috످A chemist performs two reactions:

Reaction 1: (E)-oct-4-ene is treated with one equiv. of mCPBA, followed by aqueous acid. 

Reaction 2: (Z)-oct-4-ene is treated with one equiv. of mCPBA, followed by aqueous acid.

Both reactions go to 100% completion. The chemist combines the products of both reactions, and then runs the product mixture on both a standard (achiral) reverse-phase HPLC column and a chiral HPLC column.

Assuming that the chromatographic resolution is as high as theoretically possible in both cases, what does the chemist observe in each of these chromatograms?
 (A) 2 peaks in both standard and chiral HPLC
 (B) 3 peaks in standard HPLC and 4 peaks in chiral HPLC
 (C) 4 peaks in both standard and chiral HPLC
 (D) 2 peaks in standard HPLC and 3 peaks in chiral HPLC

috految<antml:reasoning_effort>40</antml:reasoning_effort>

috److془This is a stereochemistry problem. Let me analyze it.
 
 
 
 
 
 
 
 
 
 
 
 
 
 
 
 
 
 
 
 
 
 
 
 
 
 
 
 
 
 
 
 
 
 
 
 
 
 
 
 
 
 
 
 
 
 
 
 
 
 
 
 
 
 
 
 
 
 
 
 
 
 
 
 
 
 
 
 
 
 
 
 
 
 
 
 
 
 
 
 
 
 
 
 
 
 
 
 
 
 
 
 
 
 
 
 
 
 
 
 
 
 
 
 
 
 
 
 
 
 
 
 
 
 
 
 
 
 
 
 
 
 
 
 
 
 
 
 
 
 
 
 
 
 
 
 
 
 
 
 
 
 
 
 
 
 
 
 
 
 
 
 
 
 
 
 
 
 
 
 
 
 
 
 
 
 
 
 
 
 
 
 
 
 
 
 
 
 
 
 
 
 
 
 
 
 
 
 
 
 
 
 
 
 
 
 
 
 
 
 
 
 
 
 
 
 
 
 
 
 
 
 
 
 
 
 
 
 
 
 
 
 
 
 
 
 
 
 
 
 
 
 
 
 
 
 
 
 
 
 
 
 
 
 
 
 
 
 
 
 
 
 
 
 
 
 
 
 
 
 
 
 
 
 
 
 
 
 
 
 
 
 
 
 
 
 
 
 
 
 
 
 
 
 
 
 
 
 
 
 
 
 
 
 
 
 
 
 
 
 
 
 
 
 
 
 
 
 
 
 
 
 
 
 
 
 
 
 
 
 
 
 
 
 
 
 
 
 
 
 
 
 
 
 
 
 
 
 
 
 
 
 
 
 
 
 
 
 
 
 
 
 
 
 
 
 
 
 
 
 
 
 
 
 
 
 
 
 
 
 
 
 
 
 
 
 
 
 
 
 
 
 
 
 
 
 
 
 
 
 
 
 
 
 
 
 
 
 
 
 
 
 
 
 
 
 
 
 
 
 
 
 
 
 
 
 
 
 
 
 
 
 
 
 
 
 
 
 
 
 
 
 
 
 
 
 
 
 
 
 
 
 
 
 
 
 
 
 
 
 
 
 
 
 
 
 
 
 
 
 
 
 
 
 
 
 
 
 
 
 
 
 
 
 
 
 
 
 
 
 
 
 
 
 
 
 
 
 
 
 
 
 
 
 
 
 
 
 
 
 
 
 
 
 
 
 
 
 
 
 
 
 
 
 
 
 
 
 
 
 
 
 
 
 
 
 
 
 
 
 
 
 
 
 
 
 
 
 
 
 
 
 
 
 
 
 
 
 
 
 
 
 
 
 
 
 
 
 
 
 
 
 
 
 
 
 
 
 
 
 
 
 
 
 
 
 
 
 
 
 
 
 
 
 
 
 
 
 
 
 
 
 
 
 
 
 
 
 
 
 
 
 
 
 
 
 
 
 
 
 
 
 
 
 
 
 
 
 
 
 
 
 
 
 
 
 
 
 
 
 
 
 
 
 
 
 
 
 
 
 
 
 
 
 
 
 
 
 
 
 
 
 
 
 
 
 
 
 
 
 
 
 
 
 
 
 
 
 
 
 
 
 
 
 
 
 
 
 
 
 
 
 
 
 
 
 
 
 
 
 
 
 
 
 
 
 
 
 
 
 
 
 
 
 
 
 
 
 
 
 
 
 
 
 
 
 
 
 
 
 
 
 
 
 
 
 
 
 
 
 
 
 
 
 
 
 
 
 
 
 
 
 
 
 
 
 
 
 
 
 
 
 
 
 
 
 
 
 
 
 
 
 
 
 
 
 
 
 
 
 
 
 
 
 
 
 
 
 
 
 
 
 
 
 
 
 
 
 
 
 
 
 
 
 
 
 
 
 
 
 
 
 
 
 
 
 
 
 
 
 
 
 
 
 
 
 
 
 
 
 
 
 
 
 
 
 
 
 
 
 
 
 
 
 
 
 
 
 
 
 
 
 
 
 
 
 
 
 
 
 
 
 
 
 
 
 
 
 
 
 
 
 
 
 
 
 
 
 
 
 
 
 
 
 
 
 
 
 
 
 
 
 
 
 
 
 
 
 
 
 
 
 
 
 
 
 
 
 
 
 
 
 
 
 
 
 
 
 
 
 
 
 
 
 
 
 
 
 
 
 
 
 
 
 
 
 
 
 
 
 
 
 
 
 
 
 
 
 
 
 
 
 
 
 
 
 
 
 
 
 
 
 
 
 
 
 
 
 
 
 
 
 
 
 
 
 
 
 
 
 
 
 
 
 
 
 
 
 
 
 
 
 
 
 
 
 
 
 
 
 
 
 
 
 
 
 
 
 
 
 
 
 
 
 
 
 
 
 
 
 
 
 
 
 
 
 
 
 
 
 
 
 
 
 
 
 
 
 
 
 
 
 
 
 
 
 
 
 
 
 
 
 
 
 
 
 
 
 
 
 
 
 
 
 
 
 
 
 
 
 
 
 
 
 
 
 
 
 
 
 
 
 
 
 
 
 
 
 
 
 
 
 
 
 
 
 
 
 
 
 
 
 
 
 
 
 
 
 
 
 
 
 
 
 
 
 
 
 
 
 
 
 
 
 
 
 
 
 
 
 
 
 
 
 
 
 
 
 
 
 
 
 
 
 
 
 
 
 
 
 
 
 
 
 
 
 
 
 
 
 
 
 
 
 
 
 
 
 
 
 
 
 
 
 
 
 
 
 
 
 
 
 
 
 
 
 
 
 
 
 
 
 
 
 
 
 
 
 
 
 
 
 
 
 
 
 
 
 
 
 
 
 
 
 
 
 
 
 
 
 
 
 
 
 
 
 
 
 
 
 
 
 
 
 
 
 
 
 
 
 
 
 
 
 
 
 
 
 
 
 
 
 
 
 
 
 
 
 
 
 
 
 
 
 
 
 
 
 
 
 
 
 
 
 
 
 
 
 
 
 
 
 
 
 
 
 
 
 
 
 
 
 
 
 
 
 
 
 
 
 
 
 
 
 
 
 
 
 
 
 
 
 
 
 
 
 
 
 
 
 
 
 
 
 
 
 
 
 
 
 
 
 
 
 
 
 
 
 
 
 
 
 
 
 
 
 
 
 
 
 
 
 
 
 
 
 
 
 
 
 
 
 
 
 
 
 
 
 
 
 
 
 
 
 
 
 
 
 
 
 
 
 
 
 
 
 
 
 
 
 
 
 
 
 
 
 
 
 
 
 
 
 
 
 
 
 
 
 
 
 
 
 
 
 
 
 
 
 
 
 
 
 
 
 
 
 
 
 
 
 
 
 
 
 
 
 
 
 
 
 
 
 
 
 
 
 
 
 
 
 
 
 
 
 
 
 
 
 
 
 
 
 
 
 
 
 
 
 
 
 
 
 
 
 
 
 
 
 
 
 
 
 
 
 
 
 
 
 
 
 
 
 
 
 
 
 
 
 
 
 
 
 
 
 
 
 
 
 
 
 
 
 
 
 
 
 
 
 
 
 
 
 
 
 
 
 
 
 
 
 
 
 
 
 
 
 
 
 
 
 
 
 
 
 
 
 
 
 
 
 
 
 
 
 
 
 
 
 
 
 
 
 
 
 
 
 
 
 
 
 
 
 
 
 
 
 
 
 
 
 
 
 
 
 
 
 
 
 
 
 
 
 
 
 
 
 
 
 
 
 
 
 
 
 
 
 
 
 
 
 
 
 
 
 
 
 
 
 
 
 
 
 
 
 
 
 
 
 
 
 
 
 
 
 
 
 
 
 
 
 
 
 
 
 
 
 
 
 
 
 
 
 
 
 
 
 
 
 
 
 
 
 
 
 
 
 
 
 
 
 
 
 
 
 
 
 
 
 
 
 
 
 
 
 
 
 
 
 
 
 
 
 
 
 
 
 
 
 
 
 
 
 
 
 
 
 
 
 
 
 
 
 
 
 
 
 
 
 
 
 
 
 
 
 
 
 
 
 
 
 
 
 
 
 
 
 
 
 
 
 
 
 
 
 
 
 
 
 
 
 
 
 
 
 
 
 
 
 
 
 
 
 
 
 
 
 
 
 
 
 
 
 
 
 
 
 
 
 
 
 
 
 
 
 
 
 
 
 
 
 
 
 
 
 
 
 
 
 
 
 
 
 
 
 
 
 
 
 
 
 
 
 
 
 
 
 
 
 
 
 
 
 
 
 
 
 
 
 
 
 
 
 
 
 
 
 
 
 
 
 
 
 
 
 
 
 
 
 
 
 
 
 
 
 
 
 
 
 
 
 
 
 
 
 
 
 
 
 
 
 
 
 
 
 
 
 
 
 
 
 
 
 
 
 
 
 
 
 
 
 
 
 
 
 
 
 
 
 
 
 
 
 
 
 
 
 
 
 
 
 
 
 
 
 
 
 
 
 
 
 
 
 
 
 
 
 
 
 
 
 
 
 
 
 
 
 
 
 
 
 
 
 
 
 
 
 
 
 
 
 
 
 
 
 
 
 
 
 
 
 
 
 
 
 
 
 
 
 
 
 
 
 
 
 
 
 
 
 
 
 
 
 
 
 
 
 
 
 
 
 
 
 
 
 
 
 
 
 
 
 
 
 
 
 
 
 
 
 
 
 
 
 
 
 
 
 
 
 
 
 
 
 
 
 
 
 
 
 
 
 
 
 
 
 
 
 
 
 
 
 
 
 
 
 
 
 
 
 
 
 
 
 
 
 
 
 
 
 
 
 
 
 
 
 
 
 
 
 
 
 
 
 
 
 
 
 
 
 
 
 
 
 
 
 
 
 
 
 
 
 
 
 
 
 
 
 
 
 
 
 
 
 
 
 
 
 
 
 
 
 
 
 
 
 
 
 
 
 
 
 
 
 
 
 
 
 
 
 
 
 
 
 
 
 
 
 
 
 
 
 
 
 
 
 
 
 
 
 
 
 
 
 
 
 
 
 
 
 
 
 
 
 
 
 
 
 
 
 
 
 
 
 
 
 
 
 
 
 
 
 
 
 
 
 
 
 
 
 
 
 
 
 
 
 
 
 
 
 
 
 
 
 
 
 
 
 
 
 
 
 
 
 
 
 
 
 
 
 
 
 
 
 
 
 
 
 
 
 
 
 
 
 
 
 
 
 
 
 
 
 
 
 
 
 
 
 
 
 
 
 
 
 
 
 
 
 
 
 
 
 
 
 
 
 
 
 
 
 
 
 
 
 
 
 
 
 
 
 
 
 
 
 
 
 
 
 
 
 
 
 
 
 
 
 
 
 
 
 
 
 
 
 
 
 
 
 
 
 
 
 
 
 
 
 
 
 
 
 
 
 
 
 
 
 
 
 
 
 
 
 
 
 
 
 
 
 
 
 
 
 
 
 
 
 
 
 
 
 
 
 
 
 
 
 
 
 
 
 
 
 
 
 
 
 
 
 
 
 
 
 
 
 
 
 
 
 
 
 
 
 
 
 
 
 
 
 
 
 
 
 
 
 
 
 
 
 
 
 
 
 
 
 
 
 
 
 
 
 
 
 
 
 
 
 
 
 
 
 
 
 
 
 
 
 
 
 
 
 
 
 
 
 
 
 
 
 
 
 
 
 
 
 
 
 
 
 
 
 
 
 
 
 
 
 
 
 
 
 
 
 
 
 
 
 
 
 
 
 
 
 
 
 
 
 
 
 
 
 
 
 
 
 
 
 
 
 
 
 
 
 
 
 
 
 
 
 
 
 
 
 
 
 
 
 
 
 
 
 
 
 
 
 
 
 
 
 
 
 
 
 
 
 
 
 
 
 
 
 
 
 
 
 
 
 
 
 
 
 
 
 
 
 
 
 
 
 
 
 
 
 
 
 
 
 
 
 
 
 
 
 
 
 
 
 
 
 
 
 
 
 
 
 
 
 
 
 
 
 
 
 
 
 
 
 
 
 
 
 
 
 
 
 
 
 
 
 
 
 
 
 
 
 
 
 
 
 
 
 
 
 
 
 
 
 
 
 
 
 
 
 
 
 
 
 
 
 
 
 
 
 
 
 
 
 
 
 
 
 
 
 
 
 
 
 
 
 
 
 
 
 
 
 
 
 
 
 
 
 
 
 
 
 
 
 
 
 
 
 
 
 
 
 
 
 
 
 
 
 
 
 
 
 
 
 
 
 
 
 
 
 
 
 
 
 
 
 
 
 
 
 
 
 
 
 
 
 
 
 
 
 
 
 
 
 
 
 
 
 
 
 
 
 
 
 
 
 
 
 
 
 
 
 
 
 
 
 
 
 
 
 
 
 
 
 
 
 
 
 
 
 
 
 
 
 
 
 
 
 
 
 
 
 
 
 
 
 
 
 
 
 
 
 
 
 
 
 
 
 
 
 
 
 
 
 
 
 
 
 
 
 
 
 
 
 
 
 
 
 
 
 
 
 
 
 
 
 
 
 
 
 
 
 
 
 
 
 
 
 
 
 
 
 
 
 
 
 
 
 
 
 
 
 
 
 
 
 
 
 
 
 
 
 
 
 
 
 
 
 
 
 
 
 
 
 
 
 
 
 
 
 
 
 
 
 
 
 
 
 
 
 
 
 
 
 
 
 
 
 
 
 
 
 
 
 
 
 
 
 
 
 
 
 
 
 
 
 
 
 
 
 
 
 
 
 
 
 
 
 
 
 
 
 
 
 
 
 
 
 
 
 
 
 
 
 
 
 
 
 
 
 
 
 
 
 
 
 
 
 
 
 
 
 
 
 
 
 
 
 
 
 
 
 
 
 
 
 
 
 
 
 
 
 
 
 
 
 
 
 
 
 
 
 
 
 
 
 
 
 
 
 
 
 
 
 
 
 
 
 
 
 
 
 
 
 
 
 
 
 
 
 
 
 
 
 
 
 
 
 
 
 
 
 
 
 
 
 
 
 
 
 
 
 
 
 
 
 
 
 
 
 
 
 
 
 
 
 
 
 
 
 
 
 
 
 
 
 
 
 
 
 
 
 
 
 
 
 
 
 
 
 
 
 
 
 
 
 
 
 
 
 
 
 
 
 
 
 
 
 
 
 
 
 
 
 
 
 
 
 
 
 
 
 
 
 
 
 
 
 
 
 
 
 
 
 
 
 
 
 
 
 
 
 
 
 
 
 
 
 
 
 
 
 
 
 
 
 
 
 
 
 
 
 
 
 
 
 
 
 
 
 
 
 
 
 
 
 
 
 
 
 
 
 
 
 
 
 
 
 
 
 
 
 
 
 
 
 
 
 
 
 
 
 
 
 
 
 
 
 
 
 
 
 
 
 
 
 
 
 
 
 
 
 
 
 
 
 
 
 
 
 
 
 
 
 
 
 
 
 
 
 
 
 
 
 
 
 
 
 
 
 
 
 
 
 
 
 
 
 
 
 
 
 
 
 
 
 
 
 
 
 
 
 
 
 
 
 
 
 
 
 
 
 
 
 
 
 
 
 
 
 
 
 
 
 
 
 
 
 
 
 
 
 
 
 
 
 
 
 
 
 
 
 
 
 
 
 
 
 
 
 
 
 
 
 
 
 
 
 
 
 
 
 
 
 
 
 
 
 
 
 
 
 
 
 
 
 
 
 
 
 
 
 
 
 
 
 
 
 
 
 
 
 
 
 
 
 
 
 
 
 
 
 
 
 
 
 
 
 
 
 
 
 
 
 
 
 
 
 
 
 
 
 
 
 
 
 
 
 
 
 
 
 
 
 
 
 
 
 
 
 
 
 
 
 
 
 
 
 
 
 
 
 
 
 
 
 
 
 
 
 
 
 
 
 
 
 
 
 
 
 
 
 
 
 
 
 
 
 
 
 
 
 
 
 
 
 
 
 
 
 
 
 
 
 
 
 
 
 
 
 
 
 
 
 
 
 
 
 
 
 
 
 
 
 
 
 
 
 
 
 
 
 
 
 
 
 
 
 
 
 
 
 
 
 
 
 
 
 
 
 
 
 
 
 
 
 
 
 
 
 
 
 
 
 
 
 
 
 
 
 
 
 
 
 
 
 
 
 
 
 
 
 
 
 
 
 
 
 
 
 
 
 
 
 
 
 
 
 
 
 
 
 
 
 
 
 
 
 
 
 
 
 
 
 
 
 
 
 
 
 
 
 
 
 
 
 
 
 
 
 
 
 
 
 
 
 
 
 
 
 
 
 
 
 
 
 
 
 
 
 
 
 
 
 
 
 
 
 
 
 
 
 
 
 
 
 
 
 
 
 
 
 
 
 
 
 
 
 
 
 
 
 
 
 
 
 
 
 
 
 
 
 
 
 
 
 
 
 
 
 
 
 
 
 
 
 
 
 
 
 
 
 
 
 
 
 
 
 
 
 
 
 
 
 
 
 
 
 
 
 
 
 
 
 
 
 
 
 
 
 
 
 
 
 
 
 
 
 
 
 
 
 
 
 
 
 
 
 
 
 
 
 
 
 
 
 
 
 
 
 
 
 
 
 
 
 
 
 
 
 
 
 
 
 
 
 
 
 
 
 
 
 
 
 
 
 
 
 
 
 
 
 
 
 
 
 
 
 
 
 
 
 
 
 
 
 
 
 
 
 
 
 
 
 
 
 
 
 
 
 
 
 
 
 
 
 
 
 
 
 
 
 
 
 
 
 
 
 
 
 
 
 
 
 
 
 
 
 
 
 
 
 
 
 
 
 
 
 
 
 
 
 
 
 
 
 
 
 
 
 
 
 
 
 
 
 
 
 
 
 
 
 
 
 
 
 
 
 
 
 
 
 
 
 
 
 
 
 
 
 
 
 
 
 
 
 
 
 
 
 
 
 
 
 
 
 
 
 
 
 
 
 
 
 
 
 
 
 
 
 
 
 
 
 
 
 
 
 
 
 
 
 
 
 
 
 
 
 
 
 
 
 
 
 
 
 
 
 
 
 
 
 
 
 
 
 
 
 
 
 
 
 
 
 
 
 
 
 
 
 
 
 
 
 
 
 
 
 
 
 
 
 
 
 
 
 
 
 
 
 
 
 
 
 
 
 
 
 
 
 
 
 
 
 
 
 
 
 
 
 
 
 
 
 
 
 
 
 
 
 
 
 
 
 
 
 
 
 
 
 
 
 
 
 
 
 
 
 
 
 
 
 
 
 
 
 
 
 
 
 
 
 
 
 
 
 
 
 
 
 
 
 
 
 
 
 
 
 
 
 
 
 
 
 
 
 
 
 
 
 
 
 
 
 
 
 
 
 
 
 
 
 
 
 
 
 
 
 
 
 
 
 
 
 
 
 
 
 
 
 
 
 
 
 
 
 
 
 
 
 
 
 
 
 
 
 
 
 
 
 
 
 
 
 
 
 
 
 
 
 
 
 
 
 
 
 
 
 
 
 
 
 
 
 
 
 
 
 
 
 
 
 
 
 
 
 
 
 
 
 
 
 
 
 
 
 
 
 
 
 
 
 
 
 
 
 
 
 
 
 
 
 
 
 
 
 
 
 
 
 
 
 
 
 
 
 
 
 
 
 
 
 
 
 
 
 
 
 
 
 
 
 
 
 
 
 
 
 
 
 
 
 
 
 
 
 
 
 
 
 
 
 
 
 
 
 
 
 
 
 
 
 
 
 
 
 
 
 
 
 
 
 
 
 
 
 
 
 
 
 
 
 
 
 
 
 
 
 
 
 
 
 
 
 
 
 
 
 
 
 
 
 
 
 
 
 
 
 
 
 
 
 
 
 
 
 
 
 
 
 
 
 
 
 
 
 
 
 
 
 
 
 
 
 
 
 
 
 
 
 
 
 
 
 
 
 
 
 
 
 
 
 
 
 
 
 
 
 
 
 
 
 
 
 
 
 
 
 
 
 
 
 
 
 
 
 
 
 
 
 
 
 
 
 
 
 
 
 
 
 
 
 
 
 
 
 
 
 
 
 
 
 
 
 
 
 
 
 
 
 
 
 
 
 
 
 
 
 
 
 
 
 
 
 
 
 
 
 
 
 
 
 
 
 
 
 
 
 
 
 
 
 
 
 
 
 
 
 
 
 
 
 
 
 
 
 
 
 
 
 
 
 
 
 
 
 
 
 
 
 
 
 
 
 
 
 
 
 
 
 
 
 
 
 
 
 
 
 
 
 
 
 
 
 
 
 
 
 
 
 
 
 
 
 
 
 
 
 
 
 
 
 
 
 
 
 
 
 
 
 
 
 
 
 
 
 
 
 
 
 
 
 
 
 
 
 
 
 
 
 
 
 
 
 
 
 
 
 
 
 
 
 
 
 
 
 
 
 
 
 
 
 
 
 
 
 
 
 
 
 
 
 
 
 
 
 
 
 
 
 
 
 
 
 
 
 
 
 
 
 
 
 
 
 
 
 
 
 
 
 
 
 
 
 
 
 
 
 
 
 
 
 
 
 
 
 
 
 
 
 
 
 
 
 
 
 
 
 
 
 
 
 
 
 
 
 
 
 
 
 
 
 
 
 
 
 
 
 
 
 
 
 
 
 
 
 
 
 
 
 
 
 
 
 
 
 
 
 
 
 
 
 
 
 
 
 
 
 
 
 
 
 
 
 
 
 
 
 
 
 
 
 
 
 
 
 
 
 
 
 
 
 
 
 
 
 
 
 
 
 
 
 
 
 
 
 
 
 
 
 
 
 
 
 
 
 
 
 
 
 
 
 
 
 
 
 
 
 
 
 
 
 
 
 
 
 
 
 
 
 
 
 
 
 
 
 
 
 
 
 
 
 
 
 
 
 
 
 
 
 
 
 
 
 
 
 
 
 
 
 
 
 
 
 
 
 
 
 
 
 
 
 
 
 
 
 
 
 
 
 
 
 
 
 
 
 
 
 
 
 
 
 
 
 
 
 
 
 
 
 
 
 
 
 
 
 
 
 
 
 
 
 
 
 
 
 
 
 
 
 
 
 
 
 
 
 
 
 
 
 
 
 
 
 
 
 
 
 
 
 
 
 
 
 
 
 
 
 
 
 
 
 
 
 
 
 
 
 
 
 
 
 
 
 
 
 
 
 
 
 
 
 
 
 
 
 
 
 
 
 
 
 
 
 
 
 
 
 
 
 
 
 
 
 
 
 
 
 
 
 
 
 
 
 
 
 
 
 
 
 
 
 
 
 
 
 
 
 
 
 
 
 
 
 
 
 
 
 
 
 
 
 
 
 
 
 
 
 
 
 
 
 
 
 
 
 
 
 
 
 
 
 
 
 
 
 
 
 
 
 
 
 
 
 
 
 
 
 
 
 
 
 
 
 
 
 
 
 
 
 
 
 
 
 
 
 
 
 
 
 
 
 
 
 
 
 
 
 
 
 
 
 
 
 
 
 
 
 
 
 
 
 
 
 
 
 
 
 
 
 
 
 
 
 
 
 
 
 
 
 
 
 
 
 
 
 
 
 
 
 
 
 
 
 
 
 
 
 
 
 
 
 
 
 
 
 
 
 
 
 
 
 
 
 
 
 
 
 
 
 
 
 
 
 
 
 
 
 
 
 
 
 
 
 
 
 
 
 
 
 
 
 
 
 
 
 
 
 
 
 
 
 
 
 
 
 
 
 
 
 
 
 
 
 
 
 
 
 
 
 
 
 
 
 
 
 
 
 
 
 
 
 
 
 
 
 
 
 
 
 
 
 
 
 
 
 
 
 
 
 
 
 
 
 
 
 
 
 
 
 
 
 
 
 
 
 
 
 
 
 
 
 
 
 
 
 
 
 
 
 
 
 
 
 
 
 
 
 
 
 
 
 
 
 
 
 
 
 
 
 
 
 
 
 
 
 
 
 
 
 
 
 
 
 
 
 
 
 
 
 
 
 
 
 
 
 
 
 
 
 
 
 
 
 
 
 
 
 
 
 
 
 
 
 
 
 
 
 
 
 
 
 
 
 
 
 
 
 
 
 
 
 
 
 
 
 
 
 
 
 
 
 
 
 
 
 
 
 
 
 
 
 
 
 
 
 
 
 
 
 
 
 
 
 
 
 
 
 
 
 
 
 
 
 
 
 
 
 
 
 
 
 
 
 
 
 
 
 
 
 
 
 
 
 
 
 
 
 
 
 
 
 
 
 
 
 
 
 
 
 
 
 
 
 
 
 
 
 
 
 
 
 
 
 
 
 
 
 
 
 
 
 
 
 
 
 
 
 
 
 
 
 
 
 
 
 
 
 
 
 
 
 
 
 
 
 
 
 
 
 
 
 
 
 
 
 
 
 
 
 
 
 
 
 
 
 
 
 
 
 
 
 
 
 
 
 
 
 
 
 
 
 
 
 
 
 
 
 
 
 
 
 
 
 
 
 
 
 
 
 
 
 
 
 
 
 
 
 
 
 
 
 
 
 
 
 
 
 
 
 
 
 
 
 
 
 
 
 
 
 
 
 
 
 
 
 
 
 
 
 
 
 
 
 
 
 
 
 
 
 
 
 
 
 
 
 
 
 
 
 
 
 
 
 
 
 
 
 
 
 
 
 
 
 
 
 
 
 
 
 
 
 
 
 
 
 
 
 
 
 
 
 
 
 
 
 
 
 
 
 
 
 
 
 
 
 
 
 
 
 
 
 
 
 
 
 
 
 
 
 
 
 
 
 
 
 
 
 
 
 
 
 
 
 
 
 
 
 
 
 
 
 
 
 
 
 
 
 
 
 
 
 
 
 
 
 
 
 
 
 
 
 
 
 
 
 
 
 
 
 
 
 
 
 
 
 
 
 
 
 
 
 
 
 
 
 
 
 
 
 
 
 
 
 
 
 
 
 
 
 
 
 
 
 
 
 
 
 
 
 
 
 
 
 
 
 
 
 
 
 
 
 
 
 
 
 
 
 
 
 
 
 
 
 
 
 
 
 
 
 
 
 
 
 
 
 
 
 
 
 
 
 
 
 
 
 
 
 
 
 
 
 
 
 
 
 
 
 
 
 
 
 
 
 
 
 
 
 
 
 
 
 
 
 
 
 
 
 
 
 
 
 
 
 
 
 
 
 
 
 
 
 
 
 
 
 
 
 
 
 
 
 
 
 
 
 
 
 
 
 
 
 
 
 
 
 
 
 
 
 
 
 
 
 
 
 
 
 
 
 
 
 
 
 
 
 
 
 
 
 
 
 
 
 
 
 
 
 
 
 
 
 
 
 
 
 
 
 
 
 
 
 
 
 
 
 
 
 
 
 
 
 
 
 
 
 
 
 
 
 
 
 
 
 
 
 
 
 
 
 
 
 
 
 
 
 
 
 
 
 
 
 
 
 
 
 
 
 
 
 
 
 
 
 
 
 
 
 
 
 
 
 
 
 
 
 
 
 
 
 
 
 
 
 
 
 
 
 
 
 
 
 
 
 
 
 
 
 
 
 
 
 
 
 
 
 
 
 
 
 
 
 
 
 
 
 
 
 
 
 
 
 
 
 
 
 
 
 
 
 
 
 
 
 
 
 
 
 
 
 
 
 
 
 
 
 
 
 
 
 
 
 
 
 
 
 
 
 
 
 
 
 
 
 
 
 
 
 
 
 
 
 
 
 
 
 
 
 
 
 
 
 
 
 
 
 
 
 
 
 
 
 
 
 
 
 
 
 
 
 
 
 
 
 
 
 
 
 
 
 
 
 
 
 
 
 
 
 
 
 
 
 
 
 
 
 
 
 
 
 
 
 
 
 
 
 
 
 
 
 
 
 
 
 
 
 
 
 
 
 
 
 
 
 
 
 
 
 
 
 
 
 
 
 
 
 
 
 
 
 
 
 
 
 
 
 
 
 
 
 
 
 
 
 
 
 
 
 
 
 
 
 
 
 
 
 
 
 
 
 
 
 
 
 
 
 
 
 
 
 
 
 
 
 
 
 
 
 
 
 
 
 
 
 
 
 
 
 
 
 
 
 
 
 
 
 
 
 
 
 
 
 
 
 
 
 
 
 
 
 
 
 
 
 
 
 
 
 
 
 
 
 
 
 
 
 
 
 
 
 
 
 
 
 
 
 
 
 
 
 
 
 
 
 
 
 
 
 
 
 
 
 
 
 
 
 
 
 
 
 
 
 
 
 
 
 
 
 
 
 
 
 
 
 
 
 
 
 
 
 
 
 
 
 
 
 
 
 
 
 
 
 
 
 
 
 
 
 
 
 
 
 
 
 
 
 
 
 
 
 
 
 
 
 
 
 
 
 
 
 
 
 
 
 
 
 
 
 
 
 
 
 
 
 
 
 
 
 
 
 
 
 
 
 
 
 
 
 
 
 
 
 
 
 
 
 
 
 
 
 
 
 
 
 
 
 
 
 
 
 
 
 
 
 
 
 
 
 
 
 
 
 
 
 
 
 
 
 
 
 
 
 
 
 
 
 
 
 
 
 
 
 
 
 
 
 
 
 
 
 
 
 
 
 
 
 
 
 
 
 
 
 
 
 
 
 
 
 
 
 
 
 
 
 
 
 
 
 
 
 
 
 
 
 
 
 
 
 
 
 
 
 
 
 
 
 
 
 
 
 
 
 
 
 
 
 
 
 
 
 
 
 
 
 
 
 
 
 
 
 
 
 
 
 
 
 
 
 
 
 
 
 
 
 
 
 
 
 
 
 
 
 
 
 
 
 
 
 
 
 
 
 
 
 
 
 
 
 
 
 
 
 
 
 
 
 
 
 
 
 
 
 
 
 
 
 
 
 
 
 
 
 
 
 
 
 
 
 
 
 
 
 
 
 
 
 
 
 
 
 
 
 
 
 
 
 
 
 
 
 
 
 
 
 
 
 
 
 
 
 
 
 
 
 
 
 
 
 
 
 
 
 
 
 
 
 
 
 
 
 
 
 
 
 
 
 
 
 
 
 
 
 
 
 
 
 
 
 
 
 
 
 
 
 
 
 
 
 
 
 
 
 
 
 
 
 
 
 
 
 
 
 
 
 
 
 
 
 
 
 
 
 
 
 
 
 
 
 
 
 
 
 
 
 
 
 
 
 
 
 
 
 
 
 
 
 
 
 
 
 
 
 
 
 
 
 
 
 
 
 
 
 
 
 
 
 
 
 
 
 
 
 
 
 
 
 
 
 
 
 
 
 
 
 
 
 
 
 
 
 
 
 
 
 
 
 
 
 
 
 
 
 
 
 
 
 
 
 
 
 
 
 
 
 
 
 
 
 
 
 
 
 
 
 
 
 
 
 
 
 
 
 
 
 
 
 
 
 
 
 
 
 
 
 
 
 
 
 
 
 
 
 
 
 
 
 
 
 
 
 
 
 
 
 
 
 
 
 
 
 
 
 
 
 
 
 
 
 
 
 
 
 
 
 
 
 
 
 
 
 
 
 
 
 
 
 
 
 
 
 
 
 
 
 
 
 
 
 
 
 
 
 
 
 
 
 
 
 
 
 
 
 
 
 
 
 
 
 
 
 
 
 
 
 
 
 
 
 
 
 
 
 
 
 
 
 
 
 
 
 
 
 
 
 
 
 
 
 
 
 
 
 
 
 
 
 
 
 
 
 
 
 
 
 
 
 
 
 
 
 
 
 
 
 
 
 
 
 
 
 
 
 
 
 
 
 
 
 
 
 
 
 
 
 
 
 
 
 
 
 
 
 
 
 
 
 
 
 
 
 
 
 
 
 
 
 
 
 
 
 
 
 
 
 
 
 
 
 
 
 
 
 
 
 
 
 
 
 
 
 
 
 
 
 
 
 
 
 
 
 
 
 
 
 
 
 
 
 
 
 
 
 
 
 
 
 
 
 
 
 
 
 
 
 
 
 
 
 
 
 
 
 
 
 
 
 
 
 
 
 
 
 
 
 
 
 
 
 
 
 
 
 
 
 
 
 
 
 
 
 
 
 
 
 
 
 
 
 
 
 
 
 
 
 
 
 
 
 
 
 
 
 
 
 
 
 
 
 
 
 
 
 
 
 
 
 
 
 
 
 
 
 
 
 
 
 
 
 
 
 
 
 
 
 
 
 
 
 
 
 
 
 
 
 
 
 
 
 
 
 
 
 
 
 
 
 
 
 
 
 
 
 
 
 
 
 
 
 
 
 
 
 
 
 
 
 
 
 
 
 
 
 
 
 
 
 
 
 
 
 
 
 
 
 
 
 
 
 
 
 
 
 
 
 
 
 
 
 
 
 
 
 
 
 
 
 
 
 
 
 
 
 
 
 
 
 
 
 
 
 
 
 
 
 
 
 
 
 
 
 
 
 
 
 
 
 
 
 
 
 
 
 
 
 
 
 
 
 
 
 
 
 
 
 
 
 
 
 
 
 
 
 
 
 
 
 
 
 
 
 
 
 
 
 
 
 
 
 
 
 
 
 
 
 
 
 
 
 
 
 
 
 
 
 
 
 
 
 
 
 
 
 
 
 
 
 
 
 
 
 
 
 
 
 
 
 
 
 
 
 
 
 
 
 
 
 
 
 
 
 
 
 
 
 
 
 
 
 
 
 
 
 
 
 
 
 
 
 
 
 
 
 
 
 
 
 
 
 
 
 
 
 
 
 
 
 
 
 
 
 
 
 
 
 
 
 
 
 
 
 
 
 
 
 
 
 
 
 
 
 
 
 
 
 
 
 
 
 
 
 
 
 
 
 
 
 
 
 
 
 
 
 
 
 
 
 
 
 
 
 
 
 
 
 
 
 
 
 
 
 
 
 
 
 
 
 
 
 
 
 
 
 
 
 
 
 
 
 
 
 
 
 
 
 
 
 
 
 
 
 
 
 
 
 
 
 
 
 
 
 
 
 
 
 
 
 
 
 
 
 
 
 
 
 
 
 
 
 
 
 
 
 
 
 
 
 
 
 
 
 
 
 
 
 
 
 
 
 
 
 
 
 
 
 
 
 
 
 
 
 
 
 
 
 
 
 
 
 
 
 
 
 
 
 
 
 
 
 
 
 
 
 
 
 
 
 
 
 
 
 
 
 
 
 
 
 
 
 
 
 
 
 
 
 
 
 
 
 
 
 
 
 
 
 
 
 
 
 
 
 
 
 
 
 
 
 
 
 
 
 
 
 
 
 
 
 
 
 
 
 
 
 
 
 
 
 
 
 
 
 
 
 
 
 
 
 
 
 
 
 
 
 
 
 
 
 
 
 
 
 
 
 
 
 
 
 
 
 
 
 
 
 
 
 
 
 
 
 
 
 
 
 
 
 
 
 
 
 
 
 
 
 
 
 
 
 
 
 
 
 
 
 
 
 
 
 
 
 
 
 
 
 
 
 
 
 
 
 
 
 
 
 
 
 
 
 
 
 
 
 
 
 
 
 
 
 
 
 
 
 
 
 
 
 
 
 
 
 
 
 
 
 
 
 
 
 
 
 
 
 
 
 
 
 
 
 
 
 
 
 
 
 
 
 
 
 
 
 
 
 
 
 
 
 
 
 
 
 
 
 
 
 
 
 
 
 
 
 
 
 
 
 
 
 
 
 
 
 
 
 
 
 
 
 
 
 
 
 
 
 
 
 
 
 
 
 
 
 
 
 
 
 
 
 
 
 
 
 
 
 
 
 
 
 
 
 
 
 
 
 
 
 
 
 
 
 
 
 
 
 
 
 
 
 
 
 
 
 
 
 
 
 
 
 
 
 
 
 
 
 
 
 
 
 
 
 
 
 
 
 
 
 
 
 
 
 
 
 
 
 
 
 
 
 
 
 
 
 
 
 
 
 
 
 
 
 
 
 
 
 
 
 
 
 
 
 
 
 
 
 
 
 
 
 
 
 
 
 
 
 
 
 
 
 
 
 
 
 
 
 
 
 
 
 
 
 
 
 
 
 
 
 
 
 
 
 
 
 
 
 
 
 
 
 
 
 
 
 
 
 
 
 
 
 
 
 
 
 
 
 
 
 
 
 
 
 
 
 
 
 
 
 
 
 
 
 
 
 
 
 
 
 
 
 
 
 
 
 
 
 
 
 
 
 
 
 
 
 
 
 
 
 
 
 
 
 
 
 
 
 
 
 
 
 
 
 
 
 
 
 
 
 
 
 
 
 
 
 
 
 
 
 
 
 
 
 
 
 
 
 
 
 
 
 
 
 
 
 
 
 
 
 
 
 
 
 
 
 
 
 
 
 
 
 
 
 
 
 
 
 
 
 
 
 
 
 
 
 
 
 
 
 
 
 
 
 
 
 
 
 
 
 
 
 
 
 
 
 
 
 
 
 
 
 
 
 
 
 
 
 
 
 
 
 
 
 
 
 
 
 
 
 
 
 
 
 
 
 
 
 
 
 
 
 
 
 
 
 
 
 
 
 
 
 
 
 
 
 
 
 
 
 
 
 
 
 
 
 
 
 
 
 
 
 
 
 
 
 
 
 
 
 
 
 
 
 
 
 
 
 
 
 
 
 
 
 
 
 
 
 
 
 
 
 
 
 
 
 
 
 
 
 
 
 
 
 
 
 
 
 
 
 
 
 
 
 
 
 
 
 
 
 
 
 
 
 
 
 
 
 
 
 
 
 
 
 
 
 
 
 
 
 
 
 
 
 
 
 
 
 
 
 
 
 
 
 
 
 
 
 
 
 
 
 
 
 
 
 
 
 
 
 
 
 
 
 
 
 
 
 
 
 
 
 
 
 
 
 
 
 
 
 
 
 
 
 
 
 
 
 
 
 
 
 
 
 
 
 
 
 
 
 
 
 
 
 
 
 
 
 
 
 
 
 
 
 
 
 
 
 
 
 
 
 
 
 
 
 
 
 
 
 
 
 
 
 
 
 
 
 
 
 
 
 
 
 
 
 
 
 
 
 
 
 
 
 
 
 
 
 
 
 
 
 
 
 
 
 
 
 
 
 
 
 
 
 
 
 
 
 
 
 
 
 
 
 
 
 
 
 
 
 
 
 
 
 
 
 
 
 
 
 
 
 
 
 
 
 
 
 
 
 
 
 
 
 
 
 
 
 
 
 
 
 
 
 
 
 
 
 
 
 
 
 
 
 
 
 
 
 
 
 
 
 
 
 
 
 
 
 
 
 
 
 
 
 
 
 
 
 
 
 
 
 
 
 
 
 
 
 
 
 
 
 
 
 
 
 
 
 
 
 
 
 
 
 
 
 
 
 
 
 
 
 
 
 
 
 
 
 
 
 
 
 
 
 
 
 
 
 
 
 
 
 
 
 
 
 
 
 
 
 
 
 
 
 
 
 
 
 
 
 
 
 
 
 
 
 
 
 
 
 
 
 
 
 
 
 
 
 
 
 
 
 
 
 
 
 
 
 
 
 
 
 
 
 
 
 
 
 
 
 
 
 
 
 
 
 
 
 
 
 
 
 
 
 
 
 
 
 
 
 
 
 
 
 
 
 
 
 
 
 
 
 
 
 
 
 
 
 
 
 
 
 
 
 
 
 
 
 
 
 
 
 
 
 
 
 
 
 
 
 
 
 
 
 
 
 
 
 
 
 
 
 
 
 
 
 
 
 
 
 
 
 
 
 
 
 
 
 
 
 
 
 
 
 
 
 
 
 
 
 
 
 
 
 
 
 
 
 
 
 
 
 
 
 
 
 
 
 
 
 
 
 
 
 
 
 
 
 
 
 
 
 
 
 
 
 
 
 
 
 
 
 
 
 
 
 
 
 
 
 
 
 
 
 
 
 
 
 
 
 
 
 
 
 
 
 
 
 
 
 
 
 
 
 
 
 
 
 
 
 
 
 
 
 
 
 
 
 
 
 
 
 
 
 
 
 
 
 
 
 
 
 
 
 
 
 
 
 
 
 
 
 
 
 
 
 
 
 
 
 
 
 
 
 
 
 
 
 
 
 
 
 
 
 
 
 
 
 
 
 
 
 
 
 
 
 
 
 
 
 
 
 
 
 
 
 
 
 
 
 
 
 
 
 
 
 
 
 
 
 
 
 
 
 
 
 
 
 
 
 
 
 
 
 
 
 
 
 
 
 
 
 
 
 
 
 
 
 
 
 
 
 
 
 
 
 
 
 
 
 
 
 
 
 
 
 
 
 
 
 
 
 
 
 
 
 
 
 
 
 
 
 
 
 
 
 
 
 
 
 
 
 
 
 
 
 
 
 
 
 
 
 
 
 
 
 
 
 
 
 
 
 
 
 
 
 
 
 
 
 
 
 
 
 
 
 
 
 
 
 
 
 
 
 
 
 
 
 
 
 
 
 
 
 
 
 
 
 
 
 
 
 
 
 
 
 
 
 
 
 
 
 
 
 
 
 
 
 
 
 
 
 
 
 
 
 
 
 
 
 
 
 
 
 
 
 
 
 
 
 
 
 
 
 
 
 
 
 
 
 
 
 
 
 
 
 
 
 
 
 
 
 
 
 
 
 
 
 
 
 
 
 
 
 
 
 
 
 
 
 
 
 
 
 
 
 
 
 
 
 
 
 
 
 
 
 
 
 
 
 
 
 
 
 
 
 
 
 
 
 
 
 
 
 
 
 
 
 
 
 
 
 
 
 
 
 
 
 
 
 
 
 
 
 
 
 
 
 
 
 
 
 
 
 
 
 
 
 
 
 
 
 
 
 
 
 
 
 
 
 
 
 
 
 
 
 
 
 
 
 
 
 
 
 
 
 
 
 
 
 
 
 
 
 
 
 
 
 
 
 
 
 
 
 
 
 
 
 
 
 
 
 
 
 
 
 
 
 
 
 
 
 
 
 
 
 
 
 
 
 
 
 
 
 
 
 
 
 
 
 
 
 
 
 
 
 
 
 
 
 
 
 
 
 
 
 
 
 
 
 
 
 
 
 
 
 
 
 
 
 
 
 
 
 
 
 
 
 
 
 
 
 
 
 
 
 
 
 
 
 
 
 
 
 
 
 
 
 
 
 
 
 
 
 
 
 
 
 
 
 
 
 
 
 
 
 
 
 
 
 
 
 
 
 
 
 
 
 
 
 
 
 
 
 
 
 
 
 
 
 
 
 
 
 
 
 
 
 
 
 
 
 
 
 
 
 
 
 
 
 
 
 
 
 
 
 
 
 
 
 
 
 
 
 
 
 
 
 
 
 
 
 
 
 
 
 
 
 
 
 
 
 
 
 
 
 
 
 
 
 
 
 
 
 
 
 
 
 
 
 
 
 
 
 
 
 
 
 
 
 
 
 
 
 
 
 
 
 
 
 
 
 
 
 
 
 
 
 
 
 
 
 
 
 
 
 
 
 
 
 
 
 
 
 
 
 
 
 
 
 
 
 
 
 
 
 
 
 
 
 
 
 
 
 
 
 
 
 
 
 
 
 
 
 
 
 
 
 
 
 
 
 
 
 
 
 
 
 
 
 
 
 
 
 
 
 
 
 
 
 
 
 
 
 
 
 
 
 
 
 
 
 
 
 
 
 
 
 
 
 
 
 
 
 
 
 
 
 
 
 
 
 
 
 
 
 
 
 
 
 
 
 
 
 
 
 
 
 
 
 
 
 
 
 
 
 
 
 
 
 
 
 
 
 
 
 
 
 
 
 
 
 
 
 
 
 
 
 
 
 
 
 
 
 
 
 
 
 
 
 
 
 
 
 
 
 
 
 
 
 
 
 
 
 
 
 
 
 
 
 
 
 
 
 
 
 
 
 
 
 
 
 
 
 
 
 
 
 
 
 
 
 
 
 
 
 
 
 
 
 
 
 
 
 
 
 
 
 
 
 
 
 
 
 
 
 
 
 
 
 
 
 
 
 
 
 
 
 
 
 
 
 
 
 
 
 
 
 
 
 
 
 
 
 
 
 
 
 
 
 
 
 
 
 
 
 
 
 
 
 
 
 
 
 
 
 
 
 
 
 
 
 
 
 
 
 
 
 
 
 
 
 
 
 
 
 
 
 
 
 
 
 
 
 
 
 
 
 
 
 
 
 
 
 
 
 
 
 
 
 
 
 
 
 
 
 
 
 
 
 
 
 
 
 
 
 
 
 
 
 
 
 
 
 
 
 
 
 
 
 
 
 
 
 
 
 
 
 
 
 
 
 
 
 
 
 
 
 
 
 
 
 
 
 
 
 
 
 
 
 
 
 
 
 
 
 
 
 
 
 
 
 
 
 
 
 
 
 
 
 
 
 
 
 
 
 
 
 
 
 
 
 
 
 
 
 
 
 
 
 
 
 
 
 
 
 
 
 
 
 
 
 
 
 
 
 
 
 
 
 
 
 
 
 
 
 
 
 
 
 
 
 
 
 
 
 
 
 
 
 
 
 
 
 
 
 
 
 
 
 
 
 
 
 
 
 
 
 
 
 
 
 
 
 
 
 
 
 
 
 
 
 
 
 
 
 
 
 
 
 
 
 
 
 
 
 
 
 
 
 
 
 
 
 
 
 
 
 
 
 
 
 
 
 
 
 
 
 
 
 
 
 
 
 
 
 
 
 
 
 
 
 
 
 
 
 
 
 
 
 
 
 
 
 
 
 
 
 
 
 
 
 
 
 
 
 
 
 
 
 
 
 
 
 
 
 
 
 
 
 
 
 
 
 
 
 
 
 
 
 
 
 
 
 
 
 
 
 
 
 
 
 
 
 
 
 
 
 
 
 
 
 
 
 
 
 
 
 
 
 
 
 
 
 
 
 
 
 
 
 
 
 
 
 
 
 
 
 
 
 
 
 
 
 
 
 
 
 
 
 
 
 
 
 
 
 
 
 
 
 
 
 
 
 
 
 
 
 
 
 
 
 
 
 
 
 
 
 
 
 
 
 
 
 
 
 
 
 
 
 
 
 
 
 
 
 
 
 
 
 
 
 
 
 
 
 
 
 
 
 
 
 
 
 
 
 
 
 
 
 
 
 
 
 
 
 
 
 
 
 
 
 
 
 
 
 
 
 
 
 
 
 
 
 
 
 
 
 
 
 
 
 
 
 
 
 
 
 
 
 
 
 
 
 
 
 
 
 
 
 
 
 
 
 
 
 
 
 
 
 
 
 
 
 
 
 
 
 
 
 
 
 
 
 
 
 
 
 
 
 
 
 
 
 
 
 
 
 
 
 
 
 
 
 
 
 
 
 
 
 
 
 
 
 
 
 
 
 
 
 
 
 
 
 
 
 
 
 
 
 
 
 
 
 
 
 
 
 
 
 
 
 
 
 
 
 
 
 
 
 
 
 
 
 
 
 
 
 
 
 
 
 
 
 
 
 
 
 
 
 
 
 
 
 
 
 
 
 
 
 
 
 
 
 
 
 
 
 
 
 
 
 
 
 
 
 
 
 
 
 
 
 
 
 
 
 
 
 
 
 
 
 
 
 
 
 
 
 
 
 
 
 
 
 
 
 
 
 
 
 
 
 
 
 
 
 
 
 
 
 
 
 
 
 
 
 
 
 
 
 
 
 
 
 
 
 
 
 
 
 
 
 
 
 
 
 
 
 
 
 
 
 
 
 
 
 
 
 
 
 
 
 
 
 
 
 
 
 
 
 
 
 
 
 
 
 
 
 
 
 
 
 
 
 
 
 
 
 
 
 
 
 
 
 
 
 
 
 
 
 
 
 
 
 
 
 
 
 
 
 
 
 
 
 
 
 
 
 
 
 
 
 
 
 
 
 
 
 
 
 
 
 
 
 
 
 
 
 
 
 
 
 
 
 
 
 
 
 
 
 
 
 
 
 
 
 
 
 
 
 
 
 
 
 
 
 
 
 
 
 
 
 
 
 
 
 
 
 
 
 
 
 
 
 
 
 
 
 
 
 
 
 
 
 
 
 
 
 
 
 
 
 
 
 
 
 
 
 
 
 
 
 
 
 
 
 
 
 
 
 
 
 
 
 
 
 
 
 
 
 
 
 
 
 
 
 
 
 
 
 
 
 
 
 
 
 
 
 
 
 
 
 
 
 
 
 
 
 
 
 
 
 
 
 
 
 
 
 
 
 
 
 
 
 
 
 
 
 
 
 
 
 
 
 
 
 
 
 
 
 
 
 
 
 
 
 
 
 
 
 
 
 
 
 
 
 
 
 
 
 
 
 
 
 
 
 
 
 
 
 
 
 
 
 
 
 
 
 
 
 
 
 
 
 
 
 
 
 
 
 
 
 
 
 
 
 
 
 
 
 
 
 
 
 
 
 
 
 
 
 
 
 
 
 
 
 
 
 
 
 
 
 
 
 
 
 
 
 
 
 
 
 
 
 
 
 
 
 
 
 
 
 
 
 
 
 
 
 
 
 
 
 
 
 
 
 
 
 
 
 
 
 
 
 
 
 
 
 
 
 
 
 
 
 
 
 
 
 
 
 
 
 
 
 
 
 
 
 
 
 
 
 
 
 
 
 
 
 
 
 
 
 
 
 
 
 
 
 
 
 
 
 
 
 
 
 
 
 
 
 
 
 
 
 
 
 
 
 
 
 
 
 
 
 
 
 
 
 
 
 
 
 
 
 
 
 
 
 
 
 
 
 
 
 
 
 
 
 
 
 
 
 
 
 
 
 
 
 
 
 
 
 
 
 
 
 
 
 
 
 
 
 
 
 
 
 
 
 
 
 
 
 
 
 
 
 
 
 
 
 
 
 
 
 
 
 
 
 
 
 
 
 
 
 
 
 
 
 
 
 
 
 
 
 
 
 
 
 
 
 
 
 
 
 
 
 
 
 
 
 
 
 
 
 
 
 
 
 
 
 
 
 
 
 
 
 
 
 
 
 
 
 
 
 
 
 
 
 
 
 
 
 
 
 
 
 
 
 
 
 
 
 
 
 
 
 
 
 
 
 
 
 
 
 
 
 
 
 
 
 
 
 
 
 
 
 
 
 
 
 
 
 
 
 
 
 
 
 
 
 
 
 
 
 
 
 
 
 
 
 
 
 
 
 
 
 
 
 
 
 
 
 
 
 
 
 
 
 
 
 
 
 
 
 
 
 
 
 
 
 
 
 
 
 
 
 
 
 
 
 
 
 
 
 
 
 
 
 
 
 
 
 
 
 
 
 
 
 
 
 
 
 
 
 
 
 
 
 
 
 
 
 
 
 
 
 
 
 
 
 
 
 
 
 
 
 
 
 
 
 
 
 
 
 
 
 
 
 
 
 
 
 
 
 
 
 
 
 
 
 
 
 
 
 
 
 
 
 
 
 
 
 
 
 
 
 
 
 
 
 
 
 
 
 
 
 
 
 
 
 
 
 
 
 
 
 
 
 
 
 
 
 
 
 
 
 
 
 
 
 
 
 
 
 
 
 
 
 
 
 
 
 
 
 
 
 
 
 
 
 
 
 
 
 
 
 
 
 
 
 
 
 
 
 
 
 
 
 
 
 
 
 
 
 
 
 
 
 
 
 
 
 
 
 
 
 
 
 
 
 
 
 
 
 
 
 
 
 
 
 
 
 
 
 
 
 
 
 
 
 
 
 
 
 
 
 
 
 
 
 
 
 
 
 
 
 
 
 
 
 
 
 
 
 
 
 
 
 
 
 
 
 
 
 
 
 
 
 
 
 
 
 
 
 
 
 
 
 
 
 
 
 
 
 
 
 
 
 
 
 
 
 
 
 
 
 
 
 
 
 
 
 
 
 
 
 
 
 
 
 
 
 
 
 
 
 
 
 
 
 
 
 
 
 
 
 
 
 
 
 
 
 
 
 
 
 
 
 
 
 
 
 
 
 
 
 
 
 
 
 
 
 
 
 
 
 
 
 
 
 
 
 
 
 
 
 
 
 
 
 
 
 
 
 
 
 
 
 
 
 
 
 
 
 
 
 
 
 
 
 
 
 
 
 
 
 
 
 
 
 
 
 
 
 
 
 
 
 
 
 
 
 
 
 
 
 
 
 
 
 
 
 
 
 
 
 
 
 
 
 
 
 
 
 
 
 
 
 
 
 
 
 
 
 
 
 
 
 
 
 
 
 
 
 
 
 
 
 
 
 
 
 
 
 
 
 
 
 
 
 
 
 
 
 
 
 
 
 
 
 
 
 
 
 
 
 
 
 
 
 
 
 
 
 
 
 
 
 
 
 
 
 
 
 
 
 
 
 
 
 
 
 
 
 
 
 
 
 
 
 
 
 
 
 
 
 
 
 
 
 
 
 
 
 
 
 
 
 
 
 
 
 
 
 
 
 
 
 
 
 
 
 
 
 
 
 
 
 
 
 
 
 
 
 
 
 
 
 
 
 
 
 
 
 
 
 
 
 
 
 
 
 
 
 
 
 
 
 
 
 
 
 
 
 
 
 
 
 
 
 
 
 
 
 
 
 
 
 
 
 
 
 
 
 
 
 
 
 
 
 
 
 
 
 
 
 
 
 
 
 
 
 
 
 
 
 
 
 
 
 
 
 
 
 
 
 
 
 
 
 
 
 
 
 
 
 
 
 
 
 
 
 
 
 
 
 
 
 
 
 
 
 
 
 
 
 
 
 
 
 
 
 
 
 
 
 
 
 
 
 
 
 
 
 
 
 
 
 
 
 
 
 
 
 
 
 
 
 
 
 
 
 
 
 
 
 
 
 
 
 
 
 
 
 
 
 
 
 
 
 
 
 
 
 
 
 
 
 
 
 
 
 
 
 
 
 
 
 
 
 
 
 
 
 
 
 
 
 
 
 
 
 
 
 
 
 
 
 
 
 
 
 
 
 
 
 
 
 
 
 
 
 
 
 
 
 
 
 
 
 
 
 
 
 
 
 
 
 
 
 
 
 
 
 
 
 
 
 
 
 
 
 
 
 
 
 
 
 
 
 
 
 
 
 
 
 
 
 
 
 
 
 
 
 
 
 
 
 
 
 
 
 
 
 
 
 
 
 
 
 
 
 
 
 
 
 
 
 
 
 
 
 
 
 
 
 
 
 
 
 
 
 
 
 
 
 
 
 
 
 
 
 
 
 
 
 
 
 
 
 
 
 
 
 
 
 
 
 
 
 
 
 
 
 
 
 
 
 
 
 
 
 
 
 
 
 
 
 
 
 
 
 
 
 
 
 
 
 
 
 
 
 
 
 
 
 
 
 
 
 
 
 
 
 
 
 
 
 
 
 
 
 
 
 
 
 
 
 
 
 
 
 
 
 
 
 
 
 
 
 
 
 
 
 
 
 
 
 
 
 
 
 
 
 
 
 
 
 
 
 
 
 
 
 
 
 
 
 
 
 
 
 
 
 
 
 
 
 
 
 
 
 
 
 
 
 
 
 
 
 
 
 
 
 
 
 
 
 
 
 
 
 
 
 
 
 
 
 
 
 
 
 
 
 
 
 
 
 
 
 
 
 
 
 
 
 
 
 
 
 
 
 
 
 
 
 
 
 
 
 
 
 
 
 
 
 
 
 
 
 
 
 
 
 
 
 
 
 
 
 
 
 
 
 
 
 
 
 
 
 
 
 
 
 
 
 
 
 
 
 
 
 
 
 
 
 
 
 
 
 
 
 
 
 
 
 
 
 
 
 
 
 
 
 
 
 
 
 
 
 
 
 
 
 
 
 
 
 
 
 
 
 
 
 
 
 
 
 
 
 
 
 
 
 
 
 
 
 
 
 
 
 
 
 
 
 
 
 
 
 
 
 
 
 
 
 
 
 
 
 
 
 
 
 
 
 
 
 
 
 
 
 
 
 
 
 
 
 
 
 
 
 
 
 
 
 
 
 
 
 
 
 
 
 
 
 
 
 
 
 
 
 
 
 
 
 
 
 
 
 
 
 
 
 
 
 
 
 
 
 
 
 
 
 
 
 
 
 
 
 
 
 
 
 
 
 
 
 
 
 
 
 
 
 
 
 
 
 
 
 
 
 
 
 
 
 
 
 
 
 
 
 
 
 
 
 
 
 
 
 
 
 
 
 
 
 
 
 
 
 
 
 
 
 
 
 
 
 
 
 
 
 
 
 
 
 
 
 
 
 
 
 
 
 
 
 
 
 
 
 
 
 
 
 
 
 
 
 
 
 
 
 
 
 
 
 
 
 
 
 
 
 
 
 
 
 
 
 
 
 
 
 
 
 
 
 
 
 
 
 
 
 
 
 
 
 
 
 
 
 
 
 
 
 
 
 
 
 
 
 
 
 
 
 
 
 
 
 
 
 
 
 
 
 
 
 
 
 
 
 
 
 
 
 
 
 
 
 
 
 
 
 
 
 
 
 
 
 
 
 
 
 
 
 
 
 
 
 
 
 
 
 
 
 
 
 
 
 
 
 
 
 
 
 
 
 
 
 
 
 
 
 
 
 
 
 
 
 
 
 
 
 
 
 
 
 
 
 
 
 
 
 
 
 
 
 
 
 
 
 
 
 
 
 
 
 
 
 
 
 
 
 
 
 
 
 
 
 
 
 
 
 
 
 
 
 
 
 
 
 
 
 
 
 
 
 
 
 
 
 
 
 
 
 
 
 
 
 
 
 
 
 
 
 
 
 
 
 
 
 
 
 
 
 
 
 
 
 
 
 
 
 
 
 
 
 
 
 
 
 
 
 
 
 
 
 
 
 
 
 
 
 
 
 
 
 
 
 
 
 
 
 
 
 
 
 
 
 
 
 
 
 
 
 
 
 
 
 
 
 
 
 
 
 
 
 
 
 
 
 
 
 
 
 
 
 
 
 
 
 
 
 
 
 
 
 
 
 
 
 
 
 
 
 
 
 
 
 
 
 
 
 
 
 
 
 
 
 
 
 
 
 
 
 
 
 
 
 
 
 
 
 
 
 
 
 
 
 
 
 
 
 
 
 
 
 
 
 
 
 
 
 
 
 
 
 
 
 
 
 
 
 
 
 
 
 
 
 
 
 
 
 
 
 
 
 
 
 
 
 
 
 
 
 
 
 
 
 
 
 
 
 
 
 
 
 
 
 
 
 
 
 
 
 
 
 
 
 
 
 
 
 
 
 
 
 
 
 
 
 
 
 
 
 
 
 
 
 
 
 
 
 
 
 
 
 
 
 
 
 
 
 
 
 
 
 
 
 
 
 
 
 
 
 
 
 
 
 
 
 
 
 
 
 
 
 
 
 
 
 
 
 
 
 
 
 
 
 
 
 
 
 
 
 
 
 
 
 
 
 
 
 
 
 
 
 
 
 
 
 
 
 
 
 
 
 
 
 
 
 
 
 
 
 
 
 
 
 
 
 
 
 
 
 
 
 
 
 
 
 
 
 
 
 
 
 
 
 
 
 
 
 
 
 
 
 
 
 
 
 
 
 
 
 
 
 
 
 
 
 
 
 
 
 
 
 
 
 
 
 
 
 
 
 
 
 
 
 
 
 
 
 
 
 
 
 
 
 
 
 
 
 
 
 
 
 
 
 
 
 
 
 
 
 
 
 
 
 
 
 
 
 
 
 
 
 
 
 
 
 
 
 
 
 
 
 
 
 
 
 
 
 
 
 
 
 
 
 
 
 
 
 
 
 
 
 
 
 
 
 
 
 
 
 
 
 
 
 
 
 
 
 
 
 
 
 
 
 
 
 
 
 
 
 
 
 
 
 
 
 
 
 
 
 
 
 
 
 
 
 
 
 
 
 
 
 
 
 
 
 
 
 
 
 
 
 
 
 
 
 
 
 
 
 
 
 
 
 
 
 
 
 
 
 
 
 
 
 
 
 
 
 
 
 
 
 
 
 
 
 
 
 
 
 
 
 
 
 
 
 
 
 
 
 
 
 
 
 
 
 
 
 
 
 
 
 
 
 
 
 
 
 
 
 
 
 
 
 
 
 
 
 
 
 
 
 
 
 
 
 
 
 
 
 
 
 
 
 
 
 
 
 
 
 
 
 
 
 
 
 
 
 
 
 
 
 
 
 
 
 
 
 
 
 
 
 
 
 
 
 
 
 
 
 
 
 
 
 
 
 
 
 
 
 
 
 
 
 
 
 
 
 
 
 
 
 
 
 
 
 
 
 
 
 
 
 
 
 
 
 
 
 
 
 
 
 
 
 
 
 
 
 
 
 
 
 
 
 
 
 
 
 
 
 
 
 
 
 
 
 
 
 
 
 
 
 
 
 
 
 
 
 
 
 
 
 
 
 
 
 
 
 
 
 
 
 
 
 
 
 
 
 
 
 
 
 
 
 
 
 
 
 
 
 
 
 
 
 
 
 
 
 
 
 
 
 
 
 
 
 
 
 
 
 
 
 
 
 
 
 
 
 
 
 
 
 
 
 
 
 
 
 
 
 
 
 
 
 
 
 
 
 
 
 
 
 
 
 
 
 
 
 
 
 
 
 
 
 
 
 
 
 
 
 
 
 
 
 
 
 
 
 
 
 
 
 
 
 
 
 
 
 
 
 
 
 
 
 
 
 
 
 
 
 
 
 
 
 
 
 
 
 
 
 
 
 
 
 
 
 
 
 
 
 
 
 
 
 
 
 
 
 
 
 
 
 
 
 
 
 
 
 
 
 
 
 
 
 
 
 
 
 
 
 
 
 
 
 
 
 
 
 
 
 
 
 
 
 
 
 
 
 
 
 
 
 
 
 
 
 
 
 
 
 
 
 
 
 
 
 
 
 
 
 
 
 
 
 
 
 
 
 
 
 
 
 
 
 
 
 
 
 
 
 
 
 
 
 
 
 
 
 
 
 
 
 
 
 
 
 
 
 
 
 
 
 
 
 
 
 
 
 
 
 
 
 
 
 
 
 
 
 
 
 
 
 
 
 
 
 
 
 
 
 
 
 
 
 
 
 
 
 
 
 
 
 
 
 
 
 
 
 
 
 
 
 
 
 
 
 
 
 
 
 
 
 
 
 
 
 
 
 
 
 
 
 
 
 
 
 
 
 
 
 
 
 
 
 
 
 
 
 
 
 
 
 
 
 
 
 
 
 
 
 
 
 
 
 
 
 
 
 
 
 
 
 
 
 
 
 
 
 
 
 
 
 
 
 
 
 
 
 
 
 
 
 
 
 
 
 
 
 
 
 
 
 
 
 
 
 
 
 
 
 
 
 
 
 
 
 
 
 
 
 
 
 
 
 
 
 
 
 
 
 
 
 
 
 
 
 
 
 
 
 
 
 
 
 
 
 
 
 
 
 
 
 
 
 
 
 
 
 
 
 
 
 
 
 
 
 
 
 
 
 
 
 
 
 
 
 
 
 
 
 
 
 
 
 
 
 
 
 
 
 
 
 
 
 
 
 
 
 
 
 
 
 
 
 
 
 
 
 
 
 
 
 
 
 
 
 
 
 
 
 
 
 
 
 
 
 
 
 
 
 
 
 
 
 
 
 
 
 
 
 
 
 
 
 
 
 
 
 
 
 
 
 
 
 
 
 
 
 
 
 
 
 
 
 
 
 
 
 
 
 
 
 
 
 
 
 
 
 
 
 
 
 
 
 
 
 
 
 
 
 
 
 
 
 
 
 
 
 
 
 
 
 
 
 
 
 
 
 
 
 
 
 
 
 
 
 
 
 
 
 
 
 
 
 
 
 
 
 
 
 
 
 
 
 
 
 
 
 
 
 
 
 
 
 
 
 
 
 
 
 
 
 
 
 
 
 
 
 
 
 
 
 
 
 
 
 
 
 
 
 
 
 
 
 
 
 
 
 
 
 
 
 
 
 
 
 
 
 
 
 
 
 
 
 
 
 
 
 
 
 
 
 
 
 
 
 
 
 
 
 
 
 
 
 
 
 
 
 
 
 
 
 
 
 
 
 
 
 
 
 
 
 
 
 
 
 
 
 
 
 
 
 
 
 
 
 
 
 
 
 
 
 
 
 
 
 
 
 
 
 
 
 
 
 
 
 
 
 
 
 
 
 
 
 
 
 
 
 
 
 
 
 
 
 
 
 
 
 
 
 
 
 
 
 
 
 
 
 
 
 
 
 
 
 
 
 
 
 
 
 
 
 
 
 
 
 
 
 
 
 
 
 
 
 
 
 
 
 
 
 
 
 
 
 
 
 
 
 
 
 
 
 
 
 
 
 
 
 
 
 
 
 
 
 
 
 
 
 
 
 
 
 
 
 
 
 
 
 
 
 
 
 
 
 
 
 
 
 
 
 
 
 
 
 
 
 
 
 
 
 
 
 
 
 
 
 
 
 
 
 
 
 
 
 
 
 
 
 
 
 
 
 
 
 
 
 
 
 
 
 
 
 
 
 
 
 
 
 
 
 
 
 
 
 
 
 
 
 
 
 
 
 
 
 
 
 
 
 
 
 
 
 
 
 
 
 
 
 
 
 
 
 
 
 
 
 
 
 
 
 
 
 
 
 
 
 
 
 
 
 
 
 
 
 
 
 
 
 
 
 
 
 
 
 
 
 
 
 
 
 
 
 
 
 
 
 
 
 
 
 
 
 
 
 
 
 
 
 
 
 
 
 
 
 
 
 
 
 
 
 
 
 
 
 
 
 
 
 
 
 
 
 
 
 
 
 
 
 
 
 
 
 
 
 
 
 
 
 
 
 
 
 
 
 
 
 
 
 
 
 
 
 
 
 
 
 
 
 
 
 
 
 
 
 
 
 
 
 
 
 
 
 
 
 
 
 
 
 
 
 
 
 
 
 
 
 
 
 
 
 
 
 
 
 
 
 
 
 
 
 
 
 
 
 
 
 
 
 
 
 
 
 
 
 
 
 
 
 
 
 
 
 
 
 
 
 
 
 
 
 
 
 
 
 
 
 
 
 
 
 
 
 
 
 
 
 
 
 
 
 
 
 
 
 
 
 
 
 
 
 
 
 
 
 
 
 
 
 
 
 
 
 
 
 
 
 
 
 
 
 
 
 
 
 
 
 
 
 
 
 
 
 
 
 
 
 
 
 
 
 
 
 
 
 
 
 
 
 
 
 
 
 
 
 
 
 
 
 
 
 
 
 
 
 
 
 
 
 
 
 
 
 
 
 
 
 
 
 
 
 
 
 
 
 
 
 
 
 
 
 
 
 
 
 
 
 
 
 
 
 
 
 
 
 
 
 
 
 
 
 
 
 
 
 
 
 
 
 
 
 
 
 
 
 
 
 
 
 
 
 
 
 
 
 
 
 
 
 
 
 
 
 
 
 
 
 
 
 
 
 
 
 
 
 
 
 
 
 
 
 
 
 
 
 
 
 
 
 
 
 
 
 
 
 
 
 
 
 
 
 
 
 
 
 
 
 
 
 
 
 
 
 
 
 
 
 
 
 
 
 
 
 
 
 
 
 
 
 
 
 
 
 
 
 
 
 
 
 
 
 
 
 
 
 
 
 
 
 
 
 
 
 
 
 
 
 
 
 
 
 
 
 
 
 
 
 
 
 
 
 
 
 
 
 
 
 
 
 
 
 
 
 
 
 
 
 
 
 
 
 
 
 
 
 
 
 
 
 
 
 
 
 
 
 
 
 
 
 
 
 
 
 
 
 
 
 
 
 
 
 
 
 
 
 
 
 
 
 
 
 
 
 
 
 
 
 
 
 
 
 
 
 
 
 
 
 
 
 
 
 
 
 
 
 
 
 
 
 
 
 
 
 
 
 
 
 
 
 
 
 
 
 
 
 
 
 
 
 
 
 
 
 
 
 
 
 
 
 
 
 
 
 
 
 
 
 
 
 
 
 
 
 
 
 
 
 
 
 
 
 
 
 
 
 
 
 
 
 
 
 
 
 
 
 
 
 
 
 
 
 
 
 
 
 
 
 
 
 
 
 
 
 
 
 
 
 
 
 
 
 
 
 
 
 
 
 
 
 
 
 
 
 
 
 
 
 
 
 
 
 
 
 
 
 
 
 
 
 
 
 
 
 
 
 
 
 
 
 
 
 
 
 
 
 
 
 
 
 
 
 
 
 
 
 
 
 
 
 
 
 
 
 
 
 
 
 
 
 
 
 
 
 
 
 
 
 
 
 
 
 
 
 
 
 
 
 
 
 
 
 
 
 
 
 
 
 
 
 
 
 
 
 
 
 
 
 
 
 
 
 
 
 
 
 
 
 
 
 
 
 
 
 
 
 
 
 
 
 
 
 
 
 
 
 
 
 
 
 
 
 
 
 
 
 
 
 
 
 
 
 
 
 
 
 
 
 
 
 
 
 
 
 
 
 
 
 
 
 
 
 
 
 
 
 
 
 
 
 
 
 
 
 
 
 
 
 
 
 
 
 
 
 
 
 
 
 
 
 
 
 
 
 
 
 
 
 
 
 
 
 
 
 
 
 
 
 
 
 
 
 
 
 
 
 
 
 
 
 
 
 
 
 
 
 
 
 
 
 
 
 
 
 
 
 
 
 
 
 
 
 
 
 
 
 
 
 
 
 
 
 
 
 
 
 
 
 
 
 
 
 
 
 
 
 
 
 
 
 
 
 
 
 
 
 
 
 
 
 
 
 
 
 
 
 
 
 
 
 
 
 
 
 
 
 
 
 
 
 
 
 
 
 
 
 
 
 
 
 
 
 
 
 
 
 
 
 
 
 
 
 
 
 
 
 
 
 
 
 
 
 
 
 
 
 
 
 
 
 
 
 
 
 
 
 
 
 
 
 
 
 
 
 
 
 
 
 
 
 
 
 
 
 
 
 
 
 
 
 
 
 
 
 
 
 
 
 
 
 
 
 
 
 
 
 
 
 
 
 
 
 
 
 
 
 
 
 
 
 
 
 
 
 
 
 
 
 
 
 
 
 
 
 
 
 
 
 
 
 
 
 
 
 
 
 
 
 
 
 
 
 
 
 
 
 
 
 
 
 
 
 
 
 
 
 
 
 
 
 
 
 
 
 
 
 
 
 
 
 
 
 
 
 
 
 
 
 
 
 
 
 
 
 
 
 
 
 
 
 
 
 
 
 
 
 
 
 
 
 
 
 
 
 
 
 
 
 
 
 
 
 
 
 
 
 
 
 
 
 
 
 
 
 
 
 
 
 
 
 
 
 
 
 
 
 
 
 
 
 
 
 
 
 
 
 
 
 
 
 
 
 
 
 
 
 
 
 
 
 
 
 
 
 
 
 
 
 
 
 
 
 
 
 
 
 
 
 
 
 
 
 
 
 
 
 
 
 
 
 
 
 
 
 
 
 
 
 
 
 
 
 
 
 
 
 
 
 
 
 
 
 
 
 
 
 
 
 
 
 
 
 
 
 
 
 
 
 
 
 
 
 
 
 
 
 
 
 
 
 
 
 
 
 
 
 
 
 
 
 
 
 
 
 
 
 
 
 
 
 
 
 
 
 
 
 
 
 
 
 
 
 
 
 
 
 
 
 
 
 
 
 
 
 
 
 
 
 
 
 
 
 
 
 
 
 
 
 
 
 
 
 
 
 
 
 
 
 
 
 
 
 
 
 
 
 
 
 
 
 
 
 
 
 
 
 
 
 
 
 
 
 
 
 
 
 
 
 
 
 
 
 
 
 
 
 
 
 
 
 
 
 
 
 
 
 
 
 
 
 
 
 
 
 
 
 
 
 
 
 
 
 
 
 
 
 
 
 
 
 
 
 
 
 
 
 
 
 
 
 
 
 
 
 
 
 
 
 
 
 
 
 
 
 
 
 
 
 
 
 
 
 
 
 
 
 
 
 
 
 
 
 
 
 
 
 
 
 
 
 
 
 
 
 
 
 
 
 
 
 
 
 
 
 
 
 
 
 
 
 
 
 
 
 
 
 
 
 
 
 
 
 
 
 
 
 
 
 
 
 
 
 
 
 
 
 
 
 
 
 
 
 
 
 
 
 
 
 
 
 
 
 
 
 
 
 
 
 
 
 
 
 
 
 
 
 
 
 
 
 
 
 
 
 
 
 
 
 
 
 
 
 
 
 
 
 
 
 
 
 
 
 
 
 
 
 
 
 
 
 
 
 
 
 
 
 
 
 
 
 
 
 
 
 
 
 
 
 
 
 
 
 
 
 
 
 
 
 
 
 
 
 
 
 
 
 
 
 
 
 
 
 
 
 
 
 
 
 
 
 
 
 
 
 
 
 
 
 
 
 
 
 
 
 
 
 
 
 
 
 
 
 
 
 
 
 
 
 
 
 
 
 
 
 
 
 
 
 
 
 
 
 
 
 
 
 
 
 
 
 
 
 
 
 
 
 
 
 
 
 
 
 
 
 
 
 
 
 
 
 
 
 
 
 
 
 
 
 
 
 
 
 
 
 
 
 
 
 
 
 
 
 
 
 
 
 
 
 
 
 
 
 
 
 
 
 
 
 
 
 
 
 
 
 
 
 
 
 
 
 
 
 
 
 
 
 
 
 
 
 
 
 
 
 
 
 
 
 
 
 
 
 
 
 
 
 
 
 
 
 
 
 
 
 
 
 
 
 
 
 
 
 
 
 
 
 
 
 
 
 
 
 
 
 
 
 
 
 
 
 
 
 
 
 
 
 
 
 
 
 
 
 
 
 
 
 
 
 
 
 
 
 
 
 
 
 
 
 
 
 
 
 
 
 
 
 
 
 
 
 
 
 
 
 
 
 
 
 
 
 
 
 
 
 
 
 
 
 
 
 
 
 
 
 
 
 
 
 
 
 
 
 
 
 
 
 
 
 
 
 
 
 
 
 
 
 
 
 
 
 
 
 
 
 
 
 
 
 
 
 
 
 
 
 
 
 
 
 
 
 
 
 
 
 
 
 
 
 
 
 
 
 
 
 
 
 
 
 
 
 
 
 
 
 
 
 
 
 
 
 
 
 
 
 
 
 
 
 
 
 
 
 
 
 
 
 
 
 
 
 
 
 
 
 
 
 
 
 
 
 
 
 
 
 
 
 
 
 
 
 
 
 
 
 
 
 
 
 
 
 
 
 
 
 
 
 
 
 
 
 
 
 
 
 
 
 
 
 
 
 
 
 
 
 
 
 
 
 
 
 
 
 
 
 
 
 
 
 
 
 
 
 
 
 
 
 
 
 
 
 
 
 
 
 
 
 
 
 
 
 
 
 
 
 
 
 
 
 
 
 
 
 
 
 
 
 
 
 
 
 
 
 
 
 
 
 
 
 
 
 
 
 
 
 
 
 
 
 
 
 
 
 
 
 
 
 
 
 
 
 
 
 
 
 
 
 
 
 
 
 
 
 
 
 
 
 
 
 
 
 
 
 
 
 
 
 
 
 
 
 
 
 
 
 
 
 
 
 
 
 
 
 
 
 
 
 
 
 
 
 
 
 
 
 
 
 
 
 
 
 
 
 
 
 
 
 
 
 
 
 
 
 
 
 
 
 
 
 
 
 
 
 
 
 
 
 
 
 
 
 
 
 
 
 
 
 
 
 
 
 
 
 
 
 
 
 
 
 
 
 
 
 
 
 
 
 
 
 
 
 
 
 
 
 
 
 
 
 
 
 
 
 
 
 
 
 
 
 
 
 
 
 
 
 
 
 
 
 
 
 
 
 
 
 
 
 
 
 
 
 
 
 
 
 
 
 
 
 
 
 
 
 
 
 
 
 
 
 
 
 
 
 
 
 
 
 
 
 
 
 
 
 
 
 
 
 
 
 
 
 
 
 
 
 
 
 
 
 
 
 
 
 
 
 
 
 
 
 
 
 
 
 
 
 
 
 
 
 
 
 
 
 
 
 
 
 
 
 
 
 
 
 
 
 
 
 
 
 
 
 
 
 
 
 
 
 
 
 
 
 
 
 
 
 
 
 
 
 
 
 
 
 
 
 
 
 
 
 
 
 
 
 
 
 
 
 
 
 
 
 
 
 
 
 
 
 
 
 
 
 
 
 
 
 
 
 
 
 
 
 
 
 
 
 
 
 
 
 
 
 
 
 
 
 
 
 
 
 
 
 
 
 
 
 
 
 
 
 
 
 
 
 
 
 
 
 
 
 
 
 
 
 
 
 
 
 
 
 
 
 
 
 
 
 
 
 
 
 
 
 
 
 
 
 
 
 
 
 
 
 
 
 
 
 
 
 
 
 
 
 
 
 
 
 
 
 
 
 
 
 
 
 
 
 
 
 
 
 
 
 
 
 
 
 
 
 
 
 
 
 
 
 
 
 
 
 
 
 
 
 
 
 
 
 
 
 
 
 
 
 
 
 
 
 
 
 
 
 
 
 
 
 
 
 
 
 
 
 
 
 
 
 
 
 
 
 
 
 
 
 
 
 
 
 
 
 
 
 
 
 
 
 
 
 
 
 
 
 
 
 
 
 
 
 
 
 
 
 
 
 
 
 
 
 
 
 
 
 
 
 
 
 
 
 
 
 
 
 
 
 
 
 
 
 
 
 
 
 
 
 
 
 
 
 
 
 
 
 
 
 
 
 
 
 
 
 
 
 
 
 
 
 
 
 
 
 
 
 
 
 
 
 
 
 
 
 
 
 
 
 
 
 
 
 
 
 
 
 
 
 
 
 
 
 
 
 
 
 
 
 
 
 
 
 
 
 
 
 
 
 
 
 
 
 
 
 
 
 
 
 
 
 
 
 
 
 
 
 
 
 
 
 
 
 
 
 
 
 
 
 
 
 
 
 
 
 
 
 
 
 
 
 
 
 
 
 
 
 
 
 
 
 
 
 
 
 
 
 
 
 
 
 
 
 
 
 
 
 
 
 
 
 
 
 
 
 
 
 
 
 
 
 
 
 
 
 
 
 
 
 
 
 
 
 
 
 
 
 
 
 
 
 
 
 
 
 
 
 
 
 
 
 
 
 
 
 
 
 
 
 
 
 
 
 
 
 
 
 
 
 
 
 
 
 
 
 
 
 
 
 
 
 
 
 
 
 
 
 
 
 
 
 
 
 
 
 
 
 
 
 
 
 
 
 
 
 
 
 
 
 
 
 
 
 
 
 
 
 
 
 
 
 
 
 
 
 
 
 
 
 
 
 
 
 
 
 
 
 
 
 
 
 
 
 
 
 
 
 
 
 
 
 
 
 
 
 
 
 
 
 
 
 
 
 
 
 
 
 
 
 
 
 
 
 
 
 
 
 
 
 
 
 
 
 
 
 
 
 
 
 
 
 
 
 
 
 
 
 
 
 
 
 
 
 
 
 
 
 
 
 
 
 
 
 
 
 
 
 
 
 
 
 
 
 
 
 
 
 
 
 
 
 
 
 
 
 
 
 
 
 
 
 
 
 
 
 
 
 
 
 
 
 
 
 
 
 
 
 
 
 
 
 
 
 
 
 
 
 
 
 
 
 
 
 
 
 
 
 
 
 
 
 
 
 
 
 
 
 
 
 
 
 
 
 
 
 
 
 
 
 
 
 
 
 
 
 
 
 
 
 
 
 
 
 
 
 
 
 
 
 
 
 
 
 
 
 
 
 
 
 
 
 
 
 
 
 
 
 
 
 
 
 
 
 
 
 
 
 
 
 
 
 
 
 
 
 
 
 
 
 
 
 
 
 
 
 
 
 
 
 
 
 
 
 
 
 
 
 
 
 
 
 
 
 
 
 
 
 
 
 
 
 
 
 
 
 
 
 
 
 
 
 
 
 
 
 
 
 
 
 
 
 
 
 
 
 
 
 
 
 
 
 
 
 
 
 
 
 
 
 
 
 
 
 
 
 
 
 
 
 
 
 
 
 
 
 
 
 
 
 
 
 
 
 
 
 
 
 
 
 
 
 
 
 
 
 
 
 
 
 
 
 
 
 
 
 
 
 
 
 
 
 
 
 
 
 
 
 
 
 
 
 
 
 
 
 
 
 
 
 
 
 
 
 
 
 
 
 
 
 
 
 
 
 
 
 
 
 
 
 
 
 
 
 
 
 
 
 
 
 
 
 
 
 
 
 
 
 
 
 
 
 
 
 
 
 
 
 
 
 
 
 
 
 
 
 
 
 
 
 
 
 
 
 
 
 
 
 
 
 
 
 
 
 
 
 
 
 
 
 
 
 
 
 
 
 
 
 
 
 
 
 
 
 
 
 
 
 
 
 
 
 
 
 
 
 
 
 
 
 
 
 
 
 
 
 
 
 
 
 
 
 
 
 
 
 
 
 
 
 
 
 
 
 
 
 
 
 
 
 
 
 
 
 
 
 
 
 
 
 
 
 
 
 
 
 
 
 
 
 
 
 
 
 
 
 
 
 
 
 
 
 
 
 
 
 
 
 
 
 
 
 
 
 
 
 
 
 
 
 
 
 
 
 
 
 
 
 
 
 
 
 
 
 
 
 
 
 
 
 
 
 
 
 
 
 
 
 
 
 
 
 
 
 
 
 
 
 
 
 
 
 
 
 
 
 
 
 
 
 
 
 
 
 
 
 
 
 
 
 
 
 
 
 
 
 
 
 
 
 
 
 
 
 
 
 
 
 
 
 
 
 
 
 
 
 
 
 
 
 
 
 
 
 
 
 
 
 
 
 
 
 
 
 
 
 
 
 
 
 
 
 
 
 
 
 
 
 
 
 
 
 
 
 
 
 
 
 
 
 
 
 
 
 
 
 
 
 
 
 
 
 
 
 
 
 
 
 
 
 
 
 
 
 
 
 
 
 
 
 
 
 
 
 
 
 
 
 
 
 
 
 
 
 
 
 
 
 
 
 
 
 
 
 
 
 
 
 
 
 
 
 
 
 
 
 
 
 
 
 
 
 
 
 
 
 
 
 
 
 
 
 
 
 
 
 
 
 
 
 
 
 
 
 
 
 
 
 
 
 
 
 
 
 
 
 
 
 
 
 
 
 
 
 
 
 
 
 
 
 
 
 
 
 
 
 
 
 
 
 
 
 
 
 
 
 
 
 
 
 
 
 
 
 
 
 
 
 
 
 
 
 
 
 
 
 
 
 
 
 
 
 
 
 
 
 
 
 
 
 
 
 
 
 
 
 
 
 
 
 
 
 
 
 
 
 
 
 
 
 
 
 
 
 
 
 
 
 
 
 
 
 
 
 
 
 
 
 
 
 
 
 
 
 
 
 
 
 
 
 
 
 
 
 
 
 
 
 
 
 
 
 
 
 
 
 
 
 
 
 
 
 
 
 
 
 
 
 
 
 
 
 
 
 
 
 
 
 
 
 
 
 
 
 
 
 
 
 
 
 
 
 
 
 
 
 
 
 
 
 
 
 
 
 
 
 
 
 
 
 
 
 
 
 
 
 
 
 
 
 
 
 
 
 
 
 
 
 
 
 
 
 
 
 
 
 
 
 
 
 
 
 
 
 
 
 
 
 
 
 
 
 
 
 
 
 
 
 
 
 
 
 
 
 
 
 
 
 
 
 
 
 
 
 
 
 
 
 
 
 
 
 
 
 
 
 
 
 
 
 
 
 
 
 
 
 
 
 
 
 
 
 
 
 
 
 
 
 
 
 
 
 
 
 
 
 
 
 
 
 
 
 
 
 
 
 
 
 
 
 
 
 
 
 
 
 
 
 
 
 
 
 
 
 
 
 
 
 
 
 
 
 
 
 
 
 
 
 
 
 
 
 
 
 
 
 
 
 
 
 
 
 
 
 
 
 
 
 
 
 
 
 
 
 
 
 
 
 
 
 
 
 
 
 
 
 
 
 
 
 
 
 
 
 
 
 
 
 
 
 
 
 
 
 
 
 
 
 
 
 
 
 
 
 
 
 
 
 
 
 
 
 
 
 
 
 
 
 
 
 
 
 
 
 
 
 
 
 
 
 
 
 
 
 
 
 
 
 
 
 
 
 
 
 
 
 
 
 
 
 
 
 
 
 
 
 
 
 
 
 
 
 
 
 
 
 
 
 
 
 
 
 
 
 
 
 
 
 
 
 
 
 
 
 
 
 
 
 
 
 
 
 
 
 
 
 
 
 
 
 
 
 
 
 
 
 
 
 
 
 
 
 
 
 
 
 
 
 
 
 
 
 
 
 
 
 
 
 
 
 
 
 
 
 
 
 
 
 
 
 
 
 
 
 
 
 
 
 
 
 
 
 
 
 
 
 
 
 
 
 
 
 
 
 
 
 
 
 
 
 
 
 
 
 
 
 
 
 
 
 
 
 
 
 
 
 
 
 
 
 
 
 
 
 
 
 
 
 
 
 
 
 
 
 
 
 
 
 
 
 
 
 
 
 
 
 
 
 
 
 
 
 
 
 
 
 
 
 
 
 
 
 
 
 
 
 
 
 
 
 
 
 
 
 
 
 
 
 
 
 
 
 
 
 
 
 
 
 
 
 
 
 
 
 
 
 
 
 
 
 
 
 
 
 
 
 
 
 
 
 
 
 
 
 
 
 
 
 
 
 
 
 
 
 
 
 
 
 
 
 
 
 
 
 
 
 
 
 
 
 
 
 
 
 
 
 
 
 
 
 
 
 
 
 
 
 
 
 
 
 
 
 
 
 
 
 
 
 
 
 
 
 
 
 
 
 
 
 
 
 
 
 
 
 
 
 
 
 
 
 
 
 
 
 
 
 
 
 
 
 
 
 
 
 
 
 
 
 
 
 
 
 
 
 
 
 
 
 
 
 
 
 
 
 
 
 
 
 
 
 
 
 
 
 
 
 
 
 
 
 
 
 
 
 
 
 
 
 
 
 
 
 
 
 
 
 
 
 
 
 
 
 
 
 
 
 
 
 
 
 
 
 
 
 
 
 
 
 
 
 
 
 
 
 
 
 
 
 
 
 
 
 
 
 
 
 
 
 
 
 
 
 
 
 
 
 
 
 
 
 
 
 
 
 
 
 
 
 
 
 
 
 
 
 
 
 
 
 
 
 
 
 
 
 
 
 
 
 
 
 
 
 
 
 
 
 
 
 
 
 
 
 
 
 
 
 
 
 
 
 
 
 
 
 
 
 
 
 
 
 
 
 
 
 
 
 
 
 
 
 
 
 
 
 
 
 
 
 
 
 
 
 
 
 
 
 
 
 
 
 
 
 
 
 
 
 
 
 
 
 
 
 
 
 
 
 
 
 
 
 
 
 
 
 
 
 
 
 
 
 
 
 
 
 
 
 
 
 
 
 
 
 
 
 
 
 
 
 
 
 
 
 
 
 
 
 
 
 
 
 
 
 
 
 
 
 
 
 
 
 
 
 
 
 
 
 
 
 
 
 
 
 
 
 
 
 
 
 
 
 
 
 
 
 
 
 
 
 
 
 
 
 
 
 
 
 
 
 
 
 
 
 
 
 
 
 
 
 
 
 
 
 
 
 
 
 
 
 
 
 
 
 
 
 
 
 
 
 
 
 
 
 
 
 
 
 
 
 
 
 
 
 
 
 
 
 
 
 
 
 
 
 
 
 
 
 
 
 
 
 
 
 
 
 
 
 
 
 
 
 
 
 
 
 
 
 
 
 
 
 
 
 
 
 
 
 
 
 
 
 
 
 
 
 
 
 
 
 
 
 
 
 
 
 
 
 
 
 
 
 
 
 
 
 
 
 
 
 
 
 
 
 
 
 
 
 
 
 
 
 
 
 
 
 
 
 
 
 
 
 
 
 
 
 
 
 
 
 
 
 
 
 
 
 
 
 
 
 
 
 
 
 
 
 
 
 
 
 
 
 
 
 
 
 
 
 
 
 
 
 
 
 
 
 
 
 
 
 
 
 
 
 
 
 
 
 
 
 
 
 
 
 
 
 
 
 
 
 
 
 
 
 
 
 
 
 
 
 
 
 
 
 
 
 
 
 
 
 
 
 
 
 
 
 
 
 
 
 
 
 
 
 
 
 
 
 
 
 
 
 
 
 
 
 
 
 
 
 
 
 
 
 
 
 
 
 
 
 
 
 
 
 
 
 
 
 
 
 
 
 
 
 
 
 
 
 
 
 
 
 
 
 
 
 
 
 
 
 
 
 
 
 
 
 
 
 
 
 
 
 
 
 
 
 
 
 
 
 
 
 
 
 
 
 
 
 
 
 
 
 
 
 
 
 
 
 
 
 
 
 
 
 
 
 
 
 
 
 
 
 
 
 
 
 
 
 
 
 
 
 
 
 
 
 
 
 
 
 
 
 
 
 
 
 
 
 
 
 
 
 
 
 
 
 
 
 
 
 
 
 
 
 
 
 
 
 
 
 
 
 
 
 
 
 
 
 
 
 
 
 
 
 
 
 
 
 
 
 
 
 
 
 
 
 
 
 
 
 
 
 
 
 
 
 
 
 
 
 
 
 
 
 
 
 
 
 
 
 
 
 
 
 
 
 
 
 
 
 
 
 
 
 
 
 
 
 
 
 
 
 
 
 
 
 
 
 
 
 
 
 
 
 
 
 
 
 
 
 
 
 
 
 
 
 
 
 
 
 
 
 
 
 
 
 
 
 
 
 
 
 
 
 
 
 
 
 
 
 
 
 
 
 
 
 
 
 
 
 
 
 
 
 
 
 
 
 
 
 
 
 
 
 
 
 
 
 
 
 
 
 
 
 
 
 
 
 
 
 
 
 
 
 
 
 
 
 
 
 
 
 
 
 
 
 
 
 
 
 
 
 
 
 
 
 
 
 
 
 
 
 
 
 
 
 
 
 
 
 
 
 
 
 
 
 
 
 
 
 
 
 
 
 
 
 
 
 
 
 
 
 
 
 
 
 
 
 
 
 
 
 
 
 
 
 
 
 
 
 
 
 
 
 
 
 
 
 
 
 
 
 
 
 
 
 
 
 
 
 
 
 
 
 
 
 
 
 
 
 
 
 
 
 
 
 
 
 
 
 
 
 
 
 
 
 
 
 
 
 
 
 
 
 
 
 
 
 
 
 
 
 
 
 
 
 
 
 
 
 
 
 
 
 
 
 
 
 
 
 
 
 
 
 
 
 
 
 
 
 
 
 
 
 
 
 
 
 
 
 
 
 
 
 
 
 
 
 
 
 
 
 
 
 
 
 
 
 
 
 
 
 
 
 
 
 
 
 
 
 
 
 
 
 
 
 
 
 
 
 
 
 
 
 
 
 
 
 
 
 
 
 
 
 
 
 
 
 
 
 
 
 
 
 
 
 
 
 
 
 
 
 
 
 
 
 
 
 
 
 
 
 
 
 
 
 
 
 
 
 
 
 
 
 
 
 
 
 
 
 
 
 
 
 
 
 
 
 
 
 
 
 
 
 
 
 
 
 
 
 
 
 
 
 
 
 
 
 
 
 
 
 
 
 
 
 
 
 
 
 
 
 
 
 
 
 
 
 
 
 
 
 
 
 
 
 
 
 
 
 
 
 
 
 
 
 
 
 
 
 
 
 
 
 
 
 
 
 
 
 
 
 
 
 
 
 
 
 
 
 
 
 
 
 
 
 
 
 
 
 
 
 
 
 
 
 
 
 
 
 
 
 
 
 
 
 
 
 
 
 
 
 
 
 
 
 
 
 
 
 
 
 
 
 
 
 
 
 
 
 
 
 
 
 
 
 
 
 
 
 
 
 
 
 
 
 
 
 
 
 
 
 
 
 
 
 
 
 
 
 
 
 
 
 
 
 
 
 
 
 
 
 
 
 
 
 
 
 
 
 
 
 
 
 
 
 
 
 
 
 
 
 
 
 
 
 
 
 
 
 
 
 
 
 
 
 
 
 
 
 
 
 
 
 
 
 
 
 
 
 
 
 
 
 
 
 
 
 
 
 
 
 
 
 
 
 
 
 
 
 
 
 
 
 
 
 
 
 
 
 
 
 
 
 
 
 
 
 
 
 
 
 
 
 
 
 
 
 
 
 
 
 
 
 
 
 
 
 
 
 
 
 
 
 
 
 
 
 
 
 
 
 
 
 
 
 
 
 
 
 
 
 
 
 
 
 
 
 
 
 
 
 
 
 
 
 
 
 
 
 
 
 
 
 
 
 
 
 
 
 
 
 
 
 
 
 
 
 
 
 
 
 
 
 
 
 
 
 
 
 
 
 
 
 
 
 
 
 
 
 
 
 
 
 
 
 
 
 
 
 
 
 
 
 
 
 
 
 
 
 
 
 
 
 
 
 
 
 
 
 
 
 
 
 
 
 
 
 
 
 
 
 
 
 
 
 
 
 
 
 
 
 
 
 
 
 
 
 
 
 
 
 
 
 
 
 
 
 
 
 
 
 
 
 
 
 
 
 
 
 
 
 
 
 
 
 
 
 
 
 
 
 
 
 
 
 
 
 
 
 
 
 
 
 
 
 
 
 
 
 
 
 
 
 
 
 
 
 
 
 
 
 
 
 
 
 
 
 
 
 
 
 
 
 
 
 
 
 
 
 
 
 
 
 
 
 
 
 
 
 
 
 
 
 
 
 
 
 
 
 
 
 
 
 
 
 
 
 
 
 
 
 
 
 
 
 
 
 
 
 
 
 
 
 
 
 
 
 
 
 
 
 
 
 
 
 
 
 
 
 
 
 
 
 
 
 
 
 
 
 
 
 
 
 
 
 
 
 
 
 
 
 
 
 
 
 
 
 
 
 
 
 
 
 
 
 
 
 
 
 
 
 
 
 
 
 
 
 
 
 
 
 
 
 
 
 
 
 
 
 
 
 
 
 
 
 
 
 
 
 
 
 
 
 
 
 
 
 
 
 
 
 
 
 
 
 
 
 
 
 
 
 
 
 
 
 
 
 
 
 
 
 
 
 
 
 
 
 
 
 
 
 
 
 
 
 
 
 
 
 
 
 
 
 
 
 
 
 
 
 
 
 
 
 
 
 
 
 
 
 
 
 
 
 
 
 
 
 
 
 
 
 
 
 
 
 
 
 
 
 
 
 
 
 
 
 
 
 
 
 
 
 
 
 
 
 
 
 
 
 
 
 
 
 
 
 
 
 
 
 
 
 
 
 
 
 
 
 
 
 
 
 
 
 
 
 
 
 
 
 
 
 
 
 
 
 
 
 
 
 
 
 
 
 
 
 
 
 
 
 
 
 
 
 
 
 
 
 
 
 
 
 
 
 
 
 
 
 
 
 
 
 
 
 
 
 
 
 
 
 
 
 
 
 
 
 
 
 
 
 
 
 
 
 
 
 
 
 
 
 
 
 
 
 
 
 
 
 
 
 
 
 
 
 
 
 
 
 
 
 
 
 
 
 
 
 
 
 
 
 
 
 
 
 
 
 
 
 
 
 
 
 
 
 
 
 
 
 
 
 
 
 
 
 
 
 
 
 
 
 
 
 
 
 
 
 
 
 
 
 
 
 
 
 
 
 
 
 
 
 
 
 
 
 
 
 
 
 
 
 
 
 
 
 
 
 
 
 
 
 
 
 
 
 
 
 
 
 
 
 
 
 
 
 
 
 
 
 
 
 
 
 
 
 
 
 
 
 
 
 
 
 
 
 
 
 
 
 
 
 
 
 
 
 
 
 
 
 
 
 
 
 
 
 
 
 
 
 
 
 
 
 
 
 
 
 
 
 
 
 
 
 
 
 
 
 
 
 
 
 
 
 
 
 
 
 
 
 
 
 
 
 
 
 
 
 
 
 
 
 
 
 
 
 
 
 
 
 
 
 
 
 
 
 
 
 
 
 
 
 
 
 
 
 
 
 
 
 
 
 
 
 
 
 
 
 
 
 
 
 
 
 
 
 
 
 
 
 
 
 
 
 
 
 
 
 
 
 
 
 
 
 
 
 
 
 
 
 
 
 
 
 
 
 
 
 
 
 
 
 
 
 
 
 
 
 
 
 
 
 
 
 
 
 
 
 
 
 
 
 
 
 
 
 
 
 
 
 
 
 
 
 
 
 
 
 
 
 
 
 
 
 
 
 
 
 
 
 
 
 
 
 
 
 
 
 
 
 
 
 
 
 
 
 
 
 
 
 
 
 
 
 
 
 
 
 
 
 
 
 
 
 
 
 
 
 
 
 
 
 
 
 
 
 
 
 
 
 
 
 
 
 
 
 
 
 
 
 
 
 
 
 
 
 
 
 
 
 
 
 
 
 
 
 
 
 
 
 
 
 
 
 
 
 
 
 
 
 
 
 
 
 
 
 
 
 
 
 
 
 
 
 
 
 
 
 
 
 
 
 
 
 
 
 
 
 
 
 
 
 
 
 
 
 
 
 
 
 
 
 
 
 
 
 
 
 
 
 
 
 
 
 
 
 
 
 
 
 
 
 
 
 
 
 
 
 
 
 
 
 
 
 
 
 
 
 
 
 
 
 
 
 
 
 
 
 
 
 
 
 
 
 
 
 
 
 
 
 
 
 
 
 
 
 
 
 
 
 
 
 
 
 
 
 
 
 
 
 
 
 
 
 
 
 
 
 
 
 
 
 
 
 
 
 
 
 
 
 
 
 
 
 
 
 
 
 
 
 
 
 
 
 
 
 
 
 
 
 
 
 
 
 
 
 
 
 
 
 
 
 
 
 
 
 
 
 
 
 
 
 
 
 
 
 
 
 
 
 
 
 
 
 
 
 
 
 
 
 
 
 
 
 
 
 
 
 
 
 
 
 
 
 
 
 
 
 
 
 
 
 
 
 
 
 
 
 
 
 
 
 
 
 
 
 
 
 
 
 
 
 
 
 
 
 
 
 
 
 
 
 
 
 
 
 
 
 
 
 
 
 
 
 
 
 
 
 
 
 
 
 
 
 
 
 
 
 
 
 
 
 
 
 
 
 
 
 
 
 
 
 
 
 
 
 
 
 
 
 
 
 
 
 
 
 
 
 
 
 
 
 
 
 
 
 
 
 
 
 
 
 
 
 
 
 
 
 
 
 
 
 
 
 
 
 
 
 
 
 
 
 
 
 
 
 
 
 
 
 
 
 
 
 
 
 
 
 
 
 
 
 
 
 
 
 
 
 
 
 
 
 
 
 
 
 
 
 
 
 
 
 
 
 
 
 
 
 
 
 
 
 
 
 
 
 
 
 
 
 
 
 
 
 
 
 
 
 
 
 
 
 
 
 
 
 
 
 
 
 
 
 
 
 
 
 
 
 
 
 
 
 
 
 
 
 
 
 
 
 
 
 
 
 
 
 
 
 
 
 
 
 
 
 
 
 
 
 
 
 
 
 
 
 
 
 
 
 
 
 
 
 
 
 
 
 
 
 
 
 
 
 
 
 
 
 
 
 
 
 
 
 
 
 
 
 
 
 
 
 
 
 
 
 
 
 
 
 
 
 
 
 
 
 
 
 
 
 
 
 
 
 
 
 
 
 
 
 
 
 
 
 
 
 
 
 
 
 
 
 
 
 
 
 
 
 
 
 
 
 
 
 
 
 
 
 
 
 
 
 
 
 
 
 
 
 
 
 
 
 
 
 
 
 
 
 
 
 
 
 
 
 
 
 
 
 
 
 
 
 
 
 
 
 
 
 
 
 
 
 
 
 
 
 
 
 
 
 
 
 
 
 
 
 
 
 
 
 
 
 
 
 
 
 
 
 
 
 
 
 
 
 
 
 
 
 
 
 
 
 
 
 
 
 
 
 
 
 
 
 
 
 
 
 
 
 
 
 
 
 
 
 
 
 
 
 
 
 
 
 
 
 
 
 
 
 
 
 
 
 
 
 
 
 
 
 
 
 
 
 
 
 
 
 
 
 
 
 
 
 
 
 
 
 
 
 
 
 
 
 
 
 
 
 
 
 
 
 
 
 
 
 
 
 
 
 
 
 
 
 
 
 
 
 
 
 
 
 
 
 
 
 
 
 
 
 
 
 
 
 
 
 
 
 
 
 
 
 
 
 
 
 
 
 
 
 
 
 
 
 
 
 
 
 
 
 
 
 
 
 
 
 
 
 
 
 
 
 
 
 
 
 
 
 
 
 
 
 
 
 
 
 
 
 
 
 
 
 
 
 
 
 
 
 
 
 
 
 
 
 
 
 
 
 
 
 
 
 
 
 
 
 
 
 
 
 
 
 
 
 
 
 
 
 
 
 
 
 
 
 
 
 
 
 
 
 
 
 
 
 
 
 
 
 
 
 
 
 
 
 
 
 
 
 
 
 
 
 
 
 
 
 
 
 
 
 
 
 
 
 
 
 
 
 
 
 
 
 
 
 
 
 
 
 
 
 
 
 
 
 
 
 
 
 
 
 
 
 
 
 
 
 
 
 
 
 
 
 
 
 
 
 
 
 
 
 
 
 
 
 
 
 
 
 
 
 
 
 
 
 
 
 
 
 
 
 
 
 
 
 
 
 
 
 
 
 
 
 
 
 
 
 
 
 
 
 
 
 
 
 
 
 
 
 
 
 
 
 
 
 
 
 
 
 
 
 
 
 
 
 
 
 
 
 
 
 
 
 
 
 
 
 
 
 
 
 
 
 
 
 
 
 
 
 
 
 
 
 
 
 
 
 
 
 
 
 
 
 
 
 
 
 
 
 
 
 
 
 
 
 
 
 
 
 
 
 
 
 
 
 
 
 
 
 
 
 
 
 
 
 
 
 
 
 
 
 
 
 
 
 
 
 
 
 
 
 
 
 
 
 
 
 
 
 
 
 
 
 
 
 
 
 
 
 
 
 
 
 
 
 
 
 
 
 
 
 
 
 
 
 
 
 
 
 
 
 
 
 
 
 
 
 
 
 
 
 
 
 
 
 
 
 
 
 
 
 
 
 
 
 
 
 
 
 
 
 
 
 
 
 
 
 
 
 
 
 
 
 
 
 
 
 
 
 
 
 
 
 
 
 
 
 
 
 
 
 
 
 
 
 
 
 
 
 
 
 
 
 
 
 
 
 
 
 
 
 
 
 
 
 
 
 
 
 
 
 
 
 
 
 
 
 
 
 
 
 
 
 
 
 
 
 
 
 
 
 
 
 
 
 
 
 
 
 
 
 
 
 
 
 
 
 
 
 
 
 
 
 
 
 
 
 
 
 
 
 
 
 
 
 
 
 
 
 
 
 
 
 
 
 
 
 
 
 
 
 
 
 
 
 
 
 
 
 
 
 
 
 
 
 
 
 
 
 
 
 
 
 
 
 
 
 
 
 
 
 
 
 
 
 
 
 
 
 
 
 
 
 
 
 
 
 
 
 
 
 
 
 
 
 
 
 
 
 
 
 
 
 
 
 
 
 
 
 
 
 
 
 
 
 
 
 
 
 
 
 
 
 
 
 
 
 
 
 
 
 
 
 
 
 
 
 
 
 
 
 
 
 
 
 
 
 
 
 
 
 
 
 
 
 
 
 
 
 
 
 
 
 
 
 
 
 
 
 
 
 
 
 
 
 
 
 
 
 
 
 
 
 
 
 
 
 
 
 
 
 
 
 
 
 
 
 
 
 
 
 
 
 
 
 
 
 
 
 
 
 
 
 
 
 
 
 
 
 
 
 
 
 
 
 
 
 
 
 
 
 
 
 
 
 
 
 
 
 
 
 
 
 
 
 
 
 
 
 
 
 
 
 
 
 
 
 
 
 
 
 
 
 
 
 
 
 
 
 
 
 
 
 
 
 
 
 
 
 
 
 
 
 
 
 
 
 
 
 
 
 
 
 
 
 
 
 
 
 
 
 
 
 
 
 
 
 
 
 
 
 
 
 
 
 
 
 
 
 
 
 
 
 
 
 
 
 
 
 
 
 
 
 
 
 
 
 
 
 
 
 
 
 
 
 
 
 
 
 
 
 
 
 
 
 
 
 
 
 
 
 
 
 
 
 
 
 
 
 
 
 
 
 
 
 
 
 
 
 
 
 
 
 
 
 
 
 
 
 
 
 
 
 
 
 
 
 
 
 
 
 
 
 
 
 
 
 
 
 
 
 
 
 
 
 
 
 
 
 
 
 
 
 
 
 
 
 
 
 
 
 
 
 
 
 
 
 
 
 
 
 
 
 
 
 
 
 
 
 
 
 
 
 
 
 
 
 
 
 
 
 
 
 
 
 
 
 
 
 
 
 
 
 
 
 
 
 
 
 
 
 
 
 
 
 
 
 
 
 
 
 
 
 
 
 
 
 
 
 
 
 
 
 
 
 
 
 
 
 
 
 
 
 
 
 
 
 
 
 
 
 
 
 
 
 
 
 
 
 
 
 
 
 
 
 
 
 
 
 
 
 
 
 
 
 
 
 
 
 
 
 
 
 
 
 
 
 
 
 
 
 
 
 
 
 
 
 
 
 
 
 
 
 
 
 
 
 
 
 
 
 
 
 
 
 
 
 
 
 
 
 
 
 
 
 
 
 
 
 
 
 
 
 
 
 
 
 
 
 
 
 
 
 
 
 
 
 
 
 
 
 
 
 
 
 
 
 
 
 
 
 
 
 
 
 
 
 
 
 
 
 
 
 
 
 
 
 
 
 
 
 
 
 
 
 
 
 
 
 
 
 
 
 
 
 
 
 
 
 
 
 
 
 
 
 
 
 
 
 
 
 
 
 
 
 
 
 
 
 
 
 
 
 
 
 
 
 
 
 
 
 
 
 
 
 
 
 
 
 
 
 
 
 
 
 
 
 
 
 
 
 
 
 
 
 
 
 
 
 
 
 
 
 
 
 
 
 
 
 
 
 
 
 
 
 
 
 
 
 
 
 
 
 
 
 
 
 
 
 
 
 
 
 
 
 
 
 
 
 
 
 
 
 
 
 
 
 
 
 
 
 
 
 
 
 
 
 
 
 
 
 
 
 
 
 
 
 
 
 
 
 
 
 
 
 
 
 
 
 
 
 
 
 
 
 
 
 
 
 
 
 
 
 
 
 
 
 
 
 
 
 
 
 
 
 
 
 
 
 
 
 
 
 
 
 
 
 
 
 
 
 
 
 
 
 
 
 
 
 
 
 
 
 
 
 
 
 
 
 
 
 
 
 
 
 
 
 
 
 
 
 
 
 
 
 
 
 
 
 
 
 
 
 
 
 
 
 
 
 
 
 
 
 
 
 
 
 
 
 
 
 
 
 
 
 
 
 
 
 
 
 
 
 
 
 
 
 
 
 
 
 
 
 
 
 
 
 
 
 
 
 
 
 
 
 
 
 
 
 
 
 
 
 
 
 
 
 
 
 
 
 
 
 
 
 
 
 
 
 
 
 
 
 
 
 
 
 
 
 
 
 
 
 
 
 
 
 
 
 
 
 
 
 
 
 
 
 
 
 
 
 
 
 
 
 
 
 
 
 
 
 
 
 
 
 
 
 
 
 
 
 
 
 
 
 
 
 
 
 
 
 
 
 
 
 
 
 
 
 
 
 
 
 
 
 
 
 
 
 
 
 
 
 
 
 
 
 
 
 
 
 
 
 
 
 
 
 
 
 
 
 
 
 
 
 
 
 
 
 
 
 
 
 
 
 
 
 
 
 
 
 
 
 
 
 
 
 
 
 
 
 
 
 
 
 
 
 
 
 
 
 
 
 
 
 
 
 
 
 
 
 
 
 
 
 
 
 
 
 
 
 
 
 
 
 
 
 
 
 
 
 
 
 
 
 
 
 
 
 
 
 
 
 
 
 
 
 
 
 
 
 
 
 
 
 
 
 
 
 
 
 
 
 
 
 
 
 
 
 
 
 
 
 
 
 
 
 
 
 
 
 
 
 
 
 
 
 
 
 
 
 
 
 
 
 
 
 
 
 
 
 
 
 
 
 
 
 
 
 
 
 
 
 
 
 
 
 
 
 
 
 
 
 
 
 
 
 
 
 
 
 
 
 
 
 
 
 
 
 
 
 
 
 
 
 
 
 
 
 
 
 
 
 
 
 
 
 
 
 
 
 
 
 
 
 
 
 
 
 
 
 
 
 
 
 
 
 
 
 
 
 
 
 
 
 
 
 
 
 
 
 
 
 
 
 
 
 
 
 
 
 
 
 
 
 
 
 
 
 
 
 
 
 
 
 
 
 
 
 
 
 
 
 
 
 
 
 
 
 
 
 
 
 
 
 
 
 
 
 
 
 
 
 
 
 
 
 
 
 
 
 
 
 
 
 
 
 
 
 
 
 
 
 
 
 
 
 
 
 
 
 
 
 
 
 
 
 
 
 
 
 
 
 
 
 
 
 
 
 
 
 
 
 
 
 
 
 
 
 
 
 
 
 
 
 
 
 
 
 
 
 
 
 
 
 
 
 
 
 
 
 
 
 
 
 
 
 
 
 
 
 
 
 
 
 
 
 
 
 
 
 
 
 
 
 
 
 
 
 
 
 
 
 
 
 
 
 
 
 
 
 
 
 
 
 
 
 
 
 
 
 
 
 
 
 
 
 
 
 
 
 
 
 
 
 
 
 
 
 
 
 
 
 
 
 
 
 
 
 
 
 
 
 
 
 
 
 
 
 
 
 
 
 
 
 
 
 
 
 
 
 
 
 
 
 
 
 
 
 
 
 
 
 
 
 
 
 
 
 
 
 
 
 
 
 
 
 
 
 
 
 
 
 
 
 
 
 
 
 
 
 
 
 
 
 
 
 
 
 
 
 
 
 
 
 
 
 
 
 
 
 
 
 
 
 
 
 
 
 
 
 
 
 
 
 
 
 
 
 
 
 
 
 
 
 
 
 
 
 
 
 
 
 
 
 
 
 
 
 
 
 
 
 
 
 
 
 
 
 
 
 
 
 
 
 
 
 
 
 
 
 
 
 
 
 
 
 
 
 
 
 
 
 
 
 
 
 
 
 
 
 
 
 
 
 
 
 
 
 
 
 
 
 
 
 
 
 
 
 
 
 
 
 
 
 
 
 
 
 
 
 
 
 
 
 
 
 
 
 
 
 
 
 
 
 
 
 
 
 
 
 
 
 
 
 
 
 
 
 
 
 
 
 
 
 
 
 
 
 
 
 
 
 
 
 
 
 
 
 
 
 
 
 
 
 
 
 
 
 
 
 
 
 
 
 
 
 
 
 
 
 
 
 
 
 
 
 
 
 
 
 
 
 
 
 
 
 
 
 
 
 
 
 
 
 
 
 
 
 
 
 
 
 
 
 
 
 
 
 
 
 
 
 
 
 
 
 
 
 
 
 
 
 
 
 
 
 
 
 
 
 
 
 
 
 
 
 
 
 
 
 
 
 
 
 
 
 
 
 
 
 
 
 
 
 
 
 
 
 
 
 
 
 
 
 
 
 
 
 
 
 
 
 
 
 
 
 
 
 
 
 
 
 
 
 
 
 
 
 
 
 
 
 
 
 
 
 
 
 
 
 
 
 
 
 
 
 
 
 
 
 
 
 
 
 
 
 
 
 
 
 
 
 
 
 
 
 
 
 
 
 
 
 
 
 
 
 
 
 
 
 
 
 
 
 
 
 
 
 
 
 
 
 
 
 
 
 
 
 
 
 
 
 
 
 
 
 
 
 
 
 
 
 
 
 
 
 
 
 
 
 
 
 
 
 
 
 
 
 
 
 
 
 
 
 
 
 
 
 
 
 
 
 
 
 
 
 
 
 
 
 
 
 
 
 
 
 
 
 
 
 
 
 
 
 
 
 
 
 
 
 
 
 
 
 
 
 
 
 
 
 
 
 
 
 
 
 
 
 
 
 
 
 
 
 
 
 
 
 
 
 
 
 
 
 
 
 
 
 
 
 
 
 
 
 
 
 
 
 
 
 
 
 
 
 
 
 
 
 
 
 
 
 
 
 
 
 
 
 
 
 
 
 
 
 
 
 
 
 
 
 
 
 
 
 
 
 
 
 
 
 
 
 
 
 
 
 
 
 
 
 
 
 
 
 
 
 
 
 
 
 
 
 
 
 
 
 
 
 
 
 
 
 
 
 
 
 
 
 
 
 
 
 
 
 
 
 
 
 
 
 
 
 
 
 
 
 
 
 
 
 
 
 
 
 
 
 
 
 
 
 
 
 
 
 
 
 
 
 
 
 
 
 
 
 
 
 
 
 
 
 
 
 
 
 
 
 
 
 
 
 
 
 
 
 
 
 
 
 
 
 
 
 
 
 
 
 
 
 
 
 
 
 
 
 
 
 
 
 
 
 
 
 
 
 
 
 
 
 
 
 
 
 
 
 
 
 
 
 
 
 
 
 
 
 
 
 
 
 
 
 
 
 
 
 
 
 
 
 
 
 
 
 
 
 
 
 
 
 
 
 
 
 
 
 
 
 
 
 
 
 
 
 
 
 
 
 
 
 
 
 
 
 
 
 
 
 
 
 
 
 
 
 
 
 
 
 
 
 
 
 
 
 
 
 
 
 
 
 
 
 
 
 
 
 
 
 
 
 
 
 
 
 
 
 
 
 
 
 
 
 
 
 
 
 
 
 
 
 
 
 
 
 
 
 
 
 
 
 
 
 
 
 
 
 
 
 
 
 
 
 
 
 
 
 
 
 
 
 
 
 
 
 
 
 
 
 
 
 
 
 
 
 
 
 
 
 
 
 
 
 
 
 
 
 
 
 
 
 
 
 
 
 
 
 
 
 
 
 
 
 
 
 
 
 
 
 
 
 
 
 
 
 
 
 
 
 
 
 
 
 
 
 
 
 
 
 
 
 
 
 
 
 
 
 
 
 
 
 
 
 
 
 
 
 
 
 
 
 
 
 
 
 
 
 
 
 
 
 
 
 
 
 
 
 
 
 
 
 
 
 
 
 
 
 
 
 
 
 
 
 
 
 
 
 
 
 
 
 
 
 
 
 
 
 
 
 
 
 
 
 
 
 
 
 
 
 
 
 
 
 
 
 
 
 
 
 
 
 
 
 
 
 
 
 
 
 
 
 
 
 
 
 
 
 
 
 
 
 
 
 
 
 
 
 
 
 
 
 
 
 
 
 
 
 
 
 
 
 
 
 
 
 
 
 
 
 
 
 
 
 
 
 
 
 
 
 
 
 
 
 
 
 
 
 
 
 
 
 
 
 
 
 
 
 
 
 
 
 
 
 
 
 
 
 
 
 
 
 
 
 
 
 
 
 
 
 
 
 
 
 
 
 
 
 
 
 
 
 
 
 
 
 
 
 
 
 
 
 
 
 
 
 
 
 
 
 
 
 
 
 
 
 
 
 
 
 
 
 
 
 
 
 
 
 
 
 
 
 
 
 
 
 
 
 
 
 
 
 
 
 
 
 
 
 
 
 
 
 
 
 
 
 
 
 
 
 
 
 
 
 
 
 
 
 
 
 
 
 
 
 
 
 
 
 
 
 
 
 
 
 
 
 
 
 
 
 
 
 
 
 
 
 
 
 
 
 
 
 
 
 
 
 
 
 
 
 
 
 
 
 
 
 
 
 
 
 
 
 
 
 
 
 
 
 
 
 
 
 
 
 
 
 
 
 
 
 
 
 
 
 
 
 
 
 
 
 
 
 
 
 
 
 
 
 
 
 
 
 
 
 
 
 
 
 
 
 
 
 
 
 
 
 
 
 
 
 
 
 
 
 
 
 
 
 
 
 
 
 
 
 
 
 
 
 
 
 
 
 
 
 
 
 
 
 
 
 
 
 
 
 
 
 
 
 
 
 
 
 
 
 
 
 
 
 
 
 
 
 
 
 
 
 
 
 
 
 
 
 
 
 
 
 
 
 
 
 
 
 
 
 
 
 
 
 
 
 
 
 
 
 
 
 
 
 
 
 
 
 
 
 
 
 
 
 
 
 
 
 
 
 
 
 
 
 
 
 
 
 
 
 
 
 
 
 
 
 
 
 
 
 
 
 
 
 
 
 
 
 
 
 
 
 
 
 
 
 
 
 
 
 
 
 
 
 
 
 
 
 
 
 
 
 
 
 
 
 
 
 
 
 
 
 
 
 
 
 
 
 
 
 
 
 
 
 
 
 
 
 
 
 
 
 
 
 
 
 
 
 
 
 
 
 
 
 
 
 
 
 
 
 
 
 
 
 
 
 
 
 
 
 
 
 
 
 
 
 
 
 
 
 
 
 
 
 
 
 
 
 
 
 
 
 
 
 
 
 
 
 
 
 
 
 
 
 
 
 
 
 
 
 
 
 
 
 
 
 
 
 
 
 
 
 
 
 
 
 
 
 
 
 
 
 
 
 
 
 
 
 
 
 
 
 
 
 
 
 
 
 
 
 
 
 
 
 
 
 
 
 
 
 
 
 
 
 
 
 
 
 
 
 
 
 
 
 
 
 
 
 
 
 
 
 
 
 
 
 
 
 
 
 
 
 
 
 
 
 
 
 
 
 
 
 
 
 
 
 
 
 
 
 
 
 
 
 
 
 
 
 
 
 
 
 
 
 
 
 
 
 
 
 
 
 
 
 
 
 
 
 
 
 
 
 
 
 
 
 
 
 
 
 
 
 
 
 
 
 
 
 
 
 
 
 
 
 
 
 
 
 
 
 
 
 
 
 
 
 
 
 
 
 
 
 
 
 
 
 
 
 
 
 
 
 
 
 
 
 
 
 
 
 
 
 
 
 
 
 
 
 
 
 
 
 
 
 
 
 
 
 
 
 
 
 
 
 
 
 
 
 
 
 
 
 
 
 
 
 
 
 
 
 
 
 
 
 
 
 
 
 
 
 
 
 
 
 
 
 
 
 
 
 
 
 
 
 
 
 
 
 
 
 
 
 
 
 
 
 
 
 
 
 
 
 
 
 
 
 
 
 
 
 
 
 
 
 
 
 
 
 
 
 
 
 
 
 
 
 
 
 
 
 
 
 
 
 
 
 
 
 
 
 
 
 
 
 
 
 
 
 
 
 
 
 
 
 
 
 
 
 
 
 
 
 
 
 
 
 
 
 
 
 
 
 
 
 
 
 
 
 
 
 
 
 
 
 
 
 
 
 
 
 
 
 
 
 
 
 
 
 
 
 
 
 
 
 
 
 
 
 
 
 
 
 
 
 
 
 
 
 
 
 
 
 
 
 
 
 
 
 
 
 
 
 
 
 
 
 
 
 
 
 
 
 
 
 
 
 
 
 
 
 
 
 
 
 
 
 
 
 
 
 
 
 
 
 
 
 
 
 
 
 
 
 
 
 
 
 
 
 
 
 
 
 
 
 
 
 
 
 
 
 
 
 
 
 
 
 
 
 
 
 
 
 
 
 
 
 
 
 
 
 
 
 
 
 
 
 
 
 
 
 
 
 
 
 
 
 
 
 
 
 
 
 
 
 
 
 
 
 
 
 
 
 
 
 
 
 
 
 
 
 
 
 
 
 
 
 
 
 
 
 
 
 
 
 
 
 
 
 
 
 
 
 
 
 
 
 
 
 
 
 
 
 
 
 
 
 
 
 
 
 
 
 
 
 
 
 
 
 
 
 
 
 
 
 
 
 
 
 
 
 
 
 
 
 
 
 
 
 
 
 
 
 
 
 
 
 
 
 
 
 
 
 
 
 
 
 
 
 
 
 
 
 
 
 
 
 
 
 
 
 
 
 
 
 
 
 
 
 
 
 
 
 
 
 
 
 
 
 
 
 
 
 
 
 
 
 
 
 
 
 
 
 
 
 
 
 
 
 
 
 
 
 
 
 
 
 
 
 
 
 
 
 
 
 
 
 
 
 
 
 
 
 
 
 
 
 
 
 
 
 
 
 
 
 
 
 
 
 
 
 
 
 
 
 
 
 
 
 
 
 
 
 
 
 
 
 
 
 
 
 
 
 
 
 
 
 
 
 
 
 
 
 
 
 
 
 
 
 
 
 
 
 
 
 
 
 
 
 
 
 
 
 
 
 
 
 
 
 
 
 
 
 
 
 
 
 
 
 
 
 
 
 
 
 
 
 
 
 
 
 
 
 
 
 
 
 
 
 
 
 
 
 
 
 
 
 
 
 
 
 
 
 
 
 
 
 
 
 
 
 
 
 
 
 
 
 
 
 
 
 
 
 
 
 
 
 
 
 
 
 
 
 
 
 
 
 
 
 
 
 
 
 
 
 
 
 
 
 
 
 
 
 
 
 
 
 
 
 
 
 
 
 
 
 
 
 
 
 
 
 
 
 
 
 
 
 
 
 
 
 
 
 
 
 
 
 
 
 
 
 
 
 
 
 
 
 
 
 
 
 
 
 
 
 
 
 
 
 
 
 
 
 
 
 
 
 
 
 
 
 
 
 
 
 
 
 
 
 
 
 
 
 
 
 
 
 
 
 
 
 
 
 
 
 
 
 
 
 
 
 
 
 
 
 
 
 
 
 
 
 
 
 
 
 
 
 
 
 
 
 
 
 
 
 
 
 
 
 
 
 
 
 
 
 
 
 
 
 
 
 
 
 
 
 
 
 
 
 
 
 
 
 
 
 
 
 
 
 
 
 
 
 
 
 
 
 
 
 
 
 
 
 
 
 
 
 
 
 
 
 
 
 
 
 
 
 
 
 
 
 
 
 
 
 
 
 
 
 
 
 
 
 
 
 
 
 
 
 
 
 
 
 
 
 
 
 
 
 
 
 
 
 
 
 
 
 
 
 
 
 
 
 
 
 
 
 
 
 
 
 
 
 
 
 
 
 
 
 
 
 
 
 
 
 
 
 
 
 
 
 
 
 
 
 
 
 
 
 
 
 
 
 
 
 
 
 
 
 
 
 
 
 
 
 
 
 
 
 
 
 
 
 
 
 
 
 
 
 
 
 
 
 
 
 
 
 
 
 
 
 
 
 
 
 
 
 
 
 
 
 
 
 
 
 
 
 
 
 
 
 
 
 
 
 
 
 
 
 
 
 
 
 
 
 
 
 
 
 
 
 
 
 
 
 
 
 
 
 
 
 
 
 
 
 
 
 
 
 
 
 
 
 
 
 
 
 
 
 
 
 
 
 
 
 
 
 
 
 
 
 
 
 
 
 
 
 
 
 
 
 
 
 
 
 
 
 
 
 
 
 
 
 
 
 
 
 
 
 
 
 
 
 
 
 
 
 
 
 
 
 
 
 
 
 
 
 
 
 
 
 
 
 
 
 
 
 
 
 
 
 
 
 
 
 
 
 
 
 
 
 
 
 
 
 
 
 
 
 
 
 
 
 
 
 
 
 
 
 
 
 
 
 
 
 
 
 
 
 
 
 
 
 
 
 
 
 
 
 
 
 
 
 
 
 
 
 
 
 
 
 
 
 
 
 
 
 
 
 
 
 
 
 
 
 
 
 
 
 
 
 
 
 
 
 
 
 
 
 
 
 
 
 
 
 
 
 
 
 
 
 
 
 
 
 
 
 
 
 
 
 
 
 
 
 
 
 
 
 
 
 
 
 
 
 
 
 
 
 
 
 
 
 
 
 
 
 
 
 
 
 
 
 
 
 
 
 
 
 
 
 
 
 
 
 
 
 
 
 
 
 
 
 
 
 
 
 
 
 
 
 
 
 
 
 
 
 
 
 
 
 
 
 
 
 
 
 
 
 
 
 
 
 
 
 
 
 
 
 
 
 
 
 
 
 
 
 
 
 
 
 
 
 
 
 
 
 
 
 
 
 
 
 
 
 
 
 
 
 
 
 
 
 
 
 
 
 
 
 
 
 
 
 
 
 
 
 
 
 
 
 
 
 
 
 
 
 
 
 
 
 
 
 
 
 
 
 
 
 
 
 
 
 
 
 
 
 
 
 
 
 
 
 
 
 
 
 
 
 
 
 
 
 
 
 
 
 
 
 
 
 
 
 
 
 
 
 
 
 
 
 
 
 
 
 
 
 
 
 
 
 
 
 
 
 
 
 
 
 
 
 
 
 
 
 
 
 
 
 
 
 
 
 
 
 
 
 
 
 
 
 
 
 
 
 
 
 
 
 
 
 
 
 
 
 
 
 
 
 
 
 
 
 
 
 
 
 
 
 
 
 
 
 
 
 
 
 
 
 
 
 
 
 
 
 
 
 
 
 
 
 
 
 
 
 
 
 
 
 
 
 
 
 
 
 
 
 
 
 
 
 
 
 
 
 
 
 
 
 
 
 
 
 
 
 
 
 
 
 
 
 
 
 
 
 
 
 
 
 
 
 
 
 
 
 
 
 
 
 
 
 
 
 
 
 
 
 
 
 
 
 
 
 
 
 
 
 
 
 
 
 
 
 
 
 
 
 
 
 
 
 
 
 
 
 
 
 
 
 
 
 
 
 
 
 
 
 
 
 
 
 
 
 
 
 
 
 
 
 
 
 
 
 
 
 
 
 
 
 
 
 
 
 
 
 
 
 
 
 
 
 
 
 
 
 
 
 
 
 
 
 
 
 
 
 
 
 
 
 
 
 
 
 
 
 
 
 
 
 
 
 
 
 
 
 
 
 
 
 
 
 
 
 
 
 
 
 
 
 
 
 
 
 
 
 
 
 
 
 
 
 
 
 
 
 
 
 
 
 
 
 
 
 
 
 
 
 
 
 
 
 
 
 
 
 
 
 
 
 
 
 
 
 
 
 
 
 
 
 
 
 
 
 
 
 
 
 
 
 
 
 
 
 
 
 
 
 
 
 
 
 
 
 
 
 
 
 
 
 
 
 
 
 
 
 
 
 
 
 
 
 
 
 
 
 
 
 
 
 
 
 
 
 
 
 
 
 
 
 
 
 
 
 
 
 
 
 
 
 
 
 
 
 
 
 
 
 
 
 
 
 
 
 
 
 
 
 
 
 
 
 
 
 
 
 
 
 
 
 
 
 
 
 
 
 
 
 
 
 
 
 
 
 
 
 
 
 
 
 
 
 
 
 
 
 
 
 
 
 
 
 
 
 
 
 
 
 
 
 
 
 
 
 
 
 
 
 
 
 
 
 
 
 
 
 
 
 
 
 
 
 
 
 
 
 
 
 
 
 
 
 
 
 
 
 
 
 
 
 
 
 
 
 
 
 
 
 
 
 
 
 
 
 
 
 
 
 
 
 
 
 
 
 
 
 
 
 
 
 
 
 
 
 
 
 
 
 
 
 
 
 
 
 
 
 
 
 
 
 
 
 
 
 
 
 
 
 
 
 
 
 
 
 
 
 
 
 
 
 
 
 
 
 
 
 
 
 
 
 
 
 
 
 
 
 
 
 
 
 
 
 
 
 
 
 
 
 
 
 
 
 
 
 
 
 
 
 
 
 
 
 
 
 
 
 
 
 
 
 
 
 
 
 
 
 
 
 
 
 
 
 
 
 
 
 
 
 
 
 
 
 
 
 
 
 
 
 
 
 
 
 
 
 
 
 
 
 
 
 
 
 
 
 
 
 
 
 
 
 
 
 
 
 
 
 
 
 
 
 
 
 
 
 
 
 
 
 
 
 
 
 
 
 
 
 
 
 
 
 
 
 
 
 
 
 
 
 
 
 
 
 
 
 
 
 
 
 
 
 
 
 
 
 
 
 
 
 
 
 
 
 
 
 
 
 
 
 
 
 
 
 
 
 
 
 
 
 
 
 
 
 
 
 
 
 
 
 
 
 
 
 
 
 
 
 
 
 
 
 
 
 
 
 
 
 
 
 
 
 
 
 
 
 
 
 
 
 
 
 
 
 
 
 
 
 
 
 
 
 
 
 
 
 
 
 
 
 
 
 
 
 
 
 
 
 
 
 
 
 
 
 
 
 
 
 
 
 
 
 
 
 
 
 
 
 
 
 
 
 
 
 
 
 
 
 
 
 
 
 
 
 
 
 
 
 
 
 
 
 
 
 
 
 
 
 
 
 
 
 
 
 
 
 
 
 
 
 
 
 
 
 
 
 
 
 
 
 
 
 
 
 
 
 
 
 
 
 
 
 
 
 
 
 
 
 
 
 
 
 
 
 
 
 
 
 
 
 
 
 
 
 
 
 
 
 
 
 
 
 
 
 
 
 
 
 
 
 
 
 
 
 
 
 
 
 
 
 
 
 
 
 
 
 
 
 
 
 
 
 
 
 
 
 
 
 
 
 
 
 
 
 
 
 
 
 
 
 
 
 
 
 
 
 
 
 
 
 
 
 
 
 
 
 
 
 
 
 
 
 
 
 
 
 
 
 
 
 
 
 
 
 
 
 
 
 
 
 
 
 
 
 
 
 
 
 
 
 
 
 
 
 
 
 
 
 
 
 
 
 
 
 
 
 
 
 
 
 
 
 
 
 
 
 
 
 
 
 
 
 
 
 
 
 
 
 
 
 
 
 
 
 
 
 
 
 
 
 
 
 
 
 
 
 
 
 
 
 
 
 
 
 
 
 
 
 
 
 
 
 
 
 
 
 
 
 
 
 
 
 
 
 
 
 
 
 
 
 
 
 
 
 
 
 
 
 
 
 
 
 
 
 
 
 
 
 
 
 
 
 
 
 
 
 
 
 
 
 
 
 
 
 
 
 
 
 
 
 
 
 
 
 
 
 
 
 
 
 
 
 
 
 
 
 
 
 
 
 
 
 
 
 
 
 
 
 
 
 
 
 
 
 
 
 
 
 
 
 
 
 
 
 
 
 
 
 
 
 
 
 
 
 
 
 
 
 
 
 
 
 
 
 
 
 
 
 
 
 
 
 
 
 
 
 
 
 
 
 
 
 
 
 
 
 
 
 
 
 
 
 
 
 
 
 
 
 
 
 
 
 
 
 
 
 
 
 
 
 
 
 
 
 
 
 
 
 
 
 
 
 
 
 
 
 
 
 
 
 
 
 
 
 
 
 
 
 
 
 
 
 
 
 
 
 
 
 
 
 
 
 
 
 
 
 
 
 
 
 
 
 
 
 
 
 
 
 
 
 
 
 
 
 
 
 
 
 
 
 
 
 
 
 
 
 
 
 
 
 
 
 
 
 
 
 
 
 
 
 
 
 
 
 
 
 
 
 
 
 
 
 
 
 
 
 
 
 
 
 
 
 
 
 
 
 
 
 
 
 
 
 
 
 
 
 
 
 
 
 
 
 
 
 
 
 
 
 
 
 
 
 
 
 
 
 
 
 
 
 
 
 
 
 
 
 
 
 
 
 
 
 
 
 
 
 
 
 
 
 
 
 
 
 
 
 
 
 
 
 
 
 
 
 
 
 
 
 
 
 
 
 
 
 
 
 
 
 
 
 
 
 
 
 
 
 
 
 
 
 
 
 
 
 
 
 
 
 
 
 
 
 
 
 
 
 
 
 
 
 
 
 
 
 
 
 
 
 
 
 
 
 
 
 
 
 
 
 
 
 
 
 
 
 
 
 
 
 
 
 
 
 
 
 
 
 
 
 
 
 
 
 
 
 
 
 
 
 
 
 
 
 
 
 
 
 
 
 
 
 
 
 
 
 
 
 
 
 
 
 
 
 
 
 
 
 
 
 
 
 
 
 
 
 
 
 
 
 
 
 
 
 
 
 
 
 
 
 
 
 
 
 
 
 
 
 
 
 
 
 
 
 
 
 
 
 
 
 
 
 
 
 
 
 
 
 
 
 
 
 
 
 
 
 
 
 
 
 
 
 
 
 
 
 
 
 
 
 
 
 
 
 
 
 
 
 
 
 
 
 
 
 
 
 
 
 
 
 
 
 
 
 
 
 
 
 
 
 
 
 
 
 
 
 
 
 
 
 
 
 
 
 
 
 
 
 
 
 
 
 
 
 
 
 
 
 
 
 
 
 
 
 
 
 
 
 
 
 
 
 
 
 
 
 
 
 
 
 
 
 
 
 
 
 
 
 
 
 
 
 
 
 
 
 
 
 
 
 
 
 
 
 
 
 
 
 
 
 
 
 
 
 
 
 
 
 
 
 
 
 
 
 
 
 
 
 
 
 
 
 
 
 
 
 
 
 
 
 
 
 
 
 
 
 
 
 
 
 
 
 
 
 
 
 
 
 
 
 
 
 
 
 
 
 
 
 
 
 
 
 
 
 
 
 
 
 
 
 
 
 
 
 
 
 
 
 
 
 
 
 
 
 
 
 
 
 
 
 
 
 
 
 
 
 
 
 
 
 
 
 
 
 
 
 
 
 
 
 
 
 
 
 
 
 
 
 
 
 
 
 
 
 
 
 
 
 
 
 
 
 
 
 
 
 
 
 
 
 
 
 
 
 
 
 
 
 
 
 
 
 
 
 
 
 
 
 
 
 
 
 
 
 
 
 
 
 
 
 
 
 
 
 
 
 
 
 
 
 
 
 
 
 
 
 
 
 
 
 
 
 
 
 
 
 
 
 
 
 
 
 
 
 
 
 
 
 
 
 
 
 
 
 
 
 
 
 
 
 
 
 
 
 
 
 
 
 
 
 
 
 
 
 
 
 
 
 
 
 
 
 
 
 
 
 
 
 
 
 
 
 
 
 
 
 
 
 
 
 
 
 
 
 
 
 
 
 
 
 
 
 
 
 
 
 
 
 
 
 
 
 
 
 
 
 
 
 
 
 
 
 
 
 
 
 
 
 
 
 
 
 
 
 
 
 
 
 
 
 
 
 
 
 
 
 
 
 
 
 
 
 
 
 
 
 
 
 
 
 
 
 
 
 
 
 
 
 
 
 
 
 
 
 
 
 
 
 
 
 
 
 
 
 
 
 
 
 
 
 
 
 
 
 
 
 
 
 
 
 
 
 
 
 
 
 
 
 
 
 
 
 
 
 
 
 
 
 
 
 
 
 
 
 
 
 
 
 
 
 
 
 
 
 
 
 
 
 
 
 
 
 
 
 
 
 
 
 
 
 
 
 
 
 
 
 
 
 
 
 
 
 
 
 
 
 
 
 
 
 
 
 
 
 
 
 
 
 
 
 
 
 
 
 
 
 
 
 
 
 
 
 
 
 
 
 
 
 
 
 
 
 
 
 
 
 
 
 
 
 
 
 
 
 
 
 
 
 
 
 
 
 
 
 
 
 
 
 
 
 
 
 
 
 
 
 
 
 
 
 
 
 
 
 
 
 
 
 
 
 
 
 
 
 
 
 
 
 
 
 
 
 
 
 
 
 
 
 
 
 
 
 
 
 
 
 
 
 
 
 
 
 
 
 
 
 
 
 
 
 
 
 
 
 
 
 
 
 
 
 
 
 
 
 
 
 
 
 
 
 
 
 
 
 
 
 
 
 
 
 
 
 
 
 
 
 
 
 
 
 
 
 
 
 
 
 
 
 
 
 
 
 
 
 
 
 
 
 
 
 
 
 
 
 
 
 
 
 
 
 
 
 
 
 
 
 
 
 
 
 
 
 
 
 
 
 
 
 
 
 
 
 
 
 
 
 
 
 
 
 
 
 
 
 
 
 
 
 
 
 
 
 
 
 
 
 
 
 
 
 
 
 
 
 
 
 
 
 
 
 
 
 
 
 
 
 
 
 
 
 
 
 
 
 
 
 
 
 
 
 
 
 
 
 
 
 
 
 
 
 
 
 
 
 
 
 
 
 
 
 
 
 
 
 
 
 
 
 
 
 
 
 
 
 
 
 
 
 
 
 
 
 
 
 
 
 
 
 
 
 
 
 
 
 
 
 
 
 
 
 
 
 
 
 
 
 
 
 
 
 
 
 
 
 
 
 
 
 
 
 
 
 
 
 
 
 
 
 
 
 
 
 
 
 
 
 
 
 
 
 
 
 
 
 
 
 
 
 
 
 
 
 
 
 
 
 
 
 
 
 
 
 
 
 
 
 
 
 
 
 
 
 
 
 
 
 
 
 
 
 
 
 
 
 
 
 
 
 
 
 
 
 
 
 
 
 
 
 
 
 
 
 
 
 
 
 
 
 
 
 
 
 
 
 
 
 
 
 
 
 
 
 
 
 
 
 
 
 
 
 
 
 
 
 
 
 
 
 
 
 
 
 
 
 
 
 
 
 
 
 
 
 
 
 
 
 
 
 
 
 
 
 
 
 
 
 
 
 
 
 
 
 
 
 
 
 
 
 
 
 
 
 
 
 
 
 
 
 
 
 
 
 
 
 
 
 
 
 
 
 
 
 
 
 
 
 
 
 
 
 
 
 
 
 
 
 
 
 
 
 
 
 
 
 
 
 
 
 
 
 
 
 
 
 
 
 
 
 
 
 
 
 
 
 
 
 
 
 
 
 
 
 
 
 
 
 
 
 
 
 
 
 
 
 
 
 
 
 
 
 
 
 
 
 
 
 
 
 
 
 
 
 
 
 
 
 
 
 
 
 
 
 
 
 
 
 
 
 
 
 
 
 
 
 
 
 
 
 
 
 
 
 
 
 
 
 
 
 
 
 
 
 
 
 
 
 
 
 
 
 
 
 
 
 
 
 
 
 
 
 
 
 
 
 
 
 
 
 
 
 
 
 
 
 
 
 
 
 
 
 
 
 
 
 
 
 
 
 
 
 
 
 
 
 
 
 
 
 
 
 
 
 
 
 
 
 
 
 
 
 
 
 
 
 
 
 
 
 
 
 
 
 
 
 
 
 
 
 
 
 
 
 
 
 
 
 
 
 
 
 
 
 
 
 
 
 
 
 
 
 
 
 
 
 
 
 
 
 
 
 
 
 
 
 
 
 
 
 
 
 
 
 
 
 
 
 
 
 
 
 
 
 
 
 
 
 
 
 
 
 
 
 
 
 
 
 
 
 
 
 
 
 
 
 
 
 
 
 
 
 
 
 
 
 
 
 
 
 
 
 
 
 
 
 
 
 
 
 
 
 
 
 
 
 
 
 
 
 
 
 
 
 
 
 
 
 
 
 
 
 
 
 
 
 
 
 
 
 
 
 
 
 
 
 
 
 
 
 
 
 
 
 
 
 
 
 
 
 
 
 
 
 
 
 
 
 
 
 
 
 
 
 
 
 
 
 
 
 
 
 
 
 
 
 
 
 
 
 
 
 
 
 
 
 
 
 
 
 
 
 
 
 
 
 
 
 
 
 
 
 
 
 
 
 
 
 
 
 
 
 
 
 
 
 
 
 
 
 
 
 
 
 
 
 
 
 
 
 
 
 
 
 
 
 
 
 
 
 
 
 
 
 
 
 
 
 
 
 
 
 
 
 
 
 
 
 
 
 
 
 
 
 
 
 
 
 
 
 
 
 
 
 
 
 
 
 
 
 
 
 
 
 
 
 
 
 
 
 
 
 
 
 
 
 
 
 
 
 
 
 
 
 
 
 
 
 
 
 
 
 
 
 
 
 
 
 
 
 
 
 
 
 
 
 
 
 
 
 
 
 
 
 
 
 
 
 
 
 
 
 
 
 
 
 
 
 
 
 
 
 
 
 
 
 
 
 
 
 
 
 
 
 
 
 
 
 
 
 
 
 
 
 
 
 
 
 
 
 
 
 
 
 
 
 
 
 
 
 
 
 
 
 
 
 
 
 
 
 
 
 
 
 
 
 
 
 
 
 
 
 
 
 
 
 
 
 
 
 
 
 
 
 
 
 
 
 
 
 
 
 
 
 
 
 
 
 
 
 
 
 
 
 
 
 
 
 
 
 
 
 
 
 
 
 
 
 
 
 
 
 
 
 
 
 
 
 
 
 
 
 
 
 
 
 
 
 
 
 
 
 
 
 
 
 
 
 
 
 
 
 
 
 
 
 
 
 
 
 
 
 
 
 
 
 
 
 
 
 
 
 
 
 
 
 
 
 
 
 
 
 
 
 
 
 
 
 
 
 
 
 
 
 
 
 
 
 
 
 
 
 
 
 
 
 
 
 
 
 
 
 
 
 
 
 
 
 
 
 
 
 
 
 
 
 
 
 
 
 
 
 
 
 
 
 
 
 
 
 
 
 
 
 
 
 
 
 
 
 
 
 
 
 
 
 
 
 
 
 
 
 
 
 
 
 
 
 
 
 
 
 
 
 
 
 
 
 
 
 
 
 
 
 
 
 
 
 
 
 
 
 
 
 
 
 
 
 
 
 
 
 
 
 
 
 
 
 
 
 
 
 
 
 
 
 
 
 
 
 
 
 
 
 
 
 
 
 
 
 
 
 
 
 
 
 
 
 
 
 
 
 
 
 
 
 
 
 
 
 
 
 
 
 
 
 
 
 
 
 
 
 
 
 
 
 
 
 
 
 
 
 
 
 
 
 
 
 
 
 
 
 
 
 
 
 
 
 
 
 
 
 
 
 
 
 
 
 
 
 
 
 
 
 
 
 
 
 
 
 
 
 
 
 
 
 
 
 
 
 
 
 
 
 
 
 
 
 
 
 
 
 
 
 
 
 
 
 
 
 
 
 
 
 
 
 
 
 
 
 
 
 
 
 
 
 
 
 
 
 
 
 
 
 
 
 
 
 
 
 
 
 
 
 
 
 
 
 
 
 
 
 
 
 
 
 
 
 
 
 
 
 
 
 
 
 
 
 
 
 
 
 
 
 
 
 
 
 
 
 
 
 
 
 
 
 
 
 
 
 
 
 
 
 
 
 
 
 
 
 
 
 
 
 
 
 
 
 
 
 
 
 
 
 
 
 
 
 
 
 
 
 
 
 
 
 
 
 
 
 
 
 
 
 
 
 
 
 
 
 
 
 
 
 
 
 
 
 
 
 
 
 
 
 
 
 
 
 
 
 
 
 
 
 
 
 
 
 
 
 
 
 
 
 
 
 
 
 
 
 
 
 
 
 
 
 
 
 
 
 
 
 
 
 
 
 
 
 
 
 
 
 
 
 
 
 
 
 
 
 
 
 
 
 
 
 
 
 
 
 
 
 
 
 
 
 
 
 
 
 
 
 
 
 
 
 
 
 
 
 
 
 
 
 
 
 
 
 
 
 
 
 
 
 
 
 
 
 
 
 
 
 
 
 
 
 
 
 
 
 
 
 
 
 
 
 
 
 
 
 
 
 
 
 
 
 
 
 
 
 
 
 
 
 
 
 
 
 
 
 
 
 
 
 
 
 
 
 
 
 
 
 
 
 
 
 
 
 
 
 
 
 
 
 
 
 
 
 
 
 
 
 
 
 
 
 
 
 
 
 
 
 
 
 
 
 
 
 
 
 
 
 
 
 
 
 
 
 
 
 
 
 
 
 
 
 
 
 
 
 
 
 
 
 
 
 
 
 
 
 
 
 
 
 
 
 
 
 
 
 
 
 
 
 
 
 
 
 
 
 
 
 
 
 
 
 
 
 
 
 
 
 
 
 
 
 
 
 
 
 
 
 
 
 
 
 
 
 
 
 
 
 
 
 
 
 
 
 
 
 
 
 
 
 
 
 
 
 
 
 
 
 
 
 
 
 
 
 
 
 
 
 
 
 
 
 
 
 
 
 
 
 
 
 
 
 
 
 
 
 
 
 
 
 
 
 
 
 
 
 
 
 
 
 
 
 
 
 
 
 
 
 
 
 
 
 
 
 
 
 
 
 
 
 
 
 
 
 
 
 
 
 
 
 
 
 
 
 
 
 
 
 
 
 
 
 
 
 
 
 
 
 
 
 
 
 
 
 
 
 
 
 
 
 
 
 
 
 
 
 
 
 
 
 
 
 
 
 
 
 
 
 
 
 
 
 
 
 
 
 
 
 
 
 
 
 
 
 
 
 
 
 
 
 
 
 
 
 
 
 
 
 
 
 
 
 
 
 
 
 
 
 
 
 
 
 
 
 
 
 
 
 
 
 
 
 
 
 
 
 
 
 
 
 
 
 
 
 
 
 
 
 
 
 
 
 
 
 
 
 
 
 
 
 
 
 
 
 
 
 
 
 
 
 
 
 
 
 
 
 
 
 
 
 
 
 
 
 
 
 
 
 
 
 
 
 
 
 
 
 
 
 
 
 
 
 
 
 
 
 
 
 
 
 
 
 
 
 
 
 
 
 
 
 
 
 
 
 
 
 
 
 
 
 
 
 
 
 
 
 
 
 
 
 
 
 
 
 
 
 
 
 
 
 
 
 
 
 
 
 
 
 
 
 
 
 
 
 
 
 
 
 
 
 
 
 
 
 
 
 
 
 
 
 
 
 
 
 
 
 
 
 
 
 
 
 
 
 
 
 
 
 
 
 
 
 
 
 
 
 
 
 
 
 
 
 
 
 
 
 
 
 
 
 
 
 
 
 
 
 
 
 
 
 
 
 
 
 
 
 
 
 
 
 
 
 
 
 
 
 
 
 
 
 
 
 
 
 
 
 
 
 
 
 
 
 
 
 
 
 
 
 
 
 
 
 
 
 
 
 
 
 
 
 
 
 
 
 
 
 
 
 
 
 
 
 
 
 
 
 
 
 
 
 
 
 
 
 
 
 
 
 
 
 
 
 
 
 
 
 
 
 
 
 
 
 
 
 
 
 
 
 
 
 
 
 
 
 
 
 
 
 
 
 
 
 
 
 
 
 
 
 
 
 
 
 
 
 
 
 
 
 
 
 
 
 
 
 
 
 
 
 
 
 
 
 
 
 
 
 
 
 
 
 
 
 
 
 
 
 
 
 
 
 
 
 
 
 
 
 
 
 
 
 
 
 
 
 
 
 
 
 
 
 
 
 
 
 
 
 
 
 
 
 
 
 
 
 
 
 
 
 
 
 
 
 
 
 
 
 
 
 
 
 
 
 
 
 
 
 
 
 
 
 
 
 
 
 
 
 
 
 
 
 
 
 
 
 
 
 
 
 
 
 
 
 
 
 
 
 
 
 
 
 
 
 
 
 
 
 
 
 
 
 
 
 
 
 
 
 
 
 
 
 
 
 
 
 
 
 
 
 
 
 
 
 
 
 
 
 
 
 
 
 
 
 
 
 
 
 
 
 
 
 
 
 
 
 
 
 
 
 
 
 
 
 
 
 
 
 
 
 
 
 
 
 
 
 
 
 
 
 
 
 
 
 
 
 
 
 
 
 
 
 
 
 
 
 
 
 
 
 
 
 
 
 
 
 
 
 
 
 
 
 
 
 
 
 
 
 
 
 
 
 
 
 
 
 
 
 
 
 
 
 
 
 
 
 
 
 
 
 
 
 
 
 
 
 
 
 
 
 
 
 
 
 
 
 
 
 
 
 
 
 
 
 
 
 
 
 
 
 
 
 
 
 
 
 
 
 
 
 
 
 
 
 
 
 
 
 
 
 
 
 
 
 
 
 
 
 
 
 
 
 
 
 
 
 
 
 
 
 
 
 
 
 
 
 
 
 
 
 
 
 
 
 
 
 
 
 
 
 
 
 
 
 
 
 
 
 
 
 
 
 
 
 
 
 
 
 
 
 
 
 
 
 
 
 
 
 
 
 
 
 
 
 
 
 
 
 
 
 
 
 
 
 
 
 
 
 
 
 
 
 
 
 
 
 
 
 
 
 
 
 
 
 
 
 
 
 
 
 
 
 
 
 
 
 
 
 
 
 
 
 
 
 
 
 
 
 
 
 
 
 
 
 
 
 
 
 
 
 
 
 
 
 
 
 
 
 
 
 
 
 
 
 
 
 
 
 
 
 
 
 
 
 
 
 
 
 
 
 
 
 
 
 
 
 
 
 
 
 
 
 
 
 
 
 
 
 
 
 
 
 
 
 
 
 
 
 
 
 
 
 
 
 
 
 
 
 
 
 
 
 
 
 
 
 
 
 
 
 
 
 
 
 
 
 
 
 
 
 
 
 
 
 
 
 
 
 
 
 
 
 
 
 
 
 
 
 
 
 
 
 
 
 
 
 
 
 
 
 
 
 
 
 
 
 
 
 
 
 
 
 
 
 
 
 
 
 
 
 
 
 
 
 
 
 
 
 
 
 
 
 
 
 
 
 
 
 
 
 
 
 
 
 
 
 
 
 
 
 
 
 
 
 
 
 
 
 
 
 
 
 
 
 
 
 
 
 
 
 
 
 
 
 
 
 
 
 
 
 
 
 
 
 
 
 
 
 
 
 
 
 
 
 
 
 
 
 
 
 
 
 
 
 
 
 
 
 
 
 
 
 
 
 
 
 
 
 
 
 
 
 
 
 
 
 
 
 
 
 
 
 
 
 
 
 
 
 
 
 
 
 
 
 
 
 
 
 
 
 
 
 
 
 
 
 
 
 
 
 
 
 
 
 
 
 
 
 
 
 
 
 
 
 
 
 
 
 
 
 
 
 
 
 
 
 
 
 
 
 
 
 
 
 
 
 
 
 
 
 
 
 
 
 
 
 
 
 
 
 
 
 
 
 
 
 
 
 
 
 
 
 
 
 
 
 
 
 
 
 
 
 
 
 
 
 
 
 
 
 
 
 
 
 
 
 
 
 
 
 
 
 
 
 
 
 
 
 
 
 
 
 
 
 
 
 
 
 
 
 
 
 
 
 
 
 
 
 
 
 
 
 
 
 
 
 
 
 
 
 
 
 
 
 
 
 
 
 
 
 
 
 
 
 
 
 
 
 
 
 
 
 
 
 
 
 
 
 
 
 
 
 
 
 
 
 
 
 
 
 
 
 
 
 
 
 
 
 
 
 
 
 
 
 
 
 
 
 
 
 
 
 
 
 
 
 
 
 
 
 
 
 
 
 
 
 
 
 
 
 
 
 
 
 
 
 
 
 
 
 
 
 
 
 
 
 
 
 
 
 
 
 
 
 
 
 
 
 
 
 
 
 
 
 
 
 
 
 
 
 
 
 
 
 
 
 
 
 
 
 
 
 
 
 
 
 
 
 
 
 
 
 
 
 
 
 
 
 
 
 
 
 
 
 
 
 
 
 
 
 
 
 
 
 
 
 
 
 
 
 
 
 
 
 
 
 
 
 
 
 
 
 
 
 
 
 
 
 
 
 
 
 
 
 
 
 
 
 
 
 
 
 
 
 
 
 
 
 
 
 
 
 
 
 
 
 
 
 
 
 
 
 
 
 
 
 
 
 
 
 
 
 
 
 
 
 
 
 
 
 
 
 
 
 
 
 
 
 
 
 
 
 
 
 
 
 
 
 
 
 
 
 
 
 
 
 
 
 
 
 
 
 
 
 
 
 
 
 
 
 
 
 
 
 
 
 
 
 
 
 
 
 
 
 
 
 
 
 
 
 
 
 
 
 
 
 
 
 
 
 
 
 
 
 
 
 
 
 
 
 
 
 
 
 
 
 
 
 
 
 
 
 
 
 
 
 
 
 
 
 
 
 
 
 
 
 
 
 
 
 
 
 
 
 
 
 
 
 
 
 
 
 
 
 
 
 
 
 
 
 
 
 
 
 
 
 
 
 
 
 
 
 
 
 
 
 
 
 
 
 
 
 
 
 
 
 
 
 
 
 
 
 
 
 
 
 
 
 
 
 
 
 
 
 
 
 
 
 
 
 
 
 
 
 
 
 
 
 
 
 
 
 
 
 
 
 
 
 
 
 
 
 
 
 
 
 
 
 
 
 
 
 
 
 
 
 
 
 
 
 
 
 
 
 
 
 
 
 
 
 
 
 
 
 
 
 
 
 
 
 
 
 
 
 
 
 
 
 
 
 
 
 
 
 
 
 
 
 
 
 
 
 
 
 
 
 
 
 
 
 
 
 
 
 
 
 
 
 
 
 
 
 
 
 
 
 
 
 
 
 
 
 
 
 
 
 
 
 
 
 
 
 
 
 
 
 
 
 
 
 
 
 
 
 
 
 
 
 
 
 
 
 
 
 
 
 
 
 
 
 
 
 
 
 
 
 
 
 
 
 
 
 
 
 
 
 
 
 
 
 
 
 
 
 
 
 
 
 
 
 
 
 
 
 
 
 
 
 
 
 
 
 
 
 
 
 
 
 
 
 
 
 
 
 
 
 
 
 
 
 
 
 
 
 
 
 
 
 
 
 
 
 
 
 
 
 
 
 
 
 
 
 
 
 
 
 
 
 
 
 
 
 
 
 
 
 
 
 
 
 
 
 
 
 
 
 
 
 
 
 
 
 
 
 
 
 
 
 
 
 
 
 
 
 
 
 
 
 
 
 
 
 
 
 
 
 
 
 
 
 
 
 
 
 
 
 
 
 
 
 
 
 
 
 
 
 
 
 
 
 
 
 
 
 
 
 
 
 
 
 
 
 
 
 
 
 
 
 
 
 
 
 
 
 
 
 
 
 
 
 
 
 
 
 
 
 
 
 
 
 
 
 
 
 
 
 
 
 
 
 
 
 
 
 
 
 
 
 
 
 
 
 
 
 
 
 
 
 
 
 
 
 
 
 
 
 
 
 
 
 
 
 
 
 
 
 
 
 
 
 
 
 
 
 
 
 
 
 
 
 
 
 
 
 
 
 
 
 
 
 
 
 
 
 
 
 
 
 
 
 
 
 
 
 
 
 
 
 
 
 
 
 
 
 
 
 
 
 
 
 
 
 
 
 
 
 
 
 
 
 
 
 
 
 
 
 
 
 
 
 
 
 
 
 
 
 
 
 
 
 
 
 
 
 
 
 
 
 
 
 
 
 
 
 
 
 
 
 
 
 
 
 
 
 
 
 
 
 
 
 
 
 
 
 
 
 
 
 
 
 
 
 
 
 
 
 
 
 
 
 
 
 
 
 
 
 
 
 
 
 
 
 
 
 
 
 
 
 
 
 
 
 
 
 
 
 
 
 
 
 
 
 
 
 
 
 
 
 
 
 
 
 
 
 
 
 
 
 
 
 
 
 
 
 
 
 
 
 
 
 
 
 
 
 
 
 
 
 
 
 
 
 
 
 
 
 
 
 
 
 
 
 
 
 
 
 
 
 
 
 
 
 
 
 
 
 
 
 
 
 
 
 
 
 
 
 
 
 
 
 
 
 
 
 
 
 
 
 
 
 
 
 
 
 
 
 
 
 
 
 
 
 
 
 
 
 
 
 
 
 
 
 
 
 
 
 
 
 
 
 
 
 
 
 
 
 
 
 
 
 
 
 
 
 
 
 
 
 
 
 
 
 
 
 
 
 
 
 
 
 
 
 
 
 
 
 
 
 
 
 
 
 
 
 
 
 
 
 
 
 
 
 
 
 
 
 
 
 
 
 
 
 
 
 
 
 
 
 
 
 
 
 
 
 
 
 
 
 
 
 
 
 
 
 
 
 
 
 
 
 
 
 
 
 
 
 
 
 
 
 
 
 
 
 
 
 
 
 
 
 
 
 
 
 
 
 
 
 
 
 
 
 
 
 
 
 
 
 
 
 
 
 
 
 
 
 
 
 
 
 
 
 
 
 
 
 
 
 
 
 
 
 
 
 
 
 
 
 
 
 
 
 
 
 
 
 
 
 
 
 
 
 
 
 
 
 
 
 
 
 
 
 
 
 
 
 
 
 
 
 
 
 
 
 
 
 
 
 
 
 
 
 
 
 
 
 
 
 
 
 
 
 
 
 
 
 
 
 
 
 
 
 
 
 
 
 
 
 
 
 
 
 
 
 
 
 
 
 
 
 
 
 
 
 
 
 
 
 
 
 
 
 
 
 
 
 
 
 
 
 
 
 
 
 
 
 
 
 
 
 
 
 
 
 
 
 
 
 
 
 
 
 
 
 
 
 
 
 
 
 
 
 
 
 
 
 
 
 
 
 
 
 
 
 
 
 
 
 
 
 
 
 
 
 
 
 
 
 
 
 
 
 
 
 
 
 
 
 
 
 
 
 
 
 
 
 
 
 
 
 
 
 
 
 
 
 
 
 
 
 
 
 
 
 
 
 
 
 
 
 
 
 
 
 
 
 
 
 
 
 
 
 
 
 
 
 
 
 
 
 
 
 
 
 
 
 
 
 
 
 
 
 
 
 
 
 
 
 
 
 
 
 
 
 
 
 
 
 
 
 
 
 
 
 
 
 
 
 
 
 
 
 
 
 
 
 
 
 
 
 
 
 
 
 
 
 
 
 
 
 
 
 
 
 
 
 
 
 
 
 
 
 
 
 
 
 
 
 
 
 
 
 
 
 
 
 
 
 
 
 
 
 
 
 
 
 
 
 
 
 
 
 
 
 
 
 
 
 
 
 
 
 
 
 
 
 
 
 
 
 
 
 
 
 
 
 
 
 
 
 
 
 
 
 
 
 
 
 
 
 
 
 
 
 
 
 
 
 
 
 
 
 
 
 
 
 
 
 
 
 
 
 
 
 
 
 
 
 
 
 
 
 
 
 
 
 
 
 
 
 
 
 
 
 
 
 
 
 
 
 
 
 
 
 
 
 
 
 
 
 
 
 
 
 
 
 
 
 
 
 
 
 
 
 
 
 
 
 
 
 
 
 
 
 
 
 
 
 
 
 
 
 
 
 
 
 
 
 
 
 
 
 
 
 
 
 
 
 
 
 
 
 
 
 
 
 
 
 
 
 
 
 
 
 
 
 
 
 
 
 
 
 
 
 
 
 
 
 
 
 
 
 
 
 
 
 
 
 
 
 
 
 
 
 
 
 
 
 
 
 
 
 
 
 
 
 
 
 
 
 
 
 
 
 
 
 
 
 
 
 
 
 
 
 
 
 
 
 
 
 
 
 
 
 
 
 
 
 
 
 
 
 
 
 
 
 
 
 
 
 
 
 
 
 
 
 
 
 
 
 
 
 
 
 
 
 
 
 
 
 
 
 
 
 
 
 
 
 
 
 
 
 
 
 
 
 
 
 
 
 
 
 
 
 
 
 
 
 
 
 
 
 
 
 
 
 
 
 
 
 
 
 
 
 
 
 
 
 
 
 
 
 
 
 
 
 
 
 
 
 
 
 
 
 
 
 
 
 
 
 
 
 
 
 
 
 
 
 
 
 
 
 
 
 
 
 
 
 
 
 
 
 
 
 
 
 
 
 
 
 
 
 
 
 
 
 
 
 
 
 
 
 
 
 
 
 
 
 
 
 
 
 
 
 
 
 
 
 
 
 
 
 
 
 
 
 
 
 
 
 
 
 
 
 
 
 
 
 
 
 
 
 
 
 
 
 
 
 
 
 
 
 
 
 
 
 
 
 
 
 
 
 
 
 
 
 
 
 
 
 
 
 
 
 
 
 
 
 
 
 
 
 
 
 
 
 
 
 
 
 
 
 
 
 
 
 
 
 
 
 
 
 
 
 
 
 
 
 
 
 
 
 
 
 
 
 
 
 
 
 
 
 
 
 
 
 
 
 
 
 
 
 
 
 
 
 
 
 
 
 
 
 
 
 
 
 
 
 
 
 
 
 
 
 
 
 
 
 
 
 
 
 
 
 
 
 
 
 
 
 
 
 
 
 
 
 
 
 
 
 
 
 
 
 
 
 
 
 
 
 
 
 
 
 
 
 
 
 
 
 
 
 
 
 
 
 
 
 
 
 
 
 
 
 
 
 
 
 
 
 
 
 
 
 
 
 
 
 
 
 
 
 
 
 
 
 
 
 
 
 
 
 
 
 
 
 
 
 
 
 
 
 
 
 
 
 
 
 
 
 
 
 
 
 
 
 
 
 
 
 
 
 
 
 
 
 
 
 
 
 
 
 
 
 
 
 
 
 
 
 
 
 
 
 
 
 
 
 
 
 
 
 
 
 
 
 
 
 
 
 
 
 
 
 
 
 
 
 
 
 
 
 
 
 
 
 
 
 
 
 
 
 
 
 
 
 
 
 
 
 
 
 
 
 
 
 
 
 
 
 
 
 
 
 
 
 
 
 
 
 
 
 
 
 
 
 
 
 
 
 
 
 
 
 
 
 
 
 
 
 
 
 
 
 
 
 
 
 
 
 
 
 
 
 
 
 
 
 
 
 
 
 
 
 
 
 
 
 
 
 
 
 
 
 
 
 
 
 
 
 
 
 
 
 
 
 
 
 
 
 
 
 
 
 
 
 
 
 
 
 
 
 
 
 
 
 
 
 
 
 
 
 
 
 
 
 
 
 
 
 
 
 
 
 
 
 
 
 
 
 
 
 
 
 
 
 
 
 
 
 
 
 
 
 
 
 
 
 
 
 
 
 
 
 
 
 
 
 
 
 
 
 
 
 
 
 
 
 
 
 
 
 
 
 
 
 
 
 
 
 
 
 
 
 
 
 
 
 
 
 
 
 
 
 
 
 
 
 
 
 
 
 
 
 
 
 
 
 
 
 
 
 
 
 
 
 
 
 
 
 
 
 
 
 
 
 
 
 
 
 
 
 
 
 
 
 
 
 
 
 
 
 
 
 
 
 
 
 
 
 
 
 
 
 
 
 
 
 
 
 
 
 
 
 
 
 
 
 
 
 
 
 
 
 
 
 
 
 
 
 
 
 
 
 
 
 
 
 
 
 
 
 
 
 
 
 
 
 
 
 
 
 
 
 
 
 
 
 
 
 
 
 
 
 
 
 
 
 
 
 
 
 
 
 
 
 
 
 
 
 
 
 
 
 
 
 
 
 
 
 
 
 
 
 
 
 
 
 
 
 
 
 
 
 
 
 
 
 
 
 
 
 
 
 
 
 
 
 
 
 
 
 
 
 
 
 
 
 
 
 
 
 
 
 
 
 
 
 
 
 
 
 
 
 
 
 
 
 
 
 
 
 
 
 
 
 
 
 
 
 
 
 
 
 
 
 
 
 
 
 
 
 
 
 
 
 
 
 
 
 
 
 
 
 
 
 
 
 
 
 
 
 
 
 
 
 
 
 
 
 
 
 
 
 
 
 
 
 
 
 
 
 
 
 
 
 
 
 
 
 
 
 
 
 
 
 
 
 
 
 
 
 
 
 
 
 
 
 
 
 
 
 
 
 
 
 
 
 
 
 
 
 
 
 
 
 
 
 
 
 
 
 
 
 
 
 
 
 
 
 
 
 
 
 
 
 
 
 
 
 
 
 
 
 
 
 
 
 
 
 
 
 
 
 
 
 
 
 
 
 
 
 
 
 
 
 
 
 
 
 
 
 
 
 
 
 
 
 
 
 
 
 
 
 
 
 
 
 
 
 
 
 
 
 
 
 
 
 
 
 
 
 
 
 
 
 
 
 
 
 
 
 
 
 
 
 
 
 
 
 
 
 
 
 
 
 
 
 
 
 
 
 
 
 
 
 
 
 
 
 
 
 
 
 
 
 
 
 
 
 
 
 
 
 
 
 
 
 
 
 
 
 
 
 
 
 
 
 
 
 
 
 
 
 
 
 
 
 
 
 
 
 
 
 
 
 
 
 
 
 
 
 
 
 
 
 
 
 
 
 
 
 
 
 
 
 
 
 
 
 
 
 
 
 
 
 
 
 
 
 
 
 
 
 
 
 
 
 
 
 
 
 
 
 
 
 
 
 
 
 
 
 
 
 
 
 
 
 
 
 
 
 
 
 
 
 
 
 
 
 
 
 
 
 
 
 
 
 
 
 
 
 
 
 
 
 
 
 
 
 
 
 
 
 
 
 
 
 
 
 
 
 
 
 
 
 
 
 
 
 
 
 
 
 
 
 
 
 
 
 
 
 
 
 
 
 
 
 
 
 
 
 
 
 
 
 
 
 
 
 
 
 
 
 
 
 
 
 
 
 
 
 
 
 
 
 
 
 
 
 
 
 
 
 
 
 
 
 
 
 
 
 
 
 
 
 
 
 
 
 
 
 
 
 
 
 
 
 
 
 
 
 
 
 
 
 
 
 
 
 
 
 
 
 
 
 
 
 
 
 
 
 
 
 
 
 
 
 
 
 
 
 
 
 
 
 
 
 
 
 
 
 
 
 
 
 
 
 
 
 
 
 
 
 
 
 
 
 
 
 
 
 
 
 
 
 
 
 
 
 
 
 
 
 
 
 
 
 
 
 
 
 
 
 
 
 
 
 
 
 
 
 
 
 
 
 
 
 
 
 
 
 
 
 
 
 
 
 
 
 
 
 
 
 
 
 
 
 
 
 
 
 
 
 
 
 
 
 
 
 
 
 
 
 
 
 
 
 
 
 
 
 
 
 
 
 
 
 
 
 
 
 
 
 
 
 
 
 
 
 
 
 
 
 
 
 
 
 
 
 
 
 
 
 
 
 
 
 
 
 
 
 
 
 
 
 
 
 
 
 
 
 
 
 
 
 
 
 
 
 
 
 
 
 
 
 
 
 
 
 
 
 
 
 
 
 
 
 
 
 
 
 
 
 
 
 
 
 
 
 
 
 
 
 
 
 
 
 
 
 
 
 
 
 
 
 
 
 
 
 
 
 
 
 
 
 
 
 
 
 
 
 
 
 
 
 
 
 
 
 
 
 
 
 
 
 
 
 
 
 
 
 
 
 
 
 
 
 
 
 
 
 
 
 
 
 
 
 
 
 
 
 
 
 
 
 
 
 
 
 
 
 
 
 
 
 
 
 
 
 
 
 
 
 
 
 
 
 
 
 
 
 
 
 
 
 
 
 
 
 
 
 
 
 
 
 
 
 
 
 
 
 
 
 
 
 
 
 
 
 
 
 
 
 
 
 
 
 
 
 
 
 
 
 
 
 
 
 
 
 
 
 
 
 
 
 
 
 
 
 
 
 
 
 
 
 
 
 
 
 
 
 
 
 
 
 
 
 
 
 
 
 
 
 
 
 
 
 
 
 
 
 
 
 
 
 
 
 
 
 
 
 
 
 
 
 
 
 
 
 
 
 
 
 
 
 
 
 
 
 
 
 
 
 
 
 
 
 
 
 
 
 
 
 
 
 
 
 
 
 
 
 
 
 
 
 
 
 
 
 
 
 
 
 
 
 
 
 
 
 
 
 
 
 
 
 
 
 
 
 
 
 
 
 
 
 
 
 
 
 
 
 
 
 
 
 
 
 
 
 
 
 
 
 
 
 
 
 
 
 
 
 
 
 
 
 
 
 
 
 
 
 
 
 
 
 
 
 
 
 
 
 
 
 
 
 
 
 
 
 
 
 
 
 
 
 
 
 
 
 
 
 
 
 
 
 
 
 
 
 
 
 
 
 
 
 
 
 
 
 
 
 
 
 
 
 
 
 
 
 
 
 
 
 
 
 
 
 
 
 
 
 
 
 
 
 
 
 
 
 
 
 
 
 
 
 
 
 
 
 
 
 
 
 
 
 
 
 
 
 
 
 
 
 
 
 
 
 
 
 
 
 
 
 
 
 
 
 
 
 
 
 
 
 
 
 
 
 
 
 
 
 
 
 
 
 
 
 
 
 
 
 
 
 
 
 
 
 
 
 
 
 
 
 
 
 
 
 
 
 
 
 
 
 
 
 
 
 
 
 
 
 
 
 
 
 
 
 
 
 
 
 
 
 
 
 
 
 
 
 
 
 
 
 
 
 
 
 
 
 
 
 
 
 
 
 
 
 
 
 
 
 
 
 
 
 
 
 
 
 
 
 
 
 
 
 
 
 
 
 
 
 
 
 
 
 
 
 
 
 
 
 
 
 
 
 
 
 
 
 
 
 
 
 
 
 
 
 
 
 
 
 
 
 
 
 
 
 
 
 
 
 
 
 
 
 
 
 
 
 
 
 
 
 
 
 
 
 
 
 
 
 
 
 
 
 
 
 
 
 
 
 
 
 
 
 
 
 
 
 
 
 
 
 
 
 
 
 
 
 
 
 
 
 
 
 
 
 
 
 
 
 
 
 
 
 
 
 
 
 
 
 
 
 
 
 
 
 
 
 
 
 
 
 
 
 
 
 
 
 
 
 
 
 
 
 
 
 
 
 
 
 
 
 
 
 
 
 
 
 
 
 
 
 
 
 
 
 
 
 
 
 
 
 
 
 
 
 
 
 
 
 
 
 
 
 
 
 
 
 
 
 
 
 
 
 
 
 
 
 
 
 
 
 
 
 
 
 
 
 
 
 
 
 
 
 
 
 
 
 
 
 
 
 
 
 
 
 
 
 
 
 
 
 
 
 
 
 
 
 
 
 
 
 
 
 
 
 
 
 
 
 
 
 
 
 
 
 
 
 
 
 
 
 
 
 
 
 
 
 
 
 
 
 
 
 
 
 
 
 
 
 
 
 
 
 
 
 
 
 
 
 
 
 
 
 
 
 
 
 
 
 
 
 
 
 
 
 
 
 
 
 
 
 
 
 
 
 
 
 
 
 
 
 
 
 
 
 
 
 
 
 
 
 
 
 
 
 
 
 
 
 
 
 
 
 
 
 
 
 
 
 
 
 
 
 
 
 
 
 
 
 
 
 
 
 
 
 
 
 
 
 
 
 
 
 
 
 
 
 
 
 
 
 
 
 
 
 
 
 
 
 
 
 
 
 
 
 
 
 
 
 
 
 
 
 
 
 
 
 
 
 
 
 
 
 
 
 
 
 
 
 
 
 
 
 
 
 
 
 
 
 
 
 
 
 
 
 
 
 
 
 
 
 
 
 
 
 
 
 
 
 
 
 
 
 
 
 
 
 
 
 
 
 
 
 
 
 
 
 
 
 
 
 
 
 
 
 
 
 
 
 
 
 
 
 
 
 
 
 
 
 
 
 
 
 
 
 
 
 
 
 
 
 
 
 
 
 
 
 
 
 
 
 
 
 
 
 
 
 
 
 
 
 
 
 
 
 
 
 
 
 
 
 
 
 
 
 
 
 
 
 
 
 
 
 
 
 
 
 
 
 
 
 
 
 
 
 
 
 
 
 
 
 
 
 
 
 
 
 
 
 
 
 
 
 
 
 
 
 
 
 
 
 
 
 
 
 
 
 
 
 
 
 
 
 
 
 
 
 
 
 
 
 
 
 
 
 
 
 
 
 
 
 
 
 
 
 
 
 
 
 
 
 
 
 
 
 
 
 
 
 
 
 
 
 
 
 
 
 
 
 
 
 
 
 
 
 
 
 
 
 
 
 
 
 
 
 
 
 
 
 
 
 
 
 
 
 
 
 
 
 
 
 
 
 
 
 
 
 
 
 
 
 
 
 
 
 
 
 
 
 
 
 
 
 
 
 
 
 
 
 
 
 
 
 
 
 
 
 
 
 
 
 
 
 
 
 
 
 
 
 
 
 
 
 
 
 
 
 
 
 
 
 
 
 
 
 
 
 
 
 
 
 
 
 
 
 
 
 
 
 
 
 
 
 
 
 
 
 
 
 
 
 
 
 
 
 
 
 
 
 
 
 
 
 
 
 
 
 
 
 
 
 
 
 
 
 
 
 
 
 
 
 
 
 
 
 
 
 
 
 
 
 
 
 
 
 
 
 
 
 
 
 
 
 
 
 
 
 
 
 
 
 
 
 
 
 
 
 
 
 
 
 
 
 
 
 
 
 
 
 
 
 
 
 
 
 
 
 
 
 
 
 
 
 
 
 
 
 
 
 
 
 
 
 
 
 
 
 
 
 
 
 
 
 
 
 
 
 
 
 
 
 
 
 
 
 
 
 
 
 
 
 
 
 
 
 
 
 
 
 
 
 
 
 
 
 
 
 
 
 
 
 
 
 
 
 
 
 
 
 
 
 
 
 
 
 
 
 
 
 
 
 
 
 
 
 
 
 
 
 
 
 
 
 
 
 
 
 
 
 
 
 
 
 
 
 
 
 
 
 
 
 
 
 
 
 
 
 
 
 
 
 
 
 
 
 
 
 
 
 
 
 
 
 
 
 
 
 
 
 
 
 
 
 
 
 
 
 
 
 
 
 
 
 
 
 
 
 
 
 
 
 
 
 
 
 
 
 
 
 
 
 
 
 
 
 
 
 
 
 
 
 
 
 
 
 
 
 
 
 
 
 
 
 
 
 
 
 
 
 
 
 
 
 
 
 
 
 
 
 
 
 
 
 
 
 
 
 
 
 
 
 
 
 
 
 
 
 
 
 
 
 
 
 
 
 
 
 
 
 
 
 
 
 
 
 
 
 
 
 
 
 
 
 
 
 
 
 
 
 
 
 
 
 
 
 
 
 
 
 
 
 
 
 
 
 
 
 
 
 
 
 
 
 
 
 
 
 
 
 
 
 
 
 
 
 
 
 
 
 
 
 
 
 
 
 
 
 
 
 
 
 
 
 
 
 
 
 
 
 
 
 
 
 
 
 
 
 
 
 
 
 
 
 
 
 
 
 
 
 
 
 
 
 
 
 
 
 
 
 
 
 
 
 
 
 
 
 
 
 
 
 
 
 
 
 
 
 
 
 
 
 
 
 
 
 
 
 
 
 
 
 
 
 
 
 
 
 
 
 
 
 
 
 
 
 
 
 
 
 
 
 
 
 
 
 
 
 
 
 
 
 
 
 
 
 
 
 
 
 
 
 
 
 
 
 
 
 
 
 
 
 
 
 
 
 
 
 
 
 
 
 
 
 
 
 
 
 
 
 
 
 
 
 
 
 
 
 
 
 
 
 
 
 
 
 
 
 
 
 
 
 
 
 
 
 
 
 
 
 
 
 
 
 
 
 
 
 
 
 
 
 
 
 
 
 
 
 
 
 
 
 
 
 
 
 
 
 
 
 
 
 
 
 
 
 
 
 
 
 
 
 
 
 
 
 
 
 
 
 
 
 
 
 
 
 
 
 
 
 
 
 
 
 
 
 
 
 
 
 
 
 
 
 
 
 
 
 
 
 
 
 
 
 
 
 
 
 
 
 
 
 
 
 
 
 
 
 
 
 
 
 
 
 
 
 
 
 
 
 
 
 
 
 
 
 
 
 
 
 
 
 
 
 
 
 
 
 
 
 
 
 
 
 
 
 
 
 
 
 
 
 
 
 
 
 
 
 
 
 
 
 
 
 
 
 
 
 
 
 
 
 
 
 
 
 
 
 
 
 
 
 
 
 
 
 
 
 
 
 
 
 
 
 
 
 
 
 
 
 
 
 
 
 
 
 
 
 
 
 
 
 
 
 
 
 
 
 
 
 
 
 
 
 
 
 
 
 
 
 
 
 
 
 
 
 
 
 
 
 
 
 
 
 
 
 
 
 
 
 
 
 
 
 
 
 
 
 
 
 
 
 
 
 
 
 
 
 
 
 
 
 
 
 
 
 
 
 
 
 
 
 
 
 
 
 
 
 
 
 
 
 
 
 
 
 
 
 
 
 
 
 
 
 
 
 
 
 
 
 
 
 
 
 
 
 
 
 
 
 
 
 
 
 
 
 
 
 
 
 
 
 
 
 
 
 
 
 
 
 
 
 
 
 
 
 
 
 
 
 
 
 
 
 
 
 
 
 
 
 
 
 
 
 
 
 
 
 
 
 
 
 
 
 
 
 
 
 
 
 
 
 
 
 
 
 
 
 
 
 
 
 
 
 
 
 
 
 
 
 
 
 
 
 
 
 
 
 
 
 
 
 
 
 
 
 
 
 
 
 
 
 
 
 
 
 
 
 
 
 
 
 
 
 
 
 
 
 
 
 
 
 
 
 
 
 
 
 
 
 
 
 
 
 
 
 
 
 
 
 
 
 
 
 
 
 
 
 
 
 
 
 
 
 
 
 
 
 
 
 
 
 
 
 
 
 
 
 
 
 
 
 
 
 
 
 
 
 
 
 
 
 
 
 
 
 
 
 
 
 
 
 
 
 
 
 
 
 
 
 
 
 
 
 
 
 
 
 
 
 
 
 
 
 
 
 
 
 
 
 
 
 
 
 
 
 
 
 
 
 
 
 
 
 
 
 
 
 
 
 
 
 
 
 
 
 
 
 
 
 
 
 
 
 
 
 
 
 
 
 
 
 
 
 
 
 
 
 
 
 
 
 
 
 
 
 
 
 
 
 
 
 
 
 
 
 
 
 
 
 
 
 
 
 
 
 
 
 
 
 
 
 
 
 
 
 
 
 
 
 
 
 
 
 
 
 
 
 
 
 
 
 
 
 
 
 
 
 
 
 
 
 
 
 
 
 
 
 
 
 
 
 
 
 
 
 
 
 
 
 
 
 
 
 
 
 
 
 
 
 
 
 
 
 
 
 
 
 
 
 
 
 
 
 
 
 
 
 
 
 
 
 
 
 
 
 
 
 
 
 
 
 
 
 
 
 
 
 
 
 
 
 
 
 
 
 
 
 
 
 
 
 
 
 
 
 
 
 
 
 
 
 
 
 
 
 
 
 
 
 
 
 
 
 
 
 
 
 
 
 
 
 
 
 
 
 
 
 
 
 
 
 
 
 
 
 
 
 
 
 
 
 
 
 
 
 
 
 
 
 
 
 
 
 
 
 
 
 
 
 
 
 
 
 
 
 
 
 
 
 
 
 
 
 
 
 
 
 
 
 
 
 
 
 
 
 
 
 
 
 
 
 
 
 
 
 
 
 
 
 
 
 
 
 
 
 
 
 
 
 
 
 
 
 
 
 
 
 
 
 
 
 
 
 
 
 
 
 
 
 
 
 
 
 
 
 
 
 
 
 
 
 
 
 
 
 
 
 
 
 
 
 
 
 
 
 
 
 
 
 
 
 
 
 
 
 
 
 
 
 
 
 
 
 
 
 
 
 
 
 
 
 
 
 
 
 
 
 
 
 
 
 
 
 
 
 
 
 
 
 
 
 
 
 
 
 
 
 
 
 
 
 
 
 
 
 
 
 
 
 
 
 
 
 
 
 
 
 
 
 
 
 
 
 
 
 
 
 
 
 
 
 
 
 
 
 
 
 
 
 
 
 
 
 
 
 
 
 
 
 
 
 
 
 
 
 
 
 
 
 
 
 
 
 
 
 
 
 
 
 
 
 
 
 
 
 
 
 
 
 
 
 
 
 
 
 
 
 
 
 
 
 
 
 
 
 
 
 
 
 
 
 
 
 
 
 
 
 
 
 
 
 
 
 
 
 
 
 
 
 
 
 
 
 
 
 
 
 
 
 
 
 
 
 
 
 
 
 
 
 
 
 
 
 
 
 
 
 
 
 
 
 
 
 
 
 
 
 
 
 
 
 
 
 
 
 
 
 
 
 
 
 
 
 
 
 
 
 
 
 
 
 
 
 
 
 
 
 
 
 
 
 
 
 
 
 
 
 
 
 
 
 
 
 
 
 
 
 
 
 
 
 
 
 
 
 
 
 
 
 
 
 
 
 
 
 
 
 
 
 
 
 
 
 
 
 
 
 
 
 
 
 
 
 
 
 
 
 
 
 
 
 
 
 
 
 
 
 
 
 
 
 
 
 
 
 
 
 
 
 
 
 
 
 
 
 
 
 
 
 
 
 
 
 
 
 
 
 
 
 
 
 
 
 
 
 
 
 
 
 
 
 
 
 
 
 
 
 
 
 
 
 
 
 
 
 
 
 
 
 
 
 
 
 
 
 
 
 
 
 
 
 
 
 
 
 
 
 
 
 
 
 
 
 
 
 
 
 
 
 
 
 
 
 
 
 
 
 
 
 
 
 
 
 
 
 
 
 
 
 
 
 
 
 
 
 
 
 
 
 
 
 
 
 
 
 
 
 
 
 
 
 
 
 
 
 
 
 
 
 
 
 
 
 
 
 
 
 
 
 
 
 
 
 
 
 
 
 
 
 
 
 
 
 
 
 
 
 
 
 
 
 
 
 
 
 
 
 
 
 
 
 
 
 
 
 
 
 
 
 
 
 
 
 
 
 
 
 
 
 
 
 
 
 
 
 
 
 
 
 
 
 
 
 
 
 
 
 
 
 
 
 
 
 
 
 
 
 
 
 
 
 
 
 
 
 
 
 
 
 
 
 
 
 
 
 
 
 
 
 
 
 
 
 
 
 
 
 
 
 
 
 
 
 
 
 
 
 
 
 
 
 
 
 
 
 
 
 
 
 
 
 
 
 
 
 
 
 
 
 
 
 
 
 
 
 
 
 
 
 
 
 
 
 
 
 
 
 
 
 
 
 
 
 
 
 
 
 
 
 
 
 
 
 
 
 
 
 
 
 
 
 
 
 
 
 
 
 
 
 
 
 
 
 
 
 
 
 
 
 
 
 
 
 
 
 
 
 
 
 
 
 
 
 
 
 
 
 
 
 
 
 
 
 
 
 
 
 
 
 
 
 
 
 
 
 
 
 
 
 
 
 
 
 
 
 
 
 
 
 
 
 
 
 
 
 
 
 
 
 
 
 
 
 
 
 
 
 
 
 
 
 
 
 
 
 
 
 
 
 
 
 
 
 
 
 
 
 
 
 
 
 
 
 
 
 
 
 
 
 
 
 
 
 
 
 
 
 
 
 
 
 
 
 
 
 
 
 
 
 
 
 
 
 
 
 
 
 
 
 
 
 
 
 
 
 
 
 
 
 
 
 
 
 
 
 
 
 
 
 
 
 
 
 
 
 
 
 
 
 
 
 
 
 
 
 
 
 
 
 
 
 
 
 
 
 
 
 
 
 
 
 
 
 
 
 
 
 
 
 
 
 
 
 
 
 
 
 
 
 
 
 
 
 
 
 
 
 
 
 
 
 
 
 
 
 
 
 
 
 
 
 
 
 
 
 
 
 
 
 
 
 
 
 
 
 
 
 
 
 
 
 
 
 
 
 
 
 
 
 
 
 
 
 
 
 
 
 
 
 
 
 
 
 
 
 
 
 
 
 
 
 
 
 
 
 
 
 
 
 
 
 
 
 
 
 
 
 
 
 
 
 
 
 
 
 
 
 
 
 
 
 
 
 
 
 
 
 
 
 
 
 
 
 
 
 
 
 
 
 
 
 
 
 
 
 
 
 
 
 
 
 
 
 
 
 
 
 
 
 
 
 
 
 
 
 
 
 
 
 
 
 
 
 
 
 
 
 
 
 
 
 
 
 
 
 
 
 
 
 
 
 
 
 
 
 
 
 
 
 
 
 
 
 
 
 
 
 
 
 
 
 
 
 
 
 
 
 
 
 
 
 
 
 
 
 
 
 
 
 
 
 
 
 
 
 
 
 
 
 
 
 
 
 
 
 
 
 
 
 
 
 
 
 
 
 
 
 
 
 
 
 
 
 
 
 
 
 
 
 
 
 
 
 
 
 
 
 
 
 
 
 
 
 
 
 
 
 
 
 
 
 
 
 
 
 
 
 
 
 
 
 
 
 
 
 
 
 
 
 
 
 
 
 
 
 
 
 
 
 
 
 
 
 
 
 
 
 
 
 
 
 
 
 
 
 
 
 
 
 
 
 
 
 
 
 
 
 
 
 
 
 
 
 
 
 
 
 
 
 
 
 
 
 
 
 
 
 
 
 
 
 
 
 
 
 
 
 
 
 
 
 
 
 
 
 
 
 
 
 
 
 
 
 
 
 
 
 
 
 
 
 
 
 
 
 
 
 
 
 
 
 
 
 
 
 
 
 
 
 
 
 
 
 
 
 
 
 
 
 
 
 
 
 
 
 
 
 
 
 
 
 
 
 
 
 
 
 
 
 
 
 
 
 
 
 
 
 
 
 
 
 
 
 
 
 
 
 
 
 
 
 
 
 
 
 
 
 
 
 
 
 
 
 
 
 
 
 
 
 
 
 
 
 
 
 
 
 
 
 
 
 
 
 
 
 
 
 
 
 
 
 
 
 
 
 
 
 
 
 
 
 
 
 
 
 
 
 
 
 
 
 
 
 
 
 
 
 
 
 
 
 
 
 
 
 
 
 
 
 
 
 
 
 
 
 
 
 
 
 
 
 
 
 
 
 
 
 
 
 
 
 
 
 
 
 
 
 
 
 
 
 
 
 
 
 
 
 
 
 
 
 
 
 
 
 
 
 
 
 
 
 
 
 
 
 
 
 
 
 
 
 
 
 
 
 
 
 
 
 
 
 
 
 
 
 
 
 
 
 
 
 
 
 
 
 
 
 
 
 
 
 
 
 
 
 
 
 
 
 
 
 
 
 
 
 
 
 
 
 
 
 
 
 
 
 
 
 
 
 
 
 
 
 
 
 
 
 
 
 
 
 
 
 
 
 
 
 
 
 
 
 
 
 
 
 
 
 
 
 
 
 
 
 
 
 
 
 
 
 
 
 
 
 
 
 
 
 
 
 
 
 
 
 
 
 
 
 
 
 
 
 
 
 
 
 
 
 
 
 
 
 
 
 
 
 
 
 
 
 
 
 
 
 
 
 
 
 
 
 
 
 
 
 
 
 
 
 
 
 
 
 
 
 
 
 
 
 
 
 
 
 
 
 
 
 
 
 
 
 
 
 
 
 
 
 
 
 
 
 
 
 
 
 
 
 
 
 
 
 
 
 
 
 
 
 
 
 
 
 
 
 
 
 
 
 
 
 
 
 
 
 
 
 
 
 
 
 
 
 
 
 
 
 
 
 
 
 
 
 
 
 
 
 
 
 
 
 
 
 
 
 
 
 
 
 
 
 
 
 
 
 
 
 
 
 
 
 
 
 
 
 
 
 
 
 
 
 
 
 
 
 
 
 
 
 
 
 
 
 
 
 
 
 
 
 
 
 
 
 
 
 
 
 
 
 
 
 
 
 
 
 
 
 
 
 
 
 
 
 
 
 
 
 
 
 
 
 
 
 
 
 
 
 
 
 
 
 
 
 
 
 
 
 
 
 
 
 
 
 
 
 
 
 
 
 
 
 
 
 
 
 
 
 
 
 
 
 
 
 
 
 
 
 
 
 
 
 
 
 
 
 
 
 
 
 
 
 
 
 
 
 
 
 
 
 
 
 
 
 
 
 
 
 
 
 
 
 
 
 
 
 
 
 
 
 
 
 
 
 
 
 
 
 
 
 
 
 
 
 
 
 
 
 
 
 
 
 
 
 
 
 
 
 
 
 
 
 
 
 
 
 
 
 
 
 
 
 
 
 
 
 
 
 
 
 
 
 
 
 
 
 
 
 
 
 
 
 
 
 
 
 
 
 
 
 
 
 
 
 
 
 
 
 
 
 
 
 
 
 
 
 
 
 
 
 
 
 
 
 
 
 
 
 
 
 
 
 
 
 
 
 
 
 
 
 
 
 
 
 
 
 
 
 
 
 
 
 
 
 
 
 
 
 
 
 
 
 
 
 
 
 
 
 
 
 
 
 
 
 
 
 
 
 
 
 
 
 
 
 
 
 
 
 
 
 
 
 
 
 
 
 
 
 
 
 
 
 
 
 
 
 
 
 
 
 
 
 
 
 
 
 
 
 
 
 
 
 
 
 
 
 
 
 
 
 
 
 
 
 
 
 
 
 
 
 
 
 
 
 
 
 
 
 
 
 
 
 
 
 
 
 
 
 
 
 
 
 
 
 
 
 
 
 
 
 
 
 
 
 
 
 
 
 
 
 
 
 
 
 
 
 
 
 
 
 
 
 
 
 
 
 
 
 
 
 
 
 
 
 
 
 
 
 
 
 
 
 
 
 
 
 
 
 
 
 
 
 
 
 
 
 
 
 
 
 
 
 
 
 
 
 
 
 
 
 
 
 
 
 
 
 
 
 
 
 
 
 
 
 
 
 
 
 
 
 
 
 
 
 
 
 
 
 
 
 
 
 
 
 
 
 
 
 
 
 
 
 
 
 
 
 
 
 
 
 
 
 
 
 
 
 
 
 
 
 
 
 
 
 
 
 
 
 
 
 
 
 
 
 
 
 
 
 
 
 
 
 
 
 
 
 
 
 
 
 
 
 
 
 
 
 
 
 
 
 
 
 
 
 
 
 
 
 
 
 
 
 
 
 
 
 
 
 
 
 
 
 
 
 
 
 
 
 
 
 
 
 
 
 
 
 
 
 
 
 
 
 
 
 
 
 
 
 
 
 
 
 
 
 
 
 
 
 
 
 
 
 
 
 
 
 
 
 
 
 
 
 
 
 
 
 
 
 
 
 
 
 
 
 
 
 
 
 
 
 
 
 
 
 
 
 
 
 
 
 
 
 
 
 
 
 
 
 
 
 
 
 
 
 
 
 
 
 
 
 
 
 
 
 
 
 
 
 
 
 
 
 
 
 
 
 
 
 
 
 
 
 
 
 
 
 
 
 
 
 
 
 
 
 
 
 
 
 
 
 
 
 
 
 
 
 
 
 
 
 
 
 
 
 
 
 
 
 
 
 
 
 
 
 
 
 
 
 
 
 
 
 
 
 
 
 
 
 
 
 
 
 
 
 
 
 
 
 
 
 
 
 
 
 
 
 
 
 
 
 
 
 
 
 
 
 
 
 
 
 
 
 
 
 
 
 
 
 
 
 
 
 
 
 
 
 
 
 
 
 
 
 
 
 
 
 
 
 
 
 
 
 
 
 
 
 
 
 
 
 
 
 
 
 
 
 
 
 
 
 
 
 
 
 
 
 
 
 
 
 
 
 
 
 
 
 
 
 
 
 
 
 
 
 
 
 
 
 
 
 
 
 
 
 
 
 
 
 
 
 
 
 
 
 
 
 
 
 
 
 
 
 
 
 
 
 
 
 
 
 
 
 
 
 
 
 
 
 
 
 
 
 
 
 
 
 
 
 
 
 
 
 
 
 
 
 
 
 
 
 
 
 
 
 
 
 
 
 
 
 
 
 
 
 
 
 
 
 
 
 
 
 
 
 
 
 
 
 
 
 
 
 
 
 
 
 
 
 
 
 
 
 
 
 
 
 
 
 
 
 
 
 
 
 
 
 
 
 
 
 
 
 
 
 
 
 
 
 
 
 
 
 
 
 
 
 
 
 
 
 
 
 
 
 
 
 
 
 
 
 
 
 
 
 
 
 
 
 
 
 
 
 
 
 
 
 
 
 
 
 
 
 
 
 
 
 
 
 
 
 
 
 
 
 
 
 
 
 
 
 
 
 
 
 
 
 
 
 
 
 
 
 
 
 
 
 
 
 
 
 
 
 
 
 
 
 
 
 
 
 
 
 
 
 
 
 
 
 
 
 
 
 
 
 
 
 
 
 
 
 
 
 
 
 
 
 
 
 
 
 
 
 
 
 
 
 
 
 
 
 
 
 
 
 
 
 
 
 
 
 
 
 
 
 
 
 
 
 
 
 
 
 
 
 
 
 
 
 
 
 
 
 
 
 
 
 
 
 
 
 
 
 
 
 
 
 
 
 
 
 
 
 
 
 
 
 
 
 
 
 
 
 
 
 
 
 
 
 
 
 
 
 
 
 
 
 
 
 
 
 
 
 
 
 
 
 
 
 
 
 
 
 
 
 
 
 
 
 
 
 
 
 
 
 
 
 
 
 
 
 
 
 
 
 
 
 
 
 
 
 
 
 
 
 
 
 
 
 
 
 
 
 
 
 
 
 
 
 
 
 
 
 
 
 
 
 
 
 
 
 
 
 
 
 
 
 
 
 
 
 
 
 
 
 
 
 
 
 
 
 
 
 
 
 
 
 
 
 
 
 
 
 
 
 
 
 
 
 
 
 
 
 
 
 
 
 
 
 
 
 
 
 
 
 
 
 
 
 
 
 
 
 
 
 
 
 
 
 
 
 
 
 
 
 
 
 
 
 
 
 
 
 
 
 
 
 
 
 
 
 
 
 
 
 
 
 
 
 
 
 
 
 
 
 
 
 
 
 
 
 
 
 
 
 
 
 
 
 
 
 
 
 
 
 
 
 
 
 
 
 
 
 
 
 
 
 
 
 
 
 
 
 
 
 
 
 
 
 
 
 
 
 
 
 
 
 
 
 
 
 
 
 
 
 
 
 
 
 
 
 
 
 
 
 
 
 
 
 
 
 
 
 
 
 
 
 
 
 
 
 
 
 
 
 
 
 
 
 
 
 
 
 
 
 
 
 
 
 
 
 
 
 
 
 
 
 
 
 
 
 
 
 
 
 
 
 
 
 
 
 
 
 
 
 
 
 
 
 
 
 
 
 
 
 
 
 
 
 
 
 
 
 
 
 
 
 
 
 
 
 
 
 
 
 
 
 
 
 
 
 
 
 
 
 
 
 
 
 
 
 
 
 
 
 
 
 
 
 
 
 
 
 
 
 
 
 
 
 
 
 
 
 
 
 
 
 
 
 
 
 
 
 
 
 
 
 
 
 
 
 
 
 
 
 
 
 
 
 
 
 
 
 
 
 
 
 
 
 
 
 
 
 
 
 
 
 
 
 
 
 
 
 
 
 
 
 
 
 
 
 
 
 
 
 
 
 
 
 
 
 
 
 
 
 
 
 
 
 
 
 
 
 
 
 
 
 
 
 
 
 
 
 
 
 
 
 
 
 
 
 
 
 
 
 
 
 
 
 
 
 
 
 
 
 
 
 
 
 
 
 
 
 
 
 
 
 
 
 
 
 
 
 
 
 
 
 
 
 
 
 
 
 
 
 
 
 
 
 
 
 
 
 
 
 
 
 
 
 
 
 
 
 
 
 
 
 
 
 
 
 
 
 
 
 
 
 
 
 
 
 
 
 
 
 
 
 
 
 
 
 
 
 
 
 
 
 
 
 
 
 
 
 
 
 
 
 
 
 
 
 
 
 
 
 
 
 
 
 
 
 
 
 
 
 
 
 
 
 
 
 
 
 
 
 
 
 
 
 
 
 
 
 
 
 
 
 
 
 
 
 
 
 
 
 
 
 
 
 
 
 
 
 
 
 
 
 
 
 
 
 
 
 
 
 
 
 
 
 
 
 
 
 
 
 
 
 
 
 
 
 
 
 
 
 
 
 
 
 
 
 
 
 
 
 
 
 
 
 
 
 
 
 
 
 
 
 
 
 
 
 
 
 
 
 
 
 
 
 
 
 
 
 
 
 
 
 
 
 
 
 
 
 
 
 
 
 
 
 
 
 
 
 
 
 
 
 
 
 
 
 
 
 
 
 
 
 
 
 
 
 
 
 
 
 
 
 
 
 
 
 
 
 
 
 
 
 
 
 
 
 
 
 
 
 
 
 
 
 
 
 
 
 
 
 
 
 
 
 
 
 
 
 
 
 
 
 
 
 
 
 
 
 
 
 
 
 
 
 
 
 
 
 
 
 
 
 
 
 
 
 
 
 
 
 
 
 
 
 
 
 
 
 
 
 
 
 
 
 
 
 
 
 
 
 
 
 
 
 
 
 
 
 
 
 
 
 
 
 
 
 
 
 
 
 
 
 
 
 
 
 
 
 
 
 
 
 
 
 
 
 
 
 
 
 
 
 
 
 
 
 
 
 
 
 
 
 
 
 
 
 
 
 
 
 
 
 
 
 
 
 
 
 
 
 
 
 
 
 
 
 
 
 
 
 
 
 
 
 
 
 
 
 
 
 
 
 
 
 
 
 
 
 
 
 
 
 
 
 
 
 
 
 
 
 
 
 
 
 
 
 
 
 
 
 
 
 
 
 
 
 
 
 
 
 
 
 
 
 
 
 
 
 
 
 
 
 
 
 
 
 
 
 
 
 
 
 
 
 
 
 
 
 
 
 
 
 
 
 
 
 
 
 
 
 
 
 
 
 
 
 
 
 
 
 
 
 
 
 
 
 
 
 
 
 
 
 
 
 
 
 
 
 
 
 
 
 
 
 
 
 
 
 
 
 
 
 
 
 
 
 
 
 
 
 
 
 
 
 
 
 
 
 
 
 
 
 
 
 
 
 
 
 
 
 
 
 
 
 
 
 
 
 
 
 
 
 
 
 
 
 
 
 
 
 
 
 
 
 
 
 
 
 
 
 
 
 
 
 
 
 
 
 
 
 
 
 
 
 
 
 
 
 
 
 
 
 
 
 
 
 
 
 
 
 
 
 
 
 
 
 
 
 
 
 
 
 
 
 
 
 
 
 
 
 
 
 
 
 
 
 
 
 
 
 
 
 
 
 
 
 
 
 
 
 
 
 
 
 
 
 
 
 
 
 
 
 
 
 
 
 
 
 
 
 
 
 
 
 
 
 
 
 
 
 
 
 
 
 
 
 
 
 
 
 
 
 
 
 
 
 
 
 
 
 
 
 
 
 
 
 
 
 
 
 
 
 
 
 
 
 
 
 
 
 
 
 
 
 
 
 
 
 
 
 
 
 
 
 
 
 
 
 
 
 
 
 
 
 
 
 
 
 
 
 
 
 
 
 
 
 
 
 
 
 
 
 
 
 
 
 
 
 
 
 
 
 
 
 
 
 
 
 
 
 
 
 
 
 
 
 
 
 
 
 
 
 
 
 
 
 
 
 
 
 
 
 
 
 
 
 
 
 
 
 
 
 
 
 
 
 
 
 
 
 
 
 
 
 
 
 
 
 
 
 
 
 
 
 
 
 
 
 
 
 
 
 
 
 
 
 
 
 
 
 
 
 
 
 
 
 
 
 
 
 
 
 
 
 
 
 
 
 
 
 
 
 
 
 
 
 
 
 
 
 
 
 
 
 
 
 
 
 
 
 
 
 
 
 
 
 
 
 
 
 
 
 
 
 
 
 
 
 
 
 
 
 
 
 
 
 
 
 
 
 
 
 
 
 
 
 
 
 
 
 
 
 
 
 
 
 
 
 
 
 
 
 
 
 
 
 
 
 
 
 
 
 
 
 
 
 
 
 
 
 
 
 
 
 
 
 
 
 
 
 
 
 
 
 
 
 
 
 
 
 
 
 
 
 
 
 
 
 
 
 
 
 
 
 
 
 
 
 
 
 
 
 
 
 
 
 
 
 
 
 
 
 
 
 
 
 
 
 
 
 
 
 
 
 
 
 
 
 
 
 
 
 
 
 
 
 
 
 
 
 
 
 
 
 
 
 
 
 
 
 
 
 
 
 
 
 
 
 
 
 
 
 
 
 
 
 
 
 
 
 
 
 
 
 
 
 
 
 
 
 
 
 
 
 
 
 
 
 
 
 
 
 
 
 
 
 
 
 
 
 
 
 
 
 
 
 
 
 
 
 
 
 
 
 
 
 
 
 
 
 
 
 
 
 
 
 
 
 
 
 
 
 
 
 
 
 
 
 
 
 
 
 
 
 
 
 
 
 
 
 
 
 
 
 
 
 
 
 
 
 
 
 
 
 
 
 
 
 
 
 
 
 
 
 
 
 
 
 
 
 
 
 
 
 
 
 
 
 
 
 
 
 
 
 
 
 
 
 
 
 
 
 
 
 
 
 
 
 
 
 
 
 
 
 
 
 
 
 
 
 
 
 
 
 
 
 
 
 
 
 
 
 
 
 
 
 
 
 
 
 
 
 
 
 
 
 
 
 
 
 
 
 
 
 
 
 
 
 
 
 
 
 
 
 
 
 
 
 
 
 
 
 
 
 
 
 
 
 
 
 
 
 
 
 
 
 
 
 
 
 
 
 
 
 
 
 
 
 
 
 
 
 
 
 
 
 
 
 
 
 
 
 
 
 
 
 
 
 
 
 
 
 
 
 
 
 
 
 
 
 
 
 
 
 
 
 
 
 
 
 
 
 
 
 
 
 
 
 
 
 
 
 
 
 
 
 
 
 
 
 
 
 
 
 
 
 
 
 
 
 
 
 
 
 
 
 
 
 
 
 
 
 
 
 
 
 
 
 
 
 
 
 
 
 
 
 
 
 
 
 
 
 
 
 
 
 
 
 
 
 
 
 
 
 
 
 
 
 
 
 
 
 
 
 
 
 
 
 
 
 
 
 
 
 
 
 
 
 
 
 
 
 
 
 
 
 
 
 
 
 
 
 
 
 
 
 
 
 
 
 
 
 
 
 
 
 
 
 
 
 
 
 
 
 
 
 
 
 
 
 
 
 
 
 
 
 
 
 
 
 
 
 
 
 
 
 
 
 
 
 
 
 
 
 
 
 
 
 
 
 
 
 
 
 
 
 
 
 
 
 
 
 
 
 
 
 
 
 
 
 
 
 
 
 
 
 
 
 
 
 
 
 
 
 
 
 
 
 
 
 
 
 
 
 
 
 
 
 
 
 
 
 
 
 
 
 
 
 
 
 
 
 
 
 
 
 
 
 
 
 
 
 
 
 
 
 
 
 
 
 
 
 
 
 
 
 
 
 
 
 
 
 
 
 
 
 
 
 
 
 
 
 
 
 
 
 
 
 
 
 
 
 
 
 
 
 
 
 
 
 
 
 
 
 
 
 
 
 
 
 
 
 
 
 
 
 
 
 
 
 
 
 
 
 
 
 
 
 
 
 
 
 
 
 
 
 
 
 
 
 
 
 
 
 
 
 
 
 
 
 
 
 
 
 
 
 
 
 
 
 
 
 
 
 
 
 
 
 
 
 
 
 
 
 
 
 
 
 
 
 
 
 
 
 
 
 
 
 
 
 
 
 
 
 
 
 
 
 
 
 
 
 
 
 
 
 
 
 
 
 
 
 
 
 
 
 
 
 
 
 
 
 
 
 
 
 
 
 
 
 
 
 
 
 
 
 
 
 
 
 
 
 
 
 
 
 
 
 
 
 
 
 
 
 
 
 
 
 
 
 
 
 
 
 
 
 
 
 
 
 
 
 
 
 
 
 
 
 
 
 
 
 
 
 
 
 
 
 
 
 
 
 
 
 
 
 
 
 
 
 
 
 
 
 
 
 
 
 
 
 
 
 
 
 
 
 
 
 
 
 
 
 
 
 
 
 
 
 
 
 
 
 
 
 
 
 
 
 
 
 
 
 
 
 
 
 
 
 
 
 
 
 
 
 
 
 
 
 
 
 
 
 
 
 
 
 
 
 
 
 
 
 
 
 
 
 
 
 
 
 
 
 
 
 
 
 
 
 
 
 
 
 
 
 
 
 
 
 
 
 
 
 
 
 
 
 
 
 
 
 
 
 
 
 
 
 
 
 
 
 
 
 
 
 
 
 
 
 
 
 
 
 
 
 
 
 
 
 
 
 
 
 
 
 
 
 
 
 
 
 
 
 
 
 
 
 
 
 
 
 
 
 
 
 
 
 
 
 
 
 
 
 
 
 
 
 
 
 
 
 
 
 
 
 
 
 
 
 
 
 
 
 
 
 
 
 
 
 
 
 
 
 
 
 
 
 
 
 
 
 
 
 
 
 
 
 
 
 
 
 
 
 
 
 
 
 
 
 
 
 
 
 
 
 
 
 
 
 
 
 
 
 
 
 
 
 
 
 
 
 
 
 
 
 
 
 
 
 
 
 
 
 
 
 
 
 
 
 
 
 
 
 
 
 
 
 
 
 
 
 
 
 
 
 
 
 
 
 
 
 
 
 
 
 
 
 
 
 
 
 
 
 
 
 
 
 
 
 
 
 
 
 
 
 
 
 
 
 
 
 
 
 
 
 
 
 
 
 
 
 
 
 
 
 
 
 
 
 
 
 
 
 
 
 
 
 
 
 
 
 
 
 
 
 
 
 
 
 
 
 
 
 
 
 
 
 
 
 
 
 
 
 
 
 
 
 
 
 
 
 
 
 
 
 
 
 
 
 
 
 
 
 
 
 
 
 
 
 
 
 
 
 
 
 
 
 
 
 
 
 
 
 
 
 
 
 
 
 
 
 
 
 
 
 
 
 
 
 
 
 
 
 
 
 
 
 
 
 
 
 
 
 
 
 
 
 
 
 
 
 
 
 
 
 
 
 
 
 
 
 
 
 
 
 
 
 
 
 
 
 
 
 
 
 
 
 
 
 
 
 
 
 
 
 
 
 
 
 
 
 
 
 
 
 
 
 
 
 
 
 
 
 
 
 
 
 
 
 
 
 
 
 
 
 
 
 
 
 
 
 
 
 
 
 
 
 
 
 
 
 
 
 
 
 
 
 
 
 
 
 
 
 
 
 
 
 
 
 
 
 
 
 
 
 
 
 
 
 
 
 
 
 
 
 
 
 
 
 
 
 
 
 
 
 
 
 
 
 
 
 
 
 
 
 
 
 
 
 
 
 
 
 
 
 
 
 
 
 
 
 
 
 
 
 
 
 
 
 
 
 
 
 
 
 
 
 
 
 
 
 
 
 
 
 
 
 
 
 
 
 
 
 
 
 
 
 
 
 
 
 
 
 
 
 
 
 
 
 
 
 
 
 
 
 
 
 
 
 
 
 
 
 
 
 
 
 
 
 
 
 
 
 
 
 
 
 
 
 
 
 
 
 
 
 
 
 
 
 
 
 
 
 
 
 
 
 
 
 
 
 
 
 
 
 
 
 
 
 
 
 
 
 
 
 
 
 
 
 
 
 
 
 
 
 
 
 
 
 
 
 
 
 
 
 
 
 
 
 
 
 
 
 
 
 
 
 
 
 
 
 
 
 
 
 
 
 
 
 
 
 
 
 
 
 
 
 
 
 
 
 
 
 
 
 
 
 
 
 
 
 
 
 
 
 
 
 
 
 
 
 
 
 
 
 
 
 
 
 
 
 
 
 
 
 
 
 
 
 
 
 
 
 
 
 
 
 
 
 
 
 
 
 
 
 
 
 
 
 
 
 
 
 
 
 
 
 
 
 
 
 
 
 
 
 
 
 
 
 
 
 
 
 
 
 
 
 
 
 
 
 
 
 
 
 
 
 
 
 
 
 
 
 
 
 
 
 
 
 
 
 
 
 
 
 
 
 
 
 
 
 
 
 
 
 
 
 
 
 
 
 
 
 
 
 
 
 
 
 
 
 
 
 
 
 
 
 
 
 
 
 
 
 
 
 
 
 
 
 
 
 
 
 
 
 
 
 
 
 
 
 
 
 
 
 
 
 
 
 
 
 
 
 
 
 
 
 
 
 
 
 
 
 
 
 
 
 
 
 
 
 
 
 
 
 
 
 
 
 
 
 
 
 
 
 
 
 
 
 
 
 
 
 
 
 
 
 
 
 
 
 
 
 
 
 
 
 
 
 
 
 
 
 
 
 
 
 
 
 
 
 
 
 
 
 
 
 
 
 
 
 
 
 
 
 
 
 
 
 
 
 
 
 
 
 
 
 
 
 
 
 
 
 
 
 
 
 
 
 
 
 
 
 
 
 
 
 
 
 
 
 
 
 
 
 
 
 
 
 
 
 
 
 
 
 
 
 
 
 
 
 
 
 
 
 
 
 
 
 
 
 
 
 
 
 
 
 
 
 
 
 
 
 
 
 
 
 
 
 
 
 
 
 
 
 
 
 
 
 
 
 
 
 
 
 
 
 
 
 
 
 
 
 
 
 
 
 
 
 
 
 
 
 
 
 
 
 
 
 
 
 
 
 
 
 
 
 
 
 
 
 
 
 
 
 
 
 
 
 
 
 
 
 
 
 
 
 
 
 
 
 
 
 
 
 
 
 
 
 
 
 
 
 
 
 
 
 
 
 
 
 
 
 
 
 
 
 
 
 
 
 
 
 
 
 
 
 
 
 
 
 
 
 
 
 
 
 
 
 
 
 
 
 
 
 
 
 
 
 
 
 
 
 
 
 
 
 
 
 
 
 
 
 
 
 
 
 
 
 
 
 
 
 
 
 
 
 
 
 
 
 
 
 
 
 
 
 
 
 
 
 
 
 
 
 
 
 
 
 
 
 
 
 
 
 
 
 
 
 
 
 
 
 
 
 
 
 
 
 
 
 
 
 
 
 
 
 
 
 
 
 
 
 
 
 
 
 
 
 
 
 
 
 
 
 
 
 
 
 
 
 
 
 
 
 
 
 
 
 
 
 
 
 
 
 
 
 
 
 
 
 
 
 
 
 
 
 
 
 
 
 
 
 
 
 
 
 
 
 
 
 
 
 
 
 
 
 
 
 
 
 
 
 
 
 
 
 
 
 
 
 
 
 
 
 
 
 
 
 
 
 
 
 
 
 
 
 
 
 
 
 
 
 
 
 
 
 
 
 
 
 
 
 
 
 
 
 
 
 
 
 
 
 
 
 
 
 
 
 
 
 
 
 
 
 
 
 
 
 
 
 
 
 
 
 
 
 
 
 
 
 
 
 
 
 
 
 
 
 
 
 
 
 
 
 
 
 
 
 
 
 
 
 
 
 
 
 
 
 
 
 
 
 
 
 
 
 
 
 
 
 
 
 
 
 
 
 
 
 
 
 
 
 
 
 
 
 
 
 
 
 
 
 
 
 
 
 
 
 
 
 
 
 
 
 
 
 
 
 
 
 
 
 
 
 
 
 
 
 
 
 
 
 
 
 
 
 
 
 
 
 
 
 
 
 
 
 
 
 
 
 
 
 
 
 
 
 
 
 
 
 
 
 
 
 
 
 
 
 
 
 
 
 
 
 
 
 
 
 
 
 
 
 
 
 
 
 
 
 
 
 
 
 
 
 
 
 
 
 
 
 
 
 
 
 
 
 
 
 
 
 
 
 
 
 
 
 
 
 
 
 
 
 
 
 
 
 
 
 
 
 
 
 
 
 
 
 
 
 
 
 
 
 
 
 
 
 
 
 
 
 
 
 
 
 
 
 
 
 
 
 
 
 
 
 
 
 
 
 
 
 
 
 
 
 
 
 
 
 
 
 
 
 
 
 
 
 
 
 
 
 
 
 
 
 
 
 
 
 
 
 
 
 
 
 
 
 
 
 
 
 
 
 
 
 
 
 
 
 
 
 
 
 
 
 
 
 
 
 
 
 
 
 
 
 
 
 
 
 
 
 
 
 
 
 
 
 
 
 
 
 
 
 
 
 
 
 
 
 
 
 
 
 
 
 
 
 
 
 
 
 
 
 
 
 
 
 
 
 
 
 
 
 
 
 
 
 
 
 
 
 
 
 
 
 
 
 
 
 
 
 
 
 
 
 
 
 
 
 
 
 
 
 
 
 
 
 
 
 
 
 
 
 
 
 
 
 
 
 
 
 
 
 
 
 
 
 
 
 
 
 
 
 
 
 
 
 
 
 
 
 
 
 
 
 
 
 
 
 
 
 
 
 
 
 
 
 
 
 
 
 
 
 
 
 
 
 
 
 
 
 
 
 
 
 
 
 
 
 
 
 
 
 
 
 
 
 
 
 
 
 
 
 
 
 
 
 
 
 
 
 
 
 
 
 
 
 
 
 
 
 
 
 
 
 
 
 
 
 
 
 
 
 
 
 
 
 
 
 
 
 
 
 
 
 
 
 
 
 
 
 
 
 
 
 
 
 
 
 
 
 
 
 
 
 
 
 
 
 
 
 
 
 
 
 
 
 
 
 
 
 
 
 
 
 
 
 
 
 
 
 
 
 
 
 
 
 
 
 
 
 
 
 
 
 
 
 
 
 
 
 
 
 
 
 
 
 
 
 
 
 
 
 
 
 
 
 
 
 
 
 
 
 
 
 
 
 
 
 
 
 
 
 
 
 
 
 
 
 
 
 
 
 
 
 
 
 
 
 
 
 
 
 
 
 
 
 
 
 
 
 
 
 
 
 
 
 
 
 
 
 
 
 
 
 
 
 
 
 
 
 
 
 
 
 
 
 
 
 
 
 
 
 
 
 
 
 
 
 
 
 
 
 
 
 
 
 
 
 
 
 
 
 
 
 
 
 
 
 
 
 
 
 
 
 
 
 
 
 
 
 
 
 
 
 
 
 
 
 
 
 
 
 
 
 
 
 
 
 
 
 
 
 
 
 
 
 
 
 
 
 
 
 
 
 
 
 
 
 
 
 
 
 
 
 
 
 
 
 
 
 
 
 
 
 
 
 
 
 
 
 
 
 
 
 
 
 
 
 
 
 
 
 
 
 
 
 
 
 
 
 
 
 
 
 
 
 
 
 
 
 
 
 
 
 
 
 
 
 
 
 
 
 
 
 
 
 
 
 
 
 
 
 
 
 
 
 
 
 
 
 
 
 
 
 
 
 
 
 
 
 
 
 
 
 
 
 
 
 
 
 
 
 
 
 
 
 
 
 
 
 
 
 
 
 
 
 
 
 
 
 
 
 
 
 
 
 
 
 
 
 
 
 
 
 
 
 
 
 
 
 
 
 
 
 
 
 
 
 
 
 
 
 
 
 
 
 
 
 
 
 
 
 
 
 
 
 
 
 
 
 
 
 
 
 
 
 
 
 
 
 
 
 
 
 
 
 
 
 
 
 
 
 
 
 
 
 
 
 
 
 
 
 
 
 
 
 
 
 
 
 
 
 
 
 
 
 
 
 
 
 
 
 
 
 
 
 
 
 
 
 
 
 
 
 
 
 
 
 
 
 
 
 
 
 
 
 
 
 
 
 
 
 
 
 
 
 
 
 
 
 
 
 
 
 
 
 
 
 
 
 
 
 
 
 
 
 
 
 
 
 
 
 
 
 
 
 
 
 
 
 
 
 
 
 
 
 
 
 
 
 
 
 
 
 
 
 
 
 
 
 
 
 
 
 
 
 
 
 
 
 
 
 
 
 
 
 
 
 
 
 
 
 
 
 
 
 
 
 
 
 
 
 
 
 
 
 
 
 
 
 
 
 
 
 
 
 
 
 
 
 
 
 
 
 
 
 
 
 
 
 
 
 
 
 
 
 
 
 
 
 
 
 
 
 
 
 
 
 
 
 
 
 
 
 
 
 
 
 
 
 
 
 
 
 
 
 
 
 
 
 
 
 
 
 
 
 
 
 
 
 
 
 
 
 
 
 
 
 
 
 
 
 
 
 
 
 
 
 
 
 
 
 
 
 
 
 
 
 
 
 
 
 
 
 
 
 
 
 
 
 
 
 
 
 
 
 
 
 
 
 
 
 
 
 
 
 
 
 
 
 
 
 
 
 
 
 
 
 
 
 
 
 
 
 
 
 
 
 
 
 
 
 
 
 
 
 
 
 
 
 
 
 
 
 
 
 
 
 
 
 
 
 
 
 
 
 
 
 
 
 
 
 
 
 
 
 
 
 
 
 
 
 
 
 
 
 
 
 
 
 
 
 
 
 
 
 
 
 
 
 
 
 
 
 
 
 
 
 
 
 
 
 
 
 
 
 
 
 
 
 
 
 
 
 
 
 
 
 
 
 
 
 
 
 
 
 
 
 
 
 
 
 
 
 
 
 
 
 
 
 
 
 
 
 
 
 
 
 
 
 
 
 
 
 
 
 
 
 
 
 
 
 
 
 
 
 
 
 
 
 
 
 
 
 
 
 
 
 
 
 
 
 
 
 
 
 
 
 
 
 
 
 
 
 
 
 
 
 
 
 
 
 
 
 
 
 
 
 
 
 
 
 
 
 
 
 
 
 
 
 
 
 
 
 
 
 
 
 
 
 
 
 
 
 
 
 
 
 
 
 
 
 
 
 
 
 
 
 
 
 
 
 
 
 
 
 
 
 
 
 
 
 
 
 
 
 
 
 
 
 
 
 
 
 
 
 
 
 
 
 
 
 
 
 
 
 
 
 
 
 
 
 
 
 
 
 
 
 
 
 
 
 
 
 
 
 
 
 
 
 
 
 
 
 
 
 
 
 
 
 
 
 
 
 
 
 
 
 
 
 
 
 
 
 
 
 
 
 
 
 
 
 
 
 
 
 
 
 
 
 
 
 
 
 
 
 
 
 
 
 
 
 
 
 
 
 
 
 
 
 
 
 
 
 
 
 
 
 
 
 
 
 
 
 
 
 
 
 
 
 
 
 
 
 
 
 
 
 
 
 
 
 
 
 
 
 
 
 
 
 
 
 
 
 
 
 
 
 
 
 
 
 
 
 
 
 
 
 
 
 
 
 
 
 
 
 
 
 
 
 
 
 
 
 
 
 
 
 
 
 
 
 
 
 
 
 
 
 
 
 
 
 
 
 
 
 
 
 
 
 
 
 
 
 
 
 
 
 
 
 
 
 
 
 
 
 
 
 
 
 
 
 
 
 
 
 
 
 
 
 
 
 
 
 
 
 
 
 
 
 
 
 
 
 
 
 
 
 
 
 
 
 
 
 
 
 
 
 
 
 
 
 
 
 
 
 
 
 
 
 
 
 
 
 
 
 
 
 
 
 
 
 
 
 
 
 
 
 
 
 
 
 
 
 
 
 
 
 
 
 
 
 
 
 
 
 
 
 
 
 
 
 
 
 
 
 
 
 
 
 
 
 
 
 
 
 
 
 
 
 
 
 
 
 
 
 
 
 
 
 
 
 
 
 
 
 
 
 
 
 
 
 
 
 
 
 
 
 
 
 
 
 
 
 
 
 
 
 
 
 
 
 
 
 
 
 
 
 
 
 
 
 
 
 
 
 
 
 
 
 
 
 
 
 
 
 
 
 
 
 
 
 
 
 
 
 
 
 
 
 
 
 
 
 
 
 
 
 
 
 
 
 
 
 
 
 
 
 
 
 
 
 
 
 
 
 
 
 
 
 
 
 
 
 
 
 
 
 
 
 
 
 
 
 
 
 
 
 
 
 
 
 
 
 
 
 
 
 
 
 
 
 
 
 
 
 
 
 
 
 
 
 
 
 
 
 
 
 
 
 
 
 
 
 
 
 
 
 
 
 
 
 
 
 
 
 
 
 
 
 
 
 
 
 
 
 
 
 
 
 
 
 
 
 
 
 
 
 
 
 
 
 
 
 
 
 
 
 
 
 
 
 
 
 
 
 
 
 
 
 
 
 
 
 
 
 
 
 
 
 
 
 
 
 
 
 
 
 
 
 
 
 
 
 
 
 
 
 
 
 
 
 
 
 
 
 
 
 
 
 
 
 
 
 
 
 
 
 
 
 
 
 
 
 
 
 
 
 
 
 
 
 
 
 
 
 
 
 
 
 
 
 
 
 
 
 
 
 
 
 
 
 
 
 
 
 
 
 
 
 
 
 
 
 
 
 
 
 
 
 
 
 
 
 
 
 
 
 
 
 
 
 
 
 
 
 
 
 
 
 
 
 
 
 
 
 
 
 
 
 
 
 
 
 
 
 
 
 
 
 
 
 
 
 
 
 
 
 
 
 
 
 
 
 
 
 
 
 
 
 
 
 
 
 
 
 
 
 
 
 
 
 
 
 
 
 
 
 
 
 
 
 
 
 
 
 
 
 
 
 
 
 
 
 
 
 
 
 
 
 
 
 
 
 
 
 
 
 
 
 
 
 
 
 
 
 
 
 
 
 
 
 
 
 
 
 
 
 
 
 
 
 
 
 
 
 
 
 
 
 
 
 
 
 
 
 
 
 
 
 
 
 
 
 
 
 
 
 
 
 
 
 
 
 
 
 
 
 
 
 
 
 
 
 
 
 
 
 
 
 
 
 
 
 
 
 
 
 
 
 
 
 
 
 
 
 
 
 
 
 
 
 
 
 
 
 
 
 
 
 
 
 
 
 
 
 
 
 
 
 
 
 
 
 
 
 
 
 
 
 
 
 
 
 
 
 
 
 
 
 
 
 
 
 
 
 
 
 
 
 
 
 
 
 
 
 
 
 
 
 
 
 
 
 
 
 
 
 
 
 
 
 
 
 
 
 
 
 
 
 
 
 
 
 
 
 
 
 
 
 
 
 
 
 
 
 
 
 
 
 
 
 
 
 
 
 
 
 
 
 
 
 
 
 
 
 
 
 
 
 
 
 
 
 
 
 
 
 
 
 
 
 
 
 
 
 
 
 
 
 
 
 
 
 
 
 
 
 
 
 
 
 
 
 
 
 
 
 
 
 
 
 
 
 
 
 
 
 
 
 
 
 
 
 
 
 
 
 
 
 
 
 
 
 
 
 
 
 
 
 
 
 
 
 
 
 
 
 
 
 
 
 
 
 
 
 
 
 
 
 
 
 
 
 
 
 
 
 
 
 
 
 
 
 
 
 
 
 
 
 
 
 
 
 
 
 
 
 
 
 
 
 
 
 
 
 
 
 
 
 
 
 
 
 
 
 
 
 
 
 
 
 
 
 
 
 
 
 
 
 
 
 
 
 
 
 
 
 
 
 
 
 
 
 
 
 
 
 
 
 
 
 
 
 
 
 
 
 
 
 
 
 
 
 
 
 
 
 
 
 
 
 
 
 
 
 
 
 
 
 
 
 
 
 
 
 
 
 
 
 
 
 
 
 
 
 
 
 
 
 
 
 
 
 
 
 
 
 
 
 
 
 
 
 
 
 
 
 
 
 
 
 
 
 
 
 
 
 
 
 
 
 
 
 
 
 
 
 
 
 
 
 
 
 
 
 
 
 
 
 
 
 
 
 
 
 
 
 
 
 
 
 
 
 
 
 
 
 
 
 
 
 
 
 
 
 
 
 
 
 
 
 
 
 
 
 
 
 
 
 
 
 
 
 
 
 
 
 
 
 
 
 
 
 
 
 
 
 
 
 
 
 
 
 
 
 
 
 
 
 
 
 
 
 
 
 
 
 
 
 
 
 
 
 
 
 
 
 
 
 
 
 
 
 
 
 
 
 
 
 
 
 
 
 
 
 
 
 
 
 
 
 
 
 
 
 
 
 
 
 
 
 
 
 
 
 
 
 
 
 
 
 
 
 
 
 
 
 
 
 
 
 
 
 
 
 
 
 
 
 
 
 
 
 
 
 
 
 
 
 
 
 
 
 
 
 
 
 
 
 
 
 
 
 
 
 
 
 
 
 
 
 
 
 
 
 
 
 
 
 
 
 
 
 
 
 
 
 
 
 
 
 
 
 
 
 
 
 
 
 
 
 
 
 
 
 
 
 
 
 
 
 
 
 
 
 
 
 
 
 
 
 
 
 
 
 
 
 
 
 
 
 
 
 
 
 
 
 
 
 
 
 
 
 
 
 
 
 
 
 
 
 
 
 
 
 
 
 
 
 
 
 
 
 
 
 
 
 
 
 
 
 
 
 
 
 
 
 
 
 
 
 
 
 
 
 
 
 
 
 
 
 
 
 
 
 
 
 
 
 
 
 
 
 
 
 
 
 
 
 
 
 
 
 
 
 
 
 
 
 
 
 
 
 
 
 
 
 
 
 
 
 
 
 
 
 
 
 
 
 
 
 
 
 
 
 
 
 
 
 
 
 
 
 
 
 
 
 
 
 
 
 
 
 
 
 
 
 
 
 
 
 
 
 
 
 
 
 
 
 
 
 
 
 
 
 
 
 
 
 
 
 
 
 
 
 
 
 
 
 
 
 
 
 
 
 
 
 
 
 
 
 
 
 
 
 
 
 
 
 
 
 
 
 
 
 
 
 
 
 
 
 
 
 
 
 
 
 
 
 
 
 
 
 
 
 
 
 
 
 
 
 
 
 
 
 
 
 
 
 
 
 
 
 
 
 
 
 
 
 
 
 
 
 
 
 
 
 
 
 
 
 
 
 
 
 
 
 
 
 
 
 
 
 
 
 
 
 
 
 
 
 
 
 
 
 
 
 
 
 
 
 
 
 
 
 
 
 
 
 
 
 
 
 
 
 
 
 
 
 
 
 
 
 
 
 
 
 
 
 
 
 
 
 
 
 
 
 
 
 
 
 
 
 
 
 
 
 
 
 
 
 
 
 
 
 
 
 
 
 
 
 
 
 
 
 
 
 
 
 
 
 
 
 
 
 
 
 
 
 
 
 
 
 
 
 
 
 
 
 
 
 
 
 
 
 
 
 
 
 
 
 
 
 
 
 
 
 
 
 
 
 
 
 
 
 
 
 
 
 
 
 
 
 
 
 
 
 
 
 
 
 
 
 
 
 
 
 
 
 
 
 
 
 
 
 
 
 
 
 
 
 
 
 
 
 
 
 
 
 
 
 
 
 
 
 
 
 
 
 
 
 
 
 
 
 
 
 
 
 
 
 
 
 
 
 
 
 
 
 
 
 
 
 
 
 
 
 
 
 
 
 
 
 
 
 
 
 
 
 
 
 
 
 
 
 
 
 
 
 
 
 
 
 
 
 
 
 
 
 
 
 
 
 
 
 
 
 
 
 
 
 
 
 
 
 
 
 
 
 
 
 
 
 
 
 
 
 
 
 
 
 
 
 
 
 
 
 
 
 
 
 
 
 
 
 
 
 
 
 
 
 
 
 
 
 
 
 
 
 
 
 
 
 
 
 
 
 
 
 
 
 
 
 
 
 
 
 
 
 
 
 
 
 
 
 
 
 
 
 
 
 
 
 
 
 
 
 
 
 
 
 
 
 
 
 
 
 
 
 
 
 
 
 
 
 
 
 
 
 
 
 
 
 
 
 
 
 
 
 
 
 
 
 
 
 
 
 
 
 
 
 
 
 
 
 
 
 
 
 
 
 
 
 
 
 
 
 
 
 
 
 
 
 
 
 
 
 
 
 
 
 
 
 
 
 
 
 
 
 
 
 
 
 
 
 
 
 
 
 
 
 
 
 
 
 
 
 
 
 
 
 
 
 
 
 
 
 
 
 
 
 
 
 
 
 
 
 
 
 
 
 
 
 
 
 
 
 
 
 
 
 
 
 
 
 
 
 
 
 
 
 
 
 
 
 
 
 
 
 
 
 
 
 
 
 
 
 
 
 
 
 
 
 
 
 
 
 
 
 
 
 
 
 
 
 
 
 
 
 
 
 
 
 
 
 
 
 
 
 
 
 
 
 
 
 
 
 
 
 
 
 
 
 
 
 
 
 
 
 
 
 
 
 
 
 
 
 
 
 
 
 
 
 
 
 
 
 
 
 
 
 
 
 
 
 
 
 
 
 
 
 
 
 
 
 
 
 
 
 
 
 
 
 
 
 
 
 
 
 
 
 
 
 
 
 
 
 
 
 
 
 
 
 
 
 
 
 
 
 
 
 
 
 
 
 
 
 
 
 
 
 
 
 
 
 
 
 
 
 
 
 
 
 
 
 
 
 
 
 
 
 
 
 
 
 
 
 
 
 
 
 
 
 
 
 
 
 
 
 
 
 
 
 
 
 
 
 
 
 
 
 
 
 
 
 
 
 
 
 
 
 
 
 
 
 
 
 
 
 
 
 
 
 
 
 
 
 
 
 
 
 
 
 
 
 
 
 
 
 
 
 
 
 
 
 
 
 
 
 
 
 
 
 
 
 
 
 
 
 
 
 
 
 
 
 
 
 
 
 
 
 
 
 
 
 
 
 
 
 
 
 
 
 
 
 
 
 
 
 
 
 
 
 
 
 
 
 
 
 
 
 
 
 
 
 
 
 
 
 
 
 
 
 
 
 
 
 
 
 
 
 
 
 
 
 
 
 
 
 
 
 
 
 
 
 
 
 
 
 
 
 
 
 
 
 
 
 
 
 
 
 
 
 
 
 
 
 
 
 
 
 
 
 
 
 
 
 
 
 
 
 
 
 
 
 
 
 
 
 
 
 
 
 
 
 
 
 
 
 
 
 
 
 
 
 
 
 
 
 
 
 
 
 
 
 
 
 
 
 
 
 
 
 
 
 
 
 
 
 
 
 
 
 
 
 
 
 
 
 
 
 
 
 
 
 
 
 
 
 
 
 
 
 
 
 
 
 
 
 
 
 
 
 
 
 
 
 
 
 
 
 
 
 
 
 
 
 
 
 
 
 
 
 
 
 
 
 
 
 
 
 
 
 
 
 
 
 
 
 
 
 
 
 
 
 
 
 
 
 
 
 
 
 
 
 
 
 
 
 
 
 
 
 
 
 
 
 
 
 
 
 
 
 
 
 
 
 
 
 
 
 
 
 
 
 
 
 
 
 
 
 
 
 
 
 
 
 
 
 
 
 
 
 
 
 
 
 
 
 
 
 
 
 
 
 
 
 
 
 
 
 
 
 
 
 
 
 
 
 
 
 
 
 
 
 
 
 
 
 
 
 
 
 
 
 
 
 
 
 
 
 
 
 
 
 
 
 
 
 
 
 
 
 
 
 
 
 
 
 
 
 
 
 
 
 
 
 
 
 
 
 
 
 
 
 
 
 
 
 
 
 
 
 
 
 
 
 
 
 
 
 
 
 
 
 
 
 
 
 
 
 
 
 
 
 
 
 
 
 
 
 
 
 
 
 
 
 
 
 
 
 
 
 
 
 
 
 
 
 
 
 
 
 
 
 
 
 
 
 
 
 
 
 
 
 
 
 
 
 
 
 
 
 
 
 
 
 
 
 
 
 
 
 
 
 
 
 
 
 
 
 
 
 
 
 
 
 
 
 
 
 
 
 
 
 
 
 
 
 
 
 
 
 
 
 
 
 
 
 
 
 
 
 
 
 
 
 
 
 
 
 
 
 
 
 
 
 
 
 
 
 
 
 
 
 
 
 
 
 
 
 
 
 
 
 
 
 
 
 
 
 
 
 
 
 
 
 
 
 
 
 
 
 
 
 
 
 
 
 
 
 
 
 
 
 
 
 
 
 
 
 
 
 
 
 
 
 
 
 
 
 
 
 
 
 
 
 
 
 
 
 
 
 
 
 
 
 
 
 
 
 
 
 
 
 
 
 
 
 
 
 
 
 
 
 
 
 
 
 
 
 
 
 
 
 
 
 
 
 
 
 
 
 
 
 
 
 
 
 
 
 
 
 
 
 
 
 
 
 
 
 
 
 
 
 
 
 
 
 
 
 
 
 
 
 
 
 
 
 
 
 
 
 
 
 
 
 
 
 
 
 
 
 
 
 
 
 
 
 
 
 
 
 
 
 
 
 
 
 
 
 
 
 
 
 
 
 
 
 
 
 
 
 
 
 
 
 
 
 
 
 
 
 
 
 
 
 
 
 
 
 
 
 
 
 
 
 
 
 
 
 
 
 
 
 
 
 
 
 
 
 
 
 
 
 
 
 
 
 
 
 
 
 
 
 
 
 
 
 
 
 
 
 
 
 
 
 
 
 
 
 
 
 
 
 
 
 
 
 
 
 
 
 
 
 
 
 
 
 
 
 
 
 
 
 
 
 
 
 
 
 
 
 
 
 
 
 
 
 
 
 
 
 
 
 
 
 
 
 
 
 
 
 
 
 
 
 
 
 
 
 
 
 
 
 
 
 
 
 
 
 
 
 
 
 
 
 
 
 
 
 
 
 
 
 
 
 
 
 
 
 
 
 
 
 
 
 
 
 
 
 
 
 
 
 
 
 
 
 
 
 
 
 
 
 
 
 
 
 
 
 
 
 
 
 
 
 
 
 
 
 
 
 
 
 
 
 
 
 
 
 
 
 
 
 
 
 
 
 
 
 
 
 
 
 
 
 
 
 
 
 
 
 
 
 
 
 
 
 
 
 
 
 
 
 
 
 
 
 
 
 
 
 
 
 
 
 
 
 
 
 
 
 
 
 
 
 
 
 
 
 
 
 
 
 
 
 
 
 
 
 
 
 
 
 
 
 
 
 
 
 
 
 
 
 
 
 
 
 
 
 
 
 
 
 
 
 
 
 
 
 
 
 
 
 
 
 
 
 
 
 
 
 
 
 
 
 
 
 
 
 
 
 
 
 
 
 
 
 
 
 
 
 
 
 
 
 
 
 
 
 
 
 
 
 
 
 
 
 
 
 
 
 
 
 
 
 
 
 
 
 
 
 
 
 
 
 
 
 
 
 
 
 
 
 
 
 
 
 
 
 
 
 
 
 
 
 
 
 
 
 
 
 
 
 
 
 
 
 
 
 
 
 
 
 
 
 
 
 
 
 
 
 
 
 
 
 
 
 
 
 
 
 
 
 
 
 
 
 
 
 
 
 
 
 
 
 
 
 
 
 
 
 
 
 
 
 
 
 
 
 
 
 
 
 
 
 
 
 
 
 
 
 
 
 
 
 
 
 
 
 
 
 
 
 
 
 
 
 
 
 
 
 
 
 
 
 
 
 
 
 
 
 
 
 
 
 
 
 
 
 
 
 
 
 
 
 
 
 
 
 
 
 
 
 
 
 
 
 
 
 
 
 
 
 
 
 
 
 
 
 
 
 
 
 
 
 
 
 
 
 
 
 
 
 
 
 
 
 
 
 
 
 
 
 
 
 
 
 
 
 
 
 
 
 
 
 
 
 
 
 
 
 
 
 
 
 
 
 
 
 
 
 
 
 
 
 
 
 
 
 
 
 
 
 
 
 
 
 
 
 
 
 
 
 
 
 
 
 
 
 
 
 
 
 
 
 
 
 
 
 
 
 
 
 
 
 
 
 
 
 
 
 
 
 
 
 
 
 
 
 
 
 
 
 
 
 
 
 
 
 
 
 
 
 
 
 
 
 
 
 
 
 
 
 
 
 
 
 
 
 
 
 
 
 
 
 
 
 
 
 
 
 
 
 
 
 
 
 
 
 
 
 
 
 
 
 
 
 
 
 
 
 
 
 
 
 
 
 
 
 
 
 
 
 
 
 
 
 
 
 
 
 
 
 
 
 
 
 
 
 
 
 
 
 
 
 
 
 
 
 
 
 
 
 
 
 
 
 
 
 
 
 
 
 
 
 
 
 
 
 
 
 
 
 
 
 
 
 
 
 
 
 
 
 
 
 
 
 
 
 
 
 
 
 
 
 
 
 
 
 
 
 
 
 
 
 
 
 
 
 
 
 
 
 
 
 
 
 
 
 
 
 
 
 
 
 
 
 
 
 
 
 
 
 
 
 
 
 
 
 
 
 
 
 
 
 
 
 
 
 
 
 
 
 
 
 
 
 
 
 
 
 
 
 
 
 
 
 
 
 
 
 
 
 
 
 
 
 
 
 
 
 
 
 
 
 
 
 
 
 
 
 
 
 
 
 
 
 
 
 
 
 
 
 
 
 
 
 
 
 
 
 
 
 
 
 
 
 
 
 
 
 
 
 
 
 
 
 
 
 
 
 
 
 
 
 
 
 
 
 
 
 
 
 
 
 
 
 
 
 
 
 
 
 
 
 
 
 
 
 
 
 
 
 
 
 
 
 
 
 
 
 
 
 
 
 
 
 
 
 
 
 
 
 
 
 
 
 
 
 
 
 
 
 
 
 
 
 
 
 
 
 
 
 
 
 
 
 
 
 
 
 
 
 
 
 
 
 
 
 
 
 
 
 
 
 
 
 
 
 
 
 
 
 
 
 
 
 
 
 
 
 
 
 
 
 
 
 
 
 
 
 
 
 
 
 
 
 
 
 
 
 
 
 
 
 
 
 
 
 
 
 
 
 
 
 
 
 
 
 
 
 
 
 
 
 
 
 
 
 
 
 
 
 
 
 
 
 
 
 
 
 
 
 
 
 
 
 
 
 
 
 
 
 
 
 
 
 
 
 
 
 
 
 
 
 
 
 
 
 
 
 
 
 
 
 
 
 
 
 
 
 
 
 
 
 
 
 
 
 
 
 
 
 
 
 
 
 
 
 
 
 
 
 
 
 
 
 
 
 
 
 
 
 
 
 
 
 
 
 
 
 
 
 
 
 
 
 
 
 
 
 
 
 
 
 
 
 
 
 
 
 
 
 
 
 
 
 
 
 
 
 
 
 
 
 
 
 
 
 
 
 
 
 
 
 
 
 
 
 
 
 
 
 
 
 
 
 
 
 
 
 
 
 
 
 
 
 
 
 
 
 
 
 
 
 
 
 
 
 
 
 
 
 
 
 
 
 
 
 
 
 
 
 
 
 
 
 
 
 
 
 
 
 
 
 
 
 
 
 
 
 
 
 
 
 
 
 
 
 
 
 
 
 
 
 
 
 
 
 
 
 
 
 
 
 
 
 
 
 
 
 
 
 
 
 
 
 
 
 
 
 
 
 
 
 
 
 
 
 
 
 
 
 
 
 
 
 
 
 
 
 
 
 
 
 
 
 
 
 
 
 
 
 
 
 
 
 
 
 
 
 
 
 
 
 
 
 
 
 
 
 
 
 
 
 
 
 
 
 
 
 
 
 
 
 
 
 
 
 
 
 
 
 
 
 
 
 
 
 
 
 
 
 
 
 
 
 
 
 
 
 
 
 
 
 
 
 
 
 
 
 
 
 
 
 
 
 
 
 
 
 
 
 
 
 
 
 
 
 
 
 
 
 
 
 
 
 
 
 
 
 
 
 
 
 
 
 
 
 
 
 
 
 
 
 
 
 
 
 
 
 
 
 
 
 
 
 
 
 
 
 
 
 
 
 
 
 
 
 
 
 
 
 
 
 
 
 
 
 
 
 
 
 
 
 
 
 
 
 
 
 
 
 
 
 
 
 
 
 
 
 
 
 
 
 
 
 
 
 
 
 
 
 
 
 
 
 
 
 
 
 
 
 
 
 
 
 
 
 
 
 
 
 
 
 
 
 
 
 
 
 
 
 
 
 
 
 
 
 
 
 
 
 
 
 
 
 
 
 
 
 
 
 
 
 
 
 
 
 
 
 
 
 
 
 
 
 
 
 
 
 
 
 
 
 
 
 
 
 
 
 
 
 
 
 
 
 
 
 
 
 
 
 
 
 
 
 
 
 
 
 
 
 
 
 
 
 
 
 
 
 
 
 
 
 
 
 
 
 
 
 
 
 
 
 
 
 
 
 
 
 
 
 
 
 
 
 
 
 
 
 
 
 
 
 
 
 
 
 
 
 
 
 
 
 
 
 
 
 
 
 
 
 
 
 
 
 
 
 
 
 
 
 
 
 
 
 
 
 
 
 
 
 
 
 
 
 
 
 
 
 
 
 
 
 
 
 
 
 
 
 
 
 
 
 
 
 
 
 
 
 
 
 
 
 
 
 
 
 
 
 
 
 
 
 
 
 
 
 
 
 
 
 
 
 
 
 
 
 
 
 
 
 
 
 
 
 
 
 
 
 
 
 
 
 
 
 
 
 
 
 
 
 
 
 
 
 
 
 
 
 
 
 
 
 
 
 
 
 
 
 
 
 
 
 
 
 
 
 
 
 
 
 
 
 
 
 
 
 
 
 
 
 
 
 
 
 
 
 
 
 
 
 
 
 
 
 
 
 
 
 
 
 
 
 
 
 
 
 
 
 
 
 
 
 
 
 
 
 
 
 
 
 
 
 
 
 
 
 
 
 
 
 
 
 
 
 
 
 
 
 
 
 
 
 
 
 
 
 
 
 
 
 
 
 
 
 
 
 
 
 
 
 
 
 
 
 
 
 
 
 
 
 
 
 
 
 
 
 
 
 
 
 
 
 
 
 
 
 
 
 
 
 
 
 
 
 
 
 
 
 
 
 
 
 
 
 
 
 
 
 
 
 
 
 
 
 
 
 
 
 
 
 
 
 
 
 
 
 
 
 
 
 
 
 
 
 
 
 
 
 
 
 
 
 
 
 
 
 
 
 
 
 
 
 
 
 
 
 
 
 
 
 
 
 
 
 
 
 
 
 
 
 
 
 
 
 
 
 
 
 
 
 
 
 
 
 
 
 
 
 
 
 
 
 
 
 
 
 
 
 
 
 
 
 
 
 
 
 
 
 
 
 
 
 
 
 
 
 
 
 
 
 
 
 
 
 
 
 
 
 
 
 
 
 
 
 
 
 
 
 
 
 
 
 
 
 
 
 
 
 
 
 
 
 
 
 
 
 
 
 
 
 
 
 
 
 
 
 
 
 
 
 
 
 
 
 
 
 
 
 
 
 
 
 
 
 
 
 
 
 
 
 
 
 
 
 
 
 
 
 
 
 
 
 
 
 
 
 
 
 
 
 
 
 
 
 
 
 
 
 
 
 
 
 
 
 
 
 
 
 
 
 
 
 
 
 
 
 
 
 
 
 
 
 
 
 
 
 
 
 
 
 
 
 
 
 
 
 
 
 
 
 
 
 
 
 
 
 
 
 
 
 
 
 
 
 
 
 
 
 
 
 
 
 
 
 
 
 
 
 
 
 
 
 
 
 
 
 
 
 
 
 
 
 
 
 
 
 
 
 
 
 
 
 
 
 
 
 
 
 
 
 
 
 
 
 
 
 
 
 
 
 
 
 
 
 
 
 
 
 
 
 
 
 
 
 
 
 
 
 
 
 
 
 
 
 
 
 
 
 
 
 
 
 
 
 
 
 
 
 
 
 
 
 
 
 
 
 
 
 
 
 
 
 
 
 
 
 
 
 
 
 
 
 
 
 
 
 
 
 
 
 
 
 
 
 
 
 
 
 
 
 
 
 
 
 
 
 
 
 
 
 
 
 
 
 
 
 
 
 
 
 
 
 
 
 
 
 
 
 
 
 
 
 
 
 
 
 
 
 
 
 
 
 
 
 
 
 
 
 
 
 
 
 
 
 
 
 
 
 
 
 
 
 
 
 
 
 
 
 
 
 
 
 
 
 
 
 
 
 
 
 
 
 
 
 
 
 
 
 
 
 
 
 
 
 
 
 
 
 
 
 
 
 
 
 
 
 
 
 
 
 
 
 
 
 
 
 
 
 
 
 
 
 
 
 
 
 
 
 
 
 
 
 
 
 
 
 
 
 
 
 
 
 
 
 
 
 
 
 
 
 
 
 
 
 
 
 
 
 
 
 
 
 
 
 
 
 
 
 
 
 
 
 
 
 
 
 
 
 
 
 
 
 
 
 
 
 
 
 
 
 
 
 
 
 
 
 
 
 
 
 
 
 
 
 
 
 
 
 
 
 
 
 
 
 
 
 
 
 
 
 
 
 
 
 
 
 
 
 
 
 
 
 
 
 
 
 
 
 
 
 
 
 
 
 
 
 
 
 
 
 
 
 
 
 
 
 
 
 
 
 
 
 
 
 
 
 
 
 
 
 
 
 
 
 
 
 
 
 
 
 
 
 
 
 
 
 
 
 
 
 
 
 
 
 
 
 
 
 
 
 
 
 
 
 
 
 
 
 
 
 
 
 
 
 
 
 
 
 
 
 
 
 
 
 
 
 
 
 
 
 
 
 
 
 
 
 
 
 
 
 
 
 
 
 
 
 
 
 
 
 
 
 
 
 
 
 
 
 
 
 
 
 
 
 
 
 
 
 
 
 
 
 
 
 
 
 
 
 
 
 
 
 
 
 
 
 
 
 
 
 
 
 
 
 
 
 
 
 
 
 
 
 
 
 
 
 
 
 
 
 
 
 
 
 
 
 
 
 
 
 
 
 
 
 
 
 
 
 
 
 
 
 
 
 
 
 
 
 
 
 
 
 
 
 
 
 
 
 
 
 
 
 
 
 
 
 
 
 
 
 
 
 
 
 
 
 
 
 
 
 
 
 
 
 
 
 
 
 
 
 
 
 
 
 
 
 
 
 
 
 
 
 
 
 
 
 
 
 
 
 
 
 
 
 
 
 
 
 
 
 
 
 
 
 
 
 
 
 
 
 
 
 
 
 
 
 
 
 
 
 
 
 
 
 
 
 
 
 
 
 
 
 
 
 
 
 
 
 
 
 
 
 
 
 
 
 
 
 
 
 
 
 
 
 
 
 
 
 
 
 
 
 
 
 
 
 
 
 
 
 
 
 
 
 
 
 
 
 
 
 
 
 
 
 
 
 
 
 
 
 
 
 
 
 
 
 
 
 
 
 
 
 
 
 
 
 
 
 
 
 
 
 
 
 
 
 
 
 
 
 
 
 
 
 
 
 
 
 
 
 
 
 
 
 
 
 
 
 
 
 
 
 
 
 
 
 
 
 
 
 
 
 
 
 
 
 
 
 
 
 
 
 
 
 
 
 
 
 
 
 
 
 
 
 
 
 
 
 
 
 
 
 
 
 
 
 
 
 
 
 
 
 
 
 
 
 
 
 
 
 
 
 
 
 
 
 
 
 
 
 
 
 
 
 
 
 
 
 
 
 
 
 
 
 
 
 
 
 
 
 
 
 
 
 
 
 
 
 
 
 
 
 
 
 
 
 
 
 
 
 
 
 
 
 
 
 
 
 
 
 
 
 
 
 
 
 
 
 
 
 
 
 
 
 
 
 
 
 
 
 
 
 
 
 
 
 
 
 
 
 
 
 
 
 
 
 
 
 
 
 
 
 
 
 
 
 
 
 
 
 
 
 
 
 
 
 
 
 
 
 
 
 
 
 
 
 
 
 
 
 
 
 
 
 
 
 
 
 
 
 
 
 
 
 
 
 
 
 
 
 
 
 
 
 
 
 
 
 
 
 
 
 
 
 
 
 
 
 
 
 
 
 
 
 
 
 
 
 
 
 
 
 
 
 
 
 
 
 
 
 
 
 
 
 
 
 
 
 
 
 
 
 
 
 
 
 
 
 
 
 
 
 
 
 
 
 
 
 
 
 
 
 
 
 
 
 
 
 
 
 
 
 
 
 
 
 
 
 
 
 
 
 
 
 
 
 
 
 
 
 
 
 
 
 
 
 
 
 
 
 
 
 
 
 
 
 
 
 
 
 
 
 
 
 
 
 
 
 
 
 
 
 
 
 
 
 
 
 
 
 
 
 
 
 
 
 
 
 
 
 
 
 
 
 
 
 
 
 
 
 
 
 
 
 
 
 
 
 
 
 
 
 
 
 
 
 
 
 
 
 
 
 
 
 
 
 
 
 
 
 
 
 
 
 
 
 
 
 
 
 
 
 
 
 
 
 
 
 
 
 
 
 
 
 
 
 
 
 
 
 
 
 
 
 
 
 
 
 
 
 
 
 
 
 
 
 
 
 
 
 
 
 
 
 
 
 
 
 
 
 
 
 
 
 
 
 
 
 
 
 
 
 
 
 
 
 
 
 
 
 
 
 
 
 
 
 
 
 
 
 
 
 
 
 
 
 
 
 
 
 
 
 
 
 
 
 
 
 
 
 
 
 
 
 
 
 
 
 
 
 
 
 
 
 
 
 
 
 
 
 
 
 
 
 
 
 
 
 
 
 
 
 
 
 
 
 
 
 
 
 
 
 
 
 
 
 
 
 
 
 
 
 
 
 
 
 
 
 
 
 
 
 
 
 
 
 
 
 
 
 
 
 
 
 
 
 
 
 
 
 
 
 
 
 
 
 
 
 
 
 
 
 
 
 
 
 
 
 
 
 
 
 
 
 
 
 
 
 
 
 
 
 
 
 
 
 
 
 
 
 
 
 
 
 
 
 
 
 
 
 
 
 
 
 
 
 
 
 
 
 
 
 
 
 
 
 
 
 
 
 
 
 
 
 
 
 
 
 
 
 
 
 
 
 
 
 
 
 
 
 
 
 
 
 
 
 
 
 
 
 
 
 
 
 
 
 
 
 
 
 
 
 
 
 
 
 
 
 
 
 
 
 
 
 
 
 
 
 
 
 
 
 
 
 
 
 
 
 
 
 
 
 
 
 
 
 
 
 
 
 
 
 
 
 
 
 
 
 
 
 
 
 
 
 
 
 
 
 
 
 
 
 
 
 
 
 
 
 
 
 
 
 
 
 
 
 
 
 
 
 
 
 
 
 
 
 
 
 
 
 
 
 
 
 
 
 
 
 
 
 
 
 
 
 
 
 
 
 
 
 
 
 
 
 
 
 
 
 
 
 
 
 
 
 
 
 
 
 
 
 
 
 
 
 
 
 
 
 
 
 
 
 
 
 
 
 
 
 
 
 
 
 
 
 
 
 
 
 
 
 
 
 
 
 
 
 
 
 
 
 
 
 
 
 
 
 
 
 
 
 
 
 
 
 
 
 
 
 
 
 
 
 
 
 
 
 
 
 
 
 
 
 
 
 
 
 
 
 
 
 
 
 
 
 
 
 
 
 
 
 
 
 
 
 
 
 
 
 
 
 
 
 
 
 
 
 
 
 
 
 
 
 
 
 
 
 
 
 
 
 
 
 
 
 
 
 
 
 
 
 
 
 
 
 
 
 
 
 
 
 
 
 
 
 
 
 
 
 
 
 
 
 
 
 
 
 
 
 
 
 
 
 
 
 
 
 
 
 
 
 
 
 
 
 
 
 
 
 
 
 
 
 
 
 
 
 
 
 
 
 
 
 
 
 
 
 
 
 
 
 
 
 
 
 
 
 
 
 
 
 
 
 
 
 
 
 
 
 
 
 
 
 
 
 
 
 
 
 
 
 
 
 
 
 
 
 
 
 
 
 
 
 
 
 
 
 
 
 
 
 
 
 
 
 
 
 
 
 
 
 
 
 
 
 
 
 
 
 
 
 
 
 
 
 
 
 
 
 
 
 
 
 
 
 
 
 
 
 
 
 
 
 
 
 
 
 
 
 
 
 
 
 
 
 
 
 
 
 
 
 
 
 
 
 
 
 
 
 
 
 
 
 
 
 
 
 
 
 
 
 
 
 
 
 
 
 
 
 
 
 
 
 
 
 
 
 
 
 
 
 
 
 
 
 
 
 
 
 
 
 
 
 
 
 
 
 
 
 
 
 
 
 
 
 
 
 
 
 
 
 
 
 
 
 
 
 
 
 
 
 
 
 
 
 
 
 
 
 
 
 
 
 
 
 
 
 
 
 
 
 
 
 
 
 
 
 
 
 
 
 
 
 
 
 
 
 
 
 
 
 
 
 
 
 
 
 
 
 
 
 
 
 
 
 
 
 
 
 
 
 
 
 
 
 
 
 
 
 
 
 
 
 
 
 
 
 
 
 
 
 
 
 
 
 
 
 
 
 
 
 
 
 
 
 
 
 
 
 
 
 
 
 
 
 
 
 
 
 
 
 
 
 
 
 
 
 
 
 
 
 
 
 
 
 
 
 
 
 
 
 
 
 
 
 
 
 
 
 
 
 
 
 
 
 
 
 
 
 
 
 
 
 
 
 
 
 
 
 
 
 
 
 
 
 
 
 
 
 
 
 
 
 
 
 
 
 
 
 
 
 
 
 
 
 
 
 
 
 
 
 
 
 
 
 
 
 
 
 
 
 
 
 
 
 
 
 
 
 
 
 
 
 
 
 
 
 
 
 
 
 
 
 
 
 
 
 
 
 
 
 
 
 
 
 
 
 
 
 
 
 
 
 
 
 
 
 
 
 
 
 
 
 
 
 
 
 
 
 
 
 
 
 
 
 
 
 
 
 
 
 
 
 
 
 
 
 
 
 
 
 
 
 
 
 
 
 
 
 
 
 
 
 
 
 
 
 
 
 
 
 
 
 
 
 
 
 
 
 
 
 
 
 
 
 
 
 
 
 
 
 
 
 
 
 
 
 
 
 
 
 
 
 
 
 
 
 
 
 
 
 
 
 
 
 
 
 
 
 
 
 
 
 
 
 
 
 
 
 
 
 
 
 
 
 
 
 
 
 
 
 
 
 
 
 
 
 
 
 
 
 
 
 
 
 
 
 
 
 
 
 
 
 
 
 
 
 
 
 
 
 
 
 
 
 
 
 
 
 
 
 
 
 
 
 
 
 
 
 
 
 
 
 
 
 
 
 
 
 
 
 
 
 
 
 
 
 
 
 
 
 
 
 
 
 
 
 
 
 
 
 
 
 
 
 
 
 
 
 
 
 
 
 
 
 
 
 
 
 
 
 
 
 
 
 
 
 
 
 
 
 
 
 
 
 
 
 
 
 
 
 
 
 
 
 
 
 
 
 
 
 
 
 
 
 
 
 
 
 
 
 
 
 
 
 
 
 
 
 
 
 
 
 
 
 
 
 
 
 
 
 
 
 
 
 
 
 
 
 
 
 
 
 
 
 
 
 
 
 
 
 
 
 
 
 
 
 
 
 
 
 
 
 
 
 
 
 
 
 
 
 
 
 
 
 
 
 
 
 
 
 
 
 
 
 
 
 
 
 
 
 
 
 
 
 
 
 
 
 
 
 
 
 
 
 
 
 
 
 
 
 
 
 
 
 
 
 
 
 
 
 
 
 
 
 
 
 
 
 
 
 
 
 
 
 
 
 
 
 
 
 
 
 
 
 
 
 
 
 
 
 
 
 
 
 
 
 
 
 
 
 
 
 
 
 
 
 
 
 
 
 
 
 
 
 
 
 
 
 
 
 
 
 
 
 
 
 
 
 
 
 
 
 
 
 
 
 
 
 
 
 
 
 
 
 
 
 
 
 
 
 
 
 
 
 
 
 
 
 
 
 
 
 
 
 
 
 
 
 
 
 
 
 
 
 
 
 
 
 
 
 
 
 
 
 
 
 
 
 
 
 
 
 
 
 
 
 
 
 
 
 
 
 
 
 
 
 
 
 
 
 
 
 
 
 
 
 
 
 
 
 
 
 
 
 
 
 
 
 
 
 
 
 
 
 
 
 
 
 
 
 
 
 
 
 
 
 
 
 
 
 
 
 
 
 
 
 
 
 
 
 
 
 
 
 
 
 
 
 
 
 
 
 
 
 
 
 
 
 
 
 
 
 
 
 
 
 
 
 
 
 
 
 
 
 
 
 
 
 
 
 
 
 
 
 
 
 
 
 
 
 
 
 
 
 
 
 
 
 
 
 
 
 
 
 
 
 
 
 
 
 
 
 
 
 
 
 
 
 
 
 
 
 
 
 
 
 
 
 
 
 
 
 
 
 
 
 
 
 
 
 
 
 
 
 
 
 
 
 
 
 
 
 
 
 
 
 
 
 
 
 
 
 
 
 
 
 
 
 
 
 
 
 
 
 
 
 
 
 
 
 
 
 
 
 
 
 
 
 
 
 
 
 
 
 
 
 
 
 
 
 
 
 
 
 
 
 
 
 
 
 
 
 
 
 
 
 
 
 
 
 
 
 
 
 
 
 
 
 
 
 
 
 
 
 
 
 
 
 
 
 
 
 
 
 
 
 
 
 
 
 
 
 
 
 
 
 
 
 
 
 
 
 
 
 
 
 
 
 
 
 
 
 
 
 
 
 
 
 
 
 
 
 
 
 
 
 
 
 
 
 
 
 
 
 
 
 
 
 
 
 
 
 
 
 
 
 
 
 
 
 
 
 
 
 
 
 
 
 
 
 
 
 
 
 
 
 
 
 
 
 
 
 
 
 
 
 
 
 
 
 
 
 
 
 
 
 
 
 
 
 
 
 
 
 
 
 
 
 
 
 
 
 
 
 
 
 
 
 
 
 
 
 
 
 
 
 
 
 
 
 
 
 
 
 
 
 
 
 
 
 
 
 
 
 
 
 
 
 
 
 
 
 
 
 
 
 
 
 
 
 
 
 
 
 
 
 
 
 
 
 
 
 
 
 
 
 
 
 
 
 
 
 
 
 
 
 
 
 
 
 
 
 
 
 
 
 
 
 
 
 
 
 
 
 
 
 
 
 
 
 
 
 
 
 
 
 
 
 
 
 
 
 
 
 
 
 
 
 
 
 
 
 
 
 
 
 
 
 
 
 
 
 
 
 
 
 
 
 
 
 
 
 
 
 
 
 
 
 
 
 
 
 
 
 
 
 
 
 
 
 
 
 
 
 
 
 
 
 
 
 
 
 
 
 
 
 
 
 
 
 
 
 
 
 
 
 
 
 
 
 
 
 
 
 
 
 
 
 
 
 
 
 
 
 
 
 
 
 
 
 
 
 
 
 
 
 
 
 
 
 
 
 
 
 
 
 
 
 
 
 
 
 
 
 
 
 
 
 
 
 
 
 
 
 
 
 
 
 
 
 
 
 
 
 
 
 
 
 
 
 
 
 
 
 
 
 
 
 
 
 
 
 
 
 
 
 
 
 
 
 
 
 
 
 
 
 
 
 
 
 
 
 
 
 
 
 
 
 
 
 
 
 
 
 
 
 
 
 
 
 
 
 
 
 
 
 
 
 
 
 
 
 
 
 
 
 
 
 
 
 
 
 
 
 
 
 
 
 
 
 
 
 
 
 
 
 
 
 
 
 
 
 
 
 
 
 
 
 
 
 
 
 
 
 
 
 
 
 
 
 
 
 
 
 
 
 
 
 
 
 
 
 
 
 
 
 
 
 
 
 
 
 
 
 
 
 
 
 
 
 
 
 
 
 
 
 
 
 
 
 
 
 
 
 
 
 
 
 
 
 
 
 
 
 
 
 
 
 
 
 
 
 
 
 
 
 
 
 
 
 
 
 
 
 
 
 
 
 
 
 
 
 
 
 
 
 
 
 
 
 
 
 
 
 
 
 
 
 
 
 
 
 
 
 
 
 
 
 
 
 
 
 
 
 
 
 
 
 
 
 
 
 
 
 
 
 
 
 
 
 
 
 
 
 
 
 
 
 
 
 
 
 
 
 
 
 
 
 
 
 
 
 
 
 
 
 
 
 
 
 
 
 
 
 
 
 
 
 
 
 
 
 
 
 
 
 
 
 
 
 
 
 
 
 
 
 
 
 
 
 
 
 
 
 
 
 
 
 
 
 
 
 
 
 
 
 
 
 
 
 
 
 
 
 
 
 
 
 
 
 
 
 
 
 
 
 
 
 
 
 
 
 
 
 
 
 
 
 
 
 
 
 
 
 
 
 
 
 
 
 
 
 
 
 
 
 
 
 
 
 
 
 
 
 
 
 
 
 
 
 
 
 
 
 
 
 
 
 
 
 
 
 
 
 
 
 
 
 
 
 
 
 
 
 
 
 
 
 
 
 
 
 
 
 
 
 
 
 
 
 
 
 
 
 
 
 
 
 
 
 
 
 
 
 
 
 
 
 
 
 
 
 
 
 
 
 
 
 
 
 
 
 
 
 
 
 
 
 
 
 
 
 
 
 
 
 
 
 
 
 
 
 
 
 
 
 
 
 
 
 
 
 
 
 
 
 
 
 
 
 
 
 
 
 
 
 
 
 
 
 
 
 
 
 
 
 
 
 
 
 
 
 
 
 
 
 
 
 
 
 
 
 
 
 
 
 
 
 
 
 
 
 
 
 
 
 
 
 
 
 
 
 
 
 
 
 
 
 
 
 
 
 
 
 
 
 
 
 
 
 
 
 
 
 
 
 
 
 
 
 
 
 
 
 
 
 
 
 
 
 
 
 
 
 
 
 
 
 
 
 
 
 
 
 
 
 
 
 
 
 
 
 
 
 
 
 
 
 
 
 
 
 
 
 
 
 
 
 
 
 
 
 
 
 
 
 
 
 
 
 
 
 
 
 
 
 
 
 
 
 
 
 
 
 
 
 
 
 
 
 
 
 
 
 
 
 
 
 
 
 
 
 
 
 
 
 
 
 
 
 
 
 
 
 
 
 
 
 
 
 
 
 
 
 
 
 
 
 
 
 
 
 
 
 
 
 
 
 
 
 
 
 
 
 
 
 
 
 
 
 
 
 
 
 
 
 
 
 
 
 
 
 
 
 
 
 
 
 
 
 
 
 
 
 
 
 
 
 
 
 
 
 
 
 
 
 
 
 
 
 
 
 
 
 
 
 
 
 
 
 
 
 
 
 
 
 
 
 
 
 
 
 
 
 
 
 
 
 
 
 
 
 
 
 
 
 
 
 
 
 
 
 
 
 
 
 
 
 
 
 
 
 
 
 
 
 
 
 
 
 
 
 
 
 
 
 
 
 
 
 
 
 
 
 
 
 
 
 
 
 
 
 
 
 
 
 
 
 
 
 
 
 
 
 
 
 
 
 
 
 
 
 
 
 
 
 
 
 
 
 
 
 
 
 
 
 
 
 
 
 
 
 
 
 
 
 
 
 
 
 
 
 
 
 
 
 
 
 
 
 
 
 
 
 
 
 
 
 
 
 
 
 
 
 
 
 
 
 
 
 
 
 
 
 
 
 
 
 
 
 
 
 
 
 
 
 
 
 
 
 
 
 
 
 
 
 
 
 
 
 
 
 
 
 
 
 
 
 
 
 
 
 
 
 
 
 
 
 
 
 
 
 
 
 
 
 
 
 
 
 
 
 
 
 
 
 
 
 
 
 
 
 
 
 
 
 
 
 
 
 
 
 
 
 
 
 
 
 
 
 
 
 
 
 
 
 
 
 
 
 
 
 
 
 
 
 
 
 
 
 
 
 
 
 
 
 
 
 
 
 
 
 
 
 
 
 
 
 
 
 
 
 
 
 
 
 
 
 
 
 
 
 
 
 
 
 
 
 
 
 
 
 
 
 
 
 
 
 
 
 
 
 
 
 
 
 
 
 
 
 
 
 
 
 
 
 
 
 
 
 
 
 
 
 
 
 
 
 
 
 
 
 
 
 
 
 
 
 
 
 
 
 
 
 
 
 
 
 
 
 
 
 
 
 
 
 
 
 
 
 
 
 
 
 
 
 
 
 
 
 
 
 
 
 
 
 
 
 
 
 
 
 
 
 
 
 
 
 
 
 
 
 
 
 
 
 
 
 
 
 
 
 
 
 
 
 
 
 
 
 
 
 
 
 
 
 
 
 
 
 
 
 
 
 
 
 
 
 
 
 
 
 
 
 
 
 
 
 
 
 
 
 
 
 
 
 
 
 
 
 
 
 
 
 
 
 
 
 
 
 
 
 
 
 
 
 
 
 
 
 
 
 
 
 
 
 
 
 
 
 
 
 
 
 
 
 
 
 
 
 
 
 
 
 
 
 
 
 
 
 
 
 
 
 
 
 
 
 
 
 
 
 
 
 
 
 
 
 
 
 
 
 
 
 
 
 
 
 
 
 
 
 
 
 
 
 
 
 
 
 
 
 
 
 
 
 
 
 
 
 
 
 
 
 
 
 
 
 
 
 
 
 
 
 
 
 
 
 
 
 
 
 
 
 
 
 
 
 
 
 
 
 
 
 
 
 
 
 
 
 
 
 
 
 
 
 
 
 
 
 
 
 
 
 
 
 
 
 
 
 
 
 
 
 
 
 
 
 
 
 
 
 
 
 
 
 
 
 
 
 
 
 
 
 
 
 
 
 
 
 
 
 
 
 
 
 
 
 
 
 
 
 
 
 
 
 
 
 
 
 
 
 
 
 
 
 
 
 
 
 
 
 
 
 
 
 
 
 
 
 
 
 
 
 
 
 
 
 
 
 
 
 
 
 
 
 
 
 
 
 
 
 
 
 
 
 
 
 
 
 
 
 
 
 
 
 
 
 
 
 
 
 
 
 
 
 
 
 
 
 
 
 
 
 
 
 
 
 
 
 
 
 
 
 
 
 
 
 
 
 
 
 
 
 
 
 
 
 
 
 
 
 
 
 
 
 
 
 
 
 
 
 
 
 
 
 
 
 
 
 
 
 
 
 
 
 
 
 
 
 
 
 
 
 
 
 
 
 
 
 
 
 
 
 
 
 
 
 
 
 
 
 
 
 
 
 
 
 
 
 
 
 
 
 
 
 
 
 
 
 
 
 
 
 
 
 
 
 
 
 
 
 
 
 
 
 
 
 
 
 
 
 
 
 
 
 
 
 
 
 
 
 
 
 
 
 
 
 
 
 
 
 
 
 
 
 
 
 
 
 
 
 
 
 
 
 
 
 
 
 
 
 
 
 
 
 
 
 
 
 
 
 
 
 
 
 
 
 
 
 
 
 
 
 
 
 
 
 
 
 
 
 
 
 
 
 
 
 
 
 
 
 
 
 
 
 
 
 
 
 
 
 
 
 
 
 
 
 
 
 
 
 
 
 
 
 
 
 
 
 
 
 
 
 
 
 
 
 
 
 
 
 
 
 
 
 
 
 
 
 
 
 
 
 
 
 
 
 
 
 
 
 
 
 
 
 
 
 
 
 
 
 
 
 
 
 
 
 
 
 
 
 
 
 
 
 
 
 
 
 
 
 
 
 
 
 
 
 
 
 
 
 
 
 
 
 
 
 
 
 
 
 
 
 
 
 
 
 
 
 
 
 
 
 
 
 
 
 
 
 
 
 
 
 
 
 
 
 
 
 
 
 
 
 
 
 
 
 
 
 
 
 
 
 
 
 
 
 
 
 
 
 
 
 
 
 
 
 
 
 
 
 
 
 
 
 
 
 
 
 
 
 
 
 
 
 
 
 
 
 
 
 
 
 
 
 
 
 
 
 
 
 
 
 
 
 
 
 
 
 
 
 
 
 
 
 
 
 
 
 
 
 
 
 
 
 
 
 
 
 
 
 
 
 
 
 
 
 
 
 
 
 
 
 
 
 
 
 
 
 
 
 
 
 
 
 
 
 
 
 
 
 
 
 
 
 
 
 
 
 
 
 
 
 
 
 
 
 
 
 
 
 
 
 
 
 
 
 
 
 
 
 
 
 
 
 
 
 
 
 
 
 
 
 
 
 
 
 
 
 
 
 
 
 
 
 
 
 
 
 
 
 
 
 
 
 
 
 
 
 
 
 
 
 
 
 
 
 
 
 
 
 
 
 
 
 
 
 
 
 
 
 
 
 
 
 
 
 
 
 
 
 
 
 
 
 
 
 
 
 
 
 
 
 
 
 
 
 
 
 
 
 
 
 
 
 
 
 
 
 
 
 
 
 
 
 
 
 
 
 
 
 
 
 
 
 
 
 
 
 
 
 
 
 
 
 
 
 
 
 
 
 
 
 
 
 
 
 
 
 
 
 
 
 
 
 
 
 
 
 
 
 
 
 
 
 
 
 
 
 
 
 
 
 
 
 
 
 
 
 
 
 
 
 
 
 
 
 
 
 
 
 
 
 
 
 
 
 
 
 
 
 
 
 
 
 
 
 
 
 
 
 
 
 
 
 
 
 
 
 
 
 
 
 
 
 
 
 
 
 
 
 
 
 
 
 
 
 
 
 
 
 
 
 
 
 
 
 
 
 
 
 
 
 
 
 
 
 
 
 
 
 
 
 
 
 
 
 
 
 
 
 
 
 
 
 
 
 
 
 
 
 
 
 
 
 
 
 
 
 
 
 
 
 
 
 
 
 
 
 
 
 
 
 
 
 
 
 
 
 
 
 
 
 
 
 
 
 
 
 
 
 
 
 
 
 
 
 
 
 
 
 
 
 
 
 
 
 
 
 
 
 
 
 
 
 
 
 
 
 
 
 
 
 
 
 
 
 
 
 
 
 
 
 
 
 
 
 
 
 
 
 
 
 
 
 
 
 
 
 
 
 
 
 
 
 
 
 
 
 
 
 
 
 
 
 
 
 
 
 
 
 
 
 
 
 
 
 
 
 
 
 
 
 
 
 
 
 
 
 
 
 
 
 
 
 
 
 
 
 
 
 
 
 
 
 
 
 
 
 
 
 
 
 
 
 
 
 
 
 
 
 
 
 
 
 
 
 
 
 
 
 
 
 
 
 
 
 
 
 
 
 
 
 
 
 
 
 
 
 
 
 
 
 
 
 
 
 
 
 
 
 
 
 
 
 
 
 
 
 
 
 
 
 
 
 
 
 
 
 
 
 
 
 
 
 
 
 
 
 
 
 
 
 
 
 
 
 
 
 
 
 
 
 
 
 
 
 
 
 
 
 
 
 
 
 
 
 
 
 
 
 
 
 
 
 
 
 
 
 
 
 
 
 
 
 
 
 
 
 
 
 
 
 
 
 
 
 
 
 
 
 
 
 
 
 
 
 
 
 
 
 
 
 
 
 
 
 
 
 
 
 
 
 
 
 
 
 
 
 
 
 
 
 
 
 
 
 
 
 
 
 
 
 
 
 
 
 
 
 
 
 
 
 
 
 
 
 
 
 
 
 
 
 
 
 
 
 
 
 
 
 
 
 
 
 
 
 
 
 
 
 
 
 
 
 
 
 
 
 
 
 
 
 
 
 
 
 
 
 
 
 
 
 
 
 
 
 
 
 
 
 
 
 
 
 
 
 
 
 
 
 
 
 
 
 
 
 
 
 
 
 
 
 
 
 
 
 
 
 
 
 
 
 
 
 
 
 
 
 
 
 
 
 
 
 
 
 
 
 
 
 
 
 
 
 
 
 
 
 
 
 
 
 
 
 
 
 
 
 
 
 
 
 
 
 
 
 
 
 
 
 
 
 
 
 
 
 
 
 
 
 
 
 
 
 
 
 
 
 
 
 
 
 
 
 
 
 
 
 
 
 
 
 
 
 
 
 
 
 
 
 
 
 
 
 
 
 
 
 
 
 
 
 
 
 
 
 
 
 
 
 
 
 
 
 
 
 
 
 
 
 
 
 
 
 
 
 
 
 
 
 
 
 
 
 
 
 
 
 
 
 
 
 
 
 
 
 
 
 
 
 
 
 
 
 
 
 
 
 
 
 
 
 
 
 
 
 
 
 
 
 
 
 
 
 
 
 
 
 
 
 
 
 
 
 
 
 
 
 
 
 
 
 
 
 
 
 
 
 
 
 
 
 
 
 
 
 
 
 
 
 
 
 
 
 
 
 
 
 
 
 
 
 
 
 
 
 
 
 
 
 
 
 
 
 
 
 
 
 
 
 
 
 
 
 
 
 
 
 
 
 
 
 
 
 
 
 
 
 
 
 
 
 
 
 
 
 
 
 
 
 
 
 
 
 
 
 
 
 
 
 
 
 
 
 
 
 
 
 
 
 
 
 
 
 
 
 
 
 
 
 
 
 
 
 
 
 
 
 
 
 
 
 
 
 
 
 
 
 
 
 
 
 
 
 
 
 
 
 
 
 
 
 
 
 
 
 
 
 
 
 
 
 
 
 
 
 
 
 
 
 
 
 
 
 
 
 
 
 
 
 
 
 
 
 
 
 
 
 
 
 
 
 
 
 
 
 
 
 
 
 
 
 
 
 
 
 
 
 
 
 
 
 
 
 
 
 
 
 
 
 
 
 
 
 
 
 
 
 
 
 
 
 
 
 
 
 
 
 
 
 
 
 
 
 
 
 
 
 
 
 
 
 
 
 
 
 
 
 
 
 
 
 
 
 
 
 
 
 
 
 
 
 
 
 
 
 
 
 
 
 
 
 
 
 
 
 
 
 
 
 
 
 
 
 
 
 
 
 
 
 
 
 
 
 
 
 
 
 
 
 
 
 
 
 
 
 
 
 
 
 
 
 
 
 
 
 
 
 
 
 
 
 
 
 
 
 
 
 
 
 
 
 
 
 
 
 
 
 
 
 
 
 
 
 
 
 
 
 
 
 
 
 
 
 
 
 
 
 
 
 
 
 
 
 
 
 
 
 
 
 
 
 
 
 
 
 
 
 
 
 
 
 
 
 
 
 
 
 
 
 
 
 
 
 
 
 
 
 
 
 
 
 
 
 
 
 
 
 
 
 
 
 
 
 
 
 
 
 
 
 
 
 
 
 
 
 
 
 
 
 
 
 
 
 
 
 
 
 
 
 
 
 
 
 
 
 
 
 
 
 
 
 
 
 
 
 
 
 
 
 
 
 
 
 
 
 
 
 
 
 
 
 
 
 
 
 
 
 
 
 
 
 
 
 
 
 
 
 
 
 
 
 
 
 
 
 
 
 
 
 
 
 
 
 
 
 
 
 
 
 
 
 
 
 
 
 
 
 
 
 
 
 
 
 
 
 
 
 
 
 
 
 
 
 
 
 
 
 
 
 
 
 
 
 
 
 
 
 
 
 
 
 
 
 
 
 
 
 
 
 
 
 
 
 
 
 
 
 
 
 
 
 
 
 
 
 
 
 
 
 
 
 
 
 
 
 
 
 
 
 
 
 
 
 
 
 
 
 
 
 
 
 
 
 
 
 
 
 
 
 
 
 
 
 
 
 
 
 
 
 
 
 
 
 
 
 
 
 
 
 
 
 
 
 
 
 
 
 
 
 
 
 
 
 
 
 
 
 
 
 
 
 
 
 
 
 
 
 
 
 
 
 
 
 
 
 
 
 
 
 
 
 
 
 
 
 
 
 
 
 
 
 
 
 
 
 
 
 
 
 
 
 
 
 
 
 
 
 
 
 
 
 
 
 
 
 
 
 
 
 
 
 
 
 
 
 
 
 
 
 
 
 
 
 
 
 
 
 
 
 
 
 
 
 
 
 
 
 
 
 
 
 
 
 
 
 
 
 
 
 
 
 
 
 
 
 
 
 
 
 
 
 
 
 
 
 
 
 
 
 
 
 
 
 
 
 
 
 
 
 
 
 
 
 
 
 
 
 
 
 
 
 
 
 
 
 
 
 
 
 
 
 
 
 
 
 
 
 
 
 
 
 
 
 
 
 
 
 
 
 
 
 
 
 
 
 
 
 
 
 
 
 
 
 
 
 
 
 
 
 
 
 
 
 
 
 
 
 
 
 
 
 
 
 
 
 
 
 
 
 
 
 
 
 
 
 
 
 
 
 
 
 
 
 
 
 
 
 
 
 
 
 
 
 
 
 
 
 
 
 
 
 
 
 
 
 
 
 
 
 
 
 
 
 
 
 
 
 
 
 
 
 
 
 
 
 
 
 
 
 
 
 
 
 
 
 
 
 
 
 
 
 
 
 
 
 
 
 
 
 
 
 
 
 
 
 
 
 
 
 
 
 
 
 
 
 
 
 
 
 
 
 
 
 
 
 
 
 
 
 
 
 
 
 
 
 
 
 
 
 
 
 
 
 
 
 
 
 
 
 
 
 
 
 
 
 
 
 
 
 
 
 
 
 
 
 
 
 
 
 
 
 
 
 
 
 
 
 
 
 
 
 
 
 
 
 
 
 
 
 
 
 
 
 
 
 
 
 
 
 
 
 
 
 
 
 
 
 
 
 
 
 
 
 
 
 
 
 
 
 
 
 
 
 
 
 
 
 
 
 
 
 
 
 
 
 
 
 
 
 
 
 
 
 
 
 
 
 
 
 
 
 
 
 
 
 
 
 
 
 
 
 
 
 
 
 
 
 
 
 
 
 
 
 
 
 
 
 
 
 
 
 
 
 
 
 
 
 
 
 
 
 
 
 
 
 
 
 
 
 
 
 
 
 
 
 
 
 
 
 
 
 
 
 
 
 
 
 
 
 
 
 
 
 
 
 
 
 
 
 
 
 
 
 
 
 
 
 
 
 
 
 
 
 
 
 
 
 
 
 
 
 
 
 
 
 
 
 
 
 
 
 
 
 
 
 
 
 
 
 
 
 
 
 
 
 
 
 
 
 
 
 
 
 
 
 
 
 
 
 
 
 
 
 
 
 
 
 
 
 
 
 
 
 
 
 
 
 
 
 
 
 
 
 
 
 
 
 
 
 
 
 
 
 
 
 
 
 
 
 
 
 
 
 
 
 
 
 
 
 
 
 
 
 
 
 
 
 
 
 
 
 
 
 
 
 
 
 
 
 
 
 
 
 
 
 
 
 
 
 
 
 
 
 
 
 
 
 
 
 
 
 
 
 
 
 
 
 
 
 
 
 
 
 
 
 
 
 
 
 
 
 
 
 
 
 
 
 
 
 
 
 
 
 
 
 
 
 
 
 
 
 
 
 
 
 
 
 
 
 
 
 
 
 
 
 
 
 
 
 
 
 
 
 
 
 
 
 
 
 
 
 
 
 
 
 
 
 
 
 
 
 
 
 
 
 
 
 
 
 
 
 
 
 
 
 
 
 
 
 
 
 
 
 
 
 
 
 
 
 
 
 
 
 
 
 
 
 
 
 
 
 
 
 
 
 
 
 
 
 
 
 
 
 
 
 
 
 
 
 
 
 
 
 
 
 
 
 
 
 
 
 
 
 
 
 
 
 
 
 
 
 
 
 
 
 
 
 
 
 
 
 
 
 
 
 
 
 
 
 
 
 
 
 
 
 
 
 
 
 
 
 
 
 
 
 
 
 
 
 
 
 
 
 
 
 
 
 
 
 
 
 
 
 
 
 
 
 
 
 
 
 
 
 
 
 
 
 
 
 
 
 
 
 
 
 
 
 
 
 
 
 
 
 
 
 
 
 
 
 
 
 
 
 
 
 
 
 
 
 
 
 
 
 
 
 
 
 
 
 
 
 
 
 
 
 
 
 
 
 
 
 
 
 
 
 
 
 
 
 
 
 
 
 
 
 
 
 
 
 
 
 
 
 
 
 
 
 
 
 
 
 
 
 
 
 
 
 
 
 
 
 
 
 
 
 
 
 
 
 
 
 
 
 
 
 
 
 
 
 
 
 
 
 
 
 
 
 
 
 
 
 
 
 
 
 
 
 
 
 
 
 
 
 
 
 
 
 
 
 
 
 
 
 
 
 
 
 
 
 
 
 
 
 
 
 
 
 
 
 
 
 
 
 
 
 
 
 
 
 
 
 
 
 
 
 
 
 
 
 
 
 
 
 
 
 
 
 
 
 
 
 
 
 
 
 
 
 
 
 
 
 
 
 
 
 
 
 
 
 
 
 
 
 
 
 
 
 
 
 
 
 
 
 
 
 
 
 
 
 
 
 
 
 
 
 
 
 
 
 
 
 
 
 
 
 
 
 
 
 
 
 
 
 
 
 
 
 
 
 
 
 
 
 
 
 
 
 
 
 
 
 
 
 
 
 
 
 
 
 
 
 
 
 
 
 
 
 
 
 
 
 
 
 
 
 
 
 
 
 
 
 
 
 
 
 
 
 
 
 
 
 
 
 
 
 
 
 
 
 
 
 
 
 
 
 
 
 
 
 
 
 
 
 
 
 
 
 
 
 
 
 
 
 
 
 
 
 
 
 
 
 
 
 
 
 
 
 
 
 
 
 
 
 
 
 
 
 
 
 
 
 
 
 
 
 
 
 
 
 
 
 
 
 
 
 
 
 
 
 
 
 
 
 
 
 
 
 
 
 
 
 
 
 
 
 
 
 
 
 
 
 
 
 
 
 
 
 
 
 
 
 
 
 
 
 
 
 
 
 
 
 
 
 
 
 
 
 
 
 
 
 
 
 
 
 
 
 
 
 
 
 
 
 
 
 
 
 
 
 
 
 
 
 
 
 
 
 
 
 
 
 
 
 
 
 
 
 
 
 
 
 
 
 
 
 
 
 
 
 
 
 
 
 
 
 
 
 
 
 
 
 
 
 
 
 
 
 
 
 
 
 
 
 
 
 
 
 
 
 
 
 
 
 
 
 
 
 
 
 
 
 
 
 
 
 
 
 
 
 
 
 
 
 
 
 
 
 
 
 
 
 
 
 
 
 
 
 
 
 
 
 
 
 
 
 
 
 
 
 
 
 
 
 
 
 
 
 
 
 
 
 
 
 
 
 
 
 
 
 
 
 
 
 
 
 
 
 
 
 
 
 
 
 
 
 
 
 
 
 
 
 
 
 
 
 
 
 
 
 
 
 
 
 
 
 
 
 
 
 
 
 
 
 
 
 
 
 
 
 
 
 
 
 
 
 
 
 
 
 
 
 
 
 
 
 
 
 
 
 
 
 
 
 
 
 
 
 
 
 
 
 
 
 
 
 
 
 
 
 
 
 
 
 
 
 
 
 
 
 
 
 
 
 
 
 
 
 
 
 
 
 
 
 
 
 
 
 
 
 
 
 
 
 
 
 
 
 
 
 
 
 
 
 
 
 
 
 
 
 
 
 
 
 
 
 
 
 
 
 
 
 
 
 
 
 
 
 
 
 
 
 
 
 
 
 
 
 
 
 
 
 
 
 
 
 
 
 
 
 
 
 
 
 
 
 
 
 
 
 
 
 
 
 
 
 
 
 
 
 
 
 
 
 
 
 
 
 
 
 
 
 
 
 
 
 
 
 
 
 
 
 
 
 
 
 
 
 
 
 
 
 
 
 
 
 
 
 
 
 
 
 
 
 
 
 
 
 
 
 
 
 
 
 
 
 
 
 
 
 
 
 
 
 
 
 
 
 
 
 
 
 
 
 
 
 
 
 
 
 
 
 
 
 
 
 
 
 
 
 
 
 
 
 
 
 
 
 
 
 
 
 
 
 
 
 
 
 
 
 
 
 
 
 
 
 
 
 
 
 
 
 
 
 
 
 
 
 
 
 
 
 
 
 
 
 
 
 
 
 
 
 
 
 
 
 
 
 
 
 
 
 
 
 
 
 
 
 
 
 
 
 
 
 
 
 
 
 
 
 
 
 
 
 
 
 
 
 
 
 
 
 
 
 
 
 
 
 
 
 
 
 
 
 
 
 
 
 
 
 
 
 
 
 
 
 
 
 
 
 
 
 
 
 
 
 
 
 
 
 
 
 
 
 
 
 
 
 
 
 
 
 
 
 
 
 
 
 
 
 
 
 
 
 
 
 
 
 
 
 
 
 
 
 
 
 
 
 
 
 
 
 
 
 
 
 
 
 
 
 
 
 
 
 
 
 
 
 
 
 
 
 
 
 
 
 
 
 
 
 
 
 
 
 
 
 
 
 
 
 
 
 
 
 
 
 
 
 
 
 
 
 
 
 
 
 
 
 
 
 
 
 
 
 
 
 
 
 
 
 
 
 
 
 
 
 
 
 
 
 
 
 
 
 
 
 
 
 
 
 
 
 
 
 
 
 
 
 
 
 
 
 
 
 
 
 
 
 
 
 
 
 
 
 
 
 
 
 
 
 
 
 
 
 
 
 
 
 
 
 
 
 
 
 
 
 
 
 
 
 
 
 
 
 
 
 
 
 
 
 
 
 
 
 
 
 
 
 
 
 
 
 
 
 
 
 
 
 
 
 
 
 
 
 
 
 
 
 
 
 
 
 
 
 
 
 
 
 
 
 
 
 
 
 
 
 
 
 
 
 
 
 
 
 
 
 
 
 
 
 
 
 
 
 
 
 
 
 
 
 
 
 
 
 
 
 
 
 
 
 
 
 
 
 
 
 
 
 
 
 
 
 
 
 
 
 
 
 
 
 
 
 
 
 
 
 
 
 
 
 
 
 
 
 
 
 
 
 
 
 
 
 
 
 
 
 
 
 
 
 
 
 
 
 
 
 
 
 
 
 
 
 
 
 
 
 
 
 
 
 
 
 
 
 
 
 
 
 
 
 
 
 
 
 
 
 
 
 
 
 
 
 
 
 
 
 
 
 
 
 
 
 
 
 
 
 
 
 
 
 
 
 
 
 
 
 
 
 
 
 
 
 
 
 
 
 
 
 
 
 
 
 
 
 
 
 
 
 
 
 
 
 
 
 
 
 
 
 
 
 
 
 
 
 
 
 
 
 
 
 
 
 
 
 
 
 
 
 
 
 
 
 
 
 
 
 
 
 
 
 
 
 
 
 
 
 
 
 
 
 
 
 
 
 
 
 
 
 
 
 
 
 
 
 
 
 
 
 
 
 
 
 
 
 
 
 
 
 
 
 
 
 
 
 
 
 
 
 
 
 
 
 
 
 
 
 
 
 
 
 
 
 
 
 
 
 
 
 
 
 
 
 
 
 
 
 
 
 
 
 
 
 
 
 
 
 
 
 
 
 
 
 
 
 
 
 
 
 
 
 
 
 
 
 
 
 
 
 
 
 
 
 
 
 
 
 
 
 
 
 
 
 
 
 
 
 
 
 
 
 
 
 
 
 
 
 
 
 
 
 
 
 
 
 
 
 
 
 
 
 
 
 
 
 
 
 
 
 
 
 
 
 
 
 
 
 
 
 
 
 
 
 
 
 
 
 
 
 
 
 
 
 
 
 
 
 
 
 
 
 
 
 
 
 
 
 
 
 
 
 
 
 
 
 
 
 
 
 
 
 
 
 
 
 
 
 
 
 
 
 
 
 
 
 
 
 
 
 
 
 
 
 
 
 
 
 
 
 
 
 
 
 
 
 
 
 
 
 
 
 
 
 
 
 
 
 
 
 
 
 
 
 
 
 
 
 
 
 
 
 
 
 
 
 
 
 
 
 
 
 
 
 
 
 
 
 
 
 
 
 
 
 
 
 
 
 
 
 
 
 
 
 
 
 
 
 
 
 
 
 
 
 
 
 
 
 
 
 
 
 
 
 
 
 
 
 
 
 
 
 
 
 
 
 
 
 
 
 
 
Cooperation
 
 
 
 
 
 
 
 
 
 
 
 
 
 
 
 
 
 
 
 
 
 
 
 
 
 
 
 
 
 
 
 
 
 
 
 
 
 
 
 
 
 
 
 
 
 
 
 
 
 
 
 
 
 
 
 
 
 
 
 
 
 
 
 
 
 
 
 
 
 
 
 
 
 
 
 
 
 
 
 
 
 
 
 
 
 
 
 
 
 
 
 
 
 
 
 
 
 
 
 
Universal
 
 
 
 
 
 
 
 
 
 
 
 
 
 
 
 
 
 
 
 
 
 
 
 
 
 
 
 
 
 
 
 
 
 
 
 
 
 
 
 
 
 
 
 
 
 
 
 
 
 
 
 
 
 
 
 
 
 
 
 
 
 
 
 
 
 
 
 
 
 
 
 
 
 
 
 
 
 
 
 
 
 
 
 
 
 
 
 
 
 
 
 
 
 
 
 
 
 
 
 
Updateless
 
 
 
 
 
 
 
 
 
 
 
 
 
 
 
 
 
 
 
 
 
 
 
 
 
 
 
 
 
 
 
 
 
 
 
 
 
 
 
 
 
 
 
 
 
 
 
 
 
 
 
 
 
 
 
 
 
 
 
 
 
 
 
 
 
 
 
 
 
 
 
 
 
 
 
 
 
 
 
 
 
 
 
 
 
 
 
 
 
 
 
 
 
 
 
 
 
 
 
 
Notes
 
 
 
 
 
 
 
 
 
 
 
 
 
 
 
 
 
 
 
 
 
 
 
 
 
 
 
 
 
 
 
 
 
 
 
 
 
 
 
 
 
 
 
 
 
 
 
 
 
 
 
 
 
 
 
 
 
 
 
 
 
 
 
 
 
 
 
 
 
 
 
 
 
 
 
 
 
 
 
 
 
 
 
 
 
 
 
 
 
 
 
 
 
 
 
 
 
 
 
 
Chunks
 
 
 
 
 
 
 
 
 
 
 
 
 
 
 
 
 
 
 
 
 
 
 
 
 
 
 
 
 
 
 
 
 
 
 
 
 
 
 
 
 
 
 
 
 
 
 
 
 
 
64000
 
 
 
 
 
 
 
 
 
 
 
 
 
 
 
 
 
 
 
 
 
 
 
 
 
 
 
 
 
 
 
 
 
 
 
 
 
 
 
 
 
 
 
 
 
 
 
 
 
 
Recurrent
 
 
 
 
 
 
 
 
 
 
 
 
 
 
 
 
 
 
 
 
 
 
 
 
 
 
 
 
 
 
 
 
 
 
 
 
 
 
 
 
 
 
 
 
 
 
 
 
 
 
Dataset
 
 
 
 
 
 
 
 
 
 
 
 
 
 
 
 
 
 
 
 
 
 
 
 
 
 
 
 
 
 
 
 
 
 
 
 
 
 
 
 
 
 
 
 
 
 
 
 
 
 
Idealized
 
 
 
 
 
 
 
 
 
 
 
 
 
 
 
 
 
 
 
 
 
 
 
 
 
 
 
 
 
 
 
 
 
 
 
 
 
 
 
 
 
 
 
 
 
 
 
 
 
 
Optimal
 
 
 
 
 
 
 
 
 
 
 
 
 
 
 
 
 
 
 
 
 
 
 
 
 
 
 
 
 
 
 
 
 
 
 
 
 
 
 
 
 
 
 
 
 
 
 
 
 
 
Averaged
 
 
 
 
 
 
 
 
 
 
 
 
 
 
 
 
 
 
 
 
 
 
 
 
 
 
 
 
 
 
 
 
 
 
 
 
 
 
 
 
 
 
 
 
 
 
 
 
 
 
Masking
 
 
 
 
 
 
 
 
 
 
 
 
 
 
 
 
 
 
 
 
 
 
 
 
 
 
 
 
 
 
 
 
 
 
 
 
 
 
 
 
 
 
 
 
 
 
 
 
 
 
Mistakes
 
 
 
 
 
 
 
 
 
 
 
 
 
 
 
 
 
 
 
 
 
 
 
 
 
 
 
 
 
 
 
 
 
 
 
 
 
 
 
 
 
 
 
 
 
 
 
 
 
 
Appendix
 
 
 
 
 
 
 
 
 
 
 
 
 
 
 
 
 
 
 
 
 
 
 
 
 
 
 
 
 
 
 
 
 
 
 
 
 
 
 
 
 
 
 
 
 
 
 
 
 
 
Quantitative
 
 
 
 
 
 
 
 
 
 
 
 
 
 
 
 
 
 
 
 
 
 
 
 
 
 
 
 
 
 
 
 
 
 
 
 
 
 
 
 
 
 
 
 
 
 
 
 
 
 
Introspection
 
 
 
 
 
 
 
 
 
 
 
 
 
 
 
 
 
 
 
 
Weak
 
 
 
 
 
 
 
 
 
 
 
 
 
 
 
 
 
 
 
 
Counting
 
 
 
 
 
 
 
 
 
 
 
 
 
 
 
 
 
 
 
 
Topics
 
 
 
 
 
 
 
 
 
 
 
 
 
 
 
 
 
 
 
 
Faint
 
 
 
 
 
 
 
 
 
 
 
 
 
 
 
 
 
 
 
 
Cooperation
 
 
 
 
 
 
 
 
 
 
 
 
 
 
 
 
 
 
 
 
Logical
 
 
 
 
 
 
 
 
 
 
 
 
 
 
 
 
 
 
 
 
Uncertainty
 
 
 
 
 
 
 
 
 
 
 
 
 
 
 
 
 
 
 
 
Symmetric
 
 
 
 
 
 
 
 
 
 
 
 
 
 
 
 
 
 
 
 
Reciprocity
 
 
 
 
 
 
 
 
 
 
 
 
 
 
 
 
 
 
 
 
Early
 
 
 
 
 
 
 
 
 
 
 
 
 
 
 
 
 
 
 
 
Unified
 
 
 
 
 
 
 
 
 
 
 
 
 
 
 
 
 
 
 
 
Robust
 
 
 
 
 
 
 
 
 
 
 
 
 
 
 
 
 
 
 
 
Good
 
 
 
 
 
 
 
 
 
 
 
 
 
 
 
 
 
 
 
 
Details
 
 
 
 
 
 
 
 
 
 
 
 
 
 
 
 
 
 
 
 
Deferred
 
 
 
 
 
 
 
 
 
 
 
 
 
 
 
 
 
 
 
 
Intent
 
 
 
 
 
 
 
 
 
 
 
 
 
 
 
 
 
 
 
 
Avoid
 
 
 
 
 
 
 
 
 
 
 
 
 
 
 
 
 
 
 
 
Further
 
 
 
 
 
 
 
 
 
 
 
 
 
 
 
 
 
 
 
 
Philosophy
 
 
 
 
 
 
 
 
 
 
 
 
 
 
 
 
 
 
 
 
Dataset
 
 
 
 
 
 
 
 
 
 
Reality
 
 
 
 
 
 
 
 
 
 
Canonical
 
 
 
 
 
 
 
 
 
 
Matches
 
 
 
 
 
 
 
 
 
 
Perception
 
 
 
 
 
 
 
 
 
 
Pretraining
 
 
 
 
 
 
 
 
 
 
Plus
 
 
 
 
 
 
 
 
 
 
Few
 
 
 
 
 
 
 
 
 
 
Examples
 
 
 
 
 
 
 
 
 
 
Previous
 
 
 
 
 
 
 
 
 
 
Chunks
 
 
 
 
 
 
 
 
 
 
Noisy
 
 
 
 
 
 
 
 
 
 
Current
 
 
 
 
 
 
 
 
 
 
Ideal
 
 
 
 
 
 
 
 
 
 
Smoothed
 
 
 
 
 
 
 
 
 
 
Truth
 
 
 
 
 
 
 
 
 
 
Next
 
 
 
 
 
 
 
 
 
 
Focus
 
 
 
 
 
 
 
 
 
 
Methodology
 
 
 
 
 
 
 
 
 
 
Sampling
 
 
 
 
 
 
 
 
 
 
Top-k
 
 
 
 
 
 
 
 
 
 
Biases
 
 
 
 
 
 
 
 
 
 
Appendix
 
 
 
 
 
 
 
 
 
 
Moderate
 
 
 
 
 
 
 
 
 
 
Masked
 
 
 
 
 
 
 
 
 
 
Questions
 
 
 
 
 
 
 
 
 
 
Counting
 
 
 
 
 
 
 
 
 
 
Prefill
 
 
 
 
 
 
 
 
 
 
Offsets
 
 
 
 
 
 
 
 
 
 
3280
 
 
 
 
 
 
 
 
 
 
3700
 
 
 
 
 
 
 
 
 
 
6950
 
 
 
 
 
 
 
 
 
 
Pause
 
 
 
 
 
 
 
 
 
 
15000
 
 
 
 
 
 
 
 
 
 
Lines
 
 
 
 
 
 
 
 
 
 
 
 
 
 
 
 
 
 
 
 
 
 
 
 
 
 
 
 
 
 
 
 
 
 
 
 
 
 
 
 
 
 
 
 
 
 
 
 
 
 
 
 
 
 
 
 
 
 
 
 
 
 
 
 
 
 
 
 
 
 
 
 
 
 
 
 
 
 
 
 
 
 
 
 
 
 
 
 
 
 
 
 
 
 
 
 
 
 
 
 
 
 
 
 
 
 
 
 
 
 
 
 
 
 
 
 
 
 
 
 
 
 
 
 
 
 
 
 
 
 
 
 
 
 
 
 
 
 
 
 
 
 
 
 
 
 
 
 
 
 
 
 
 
 
 
 
 
 
 
 
 
 
 
 
 
 
 
 
 
 
 
 
 
 
 
 
 
 
 
 
 
 
 
 
 
 
 
 
 
 
 
 
 
 
 
 
 
 
 
 
 
 
 
 
 
 
 
 
 
 
 
 
 
 
 
 
 
 
 
 
 
 
 
 
 
 
 
 
 
 
 
 
 
 
 
 
 
 
 
 
 
 
 
 
 
 
 
 
 
 
 
 
 
 
 
 
 
 
 
 
 
 
 
 
 
 
 
 
 
 
 
 
 
 
 
 
 
 
 
 
 
 
 
 
 
 
 
 
 
 
 
 
 
 
 
 
 
 
 
 
 
 
 
 
 
 
 
 
 
 
 
 
 
 
 
 
 
 
 
 
 
 
 
 
 
 
 
 
 
 
 
 
 
 
 
 
 
 
 
 
 
 
 
 
 
 
 
 
 
 
 
 
 
 
 
 
 
 
 
 
 
 
 
 
 
 
 
 
 
 
 
 
 
 
 
 
 
 
 
 
 
 
 
 
 
 
 
 
 
 
 
 
 
 
 
 
 
 
 
 
 
 
 
 
 
 
 
 
 
 
 
 
 
 
 
 
 
 
 
 
 
 
 
 
 
 
 
 
 
 
 
 
 
 
 
 
 
 
 
 
 
 
 
 
 
 
 
 
 
 
 
 
 
 
 
 
 
 
 
 
 
 
 
 
 
 
 
 
 
 
 
 
 
 
 
 
 
 
 
 
 
 
 
 
 
 
 
 
 
 
 
 
 
 
 
 
 
 
 
 
 
 
 
 
 
 
 
 
 
 
 
 
 
 
 
 
 
 
 
 
 
 
 
 
 
 
 
 
 
 
 
 
 
 
 
 
 
 
 
 
 
 
 
 
 
 
 
 
 
 
 
 
 
 
 
 
 
 
 
 
 
 
 
 
 
 
 
 
 
 
 
 
 
 
 
 
 
 
 
 
 
 
 
 
 
 
 
 
 
 
 
 
 
 
 
 
 
 
 
 
 
 
 
 
 
 
 
 
 
 
 
 
 
 
 
 
 
 
 
 
 
 
 
 
 
 
 
 
 
 
 
 
 
 
 
 
 
 
 
 
 
 
 
 
 
 
 
 
 
 
 
 
 
 
 
 
 
 
 
 
 
 
 
 
 
 
 
 
 
 
 
 
 
 
 
 
 
 
 
 
 
 
 
 
 
 
 
 
 
 
 
 
 
 
 
 
 
 
 
 
 
 
 
 
 
 
 
 
 
 
 
 
 
 
 
 
 
 
 
 
 
 
 
 
 
 
 
 
 
 
 
 
 
 
 
 
 
 
 
 
 
 
 
 
 
 
 
 
 
 
 
 
 
 
 
 
 
 
 
 
 
 
 
 
 
 
 
 
 
 
 
 
 
 
 
 
 
 
 
 
 
 
 
 
 
 
 
 
 
 
 
 
 
 
 
 
 
 
 
 
 
 
 
 
 
 
 
 
 
 
 
 
 
 
 
 
 
 
 
 
 
 
 
 
 
 
 
 
 
 
 
 
 
 
 
 
 
 
 
 
 
 
 
 
 
 
 
 
 
 
 
 
 
 
 
 
 
 
 
 
 
 
 
 
 
 
 
 
 
 
 
 
 
 
 
 
 
 
 
 
 
 
 
 
 
 
 
 
 
 
 
 
 
 
 
 
 
 
 
 
 
 
 
 
 
 
 
 
 
 
 
 
 
 
 
 
 
 
 
 
 
 
 
 
 
 
 
 
 
 
 
 
 
 
 
 
 
 
 
 
 
 
 
 
 
 
 
 
 
 
 
 
 
 
 
 
 
 
 
 
 
 
 
 
 
 
 
 
 
 
 
 
 
 
 
 
 
 
 
 
 
 
 
 
 
 
 
 
 
 
 
 
 
 
 
 
 
 
 
 
 
 
 
 
 
 
 
 
 
 
 
 
 
 
 
 
 
 
 
 
 
 
 
 
 
 
 
 
 
 
 
 
 
 
 
 
 
 
 
 
 
 
 
 
 
 
 
 
 
 
 
 
 
 
 
 
 
 
 
 
 
 
 
 
 
 
 
 
 
 
 
 
 
 
 
 
 
 
 
 
 
 
 
 
 
 
 
 
 
 
 
 
 
 
 
 
 
 
 
 
 
 
 
 
 
 
 
 
 
 
 
 
 
 
 
 
 
 
 
 
 
 
 
 
 
 
 
 
 
 
 
 
 
 
 
 
 
 
 
 
 
 
 
 
 
 
 
 
 
 
 
 
 
 
 
 
 
 
 
 
 
 
 
 
 
 
 
 
 
 
 
 
 
 
 
 
 
 
 
 
 
 
 
 
 
 
 
 
 
 
 
 
 
 
 
 
 
 
 
 
 
 
 
 
 
 
 
 
 
 
 
 
 
 
 
 
 
 
 
 
 
 
 
 
 
 
 
 
 
 
 
 
 
 
 
 
 
 
 
 
 
 
 
 
 
 
 
 
 
 
 
 
 
 
 
 
 
 
 
 
 
 
 
 
 
 
 
 
 
 
 
 
 
 
 
 
 
 
 
 
 
 
 
 
 
 
 
 
 
 
 
 
 
 
 
 
 
 
 
 
 
 
 
 
 
 
 
 
 
 
 
 
 
 
 
 
 
 
 
 
 
 
 
 
 
 
 
 
 
 
 
 
 
 
 
 
 
 
 
 
 
 
 
 
 
 
 
 
 
 
 
 
 
 
 
 
 
 
 
 
 
 
 
 
 
 
 
 
 
 
 
 
 
 
 
 
 
 
 
 
 
 
 
 
 
 
 
 
 
 
 
 
 
 
 
 
 
 
 
 
 
 
 
 
 
 
 
 
 
 
 
 
 
 
 
 
 
 
 
 
 
 
 
 
 
 
 
 
 
 
 
 
 
 
 
 
 
 
 
 
 
 
 
 
 
 
 
 
 
 
 
 
 
 
 
 
 
 
 
 
 
 
 
 
 
 
 
 
 
 
 
 
 
 
 
 
 
 
 
 
 
 
 
 
 
 
 
 
 
 
 
 
 
 
 
 
 
 
 
 
 
 
 
 
 
 
 
 
 
 
 
 
 
 
 
 
 
 
 
 
 
 
 
 
 
 
 
 
 
 
 
 
 
 
 
 
 
 
 
 
 
 
 
 
 
 
 
 
 
 
 
 
 
 
 
 
 
 
 
 
 
 
 
 
 
 
 
 
 
 
 
 
 
 
 
 
 
 
 
 
 
 
 
 
 
 
 
 
 
 
 
 
 
 
 
 
 
 
 
 
 
 
 
 
 
 
 
 
 
 
 
 
 
 
 
 
 
 
 
 
 
 
 
 
 
 
 
 
 
 
 
 
 
 
 
 
 
 
 
 
 
 
 
 
 
 
 
 
 
 
 
 
 
 
 
 
 
 
 
 
 
 
 
 
 
 
 
 
 
 
 
 
 
 
 
 
 
 
 
 
 
 
 
 
 
 
 
 
 
 
 
 
 
 
 
 
 
 
 
 
 
 
 
 
 
 
 
 
 
 
 
 
 
 
 
 
 
 
 
 
 
 
 
 
 
 
 
 
 
 
 
 
 
 
 
 
 
 
 
 
 
 
 
 
 
 
 
 
 
 
 
 
 
 
 
 
 
 
 
 
 
 
 
 
 
 
 
 
 
 
 
 
 
 
 
 
 
 
 
 
 
 
 
 
 
 
 
 
 
 
 
 
 
 
 
 
 
 
 
 
 
 
 
 
 
 
 
 
 
 
 
 
 
 
 
 
 
 
 
 
 
 
 
 
 
 
 
 
 
 
 
 
 
 
 
 
 
 
 
 
 
 
 
 
 
 
 
 
 
 
 
 
 
 
 
 
 
 
 
 
 
 
 
 
 
 
 
 
 
 
 
 
 
 
 
 
 
 
 
 
 
 
 
 
 
 
 
 
 
 
 
 
 
 
 
 
 
 
 
 
 
 
 
 
 
 
 
 
 
 
 
 
 
 
 
 
 
 
 
 
 
 
 
 
 
 
 
 
 
 
 
 
 
 
 
 
 
 
 
 
 
 
 
 
 
 
 
 
 
 
 
 
 
 
 
 
 
 
 
 
 
 
 
 
 
 
 
 
 
 
 
 
 
 
 
 
 
 
 
 
 
 
 
 
 
 
 
 
 
 
 
 
 
 
 
 
 
 
 
 
 
 
 
 
 
 
 
 
 
 
 
 
 
 
 
 
 
 
 
 
 
 
 
 
 
 
 
 
 
 
 
 
 
 
 
 
 
 
 
 
 
 
 
 
 
 
 
 
 
 
 
 
 
 
 
 
 
 
 
 
 
 
 
 
 
 
 
 
 
 
 
 
 
 
 
 
 
 
 
 
 
 
 
 
 
 
 
 
 
 
 
 
 
 
 
 
 
 
 
 
 
 
 
 
 
 
 
 
 
 
 
 
 
 
 
 
 
 
 
 
 
 
 
 
 
 
 
 
 
 
 
 
 
 
 
 
 
 
 
 
 
 
 
 
 
 
 
 
 
 
 
 
 
 
 
 
 
 
 
 
 
 
 
 
 
 
 
 
 
 
 
 
 
 
 
 
 
 
 
 
 
 
 
 
 
 
 
 
 
 
 
 
 
 
 
 
 
 
 
 
 
 
 
 
 
 
 
 
 
 
 
 
 
 
 
 
 
 
 
 
 
 
 
 
 
 
 
 
 
 
 
 
 
 
 
 
 
 
 
 
 
 
 
 
 
 
 
 
 
 
 
 
 
 
 
 
 
 
 
 
 
 
 
 
 
 
 
 
 
 
 
 
 
 
 
 
 
 
 
 
 
 
 
 
 
 
 
 
 
 
 
 
 
 
 
 
 
 
 
 
 
 
 
 
 
 
 
 
 
 
 
 
 
 
 
 
 
 
 
 
 
 
 
 
 
 
 
 
 
 
 
 
 
 
 
 
 
 
 
 
 
 
 
 
 
 
 
 
 
 
 
 
 
 
 
 
 
 
 
 
 
 
 
 
 
 
 
 
 
 
 
 
 
 
 
 
 
 
 
 
 
 
 
 
 
 
 
 
 
 
 
 
 
 
 
 
 
 
 
 
 
 
 
 
 
 
 
 
 
 
 
 
 
 
 
 
 
 
 
 
 
 
 
 
 
 
 
 
 
 
 
 
 
 
 
 
 
 
 
 
 
 
 
 
 
 
 
 
 
 
 
 
 
 
 
 
 
 
 
 
 
 
 
 
 
 
 
 
 
 
 
 
 
 
 
 
 
 
 
 
 
 
 
 
 
 
 
 
 
 
 
 
 
 
 
 
 
 
 
 
 
 
 
 
 
 
 
 
 
 
 
 
 
 
 
 
 
 
 
 
 
 
 
 
 
 
 
 
 
 
 
 
 
 
 
 
 
 
 
 
 
 
 
 
 
 
 
 
 
 
 
 
 
 
 
 
 
 
 
 
 
 
 
 
 
 
 
 
 
 
 
 
 
 
 
 
 
 
 
 
 
 
 
 
 
 
 
 
 
 
 
 
 
 
 
 
 
 
 
 
 
 
 
 
 
 
 
 
 
 
 
 
 
 
 
 
 
 
 
 
 
 
 
 
 
 
 
 
 
 
 
 
 
 
 
 
 
 
 
 
 
 
 
 
 
 
 
 
 
 
 
 
 
 
 
 
 
 
 
 
 
 
 
 
 
 
 
 
 
 
 
 
 
 
 
 
 
 
 
 
 
 
 
 
 
 
 
 
 
 
 
 
 
 
 
 
 
 
 
 
 
 
 
 
 
 
 
 
 
 
 
 
 
 
 
 
 
 
 
 
 
 
 
 
 
 
 
 
 
 
 
 
 
 
 
 
 
 
 
 
 
 
 
 
 
 
 
 
 
 
 
 
 
 
 
 
 
 
 
 
 
 
 
 
 
 
 
 
 
 
 
 
 
 
 
 
 
 
 
 
 
 
 
 
 
 
 
 
 
 
 
 
 
 
 
 
 
 
 
 
 
 
 
 
 
 
 
 
 
 
 
 
 
 
 
 
 
 
 
 
 
 
 
 
 
 
 
 
 
 
 
 
 
 
 
 
 
 
 
 
 
 
 
 
 
 
 
 
 
 
 
 
 
 
 
 
 
 
 
 
 
 
 
 
 
 
 
 
 
 
 
 
 
 
 
 
 
 
 
 
 
 
 
 
 
 
 
 
 
 
 
 
 
 
 
 
 
 
 
 
 
 
 
 
 
 
 
 
 
 
 
 
 
 
 
 
 
 
 
 
 
 
 
 
 
 
 
 
 
 
 
 
 
 
 
 
 
 
 
 
 
 
 
 
 
 
 
 
 
 
 
 
 
 
 
 
 
 
 
 
 
 
 
 
 
 
 
 
 
 
 
 
 
 
 
 
 
 
 
 
 
 
 
 
 
 
 
 
 
 
 
 
 
 
 
 
 
 
 
 
 
 
 
 
 
 
 
 
 
 
 
 
 
 
 
 
 
 
 
 
 
 
 
 
 
 
 
 
 
 
 
 
 
 
 
 
 
 
 
 
 
 
 
 
 
 
 
 
 
 
 
 
 
 
 
 
 
 
 
 
 
 
 
 
 
 
 
 
 
 
 
 
 
 
 
 
 
 
 
 
 
 
 
 
 
 
 
 
 
 
 
 
 
 
 
 
 
 
 
 
 
 
 
 
 
 
 
 
 
 
 
 
 
 
 
 
 
 
 
 
 
 
 
 
 
 
 
 
 
 
 
 
 
 
 
 
 
 
 
 
 
 
 
 
 
 
 
 
 
 
 
 
 
 
 
 
 
 
 
 
 
 
 
 
 
 
 
 
 
 
 
 
 
 
 
 
 
 
 
 
 
 
 
 
 
 
 
 
 
 
 
 
 
 
 
 
 
 
 
 
 
 
 
 
 
 
 
 
 
 
 
 
 
 
 
 
 
 
 
 
 
 
 
 
 
 
 
 
 
 
 
 
 
 
 
 
 
 
 
 
 
 
 
 
 
 
 
 
 
 
 
 
 
 
 
 
 
 
 
 
 
 
 
 
 
 
 
 
 
 
 
 
 
 
 
 
 
 
 
 
 
 
 
 
 
 
 
 
 
 
 
 
 
 
 
 
 
 
 
 
 
 
 
 
 
 
 
 
 
 
 
 
 
 
 
 
 
 
 
 
 
 
 
 
 
 
 
 
 
 
 
 
 
 
 
 
 
 
 
 
 
 
 
 
 
 
 
 
 
 
 
 
 
 
 
 
 
 
 
 
 
 
 
 
 
 
 
 
 
 
 
 
 
 
 
 
 
 
 
 
 
 
 
 
 
 
 
 
 
 
 
 
 
 
 
 
 
 
 
 
 
 
 
 
 
 
 
 
 
 
 
 
 
 
 
 
 
 
 
 
 
 
 
 
 
 
 
 
 
 
 
 
 
 
 
 
 
 
 
 
 
 
 
 
 
 
 
 
 
 
 
 
 
 
 
 
 
 
 
 
 
 
 
 
 
 
 
 
 
 
 
 
 
 
 
 
 
 
 
 
 
 
 
 
 
 
 
 
 
 
 
 
 
 
 
 
 
 
 
 
 
 
 
 
 
 
 
 
 
 
 
 
 
 
 
 
 
 
 
 
 
 
 
 
 
 
 
 
 
 
 
 
 
 
 
 
 
 
 
 
 
 
 
 
 
 
 
 
 
 
 
 
 
 
 
 
 
 
 
 
 
 
 
 
 
 
 
 
 
 
 
 
 
 
 
 
 
 
 
 
 
 
 
 
 
 
 
 
 
 
 
 
 
 
 
 
 
 
 
 
 
 
 
 
 
 
 
 
 
 
 
 
 
 
 
 
 
 
 
 
 
 
 
 
 
 
 
 
 
 
 
 
 
 
 
 
 
 
 
 
 
 
 
 
 
 
 
 
 
 
 
 
 
 
 
 
 
 
 
 
 
 
 
 
 
 
 
 
 
 
 
 
 
 
 
 
 
 
 
 
 
 
 
 
 
 
 
 
 
 
 
 
 
 
 
 
 
 
 
 
 
 
 
 
 
 
 
 
 
 
 
 
 
 
 
 
 
 
 
 
 
 
 
 
 
 
 
 
 
 
 
 
 
 
 
 
 
 
 
 
 
 
 
 
 
 
 
 
 
 
 
 
 
 
 
 
 
 
 
 
 
 
 
 
 
 
 
 
 
 
 
 
 
 
 
 
 
 
 
 
 
 
 
 
 
 
 
 
 
 
 
 
 
 
 
 
 
 
 
 
 
 
 
 
 
 
 
 
 
 
 
 
 
 
 
 
 
 
 
 
 
 
 
 
 
 
 
 
 
 
 
 
 
 
 
 
 
 
 
 
 
 
 
 
 
 
 
 
 
 
 
 
 
 
 
 
 
 
 
 
 
 
 
 
 
 
 
 
 
 
 
 
 
 
 
 
 
 
 
 
 
 
 
 
 
 
 
 
 
 
 
 
 
 
 
 
 
 
 
 
 
 
 
 
 
 
 
 
 
 
 
 
 
 
 
 
 
 
 
 
 
 
 
 
 
 
 
 
 
 
 
 
 
 
 
 
 
 
 
 
 
 
 
 
 
 
 
 
 
 
 
 
 
 
 
 
 
 
 
 
 
 
 
 
 
 
 
 
 
 
 
 
 
 
 
 
 
 
 
 
 
 
 
 
 
 
 
 
 
 
 
 
 
 
 
 
 
 
 
 
 
 
 
 
 
 
 
 
 
 
 
 
 
 
 
 
 
 
 
 
 
 
 
 
 
 
 
 
 
 
 
 
 
 
 
 
 
 
 
 
 
 
 
 
 
 
 
 
 
 
 
 
 
 
 
 
 
 
 
 
 
 
 
 
 
 
 
 
 
 
 
 
 
 
 
 
 
 
 
 
 
 
 
 
 
 
 
 
 
 
 
 
 
 
 
 
 
 
 
 
 
 
 
 
 
 
 
 
 
 
 
 
 
 
 
 
 
 
 
 
 
 
 
 
 
 
 
 
 
 
 
 
 
 
 
 
 
 
 
 
 
 
 
 
 
 
 
 
 
 
 
 
 
 
 
 
 
 
 
 
 
 
 
 
 
 
 
 
 
 
 
 
 
 
 
 
 
 
 
 
 
 
 
 
 
 
 
 
 
 
 
 
 
 
 
 
 
 
 
 
 
 
 
 
 
 
 
 
 
 
 
 
 
 
 
 
 
 
 
 
 
 
 
 
 
 
 
 
 
 
 
 
 
 
 
 
 
 
 
 
 
 
 
 
 
 
 
 
 
 
 
 
 
 
 
 
 
 
 
 
 
 
 
 
 
 
 
 
 
 
 
 
 
 
 
 
 
 
 
 
 
 
 
 
 
 
 
 
 
 
 
 
 
 
 
 
 
 
 
 
 
 
 
 
 
 
 
 
 
 
 
 
 
 
 
 
 
 
 
 
 
 
 
 
 
 
 
 
 
 
 
 
 
 
 
 
 
 
 
 
 
 
 
 
 
 
 
 
 
 
 
 
 
 
 
 
 
 
 
 
 
 
 
 
 
 
 
 
 
 
 
 
 
 
 
 
 
 
 
 
 
 
 
 
 
 
 
 
 
 
 
 
 
 
 
 
 
 
 
 
 
 
 
 
 
 
 
 
 
 
 
 
 
 
 
 
 
 
 
 
 
 
 
 
 
 
 
 
 
 
 
 
 
 
 
 
 
 
 
 
 
 
 
 
 
 
 
 
 
 
 
 
 
 
 
 
 
 
 
 
 
 
 
 
 
 
 
 
 
 
 
 
 
 
 
 
 
 
 
 
 
 
 
 
 
 
 
 
 
 
 
 
 
 
 
 
 
 
 
 
 
 
 
 
 
 
 
 
 
 
 
 
 
 
 
 
 
 
 
 
 
 
 
 
 
 
 
 
 
 
 
 
 
 
 
 
 
 
 
 
 
 
 
 
 
 
 
 
 
 
 
 
 
 
 
 
 
 
 
 
 
 
 
 
 
 
 
 
 
 
 
 
 
 
 
 
 
 
 
 
 
 
 
 
 
 
 
 
 
 
 
 
 
 
 
 
 
 
 
 
 
 
 
 
 
 
 
 
 
 
 
 
 
 
 
 
 
 
 
 
 
 
 
 
 
 
 
 
 
 
 
 
 
 
 
 
 
 
 
 
 
 
 
 
 
 
 
 
 
 
 
 
 
 
 
 
 
 
 
 
 
 
 
 
 
 
 
 
 
 
 
 
 
 
 
 
 
 
 
 
 
 
 
 
 
 
 
 
 
 
 
 
 
 
 
 
 
 
 
 
 
 
 
 
 
 
 
 
 
 
 
 
 
 
 
 
 
 
 
 
 
 
 
 
 
 
 
 
 
 
 
 
 
 
 
 
 
 
 
 
 
 
 
 
 
 
 
 
 
 
 
 
 
 
 
 
 
 
 
 
 
 
 
 
 
 
 
 
 
 
 
 
 
 
 
 
 
 
 
 
 
 
 
 
 
 
 
 
 
 
 
 
 
 
 
 
 
 
 
 
 
 
 
 
 
 
 
 
 
 
 
 
 
 
 
 
 
 
 
 
 
 
 
 
 
 
 
 
 
 
 
 
 
 
 
 
 
 
 
 
 
 
 
 
 
 
 
 
 
 
 
 
 
 
 
 
 
 
 
 
 
 
 
 
 
 
 
 
 
 
 
 
 
 
 
 
 
 
 
 
 
 
 
 
 
 
 
 
 
 
 
 
 
 
 
 
 
 
 
 
 
 
 
 
 
 
 
 
 
 
 
 
 
 
 
 
 
 
 
 
 
 
 
 
 
 
 
 
 
 
 
 
 
 
 
 
 
 
 
 
 
 
 
 
 
 
 
 
 
 
 
 
 
 
 
 
 
 
 
 
 
 
 
 
 
 
 
 
 
 
 
 
 
 
 
 
 
 
 
 
 
 
 
 
 
 
 
 
 
 
 
 
 
 
 
 
 
 
 
 
 
 
 
 
 
 
 
 
 
 
 
 
 
 
 
 
 
 
 
 
 
 
 
 
 
 
 
 
 
 
 
 
 
 
 
 
 
 
 
 
 
 
 
 
 
 
 
 
 
 
 
 
 
 
 
 
 
 
 
 
 
 
 
 
 
 
 
 
 
 
 
 
 
 
 
 
 
 
 
 
 
 
 
 
 
 
 
 
 
 
 
 
 
 
 
 
 
 
 
 
 
 
 
 
 
 
 
 
 
 
 
 
 
 
 
 
 
 
 
 
 
 
 
 
 
 
 
 
 
 
 
 
 
 
 
 
 
 
 
 
 
 
 
 
 
 
 
 
 
 
 
 
 
 
 
 
 
 
 
 
 
 
 
 
 
 
 
 
 
 
 
 
 
 
 
 
 
 
 
 
 
 
 
 
 
 
 
 
 
 
 
 
 
 
 
 
 
 
 
 
 
 
 
 
 
 
 
 
 
 
 
 
 
 
 
 
 
 
 
 
 
 
 
 
 
 
 
 
 
 
 
 
 
 
 
 
 
 
 
 
 
 
 
 
 
 
 
 
 
 
 
 
 
 
 
 
 
 
 
 
 
 
 
 
 
 
 
 
 
 
 
 
 
 
 
 
 
 
 
 
 
 
 
 
 
 
 
 
 
 
 
 
 
 
 
 
 
 
 
 
 
 
 
 
 
 
 
 
 
 
 
 
 
 
 
 
 
 
 
 
 
 
 
 
 
 
 
 
 
 
 
 
 
 
 
 
 
 
 
 
 
 
 
 
 
 
 
 
 
 
 
 
 
 
 
 
 
 
 
 
 
 
 
 
 
 
 
 
 
 
 
 
 
 
 
 
 
 
 
 
 
 
 
 
 
 
 
 
 
 
 
 
 
 
 
 
 
 
 
 
 
 
 
 
 
 
 
 
 
 
 
 
 
 
 
 
 
 
 
 
 
 
 
 
 
 
 
 
 
 
 
 
 
 
 
 
 
 
 
 
 
 
 
 
 
 
 
 
 
 
 
 
 
 
 
 
 
 
 
 
 
 
 
 
 
 
 
 
 
 
 
 
 
 
 
 
 
 
 
 
 
 
 
 
 
 
 
 
 
 
 
 
 
 
 
 
 
 
 
 
 
 
 
 
 
 
 
 
 
 
 
 
 
 
 
 
 
 
 
 
 
 
 
 
 
 
 
 
 
 
 
 
 
 
 
 
 
 
 
 
 
 
 
 
 
 
 
 
 
 
 
 
 
 
 
 
 
 
 
 
 
 
 
 
 
 
 
 
 
 
 
 
 
 
 
 
 
 
 
 
 
 
 
 
 
 
 
 
 
 
 
 
 
 
 
 
 
 
 
 
 
 
 
 
 
 
 
 
 
 
 
 
 
 
 
 
 
 
 
 
 
 
 
 
 
 
 
 
 
 
 
 
 
 
 
 
 
 
 
 
 
 
 
 
 
 
 
 
 
 
 
 
 
 
 
 
 
 
 
 
 
 
 
 
 
 
 
 
 
 
 
 
 
 
 
 
 
 
 
 
 
 
 
 
 
 
 
 
 
 
 
 
 
 
 
 
 
 
 
 
 
 
 
 
 
 
 
 
 
 
 
 
 
 
 
 
 
 
 
 
 
 
 
 
 
 
 
 
 
 
 
 
 
 
 
 
 
 
 
 
 
 
 
 
 
 
 
 
 
 
 
 
 
 
 
 
 
 
 
 
 
 
 
 
 
 
 
 
 
 
 
 
 
 
 
 
 
 
 
 
 
 
 
 
 
 
 
 
 
 
 
 
 
 
 
 
 
 
 
 
 
 
 
 
 
 
 
 
 
 
 
 
 
 
 
 
 
 
 
 
 
 
 
 
 
 
 
 
 
 
 
 
 
 
 
 
 
 
 
 
 
 
 
 
 
 
 
 
 
 
 
 
 
 
 
 
 
 
 
 
 
 
 
 
 
 
 
 
 
 
 
 
 
 
 
 
 
 
 
 
 
 
 
 
 
 
 
 
 
 
 
 
 
 
 
 
 
 
 
 
 
 
 
 
 
 
 
 
 
 
 
 
 
 
 
 
 
 
 
 
 
 
 
 
 
 
 
 
 
 
 
 
 
 
 
 
 
 
 
 
 
 
 
 
 
 
 
 
 
 
 
 
 
 
 
 
 
 
 
 
 
 
 
 
 
 
 
 
 
 
 
 
 
 
 
 
 
 
 
 
 
 
 
 
 
 
 
 
 
 
 
 
 
 
 
 
 
 
 
 
 
 
 
 
 
 
 
 
 
 
 
 
 
 
 
 
 
 
 
 
 
 
 
 
 
 
 
 
 
 
 
 
 
 
 
 
 
 
 
 
 
 
 
 
 
 
 
 
 
 
 
 
 
 
 
 
 
 
 
 
 
 
 
 
 
 
 
 
 
 
 
 
 
 
 
 
 
 
 
 
 
 
 
 
 
 
 
 
 
 
 
 
 
 
 
 
 
 
 
 
 
 
 
 
 
 
 
 
 
 
 
 
 
 
 
 
 
 
 
 
 
 
 
 
 
 
 
 
 
 
 
 
 
 
 
 
 
 
 
 
 
 
 
 
 
 
 
 
 
 
 
 
 
 
 
 
 
 
 
 
 
 
 
 
 
 
 
 
 
 
 
 
 
 
 
 
 
 
 
 
 
 
 
 
 
 
 
 
 
 
 
 
 
 
 
 
 
 
 
 
 
 
 
 
 
 
 
 
 
 
 
 
 
 
 
 
 
 
 
 
 
 
 
 
 
 
 
 
 
 
 
 
 
 
 
 
 
 
 
 
 
 
 
 
 
 
 
 
 
 
 
 
 
 
 
 
 
 
 
 
 
 
 
 
 
 
 
 
 
 
 
 
 
 
 
 
 
 
 
 
 
 
 
 
 
 
 
 
 
 
 
 
 
 
 
 
 
 
 
 
 
 
 
 
 
 
 
 
 
 
 
 
 
 
 
 
 
 
 
 
 
 
 
 
 
 
 
 
 
 
 
 
 
 
 
 
 
 
 
 
 
 
 
 
 
 
 
 
 
 
 
 
 
 
 
 
 
 
 
 
 
 
 
 
 
 
 
 
 
 
 
 
 
 
 
 
 
 
 
 
 
 
 
 
 
 
 
 
 
 
 
 
 
 
 
 
 
 
 
 
 
 
 
 
 
 
 
 
 
 
 
 
 
 
 
 
 
 
 
 
 
 
 
 
 
 
 
 
 
 
 
 
 
 
 
 
 
 
 
 
 
 
 
 
 
 
 
 
 
 
 
 
 
 
 
 
 
 
 
 
 
 
 
 
 
 
 
 
 
 
 
 
 
 
 
 
 
 
 
 
 
 
 
 
 
 
 
 
 
 
 
 
 
 
 
 
 
 
 
 
 
 
 
 
 
 
 
 
 
 
 
 
 
 
 
 
 
 
 
 
 
 
 
 
 
 
 
 
 
 
 
 
 
 
 
 
 
 
 
 
 
 
 
 
 
 
 
 
 
 
 
 
 
 
 
 
 
 
 
 
 
 
 
 
 
 
 
 
 
 
 
 
 
 
 
 
 
 
 
 
 
 
 
 
 
 
 
 
 
 
 
 
 
 
 
 
 
 
 
 
 
 
 
 
 
 
 
 
 
 
 
 
 
 
 
 
 
 
 
 
 
 
 
 
 
 
 
 
 
 
 
 
 
 
 
 
 
 
 
 
 
 
 
 
 
 
 
 
 
 
 
 
 
 
 
 
 
 
 
 
 
 
 
 
 
 
 
 
 
 
 
 
 
 
 
 
 
 
 
 
 
 
 
 
 
 
 
 
 
 
 
 
 
 
 
 
 
 
 
 
 
 
 
 
 
 
 
 
 
 
 
 
 
 
 
 
 
 
 
 
 
 
 
 
 
 
 
 
 
 
 
 
 
 
 
 
 
 
 
 
 
 
 
 
 
 
 
 
 
 
 
 
 
 
 
 
 
 
 
 
 
 
 
 
 
 
 
 
 
 
 
 
 
 
 
 
 
 
 
 
 
 
 
 
 
 
 
 
 
 
 
 
 
 
 
 
 
 
 
 
 
 
 
 
 
 
 
 
 
 
 
 
 
 
 
 
 
 
 
 
 
 
 
 
 
 
 
 
 
 
 
 
 
 
 
 
 
 
 
 
 
 
 
 
 
 
 
 
 
 
 
 
 
 
 
 
 
 
 
 
 
 
 
 
 
 
 
 
 
 
 
 
 
 
 
 
 
 
 
 
 
 
 
 
 
 
 
 
 
 
 
 
 
 
 
 
 
 
 
 
 
 
 
 
 
 
 
 
 
 
 
 
 
 
 
 
 
 
 
 
 
 
 
 
 
 
 
 
 
 
 
 
 
 
 
 
 
 
 
 
 
 
 
 
 
 
 
 
 
 
 
 
 
 
 
 
 
 
 
 
 
 
 
 
 
 
 
 
 
 
 
 
 
 
 
 
 
 
 
 
 
 
 
 
 
 
 
 
 
 
 
 
 
 
 
 
 
 
 
 
 
 
 
 
 
 
 
 
 
 
 
 
 
 
 
 
 
 
 
 
 
 
 
 
 
 
 
 
 
 
 
 
 
 
 
 
 
 
 
 
 
 
 
 
 
 
 
 
 
 
 
 
 
 
 
 
 
 
 
 
 
 
 
 
 
 
 
 
 
 
 
 
 
 
 
 
 
 
 
 
 
 
 
 
 
 
 
 
 
 
 
 
 
 
 
 
 
 
 
 
 
 
 
 
 
 
 
 
 
 
 
 
 
 
 
 
 
 
 
 
 
 
 
 
 
 
 
 
 
 
 
 
 
 
 
 
 
 
 
 
 
 
 
 
 
 
 
 
 
 
 
 
 
 
 
 
 
 
 
 
 
 
 
 
 
 
 
 
 
 
 
 
 
 
 
 
 
 
 
 
 
 
 
 
 
 
 
 
 
 
 
 
 
 
 
 
 
 
 
 
 
 
 
 
 
 
 
 
 
 
 
 
 
 
 
 
 
 
 
 
 
 
 
 
 
 
 
 
 
 
 
 
 
 
 
 
 
 
 
 
 
 
 
 
 
 
 
 
 
 
 
 
 
 
 
 
 
 
 
 
 
 
 
 
 
 
 
 
 
 
 
 
 
 
 
 
 
 
 
 
 
 
 
 
 
 
 
 
 
 
 
 
 
 
 
 
 
 
 
 
 
 
 
 
 
 
 
 
 
 
 
 
 
 
 
 
 
 
 
 
 
 
 
 
 
 
 
 
 
 
 
 
 
 
 
 
 
 
 
 
 
 
 
 
 
 
 
 
 
 
 
 
 
 
 
 
 
 
 
 
 
 
 
 
 
 
 
 
 
 
 
 
 
 
 
 
 
 
 
 
 
 
 
 
 
 
 
 
 
 
 
 
 
 
 
 
 
 
 
 
 
 
 
 
 
 
 
 
 
 
 
 
 
 
 
 
 
 
 
 
 
 
 
 
 
 
 
 
 
 
 
 
 
 
 
 
 
 
 
 
 
 
 
 
 
 
 
 
 
 
 
 
 
 
 
 
 
 
 
 
 
 
 
 
 
 
 
 
 
 
 
 
 
 
 
 
 
 
 
 
 
 
 
 
 
 
 
 
 
 
 
 
 
 
 
 
 
 
 
 
 
 
 
 
 
 
 
 
 
 
 
 
 
 
 
 
 
 
 
 
 
 
 
 
 
 
 
 
 
 
 
 
 
 
 
 
 
 
 
 
 
 
 
 
 
 
 
 
 
 
 
 
 
 
 
 
 
 
 
 
 
 
 
 
 
 
 
 
 
 
 
 
 
 
 
 
 
 
 
 
 
 
 
 
 
 
 
 
 
 
 
 
 
 
 
 
 
 
 
 
 
 
 
 
 
 
 
 
 
 
 
 
 
 
 
 
 
 
 
 
 
 
 
 
 
 
 
 
 
 
 
 
 
 
 
 
 
 
 
 
 
 
 
 
 
 
 
 
 
 
 
 
 
 
 
 
 
 
 
 
 
 
 
 
 
 
 
 
 
 
 
 
 
 
 
 
 
 
 
 
 
 
 
 
 
 
 
 
 
 
 
 
 
 
 
 
 
 
 
 
 
 
 
 
 
 
 
 
 
 
 
 
 
 
 
 
 
 
 
 
 
 
 
 
 
 
 
 
 
 
 
 
 
 
 
 
 
 
 
 
 
 
 
 
 
 
 
 
 
 
 
 
 
 
 
 
 
 
 
 
 
 
 
 
 
 
 
 
 
 
 
 
 
 
 
 
 
 
 
 
 
 
 
 
 
 
 
 
 
 
 
 
 
 
 
 
 
 
 
 
 
 
 
 
 
 
 
 
 
 
 
 
 
 
 
 
 
 
 
 
 
 
 
 
 
 
 
 
 
 
 
 
 
 
 
 
 
 
 
 
 
 
 
 
 
 
 
 
 
 
 
 
 
 
 
 
 
 
 
 
 
 
 
 
 
 
 
 
 
 
 
 
 
 
 
 
 
 
 
 
 
 
 
 
 
 
 
 
 
 
 
 
 
 
 
 
 
 
 
 
 
 
 
 
 
 
 
 
 
 
 
 
 
 
 
 
 
 
 
 
 
 
 
 
 
 
 
 
 
 
 
 
 
 
 
 
 
 
 
 
 
 
 
 
 
 
 
 
 
 
 
 
 
 
 
 
 
 
 
 
 
 
 
 
 
 
 
 
 
 
 
 
 
 
 
 
 
 
 
 
 
 
 
 
 
 
 
 
 
 
 
 
 
 
 
 
 
 
 
 
 
 
 
 
 
 
 
 
 
 
 
 
 
 
 
 
 
 
 
 
 
 
 
 
 
 
 
 
 
 
 
 
 
 
 
 
 
 
 
 
 
 
 
 
 
 
 
 
 
 
 
 
 
 
 
 
 
 
 
 
 
 
 
 
 
 
 
 
 
 
 
 
 
 
 
 
 
 
 
 
 
 
 
 
 
 
 
 
 
 
 
 
 
 
 
 
 
 
 
 
 
 
 
 
 
 
 
 
 
 
 
 
 
 
 
 
 
 
 
 
 
 
 
 
 
 
 
 
 
 
 
 
 
 
 
 
 
 
 
 
 
 
 
 
 
 
 
 
 
 
 
 
 
 
 
 
 
 
 
 
 
 
 
 
 
 
 
 
 
 
 
 
 
 
 
 
 
 
 
 
 
 
 
 
 
 
 
 
 
 
 
 
 
 
 
 
 
 
 
 
 
 
 
 
 
 
 
 
 
 
 
 
 
 
 
 
 
 
 
 
 
 
 
 
 
 
 
 
 
 
 
 
 
 
 
 
 
 
 
 
 
 
 
 
 
 
 
 
 
 
 
 
 
 
 
 
 
 
 
 
 
 
 
 
 
 
 
 
 
 
 
 
 
 
 
 
 
 
 
 
 
 
 
 
 
 
 
 
 
 
 
 
 
 
 
 
 
 
 
 
 
 
 
 
 
 
 
 
 
 
 
 
 
 
 
 
 
 
 
 
 
 
 
 
 
 
 
 
 
 
 
 
 
 
 
 
 
 
 
 
 
 
 
 
 
 
 
 
 
 
 
 
 
 
 
 
 
 
 
 
 
 
 
 
 
 
 
 
 
 
 
 
 
 
 
 
 
 
 
 
 
 
 
 
 
 
 
 
 
 
 
 
 
 
 
 
 
 
 
 
 
 
 
 
 
 
 
 
 
 
 
 
 
 
 
 
 
 
 
 
 
 
 
 
 
 
 
 
 
 
 
 
 
 
 
 
 
 
 
 
 
 
 
 
 
 
 
 
 
 
 
 
 
 
 
 
 
 
 
 
 
 
 
 
 
 
 
 
 
 
 
 
 
 
 
 
 
 
 
 
 
 
 
 
 
 
 
 
 
 
 
 
 
 
 
 
 
 
 
 
 
 
 
 
 
 
 
 
 
 
 
 
 
 
 
 
 
 
 
 
 
 
 
 
 
 
 
 
 
 
 
 
 
 
 
 
 
 
 
 
 
 
 
 
 
 
 
 
 
 
 
 
 
 
 
 
 
 
 
 
 
 
 
 
 
 
 
 
 
 
 
 
 
 
 
 
 
 
 
 
 
 
 
 
 
 
 
 
 
 
 
 
 
 
 
 
 
 
 
 
 
 
 
 
 
 
 
 
 
 
 
 
 
 
 
 
 
 
 
 
 
 
 
 
 
 
 
 
 
 
 
 
 
 
 
 
 
 
 
 
 
 
 
 
 
 
 
 
 
 
 
 
 
 
 
 
 
 
 
 
 
 
 
 
 
 
 
 
 
 
 
 
 
 
 
 
 
 
 
 
 
 
 
 
 
 
 
 
 
 
 
 
 
 
 
 
 
 
 
 
 
 
 
 
 
 
 
 
 
 
 
 
 
 
 
 
 
 
 
 
 
 
 
 
 
 
 
 
 
 
 
 
 
 
 
 
 
 
 
 
 
 
 
 
 
 
 
 
 
 
 
 
 
 
 
 
 
 
 
 
 
 
 
 
 
 
 
 
 
 
 
 
 
 
 
 
 
 
 
 
 
 
 
 
 
 
 
 
 
 
 
 
 
 
 
 
 
 
 
 
 
 
 
 
 
 
 
 
 
 
 
 
 
 
 
 
 
 
 
 
 
 
 
 
 
 
 
 
 
 
 
 
 
 
 
 
 
 
 
 
 
 
 
 
 
 
 
 
 
 
 
 
 
 
 
 
 
 
 
 
 
 
 
 
 
 
 
 
 
 
 
 
 
 
 
 
 
 
 
 
 
 
 
 
 
 
 
 
 
 
 
 
 
 
 
 
 
 
 
 
 
 
 
 
 
 
 
 
 
 
 
 
 
 
 
 
 
 
 
 
 
 
 
 
 
 
 
 
 
 
 
 
 
 
 
 
 
 
 
 
 
 
 
 
 
 
 
 
 
 
 
 
 
 
 
 
 
 
 
 
 
 
 
 
 
 
 
 
 
 
 
 
 
 
 
 
 
 
 
 
 
 
 
 
 
 
 
 
 
 
 
 
 
 
 
 
 
 
 
 
 
 
 
 
 
 
 
 
 
 
 
 
 
 
 
 
 
 
 
 
 
 
 
 
 
 
 
 
 
 
 
 
 
 
 
 
 
 
 
 
 
 
 
 
 
 
 
 
 
 
 
 
 
 
 
 
 
 
 
 
 
 
 
 
 
 
 
 
 
 
 
 
 
 
 
 
 
 
 
 
 
 
 
 
 
 
 
 
 
 
 
 
 
 
 
 
 
 
 
 
 
 
 
 
 
 
 
 
 
 
 
 
 
 
 
 
 
 
 
 
 
 
 
 
 
 
 
 
 
 
 
 
 
 
 
 
 
 
 
 
 
 
 
 
 
 
 
 
 
 
 
 
 
 
 
 
 
 
 
 
 
 
 
 
 
 
 
 
 
 
 
 
 
 
 
 
 
 
 
 
 
 
 
 
 
 
 
 
 
 
 
 
 
 
 
 
 
 
 
 
 
 
 
 
 
 
 
 
 
 
 
 
 
 
 
 
 
 
 
 
 
 
 
 
 
 
 
 
 
 
 
 
 
 
 
 
 
 
 
 
 
 
 
 
 
 
 
 
 
 
 
 
 
 
 
 
 
 
 
 
 
 
 
 
 
 
 
 
 
 
 
 
 
 
 
 
 
 
 
 
 
 
 
 
 
 
 
 
 
 
 
 
 
 
 
 
 
 
 
 
 
 
 
 
 
 
 
 
 
 
 
 
 
 
 
 
 
 
 
 
 
 
 
 
 
 
 
 
 
 
 
 
 
 
 
 
 
 
 
 
 
 
 
 
 
 
 
 
 
 
 
 
 
 
 
 
 
 
 
 
 
 
 
 
 
 
 
 
 
 
 
 
 
 
 
 
 
 
 
 
 
 
 
 
 
 
 
 
 
 
 
 
 
 
 
 
 
 
 
 
 
 
 
 
 
 
 
 
 
 
 
 
 
 
 
 
 
 
 
 
 
 
 
 
 
 
 
 
 
 
 
 
 
 
 
 
 
 
 
 
 
 
 
 
 
 
 
 
 
 
 
 
 
 
 
 
 
 
 
 
 
 
 
 
 
 
 
 
 
 
 
 
 
 
 
 
 
 
 
 
 
 
 
 
 
 
 
 
 
 
 
 
 
 
 
 
 
 
 
 
 
 
 
 
 
 
 
 
 
 
 
 
 
 
 
 
 
 
 
 
 
 
 
 
 
 
 
 
 
 
 
 
 
 
 
 
 
 
 
 
 
 
 
 
 
 
 
 
 
 
 
 
 
 
 
 
 
 
 
 
 
 
 
 
 
 
 
 
 
 
 
 
 
 
 
 
 
 
 
 
 
 
 
 
 
 
 
 
 
 
 
 
 
 
 
 
 
 
 
 
 
 
 
 
 
 
 
 
 
 
 
 
 
 
 
 
 
 
 
 
 
 
 
 
 
 
 
 
 
 
 
 
 
 
 
 
 
 
 
 
 
 
 
 
 
 
 
 
 
 
 
 
 
 
 
 
 
 
 
 
 
 
 
 
 
 
 
 
 
 
 
 
 
 
 
 
 
 
 
 
 
 
 
 
 
 
 
 
 
 
 
 
 
 
 
 
 
 
 
 
 
 
 
 
 
 
 
 
 
 
 
 
 
 
 
 
 
 
 
 
 
 
 
 
 
 
 
 
 
 
 
 
 
 
 
 
 
 
 
 
 
 
 
 
 
 
 
 
 
 
 
 
 
 
 
 
 
 
 
 
 
 
 
 
 
 
 
 
 
 
 
 
 
 
 
 
 
 
 
 
 
 
 
 
 
 
 
 
 
 
 
 
 
 
 
 
 
 
 
 
 
 
 
 
 
 
 
 
 
 
 
 
 
 
 
 
 
 
 
 
 
 
 
 
 
 
 
 
 
 
 
 
 
 
 
 
 
 
 
 
 
 
 
 
 
 
 
 
 
 
 
 
 
 
 
 
 
 
 
 
 
 
 
 
 
 
 
 
 
 
 
 
 
 
 
 
 
 
 
 
 
 
 
 
 
 
 
 
 
 
 
 
 
 
 
 
 
 
 
 
 
 
 
 
 
 
 
 
 
 
 
 
 
 
 
 
 
 
 
 
 
 
 
 
 
 
 
 
 
 
 
 
 
 
 
 
 
 
 
 
 
 
 
 
 
 
 
 
 
 
 
 
 
 
 
 
 
 
 
 
 
 
 
 
 
 
 
 
 
 
 
 
 
 
 
 
 
 
 
 
 
 
 
 
 
 
 
 
 
 
 
 
 
 
 
 
 
 
 
 
 
 
 
 
 
 
 
 
 
 
 
 
 
 
 
 
 
 
 
 
 
 
 
 
 
 
 
 
 
 
 
 
 
 
 
 
 
 
 
 
 
 
 
 
 
 
 
 
 
 
 
 
 
 
 
 
 
 
 
 
 
 
 
 
 
 
 
 
 
 
 
 
 
 
 
 
 
 
 
 
 
 
 
 
 
 
 
 
 
 
 
 
 
 
 
 
 
 
 
 
 
 
 
 
 
 
 
 
 
 
 
 
 
 
 
 
 
 
 
 
 
 
 
 
 
 
 
 
 
 
 
 
 
 
 
 
 
 
 
 
 
 
 
 
 
 
 
 
 
 
 
 
 
 
 
 
 
 
 
 
 
 
 
 
 
 
 
 
 
 
 
 
 
 
 
 
 
 
 
 
 
 
 
 
 
 
 
 
 
 
 
 
 
 
 
 
 
 
 
 
 
 
 
 
 
 
 
 
 
 
 
 
 
 
 
 
 
 
 
 
 
 
 
 
 
 
 
 
 
 
 
 
 
 
 
 
 
 
 
 
 
 
 
 
 
 
 
 
 
 
 
 
 
 
 
 
 
 
 
 
 
 
 
 
 
 
 
 
 
 
 
 
 
 
 
 
 
 
 
 
 
 
 
 
 
 
 
 
 
 
 
 
 
 
 
 
 
 
 
 
 
 
 
 
 
 
 
 
 
 
 
 
 
 
 
 
 
 
 
 
 
 
 
 
 
 
 
 
 
 
 
 
 
 
 
 
 
 
 
 
 
 
 
 
 
 
 
 
 
 
 
 
 
 
 
 
 
 
 
 
 
 
 
 
 
 
 
 
 
 
 
 
 
 
 
 
 
 
 
 
 
 
 
 
 
 
 
 
 
 
 
 
 
 
 
 
 
 
 
 
 
 
 
 
 
 
 
 
 
 
 
 
 
 
 
 
 
 
 
 
 
 
 
 
 
 
 
 
 
 
 
 
 
 
 
 
 
 
 
 
 
 
 
 
 
 
 
 
 
 
 
 
 
 
 
 
 
 
 
 
 
 
 
 
 
 
 
 
 
 
 
 
 
 
 
 
 
 
 
 
 
 
 
 
 
 
 
 
 
 
 
 
 
 
 
 
 
 
 
 
 
 
 
 
 
 
 
 
 
 
 
 
 
 
 
 
 
 
 
 
 
 
 
 
 
 
 
 
 
 
 
 
 
 
 
 
 
 
 
 
 
 
 
 
 
 
 
 
 
 
 
 
 
 
 
 
 
 
 
 
 
 
 
 
 
 
 
 
 
 
 
 
 
 
 
 
 
 
 
 
 
 
 
 
 
 
 
 
 
 
 
 
 
 
 
 
 
 
 
 
 
 
 
 
 
 
 
 
 
 
 
 
 
 
 
 
 
 
 
 
 
 
 
 
 
 
 
 
 
 
 
 
 
 
 
 
 
 
 
 
 
 
 
 
 
 
 
 
 
 
 
 
 
 
 
 
 
 
 
 
 
 
 
 
 
 
 
 
 
 
 
 
 
 
 
 
 
 
 
 
 
 
 
 
 
 
 
 
 
 
 
 
 
 
 
 
 
 
 
 
 
 
 
 
 
 
 
 
 
 
 
 
 
 
 
 
 
 
 
 
 
 
 
 
 
 
 
 
 
 
 
 
 
 
 
 
 
 
 
 
 
 
 
 
 
 
 
 
 
 
 
 
 
 
 
 
 
 
 
 
 
 
 
 
 
 
 
 
 
 
 
 
 
 
 
 
 
 
 
 
 
 
 
 
 
 
 
 
 
 
 
 
 
 
 
 
 
 
 
 
 
 
 
 
 
 
 
 
 
 
 
 
 
 
 
 
 
 
 
 
 
 
 
 
 
 
 
 
 
 
 
 
 
 
 
 
 
 
 
 
 
 
 
 
 
 
 
 
 
 
 
 
 
 
 
 
 
 
 
 
 
 
 
 
 
 
 
 
 
 
 
 
 
 
 
 
 
 
 
 
 
 
 
 
 
 
 
 
 
 
 
 
 
 
 
 
 
 
 
 
 
 
 
 
 
 
 
 
 
 
 
 
 
 
 
 
 
 
 
 
 
 
 
 
 
 
 
 
 
 
 
 
 
 
 
 
 
 
 
 
 
 
 
 
 
 
 
 
 
 
 
 
 
 
 
 
 
 
 
 
 
 
 
 
 
 
 
 
 
 
 
 
 
 
 
 
 
 
 
 
 
 
 
 
 
 
 
 
 
 
 
 
 
 
 
 
 
 
 
 
 
 
 
 
 
 
 
 
 
 
 
 
 
 
 
 
 
 
 
 
 
 
 
 
 
 
 
 
 
 
 
 
 
 
 
 
 
 
 
 
 
 
 
 
 
 
 
 
 
 
 
 
 
 
 
 
 
 
 
 
 
 
 
 
 
 
 
 
 
 
 
 
 
 
 
 
 
 
 
 
 
 
 
 
 
 
 
 
 
 
 
 
 
 
 
 
 
 
 
 
 
 
 
 
 
 
 
 
 
 
 
 
 
 
 
 
 
 
 
 
 
 
 
 
 
 
 
 
 
 
 
 
 
 
 
 
 
 
 
 
 
 
 
 
 
 
 
 
 
 
 
 
 
 
 
 
 
 
 
 
 
 
 
 
 
 
 
 
 
 
 
 
 
 
 
 
 
 
 
 
 
 
 
 
 
 
 
 
 
 
 
 
 
 
 
 
 
 
 
 
 
 
 
 
 
 
 
 
 
 
 
 
 
 
 
 
 
 
 
 
 
 
 
 
 
 
 
 
 
 
 
 
 
 
 
 
 
 
 
 
 
 
 
 
 
 
 
 
 
 
 
 
 
 
 
 
 
 
 
 
 
 
 
 
 
 
 
 
 
 
 
 
 
 
 
 
 
 
 
 
 
 
 
 
 
 
 
 
 
 
 
 
 
 
 
 
 
 
 
 
 
 
 
 
 
 
 
 
 
 
 
 
 
 
 
 
 
 
 
 
 
 
 
 
 
 
 
 
 
 
 
 
 
 
 
 
 
 
 
 
 
 
 
 
 
 
 
 
 
 
 
 
 
 
 
 
 
 
 
 
 
 
 
 
 
 
 
 
 
 
 
 
 
 
 
 
 
 
 
 
 
 
 
 
 
 
 
 
 
 
 
 
 
 
 
 
 
 
 
 
 
 
 
 
 
 
 
 
 
 
 
 
 
 
 
 
 
 
 
 
 
 
 
 
 
 
 
 
 
 
 
 
 
 
 
 
 
 
 
 
 
 
 
 
 
 
 
 
 
 
 
 
 
 
 
 
 
 
 
 
 
 
 
 
 
 
 
 
 
 
 
 
 
 
 
 
 
 
 
 
 
 
 
 
 
 
 
 
 
 
 
 
 
 
 
 
 
 
 
 
 
 
 
 
 
 
 
 
 
 
 
 
 
 
 
 
 
 
 
 
 
 
 
 
 
 
 
 
 
 
 
 
 
 
 
 
 
 
 
 
 
 
 
 
 
 
 
 
 
 
 
 
 
 
 
 
 
 
 
 
 
 
 
 
 
 
 
 
 
 
 
 
 
 
 
 
 
 
 
 
 
 
 
 
 
 
 
 
 
 
 
 
 
 
 
 
 
 
 
 
 
 
 
 
 
 
 
 
 
 
 
 
 
 
 
 
 
 
 
 
 
 
 
 
 
 
 
 
 
 
 
 
 
 
 
 
 
 
 
 
 
 
 
 
 
 
 
 
 
 
 
 
 
 
 
 
 
 
 
 
 
 
 
 
 
 
 
 
 
 
 
 
 
 
 
 
 
 
 
 
 
 
 
 
 
 
 
 
 
 
 
 
 
 
 
 
 
 
 
 
 
 
 
 
 
 
 
 
 
 
 
 
 
 
 
 
 
 
 
 
 
 
 
 
 
 
 
 
 
 
 
 
 
 
 
 
 
 
 
 
 
 
 
 
 
 
 
 
 
 
 
 
 
 
 
 
 
 
 
 
 
 
 
 
 
 
 
 
 
 
 
 
 
 
 
 
 
 
 
 
 
 
 
 
 
 
 
 
 
 
 
 
 
 
 
 
 
 
 
 
 
 
 
 
 
 
 
 
 
 
 
 
 
 
 
 
 
 
 
 
 
 
 
 
 
 
 
 
 
 
 
 
 
 
 
 
 
 
 
 
 
 
 
 
 
 
 
 
 
 
 
 
 
 
 
 
 
 
 
 
 
 
 
 
 
 
 
 
 
 
 
 
 
 
 
 
 
 
 
 
 
 
 
 
 
 
 
 
 
 
 
 
 
 
 
 
 
 
 
 
 
 
 
 
 
 
 
 
 
 
 
 
 
 
 
 
 
 
 
 
 
 
 
 
 
 
 
 
 
 
 
 
 
 
 
 
 
 
 
 
 
 
 
 
 
 
 
 
 
 
 
 
 
 
 
 
 
 
 
 
 
 
 
 
 
 
 
 
 
 
 
 
 
 
 
 
 
 
 
 
 
 
 
 
 
 
 
 
 
 
 
 
 
 
 
 
 
 
 
 
 
 
 
 
 
 
 
 
 
 
 
 
 
 
 
 
 
 
 
 
 
 
 
 
 
 
 
 
 
 
 
 
 
 
 
 
 
 
 
 
 
 
 
 
 
 
 
 
 
 
 
 
 
 
 
 
 
 
 
 
 
 
 
 
 
 
 
 
 
 
 
 
 
 
 
 
 
 
 
 
 
 
 
 
 
 
 
 
 
 
 
 
 
 
 
 
 
 
 
 
 
 
 
 
 
 
 
 
 
 
 
 
 
 
 
 
 
 
 
 
 
 
 
 
 
 
 
 
 
 
 
 
 
 
 
 
 
 
 
 
 
 
 
 
 
 
 
 
 
 
 
 
 
 
 
 
 
 
 
 
 
 
 
 
 
 
 
 
 
 
 
 
 
 
 
 
 
 
 
 
 
 
 
 
 
 
 
 
 
 
 
 
 
 
 
 
 
 
 
 
 
 
 
 
 
 
 
 
 
 
 
 
 
 
 
 
 
 
 
 
 
 
 
 
 
 
 
 
 
 
 
 
 
 
 
 
 
 
 
 
 
 
 
 
 
 
 
 
 
 
 
 
 
 
 
 
 
 
 
 
 
 
 
 
 
 
 
 
 
 
 
 
 
 
 
 
 
 
 
 
 
 
 
 
 
 
 
 
 
 
 
 
 
 
 
 
 
 
 
 
 
 
 
 
 
 
 
 
 
 
 
 
 
 
 
 
 
 
 
 
 
 
 
 
 
 
 
 
 
 
 
 
 
 
 
 
 
 
 
 
 
 
 
 
 
 
 
 
 
 
 
 
 
 
 
 
 
 
 
 
 
 
 
 
 
 
 
 
 
 
 
 
 
 
 
 
 
 
 
 
 
 
 
 
 
 
 
 
 
 
 
 
 
 
 
 
 
 
 
 
 
 
 
 
 
 
 
 
 
 
 
 
 
 
 
 
 
 
 
 
 
 
 
 
 
 
 
 
 
 
 
 
 
 
 
 
 
 
 
 
 
 
 
 
 
 
 
 
 
 
 
 
 
 
 
 
 
 
 
 
 
 
 
 
 
 
 
 
 
 
 
 
 
 
 
 
 
 
 
 
 
 
 
 
 
 
 
 
 
 
 
 
 
 
 
 
 
 
 
 
 
 
 
 
 
 
 
 
 
 
 
 
 
 
 
 
 
 
 
 
 
 
 
 
 
 
 
 
 
 
 
 
 
 
 
 
 
 
 
 
 
 
 
 
 
 
 
 
 
 
 
 
 
 
 
 
 
 
 
 
 
 
 
 
 
 
 
 
 
 
 
 
 
 
 
 
 
 
 
 
 
 
 
 
 
 
 
 
 
 
 
 
 
 
 
 
 
 
 
 
 
 
 
 
 
 
 
 
 
 
 
 
 
 
 
 
 
 
 
 
 
 
 
 
 
 
 
 
 
 
 
 
 
 
 
 
 
 
 
 
 
 
 
 
 
 
 
 
 
 
 
 
 
 
 
 
 
 
 
 
 
 
 
 
 
 
 
 
 
 
 
 
 
 
 
 
 
 
 
 
 
 
 
 
 
 
 
 
 
 
 
 
 
 
 
 
 
 
 
 
 
 
 
 
 
 
 
 
 
 
 
 
 
 
 
 
 
 
 
 
 
 
 
 
 
 
 
 
 
 
 
 
 
 
 
 
 
 
 
 
 
 
 
 
 
 
 
 
 
 
 
 
 
 
 
 
 
 
 
 
 
 
 
 
 
 
 
 
 
 
 
 
 
 
 
 
 
 
 
 
 
 
 
 
 
 
 
 
 
 
 
 
 
 
 
 
 
 
 
 
 
 
 
 
 
 
 
 
 
 
 
 
 
 
 
 
 
 
 
 
 
 
 
 
 
 
 
 
 
 
 
 
 
 
 
 
 
 
 
 
 
 
 
 
 
 
 
 
 
 
 
 
 
 
 
 
 
 
 
 
 
 
 
 
 
 
 
 
 
 
 
 
 
 
 
 
 
 
 
 
 
 
 
 
 
 
 
 
 
 
 
 
 
 
 
 
 
 
 
 
 
 
 
 
 
 
 
 
 
 
 
 
 
 
 
 
 
 
 
 
 
 
 
 
 
 
 
 
 
 
 
 
 
 
 
 
 
 
 
 
 
 
 
 
 
 
 
 
 
 
 
 
 
 
 
 
 
 
 
 
 
 
 
 
 
 
 
 
 
 
 
 
 
 
 
 
 
 
 
 
 
 
 
 
 
 
 
 
 
 
 
 
 
 
 
 
 
 
 
 
 
 
 
 
 
 
 
 
 
 
 
 
 
 
 
 
 
 
 
 
 
 
 
 
 
 
 
 
 
 
 
 
 
 
 
 
 
 
 
 
 
 
 
 
 
 
 
 
 
 
 
 
 
 
 
 
 
 
 
 
 
 
 
 
 
 
 
 
 
 
 
 
 
 
 
 
 
 
 
 
 
 
 
 
 
 
 
 
 
 
 
 
 
 
 
 
 
 
 
 
 
 
 
 
 
 
 
 
 
 
 
 
 
 
 
 
 
 
 
 
 
 
 
 
 
 
 
 
 
 
 
 
 
 
 
 
 
 
 
 
 
 
 
 
 
 
 
 
 
 
 
 
 
 
 
 
 
 
 
 
 
 
 
 
 
 
 
 
 
 
 
 
 
 
 
 
 
 
 
 
 
 
 
 
 
 
 
 
 
 
 
 
 
 
 
 
 
 
 
 
 
 
 
 
 
 
 
 
 
 
 
 
 
 
 
 
 
 
 
 
 
 
 
 
 
 
 
 
 
 
 
 
 
 
 
 
 
 
 
 
 
 
 
 
 
 
 
 
 
 
 
 
 
 
 
 
 
 
 
 
 
 
 
 
 
 
 
 
 
 
 
 
 
 
 
 
 
 
 
 
 
 
 
 
 
 
 
 
 
 
 
 
 
 
 
 
 
 
 
 
 
 
 
 
 
 
 
 
 
 
 
 
 
 
 
 
 
 
 
 
 
 
 
 
 
 
 
 
 
 
 
 
 
 
 
 
 
 
 
 
 
 
 
 
 
 
 
 
 
 
 
 
 
 
 
 
 
 
 
 
 
 
 
 
 
 
 
 
 
 
 
 
 
 
 
 
 
 
 
 
 
 
 
 
 
 
 
 
 
 
 
 
 
 
 
 
 
 
 
 
 
 
 
 
 
 
 
 
 
 
 
 
 
 
 
 
 
 
 
 
 
 
 
 
 
 
 
 
 
 
 
 
 
 
 
 
 
 
 
 
 
 
 
 
 
 
 
 
 
 
 
 
 
 
 
 
 
 
 
 
 
 
 
 
 
 
 
 
 
 
 
 
 
 
 
 
 
 
 
 
 
 
 
 
 
 
 
 
 
 
 
 
 
 
 
 
 
 
 
 
 
 
 
 
 
 
 
 
 
 
 
 
 
 
 
 
 
 
 
 
 
 
 
 
 
 
 
 
 
 
 
 
 
 
 
 
 
 
 
 
 
 
 
 
 
 
 
 
 
 
 
 
 
 
 
 
 
 
 
 
 
 
 
 
 
 
 
 
 
 
 
 
 
 
 
 
 
 
 
 
 
 
 
 
 
 
 
 
 
 
 
 
 
 
 
 
 
 
 
 
 
 
 
 
 
 
 
 
 
 
 
 
 
 
 
 
 
 
 
 
 
 
 
 
 
 
 
 
 
 
 
 
 
 
 
 
 
 
 
 
 
 
 
 
 
 
 
 
 
 
 
 
 
 
 
 
 
 
 
 
 
 
 
 
 
 
 
 
 
 
 
 
 
 
 
 
 
 
 
 
 
 
 
 
 
 
 
 
 
 
 
 
 
 
 
 
 
 
 
 
 
 
 
 
 
 
 
 
 
 
 
 
 
 
 
 
 
 
 
 
 
 
 
 
 
 
 
 
 
 
 
 
 
 
 
 
 
 
 
 
 
 
 
 
 
 
 
 
 
 
 
 
 
 
 
 
 
 
 
 
 
 
 
 
 
 
 
 
 
 
 
 
 
 
 
 
 
 
 
 
 
 
 
 
 
 
 
 
 
 
 
 
 
 
 
 
 
 
 
 
 
 
 
 
 
 
 
 
 
 
 
 
 
 
 
 
 
 
 
 
 
 
 
 
 
 
 
 
 
 
 
 
 
 
 
 
 
 
 
 
 
 
 
 
 
 
 
 
 
 
 
 
 
 
 
 
 
 
 
 
 
 
 
 
 
 
 
 
 
 
 
 
 
 
 
 
 
 
 
 
 
 
 
 
 
 
 
 
 
 
 
 
 
 
 
 
 
 
 
 
 
 
 
 
 
 
 
 
 
 
 
 
 
 
 
 
 
 
 
 
 
 
 
 
 
 
 
 
 
 
 
 
 
 
 
 
 
 
 
 
 
 
 
 
 
 
 
 
 
 
 
 
 
 
 
 
 
 
 
 
 
 
 
 
 
 
 
 
 
 
 
 
 
 
 
 
 
 
 
 
 
 
 
 
 
 
 
 
 
 
 
 
 
 
 
 
 
 
 
 
 
 
 
 
 
 
 
 
 
 
 
 
 
 
 
 
 
 
 
 
 
 
 
 
 
 
 
 
 
 
 
 
 
 
 
 
 
 
 
 
 
 
 
 
 
 
 
 
 
 
 
 
 
 
 
 
 
 
 
 
 
 
 
 
 
 
 
 
 
 
 
 
 
 
 
 
 
 
 
 
 
 
 
 
 
 
 
 
 
 
 
 
 
 
 
 
 
 
 
 
 
 
 
 
 
 
 
 
 
 
 
 
 
 
 
 
 
 
 
 
 
 
 
 
 
 
 
 
 
 
 
 
 
 
 
 
 
 
 
 
 
 
 
 
 
 
 
 
 
 
 
 
 
 
 
 
 
 
 
 
 
 
 
 
 
 
 
 
 
 
 
 
 
 
 
 
 
 
 
 
 
 
 
 
 
 
 
 
 
 
 
 
 
 
 
 
 
 
 
 
 
 
 
 
 
 
 
 
 
 
 
 
 
 
 
 
 
 
 
 
 
 
 
 
 
 
 
 
 
 
 
 
 
 
 
 
 
 
 
 
 
 
 
 
 
 
 
 
 
 
 
 
 
 
 
 
 
 
 
 
 
 
 
 
 
 
 
 
 
 
 
 
 
 
 
 
 
 
 
 
 
 
 
 
 
 
 
 
 
 
 
 
 
 
 
 
 
 
 
 
 
 
 
 
 
 
 
 
 
 
 
 
 
 
 
 
 
 
 
 
 
 
 
 
 
 
 
 
 
 
 
 
 
 
 
 
 
 
 
 
 
 
 
 
 
 
 
 
 
 
 
 
 
 
 
 
 
 
 
 
 
 
 
 
 
 
 
 
 
 
 
 
 
 
 
 
 
 
 
 
 
 
 
 
 
 
 
 
 
 
 
 
 
 
 
 
 
 
 
 
 
 
 
 
 
 
 
 
 
 
 
 
 
 
 
 
 
 
 
 
 
 
 
 
 
 
 
 
 
 
 
 
 
 
 
 
 
 
 
 
 
 
 
 
 
 
 
 
 
 
 
 
 
 
 
 
 
 
 
 
 
 
 
 
 
 
 
 
 
 
 
 
 
 
 
 
 
 
 
 
 
 
 
 
 
 
 
 
 
 
 
 
 
 
 
 
 
 
 
 
 
 
 
 
 
 
 
 
 
 
 
 
 
 
 
 
 
 
 
 
 
 
 
 
 
 
 
 
 
 
 
 
 
 
 
 
 
 
 
 
 
 
 
 
 
 
 
 
 
 
 
 
 
 
 
 
 
 
 
 
 
 
 
 
 
 
 
 
 
 
 
 
 
 
 
 
 
 
 
 
 
 
 
 
 
 
 
 
 
 
 
 
 
 
 
 
 
 
 
 
 
 
 
 
 
 
 
 
 
 
 
 
 
 
 
 
 
 
 
 
 
 
 
 
 
 
 
 
 
 
 
 
 
 
 
 
 
 
 
 
 
 
 
 
 
 
 
 
 
 
 
 
 
 
 
 
 
 
 
 
 
 
 
 
 
 
 
 
 
 
 
 
 
 
 
 
 
 
 
 
 
 
 
 
 
 
 
 
 
 
 
 
 
 
 
 
 
 
 
 
 
 
 
 
 
 
 
 
 
 
 
 
 
 
 
 
 
 
 
 
 
 
 
 
 
 
 
 
 
 
 
 
 
 
 
 
 
 
 
 
 
 
 
 
 
 
 
 
 
 
 
 
 
 
 
 
 
 
 
 
 
 
 
 
 
 
 
 
 
 
 
 
 
 
 
 
 
 
 
 
 
 
 
 
 
 
 
 
 
 
 
 
 
 
 
 
 
 
 
 
 
 
 
 
 
 
 
 
 
 
 
 
 
 
 
 
 
 
 
 
 
 
 
 
 
 
 
 
 
 
 
 
 
 
 
 
 
 
 
 
 
 
 
 
 
 
 
 
 
 
 
 
 
 
 
 
 
 
 
 
 
 
 
 
 
 
 
 
 
 
 
 
 
 
 
 
 
 
 
 
 
 
 
 
 
 
 
 
 
 
 
 
 
 
 
 
 
 
 
 
 
 
 
 
 
 
 
 
 
 
 
 
 
 
 
 
 
 
 
 
 
 
 
 
 
 
 
 
 
 
 
 
 
 
 
 
 
 
 
 
 
 
 
 
 
 
 
 
 
 
 
 
 
 
 
 
 
 
 
 
 
 
 
 
 
 
 
 
 
 
 
 
 
 
 
 
 
 
 
 
 
 
 
 
 
 
 
 
 
 
 
 
 
 
 
 
 
 
 
 
Top-k
 
 
 
 
 
 
 
 
 
 
 
 
 
 
 
 
 
 
 
 
 
 
 
 
 
 
 
 
 
 
 
 
 
 
 
 
 
 
 
 
 
 
 
 
 
 
 
 
 
 
 
 
 
 
 
 
 
 
 
 
 
 
 
 
 
 
 
 
 
 
 
 
 
 
 
 
 
 
 
 
 
 
 
 
 
 
 
 
 
 
 
 
 
 
 
 
 
 
 
 
Test
 
 
 
 
 
 
 
 
 
 
 
 
 
 
 
 
 
 
 
 
 
 
 
 
 
 
 
 
 
 
 
 
 
 
 
 
 
 
 
 
 
 
 
 
 
 
 
 
 
 
 
 
 
 
 
 
 
 
 
 
 
 
 
 
 
 
 
 
 
 
 
 
 
 
 
 
 
 
 
 
 
 
 
 
 
 
 
 
 
 
 
 
 
 
 
 
 
 
 
 
0.025
 
 
 
 
 
 
 
 
 
 
0.193
 
 
 
 
 
 
 
 
 
 
0.247
 
 
 
 
 
 
 
 
 
 
0.153
 
 
 
 
 
 
 
 
 
 
0.108
 
 
 
 
 
 
 
 
 
 
0.059
 
 
 
 
 
 
 
 
 
 
0.172
 
 
 
 
 
 
 
 
 
 
0.150
 
 
 
 
 
 
 
 
 
 
0.123
 
 
 
 
 
 
 
 
 
 
0.034
 
 
 
 
 
 
 
 
 
 
 
 
 
 
 
 
 
 
 
 
 
 
 
 
 
 
 
 
 
 
 
 
 
 
 
 
 
 
 
 
 
 
 
 
 
 
 
 
 
 
 
 
 
 
 
 
 
 
 
 
 
 
 
 
 
 
 
 
 
 
 
 
 
 
 
 
 
 
 
 
 
 
 
 
 
 
 
 
 
 
 
 
 
 
 
 
 
 
 
 
Quartiles
 
 
 
 
 
 
 
 
 
 
 
 
 
 
 
 
 
 
 
 
 
 
 
 
 
 
 
 
 
 
 
 
 
 
 
 
 
 
 
 
 
 
 
 
 
 
 
 
 
 
 
 
 
 
 
 
 
 
 
 
 
 
 
 
 
 
 
 
 
 
 
 
 
 
 
 
 
 
 
 
 
 
 
 
 
 
 
 
 
 
 
 
 
 
 
 
 
 
 
 
Letters
 
 
 
 
 
 
 
 
 
 
 
 
 
 
 
 
 
 
 
 
 
 
 
 
 
 
 
 
 
 
 
 
 
 
 
 
 
 
 
 
 
 
 
 
 
 
 
 
 
 
 
 
 
 
 
 
 
 
 
 
 
 
 
 
 
 
 
 
 
 
 
 
 
 
 
 
 
 
 
 
 
 
 
 
 
 
 
 
 
 
 
 
 
 
 
 
 
 
 
 
0.670
 
 
 
 
 
 
 
 
 
 
0.121
 
 
 
 
 
 
 
 
 
 
0.955
 
 
 
 
 
 
 
 
 
 
0.389
 
 
 
 
 
 
 
 
 
 
Masking
 
 
 
 
 
 
 
 
 
 
 
 
 
 
 
 
 
 
 
 
 
 
 
 
 
 
 
 
 
 
 
 
 
 
 
 
 
 
 
 
 
 
 
 
 
 
 
 
 
 
 
 
 
 
 
 
 
 
 
 
 
 
 
 
 
 
 
 
 
 
 
 
 
 
 
 
 
 
 
 
 
 
 
 
 
 
 
 
 
 
 
 
 
 
 
 
 
 
 
 
0.913
 
 
 
 
 
 
 
 
 
 
0.272
 
 
 
 
 
 
 
 
 
 
0.833
 
 
 
 
 
 
 
 
 
 
0.762
 
 
 
 
 
 
 
 
 
 
Test
 
 
 
 
 
 
 
 
 
 
 
 
 
 
 
 
 
 
 
 
 
 
 
 
 
 
 
 
 
 
 
 
 
 
 
 
 
 
 
 
 
 
 
 
 
 
 
 
 
 
 
 
 
 
 
 
 
 
 
 
 
 
 
 
 
 
 
 
 
 
 
 
 
 
 
 
 
 
 
 
 
 
 
 
 
 
 
 
 
 
 
 
 
 
 
 
 
 
 
 
0.143
 
 
 
 
 
 
 
 
 
 
0.170
 
 
 
 
 
 
 
 
 
 
0.229
 
 
 
 
 
 
 
 
 
 
0.164
 
 
 
 
 
 
 
 
 
 
0.169
 
 
 
 
 
 
 
 
 
 
0.066
 
 
 
 
 
 
 
 
 
 
0.213
 
 
 
 
 
 
 
 
 
 
0.140
 
 
 
 
 
 
 
 
 
 
0.205
 
 
 
 
 
 
 
 
 
 
0.065
 
 
 
 
 
 
 
 
 
 
 
 
 
 
 
 
 
 
 
 
 
 
 
 
 
 
 
 
 
 
 
 
 
 
 
 
 
 
 
 
 
 
 
 
 
 
 
 
 
 
 
 
 
 
 
 
 
 
 
 
 
 
 
 
 
 
 
 
 
 
 
 
 
 
 
 
 
 
 
 
 
 
 
 
 
 
 
 
 
 
 
 
 
 
 
 
 
 
 
 
0.636
 
 
 
 
 
 
 
 
 
 
0.104
 
 
 
 
 
 
 
 
 
 
0.886
 
 
 
 
 
 
 
 
 
 
0.930
 
 
 
 
 
 
 
 
 
 
Pause
 
 
 
 
 
 
 
 
 
 
 
 
 
 
 
 
 
 
 
 
 
 
 
 
 
 
 
 
 
 
 
 
 
 
 
 
 
 
 
 
 
 
 
 
 
 
 
 
 
 
 
 
 
 
 
 
 
 
 
 
 
 
 
 
 
 
 
 
 
 
 
 
 
 
 
 
 
 
 
 
 
 
 
 
 
 
 
 
 
 
 
 
 
 
 
 
 
 
 
 
0.381
 
 
 
 
 
 
 
 
 
 
0.320
 
 
 
 
 
 
 
 
 
 
0.919
 
 
 
 
 
 
 
 
 
 
0.297
 
 
 
 
 
 
 
 
 
 
5000
 
 
 
 
 
 
 
 
 
 
 
 
 
 
 
 
 
 
 
 
 
 
 
 
 
 
 
 
 
 
 
 
 
 
 
 
 
 
 
 
 
 
 
 
 
 
 
 
 
 
 
 
 
 
 
 
 
 
 
 
 
 
 
 
 
 
 
 
 
 
 
 
 
 
 
 
 
 
 
 
 
 
 
 
 
 
 
 
 
 
 
 
 
 
 
 
 
 
 
 
 
 
 
 
 
 
 
 
 
 
 
 
 
 
 
 
 
 
 
 
 
 
 
 
 
 
 
 
 
 
 
 
 
 
 
 
 
 
 
 
 
 
 
 
 
 
 
 
 
 
 
 
 
 
 
 
 
 
 
 
 
 
 
 
 
 
 
 
 
 
 
 
 
 
 
 
 
 
 
 
 
 
 
 
 
 
 
 
 
 
 
 
 
 
 
 
 
 
 
 
 
 
 
 
 
 
 
 
 
 
 
 
 
 
 
 
 
 
 
 
 
 
 
 
 
 
 
 
 
 
 
 
 
 
 
 
 
 
 
 
 
 
 
 
 
 
 
 
 
 
 
 
 
 
 
 
 
 
 
 
 
 
 
 
 
 
 
 
 
 
 
 
 
 
 
 
 
 
 
 
 
 
 
 
 
 
 
 
 
 
 
 
 
 
 
 
 
 
 
 
 
 
 
 
 
 
 
 
 
 
 
 
 
 
 
 
 
 
 
 
 
 
 
 
 
 
 
 
 
 
 
 
 
 
 
 
 
 
 
 
 
 
 
 
 
 
 
 
 
 
 
 
 
 
 
 
 
 
 
 
 
 
 
 
 
 
 
 
 
 
 
 
 
 
 
 
 
 
 
 
 
 
 
 
 
 
 
 
 
 
 
 
 
 
 
 
 
 
 
 
 
 
 
 
 
 
 
 
 
 
 
 
 
 
 
 
 
 
 
 
 
 
 
 
 
 
 
 
 
 
 
 
 
 
 
 
 
 
 
 
 
 
 
 
 
 
 
 
 
 
 
 
 
 
 
 
 
 
 
 
 
 
 
 
 
 
 
 
 
 
 
 
 
 
 
 
 
 
 
 
 
 
 
 
 
 
 
 
 
 
 
 
 
 
 
 
 
 
 
 
 
 
 
 
 
 
 
 
 
 
 
 
 
 
 
 
 
 
 
 
 
 
 
 
 
 
 
 
 
 
 
 
 
 
 
 
 
 
 
 
 
 
 
 
 
 
 
 
 
 
 
 
 
 
 
 
 
 
 
 
 
 
 
 
 
 
 
 
 
 
 
 
 
 
 
 
 
 
 
 
 
 
 
 
 
 
 
 
 
 
 
 
 
 
 
 
 
 
 
 
 
 
 
 
 
 
 
 
 
 
 
 
 
 
 
 
 
 
 
 
 
 
 
 
 
 
 
 
 
 
 
 
 
 
 
 
 
 
 
 
 
 
 
 
 
 
 
 
 
 
 
 
 
 
 
 
 
 
 
 
 
 
 
 
 
 
 
 
 
 
 
 
 
 
 
 
 
 
 
 
 
 
 
 
 
 
 
 
 
 
 
 
 
 
 
 
 
 
 
 
 
 
 
 
 
 
 
 
 
 
 
 
 
 
 
 
 
 
 
 
 
 
 
 
 
 
 
 
 
 
 
 
 
 
 
 
 
 
 
 
 
 
 
 
 
 
 
 
 
 
 
 
 
 
 
 
 
 
 
 
 
 
 
 
 
 
 
 
 
 
 
 
 
 
 
 
 
 
 
 
 
 
 
 
 
 
 
 
 
 
 
 
 
 
 
 
 
 
 
 
 
 
 
 
 
 
 
 
 
 
 
 
 
 
 
 
 
 
 
 
 
 
 
 
 
 
 
 
 
 
 
 
 
 
 
 
 
 
 
 
 
 
 
 
 
 
 
 
 
 
 
 
 
 
 
 
 
 
 
 
 
 
 
 
 
 
 
 
 
 
 
 
 
 
 
 
 
 
 
 
 
 
 
 
 
 
 
 
 
 
 
 
 
 
 
 
 
 
 
 
 
 
 
 
 
 
 
 
 
 
 
 
 
 
 
 
 
 
 
 
 
 
 
 
 
 
 
 
 
 
 
 
 
 
 
 
 
 
 
 
 
 
 
 
 
 
 
 
 
 
 
 
 
 
 
 
 
 
 
 
 
 
 
 
 
 
 
 
 
 
 
 
 
 
 
 
 
 
 
 
 
 
 
 
 
 
 
 
 
 
 
 
 
 
 
 
 
 
 
 
 
 
 
 
 
 
 
 
 
 
 
 
 
 
 
 
 
 
 
 
 
 
 
 
 
 
 
 
 
 
 
 
 
 
 
 
 
 
 
 
 
 
 
 
 
 
 
 
 
 
 
 
 
 
 
 
 
 
 
 
 
 
 
 
 
 
 
 
 
 
 
 
 
 
 
 
 
 
 
 
 
 
 
 
 
 
 
 
 
 
 
 
 
 
 
 
 
 
 
 
 
 
 
 
 
 
 
 
 
 
 
 
 
 
 
 
 
 
 
 
 
 
 
 
 
 
 
 
 
 
 
 
 
 
 
 
 
 
 
 
 
 
 
 
 
 
 
 
 
 
 
 
 
 
 
 
 
 
 
 
 
 
 
 
 
 
 
 
 
 
 
 
 
 
 
 
 
 
 
 
 
 
 
 
 
 
 
 
 
 
 
 
 
 
 
 
 
 
 
 
 
 
 
 
 
 
 
 
 
 
 
 
 
 
 
 
 
 
 
 
 
 
 
 
 
 
 
 
 
 
 
 
 
 
 
 
 
 
 
 
 
 
 
 
 
 
 
 
 
 
 
 
 
 
 
 
 
 
 
 
 
 
 
 
 
 
 
 
 
 
 
 
 
 
 
 
 
 
 
 
 
 
 
 
 
 
 
 
 
 
 
 
 
 
 
 
 
 
 
 
 
 
 
 
 
 
 
 
 
 
 
 
 
 
 
 
 
 
 
 
 
 
 
 
 
 
 
 
 
 
 
 
 
 
 
 
 
 
 
 
 
 
 
 
 
 
 
 
 
 
 
 
 
 
 
 
 
 
 
 
 
 
 
 
 
 
 
 
 
 
 
 
 
 
 
 
 
 
 
 
 
 
 
 
 
 
 
 
 
 
 
 
 
 
 
 
 
 
 
 
 
 
 
 
 
 
 
 
 
 
 
 
 
 
 
 
 
 
 
 
 
 
 
 
 
 
 
 
 
 
 
 
 
 
 
 
 
 
 
 
 
 
 
 
 
 
 
 
 
 
 
 
 
 
 
 
 
 
 
 
 
 
 
 
 
 
 
 
 
 
 
 
 
 
 
 
 
 
 
 
 
 
 
 
 
 
 
 
 
 
 
 
 
 
 
 
 
 
 
 
 
 
 
 
 
 
 
 
 
 
 
 
 
 
 
 
 
 
 
 
 
 
 
 
 
 
 
 
 
 
 
 
 
 
 
 
 
 
 
 
 
 
 
 
 
 
 
 
 
 
 
 
 
 
 
 
 
 
 
 
 
 
 
 
 
 
 
 
 
 
 
 
 
 
 
 
 
 
 
 
 
 
 
 
 
 
 
 
 
 
 
 
 
 
 
 
 
 
 
 
 
 
 
 
 
 
 
 
 
 
 
 
 
 
 
 
 
 
 
 
 
 
 
 
 
 
 
 
 
 
 
 
 
 
 
 
 
 
 
 
 
 
 
 
 
 
 
 
 
 
 
 
 
 
 
 
 
 
 
 
 
 
 
 
 
 
 
 
 
 
 
 
 
 
 
 
 
 
 
 
 
 
 
 
 
 
 
 
 
 
 
 
 
 
 
 
 
 
 
 
 
 
 
 
 
 
 
 
 
 
 
 
 
 
 
 
 
 
 
 
 
 
 
 
 
 
 
 
 
 
 
 
 
 
 
 
 
 
 
 
 
 
 
 
 
 
 
 
 
 
 
 
 
 
 
 
 
 
 
 
 
 
 
 
 
 
 
 
 
 
 
 
 
 
 
 
 
 
 
 
 
 
 
 
 
 
 
 
 
 
 
 
 
 
 
 
 
 
 
 
 
 
 
 
 
 
 
 
 
 
 
 
 
 
 
 
 
 
 
 
 
 
 
 
 
 
 
 
 
 
 
 
 
 
 
 
 
 
 
 
 
 
 
 
 
 
 
 
 
 
 
 
 
 
 
 
 
 
 
 
 
 
 
 
 
 
 
 
 
 
 
 
 
 
 
 
 
 
 
 
 
 
 
 
 
 
 
 
 
 
 
 
 
 
 
 
 
 
 
 
 
 
 
 
 
 
 
 
 
 
 
 
 
 
 
 
 
 
 
 
 
 
 
 
 
 
 
 
 
 
 
 
 
 
 
 
 
 
 
 
 
 
 
 
 
 
 
 
 
 
 
 
 
 
 
 
 
 
 
 
 
 
 
 
 
 
 
 
 
 
 
 
 
 
 
 
 
 
 
 
 
 
 
 
 
 
 
 
 
 
 
 
 
 
 
 
 
 
 
 
 
 
 
 
 
 
 
 
 
 
 
 
 
 
 
 
 
 
 
 
 
 
 
 
 
 
 
 
 
 
 
 
 
 
 
 
 
 
 
 
 
 
 
 
 
 
 
 
 
 
 
 
 
 
 
 
 
 
 
 
 
 
 
 
 
 
 
 
 
 
 
 
 
 
 
 
 
 
 
 
 
 
 
 
 
 
 
 
 
 
 
 
 
 
 
 
 
 
 
 
 
 
 
 
 
 
 
 
 
 
 
 
 
 
 
 
 
 
 
 
 
 
 
 
 
 
 
 
 
 
 
 
 
 
 
 
 
 
 
 
 
 
 
 
 
 
 
 
 
 
 
 
 
 
 
 
 
 
 
 
 
 
 
 
 
 
 
 
 
 
 
 
 
 
 
 
 
 
 
 
 
 
 
 
 
 
 
 
 
 
 
 
 
 
 
 
 
 
 
 
 
 
 
 
 
 
 
 
 
 
 
 
 
 
 
 
 
 
 
 
 
 
 
 
 
 
 
 
 
 
 
 
 
 
 
 
 
 
 
 
 
 
 
 
 
 
 
 
 
 
 
 
 
 
 
 
 
 
 
 
 
 
 
 
 
 
 
 
 
 
 
 
 
 
 
 
 
 
 
 
 
 
 
 
 
 
 
 
 
 
 
 
 
 
 
 
 
 
 
 
 
 
 
 
 
 
 
 
 
 
 
 
 
 
 
 
 
 
 
 
 
 
 
 
 
 
 
 
 
 
 
 
 
 
 
 
 
 
 
 
 
 
 
 
 
 
 
 
 
 
 
 
 
 
 
 
 
 
 
 
 
 
 
 
 
 
 
 
 
 
 
 
 
 
 
 
 
 
 
 
 
 
 
 
 
 
 
 
 
 
 
 
 
 
 
 
 
 
 
 
 
 
 
 
 
 
 
 
 
 
 
 
 
 
 
 
 
 
 
 
 
 
 
 
 
 
 
 
 
 
 
 
 
 
 
 
 
 
 
 
 
 
 
 
 
 
 
 
 
 
 
 
 
 
 
 
 
 
 
 
 
 
 
 
 
 
 
 
 
 
 
 
 
 
 
 
 
 
 
 
 
 
 
 
 
 
 
 
 
 
 
 
 
 
 
 
 
 
 
 
 
 
 
 
 
 
 
 
 
 
 
 
 
 
 
 
 
 
 
 
 
 
 
 
 
 
 
 
 
 
 
 
 
 
 
 
 
 
 
 
 
 
 
 
 
 
 
 
 
 
 
 
 
 
 
 
 
 
 
 
 
 
 
 
 
 
 
 
 
 
 
 
 
 
 
 
 
 
 
 
 
 
 
 
 
 
 
 
 
 
 
 
 
 
 
 
 
 
 
 
 
 
 
 
 
 
 
 
 
 
 
 
 
 
 
 
 
 
 
 
 
 
 
 
 
 
 
 
 
 
 
 
 
 
 
 
 
 
 
 
 
 
 
 
 
 
 
 
 
 
 
 
 
 
 
 
 
 
 
 
 
 
 
 
 
 
 
 
 
 
 
 
 
 
 
 
 
 
 
 
 
 
 
 
 
 
 
 
 
 
 
 
 
 
 
 
 
 
 
 
 
 
 
 
 
 
 
 
 
 
 
 
 
 
 
 
 
 
 
 
 
 
 
 
 
 
 
 
 
 
 
 
 
 
 
 
 
 
 
 
 
 
 
 
 
 
 
 
 
 
 
 
 
 
 
 
 
 
 
 
 
 
 
 
 
 
 
 
 
 
 
 
 
 
 
 
 
 
 
 
 
 
 
 
 
 
 
 
 
 
 
 
 
 
 
 
 
 
 
 
 
 
 
 
 
 
 
 
 
 
 
 
 
 
 
 
 
 
 
 
 
 
 
 
 
 
 
 
 
 
 
 
 
 
 
 
 
 
 
 
 
 
 
 
 
 
 
 
 
 
 
 
 
 
 
 
 
 
 
 
 
 
 
 
 
 
 
 
 
 
 
 
 
 
 
 
 
 
 
 
 
 
 
 
 
 
 
 
 
 
 
 
 
 
 
 
 
 
 
 
 
 
 
 
 
 
 
 
 
 
 
 
 
 
 
 
 
 
 
 
 
 
 
 
 
 
 
 
 
 
 
 
 
 
 
 
 
 
 
 
 
 
 
 
 
 
 
 
 
 
 
 
 
 
 
 
 
 
 
 
 
 
 
 
 
 
 
 
 
 
 
 
 
 
 
 
 
 
 
 
 
 
 
 
 
 
 
 
 
 
 
 
 
 
 
 
 
 
 
 
 
 
 
 
 
 
 
 
 
 
 
 
 
 
 
 
 
 
 
 
 
 
 
 
 
 
 
 
 
 
 
 
 
 
 
 
 
 
 
 
 
 
 
 
 
 
 
 
 
 
 
 
 
 
 
 
 
 
 
 
 
 
 
 
 
 
 
 
 
 
 
 
 
 
 
 
 
 
 
 
 
 
 
 
 
 
 
 
 
 
 
 
 
 
 
 
 
 
 
 
 
 
 
 
 
 
 
 
 
 
 
 
 
 
 
 
 
 
 
 
 
 
 
 
 
 
 
 
 
 
 
 
 
 
 
 
 
 
 
 
 
 
 
 
 
 
 
 
 
 
 
 
 
 
 
 
 
 
 
 
 
 
 
 
 
 
 
 
 
 
 
 
 
 
 
 
 
 
 
 
 
 
 
 
 
 
 
 
 
 
 
 
 
 
 
 
 
 
 
 
 
 
 
 
 
 
 
 
 
 
 
 
 
 
 
 
 
 
 
 
 
 
 
 
 
 
 
 
 
 
 
 
 
 
 
 
 
 
 
 
 
 
 
 
 
 
 
 
 
 
 
 
 
 
 
 
 
 
 
 
 
 
 
 
 
 
 
 
 
 
 
 
 
 
 
 
 
 
 
 
 
 
 
 
 
 
 
 
 
 
 
 
 
 
 
 
 
 
 
 
 
 
 
 
 
 
 
 
 
 
 
 
 
 
 
 
 
 
 
 
 
 
 
 
 
 
 
 
 
 
 
 
 
 
 
 
 
 
 
 
 
 
 
 
 
 
 
 
 
 
 
 
 
 
 
 
 
 
 
 
 
 
 
 
 
 
 
 
 
 
 
 
 
 
 
 
 
 
 
 
 
 
 
 
 
 
 
 
 
 
 
 
 
 
 
 
 
 
 
 
 
 
 
 
 
 
 
 
 
 
 
 
 
 
 
 
 
 
 
 
 
 
 
 
 
 
 
 
 
 
 
 
 
 
 
 
 
 
 
 
 
 
 
 
 
 
 
 
 
 
 
 
 
 
 
 
 
 
 
 
 
 
 
 
 
 
 
 
 
 
 
 
 
 
 
 
 
 
 
 
 
 
 
 
 
 
 
 
 
 
 
 
 
 
 
 
 
 
 
 
 
 
 
 
 
 
 
 
 
 
 
 
 
 
 
 
 
 
 
 
 
 
 
 
 
 
 
 
 
 
 
 
 
 
 
 
 
 
 
 
 
 
 
 
 
 
 
 
 
 
 
 
 
 
 
 
 
 
 
 
 
 
 
 
 
 
 
 
 
 
 
 
 
 
 
 
 
 
 
 
 
 
 
 
 
 
 
 
 
 
 
 
 
 
 
 
 
 
 
 
 
 
 
 
 
 
 
 
 
 
 
 
 
 
 
 
 
 
 
 
 
 
 
 
 
 
 
 
 
 
 
 
 
 
 
 
 
 
 
 
 
 
 
 
 
 
 
 
 
 
 
 
 
 
 
 
 
 
 
 
 
 
 
 
 
 
 
 
 
 
 
 
 
 
 
 
 
 
 
 
 
 
 
 
 
 
 
 
 
 
 
 
 
 
 
 
 
 
 
 
 
 
 
 
 
 
 
 
 
 
 
 
 
 
 
 
 
 
 
 
 
 
 
 
 
 
 
 
 
 
 
 
 
 
 
 
 
 
 
 
 
 
 
 
 
 
 
 
 
 
 
 
 
 
 
 
 
 
 
 
 
 
 
 
 
 
 
 
 
 
 
 
 
 
 
 
 
 
 
 
 
 
 
 
 
 
 
 
 
 
 
 
 
 
 
 
 
 
 
 
 
 
 
 
 
 
 
 
 
 
 
 
 
 
 
 
 
 
 
 
 
 
 
 
 
 
 
 
 
 
 
 
 
 
 
 
 
 
 
 
 
 
 
 
 
 
 
 
 
 
 
 
 
 
 
 
 
 
 
 
 
 
 
 
 
 
 
 
 
 
 
 
 
 
 
 
 
 
 
 
 
 
 
 
 
 
 
 
 
 
 
 
 
 
 
 
 
 
 
 
 
 
 
 
 
 
 
 
 
 
 
 
 
 
 
 
 
 
 
 
 
 
 
 
 
 
 
 
 
 
 
 
 
 
 
 
 
 
 
 
 
 
 
 
 
 
 
 
 
 
 
 
 
 
 
 
 
 
 
 
 
 
 
 
 
 
 
 
 
 
 
 
 
 
 
 
 
 
 
 
 
 
 
 
 
 
 
 
 
 
 
 
 
 
 
 
 
 
 
 
 
 
 
 
 
 
 
 
 
 
 
 
 
 
 
 
 
 
 
 
 
 
 
 
 
 
 
 
 
 
 
 
 
 
 
 
 
 
 
 
 
 
 
 
 
 
 
 
 
 
 
 
 
 
 
 
 
 
 
 
 
 
 
 
 
 
 
 
 
 
 
 
 
 
 
 
 
 
 
 
 
 
 
 
 
 
 
 
 
 
 
 
 
 
 
 
 
 
 
 
 
 
 
 
 
 
 
 
 
 
 
 
 
 
 
 
 
 
 
 
 
 
 
 
 
 
 
 
 
 
 
 
 
 
 
 
 
 
 
 
 
 
 
 
 
 
 
 
 
 
 
 
 
 
 
 
 
 
 
 
 
 
 
 
 
 
 
 
 
 
 
 
 
 
 
 
 
 
 
 
 
 
 
 
 
 
 
 
 
 
 
 
 
 
 
 
 
 
 
 
 
 
 
 
 
 
 
 
 
 
 
 
 
 
 
 
 
 
 
 
 
 
 
 
 
 
 
 
 
 
 
 
 
 
 
 
 
 
 
 
 
 
 
 
 
 
 
 
 
 
 
 
 
 
 
 
 
 
 
 
 
 
 
 
 
 
 
 
 
 
 
 
 
 
 
 
 
 
 
 
 
 
 
 
 
 
 
 
 
 
 
 
 
 
 
 
 
 
 
 
 
 
 
 
 
 
 
 
 
 
 
 
 
 
 
 
 
 
 
 
 
 
 
 
 
 
 
 
 
 
 
 
 
 
 
 
 
 
 
 
 
 
 
 
 
 
 
 
 
 
 
 
 
 
 
 
 
 
 
 
 
 
 
 
 
 
 
 
 
 
 
 
 
 
 
 
 
 
 
 
 
 
 
 
 
 
 
 
 
 
 
 
 
 
 
 
 
 
 
 
 
 
 
 
 
 
 
 
 
 
 
 
 
 
 
 
 
 
 
 
 
 
 
 
 
 
 
 
 
 
 
 
 
 
 
 
 
 
 
 
 
 
 
 
 
 
 
 
 
 
 
 
 
 
 
 
 
 
 
 
 
 
 
 
 
 
 
 
 
 
 
 
 
 
 
 
 
 
 
 
 
 
 
 
 
 
 
 
 
 
 
 
 
 
 
 
 
 
 
 
 
 
 
 
 
 
 
 
 
 
 
 
 
 
 
 
 
 
 
 
 
 
 
 
 
 
 
 
 
 
 
 
 
 
 
 
 
 
 
 
 
 
 
 
 
 
 
 
 
 
 
 
 
 
 
 
 
 
 
 
 
 
 
 
 
 
 
 
 
 
 
 
 
 
 
 
 
 
 
 
 
 
 
 
 
 
 
 
 
 
 
 
 
 
 
 
 
 
 
 
 
 
 
 
 
 
 
 
 
 
 
 
 
 
 
 
 
 
 
 
 
 
 
 
 
 
 
 
 
 
 
 
 
 
 
 
 
 
 
 
 
 
 
 
 
 
 
 
 
 
 
 
 
 
 
 
 
 
 
 
 
 
 
 
 
 
 
 
 
 
 
 
 
 
 
 
 
 
 
 
 
 
 
 
 
 
 
 
 
 
 
 
 
 
 
 
 
 
 
 
 
 
 
 
 
 
 
 
 
 
 
 
 
 
 
 
 
 
 
 
 
 
 
 
 
 
 
 
 
 
 
 
 
 
 
 
 
 
 
 
 
 
 
 
 
 
 
 
 
 
 
 
 
 
 
 
 
 
 
 
 
 
 
 
 
 
 
 
 
 
 
 
 
 
 
 
 
 
 
 
 
 
 
 
 
 
 
 
 
 
 
 
 
 
 
 
 
 
 
 
 
 
 
 
 
 
 
 
 
 
 
 
 
 
 
 
 
 
 
 
 
 
 
 
 
 
 
 
 
 
 
 
 
 
 
 
 
 
 
 
 
 
 
 
 
 
 
 
 
 
 
 
 
 
 
 
 
 
 
 
 
 
 
 
 
 
 
 
 
 
 
 
 
 
 
 
 
 
 
 
 
 
 
 
 
 
 
 
 
 
 
 
 
 
 
 
 
 
 
 
 
 
 
 
 
 
 
 
 
 
 
 
 
 
 
 
 
 
 
 
 
 
 
 
 
 
 
 
 
 
 
 
 
 
 
 
 
 
 
 
 
 
 
 
 
 
 
 
 
 
 
 
 
 
 
 
 
 
 
 
 
 
 
 
 
 
 
 
 
 
 
 
 
 
 
 
 
 
 
 
 
 
 
 
 
 
 
 
 
 
 
 
 
 
 
 
 
 
 
 
0.624
 
 
 
 
 
 
 
 
 
 
0.096
 
 
 
 
 
 
 
 
 
 
0.924
 
 
 
 
 
 
 
 
 
 
0.364
 
 
 
 
 
 
 
 
 
 
Masking
 
 
 
 
 
 
 
 
 
 
 
 
 
 
 
 
 
 
 
 
 
 
 
 
 
 
 
 
 
 
 
 
 
 
 
 
 
 
 
 
 
 
 
 
 
 
 
 
 
 
 
 
 
 
 
 
 
 
 
 
 
 
 
 
 
 
 
 
 
 
 
 
 
 
 
 
 
 
 
 
 
 
 
 
 
 
 
 
 
 
 
 
 
 
 
 
 
 
 
 
0.854
 
 
 
 
 
 
 
 
 
 
0.413
 
 
 
 
 
 
 
 
 
 
0.896
 
 
 
 
 
 
 
 
 
 
0.912
 
 
 
 
 
 
 
 
 
 
Test
 
 
 
 
 
 
 
 
 
 
 
 
 
 
 
 
 
 
 
 
 
 
 
 
 
 
 
 
 
 
 
 
 
 
 
 
 
 
 
 
 
 
 
 
 
 
 
 
 
 
 
 
 
 
 
 
 
 
 
 
 
 
 
 
 
 
 
 
 
 
 
 
 
 
 
 
 
 
 
 
 
 
 
 
 
 
 
 
 
 
 
 
 
 
 
 
 
 
 
 
0.114
 
 
 
 
 
 
 
 
 
 
0.152
 
 
 
 
 
 
 
 
 
 
0.139
 
 
 
 
 
 
 
 
 
 
0.109
 
 
 
 
 
 
 
 
 
 
0.122
 
 
 
 
 
 
 
 
 
 
0.128
 
 
 
 
 
 
 
 
 
 
0.124
 
 
 
 
 
 
 
 
 
 
0.125
 
 
 
 
 
 
 
 
 
 
0.125
 
 
 
 
 
 
 
 
 
 
0.125
 
 
 
 
 
 
 
 
 
 
 
 
 
 
 
 
 
 
 
 
 
 
 
 
 
 
 
 
 
 
 
 
 
 
 
 
 
 
 
 
 
 
 
 
 
 
 
 
 
 
 
 
 
 
 
 
 
 
 
 
 
 
 
 
 
 
 
 
 
 
 
 
 
 
 
 
 
 
 
 
 
 
 
 
 
 
 
 
 
 
 
 
 
 
 
 
 
 
 
 
Pause
 
 
 
 
 
 
 
 
 
 
 
 
 
 
 
 
 
 
 
 
 
 
 
 
 
 
 
 
 
 
 
 
 
 
 
 
 
 
 
 
 
 
 
 
 
 
 
 
 
 
 
 
 
 
 
 
 
 
 
 
 
 
 
 
 
 
 
 
 
 
 
 
 
 
 
 
 
 
 
 
 
 
 
 
 
 
 
 
 
 
 
 
 
 
 
 
 
 
 
 
5000
 
 
 
 
 
 
 
 
 
 
 
 
 
 
 
 
 
 
 
 
 
 
 
 
 
 
 
 
 
 
 
 
 
 
 
 
 
 
 
 
 
 
 
 
 
 
 
 
 
 
 
 
 
 
 
 
 
 
 
 
 
 
 
 
 
 
 
 
 
 
 
 
 
 
 
 
 
 
 
 
 
 
 
 
 
 
 
 
 
 
 
 
 
 
 
 
 
 
 
 
 
 
 
 
 
 
 
 
 
 
 
 
 
 
 
 
 
 
 
 
 
 
 
 
 
 
 
 
 
 
 
 
 
 
 
 
 
 
 
 
 
 
 
 
 
 
 
 
 
 
 
 
 
 
 
 
 
 
 
 
 
 
 
 
 
 
 
 
 
 
 
 
 
 
 
 
 
 
 
 
 
 
 
 
 
 
 
 
 
 
 
 
 
 
 
 
 
 
 
 
 
 
 
 
 
 
 
 
 
 
 
 
 
 
 
 
 
 
 
 
 
 
 
 
 
 
 
 
 
 
 
 
 
 
 
 
 
 
 
 
 
 
 
 
 
 
 
 
 
 
 
 
 
 
 
 
 
 
 
 
 
 
 
 
 
 
 
 
 
 
 
 
 
 
 
 
 
 
 
 
 
 
 
 
 
 
 
 
 
 
 
 
 
 
 
 
 
 
 
 
 
 
 
 
 
 
 
 
 
 
 
 
 
 
 
 
 
 
 
 
 
 
 
 
 
 
 
 
 
 
 
 
 
 
 
 
 
 
 
 
 
 
 
 
 
 
 
 
 
 
 
 
 
 
 
 
 
 
 
 
 
 
 
 
 
 
 
 
 
 
 
 
 
 
 
 
 
 
 
 
 
 
 
 
 
 
 
 
 
 
 
 
 
 
 
 
 
 
 
 
 
 
 
 
 
 
 
 
 
 
 
 
 
 
 
 
 
 
 
 
 
 
 
 
 
 
 
 
 
 
 
 
 
 
 
 
 
 
 
 
 
 
 
 
 
 
 
 
 
 
 
 
 
 
 
 
 
 
 
 
 
 
 
 
 
 
 
 
 
 
 
 
 
 
 
 
 
 
 
 
 
 
 
 
 
 
 
 
 
 
 
 
 
 
 
 
 
 
 
 
 
 
 
 
 
 
 
 
 
 
 
 
 
 
 
 
 
 
 
 
 
 
 
 
 
 
 
 
 
 
 
 
 
 
 
 
 
 
 
 
 
 
 
 
 
 
 
 
 
 
 
 
 
 
 
 
 
 
 
 
 
 
 
 
 
 
 
 
 
 
 
 
 
 
 
 
 
 
 
 
 
 
 
 
 
 
 
 
 
 
 
 
 
 
 
 
 
 
 
 
 
 
 
 
 
 
 
 
 
 
 
 
 
 
 
 
 
 
 
 
 
 
 
 
 
 
 
 
 
 
 
 
 
 
 
 
 
 
 
 
 
 
 
 
 
 
 
 
 
 
 
 
 
 
 
 
 
 
 
 
 
 
 
 
 
 
 
 
 
 
 
 
 
 
 
 
 
 
 
 
 
 
 
 
 
 
 
 
 
 
 
 
 
 
 
 
 
 
 
 
 
 
 
 
 
 
 
 
 
 
 
 
 
 
 
 
 
 
 
 
 
 
 
 
 
 
 
 
 
 
 
 
 
 
 
 
 
 
 
 
 
 
 
 
 
 
 
 
 
 
 
 
 
 
 
 
 
 
 
 
 
 
 
 
 
 
 
 
 
 
 
 
 
 
 
 
 
 
 
 
 
 
 
 
 
 
 
 
 
 
 
 
 
 
 
 
 
 
 
 
 
 
 
 
 
 
 
 
 
 
 
 
 
 
 
 
 
 
 
 
 
 
 
 
 
 
 
 
 
 
 
 
 
 
 
 
 
 
 
 
 
 
 
 
 
 
 
 
 
 
 
 
 
 
 
 
 
 
 
 
 
 
 
 
 
 
 
 
 
 
 
 
 
 
 
 
 
 
 
 
 
 
 
 
 
 
 
 
 
 
 
 
 
 
 
 
 
 
 
 
 
 
 
 
 
 
 
 
 
 
 
 
 
 
 
 
 
 
 
 
 
 
 
 
 
 
 
 
 
 
 
 
 
 
 
 
 
 
 
 
 
 
 
 
 
 
 
 
 
 
 
 
 
 
 
 
 
 
 
 
 
 
 
 
 
 
 
 
 
 
 
 
 
 
 
 
 
 
 
 
 
 
 
 
 
 
 
 
 
 
 
 
 
 
 
 
 
 
 
 
 
 
 
 
 
 
 
 
 
 
 
 
 
 
 
 
 
 
 
 
 
 
 
 
 
 
 
 
 
 
 
 
 
 
 
 
 
 
 
 
 
 
 
 
 
 
 
 
 
 
 
 
 
 
 
 
 
 
 
 
 
 
 
 
 
 
 
 
 
 
 
 
 
 
 
 
 
 
 
 
 
 
 
 
 
 
 
 
 
 
 
 
 
 
 
 
 
 
 
 
 
 
 
 
 
 
 
 
 
 
 
 
 
 
 
 
 
 
 
 
 
 
 
 
 
 
 
 
 
 
 
 
 
 
 
 
 
 
 
 
 
 
 
 
 
 
 
 
 
 
 
 
 
 
 
 
 
 
 
 
 
 
 
 
 
 
 
 
 
 
 
 
 
 
 
 
 
 
 
 
 
 
 
 
 
 
 
 
 
 
 
 
 
 
 
 
 
 
 
 
 
 
 
 
 
 
 
 
 
 
 
 
 
 
 
 
 
 
 
 
 
 
 
 
 
 
 
 
 
 
 
 
 
 
 
 
 
 
 
 
 
 
 
 
 
 
 
 
 
 
 
 
 
 
 
 
 
 
 
 
 
 
 
 
 
 
 
 
 
 
 
 
 
 
 
 
 
 
 
 
 
 
 
 
 
 
 
 
 
 
 
 
 
 
 
 
 
 
 
 
 
 
 
 
 
 
 
 
 
 
 
 
 
 
 
 
 
 
 
 
 
 
 
 
 
 
 
 
 
 
 
 
 
 
 
 
 
 
 
 
 
 
 
 
 
 
 
 
 
 
 
 
 
 
 
 
 
 
 
 
 
 
 
 
 
 
 
 
 
 
 
 
 
 
 
 
 
 
 
 
 
 
 
 
 
 
 
 
 
 
 
 
 
 
 
 
 
 
 
 
 
 
 
 
 
 
 
 
 
 
 
 
 
 
 
 
 
 
 
 
 
 
 
 
 
 
 
 
 
 
 
 
 
 
 
 
 
 
 
 
 
 
 
 
 
 
 
 
 
 
 
 
 
 
 
 
 
 
 
 
 
 
 
 
 
 
 
 
 
 
 
 
 
 
 
 
 
 
 
 
 
 
 
 
 
 
 
 
 
 
 
 
 
 
 
 
 
 
 
 
 
 
 
 
 
 
 
 
 
 
 
 
 
 
 
 
 
 
 
 
 
 
 
 
 
 
 
 
 
 
 
 
 
 
 
 
 
 
 
 
 
 
 
 
 
 
 
 
 
 
 
 
 
 
 
 
 
 
 
 
 
 
 
 
 
 
 
 
 
 
 
 
 
 
 
 
 
 
 
 
 
 
 
 
 
 
 
 
 
 
 
 
 
 
 
 
 
 
 
 
 
 
 
 
 
 
 
 
 
 
 
 
 
 
 
 
 
 
 
 
 
 
 
 
 
 
 
 
 
 
 
 
 
 
 
 
 
 
 
 
 
 
 
 
 
 
 
 
 
 
 
 
 
 
 
 
 
 
 
 
 
 
 
 
 
 
 
 
 
 
 
 
 
 
 
 
 
 
 
 
 
 
 
 
 
 
 
 
 
 
 
 
 
 
 
 
 
 
 
 
 
 
 
 
 
 
 
 
 
 
 
 
 
 
 
 
 
 
 
 
 
 
 
 
 
 
 
 
 
 
 
 
 
 
 
 
 
 
 
 
 
 
 
 
 
 
 
 
 
 
 
 
 
 
 
 
 
 
 
 
 
 
 
 
 
 
 
 
 
 
 
 
 
 
 
 
 
 
 
 
 
 
 
 
 
 
 
 
 
 
 
 
 
 
 
 
 
 
 
 
 
 
 
 
 
 
 
 
 
 
 
 
 
 
 
 
 
 
 
 
 
 
 
 
 
 
 
 
 
 
 
 
 
 
 
 
 
 
 
 
 
 
 
 
 
 
 
 
 
 
 
 
 
 
 
 
 
 
 
 
 
 
 
 
 
 
 
 
 
 
 
 
 
 
 
 
 
 
 
 
 
 
 
 
 
 
 
 
 
 
 
 
 
 
 
 
 
 
 
 
 
 
 
 
 
 
 
 
 
 
 
 
 
 
 
 
 
 
 
 
 
 
 
 
 
 
 
 
 
 
 
 
 
 
 
 
 
 
 
 
 
 
 
 
 
 
 
 
 
 
 
 
 
 
 
 
 
 
 
 
 
 
 
 
 
 
 
 
 
 
 
 
 
 
 
 
 
 
 
 
 
 
 
 
 
 
 
 
 
 
 
 
 
 
 
 
 
 
 
 
 
 
 
 
 
 
 
 
 
 
 
 
 
 
 
 
 
 
 
 
 
 
 
 
 
 
 
 
 
 
 
 
 
 
 
 
 
 
 
 
 
 
 
 
 
 
 
 
 
 
 
 
 
 
 
 
 
 
 
 
 
 
 
 
 
 
 
 
 
 
 
 
 
 
 
 
 
 
 
 
 
 
 
 
 
 
 
 
 
 
 
 
 
 
 
 
 
 
 
 
 
 
 
 
 
 
 
 
 
 
 
 
 
 
 
 
 
 
 
 
 
 
 
 
 
 
 
 
 
 
 
 
 
 
 
 
 
 
 
 
 
 
 
 
 
 
 
 
 
 
 
 
 
 
 
 
 
 
 
 
 
 
 
 
 
 
 
 
 
 
 
 
 
 
 
 
 
 
 
 
 
 
 
 
 
 
 
 
 
 
 
 
 
 
 
 
 
 
 
 
 
 
 
 
 
 
 
 
 
 
 
 
 
 
 
 
 
 
 
 
 
 
 
 
 
 
 
 
 
 
 
 
 
 
 
 
 
 
 
 
 
 
 
 
 
 
 
 
 
 
 
 
 
 
 
 
 
 
 
 
 
 
 
 
 
 
 
 
 
 
 
 
 
 
 
 
 
 
 
 
 
 
 
 
 
 
 
 
 
 
 
 
 
 
 
 
 
 
 
 
 
 
 
 
 
 
 
 
 
 
 
 
 
 
 
 
 
 
 
 
 
 
 
 
 
 
 
 
 
 
 
 
 
 
 
 
 
 
 
 
 
 
 
 
 
 
 
 
 
 
 
 
 
 
 
 
 
 
 
 
 
 
 
 
 
 
 
 
 
 
 
 
 
 
 
 
 
 
 
 
 
 
 
 
 
 
 
 
 
 
 
 
 
 
 
 
 
 
 
 
 
 
 
 
 
 
 
 
 
 
 
 
 
 
 
 
 
 
 
 
 
 
 
 
 
 
 
 
 
 
 
 
 
 
 
 
 
 
 
 
 
 
 
 
 
 
 
 
 
 
 
 
 
 
 
 
 
 
 
 
 
 
 
 
 
 
 
 
 
 
 
 
 
 
 
 
 
 
 
 
 
 
 
 
 
 
 
 
 
 
 
 
 
 
 
 
 
 
 
 
 
 
 
 
 
 
 
 
 
 
 
 
 
 
 
 
 
 
 
 
 
 
 
 
 
 
 
 
 
 
 
 
 
 
 
 
 
 
 
 
 
 
 
 
 
 
 
 
 
 
 
 
 
 
 
 
 
 
 
 
 
 
 
 
 
 
 
 
 
 
 
 
 
 
 
 
 
 
 
 
 
 
 
 
 
 
 
 
 
 
 
 
 
 
 
 
 
 
 
 
 
 
 
 
 
 
 
 
 
 
 
 
 
 
 
 
 
 
 
 
 
 
 
 
 
 
 
 
 
 
 
 
 
 
 
 
 
 
 
 
 
 
 
 
 
 
 
 
 
 
 
 
 
 
 
 
 
 
 
 
 
 
 
 
 
 
 
 
 
 
 
 
 
 
 
 
 
 
 
 
 
 
 
 
 
 
 
 
 
 
 
 
 
 
 
 
 
 
 
 
 
 
 
 
 
 
 
 
 
 
 
 
 
 
 
 
 
 
 
 
 
 
 
 
 
 
 
 
 
 
 
 
 
 
 
 
 
 
 
 
 
 
 
 
 
 
 
 
 
 
 
 
 
 
 
 
 
 
 
 
 
 
 
 
 
 
 
 
 
 
 
 
 
 
 
 
 
 
 
 
 
 
 
 
 
 
 
 
 
 
 
 
 
 
 
 
 
 
 
 
 
 
 
 
 
 
 
 
 
 
 
 
 
 
 
 
 
 
 
 
 
 
 
 
 
 
 
 
 
 
 
 
 
 
 
 
 
 
 
 
 
 
 
 
 
 
 
 
 
 
 
 
 
 
 
 
 
 
 
 
 
 
 
 
 
 
 
 
 
 
 
 
 
 
 
 
 
 
 
 
 
 
 
 
 
 
 
 
 
 
 
 
 
 
 
 
 
 
 
 
 
 
 
 
 
 
 
 
 
 
 
 
 
 
 
 
 
 
 
 
 
 
 
 
 
 
 
 
 
 
 
 
 
 
 
 
 
 
 
 
 
 
 
 
 
 
 
 
 
 
 
 
 
 
 
 
 
 
 
 
 
 
 
 
 
 
 
 
 
 
 
 
 
 
 
 
 
 
 
 
 
 
 
 
 
 
 
 
 
 
 
 
 
 
 
 
 
 
 
 
 
 
 
 
 
 
 
 
 
 
 
 
 
 
 
 
 
 
 
 
 
 
 
 
 
 
 
 
 
 
 
 
 
 
 
 
 
 
 
 
 
 
 
 
 
 
 
 
 
 
 
 
 
 
 
 
 
 
 
 
 
 
 
 
 
 
 
 
 
 
 
 
 
 
 
 
 
 
 
 
 
 
 
 
 
 
 
 
 
 
 
 
 
 
 
 
 
 
 
 
 
 
 
 
 
 
 
 
 
 
 
 
 
 
 
 
 
 
 
 
 
 
 
 
 
 
 
 
 
 
 
 
 
 
 
 
 
 
 
 
 
 
 
 
 
 
 
 
 
 
 
 
 
 
 
 
 
 
 
 
 
 
 
 
 
 
 
 
 
 
 
 
 
 
 
 
 
 
 
 
 
 
 
 
 
 
 
 
 
 
 
 
 
 
 
 
 
 
 
 
 
 
 
 
 
 
 
 
 
 
 
 
 
 
 
 
 
 
 
 
 
 
 
 
 
 
 
 
 
 
 
 
 
 
 
 
 
 
 
 
 
 
 
 
 
 
 
 
 
 
 
 
 
 
 
 
 
 
 
 
 
 
 
 
 
 
 
 
 
 
 
 
 
 
 
 
 
 
 
 
 
 
 
 
 
 
 
 
 
 
 
 
 
 
 
 
 
 
 
 
 
 
 
 
 
 
 
 
 
 
 
 
 
 
 
 
 
 
 
 
 
 
 
 
 
 
 
 
 
 
 
 
 
 
 
 
 
 
 
 
 
 
 
 
 
 
 
 
 
 
 
 
 
 
 
 
 
 
 
 
 
 
 
 
 
 
 
 
 
 
 
 
 
 
 
 
 
 
 
 
 
 
 
 
 
 
 
 
 
 
 
 
 
 
 
 
 
 
 
 
 
 
 
 
 
 
 
 
 
 
 
 
 
 
 
 
 
 
 
 
 
 
 
 
 
 
 
 
 
 
 
 
 
 
 
 
 
 
 
 
 
 
 
 
 
 
 
 
 
 
 
 
 
 
 
 
 
 
 
 
 
 
 
 
 
 
 
 
 
 
 
 
 
 
 
 
 
 
 
 
 
 
 
 
 
 
 
 
 
 
 
 
 
 
 
 
 
 
 
 
 
 
 
 
 
 
 
 
 
 
 
 
 
 
 
 
 
 
 
 
 
 
 
 
 
 
 
 
 
 
 
 
 
 
 
 
 
 
 
 
 
 
 
 
 
 
 
 
 
 
 
 
 
 
 
 
 
 
 
 
 
 
 
 
 
 
 
 
 
 
 
 
 
 
 
 
 
 
 
 
 
 
 
 
 
 
 
 
 
 
 
 
 
 
 
 
 
 
 
 
 
 
 
 
 
 
 
 
 
 
 
 
 
 
 
 
 
 
 
 
 
 
 
 
 
 
 
 
 
 
 
 
 
 
 
 
 
 
 
 
 
 
 
 
 
 
 
 
 
 
 
 
 
 
 
 
 
 
 
 
 
 
 
 
 
 
 
 
 
 
 
 
 
 
 
 
 
 
 
 
 
 
 
 
 
 
 
 
 
 
 
 
 
 
 
 
 
 
 
 
 
 
 
 
 
 
 
 
 
 
 
 
 
 
 
 
 
 
 
 
 
 
 
 
 
 
 
 
 
 
 
 
 
 
 
 
 
 
 
 
 
 
 
 
 
 
 
 
 
 
 
 
 
 
 
 
 
 
 
 
 
 
 
 
 
 
 
 
 
 
 
 
 
 
 
 
 
 
 
 
 
 
 
 
 
 
 
 
 
 
 
 
 
 
 
 
 
 
 
 
 
 
 
 
 
 
 
 
 
 
 
 
 
 
 
 
 
 
 
 
 
 
 
 
 
 
 
 
 
 
 
 
 
 
 
 
 
 
 
 
 
 
 
 
 
 
 
 
 
 
 
 
 
 
 
 
 
 
 
 
 
 
 
 
 
 
 
 
 
 
 
 
 
 
 
 
 
 
 
 
 
 
 
 
 
 
 
 
 
 
 
 
 
 
 
 
 
 
 
 
 
 
 
 
 
 
 
 
 
 
 
 
 
 
 
 
 
 
 
 
 
 
 
 
 
 
 
 
 
 
 
 
 
 
 
 
 
 
 
 
 
 
 
 
 
 
 
 
 
 
 
 
 
 
 
 
 
 
 
 
 
 
 
 
 
 
 
 
 
 
 
 
 
 
 
 
 
 
 
 
 
 
 
 
 
 
 
 
 
 
 
 
 
 
 
 
 
 
 
 
 
 
 
 
 
 
 
 
 
 
 
 
 
 
 
 
 
 
 
 
 
 
 
 
 
 
 
 
 
 
 
 
 
 
 
 
 
 
 
 
 
 
 
 
 
 
 
 
 
 
 
 
 
 
 
 
 
 
 
 
 
 
 
 
 
 
 
 
 
 
 
 
 
 
 
 
 
 
 
 
 
 
 
 
 
 
 
 
 
 
 
 
 
 
 
 
 
 
 
 
 
 
 
 
 
 
 
 
 
 
 
 
 
 
 
 
 
 
 
 
 
 
 
 
 
 
 
 
 
 
 
 
 
 
 
 
 
 
 
 
 
 
 
 
 
 
 
 
 
 
 
 
 
 
 
 
 
 
 
 
 
 
 
 
 
 
 
 
 
 
 
 
 
 
 
 
 
 
 
 
 
 
 
 
 
 
 
 
 
 
 
 
 
 
 
 
 
 
 
 
 
 
 
 
 
 
 
 
 
 
 
 
 
 
 
 
 
 
 
 
 
 
 
 
 
 
 
 
 
 
 
 
 
 
 
 
 
 
 
 
 
 
 
 
 
 
 
 
 
 
 
 
 
 
 
 
 
 
 
 
 
 
 
 
 
 
 
 
 
 
 
 
 
 
 
 
 
 
 
 
 
 
 
 
 
 
 
 
 
 
 
 
 
 
 
 
 
 
 
 
 
 
 
 
 
 
 
 
 
 
 
 
 
 
 
 
 
 
 
 
 
 
 
 
 
 
 
 
 
 
 
 
 
 
 
 
 
 
 
 
 
 
 
 
 
 
 
 
 
 
 
 
 
 
 
 
 
 
 
 
 
 
 
 
 
 
 
 
 
 
 
 
 
 
 
 
 
 
 
 
 
 
 
 
 
 
 
 
 
 
 
 
 
 
 
 
 
 
 
 
 
 
 
 
 
 
 
 
 
 
 
 
 
 
 
 
 
 
 
 
 
 
 
 
 
 
 
 
 
 
 
 
 
 
 
 
 
 
 
 
 
 
 
 
 
 
 
 
 
 
 
 
 
 
 
 
 
 
 
 
 
 
 
 
 
 
 
 
 
 
 
 
 
 
 
 
 
 
 
 
 
 
 
 
 
 
 
 
 
 
 
 
 
 
 
 
 
 
 
 
 
 
 
 
 
 
 
 
 
 
 
 
 
 
 
 
 
 
 
 
 
 
 
 
 
 
 
 
 
 
 
 
 
 
 
 
 
 
 
 
 
 
 
 
 
 
 
 
 
 
 
 
 
 
 
 
 
 
 
 
 
 
 
 
 
 
 
 
 
 
 
 
 
 
 
 
 
 
 
 
 
 
 
 
 
 
 
 
 
 
 
 
 
 
 
 
 
 
 
 
 
 
 
 
 
 
 
 
 
 
 
 
 
 
 
 
 
 
 
 
 
 
 
 
 
 
 
 
 
 
 
 
 
 
 
 
 
 
 
 
 
 
 
 
 
 
 
 
 
 
 
 
 
 
 
 
 
 
 
 
 
 
 
 
 
 
 
 
 
 
 
 
 
 
 
 
 
 
 
 
 
 
 
 
 
 
 
 
 
 
 
 
 
 
 
 
 
 
 
 
 
 
 
 
 
 
 
 
 
 
 
 
 
 
 
 
 
 
 
 
 
 
 
 
 
 
 
 
 
 
 
 
 
 
 
 
 
 
 
 
 
 
 
 
 
 
 
 
 
 
 
 
 
 
 
 
 
 
 
 
 
 
 
 
 
 
 
 
 
 
 
 
 
 
 
 
 
 
 
 
 
 
 
 
 
 
 
 
 
 
 
 
 
 
 
 
 
 
 
 
 
 
 
 
 
 
 
 
 
 
 
 
 
 
 
 
 
 
 
 
 
 
 
 
 
 
 
 
 
 
 
 
 
 
 
 
 
 
 
 
 
 
 
 
 
 
 
 
 
 
 
 
 
 
 
 
 
 
 
 
 
 
 
 
 
 
 
 
 
 
 
 
 
 
 
 
 
 
 
 
 
 
 
 
 
 
 
 
 
 
 
 
 
 
 
 
 
 
 
 
 
 
 
 
 
 
 
 
 
 
 
 
 
 
 
 
 
 
 
 
 
 
 
 
 
 
 
 
 
 
 
 
 
 
 
 
 
 
 
 
 
 
 
 
 
 
 
 
 
 
 
 
 
 
 
 
 
 
 
 
 
 
 
 
 
 
 
 
 
 
 
 
 
 
 
 
 
 
 
 
 
 
 
 
 
 
 
 
 
 
 
 
 
 
 
 
 
 
 
 
Notes
 
 
 
 
 
 
 
 
 
 
 
 
 
 
 
 
 
 
 
 
 
 
 
 
 
 
 
 
 
 
 
 
 
 
 
 
 
 
 
 
 
 
 
 
 
 
 
 
 
 
 
 
 
 
 
 
 
 
 
 
 
 
 
 
 
 
 
 
 
 
 
 
 
 
 
 
 
 
 
 
 
 
 
 
 
 
 
 
 
 
 
 
 
 
 
 
 
 
 
 
Masking
 
 
 
 
 
 
 
 
 
 
 
 
 
 
 
 
 
 
 
 
 
 
 
 
 
 
 
 
 
 
 
 
 
 
 
 
 
 
 
 
 
 
 
 
 
 
 
 
 
 
 
 
 
 
 
 
 
 
 
 
 
 
 
 
 
 
 
 
 
 
 
 
 
 
 
 
 
 
 
 
 
 
 
 
 
 
 
 
 
 
 
 
 
 
 
 
 
 
 
 
Visible
 
 
 
 
 
 
 
 
 
 
 
 
 
 
 
 
 
 
 
 
 
 
 
 
 
 
 
 
 
 
 
 
 
 
 
 
 
 
 
 
 
 
 
 
 
 
 
 
 
 
 
 
 
 
 
 
 
 
 
 
 
 
 
 
 
 
 
 
 
 
 
 
 
 
 
 
 
 
 
 
 
 
 
 
 
 
 
 
 
 
 
 
 
 
 
 
 
 
 
 
Pause
 
 
 
 
 
 
 
 
 
 
 
 
 
 
 
 
 
 
 
 
 
 
 
 
 
 
 
 
 
 
 
 
 
 
 
 
 
 
 
 
 
 
 
 
 
 
 
 
 
 
 
 
 
 
 
 
 
 
 
 
 
 
 
 
 
 
 
 
 
 
 
 
 
 
 
 
 
 
 
 
 
 
 
 
 
 
 
 
 
 
 
 
 
 
 
 
 
 
 
 
2000
 
 
 
 
 
 
 
 
 
 
 
 
 
 
 
 
 
 
 
 
 
 
 
 
 
 
 
 
 
 
 
 
 
 
 
 
 
 
 
 
 
 
 
 
 
 
 
 
 
 
 
 
 
 
 
 
 
 
 
 
 
 
 
 
 
 
 
 
 
 
 
 
 
 
 
 
 
 
 
 
 
 
 
 
 
 
 
 
 
 
 
 
 
 
 
 
 
 
 
 
 
 
 
 
 
 
 
 
 
 
 
 
 
 
 
 
 
 
 
 
 
 
 
 
 
 
 
 
 
 
 
 
 
 
 
 
 
 
 
 
 
 
 
 
 
 
 
 
 
 
 
 
 
 
 
 
 
 
 
 
 
 
 
 
 
 
 
 
 
 
 
 
 
 
 
 
 
 
 
 
 
 
 
 
 
 
 
 
 
 
 
 
 
 
 
 
 
 
 
 
 
 
 
 
 
 
 
 
 
 
 
 
 
 
 
 
 
 
 
 
 
 
 
 
 
 
 
 
 
 
 
 
 
 
 
 
 
 
 
 
 
 
 
 
 
 
 
 
 
 
 
 
 
 
 
 
 
 
 
 
 
 
 
 
 
 
 
 
 
 
 
 
 
 
 
 
 
 
 
 
 
 
 
 
 
 
 
 
 
 
 
 
 
 
 
 
 
 
 
 
 
 
 
 
 
 
 
 
 
 
 
 
 
 
 
 
 
 
 
 
 
 
 
 
 
 
 
 
 
 
 
 
 
 
 
 
 
 
 
 
 
 
 
 
 
 
 
 
 
 
 
 
 
 
 
 
 
 
 
 
 
 
 
 
 
 
 
 
 
 
 
 
 
 
 
 
 
 
 
 
 
 
 
 
 
 
 
 
 
 
 
 
 
 
 
 
 
 
 
 
 
 
 
 
 
 
 
 
 
 
 
 
 
 
 
 
 
 
 
 
 
 
 
 
 
 
 
 
 
 
 
 
 
 
 
 
 
 
 
 
 
 
 
 
 
 
 
 
 
 
 
 
 
 
 
 
 
 
 
 
 
 
 
 
 
 
 
 
 
 
 
 
 
 
 
 
 
 
 
 
 
 
 
 
 
 
 
 
 
 
 
 
 
 
 
 
 
 
 
 
 
 
 
 
 
 
 
 
 
 
 
 
 
 
 
 
 
 
 
 
 
 
 
 
 
 
 
 
 
 
 
 
 
 
 
 
 
 
 
 
 
 
 
 
 
 
 
 
 
 
 
 
 
 
 
 
 
 
 
 
 
 
 
 
 
 
 
 
 
 
 
 
 
 
 
 
 
 
 
 
 
 
 
 
 
 
 
 
 
 
 
 
 
 
 
 
 
 
 
 
 
 
 
 
 
 
 
 
 
 
 
 
 
 
 
 
 
 
 
 
 
 
 
 
 
 
 
 
 
 
 
 
 
 
 
 
 
 
 
 
 
 
 
 
 
 
 
 
 
 
 
 
 
 
 
 
 
 
 
 
 
 
 
 
 
 
 
 
 
 
 
 
 
 
 
 
 
 
 
 
 
 
 
 
 
 
 
 
 
 
 
 
 
 
 
 
 
 
 
 
 
 
 
 
 
 
 
 
 
 
 
 
 
 
 
 
 
 
 
 
 
 
 
 
 
 
 
 
 
 
 
 
 
 
 
 
 
 
 
 
 
 
 
 
 
 
 
 
 
 
 
 
 
 
 
 
 
 
 
 
 
 
 
 
 
 
 
 
 
 
 
 
 
 
 
 
 
 
 
 
 
 
 
 
 
 
 
 
 
 
 
 
 
 
 
 
 
 
 
 
 
 
 
 
 
 
 
 
 
 
 
 
 
 
 
 
 
 
 
 
 
 
 
 
 
 
 
 
 
 
 
 
 
 
 
 
 
 
 
 
 
 
 
 
 
 
 
 
 
 
 
 
 
 
 
 
 
 
 
 
 
 
 
 
 
 
 
 
 
 
 
 
 
 
 
 
 
 
 
 
 
 
 
 
 
 
 
 
 
 
 
 
 
 
 
 
 
 
 
 
 
 
 
 
 
 
 
 
 
 
 
 
 
 
 
 
 
 
 
 
 
 
 
 
 
 
 
 
 
 
 
 
 
 
 
 
 
 
 
 
 
 
 
 
 
 
 
 
 
 
 
 
 
 
 
 
 
 
 
 
 
 
 
 
 
 
 
 
 
 
 
 
 
 
 
 
 
 
 
 
 
 
 
 
 
 
 
 
 
 
 
 
 
 
 
 
 
 
 
 
 
 
 
 
 
 
 
 
 
 
 
 
 
 
 
 
 
 
 
 
 
 
 
 
 
 
 
 
 
 
 
 
 
 
 
 
 
 
 
 
 
 
 
 
 
 
 
 
 
 
 
 
 
 
 
 
 
 
 
 
 
 
 
 
 
 
 
 
 
 
 
 
 
 
 
 
 
 
 
 
 
 
 
 
 
 
 
 
 
 
 
 
 
 
 
 
 
 
 
 
 
 
 
 
 
 
 
 
 
 
 
 
 
 
 
 
 
 
 
 
 
 
 
 
 
 
 
 
 
 
 
 
 
 
 
 
 
 
 
 
 
 
 
 
 
 
 
 
 
 
 
 
 
 
 
 
 
 
 
 
 
 
 
 
 
 
 
 
 
 
 
 
 
 
 
 
 
 
 
 
 
 
 
 
 
 
 
 
 
 
 
 
 
 
 
 
 
 
 
 
 
 
 
 
 
 
 
 
 
 
 
 
 
 
 
 
 
 
 
 
 
 
 
 
 
 
 
 
 
 
 
 
 
 
 
 
 
 
 
 
 
 
 
 
 
 
 
 
 
 
 
 
 
 
 
 
 
 
 
 
 
 
 
 
 
 
 
 
 
 
 
 
 
 
 
 
 
 
 
 
 
 
 
 
 
 
 
 
 
 
 
 
 
 
 
 
 
 
 
 
 
 
 
 
 
 
 
 
 
 
 
 
 
 
 
 
 
 
 
 
 
 
 
 
 
 
 
 
 
 
 
 
 
 
 
 
 
 
 
 
 
 
 
 
 
 
 
 
 
 
 
 
 
 
 
 
 
 
 
 
 
 
 
 
 
 
 
 
 
 
 
 
 
 
 
 
 
 
 
 
 
 
 
 
 
 
 
 
 
 
 
 
 
 
 
 
 
 
 
 
 
 
 
 
 
 
 
 
 
 
 
 
 
 
 
 
 
 
 
 
 
 
 
 
 
 
 
 
 
 
 
 
 
 
 
 
 
 
 
 
 
 
 
 
 
 
 
 
 
 
 
 
 
 
 
 
 
 
 
 
 
 
 
 
 
 
 
 
 
 
 
 
 
 
 
 
 
 
 
 
 
 
 
 
 
 
 
 
 
 
 
 
 
 
 
 
 
 
 
 
 
 
 
 
 
 
 
 
 
 
 
 
 
 
 
 
 
 
 
 
 
 
 
 
 
 
 
 
 
 
 
 
 
 
 
 
 
 
 
 
 
 
 
 
 
 
 
 
 
 
 
 
 
 
 
 
 
 
 
 
 
 
 
 
 
 
 
 
 
 
 
 
 
 
 
 
 
 
 
 
 
 
 
 
 
 
 
 
 
 
 
 
 
 
 
 
 
 
 
 
 
 
 
 
 
 
 
 
 
 
 
 
 
 
 
 
 
 
 
 
 
 
 
 
 
 
 
 
 
 
 
 
 
 
 
 
 
 
 
 
 
 
 
 
 
 
 
 
 
 
 
 
 
 
 
 
 
 
 
 
 
 
 
 
 
 
 
 
 
 
 
 
 
 
 
 
 
 
 
 
 
 
 
 
 
 
 
 
 
 
 
 
 
 
 
 
 
 
 
 
 
 
 
 
 
 
 
 
 
 
 
 
 
 
 
 
 
 
 
 
 
 
 
 
 
 
 
 
 
 
 
 
 
 
 
 
 
 
 
 
 
 
 
 
 
 
 
 
 
 
 
 
 
 
 
 
 
 
 
 
 
 
 
 
 
 
 
 
 
 
 
 
 
 
 
 
 
 
 
 
 
 
 
 
 
 
 
 
 
 
 
 
 
 
 
 
 
 
 
 
 
 
 
 
 
 
 
 
 
 
 
 
 
 
 
 
 
 
 
 
 
 
 
 
 
 
 
 
 
 
 
 
 
 
 
 
 
 
 
 
 
 
 
 
 
 
 
 
 
 
 
 
 
 
 
 
 
 
 
 
 
 
 
 
 
 
 
 
 
 
 
 
 
 
 
 
 
 
 
 
 
 
 
 
 
 
 
 
 
 
 
 
 
 
 
 
 
 
 
 
 
 
 
 
 
 
 
 
 
 
 
 
 
 
 
 
 
 
 
 
 
 
 
 
 
 
 
 
 
 
 
 
 
 
 
 
 
 
 
 
 
 
 
 
 
 
 
 
 
 
 
 
 
 
 
 
 
 
 
 
 
 
 
 
 
 
 
 
 
 
 
 
 
 
 
 
 
 
 
 
 
 
 
 
 
 
 
 
 
 
 
 
 
 
 
 
 
 
 
 
Top-k
 
 
 
 
 
 
 
 
 
 
 
 
 
 
 
 
 
 
 
 
 
 
 
 
 
 
 
 
 
 
 
 
 
 
 
 
 
 
 
 
 
 
 
 
 
 
 
 
 
 
 
 
 
 
 
 
 
 
 
 
 
 
 
 
 
 
 
 
 
 
 
 
 
 
 
 
 
 
 
 
 
 
 
 
 
 
 
 
 
 
 
 
 
 
 
 
 
 
 
 
Binary
 
 
 
 
 
 
 
 
 
 
 
 
 
 
 
 
 
 
 
 
 
 
 
 
 
 
 
 
 
 
 
 
 
 
 
 
 
 
 
 
 
 
 
 
 
 
 
 
 
 
 
 
 
 
 
 
 
 
 
 
 
 
 
 
 
 
 
 
 
 
 
 
 
 
 
 
 
 
 
 
 
 
 
 
 
 
 
 
 
 
 
 
 
 
 
 
 
 
 
 
Questions
 
 
 
 
 
 
 
 
 
 
 
 
 
 
 
 
 
 
 
 
 
 
 
 
 
 
 
 
 
 
 
 
 
 
 
 
 
 
 
 
 
 
 
 
 
 
 
 
 
 
 
 
 
 
 
 
 
 
 
 
 
 
 
 
 
 
 
 
 
 
 
 
 
 
 
 
 
 
 
 
 
 
 
 
 
 
 
 
 
 
 
 
 
 
 
 
 
 
 
 
Balanced
 
 
 
 
 
 
 
 
 
 
 
 
 
 
 
 
 
 
 
 
 
 
 
 
 
 
 
 
 
 
 
 
 
 
 
 
 
 
 
 
 
 
 
 
 
 
 
 
 
 
 
 
 
 
 
 
 
 
 
 
 
 
 
 
 
 
 
 
 
 
 
 
 
 
 
 
 
 
 
 
 
 
 
 
 
 
 
 
 
 
 
 
 
 
 
 
 
 
 
 
Range
 
 
 
 
 
 
 
 
 
 
 
 
 
 
 
 
 
 
 
 
 
 
 
 
 
 
 
 
 
 
 
 
 
 
 
 
 
 
 
 
 
 
 
 
 
 
 
 
 
 
 
 
 
 
 
 
 
 
 
 
 
 
 
 
 
 
 
 
 
 
 
 
 
 
 
 
 
 
 
 
 
 
 
 
 
 
 
 
 
 
 
 
 
 
 
 
 
 
 
 
512
 
 
 
 
 
 
 
 
 
 
 
 
 
 
 
 
 
 
 
 
 
 
 
 
 
 
 
 
 
 
 
 
 
 
 
 
 
 
 
 
 
 
 
 
 
 
 
 
 
 
 
 
 
 
 
 
 
 
 
 
 
 
 
 
 
 
 
 
 
 
 
 
 
 
 
 
 
 
 
 
 
 
 
 
 
 
 
 
 
 
 
 
 
 
 
 
 
 
 
 
Next
 
 
 
 
 
 
 
 
 
 
 
 
 
 
 
 
 
 
 
 
 
 
 
 
 
 
 
 
 
 
 
 
 
 
 
 
 
 
 
 
 
 
 
 
 
 
 
 
 
 
Methodology
 
 
 
 
 
 
 
 
 
 
 
 
 
 
 
 
 
 
 
 
 
 
 
 
 
 
 
 
 
 
 
 
 
 
 
 
 
 
 
 
 
 
 
 
 
 
 
 
 
 
0.139
 
 
 
 
 
 
 
 
 
 
 
 
 
 
 
 
 
 
 
 
 
 
 
 
 
 
 
 
 
 
 
 
 
 
 
 
 
 
 
 
 
 
 
 
 
 
 
 
 
 
Output
 
 
 
 
 
 
 
 
 
 
 
 
 
 
 
 
 
 
 
 
 
 
 
 
 
 
 
 
 
 
 
 
 
 
 
 
 
 
 
 
 
 
 
 
 
 
 
 
 
 
0.510
 
 
 
 
 
 
 
 
 
 
 
 
 
 
 
 
 
 
 
 
 
 
 
 
 
 
 
 
 
 
 
 
 
 
 
 
 
 
 
 
 
 
 
 
 
 
 
 
 
 
Human
 
 
 
 
 
 
 
 
 
 
 
 
 
 
 
 
 
 
 
 
 
 
 
 
 
 
 
 
 
 
 
 
 
 
 
 
 
 
 
 
 
 
 
 
 
 
 
 
 
 
0.495
 
 
 
 
 
 
 
 
 
 
 
 
 
 
 
 
 
 
 
 
 
 
 
 
 
 
 
 
 
 
 
 
 
 
 
 
 
 
 
 
 
 
 
 
 
 
 
 
 
 
Top-k
 
 
 
 
 
 
 
 
 
 
 
 
 
 
 
 
 
 
 
 
Letters
 
 
 
 
 
 
 
 
 
 
 
 
 
 
 
 
 
 
 
 
0.086
 
 
 
 
 
 
 
 
 
 
 
 
 
 
 
 
 
 
 
 
Questions
 
 
 
 
 
 
 
 
 
 
 
 
 
 
 
 
 
 
 
 
50
 
 
 
 
 
 
 
 
 
 
 
 
 
 
 
 
 
 
 
 
0.153
 
 
 
 
 
 
 
 
 
 
 
 
 
 
 
 
 
 
 
 
Notes
 
 
 
 
 
 
 
 
 
 
 
 
 
 
 
 
 
 
 
 
200
 
 
 
 
 
 
 
 
 
 
 
 
 
 
 
 
 
 
 
 
0.300
 
 
 
 
 
 
 
 
 
 
 
 
 
 
 
 
 
 
 
 
Appendix
 
 
 
 
 
 
 
 
 
 
Numbers
 
 
 
 
 
 
 
 
 
 
3000
 
 
 
 
 
 
 
 
 
 
0.238
 
 
 
 
 
 
 
 
 
 
Early
 
 
 
 
 
 
 
 
 
 
0.285
 
 
 
 
 
 
 
 
 
 
Images
 
 
 
 
 
 
 
 
 
 
0.011
 
 
 
 
 
 
 
 
 
 
Introspection
 
 
 
 
 
 
 
 
 
 
Topics
 
 
 
 
 
 
 
 
 
 
0.178
 
 
 
 
 
 
 
 
 
 
Offsets
 
 
 
 
 
 
 
 
 
 
0.082
 
 
 
 
 
 
 
 
 
 
Prefill
 
 
 
 
 
 
 
 
 
 
Masked
 
 
 
 
 
 
 
 
 
 
0.468
 
 
 
 
 
 
 
 
 
 
Examples
 
 
 
 
 
 
 
 
 
 
20
 
 
 
 
 
 
 
 
 
 
0.508
 
 
 
 
 
 
 
 
 
 
Selection
 
 
 
 
 
 
 
 
 
 
Strong
 
 
 
 
 
 
 
 
 
 
0.118
 
 
 
 
 
 
 
 
 
 
Philosophy
 
 
 
 
 
 
 
 
 
 
Notes
 
 
 
 
 
 
 
 
 
 
0.386
 
 
 
 
 
 
 
 
 
 
Avoid
 
 
 
 
 
 
 
 
 
 
Strong
 
 
 
 
 
 
 
 
 
 
0.060
 
 
 
 
 
 
 
 
 
 
Risk
 
 
 
 
 
 
 
 
 
 
Other
 
 
 
 
 
 
 
 
 
 
Samples
 
 
 
 
 
 
 
 
 
 
Relative
 
 
 
 
 
 
 
 
 
 
40%
 
 
 
 
 
 
 
 
 
 
0.313
 
 
 
 
 
 
 
 
 
 
Own
 
 
 
 
 
 
 
 
 
 
25%
 
 
 
 
 
 
 
 
 
 
0.427
 
 
 
 
 
 
 
 
 
 
Ethics
 
 
 
 
 
 
 
 
 
 
10%
 
 
 
 
 
 
 
 
 
 
0.075
 
 
 
 
 
 
 
 
 
 
Recovery
 
 
 
 
 
 
 
 
 
 
Distraction
 
 
 
 
 
 
 
 
 
 
0.133
 
 
 
 
 
 
 
 
 
 
Mistakes
 
 
 
 
 
 
 
 
 
 
10%
 
 
 
 
 
 
 
 
 
 
0.284
 
 
 
 
 
 
 
 
 
 
Masking
 
 
 
 
 
 
 
 
 
 
Test
 
 
 
 
 
 
 
 
 
 
0.335
 
 
 
 
 
 
 
 
 
 
Filter
 
 
 
 
 
 
 
 
 
 
0.256
 
 
 
 
 
 
 
 
 
 
Masked
 
 
 
 
 
 
 
 
 
 
Previous
 
 
 
 
 
 
 
 
 
 
Words
 
 
 
 
 
 
 
 
 
 
0.284
 
 
 
 
 
 
 
 
 
 
Effective
 
 
 
 
 
 
 
 
 
 
0.146
 
 
 
 
 
 
 
 
 
 
Weakly
 
 
 
 
 
 
 
 
 
 
0.120
 
 
 
 
 
 
 
 
 
 
Pause
 
 
 
 
 
20000
 
 
 
 
 
0.026
 
 
 
 
 
Numbered
 
 
 
 
 
0.050
 
 
 
 
 
Questions
 
 
 
 
 
Predefined
 
 
 
 
 
0.084
 
 
 
 
 
Dataset
 
 
 
 
 
Local
 
 
 
 
 
0.424
 
 
 
 
 
Canonical
 
 
 
 
 
0.310
 
 
 
 
 
Examples
 
 
 
 
 
100
 
 
 
 
 
0.205
 
 
 
 
 
Actual
 
 
 
 
 
Origin
 
 
 
 
 
0.041
 
 
 
 
 
Padding
 
 
 
 
 
0.300
 
 
 
 
 
Smoothing
 
 
 
 
 
Truth
 
 
 
 
 
50%
 
 
 
 
 
0.506
 
 
 
 
 
Notes
 
 
 
 
 
Remaining
 
 
 
 
 
1450
 
 
 
 
 
Cooperation
Same
Broad
Fuzzy
Sensible
Optimal
Principles
Competitive
Trustworthy
Fair
Credit
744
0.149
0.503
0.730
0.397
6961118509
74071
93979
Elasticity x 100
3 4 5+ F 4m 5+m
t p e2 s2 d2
61 65 -150 -71 -7
46 46 -133 -76 -16
27 27 -74 -32 -5
16 49 -97 -26 -1
39 29 -86 -31 -4
117 70 -312 -101 -11
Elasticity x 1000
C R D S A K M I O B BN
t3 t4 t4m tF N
-12 -6 -4 -8 28
65 5 17 26 23
37 0 15 3 35
62 36 36 39 8
46 19 39 17 10
46 9 29 7 3
98 9 18 3 5
116 8 118 6 2
27 373 6 109 1
37 5 16 3 1
41 -18 16 3 -1
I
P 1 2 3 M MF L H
2 10 -10 2.28 4.6 339 14100 32500
153 4 20 100 1000 2.26 153 5000 10000 12000 9000 14000 32 1600 5000 6500
100 2000 3000 4000 -0.3 4800 2600
1000 2500 3000 4000 3280 1234
153 2 0.5
60
4 152 2
3 631643 245060
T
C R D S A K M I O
4600
24500
3500 25000
4000 14200
7600
16900
3100 23200
10400 25900
8800 11700
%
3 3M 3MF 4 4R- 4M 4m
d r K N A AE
96 3 71 29 88 20
91 21 90 37 38 2
98 18 89 33 19 1
22 1 84 48 55 5
84 11 28 69 68 1
67 24 68 52 51 6
28 1 78 16 81 41
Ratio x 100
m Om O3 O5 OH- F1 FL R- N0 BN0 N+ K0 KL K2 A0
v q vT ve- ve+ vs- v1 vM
84 83 51 106 71 68 70 83
93 102 82 91 96 90 88 94
92 96 85 92 94 90 108 90
83 86 86 74 89 83 79 81
73 86 43 92 52 91 58 88
79 102 78 75 84 87 78 91
109 105 120 105 113 101 108 100
68 113 67 41 89 83 60 79
75 90 76 59 90 71 81 70
91 96 90 87 95 89 92 91
100 97 97 104 97 102 100 99
95 94 99 91 101 104 99 90
87 96 83 91 85 92 86 92
96 99 89 103 91 96 96 100
91 96 94 86 95 91 93 94
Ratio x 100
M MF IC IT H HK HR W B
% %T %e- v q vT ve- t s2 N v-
12 4 13 228 183 193 230 93 73 182 12
20 13 22 225 185 143 222 93 74 196 50
22 33 26 153 137 162 168 74 58 95 74
15 23 13 143 131 131 148 83 73 105 81
20 22 21 196 171 199 213 68 44 124 67
40 59 53 169 156 192 176 71 42 118 65
39 50 65 113 105 99 133 83 90 142 75
24 29 41 155 122 139 171 84 80 92 74
15 12 32 144 117 96 157 87 90 125 82
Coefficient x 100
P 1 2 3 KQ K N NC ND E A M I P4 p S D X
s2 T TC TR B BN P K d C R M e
17 12 41 -28 0 -12 23 -25 11 11 -37 16 18
-13 16 12 -25 -1 -7 63 -27 56 -13 -49 33 0
-24 16 12 6 11 -3 60 -16 125 0 7 -19 3
-7 40 23 33 19 9 28 -44 27 22 -1 -12 17
0 41 15 26 8 32 37 -54 -4 -8 5 -11 -13
-47 67 56 74 9 37 -15 -21 -50 27 -6 14 2
-11 66 47 60 14 51 0 -3 -1 14 -8 -12 -10
-22 61 53 51 19 60 13 -10 -12 25 -7 -5 2
-14 78 81 59 22 59 5 -6 -18 21 -22 11 1
-18 70 54 66 12 49 -2 -11 -41 13 -6 -8 -12
-5 96 37 65 54 15 -9 -5 -7 17 -9 2 -7
-16 53 30 50 8 17 3 -5 -60 37 -9 92 4
-27 38 31 34 1 -2 35 -2 31 -21 18 -20 -3
13 44 46 36 13 34 1 4 15 7 9 -7 -1
-4 95 57 112 65 8 -17 -8 15 22 21 -2 -11
-9 59 38 56 13 4 14 -1 -1 3 2 -1 -8
-9 75 55 62 19 7 8 13 6 6 6 -11 -5
-50 76 54 73 29 4 3 -6 1 42 5 17 -2
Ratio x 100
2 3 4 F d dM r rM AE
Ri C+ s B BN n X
77 108 76 74 91 66 106
102 120 104 140 95 119 120
114 135 105 119 113 124 113
118 93 115 101 122 125 94
153 92 147 185 67 76 125
101 117 149 146 102 156 138
144 16 123 87 35 44 56
116 54 123 81 42 146 126
109 104 96 90 122 94 108
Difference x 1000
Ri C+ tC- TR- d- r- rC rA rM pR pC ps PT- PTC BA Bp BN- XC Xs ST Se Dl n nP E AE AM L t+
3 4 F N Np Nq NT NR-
52 42 27 50 96 3 48 93
0 1 1 49 96 15 119 86
-3 17 0 -26 -64 -12 -31 -60
-22 -8 -13 -16 -9 0 -26 -66
-200 -50 -22 -17 -12 23 -24 -70
-37 -33 -25 4 45 17 14 -40
17 27 24 36 35 9 63 86
24 22 8 22 32 -7 23 41
-21 -15 -9 -9 2 4 -13 -25
30 -7 3 -11 -23 -17 -30 17
45 42 30 22 28 14 40 19
-9 15 1 6 -15 18 12 -2
-8 -43 -26 -31 -64 0 -82 -64
-1 11 6 11 18 9 49 8
22 1 -3 -15 -17 -8 -56 -17
43 21 7 13 13 3 35 34
-1 4 -1 -12 18 3 4 -27
20 13 9 16 26 9 7 7
3 1 -3 1 1 3 -7 1
33 38 19 19 -6 22 40 15
-3 -5 16 9 18 7 49 -2
34 40 60 53 57 15 47 75
30 29 23 43 57 18 106 68
10 25 23 33 58 5 111 66
30 88 8 46 42 45 90 27
21 19 9 25 5 18 42 20
-3 3 -2 6 10 13 26 4
24 29 16 41 33 27 93 43
37 1 26 17 26 -13 38 48
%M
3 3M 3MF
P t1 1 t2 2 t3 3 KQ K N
100 0 0 0 0 0 0 10 5 19
100 4 88 4 90 1 41 70 43 76
100 20 96 22 90 0 37 68 39 84
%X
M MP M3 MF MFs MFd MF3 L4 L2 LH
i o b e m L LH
54 100 78 59 100 44 91
4 100 14 71 98 33 47
99 100 94 84 99 37 83
6 86 32 5 92 0 0
3 89 35 5 98 0 0
3 91 34 31 68 0 0
1 89 9 3 97 0 0
60 4 26 54 82 54 15
59 1 55 23 32 58 15
8 9 5 10 53 5 85
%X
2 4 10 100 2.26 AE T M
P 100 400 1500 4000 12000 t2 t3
98 94 60 58 56 57 59 61
8 77 80 82 85 86 80 85
84 79 88 87 88 89 88 88
20 69 67 66 68 77 82 83
70 20 55 63 64 53 43 35
1 6 12 13 11 10 10 12
2 3 0 1 2 2 2 2
1 2 92 92 84 84 82 83
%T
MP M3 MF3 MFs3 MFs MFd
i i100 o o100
15 19 92 81
94 96 98 27
59 61 76 35
63 65 82 44
33 48 82 73
16 31 98 94
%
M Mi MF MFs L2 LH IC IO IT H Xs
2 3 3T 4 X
94 94 100 91 94
38 36 19 20 58
63 59 57 53 66
31 35 28 23 59
44 41 25 27 44
35 32 21 17 50
75 59 57 44 83
44 36 45 21 74
22 4 5 2 2
5 2 2 1 3
12 10 6 8 21
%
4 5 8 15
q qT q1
61 65 75
38 42 57
19 22 39
7 8 22
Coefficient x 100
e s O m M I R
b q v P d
-14 -79 -22 -14 25
7 -22 -11 -9 21
19 20 10 -2 -4
20 27 12 -8 -11
0 1 -2 3 -40
-5 16 -2 -26 -16
12 -23 3 0 4
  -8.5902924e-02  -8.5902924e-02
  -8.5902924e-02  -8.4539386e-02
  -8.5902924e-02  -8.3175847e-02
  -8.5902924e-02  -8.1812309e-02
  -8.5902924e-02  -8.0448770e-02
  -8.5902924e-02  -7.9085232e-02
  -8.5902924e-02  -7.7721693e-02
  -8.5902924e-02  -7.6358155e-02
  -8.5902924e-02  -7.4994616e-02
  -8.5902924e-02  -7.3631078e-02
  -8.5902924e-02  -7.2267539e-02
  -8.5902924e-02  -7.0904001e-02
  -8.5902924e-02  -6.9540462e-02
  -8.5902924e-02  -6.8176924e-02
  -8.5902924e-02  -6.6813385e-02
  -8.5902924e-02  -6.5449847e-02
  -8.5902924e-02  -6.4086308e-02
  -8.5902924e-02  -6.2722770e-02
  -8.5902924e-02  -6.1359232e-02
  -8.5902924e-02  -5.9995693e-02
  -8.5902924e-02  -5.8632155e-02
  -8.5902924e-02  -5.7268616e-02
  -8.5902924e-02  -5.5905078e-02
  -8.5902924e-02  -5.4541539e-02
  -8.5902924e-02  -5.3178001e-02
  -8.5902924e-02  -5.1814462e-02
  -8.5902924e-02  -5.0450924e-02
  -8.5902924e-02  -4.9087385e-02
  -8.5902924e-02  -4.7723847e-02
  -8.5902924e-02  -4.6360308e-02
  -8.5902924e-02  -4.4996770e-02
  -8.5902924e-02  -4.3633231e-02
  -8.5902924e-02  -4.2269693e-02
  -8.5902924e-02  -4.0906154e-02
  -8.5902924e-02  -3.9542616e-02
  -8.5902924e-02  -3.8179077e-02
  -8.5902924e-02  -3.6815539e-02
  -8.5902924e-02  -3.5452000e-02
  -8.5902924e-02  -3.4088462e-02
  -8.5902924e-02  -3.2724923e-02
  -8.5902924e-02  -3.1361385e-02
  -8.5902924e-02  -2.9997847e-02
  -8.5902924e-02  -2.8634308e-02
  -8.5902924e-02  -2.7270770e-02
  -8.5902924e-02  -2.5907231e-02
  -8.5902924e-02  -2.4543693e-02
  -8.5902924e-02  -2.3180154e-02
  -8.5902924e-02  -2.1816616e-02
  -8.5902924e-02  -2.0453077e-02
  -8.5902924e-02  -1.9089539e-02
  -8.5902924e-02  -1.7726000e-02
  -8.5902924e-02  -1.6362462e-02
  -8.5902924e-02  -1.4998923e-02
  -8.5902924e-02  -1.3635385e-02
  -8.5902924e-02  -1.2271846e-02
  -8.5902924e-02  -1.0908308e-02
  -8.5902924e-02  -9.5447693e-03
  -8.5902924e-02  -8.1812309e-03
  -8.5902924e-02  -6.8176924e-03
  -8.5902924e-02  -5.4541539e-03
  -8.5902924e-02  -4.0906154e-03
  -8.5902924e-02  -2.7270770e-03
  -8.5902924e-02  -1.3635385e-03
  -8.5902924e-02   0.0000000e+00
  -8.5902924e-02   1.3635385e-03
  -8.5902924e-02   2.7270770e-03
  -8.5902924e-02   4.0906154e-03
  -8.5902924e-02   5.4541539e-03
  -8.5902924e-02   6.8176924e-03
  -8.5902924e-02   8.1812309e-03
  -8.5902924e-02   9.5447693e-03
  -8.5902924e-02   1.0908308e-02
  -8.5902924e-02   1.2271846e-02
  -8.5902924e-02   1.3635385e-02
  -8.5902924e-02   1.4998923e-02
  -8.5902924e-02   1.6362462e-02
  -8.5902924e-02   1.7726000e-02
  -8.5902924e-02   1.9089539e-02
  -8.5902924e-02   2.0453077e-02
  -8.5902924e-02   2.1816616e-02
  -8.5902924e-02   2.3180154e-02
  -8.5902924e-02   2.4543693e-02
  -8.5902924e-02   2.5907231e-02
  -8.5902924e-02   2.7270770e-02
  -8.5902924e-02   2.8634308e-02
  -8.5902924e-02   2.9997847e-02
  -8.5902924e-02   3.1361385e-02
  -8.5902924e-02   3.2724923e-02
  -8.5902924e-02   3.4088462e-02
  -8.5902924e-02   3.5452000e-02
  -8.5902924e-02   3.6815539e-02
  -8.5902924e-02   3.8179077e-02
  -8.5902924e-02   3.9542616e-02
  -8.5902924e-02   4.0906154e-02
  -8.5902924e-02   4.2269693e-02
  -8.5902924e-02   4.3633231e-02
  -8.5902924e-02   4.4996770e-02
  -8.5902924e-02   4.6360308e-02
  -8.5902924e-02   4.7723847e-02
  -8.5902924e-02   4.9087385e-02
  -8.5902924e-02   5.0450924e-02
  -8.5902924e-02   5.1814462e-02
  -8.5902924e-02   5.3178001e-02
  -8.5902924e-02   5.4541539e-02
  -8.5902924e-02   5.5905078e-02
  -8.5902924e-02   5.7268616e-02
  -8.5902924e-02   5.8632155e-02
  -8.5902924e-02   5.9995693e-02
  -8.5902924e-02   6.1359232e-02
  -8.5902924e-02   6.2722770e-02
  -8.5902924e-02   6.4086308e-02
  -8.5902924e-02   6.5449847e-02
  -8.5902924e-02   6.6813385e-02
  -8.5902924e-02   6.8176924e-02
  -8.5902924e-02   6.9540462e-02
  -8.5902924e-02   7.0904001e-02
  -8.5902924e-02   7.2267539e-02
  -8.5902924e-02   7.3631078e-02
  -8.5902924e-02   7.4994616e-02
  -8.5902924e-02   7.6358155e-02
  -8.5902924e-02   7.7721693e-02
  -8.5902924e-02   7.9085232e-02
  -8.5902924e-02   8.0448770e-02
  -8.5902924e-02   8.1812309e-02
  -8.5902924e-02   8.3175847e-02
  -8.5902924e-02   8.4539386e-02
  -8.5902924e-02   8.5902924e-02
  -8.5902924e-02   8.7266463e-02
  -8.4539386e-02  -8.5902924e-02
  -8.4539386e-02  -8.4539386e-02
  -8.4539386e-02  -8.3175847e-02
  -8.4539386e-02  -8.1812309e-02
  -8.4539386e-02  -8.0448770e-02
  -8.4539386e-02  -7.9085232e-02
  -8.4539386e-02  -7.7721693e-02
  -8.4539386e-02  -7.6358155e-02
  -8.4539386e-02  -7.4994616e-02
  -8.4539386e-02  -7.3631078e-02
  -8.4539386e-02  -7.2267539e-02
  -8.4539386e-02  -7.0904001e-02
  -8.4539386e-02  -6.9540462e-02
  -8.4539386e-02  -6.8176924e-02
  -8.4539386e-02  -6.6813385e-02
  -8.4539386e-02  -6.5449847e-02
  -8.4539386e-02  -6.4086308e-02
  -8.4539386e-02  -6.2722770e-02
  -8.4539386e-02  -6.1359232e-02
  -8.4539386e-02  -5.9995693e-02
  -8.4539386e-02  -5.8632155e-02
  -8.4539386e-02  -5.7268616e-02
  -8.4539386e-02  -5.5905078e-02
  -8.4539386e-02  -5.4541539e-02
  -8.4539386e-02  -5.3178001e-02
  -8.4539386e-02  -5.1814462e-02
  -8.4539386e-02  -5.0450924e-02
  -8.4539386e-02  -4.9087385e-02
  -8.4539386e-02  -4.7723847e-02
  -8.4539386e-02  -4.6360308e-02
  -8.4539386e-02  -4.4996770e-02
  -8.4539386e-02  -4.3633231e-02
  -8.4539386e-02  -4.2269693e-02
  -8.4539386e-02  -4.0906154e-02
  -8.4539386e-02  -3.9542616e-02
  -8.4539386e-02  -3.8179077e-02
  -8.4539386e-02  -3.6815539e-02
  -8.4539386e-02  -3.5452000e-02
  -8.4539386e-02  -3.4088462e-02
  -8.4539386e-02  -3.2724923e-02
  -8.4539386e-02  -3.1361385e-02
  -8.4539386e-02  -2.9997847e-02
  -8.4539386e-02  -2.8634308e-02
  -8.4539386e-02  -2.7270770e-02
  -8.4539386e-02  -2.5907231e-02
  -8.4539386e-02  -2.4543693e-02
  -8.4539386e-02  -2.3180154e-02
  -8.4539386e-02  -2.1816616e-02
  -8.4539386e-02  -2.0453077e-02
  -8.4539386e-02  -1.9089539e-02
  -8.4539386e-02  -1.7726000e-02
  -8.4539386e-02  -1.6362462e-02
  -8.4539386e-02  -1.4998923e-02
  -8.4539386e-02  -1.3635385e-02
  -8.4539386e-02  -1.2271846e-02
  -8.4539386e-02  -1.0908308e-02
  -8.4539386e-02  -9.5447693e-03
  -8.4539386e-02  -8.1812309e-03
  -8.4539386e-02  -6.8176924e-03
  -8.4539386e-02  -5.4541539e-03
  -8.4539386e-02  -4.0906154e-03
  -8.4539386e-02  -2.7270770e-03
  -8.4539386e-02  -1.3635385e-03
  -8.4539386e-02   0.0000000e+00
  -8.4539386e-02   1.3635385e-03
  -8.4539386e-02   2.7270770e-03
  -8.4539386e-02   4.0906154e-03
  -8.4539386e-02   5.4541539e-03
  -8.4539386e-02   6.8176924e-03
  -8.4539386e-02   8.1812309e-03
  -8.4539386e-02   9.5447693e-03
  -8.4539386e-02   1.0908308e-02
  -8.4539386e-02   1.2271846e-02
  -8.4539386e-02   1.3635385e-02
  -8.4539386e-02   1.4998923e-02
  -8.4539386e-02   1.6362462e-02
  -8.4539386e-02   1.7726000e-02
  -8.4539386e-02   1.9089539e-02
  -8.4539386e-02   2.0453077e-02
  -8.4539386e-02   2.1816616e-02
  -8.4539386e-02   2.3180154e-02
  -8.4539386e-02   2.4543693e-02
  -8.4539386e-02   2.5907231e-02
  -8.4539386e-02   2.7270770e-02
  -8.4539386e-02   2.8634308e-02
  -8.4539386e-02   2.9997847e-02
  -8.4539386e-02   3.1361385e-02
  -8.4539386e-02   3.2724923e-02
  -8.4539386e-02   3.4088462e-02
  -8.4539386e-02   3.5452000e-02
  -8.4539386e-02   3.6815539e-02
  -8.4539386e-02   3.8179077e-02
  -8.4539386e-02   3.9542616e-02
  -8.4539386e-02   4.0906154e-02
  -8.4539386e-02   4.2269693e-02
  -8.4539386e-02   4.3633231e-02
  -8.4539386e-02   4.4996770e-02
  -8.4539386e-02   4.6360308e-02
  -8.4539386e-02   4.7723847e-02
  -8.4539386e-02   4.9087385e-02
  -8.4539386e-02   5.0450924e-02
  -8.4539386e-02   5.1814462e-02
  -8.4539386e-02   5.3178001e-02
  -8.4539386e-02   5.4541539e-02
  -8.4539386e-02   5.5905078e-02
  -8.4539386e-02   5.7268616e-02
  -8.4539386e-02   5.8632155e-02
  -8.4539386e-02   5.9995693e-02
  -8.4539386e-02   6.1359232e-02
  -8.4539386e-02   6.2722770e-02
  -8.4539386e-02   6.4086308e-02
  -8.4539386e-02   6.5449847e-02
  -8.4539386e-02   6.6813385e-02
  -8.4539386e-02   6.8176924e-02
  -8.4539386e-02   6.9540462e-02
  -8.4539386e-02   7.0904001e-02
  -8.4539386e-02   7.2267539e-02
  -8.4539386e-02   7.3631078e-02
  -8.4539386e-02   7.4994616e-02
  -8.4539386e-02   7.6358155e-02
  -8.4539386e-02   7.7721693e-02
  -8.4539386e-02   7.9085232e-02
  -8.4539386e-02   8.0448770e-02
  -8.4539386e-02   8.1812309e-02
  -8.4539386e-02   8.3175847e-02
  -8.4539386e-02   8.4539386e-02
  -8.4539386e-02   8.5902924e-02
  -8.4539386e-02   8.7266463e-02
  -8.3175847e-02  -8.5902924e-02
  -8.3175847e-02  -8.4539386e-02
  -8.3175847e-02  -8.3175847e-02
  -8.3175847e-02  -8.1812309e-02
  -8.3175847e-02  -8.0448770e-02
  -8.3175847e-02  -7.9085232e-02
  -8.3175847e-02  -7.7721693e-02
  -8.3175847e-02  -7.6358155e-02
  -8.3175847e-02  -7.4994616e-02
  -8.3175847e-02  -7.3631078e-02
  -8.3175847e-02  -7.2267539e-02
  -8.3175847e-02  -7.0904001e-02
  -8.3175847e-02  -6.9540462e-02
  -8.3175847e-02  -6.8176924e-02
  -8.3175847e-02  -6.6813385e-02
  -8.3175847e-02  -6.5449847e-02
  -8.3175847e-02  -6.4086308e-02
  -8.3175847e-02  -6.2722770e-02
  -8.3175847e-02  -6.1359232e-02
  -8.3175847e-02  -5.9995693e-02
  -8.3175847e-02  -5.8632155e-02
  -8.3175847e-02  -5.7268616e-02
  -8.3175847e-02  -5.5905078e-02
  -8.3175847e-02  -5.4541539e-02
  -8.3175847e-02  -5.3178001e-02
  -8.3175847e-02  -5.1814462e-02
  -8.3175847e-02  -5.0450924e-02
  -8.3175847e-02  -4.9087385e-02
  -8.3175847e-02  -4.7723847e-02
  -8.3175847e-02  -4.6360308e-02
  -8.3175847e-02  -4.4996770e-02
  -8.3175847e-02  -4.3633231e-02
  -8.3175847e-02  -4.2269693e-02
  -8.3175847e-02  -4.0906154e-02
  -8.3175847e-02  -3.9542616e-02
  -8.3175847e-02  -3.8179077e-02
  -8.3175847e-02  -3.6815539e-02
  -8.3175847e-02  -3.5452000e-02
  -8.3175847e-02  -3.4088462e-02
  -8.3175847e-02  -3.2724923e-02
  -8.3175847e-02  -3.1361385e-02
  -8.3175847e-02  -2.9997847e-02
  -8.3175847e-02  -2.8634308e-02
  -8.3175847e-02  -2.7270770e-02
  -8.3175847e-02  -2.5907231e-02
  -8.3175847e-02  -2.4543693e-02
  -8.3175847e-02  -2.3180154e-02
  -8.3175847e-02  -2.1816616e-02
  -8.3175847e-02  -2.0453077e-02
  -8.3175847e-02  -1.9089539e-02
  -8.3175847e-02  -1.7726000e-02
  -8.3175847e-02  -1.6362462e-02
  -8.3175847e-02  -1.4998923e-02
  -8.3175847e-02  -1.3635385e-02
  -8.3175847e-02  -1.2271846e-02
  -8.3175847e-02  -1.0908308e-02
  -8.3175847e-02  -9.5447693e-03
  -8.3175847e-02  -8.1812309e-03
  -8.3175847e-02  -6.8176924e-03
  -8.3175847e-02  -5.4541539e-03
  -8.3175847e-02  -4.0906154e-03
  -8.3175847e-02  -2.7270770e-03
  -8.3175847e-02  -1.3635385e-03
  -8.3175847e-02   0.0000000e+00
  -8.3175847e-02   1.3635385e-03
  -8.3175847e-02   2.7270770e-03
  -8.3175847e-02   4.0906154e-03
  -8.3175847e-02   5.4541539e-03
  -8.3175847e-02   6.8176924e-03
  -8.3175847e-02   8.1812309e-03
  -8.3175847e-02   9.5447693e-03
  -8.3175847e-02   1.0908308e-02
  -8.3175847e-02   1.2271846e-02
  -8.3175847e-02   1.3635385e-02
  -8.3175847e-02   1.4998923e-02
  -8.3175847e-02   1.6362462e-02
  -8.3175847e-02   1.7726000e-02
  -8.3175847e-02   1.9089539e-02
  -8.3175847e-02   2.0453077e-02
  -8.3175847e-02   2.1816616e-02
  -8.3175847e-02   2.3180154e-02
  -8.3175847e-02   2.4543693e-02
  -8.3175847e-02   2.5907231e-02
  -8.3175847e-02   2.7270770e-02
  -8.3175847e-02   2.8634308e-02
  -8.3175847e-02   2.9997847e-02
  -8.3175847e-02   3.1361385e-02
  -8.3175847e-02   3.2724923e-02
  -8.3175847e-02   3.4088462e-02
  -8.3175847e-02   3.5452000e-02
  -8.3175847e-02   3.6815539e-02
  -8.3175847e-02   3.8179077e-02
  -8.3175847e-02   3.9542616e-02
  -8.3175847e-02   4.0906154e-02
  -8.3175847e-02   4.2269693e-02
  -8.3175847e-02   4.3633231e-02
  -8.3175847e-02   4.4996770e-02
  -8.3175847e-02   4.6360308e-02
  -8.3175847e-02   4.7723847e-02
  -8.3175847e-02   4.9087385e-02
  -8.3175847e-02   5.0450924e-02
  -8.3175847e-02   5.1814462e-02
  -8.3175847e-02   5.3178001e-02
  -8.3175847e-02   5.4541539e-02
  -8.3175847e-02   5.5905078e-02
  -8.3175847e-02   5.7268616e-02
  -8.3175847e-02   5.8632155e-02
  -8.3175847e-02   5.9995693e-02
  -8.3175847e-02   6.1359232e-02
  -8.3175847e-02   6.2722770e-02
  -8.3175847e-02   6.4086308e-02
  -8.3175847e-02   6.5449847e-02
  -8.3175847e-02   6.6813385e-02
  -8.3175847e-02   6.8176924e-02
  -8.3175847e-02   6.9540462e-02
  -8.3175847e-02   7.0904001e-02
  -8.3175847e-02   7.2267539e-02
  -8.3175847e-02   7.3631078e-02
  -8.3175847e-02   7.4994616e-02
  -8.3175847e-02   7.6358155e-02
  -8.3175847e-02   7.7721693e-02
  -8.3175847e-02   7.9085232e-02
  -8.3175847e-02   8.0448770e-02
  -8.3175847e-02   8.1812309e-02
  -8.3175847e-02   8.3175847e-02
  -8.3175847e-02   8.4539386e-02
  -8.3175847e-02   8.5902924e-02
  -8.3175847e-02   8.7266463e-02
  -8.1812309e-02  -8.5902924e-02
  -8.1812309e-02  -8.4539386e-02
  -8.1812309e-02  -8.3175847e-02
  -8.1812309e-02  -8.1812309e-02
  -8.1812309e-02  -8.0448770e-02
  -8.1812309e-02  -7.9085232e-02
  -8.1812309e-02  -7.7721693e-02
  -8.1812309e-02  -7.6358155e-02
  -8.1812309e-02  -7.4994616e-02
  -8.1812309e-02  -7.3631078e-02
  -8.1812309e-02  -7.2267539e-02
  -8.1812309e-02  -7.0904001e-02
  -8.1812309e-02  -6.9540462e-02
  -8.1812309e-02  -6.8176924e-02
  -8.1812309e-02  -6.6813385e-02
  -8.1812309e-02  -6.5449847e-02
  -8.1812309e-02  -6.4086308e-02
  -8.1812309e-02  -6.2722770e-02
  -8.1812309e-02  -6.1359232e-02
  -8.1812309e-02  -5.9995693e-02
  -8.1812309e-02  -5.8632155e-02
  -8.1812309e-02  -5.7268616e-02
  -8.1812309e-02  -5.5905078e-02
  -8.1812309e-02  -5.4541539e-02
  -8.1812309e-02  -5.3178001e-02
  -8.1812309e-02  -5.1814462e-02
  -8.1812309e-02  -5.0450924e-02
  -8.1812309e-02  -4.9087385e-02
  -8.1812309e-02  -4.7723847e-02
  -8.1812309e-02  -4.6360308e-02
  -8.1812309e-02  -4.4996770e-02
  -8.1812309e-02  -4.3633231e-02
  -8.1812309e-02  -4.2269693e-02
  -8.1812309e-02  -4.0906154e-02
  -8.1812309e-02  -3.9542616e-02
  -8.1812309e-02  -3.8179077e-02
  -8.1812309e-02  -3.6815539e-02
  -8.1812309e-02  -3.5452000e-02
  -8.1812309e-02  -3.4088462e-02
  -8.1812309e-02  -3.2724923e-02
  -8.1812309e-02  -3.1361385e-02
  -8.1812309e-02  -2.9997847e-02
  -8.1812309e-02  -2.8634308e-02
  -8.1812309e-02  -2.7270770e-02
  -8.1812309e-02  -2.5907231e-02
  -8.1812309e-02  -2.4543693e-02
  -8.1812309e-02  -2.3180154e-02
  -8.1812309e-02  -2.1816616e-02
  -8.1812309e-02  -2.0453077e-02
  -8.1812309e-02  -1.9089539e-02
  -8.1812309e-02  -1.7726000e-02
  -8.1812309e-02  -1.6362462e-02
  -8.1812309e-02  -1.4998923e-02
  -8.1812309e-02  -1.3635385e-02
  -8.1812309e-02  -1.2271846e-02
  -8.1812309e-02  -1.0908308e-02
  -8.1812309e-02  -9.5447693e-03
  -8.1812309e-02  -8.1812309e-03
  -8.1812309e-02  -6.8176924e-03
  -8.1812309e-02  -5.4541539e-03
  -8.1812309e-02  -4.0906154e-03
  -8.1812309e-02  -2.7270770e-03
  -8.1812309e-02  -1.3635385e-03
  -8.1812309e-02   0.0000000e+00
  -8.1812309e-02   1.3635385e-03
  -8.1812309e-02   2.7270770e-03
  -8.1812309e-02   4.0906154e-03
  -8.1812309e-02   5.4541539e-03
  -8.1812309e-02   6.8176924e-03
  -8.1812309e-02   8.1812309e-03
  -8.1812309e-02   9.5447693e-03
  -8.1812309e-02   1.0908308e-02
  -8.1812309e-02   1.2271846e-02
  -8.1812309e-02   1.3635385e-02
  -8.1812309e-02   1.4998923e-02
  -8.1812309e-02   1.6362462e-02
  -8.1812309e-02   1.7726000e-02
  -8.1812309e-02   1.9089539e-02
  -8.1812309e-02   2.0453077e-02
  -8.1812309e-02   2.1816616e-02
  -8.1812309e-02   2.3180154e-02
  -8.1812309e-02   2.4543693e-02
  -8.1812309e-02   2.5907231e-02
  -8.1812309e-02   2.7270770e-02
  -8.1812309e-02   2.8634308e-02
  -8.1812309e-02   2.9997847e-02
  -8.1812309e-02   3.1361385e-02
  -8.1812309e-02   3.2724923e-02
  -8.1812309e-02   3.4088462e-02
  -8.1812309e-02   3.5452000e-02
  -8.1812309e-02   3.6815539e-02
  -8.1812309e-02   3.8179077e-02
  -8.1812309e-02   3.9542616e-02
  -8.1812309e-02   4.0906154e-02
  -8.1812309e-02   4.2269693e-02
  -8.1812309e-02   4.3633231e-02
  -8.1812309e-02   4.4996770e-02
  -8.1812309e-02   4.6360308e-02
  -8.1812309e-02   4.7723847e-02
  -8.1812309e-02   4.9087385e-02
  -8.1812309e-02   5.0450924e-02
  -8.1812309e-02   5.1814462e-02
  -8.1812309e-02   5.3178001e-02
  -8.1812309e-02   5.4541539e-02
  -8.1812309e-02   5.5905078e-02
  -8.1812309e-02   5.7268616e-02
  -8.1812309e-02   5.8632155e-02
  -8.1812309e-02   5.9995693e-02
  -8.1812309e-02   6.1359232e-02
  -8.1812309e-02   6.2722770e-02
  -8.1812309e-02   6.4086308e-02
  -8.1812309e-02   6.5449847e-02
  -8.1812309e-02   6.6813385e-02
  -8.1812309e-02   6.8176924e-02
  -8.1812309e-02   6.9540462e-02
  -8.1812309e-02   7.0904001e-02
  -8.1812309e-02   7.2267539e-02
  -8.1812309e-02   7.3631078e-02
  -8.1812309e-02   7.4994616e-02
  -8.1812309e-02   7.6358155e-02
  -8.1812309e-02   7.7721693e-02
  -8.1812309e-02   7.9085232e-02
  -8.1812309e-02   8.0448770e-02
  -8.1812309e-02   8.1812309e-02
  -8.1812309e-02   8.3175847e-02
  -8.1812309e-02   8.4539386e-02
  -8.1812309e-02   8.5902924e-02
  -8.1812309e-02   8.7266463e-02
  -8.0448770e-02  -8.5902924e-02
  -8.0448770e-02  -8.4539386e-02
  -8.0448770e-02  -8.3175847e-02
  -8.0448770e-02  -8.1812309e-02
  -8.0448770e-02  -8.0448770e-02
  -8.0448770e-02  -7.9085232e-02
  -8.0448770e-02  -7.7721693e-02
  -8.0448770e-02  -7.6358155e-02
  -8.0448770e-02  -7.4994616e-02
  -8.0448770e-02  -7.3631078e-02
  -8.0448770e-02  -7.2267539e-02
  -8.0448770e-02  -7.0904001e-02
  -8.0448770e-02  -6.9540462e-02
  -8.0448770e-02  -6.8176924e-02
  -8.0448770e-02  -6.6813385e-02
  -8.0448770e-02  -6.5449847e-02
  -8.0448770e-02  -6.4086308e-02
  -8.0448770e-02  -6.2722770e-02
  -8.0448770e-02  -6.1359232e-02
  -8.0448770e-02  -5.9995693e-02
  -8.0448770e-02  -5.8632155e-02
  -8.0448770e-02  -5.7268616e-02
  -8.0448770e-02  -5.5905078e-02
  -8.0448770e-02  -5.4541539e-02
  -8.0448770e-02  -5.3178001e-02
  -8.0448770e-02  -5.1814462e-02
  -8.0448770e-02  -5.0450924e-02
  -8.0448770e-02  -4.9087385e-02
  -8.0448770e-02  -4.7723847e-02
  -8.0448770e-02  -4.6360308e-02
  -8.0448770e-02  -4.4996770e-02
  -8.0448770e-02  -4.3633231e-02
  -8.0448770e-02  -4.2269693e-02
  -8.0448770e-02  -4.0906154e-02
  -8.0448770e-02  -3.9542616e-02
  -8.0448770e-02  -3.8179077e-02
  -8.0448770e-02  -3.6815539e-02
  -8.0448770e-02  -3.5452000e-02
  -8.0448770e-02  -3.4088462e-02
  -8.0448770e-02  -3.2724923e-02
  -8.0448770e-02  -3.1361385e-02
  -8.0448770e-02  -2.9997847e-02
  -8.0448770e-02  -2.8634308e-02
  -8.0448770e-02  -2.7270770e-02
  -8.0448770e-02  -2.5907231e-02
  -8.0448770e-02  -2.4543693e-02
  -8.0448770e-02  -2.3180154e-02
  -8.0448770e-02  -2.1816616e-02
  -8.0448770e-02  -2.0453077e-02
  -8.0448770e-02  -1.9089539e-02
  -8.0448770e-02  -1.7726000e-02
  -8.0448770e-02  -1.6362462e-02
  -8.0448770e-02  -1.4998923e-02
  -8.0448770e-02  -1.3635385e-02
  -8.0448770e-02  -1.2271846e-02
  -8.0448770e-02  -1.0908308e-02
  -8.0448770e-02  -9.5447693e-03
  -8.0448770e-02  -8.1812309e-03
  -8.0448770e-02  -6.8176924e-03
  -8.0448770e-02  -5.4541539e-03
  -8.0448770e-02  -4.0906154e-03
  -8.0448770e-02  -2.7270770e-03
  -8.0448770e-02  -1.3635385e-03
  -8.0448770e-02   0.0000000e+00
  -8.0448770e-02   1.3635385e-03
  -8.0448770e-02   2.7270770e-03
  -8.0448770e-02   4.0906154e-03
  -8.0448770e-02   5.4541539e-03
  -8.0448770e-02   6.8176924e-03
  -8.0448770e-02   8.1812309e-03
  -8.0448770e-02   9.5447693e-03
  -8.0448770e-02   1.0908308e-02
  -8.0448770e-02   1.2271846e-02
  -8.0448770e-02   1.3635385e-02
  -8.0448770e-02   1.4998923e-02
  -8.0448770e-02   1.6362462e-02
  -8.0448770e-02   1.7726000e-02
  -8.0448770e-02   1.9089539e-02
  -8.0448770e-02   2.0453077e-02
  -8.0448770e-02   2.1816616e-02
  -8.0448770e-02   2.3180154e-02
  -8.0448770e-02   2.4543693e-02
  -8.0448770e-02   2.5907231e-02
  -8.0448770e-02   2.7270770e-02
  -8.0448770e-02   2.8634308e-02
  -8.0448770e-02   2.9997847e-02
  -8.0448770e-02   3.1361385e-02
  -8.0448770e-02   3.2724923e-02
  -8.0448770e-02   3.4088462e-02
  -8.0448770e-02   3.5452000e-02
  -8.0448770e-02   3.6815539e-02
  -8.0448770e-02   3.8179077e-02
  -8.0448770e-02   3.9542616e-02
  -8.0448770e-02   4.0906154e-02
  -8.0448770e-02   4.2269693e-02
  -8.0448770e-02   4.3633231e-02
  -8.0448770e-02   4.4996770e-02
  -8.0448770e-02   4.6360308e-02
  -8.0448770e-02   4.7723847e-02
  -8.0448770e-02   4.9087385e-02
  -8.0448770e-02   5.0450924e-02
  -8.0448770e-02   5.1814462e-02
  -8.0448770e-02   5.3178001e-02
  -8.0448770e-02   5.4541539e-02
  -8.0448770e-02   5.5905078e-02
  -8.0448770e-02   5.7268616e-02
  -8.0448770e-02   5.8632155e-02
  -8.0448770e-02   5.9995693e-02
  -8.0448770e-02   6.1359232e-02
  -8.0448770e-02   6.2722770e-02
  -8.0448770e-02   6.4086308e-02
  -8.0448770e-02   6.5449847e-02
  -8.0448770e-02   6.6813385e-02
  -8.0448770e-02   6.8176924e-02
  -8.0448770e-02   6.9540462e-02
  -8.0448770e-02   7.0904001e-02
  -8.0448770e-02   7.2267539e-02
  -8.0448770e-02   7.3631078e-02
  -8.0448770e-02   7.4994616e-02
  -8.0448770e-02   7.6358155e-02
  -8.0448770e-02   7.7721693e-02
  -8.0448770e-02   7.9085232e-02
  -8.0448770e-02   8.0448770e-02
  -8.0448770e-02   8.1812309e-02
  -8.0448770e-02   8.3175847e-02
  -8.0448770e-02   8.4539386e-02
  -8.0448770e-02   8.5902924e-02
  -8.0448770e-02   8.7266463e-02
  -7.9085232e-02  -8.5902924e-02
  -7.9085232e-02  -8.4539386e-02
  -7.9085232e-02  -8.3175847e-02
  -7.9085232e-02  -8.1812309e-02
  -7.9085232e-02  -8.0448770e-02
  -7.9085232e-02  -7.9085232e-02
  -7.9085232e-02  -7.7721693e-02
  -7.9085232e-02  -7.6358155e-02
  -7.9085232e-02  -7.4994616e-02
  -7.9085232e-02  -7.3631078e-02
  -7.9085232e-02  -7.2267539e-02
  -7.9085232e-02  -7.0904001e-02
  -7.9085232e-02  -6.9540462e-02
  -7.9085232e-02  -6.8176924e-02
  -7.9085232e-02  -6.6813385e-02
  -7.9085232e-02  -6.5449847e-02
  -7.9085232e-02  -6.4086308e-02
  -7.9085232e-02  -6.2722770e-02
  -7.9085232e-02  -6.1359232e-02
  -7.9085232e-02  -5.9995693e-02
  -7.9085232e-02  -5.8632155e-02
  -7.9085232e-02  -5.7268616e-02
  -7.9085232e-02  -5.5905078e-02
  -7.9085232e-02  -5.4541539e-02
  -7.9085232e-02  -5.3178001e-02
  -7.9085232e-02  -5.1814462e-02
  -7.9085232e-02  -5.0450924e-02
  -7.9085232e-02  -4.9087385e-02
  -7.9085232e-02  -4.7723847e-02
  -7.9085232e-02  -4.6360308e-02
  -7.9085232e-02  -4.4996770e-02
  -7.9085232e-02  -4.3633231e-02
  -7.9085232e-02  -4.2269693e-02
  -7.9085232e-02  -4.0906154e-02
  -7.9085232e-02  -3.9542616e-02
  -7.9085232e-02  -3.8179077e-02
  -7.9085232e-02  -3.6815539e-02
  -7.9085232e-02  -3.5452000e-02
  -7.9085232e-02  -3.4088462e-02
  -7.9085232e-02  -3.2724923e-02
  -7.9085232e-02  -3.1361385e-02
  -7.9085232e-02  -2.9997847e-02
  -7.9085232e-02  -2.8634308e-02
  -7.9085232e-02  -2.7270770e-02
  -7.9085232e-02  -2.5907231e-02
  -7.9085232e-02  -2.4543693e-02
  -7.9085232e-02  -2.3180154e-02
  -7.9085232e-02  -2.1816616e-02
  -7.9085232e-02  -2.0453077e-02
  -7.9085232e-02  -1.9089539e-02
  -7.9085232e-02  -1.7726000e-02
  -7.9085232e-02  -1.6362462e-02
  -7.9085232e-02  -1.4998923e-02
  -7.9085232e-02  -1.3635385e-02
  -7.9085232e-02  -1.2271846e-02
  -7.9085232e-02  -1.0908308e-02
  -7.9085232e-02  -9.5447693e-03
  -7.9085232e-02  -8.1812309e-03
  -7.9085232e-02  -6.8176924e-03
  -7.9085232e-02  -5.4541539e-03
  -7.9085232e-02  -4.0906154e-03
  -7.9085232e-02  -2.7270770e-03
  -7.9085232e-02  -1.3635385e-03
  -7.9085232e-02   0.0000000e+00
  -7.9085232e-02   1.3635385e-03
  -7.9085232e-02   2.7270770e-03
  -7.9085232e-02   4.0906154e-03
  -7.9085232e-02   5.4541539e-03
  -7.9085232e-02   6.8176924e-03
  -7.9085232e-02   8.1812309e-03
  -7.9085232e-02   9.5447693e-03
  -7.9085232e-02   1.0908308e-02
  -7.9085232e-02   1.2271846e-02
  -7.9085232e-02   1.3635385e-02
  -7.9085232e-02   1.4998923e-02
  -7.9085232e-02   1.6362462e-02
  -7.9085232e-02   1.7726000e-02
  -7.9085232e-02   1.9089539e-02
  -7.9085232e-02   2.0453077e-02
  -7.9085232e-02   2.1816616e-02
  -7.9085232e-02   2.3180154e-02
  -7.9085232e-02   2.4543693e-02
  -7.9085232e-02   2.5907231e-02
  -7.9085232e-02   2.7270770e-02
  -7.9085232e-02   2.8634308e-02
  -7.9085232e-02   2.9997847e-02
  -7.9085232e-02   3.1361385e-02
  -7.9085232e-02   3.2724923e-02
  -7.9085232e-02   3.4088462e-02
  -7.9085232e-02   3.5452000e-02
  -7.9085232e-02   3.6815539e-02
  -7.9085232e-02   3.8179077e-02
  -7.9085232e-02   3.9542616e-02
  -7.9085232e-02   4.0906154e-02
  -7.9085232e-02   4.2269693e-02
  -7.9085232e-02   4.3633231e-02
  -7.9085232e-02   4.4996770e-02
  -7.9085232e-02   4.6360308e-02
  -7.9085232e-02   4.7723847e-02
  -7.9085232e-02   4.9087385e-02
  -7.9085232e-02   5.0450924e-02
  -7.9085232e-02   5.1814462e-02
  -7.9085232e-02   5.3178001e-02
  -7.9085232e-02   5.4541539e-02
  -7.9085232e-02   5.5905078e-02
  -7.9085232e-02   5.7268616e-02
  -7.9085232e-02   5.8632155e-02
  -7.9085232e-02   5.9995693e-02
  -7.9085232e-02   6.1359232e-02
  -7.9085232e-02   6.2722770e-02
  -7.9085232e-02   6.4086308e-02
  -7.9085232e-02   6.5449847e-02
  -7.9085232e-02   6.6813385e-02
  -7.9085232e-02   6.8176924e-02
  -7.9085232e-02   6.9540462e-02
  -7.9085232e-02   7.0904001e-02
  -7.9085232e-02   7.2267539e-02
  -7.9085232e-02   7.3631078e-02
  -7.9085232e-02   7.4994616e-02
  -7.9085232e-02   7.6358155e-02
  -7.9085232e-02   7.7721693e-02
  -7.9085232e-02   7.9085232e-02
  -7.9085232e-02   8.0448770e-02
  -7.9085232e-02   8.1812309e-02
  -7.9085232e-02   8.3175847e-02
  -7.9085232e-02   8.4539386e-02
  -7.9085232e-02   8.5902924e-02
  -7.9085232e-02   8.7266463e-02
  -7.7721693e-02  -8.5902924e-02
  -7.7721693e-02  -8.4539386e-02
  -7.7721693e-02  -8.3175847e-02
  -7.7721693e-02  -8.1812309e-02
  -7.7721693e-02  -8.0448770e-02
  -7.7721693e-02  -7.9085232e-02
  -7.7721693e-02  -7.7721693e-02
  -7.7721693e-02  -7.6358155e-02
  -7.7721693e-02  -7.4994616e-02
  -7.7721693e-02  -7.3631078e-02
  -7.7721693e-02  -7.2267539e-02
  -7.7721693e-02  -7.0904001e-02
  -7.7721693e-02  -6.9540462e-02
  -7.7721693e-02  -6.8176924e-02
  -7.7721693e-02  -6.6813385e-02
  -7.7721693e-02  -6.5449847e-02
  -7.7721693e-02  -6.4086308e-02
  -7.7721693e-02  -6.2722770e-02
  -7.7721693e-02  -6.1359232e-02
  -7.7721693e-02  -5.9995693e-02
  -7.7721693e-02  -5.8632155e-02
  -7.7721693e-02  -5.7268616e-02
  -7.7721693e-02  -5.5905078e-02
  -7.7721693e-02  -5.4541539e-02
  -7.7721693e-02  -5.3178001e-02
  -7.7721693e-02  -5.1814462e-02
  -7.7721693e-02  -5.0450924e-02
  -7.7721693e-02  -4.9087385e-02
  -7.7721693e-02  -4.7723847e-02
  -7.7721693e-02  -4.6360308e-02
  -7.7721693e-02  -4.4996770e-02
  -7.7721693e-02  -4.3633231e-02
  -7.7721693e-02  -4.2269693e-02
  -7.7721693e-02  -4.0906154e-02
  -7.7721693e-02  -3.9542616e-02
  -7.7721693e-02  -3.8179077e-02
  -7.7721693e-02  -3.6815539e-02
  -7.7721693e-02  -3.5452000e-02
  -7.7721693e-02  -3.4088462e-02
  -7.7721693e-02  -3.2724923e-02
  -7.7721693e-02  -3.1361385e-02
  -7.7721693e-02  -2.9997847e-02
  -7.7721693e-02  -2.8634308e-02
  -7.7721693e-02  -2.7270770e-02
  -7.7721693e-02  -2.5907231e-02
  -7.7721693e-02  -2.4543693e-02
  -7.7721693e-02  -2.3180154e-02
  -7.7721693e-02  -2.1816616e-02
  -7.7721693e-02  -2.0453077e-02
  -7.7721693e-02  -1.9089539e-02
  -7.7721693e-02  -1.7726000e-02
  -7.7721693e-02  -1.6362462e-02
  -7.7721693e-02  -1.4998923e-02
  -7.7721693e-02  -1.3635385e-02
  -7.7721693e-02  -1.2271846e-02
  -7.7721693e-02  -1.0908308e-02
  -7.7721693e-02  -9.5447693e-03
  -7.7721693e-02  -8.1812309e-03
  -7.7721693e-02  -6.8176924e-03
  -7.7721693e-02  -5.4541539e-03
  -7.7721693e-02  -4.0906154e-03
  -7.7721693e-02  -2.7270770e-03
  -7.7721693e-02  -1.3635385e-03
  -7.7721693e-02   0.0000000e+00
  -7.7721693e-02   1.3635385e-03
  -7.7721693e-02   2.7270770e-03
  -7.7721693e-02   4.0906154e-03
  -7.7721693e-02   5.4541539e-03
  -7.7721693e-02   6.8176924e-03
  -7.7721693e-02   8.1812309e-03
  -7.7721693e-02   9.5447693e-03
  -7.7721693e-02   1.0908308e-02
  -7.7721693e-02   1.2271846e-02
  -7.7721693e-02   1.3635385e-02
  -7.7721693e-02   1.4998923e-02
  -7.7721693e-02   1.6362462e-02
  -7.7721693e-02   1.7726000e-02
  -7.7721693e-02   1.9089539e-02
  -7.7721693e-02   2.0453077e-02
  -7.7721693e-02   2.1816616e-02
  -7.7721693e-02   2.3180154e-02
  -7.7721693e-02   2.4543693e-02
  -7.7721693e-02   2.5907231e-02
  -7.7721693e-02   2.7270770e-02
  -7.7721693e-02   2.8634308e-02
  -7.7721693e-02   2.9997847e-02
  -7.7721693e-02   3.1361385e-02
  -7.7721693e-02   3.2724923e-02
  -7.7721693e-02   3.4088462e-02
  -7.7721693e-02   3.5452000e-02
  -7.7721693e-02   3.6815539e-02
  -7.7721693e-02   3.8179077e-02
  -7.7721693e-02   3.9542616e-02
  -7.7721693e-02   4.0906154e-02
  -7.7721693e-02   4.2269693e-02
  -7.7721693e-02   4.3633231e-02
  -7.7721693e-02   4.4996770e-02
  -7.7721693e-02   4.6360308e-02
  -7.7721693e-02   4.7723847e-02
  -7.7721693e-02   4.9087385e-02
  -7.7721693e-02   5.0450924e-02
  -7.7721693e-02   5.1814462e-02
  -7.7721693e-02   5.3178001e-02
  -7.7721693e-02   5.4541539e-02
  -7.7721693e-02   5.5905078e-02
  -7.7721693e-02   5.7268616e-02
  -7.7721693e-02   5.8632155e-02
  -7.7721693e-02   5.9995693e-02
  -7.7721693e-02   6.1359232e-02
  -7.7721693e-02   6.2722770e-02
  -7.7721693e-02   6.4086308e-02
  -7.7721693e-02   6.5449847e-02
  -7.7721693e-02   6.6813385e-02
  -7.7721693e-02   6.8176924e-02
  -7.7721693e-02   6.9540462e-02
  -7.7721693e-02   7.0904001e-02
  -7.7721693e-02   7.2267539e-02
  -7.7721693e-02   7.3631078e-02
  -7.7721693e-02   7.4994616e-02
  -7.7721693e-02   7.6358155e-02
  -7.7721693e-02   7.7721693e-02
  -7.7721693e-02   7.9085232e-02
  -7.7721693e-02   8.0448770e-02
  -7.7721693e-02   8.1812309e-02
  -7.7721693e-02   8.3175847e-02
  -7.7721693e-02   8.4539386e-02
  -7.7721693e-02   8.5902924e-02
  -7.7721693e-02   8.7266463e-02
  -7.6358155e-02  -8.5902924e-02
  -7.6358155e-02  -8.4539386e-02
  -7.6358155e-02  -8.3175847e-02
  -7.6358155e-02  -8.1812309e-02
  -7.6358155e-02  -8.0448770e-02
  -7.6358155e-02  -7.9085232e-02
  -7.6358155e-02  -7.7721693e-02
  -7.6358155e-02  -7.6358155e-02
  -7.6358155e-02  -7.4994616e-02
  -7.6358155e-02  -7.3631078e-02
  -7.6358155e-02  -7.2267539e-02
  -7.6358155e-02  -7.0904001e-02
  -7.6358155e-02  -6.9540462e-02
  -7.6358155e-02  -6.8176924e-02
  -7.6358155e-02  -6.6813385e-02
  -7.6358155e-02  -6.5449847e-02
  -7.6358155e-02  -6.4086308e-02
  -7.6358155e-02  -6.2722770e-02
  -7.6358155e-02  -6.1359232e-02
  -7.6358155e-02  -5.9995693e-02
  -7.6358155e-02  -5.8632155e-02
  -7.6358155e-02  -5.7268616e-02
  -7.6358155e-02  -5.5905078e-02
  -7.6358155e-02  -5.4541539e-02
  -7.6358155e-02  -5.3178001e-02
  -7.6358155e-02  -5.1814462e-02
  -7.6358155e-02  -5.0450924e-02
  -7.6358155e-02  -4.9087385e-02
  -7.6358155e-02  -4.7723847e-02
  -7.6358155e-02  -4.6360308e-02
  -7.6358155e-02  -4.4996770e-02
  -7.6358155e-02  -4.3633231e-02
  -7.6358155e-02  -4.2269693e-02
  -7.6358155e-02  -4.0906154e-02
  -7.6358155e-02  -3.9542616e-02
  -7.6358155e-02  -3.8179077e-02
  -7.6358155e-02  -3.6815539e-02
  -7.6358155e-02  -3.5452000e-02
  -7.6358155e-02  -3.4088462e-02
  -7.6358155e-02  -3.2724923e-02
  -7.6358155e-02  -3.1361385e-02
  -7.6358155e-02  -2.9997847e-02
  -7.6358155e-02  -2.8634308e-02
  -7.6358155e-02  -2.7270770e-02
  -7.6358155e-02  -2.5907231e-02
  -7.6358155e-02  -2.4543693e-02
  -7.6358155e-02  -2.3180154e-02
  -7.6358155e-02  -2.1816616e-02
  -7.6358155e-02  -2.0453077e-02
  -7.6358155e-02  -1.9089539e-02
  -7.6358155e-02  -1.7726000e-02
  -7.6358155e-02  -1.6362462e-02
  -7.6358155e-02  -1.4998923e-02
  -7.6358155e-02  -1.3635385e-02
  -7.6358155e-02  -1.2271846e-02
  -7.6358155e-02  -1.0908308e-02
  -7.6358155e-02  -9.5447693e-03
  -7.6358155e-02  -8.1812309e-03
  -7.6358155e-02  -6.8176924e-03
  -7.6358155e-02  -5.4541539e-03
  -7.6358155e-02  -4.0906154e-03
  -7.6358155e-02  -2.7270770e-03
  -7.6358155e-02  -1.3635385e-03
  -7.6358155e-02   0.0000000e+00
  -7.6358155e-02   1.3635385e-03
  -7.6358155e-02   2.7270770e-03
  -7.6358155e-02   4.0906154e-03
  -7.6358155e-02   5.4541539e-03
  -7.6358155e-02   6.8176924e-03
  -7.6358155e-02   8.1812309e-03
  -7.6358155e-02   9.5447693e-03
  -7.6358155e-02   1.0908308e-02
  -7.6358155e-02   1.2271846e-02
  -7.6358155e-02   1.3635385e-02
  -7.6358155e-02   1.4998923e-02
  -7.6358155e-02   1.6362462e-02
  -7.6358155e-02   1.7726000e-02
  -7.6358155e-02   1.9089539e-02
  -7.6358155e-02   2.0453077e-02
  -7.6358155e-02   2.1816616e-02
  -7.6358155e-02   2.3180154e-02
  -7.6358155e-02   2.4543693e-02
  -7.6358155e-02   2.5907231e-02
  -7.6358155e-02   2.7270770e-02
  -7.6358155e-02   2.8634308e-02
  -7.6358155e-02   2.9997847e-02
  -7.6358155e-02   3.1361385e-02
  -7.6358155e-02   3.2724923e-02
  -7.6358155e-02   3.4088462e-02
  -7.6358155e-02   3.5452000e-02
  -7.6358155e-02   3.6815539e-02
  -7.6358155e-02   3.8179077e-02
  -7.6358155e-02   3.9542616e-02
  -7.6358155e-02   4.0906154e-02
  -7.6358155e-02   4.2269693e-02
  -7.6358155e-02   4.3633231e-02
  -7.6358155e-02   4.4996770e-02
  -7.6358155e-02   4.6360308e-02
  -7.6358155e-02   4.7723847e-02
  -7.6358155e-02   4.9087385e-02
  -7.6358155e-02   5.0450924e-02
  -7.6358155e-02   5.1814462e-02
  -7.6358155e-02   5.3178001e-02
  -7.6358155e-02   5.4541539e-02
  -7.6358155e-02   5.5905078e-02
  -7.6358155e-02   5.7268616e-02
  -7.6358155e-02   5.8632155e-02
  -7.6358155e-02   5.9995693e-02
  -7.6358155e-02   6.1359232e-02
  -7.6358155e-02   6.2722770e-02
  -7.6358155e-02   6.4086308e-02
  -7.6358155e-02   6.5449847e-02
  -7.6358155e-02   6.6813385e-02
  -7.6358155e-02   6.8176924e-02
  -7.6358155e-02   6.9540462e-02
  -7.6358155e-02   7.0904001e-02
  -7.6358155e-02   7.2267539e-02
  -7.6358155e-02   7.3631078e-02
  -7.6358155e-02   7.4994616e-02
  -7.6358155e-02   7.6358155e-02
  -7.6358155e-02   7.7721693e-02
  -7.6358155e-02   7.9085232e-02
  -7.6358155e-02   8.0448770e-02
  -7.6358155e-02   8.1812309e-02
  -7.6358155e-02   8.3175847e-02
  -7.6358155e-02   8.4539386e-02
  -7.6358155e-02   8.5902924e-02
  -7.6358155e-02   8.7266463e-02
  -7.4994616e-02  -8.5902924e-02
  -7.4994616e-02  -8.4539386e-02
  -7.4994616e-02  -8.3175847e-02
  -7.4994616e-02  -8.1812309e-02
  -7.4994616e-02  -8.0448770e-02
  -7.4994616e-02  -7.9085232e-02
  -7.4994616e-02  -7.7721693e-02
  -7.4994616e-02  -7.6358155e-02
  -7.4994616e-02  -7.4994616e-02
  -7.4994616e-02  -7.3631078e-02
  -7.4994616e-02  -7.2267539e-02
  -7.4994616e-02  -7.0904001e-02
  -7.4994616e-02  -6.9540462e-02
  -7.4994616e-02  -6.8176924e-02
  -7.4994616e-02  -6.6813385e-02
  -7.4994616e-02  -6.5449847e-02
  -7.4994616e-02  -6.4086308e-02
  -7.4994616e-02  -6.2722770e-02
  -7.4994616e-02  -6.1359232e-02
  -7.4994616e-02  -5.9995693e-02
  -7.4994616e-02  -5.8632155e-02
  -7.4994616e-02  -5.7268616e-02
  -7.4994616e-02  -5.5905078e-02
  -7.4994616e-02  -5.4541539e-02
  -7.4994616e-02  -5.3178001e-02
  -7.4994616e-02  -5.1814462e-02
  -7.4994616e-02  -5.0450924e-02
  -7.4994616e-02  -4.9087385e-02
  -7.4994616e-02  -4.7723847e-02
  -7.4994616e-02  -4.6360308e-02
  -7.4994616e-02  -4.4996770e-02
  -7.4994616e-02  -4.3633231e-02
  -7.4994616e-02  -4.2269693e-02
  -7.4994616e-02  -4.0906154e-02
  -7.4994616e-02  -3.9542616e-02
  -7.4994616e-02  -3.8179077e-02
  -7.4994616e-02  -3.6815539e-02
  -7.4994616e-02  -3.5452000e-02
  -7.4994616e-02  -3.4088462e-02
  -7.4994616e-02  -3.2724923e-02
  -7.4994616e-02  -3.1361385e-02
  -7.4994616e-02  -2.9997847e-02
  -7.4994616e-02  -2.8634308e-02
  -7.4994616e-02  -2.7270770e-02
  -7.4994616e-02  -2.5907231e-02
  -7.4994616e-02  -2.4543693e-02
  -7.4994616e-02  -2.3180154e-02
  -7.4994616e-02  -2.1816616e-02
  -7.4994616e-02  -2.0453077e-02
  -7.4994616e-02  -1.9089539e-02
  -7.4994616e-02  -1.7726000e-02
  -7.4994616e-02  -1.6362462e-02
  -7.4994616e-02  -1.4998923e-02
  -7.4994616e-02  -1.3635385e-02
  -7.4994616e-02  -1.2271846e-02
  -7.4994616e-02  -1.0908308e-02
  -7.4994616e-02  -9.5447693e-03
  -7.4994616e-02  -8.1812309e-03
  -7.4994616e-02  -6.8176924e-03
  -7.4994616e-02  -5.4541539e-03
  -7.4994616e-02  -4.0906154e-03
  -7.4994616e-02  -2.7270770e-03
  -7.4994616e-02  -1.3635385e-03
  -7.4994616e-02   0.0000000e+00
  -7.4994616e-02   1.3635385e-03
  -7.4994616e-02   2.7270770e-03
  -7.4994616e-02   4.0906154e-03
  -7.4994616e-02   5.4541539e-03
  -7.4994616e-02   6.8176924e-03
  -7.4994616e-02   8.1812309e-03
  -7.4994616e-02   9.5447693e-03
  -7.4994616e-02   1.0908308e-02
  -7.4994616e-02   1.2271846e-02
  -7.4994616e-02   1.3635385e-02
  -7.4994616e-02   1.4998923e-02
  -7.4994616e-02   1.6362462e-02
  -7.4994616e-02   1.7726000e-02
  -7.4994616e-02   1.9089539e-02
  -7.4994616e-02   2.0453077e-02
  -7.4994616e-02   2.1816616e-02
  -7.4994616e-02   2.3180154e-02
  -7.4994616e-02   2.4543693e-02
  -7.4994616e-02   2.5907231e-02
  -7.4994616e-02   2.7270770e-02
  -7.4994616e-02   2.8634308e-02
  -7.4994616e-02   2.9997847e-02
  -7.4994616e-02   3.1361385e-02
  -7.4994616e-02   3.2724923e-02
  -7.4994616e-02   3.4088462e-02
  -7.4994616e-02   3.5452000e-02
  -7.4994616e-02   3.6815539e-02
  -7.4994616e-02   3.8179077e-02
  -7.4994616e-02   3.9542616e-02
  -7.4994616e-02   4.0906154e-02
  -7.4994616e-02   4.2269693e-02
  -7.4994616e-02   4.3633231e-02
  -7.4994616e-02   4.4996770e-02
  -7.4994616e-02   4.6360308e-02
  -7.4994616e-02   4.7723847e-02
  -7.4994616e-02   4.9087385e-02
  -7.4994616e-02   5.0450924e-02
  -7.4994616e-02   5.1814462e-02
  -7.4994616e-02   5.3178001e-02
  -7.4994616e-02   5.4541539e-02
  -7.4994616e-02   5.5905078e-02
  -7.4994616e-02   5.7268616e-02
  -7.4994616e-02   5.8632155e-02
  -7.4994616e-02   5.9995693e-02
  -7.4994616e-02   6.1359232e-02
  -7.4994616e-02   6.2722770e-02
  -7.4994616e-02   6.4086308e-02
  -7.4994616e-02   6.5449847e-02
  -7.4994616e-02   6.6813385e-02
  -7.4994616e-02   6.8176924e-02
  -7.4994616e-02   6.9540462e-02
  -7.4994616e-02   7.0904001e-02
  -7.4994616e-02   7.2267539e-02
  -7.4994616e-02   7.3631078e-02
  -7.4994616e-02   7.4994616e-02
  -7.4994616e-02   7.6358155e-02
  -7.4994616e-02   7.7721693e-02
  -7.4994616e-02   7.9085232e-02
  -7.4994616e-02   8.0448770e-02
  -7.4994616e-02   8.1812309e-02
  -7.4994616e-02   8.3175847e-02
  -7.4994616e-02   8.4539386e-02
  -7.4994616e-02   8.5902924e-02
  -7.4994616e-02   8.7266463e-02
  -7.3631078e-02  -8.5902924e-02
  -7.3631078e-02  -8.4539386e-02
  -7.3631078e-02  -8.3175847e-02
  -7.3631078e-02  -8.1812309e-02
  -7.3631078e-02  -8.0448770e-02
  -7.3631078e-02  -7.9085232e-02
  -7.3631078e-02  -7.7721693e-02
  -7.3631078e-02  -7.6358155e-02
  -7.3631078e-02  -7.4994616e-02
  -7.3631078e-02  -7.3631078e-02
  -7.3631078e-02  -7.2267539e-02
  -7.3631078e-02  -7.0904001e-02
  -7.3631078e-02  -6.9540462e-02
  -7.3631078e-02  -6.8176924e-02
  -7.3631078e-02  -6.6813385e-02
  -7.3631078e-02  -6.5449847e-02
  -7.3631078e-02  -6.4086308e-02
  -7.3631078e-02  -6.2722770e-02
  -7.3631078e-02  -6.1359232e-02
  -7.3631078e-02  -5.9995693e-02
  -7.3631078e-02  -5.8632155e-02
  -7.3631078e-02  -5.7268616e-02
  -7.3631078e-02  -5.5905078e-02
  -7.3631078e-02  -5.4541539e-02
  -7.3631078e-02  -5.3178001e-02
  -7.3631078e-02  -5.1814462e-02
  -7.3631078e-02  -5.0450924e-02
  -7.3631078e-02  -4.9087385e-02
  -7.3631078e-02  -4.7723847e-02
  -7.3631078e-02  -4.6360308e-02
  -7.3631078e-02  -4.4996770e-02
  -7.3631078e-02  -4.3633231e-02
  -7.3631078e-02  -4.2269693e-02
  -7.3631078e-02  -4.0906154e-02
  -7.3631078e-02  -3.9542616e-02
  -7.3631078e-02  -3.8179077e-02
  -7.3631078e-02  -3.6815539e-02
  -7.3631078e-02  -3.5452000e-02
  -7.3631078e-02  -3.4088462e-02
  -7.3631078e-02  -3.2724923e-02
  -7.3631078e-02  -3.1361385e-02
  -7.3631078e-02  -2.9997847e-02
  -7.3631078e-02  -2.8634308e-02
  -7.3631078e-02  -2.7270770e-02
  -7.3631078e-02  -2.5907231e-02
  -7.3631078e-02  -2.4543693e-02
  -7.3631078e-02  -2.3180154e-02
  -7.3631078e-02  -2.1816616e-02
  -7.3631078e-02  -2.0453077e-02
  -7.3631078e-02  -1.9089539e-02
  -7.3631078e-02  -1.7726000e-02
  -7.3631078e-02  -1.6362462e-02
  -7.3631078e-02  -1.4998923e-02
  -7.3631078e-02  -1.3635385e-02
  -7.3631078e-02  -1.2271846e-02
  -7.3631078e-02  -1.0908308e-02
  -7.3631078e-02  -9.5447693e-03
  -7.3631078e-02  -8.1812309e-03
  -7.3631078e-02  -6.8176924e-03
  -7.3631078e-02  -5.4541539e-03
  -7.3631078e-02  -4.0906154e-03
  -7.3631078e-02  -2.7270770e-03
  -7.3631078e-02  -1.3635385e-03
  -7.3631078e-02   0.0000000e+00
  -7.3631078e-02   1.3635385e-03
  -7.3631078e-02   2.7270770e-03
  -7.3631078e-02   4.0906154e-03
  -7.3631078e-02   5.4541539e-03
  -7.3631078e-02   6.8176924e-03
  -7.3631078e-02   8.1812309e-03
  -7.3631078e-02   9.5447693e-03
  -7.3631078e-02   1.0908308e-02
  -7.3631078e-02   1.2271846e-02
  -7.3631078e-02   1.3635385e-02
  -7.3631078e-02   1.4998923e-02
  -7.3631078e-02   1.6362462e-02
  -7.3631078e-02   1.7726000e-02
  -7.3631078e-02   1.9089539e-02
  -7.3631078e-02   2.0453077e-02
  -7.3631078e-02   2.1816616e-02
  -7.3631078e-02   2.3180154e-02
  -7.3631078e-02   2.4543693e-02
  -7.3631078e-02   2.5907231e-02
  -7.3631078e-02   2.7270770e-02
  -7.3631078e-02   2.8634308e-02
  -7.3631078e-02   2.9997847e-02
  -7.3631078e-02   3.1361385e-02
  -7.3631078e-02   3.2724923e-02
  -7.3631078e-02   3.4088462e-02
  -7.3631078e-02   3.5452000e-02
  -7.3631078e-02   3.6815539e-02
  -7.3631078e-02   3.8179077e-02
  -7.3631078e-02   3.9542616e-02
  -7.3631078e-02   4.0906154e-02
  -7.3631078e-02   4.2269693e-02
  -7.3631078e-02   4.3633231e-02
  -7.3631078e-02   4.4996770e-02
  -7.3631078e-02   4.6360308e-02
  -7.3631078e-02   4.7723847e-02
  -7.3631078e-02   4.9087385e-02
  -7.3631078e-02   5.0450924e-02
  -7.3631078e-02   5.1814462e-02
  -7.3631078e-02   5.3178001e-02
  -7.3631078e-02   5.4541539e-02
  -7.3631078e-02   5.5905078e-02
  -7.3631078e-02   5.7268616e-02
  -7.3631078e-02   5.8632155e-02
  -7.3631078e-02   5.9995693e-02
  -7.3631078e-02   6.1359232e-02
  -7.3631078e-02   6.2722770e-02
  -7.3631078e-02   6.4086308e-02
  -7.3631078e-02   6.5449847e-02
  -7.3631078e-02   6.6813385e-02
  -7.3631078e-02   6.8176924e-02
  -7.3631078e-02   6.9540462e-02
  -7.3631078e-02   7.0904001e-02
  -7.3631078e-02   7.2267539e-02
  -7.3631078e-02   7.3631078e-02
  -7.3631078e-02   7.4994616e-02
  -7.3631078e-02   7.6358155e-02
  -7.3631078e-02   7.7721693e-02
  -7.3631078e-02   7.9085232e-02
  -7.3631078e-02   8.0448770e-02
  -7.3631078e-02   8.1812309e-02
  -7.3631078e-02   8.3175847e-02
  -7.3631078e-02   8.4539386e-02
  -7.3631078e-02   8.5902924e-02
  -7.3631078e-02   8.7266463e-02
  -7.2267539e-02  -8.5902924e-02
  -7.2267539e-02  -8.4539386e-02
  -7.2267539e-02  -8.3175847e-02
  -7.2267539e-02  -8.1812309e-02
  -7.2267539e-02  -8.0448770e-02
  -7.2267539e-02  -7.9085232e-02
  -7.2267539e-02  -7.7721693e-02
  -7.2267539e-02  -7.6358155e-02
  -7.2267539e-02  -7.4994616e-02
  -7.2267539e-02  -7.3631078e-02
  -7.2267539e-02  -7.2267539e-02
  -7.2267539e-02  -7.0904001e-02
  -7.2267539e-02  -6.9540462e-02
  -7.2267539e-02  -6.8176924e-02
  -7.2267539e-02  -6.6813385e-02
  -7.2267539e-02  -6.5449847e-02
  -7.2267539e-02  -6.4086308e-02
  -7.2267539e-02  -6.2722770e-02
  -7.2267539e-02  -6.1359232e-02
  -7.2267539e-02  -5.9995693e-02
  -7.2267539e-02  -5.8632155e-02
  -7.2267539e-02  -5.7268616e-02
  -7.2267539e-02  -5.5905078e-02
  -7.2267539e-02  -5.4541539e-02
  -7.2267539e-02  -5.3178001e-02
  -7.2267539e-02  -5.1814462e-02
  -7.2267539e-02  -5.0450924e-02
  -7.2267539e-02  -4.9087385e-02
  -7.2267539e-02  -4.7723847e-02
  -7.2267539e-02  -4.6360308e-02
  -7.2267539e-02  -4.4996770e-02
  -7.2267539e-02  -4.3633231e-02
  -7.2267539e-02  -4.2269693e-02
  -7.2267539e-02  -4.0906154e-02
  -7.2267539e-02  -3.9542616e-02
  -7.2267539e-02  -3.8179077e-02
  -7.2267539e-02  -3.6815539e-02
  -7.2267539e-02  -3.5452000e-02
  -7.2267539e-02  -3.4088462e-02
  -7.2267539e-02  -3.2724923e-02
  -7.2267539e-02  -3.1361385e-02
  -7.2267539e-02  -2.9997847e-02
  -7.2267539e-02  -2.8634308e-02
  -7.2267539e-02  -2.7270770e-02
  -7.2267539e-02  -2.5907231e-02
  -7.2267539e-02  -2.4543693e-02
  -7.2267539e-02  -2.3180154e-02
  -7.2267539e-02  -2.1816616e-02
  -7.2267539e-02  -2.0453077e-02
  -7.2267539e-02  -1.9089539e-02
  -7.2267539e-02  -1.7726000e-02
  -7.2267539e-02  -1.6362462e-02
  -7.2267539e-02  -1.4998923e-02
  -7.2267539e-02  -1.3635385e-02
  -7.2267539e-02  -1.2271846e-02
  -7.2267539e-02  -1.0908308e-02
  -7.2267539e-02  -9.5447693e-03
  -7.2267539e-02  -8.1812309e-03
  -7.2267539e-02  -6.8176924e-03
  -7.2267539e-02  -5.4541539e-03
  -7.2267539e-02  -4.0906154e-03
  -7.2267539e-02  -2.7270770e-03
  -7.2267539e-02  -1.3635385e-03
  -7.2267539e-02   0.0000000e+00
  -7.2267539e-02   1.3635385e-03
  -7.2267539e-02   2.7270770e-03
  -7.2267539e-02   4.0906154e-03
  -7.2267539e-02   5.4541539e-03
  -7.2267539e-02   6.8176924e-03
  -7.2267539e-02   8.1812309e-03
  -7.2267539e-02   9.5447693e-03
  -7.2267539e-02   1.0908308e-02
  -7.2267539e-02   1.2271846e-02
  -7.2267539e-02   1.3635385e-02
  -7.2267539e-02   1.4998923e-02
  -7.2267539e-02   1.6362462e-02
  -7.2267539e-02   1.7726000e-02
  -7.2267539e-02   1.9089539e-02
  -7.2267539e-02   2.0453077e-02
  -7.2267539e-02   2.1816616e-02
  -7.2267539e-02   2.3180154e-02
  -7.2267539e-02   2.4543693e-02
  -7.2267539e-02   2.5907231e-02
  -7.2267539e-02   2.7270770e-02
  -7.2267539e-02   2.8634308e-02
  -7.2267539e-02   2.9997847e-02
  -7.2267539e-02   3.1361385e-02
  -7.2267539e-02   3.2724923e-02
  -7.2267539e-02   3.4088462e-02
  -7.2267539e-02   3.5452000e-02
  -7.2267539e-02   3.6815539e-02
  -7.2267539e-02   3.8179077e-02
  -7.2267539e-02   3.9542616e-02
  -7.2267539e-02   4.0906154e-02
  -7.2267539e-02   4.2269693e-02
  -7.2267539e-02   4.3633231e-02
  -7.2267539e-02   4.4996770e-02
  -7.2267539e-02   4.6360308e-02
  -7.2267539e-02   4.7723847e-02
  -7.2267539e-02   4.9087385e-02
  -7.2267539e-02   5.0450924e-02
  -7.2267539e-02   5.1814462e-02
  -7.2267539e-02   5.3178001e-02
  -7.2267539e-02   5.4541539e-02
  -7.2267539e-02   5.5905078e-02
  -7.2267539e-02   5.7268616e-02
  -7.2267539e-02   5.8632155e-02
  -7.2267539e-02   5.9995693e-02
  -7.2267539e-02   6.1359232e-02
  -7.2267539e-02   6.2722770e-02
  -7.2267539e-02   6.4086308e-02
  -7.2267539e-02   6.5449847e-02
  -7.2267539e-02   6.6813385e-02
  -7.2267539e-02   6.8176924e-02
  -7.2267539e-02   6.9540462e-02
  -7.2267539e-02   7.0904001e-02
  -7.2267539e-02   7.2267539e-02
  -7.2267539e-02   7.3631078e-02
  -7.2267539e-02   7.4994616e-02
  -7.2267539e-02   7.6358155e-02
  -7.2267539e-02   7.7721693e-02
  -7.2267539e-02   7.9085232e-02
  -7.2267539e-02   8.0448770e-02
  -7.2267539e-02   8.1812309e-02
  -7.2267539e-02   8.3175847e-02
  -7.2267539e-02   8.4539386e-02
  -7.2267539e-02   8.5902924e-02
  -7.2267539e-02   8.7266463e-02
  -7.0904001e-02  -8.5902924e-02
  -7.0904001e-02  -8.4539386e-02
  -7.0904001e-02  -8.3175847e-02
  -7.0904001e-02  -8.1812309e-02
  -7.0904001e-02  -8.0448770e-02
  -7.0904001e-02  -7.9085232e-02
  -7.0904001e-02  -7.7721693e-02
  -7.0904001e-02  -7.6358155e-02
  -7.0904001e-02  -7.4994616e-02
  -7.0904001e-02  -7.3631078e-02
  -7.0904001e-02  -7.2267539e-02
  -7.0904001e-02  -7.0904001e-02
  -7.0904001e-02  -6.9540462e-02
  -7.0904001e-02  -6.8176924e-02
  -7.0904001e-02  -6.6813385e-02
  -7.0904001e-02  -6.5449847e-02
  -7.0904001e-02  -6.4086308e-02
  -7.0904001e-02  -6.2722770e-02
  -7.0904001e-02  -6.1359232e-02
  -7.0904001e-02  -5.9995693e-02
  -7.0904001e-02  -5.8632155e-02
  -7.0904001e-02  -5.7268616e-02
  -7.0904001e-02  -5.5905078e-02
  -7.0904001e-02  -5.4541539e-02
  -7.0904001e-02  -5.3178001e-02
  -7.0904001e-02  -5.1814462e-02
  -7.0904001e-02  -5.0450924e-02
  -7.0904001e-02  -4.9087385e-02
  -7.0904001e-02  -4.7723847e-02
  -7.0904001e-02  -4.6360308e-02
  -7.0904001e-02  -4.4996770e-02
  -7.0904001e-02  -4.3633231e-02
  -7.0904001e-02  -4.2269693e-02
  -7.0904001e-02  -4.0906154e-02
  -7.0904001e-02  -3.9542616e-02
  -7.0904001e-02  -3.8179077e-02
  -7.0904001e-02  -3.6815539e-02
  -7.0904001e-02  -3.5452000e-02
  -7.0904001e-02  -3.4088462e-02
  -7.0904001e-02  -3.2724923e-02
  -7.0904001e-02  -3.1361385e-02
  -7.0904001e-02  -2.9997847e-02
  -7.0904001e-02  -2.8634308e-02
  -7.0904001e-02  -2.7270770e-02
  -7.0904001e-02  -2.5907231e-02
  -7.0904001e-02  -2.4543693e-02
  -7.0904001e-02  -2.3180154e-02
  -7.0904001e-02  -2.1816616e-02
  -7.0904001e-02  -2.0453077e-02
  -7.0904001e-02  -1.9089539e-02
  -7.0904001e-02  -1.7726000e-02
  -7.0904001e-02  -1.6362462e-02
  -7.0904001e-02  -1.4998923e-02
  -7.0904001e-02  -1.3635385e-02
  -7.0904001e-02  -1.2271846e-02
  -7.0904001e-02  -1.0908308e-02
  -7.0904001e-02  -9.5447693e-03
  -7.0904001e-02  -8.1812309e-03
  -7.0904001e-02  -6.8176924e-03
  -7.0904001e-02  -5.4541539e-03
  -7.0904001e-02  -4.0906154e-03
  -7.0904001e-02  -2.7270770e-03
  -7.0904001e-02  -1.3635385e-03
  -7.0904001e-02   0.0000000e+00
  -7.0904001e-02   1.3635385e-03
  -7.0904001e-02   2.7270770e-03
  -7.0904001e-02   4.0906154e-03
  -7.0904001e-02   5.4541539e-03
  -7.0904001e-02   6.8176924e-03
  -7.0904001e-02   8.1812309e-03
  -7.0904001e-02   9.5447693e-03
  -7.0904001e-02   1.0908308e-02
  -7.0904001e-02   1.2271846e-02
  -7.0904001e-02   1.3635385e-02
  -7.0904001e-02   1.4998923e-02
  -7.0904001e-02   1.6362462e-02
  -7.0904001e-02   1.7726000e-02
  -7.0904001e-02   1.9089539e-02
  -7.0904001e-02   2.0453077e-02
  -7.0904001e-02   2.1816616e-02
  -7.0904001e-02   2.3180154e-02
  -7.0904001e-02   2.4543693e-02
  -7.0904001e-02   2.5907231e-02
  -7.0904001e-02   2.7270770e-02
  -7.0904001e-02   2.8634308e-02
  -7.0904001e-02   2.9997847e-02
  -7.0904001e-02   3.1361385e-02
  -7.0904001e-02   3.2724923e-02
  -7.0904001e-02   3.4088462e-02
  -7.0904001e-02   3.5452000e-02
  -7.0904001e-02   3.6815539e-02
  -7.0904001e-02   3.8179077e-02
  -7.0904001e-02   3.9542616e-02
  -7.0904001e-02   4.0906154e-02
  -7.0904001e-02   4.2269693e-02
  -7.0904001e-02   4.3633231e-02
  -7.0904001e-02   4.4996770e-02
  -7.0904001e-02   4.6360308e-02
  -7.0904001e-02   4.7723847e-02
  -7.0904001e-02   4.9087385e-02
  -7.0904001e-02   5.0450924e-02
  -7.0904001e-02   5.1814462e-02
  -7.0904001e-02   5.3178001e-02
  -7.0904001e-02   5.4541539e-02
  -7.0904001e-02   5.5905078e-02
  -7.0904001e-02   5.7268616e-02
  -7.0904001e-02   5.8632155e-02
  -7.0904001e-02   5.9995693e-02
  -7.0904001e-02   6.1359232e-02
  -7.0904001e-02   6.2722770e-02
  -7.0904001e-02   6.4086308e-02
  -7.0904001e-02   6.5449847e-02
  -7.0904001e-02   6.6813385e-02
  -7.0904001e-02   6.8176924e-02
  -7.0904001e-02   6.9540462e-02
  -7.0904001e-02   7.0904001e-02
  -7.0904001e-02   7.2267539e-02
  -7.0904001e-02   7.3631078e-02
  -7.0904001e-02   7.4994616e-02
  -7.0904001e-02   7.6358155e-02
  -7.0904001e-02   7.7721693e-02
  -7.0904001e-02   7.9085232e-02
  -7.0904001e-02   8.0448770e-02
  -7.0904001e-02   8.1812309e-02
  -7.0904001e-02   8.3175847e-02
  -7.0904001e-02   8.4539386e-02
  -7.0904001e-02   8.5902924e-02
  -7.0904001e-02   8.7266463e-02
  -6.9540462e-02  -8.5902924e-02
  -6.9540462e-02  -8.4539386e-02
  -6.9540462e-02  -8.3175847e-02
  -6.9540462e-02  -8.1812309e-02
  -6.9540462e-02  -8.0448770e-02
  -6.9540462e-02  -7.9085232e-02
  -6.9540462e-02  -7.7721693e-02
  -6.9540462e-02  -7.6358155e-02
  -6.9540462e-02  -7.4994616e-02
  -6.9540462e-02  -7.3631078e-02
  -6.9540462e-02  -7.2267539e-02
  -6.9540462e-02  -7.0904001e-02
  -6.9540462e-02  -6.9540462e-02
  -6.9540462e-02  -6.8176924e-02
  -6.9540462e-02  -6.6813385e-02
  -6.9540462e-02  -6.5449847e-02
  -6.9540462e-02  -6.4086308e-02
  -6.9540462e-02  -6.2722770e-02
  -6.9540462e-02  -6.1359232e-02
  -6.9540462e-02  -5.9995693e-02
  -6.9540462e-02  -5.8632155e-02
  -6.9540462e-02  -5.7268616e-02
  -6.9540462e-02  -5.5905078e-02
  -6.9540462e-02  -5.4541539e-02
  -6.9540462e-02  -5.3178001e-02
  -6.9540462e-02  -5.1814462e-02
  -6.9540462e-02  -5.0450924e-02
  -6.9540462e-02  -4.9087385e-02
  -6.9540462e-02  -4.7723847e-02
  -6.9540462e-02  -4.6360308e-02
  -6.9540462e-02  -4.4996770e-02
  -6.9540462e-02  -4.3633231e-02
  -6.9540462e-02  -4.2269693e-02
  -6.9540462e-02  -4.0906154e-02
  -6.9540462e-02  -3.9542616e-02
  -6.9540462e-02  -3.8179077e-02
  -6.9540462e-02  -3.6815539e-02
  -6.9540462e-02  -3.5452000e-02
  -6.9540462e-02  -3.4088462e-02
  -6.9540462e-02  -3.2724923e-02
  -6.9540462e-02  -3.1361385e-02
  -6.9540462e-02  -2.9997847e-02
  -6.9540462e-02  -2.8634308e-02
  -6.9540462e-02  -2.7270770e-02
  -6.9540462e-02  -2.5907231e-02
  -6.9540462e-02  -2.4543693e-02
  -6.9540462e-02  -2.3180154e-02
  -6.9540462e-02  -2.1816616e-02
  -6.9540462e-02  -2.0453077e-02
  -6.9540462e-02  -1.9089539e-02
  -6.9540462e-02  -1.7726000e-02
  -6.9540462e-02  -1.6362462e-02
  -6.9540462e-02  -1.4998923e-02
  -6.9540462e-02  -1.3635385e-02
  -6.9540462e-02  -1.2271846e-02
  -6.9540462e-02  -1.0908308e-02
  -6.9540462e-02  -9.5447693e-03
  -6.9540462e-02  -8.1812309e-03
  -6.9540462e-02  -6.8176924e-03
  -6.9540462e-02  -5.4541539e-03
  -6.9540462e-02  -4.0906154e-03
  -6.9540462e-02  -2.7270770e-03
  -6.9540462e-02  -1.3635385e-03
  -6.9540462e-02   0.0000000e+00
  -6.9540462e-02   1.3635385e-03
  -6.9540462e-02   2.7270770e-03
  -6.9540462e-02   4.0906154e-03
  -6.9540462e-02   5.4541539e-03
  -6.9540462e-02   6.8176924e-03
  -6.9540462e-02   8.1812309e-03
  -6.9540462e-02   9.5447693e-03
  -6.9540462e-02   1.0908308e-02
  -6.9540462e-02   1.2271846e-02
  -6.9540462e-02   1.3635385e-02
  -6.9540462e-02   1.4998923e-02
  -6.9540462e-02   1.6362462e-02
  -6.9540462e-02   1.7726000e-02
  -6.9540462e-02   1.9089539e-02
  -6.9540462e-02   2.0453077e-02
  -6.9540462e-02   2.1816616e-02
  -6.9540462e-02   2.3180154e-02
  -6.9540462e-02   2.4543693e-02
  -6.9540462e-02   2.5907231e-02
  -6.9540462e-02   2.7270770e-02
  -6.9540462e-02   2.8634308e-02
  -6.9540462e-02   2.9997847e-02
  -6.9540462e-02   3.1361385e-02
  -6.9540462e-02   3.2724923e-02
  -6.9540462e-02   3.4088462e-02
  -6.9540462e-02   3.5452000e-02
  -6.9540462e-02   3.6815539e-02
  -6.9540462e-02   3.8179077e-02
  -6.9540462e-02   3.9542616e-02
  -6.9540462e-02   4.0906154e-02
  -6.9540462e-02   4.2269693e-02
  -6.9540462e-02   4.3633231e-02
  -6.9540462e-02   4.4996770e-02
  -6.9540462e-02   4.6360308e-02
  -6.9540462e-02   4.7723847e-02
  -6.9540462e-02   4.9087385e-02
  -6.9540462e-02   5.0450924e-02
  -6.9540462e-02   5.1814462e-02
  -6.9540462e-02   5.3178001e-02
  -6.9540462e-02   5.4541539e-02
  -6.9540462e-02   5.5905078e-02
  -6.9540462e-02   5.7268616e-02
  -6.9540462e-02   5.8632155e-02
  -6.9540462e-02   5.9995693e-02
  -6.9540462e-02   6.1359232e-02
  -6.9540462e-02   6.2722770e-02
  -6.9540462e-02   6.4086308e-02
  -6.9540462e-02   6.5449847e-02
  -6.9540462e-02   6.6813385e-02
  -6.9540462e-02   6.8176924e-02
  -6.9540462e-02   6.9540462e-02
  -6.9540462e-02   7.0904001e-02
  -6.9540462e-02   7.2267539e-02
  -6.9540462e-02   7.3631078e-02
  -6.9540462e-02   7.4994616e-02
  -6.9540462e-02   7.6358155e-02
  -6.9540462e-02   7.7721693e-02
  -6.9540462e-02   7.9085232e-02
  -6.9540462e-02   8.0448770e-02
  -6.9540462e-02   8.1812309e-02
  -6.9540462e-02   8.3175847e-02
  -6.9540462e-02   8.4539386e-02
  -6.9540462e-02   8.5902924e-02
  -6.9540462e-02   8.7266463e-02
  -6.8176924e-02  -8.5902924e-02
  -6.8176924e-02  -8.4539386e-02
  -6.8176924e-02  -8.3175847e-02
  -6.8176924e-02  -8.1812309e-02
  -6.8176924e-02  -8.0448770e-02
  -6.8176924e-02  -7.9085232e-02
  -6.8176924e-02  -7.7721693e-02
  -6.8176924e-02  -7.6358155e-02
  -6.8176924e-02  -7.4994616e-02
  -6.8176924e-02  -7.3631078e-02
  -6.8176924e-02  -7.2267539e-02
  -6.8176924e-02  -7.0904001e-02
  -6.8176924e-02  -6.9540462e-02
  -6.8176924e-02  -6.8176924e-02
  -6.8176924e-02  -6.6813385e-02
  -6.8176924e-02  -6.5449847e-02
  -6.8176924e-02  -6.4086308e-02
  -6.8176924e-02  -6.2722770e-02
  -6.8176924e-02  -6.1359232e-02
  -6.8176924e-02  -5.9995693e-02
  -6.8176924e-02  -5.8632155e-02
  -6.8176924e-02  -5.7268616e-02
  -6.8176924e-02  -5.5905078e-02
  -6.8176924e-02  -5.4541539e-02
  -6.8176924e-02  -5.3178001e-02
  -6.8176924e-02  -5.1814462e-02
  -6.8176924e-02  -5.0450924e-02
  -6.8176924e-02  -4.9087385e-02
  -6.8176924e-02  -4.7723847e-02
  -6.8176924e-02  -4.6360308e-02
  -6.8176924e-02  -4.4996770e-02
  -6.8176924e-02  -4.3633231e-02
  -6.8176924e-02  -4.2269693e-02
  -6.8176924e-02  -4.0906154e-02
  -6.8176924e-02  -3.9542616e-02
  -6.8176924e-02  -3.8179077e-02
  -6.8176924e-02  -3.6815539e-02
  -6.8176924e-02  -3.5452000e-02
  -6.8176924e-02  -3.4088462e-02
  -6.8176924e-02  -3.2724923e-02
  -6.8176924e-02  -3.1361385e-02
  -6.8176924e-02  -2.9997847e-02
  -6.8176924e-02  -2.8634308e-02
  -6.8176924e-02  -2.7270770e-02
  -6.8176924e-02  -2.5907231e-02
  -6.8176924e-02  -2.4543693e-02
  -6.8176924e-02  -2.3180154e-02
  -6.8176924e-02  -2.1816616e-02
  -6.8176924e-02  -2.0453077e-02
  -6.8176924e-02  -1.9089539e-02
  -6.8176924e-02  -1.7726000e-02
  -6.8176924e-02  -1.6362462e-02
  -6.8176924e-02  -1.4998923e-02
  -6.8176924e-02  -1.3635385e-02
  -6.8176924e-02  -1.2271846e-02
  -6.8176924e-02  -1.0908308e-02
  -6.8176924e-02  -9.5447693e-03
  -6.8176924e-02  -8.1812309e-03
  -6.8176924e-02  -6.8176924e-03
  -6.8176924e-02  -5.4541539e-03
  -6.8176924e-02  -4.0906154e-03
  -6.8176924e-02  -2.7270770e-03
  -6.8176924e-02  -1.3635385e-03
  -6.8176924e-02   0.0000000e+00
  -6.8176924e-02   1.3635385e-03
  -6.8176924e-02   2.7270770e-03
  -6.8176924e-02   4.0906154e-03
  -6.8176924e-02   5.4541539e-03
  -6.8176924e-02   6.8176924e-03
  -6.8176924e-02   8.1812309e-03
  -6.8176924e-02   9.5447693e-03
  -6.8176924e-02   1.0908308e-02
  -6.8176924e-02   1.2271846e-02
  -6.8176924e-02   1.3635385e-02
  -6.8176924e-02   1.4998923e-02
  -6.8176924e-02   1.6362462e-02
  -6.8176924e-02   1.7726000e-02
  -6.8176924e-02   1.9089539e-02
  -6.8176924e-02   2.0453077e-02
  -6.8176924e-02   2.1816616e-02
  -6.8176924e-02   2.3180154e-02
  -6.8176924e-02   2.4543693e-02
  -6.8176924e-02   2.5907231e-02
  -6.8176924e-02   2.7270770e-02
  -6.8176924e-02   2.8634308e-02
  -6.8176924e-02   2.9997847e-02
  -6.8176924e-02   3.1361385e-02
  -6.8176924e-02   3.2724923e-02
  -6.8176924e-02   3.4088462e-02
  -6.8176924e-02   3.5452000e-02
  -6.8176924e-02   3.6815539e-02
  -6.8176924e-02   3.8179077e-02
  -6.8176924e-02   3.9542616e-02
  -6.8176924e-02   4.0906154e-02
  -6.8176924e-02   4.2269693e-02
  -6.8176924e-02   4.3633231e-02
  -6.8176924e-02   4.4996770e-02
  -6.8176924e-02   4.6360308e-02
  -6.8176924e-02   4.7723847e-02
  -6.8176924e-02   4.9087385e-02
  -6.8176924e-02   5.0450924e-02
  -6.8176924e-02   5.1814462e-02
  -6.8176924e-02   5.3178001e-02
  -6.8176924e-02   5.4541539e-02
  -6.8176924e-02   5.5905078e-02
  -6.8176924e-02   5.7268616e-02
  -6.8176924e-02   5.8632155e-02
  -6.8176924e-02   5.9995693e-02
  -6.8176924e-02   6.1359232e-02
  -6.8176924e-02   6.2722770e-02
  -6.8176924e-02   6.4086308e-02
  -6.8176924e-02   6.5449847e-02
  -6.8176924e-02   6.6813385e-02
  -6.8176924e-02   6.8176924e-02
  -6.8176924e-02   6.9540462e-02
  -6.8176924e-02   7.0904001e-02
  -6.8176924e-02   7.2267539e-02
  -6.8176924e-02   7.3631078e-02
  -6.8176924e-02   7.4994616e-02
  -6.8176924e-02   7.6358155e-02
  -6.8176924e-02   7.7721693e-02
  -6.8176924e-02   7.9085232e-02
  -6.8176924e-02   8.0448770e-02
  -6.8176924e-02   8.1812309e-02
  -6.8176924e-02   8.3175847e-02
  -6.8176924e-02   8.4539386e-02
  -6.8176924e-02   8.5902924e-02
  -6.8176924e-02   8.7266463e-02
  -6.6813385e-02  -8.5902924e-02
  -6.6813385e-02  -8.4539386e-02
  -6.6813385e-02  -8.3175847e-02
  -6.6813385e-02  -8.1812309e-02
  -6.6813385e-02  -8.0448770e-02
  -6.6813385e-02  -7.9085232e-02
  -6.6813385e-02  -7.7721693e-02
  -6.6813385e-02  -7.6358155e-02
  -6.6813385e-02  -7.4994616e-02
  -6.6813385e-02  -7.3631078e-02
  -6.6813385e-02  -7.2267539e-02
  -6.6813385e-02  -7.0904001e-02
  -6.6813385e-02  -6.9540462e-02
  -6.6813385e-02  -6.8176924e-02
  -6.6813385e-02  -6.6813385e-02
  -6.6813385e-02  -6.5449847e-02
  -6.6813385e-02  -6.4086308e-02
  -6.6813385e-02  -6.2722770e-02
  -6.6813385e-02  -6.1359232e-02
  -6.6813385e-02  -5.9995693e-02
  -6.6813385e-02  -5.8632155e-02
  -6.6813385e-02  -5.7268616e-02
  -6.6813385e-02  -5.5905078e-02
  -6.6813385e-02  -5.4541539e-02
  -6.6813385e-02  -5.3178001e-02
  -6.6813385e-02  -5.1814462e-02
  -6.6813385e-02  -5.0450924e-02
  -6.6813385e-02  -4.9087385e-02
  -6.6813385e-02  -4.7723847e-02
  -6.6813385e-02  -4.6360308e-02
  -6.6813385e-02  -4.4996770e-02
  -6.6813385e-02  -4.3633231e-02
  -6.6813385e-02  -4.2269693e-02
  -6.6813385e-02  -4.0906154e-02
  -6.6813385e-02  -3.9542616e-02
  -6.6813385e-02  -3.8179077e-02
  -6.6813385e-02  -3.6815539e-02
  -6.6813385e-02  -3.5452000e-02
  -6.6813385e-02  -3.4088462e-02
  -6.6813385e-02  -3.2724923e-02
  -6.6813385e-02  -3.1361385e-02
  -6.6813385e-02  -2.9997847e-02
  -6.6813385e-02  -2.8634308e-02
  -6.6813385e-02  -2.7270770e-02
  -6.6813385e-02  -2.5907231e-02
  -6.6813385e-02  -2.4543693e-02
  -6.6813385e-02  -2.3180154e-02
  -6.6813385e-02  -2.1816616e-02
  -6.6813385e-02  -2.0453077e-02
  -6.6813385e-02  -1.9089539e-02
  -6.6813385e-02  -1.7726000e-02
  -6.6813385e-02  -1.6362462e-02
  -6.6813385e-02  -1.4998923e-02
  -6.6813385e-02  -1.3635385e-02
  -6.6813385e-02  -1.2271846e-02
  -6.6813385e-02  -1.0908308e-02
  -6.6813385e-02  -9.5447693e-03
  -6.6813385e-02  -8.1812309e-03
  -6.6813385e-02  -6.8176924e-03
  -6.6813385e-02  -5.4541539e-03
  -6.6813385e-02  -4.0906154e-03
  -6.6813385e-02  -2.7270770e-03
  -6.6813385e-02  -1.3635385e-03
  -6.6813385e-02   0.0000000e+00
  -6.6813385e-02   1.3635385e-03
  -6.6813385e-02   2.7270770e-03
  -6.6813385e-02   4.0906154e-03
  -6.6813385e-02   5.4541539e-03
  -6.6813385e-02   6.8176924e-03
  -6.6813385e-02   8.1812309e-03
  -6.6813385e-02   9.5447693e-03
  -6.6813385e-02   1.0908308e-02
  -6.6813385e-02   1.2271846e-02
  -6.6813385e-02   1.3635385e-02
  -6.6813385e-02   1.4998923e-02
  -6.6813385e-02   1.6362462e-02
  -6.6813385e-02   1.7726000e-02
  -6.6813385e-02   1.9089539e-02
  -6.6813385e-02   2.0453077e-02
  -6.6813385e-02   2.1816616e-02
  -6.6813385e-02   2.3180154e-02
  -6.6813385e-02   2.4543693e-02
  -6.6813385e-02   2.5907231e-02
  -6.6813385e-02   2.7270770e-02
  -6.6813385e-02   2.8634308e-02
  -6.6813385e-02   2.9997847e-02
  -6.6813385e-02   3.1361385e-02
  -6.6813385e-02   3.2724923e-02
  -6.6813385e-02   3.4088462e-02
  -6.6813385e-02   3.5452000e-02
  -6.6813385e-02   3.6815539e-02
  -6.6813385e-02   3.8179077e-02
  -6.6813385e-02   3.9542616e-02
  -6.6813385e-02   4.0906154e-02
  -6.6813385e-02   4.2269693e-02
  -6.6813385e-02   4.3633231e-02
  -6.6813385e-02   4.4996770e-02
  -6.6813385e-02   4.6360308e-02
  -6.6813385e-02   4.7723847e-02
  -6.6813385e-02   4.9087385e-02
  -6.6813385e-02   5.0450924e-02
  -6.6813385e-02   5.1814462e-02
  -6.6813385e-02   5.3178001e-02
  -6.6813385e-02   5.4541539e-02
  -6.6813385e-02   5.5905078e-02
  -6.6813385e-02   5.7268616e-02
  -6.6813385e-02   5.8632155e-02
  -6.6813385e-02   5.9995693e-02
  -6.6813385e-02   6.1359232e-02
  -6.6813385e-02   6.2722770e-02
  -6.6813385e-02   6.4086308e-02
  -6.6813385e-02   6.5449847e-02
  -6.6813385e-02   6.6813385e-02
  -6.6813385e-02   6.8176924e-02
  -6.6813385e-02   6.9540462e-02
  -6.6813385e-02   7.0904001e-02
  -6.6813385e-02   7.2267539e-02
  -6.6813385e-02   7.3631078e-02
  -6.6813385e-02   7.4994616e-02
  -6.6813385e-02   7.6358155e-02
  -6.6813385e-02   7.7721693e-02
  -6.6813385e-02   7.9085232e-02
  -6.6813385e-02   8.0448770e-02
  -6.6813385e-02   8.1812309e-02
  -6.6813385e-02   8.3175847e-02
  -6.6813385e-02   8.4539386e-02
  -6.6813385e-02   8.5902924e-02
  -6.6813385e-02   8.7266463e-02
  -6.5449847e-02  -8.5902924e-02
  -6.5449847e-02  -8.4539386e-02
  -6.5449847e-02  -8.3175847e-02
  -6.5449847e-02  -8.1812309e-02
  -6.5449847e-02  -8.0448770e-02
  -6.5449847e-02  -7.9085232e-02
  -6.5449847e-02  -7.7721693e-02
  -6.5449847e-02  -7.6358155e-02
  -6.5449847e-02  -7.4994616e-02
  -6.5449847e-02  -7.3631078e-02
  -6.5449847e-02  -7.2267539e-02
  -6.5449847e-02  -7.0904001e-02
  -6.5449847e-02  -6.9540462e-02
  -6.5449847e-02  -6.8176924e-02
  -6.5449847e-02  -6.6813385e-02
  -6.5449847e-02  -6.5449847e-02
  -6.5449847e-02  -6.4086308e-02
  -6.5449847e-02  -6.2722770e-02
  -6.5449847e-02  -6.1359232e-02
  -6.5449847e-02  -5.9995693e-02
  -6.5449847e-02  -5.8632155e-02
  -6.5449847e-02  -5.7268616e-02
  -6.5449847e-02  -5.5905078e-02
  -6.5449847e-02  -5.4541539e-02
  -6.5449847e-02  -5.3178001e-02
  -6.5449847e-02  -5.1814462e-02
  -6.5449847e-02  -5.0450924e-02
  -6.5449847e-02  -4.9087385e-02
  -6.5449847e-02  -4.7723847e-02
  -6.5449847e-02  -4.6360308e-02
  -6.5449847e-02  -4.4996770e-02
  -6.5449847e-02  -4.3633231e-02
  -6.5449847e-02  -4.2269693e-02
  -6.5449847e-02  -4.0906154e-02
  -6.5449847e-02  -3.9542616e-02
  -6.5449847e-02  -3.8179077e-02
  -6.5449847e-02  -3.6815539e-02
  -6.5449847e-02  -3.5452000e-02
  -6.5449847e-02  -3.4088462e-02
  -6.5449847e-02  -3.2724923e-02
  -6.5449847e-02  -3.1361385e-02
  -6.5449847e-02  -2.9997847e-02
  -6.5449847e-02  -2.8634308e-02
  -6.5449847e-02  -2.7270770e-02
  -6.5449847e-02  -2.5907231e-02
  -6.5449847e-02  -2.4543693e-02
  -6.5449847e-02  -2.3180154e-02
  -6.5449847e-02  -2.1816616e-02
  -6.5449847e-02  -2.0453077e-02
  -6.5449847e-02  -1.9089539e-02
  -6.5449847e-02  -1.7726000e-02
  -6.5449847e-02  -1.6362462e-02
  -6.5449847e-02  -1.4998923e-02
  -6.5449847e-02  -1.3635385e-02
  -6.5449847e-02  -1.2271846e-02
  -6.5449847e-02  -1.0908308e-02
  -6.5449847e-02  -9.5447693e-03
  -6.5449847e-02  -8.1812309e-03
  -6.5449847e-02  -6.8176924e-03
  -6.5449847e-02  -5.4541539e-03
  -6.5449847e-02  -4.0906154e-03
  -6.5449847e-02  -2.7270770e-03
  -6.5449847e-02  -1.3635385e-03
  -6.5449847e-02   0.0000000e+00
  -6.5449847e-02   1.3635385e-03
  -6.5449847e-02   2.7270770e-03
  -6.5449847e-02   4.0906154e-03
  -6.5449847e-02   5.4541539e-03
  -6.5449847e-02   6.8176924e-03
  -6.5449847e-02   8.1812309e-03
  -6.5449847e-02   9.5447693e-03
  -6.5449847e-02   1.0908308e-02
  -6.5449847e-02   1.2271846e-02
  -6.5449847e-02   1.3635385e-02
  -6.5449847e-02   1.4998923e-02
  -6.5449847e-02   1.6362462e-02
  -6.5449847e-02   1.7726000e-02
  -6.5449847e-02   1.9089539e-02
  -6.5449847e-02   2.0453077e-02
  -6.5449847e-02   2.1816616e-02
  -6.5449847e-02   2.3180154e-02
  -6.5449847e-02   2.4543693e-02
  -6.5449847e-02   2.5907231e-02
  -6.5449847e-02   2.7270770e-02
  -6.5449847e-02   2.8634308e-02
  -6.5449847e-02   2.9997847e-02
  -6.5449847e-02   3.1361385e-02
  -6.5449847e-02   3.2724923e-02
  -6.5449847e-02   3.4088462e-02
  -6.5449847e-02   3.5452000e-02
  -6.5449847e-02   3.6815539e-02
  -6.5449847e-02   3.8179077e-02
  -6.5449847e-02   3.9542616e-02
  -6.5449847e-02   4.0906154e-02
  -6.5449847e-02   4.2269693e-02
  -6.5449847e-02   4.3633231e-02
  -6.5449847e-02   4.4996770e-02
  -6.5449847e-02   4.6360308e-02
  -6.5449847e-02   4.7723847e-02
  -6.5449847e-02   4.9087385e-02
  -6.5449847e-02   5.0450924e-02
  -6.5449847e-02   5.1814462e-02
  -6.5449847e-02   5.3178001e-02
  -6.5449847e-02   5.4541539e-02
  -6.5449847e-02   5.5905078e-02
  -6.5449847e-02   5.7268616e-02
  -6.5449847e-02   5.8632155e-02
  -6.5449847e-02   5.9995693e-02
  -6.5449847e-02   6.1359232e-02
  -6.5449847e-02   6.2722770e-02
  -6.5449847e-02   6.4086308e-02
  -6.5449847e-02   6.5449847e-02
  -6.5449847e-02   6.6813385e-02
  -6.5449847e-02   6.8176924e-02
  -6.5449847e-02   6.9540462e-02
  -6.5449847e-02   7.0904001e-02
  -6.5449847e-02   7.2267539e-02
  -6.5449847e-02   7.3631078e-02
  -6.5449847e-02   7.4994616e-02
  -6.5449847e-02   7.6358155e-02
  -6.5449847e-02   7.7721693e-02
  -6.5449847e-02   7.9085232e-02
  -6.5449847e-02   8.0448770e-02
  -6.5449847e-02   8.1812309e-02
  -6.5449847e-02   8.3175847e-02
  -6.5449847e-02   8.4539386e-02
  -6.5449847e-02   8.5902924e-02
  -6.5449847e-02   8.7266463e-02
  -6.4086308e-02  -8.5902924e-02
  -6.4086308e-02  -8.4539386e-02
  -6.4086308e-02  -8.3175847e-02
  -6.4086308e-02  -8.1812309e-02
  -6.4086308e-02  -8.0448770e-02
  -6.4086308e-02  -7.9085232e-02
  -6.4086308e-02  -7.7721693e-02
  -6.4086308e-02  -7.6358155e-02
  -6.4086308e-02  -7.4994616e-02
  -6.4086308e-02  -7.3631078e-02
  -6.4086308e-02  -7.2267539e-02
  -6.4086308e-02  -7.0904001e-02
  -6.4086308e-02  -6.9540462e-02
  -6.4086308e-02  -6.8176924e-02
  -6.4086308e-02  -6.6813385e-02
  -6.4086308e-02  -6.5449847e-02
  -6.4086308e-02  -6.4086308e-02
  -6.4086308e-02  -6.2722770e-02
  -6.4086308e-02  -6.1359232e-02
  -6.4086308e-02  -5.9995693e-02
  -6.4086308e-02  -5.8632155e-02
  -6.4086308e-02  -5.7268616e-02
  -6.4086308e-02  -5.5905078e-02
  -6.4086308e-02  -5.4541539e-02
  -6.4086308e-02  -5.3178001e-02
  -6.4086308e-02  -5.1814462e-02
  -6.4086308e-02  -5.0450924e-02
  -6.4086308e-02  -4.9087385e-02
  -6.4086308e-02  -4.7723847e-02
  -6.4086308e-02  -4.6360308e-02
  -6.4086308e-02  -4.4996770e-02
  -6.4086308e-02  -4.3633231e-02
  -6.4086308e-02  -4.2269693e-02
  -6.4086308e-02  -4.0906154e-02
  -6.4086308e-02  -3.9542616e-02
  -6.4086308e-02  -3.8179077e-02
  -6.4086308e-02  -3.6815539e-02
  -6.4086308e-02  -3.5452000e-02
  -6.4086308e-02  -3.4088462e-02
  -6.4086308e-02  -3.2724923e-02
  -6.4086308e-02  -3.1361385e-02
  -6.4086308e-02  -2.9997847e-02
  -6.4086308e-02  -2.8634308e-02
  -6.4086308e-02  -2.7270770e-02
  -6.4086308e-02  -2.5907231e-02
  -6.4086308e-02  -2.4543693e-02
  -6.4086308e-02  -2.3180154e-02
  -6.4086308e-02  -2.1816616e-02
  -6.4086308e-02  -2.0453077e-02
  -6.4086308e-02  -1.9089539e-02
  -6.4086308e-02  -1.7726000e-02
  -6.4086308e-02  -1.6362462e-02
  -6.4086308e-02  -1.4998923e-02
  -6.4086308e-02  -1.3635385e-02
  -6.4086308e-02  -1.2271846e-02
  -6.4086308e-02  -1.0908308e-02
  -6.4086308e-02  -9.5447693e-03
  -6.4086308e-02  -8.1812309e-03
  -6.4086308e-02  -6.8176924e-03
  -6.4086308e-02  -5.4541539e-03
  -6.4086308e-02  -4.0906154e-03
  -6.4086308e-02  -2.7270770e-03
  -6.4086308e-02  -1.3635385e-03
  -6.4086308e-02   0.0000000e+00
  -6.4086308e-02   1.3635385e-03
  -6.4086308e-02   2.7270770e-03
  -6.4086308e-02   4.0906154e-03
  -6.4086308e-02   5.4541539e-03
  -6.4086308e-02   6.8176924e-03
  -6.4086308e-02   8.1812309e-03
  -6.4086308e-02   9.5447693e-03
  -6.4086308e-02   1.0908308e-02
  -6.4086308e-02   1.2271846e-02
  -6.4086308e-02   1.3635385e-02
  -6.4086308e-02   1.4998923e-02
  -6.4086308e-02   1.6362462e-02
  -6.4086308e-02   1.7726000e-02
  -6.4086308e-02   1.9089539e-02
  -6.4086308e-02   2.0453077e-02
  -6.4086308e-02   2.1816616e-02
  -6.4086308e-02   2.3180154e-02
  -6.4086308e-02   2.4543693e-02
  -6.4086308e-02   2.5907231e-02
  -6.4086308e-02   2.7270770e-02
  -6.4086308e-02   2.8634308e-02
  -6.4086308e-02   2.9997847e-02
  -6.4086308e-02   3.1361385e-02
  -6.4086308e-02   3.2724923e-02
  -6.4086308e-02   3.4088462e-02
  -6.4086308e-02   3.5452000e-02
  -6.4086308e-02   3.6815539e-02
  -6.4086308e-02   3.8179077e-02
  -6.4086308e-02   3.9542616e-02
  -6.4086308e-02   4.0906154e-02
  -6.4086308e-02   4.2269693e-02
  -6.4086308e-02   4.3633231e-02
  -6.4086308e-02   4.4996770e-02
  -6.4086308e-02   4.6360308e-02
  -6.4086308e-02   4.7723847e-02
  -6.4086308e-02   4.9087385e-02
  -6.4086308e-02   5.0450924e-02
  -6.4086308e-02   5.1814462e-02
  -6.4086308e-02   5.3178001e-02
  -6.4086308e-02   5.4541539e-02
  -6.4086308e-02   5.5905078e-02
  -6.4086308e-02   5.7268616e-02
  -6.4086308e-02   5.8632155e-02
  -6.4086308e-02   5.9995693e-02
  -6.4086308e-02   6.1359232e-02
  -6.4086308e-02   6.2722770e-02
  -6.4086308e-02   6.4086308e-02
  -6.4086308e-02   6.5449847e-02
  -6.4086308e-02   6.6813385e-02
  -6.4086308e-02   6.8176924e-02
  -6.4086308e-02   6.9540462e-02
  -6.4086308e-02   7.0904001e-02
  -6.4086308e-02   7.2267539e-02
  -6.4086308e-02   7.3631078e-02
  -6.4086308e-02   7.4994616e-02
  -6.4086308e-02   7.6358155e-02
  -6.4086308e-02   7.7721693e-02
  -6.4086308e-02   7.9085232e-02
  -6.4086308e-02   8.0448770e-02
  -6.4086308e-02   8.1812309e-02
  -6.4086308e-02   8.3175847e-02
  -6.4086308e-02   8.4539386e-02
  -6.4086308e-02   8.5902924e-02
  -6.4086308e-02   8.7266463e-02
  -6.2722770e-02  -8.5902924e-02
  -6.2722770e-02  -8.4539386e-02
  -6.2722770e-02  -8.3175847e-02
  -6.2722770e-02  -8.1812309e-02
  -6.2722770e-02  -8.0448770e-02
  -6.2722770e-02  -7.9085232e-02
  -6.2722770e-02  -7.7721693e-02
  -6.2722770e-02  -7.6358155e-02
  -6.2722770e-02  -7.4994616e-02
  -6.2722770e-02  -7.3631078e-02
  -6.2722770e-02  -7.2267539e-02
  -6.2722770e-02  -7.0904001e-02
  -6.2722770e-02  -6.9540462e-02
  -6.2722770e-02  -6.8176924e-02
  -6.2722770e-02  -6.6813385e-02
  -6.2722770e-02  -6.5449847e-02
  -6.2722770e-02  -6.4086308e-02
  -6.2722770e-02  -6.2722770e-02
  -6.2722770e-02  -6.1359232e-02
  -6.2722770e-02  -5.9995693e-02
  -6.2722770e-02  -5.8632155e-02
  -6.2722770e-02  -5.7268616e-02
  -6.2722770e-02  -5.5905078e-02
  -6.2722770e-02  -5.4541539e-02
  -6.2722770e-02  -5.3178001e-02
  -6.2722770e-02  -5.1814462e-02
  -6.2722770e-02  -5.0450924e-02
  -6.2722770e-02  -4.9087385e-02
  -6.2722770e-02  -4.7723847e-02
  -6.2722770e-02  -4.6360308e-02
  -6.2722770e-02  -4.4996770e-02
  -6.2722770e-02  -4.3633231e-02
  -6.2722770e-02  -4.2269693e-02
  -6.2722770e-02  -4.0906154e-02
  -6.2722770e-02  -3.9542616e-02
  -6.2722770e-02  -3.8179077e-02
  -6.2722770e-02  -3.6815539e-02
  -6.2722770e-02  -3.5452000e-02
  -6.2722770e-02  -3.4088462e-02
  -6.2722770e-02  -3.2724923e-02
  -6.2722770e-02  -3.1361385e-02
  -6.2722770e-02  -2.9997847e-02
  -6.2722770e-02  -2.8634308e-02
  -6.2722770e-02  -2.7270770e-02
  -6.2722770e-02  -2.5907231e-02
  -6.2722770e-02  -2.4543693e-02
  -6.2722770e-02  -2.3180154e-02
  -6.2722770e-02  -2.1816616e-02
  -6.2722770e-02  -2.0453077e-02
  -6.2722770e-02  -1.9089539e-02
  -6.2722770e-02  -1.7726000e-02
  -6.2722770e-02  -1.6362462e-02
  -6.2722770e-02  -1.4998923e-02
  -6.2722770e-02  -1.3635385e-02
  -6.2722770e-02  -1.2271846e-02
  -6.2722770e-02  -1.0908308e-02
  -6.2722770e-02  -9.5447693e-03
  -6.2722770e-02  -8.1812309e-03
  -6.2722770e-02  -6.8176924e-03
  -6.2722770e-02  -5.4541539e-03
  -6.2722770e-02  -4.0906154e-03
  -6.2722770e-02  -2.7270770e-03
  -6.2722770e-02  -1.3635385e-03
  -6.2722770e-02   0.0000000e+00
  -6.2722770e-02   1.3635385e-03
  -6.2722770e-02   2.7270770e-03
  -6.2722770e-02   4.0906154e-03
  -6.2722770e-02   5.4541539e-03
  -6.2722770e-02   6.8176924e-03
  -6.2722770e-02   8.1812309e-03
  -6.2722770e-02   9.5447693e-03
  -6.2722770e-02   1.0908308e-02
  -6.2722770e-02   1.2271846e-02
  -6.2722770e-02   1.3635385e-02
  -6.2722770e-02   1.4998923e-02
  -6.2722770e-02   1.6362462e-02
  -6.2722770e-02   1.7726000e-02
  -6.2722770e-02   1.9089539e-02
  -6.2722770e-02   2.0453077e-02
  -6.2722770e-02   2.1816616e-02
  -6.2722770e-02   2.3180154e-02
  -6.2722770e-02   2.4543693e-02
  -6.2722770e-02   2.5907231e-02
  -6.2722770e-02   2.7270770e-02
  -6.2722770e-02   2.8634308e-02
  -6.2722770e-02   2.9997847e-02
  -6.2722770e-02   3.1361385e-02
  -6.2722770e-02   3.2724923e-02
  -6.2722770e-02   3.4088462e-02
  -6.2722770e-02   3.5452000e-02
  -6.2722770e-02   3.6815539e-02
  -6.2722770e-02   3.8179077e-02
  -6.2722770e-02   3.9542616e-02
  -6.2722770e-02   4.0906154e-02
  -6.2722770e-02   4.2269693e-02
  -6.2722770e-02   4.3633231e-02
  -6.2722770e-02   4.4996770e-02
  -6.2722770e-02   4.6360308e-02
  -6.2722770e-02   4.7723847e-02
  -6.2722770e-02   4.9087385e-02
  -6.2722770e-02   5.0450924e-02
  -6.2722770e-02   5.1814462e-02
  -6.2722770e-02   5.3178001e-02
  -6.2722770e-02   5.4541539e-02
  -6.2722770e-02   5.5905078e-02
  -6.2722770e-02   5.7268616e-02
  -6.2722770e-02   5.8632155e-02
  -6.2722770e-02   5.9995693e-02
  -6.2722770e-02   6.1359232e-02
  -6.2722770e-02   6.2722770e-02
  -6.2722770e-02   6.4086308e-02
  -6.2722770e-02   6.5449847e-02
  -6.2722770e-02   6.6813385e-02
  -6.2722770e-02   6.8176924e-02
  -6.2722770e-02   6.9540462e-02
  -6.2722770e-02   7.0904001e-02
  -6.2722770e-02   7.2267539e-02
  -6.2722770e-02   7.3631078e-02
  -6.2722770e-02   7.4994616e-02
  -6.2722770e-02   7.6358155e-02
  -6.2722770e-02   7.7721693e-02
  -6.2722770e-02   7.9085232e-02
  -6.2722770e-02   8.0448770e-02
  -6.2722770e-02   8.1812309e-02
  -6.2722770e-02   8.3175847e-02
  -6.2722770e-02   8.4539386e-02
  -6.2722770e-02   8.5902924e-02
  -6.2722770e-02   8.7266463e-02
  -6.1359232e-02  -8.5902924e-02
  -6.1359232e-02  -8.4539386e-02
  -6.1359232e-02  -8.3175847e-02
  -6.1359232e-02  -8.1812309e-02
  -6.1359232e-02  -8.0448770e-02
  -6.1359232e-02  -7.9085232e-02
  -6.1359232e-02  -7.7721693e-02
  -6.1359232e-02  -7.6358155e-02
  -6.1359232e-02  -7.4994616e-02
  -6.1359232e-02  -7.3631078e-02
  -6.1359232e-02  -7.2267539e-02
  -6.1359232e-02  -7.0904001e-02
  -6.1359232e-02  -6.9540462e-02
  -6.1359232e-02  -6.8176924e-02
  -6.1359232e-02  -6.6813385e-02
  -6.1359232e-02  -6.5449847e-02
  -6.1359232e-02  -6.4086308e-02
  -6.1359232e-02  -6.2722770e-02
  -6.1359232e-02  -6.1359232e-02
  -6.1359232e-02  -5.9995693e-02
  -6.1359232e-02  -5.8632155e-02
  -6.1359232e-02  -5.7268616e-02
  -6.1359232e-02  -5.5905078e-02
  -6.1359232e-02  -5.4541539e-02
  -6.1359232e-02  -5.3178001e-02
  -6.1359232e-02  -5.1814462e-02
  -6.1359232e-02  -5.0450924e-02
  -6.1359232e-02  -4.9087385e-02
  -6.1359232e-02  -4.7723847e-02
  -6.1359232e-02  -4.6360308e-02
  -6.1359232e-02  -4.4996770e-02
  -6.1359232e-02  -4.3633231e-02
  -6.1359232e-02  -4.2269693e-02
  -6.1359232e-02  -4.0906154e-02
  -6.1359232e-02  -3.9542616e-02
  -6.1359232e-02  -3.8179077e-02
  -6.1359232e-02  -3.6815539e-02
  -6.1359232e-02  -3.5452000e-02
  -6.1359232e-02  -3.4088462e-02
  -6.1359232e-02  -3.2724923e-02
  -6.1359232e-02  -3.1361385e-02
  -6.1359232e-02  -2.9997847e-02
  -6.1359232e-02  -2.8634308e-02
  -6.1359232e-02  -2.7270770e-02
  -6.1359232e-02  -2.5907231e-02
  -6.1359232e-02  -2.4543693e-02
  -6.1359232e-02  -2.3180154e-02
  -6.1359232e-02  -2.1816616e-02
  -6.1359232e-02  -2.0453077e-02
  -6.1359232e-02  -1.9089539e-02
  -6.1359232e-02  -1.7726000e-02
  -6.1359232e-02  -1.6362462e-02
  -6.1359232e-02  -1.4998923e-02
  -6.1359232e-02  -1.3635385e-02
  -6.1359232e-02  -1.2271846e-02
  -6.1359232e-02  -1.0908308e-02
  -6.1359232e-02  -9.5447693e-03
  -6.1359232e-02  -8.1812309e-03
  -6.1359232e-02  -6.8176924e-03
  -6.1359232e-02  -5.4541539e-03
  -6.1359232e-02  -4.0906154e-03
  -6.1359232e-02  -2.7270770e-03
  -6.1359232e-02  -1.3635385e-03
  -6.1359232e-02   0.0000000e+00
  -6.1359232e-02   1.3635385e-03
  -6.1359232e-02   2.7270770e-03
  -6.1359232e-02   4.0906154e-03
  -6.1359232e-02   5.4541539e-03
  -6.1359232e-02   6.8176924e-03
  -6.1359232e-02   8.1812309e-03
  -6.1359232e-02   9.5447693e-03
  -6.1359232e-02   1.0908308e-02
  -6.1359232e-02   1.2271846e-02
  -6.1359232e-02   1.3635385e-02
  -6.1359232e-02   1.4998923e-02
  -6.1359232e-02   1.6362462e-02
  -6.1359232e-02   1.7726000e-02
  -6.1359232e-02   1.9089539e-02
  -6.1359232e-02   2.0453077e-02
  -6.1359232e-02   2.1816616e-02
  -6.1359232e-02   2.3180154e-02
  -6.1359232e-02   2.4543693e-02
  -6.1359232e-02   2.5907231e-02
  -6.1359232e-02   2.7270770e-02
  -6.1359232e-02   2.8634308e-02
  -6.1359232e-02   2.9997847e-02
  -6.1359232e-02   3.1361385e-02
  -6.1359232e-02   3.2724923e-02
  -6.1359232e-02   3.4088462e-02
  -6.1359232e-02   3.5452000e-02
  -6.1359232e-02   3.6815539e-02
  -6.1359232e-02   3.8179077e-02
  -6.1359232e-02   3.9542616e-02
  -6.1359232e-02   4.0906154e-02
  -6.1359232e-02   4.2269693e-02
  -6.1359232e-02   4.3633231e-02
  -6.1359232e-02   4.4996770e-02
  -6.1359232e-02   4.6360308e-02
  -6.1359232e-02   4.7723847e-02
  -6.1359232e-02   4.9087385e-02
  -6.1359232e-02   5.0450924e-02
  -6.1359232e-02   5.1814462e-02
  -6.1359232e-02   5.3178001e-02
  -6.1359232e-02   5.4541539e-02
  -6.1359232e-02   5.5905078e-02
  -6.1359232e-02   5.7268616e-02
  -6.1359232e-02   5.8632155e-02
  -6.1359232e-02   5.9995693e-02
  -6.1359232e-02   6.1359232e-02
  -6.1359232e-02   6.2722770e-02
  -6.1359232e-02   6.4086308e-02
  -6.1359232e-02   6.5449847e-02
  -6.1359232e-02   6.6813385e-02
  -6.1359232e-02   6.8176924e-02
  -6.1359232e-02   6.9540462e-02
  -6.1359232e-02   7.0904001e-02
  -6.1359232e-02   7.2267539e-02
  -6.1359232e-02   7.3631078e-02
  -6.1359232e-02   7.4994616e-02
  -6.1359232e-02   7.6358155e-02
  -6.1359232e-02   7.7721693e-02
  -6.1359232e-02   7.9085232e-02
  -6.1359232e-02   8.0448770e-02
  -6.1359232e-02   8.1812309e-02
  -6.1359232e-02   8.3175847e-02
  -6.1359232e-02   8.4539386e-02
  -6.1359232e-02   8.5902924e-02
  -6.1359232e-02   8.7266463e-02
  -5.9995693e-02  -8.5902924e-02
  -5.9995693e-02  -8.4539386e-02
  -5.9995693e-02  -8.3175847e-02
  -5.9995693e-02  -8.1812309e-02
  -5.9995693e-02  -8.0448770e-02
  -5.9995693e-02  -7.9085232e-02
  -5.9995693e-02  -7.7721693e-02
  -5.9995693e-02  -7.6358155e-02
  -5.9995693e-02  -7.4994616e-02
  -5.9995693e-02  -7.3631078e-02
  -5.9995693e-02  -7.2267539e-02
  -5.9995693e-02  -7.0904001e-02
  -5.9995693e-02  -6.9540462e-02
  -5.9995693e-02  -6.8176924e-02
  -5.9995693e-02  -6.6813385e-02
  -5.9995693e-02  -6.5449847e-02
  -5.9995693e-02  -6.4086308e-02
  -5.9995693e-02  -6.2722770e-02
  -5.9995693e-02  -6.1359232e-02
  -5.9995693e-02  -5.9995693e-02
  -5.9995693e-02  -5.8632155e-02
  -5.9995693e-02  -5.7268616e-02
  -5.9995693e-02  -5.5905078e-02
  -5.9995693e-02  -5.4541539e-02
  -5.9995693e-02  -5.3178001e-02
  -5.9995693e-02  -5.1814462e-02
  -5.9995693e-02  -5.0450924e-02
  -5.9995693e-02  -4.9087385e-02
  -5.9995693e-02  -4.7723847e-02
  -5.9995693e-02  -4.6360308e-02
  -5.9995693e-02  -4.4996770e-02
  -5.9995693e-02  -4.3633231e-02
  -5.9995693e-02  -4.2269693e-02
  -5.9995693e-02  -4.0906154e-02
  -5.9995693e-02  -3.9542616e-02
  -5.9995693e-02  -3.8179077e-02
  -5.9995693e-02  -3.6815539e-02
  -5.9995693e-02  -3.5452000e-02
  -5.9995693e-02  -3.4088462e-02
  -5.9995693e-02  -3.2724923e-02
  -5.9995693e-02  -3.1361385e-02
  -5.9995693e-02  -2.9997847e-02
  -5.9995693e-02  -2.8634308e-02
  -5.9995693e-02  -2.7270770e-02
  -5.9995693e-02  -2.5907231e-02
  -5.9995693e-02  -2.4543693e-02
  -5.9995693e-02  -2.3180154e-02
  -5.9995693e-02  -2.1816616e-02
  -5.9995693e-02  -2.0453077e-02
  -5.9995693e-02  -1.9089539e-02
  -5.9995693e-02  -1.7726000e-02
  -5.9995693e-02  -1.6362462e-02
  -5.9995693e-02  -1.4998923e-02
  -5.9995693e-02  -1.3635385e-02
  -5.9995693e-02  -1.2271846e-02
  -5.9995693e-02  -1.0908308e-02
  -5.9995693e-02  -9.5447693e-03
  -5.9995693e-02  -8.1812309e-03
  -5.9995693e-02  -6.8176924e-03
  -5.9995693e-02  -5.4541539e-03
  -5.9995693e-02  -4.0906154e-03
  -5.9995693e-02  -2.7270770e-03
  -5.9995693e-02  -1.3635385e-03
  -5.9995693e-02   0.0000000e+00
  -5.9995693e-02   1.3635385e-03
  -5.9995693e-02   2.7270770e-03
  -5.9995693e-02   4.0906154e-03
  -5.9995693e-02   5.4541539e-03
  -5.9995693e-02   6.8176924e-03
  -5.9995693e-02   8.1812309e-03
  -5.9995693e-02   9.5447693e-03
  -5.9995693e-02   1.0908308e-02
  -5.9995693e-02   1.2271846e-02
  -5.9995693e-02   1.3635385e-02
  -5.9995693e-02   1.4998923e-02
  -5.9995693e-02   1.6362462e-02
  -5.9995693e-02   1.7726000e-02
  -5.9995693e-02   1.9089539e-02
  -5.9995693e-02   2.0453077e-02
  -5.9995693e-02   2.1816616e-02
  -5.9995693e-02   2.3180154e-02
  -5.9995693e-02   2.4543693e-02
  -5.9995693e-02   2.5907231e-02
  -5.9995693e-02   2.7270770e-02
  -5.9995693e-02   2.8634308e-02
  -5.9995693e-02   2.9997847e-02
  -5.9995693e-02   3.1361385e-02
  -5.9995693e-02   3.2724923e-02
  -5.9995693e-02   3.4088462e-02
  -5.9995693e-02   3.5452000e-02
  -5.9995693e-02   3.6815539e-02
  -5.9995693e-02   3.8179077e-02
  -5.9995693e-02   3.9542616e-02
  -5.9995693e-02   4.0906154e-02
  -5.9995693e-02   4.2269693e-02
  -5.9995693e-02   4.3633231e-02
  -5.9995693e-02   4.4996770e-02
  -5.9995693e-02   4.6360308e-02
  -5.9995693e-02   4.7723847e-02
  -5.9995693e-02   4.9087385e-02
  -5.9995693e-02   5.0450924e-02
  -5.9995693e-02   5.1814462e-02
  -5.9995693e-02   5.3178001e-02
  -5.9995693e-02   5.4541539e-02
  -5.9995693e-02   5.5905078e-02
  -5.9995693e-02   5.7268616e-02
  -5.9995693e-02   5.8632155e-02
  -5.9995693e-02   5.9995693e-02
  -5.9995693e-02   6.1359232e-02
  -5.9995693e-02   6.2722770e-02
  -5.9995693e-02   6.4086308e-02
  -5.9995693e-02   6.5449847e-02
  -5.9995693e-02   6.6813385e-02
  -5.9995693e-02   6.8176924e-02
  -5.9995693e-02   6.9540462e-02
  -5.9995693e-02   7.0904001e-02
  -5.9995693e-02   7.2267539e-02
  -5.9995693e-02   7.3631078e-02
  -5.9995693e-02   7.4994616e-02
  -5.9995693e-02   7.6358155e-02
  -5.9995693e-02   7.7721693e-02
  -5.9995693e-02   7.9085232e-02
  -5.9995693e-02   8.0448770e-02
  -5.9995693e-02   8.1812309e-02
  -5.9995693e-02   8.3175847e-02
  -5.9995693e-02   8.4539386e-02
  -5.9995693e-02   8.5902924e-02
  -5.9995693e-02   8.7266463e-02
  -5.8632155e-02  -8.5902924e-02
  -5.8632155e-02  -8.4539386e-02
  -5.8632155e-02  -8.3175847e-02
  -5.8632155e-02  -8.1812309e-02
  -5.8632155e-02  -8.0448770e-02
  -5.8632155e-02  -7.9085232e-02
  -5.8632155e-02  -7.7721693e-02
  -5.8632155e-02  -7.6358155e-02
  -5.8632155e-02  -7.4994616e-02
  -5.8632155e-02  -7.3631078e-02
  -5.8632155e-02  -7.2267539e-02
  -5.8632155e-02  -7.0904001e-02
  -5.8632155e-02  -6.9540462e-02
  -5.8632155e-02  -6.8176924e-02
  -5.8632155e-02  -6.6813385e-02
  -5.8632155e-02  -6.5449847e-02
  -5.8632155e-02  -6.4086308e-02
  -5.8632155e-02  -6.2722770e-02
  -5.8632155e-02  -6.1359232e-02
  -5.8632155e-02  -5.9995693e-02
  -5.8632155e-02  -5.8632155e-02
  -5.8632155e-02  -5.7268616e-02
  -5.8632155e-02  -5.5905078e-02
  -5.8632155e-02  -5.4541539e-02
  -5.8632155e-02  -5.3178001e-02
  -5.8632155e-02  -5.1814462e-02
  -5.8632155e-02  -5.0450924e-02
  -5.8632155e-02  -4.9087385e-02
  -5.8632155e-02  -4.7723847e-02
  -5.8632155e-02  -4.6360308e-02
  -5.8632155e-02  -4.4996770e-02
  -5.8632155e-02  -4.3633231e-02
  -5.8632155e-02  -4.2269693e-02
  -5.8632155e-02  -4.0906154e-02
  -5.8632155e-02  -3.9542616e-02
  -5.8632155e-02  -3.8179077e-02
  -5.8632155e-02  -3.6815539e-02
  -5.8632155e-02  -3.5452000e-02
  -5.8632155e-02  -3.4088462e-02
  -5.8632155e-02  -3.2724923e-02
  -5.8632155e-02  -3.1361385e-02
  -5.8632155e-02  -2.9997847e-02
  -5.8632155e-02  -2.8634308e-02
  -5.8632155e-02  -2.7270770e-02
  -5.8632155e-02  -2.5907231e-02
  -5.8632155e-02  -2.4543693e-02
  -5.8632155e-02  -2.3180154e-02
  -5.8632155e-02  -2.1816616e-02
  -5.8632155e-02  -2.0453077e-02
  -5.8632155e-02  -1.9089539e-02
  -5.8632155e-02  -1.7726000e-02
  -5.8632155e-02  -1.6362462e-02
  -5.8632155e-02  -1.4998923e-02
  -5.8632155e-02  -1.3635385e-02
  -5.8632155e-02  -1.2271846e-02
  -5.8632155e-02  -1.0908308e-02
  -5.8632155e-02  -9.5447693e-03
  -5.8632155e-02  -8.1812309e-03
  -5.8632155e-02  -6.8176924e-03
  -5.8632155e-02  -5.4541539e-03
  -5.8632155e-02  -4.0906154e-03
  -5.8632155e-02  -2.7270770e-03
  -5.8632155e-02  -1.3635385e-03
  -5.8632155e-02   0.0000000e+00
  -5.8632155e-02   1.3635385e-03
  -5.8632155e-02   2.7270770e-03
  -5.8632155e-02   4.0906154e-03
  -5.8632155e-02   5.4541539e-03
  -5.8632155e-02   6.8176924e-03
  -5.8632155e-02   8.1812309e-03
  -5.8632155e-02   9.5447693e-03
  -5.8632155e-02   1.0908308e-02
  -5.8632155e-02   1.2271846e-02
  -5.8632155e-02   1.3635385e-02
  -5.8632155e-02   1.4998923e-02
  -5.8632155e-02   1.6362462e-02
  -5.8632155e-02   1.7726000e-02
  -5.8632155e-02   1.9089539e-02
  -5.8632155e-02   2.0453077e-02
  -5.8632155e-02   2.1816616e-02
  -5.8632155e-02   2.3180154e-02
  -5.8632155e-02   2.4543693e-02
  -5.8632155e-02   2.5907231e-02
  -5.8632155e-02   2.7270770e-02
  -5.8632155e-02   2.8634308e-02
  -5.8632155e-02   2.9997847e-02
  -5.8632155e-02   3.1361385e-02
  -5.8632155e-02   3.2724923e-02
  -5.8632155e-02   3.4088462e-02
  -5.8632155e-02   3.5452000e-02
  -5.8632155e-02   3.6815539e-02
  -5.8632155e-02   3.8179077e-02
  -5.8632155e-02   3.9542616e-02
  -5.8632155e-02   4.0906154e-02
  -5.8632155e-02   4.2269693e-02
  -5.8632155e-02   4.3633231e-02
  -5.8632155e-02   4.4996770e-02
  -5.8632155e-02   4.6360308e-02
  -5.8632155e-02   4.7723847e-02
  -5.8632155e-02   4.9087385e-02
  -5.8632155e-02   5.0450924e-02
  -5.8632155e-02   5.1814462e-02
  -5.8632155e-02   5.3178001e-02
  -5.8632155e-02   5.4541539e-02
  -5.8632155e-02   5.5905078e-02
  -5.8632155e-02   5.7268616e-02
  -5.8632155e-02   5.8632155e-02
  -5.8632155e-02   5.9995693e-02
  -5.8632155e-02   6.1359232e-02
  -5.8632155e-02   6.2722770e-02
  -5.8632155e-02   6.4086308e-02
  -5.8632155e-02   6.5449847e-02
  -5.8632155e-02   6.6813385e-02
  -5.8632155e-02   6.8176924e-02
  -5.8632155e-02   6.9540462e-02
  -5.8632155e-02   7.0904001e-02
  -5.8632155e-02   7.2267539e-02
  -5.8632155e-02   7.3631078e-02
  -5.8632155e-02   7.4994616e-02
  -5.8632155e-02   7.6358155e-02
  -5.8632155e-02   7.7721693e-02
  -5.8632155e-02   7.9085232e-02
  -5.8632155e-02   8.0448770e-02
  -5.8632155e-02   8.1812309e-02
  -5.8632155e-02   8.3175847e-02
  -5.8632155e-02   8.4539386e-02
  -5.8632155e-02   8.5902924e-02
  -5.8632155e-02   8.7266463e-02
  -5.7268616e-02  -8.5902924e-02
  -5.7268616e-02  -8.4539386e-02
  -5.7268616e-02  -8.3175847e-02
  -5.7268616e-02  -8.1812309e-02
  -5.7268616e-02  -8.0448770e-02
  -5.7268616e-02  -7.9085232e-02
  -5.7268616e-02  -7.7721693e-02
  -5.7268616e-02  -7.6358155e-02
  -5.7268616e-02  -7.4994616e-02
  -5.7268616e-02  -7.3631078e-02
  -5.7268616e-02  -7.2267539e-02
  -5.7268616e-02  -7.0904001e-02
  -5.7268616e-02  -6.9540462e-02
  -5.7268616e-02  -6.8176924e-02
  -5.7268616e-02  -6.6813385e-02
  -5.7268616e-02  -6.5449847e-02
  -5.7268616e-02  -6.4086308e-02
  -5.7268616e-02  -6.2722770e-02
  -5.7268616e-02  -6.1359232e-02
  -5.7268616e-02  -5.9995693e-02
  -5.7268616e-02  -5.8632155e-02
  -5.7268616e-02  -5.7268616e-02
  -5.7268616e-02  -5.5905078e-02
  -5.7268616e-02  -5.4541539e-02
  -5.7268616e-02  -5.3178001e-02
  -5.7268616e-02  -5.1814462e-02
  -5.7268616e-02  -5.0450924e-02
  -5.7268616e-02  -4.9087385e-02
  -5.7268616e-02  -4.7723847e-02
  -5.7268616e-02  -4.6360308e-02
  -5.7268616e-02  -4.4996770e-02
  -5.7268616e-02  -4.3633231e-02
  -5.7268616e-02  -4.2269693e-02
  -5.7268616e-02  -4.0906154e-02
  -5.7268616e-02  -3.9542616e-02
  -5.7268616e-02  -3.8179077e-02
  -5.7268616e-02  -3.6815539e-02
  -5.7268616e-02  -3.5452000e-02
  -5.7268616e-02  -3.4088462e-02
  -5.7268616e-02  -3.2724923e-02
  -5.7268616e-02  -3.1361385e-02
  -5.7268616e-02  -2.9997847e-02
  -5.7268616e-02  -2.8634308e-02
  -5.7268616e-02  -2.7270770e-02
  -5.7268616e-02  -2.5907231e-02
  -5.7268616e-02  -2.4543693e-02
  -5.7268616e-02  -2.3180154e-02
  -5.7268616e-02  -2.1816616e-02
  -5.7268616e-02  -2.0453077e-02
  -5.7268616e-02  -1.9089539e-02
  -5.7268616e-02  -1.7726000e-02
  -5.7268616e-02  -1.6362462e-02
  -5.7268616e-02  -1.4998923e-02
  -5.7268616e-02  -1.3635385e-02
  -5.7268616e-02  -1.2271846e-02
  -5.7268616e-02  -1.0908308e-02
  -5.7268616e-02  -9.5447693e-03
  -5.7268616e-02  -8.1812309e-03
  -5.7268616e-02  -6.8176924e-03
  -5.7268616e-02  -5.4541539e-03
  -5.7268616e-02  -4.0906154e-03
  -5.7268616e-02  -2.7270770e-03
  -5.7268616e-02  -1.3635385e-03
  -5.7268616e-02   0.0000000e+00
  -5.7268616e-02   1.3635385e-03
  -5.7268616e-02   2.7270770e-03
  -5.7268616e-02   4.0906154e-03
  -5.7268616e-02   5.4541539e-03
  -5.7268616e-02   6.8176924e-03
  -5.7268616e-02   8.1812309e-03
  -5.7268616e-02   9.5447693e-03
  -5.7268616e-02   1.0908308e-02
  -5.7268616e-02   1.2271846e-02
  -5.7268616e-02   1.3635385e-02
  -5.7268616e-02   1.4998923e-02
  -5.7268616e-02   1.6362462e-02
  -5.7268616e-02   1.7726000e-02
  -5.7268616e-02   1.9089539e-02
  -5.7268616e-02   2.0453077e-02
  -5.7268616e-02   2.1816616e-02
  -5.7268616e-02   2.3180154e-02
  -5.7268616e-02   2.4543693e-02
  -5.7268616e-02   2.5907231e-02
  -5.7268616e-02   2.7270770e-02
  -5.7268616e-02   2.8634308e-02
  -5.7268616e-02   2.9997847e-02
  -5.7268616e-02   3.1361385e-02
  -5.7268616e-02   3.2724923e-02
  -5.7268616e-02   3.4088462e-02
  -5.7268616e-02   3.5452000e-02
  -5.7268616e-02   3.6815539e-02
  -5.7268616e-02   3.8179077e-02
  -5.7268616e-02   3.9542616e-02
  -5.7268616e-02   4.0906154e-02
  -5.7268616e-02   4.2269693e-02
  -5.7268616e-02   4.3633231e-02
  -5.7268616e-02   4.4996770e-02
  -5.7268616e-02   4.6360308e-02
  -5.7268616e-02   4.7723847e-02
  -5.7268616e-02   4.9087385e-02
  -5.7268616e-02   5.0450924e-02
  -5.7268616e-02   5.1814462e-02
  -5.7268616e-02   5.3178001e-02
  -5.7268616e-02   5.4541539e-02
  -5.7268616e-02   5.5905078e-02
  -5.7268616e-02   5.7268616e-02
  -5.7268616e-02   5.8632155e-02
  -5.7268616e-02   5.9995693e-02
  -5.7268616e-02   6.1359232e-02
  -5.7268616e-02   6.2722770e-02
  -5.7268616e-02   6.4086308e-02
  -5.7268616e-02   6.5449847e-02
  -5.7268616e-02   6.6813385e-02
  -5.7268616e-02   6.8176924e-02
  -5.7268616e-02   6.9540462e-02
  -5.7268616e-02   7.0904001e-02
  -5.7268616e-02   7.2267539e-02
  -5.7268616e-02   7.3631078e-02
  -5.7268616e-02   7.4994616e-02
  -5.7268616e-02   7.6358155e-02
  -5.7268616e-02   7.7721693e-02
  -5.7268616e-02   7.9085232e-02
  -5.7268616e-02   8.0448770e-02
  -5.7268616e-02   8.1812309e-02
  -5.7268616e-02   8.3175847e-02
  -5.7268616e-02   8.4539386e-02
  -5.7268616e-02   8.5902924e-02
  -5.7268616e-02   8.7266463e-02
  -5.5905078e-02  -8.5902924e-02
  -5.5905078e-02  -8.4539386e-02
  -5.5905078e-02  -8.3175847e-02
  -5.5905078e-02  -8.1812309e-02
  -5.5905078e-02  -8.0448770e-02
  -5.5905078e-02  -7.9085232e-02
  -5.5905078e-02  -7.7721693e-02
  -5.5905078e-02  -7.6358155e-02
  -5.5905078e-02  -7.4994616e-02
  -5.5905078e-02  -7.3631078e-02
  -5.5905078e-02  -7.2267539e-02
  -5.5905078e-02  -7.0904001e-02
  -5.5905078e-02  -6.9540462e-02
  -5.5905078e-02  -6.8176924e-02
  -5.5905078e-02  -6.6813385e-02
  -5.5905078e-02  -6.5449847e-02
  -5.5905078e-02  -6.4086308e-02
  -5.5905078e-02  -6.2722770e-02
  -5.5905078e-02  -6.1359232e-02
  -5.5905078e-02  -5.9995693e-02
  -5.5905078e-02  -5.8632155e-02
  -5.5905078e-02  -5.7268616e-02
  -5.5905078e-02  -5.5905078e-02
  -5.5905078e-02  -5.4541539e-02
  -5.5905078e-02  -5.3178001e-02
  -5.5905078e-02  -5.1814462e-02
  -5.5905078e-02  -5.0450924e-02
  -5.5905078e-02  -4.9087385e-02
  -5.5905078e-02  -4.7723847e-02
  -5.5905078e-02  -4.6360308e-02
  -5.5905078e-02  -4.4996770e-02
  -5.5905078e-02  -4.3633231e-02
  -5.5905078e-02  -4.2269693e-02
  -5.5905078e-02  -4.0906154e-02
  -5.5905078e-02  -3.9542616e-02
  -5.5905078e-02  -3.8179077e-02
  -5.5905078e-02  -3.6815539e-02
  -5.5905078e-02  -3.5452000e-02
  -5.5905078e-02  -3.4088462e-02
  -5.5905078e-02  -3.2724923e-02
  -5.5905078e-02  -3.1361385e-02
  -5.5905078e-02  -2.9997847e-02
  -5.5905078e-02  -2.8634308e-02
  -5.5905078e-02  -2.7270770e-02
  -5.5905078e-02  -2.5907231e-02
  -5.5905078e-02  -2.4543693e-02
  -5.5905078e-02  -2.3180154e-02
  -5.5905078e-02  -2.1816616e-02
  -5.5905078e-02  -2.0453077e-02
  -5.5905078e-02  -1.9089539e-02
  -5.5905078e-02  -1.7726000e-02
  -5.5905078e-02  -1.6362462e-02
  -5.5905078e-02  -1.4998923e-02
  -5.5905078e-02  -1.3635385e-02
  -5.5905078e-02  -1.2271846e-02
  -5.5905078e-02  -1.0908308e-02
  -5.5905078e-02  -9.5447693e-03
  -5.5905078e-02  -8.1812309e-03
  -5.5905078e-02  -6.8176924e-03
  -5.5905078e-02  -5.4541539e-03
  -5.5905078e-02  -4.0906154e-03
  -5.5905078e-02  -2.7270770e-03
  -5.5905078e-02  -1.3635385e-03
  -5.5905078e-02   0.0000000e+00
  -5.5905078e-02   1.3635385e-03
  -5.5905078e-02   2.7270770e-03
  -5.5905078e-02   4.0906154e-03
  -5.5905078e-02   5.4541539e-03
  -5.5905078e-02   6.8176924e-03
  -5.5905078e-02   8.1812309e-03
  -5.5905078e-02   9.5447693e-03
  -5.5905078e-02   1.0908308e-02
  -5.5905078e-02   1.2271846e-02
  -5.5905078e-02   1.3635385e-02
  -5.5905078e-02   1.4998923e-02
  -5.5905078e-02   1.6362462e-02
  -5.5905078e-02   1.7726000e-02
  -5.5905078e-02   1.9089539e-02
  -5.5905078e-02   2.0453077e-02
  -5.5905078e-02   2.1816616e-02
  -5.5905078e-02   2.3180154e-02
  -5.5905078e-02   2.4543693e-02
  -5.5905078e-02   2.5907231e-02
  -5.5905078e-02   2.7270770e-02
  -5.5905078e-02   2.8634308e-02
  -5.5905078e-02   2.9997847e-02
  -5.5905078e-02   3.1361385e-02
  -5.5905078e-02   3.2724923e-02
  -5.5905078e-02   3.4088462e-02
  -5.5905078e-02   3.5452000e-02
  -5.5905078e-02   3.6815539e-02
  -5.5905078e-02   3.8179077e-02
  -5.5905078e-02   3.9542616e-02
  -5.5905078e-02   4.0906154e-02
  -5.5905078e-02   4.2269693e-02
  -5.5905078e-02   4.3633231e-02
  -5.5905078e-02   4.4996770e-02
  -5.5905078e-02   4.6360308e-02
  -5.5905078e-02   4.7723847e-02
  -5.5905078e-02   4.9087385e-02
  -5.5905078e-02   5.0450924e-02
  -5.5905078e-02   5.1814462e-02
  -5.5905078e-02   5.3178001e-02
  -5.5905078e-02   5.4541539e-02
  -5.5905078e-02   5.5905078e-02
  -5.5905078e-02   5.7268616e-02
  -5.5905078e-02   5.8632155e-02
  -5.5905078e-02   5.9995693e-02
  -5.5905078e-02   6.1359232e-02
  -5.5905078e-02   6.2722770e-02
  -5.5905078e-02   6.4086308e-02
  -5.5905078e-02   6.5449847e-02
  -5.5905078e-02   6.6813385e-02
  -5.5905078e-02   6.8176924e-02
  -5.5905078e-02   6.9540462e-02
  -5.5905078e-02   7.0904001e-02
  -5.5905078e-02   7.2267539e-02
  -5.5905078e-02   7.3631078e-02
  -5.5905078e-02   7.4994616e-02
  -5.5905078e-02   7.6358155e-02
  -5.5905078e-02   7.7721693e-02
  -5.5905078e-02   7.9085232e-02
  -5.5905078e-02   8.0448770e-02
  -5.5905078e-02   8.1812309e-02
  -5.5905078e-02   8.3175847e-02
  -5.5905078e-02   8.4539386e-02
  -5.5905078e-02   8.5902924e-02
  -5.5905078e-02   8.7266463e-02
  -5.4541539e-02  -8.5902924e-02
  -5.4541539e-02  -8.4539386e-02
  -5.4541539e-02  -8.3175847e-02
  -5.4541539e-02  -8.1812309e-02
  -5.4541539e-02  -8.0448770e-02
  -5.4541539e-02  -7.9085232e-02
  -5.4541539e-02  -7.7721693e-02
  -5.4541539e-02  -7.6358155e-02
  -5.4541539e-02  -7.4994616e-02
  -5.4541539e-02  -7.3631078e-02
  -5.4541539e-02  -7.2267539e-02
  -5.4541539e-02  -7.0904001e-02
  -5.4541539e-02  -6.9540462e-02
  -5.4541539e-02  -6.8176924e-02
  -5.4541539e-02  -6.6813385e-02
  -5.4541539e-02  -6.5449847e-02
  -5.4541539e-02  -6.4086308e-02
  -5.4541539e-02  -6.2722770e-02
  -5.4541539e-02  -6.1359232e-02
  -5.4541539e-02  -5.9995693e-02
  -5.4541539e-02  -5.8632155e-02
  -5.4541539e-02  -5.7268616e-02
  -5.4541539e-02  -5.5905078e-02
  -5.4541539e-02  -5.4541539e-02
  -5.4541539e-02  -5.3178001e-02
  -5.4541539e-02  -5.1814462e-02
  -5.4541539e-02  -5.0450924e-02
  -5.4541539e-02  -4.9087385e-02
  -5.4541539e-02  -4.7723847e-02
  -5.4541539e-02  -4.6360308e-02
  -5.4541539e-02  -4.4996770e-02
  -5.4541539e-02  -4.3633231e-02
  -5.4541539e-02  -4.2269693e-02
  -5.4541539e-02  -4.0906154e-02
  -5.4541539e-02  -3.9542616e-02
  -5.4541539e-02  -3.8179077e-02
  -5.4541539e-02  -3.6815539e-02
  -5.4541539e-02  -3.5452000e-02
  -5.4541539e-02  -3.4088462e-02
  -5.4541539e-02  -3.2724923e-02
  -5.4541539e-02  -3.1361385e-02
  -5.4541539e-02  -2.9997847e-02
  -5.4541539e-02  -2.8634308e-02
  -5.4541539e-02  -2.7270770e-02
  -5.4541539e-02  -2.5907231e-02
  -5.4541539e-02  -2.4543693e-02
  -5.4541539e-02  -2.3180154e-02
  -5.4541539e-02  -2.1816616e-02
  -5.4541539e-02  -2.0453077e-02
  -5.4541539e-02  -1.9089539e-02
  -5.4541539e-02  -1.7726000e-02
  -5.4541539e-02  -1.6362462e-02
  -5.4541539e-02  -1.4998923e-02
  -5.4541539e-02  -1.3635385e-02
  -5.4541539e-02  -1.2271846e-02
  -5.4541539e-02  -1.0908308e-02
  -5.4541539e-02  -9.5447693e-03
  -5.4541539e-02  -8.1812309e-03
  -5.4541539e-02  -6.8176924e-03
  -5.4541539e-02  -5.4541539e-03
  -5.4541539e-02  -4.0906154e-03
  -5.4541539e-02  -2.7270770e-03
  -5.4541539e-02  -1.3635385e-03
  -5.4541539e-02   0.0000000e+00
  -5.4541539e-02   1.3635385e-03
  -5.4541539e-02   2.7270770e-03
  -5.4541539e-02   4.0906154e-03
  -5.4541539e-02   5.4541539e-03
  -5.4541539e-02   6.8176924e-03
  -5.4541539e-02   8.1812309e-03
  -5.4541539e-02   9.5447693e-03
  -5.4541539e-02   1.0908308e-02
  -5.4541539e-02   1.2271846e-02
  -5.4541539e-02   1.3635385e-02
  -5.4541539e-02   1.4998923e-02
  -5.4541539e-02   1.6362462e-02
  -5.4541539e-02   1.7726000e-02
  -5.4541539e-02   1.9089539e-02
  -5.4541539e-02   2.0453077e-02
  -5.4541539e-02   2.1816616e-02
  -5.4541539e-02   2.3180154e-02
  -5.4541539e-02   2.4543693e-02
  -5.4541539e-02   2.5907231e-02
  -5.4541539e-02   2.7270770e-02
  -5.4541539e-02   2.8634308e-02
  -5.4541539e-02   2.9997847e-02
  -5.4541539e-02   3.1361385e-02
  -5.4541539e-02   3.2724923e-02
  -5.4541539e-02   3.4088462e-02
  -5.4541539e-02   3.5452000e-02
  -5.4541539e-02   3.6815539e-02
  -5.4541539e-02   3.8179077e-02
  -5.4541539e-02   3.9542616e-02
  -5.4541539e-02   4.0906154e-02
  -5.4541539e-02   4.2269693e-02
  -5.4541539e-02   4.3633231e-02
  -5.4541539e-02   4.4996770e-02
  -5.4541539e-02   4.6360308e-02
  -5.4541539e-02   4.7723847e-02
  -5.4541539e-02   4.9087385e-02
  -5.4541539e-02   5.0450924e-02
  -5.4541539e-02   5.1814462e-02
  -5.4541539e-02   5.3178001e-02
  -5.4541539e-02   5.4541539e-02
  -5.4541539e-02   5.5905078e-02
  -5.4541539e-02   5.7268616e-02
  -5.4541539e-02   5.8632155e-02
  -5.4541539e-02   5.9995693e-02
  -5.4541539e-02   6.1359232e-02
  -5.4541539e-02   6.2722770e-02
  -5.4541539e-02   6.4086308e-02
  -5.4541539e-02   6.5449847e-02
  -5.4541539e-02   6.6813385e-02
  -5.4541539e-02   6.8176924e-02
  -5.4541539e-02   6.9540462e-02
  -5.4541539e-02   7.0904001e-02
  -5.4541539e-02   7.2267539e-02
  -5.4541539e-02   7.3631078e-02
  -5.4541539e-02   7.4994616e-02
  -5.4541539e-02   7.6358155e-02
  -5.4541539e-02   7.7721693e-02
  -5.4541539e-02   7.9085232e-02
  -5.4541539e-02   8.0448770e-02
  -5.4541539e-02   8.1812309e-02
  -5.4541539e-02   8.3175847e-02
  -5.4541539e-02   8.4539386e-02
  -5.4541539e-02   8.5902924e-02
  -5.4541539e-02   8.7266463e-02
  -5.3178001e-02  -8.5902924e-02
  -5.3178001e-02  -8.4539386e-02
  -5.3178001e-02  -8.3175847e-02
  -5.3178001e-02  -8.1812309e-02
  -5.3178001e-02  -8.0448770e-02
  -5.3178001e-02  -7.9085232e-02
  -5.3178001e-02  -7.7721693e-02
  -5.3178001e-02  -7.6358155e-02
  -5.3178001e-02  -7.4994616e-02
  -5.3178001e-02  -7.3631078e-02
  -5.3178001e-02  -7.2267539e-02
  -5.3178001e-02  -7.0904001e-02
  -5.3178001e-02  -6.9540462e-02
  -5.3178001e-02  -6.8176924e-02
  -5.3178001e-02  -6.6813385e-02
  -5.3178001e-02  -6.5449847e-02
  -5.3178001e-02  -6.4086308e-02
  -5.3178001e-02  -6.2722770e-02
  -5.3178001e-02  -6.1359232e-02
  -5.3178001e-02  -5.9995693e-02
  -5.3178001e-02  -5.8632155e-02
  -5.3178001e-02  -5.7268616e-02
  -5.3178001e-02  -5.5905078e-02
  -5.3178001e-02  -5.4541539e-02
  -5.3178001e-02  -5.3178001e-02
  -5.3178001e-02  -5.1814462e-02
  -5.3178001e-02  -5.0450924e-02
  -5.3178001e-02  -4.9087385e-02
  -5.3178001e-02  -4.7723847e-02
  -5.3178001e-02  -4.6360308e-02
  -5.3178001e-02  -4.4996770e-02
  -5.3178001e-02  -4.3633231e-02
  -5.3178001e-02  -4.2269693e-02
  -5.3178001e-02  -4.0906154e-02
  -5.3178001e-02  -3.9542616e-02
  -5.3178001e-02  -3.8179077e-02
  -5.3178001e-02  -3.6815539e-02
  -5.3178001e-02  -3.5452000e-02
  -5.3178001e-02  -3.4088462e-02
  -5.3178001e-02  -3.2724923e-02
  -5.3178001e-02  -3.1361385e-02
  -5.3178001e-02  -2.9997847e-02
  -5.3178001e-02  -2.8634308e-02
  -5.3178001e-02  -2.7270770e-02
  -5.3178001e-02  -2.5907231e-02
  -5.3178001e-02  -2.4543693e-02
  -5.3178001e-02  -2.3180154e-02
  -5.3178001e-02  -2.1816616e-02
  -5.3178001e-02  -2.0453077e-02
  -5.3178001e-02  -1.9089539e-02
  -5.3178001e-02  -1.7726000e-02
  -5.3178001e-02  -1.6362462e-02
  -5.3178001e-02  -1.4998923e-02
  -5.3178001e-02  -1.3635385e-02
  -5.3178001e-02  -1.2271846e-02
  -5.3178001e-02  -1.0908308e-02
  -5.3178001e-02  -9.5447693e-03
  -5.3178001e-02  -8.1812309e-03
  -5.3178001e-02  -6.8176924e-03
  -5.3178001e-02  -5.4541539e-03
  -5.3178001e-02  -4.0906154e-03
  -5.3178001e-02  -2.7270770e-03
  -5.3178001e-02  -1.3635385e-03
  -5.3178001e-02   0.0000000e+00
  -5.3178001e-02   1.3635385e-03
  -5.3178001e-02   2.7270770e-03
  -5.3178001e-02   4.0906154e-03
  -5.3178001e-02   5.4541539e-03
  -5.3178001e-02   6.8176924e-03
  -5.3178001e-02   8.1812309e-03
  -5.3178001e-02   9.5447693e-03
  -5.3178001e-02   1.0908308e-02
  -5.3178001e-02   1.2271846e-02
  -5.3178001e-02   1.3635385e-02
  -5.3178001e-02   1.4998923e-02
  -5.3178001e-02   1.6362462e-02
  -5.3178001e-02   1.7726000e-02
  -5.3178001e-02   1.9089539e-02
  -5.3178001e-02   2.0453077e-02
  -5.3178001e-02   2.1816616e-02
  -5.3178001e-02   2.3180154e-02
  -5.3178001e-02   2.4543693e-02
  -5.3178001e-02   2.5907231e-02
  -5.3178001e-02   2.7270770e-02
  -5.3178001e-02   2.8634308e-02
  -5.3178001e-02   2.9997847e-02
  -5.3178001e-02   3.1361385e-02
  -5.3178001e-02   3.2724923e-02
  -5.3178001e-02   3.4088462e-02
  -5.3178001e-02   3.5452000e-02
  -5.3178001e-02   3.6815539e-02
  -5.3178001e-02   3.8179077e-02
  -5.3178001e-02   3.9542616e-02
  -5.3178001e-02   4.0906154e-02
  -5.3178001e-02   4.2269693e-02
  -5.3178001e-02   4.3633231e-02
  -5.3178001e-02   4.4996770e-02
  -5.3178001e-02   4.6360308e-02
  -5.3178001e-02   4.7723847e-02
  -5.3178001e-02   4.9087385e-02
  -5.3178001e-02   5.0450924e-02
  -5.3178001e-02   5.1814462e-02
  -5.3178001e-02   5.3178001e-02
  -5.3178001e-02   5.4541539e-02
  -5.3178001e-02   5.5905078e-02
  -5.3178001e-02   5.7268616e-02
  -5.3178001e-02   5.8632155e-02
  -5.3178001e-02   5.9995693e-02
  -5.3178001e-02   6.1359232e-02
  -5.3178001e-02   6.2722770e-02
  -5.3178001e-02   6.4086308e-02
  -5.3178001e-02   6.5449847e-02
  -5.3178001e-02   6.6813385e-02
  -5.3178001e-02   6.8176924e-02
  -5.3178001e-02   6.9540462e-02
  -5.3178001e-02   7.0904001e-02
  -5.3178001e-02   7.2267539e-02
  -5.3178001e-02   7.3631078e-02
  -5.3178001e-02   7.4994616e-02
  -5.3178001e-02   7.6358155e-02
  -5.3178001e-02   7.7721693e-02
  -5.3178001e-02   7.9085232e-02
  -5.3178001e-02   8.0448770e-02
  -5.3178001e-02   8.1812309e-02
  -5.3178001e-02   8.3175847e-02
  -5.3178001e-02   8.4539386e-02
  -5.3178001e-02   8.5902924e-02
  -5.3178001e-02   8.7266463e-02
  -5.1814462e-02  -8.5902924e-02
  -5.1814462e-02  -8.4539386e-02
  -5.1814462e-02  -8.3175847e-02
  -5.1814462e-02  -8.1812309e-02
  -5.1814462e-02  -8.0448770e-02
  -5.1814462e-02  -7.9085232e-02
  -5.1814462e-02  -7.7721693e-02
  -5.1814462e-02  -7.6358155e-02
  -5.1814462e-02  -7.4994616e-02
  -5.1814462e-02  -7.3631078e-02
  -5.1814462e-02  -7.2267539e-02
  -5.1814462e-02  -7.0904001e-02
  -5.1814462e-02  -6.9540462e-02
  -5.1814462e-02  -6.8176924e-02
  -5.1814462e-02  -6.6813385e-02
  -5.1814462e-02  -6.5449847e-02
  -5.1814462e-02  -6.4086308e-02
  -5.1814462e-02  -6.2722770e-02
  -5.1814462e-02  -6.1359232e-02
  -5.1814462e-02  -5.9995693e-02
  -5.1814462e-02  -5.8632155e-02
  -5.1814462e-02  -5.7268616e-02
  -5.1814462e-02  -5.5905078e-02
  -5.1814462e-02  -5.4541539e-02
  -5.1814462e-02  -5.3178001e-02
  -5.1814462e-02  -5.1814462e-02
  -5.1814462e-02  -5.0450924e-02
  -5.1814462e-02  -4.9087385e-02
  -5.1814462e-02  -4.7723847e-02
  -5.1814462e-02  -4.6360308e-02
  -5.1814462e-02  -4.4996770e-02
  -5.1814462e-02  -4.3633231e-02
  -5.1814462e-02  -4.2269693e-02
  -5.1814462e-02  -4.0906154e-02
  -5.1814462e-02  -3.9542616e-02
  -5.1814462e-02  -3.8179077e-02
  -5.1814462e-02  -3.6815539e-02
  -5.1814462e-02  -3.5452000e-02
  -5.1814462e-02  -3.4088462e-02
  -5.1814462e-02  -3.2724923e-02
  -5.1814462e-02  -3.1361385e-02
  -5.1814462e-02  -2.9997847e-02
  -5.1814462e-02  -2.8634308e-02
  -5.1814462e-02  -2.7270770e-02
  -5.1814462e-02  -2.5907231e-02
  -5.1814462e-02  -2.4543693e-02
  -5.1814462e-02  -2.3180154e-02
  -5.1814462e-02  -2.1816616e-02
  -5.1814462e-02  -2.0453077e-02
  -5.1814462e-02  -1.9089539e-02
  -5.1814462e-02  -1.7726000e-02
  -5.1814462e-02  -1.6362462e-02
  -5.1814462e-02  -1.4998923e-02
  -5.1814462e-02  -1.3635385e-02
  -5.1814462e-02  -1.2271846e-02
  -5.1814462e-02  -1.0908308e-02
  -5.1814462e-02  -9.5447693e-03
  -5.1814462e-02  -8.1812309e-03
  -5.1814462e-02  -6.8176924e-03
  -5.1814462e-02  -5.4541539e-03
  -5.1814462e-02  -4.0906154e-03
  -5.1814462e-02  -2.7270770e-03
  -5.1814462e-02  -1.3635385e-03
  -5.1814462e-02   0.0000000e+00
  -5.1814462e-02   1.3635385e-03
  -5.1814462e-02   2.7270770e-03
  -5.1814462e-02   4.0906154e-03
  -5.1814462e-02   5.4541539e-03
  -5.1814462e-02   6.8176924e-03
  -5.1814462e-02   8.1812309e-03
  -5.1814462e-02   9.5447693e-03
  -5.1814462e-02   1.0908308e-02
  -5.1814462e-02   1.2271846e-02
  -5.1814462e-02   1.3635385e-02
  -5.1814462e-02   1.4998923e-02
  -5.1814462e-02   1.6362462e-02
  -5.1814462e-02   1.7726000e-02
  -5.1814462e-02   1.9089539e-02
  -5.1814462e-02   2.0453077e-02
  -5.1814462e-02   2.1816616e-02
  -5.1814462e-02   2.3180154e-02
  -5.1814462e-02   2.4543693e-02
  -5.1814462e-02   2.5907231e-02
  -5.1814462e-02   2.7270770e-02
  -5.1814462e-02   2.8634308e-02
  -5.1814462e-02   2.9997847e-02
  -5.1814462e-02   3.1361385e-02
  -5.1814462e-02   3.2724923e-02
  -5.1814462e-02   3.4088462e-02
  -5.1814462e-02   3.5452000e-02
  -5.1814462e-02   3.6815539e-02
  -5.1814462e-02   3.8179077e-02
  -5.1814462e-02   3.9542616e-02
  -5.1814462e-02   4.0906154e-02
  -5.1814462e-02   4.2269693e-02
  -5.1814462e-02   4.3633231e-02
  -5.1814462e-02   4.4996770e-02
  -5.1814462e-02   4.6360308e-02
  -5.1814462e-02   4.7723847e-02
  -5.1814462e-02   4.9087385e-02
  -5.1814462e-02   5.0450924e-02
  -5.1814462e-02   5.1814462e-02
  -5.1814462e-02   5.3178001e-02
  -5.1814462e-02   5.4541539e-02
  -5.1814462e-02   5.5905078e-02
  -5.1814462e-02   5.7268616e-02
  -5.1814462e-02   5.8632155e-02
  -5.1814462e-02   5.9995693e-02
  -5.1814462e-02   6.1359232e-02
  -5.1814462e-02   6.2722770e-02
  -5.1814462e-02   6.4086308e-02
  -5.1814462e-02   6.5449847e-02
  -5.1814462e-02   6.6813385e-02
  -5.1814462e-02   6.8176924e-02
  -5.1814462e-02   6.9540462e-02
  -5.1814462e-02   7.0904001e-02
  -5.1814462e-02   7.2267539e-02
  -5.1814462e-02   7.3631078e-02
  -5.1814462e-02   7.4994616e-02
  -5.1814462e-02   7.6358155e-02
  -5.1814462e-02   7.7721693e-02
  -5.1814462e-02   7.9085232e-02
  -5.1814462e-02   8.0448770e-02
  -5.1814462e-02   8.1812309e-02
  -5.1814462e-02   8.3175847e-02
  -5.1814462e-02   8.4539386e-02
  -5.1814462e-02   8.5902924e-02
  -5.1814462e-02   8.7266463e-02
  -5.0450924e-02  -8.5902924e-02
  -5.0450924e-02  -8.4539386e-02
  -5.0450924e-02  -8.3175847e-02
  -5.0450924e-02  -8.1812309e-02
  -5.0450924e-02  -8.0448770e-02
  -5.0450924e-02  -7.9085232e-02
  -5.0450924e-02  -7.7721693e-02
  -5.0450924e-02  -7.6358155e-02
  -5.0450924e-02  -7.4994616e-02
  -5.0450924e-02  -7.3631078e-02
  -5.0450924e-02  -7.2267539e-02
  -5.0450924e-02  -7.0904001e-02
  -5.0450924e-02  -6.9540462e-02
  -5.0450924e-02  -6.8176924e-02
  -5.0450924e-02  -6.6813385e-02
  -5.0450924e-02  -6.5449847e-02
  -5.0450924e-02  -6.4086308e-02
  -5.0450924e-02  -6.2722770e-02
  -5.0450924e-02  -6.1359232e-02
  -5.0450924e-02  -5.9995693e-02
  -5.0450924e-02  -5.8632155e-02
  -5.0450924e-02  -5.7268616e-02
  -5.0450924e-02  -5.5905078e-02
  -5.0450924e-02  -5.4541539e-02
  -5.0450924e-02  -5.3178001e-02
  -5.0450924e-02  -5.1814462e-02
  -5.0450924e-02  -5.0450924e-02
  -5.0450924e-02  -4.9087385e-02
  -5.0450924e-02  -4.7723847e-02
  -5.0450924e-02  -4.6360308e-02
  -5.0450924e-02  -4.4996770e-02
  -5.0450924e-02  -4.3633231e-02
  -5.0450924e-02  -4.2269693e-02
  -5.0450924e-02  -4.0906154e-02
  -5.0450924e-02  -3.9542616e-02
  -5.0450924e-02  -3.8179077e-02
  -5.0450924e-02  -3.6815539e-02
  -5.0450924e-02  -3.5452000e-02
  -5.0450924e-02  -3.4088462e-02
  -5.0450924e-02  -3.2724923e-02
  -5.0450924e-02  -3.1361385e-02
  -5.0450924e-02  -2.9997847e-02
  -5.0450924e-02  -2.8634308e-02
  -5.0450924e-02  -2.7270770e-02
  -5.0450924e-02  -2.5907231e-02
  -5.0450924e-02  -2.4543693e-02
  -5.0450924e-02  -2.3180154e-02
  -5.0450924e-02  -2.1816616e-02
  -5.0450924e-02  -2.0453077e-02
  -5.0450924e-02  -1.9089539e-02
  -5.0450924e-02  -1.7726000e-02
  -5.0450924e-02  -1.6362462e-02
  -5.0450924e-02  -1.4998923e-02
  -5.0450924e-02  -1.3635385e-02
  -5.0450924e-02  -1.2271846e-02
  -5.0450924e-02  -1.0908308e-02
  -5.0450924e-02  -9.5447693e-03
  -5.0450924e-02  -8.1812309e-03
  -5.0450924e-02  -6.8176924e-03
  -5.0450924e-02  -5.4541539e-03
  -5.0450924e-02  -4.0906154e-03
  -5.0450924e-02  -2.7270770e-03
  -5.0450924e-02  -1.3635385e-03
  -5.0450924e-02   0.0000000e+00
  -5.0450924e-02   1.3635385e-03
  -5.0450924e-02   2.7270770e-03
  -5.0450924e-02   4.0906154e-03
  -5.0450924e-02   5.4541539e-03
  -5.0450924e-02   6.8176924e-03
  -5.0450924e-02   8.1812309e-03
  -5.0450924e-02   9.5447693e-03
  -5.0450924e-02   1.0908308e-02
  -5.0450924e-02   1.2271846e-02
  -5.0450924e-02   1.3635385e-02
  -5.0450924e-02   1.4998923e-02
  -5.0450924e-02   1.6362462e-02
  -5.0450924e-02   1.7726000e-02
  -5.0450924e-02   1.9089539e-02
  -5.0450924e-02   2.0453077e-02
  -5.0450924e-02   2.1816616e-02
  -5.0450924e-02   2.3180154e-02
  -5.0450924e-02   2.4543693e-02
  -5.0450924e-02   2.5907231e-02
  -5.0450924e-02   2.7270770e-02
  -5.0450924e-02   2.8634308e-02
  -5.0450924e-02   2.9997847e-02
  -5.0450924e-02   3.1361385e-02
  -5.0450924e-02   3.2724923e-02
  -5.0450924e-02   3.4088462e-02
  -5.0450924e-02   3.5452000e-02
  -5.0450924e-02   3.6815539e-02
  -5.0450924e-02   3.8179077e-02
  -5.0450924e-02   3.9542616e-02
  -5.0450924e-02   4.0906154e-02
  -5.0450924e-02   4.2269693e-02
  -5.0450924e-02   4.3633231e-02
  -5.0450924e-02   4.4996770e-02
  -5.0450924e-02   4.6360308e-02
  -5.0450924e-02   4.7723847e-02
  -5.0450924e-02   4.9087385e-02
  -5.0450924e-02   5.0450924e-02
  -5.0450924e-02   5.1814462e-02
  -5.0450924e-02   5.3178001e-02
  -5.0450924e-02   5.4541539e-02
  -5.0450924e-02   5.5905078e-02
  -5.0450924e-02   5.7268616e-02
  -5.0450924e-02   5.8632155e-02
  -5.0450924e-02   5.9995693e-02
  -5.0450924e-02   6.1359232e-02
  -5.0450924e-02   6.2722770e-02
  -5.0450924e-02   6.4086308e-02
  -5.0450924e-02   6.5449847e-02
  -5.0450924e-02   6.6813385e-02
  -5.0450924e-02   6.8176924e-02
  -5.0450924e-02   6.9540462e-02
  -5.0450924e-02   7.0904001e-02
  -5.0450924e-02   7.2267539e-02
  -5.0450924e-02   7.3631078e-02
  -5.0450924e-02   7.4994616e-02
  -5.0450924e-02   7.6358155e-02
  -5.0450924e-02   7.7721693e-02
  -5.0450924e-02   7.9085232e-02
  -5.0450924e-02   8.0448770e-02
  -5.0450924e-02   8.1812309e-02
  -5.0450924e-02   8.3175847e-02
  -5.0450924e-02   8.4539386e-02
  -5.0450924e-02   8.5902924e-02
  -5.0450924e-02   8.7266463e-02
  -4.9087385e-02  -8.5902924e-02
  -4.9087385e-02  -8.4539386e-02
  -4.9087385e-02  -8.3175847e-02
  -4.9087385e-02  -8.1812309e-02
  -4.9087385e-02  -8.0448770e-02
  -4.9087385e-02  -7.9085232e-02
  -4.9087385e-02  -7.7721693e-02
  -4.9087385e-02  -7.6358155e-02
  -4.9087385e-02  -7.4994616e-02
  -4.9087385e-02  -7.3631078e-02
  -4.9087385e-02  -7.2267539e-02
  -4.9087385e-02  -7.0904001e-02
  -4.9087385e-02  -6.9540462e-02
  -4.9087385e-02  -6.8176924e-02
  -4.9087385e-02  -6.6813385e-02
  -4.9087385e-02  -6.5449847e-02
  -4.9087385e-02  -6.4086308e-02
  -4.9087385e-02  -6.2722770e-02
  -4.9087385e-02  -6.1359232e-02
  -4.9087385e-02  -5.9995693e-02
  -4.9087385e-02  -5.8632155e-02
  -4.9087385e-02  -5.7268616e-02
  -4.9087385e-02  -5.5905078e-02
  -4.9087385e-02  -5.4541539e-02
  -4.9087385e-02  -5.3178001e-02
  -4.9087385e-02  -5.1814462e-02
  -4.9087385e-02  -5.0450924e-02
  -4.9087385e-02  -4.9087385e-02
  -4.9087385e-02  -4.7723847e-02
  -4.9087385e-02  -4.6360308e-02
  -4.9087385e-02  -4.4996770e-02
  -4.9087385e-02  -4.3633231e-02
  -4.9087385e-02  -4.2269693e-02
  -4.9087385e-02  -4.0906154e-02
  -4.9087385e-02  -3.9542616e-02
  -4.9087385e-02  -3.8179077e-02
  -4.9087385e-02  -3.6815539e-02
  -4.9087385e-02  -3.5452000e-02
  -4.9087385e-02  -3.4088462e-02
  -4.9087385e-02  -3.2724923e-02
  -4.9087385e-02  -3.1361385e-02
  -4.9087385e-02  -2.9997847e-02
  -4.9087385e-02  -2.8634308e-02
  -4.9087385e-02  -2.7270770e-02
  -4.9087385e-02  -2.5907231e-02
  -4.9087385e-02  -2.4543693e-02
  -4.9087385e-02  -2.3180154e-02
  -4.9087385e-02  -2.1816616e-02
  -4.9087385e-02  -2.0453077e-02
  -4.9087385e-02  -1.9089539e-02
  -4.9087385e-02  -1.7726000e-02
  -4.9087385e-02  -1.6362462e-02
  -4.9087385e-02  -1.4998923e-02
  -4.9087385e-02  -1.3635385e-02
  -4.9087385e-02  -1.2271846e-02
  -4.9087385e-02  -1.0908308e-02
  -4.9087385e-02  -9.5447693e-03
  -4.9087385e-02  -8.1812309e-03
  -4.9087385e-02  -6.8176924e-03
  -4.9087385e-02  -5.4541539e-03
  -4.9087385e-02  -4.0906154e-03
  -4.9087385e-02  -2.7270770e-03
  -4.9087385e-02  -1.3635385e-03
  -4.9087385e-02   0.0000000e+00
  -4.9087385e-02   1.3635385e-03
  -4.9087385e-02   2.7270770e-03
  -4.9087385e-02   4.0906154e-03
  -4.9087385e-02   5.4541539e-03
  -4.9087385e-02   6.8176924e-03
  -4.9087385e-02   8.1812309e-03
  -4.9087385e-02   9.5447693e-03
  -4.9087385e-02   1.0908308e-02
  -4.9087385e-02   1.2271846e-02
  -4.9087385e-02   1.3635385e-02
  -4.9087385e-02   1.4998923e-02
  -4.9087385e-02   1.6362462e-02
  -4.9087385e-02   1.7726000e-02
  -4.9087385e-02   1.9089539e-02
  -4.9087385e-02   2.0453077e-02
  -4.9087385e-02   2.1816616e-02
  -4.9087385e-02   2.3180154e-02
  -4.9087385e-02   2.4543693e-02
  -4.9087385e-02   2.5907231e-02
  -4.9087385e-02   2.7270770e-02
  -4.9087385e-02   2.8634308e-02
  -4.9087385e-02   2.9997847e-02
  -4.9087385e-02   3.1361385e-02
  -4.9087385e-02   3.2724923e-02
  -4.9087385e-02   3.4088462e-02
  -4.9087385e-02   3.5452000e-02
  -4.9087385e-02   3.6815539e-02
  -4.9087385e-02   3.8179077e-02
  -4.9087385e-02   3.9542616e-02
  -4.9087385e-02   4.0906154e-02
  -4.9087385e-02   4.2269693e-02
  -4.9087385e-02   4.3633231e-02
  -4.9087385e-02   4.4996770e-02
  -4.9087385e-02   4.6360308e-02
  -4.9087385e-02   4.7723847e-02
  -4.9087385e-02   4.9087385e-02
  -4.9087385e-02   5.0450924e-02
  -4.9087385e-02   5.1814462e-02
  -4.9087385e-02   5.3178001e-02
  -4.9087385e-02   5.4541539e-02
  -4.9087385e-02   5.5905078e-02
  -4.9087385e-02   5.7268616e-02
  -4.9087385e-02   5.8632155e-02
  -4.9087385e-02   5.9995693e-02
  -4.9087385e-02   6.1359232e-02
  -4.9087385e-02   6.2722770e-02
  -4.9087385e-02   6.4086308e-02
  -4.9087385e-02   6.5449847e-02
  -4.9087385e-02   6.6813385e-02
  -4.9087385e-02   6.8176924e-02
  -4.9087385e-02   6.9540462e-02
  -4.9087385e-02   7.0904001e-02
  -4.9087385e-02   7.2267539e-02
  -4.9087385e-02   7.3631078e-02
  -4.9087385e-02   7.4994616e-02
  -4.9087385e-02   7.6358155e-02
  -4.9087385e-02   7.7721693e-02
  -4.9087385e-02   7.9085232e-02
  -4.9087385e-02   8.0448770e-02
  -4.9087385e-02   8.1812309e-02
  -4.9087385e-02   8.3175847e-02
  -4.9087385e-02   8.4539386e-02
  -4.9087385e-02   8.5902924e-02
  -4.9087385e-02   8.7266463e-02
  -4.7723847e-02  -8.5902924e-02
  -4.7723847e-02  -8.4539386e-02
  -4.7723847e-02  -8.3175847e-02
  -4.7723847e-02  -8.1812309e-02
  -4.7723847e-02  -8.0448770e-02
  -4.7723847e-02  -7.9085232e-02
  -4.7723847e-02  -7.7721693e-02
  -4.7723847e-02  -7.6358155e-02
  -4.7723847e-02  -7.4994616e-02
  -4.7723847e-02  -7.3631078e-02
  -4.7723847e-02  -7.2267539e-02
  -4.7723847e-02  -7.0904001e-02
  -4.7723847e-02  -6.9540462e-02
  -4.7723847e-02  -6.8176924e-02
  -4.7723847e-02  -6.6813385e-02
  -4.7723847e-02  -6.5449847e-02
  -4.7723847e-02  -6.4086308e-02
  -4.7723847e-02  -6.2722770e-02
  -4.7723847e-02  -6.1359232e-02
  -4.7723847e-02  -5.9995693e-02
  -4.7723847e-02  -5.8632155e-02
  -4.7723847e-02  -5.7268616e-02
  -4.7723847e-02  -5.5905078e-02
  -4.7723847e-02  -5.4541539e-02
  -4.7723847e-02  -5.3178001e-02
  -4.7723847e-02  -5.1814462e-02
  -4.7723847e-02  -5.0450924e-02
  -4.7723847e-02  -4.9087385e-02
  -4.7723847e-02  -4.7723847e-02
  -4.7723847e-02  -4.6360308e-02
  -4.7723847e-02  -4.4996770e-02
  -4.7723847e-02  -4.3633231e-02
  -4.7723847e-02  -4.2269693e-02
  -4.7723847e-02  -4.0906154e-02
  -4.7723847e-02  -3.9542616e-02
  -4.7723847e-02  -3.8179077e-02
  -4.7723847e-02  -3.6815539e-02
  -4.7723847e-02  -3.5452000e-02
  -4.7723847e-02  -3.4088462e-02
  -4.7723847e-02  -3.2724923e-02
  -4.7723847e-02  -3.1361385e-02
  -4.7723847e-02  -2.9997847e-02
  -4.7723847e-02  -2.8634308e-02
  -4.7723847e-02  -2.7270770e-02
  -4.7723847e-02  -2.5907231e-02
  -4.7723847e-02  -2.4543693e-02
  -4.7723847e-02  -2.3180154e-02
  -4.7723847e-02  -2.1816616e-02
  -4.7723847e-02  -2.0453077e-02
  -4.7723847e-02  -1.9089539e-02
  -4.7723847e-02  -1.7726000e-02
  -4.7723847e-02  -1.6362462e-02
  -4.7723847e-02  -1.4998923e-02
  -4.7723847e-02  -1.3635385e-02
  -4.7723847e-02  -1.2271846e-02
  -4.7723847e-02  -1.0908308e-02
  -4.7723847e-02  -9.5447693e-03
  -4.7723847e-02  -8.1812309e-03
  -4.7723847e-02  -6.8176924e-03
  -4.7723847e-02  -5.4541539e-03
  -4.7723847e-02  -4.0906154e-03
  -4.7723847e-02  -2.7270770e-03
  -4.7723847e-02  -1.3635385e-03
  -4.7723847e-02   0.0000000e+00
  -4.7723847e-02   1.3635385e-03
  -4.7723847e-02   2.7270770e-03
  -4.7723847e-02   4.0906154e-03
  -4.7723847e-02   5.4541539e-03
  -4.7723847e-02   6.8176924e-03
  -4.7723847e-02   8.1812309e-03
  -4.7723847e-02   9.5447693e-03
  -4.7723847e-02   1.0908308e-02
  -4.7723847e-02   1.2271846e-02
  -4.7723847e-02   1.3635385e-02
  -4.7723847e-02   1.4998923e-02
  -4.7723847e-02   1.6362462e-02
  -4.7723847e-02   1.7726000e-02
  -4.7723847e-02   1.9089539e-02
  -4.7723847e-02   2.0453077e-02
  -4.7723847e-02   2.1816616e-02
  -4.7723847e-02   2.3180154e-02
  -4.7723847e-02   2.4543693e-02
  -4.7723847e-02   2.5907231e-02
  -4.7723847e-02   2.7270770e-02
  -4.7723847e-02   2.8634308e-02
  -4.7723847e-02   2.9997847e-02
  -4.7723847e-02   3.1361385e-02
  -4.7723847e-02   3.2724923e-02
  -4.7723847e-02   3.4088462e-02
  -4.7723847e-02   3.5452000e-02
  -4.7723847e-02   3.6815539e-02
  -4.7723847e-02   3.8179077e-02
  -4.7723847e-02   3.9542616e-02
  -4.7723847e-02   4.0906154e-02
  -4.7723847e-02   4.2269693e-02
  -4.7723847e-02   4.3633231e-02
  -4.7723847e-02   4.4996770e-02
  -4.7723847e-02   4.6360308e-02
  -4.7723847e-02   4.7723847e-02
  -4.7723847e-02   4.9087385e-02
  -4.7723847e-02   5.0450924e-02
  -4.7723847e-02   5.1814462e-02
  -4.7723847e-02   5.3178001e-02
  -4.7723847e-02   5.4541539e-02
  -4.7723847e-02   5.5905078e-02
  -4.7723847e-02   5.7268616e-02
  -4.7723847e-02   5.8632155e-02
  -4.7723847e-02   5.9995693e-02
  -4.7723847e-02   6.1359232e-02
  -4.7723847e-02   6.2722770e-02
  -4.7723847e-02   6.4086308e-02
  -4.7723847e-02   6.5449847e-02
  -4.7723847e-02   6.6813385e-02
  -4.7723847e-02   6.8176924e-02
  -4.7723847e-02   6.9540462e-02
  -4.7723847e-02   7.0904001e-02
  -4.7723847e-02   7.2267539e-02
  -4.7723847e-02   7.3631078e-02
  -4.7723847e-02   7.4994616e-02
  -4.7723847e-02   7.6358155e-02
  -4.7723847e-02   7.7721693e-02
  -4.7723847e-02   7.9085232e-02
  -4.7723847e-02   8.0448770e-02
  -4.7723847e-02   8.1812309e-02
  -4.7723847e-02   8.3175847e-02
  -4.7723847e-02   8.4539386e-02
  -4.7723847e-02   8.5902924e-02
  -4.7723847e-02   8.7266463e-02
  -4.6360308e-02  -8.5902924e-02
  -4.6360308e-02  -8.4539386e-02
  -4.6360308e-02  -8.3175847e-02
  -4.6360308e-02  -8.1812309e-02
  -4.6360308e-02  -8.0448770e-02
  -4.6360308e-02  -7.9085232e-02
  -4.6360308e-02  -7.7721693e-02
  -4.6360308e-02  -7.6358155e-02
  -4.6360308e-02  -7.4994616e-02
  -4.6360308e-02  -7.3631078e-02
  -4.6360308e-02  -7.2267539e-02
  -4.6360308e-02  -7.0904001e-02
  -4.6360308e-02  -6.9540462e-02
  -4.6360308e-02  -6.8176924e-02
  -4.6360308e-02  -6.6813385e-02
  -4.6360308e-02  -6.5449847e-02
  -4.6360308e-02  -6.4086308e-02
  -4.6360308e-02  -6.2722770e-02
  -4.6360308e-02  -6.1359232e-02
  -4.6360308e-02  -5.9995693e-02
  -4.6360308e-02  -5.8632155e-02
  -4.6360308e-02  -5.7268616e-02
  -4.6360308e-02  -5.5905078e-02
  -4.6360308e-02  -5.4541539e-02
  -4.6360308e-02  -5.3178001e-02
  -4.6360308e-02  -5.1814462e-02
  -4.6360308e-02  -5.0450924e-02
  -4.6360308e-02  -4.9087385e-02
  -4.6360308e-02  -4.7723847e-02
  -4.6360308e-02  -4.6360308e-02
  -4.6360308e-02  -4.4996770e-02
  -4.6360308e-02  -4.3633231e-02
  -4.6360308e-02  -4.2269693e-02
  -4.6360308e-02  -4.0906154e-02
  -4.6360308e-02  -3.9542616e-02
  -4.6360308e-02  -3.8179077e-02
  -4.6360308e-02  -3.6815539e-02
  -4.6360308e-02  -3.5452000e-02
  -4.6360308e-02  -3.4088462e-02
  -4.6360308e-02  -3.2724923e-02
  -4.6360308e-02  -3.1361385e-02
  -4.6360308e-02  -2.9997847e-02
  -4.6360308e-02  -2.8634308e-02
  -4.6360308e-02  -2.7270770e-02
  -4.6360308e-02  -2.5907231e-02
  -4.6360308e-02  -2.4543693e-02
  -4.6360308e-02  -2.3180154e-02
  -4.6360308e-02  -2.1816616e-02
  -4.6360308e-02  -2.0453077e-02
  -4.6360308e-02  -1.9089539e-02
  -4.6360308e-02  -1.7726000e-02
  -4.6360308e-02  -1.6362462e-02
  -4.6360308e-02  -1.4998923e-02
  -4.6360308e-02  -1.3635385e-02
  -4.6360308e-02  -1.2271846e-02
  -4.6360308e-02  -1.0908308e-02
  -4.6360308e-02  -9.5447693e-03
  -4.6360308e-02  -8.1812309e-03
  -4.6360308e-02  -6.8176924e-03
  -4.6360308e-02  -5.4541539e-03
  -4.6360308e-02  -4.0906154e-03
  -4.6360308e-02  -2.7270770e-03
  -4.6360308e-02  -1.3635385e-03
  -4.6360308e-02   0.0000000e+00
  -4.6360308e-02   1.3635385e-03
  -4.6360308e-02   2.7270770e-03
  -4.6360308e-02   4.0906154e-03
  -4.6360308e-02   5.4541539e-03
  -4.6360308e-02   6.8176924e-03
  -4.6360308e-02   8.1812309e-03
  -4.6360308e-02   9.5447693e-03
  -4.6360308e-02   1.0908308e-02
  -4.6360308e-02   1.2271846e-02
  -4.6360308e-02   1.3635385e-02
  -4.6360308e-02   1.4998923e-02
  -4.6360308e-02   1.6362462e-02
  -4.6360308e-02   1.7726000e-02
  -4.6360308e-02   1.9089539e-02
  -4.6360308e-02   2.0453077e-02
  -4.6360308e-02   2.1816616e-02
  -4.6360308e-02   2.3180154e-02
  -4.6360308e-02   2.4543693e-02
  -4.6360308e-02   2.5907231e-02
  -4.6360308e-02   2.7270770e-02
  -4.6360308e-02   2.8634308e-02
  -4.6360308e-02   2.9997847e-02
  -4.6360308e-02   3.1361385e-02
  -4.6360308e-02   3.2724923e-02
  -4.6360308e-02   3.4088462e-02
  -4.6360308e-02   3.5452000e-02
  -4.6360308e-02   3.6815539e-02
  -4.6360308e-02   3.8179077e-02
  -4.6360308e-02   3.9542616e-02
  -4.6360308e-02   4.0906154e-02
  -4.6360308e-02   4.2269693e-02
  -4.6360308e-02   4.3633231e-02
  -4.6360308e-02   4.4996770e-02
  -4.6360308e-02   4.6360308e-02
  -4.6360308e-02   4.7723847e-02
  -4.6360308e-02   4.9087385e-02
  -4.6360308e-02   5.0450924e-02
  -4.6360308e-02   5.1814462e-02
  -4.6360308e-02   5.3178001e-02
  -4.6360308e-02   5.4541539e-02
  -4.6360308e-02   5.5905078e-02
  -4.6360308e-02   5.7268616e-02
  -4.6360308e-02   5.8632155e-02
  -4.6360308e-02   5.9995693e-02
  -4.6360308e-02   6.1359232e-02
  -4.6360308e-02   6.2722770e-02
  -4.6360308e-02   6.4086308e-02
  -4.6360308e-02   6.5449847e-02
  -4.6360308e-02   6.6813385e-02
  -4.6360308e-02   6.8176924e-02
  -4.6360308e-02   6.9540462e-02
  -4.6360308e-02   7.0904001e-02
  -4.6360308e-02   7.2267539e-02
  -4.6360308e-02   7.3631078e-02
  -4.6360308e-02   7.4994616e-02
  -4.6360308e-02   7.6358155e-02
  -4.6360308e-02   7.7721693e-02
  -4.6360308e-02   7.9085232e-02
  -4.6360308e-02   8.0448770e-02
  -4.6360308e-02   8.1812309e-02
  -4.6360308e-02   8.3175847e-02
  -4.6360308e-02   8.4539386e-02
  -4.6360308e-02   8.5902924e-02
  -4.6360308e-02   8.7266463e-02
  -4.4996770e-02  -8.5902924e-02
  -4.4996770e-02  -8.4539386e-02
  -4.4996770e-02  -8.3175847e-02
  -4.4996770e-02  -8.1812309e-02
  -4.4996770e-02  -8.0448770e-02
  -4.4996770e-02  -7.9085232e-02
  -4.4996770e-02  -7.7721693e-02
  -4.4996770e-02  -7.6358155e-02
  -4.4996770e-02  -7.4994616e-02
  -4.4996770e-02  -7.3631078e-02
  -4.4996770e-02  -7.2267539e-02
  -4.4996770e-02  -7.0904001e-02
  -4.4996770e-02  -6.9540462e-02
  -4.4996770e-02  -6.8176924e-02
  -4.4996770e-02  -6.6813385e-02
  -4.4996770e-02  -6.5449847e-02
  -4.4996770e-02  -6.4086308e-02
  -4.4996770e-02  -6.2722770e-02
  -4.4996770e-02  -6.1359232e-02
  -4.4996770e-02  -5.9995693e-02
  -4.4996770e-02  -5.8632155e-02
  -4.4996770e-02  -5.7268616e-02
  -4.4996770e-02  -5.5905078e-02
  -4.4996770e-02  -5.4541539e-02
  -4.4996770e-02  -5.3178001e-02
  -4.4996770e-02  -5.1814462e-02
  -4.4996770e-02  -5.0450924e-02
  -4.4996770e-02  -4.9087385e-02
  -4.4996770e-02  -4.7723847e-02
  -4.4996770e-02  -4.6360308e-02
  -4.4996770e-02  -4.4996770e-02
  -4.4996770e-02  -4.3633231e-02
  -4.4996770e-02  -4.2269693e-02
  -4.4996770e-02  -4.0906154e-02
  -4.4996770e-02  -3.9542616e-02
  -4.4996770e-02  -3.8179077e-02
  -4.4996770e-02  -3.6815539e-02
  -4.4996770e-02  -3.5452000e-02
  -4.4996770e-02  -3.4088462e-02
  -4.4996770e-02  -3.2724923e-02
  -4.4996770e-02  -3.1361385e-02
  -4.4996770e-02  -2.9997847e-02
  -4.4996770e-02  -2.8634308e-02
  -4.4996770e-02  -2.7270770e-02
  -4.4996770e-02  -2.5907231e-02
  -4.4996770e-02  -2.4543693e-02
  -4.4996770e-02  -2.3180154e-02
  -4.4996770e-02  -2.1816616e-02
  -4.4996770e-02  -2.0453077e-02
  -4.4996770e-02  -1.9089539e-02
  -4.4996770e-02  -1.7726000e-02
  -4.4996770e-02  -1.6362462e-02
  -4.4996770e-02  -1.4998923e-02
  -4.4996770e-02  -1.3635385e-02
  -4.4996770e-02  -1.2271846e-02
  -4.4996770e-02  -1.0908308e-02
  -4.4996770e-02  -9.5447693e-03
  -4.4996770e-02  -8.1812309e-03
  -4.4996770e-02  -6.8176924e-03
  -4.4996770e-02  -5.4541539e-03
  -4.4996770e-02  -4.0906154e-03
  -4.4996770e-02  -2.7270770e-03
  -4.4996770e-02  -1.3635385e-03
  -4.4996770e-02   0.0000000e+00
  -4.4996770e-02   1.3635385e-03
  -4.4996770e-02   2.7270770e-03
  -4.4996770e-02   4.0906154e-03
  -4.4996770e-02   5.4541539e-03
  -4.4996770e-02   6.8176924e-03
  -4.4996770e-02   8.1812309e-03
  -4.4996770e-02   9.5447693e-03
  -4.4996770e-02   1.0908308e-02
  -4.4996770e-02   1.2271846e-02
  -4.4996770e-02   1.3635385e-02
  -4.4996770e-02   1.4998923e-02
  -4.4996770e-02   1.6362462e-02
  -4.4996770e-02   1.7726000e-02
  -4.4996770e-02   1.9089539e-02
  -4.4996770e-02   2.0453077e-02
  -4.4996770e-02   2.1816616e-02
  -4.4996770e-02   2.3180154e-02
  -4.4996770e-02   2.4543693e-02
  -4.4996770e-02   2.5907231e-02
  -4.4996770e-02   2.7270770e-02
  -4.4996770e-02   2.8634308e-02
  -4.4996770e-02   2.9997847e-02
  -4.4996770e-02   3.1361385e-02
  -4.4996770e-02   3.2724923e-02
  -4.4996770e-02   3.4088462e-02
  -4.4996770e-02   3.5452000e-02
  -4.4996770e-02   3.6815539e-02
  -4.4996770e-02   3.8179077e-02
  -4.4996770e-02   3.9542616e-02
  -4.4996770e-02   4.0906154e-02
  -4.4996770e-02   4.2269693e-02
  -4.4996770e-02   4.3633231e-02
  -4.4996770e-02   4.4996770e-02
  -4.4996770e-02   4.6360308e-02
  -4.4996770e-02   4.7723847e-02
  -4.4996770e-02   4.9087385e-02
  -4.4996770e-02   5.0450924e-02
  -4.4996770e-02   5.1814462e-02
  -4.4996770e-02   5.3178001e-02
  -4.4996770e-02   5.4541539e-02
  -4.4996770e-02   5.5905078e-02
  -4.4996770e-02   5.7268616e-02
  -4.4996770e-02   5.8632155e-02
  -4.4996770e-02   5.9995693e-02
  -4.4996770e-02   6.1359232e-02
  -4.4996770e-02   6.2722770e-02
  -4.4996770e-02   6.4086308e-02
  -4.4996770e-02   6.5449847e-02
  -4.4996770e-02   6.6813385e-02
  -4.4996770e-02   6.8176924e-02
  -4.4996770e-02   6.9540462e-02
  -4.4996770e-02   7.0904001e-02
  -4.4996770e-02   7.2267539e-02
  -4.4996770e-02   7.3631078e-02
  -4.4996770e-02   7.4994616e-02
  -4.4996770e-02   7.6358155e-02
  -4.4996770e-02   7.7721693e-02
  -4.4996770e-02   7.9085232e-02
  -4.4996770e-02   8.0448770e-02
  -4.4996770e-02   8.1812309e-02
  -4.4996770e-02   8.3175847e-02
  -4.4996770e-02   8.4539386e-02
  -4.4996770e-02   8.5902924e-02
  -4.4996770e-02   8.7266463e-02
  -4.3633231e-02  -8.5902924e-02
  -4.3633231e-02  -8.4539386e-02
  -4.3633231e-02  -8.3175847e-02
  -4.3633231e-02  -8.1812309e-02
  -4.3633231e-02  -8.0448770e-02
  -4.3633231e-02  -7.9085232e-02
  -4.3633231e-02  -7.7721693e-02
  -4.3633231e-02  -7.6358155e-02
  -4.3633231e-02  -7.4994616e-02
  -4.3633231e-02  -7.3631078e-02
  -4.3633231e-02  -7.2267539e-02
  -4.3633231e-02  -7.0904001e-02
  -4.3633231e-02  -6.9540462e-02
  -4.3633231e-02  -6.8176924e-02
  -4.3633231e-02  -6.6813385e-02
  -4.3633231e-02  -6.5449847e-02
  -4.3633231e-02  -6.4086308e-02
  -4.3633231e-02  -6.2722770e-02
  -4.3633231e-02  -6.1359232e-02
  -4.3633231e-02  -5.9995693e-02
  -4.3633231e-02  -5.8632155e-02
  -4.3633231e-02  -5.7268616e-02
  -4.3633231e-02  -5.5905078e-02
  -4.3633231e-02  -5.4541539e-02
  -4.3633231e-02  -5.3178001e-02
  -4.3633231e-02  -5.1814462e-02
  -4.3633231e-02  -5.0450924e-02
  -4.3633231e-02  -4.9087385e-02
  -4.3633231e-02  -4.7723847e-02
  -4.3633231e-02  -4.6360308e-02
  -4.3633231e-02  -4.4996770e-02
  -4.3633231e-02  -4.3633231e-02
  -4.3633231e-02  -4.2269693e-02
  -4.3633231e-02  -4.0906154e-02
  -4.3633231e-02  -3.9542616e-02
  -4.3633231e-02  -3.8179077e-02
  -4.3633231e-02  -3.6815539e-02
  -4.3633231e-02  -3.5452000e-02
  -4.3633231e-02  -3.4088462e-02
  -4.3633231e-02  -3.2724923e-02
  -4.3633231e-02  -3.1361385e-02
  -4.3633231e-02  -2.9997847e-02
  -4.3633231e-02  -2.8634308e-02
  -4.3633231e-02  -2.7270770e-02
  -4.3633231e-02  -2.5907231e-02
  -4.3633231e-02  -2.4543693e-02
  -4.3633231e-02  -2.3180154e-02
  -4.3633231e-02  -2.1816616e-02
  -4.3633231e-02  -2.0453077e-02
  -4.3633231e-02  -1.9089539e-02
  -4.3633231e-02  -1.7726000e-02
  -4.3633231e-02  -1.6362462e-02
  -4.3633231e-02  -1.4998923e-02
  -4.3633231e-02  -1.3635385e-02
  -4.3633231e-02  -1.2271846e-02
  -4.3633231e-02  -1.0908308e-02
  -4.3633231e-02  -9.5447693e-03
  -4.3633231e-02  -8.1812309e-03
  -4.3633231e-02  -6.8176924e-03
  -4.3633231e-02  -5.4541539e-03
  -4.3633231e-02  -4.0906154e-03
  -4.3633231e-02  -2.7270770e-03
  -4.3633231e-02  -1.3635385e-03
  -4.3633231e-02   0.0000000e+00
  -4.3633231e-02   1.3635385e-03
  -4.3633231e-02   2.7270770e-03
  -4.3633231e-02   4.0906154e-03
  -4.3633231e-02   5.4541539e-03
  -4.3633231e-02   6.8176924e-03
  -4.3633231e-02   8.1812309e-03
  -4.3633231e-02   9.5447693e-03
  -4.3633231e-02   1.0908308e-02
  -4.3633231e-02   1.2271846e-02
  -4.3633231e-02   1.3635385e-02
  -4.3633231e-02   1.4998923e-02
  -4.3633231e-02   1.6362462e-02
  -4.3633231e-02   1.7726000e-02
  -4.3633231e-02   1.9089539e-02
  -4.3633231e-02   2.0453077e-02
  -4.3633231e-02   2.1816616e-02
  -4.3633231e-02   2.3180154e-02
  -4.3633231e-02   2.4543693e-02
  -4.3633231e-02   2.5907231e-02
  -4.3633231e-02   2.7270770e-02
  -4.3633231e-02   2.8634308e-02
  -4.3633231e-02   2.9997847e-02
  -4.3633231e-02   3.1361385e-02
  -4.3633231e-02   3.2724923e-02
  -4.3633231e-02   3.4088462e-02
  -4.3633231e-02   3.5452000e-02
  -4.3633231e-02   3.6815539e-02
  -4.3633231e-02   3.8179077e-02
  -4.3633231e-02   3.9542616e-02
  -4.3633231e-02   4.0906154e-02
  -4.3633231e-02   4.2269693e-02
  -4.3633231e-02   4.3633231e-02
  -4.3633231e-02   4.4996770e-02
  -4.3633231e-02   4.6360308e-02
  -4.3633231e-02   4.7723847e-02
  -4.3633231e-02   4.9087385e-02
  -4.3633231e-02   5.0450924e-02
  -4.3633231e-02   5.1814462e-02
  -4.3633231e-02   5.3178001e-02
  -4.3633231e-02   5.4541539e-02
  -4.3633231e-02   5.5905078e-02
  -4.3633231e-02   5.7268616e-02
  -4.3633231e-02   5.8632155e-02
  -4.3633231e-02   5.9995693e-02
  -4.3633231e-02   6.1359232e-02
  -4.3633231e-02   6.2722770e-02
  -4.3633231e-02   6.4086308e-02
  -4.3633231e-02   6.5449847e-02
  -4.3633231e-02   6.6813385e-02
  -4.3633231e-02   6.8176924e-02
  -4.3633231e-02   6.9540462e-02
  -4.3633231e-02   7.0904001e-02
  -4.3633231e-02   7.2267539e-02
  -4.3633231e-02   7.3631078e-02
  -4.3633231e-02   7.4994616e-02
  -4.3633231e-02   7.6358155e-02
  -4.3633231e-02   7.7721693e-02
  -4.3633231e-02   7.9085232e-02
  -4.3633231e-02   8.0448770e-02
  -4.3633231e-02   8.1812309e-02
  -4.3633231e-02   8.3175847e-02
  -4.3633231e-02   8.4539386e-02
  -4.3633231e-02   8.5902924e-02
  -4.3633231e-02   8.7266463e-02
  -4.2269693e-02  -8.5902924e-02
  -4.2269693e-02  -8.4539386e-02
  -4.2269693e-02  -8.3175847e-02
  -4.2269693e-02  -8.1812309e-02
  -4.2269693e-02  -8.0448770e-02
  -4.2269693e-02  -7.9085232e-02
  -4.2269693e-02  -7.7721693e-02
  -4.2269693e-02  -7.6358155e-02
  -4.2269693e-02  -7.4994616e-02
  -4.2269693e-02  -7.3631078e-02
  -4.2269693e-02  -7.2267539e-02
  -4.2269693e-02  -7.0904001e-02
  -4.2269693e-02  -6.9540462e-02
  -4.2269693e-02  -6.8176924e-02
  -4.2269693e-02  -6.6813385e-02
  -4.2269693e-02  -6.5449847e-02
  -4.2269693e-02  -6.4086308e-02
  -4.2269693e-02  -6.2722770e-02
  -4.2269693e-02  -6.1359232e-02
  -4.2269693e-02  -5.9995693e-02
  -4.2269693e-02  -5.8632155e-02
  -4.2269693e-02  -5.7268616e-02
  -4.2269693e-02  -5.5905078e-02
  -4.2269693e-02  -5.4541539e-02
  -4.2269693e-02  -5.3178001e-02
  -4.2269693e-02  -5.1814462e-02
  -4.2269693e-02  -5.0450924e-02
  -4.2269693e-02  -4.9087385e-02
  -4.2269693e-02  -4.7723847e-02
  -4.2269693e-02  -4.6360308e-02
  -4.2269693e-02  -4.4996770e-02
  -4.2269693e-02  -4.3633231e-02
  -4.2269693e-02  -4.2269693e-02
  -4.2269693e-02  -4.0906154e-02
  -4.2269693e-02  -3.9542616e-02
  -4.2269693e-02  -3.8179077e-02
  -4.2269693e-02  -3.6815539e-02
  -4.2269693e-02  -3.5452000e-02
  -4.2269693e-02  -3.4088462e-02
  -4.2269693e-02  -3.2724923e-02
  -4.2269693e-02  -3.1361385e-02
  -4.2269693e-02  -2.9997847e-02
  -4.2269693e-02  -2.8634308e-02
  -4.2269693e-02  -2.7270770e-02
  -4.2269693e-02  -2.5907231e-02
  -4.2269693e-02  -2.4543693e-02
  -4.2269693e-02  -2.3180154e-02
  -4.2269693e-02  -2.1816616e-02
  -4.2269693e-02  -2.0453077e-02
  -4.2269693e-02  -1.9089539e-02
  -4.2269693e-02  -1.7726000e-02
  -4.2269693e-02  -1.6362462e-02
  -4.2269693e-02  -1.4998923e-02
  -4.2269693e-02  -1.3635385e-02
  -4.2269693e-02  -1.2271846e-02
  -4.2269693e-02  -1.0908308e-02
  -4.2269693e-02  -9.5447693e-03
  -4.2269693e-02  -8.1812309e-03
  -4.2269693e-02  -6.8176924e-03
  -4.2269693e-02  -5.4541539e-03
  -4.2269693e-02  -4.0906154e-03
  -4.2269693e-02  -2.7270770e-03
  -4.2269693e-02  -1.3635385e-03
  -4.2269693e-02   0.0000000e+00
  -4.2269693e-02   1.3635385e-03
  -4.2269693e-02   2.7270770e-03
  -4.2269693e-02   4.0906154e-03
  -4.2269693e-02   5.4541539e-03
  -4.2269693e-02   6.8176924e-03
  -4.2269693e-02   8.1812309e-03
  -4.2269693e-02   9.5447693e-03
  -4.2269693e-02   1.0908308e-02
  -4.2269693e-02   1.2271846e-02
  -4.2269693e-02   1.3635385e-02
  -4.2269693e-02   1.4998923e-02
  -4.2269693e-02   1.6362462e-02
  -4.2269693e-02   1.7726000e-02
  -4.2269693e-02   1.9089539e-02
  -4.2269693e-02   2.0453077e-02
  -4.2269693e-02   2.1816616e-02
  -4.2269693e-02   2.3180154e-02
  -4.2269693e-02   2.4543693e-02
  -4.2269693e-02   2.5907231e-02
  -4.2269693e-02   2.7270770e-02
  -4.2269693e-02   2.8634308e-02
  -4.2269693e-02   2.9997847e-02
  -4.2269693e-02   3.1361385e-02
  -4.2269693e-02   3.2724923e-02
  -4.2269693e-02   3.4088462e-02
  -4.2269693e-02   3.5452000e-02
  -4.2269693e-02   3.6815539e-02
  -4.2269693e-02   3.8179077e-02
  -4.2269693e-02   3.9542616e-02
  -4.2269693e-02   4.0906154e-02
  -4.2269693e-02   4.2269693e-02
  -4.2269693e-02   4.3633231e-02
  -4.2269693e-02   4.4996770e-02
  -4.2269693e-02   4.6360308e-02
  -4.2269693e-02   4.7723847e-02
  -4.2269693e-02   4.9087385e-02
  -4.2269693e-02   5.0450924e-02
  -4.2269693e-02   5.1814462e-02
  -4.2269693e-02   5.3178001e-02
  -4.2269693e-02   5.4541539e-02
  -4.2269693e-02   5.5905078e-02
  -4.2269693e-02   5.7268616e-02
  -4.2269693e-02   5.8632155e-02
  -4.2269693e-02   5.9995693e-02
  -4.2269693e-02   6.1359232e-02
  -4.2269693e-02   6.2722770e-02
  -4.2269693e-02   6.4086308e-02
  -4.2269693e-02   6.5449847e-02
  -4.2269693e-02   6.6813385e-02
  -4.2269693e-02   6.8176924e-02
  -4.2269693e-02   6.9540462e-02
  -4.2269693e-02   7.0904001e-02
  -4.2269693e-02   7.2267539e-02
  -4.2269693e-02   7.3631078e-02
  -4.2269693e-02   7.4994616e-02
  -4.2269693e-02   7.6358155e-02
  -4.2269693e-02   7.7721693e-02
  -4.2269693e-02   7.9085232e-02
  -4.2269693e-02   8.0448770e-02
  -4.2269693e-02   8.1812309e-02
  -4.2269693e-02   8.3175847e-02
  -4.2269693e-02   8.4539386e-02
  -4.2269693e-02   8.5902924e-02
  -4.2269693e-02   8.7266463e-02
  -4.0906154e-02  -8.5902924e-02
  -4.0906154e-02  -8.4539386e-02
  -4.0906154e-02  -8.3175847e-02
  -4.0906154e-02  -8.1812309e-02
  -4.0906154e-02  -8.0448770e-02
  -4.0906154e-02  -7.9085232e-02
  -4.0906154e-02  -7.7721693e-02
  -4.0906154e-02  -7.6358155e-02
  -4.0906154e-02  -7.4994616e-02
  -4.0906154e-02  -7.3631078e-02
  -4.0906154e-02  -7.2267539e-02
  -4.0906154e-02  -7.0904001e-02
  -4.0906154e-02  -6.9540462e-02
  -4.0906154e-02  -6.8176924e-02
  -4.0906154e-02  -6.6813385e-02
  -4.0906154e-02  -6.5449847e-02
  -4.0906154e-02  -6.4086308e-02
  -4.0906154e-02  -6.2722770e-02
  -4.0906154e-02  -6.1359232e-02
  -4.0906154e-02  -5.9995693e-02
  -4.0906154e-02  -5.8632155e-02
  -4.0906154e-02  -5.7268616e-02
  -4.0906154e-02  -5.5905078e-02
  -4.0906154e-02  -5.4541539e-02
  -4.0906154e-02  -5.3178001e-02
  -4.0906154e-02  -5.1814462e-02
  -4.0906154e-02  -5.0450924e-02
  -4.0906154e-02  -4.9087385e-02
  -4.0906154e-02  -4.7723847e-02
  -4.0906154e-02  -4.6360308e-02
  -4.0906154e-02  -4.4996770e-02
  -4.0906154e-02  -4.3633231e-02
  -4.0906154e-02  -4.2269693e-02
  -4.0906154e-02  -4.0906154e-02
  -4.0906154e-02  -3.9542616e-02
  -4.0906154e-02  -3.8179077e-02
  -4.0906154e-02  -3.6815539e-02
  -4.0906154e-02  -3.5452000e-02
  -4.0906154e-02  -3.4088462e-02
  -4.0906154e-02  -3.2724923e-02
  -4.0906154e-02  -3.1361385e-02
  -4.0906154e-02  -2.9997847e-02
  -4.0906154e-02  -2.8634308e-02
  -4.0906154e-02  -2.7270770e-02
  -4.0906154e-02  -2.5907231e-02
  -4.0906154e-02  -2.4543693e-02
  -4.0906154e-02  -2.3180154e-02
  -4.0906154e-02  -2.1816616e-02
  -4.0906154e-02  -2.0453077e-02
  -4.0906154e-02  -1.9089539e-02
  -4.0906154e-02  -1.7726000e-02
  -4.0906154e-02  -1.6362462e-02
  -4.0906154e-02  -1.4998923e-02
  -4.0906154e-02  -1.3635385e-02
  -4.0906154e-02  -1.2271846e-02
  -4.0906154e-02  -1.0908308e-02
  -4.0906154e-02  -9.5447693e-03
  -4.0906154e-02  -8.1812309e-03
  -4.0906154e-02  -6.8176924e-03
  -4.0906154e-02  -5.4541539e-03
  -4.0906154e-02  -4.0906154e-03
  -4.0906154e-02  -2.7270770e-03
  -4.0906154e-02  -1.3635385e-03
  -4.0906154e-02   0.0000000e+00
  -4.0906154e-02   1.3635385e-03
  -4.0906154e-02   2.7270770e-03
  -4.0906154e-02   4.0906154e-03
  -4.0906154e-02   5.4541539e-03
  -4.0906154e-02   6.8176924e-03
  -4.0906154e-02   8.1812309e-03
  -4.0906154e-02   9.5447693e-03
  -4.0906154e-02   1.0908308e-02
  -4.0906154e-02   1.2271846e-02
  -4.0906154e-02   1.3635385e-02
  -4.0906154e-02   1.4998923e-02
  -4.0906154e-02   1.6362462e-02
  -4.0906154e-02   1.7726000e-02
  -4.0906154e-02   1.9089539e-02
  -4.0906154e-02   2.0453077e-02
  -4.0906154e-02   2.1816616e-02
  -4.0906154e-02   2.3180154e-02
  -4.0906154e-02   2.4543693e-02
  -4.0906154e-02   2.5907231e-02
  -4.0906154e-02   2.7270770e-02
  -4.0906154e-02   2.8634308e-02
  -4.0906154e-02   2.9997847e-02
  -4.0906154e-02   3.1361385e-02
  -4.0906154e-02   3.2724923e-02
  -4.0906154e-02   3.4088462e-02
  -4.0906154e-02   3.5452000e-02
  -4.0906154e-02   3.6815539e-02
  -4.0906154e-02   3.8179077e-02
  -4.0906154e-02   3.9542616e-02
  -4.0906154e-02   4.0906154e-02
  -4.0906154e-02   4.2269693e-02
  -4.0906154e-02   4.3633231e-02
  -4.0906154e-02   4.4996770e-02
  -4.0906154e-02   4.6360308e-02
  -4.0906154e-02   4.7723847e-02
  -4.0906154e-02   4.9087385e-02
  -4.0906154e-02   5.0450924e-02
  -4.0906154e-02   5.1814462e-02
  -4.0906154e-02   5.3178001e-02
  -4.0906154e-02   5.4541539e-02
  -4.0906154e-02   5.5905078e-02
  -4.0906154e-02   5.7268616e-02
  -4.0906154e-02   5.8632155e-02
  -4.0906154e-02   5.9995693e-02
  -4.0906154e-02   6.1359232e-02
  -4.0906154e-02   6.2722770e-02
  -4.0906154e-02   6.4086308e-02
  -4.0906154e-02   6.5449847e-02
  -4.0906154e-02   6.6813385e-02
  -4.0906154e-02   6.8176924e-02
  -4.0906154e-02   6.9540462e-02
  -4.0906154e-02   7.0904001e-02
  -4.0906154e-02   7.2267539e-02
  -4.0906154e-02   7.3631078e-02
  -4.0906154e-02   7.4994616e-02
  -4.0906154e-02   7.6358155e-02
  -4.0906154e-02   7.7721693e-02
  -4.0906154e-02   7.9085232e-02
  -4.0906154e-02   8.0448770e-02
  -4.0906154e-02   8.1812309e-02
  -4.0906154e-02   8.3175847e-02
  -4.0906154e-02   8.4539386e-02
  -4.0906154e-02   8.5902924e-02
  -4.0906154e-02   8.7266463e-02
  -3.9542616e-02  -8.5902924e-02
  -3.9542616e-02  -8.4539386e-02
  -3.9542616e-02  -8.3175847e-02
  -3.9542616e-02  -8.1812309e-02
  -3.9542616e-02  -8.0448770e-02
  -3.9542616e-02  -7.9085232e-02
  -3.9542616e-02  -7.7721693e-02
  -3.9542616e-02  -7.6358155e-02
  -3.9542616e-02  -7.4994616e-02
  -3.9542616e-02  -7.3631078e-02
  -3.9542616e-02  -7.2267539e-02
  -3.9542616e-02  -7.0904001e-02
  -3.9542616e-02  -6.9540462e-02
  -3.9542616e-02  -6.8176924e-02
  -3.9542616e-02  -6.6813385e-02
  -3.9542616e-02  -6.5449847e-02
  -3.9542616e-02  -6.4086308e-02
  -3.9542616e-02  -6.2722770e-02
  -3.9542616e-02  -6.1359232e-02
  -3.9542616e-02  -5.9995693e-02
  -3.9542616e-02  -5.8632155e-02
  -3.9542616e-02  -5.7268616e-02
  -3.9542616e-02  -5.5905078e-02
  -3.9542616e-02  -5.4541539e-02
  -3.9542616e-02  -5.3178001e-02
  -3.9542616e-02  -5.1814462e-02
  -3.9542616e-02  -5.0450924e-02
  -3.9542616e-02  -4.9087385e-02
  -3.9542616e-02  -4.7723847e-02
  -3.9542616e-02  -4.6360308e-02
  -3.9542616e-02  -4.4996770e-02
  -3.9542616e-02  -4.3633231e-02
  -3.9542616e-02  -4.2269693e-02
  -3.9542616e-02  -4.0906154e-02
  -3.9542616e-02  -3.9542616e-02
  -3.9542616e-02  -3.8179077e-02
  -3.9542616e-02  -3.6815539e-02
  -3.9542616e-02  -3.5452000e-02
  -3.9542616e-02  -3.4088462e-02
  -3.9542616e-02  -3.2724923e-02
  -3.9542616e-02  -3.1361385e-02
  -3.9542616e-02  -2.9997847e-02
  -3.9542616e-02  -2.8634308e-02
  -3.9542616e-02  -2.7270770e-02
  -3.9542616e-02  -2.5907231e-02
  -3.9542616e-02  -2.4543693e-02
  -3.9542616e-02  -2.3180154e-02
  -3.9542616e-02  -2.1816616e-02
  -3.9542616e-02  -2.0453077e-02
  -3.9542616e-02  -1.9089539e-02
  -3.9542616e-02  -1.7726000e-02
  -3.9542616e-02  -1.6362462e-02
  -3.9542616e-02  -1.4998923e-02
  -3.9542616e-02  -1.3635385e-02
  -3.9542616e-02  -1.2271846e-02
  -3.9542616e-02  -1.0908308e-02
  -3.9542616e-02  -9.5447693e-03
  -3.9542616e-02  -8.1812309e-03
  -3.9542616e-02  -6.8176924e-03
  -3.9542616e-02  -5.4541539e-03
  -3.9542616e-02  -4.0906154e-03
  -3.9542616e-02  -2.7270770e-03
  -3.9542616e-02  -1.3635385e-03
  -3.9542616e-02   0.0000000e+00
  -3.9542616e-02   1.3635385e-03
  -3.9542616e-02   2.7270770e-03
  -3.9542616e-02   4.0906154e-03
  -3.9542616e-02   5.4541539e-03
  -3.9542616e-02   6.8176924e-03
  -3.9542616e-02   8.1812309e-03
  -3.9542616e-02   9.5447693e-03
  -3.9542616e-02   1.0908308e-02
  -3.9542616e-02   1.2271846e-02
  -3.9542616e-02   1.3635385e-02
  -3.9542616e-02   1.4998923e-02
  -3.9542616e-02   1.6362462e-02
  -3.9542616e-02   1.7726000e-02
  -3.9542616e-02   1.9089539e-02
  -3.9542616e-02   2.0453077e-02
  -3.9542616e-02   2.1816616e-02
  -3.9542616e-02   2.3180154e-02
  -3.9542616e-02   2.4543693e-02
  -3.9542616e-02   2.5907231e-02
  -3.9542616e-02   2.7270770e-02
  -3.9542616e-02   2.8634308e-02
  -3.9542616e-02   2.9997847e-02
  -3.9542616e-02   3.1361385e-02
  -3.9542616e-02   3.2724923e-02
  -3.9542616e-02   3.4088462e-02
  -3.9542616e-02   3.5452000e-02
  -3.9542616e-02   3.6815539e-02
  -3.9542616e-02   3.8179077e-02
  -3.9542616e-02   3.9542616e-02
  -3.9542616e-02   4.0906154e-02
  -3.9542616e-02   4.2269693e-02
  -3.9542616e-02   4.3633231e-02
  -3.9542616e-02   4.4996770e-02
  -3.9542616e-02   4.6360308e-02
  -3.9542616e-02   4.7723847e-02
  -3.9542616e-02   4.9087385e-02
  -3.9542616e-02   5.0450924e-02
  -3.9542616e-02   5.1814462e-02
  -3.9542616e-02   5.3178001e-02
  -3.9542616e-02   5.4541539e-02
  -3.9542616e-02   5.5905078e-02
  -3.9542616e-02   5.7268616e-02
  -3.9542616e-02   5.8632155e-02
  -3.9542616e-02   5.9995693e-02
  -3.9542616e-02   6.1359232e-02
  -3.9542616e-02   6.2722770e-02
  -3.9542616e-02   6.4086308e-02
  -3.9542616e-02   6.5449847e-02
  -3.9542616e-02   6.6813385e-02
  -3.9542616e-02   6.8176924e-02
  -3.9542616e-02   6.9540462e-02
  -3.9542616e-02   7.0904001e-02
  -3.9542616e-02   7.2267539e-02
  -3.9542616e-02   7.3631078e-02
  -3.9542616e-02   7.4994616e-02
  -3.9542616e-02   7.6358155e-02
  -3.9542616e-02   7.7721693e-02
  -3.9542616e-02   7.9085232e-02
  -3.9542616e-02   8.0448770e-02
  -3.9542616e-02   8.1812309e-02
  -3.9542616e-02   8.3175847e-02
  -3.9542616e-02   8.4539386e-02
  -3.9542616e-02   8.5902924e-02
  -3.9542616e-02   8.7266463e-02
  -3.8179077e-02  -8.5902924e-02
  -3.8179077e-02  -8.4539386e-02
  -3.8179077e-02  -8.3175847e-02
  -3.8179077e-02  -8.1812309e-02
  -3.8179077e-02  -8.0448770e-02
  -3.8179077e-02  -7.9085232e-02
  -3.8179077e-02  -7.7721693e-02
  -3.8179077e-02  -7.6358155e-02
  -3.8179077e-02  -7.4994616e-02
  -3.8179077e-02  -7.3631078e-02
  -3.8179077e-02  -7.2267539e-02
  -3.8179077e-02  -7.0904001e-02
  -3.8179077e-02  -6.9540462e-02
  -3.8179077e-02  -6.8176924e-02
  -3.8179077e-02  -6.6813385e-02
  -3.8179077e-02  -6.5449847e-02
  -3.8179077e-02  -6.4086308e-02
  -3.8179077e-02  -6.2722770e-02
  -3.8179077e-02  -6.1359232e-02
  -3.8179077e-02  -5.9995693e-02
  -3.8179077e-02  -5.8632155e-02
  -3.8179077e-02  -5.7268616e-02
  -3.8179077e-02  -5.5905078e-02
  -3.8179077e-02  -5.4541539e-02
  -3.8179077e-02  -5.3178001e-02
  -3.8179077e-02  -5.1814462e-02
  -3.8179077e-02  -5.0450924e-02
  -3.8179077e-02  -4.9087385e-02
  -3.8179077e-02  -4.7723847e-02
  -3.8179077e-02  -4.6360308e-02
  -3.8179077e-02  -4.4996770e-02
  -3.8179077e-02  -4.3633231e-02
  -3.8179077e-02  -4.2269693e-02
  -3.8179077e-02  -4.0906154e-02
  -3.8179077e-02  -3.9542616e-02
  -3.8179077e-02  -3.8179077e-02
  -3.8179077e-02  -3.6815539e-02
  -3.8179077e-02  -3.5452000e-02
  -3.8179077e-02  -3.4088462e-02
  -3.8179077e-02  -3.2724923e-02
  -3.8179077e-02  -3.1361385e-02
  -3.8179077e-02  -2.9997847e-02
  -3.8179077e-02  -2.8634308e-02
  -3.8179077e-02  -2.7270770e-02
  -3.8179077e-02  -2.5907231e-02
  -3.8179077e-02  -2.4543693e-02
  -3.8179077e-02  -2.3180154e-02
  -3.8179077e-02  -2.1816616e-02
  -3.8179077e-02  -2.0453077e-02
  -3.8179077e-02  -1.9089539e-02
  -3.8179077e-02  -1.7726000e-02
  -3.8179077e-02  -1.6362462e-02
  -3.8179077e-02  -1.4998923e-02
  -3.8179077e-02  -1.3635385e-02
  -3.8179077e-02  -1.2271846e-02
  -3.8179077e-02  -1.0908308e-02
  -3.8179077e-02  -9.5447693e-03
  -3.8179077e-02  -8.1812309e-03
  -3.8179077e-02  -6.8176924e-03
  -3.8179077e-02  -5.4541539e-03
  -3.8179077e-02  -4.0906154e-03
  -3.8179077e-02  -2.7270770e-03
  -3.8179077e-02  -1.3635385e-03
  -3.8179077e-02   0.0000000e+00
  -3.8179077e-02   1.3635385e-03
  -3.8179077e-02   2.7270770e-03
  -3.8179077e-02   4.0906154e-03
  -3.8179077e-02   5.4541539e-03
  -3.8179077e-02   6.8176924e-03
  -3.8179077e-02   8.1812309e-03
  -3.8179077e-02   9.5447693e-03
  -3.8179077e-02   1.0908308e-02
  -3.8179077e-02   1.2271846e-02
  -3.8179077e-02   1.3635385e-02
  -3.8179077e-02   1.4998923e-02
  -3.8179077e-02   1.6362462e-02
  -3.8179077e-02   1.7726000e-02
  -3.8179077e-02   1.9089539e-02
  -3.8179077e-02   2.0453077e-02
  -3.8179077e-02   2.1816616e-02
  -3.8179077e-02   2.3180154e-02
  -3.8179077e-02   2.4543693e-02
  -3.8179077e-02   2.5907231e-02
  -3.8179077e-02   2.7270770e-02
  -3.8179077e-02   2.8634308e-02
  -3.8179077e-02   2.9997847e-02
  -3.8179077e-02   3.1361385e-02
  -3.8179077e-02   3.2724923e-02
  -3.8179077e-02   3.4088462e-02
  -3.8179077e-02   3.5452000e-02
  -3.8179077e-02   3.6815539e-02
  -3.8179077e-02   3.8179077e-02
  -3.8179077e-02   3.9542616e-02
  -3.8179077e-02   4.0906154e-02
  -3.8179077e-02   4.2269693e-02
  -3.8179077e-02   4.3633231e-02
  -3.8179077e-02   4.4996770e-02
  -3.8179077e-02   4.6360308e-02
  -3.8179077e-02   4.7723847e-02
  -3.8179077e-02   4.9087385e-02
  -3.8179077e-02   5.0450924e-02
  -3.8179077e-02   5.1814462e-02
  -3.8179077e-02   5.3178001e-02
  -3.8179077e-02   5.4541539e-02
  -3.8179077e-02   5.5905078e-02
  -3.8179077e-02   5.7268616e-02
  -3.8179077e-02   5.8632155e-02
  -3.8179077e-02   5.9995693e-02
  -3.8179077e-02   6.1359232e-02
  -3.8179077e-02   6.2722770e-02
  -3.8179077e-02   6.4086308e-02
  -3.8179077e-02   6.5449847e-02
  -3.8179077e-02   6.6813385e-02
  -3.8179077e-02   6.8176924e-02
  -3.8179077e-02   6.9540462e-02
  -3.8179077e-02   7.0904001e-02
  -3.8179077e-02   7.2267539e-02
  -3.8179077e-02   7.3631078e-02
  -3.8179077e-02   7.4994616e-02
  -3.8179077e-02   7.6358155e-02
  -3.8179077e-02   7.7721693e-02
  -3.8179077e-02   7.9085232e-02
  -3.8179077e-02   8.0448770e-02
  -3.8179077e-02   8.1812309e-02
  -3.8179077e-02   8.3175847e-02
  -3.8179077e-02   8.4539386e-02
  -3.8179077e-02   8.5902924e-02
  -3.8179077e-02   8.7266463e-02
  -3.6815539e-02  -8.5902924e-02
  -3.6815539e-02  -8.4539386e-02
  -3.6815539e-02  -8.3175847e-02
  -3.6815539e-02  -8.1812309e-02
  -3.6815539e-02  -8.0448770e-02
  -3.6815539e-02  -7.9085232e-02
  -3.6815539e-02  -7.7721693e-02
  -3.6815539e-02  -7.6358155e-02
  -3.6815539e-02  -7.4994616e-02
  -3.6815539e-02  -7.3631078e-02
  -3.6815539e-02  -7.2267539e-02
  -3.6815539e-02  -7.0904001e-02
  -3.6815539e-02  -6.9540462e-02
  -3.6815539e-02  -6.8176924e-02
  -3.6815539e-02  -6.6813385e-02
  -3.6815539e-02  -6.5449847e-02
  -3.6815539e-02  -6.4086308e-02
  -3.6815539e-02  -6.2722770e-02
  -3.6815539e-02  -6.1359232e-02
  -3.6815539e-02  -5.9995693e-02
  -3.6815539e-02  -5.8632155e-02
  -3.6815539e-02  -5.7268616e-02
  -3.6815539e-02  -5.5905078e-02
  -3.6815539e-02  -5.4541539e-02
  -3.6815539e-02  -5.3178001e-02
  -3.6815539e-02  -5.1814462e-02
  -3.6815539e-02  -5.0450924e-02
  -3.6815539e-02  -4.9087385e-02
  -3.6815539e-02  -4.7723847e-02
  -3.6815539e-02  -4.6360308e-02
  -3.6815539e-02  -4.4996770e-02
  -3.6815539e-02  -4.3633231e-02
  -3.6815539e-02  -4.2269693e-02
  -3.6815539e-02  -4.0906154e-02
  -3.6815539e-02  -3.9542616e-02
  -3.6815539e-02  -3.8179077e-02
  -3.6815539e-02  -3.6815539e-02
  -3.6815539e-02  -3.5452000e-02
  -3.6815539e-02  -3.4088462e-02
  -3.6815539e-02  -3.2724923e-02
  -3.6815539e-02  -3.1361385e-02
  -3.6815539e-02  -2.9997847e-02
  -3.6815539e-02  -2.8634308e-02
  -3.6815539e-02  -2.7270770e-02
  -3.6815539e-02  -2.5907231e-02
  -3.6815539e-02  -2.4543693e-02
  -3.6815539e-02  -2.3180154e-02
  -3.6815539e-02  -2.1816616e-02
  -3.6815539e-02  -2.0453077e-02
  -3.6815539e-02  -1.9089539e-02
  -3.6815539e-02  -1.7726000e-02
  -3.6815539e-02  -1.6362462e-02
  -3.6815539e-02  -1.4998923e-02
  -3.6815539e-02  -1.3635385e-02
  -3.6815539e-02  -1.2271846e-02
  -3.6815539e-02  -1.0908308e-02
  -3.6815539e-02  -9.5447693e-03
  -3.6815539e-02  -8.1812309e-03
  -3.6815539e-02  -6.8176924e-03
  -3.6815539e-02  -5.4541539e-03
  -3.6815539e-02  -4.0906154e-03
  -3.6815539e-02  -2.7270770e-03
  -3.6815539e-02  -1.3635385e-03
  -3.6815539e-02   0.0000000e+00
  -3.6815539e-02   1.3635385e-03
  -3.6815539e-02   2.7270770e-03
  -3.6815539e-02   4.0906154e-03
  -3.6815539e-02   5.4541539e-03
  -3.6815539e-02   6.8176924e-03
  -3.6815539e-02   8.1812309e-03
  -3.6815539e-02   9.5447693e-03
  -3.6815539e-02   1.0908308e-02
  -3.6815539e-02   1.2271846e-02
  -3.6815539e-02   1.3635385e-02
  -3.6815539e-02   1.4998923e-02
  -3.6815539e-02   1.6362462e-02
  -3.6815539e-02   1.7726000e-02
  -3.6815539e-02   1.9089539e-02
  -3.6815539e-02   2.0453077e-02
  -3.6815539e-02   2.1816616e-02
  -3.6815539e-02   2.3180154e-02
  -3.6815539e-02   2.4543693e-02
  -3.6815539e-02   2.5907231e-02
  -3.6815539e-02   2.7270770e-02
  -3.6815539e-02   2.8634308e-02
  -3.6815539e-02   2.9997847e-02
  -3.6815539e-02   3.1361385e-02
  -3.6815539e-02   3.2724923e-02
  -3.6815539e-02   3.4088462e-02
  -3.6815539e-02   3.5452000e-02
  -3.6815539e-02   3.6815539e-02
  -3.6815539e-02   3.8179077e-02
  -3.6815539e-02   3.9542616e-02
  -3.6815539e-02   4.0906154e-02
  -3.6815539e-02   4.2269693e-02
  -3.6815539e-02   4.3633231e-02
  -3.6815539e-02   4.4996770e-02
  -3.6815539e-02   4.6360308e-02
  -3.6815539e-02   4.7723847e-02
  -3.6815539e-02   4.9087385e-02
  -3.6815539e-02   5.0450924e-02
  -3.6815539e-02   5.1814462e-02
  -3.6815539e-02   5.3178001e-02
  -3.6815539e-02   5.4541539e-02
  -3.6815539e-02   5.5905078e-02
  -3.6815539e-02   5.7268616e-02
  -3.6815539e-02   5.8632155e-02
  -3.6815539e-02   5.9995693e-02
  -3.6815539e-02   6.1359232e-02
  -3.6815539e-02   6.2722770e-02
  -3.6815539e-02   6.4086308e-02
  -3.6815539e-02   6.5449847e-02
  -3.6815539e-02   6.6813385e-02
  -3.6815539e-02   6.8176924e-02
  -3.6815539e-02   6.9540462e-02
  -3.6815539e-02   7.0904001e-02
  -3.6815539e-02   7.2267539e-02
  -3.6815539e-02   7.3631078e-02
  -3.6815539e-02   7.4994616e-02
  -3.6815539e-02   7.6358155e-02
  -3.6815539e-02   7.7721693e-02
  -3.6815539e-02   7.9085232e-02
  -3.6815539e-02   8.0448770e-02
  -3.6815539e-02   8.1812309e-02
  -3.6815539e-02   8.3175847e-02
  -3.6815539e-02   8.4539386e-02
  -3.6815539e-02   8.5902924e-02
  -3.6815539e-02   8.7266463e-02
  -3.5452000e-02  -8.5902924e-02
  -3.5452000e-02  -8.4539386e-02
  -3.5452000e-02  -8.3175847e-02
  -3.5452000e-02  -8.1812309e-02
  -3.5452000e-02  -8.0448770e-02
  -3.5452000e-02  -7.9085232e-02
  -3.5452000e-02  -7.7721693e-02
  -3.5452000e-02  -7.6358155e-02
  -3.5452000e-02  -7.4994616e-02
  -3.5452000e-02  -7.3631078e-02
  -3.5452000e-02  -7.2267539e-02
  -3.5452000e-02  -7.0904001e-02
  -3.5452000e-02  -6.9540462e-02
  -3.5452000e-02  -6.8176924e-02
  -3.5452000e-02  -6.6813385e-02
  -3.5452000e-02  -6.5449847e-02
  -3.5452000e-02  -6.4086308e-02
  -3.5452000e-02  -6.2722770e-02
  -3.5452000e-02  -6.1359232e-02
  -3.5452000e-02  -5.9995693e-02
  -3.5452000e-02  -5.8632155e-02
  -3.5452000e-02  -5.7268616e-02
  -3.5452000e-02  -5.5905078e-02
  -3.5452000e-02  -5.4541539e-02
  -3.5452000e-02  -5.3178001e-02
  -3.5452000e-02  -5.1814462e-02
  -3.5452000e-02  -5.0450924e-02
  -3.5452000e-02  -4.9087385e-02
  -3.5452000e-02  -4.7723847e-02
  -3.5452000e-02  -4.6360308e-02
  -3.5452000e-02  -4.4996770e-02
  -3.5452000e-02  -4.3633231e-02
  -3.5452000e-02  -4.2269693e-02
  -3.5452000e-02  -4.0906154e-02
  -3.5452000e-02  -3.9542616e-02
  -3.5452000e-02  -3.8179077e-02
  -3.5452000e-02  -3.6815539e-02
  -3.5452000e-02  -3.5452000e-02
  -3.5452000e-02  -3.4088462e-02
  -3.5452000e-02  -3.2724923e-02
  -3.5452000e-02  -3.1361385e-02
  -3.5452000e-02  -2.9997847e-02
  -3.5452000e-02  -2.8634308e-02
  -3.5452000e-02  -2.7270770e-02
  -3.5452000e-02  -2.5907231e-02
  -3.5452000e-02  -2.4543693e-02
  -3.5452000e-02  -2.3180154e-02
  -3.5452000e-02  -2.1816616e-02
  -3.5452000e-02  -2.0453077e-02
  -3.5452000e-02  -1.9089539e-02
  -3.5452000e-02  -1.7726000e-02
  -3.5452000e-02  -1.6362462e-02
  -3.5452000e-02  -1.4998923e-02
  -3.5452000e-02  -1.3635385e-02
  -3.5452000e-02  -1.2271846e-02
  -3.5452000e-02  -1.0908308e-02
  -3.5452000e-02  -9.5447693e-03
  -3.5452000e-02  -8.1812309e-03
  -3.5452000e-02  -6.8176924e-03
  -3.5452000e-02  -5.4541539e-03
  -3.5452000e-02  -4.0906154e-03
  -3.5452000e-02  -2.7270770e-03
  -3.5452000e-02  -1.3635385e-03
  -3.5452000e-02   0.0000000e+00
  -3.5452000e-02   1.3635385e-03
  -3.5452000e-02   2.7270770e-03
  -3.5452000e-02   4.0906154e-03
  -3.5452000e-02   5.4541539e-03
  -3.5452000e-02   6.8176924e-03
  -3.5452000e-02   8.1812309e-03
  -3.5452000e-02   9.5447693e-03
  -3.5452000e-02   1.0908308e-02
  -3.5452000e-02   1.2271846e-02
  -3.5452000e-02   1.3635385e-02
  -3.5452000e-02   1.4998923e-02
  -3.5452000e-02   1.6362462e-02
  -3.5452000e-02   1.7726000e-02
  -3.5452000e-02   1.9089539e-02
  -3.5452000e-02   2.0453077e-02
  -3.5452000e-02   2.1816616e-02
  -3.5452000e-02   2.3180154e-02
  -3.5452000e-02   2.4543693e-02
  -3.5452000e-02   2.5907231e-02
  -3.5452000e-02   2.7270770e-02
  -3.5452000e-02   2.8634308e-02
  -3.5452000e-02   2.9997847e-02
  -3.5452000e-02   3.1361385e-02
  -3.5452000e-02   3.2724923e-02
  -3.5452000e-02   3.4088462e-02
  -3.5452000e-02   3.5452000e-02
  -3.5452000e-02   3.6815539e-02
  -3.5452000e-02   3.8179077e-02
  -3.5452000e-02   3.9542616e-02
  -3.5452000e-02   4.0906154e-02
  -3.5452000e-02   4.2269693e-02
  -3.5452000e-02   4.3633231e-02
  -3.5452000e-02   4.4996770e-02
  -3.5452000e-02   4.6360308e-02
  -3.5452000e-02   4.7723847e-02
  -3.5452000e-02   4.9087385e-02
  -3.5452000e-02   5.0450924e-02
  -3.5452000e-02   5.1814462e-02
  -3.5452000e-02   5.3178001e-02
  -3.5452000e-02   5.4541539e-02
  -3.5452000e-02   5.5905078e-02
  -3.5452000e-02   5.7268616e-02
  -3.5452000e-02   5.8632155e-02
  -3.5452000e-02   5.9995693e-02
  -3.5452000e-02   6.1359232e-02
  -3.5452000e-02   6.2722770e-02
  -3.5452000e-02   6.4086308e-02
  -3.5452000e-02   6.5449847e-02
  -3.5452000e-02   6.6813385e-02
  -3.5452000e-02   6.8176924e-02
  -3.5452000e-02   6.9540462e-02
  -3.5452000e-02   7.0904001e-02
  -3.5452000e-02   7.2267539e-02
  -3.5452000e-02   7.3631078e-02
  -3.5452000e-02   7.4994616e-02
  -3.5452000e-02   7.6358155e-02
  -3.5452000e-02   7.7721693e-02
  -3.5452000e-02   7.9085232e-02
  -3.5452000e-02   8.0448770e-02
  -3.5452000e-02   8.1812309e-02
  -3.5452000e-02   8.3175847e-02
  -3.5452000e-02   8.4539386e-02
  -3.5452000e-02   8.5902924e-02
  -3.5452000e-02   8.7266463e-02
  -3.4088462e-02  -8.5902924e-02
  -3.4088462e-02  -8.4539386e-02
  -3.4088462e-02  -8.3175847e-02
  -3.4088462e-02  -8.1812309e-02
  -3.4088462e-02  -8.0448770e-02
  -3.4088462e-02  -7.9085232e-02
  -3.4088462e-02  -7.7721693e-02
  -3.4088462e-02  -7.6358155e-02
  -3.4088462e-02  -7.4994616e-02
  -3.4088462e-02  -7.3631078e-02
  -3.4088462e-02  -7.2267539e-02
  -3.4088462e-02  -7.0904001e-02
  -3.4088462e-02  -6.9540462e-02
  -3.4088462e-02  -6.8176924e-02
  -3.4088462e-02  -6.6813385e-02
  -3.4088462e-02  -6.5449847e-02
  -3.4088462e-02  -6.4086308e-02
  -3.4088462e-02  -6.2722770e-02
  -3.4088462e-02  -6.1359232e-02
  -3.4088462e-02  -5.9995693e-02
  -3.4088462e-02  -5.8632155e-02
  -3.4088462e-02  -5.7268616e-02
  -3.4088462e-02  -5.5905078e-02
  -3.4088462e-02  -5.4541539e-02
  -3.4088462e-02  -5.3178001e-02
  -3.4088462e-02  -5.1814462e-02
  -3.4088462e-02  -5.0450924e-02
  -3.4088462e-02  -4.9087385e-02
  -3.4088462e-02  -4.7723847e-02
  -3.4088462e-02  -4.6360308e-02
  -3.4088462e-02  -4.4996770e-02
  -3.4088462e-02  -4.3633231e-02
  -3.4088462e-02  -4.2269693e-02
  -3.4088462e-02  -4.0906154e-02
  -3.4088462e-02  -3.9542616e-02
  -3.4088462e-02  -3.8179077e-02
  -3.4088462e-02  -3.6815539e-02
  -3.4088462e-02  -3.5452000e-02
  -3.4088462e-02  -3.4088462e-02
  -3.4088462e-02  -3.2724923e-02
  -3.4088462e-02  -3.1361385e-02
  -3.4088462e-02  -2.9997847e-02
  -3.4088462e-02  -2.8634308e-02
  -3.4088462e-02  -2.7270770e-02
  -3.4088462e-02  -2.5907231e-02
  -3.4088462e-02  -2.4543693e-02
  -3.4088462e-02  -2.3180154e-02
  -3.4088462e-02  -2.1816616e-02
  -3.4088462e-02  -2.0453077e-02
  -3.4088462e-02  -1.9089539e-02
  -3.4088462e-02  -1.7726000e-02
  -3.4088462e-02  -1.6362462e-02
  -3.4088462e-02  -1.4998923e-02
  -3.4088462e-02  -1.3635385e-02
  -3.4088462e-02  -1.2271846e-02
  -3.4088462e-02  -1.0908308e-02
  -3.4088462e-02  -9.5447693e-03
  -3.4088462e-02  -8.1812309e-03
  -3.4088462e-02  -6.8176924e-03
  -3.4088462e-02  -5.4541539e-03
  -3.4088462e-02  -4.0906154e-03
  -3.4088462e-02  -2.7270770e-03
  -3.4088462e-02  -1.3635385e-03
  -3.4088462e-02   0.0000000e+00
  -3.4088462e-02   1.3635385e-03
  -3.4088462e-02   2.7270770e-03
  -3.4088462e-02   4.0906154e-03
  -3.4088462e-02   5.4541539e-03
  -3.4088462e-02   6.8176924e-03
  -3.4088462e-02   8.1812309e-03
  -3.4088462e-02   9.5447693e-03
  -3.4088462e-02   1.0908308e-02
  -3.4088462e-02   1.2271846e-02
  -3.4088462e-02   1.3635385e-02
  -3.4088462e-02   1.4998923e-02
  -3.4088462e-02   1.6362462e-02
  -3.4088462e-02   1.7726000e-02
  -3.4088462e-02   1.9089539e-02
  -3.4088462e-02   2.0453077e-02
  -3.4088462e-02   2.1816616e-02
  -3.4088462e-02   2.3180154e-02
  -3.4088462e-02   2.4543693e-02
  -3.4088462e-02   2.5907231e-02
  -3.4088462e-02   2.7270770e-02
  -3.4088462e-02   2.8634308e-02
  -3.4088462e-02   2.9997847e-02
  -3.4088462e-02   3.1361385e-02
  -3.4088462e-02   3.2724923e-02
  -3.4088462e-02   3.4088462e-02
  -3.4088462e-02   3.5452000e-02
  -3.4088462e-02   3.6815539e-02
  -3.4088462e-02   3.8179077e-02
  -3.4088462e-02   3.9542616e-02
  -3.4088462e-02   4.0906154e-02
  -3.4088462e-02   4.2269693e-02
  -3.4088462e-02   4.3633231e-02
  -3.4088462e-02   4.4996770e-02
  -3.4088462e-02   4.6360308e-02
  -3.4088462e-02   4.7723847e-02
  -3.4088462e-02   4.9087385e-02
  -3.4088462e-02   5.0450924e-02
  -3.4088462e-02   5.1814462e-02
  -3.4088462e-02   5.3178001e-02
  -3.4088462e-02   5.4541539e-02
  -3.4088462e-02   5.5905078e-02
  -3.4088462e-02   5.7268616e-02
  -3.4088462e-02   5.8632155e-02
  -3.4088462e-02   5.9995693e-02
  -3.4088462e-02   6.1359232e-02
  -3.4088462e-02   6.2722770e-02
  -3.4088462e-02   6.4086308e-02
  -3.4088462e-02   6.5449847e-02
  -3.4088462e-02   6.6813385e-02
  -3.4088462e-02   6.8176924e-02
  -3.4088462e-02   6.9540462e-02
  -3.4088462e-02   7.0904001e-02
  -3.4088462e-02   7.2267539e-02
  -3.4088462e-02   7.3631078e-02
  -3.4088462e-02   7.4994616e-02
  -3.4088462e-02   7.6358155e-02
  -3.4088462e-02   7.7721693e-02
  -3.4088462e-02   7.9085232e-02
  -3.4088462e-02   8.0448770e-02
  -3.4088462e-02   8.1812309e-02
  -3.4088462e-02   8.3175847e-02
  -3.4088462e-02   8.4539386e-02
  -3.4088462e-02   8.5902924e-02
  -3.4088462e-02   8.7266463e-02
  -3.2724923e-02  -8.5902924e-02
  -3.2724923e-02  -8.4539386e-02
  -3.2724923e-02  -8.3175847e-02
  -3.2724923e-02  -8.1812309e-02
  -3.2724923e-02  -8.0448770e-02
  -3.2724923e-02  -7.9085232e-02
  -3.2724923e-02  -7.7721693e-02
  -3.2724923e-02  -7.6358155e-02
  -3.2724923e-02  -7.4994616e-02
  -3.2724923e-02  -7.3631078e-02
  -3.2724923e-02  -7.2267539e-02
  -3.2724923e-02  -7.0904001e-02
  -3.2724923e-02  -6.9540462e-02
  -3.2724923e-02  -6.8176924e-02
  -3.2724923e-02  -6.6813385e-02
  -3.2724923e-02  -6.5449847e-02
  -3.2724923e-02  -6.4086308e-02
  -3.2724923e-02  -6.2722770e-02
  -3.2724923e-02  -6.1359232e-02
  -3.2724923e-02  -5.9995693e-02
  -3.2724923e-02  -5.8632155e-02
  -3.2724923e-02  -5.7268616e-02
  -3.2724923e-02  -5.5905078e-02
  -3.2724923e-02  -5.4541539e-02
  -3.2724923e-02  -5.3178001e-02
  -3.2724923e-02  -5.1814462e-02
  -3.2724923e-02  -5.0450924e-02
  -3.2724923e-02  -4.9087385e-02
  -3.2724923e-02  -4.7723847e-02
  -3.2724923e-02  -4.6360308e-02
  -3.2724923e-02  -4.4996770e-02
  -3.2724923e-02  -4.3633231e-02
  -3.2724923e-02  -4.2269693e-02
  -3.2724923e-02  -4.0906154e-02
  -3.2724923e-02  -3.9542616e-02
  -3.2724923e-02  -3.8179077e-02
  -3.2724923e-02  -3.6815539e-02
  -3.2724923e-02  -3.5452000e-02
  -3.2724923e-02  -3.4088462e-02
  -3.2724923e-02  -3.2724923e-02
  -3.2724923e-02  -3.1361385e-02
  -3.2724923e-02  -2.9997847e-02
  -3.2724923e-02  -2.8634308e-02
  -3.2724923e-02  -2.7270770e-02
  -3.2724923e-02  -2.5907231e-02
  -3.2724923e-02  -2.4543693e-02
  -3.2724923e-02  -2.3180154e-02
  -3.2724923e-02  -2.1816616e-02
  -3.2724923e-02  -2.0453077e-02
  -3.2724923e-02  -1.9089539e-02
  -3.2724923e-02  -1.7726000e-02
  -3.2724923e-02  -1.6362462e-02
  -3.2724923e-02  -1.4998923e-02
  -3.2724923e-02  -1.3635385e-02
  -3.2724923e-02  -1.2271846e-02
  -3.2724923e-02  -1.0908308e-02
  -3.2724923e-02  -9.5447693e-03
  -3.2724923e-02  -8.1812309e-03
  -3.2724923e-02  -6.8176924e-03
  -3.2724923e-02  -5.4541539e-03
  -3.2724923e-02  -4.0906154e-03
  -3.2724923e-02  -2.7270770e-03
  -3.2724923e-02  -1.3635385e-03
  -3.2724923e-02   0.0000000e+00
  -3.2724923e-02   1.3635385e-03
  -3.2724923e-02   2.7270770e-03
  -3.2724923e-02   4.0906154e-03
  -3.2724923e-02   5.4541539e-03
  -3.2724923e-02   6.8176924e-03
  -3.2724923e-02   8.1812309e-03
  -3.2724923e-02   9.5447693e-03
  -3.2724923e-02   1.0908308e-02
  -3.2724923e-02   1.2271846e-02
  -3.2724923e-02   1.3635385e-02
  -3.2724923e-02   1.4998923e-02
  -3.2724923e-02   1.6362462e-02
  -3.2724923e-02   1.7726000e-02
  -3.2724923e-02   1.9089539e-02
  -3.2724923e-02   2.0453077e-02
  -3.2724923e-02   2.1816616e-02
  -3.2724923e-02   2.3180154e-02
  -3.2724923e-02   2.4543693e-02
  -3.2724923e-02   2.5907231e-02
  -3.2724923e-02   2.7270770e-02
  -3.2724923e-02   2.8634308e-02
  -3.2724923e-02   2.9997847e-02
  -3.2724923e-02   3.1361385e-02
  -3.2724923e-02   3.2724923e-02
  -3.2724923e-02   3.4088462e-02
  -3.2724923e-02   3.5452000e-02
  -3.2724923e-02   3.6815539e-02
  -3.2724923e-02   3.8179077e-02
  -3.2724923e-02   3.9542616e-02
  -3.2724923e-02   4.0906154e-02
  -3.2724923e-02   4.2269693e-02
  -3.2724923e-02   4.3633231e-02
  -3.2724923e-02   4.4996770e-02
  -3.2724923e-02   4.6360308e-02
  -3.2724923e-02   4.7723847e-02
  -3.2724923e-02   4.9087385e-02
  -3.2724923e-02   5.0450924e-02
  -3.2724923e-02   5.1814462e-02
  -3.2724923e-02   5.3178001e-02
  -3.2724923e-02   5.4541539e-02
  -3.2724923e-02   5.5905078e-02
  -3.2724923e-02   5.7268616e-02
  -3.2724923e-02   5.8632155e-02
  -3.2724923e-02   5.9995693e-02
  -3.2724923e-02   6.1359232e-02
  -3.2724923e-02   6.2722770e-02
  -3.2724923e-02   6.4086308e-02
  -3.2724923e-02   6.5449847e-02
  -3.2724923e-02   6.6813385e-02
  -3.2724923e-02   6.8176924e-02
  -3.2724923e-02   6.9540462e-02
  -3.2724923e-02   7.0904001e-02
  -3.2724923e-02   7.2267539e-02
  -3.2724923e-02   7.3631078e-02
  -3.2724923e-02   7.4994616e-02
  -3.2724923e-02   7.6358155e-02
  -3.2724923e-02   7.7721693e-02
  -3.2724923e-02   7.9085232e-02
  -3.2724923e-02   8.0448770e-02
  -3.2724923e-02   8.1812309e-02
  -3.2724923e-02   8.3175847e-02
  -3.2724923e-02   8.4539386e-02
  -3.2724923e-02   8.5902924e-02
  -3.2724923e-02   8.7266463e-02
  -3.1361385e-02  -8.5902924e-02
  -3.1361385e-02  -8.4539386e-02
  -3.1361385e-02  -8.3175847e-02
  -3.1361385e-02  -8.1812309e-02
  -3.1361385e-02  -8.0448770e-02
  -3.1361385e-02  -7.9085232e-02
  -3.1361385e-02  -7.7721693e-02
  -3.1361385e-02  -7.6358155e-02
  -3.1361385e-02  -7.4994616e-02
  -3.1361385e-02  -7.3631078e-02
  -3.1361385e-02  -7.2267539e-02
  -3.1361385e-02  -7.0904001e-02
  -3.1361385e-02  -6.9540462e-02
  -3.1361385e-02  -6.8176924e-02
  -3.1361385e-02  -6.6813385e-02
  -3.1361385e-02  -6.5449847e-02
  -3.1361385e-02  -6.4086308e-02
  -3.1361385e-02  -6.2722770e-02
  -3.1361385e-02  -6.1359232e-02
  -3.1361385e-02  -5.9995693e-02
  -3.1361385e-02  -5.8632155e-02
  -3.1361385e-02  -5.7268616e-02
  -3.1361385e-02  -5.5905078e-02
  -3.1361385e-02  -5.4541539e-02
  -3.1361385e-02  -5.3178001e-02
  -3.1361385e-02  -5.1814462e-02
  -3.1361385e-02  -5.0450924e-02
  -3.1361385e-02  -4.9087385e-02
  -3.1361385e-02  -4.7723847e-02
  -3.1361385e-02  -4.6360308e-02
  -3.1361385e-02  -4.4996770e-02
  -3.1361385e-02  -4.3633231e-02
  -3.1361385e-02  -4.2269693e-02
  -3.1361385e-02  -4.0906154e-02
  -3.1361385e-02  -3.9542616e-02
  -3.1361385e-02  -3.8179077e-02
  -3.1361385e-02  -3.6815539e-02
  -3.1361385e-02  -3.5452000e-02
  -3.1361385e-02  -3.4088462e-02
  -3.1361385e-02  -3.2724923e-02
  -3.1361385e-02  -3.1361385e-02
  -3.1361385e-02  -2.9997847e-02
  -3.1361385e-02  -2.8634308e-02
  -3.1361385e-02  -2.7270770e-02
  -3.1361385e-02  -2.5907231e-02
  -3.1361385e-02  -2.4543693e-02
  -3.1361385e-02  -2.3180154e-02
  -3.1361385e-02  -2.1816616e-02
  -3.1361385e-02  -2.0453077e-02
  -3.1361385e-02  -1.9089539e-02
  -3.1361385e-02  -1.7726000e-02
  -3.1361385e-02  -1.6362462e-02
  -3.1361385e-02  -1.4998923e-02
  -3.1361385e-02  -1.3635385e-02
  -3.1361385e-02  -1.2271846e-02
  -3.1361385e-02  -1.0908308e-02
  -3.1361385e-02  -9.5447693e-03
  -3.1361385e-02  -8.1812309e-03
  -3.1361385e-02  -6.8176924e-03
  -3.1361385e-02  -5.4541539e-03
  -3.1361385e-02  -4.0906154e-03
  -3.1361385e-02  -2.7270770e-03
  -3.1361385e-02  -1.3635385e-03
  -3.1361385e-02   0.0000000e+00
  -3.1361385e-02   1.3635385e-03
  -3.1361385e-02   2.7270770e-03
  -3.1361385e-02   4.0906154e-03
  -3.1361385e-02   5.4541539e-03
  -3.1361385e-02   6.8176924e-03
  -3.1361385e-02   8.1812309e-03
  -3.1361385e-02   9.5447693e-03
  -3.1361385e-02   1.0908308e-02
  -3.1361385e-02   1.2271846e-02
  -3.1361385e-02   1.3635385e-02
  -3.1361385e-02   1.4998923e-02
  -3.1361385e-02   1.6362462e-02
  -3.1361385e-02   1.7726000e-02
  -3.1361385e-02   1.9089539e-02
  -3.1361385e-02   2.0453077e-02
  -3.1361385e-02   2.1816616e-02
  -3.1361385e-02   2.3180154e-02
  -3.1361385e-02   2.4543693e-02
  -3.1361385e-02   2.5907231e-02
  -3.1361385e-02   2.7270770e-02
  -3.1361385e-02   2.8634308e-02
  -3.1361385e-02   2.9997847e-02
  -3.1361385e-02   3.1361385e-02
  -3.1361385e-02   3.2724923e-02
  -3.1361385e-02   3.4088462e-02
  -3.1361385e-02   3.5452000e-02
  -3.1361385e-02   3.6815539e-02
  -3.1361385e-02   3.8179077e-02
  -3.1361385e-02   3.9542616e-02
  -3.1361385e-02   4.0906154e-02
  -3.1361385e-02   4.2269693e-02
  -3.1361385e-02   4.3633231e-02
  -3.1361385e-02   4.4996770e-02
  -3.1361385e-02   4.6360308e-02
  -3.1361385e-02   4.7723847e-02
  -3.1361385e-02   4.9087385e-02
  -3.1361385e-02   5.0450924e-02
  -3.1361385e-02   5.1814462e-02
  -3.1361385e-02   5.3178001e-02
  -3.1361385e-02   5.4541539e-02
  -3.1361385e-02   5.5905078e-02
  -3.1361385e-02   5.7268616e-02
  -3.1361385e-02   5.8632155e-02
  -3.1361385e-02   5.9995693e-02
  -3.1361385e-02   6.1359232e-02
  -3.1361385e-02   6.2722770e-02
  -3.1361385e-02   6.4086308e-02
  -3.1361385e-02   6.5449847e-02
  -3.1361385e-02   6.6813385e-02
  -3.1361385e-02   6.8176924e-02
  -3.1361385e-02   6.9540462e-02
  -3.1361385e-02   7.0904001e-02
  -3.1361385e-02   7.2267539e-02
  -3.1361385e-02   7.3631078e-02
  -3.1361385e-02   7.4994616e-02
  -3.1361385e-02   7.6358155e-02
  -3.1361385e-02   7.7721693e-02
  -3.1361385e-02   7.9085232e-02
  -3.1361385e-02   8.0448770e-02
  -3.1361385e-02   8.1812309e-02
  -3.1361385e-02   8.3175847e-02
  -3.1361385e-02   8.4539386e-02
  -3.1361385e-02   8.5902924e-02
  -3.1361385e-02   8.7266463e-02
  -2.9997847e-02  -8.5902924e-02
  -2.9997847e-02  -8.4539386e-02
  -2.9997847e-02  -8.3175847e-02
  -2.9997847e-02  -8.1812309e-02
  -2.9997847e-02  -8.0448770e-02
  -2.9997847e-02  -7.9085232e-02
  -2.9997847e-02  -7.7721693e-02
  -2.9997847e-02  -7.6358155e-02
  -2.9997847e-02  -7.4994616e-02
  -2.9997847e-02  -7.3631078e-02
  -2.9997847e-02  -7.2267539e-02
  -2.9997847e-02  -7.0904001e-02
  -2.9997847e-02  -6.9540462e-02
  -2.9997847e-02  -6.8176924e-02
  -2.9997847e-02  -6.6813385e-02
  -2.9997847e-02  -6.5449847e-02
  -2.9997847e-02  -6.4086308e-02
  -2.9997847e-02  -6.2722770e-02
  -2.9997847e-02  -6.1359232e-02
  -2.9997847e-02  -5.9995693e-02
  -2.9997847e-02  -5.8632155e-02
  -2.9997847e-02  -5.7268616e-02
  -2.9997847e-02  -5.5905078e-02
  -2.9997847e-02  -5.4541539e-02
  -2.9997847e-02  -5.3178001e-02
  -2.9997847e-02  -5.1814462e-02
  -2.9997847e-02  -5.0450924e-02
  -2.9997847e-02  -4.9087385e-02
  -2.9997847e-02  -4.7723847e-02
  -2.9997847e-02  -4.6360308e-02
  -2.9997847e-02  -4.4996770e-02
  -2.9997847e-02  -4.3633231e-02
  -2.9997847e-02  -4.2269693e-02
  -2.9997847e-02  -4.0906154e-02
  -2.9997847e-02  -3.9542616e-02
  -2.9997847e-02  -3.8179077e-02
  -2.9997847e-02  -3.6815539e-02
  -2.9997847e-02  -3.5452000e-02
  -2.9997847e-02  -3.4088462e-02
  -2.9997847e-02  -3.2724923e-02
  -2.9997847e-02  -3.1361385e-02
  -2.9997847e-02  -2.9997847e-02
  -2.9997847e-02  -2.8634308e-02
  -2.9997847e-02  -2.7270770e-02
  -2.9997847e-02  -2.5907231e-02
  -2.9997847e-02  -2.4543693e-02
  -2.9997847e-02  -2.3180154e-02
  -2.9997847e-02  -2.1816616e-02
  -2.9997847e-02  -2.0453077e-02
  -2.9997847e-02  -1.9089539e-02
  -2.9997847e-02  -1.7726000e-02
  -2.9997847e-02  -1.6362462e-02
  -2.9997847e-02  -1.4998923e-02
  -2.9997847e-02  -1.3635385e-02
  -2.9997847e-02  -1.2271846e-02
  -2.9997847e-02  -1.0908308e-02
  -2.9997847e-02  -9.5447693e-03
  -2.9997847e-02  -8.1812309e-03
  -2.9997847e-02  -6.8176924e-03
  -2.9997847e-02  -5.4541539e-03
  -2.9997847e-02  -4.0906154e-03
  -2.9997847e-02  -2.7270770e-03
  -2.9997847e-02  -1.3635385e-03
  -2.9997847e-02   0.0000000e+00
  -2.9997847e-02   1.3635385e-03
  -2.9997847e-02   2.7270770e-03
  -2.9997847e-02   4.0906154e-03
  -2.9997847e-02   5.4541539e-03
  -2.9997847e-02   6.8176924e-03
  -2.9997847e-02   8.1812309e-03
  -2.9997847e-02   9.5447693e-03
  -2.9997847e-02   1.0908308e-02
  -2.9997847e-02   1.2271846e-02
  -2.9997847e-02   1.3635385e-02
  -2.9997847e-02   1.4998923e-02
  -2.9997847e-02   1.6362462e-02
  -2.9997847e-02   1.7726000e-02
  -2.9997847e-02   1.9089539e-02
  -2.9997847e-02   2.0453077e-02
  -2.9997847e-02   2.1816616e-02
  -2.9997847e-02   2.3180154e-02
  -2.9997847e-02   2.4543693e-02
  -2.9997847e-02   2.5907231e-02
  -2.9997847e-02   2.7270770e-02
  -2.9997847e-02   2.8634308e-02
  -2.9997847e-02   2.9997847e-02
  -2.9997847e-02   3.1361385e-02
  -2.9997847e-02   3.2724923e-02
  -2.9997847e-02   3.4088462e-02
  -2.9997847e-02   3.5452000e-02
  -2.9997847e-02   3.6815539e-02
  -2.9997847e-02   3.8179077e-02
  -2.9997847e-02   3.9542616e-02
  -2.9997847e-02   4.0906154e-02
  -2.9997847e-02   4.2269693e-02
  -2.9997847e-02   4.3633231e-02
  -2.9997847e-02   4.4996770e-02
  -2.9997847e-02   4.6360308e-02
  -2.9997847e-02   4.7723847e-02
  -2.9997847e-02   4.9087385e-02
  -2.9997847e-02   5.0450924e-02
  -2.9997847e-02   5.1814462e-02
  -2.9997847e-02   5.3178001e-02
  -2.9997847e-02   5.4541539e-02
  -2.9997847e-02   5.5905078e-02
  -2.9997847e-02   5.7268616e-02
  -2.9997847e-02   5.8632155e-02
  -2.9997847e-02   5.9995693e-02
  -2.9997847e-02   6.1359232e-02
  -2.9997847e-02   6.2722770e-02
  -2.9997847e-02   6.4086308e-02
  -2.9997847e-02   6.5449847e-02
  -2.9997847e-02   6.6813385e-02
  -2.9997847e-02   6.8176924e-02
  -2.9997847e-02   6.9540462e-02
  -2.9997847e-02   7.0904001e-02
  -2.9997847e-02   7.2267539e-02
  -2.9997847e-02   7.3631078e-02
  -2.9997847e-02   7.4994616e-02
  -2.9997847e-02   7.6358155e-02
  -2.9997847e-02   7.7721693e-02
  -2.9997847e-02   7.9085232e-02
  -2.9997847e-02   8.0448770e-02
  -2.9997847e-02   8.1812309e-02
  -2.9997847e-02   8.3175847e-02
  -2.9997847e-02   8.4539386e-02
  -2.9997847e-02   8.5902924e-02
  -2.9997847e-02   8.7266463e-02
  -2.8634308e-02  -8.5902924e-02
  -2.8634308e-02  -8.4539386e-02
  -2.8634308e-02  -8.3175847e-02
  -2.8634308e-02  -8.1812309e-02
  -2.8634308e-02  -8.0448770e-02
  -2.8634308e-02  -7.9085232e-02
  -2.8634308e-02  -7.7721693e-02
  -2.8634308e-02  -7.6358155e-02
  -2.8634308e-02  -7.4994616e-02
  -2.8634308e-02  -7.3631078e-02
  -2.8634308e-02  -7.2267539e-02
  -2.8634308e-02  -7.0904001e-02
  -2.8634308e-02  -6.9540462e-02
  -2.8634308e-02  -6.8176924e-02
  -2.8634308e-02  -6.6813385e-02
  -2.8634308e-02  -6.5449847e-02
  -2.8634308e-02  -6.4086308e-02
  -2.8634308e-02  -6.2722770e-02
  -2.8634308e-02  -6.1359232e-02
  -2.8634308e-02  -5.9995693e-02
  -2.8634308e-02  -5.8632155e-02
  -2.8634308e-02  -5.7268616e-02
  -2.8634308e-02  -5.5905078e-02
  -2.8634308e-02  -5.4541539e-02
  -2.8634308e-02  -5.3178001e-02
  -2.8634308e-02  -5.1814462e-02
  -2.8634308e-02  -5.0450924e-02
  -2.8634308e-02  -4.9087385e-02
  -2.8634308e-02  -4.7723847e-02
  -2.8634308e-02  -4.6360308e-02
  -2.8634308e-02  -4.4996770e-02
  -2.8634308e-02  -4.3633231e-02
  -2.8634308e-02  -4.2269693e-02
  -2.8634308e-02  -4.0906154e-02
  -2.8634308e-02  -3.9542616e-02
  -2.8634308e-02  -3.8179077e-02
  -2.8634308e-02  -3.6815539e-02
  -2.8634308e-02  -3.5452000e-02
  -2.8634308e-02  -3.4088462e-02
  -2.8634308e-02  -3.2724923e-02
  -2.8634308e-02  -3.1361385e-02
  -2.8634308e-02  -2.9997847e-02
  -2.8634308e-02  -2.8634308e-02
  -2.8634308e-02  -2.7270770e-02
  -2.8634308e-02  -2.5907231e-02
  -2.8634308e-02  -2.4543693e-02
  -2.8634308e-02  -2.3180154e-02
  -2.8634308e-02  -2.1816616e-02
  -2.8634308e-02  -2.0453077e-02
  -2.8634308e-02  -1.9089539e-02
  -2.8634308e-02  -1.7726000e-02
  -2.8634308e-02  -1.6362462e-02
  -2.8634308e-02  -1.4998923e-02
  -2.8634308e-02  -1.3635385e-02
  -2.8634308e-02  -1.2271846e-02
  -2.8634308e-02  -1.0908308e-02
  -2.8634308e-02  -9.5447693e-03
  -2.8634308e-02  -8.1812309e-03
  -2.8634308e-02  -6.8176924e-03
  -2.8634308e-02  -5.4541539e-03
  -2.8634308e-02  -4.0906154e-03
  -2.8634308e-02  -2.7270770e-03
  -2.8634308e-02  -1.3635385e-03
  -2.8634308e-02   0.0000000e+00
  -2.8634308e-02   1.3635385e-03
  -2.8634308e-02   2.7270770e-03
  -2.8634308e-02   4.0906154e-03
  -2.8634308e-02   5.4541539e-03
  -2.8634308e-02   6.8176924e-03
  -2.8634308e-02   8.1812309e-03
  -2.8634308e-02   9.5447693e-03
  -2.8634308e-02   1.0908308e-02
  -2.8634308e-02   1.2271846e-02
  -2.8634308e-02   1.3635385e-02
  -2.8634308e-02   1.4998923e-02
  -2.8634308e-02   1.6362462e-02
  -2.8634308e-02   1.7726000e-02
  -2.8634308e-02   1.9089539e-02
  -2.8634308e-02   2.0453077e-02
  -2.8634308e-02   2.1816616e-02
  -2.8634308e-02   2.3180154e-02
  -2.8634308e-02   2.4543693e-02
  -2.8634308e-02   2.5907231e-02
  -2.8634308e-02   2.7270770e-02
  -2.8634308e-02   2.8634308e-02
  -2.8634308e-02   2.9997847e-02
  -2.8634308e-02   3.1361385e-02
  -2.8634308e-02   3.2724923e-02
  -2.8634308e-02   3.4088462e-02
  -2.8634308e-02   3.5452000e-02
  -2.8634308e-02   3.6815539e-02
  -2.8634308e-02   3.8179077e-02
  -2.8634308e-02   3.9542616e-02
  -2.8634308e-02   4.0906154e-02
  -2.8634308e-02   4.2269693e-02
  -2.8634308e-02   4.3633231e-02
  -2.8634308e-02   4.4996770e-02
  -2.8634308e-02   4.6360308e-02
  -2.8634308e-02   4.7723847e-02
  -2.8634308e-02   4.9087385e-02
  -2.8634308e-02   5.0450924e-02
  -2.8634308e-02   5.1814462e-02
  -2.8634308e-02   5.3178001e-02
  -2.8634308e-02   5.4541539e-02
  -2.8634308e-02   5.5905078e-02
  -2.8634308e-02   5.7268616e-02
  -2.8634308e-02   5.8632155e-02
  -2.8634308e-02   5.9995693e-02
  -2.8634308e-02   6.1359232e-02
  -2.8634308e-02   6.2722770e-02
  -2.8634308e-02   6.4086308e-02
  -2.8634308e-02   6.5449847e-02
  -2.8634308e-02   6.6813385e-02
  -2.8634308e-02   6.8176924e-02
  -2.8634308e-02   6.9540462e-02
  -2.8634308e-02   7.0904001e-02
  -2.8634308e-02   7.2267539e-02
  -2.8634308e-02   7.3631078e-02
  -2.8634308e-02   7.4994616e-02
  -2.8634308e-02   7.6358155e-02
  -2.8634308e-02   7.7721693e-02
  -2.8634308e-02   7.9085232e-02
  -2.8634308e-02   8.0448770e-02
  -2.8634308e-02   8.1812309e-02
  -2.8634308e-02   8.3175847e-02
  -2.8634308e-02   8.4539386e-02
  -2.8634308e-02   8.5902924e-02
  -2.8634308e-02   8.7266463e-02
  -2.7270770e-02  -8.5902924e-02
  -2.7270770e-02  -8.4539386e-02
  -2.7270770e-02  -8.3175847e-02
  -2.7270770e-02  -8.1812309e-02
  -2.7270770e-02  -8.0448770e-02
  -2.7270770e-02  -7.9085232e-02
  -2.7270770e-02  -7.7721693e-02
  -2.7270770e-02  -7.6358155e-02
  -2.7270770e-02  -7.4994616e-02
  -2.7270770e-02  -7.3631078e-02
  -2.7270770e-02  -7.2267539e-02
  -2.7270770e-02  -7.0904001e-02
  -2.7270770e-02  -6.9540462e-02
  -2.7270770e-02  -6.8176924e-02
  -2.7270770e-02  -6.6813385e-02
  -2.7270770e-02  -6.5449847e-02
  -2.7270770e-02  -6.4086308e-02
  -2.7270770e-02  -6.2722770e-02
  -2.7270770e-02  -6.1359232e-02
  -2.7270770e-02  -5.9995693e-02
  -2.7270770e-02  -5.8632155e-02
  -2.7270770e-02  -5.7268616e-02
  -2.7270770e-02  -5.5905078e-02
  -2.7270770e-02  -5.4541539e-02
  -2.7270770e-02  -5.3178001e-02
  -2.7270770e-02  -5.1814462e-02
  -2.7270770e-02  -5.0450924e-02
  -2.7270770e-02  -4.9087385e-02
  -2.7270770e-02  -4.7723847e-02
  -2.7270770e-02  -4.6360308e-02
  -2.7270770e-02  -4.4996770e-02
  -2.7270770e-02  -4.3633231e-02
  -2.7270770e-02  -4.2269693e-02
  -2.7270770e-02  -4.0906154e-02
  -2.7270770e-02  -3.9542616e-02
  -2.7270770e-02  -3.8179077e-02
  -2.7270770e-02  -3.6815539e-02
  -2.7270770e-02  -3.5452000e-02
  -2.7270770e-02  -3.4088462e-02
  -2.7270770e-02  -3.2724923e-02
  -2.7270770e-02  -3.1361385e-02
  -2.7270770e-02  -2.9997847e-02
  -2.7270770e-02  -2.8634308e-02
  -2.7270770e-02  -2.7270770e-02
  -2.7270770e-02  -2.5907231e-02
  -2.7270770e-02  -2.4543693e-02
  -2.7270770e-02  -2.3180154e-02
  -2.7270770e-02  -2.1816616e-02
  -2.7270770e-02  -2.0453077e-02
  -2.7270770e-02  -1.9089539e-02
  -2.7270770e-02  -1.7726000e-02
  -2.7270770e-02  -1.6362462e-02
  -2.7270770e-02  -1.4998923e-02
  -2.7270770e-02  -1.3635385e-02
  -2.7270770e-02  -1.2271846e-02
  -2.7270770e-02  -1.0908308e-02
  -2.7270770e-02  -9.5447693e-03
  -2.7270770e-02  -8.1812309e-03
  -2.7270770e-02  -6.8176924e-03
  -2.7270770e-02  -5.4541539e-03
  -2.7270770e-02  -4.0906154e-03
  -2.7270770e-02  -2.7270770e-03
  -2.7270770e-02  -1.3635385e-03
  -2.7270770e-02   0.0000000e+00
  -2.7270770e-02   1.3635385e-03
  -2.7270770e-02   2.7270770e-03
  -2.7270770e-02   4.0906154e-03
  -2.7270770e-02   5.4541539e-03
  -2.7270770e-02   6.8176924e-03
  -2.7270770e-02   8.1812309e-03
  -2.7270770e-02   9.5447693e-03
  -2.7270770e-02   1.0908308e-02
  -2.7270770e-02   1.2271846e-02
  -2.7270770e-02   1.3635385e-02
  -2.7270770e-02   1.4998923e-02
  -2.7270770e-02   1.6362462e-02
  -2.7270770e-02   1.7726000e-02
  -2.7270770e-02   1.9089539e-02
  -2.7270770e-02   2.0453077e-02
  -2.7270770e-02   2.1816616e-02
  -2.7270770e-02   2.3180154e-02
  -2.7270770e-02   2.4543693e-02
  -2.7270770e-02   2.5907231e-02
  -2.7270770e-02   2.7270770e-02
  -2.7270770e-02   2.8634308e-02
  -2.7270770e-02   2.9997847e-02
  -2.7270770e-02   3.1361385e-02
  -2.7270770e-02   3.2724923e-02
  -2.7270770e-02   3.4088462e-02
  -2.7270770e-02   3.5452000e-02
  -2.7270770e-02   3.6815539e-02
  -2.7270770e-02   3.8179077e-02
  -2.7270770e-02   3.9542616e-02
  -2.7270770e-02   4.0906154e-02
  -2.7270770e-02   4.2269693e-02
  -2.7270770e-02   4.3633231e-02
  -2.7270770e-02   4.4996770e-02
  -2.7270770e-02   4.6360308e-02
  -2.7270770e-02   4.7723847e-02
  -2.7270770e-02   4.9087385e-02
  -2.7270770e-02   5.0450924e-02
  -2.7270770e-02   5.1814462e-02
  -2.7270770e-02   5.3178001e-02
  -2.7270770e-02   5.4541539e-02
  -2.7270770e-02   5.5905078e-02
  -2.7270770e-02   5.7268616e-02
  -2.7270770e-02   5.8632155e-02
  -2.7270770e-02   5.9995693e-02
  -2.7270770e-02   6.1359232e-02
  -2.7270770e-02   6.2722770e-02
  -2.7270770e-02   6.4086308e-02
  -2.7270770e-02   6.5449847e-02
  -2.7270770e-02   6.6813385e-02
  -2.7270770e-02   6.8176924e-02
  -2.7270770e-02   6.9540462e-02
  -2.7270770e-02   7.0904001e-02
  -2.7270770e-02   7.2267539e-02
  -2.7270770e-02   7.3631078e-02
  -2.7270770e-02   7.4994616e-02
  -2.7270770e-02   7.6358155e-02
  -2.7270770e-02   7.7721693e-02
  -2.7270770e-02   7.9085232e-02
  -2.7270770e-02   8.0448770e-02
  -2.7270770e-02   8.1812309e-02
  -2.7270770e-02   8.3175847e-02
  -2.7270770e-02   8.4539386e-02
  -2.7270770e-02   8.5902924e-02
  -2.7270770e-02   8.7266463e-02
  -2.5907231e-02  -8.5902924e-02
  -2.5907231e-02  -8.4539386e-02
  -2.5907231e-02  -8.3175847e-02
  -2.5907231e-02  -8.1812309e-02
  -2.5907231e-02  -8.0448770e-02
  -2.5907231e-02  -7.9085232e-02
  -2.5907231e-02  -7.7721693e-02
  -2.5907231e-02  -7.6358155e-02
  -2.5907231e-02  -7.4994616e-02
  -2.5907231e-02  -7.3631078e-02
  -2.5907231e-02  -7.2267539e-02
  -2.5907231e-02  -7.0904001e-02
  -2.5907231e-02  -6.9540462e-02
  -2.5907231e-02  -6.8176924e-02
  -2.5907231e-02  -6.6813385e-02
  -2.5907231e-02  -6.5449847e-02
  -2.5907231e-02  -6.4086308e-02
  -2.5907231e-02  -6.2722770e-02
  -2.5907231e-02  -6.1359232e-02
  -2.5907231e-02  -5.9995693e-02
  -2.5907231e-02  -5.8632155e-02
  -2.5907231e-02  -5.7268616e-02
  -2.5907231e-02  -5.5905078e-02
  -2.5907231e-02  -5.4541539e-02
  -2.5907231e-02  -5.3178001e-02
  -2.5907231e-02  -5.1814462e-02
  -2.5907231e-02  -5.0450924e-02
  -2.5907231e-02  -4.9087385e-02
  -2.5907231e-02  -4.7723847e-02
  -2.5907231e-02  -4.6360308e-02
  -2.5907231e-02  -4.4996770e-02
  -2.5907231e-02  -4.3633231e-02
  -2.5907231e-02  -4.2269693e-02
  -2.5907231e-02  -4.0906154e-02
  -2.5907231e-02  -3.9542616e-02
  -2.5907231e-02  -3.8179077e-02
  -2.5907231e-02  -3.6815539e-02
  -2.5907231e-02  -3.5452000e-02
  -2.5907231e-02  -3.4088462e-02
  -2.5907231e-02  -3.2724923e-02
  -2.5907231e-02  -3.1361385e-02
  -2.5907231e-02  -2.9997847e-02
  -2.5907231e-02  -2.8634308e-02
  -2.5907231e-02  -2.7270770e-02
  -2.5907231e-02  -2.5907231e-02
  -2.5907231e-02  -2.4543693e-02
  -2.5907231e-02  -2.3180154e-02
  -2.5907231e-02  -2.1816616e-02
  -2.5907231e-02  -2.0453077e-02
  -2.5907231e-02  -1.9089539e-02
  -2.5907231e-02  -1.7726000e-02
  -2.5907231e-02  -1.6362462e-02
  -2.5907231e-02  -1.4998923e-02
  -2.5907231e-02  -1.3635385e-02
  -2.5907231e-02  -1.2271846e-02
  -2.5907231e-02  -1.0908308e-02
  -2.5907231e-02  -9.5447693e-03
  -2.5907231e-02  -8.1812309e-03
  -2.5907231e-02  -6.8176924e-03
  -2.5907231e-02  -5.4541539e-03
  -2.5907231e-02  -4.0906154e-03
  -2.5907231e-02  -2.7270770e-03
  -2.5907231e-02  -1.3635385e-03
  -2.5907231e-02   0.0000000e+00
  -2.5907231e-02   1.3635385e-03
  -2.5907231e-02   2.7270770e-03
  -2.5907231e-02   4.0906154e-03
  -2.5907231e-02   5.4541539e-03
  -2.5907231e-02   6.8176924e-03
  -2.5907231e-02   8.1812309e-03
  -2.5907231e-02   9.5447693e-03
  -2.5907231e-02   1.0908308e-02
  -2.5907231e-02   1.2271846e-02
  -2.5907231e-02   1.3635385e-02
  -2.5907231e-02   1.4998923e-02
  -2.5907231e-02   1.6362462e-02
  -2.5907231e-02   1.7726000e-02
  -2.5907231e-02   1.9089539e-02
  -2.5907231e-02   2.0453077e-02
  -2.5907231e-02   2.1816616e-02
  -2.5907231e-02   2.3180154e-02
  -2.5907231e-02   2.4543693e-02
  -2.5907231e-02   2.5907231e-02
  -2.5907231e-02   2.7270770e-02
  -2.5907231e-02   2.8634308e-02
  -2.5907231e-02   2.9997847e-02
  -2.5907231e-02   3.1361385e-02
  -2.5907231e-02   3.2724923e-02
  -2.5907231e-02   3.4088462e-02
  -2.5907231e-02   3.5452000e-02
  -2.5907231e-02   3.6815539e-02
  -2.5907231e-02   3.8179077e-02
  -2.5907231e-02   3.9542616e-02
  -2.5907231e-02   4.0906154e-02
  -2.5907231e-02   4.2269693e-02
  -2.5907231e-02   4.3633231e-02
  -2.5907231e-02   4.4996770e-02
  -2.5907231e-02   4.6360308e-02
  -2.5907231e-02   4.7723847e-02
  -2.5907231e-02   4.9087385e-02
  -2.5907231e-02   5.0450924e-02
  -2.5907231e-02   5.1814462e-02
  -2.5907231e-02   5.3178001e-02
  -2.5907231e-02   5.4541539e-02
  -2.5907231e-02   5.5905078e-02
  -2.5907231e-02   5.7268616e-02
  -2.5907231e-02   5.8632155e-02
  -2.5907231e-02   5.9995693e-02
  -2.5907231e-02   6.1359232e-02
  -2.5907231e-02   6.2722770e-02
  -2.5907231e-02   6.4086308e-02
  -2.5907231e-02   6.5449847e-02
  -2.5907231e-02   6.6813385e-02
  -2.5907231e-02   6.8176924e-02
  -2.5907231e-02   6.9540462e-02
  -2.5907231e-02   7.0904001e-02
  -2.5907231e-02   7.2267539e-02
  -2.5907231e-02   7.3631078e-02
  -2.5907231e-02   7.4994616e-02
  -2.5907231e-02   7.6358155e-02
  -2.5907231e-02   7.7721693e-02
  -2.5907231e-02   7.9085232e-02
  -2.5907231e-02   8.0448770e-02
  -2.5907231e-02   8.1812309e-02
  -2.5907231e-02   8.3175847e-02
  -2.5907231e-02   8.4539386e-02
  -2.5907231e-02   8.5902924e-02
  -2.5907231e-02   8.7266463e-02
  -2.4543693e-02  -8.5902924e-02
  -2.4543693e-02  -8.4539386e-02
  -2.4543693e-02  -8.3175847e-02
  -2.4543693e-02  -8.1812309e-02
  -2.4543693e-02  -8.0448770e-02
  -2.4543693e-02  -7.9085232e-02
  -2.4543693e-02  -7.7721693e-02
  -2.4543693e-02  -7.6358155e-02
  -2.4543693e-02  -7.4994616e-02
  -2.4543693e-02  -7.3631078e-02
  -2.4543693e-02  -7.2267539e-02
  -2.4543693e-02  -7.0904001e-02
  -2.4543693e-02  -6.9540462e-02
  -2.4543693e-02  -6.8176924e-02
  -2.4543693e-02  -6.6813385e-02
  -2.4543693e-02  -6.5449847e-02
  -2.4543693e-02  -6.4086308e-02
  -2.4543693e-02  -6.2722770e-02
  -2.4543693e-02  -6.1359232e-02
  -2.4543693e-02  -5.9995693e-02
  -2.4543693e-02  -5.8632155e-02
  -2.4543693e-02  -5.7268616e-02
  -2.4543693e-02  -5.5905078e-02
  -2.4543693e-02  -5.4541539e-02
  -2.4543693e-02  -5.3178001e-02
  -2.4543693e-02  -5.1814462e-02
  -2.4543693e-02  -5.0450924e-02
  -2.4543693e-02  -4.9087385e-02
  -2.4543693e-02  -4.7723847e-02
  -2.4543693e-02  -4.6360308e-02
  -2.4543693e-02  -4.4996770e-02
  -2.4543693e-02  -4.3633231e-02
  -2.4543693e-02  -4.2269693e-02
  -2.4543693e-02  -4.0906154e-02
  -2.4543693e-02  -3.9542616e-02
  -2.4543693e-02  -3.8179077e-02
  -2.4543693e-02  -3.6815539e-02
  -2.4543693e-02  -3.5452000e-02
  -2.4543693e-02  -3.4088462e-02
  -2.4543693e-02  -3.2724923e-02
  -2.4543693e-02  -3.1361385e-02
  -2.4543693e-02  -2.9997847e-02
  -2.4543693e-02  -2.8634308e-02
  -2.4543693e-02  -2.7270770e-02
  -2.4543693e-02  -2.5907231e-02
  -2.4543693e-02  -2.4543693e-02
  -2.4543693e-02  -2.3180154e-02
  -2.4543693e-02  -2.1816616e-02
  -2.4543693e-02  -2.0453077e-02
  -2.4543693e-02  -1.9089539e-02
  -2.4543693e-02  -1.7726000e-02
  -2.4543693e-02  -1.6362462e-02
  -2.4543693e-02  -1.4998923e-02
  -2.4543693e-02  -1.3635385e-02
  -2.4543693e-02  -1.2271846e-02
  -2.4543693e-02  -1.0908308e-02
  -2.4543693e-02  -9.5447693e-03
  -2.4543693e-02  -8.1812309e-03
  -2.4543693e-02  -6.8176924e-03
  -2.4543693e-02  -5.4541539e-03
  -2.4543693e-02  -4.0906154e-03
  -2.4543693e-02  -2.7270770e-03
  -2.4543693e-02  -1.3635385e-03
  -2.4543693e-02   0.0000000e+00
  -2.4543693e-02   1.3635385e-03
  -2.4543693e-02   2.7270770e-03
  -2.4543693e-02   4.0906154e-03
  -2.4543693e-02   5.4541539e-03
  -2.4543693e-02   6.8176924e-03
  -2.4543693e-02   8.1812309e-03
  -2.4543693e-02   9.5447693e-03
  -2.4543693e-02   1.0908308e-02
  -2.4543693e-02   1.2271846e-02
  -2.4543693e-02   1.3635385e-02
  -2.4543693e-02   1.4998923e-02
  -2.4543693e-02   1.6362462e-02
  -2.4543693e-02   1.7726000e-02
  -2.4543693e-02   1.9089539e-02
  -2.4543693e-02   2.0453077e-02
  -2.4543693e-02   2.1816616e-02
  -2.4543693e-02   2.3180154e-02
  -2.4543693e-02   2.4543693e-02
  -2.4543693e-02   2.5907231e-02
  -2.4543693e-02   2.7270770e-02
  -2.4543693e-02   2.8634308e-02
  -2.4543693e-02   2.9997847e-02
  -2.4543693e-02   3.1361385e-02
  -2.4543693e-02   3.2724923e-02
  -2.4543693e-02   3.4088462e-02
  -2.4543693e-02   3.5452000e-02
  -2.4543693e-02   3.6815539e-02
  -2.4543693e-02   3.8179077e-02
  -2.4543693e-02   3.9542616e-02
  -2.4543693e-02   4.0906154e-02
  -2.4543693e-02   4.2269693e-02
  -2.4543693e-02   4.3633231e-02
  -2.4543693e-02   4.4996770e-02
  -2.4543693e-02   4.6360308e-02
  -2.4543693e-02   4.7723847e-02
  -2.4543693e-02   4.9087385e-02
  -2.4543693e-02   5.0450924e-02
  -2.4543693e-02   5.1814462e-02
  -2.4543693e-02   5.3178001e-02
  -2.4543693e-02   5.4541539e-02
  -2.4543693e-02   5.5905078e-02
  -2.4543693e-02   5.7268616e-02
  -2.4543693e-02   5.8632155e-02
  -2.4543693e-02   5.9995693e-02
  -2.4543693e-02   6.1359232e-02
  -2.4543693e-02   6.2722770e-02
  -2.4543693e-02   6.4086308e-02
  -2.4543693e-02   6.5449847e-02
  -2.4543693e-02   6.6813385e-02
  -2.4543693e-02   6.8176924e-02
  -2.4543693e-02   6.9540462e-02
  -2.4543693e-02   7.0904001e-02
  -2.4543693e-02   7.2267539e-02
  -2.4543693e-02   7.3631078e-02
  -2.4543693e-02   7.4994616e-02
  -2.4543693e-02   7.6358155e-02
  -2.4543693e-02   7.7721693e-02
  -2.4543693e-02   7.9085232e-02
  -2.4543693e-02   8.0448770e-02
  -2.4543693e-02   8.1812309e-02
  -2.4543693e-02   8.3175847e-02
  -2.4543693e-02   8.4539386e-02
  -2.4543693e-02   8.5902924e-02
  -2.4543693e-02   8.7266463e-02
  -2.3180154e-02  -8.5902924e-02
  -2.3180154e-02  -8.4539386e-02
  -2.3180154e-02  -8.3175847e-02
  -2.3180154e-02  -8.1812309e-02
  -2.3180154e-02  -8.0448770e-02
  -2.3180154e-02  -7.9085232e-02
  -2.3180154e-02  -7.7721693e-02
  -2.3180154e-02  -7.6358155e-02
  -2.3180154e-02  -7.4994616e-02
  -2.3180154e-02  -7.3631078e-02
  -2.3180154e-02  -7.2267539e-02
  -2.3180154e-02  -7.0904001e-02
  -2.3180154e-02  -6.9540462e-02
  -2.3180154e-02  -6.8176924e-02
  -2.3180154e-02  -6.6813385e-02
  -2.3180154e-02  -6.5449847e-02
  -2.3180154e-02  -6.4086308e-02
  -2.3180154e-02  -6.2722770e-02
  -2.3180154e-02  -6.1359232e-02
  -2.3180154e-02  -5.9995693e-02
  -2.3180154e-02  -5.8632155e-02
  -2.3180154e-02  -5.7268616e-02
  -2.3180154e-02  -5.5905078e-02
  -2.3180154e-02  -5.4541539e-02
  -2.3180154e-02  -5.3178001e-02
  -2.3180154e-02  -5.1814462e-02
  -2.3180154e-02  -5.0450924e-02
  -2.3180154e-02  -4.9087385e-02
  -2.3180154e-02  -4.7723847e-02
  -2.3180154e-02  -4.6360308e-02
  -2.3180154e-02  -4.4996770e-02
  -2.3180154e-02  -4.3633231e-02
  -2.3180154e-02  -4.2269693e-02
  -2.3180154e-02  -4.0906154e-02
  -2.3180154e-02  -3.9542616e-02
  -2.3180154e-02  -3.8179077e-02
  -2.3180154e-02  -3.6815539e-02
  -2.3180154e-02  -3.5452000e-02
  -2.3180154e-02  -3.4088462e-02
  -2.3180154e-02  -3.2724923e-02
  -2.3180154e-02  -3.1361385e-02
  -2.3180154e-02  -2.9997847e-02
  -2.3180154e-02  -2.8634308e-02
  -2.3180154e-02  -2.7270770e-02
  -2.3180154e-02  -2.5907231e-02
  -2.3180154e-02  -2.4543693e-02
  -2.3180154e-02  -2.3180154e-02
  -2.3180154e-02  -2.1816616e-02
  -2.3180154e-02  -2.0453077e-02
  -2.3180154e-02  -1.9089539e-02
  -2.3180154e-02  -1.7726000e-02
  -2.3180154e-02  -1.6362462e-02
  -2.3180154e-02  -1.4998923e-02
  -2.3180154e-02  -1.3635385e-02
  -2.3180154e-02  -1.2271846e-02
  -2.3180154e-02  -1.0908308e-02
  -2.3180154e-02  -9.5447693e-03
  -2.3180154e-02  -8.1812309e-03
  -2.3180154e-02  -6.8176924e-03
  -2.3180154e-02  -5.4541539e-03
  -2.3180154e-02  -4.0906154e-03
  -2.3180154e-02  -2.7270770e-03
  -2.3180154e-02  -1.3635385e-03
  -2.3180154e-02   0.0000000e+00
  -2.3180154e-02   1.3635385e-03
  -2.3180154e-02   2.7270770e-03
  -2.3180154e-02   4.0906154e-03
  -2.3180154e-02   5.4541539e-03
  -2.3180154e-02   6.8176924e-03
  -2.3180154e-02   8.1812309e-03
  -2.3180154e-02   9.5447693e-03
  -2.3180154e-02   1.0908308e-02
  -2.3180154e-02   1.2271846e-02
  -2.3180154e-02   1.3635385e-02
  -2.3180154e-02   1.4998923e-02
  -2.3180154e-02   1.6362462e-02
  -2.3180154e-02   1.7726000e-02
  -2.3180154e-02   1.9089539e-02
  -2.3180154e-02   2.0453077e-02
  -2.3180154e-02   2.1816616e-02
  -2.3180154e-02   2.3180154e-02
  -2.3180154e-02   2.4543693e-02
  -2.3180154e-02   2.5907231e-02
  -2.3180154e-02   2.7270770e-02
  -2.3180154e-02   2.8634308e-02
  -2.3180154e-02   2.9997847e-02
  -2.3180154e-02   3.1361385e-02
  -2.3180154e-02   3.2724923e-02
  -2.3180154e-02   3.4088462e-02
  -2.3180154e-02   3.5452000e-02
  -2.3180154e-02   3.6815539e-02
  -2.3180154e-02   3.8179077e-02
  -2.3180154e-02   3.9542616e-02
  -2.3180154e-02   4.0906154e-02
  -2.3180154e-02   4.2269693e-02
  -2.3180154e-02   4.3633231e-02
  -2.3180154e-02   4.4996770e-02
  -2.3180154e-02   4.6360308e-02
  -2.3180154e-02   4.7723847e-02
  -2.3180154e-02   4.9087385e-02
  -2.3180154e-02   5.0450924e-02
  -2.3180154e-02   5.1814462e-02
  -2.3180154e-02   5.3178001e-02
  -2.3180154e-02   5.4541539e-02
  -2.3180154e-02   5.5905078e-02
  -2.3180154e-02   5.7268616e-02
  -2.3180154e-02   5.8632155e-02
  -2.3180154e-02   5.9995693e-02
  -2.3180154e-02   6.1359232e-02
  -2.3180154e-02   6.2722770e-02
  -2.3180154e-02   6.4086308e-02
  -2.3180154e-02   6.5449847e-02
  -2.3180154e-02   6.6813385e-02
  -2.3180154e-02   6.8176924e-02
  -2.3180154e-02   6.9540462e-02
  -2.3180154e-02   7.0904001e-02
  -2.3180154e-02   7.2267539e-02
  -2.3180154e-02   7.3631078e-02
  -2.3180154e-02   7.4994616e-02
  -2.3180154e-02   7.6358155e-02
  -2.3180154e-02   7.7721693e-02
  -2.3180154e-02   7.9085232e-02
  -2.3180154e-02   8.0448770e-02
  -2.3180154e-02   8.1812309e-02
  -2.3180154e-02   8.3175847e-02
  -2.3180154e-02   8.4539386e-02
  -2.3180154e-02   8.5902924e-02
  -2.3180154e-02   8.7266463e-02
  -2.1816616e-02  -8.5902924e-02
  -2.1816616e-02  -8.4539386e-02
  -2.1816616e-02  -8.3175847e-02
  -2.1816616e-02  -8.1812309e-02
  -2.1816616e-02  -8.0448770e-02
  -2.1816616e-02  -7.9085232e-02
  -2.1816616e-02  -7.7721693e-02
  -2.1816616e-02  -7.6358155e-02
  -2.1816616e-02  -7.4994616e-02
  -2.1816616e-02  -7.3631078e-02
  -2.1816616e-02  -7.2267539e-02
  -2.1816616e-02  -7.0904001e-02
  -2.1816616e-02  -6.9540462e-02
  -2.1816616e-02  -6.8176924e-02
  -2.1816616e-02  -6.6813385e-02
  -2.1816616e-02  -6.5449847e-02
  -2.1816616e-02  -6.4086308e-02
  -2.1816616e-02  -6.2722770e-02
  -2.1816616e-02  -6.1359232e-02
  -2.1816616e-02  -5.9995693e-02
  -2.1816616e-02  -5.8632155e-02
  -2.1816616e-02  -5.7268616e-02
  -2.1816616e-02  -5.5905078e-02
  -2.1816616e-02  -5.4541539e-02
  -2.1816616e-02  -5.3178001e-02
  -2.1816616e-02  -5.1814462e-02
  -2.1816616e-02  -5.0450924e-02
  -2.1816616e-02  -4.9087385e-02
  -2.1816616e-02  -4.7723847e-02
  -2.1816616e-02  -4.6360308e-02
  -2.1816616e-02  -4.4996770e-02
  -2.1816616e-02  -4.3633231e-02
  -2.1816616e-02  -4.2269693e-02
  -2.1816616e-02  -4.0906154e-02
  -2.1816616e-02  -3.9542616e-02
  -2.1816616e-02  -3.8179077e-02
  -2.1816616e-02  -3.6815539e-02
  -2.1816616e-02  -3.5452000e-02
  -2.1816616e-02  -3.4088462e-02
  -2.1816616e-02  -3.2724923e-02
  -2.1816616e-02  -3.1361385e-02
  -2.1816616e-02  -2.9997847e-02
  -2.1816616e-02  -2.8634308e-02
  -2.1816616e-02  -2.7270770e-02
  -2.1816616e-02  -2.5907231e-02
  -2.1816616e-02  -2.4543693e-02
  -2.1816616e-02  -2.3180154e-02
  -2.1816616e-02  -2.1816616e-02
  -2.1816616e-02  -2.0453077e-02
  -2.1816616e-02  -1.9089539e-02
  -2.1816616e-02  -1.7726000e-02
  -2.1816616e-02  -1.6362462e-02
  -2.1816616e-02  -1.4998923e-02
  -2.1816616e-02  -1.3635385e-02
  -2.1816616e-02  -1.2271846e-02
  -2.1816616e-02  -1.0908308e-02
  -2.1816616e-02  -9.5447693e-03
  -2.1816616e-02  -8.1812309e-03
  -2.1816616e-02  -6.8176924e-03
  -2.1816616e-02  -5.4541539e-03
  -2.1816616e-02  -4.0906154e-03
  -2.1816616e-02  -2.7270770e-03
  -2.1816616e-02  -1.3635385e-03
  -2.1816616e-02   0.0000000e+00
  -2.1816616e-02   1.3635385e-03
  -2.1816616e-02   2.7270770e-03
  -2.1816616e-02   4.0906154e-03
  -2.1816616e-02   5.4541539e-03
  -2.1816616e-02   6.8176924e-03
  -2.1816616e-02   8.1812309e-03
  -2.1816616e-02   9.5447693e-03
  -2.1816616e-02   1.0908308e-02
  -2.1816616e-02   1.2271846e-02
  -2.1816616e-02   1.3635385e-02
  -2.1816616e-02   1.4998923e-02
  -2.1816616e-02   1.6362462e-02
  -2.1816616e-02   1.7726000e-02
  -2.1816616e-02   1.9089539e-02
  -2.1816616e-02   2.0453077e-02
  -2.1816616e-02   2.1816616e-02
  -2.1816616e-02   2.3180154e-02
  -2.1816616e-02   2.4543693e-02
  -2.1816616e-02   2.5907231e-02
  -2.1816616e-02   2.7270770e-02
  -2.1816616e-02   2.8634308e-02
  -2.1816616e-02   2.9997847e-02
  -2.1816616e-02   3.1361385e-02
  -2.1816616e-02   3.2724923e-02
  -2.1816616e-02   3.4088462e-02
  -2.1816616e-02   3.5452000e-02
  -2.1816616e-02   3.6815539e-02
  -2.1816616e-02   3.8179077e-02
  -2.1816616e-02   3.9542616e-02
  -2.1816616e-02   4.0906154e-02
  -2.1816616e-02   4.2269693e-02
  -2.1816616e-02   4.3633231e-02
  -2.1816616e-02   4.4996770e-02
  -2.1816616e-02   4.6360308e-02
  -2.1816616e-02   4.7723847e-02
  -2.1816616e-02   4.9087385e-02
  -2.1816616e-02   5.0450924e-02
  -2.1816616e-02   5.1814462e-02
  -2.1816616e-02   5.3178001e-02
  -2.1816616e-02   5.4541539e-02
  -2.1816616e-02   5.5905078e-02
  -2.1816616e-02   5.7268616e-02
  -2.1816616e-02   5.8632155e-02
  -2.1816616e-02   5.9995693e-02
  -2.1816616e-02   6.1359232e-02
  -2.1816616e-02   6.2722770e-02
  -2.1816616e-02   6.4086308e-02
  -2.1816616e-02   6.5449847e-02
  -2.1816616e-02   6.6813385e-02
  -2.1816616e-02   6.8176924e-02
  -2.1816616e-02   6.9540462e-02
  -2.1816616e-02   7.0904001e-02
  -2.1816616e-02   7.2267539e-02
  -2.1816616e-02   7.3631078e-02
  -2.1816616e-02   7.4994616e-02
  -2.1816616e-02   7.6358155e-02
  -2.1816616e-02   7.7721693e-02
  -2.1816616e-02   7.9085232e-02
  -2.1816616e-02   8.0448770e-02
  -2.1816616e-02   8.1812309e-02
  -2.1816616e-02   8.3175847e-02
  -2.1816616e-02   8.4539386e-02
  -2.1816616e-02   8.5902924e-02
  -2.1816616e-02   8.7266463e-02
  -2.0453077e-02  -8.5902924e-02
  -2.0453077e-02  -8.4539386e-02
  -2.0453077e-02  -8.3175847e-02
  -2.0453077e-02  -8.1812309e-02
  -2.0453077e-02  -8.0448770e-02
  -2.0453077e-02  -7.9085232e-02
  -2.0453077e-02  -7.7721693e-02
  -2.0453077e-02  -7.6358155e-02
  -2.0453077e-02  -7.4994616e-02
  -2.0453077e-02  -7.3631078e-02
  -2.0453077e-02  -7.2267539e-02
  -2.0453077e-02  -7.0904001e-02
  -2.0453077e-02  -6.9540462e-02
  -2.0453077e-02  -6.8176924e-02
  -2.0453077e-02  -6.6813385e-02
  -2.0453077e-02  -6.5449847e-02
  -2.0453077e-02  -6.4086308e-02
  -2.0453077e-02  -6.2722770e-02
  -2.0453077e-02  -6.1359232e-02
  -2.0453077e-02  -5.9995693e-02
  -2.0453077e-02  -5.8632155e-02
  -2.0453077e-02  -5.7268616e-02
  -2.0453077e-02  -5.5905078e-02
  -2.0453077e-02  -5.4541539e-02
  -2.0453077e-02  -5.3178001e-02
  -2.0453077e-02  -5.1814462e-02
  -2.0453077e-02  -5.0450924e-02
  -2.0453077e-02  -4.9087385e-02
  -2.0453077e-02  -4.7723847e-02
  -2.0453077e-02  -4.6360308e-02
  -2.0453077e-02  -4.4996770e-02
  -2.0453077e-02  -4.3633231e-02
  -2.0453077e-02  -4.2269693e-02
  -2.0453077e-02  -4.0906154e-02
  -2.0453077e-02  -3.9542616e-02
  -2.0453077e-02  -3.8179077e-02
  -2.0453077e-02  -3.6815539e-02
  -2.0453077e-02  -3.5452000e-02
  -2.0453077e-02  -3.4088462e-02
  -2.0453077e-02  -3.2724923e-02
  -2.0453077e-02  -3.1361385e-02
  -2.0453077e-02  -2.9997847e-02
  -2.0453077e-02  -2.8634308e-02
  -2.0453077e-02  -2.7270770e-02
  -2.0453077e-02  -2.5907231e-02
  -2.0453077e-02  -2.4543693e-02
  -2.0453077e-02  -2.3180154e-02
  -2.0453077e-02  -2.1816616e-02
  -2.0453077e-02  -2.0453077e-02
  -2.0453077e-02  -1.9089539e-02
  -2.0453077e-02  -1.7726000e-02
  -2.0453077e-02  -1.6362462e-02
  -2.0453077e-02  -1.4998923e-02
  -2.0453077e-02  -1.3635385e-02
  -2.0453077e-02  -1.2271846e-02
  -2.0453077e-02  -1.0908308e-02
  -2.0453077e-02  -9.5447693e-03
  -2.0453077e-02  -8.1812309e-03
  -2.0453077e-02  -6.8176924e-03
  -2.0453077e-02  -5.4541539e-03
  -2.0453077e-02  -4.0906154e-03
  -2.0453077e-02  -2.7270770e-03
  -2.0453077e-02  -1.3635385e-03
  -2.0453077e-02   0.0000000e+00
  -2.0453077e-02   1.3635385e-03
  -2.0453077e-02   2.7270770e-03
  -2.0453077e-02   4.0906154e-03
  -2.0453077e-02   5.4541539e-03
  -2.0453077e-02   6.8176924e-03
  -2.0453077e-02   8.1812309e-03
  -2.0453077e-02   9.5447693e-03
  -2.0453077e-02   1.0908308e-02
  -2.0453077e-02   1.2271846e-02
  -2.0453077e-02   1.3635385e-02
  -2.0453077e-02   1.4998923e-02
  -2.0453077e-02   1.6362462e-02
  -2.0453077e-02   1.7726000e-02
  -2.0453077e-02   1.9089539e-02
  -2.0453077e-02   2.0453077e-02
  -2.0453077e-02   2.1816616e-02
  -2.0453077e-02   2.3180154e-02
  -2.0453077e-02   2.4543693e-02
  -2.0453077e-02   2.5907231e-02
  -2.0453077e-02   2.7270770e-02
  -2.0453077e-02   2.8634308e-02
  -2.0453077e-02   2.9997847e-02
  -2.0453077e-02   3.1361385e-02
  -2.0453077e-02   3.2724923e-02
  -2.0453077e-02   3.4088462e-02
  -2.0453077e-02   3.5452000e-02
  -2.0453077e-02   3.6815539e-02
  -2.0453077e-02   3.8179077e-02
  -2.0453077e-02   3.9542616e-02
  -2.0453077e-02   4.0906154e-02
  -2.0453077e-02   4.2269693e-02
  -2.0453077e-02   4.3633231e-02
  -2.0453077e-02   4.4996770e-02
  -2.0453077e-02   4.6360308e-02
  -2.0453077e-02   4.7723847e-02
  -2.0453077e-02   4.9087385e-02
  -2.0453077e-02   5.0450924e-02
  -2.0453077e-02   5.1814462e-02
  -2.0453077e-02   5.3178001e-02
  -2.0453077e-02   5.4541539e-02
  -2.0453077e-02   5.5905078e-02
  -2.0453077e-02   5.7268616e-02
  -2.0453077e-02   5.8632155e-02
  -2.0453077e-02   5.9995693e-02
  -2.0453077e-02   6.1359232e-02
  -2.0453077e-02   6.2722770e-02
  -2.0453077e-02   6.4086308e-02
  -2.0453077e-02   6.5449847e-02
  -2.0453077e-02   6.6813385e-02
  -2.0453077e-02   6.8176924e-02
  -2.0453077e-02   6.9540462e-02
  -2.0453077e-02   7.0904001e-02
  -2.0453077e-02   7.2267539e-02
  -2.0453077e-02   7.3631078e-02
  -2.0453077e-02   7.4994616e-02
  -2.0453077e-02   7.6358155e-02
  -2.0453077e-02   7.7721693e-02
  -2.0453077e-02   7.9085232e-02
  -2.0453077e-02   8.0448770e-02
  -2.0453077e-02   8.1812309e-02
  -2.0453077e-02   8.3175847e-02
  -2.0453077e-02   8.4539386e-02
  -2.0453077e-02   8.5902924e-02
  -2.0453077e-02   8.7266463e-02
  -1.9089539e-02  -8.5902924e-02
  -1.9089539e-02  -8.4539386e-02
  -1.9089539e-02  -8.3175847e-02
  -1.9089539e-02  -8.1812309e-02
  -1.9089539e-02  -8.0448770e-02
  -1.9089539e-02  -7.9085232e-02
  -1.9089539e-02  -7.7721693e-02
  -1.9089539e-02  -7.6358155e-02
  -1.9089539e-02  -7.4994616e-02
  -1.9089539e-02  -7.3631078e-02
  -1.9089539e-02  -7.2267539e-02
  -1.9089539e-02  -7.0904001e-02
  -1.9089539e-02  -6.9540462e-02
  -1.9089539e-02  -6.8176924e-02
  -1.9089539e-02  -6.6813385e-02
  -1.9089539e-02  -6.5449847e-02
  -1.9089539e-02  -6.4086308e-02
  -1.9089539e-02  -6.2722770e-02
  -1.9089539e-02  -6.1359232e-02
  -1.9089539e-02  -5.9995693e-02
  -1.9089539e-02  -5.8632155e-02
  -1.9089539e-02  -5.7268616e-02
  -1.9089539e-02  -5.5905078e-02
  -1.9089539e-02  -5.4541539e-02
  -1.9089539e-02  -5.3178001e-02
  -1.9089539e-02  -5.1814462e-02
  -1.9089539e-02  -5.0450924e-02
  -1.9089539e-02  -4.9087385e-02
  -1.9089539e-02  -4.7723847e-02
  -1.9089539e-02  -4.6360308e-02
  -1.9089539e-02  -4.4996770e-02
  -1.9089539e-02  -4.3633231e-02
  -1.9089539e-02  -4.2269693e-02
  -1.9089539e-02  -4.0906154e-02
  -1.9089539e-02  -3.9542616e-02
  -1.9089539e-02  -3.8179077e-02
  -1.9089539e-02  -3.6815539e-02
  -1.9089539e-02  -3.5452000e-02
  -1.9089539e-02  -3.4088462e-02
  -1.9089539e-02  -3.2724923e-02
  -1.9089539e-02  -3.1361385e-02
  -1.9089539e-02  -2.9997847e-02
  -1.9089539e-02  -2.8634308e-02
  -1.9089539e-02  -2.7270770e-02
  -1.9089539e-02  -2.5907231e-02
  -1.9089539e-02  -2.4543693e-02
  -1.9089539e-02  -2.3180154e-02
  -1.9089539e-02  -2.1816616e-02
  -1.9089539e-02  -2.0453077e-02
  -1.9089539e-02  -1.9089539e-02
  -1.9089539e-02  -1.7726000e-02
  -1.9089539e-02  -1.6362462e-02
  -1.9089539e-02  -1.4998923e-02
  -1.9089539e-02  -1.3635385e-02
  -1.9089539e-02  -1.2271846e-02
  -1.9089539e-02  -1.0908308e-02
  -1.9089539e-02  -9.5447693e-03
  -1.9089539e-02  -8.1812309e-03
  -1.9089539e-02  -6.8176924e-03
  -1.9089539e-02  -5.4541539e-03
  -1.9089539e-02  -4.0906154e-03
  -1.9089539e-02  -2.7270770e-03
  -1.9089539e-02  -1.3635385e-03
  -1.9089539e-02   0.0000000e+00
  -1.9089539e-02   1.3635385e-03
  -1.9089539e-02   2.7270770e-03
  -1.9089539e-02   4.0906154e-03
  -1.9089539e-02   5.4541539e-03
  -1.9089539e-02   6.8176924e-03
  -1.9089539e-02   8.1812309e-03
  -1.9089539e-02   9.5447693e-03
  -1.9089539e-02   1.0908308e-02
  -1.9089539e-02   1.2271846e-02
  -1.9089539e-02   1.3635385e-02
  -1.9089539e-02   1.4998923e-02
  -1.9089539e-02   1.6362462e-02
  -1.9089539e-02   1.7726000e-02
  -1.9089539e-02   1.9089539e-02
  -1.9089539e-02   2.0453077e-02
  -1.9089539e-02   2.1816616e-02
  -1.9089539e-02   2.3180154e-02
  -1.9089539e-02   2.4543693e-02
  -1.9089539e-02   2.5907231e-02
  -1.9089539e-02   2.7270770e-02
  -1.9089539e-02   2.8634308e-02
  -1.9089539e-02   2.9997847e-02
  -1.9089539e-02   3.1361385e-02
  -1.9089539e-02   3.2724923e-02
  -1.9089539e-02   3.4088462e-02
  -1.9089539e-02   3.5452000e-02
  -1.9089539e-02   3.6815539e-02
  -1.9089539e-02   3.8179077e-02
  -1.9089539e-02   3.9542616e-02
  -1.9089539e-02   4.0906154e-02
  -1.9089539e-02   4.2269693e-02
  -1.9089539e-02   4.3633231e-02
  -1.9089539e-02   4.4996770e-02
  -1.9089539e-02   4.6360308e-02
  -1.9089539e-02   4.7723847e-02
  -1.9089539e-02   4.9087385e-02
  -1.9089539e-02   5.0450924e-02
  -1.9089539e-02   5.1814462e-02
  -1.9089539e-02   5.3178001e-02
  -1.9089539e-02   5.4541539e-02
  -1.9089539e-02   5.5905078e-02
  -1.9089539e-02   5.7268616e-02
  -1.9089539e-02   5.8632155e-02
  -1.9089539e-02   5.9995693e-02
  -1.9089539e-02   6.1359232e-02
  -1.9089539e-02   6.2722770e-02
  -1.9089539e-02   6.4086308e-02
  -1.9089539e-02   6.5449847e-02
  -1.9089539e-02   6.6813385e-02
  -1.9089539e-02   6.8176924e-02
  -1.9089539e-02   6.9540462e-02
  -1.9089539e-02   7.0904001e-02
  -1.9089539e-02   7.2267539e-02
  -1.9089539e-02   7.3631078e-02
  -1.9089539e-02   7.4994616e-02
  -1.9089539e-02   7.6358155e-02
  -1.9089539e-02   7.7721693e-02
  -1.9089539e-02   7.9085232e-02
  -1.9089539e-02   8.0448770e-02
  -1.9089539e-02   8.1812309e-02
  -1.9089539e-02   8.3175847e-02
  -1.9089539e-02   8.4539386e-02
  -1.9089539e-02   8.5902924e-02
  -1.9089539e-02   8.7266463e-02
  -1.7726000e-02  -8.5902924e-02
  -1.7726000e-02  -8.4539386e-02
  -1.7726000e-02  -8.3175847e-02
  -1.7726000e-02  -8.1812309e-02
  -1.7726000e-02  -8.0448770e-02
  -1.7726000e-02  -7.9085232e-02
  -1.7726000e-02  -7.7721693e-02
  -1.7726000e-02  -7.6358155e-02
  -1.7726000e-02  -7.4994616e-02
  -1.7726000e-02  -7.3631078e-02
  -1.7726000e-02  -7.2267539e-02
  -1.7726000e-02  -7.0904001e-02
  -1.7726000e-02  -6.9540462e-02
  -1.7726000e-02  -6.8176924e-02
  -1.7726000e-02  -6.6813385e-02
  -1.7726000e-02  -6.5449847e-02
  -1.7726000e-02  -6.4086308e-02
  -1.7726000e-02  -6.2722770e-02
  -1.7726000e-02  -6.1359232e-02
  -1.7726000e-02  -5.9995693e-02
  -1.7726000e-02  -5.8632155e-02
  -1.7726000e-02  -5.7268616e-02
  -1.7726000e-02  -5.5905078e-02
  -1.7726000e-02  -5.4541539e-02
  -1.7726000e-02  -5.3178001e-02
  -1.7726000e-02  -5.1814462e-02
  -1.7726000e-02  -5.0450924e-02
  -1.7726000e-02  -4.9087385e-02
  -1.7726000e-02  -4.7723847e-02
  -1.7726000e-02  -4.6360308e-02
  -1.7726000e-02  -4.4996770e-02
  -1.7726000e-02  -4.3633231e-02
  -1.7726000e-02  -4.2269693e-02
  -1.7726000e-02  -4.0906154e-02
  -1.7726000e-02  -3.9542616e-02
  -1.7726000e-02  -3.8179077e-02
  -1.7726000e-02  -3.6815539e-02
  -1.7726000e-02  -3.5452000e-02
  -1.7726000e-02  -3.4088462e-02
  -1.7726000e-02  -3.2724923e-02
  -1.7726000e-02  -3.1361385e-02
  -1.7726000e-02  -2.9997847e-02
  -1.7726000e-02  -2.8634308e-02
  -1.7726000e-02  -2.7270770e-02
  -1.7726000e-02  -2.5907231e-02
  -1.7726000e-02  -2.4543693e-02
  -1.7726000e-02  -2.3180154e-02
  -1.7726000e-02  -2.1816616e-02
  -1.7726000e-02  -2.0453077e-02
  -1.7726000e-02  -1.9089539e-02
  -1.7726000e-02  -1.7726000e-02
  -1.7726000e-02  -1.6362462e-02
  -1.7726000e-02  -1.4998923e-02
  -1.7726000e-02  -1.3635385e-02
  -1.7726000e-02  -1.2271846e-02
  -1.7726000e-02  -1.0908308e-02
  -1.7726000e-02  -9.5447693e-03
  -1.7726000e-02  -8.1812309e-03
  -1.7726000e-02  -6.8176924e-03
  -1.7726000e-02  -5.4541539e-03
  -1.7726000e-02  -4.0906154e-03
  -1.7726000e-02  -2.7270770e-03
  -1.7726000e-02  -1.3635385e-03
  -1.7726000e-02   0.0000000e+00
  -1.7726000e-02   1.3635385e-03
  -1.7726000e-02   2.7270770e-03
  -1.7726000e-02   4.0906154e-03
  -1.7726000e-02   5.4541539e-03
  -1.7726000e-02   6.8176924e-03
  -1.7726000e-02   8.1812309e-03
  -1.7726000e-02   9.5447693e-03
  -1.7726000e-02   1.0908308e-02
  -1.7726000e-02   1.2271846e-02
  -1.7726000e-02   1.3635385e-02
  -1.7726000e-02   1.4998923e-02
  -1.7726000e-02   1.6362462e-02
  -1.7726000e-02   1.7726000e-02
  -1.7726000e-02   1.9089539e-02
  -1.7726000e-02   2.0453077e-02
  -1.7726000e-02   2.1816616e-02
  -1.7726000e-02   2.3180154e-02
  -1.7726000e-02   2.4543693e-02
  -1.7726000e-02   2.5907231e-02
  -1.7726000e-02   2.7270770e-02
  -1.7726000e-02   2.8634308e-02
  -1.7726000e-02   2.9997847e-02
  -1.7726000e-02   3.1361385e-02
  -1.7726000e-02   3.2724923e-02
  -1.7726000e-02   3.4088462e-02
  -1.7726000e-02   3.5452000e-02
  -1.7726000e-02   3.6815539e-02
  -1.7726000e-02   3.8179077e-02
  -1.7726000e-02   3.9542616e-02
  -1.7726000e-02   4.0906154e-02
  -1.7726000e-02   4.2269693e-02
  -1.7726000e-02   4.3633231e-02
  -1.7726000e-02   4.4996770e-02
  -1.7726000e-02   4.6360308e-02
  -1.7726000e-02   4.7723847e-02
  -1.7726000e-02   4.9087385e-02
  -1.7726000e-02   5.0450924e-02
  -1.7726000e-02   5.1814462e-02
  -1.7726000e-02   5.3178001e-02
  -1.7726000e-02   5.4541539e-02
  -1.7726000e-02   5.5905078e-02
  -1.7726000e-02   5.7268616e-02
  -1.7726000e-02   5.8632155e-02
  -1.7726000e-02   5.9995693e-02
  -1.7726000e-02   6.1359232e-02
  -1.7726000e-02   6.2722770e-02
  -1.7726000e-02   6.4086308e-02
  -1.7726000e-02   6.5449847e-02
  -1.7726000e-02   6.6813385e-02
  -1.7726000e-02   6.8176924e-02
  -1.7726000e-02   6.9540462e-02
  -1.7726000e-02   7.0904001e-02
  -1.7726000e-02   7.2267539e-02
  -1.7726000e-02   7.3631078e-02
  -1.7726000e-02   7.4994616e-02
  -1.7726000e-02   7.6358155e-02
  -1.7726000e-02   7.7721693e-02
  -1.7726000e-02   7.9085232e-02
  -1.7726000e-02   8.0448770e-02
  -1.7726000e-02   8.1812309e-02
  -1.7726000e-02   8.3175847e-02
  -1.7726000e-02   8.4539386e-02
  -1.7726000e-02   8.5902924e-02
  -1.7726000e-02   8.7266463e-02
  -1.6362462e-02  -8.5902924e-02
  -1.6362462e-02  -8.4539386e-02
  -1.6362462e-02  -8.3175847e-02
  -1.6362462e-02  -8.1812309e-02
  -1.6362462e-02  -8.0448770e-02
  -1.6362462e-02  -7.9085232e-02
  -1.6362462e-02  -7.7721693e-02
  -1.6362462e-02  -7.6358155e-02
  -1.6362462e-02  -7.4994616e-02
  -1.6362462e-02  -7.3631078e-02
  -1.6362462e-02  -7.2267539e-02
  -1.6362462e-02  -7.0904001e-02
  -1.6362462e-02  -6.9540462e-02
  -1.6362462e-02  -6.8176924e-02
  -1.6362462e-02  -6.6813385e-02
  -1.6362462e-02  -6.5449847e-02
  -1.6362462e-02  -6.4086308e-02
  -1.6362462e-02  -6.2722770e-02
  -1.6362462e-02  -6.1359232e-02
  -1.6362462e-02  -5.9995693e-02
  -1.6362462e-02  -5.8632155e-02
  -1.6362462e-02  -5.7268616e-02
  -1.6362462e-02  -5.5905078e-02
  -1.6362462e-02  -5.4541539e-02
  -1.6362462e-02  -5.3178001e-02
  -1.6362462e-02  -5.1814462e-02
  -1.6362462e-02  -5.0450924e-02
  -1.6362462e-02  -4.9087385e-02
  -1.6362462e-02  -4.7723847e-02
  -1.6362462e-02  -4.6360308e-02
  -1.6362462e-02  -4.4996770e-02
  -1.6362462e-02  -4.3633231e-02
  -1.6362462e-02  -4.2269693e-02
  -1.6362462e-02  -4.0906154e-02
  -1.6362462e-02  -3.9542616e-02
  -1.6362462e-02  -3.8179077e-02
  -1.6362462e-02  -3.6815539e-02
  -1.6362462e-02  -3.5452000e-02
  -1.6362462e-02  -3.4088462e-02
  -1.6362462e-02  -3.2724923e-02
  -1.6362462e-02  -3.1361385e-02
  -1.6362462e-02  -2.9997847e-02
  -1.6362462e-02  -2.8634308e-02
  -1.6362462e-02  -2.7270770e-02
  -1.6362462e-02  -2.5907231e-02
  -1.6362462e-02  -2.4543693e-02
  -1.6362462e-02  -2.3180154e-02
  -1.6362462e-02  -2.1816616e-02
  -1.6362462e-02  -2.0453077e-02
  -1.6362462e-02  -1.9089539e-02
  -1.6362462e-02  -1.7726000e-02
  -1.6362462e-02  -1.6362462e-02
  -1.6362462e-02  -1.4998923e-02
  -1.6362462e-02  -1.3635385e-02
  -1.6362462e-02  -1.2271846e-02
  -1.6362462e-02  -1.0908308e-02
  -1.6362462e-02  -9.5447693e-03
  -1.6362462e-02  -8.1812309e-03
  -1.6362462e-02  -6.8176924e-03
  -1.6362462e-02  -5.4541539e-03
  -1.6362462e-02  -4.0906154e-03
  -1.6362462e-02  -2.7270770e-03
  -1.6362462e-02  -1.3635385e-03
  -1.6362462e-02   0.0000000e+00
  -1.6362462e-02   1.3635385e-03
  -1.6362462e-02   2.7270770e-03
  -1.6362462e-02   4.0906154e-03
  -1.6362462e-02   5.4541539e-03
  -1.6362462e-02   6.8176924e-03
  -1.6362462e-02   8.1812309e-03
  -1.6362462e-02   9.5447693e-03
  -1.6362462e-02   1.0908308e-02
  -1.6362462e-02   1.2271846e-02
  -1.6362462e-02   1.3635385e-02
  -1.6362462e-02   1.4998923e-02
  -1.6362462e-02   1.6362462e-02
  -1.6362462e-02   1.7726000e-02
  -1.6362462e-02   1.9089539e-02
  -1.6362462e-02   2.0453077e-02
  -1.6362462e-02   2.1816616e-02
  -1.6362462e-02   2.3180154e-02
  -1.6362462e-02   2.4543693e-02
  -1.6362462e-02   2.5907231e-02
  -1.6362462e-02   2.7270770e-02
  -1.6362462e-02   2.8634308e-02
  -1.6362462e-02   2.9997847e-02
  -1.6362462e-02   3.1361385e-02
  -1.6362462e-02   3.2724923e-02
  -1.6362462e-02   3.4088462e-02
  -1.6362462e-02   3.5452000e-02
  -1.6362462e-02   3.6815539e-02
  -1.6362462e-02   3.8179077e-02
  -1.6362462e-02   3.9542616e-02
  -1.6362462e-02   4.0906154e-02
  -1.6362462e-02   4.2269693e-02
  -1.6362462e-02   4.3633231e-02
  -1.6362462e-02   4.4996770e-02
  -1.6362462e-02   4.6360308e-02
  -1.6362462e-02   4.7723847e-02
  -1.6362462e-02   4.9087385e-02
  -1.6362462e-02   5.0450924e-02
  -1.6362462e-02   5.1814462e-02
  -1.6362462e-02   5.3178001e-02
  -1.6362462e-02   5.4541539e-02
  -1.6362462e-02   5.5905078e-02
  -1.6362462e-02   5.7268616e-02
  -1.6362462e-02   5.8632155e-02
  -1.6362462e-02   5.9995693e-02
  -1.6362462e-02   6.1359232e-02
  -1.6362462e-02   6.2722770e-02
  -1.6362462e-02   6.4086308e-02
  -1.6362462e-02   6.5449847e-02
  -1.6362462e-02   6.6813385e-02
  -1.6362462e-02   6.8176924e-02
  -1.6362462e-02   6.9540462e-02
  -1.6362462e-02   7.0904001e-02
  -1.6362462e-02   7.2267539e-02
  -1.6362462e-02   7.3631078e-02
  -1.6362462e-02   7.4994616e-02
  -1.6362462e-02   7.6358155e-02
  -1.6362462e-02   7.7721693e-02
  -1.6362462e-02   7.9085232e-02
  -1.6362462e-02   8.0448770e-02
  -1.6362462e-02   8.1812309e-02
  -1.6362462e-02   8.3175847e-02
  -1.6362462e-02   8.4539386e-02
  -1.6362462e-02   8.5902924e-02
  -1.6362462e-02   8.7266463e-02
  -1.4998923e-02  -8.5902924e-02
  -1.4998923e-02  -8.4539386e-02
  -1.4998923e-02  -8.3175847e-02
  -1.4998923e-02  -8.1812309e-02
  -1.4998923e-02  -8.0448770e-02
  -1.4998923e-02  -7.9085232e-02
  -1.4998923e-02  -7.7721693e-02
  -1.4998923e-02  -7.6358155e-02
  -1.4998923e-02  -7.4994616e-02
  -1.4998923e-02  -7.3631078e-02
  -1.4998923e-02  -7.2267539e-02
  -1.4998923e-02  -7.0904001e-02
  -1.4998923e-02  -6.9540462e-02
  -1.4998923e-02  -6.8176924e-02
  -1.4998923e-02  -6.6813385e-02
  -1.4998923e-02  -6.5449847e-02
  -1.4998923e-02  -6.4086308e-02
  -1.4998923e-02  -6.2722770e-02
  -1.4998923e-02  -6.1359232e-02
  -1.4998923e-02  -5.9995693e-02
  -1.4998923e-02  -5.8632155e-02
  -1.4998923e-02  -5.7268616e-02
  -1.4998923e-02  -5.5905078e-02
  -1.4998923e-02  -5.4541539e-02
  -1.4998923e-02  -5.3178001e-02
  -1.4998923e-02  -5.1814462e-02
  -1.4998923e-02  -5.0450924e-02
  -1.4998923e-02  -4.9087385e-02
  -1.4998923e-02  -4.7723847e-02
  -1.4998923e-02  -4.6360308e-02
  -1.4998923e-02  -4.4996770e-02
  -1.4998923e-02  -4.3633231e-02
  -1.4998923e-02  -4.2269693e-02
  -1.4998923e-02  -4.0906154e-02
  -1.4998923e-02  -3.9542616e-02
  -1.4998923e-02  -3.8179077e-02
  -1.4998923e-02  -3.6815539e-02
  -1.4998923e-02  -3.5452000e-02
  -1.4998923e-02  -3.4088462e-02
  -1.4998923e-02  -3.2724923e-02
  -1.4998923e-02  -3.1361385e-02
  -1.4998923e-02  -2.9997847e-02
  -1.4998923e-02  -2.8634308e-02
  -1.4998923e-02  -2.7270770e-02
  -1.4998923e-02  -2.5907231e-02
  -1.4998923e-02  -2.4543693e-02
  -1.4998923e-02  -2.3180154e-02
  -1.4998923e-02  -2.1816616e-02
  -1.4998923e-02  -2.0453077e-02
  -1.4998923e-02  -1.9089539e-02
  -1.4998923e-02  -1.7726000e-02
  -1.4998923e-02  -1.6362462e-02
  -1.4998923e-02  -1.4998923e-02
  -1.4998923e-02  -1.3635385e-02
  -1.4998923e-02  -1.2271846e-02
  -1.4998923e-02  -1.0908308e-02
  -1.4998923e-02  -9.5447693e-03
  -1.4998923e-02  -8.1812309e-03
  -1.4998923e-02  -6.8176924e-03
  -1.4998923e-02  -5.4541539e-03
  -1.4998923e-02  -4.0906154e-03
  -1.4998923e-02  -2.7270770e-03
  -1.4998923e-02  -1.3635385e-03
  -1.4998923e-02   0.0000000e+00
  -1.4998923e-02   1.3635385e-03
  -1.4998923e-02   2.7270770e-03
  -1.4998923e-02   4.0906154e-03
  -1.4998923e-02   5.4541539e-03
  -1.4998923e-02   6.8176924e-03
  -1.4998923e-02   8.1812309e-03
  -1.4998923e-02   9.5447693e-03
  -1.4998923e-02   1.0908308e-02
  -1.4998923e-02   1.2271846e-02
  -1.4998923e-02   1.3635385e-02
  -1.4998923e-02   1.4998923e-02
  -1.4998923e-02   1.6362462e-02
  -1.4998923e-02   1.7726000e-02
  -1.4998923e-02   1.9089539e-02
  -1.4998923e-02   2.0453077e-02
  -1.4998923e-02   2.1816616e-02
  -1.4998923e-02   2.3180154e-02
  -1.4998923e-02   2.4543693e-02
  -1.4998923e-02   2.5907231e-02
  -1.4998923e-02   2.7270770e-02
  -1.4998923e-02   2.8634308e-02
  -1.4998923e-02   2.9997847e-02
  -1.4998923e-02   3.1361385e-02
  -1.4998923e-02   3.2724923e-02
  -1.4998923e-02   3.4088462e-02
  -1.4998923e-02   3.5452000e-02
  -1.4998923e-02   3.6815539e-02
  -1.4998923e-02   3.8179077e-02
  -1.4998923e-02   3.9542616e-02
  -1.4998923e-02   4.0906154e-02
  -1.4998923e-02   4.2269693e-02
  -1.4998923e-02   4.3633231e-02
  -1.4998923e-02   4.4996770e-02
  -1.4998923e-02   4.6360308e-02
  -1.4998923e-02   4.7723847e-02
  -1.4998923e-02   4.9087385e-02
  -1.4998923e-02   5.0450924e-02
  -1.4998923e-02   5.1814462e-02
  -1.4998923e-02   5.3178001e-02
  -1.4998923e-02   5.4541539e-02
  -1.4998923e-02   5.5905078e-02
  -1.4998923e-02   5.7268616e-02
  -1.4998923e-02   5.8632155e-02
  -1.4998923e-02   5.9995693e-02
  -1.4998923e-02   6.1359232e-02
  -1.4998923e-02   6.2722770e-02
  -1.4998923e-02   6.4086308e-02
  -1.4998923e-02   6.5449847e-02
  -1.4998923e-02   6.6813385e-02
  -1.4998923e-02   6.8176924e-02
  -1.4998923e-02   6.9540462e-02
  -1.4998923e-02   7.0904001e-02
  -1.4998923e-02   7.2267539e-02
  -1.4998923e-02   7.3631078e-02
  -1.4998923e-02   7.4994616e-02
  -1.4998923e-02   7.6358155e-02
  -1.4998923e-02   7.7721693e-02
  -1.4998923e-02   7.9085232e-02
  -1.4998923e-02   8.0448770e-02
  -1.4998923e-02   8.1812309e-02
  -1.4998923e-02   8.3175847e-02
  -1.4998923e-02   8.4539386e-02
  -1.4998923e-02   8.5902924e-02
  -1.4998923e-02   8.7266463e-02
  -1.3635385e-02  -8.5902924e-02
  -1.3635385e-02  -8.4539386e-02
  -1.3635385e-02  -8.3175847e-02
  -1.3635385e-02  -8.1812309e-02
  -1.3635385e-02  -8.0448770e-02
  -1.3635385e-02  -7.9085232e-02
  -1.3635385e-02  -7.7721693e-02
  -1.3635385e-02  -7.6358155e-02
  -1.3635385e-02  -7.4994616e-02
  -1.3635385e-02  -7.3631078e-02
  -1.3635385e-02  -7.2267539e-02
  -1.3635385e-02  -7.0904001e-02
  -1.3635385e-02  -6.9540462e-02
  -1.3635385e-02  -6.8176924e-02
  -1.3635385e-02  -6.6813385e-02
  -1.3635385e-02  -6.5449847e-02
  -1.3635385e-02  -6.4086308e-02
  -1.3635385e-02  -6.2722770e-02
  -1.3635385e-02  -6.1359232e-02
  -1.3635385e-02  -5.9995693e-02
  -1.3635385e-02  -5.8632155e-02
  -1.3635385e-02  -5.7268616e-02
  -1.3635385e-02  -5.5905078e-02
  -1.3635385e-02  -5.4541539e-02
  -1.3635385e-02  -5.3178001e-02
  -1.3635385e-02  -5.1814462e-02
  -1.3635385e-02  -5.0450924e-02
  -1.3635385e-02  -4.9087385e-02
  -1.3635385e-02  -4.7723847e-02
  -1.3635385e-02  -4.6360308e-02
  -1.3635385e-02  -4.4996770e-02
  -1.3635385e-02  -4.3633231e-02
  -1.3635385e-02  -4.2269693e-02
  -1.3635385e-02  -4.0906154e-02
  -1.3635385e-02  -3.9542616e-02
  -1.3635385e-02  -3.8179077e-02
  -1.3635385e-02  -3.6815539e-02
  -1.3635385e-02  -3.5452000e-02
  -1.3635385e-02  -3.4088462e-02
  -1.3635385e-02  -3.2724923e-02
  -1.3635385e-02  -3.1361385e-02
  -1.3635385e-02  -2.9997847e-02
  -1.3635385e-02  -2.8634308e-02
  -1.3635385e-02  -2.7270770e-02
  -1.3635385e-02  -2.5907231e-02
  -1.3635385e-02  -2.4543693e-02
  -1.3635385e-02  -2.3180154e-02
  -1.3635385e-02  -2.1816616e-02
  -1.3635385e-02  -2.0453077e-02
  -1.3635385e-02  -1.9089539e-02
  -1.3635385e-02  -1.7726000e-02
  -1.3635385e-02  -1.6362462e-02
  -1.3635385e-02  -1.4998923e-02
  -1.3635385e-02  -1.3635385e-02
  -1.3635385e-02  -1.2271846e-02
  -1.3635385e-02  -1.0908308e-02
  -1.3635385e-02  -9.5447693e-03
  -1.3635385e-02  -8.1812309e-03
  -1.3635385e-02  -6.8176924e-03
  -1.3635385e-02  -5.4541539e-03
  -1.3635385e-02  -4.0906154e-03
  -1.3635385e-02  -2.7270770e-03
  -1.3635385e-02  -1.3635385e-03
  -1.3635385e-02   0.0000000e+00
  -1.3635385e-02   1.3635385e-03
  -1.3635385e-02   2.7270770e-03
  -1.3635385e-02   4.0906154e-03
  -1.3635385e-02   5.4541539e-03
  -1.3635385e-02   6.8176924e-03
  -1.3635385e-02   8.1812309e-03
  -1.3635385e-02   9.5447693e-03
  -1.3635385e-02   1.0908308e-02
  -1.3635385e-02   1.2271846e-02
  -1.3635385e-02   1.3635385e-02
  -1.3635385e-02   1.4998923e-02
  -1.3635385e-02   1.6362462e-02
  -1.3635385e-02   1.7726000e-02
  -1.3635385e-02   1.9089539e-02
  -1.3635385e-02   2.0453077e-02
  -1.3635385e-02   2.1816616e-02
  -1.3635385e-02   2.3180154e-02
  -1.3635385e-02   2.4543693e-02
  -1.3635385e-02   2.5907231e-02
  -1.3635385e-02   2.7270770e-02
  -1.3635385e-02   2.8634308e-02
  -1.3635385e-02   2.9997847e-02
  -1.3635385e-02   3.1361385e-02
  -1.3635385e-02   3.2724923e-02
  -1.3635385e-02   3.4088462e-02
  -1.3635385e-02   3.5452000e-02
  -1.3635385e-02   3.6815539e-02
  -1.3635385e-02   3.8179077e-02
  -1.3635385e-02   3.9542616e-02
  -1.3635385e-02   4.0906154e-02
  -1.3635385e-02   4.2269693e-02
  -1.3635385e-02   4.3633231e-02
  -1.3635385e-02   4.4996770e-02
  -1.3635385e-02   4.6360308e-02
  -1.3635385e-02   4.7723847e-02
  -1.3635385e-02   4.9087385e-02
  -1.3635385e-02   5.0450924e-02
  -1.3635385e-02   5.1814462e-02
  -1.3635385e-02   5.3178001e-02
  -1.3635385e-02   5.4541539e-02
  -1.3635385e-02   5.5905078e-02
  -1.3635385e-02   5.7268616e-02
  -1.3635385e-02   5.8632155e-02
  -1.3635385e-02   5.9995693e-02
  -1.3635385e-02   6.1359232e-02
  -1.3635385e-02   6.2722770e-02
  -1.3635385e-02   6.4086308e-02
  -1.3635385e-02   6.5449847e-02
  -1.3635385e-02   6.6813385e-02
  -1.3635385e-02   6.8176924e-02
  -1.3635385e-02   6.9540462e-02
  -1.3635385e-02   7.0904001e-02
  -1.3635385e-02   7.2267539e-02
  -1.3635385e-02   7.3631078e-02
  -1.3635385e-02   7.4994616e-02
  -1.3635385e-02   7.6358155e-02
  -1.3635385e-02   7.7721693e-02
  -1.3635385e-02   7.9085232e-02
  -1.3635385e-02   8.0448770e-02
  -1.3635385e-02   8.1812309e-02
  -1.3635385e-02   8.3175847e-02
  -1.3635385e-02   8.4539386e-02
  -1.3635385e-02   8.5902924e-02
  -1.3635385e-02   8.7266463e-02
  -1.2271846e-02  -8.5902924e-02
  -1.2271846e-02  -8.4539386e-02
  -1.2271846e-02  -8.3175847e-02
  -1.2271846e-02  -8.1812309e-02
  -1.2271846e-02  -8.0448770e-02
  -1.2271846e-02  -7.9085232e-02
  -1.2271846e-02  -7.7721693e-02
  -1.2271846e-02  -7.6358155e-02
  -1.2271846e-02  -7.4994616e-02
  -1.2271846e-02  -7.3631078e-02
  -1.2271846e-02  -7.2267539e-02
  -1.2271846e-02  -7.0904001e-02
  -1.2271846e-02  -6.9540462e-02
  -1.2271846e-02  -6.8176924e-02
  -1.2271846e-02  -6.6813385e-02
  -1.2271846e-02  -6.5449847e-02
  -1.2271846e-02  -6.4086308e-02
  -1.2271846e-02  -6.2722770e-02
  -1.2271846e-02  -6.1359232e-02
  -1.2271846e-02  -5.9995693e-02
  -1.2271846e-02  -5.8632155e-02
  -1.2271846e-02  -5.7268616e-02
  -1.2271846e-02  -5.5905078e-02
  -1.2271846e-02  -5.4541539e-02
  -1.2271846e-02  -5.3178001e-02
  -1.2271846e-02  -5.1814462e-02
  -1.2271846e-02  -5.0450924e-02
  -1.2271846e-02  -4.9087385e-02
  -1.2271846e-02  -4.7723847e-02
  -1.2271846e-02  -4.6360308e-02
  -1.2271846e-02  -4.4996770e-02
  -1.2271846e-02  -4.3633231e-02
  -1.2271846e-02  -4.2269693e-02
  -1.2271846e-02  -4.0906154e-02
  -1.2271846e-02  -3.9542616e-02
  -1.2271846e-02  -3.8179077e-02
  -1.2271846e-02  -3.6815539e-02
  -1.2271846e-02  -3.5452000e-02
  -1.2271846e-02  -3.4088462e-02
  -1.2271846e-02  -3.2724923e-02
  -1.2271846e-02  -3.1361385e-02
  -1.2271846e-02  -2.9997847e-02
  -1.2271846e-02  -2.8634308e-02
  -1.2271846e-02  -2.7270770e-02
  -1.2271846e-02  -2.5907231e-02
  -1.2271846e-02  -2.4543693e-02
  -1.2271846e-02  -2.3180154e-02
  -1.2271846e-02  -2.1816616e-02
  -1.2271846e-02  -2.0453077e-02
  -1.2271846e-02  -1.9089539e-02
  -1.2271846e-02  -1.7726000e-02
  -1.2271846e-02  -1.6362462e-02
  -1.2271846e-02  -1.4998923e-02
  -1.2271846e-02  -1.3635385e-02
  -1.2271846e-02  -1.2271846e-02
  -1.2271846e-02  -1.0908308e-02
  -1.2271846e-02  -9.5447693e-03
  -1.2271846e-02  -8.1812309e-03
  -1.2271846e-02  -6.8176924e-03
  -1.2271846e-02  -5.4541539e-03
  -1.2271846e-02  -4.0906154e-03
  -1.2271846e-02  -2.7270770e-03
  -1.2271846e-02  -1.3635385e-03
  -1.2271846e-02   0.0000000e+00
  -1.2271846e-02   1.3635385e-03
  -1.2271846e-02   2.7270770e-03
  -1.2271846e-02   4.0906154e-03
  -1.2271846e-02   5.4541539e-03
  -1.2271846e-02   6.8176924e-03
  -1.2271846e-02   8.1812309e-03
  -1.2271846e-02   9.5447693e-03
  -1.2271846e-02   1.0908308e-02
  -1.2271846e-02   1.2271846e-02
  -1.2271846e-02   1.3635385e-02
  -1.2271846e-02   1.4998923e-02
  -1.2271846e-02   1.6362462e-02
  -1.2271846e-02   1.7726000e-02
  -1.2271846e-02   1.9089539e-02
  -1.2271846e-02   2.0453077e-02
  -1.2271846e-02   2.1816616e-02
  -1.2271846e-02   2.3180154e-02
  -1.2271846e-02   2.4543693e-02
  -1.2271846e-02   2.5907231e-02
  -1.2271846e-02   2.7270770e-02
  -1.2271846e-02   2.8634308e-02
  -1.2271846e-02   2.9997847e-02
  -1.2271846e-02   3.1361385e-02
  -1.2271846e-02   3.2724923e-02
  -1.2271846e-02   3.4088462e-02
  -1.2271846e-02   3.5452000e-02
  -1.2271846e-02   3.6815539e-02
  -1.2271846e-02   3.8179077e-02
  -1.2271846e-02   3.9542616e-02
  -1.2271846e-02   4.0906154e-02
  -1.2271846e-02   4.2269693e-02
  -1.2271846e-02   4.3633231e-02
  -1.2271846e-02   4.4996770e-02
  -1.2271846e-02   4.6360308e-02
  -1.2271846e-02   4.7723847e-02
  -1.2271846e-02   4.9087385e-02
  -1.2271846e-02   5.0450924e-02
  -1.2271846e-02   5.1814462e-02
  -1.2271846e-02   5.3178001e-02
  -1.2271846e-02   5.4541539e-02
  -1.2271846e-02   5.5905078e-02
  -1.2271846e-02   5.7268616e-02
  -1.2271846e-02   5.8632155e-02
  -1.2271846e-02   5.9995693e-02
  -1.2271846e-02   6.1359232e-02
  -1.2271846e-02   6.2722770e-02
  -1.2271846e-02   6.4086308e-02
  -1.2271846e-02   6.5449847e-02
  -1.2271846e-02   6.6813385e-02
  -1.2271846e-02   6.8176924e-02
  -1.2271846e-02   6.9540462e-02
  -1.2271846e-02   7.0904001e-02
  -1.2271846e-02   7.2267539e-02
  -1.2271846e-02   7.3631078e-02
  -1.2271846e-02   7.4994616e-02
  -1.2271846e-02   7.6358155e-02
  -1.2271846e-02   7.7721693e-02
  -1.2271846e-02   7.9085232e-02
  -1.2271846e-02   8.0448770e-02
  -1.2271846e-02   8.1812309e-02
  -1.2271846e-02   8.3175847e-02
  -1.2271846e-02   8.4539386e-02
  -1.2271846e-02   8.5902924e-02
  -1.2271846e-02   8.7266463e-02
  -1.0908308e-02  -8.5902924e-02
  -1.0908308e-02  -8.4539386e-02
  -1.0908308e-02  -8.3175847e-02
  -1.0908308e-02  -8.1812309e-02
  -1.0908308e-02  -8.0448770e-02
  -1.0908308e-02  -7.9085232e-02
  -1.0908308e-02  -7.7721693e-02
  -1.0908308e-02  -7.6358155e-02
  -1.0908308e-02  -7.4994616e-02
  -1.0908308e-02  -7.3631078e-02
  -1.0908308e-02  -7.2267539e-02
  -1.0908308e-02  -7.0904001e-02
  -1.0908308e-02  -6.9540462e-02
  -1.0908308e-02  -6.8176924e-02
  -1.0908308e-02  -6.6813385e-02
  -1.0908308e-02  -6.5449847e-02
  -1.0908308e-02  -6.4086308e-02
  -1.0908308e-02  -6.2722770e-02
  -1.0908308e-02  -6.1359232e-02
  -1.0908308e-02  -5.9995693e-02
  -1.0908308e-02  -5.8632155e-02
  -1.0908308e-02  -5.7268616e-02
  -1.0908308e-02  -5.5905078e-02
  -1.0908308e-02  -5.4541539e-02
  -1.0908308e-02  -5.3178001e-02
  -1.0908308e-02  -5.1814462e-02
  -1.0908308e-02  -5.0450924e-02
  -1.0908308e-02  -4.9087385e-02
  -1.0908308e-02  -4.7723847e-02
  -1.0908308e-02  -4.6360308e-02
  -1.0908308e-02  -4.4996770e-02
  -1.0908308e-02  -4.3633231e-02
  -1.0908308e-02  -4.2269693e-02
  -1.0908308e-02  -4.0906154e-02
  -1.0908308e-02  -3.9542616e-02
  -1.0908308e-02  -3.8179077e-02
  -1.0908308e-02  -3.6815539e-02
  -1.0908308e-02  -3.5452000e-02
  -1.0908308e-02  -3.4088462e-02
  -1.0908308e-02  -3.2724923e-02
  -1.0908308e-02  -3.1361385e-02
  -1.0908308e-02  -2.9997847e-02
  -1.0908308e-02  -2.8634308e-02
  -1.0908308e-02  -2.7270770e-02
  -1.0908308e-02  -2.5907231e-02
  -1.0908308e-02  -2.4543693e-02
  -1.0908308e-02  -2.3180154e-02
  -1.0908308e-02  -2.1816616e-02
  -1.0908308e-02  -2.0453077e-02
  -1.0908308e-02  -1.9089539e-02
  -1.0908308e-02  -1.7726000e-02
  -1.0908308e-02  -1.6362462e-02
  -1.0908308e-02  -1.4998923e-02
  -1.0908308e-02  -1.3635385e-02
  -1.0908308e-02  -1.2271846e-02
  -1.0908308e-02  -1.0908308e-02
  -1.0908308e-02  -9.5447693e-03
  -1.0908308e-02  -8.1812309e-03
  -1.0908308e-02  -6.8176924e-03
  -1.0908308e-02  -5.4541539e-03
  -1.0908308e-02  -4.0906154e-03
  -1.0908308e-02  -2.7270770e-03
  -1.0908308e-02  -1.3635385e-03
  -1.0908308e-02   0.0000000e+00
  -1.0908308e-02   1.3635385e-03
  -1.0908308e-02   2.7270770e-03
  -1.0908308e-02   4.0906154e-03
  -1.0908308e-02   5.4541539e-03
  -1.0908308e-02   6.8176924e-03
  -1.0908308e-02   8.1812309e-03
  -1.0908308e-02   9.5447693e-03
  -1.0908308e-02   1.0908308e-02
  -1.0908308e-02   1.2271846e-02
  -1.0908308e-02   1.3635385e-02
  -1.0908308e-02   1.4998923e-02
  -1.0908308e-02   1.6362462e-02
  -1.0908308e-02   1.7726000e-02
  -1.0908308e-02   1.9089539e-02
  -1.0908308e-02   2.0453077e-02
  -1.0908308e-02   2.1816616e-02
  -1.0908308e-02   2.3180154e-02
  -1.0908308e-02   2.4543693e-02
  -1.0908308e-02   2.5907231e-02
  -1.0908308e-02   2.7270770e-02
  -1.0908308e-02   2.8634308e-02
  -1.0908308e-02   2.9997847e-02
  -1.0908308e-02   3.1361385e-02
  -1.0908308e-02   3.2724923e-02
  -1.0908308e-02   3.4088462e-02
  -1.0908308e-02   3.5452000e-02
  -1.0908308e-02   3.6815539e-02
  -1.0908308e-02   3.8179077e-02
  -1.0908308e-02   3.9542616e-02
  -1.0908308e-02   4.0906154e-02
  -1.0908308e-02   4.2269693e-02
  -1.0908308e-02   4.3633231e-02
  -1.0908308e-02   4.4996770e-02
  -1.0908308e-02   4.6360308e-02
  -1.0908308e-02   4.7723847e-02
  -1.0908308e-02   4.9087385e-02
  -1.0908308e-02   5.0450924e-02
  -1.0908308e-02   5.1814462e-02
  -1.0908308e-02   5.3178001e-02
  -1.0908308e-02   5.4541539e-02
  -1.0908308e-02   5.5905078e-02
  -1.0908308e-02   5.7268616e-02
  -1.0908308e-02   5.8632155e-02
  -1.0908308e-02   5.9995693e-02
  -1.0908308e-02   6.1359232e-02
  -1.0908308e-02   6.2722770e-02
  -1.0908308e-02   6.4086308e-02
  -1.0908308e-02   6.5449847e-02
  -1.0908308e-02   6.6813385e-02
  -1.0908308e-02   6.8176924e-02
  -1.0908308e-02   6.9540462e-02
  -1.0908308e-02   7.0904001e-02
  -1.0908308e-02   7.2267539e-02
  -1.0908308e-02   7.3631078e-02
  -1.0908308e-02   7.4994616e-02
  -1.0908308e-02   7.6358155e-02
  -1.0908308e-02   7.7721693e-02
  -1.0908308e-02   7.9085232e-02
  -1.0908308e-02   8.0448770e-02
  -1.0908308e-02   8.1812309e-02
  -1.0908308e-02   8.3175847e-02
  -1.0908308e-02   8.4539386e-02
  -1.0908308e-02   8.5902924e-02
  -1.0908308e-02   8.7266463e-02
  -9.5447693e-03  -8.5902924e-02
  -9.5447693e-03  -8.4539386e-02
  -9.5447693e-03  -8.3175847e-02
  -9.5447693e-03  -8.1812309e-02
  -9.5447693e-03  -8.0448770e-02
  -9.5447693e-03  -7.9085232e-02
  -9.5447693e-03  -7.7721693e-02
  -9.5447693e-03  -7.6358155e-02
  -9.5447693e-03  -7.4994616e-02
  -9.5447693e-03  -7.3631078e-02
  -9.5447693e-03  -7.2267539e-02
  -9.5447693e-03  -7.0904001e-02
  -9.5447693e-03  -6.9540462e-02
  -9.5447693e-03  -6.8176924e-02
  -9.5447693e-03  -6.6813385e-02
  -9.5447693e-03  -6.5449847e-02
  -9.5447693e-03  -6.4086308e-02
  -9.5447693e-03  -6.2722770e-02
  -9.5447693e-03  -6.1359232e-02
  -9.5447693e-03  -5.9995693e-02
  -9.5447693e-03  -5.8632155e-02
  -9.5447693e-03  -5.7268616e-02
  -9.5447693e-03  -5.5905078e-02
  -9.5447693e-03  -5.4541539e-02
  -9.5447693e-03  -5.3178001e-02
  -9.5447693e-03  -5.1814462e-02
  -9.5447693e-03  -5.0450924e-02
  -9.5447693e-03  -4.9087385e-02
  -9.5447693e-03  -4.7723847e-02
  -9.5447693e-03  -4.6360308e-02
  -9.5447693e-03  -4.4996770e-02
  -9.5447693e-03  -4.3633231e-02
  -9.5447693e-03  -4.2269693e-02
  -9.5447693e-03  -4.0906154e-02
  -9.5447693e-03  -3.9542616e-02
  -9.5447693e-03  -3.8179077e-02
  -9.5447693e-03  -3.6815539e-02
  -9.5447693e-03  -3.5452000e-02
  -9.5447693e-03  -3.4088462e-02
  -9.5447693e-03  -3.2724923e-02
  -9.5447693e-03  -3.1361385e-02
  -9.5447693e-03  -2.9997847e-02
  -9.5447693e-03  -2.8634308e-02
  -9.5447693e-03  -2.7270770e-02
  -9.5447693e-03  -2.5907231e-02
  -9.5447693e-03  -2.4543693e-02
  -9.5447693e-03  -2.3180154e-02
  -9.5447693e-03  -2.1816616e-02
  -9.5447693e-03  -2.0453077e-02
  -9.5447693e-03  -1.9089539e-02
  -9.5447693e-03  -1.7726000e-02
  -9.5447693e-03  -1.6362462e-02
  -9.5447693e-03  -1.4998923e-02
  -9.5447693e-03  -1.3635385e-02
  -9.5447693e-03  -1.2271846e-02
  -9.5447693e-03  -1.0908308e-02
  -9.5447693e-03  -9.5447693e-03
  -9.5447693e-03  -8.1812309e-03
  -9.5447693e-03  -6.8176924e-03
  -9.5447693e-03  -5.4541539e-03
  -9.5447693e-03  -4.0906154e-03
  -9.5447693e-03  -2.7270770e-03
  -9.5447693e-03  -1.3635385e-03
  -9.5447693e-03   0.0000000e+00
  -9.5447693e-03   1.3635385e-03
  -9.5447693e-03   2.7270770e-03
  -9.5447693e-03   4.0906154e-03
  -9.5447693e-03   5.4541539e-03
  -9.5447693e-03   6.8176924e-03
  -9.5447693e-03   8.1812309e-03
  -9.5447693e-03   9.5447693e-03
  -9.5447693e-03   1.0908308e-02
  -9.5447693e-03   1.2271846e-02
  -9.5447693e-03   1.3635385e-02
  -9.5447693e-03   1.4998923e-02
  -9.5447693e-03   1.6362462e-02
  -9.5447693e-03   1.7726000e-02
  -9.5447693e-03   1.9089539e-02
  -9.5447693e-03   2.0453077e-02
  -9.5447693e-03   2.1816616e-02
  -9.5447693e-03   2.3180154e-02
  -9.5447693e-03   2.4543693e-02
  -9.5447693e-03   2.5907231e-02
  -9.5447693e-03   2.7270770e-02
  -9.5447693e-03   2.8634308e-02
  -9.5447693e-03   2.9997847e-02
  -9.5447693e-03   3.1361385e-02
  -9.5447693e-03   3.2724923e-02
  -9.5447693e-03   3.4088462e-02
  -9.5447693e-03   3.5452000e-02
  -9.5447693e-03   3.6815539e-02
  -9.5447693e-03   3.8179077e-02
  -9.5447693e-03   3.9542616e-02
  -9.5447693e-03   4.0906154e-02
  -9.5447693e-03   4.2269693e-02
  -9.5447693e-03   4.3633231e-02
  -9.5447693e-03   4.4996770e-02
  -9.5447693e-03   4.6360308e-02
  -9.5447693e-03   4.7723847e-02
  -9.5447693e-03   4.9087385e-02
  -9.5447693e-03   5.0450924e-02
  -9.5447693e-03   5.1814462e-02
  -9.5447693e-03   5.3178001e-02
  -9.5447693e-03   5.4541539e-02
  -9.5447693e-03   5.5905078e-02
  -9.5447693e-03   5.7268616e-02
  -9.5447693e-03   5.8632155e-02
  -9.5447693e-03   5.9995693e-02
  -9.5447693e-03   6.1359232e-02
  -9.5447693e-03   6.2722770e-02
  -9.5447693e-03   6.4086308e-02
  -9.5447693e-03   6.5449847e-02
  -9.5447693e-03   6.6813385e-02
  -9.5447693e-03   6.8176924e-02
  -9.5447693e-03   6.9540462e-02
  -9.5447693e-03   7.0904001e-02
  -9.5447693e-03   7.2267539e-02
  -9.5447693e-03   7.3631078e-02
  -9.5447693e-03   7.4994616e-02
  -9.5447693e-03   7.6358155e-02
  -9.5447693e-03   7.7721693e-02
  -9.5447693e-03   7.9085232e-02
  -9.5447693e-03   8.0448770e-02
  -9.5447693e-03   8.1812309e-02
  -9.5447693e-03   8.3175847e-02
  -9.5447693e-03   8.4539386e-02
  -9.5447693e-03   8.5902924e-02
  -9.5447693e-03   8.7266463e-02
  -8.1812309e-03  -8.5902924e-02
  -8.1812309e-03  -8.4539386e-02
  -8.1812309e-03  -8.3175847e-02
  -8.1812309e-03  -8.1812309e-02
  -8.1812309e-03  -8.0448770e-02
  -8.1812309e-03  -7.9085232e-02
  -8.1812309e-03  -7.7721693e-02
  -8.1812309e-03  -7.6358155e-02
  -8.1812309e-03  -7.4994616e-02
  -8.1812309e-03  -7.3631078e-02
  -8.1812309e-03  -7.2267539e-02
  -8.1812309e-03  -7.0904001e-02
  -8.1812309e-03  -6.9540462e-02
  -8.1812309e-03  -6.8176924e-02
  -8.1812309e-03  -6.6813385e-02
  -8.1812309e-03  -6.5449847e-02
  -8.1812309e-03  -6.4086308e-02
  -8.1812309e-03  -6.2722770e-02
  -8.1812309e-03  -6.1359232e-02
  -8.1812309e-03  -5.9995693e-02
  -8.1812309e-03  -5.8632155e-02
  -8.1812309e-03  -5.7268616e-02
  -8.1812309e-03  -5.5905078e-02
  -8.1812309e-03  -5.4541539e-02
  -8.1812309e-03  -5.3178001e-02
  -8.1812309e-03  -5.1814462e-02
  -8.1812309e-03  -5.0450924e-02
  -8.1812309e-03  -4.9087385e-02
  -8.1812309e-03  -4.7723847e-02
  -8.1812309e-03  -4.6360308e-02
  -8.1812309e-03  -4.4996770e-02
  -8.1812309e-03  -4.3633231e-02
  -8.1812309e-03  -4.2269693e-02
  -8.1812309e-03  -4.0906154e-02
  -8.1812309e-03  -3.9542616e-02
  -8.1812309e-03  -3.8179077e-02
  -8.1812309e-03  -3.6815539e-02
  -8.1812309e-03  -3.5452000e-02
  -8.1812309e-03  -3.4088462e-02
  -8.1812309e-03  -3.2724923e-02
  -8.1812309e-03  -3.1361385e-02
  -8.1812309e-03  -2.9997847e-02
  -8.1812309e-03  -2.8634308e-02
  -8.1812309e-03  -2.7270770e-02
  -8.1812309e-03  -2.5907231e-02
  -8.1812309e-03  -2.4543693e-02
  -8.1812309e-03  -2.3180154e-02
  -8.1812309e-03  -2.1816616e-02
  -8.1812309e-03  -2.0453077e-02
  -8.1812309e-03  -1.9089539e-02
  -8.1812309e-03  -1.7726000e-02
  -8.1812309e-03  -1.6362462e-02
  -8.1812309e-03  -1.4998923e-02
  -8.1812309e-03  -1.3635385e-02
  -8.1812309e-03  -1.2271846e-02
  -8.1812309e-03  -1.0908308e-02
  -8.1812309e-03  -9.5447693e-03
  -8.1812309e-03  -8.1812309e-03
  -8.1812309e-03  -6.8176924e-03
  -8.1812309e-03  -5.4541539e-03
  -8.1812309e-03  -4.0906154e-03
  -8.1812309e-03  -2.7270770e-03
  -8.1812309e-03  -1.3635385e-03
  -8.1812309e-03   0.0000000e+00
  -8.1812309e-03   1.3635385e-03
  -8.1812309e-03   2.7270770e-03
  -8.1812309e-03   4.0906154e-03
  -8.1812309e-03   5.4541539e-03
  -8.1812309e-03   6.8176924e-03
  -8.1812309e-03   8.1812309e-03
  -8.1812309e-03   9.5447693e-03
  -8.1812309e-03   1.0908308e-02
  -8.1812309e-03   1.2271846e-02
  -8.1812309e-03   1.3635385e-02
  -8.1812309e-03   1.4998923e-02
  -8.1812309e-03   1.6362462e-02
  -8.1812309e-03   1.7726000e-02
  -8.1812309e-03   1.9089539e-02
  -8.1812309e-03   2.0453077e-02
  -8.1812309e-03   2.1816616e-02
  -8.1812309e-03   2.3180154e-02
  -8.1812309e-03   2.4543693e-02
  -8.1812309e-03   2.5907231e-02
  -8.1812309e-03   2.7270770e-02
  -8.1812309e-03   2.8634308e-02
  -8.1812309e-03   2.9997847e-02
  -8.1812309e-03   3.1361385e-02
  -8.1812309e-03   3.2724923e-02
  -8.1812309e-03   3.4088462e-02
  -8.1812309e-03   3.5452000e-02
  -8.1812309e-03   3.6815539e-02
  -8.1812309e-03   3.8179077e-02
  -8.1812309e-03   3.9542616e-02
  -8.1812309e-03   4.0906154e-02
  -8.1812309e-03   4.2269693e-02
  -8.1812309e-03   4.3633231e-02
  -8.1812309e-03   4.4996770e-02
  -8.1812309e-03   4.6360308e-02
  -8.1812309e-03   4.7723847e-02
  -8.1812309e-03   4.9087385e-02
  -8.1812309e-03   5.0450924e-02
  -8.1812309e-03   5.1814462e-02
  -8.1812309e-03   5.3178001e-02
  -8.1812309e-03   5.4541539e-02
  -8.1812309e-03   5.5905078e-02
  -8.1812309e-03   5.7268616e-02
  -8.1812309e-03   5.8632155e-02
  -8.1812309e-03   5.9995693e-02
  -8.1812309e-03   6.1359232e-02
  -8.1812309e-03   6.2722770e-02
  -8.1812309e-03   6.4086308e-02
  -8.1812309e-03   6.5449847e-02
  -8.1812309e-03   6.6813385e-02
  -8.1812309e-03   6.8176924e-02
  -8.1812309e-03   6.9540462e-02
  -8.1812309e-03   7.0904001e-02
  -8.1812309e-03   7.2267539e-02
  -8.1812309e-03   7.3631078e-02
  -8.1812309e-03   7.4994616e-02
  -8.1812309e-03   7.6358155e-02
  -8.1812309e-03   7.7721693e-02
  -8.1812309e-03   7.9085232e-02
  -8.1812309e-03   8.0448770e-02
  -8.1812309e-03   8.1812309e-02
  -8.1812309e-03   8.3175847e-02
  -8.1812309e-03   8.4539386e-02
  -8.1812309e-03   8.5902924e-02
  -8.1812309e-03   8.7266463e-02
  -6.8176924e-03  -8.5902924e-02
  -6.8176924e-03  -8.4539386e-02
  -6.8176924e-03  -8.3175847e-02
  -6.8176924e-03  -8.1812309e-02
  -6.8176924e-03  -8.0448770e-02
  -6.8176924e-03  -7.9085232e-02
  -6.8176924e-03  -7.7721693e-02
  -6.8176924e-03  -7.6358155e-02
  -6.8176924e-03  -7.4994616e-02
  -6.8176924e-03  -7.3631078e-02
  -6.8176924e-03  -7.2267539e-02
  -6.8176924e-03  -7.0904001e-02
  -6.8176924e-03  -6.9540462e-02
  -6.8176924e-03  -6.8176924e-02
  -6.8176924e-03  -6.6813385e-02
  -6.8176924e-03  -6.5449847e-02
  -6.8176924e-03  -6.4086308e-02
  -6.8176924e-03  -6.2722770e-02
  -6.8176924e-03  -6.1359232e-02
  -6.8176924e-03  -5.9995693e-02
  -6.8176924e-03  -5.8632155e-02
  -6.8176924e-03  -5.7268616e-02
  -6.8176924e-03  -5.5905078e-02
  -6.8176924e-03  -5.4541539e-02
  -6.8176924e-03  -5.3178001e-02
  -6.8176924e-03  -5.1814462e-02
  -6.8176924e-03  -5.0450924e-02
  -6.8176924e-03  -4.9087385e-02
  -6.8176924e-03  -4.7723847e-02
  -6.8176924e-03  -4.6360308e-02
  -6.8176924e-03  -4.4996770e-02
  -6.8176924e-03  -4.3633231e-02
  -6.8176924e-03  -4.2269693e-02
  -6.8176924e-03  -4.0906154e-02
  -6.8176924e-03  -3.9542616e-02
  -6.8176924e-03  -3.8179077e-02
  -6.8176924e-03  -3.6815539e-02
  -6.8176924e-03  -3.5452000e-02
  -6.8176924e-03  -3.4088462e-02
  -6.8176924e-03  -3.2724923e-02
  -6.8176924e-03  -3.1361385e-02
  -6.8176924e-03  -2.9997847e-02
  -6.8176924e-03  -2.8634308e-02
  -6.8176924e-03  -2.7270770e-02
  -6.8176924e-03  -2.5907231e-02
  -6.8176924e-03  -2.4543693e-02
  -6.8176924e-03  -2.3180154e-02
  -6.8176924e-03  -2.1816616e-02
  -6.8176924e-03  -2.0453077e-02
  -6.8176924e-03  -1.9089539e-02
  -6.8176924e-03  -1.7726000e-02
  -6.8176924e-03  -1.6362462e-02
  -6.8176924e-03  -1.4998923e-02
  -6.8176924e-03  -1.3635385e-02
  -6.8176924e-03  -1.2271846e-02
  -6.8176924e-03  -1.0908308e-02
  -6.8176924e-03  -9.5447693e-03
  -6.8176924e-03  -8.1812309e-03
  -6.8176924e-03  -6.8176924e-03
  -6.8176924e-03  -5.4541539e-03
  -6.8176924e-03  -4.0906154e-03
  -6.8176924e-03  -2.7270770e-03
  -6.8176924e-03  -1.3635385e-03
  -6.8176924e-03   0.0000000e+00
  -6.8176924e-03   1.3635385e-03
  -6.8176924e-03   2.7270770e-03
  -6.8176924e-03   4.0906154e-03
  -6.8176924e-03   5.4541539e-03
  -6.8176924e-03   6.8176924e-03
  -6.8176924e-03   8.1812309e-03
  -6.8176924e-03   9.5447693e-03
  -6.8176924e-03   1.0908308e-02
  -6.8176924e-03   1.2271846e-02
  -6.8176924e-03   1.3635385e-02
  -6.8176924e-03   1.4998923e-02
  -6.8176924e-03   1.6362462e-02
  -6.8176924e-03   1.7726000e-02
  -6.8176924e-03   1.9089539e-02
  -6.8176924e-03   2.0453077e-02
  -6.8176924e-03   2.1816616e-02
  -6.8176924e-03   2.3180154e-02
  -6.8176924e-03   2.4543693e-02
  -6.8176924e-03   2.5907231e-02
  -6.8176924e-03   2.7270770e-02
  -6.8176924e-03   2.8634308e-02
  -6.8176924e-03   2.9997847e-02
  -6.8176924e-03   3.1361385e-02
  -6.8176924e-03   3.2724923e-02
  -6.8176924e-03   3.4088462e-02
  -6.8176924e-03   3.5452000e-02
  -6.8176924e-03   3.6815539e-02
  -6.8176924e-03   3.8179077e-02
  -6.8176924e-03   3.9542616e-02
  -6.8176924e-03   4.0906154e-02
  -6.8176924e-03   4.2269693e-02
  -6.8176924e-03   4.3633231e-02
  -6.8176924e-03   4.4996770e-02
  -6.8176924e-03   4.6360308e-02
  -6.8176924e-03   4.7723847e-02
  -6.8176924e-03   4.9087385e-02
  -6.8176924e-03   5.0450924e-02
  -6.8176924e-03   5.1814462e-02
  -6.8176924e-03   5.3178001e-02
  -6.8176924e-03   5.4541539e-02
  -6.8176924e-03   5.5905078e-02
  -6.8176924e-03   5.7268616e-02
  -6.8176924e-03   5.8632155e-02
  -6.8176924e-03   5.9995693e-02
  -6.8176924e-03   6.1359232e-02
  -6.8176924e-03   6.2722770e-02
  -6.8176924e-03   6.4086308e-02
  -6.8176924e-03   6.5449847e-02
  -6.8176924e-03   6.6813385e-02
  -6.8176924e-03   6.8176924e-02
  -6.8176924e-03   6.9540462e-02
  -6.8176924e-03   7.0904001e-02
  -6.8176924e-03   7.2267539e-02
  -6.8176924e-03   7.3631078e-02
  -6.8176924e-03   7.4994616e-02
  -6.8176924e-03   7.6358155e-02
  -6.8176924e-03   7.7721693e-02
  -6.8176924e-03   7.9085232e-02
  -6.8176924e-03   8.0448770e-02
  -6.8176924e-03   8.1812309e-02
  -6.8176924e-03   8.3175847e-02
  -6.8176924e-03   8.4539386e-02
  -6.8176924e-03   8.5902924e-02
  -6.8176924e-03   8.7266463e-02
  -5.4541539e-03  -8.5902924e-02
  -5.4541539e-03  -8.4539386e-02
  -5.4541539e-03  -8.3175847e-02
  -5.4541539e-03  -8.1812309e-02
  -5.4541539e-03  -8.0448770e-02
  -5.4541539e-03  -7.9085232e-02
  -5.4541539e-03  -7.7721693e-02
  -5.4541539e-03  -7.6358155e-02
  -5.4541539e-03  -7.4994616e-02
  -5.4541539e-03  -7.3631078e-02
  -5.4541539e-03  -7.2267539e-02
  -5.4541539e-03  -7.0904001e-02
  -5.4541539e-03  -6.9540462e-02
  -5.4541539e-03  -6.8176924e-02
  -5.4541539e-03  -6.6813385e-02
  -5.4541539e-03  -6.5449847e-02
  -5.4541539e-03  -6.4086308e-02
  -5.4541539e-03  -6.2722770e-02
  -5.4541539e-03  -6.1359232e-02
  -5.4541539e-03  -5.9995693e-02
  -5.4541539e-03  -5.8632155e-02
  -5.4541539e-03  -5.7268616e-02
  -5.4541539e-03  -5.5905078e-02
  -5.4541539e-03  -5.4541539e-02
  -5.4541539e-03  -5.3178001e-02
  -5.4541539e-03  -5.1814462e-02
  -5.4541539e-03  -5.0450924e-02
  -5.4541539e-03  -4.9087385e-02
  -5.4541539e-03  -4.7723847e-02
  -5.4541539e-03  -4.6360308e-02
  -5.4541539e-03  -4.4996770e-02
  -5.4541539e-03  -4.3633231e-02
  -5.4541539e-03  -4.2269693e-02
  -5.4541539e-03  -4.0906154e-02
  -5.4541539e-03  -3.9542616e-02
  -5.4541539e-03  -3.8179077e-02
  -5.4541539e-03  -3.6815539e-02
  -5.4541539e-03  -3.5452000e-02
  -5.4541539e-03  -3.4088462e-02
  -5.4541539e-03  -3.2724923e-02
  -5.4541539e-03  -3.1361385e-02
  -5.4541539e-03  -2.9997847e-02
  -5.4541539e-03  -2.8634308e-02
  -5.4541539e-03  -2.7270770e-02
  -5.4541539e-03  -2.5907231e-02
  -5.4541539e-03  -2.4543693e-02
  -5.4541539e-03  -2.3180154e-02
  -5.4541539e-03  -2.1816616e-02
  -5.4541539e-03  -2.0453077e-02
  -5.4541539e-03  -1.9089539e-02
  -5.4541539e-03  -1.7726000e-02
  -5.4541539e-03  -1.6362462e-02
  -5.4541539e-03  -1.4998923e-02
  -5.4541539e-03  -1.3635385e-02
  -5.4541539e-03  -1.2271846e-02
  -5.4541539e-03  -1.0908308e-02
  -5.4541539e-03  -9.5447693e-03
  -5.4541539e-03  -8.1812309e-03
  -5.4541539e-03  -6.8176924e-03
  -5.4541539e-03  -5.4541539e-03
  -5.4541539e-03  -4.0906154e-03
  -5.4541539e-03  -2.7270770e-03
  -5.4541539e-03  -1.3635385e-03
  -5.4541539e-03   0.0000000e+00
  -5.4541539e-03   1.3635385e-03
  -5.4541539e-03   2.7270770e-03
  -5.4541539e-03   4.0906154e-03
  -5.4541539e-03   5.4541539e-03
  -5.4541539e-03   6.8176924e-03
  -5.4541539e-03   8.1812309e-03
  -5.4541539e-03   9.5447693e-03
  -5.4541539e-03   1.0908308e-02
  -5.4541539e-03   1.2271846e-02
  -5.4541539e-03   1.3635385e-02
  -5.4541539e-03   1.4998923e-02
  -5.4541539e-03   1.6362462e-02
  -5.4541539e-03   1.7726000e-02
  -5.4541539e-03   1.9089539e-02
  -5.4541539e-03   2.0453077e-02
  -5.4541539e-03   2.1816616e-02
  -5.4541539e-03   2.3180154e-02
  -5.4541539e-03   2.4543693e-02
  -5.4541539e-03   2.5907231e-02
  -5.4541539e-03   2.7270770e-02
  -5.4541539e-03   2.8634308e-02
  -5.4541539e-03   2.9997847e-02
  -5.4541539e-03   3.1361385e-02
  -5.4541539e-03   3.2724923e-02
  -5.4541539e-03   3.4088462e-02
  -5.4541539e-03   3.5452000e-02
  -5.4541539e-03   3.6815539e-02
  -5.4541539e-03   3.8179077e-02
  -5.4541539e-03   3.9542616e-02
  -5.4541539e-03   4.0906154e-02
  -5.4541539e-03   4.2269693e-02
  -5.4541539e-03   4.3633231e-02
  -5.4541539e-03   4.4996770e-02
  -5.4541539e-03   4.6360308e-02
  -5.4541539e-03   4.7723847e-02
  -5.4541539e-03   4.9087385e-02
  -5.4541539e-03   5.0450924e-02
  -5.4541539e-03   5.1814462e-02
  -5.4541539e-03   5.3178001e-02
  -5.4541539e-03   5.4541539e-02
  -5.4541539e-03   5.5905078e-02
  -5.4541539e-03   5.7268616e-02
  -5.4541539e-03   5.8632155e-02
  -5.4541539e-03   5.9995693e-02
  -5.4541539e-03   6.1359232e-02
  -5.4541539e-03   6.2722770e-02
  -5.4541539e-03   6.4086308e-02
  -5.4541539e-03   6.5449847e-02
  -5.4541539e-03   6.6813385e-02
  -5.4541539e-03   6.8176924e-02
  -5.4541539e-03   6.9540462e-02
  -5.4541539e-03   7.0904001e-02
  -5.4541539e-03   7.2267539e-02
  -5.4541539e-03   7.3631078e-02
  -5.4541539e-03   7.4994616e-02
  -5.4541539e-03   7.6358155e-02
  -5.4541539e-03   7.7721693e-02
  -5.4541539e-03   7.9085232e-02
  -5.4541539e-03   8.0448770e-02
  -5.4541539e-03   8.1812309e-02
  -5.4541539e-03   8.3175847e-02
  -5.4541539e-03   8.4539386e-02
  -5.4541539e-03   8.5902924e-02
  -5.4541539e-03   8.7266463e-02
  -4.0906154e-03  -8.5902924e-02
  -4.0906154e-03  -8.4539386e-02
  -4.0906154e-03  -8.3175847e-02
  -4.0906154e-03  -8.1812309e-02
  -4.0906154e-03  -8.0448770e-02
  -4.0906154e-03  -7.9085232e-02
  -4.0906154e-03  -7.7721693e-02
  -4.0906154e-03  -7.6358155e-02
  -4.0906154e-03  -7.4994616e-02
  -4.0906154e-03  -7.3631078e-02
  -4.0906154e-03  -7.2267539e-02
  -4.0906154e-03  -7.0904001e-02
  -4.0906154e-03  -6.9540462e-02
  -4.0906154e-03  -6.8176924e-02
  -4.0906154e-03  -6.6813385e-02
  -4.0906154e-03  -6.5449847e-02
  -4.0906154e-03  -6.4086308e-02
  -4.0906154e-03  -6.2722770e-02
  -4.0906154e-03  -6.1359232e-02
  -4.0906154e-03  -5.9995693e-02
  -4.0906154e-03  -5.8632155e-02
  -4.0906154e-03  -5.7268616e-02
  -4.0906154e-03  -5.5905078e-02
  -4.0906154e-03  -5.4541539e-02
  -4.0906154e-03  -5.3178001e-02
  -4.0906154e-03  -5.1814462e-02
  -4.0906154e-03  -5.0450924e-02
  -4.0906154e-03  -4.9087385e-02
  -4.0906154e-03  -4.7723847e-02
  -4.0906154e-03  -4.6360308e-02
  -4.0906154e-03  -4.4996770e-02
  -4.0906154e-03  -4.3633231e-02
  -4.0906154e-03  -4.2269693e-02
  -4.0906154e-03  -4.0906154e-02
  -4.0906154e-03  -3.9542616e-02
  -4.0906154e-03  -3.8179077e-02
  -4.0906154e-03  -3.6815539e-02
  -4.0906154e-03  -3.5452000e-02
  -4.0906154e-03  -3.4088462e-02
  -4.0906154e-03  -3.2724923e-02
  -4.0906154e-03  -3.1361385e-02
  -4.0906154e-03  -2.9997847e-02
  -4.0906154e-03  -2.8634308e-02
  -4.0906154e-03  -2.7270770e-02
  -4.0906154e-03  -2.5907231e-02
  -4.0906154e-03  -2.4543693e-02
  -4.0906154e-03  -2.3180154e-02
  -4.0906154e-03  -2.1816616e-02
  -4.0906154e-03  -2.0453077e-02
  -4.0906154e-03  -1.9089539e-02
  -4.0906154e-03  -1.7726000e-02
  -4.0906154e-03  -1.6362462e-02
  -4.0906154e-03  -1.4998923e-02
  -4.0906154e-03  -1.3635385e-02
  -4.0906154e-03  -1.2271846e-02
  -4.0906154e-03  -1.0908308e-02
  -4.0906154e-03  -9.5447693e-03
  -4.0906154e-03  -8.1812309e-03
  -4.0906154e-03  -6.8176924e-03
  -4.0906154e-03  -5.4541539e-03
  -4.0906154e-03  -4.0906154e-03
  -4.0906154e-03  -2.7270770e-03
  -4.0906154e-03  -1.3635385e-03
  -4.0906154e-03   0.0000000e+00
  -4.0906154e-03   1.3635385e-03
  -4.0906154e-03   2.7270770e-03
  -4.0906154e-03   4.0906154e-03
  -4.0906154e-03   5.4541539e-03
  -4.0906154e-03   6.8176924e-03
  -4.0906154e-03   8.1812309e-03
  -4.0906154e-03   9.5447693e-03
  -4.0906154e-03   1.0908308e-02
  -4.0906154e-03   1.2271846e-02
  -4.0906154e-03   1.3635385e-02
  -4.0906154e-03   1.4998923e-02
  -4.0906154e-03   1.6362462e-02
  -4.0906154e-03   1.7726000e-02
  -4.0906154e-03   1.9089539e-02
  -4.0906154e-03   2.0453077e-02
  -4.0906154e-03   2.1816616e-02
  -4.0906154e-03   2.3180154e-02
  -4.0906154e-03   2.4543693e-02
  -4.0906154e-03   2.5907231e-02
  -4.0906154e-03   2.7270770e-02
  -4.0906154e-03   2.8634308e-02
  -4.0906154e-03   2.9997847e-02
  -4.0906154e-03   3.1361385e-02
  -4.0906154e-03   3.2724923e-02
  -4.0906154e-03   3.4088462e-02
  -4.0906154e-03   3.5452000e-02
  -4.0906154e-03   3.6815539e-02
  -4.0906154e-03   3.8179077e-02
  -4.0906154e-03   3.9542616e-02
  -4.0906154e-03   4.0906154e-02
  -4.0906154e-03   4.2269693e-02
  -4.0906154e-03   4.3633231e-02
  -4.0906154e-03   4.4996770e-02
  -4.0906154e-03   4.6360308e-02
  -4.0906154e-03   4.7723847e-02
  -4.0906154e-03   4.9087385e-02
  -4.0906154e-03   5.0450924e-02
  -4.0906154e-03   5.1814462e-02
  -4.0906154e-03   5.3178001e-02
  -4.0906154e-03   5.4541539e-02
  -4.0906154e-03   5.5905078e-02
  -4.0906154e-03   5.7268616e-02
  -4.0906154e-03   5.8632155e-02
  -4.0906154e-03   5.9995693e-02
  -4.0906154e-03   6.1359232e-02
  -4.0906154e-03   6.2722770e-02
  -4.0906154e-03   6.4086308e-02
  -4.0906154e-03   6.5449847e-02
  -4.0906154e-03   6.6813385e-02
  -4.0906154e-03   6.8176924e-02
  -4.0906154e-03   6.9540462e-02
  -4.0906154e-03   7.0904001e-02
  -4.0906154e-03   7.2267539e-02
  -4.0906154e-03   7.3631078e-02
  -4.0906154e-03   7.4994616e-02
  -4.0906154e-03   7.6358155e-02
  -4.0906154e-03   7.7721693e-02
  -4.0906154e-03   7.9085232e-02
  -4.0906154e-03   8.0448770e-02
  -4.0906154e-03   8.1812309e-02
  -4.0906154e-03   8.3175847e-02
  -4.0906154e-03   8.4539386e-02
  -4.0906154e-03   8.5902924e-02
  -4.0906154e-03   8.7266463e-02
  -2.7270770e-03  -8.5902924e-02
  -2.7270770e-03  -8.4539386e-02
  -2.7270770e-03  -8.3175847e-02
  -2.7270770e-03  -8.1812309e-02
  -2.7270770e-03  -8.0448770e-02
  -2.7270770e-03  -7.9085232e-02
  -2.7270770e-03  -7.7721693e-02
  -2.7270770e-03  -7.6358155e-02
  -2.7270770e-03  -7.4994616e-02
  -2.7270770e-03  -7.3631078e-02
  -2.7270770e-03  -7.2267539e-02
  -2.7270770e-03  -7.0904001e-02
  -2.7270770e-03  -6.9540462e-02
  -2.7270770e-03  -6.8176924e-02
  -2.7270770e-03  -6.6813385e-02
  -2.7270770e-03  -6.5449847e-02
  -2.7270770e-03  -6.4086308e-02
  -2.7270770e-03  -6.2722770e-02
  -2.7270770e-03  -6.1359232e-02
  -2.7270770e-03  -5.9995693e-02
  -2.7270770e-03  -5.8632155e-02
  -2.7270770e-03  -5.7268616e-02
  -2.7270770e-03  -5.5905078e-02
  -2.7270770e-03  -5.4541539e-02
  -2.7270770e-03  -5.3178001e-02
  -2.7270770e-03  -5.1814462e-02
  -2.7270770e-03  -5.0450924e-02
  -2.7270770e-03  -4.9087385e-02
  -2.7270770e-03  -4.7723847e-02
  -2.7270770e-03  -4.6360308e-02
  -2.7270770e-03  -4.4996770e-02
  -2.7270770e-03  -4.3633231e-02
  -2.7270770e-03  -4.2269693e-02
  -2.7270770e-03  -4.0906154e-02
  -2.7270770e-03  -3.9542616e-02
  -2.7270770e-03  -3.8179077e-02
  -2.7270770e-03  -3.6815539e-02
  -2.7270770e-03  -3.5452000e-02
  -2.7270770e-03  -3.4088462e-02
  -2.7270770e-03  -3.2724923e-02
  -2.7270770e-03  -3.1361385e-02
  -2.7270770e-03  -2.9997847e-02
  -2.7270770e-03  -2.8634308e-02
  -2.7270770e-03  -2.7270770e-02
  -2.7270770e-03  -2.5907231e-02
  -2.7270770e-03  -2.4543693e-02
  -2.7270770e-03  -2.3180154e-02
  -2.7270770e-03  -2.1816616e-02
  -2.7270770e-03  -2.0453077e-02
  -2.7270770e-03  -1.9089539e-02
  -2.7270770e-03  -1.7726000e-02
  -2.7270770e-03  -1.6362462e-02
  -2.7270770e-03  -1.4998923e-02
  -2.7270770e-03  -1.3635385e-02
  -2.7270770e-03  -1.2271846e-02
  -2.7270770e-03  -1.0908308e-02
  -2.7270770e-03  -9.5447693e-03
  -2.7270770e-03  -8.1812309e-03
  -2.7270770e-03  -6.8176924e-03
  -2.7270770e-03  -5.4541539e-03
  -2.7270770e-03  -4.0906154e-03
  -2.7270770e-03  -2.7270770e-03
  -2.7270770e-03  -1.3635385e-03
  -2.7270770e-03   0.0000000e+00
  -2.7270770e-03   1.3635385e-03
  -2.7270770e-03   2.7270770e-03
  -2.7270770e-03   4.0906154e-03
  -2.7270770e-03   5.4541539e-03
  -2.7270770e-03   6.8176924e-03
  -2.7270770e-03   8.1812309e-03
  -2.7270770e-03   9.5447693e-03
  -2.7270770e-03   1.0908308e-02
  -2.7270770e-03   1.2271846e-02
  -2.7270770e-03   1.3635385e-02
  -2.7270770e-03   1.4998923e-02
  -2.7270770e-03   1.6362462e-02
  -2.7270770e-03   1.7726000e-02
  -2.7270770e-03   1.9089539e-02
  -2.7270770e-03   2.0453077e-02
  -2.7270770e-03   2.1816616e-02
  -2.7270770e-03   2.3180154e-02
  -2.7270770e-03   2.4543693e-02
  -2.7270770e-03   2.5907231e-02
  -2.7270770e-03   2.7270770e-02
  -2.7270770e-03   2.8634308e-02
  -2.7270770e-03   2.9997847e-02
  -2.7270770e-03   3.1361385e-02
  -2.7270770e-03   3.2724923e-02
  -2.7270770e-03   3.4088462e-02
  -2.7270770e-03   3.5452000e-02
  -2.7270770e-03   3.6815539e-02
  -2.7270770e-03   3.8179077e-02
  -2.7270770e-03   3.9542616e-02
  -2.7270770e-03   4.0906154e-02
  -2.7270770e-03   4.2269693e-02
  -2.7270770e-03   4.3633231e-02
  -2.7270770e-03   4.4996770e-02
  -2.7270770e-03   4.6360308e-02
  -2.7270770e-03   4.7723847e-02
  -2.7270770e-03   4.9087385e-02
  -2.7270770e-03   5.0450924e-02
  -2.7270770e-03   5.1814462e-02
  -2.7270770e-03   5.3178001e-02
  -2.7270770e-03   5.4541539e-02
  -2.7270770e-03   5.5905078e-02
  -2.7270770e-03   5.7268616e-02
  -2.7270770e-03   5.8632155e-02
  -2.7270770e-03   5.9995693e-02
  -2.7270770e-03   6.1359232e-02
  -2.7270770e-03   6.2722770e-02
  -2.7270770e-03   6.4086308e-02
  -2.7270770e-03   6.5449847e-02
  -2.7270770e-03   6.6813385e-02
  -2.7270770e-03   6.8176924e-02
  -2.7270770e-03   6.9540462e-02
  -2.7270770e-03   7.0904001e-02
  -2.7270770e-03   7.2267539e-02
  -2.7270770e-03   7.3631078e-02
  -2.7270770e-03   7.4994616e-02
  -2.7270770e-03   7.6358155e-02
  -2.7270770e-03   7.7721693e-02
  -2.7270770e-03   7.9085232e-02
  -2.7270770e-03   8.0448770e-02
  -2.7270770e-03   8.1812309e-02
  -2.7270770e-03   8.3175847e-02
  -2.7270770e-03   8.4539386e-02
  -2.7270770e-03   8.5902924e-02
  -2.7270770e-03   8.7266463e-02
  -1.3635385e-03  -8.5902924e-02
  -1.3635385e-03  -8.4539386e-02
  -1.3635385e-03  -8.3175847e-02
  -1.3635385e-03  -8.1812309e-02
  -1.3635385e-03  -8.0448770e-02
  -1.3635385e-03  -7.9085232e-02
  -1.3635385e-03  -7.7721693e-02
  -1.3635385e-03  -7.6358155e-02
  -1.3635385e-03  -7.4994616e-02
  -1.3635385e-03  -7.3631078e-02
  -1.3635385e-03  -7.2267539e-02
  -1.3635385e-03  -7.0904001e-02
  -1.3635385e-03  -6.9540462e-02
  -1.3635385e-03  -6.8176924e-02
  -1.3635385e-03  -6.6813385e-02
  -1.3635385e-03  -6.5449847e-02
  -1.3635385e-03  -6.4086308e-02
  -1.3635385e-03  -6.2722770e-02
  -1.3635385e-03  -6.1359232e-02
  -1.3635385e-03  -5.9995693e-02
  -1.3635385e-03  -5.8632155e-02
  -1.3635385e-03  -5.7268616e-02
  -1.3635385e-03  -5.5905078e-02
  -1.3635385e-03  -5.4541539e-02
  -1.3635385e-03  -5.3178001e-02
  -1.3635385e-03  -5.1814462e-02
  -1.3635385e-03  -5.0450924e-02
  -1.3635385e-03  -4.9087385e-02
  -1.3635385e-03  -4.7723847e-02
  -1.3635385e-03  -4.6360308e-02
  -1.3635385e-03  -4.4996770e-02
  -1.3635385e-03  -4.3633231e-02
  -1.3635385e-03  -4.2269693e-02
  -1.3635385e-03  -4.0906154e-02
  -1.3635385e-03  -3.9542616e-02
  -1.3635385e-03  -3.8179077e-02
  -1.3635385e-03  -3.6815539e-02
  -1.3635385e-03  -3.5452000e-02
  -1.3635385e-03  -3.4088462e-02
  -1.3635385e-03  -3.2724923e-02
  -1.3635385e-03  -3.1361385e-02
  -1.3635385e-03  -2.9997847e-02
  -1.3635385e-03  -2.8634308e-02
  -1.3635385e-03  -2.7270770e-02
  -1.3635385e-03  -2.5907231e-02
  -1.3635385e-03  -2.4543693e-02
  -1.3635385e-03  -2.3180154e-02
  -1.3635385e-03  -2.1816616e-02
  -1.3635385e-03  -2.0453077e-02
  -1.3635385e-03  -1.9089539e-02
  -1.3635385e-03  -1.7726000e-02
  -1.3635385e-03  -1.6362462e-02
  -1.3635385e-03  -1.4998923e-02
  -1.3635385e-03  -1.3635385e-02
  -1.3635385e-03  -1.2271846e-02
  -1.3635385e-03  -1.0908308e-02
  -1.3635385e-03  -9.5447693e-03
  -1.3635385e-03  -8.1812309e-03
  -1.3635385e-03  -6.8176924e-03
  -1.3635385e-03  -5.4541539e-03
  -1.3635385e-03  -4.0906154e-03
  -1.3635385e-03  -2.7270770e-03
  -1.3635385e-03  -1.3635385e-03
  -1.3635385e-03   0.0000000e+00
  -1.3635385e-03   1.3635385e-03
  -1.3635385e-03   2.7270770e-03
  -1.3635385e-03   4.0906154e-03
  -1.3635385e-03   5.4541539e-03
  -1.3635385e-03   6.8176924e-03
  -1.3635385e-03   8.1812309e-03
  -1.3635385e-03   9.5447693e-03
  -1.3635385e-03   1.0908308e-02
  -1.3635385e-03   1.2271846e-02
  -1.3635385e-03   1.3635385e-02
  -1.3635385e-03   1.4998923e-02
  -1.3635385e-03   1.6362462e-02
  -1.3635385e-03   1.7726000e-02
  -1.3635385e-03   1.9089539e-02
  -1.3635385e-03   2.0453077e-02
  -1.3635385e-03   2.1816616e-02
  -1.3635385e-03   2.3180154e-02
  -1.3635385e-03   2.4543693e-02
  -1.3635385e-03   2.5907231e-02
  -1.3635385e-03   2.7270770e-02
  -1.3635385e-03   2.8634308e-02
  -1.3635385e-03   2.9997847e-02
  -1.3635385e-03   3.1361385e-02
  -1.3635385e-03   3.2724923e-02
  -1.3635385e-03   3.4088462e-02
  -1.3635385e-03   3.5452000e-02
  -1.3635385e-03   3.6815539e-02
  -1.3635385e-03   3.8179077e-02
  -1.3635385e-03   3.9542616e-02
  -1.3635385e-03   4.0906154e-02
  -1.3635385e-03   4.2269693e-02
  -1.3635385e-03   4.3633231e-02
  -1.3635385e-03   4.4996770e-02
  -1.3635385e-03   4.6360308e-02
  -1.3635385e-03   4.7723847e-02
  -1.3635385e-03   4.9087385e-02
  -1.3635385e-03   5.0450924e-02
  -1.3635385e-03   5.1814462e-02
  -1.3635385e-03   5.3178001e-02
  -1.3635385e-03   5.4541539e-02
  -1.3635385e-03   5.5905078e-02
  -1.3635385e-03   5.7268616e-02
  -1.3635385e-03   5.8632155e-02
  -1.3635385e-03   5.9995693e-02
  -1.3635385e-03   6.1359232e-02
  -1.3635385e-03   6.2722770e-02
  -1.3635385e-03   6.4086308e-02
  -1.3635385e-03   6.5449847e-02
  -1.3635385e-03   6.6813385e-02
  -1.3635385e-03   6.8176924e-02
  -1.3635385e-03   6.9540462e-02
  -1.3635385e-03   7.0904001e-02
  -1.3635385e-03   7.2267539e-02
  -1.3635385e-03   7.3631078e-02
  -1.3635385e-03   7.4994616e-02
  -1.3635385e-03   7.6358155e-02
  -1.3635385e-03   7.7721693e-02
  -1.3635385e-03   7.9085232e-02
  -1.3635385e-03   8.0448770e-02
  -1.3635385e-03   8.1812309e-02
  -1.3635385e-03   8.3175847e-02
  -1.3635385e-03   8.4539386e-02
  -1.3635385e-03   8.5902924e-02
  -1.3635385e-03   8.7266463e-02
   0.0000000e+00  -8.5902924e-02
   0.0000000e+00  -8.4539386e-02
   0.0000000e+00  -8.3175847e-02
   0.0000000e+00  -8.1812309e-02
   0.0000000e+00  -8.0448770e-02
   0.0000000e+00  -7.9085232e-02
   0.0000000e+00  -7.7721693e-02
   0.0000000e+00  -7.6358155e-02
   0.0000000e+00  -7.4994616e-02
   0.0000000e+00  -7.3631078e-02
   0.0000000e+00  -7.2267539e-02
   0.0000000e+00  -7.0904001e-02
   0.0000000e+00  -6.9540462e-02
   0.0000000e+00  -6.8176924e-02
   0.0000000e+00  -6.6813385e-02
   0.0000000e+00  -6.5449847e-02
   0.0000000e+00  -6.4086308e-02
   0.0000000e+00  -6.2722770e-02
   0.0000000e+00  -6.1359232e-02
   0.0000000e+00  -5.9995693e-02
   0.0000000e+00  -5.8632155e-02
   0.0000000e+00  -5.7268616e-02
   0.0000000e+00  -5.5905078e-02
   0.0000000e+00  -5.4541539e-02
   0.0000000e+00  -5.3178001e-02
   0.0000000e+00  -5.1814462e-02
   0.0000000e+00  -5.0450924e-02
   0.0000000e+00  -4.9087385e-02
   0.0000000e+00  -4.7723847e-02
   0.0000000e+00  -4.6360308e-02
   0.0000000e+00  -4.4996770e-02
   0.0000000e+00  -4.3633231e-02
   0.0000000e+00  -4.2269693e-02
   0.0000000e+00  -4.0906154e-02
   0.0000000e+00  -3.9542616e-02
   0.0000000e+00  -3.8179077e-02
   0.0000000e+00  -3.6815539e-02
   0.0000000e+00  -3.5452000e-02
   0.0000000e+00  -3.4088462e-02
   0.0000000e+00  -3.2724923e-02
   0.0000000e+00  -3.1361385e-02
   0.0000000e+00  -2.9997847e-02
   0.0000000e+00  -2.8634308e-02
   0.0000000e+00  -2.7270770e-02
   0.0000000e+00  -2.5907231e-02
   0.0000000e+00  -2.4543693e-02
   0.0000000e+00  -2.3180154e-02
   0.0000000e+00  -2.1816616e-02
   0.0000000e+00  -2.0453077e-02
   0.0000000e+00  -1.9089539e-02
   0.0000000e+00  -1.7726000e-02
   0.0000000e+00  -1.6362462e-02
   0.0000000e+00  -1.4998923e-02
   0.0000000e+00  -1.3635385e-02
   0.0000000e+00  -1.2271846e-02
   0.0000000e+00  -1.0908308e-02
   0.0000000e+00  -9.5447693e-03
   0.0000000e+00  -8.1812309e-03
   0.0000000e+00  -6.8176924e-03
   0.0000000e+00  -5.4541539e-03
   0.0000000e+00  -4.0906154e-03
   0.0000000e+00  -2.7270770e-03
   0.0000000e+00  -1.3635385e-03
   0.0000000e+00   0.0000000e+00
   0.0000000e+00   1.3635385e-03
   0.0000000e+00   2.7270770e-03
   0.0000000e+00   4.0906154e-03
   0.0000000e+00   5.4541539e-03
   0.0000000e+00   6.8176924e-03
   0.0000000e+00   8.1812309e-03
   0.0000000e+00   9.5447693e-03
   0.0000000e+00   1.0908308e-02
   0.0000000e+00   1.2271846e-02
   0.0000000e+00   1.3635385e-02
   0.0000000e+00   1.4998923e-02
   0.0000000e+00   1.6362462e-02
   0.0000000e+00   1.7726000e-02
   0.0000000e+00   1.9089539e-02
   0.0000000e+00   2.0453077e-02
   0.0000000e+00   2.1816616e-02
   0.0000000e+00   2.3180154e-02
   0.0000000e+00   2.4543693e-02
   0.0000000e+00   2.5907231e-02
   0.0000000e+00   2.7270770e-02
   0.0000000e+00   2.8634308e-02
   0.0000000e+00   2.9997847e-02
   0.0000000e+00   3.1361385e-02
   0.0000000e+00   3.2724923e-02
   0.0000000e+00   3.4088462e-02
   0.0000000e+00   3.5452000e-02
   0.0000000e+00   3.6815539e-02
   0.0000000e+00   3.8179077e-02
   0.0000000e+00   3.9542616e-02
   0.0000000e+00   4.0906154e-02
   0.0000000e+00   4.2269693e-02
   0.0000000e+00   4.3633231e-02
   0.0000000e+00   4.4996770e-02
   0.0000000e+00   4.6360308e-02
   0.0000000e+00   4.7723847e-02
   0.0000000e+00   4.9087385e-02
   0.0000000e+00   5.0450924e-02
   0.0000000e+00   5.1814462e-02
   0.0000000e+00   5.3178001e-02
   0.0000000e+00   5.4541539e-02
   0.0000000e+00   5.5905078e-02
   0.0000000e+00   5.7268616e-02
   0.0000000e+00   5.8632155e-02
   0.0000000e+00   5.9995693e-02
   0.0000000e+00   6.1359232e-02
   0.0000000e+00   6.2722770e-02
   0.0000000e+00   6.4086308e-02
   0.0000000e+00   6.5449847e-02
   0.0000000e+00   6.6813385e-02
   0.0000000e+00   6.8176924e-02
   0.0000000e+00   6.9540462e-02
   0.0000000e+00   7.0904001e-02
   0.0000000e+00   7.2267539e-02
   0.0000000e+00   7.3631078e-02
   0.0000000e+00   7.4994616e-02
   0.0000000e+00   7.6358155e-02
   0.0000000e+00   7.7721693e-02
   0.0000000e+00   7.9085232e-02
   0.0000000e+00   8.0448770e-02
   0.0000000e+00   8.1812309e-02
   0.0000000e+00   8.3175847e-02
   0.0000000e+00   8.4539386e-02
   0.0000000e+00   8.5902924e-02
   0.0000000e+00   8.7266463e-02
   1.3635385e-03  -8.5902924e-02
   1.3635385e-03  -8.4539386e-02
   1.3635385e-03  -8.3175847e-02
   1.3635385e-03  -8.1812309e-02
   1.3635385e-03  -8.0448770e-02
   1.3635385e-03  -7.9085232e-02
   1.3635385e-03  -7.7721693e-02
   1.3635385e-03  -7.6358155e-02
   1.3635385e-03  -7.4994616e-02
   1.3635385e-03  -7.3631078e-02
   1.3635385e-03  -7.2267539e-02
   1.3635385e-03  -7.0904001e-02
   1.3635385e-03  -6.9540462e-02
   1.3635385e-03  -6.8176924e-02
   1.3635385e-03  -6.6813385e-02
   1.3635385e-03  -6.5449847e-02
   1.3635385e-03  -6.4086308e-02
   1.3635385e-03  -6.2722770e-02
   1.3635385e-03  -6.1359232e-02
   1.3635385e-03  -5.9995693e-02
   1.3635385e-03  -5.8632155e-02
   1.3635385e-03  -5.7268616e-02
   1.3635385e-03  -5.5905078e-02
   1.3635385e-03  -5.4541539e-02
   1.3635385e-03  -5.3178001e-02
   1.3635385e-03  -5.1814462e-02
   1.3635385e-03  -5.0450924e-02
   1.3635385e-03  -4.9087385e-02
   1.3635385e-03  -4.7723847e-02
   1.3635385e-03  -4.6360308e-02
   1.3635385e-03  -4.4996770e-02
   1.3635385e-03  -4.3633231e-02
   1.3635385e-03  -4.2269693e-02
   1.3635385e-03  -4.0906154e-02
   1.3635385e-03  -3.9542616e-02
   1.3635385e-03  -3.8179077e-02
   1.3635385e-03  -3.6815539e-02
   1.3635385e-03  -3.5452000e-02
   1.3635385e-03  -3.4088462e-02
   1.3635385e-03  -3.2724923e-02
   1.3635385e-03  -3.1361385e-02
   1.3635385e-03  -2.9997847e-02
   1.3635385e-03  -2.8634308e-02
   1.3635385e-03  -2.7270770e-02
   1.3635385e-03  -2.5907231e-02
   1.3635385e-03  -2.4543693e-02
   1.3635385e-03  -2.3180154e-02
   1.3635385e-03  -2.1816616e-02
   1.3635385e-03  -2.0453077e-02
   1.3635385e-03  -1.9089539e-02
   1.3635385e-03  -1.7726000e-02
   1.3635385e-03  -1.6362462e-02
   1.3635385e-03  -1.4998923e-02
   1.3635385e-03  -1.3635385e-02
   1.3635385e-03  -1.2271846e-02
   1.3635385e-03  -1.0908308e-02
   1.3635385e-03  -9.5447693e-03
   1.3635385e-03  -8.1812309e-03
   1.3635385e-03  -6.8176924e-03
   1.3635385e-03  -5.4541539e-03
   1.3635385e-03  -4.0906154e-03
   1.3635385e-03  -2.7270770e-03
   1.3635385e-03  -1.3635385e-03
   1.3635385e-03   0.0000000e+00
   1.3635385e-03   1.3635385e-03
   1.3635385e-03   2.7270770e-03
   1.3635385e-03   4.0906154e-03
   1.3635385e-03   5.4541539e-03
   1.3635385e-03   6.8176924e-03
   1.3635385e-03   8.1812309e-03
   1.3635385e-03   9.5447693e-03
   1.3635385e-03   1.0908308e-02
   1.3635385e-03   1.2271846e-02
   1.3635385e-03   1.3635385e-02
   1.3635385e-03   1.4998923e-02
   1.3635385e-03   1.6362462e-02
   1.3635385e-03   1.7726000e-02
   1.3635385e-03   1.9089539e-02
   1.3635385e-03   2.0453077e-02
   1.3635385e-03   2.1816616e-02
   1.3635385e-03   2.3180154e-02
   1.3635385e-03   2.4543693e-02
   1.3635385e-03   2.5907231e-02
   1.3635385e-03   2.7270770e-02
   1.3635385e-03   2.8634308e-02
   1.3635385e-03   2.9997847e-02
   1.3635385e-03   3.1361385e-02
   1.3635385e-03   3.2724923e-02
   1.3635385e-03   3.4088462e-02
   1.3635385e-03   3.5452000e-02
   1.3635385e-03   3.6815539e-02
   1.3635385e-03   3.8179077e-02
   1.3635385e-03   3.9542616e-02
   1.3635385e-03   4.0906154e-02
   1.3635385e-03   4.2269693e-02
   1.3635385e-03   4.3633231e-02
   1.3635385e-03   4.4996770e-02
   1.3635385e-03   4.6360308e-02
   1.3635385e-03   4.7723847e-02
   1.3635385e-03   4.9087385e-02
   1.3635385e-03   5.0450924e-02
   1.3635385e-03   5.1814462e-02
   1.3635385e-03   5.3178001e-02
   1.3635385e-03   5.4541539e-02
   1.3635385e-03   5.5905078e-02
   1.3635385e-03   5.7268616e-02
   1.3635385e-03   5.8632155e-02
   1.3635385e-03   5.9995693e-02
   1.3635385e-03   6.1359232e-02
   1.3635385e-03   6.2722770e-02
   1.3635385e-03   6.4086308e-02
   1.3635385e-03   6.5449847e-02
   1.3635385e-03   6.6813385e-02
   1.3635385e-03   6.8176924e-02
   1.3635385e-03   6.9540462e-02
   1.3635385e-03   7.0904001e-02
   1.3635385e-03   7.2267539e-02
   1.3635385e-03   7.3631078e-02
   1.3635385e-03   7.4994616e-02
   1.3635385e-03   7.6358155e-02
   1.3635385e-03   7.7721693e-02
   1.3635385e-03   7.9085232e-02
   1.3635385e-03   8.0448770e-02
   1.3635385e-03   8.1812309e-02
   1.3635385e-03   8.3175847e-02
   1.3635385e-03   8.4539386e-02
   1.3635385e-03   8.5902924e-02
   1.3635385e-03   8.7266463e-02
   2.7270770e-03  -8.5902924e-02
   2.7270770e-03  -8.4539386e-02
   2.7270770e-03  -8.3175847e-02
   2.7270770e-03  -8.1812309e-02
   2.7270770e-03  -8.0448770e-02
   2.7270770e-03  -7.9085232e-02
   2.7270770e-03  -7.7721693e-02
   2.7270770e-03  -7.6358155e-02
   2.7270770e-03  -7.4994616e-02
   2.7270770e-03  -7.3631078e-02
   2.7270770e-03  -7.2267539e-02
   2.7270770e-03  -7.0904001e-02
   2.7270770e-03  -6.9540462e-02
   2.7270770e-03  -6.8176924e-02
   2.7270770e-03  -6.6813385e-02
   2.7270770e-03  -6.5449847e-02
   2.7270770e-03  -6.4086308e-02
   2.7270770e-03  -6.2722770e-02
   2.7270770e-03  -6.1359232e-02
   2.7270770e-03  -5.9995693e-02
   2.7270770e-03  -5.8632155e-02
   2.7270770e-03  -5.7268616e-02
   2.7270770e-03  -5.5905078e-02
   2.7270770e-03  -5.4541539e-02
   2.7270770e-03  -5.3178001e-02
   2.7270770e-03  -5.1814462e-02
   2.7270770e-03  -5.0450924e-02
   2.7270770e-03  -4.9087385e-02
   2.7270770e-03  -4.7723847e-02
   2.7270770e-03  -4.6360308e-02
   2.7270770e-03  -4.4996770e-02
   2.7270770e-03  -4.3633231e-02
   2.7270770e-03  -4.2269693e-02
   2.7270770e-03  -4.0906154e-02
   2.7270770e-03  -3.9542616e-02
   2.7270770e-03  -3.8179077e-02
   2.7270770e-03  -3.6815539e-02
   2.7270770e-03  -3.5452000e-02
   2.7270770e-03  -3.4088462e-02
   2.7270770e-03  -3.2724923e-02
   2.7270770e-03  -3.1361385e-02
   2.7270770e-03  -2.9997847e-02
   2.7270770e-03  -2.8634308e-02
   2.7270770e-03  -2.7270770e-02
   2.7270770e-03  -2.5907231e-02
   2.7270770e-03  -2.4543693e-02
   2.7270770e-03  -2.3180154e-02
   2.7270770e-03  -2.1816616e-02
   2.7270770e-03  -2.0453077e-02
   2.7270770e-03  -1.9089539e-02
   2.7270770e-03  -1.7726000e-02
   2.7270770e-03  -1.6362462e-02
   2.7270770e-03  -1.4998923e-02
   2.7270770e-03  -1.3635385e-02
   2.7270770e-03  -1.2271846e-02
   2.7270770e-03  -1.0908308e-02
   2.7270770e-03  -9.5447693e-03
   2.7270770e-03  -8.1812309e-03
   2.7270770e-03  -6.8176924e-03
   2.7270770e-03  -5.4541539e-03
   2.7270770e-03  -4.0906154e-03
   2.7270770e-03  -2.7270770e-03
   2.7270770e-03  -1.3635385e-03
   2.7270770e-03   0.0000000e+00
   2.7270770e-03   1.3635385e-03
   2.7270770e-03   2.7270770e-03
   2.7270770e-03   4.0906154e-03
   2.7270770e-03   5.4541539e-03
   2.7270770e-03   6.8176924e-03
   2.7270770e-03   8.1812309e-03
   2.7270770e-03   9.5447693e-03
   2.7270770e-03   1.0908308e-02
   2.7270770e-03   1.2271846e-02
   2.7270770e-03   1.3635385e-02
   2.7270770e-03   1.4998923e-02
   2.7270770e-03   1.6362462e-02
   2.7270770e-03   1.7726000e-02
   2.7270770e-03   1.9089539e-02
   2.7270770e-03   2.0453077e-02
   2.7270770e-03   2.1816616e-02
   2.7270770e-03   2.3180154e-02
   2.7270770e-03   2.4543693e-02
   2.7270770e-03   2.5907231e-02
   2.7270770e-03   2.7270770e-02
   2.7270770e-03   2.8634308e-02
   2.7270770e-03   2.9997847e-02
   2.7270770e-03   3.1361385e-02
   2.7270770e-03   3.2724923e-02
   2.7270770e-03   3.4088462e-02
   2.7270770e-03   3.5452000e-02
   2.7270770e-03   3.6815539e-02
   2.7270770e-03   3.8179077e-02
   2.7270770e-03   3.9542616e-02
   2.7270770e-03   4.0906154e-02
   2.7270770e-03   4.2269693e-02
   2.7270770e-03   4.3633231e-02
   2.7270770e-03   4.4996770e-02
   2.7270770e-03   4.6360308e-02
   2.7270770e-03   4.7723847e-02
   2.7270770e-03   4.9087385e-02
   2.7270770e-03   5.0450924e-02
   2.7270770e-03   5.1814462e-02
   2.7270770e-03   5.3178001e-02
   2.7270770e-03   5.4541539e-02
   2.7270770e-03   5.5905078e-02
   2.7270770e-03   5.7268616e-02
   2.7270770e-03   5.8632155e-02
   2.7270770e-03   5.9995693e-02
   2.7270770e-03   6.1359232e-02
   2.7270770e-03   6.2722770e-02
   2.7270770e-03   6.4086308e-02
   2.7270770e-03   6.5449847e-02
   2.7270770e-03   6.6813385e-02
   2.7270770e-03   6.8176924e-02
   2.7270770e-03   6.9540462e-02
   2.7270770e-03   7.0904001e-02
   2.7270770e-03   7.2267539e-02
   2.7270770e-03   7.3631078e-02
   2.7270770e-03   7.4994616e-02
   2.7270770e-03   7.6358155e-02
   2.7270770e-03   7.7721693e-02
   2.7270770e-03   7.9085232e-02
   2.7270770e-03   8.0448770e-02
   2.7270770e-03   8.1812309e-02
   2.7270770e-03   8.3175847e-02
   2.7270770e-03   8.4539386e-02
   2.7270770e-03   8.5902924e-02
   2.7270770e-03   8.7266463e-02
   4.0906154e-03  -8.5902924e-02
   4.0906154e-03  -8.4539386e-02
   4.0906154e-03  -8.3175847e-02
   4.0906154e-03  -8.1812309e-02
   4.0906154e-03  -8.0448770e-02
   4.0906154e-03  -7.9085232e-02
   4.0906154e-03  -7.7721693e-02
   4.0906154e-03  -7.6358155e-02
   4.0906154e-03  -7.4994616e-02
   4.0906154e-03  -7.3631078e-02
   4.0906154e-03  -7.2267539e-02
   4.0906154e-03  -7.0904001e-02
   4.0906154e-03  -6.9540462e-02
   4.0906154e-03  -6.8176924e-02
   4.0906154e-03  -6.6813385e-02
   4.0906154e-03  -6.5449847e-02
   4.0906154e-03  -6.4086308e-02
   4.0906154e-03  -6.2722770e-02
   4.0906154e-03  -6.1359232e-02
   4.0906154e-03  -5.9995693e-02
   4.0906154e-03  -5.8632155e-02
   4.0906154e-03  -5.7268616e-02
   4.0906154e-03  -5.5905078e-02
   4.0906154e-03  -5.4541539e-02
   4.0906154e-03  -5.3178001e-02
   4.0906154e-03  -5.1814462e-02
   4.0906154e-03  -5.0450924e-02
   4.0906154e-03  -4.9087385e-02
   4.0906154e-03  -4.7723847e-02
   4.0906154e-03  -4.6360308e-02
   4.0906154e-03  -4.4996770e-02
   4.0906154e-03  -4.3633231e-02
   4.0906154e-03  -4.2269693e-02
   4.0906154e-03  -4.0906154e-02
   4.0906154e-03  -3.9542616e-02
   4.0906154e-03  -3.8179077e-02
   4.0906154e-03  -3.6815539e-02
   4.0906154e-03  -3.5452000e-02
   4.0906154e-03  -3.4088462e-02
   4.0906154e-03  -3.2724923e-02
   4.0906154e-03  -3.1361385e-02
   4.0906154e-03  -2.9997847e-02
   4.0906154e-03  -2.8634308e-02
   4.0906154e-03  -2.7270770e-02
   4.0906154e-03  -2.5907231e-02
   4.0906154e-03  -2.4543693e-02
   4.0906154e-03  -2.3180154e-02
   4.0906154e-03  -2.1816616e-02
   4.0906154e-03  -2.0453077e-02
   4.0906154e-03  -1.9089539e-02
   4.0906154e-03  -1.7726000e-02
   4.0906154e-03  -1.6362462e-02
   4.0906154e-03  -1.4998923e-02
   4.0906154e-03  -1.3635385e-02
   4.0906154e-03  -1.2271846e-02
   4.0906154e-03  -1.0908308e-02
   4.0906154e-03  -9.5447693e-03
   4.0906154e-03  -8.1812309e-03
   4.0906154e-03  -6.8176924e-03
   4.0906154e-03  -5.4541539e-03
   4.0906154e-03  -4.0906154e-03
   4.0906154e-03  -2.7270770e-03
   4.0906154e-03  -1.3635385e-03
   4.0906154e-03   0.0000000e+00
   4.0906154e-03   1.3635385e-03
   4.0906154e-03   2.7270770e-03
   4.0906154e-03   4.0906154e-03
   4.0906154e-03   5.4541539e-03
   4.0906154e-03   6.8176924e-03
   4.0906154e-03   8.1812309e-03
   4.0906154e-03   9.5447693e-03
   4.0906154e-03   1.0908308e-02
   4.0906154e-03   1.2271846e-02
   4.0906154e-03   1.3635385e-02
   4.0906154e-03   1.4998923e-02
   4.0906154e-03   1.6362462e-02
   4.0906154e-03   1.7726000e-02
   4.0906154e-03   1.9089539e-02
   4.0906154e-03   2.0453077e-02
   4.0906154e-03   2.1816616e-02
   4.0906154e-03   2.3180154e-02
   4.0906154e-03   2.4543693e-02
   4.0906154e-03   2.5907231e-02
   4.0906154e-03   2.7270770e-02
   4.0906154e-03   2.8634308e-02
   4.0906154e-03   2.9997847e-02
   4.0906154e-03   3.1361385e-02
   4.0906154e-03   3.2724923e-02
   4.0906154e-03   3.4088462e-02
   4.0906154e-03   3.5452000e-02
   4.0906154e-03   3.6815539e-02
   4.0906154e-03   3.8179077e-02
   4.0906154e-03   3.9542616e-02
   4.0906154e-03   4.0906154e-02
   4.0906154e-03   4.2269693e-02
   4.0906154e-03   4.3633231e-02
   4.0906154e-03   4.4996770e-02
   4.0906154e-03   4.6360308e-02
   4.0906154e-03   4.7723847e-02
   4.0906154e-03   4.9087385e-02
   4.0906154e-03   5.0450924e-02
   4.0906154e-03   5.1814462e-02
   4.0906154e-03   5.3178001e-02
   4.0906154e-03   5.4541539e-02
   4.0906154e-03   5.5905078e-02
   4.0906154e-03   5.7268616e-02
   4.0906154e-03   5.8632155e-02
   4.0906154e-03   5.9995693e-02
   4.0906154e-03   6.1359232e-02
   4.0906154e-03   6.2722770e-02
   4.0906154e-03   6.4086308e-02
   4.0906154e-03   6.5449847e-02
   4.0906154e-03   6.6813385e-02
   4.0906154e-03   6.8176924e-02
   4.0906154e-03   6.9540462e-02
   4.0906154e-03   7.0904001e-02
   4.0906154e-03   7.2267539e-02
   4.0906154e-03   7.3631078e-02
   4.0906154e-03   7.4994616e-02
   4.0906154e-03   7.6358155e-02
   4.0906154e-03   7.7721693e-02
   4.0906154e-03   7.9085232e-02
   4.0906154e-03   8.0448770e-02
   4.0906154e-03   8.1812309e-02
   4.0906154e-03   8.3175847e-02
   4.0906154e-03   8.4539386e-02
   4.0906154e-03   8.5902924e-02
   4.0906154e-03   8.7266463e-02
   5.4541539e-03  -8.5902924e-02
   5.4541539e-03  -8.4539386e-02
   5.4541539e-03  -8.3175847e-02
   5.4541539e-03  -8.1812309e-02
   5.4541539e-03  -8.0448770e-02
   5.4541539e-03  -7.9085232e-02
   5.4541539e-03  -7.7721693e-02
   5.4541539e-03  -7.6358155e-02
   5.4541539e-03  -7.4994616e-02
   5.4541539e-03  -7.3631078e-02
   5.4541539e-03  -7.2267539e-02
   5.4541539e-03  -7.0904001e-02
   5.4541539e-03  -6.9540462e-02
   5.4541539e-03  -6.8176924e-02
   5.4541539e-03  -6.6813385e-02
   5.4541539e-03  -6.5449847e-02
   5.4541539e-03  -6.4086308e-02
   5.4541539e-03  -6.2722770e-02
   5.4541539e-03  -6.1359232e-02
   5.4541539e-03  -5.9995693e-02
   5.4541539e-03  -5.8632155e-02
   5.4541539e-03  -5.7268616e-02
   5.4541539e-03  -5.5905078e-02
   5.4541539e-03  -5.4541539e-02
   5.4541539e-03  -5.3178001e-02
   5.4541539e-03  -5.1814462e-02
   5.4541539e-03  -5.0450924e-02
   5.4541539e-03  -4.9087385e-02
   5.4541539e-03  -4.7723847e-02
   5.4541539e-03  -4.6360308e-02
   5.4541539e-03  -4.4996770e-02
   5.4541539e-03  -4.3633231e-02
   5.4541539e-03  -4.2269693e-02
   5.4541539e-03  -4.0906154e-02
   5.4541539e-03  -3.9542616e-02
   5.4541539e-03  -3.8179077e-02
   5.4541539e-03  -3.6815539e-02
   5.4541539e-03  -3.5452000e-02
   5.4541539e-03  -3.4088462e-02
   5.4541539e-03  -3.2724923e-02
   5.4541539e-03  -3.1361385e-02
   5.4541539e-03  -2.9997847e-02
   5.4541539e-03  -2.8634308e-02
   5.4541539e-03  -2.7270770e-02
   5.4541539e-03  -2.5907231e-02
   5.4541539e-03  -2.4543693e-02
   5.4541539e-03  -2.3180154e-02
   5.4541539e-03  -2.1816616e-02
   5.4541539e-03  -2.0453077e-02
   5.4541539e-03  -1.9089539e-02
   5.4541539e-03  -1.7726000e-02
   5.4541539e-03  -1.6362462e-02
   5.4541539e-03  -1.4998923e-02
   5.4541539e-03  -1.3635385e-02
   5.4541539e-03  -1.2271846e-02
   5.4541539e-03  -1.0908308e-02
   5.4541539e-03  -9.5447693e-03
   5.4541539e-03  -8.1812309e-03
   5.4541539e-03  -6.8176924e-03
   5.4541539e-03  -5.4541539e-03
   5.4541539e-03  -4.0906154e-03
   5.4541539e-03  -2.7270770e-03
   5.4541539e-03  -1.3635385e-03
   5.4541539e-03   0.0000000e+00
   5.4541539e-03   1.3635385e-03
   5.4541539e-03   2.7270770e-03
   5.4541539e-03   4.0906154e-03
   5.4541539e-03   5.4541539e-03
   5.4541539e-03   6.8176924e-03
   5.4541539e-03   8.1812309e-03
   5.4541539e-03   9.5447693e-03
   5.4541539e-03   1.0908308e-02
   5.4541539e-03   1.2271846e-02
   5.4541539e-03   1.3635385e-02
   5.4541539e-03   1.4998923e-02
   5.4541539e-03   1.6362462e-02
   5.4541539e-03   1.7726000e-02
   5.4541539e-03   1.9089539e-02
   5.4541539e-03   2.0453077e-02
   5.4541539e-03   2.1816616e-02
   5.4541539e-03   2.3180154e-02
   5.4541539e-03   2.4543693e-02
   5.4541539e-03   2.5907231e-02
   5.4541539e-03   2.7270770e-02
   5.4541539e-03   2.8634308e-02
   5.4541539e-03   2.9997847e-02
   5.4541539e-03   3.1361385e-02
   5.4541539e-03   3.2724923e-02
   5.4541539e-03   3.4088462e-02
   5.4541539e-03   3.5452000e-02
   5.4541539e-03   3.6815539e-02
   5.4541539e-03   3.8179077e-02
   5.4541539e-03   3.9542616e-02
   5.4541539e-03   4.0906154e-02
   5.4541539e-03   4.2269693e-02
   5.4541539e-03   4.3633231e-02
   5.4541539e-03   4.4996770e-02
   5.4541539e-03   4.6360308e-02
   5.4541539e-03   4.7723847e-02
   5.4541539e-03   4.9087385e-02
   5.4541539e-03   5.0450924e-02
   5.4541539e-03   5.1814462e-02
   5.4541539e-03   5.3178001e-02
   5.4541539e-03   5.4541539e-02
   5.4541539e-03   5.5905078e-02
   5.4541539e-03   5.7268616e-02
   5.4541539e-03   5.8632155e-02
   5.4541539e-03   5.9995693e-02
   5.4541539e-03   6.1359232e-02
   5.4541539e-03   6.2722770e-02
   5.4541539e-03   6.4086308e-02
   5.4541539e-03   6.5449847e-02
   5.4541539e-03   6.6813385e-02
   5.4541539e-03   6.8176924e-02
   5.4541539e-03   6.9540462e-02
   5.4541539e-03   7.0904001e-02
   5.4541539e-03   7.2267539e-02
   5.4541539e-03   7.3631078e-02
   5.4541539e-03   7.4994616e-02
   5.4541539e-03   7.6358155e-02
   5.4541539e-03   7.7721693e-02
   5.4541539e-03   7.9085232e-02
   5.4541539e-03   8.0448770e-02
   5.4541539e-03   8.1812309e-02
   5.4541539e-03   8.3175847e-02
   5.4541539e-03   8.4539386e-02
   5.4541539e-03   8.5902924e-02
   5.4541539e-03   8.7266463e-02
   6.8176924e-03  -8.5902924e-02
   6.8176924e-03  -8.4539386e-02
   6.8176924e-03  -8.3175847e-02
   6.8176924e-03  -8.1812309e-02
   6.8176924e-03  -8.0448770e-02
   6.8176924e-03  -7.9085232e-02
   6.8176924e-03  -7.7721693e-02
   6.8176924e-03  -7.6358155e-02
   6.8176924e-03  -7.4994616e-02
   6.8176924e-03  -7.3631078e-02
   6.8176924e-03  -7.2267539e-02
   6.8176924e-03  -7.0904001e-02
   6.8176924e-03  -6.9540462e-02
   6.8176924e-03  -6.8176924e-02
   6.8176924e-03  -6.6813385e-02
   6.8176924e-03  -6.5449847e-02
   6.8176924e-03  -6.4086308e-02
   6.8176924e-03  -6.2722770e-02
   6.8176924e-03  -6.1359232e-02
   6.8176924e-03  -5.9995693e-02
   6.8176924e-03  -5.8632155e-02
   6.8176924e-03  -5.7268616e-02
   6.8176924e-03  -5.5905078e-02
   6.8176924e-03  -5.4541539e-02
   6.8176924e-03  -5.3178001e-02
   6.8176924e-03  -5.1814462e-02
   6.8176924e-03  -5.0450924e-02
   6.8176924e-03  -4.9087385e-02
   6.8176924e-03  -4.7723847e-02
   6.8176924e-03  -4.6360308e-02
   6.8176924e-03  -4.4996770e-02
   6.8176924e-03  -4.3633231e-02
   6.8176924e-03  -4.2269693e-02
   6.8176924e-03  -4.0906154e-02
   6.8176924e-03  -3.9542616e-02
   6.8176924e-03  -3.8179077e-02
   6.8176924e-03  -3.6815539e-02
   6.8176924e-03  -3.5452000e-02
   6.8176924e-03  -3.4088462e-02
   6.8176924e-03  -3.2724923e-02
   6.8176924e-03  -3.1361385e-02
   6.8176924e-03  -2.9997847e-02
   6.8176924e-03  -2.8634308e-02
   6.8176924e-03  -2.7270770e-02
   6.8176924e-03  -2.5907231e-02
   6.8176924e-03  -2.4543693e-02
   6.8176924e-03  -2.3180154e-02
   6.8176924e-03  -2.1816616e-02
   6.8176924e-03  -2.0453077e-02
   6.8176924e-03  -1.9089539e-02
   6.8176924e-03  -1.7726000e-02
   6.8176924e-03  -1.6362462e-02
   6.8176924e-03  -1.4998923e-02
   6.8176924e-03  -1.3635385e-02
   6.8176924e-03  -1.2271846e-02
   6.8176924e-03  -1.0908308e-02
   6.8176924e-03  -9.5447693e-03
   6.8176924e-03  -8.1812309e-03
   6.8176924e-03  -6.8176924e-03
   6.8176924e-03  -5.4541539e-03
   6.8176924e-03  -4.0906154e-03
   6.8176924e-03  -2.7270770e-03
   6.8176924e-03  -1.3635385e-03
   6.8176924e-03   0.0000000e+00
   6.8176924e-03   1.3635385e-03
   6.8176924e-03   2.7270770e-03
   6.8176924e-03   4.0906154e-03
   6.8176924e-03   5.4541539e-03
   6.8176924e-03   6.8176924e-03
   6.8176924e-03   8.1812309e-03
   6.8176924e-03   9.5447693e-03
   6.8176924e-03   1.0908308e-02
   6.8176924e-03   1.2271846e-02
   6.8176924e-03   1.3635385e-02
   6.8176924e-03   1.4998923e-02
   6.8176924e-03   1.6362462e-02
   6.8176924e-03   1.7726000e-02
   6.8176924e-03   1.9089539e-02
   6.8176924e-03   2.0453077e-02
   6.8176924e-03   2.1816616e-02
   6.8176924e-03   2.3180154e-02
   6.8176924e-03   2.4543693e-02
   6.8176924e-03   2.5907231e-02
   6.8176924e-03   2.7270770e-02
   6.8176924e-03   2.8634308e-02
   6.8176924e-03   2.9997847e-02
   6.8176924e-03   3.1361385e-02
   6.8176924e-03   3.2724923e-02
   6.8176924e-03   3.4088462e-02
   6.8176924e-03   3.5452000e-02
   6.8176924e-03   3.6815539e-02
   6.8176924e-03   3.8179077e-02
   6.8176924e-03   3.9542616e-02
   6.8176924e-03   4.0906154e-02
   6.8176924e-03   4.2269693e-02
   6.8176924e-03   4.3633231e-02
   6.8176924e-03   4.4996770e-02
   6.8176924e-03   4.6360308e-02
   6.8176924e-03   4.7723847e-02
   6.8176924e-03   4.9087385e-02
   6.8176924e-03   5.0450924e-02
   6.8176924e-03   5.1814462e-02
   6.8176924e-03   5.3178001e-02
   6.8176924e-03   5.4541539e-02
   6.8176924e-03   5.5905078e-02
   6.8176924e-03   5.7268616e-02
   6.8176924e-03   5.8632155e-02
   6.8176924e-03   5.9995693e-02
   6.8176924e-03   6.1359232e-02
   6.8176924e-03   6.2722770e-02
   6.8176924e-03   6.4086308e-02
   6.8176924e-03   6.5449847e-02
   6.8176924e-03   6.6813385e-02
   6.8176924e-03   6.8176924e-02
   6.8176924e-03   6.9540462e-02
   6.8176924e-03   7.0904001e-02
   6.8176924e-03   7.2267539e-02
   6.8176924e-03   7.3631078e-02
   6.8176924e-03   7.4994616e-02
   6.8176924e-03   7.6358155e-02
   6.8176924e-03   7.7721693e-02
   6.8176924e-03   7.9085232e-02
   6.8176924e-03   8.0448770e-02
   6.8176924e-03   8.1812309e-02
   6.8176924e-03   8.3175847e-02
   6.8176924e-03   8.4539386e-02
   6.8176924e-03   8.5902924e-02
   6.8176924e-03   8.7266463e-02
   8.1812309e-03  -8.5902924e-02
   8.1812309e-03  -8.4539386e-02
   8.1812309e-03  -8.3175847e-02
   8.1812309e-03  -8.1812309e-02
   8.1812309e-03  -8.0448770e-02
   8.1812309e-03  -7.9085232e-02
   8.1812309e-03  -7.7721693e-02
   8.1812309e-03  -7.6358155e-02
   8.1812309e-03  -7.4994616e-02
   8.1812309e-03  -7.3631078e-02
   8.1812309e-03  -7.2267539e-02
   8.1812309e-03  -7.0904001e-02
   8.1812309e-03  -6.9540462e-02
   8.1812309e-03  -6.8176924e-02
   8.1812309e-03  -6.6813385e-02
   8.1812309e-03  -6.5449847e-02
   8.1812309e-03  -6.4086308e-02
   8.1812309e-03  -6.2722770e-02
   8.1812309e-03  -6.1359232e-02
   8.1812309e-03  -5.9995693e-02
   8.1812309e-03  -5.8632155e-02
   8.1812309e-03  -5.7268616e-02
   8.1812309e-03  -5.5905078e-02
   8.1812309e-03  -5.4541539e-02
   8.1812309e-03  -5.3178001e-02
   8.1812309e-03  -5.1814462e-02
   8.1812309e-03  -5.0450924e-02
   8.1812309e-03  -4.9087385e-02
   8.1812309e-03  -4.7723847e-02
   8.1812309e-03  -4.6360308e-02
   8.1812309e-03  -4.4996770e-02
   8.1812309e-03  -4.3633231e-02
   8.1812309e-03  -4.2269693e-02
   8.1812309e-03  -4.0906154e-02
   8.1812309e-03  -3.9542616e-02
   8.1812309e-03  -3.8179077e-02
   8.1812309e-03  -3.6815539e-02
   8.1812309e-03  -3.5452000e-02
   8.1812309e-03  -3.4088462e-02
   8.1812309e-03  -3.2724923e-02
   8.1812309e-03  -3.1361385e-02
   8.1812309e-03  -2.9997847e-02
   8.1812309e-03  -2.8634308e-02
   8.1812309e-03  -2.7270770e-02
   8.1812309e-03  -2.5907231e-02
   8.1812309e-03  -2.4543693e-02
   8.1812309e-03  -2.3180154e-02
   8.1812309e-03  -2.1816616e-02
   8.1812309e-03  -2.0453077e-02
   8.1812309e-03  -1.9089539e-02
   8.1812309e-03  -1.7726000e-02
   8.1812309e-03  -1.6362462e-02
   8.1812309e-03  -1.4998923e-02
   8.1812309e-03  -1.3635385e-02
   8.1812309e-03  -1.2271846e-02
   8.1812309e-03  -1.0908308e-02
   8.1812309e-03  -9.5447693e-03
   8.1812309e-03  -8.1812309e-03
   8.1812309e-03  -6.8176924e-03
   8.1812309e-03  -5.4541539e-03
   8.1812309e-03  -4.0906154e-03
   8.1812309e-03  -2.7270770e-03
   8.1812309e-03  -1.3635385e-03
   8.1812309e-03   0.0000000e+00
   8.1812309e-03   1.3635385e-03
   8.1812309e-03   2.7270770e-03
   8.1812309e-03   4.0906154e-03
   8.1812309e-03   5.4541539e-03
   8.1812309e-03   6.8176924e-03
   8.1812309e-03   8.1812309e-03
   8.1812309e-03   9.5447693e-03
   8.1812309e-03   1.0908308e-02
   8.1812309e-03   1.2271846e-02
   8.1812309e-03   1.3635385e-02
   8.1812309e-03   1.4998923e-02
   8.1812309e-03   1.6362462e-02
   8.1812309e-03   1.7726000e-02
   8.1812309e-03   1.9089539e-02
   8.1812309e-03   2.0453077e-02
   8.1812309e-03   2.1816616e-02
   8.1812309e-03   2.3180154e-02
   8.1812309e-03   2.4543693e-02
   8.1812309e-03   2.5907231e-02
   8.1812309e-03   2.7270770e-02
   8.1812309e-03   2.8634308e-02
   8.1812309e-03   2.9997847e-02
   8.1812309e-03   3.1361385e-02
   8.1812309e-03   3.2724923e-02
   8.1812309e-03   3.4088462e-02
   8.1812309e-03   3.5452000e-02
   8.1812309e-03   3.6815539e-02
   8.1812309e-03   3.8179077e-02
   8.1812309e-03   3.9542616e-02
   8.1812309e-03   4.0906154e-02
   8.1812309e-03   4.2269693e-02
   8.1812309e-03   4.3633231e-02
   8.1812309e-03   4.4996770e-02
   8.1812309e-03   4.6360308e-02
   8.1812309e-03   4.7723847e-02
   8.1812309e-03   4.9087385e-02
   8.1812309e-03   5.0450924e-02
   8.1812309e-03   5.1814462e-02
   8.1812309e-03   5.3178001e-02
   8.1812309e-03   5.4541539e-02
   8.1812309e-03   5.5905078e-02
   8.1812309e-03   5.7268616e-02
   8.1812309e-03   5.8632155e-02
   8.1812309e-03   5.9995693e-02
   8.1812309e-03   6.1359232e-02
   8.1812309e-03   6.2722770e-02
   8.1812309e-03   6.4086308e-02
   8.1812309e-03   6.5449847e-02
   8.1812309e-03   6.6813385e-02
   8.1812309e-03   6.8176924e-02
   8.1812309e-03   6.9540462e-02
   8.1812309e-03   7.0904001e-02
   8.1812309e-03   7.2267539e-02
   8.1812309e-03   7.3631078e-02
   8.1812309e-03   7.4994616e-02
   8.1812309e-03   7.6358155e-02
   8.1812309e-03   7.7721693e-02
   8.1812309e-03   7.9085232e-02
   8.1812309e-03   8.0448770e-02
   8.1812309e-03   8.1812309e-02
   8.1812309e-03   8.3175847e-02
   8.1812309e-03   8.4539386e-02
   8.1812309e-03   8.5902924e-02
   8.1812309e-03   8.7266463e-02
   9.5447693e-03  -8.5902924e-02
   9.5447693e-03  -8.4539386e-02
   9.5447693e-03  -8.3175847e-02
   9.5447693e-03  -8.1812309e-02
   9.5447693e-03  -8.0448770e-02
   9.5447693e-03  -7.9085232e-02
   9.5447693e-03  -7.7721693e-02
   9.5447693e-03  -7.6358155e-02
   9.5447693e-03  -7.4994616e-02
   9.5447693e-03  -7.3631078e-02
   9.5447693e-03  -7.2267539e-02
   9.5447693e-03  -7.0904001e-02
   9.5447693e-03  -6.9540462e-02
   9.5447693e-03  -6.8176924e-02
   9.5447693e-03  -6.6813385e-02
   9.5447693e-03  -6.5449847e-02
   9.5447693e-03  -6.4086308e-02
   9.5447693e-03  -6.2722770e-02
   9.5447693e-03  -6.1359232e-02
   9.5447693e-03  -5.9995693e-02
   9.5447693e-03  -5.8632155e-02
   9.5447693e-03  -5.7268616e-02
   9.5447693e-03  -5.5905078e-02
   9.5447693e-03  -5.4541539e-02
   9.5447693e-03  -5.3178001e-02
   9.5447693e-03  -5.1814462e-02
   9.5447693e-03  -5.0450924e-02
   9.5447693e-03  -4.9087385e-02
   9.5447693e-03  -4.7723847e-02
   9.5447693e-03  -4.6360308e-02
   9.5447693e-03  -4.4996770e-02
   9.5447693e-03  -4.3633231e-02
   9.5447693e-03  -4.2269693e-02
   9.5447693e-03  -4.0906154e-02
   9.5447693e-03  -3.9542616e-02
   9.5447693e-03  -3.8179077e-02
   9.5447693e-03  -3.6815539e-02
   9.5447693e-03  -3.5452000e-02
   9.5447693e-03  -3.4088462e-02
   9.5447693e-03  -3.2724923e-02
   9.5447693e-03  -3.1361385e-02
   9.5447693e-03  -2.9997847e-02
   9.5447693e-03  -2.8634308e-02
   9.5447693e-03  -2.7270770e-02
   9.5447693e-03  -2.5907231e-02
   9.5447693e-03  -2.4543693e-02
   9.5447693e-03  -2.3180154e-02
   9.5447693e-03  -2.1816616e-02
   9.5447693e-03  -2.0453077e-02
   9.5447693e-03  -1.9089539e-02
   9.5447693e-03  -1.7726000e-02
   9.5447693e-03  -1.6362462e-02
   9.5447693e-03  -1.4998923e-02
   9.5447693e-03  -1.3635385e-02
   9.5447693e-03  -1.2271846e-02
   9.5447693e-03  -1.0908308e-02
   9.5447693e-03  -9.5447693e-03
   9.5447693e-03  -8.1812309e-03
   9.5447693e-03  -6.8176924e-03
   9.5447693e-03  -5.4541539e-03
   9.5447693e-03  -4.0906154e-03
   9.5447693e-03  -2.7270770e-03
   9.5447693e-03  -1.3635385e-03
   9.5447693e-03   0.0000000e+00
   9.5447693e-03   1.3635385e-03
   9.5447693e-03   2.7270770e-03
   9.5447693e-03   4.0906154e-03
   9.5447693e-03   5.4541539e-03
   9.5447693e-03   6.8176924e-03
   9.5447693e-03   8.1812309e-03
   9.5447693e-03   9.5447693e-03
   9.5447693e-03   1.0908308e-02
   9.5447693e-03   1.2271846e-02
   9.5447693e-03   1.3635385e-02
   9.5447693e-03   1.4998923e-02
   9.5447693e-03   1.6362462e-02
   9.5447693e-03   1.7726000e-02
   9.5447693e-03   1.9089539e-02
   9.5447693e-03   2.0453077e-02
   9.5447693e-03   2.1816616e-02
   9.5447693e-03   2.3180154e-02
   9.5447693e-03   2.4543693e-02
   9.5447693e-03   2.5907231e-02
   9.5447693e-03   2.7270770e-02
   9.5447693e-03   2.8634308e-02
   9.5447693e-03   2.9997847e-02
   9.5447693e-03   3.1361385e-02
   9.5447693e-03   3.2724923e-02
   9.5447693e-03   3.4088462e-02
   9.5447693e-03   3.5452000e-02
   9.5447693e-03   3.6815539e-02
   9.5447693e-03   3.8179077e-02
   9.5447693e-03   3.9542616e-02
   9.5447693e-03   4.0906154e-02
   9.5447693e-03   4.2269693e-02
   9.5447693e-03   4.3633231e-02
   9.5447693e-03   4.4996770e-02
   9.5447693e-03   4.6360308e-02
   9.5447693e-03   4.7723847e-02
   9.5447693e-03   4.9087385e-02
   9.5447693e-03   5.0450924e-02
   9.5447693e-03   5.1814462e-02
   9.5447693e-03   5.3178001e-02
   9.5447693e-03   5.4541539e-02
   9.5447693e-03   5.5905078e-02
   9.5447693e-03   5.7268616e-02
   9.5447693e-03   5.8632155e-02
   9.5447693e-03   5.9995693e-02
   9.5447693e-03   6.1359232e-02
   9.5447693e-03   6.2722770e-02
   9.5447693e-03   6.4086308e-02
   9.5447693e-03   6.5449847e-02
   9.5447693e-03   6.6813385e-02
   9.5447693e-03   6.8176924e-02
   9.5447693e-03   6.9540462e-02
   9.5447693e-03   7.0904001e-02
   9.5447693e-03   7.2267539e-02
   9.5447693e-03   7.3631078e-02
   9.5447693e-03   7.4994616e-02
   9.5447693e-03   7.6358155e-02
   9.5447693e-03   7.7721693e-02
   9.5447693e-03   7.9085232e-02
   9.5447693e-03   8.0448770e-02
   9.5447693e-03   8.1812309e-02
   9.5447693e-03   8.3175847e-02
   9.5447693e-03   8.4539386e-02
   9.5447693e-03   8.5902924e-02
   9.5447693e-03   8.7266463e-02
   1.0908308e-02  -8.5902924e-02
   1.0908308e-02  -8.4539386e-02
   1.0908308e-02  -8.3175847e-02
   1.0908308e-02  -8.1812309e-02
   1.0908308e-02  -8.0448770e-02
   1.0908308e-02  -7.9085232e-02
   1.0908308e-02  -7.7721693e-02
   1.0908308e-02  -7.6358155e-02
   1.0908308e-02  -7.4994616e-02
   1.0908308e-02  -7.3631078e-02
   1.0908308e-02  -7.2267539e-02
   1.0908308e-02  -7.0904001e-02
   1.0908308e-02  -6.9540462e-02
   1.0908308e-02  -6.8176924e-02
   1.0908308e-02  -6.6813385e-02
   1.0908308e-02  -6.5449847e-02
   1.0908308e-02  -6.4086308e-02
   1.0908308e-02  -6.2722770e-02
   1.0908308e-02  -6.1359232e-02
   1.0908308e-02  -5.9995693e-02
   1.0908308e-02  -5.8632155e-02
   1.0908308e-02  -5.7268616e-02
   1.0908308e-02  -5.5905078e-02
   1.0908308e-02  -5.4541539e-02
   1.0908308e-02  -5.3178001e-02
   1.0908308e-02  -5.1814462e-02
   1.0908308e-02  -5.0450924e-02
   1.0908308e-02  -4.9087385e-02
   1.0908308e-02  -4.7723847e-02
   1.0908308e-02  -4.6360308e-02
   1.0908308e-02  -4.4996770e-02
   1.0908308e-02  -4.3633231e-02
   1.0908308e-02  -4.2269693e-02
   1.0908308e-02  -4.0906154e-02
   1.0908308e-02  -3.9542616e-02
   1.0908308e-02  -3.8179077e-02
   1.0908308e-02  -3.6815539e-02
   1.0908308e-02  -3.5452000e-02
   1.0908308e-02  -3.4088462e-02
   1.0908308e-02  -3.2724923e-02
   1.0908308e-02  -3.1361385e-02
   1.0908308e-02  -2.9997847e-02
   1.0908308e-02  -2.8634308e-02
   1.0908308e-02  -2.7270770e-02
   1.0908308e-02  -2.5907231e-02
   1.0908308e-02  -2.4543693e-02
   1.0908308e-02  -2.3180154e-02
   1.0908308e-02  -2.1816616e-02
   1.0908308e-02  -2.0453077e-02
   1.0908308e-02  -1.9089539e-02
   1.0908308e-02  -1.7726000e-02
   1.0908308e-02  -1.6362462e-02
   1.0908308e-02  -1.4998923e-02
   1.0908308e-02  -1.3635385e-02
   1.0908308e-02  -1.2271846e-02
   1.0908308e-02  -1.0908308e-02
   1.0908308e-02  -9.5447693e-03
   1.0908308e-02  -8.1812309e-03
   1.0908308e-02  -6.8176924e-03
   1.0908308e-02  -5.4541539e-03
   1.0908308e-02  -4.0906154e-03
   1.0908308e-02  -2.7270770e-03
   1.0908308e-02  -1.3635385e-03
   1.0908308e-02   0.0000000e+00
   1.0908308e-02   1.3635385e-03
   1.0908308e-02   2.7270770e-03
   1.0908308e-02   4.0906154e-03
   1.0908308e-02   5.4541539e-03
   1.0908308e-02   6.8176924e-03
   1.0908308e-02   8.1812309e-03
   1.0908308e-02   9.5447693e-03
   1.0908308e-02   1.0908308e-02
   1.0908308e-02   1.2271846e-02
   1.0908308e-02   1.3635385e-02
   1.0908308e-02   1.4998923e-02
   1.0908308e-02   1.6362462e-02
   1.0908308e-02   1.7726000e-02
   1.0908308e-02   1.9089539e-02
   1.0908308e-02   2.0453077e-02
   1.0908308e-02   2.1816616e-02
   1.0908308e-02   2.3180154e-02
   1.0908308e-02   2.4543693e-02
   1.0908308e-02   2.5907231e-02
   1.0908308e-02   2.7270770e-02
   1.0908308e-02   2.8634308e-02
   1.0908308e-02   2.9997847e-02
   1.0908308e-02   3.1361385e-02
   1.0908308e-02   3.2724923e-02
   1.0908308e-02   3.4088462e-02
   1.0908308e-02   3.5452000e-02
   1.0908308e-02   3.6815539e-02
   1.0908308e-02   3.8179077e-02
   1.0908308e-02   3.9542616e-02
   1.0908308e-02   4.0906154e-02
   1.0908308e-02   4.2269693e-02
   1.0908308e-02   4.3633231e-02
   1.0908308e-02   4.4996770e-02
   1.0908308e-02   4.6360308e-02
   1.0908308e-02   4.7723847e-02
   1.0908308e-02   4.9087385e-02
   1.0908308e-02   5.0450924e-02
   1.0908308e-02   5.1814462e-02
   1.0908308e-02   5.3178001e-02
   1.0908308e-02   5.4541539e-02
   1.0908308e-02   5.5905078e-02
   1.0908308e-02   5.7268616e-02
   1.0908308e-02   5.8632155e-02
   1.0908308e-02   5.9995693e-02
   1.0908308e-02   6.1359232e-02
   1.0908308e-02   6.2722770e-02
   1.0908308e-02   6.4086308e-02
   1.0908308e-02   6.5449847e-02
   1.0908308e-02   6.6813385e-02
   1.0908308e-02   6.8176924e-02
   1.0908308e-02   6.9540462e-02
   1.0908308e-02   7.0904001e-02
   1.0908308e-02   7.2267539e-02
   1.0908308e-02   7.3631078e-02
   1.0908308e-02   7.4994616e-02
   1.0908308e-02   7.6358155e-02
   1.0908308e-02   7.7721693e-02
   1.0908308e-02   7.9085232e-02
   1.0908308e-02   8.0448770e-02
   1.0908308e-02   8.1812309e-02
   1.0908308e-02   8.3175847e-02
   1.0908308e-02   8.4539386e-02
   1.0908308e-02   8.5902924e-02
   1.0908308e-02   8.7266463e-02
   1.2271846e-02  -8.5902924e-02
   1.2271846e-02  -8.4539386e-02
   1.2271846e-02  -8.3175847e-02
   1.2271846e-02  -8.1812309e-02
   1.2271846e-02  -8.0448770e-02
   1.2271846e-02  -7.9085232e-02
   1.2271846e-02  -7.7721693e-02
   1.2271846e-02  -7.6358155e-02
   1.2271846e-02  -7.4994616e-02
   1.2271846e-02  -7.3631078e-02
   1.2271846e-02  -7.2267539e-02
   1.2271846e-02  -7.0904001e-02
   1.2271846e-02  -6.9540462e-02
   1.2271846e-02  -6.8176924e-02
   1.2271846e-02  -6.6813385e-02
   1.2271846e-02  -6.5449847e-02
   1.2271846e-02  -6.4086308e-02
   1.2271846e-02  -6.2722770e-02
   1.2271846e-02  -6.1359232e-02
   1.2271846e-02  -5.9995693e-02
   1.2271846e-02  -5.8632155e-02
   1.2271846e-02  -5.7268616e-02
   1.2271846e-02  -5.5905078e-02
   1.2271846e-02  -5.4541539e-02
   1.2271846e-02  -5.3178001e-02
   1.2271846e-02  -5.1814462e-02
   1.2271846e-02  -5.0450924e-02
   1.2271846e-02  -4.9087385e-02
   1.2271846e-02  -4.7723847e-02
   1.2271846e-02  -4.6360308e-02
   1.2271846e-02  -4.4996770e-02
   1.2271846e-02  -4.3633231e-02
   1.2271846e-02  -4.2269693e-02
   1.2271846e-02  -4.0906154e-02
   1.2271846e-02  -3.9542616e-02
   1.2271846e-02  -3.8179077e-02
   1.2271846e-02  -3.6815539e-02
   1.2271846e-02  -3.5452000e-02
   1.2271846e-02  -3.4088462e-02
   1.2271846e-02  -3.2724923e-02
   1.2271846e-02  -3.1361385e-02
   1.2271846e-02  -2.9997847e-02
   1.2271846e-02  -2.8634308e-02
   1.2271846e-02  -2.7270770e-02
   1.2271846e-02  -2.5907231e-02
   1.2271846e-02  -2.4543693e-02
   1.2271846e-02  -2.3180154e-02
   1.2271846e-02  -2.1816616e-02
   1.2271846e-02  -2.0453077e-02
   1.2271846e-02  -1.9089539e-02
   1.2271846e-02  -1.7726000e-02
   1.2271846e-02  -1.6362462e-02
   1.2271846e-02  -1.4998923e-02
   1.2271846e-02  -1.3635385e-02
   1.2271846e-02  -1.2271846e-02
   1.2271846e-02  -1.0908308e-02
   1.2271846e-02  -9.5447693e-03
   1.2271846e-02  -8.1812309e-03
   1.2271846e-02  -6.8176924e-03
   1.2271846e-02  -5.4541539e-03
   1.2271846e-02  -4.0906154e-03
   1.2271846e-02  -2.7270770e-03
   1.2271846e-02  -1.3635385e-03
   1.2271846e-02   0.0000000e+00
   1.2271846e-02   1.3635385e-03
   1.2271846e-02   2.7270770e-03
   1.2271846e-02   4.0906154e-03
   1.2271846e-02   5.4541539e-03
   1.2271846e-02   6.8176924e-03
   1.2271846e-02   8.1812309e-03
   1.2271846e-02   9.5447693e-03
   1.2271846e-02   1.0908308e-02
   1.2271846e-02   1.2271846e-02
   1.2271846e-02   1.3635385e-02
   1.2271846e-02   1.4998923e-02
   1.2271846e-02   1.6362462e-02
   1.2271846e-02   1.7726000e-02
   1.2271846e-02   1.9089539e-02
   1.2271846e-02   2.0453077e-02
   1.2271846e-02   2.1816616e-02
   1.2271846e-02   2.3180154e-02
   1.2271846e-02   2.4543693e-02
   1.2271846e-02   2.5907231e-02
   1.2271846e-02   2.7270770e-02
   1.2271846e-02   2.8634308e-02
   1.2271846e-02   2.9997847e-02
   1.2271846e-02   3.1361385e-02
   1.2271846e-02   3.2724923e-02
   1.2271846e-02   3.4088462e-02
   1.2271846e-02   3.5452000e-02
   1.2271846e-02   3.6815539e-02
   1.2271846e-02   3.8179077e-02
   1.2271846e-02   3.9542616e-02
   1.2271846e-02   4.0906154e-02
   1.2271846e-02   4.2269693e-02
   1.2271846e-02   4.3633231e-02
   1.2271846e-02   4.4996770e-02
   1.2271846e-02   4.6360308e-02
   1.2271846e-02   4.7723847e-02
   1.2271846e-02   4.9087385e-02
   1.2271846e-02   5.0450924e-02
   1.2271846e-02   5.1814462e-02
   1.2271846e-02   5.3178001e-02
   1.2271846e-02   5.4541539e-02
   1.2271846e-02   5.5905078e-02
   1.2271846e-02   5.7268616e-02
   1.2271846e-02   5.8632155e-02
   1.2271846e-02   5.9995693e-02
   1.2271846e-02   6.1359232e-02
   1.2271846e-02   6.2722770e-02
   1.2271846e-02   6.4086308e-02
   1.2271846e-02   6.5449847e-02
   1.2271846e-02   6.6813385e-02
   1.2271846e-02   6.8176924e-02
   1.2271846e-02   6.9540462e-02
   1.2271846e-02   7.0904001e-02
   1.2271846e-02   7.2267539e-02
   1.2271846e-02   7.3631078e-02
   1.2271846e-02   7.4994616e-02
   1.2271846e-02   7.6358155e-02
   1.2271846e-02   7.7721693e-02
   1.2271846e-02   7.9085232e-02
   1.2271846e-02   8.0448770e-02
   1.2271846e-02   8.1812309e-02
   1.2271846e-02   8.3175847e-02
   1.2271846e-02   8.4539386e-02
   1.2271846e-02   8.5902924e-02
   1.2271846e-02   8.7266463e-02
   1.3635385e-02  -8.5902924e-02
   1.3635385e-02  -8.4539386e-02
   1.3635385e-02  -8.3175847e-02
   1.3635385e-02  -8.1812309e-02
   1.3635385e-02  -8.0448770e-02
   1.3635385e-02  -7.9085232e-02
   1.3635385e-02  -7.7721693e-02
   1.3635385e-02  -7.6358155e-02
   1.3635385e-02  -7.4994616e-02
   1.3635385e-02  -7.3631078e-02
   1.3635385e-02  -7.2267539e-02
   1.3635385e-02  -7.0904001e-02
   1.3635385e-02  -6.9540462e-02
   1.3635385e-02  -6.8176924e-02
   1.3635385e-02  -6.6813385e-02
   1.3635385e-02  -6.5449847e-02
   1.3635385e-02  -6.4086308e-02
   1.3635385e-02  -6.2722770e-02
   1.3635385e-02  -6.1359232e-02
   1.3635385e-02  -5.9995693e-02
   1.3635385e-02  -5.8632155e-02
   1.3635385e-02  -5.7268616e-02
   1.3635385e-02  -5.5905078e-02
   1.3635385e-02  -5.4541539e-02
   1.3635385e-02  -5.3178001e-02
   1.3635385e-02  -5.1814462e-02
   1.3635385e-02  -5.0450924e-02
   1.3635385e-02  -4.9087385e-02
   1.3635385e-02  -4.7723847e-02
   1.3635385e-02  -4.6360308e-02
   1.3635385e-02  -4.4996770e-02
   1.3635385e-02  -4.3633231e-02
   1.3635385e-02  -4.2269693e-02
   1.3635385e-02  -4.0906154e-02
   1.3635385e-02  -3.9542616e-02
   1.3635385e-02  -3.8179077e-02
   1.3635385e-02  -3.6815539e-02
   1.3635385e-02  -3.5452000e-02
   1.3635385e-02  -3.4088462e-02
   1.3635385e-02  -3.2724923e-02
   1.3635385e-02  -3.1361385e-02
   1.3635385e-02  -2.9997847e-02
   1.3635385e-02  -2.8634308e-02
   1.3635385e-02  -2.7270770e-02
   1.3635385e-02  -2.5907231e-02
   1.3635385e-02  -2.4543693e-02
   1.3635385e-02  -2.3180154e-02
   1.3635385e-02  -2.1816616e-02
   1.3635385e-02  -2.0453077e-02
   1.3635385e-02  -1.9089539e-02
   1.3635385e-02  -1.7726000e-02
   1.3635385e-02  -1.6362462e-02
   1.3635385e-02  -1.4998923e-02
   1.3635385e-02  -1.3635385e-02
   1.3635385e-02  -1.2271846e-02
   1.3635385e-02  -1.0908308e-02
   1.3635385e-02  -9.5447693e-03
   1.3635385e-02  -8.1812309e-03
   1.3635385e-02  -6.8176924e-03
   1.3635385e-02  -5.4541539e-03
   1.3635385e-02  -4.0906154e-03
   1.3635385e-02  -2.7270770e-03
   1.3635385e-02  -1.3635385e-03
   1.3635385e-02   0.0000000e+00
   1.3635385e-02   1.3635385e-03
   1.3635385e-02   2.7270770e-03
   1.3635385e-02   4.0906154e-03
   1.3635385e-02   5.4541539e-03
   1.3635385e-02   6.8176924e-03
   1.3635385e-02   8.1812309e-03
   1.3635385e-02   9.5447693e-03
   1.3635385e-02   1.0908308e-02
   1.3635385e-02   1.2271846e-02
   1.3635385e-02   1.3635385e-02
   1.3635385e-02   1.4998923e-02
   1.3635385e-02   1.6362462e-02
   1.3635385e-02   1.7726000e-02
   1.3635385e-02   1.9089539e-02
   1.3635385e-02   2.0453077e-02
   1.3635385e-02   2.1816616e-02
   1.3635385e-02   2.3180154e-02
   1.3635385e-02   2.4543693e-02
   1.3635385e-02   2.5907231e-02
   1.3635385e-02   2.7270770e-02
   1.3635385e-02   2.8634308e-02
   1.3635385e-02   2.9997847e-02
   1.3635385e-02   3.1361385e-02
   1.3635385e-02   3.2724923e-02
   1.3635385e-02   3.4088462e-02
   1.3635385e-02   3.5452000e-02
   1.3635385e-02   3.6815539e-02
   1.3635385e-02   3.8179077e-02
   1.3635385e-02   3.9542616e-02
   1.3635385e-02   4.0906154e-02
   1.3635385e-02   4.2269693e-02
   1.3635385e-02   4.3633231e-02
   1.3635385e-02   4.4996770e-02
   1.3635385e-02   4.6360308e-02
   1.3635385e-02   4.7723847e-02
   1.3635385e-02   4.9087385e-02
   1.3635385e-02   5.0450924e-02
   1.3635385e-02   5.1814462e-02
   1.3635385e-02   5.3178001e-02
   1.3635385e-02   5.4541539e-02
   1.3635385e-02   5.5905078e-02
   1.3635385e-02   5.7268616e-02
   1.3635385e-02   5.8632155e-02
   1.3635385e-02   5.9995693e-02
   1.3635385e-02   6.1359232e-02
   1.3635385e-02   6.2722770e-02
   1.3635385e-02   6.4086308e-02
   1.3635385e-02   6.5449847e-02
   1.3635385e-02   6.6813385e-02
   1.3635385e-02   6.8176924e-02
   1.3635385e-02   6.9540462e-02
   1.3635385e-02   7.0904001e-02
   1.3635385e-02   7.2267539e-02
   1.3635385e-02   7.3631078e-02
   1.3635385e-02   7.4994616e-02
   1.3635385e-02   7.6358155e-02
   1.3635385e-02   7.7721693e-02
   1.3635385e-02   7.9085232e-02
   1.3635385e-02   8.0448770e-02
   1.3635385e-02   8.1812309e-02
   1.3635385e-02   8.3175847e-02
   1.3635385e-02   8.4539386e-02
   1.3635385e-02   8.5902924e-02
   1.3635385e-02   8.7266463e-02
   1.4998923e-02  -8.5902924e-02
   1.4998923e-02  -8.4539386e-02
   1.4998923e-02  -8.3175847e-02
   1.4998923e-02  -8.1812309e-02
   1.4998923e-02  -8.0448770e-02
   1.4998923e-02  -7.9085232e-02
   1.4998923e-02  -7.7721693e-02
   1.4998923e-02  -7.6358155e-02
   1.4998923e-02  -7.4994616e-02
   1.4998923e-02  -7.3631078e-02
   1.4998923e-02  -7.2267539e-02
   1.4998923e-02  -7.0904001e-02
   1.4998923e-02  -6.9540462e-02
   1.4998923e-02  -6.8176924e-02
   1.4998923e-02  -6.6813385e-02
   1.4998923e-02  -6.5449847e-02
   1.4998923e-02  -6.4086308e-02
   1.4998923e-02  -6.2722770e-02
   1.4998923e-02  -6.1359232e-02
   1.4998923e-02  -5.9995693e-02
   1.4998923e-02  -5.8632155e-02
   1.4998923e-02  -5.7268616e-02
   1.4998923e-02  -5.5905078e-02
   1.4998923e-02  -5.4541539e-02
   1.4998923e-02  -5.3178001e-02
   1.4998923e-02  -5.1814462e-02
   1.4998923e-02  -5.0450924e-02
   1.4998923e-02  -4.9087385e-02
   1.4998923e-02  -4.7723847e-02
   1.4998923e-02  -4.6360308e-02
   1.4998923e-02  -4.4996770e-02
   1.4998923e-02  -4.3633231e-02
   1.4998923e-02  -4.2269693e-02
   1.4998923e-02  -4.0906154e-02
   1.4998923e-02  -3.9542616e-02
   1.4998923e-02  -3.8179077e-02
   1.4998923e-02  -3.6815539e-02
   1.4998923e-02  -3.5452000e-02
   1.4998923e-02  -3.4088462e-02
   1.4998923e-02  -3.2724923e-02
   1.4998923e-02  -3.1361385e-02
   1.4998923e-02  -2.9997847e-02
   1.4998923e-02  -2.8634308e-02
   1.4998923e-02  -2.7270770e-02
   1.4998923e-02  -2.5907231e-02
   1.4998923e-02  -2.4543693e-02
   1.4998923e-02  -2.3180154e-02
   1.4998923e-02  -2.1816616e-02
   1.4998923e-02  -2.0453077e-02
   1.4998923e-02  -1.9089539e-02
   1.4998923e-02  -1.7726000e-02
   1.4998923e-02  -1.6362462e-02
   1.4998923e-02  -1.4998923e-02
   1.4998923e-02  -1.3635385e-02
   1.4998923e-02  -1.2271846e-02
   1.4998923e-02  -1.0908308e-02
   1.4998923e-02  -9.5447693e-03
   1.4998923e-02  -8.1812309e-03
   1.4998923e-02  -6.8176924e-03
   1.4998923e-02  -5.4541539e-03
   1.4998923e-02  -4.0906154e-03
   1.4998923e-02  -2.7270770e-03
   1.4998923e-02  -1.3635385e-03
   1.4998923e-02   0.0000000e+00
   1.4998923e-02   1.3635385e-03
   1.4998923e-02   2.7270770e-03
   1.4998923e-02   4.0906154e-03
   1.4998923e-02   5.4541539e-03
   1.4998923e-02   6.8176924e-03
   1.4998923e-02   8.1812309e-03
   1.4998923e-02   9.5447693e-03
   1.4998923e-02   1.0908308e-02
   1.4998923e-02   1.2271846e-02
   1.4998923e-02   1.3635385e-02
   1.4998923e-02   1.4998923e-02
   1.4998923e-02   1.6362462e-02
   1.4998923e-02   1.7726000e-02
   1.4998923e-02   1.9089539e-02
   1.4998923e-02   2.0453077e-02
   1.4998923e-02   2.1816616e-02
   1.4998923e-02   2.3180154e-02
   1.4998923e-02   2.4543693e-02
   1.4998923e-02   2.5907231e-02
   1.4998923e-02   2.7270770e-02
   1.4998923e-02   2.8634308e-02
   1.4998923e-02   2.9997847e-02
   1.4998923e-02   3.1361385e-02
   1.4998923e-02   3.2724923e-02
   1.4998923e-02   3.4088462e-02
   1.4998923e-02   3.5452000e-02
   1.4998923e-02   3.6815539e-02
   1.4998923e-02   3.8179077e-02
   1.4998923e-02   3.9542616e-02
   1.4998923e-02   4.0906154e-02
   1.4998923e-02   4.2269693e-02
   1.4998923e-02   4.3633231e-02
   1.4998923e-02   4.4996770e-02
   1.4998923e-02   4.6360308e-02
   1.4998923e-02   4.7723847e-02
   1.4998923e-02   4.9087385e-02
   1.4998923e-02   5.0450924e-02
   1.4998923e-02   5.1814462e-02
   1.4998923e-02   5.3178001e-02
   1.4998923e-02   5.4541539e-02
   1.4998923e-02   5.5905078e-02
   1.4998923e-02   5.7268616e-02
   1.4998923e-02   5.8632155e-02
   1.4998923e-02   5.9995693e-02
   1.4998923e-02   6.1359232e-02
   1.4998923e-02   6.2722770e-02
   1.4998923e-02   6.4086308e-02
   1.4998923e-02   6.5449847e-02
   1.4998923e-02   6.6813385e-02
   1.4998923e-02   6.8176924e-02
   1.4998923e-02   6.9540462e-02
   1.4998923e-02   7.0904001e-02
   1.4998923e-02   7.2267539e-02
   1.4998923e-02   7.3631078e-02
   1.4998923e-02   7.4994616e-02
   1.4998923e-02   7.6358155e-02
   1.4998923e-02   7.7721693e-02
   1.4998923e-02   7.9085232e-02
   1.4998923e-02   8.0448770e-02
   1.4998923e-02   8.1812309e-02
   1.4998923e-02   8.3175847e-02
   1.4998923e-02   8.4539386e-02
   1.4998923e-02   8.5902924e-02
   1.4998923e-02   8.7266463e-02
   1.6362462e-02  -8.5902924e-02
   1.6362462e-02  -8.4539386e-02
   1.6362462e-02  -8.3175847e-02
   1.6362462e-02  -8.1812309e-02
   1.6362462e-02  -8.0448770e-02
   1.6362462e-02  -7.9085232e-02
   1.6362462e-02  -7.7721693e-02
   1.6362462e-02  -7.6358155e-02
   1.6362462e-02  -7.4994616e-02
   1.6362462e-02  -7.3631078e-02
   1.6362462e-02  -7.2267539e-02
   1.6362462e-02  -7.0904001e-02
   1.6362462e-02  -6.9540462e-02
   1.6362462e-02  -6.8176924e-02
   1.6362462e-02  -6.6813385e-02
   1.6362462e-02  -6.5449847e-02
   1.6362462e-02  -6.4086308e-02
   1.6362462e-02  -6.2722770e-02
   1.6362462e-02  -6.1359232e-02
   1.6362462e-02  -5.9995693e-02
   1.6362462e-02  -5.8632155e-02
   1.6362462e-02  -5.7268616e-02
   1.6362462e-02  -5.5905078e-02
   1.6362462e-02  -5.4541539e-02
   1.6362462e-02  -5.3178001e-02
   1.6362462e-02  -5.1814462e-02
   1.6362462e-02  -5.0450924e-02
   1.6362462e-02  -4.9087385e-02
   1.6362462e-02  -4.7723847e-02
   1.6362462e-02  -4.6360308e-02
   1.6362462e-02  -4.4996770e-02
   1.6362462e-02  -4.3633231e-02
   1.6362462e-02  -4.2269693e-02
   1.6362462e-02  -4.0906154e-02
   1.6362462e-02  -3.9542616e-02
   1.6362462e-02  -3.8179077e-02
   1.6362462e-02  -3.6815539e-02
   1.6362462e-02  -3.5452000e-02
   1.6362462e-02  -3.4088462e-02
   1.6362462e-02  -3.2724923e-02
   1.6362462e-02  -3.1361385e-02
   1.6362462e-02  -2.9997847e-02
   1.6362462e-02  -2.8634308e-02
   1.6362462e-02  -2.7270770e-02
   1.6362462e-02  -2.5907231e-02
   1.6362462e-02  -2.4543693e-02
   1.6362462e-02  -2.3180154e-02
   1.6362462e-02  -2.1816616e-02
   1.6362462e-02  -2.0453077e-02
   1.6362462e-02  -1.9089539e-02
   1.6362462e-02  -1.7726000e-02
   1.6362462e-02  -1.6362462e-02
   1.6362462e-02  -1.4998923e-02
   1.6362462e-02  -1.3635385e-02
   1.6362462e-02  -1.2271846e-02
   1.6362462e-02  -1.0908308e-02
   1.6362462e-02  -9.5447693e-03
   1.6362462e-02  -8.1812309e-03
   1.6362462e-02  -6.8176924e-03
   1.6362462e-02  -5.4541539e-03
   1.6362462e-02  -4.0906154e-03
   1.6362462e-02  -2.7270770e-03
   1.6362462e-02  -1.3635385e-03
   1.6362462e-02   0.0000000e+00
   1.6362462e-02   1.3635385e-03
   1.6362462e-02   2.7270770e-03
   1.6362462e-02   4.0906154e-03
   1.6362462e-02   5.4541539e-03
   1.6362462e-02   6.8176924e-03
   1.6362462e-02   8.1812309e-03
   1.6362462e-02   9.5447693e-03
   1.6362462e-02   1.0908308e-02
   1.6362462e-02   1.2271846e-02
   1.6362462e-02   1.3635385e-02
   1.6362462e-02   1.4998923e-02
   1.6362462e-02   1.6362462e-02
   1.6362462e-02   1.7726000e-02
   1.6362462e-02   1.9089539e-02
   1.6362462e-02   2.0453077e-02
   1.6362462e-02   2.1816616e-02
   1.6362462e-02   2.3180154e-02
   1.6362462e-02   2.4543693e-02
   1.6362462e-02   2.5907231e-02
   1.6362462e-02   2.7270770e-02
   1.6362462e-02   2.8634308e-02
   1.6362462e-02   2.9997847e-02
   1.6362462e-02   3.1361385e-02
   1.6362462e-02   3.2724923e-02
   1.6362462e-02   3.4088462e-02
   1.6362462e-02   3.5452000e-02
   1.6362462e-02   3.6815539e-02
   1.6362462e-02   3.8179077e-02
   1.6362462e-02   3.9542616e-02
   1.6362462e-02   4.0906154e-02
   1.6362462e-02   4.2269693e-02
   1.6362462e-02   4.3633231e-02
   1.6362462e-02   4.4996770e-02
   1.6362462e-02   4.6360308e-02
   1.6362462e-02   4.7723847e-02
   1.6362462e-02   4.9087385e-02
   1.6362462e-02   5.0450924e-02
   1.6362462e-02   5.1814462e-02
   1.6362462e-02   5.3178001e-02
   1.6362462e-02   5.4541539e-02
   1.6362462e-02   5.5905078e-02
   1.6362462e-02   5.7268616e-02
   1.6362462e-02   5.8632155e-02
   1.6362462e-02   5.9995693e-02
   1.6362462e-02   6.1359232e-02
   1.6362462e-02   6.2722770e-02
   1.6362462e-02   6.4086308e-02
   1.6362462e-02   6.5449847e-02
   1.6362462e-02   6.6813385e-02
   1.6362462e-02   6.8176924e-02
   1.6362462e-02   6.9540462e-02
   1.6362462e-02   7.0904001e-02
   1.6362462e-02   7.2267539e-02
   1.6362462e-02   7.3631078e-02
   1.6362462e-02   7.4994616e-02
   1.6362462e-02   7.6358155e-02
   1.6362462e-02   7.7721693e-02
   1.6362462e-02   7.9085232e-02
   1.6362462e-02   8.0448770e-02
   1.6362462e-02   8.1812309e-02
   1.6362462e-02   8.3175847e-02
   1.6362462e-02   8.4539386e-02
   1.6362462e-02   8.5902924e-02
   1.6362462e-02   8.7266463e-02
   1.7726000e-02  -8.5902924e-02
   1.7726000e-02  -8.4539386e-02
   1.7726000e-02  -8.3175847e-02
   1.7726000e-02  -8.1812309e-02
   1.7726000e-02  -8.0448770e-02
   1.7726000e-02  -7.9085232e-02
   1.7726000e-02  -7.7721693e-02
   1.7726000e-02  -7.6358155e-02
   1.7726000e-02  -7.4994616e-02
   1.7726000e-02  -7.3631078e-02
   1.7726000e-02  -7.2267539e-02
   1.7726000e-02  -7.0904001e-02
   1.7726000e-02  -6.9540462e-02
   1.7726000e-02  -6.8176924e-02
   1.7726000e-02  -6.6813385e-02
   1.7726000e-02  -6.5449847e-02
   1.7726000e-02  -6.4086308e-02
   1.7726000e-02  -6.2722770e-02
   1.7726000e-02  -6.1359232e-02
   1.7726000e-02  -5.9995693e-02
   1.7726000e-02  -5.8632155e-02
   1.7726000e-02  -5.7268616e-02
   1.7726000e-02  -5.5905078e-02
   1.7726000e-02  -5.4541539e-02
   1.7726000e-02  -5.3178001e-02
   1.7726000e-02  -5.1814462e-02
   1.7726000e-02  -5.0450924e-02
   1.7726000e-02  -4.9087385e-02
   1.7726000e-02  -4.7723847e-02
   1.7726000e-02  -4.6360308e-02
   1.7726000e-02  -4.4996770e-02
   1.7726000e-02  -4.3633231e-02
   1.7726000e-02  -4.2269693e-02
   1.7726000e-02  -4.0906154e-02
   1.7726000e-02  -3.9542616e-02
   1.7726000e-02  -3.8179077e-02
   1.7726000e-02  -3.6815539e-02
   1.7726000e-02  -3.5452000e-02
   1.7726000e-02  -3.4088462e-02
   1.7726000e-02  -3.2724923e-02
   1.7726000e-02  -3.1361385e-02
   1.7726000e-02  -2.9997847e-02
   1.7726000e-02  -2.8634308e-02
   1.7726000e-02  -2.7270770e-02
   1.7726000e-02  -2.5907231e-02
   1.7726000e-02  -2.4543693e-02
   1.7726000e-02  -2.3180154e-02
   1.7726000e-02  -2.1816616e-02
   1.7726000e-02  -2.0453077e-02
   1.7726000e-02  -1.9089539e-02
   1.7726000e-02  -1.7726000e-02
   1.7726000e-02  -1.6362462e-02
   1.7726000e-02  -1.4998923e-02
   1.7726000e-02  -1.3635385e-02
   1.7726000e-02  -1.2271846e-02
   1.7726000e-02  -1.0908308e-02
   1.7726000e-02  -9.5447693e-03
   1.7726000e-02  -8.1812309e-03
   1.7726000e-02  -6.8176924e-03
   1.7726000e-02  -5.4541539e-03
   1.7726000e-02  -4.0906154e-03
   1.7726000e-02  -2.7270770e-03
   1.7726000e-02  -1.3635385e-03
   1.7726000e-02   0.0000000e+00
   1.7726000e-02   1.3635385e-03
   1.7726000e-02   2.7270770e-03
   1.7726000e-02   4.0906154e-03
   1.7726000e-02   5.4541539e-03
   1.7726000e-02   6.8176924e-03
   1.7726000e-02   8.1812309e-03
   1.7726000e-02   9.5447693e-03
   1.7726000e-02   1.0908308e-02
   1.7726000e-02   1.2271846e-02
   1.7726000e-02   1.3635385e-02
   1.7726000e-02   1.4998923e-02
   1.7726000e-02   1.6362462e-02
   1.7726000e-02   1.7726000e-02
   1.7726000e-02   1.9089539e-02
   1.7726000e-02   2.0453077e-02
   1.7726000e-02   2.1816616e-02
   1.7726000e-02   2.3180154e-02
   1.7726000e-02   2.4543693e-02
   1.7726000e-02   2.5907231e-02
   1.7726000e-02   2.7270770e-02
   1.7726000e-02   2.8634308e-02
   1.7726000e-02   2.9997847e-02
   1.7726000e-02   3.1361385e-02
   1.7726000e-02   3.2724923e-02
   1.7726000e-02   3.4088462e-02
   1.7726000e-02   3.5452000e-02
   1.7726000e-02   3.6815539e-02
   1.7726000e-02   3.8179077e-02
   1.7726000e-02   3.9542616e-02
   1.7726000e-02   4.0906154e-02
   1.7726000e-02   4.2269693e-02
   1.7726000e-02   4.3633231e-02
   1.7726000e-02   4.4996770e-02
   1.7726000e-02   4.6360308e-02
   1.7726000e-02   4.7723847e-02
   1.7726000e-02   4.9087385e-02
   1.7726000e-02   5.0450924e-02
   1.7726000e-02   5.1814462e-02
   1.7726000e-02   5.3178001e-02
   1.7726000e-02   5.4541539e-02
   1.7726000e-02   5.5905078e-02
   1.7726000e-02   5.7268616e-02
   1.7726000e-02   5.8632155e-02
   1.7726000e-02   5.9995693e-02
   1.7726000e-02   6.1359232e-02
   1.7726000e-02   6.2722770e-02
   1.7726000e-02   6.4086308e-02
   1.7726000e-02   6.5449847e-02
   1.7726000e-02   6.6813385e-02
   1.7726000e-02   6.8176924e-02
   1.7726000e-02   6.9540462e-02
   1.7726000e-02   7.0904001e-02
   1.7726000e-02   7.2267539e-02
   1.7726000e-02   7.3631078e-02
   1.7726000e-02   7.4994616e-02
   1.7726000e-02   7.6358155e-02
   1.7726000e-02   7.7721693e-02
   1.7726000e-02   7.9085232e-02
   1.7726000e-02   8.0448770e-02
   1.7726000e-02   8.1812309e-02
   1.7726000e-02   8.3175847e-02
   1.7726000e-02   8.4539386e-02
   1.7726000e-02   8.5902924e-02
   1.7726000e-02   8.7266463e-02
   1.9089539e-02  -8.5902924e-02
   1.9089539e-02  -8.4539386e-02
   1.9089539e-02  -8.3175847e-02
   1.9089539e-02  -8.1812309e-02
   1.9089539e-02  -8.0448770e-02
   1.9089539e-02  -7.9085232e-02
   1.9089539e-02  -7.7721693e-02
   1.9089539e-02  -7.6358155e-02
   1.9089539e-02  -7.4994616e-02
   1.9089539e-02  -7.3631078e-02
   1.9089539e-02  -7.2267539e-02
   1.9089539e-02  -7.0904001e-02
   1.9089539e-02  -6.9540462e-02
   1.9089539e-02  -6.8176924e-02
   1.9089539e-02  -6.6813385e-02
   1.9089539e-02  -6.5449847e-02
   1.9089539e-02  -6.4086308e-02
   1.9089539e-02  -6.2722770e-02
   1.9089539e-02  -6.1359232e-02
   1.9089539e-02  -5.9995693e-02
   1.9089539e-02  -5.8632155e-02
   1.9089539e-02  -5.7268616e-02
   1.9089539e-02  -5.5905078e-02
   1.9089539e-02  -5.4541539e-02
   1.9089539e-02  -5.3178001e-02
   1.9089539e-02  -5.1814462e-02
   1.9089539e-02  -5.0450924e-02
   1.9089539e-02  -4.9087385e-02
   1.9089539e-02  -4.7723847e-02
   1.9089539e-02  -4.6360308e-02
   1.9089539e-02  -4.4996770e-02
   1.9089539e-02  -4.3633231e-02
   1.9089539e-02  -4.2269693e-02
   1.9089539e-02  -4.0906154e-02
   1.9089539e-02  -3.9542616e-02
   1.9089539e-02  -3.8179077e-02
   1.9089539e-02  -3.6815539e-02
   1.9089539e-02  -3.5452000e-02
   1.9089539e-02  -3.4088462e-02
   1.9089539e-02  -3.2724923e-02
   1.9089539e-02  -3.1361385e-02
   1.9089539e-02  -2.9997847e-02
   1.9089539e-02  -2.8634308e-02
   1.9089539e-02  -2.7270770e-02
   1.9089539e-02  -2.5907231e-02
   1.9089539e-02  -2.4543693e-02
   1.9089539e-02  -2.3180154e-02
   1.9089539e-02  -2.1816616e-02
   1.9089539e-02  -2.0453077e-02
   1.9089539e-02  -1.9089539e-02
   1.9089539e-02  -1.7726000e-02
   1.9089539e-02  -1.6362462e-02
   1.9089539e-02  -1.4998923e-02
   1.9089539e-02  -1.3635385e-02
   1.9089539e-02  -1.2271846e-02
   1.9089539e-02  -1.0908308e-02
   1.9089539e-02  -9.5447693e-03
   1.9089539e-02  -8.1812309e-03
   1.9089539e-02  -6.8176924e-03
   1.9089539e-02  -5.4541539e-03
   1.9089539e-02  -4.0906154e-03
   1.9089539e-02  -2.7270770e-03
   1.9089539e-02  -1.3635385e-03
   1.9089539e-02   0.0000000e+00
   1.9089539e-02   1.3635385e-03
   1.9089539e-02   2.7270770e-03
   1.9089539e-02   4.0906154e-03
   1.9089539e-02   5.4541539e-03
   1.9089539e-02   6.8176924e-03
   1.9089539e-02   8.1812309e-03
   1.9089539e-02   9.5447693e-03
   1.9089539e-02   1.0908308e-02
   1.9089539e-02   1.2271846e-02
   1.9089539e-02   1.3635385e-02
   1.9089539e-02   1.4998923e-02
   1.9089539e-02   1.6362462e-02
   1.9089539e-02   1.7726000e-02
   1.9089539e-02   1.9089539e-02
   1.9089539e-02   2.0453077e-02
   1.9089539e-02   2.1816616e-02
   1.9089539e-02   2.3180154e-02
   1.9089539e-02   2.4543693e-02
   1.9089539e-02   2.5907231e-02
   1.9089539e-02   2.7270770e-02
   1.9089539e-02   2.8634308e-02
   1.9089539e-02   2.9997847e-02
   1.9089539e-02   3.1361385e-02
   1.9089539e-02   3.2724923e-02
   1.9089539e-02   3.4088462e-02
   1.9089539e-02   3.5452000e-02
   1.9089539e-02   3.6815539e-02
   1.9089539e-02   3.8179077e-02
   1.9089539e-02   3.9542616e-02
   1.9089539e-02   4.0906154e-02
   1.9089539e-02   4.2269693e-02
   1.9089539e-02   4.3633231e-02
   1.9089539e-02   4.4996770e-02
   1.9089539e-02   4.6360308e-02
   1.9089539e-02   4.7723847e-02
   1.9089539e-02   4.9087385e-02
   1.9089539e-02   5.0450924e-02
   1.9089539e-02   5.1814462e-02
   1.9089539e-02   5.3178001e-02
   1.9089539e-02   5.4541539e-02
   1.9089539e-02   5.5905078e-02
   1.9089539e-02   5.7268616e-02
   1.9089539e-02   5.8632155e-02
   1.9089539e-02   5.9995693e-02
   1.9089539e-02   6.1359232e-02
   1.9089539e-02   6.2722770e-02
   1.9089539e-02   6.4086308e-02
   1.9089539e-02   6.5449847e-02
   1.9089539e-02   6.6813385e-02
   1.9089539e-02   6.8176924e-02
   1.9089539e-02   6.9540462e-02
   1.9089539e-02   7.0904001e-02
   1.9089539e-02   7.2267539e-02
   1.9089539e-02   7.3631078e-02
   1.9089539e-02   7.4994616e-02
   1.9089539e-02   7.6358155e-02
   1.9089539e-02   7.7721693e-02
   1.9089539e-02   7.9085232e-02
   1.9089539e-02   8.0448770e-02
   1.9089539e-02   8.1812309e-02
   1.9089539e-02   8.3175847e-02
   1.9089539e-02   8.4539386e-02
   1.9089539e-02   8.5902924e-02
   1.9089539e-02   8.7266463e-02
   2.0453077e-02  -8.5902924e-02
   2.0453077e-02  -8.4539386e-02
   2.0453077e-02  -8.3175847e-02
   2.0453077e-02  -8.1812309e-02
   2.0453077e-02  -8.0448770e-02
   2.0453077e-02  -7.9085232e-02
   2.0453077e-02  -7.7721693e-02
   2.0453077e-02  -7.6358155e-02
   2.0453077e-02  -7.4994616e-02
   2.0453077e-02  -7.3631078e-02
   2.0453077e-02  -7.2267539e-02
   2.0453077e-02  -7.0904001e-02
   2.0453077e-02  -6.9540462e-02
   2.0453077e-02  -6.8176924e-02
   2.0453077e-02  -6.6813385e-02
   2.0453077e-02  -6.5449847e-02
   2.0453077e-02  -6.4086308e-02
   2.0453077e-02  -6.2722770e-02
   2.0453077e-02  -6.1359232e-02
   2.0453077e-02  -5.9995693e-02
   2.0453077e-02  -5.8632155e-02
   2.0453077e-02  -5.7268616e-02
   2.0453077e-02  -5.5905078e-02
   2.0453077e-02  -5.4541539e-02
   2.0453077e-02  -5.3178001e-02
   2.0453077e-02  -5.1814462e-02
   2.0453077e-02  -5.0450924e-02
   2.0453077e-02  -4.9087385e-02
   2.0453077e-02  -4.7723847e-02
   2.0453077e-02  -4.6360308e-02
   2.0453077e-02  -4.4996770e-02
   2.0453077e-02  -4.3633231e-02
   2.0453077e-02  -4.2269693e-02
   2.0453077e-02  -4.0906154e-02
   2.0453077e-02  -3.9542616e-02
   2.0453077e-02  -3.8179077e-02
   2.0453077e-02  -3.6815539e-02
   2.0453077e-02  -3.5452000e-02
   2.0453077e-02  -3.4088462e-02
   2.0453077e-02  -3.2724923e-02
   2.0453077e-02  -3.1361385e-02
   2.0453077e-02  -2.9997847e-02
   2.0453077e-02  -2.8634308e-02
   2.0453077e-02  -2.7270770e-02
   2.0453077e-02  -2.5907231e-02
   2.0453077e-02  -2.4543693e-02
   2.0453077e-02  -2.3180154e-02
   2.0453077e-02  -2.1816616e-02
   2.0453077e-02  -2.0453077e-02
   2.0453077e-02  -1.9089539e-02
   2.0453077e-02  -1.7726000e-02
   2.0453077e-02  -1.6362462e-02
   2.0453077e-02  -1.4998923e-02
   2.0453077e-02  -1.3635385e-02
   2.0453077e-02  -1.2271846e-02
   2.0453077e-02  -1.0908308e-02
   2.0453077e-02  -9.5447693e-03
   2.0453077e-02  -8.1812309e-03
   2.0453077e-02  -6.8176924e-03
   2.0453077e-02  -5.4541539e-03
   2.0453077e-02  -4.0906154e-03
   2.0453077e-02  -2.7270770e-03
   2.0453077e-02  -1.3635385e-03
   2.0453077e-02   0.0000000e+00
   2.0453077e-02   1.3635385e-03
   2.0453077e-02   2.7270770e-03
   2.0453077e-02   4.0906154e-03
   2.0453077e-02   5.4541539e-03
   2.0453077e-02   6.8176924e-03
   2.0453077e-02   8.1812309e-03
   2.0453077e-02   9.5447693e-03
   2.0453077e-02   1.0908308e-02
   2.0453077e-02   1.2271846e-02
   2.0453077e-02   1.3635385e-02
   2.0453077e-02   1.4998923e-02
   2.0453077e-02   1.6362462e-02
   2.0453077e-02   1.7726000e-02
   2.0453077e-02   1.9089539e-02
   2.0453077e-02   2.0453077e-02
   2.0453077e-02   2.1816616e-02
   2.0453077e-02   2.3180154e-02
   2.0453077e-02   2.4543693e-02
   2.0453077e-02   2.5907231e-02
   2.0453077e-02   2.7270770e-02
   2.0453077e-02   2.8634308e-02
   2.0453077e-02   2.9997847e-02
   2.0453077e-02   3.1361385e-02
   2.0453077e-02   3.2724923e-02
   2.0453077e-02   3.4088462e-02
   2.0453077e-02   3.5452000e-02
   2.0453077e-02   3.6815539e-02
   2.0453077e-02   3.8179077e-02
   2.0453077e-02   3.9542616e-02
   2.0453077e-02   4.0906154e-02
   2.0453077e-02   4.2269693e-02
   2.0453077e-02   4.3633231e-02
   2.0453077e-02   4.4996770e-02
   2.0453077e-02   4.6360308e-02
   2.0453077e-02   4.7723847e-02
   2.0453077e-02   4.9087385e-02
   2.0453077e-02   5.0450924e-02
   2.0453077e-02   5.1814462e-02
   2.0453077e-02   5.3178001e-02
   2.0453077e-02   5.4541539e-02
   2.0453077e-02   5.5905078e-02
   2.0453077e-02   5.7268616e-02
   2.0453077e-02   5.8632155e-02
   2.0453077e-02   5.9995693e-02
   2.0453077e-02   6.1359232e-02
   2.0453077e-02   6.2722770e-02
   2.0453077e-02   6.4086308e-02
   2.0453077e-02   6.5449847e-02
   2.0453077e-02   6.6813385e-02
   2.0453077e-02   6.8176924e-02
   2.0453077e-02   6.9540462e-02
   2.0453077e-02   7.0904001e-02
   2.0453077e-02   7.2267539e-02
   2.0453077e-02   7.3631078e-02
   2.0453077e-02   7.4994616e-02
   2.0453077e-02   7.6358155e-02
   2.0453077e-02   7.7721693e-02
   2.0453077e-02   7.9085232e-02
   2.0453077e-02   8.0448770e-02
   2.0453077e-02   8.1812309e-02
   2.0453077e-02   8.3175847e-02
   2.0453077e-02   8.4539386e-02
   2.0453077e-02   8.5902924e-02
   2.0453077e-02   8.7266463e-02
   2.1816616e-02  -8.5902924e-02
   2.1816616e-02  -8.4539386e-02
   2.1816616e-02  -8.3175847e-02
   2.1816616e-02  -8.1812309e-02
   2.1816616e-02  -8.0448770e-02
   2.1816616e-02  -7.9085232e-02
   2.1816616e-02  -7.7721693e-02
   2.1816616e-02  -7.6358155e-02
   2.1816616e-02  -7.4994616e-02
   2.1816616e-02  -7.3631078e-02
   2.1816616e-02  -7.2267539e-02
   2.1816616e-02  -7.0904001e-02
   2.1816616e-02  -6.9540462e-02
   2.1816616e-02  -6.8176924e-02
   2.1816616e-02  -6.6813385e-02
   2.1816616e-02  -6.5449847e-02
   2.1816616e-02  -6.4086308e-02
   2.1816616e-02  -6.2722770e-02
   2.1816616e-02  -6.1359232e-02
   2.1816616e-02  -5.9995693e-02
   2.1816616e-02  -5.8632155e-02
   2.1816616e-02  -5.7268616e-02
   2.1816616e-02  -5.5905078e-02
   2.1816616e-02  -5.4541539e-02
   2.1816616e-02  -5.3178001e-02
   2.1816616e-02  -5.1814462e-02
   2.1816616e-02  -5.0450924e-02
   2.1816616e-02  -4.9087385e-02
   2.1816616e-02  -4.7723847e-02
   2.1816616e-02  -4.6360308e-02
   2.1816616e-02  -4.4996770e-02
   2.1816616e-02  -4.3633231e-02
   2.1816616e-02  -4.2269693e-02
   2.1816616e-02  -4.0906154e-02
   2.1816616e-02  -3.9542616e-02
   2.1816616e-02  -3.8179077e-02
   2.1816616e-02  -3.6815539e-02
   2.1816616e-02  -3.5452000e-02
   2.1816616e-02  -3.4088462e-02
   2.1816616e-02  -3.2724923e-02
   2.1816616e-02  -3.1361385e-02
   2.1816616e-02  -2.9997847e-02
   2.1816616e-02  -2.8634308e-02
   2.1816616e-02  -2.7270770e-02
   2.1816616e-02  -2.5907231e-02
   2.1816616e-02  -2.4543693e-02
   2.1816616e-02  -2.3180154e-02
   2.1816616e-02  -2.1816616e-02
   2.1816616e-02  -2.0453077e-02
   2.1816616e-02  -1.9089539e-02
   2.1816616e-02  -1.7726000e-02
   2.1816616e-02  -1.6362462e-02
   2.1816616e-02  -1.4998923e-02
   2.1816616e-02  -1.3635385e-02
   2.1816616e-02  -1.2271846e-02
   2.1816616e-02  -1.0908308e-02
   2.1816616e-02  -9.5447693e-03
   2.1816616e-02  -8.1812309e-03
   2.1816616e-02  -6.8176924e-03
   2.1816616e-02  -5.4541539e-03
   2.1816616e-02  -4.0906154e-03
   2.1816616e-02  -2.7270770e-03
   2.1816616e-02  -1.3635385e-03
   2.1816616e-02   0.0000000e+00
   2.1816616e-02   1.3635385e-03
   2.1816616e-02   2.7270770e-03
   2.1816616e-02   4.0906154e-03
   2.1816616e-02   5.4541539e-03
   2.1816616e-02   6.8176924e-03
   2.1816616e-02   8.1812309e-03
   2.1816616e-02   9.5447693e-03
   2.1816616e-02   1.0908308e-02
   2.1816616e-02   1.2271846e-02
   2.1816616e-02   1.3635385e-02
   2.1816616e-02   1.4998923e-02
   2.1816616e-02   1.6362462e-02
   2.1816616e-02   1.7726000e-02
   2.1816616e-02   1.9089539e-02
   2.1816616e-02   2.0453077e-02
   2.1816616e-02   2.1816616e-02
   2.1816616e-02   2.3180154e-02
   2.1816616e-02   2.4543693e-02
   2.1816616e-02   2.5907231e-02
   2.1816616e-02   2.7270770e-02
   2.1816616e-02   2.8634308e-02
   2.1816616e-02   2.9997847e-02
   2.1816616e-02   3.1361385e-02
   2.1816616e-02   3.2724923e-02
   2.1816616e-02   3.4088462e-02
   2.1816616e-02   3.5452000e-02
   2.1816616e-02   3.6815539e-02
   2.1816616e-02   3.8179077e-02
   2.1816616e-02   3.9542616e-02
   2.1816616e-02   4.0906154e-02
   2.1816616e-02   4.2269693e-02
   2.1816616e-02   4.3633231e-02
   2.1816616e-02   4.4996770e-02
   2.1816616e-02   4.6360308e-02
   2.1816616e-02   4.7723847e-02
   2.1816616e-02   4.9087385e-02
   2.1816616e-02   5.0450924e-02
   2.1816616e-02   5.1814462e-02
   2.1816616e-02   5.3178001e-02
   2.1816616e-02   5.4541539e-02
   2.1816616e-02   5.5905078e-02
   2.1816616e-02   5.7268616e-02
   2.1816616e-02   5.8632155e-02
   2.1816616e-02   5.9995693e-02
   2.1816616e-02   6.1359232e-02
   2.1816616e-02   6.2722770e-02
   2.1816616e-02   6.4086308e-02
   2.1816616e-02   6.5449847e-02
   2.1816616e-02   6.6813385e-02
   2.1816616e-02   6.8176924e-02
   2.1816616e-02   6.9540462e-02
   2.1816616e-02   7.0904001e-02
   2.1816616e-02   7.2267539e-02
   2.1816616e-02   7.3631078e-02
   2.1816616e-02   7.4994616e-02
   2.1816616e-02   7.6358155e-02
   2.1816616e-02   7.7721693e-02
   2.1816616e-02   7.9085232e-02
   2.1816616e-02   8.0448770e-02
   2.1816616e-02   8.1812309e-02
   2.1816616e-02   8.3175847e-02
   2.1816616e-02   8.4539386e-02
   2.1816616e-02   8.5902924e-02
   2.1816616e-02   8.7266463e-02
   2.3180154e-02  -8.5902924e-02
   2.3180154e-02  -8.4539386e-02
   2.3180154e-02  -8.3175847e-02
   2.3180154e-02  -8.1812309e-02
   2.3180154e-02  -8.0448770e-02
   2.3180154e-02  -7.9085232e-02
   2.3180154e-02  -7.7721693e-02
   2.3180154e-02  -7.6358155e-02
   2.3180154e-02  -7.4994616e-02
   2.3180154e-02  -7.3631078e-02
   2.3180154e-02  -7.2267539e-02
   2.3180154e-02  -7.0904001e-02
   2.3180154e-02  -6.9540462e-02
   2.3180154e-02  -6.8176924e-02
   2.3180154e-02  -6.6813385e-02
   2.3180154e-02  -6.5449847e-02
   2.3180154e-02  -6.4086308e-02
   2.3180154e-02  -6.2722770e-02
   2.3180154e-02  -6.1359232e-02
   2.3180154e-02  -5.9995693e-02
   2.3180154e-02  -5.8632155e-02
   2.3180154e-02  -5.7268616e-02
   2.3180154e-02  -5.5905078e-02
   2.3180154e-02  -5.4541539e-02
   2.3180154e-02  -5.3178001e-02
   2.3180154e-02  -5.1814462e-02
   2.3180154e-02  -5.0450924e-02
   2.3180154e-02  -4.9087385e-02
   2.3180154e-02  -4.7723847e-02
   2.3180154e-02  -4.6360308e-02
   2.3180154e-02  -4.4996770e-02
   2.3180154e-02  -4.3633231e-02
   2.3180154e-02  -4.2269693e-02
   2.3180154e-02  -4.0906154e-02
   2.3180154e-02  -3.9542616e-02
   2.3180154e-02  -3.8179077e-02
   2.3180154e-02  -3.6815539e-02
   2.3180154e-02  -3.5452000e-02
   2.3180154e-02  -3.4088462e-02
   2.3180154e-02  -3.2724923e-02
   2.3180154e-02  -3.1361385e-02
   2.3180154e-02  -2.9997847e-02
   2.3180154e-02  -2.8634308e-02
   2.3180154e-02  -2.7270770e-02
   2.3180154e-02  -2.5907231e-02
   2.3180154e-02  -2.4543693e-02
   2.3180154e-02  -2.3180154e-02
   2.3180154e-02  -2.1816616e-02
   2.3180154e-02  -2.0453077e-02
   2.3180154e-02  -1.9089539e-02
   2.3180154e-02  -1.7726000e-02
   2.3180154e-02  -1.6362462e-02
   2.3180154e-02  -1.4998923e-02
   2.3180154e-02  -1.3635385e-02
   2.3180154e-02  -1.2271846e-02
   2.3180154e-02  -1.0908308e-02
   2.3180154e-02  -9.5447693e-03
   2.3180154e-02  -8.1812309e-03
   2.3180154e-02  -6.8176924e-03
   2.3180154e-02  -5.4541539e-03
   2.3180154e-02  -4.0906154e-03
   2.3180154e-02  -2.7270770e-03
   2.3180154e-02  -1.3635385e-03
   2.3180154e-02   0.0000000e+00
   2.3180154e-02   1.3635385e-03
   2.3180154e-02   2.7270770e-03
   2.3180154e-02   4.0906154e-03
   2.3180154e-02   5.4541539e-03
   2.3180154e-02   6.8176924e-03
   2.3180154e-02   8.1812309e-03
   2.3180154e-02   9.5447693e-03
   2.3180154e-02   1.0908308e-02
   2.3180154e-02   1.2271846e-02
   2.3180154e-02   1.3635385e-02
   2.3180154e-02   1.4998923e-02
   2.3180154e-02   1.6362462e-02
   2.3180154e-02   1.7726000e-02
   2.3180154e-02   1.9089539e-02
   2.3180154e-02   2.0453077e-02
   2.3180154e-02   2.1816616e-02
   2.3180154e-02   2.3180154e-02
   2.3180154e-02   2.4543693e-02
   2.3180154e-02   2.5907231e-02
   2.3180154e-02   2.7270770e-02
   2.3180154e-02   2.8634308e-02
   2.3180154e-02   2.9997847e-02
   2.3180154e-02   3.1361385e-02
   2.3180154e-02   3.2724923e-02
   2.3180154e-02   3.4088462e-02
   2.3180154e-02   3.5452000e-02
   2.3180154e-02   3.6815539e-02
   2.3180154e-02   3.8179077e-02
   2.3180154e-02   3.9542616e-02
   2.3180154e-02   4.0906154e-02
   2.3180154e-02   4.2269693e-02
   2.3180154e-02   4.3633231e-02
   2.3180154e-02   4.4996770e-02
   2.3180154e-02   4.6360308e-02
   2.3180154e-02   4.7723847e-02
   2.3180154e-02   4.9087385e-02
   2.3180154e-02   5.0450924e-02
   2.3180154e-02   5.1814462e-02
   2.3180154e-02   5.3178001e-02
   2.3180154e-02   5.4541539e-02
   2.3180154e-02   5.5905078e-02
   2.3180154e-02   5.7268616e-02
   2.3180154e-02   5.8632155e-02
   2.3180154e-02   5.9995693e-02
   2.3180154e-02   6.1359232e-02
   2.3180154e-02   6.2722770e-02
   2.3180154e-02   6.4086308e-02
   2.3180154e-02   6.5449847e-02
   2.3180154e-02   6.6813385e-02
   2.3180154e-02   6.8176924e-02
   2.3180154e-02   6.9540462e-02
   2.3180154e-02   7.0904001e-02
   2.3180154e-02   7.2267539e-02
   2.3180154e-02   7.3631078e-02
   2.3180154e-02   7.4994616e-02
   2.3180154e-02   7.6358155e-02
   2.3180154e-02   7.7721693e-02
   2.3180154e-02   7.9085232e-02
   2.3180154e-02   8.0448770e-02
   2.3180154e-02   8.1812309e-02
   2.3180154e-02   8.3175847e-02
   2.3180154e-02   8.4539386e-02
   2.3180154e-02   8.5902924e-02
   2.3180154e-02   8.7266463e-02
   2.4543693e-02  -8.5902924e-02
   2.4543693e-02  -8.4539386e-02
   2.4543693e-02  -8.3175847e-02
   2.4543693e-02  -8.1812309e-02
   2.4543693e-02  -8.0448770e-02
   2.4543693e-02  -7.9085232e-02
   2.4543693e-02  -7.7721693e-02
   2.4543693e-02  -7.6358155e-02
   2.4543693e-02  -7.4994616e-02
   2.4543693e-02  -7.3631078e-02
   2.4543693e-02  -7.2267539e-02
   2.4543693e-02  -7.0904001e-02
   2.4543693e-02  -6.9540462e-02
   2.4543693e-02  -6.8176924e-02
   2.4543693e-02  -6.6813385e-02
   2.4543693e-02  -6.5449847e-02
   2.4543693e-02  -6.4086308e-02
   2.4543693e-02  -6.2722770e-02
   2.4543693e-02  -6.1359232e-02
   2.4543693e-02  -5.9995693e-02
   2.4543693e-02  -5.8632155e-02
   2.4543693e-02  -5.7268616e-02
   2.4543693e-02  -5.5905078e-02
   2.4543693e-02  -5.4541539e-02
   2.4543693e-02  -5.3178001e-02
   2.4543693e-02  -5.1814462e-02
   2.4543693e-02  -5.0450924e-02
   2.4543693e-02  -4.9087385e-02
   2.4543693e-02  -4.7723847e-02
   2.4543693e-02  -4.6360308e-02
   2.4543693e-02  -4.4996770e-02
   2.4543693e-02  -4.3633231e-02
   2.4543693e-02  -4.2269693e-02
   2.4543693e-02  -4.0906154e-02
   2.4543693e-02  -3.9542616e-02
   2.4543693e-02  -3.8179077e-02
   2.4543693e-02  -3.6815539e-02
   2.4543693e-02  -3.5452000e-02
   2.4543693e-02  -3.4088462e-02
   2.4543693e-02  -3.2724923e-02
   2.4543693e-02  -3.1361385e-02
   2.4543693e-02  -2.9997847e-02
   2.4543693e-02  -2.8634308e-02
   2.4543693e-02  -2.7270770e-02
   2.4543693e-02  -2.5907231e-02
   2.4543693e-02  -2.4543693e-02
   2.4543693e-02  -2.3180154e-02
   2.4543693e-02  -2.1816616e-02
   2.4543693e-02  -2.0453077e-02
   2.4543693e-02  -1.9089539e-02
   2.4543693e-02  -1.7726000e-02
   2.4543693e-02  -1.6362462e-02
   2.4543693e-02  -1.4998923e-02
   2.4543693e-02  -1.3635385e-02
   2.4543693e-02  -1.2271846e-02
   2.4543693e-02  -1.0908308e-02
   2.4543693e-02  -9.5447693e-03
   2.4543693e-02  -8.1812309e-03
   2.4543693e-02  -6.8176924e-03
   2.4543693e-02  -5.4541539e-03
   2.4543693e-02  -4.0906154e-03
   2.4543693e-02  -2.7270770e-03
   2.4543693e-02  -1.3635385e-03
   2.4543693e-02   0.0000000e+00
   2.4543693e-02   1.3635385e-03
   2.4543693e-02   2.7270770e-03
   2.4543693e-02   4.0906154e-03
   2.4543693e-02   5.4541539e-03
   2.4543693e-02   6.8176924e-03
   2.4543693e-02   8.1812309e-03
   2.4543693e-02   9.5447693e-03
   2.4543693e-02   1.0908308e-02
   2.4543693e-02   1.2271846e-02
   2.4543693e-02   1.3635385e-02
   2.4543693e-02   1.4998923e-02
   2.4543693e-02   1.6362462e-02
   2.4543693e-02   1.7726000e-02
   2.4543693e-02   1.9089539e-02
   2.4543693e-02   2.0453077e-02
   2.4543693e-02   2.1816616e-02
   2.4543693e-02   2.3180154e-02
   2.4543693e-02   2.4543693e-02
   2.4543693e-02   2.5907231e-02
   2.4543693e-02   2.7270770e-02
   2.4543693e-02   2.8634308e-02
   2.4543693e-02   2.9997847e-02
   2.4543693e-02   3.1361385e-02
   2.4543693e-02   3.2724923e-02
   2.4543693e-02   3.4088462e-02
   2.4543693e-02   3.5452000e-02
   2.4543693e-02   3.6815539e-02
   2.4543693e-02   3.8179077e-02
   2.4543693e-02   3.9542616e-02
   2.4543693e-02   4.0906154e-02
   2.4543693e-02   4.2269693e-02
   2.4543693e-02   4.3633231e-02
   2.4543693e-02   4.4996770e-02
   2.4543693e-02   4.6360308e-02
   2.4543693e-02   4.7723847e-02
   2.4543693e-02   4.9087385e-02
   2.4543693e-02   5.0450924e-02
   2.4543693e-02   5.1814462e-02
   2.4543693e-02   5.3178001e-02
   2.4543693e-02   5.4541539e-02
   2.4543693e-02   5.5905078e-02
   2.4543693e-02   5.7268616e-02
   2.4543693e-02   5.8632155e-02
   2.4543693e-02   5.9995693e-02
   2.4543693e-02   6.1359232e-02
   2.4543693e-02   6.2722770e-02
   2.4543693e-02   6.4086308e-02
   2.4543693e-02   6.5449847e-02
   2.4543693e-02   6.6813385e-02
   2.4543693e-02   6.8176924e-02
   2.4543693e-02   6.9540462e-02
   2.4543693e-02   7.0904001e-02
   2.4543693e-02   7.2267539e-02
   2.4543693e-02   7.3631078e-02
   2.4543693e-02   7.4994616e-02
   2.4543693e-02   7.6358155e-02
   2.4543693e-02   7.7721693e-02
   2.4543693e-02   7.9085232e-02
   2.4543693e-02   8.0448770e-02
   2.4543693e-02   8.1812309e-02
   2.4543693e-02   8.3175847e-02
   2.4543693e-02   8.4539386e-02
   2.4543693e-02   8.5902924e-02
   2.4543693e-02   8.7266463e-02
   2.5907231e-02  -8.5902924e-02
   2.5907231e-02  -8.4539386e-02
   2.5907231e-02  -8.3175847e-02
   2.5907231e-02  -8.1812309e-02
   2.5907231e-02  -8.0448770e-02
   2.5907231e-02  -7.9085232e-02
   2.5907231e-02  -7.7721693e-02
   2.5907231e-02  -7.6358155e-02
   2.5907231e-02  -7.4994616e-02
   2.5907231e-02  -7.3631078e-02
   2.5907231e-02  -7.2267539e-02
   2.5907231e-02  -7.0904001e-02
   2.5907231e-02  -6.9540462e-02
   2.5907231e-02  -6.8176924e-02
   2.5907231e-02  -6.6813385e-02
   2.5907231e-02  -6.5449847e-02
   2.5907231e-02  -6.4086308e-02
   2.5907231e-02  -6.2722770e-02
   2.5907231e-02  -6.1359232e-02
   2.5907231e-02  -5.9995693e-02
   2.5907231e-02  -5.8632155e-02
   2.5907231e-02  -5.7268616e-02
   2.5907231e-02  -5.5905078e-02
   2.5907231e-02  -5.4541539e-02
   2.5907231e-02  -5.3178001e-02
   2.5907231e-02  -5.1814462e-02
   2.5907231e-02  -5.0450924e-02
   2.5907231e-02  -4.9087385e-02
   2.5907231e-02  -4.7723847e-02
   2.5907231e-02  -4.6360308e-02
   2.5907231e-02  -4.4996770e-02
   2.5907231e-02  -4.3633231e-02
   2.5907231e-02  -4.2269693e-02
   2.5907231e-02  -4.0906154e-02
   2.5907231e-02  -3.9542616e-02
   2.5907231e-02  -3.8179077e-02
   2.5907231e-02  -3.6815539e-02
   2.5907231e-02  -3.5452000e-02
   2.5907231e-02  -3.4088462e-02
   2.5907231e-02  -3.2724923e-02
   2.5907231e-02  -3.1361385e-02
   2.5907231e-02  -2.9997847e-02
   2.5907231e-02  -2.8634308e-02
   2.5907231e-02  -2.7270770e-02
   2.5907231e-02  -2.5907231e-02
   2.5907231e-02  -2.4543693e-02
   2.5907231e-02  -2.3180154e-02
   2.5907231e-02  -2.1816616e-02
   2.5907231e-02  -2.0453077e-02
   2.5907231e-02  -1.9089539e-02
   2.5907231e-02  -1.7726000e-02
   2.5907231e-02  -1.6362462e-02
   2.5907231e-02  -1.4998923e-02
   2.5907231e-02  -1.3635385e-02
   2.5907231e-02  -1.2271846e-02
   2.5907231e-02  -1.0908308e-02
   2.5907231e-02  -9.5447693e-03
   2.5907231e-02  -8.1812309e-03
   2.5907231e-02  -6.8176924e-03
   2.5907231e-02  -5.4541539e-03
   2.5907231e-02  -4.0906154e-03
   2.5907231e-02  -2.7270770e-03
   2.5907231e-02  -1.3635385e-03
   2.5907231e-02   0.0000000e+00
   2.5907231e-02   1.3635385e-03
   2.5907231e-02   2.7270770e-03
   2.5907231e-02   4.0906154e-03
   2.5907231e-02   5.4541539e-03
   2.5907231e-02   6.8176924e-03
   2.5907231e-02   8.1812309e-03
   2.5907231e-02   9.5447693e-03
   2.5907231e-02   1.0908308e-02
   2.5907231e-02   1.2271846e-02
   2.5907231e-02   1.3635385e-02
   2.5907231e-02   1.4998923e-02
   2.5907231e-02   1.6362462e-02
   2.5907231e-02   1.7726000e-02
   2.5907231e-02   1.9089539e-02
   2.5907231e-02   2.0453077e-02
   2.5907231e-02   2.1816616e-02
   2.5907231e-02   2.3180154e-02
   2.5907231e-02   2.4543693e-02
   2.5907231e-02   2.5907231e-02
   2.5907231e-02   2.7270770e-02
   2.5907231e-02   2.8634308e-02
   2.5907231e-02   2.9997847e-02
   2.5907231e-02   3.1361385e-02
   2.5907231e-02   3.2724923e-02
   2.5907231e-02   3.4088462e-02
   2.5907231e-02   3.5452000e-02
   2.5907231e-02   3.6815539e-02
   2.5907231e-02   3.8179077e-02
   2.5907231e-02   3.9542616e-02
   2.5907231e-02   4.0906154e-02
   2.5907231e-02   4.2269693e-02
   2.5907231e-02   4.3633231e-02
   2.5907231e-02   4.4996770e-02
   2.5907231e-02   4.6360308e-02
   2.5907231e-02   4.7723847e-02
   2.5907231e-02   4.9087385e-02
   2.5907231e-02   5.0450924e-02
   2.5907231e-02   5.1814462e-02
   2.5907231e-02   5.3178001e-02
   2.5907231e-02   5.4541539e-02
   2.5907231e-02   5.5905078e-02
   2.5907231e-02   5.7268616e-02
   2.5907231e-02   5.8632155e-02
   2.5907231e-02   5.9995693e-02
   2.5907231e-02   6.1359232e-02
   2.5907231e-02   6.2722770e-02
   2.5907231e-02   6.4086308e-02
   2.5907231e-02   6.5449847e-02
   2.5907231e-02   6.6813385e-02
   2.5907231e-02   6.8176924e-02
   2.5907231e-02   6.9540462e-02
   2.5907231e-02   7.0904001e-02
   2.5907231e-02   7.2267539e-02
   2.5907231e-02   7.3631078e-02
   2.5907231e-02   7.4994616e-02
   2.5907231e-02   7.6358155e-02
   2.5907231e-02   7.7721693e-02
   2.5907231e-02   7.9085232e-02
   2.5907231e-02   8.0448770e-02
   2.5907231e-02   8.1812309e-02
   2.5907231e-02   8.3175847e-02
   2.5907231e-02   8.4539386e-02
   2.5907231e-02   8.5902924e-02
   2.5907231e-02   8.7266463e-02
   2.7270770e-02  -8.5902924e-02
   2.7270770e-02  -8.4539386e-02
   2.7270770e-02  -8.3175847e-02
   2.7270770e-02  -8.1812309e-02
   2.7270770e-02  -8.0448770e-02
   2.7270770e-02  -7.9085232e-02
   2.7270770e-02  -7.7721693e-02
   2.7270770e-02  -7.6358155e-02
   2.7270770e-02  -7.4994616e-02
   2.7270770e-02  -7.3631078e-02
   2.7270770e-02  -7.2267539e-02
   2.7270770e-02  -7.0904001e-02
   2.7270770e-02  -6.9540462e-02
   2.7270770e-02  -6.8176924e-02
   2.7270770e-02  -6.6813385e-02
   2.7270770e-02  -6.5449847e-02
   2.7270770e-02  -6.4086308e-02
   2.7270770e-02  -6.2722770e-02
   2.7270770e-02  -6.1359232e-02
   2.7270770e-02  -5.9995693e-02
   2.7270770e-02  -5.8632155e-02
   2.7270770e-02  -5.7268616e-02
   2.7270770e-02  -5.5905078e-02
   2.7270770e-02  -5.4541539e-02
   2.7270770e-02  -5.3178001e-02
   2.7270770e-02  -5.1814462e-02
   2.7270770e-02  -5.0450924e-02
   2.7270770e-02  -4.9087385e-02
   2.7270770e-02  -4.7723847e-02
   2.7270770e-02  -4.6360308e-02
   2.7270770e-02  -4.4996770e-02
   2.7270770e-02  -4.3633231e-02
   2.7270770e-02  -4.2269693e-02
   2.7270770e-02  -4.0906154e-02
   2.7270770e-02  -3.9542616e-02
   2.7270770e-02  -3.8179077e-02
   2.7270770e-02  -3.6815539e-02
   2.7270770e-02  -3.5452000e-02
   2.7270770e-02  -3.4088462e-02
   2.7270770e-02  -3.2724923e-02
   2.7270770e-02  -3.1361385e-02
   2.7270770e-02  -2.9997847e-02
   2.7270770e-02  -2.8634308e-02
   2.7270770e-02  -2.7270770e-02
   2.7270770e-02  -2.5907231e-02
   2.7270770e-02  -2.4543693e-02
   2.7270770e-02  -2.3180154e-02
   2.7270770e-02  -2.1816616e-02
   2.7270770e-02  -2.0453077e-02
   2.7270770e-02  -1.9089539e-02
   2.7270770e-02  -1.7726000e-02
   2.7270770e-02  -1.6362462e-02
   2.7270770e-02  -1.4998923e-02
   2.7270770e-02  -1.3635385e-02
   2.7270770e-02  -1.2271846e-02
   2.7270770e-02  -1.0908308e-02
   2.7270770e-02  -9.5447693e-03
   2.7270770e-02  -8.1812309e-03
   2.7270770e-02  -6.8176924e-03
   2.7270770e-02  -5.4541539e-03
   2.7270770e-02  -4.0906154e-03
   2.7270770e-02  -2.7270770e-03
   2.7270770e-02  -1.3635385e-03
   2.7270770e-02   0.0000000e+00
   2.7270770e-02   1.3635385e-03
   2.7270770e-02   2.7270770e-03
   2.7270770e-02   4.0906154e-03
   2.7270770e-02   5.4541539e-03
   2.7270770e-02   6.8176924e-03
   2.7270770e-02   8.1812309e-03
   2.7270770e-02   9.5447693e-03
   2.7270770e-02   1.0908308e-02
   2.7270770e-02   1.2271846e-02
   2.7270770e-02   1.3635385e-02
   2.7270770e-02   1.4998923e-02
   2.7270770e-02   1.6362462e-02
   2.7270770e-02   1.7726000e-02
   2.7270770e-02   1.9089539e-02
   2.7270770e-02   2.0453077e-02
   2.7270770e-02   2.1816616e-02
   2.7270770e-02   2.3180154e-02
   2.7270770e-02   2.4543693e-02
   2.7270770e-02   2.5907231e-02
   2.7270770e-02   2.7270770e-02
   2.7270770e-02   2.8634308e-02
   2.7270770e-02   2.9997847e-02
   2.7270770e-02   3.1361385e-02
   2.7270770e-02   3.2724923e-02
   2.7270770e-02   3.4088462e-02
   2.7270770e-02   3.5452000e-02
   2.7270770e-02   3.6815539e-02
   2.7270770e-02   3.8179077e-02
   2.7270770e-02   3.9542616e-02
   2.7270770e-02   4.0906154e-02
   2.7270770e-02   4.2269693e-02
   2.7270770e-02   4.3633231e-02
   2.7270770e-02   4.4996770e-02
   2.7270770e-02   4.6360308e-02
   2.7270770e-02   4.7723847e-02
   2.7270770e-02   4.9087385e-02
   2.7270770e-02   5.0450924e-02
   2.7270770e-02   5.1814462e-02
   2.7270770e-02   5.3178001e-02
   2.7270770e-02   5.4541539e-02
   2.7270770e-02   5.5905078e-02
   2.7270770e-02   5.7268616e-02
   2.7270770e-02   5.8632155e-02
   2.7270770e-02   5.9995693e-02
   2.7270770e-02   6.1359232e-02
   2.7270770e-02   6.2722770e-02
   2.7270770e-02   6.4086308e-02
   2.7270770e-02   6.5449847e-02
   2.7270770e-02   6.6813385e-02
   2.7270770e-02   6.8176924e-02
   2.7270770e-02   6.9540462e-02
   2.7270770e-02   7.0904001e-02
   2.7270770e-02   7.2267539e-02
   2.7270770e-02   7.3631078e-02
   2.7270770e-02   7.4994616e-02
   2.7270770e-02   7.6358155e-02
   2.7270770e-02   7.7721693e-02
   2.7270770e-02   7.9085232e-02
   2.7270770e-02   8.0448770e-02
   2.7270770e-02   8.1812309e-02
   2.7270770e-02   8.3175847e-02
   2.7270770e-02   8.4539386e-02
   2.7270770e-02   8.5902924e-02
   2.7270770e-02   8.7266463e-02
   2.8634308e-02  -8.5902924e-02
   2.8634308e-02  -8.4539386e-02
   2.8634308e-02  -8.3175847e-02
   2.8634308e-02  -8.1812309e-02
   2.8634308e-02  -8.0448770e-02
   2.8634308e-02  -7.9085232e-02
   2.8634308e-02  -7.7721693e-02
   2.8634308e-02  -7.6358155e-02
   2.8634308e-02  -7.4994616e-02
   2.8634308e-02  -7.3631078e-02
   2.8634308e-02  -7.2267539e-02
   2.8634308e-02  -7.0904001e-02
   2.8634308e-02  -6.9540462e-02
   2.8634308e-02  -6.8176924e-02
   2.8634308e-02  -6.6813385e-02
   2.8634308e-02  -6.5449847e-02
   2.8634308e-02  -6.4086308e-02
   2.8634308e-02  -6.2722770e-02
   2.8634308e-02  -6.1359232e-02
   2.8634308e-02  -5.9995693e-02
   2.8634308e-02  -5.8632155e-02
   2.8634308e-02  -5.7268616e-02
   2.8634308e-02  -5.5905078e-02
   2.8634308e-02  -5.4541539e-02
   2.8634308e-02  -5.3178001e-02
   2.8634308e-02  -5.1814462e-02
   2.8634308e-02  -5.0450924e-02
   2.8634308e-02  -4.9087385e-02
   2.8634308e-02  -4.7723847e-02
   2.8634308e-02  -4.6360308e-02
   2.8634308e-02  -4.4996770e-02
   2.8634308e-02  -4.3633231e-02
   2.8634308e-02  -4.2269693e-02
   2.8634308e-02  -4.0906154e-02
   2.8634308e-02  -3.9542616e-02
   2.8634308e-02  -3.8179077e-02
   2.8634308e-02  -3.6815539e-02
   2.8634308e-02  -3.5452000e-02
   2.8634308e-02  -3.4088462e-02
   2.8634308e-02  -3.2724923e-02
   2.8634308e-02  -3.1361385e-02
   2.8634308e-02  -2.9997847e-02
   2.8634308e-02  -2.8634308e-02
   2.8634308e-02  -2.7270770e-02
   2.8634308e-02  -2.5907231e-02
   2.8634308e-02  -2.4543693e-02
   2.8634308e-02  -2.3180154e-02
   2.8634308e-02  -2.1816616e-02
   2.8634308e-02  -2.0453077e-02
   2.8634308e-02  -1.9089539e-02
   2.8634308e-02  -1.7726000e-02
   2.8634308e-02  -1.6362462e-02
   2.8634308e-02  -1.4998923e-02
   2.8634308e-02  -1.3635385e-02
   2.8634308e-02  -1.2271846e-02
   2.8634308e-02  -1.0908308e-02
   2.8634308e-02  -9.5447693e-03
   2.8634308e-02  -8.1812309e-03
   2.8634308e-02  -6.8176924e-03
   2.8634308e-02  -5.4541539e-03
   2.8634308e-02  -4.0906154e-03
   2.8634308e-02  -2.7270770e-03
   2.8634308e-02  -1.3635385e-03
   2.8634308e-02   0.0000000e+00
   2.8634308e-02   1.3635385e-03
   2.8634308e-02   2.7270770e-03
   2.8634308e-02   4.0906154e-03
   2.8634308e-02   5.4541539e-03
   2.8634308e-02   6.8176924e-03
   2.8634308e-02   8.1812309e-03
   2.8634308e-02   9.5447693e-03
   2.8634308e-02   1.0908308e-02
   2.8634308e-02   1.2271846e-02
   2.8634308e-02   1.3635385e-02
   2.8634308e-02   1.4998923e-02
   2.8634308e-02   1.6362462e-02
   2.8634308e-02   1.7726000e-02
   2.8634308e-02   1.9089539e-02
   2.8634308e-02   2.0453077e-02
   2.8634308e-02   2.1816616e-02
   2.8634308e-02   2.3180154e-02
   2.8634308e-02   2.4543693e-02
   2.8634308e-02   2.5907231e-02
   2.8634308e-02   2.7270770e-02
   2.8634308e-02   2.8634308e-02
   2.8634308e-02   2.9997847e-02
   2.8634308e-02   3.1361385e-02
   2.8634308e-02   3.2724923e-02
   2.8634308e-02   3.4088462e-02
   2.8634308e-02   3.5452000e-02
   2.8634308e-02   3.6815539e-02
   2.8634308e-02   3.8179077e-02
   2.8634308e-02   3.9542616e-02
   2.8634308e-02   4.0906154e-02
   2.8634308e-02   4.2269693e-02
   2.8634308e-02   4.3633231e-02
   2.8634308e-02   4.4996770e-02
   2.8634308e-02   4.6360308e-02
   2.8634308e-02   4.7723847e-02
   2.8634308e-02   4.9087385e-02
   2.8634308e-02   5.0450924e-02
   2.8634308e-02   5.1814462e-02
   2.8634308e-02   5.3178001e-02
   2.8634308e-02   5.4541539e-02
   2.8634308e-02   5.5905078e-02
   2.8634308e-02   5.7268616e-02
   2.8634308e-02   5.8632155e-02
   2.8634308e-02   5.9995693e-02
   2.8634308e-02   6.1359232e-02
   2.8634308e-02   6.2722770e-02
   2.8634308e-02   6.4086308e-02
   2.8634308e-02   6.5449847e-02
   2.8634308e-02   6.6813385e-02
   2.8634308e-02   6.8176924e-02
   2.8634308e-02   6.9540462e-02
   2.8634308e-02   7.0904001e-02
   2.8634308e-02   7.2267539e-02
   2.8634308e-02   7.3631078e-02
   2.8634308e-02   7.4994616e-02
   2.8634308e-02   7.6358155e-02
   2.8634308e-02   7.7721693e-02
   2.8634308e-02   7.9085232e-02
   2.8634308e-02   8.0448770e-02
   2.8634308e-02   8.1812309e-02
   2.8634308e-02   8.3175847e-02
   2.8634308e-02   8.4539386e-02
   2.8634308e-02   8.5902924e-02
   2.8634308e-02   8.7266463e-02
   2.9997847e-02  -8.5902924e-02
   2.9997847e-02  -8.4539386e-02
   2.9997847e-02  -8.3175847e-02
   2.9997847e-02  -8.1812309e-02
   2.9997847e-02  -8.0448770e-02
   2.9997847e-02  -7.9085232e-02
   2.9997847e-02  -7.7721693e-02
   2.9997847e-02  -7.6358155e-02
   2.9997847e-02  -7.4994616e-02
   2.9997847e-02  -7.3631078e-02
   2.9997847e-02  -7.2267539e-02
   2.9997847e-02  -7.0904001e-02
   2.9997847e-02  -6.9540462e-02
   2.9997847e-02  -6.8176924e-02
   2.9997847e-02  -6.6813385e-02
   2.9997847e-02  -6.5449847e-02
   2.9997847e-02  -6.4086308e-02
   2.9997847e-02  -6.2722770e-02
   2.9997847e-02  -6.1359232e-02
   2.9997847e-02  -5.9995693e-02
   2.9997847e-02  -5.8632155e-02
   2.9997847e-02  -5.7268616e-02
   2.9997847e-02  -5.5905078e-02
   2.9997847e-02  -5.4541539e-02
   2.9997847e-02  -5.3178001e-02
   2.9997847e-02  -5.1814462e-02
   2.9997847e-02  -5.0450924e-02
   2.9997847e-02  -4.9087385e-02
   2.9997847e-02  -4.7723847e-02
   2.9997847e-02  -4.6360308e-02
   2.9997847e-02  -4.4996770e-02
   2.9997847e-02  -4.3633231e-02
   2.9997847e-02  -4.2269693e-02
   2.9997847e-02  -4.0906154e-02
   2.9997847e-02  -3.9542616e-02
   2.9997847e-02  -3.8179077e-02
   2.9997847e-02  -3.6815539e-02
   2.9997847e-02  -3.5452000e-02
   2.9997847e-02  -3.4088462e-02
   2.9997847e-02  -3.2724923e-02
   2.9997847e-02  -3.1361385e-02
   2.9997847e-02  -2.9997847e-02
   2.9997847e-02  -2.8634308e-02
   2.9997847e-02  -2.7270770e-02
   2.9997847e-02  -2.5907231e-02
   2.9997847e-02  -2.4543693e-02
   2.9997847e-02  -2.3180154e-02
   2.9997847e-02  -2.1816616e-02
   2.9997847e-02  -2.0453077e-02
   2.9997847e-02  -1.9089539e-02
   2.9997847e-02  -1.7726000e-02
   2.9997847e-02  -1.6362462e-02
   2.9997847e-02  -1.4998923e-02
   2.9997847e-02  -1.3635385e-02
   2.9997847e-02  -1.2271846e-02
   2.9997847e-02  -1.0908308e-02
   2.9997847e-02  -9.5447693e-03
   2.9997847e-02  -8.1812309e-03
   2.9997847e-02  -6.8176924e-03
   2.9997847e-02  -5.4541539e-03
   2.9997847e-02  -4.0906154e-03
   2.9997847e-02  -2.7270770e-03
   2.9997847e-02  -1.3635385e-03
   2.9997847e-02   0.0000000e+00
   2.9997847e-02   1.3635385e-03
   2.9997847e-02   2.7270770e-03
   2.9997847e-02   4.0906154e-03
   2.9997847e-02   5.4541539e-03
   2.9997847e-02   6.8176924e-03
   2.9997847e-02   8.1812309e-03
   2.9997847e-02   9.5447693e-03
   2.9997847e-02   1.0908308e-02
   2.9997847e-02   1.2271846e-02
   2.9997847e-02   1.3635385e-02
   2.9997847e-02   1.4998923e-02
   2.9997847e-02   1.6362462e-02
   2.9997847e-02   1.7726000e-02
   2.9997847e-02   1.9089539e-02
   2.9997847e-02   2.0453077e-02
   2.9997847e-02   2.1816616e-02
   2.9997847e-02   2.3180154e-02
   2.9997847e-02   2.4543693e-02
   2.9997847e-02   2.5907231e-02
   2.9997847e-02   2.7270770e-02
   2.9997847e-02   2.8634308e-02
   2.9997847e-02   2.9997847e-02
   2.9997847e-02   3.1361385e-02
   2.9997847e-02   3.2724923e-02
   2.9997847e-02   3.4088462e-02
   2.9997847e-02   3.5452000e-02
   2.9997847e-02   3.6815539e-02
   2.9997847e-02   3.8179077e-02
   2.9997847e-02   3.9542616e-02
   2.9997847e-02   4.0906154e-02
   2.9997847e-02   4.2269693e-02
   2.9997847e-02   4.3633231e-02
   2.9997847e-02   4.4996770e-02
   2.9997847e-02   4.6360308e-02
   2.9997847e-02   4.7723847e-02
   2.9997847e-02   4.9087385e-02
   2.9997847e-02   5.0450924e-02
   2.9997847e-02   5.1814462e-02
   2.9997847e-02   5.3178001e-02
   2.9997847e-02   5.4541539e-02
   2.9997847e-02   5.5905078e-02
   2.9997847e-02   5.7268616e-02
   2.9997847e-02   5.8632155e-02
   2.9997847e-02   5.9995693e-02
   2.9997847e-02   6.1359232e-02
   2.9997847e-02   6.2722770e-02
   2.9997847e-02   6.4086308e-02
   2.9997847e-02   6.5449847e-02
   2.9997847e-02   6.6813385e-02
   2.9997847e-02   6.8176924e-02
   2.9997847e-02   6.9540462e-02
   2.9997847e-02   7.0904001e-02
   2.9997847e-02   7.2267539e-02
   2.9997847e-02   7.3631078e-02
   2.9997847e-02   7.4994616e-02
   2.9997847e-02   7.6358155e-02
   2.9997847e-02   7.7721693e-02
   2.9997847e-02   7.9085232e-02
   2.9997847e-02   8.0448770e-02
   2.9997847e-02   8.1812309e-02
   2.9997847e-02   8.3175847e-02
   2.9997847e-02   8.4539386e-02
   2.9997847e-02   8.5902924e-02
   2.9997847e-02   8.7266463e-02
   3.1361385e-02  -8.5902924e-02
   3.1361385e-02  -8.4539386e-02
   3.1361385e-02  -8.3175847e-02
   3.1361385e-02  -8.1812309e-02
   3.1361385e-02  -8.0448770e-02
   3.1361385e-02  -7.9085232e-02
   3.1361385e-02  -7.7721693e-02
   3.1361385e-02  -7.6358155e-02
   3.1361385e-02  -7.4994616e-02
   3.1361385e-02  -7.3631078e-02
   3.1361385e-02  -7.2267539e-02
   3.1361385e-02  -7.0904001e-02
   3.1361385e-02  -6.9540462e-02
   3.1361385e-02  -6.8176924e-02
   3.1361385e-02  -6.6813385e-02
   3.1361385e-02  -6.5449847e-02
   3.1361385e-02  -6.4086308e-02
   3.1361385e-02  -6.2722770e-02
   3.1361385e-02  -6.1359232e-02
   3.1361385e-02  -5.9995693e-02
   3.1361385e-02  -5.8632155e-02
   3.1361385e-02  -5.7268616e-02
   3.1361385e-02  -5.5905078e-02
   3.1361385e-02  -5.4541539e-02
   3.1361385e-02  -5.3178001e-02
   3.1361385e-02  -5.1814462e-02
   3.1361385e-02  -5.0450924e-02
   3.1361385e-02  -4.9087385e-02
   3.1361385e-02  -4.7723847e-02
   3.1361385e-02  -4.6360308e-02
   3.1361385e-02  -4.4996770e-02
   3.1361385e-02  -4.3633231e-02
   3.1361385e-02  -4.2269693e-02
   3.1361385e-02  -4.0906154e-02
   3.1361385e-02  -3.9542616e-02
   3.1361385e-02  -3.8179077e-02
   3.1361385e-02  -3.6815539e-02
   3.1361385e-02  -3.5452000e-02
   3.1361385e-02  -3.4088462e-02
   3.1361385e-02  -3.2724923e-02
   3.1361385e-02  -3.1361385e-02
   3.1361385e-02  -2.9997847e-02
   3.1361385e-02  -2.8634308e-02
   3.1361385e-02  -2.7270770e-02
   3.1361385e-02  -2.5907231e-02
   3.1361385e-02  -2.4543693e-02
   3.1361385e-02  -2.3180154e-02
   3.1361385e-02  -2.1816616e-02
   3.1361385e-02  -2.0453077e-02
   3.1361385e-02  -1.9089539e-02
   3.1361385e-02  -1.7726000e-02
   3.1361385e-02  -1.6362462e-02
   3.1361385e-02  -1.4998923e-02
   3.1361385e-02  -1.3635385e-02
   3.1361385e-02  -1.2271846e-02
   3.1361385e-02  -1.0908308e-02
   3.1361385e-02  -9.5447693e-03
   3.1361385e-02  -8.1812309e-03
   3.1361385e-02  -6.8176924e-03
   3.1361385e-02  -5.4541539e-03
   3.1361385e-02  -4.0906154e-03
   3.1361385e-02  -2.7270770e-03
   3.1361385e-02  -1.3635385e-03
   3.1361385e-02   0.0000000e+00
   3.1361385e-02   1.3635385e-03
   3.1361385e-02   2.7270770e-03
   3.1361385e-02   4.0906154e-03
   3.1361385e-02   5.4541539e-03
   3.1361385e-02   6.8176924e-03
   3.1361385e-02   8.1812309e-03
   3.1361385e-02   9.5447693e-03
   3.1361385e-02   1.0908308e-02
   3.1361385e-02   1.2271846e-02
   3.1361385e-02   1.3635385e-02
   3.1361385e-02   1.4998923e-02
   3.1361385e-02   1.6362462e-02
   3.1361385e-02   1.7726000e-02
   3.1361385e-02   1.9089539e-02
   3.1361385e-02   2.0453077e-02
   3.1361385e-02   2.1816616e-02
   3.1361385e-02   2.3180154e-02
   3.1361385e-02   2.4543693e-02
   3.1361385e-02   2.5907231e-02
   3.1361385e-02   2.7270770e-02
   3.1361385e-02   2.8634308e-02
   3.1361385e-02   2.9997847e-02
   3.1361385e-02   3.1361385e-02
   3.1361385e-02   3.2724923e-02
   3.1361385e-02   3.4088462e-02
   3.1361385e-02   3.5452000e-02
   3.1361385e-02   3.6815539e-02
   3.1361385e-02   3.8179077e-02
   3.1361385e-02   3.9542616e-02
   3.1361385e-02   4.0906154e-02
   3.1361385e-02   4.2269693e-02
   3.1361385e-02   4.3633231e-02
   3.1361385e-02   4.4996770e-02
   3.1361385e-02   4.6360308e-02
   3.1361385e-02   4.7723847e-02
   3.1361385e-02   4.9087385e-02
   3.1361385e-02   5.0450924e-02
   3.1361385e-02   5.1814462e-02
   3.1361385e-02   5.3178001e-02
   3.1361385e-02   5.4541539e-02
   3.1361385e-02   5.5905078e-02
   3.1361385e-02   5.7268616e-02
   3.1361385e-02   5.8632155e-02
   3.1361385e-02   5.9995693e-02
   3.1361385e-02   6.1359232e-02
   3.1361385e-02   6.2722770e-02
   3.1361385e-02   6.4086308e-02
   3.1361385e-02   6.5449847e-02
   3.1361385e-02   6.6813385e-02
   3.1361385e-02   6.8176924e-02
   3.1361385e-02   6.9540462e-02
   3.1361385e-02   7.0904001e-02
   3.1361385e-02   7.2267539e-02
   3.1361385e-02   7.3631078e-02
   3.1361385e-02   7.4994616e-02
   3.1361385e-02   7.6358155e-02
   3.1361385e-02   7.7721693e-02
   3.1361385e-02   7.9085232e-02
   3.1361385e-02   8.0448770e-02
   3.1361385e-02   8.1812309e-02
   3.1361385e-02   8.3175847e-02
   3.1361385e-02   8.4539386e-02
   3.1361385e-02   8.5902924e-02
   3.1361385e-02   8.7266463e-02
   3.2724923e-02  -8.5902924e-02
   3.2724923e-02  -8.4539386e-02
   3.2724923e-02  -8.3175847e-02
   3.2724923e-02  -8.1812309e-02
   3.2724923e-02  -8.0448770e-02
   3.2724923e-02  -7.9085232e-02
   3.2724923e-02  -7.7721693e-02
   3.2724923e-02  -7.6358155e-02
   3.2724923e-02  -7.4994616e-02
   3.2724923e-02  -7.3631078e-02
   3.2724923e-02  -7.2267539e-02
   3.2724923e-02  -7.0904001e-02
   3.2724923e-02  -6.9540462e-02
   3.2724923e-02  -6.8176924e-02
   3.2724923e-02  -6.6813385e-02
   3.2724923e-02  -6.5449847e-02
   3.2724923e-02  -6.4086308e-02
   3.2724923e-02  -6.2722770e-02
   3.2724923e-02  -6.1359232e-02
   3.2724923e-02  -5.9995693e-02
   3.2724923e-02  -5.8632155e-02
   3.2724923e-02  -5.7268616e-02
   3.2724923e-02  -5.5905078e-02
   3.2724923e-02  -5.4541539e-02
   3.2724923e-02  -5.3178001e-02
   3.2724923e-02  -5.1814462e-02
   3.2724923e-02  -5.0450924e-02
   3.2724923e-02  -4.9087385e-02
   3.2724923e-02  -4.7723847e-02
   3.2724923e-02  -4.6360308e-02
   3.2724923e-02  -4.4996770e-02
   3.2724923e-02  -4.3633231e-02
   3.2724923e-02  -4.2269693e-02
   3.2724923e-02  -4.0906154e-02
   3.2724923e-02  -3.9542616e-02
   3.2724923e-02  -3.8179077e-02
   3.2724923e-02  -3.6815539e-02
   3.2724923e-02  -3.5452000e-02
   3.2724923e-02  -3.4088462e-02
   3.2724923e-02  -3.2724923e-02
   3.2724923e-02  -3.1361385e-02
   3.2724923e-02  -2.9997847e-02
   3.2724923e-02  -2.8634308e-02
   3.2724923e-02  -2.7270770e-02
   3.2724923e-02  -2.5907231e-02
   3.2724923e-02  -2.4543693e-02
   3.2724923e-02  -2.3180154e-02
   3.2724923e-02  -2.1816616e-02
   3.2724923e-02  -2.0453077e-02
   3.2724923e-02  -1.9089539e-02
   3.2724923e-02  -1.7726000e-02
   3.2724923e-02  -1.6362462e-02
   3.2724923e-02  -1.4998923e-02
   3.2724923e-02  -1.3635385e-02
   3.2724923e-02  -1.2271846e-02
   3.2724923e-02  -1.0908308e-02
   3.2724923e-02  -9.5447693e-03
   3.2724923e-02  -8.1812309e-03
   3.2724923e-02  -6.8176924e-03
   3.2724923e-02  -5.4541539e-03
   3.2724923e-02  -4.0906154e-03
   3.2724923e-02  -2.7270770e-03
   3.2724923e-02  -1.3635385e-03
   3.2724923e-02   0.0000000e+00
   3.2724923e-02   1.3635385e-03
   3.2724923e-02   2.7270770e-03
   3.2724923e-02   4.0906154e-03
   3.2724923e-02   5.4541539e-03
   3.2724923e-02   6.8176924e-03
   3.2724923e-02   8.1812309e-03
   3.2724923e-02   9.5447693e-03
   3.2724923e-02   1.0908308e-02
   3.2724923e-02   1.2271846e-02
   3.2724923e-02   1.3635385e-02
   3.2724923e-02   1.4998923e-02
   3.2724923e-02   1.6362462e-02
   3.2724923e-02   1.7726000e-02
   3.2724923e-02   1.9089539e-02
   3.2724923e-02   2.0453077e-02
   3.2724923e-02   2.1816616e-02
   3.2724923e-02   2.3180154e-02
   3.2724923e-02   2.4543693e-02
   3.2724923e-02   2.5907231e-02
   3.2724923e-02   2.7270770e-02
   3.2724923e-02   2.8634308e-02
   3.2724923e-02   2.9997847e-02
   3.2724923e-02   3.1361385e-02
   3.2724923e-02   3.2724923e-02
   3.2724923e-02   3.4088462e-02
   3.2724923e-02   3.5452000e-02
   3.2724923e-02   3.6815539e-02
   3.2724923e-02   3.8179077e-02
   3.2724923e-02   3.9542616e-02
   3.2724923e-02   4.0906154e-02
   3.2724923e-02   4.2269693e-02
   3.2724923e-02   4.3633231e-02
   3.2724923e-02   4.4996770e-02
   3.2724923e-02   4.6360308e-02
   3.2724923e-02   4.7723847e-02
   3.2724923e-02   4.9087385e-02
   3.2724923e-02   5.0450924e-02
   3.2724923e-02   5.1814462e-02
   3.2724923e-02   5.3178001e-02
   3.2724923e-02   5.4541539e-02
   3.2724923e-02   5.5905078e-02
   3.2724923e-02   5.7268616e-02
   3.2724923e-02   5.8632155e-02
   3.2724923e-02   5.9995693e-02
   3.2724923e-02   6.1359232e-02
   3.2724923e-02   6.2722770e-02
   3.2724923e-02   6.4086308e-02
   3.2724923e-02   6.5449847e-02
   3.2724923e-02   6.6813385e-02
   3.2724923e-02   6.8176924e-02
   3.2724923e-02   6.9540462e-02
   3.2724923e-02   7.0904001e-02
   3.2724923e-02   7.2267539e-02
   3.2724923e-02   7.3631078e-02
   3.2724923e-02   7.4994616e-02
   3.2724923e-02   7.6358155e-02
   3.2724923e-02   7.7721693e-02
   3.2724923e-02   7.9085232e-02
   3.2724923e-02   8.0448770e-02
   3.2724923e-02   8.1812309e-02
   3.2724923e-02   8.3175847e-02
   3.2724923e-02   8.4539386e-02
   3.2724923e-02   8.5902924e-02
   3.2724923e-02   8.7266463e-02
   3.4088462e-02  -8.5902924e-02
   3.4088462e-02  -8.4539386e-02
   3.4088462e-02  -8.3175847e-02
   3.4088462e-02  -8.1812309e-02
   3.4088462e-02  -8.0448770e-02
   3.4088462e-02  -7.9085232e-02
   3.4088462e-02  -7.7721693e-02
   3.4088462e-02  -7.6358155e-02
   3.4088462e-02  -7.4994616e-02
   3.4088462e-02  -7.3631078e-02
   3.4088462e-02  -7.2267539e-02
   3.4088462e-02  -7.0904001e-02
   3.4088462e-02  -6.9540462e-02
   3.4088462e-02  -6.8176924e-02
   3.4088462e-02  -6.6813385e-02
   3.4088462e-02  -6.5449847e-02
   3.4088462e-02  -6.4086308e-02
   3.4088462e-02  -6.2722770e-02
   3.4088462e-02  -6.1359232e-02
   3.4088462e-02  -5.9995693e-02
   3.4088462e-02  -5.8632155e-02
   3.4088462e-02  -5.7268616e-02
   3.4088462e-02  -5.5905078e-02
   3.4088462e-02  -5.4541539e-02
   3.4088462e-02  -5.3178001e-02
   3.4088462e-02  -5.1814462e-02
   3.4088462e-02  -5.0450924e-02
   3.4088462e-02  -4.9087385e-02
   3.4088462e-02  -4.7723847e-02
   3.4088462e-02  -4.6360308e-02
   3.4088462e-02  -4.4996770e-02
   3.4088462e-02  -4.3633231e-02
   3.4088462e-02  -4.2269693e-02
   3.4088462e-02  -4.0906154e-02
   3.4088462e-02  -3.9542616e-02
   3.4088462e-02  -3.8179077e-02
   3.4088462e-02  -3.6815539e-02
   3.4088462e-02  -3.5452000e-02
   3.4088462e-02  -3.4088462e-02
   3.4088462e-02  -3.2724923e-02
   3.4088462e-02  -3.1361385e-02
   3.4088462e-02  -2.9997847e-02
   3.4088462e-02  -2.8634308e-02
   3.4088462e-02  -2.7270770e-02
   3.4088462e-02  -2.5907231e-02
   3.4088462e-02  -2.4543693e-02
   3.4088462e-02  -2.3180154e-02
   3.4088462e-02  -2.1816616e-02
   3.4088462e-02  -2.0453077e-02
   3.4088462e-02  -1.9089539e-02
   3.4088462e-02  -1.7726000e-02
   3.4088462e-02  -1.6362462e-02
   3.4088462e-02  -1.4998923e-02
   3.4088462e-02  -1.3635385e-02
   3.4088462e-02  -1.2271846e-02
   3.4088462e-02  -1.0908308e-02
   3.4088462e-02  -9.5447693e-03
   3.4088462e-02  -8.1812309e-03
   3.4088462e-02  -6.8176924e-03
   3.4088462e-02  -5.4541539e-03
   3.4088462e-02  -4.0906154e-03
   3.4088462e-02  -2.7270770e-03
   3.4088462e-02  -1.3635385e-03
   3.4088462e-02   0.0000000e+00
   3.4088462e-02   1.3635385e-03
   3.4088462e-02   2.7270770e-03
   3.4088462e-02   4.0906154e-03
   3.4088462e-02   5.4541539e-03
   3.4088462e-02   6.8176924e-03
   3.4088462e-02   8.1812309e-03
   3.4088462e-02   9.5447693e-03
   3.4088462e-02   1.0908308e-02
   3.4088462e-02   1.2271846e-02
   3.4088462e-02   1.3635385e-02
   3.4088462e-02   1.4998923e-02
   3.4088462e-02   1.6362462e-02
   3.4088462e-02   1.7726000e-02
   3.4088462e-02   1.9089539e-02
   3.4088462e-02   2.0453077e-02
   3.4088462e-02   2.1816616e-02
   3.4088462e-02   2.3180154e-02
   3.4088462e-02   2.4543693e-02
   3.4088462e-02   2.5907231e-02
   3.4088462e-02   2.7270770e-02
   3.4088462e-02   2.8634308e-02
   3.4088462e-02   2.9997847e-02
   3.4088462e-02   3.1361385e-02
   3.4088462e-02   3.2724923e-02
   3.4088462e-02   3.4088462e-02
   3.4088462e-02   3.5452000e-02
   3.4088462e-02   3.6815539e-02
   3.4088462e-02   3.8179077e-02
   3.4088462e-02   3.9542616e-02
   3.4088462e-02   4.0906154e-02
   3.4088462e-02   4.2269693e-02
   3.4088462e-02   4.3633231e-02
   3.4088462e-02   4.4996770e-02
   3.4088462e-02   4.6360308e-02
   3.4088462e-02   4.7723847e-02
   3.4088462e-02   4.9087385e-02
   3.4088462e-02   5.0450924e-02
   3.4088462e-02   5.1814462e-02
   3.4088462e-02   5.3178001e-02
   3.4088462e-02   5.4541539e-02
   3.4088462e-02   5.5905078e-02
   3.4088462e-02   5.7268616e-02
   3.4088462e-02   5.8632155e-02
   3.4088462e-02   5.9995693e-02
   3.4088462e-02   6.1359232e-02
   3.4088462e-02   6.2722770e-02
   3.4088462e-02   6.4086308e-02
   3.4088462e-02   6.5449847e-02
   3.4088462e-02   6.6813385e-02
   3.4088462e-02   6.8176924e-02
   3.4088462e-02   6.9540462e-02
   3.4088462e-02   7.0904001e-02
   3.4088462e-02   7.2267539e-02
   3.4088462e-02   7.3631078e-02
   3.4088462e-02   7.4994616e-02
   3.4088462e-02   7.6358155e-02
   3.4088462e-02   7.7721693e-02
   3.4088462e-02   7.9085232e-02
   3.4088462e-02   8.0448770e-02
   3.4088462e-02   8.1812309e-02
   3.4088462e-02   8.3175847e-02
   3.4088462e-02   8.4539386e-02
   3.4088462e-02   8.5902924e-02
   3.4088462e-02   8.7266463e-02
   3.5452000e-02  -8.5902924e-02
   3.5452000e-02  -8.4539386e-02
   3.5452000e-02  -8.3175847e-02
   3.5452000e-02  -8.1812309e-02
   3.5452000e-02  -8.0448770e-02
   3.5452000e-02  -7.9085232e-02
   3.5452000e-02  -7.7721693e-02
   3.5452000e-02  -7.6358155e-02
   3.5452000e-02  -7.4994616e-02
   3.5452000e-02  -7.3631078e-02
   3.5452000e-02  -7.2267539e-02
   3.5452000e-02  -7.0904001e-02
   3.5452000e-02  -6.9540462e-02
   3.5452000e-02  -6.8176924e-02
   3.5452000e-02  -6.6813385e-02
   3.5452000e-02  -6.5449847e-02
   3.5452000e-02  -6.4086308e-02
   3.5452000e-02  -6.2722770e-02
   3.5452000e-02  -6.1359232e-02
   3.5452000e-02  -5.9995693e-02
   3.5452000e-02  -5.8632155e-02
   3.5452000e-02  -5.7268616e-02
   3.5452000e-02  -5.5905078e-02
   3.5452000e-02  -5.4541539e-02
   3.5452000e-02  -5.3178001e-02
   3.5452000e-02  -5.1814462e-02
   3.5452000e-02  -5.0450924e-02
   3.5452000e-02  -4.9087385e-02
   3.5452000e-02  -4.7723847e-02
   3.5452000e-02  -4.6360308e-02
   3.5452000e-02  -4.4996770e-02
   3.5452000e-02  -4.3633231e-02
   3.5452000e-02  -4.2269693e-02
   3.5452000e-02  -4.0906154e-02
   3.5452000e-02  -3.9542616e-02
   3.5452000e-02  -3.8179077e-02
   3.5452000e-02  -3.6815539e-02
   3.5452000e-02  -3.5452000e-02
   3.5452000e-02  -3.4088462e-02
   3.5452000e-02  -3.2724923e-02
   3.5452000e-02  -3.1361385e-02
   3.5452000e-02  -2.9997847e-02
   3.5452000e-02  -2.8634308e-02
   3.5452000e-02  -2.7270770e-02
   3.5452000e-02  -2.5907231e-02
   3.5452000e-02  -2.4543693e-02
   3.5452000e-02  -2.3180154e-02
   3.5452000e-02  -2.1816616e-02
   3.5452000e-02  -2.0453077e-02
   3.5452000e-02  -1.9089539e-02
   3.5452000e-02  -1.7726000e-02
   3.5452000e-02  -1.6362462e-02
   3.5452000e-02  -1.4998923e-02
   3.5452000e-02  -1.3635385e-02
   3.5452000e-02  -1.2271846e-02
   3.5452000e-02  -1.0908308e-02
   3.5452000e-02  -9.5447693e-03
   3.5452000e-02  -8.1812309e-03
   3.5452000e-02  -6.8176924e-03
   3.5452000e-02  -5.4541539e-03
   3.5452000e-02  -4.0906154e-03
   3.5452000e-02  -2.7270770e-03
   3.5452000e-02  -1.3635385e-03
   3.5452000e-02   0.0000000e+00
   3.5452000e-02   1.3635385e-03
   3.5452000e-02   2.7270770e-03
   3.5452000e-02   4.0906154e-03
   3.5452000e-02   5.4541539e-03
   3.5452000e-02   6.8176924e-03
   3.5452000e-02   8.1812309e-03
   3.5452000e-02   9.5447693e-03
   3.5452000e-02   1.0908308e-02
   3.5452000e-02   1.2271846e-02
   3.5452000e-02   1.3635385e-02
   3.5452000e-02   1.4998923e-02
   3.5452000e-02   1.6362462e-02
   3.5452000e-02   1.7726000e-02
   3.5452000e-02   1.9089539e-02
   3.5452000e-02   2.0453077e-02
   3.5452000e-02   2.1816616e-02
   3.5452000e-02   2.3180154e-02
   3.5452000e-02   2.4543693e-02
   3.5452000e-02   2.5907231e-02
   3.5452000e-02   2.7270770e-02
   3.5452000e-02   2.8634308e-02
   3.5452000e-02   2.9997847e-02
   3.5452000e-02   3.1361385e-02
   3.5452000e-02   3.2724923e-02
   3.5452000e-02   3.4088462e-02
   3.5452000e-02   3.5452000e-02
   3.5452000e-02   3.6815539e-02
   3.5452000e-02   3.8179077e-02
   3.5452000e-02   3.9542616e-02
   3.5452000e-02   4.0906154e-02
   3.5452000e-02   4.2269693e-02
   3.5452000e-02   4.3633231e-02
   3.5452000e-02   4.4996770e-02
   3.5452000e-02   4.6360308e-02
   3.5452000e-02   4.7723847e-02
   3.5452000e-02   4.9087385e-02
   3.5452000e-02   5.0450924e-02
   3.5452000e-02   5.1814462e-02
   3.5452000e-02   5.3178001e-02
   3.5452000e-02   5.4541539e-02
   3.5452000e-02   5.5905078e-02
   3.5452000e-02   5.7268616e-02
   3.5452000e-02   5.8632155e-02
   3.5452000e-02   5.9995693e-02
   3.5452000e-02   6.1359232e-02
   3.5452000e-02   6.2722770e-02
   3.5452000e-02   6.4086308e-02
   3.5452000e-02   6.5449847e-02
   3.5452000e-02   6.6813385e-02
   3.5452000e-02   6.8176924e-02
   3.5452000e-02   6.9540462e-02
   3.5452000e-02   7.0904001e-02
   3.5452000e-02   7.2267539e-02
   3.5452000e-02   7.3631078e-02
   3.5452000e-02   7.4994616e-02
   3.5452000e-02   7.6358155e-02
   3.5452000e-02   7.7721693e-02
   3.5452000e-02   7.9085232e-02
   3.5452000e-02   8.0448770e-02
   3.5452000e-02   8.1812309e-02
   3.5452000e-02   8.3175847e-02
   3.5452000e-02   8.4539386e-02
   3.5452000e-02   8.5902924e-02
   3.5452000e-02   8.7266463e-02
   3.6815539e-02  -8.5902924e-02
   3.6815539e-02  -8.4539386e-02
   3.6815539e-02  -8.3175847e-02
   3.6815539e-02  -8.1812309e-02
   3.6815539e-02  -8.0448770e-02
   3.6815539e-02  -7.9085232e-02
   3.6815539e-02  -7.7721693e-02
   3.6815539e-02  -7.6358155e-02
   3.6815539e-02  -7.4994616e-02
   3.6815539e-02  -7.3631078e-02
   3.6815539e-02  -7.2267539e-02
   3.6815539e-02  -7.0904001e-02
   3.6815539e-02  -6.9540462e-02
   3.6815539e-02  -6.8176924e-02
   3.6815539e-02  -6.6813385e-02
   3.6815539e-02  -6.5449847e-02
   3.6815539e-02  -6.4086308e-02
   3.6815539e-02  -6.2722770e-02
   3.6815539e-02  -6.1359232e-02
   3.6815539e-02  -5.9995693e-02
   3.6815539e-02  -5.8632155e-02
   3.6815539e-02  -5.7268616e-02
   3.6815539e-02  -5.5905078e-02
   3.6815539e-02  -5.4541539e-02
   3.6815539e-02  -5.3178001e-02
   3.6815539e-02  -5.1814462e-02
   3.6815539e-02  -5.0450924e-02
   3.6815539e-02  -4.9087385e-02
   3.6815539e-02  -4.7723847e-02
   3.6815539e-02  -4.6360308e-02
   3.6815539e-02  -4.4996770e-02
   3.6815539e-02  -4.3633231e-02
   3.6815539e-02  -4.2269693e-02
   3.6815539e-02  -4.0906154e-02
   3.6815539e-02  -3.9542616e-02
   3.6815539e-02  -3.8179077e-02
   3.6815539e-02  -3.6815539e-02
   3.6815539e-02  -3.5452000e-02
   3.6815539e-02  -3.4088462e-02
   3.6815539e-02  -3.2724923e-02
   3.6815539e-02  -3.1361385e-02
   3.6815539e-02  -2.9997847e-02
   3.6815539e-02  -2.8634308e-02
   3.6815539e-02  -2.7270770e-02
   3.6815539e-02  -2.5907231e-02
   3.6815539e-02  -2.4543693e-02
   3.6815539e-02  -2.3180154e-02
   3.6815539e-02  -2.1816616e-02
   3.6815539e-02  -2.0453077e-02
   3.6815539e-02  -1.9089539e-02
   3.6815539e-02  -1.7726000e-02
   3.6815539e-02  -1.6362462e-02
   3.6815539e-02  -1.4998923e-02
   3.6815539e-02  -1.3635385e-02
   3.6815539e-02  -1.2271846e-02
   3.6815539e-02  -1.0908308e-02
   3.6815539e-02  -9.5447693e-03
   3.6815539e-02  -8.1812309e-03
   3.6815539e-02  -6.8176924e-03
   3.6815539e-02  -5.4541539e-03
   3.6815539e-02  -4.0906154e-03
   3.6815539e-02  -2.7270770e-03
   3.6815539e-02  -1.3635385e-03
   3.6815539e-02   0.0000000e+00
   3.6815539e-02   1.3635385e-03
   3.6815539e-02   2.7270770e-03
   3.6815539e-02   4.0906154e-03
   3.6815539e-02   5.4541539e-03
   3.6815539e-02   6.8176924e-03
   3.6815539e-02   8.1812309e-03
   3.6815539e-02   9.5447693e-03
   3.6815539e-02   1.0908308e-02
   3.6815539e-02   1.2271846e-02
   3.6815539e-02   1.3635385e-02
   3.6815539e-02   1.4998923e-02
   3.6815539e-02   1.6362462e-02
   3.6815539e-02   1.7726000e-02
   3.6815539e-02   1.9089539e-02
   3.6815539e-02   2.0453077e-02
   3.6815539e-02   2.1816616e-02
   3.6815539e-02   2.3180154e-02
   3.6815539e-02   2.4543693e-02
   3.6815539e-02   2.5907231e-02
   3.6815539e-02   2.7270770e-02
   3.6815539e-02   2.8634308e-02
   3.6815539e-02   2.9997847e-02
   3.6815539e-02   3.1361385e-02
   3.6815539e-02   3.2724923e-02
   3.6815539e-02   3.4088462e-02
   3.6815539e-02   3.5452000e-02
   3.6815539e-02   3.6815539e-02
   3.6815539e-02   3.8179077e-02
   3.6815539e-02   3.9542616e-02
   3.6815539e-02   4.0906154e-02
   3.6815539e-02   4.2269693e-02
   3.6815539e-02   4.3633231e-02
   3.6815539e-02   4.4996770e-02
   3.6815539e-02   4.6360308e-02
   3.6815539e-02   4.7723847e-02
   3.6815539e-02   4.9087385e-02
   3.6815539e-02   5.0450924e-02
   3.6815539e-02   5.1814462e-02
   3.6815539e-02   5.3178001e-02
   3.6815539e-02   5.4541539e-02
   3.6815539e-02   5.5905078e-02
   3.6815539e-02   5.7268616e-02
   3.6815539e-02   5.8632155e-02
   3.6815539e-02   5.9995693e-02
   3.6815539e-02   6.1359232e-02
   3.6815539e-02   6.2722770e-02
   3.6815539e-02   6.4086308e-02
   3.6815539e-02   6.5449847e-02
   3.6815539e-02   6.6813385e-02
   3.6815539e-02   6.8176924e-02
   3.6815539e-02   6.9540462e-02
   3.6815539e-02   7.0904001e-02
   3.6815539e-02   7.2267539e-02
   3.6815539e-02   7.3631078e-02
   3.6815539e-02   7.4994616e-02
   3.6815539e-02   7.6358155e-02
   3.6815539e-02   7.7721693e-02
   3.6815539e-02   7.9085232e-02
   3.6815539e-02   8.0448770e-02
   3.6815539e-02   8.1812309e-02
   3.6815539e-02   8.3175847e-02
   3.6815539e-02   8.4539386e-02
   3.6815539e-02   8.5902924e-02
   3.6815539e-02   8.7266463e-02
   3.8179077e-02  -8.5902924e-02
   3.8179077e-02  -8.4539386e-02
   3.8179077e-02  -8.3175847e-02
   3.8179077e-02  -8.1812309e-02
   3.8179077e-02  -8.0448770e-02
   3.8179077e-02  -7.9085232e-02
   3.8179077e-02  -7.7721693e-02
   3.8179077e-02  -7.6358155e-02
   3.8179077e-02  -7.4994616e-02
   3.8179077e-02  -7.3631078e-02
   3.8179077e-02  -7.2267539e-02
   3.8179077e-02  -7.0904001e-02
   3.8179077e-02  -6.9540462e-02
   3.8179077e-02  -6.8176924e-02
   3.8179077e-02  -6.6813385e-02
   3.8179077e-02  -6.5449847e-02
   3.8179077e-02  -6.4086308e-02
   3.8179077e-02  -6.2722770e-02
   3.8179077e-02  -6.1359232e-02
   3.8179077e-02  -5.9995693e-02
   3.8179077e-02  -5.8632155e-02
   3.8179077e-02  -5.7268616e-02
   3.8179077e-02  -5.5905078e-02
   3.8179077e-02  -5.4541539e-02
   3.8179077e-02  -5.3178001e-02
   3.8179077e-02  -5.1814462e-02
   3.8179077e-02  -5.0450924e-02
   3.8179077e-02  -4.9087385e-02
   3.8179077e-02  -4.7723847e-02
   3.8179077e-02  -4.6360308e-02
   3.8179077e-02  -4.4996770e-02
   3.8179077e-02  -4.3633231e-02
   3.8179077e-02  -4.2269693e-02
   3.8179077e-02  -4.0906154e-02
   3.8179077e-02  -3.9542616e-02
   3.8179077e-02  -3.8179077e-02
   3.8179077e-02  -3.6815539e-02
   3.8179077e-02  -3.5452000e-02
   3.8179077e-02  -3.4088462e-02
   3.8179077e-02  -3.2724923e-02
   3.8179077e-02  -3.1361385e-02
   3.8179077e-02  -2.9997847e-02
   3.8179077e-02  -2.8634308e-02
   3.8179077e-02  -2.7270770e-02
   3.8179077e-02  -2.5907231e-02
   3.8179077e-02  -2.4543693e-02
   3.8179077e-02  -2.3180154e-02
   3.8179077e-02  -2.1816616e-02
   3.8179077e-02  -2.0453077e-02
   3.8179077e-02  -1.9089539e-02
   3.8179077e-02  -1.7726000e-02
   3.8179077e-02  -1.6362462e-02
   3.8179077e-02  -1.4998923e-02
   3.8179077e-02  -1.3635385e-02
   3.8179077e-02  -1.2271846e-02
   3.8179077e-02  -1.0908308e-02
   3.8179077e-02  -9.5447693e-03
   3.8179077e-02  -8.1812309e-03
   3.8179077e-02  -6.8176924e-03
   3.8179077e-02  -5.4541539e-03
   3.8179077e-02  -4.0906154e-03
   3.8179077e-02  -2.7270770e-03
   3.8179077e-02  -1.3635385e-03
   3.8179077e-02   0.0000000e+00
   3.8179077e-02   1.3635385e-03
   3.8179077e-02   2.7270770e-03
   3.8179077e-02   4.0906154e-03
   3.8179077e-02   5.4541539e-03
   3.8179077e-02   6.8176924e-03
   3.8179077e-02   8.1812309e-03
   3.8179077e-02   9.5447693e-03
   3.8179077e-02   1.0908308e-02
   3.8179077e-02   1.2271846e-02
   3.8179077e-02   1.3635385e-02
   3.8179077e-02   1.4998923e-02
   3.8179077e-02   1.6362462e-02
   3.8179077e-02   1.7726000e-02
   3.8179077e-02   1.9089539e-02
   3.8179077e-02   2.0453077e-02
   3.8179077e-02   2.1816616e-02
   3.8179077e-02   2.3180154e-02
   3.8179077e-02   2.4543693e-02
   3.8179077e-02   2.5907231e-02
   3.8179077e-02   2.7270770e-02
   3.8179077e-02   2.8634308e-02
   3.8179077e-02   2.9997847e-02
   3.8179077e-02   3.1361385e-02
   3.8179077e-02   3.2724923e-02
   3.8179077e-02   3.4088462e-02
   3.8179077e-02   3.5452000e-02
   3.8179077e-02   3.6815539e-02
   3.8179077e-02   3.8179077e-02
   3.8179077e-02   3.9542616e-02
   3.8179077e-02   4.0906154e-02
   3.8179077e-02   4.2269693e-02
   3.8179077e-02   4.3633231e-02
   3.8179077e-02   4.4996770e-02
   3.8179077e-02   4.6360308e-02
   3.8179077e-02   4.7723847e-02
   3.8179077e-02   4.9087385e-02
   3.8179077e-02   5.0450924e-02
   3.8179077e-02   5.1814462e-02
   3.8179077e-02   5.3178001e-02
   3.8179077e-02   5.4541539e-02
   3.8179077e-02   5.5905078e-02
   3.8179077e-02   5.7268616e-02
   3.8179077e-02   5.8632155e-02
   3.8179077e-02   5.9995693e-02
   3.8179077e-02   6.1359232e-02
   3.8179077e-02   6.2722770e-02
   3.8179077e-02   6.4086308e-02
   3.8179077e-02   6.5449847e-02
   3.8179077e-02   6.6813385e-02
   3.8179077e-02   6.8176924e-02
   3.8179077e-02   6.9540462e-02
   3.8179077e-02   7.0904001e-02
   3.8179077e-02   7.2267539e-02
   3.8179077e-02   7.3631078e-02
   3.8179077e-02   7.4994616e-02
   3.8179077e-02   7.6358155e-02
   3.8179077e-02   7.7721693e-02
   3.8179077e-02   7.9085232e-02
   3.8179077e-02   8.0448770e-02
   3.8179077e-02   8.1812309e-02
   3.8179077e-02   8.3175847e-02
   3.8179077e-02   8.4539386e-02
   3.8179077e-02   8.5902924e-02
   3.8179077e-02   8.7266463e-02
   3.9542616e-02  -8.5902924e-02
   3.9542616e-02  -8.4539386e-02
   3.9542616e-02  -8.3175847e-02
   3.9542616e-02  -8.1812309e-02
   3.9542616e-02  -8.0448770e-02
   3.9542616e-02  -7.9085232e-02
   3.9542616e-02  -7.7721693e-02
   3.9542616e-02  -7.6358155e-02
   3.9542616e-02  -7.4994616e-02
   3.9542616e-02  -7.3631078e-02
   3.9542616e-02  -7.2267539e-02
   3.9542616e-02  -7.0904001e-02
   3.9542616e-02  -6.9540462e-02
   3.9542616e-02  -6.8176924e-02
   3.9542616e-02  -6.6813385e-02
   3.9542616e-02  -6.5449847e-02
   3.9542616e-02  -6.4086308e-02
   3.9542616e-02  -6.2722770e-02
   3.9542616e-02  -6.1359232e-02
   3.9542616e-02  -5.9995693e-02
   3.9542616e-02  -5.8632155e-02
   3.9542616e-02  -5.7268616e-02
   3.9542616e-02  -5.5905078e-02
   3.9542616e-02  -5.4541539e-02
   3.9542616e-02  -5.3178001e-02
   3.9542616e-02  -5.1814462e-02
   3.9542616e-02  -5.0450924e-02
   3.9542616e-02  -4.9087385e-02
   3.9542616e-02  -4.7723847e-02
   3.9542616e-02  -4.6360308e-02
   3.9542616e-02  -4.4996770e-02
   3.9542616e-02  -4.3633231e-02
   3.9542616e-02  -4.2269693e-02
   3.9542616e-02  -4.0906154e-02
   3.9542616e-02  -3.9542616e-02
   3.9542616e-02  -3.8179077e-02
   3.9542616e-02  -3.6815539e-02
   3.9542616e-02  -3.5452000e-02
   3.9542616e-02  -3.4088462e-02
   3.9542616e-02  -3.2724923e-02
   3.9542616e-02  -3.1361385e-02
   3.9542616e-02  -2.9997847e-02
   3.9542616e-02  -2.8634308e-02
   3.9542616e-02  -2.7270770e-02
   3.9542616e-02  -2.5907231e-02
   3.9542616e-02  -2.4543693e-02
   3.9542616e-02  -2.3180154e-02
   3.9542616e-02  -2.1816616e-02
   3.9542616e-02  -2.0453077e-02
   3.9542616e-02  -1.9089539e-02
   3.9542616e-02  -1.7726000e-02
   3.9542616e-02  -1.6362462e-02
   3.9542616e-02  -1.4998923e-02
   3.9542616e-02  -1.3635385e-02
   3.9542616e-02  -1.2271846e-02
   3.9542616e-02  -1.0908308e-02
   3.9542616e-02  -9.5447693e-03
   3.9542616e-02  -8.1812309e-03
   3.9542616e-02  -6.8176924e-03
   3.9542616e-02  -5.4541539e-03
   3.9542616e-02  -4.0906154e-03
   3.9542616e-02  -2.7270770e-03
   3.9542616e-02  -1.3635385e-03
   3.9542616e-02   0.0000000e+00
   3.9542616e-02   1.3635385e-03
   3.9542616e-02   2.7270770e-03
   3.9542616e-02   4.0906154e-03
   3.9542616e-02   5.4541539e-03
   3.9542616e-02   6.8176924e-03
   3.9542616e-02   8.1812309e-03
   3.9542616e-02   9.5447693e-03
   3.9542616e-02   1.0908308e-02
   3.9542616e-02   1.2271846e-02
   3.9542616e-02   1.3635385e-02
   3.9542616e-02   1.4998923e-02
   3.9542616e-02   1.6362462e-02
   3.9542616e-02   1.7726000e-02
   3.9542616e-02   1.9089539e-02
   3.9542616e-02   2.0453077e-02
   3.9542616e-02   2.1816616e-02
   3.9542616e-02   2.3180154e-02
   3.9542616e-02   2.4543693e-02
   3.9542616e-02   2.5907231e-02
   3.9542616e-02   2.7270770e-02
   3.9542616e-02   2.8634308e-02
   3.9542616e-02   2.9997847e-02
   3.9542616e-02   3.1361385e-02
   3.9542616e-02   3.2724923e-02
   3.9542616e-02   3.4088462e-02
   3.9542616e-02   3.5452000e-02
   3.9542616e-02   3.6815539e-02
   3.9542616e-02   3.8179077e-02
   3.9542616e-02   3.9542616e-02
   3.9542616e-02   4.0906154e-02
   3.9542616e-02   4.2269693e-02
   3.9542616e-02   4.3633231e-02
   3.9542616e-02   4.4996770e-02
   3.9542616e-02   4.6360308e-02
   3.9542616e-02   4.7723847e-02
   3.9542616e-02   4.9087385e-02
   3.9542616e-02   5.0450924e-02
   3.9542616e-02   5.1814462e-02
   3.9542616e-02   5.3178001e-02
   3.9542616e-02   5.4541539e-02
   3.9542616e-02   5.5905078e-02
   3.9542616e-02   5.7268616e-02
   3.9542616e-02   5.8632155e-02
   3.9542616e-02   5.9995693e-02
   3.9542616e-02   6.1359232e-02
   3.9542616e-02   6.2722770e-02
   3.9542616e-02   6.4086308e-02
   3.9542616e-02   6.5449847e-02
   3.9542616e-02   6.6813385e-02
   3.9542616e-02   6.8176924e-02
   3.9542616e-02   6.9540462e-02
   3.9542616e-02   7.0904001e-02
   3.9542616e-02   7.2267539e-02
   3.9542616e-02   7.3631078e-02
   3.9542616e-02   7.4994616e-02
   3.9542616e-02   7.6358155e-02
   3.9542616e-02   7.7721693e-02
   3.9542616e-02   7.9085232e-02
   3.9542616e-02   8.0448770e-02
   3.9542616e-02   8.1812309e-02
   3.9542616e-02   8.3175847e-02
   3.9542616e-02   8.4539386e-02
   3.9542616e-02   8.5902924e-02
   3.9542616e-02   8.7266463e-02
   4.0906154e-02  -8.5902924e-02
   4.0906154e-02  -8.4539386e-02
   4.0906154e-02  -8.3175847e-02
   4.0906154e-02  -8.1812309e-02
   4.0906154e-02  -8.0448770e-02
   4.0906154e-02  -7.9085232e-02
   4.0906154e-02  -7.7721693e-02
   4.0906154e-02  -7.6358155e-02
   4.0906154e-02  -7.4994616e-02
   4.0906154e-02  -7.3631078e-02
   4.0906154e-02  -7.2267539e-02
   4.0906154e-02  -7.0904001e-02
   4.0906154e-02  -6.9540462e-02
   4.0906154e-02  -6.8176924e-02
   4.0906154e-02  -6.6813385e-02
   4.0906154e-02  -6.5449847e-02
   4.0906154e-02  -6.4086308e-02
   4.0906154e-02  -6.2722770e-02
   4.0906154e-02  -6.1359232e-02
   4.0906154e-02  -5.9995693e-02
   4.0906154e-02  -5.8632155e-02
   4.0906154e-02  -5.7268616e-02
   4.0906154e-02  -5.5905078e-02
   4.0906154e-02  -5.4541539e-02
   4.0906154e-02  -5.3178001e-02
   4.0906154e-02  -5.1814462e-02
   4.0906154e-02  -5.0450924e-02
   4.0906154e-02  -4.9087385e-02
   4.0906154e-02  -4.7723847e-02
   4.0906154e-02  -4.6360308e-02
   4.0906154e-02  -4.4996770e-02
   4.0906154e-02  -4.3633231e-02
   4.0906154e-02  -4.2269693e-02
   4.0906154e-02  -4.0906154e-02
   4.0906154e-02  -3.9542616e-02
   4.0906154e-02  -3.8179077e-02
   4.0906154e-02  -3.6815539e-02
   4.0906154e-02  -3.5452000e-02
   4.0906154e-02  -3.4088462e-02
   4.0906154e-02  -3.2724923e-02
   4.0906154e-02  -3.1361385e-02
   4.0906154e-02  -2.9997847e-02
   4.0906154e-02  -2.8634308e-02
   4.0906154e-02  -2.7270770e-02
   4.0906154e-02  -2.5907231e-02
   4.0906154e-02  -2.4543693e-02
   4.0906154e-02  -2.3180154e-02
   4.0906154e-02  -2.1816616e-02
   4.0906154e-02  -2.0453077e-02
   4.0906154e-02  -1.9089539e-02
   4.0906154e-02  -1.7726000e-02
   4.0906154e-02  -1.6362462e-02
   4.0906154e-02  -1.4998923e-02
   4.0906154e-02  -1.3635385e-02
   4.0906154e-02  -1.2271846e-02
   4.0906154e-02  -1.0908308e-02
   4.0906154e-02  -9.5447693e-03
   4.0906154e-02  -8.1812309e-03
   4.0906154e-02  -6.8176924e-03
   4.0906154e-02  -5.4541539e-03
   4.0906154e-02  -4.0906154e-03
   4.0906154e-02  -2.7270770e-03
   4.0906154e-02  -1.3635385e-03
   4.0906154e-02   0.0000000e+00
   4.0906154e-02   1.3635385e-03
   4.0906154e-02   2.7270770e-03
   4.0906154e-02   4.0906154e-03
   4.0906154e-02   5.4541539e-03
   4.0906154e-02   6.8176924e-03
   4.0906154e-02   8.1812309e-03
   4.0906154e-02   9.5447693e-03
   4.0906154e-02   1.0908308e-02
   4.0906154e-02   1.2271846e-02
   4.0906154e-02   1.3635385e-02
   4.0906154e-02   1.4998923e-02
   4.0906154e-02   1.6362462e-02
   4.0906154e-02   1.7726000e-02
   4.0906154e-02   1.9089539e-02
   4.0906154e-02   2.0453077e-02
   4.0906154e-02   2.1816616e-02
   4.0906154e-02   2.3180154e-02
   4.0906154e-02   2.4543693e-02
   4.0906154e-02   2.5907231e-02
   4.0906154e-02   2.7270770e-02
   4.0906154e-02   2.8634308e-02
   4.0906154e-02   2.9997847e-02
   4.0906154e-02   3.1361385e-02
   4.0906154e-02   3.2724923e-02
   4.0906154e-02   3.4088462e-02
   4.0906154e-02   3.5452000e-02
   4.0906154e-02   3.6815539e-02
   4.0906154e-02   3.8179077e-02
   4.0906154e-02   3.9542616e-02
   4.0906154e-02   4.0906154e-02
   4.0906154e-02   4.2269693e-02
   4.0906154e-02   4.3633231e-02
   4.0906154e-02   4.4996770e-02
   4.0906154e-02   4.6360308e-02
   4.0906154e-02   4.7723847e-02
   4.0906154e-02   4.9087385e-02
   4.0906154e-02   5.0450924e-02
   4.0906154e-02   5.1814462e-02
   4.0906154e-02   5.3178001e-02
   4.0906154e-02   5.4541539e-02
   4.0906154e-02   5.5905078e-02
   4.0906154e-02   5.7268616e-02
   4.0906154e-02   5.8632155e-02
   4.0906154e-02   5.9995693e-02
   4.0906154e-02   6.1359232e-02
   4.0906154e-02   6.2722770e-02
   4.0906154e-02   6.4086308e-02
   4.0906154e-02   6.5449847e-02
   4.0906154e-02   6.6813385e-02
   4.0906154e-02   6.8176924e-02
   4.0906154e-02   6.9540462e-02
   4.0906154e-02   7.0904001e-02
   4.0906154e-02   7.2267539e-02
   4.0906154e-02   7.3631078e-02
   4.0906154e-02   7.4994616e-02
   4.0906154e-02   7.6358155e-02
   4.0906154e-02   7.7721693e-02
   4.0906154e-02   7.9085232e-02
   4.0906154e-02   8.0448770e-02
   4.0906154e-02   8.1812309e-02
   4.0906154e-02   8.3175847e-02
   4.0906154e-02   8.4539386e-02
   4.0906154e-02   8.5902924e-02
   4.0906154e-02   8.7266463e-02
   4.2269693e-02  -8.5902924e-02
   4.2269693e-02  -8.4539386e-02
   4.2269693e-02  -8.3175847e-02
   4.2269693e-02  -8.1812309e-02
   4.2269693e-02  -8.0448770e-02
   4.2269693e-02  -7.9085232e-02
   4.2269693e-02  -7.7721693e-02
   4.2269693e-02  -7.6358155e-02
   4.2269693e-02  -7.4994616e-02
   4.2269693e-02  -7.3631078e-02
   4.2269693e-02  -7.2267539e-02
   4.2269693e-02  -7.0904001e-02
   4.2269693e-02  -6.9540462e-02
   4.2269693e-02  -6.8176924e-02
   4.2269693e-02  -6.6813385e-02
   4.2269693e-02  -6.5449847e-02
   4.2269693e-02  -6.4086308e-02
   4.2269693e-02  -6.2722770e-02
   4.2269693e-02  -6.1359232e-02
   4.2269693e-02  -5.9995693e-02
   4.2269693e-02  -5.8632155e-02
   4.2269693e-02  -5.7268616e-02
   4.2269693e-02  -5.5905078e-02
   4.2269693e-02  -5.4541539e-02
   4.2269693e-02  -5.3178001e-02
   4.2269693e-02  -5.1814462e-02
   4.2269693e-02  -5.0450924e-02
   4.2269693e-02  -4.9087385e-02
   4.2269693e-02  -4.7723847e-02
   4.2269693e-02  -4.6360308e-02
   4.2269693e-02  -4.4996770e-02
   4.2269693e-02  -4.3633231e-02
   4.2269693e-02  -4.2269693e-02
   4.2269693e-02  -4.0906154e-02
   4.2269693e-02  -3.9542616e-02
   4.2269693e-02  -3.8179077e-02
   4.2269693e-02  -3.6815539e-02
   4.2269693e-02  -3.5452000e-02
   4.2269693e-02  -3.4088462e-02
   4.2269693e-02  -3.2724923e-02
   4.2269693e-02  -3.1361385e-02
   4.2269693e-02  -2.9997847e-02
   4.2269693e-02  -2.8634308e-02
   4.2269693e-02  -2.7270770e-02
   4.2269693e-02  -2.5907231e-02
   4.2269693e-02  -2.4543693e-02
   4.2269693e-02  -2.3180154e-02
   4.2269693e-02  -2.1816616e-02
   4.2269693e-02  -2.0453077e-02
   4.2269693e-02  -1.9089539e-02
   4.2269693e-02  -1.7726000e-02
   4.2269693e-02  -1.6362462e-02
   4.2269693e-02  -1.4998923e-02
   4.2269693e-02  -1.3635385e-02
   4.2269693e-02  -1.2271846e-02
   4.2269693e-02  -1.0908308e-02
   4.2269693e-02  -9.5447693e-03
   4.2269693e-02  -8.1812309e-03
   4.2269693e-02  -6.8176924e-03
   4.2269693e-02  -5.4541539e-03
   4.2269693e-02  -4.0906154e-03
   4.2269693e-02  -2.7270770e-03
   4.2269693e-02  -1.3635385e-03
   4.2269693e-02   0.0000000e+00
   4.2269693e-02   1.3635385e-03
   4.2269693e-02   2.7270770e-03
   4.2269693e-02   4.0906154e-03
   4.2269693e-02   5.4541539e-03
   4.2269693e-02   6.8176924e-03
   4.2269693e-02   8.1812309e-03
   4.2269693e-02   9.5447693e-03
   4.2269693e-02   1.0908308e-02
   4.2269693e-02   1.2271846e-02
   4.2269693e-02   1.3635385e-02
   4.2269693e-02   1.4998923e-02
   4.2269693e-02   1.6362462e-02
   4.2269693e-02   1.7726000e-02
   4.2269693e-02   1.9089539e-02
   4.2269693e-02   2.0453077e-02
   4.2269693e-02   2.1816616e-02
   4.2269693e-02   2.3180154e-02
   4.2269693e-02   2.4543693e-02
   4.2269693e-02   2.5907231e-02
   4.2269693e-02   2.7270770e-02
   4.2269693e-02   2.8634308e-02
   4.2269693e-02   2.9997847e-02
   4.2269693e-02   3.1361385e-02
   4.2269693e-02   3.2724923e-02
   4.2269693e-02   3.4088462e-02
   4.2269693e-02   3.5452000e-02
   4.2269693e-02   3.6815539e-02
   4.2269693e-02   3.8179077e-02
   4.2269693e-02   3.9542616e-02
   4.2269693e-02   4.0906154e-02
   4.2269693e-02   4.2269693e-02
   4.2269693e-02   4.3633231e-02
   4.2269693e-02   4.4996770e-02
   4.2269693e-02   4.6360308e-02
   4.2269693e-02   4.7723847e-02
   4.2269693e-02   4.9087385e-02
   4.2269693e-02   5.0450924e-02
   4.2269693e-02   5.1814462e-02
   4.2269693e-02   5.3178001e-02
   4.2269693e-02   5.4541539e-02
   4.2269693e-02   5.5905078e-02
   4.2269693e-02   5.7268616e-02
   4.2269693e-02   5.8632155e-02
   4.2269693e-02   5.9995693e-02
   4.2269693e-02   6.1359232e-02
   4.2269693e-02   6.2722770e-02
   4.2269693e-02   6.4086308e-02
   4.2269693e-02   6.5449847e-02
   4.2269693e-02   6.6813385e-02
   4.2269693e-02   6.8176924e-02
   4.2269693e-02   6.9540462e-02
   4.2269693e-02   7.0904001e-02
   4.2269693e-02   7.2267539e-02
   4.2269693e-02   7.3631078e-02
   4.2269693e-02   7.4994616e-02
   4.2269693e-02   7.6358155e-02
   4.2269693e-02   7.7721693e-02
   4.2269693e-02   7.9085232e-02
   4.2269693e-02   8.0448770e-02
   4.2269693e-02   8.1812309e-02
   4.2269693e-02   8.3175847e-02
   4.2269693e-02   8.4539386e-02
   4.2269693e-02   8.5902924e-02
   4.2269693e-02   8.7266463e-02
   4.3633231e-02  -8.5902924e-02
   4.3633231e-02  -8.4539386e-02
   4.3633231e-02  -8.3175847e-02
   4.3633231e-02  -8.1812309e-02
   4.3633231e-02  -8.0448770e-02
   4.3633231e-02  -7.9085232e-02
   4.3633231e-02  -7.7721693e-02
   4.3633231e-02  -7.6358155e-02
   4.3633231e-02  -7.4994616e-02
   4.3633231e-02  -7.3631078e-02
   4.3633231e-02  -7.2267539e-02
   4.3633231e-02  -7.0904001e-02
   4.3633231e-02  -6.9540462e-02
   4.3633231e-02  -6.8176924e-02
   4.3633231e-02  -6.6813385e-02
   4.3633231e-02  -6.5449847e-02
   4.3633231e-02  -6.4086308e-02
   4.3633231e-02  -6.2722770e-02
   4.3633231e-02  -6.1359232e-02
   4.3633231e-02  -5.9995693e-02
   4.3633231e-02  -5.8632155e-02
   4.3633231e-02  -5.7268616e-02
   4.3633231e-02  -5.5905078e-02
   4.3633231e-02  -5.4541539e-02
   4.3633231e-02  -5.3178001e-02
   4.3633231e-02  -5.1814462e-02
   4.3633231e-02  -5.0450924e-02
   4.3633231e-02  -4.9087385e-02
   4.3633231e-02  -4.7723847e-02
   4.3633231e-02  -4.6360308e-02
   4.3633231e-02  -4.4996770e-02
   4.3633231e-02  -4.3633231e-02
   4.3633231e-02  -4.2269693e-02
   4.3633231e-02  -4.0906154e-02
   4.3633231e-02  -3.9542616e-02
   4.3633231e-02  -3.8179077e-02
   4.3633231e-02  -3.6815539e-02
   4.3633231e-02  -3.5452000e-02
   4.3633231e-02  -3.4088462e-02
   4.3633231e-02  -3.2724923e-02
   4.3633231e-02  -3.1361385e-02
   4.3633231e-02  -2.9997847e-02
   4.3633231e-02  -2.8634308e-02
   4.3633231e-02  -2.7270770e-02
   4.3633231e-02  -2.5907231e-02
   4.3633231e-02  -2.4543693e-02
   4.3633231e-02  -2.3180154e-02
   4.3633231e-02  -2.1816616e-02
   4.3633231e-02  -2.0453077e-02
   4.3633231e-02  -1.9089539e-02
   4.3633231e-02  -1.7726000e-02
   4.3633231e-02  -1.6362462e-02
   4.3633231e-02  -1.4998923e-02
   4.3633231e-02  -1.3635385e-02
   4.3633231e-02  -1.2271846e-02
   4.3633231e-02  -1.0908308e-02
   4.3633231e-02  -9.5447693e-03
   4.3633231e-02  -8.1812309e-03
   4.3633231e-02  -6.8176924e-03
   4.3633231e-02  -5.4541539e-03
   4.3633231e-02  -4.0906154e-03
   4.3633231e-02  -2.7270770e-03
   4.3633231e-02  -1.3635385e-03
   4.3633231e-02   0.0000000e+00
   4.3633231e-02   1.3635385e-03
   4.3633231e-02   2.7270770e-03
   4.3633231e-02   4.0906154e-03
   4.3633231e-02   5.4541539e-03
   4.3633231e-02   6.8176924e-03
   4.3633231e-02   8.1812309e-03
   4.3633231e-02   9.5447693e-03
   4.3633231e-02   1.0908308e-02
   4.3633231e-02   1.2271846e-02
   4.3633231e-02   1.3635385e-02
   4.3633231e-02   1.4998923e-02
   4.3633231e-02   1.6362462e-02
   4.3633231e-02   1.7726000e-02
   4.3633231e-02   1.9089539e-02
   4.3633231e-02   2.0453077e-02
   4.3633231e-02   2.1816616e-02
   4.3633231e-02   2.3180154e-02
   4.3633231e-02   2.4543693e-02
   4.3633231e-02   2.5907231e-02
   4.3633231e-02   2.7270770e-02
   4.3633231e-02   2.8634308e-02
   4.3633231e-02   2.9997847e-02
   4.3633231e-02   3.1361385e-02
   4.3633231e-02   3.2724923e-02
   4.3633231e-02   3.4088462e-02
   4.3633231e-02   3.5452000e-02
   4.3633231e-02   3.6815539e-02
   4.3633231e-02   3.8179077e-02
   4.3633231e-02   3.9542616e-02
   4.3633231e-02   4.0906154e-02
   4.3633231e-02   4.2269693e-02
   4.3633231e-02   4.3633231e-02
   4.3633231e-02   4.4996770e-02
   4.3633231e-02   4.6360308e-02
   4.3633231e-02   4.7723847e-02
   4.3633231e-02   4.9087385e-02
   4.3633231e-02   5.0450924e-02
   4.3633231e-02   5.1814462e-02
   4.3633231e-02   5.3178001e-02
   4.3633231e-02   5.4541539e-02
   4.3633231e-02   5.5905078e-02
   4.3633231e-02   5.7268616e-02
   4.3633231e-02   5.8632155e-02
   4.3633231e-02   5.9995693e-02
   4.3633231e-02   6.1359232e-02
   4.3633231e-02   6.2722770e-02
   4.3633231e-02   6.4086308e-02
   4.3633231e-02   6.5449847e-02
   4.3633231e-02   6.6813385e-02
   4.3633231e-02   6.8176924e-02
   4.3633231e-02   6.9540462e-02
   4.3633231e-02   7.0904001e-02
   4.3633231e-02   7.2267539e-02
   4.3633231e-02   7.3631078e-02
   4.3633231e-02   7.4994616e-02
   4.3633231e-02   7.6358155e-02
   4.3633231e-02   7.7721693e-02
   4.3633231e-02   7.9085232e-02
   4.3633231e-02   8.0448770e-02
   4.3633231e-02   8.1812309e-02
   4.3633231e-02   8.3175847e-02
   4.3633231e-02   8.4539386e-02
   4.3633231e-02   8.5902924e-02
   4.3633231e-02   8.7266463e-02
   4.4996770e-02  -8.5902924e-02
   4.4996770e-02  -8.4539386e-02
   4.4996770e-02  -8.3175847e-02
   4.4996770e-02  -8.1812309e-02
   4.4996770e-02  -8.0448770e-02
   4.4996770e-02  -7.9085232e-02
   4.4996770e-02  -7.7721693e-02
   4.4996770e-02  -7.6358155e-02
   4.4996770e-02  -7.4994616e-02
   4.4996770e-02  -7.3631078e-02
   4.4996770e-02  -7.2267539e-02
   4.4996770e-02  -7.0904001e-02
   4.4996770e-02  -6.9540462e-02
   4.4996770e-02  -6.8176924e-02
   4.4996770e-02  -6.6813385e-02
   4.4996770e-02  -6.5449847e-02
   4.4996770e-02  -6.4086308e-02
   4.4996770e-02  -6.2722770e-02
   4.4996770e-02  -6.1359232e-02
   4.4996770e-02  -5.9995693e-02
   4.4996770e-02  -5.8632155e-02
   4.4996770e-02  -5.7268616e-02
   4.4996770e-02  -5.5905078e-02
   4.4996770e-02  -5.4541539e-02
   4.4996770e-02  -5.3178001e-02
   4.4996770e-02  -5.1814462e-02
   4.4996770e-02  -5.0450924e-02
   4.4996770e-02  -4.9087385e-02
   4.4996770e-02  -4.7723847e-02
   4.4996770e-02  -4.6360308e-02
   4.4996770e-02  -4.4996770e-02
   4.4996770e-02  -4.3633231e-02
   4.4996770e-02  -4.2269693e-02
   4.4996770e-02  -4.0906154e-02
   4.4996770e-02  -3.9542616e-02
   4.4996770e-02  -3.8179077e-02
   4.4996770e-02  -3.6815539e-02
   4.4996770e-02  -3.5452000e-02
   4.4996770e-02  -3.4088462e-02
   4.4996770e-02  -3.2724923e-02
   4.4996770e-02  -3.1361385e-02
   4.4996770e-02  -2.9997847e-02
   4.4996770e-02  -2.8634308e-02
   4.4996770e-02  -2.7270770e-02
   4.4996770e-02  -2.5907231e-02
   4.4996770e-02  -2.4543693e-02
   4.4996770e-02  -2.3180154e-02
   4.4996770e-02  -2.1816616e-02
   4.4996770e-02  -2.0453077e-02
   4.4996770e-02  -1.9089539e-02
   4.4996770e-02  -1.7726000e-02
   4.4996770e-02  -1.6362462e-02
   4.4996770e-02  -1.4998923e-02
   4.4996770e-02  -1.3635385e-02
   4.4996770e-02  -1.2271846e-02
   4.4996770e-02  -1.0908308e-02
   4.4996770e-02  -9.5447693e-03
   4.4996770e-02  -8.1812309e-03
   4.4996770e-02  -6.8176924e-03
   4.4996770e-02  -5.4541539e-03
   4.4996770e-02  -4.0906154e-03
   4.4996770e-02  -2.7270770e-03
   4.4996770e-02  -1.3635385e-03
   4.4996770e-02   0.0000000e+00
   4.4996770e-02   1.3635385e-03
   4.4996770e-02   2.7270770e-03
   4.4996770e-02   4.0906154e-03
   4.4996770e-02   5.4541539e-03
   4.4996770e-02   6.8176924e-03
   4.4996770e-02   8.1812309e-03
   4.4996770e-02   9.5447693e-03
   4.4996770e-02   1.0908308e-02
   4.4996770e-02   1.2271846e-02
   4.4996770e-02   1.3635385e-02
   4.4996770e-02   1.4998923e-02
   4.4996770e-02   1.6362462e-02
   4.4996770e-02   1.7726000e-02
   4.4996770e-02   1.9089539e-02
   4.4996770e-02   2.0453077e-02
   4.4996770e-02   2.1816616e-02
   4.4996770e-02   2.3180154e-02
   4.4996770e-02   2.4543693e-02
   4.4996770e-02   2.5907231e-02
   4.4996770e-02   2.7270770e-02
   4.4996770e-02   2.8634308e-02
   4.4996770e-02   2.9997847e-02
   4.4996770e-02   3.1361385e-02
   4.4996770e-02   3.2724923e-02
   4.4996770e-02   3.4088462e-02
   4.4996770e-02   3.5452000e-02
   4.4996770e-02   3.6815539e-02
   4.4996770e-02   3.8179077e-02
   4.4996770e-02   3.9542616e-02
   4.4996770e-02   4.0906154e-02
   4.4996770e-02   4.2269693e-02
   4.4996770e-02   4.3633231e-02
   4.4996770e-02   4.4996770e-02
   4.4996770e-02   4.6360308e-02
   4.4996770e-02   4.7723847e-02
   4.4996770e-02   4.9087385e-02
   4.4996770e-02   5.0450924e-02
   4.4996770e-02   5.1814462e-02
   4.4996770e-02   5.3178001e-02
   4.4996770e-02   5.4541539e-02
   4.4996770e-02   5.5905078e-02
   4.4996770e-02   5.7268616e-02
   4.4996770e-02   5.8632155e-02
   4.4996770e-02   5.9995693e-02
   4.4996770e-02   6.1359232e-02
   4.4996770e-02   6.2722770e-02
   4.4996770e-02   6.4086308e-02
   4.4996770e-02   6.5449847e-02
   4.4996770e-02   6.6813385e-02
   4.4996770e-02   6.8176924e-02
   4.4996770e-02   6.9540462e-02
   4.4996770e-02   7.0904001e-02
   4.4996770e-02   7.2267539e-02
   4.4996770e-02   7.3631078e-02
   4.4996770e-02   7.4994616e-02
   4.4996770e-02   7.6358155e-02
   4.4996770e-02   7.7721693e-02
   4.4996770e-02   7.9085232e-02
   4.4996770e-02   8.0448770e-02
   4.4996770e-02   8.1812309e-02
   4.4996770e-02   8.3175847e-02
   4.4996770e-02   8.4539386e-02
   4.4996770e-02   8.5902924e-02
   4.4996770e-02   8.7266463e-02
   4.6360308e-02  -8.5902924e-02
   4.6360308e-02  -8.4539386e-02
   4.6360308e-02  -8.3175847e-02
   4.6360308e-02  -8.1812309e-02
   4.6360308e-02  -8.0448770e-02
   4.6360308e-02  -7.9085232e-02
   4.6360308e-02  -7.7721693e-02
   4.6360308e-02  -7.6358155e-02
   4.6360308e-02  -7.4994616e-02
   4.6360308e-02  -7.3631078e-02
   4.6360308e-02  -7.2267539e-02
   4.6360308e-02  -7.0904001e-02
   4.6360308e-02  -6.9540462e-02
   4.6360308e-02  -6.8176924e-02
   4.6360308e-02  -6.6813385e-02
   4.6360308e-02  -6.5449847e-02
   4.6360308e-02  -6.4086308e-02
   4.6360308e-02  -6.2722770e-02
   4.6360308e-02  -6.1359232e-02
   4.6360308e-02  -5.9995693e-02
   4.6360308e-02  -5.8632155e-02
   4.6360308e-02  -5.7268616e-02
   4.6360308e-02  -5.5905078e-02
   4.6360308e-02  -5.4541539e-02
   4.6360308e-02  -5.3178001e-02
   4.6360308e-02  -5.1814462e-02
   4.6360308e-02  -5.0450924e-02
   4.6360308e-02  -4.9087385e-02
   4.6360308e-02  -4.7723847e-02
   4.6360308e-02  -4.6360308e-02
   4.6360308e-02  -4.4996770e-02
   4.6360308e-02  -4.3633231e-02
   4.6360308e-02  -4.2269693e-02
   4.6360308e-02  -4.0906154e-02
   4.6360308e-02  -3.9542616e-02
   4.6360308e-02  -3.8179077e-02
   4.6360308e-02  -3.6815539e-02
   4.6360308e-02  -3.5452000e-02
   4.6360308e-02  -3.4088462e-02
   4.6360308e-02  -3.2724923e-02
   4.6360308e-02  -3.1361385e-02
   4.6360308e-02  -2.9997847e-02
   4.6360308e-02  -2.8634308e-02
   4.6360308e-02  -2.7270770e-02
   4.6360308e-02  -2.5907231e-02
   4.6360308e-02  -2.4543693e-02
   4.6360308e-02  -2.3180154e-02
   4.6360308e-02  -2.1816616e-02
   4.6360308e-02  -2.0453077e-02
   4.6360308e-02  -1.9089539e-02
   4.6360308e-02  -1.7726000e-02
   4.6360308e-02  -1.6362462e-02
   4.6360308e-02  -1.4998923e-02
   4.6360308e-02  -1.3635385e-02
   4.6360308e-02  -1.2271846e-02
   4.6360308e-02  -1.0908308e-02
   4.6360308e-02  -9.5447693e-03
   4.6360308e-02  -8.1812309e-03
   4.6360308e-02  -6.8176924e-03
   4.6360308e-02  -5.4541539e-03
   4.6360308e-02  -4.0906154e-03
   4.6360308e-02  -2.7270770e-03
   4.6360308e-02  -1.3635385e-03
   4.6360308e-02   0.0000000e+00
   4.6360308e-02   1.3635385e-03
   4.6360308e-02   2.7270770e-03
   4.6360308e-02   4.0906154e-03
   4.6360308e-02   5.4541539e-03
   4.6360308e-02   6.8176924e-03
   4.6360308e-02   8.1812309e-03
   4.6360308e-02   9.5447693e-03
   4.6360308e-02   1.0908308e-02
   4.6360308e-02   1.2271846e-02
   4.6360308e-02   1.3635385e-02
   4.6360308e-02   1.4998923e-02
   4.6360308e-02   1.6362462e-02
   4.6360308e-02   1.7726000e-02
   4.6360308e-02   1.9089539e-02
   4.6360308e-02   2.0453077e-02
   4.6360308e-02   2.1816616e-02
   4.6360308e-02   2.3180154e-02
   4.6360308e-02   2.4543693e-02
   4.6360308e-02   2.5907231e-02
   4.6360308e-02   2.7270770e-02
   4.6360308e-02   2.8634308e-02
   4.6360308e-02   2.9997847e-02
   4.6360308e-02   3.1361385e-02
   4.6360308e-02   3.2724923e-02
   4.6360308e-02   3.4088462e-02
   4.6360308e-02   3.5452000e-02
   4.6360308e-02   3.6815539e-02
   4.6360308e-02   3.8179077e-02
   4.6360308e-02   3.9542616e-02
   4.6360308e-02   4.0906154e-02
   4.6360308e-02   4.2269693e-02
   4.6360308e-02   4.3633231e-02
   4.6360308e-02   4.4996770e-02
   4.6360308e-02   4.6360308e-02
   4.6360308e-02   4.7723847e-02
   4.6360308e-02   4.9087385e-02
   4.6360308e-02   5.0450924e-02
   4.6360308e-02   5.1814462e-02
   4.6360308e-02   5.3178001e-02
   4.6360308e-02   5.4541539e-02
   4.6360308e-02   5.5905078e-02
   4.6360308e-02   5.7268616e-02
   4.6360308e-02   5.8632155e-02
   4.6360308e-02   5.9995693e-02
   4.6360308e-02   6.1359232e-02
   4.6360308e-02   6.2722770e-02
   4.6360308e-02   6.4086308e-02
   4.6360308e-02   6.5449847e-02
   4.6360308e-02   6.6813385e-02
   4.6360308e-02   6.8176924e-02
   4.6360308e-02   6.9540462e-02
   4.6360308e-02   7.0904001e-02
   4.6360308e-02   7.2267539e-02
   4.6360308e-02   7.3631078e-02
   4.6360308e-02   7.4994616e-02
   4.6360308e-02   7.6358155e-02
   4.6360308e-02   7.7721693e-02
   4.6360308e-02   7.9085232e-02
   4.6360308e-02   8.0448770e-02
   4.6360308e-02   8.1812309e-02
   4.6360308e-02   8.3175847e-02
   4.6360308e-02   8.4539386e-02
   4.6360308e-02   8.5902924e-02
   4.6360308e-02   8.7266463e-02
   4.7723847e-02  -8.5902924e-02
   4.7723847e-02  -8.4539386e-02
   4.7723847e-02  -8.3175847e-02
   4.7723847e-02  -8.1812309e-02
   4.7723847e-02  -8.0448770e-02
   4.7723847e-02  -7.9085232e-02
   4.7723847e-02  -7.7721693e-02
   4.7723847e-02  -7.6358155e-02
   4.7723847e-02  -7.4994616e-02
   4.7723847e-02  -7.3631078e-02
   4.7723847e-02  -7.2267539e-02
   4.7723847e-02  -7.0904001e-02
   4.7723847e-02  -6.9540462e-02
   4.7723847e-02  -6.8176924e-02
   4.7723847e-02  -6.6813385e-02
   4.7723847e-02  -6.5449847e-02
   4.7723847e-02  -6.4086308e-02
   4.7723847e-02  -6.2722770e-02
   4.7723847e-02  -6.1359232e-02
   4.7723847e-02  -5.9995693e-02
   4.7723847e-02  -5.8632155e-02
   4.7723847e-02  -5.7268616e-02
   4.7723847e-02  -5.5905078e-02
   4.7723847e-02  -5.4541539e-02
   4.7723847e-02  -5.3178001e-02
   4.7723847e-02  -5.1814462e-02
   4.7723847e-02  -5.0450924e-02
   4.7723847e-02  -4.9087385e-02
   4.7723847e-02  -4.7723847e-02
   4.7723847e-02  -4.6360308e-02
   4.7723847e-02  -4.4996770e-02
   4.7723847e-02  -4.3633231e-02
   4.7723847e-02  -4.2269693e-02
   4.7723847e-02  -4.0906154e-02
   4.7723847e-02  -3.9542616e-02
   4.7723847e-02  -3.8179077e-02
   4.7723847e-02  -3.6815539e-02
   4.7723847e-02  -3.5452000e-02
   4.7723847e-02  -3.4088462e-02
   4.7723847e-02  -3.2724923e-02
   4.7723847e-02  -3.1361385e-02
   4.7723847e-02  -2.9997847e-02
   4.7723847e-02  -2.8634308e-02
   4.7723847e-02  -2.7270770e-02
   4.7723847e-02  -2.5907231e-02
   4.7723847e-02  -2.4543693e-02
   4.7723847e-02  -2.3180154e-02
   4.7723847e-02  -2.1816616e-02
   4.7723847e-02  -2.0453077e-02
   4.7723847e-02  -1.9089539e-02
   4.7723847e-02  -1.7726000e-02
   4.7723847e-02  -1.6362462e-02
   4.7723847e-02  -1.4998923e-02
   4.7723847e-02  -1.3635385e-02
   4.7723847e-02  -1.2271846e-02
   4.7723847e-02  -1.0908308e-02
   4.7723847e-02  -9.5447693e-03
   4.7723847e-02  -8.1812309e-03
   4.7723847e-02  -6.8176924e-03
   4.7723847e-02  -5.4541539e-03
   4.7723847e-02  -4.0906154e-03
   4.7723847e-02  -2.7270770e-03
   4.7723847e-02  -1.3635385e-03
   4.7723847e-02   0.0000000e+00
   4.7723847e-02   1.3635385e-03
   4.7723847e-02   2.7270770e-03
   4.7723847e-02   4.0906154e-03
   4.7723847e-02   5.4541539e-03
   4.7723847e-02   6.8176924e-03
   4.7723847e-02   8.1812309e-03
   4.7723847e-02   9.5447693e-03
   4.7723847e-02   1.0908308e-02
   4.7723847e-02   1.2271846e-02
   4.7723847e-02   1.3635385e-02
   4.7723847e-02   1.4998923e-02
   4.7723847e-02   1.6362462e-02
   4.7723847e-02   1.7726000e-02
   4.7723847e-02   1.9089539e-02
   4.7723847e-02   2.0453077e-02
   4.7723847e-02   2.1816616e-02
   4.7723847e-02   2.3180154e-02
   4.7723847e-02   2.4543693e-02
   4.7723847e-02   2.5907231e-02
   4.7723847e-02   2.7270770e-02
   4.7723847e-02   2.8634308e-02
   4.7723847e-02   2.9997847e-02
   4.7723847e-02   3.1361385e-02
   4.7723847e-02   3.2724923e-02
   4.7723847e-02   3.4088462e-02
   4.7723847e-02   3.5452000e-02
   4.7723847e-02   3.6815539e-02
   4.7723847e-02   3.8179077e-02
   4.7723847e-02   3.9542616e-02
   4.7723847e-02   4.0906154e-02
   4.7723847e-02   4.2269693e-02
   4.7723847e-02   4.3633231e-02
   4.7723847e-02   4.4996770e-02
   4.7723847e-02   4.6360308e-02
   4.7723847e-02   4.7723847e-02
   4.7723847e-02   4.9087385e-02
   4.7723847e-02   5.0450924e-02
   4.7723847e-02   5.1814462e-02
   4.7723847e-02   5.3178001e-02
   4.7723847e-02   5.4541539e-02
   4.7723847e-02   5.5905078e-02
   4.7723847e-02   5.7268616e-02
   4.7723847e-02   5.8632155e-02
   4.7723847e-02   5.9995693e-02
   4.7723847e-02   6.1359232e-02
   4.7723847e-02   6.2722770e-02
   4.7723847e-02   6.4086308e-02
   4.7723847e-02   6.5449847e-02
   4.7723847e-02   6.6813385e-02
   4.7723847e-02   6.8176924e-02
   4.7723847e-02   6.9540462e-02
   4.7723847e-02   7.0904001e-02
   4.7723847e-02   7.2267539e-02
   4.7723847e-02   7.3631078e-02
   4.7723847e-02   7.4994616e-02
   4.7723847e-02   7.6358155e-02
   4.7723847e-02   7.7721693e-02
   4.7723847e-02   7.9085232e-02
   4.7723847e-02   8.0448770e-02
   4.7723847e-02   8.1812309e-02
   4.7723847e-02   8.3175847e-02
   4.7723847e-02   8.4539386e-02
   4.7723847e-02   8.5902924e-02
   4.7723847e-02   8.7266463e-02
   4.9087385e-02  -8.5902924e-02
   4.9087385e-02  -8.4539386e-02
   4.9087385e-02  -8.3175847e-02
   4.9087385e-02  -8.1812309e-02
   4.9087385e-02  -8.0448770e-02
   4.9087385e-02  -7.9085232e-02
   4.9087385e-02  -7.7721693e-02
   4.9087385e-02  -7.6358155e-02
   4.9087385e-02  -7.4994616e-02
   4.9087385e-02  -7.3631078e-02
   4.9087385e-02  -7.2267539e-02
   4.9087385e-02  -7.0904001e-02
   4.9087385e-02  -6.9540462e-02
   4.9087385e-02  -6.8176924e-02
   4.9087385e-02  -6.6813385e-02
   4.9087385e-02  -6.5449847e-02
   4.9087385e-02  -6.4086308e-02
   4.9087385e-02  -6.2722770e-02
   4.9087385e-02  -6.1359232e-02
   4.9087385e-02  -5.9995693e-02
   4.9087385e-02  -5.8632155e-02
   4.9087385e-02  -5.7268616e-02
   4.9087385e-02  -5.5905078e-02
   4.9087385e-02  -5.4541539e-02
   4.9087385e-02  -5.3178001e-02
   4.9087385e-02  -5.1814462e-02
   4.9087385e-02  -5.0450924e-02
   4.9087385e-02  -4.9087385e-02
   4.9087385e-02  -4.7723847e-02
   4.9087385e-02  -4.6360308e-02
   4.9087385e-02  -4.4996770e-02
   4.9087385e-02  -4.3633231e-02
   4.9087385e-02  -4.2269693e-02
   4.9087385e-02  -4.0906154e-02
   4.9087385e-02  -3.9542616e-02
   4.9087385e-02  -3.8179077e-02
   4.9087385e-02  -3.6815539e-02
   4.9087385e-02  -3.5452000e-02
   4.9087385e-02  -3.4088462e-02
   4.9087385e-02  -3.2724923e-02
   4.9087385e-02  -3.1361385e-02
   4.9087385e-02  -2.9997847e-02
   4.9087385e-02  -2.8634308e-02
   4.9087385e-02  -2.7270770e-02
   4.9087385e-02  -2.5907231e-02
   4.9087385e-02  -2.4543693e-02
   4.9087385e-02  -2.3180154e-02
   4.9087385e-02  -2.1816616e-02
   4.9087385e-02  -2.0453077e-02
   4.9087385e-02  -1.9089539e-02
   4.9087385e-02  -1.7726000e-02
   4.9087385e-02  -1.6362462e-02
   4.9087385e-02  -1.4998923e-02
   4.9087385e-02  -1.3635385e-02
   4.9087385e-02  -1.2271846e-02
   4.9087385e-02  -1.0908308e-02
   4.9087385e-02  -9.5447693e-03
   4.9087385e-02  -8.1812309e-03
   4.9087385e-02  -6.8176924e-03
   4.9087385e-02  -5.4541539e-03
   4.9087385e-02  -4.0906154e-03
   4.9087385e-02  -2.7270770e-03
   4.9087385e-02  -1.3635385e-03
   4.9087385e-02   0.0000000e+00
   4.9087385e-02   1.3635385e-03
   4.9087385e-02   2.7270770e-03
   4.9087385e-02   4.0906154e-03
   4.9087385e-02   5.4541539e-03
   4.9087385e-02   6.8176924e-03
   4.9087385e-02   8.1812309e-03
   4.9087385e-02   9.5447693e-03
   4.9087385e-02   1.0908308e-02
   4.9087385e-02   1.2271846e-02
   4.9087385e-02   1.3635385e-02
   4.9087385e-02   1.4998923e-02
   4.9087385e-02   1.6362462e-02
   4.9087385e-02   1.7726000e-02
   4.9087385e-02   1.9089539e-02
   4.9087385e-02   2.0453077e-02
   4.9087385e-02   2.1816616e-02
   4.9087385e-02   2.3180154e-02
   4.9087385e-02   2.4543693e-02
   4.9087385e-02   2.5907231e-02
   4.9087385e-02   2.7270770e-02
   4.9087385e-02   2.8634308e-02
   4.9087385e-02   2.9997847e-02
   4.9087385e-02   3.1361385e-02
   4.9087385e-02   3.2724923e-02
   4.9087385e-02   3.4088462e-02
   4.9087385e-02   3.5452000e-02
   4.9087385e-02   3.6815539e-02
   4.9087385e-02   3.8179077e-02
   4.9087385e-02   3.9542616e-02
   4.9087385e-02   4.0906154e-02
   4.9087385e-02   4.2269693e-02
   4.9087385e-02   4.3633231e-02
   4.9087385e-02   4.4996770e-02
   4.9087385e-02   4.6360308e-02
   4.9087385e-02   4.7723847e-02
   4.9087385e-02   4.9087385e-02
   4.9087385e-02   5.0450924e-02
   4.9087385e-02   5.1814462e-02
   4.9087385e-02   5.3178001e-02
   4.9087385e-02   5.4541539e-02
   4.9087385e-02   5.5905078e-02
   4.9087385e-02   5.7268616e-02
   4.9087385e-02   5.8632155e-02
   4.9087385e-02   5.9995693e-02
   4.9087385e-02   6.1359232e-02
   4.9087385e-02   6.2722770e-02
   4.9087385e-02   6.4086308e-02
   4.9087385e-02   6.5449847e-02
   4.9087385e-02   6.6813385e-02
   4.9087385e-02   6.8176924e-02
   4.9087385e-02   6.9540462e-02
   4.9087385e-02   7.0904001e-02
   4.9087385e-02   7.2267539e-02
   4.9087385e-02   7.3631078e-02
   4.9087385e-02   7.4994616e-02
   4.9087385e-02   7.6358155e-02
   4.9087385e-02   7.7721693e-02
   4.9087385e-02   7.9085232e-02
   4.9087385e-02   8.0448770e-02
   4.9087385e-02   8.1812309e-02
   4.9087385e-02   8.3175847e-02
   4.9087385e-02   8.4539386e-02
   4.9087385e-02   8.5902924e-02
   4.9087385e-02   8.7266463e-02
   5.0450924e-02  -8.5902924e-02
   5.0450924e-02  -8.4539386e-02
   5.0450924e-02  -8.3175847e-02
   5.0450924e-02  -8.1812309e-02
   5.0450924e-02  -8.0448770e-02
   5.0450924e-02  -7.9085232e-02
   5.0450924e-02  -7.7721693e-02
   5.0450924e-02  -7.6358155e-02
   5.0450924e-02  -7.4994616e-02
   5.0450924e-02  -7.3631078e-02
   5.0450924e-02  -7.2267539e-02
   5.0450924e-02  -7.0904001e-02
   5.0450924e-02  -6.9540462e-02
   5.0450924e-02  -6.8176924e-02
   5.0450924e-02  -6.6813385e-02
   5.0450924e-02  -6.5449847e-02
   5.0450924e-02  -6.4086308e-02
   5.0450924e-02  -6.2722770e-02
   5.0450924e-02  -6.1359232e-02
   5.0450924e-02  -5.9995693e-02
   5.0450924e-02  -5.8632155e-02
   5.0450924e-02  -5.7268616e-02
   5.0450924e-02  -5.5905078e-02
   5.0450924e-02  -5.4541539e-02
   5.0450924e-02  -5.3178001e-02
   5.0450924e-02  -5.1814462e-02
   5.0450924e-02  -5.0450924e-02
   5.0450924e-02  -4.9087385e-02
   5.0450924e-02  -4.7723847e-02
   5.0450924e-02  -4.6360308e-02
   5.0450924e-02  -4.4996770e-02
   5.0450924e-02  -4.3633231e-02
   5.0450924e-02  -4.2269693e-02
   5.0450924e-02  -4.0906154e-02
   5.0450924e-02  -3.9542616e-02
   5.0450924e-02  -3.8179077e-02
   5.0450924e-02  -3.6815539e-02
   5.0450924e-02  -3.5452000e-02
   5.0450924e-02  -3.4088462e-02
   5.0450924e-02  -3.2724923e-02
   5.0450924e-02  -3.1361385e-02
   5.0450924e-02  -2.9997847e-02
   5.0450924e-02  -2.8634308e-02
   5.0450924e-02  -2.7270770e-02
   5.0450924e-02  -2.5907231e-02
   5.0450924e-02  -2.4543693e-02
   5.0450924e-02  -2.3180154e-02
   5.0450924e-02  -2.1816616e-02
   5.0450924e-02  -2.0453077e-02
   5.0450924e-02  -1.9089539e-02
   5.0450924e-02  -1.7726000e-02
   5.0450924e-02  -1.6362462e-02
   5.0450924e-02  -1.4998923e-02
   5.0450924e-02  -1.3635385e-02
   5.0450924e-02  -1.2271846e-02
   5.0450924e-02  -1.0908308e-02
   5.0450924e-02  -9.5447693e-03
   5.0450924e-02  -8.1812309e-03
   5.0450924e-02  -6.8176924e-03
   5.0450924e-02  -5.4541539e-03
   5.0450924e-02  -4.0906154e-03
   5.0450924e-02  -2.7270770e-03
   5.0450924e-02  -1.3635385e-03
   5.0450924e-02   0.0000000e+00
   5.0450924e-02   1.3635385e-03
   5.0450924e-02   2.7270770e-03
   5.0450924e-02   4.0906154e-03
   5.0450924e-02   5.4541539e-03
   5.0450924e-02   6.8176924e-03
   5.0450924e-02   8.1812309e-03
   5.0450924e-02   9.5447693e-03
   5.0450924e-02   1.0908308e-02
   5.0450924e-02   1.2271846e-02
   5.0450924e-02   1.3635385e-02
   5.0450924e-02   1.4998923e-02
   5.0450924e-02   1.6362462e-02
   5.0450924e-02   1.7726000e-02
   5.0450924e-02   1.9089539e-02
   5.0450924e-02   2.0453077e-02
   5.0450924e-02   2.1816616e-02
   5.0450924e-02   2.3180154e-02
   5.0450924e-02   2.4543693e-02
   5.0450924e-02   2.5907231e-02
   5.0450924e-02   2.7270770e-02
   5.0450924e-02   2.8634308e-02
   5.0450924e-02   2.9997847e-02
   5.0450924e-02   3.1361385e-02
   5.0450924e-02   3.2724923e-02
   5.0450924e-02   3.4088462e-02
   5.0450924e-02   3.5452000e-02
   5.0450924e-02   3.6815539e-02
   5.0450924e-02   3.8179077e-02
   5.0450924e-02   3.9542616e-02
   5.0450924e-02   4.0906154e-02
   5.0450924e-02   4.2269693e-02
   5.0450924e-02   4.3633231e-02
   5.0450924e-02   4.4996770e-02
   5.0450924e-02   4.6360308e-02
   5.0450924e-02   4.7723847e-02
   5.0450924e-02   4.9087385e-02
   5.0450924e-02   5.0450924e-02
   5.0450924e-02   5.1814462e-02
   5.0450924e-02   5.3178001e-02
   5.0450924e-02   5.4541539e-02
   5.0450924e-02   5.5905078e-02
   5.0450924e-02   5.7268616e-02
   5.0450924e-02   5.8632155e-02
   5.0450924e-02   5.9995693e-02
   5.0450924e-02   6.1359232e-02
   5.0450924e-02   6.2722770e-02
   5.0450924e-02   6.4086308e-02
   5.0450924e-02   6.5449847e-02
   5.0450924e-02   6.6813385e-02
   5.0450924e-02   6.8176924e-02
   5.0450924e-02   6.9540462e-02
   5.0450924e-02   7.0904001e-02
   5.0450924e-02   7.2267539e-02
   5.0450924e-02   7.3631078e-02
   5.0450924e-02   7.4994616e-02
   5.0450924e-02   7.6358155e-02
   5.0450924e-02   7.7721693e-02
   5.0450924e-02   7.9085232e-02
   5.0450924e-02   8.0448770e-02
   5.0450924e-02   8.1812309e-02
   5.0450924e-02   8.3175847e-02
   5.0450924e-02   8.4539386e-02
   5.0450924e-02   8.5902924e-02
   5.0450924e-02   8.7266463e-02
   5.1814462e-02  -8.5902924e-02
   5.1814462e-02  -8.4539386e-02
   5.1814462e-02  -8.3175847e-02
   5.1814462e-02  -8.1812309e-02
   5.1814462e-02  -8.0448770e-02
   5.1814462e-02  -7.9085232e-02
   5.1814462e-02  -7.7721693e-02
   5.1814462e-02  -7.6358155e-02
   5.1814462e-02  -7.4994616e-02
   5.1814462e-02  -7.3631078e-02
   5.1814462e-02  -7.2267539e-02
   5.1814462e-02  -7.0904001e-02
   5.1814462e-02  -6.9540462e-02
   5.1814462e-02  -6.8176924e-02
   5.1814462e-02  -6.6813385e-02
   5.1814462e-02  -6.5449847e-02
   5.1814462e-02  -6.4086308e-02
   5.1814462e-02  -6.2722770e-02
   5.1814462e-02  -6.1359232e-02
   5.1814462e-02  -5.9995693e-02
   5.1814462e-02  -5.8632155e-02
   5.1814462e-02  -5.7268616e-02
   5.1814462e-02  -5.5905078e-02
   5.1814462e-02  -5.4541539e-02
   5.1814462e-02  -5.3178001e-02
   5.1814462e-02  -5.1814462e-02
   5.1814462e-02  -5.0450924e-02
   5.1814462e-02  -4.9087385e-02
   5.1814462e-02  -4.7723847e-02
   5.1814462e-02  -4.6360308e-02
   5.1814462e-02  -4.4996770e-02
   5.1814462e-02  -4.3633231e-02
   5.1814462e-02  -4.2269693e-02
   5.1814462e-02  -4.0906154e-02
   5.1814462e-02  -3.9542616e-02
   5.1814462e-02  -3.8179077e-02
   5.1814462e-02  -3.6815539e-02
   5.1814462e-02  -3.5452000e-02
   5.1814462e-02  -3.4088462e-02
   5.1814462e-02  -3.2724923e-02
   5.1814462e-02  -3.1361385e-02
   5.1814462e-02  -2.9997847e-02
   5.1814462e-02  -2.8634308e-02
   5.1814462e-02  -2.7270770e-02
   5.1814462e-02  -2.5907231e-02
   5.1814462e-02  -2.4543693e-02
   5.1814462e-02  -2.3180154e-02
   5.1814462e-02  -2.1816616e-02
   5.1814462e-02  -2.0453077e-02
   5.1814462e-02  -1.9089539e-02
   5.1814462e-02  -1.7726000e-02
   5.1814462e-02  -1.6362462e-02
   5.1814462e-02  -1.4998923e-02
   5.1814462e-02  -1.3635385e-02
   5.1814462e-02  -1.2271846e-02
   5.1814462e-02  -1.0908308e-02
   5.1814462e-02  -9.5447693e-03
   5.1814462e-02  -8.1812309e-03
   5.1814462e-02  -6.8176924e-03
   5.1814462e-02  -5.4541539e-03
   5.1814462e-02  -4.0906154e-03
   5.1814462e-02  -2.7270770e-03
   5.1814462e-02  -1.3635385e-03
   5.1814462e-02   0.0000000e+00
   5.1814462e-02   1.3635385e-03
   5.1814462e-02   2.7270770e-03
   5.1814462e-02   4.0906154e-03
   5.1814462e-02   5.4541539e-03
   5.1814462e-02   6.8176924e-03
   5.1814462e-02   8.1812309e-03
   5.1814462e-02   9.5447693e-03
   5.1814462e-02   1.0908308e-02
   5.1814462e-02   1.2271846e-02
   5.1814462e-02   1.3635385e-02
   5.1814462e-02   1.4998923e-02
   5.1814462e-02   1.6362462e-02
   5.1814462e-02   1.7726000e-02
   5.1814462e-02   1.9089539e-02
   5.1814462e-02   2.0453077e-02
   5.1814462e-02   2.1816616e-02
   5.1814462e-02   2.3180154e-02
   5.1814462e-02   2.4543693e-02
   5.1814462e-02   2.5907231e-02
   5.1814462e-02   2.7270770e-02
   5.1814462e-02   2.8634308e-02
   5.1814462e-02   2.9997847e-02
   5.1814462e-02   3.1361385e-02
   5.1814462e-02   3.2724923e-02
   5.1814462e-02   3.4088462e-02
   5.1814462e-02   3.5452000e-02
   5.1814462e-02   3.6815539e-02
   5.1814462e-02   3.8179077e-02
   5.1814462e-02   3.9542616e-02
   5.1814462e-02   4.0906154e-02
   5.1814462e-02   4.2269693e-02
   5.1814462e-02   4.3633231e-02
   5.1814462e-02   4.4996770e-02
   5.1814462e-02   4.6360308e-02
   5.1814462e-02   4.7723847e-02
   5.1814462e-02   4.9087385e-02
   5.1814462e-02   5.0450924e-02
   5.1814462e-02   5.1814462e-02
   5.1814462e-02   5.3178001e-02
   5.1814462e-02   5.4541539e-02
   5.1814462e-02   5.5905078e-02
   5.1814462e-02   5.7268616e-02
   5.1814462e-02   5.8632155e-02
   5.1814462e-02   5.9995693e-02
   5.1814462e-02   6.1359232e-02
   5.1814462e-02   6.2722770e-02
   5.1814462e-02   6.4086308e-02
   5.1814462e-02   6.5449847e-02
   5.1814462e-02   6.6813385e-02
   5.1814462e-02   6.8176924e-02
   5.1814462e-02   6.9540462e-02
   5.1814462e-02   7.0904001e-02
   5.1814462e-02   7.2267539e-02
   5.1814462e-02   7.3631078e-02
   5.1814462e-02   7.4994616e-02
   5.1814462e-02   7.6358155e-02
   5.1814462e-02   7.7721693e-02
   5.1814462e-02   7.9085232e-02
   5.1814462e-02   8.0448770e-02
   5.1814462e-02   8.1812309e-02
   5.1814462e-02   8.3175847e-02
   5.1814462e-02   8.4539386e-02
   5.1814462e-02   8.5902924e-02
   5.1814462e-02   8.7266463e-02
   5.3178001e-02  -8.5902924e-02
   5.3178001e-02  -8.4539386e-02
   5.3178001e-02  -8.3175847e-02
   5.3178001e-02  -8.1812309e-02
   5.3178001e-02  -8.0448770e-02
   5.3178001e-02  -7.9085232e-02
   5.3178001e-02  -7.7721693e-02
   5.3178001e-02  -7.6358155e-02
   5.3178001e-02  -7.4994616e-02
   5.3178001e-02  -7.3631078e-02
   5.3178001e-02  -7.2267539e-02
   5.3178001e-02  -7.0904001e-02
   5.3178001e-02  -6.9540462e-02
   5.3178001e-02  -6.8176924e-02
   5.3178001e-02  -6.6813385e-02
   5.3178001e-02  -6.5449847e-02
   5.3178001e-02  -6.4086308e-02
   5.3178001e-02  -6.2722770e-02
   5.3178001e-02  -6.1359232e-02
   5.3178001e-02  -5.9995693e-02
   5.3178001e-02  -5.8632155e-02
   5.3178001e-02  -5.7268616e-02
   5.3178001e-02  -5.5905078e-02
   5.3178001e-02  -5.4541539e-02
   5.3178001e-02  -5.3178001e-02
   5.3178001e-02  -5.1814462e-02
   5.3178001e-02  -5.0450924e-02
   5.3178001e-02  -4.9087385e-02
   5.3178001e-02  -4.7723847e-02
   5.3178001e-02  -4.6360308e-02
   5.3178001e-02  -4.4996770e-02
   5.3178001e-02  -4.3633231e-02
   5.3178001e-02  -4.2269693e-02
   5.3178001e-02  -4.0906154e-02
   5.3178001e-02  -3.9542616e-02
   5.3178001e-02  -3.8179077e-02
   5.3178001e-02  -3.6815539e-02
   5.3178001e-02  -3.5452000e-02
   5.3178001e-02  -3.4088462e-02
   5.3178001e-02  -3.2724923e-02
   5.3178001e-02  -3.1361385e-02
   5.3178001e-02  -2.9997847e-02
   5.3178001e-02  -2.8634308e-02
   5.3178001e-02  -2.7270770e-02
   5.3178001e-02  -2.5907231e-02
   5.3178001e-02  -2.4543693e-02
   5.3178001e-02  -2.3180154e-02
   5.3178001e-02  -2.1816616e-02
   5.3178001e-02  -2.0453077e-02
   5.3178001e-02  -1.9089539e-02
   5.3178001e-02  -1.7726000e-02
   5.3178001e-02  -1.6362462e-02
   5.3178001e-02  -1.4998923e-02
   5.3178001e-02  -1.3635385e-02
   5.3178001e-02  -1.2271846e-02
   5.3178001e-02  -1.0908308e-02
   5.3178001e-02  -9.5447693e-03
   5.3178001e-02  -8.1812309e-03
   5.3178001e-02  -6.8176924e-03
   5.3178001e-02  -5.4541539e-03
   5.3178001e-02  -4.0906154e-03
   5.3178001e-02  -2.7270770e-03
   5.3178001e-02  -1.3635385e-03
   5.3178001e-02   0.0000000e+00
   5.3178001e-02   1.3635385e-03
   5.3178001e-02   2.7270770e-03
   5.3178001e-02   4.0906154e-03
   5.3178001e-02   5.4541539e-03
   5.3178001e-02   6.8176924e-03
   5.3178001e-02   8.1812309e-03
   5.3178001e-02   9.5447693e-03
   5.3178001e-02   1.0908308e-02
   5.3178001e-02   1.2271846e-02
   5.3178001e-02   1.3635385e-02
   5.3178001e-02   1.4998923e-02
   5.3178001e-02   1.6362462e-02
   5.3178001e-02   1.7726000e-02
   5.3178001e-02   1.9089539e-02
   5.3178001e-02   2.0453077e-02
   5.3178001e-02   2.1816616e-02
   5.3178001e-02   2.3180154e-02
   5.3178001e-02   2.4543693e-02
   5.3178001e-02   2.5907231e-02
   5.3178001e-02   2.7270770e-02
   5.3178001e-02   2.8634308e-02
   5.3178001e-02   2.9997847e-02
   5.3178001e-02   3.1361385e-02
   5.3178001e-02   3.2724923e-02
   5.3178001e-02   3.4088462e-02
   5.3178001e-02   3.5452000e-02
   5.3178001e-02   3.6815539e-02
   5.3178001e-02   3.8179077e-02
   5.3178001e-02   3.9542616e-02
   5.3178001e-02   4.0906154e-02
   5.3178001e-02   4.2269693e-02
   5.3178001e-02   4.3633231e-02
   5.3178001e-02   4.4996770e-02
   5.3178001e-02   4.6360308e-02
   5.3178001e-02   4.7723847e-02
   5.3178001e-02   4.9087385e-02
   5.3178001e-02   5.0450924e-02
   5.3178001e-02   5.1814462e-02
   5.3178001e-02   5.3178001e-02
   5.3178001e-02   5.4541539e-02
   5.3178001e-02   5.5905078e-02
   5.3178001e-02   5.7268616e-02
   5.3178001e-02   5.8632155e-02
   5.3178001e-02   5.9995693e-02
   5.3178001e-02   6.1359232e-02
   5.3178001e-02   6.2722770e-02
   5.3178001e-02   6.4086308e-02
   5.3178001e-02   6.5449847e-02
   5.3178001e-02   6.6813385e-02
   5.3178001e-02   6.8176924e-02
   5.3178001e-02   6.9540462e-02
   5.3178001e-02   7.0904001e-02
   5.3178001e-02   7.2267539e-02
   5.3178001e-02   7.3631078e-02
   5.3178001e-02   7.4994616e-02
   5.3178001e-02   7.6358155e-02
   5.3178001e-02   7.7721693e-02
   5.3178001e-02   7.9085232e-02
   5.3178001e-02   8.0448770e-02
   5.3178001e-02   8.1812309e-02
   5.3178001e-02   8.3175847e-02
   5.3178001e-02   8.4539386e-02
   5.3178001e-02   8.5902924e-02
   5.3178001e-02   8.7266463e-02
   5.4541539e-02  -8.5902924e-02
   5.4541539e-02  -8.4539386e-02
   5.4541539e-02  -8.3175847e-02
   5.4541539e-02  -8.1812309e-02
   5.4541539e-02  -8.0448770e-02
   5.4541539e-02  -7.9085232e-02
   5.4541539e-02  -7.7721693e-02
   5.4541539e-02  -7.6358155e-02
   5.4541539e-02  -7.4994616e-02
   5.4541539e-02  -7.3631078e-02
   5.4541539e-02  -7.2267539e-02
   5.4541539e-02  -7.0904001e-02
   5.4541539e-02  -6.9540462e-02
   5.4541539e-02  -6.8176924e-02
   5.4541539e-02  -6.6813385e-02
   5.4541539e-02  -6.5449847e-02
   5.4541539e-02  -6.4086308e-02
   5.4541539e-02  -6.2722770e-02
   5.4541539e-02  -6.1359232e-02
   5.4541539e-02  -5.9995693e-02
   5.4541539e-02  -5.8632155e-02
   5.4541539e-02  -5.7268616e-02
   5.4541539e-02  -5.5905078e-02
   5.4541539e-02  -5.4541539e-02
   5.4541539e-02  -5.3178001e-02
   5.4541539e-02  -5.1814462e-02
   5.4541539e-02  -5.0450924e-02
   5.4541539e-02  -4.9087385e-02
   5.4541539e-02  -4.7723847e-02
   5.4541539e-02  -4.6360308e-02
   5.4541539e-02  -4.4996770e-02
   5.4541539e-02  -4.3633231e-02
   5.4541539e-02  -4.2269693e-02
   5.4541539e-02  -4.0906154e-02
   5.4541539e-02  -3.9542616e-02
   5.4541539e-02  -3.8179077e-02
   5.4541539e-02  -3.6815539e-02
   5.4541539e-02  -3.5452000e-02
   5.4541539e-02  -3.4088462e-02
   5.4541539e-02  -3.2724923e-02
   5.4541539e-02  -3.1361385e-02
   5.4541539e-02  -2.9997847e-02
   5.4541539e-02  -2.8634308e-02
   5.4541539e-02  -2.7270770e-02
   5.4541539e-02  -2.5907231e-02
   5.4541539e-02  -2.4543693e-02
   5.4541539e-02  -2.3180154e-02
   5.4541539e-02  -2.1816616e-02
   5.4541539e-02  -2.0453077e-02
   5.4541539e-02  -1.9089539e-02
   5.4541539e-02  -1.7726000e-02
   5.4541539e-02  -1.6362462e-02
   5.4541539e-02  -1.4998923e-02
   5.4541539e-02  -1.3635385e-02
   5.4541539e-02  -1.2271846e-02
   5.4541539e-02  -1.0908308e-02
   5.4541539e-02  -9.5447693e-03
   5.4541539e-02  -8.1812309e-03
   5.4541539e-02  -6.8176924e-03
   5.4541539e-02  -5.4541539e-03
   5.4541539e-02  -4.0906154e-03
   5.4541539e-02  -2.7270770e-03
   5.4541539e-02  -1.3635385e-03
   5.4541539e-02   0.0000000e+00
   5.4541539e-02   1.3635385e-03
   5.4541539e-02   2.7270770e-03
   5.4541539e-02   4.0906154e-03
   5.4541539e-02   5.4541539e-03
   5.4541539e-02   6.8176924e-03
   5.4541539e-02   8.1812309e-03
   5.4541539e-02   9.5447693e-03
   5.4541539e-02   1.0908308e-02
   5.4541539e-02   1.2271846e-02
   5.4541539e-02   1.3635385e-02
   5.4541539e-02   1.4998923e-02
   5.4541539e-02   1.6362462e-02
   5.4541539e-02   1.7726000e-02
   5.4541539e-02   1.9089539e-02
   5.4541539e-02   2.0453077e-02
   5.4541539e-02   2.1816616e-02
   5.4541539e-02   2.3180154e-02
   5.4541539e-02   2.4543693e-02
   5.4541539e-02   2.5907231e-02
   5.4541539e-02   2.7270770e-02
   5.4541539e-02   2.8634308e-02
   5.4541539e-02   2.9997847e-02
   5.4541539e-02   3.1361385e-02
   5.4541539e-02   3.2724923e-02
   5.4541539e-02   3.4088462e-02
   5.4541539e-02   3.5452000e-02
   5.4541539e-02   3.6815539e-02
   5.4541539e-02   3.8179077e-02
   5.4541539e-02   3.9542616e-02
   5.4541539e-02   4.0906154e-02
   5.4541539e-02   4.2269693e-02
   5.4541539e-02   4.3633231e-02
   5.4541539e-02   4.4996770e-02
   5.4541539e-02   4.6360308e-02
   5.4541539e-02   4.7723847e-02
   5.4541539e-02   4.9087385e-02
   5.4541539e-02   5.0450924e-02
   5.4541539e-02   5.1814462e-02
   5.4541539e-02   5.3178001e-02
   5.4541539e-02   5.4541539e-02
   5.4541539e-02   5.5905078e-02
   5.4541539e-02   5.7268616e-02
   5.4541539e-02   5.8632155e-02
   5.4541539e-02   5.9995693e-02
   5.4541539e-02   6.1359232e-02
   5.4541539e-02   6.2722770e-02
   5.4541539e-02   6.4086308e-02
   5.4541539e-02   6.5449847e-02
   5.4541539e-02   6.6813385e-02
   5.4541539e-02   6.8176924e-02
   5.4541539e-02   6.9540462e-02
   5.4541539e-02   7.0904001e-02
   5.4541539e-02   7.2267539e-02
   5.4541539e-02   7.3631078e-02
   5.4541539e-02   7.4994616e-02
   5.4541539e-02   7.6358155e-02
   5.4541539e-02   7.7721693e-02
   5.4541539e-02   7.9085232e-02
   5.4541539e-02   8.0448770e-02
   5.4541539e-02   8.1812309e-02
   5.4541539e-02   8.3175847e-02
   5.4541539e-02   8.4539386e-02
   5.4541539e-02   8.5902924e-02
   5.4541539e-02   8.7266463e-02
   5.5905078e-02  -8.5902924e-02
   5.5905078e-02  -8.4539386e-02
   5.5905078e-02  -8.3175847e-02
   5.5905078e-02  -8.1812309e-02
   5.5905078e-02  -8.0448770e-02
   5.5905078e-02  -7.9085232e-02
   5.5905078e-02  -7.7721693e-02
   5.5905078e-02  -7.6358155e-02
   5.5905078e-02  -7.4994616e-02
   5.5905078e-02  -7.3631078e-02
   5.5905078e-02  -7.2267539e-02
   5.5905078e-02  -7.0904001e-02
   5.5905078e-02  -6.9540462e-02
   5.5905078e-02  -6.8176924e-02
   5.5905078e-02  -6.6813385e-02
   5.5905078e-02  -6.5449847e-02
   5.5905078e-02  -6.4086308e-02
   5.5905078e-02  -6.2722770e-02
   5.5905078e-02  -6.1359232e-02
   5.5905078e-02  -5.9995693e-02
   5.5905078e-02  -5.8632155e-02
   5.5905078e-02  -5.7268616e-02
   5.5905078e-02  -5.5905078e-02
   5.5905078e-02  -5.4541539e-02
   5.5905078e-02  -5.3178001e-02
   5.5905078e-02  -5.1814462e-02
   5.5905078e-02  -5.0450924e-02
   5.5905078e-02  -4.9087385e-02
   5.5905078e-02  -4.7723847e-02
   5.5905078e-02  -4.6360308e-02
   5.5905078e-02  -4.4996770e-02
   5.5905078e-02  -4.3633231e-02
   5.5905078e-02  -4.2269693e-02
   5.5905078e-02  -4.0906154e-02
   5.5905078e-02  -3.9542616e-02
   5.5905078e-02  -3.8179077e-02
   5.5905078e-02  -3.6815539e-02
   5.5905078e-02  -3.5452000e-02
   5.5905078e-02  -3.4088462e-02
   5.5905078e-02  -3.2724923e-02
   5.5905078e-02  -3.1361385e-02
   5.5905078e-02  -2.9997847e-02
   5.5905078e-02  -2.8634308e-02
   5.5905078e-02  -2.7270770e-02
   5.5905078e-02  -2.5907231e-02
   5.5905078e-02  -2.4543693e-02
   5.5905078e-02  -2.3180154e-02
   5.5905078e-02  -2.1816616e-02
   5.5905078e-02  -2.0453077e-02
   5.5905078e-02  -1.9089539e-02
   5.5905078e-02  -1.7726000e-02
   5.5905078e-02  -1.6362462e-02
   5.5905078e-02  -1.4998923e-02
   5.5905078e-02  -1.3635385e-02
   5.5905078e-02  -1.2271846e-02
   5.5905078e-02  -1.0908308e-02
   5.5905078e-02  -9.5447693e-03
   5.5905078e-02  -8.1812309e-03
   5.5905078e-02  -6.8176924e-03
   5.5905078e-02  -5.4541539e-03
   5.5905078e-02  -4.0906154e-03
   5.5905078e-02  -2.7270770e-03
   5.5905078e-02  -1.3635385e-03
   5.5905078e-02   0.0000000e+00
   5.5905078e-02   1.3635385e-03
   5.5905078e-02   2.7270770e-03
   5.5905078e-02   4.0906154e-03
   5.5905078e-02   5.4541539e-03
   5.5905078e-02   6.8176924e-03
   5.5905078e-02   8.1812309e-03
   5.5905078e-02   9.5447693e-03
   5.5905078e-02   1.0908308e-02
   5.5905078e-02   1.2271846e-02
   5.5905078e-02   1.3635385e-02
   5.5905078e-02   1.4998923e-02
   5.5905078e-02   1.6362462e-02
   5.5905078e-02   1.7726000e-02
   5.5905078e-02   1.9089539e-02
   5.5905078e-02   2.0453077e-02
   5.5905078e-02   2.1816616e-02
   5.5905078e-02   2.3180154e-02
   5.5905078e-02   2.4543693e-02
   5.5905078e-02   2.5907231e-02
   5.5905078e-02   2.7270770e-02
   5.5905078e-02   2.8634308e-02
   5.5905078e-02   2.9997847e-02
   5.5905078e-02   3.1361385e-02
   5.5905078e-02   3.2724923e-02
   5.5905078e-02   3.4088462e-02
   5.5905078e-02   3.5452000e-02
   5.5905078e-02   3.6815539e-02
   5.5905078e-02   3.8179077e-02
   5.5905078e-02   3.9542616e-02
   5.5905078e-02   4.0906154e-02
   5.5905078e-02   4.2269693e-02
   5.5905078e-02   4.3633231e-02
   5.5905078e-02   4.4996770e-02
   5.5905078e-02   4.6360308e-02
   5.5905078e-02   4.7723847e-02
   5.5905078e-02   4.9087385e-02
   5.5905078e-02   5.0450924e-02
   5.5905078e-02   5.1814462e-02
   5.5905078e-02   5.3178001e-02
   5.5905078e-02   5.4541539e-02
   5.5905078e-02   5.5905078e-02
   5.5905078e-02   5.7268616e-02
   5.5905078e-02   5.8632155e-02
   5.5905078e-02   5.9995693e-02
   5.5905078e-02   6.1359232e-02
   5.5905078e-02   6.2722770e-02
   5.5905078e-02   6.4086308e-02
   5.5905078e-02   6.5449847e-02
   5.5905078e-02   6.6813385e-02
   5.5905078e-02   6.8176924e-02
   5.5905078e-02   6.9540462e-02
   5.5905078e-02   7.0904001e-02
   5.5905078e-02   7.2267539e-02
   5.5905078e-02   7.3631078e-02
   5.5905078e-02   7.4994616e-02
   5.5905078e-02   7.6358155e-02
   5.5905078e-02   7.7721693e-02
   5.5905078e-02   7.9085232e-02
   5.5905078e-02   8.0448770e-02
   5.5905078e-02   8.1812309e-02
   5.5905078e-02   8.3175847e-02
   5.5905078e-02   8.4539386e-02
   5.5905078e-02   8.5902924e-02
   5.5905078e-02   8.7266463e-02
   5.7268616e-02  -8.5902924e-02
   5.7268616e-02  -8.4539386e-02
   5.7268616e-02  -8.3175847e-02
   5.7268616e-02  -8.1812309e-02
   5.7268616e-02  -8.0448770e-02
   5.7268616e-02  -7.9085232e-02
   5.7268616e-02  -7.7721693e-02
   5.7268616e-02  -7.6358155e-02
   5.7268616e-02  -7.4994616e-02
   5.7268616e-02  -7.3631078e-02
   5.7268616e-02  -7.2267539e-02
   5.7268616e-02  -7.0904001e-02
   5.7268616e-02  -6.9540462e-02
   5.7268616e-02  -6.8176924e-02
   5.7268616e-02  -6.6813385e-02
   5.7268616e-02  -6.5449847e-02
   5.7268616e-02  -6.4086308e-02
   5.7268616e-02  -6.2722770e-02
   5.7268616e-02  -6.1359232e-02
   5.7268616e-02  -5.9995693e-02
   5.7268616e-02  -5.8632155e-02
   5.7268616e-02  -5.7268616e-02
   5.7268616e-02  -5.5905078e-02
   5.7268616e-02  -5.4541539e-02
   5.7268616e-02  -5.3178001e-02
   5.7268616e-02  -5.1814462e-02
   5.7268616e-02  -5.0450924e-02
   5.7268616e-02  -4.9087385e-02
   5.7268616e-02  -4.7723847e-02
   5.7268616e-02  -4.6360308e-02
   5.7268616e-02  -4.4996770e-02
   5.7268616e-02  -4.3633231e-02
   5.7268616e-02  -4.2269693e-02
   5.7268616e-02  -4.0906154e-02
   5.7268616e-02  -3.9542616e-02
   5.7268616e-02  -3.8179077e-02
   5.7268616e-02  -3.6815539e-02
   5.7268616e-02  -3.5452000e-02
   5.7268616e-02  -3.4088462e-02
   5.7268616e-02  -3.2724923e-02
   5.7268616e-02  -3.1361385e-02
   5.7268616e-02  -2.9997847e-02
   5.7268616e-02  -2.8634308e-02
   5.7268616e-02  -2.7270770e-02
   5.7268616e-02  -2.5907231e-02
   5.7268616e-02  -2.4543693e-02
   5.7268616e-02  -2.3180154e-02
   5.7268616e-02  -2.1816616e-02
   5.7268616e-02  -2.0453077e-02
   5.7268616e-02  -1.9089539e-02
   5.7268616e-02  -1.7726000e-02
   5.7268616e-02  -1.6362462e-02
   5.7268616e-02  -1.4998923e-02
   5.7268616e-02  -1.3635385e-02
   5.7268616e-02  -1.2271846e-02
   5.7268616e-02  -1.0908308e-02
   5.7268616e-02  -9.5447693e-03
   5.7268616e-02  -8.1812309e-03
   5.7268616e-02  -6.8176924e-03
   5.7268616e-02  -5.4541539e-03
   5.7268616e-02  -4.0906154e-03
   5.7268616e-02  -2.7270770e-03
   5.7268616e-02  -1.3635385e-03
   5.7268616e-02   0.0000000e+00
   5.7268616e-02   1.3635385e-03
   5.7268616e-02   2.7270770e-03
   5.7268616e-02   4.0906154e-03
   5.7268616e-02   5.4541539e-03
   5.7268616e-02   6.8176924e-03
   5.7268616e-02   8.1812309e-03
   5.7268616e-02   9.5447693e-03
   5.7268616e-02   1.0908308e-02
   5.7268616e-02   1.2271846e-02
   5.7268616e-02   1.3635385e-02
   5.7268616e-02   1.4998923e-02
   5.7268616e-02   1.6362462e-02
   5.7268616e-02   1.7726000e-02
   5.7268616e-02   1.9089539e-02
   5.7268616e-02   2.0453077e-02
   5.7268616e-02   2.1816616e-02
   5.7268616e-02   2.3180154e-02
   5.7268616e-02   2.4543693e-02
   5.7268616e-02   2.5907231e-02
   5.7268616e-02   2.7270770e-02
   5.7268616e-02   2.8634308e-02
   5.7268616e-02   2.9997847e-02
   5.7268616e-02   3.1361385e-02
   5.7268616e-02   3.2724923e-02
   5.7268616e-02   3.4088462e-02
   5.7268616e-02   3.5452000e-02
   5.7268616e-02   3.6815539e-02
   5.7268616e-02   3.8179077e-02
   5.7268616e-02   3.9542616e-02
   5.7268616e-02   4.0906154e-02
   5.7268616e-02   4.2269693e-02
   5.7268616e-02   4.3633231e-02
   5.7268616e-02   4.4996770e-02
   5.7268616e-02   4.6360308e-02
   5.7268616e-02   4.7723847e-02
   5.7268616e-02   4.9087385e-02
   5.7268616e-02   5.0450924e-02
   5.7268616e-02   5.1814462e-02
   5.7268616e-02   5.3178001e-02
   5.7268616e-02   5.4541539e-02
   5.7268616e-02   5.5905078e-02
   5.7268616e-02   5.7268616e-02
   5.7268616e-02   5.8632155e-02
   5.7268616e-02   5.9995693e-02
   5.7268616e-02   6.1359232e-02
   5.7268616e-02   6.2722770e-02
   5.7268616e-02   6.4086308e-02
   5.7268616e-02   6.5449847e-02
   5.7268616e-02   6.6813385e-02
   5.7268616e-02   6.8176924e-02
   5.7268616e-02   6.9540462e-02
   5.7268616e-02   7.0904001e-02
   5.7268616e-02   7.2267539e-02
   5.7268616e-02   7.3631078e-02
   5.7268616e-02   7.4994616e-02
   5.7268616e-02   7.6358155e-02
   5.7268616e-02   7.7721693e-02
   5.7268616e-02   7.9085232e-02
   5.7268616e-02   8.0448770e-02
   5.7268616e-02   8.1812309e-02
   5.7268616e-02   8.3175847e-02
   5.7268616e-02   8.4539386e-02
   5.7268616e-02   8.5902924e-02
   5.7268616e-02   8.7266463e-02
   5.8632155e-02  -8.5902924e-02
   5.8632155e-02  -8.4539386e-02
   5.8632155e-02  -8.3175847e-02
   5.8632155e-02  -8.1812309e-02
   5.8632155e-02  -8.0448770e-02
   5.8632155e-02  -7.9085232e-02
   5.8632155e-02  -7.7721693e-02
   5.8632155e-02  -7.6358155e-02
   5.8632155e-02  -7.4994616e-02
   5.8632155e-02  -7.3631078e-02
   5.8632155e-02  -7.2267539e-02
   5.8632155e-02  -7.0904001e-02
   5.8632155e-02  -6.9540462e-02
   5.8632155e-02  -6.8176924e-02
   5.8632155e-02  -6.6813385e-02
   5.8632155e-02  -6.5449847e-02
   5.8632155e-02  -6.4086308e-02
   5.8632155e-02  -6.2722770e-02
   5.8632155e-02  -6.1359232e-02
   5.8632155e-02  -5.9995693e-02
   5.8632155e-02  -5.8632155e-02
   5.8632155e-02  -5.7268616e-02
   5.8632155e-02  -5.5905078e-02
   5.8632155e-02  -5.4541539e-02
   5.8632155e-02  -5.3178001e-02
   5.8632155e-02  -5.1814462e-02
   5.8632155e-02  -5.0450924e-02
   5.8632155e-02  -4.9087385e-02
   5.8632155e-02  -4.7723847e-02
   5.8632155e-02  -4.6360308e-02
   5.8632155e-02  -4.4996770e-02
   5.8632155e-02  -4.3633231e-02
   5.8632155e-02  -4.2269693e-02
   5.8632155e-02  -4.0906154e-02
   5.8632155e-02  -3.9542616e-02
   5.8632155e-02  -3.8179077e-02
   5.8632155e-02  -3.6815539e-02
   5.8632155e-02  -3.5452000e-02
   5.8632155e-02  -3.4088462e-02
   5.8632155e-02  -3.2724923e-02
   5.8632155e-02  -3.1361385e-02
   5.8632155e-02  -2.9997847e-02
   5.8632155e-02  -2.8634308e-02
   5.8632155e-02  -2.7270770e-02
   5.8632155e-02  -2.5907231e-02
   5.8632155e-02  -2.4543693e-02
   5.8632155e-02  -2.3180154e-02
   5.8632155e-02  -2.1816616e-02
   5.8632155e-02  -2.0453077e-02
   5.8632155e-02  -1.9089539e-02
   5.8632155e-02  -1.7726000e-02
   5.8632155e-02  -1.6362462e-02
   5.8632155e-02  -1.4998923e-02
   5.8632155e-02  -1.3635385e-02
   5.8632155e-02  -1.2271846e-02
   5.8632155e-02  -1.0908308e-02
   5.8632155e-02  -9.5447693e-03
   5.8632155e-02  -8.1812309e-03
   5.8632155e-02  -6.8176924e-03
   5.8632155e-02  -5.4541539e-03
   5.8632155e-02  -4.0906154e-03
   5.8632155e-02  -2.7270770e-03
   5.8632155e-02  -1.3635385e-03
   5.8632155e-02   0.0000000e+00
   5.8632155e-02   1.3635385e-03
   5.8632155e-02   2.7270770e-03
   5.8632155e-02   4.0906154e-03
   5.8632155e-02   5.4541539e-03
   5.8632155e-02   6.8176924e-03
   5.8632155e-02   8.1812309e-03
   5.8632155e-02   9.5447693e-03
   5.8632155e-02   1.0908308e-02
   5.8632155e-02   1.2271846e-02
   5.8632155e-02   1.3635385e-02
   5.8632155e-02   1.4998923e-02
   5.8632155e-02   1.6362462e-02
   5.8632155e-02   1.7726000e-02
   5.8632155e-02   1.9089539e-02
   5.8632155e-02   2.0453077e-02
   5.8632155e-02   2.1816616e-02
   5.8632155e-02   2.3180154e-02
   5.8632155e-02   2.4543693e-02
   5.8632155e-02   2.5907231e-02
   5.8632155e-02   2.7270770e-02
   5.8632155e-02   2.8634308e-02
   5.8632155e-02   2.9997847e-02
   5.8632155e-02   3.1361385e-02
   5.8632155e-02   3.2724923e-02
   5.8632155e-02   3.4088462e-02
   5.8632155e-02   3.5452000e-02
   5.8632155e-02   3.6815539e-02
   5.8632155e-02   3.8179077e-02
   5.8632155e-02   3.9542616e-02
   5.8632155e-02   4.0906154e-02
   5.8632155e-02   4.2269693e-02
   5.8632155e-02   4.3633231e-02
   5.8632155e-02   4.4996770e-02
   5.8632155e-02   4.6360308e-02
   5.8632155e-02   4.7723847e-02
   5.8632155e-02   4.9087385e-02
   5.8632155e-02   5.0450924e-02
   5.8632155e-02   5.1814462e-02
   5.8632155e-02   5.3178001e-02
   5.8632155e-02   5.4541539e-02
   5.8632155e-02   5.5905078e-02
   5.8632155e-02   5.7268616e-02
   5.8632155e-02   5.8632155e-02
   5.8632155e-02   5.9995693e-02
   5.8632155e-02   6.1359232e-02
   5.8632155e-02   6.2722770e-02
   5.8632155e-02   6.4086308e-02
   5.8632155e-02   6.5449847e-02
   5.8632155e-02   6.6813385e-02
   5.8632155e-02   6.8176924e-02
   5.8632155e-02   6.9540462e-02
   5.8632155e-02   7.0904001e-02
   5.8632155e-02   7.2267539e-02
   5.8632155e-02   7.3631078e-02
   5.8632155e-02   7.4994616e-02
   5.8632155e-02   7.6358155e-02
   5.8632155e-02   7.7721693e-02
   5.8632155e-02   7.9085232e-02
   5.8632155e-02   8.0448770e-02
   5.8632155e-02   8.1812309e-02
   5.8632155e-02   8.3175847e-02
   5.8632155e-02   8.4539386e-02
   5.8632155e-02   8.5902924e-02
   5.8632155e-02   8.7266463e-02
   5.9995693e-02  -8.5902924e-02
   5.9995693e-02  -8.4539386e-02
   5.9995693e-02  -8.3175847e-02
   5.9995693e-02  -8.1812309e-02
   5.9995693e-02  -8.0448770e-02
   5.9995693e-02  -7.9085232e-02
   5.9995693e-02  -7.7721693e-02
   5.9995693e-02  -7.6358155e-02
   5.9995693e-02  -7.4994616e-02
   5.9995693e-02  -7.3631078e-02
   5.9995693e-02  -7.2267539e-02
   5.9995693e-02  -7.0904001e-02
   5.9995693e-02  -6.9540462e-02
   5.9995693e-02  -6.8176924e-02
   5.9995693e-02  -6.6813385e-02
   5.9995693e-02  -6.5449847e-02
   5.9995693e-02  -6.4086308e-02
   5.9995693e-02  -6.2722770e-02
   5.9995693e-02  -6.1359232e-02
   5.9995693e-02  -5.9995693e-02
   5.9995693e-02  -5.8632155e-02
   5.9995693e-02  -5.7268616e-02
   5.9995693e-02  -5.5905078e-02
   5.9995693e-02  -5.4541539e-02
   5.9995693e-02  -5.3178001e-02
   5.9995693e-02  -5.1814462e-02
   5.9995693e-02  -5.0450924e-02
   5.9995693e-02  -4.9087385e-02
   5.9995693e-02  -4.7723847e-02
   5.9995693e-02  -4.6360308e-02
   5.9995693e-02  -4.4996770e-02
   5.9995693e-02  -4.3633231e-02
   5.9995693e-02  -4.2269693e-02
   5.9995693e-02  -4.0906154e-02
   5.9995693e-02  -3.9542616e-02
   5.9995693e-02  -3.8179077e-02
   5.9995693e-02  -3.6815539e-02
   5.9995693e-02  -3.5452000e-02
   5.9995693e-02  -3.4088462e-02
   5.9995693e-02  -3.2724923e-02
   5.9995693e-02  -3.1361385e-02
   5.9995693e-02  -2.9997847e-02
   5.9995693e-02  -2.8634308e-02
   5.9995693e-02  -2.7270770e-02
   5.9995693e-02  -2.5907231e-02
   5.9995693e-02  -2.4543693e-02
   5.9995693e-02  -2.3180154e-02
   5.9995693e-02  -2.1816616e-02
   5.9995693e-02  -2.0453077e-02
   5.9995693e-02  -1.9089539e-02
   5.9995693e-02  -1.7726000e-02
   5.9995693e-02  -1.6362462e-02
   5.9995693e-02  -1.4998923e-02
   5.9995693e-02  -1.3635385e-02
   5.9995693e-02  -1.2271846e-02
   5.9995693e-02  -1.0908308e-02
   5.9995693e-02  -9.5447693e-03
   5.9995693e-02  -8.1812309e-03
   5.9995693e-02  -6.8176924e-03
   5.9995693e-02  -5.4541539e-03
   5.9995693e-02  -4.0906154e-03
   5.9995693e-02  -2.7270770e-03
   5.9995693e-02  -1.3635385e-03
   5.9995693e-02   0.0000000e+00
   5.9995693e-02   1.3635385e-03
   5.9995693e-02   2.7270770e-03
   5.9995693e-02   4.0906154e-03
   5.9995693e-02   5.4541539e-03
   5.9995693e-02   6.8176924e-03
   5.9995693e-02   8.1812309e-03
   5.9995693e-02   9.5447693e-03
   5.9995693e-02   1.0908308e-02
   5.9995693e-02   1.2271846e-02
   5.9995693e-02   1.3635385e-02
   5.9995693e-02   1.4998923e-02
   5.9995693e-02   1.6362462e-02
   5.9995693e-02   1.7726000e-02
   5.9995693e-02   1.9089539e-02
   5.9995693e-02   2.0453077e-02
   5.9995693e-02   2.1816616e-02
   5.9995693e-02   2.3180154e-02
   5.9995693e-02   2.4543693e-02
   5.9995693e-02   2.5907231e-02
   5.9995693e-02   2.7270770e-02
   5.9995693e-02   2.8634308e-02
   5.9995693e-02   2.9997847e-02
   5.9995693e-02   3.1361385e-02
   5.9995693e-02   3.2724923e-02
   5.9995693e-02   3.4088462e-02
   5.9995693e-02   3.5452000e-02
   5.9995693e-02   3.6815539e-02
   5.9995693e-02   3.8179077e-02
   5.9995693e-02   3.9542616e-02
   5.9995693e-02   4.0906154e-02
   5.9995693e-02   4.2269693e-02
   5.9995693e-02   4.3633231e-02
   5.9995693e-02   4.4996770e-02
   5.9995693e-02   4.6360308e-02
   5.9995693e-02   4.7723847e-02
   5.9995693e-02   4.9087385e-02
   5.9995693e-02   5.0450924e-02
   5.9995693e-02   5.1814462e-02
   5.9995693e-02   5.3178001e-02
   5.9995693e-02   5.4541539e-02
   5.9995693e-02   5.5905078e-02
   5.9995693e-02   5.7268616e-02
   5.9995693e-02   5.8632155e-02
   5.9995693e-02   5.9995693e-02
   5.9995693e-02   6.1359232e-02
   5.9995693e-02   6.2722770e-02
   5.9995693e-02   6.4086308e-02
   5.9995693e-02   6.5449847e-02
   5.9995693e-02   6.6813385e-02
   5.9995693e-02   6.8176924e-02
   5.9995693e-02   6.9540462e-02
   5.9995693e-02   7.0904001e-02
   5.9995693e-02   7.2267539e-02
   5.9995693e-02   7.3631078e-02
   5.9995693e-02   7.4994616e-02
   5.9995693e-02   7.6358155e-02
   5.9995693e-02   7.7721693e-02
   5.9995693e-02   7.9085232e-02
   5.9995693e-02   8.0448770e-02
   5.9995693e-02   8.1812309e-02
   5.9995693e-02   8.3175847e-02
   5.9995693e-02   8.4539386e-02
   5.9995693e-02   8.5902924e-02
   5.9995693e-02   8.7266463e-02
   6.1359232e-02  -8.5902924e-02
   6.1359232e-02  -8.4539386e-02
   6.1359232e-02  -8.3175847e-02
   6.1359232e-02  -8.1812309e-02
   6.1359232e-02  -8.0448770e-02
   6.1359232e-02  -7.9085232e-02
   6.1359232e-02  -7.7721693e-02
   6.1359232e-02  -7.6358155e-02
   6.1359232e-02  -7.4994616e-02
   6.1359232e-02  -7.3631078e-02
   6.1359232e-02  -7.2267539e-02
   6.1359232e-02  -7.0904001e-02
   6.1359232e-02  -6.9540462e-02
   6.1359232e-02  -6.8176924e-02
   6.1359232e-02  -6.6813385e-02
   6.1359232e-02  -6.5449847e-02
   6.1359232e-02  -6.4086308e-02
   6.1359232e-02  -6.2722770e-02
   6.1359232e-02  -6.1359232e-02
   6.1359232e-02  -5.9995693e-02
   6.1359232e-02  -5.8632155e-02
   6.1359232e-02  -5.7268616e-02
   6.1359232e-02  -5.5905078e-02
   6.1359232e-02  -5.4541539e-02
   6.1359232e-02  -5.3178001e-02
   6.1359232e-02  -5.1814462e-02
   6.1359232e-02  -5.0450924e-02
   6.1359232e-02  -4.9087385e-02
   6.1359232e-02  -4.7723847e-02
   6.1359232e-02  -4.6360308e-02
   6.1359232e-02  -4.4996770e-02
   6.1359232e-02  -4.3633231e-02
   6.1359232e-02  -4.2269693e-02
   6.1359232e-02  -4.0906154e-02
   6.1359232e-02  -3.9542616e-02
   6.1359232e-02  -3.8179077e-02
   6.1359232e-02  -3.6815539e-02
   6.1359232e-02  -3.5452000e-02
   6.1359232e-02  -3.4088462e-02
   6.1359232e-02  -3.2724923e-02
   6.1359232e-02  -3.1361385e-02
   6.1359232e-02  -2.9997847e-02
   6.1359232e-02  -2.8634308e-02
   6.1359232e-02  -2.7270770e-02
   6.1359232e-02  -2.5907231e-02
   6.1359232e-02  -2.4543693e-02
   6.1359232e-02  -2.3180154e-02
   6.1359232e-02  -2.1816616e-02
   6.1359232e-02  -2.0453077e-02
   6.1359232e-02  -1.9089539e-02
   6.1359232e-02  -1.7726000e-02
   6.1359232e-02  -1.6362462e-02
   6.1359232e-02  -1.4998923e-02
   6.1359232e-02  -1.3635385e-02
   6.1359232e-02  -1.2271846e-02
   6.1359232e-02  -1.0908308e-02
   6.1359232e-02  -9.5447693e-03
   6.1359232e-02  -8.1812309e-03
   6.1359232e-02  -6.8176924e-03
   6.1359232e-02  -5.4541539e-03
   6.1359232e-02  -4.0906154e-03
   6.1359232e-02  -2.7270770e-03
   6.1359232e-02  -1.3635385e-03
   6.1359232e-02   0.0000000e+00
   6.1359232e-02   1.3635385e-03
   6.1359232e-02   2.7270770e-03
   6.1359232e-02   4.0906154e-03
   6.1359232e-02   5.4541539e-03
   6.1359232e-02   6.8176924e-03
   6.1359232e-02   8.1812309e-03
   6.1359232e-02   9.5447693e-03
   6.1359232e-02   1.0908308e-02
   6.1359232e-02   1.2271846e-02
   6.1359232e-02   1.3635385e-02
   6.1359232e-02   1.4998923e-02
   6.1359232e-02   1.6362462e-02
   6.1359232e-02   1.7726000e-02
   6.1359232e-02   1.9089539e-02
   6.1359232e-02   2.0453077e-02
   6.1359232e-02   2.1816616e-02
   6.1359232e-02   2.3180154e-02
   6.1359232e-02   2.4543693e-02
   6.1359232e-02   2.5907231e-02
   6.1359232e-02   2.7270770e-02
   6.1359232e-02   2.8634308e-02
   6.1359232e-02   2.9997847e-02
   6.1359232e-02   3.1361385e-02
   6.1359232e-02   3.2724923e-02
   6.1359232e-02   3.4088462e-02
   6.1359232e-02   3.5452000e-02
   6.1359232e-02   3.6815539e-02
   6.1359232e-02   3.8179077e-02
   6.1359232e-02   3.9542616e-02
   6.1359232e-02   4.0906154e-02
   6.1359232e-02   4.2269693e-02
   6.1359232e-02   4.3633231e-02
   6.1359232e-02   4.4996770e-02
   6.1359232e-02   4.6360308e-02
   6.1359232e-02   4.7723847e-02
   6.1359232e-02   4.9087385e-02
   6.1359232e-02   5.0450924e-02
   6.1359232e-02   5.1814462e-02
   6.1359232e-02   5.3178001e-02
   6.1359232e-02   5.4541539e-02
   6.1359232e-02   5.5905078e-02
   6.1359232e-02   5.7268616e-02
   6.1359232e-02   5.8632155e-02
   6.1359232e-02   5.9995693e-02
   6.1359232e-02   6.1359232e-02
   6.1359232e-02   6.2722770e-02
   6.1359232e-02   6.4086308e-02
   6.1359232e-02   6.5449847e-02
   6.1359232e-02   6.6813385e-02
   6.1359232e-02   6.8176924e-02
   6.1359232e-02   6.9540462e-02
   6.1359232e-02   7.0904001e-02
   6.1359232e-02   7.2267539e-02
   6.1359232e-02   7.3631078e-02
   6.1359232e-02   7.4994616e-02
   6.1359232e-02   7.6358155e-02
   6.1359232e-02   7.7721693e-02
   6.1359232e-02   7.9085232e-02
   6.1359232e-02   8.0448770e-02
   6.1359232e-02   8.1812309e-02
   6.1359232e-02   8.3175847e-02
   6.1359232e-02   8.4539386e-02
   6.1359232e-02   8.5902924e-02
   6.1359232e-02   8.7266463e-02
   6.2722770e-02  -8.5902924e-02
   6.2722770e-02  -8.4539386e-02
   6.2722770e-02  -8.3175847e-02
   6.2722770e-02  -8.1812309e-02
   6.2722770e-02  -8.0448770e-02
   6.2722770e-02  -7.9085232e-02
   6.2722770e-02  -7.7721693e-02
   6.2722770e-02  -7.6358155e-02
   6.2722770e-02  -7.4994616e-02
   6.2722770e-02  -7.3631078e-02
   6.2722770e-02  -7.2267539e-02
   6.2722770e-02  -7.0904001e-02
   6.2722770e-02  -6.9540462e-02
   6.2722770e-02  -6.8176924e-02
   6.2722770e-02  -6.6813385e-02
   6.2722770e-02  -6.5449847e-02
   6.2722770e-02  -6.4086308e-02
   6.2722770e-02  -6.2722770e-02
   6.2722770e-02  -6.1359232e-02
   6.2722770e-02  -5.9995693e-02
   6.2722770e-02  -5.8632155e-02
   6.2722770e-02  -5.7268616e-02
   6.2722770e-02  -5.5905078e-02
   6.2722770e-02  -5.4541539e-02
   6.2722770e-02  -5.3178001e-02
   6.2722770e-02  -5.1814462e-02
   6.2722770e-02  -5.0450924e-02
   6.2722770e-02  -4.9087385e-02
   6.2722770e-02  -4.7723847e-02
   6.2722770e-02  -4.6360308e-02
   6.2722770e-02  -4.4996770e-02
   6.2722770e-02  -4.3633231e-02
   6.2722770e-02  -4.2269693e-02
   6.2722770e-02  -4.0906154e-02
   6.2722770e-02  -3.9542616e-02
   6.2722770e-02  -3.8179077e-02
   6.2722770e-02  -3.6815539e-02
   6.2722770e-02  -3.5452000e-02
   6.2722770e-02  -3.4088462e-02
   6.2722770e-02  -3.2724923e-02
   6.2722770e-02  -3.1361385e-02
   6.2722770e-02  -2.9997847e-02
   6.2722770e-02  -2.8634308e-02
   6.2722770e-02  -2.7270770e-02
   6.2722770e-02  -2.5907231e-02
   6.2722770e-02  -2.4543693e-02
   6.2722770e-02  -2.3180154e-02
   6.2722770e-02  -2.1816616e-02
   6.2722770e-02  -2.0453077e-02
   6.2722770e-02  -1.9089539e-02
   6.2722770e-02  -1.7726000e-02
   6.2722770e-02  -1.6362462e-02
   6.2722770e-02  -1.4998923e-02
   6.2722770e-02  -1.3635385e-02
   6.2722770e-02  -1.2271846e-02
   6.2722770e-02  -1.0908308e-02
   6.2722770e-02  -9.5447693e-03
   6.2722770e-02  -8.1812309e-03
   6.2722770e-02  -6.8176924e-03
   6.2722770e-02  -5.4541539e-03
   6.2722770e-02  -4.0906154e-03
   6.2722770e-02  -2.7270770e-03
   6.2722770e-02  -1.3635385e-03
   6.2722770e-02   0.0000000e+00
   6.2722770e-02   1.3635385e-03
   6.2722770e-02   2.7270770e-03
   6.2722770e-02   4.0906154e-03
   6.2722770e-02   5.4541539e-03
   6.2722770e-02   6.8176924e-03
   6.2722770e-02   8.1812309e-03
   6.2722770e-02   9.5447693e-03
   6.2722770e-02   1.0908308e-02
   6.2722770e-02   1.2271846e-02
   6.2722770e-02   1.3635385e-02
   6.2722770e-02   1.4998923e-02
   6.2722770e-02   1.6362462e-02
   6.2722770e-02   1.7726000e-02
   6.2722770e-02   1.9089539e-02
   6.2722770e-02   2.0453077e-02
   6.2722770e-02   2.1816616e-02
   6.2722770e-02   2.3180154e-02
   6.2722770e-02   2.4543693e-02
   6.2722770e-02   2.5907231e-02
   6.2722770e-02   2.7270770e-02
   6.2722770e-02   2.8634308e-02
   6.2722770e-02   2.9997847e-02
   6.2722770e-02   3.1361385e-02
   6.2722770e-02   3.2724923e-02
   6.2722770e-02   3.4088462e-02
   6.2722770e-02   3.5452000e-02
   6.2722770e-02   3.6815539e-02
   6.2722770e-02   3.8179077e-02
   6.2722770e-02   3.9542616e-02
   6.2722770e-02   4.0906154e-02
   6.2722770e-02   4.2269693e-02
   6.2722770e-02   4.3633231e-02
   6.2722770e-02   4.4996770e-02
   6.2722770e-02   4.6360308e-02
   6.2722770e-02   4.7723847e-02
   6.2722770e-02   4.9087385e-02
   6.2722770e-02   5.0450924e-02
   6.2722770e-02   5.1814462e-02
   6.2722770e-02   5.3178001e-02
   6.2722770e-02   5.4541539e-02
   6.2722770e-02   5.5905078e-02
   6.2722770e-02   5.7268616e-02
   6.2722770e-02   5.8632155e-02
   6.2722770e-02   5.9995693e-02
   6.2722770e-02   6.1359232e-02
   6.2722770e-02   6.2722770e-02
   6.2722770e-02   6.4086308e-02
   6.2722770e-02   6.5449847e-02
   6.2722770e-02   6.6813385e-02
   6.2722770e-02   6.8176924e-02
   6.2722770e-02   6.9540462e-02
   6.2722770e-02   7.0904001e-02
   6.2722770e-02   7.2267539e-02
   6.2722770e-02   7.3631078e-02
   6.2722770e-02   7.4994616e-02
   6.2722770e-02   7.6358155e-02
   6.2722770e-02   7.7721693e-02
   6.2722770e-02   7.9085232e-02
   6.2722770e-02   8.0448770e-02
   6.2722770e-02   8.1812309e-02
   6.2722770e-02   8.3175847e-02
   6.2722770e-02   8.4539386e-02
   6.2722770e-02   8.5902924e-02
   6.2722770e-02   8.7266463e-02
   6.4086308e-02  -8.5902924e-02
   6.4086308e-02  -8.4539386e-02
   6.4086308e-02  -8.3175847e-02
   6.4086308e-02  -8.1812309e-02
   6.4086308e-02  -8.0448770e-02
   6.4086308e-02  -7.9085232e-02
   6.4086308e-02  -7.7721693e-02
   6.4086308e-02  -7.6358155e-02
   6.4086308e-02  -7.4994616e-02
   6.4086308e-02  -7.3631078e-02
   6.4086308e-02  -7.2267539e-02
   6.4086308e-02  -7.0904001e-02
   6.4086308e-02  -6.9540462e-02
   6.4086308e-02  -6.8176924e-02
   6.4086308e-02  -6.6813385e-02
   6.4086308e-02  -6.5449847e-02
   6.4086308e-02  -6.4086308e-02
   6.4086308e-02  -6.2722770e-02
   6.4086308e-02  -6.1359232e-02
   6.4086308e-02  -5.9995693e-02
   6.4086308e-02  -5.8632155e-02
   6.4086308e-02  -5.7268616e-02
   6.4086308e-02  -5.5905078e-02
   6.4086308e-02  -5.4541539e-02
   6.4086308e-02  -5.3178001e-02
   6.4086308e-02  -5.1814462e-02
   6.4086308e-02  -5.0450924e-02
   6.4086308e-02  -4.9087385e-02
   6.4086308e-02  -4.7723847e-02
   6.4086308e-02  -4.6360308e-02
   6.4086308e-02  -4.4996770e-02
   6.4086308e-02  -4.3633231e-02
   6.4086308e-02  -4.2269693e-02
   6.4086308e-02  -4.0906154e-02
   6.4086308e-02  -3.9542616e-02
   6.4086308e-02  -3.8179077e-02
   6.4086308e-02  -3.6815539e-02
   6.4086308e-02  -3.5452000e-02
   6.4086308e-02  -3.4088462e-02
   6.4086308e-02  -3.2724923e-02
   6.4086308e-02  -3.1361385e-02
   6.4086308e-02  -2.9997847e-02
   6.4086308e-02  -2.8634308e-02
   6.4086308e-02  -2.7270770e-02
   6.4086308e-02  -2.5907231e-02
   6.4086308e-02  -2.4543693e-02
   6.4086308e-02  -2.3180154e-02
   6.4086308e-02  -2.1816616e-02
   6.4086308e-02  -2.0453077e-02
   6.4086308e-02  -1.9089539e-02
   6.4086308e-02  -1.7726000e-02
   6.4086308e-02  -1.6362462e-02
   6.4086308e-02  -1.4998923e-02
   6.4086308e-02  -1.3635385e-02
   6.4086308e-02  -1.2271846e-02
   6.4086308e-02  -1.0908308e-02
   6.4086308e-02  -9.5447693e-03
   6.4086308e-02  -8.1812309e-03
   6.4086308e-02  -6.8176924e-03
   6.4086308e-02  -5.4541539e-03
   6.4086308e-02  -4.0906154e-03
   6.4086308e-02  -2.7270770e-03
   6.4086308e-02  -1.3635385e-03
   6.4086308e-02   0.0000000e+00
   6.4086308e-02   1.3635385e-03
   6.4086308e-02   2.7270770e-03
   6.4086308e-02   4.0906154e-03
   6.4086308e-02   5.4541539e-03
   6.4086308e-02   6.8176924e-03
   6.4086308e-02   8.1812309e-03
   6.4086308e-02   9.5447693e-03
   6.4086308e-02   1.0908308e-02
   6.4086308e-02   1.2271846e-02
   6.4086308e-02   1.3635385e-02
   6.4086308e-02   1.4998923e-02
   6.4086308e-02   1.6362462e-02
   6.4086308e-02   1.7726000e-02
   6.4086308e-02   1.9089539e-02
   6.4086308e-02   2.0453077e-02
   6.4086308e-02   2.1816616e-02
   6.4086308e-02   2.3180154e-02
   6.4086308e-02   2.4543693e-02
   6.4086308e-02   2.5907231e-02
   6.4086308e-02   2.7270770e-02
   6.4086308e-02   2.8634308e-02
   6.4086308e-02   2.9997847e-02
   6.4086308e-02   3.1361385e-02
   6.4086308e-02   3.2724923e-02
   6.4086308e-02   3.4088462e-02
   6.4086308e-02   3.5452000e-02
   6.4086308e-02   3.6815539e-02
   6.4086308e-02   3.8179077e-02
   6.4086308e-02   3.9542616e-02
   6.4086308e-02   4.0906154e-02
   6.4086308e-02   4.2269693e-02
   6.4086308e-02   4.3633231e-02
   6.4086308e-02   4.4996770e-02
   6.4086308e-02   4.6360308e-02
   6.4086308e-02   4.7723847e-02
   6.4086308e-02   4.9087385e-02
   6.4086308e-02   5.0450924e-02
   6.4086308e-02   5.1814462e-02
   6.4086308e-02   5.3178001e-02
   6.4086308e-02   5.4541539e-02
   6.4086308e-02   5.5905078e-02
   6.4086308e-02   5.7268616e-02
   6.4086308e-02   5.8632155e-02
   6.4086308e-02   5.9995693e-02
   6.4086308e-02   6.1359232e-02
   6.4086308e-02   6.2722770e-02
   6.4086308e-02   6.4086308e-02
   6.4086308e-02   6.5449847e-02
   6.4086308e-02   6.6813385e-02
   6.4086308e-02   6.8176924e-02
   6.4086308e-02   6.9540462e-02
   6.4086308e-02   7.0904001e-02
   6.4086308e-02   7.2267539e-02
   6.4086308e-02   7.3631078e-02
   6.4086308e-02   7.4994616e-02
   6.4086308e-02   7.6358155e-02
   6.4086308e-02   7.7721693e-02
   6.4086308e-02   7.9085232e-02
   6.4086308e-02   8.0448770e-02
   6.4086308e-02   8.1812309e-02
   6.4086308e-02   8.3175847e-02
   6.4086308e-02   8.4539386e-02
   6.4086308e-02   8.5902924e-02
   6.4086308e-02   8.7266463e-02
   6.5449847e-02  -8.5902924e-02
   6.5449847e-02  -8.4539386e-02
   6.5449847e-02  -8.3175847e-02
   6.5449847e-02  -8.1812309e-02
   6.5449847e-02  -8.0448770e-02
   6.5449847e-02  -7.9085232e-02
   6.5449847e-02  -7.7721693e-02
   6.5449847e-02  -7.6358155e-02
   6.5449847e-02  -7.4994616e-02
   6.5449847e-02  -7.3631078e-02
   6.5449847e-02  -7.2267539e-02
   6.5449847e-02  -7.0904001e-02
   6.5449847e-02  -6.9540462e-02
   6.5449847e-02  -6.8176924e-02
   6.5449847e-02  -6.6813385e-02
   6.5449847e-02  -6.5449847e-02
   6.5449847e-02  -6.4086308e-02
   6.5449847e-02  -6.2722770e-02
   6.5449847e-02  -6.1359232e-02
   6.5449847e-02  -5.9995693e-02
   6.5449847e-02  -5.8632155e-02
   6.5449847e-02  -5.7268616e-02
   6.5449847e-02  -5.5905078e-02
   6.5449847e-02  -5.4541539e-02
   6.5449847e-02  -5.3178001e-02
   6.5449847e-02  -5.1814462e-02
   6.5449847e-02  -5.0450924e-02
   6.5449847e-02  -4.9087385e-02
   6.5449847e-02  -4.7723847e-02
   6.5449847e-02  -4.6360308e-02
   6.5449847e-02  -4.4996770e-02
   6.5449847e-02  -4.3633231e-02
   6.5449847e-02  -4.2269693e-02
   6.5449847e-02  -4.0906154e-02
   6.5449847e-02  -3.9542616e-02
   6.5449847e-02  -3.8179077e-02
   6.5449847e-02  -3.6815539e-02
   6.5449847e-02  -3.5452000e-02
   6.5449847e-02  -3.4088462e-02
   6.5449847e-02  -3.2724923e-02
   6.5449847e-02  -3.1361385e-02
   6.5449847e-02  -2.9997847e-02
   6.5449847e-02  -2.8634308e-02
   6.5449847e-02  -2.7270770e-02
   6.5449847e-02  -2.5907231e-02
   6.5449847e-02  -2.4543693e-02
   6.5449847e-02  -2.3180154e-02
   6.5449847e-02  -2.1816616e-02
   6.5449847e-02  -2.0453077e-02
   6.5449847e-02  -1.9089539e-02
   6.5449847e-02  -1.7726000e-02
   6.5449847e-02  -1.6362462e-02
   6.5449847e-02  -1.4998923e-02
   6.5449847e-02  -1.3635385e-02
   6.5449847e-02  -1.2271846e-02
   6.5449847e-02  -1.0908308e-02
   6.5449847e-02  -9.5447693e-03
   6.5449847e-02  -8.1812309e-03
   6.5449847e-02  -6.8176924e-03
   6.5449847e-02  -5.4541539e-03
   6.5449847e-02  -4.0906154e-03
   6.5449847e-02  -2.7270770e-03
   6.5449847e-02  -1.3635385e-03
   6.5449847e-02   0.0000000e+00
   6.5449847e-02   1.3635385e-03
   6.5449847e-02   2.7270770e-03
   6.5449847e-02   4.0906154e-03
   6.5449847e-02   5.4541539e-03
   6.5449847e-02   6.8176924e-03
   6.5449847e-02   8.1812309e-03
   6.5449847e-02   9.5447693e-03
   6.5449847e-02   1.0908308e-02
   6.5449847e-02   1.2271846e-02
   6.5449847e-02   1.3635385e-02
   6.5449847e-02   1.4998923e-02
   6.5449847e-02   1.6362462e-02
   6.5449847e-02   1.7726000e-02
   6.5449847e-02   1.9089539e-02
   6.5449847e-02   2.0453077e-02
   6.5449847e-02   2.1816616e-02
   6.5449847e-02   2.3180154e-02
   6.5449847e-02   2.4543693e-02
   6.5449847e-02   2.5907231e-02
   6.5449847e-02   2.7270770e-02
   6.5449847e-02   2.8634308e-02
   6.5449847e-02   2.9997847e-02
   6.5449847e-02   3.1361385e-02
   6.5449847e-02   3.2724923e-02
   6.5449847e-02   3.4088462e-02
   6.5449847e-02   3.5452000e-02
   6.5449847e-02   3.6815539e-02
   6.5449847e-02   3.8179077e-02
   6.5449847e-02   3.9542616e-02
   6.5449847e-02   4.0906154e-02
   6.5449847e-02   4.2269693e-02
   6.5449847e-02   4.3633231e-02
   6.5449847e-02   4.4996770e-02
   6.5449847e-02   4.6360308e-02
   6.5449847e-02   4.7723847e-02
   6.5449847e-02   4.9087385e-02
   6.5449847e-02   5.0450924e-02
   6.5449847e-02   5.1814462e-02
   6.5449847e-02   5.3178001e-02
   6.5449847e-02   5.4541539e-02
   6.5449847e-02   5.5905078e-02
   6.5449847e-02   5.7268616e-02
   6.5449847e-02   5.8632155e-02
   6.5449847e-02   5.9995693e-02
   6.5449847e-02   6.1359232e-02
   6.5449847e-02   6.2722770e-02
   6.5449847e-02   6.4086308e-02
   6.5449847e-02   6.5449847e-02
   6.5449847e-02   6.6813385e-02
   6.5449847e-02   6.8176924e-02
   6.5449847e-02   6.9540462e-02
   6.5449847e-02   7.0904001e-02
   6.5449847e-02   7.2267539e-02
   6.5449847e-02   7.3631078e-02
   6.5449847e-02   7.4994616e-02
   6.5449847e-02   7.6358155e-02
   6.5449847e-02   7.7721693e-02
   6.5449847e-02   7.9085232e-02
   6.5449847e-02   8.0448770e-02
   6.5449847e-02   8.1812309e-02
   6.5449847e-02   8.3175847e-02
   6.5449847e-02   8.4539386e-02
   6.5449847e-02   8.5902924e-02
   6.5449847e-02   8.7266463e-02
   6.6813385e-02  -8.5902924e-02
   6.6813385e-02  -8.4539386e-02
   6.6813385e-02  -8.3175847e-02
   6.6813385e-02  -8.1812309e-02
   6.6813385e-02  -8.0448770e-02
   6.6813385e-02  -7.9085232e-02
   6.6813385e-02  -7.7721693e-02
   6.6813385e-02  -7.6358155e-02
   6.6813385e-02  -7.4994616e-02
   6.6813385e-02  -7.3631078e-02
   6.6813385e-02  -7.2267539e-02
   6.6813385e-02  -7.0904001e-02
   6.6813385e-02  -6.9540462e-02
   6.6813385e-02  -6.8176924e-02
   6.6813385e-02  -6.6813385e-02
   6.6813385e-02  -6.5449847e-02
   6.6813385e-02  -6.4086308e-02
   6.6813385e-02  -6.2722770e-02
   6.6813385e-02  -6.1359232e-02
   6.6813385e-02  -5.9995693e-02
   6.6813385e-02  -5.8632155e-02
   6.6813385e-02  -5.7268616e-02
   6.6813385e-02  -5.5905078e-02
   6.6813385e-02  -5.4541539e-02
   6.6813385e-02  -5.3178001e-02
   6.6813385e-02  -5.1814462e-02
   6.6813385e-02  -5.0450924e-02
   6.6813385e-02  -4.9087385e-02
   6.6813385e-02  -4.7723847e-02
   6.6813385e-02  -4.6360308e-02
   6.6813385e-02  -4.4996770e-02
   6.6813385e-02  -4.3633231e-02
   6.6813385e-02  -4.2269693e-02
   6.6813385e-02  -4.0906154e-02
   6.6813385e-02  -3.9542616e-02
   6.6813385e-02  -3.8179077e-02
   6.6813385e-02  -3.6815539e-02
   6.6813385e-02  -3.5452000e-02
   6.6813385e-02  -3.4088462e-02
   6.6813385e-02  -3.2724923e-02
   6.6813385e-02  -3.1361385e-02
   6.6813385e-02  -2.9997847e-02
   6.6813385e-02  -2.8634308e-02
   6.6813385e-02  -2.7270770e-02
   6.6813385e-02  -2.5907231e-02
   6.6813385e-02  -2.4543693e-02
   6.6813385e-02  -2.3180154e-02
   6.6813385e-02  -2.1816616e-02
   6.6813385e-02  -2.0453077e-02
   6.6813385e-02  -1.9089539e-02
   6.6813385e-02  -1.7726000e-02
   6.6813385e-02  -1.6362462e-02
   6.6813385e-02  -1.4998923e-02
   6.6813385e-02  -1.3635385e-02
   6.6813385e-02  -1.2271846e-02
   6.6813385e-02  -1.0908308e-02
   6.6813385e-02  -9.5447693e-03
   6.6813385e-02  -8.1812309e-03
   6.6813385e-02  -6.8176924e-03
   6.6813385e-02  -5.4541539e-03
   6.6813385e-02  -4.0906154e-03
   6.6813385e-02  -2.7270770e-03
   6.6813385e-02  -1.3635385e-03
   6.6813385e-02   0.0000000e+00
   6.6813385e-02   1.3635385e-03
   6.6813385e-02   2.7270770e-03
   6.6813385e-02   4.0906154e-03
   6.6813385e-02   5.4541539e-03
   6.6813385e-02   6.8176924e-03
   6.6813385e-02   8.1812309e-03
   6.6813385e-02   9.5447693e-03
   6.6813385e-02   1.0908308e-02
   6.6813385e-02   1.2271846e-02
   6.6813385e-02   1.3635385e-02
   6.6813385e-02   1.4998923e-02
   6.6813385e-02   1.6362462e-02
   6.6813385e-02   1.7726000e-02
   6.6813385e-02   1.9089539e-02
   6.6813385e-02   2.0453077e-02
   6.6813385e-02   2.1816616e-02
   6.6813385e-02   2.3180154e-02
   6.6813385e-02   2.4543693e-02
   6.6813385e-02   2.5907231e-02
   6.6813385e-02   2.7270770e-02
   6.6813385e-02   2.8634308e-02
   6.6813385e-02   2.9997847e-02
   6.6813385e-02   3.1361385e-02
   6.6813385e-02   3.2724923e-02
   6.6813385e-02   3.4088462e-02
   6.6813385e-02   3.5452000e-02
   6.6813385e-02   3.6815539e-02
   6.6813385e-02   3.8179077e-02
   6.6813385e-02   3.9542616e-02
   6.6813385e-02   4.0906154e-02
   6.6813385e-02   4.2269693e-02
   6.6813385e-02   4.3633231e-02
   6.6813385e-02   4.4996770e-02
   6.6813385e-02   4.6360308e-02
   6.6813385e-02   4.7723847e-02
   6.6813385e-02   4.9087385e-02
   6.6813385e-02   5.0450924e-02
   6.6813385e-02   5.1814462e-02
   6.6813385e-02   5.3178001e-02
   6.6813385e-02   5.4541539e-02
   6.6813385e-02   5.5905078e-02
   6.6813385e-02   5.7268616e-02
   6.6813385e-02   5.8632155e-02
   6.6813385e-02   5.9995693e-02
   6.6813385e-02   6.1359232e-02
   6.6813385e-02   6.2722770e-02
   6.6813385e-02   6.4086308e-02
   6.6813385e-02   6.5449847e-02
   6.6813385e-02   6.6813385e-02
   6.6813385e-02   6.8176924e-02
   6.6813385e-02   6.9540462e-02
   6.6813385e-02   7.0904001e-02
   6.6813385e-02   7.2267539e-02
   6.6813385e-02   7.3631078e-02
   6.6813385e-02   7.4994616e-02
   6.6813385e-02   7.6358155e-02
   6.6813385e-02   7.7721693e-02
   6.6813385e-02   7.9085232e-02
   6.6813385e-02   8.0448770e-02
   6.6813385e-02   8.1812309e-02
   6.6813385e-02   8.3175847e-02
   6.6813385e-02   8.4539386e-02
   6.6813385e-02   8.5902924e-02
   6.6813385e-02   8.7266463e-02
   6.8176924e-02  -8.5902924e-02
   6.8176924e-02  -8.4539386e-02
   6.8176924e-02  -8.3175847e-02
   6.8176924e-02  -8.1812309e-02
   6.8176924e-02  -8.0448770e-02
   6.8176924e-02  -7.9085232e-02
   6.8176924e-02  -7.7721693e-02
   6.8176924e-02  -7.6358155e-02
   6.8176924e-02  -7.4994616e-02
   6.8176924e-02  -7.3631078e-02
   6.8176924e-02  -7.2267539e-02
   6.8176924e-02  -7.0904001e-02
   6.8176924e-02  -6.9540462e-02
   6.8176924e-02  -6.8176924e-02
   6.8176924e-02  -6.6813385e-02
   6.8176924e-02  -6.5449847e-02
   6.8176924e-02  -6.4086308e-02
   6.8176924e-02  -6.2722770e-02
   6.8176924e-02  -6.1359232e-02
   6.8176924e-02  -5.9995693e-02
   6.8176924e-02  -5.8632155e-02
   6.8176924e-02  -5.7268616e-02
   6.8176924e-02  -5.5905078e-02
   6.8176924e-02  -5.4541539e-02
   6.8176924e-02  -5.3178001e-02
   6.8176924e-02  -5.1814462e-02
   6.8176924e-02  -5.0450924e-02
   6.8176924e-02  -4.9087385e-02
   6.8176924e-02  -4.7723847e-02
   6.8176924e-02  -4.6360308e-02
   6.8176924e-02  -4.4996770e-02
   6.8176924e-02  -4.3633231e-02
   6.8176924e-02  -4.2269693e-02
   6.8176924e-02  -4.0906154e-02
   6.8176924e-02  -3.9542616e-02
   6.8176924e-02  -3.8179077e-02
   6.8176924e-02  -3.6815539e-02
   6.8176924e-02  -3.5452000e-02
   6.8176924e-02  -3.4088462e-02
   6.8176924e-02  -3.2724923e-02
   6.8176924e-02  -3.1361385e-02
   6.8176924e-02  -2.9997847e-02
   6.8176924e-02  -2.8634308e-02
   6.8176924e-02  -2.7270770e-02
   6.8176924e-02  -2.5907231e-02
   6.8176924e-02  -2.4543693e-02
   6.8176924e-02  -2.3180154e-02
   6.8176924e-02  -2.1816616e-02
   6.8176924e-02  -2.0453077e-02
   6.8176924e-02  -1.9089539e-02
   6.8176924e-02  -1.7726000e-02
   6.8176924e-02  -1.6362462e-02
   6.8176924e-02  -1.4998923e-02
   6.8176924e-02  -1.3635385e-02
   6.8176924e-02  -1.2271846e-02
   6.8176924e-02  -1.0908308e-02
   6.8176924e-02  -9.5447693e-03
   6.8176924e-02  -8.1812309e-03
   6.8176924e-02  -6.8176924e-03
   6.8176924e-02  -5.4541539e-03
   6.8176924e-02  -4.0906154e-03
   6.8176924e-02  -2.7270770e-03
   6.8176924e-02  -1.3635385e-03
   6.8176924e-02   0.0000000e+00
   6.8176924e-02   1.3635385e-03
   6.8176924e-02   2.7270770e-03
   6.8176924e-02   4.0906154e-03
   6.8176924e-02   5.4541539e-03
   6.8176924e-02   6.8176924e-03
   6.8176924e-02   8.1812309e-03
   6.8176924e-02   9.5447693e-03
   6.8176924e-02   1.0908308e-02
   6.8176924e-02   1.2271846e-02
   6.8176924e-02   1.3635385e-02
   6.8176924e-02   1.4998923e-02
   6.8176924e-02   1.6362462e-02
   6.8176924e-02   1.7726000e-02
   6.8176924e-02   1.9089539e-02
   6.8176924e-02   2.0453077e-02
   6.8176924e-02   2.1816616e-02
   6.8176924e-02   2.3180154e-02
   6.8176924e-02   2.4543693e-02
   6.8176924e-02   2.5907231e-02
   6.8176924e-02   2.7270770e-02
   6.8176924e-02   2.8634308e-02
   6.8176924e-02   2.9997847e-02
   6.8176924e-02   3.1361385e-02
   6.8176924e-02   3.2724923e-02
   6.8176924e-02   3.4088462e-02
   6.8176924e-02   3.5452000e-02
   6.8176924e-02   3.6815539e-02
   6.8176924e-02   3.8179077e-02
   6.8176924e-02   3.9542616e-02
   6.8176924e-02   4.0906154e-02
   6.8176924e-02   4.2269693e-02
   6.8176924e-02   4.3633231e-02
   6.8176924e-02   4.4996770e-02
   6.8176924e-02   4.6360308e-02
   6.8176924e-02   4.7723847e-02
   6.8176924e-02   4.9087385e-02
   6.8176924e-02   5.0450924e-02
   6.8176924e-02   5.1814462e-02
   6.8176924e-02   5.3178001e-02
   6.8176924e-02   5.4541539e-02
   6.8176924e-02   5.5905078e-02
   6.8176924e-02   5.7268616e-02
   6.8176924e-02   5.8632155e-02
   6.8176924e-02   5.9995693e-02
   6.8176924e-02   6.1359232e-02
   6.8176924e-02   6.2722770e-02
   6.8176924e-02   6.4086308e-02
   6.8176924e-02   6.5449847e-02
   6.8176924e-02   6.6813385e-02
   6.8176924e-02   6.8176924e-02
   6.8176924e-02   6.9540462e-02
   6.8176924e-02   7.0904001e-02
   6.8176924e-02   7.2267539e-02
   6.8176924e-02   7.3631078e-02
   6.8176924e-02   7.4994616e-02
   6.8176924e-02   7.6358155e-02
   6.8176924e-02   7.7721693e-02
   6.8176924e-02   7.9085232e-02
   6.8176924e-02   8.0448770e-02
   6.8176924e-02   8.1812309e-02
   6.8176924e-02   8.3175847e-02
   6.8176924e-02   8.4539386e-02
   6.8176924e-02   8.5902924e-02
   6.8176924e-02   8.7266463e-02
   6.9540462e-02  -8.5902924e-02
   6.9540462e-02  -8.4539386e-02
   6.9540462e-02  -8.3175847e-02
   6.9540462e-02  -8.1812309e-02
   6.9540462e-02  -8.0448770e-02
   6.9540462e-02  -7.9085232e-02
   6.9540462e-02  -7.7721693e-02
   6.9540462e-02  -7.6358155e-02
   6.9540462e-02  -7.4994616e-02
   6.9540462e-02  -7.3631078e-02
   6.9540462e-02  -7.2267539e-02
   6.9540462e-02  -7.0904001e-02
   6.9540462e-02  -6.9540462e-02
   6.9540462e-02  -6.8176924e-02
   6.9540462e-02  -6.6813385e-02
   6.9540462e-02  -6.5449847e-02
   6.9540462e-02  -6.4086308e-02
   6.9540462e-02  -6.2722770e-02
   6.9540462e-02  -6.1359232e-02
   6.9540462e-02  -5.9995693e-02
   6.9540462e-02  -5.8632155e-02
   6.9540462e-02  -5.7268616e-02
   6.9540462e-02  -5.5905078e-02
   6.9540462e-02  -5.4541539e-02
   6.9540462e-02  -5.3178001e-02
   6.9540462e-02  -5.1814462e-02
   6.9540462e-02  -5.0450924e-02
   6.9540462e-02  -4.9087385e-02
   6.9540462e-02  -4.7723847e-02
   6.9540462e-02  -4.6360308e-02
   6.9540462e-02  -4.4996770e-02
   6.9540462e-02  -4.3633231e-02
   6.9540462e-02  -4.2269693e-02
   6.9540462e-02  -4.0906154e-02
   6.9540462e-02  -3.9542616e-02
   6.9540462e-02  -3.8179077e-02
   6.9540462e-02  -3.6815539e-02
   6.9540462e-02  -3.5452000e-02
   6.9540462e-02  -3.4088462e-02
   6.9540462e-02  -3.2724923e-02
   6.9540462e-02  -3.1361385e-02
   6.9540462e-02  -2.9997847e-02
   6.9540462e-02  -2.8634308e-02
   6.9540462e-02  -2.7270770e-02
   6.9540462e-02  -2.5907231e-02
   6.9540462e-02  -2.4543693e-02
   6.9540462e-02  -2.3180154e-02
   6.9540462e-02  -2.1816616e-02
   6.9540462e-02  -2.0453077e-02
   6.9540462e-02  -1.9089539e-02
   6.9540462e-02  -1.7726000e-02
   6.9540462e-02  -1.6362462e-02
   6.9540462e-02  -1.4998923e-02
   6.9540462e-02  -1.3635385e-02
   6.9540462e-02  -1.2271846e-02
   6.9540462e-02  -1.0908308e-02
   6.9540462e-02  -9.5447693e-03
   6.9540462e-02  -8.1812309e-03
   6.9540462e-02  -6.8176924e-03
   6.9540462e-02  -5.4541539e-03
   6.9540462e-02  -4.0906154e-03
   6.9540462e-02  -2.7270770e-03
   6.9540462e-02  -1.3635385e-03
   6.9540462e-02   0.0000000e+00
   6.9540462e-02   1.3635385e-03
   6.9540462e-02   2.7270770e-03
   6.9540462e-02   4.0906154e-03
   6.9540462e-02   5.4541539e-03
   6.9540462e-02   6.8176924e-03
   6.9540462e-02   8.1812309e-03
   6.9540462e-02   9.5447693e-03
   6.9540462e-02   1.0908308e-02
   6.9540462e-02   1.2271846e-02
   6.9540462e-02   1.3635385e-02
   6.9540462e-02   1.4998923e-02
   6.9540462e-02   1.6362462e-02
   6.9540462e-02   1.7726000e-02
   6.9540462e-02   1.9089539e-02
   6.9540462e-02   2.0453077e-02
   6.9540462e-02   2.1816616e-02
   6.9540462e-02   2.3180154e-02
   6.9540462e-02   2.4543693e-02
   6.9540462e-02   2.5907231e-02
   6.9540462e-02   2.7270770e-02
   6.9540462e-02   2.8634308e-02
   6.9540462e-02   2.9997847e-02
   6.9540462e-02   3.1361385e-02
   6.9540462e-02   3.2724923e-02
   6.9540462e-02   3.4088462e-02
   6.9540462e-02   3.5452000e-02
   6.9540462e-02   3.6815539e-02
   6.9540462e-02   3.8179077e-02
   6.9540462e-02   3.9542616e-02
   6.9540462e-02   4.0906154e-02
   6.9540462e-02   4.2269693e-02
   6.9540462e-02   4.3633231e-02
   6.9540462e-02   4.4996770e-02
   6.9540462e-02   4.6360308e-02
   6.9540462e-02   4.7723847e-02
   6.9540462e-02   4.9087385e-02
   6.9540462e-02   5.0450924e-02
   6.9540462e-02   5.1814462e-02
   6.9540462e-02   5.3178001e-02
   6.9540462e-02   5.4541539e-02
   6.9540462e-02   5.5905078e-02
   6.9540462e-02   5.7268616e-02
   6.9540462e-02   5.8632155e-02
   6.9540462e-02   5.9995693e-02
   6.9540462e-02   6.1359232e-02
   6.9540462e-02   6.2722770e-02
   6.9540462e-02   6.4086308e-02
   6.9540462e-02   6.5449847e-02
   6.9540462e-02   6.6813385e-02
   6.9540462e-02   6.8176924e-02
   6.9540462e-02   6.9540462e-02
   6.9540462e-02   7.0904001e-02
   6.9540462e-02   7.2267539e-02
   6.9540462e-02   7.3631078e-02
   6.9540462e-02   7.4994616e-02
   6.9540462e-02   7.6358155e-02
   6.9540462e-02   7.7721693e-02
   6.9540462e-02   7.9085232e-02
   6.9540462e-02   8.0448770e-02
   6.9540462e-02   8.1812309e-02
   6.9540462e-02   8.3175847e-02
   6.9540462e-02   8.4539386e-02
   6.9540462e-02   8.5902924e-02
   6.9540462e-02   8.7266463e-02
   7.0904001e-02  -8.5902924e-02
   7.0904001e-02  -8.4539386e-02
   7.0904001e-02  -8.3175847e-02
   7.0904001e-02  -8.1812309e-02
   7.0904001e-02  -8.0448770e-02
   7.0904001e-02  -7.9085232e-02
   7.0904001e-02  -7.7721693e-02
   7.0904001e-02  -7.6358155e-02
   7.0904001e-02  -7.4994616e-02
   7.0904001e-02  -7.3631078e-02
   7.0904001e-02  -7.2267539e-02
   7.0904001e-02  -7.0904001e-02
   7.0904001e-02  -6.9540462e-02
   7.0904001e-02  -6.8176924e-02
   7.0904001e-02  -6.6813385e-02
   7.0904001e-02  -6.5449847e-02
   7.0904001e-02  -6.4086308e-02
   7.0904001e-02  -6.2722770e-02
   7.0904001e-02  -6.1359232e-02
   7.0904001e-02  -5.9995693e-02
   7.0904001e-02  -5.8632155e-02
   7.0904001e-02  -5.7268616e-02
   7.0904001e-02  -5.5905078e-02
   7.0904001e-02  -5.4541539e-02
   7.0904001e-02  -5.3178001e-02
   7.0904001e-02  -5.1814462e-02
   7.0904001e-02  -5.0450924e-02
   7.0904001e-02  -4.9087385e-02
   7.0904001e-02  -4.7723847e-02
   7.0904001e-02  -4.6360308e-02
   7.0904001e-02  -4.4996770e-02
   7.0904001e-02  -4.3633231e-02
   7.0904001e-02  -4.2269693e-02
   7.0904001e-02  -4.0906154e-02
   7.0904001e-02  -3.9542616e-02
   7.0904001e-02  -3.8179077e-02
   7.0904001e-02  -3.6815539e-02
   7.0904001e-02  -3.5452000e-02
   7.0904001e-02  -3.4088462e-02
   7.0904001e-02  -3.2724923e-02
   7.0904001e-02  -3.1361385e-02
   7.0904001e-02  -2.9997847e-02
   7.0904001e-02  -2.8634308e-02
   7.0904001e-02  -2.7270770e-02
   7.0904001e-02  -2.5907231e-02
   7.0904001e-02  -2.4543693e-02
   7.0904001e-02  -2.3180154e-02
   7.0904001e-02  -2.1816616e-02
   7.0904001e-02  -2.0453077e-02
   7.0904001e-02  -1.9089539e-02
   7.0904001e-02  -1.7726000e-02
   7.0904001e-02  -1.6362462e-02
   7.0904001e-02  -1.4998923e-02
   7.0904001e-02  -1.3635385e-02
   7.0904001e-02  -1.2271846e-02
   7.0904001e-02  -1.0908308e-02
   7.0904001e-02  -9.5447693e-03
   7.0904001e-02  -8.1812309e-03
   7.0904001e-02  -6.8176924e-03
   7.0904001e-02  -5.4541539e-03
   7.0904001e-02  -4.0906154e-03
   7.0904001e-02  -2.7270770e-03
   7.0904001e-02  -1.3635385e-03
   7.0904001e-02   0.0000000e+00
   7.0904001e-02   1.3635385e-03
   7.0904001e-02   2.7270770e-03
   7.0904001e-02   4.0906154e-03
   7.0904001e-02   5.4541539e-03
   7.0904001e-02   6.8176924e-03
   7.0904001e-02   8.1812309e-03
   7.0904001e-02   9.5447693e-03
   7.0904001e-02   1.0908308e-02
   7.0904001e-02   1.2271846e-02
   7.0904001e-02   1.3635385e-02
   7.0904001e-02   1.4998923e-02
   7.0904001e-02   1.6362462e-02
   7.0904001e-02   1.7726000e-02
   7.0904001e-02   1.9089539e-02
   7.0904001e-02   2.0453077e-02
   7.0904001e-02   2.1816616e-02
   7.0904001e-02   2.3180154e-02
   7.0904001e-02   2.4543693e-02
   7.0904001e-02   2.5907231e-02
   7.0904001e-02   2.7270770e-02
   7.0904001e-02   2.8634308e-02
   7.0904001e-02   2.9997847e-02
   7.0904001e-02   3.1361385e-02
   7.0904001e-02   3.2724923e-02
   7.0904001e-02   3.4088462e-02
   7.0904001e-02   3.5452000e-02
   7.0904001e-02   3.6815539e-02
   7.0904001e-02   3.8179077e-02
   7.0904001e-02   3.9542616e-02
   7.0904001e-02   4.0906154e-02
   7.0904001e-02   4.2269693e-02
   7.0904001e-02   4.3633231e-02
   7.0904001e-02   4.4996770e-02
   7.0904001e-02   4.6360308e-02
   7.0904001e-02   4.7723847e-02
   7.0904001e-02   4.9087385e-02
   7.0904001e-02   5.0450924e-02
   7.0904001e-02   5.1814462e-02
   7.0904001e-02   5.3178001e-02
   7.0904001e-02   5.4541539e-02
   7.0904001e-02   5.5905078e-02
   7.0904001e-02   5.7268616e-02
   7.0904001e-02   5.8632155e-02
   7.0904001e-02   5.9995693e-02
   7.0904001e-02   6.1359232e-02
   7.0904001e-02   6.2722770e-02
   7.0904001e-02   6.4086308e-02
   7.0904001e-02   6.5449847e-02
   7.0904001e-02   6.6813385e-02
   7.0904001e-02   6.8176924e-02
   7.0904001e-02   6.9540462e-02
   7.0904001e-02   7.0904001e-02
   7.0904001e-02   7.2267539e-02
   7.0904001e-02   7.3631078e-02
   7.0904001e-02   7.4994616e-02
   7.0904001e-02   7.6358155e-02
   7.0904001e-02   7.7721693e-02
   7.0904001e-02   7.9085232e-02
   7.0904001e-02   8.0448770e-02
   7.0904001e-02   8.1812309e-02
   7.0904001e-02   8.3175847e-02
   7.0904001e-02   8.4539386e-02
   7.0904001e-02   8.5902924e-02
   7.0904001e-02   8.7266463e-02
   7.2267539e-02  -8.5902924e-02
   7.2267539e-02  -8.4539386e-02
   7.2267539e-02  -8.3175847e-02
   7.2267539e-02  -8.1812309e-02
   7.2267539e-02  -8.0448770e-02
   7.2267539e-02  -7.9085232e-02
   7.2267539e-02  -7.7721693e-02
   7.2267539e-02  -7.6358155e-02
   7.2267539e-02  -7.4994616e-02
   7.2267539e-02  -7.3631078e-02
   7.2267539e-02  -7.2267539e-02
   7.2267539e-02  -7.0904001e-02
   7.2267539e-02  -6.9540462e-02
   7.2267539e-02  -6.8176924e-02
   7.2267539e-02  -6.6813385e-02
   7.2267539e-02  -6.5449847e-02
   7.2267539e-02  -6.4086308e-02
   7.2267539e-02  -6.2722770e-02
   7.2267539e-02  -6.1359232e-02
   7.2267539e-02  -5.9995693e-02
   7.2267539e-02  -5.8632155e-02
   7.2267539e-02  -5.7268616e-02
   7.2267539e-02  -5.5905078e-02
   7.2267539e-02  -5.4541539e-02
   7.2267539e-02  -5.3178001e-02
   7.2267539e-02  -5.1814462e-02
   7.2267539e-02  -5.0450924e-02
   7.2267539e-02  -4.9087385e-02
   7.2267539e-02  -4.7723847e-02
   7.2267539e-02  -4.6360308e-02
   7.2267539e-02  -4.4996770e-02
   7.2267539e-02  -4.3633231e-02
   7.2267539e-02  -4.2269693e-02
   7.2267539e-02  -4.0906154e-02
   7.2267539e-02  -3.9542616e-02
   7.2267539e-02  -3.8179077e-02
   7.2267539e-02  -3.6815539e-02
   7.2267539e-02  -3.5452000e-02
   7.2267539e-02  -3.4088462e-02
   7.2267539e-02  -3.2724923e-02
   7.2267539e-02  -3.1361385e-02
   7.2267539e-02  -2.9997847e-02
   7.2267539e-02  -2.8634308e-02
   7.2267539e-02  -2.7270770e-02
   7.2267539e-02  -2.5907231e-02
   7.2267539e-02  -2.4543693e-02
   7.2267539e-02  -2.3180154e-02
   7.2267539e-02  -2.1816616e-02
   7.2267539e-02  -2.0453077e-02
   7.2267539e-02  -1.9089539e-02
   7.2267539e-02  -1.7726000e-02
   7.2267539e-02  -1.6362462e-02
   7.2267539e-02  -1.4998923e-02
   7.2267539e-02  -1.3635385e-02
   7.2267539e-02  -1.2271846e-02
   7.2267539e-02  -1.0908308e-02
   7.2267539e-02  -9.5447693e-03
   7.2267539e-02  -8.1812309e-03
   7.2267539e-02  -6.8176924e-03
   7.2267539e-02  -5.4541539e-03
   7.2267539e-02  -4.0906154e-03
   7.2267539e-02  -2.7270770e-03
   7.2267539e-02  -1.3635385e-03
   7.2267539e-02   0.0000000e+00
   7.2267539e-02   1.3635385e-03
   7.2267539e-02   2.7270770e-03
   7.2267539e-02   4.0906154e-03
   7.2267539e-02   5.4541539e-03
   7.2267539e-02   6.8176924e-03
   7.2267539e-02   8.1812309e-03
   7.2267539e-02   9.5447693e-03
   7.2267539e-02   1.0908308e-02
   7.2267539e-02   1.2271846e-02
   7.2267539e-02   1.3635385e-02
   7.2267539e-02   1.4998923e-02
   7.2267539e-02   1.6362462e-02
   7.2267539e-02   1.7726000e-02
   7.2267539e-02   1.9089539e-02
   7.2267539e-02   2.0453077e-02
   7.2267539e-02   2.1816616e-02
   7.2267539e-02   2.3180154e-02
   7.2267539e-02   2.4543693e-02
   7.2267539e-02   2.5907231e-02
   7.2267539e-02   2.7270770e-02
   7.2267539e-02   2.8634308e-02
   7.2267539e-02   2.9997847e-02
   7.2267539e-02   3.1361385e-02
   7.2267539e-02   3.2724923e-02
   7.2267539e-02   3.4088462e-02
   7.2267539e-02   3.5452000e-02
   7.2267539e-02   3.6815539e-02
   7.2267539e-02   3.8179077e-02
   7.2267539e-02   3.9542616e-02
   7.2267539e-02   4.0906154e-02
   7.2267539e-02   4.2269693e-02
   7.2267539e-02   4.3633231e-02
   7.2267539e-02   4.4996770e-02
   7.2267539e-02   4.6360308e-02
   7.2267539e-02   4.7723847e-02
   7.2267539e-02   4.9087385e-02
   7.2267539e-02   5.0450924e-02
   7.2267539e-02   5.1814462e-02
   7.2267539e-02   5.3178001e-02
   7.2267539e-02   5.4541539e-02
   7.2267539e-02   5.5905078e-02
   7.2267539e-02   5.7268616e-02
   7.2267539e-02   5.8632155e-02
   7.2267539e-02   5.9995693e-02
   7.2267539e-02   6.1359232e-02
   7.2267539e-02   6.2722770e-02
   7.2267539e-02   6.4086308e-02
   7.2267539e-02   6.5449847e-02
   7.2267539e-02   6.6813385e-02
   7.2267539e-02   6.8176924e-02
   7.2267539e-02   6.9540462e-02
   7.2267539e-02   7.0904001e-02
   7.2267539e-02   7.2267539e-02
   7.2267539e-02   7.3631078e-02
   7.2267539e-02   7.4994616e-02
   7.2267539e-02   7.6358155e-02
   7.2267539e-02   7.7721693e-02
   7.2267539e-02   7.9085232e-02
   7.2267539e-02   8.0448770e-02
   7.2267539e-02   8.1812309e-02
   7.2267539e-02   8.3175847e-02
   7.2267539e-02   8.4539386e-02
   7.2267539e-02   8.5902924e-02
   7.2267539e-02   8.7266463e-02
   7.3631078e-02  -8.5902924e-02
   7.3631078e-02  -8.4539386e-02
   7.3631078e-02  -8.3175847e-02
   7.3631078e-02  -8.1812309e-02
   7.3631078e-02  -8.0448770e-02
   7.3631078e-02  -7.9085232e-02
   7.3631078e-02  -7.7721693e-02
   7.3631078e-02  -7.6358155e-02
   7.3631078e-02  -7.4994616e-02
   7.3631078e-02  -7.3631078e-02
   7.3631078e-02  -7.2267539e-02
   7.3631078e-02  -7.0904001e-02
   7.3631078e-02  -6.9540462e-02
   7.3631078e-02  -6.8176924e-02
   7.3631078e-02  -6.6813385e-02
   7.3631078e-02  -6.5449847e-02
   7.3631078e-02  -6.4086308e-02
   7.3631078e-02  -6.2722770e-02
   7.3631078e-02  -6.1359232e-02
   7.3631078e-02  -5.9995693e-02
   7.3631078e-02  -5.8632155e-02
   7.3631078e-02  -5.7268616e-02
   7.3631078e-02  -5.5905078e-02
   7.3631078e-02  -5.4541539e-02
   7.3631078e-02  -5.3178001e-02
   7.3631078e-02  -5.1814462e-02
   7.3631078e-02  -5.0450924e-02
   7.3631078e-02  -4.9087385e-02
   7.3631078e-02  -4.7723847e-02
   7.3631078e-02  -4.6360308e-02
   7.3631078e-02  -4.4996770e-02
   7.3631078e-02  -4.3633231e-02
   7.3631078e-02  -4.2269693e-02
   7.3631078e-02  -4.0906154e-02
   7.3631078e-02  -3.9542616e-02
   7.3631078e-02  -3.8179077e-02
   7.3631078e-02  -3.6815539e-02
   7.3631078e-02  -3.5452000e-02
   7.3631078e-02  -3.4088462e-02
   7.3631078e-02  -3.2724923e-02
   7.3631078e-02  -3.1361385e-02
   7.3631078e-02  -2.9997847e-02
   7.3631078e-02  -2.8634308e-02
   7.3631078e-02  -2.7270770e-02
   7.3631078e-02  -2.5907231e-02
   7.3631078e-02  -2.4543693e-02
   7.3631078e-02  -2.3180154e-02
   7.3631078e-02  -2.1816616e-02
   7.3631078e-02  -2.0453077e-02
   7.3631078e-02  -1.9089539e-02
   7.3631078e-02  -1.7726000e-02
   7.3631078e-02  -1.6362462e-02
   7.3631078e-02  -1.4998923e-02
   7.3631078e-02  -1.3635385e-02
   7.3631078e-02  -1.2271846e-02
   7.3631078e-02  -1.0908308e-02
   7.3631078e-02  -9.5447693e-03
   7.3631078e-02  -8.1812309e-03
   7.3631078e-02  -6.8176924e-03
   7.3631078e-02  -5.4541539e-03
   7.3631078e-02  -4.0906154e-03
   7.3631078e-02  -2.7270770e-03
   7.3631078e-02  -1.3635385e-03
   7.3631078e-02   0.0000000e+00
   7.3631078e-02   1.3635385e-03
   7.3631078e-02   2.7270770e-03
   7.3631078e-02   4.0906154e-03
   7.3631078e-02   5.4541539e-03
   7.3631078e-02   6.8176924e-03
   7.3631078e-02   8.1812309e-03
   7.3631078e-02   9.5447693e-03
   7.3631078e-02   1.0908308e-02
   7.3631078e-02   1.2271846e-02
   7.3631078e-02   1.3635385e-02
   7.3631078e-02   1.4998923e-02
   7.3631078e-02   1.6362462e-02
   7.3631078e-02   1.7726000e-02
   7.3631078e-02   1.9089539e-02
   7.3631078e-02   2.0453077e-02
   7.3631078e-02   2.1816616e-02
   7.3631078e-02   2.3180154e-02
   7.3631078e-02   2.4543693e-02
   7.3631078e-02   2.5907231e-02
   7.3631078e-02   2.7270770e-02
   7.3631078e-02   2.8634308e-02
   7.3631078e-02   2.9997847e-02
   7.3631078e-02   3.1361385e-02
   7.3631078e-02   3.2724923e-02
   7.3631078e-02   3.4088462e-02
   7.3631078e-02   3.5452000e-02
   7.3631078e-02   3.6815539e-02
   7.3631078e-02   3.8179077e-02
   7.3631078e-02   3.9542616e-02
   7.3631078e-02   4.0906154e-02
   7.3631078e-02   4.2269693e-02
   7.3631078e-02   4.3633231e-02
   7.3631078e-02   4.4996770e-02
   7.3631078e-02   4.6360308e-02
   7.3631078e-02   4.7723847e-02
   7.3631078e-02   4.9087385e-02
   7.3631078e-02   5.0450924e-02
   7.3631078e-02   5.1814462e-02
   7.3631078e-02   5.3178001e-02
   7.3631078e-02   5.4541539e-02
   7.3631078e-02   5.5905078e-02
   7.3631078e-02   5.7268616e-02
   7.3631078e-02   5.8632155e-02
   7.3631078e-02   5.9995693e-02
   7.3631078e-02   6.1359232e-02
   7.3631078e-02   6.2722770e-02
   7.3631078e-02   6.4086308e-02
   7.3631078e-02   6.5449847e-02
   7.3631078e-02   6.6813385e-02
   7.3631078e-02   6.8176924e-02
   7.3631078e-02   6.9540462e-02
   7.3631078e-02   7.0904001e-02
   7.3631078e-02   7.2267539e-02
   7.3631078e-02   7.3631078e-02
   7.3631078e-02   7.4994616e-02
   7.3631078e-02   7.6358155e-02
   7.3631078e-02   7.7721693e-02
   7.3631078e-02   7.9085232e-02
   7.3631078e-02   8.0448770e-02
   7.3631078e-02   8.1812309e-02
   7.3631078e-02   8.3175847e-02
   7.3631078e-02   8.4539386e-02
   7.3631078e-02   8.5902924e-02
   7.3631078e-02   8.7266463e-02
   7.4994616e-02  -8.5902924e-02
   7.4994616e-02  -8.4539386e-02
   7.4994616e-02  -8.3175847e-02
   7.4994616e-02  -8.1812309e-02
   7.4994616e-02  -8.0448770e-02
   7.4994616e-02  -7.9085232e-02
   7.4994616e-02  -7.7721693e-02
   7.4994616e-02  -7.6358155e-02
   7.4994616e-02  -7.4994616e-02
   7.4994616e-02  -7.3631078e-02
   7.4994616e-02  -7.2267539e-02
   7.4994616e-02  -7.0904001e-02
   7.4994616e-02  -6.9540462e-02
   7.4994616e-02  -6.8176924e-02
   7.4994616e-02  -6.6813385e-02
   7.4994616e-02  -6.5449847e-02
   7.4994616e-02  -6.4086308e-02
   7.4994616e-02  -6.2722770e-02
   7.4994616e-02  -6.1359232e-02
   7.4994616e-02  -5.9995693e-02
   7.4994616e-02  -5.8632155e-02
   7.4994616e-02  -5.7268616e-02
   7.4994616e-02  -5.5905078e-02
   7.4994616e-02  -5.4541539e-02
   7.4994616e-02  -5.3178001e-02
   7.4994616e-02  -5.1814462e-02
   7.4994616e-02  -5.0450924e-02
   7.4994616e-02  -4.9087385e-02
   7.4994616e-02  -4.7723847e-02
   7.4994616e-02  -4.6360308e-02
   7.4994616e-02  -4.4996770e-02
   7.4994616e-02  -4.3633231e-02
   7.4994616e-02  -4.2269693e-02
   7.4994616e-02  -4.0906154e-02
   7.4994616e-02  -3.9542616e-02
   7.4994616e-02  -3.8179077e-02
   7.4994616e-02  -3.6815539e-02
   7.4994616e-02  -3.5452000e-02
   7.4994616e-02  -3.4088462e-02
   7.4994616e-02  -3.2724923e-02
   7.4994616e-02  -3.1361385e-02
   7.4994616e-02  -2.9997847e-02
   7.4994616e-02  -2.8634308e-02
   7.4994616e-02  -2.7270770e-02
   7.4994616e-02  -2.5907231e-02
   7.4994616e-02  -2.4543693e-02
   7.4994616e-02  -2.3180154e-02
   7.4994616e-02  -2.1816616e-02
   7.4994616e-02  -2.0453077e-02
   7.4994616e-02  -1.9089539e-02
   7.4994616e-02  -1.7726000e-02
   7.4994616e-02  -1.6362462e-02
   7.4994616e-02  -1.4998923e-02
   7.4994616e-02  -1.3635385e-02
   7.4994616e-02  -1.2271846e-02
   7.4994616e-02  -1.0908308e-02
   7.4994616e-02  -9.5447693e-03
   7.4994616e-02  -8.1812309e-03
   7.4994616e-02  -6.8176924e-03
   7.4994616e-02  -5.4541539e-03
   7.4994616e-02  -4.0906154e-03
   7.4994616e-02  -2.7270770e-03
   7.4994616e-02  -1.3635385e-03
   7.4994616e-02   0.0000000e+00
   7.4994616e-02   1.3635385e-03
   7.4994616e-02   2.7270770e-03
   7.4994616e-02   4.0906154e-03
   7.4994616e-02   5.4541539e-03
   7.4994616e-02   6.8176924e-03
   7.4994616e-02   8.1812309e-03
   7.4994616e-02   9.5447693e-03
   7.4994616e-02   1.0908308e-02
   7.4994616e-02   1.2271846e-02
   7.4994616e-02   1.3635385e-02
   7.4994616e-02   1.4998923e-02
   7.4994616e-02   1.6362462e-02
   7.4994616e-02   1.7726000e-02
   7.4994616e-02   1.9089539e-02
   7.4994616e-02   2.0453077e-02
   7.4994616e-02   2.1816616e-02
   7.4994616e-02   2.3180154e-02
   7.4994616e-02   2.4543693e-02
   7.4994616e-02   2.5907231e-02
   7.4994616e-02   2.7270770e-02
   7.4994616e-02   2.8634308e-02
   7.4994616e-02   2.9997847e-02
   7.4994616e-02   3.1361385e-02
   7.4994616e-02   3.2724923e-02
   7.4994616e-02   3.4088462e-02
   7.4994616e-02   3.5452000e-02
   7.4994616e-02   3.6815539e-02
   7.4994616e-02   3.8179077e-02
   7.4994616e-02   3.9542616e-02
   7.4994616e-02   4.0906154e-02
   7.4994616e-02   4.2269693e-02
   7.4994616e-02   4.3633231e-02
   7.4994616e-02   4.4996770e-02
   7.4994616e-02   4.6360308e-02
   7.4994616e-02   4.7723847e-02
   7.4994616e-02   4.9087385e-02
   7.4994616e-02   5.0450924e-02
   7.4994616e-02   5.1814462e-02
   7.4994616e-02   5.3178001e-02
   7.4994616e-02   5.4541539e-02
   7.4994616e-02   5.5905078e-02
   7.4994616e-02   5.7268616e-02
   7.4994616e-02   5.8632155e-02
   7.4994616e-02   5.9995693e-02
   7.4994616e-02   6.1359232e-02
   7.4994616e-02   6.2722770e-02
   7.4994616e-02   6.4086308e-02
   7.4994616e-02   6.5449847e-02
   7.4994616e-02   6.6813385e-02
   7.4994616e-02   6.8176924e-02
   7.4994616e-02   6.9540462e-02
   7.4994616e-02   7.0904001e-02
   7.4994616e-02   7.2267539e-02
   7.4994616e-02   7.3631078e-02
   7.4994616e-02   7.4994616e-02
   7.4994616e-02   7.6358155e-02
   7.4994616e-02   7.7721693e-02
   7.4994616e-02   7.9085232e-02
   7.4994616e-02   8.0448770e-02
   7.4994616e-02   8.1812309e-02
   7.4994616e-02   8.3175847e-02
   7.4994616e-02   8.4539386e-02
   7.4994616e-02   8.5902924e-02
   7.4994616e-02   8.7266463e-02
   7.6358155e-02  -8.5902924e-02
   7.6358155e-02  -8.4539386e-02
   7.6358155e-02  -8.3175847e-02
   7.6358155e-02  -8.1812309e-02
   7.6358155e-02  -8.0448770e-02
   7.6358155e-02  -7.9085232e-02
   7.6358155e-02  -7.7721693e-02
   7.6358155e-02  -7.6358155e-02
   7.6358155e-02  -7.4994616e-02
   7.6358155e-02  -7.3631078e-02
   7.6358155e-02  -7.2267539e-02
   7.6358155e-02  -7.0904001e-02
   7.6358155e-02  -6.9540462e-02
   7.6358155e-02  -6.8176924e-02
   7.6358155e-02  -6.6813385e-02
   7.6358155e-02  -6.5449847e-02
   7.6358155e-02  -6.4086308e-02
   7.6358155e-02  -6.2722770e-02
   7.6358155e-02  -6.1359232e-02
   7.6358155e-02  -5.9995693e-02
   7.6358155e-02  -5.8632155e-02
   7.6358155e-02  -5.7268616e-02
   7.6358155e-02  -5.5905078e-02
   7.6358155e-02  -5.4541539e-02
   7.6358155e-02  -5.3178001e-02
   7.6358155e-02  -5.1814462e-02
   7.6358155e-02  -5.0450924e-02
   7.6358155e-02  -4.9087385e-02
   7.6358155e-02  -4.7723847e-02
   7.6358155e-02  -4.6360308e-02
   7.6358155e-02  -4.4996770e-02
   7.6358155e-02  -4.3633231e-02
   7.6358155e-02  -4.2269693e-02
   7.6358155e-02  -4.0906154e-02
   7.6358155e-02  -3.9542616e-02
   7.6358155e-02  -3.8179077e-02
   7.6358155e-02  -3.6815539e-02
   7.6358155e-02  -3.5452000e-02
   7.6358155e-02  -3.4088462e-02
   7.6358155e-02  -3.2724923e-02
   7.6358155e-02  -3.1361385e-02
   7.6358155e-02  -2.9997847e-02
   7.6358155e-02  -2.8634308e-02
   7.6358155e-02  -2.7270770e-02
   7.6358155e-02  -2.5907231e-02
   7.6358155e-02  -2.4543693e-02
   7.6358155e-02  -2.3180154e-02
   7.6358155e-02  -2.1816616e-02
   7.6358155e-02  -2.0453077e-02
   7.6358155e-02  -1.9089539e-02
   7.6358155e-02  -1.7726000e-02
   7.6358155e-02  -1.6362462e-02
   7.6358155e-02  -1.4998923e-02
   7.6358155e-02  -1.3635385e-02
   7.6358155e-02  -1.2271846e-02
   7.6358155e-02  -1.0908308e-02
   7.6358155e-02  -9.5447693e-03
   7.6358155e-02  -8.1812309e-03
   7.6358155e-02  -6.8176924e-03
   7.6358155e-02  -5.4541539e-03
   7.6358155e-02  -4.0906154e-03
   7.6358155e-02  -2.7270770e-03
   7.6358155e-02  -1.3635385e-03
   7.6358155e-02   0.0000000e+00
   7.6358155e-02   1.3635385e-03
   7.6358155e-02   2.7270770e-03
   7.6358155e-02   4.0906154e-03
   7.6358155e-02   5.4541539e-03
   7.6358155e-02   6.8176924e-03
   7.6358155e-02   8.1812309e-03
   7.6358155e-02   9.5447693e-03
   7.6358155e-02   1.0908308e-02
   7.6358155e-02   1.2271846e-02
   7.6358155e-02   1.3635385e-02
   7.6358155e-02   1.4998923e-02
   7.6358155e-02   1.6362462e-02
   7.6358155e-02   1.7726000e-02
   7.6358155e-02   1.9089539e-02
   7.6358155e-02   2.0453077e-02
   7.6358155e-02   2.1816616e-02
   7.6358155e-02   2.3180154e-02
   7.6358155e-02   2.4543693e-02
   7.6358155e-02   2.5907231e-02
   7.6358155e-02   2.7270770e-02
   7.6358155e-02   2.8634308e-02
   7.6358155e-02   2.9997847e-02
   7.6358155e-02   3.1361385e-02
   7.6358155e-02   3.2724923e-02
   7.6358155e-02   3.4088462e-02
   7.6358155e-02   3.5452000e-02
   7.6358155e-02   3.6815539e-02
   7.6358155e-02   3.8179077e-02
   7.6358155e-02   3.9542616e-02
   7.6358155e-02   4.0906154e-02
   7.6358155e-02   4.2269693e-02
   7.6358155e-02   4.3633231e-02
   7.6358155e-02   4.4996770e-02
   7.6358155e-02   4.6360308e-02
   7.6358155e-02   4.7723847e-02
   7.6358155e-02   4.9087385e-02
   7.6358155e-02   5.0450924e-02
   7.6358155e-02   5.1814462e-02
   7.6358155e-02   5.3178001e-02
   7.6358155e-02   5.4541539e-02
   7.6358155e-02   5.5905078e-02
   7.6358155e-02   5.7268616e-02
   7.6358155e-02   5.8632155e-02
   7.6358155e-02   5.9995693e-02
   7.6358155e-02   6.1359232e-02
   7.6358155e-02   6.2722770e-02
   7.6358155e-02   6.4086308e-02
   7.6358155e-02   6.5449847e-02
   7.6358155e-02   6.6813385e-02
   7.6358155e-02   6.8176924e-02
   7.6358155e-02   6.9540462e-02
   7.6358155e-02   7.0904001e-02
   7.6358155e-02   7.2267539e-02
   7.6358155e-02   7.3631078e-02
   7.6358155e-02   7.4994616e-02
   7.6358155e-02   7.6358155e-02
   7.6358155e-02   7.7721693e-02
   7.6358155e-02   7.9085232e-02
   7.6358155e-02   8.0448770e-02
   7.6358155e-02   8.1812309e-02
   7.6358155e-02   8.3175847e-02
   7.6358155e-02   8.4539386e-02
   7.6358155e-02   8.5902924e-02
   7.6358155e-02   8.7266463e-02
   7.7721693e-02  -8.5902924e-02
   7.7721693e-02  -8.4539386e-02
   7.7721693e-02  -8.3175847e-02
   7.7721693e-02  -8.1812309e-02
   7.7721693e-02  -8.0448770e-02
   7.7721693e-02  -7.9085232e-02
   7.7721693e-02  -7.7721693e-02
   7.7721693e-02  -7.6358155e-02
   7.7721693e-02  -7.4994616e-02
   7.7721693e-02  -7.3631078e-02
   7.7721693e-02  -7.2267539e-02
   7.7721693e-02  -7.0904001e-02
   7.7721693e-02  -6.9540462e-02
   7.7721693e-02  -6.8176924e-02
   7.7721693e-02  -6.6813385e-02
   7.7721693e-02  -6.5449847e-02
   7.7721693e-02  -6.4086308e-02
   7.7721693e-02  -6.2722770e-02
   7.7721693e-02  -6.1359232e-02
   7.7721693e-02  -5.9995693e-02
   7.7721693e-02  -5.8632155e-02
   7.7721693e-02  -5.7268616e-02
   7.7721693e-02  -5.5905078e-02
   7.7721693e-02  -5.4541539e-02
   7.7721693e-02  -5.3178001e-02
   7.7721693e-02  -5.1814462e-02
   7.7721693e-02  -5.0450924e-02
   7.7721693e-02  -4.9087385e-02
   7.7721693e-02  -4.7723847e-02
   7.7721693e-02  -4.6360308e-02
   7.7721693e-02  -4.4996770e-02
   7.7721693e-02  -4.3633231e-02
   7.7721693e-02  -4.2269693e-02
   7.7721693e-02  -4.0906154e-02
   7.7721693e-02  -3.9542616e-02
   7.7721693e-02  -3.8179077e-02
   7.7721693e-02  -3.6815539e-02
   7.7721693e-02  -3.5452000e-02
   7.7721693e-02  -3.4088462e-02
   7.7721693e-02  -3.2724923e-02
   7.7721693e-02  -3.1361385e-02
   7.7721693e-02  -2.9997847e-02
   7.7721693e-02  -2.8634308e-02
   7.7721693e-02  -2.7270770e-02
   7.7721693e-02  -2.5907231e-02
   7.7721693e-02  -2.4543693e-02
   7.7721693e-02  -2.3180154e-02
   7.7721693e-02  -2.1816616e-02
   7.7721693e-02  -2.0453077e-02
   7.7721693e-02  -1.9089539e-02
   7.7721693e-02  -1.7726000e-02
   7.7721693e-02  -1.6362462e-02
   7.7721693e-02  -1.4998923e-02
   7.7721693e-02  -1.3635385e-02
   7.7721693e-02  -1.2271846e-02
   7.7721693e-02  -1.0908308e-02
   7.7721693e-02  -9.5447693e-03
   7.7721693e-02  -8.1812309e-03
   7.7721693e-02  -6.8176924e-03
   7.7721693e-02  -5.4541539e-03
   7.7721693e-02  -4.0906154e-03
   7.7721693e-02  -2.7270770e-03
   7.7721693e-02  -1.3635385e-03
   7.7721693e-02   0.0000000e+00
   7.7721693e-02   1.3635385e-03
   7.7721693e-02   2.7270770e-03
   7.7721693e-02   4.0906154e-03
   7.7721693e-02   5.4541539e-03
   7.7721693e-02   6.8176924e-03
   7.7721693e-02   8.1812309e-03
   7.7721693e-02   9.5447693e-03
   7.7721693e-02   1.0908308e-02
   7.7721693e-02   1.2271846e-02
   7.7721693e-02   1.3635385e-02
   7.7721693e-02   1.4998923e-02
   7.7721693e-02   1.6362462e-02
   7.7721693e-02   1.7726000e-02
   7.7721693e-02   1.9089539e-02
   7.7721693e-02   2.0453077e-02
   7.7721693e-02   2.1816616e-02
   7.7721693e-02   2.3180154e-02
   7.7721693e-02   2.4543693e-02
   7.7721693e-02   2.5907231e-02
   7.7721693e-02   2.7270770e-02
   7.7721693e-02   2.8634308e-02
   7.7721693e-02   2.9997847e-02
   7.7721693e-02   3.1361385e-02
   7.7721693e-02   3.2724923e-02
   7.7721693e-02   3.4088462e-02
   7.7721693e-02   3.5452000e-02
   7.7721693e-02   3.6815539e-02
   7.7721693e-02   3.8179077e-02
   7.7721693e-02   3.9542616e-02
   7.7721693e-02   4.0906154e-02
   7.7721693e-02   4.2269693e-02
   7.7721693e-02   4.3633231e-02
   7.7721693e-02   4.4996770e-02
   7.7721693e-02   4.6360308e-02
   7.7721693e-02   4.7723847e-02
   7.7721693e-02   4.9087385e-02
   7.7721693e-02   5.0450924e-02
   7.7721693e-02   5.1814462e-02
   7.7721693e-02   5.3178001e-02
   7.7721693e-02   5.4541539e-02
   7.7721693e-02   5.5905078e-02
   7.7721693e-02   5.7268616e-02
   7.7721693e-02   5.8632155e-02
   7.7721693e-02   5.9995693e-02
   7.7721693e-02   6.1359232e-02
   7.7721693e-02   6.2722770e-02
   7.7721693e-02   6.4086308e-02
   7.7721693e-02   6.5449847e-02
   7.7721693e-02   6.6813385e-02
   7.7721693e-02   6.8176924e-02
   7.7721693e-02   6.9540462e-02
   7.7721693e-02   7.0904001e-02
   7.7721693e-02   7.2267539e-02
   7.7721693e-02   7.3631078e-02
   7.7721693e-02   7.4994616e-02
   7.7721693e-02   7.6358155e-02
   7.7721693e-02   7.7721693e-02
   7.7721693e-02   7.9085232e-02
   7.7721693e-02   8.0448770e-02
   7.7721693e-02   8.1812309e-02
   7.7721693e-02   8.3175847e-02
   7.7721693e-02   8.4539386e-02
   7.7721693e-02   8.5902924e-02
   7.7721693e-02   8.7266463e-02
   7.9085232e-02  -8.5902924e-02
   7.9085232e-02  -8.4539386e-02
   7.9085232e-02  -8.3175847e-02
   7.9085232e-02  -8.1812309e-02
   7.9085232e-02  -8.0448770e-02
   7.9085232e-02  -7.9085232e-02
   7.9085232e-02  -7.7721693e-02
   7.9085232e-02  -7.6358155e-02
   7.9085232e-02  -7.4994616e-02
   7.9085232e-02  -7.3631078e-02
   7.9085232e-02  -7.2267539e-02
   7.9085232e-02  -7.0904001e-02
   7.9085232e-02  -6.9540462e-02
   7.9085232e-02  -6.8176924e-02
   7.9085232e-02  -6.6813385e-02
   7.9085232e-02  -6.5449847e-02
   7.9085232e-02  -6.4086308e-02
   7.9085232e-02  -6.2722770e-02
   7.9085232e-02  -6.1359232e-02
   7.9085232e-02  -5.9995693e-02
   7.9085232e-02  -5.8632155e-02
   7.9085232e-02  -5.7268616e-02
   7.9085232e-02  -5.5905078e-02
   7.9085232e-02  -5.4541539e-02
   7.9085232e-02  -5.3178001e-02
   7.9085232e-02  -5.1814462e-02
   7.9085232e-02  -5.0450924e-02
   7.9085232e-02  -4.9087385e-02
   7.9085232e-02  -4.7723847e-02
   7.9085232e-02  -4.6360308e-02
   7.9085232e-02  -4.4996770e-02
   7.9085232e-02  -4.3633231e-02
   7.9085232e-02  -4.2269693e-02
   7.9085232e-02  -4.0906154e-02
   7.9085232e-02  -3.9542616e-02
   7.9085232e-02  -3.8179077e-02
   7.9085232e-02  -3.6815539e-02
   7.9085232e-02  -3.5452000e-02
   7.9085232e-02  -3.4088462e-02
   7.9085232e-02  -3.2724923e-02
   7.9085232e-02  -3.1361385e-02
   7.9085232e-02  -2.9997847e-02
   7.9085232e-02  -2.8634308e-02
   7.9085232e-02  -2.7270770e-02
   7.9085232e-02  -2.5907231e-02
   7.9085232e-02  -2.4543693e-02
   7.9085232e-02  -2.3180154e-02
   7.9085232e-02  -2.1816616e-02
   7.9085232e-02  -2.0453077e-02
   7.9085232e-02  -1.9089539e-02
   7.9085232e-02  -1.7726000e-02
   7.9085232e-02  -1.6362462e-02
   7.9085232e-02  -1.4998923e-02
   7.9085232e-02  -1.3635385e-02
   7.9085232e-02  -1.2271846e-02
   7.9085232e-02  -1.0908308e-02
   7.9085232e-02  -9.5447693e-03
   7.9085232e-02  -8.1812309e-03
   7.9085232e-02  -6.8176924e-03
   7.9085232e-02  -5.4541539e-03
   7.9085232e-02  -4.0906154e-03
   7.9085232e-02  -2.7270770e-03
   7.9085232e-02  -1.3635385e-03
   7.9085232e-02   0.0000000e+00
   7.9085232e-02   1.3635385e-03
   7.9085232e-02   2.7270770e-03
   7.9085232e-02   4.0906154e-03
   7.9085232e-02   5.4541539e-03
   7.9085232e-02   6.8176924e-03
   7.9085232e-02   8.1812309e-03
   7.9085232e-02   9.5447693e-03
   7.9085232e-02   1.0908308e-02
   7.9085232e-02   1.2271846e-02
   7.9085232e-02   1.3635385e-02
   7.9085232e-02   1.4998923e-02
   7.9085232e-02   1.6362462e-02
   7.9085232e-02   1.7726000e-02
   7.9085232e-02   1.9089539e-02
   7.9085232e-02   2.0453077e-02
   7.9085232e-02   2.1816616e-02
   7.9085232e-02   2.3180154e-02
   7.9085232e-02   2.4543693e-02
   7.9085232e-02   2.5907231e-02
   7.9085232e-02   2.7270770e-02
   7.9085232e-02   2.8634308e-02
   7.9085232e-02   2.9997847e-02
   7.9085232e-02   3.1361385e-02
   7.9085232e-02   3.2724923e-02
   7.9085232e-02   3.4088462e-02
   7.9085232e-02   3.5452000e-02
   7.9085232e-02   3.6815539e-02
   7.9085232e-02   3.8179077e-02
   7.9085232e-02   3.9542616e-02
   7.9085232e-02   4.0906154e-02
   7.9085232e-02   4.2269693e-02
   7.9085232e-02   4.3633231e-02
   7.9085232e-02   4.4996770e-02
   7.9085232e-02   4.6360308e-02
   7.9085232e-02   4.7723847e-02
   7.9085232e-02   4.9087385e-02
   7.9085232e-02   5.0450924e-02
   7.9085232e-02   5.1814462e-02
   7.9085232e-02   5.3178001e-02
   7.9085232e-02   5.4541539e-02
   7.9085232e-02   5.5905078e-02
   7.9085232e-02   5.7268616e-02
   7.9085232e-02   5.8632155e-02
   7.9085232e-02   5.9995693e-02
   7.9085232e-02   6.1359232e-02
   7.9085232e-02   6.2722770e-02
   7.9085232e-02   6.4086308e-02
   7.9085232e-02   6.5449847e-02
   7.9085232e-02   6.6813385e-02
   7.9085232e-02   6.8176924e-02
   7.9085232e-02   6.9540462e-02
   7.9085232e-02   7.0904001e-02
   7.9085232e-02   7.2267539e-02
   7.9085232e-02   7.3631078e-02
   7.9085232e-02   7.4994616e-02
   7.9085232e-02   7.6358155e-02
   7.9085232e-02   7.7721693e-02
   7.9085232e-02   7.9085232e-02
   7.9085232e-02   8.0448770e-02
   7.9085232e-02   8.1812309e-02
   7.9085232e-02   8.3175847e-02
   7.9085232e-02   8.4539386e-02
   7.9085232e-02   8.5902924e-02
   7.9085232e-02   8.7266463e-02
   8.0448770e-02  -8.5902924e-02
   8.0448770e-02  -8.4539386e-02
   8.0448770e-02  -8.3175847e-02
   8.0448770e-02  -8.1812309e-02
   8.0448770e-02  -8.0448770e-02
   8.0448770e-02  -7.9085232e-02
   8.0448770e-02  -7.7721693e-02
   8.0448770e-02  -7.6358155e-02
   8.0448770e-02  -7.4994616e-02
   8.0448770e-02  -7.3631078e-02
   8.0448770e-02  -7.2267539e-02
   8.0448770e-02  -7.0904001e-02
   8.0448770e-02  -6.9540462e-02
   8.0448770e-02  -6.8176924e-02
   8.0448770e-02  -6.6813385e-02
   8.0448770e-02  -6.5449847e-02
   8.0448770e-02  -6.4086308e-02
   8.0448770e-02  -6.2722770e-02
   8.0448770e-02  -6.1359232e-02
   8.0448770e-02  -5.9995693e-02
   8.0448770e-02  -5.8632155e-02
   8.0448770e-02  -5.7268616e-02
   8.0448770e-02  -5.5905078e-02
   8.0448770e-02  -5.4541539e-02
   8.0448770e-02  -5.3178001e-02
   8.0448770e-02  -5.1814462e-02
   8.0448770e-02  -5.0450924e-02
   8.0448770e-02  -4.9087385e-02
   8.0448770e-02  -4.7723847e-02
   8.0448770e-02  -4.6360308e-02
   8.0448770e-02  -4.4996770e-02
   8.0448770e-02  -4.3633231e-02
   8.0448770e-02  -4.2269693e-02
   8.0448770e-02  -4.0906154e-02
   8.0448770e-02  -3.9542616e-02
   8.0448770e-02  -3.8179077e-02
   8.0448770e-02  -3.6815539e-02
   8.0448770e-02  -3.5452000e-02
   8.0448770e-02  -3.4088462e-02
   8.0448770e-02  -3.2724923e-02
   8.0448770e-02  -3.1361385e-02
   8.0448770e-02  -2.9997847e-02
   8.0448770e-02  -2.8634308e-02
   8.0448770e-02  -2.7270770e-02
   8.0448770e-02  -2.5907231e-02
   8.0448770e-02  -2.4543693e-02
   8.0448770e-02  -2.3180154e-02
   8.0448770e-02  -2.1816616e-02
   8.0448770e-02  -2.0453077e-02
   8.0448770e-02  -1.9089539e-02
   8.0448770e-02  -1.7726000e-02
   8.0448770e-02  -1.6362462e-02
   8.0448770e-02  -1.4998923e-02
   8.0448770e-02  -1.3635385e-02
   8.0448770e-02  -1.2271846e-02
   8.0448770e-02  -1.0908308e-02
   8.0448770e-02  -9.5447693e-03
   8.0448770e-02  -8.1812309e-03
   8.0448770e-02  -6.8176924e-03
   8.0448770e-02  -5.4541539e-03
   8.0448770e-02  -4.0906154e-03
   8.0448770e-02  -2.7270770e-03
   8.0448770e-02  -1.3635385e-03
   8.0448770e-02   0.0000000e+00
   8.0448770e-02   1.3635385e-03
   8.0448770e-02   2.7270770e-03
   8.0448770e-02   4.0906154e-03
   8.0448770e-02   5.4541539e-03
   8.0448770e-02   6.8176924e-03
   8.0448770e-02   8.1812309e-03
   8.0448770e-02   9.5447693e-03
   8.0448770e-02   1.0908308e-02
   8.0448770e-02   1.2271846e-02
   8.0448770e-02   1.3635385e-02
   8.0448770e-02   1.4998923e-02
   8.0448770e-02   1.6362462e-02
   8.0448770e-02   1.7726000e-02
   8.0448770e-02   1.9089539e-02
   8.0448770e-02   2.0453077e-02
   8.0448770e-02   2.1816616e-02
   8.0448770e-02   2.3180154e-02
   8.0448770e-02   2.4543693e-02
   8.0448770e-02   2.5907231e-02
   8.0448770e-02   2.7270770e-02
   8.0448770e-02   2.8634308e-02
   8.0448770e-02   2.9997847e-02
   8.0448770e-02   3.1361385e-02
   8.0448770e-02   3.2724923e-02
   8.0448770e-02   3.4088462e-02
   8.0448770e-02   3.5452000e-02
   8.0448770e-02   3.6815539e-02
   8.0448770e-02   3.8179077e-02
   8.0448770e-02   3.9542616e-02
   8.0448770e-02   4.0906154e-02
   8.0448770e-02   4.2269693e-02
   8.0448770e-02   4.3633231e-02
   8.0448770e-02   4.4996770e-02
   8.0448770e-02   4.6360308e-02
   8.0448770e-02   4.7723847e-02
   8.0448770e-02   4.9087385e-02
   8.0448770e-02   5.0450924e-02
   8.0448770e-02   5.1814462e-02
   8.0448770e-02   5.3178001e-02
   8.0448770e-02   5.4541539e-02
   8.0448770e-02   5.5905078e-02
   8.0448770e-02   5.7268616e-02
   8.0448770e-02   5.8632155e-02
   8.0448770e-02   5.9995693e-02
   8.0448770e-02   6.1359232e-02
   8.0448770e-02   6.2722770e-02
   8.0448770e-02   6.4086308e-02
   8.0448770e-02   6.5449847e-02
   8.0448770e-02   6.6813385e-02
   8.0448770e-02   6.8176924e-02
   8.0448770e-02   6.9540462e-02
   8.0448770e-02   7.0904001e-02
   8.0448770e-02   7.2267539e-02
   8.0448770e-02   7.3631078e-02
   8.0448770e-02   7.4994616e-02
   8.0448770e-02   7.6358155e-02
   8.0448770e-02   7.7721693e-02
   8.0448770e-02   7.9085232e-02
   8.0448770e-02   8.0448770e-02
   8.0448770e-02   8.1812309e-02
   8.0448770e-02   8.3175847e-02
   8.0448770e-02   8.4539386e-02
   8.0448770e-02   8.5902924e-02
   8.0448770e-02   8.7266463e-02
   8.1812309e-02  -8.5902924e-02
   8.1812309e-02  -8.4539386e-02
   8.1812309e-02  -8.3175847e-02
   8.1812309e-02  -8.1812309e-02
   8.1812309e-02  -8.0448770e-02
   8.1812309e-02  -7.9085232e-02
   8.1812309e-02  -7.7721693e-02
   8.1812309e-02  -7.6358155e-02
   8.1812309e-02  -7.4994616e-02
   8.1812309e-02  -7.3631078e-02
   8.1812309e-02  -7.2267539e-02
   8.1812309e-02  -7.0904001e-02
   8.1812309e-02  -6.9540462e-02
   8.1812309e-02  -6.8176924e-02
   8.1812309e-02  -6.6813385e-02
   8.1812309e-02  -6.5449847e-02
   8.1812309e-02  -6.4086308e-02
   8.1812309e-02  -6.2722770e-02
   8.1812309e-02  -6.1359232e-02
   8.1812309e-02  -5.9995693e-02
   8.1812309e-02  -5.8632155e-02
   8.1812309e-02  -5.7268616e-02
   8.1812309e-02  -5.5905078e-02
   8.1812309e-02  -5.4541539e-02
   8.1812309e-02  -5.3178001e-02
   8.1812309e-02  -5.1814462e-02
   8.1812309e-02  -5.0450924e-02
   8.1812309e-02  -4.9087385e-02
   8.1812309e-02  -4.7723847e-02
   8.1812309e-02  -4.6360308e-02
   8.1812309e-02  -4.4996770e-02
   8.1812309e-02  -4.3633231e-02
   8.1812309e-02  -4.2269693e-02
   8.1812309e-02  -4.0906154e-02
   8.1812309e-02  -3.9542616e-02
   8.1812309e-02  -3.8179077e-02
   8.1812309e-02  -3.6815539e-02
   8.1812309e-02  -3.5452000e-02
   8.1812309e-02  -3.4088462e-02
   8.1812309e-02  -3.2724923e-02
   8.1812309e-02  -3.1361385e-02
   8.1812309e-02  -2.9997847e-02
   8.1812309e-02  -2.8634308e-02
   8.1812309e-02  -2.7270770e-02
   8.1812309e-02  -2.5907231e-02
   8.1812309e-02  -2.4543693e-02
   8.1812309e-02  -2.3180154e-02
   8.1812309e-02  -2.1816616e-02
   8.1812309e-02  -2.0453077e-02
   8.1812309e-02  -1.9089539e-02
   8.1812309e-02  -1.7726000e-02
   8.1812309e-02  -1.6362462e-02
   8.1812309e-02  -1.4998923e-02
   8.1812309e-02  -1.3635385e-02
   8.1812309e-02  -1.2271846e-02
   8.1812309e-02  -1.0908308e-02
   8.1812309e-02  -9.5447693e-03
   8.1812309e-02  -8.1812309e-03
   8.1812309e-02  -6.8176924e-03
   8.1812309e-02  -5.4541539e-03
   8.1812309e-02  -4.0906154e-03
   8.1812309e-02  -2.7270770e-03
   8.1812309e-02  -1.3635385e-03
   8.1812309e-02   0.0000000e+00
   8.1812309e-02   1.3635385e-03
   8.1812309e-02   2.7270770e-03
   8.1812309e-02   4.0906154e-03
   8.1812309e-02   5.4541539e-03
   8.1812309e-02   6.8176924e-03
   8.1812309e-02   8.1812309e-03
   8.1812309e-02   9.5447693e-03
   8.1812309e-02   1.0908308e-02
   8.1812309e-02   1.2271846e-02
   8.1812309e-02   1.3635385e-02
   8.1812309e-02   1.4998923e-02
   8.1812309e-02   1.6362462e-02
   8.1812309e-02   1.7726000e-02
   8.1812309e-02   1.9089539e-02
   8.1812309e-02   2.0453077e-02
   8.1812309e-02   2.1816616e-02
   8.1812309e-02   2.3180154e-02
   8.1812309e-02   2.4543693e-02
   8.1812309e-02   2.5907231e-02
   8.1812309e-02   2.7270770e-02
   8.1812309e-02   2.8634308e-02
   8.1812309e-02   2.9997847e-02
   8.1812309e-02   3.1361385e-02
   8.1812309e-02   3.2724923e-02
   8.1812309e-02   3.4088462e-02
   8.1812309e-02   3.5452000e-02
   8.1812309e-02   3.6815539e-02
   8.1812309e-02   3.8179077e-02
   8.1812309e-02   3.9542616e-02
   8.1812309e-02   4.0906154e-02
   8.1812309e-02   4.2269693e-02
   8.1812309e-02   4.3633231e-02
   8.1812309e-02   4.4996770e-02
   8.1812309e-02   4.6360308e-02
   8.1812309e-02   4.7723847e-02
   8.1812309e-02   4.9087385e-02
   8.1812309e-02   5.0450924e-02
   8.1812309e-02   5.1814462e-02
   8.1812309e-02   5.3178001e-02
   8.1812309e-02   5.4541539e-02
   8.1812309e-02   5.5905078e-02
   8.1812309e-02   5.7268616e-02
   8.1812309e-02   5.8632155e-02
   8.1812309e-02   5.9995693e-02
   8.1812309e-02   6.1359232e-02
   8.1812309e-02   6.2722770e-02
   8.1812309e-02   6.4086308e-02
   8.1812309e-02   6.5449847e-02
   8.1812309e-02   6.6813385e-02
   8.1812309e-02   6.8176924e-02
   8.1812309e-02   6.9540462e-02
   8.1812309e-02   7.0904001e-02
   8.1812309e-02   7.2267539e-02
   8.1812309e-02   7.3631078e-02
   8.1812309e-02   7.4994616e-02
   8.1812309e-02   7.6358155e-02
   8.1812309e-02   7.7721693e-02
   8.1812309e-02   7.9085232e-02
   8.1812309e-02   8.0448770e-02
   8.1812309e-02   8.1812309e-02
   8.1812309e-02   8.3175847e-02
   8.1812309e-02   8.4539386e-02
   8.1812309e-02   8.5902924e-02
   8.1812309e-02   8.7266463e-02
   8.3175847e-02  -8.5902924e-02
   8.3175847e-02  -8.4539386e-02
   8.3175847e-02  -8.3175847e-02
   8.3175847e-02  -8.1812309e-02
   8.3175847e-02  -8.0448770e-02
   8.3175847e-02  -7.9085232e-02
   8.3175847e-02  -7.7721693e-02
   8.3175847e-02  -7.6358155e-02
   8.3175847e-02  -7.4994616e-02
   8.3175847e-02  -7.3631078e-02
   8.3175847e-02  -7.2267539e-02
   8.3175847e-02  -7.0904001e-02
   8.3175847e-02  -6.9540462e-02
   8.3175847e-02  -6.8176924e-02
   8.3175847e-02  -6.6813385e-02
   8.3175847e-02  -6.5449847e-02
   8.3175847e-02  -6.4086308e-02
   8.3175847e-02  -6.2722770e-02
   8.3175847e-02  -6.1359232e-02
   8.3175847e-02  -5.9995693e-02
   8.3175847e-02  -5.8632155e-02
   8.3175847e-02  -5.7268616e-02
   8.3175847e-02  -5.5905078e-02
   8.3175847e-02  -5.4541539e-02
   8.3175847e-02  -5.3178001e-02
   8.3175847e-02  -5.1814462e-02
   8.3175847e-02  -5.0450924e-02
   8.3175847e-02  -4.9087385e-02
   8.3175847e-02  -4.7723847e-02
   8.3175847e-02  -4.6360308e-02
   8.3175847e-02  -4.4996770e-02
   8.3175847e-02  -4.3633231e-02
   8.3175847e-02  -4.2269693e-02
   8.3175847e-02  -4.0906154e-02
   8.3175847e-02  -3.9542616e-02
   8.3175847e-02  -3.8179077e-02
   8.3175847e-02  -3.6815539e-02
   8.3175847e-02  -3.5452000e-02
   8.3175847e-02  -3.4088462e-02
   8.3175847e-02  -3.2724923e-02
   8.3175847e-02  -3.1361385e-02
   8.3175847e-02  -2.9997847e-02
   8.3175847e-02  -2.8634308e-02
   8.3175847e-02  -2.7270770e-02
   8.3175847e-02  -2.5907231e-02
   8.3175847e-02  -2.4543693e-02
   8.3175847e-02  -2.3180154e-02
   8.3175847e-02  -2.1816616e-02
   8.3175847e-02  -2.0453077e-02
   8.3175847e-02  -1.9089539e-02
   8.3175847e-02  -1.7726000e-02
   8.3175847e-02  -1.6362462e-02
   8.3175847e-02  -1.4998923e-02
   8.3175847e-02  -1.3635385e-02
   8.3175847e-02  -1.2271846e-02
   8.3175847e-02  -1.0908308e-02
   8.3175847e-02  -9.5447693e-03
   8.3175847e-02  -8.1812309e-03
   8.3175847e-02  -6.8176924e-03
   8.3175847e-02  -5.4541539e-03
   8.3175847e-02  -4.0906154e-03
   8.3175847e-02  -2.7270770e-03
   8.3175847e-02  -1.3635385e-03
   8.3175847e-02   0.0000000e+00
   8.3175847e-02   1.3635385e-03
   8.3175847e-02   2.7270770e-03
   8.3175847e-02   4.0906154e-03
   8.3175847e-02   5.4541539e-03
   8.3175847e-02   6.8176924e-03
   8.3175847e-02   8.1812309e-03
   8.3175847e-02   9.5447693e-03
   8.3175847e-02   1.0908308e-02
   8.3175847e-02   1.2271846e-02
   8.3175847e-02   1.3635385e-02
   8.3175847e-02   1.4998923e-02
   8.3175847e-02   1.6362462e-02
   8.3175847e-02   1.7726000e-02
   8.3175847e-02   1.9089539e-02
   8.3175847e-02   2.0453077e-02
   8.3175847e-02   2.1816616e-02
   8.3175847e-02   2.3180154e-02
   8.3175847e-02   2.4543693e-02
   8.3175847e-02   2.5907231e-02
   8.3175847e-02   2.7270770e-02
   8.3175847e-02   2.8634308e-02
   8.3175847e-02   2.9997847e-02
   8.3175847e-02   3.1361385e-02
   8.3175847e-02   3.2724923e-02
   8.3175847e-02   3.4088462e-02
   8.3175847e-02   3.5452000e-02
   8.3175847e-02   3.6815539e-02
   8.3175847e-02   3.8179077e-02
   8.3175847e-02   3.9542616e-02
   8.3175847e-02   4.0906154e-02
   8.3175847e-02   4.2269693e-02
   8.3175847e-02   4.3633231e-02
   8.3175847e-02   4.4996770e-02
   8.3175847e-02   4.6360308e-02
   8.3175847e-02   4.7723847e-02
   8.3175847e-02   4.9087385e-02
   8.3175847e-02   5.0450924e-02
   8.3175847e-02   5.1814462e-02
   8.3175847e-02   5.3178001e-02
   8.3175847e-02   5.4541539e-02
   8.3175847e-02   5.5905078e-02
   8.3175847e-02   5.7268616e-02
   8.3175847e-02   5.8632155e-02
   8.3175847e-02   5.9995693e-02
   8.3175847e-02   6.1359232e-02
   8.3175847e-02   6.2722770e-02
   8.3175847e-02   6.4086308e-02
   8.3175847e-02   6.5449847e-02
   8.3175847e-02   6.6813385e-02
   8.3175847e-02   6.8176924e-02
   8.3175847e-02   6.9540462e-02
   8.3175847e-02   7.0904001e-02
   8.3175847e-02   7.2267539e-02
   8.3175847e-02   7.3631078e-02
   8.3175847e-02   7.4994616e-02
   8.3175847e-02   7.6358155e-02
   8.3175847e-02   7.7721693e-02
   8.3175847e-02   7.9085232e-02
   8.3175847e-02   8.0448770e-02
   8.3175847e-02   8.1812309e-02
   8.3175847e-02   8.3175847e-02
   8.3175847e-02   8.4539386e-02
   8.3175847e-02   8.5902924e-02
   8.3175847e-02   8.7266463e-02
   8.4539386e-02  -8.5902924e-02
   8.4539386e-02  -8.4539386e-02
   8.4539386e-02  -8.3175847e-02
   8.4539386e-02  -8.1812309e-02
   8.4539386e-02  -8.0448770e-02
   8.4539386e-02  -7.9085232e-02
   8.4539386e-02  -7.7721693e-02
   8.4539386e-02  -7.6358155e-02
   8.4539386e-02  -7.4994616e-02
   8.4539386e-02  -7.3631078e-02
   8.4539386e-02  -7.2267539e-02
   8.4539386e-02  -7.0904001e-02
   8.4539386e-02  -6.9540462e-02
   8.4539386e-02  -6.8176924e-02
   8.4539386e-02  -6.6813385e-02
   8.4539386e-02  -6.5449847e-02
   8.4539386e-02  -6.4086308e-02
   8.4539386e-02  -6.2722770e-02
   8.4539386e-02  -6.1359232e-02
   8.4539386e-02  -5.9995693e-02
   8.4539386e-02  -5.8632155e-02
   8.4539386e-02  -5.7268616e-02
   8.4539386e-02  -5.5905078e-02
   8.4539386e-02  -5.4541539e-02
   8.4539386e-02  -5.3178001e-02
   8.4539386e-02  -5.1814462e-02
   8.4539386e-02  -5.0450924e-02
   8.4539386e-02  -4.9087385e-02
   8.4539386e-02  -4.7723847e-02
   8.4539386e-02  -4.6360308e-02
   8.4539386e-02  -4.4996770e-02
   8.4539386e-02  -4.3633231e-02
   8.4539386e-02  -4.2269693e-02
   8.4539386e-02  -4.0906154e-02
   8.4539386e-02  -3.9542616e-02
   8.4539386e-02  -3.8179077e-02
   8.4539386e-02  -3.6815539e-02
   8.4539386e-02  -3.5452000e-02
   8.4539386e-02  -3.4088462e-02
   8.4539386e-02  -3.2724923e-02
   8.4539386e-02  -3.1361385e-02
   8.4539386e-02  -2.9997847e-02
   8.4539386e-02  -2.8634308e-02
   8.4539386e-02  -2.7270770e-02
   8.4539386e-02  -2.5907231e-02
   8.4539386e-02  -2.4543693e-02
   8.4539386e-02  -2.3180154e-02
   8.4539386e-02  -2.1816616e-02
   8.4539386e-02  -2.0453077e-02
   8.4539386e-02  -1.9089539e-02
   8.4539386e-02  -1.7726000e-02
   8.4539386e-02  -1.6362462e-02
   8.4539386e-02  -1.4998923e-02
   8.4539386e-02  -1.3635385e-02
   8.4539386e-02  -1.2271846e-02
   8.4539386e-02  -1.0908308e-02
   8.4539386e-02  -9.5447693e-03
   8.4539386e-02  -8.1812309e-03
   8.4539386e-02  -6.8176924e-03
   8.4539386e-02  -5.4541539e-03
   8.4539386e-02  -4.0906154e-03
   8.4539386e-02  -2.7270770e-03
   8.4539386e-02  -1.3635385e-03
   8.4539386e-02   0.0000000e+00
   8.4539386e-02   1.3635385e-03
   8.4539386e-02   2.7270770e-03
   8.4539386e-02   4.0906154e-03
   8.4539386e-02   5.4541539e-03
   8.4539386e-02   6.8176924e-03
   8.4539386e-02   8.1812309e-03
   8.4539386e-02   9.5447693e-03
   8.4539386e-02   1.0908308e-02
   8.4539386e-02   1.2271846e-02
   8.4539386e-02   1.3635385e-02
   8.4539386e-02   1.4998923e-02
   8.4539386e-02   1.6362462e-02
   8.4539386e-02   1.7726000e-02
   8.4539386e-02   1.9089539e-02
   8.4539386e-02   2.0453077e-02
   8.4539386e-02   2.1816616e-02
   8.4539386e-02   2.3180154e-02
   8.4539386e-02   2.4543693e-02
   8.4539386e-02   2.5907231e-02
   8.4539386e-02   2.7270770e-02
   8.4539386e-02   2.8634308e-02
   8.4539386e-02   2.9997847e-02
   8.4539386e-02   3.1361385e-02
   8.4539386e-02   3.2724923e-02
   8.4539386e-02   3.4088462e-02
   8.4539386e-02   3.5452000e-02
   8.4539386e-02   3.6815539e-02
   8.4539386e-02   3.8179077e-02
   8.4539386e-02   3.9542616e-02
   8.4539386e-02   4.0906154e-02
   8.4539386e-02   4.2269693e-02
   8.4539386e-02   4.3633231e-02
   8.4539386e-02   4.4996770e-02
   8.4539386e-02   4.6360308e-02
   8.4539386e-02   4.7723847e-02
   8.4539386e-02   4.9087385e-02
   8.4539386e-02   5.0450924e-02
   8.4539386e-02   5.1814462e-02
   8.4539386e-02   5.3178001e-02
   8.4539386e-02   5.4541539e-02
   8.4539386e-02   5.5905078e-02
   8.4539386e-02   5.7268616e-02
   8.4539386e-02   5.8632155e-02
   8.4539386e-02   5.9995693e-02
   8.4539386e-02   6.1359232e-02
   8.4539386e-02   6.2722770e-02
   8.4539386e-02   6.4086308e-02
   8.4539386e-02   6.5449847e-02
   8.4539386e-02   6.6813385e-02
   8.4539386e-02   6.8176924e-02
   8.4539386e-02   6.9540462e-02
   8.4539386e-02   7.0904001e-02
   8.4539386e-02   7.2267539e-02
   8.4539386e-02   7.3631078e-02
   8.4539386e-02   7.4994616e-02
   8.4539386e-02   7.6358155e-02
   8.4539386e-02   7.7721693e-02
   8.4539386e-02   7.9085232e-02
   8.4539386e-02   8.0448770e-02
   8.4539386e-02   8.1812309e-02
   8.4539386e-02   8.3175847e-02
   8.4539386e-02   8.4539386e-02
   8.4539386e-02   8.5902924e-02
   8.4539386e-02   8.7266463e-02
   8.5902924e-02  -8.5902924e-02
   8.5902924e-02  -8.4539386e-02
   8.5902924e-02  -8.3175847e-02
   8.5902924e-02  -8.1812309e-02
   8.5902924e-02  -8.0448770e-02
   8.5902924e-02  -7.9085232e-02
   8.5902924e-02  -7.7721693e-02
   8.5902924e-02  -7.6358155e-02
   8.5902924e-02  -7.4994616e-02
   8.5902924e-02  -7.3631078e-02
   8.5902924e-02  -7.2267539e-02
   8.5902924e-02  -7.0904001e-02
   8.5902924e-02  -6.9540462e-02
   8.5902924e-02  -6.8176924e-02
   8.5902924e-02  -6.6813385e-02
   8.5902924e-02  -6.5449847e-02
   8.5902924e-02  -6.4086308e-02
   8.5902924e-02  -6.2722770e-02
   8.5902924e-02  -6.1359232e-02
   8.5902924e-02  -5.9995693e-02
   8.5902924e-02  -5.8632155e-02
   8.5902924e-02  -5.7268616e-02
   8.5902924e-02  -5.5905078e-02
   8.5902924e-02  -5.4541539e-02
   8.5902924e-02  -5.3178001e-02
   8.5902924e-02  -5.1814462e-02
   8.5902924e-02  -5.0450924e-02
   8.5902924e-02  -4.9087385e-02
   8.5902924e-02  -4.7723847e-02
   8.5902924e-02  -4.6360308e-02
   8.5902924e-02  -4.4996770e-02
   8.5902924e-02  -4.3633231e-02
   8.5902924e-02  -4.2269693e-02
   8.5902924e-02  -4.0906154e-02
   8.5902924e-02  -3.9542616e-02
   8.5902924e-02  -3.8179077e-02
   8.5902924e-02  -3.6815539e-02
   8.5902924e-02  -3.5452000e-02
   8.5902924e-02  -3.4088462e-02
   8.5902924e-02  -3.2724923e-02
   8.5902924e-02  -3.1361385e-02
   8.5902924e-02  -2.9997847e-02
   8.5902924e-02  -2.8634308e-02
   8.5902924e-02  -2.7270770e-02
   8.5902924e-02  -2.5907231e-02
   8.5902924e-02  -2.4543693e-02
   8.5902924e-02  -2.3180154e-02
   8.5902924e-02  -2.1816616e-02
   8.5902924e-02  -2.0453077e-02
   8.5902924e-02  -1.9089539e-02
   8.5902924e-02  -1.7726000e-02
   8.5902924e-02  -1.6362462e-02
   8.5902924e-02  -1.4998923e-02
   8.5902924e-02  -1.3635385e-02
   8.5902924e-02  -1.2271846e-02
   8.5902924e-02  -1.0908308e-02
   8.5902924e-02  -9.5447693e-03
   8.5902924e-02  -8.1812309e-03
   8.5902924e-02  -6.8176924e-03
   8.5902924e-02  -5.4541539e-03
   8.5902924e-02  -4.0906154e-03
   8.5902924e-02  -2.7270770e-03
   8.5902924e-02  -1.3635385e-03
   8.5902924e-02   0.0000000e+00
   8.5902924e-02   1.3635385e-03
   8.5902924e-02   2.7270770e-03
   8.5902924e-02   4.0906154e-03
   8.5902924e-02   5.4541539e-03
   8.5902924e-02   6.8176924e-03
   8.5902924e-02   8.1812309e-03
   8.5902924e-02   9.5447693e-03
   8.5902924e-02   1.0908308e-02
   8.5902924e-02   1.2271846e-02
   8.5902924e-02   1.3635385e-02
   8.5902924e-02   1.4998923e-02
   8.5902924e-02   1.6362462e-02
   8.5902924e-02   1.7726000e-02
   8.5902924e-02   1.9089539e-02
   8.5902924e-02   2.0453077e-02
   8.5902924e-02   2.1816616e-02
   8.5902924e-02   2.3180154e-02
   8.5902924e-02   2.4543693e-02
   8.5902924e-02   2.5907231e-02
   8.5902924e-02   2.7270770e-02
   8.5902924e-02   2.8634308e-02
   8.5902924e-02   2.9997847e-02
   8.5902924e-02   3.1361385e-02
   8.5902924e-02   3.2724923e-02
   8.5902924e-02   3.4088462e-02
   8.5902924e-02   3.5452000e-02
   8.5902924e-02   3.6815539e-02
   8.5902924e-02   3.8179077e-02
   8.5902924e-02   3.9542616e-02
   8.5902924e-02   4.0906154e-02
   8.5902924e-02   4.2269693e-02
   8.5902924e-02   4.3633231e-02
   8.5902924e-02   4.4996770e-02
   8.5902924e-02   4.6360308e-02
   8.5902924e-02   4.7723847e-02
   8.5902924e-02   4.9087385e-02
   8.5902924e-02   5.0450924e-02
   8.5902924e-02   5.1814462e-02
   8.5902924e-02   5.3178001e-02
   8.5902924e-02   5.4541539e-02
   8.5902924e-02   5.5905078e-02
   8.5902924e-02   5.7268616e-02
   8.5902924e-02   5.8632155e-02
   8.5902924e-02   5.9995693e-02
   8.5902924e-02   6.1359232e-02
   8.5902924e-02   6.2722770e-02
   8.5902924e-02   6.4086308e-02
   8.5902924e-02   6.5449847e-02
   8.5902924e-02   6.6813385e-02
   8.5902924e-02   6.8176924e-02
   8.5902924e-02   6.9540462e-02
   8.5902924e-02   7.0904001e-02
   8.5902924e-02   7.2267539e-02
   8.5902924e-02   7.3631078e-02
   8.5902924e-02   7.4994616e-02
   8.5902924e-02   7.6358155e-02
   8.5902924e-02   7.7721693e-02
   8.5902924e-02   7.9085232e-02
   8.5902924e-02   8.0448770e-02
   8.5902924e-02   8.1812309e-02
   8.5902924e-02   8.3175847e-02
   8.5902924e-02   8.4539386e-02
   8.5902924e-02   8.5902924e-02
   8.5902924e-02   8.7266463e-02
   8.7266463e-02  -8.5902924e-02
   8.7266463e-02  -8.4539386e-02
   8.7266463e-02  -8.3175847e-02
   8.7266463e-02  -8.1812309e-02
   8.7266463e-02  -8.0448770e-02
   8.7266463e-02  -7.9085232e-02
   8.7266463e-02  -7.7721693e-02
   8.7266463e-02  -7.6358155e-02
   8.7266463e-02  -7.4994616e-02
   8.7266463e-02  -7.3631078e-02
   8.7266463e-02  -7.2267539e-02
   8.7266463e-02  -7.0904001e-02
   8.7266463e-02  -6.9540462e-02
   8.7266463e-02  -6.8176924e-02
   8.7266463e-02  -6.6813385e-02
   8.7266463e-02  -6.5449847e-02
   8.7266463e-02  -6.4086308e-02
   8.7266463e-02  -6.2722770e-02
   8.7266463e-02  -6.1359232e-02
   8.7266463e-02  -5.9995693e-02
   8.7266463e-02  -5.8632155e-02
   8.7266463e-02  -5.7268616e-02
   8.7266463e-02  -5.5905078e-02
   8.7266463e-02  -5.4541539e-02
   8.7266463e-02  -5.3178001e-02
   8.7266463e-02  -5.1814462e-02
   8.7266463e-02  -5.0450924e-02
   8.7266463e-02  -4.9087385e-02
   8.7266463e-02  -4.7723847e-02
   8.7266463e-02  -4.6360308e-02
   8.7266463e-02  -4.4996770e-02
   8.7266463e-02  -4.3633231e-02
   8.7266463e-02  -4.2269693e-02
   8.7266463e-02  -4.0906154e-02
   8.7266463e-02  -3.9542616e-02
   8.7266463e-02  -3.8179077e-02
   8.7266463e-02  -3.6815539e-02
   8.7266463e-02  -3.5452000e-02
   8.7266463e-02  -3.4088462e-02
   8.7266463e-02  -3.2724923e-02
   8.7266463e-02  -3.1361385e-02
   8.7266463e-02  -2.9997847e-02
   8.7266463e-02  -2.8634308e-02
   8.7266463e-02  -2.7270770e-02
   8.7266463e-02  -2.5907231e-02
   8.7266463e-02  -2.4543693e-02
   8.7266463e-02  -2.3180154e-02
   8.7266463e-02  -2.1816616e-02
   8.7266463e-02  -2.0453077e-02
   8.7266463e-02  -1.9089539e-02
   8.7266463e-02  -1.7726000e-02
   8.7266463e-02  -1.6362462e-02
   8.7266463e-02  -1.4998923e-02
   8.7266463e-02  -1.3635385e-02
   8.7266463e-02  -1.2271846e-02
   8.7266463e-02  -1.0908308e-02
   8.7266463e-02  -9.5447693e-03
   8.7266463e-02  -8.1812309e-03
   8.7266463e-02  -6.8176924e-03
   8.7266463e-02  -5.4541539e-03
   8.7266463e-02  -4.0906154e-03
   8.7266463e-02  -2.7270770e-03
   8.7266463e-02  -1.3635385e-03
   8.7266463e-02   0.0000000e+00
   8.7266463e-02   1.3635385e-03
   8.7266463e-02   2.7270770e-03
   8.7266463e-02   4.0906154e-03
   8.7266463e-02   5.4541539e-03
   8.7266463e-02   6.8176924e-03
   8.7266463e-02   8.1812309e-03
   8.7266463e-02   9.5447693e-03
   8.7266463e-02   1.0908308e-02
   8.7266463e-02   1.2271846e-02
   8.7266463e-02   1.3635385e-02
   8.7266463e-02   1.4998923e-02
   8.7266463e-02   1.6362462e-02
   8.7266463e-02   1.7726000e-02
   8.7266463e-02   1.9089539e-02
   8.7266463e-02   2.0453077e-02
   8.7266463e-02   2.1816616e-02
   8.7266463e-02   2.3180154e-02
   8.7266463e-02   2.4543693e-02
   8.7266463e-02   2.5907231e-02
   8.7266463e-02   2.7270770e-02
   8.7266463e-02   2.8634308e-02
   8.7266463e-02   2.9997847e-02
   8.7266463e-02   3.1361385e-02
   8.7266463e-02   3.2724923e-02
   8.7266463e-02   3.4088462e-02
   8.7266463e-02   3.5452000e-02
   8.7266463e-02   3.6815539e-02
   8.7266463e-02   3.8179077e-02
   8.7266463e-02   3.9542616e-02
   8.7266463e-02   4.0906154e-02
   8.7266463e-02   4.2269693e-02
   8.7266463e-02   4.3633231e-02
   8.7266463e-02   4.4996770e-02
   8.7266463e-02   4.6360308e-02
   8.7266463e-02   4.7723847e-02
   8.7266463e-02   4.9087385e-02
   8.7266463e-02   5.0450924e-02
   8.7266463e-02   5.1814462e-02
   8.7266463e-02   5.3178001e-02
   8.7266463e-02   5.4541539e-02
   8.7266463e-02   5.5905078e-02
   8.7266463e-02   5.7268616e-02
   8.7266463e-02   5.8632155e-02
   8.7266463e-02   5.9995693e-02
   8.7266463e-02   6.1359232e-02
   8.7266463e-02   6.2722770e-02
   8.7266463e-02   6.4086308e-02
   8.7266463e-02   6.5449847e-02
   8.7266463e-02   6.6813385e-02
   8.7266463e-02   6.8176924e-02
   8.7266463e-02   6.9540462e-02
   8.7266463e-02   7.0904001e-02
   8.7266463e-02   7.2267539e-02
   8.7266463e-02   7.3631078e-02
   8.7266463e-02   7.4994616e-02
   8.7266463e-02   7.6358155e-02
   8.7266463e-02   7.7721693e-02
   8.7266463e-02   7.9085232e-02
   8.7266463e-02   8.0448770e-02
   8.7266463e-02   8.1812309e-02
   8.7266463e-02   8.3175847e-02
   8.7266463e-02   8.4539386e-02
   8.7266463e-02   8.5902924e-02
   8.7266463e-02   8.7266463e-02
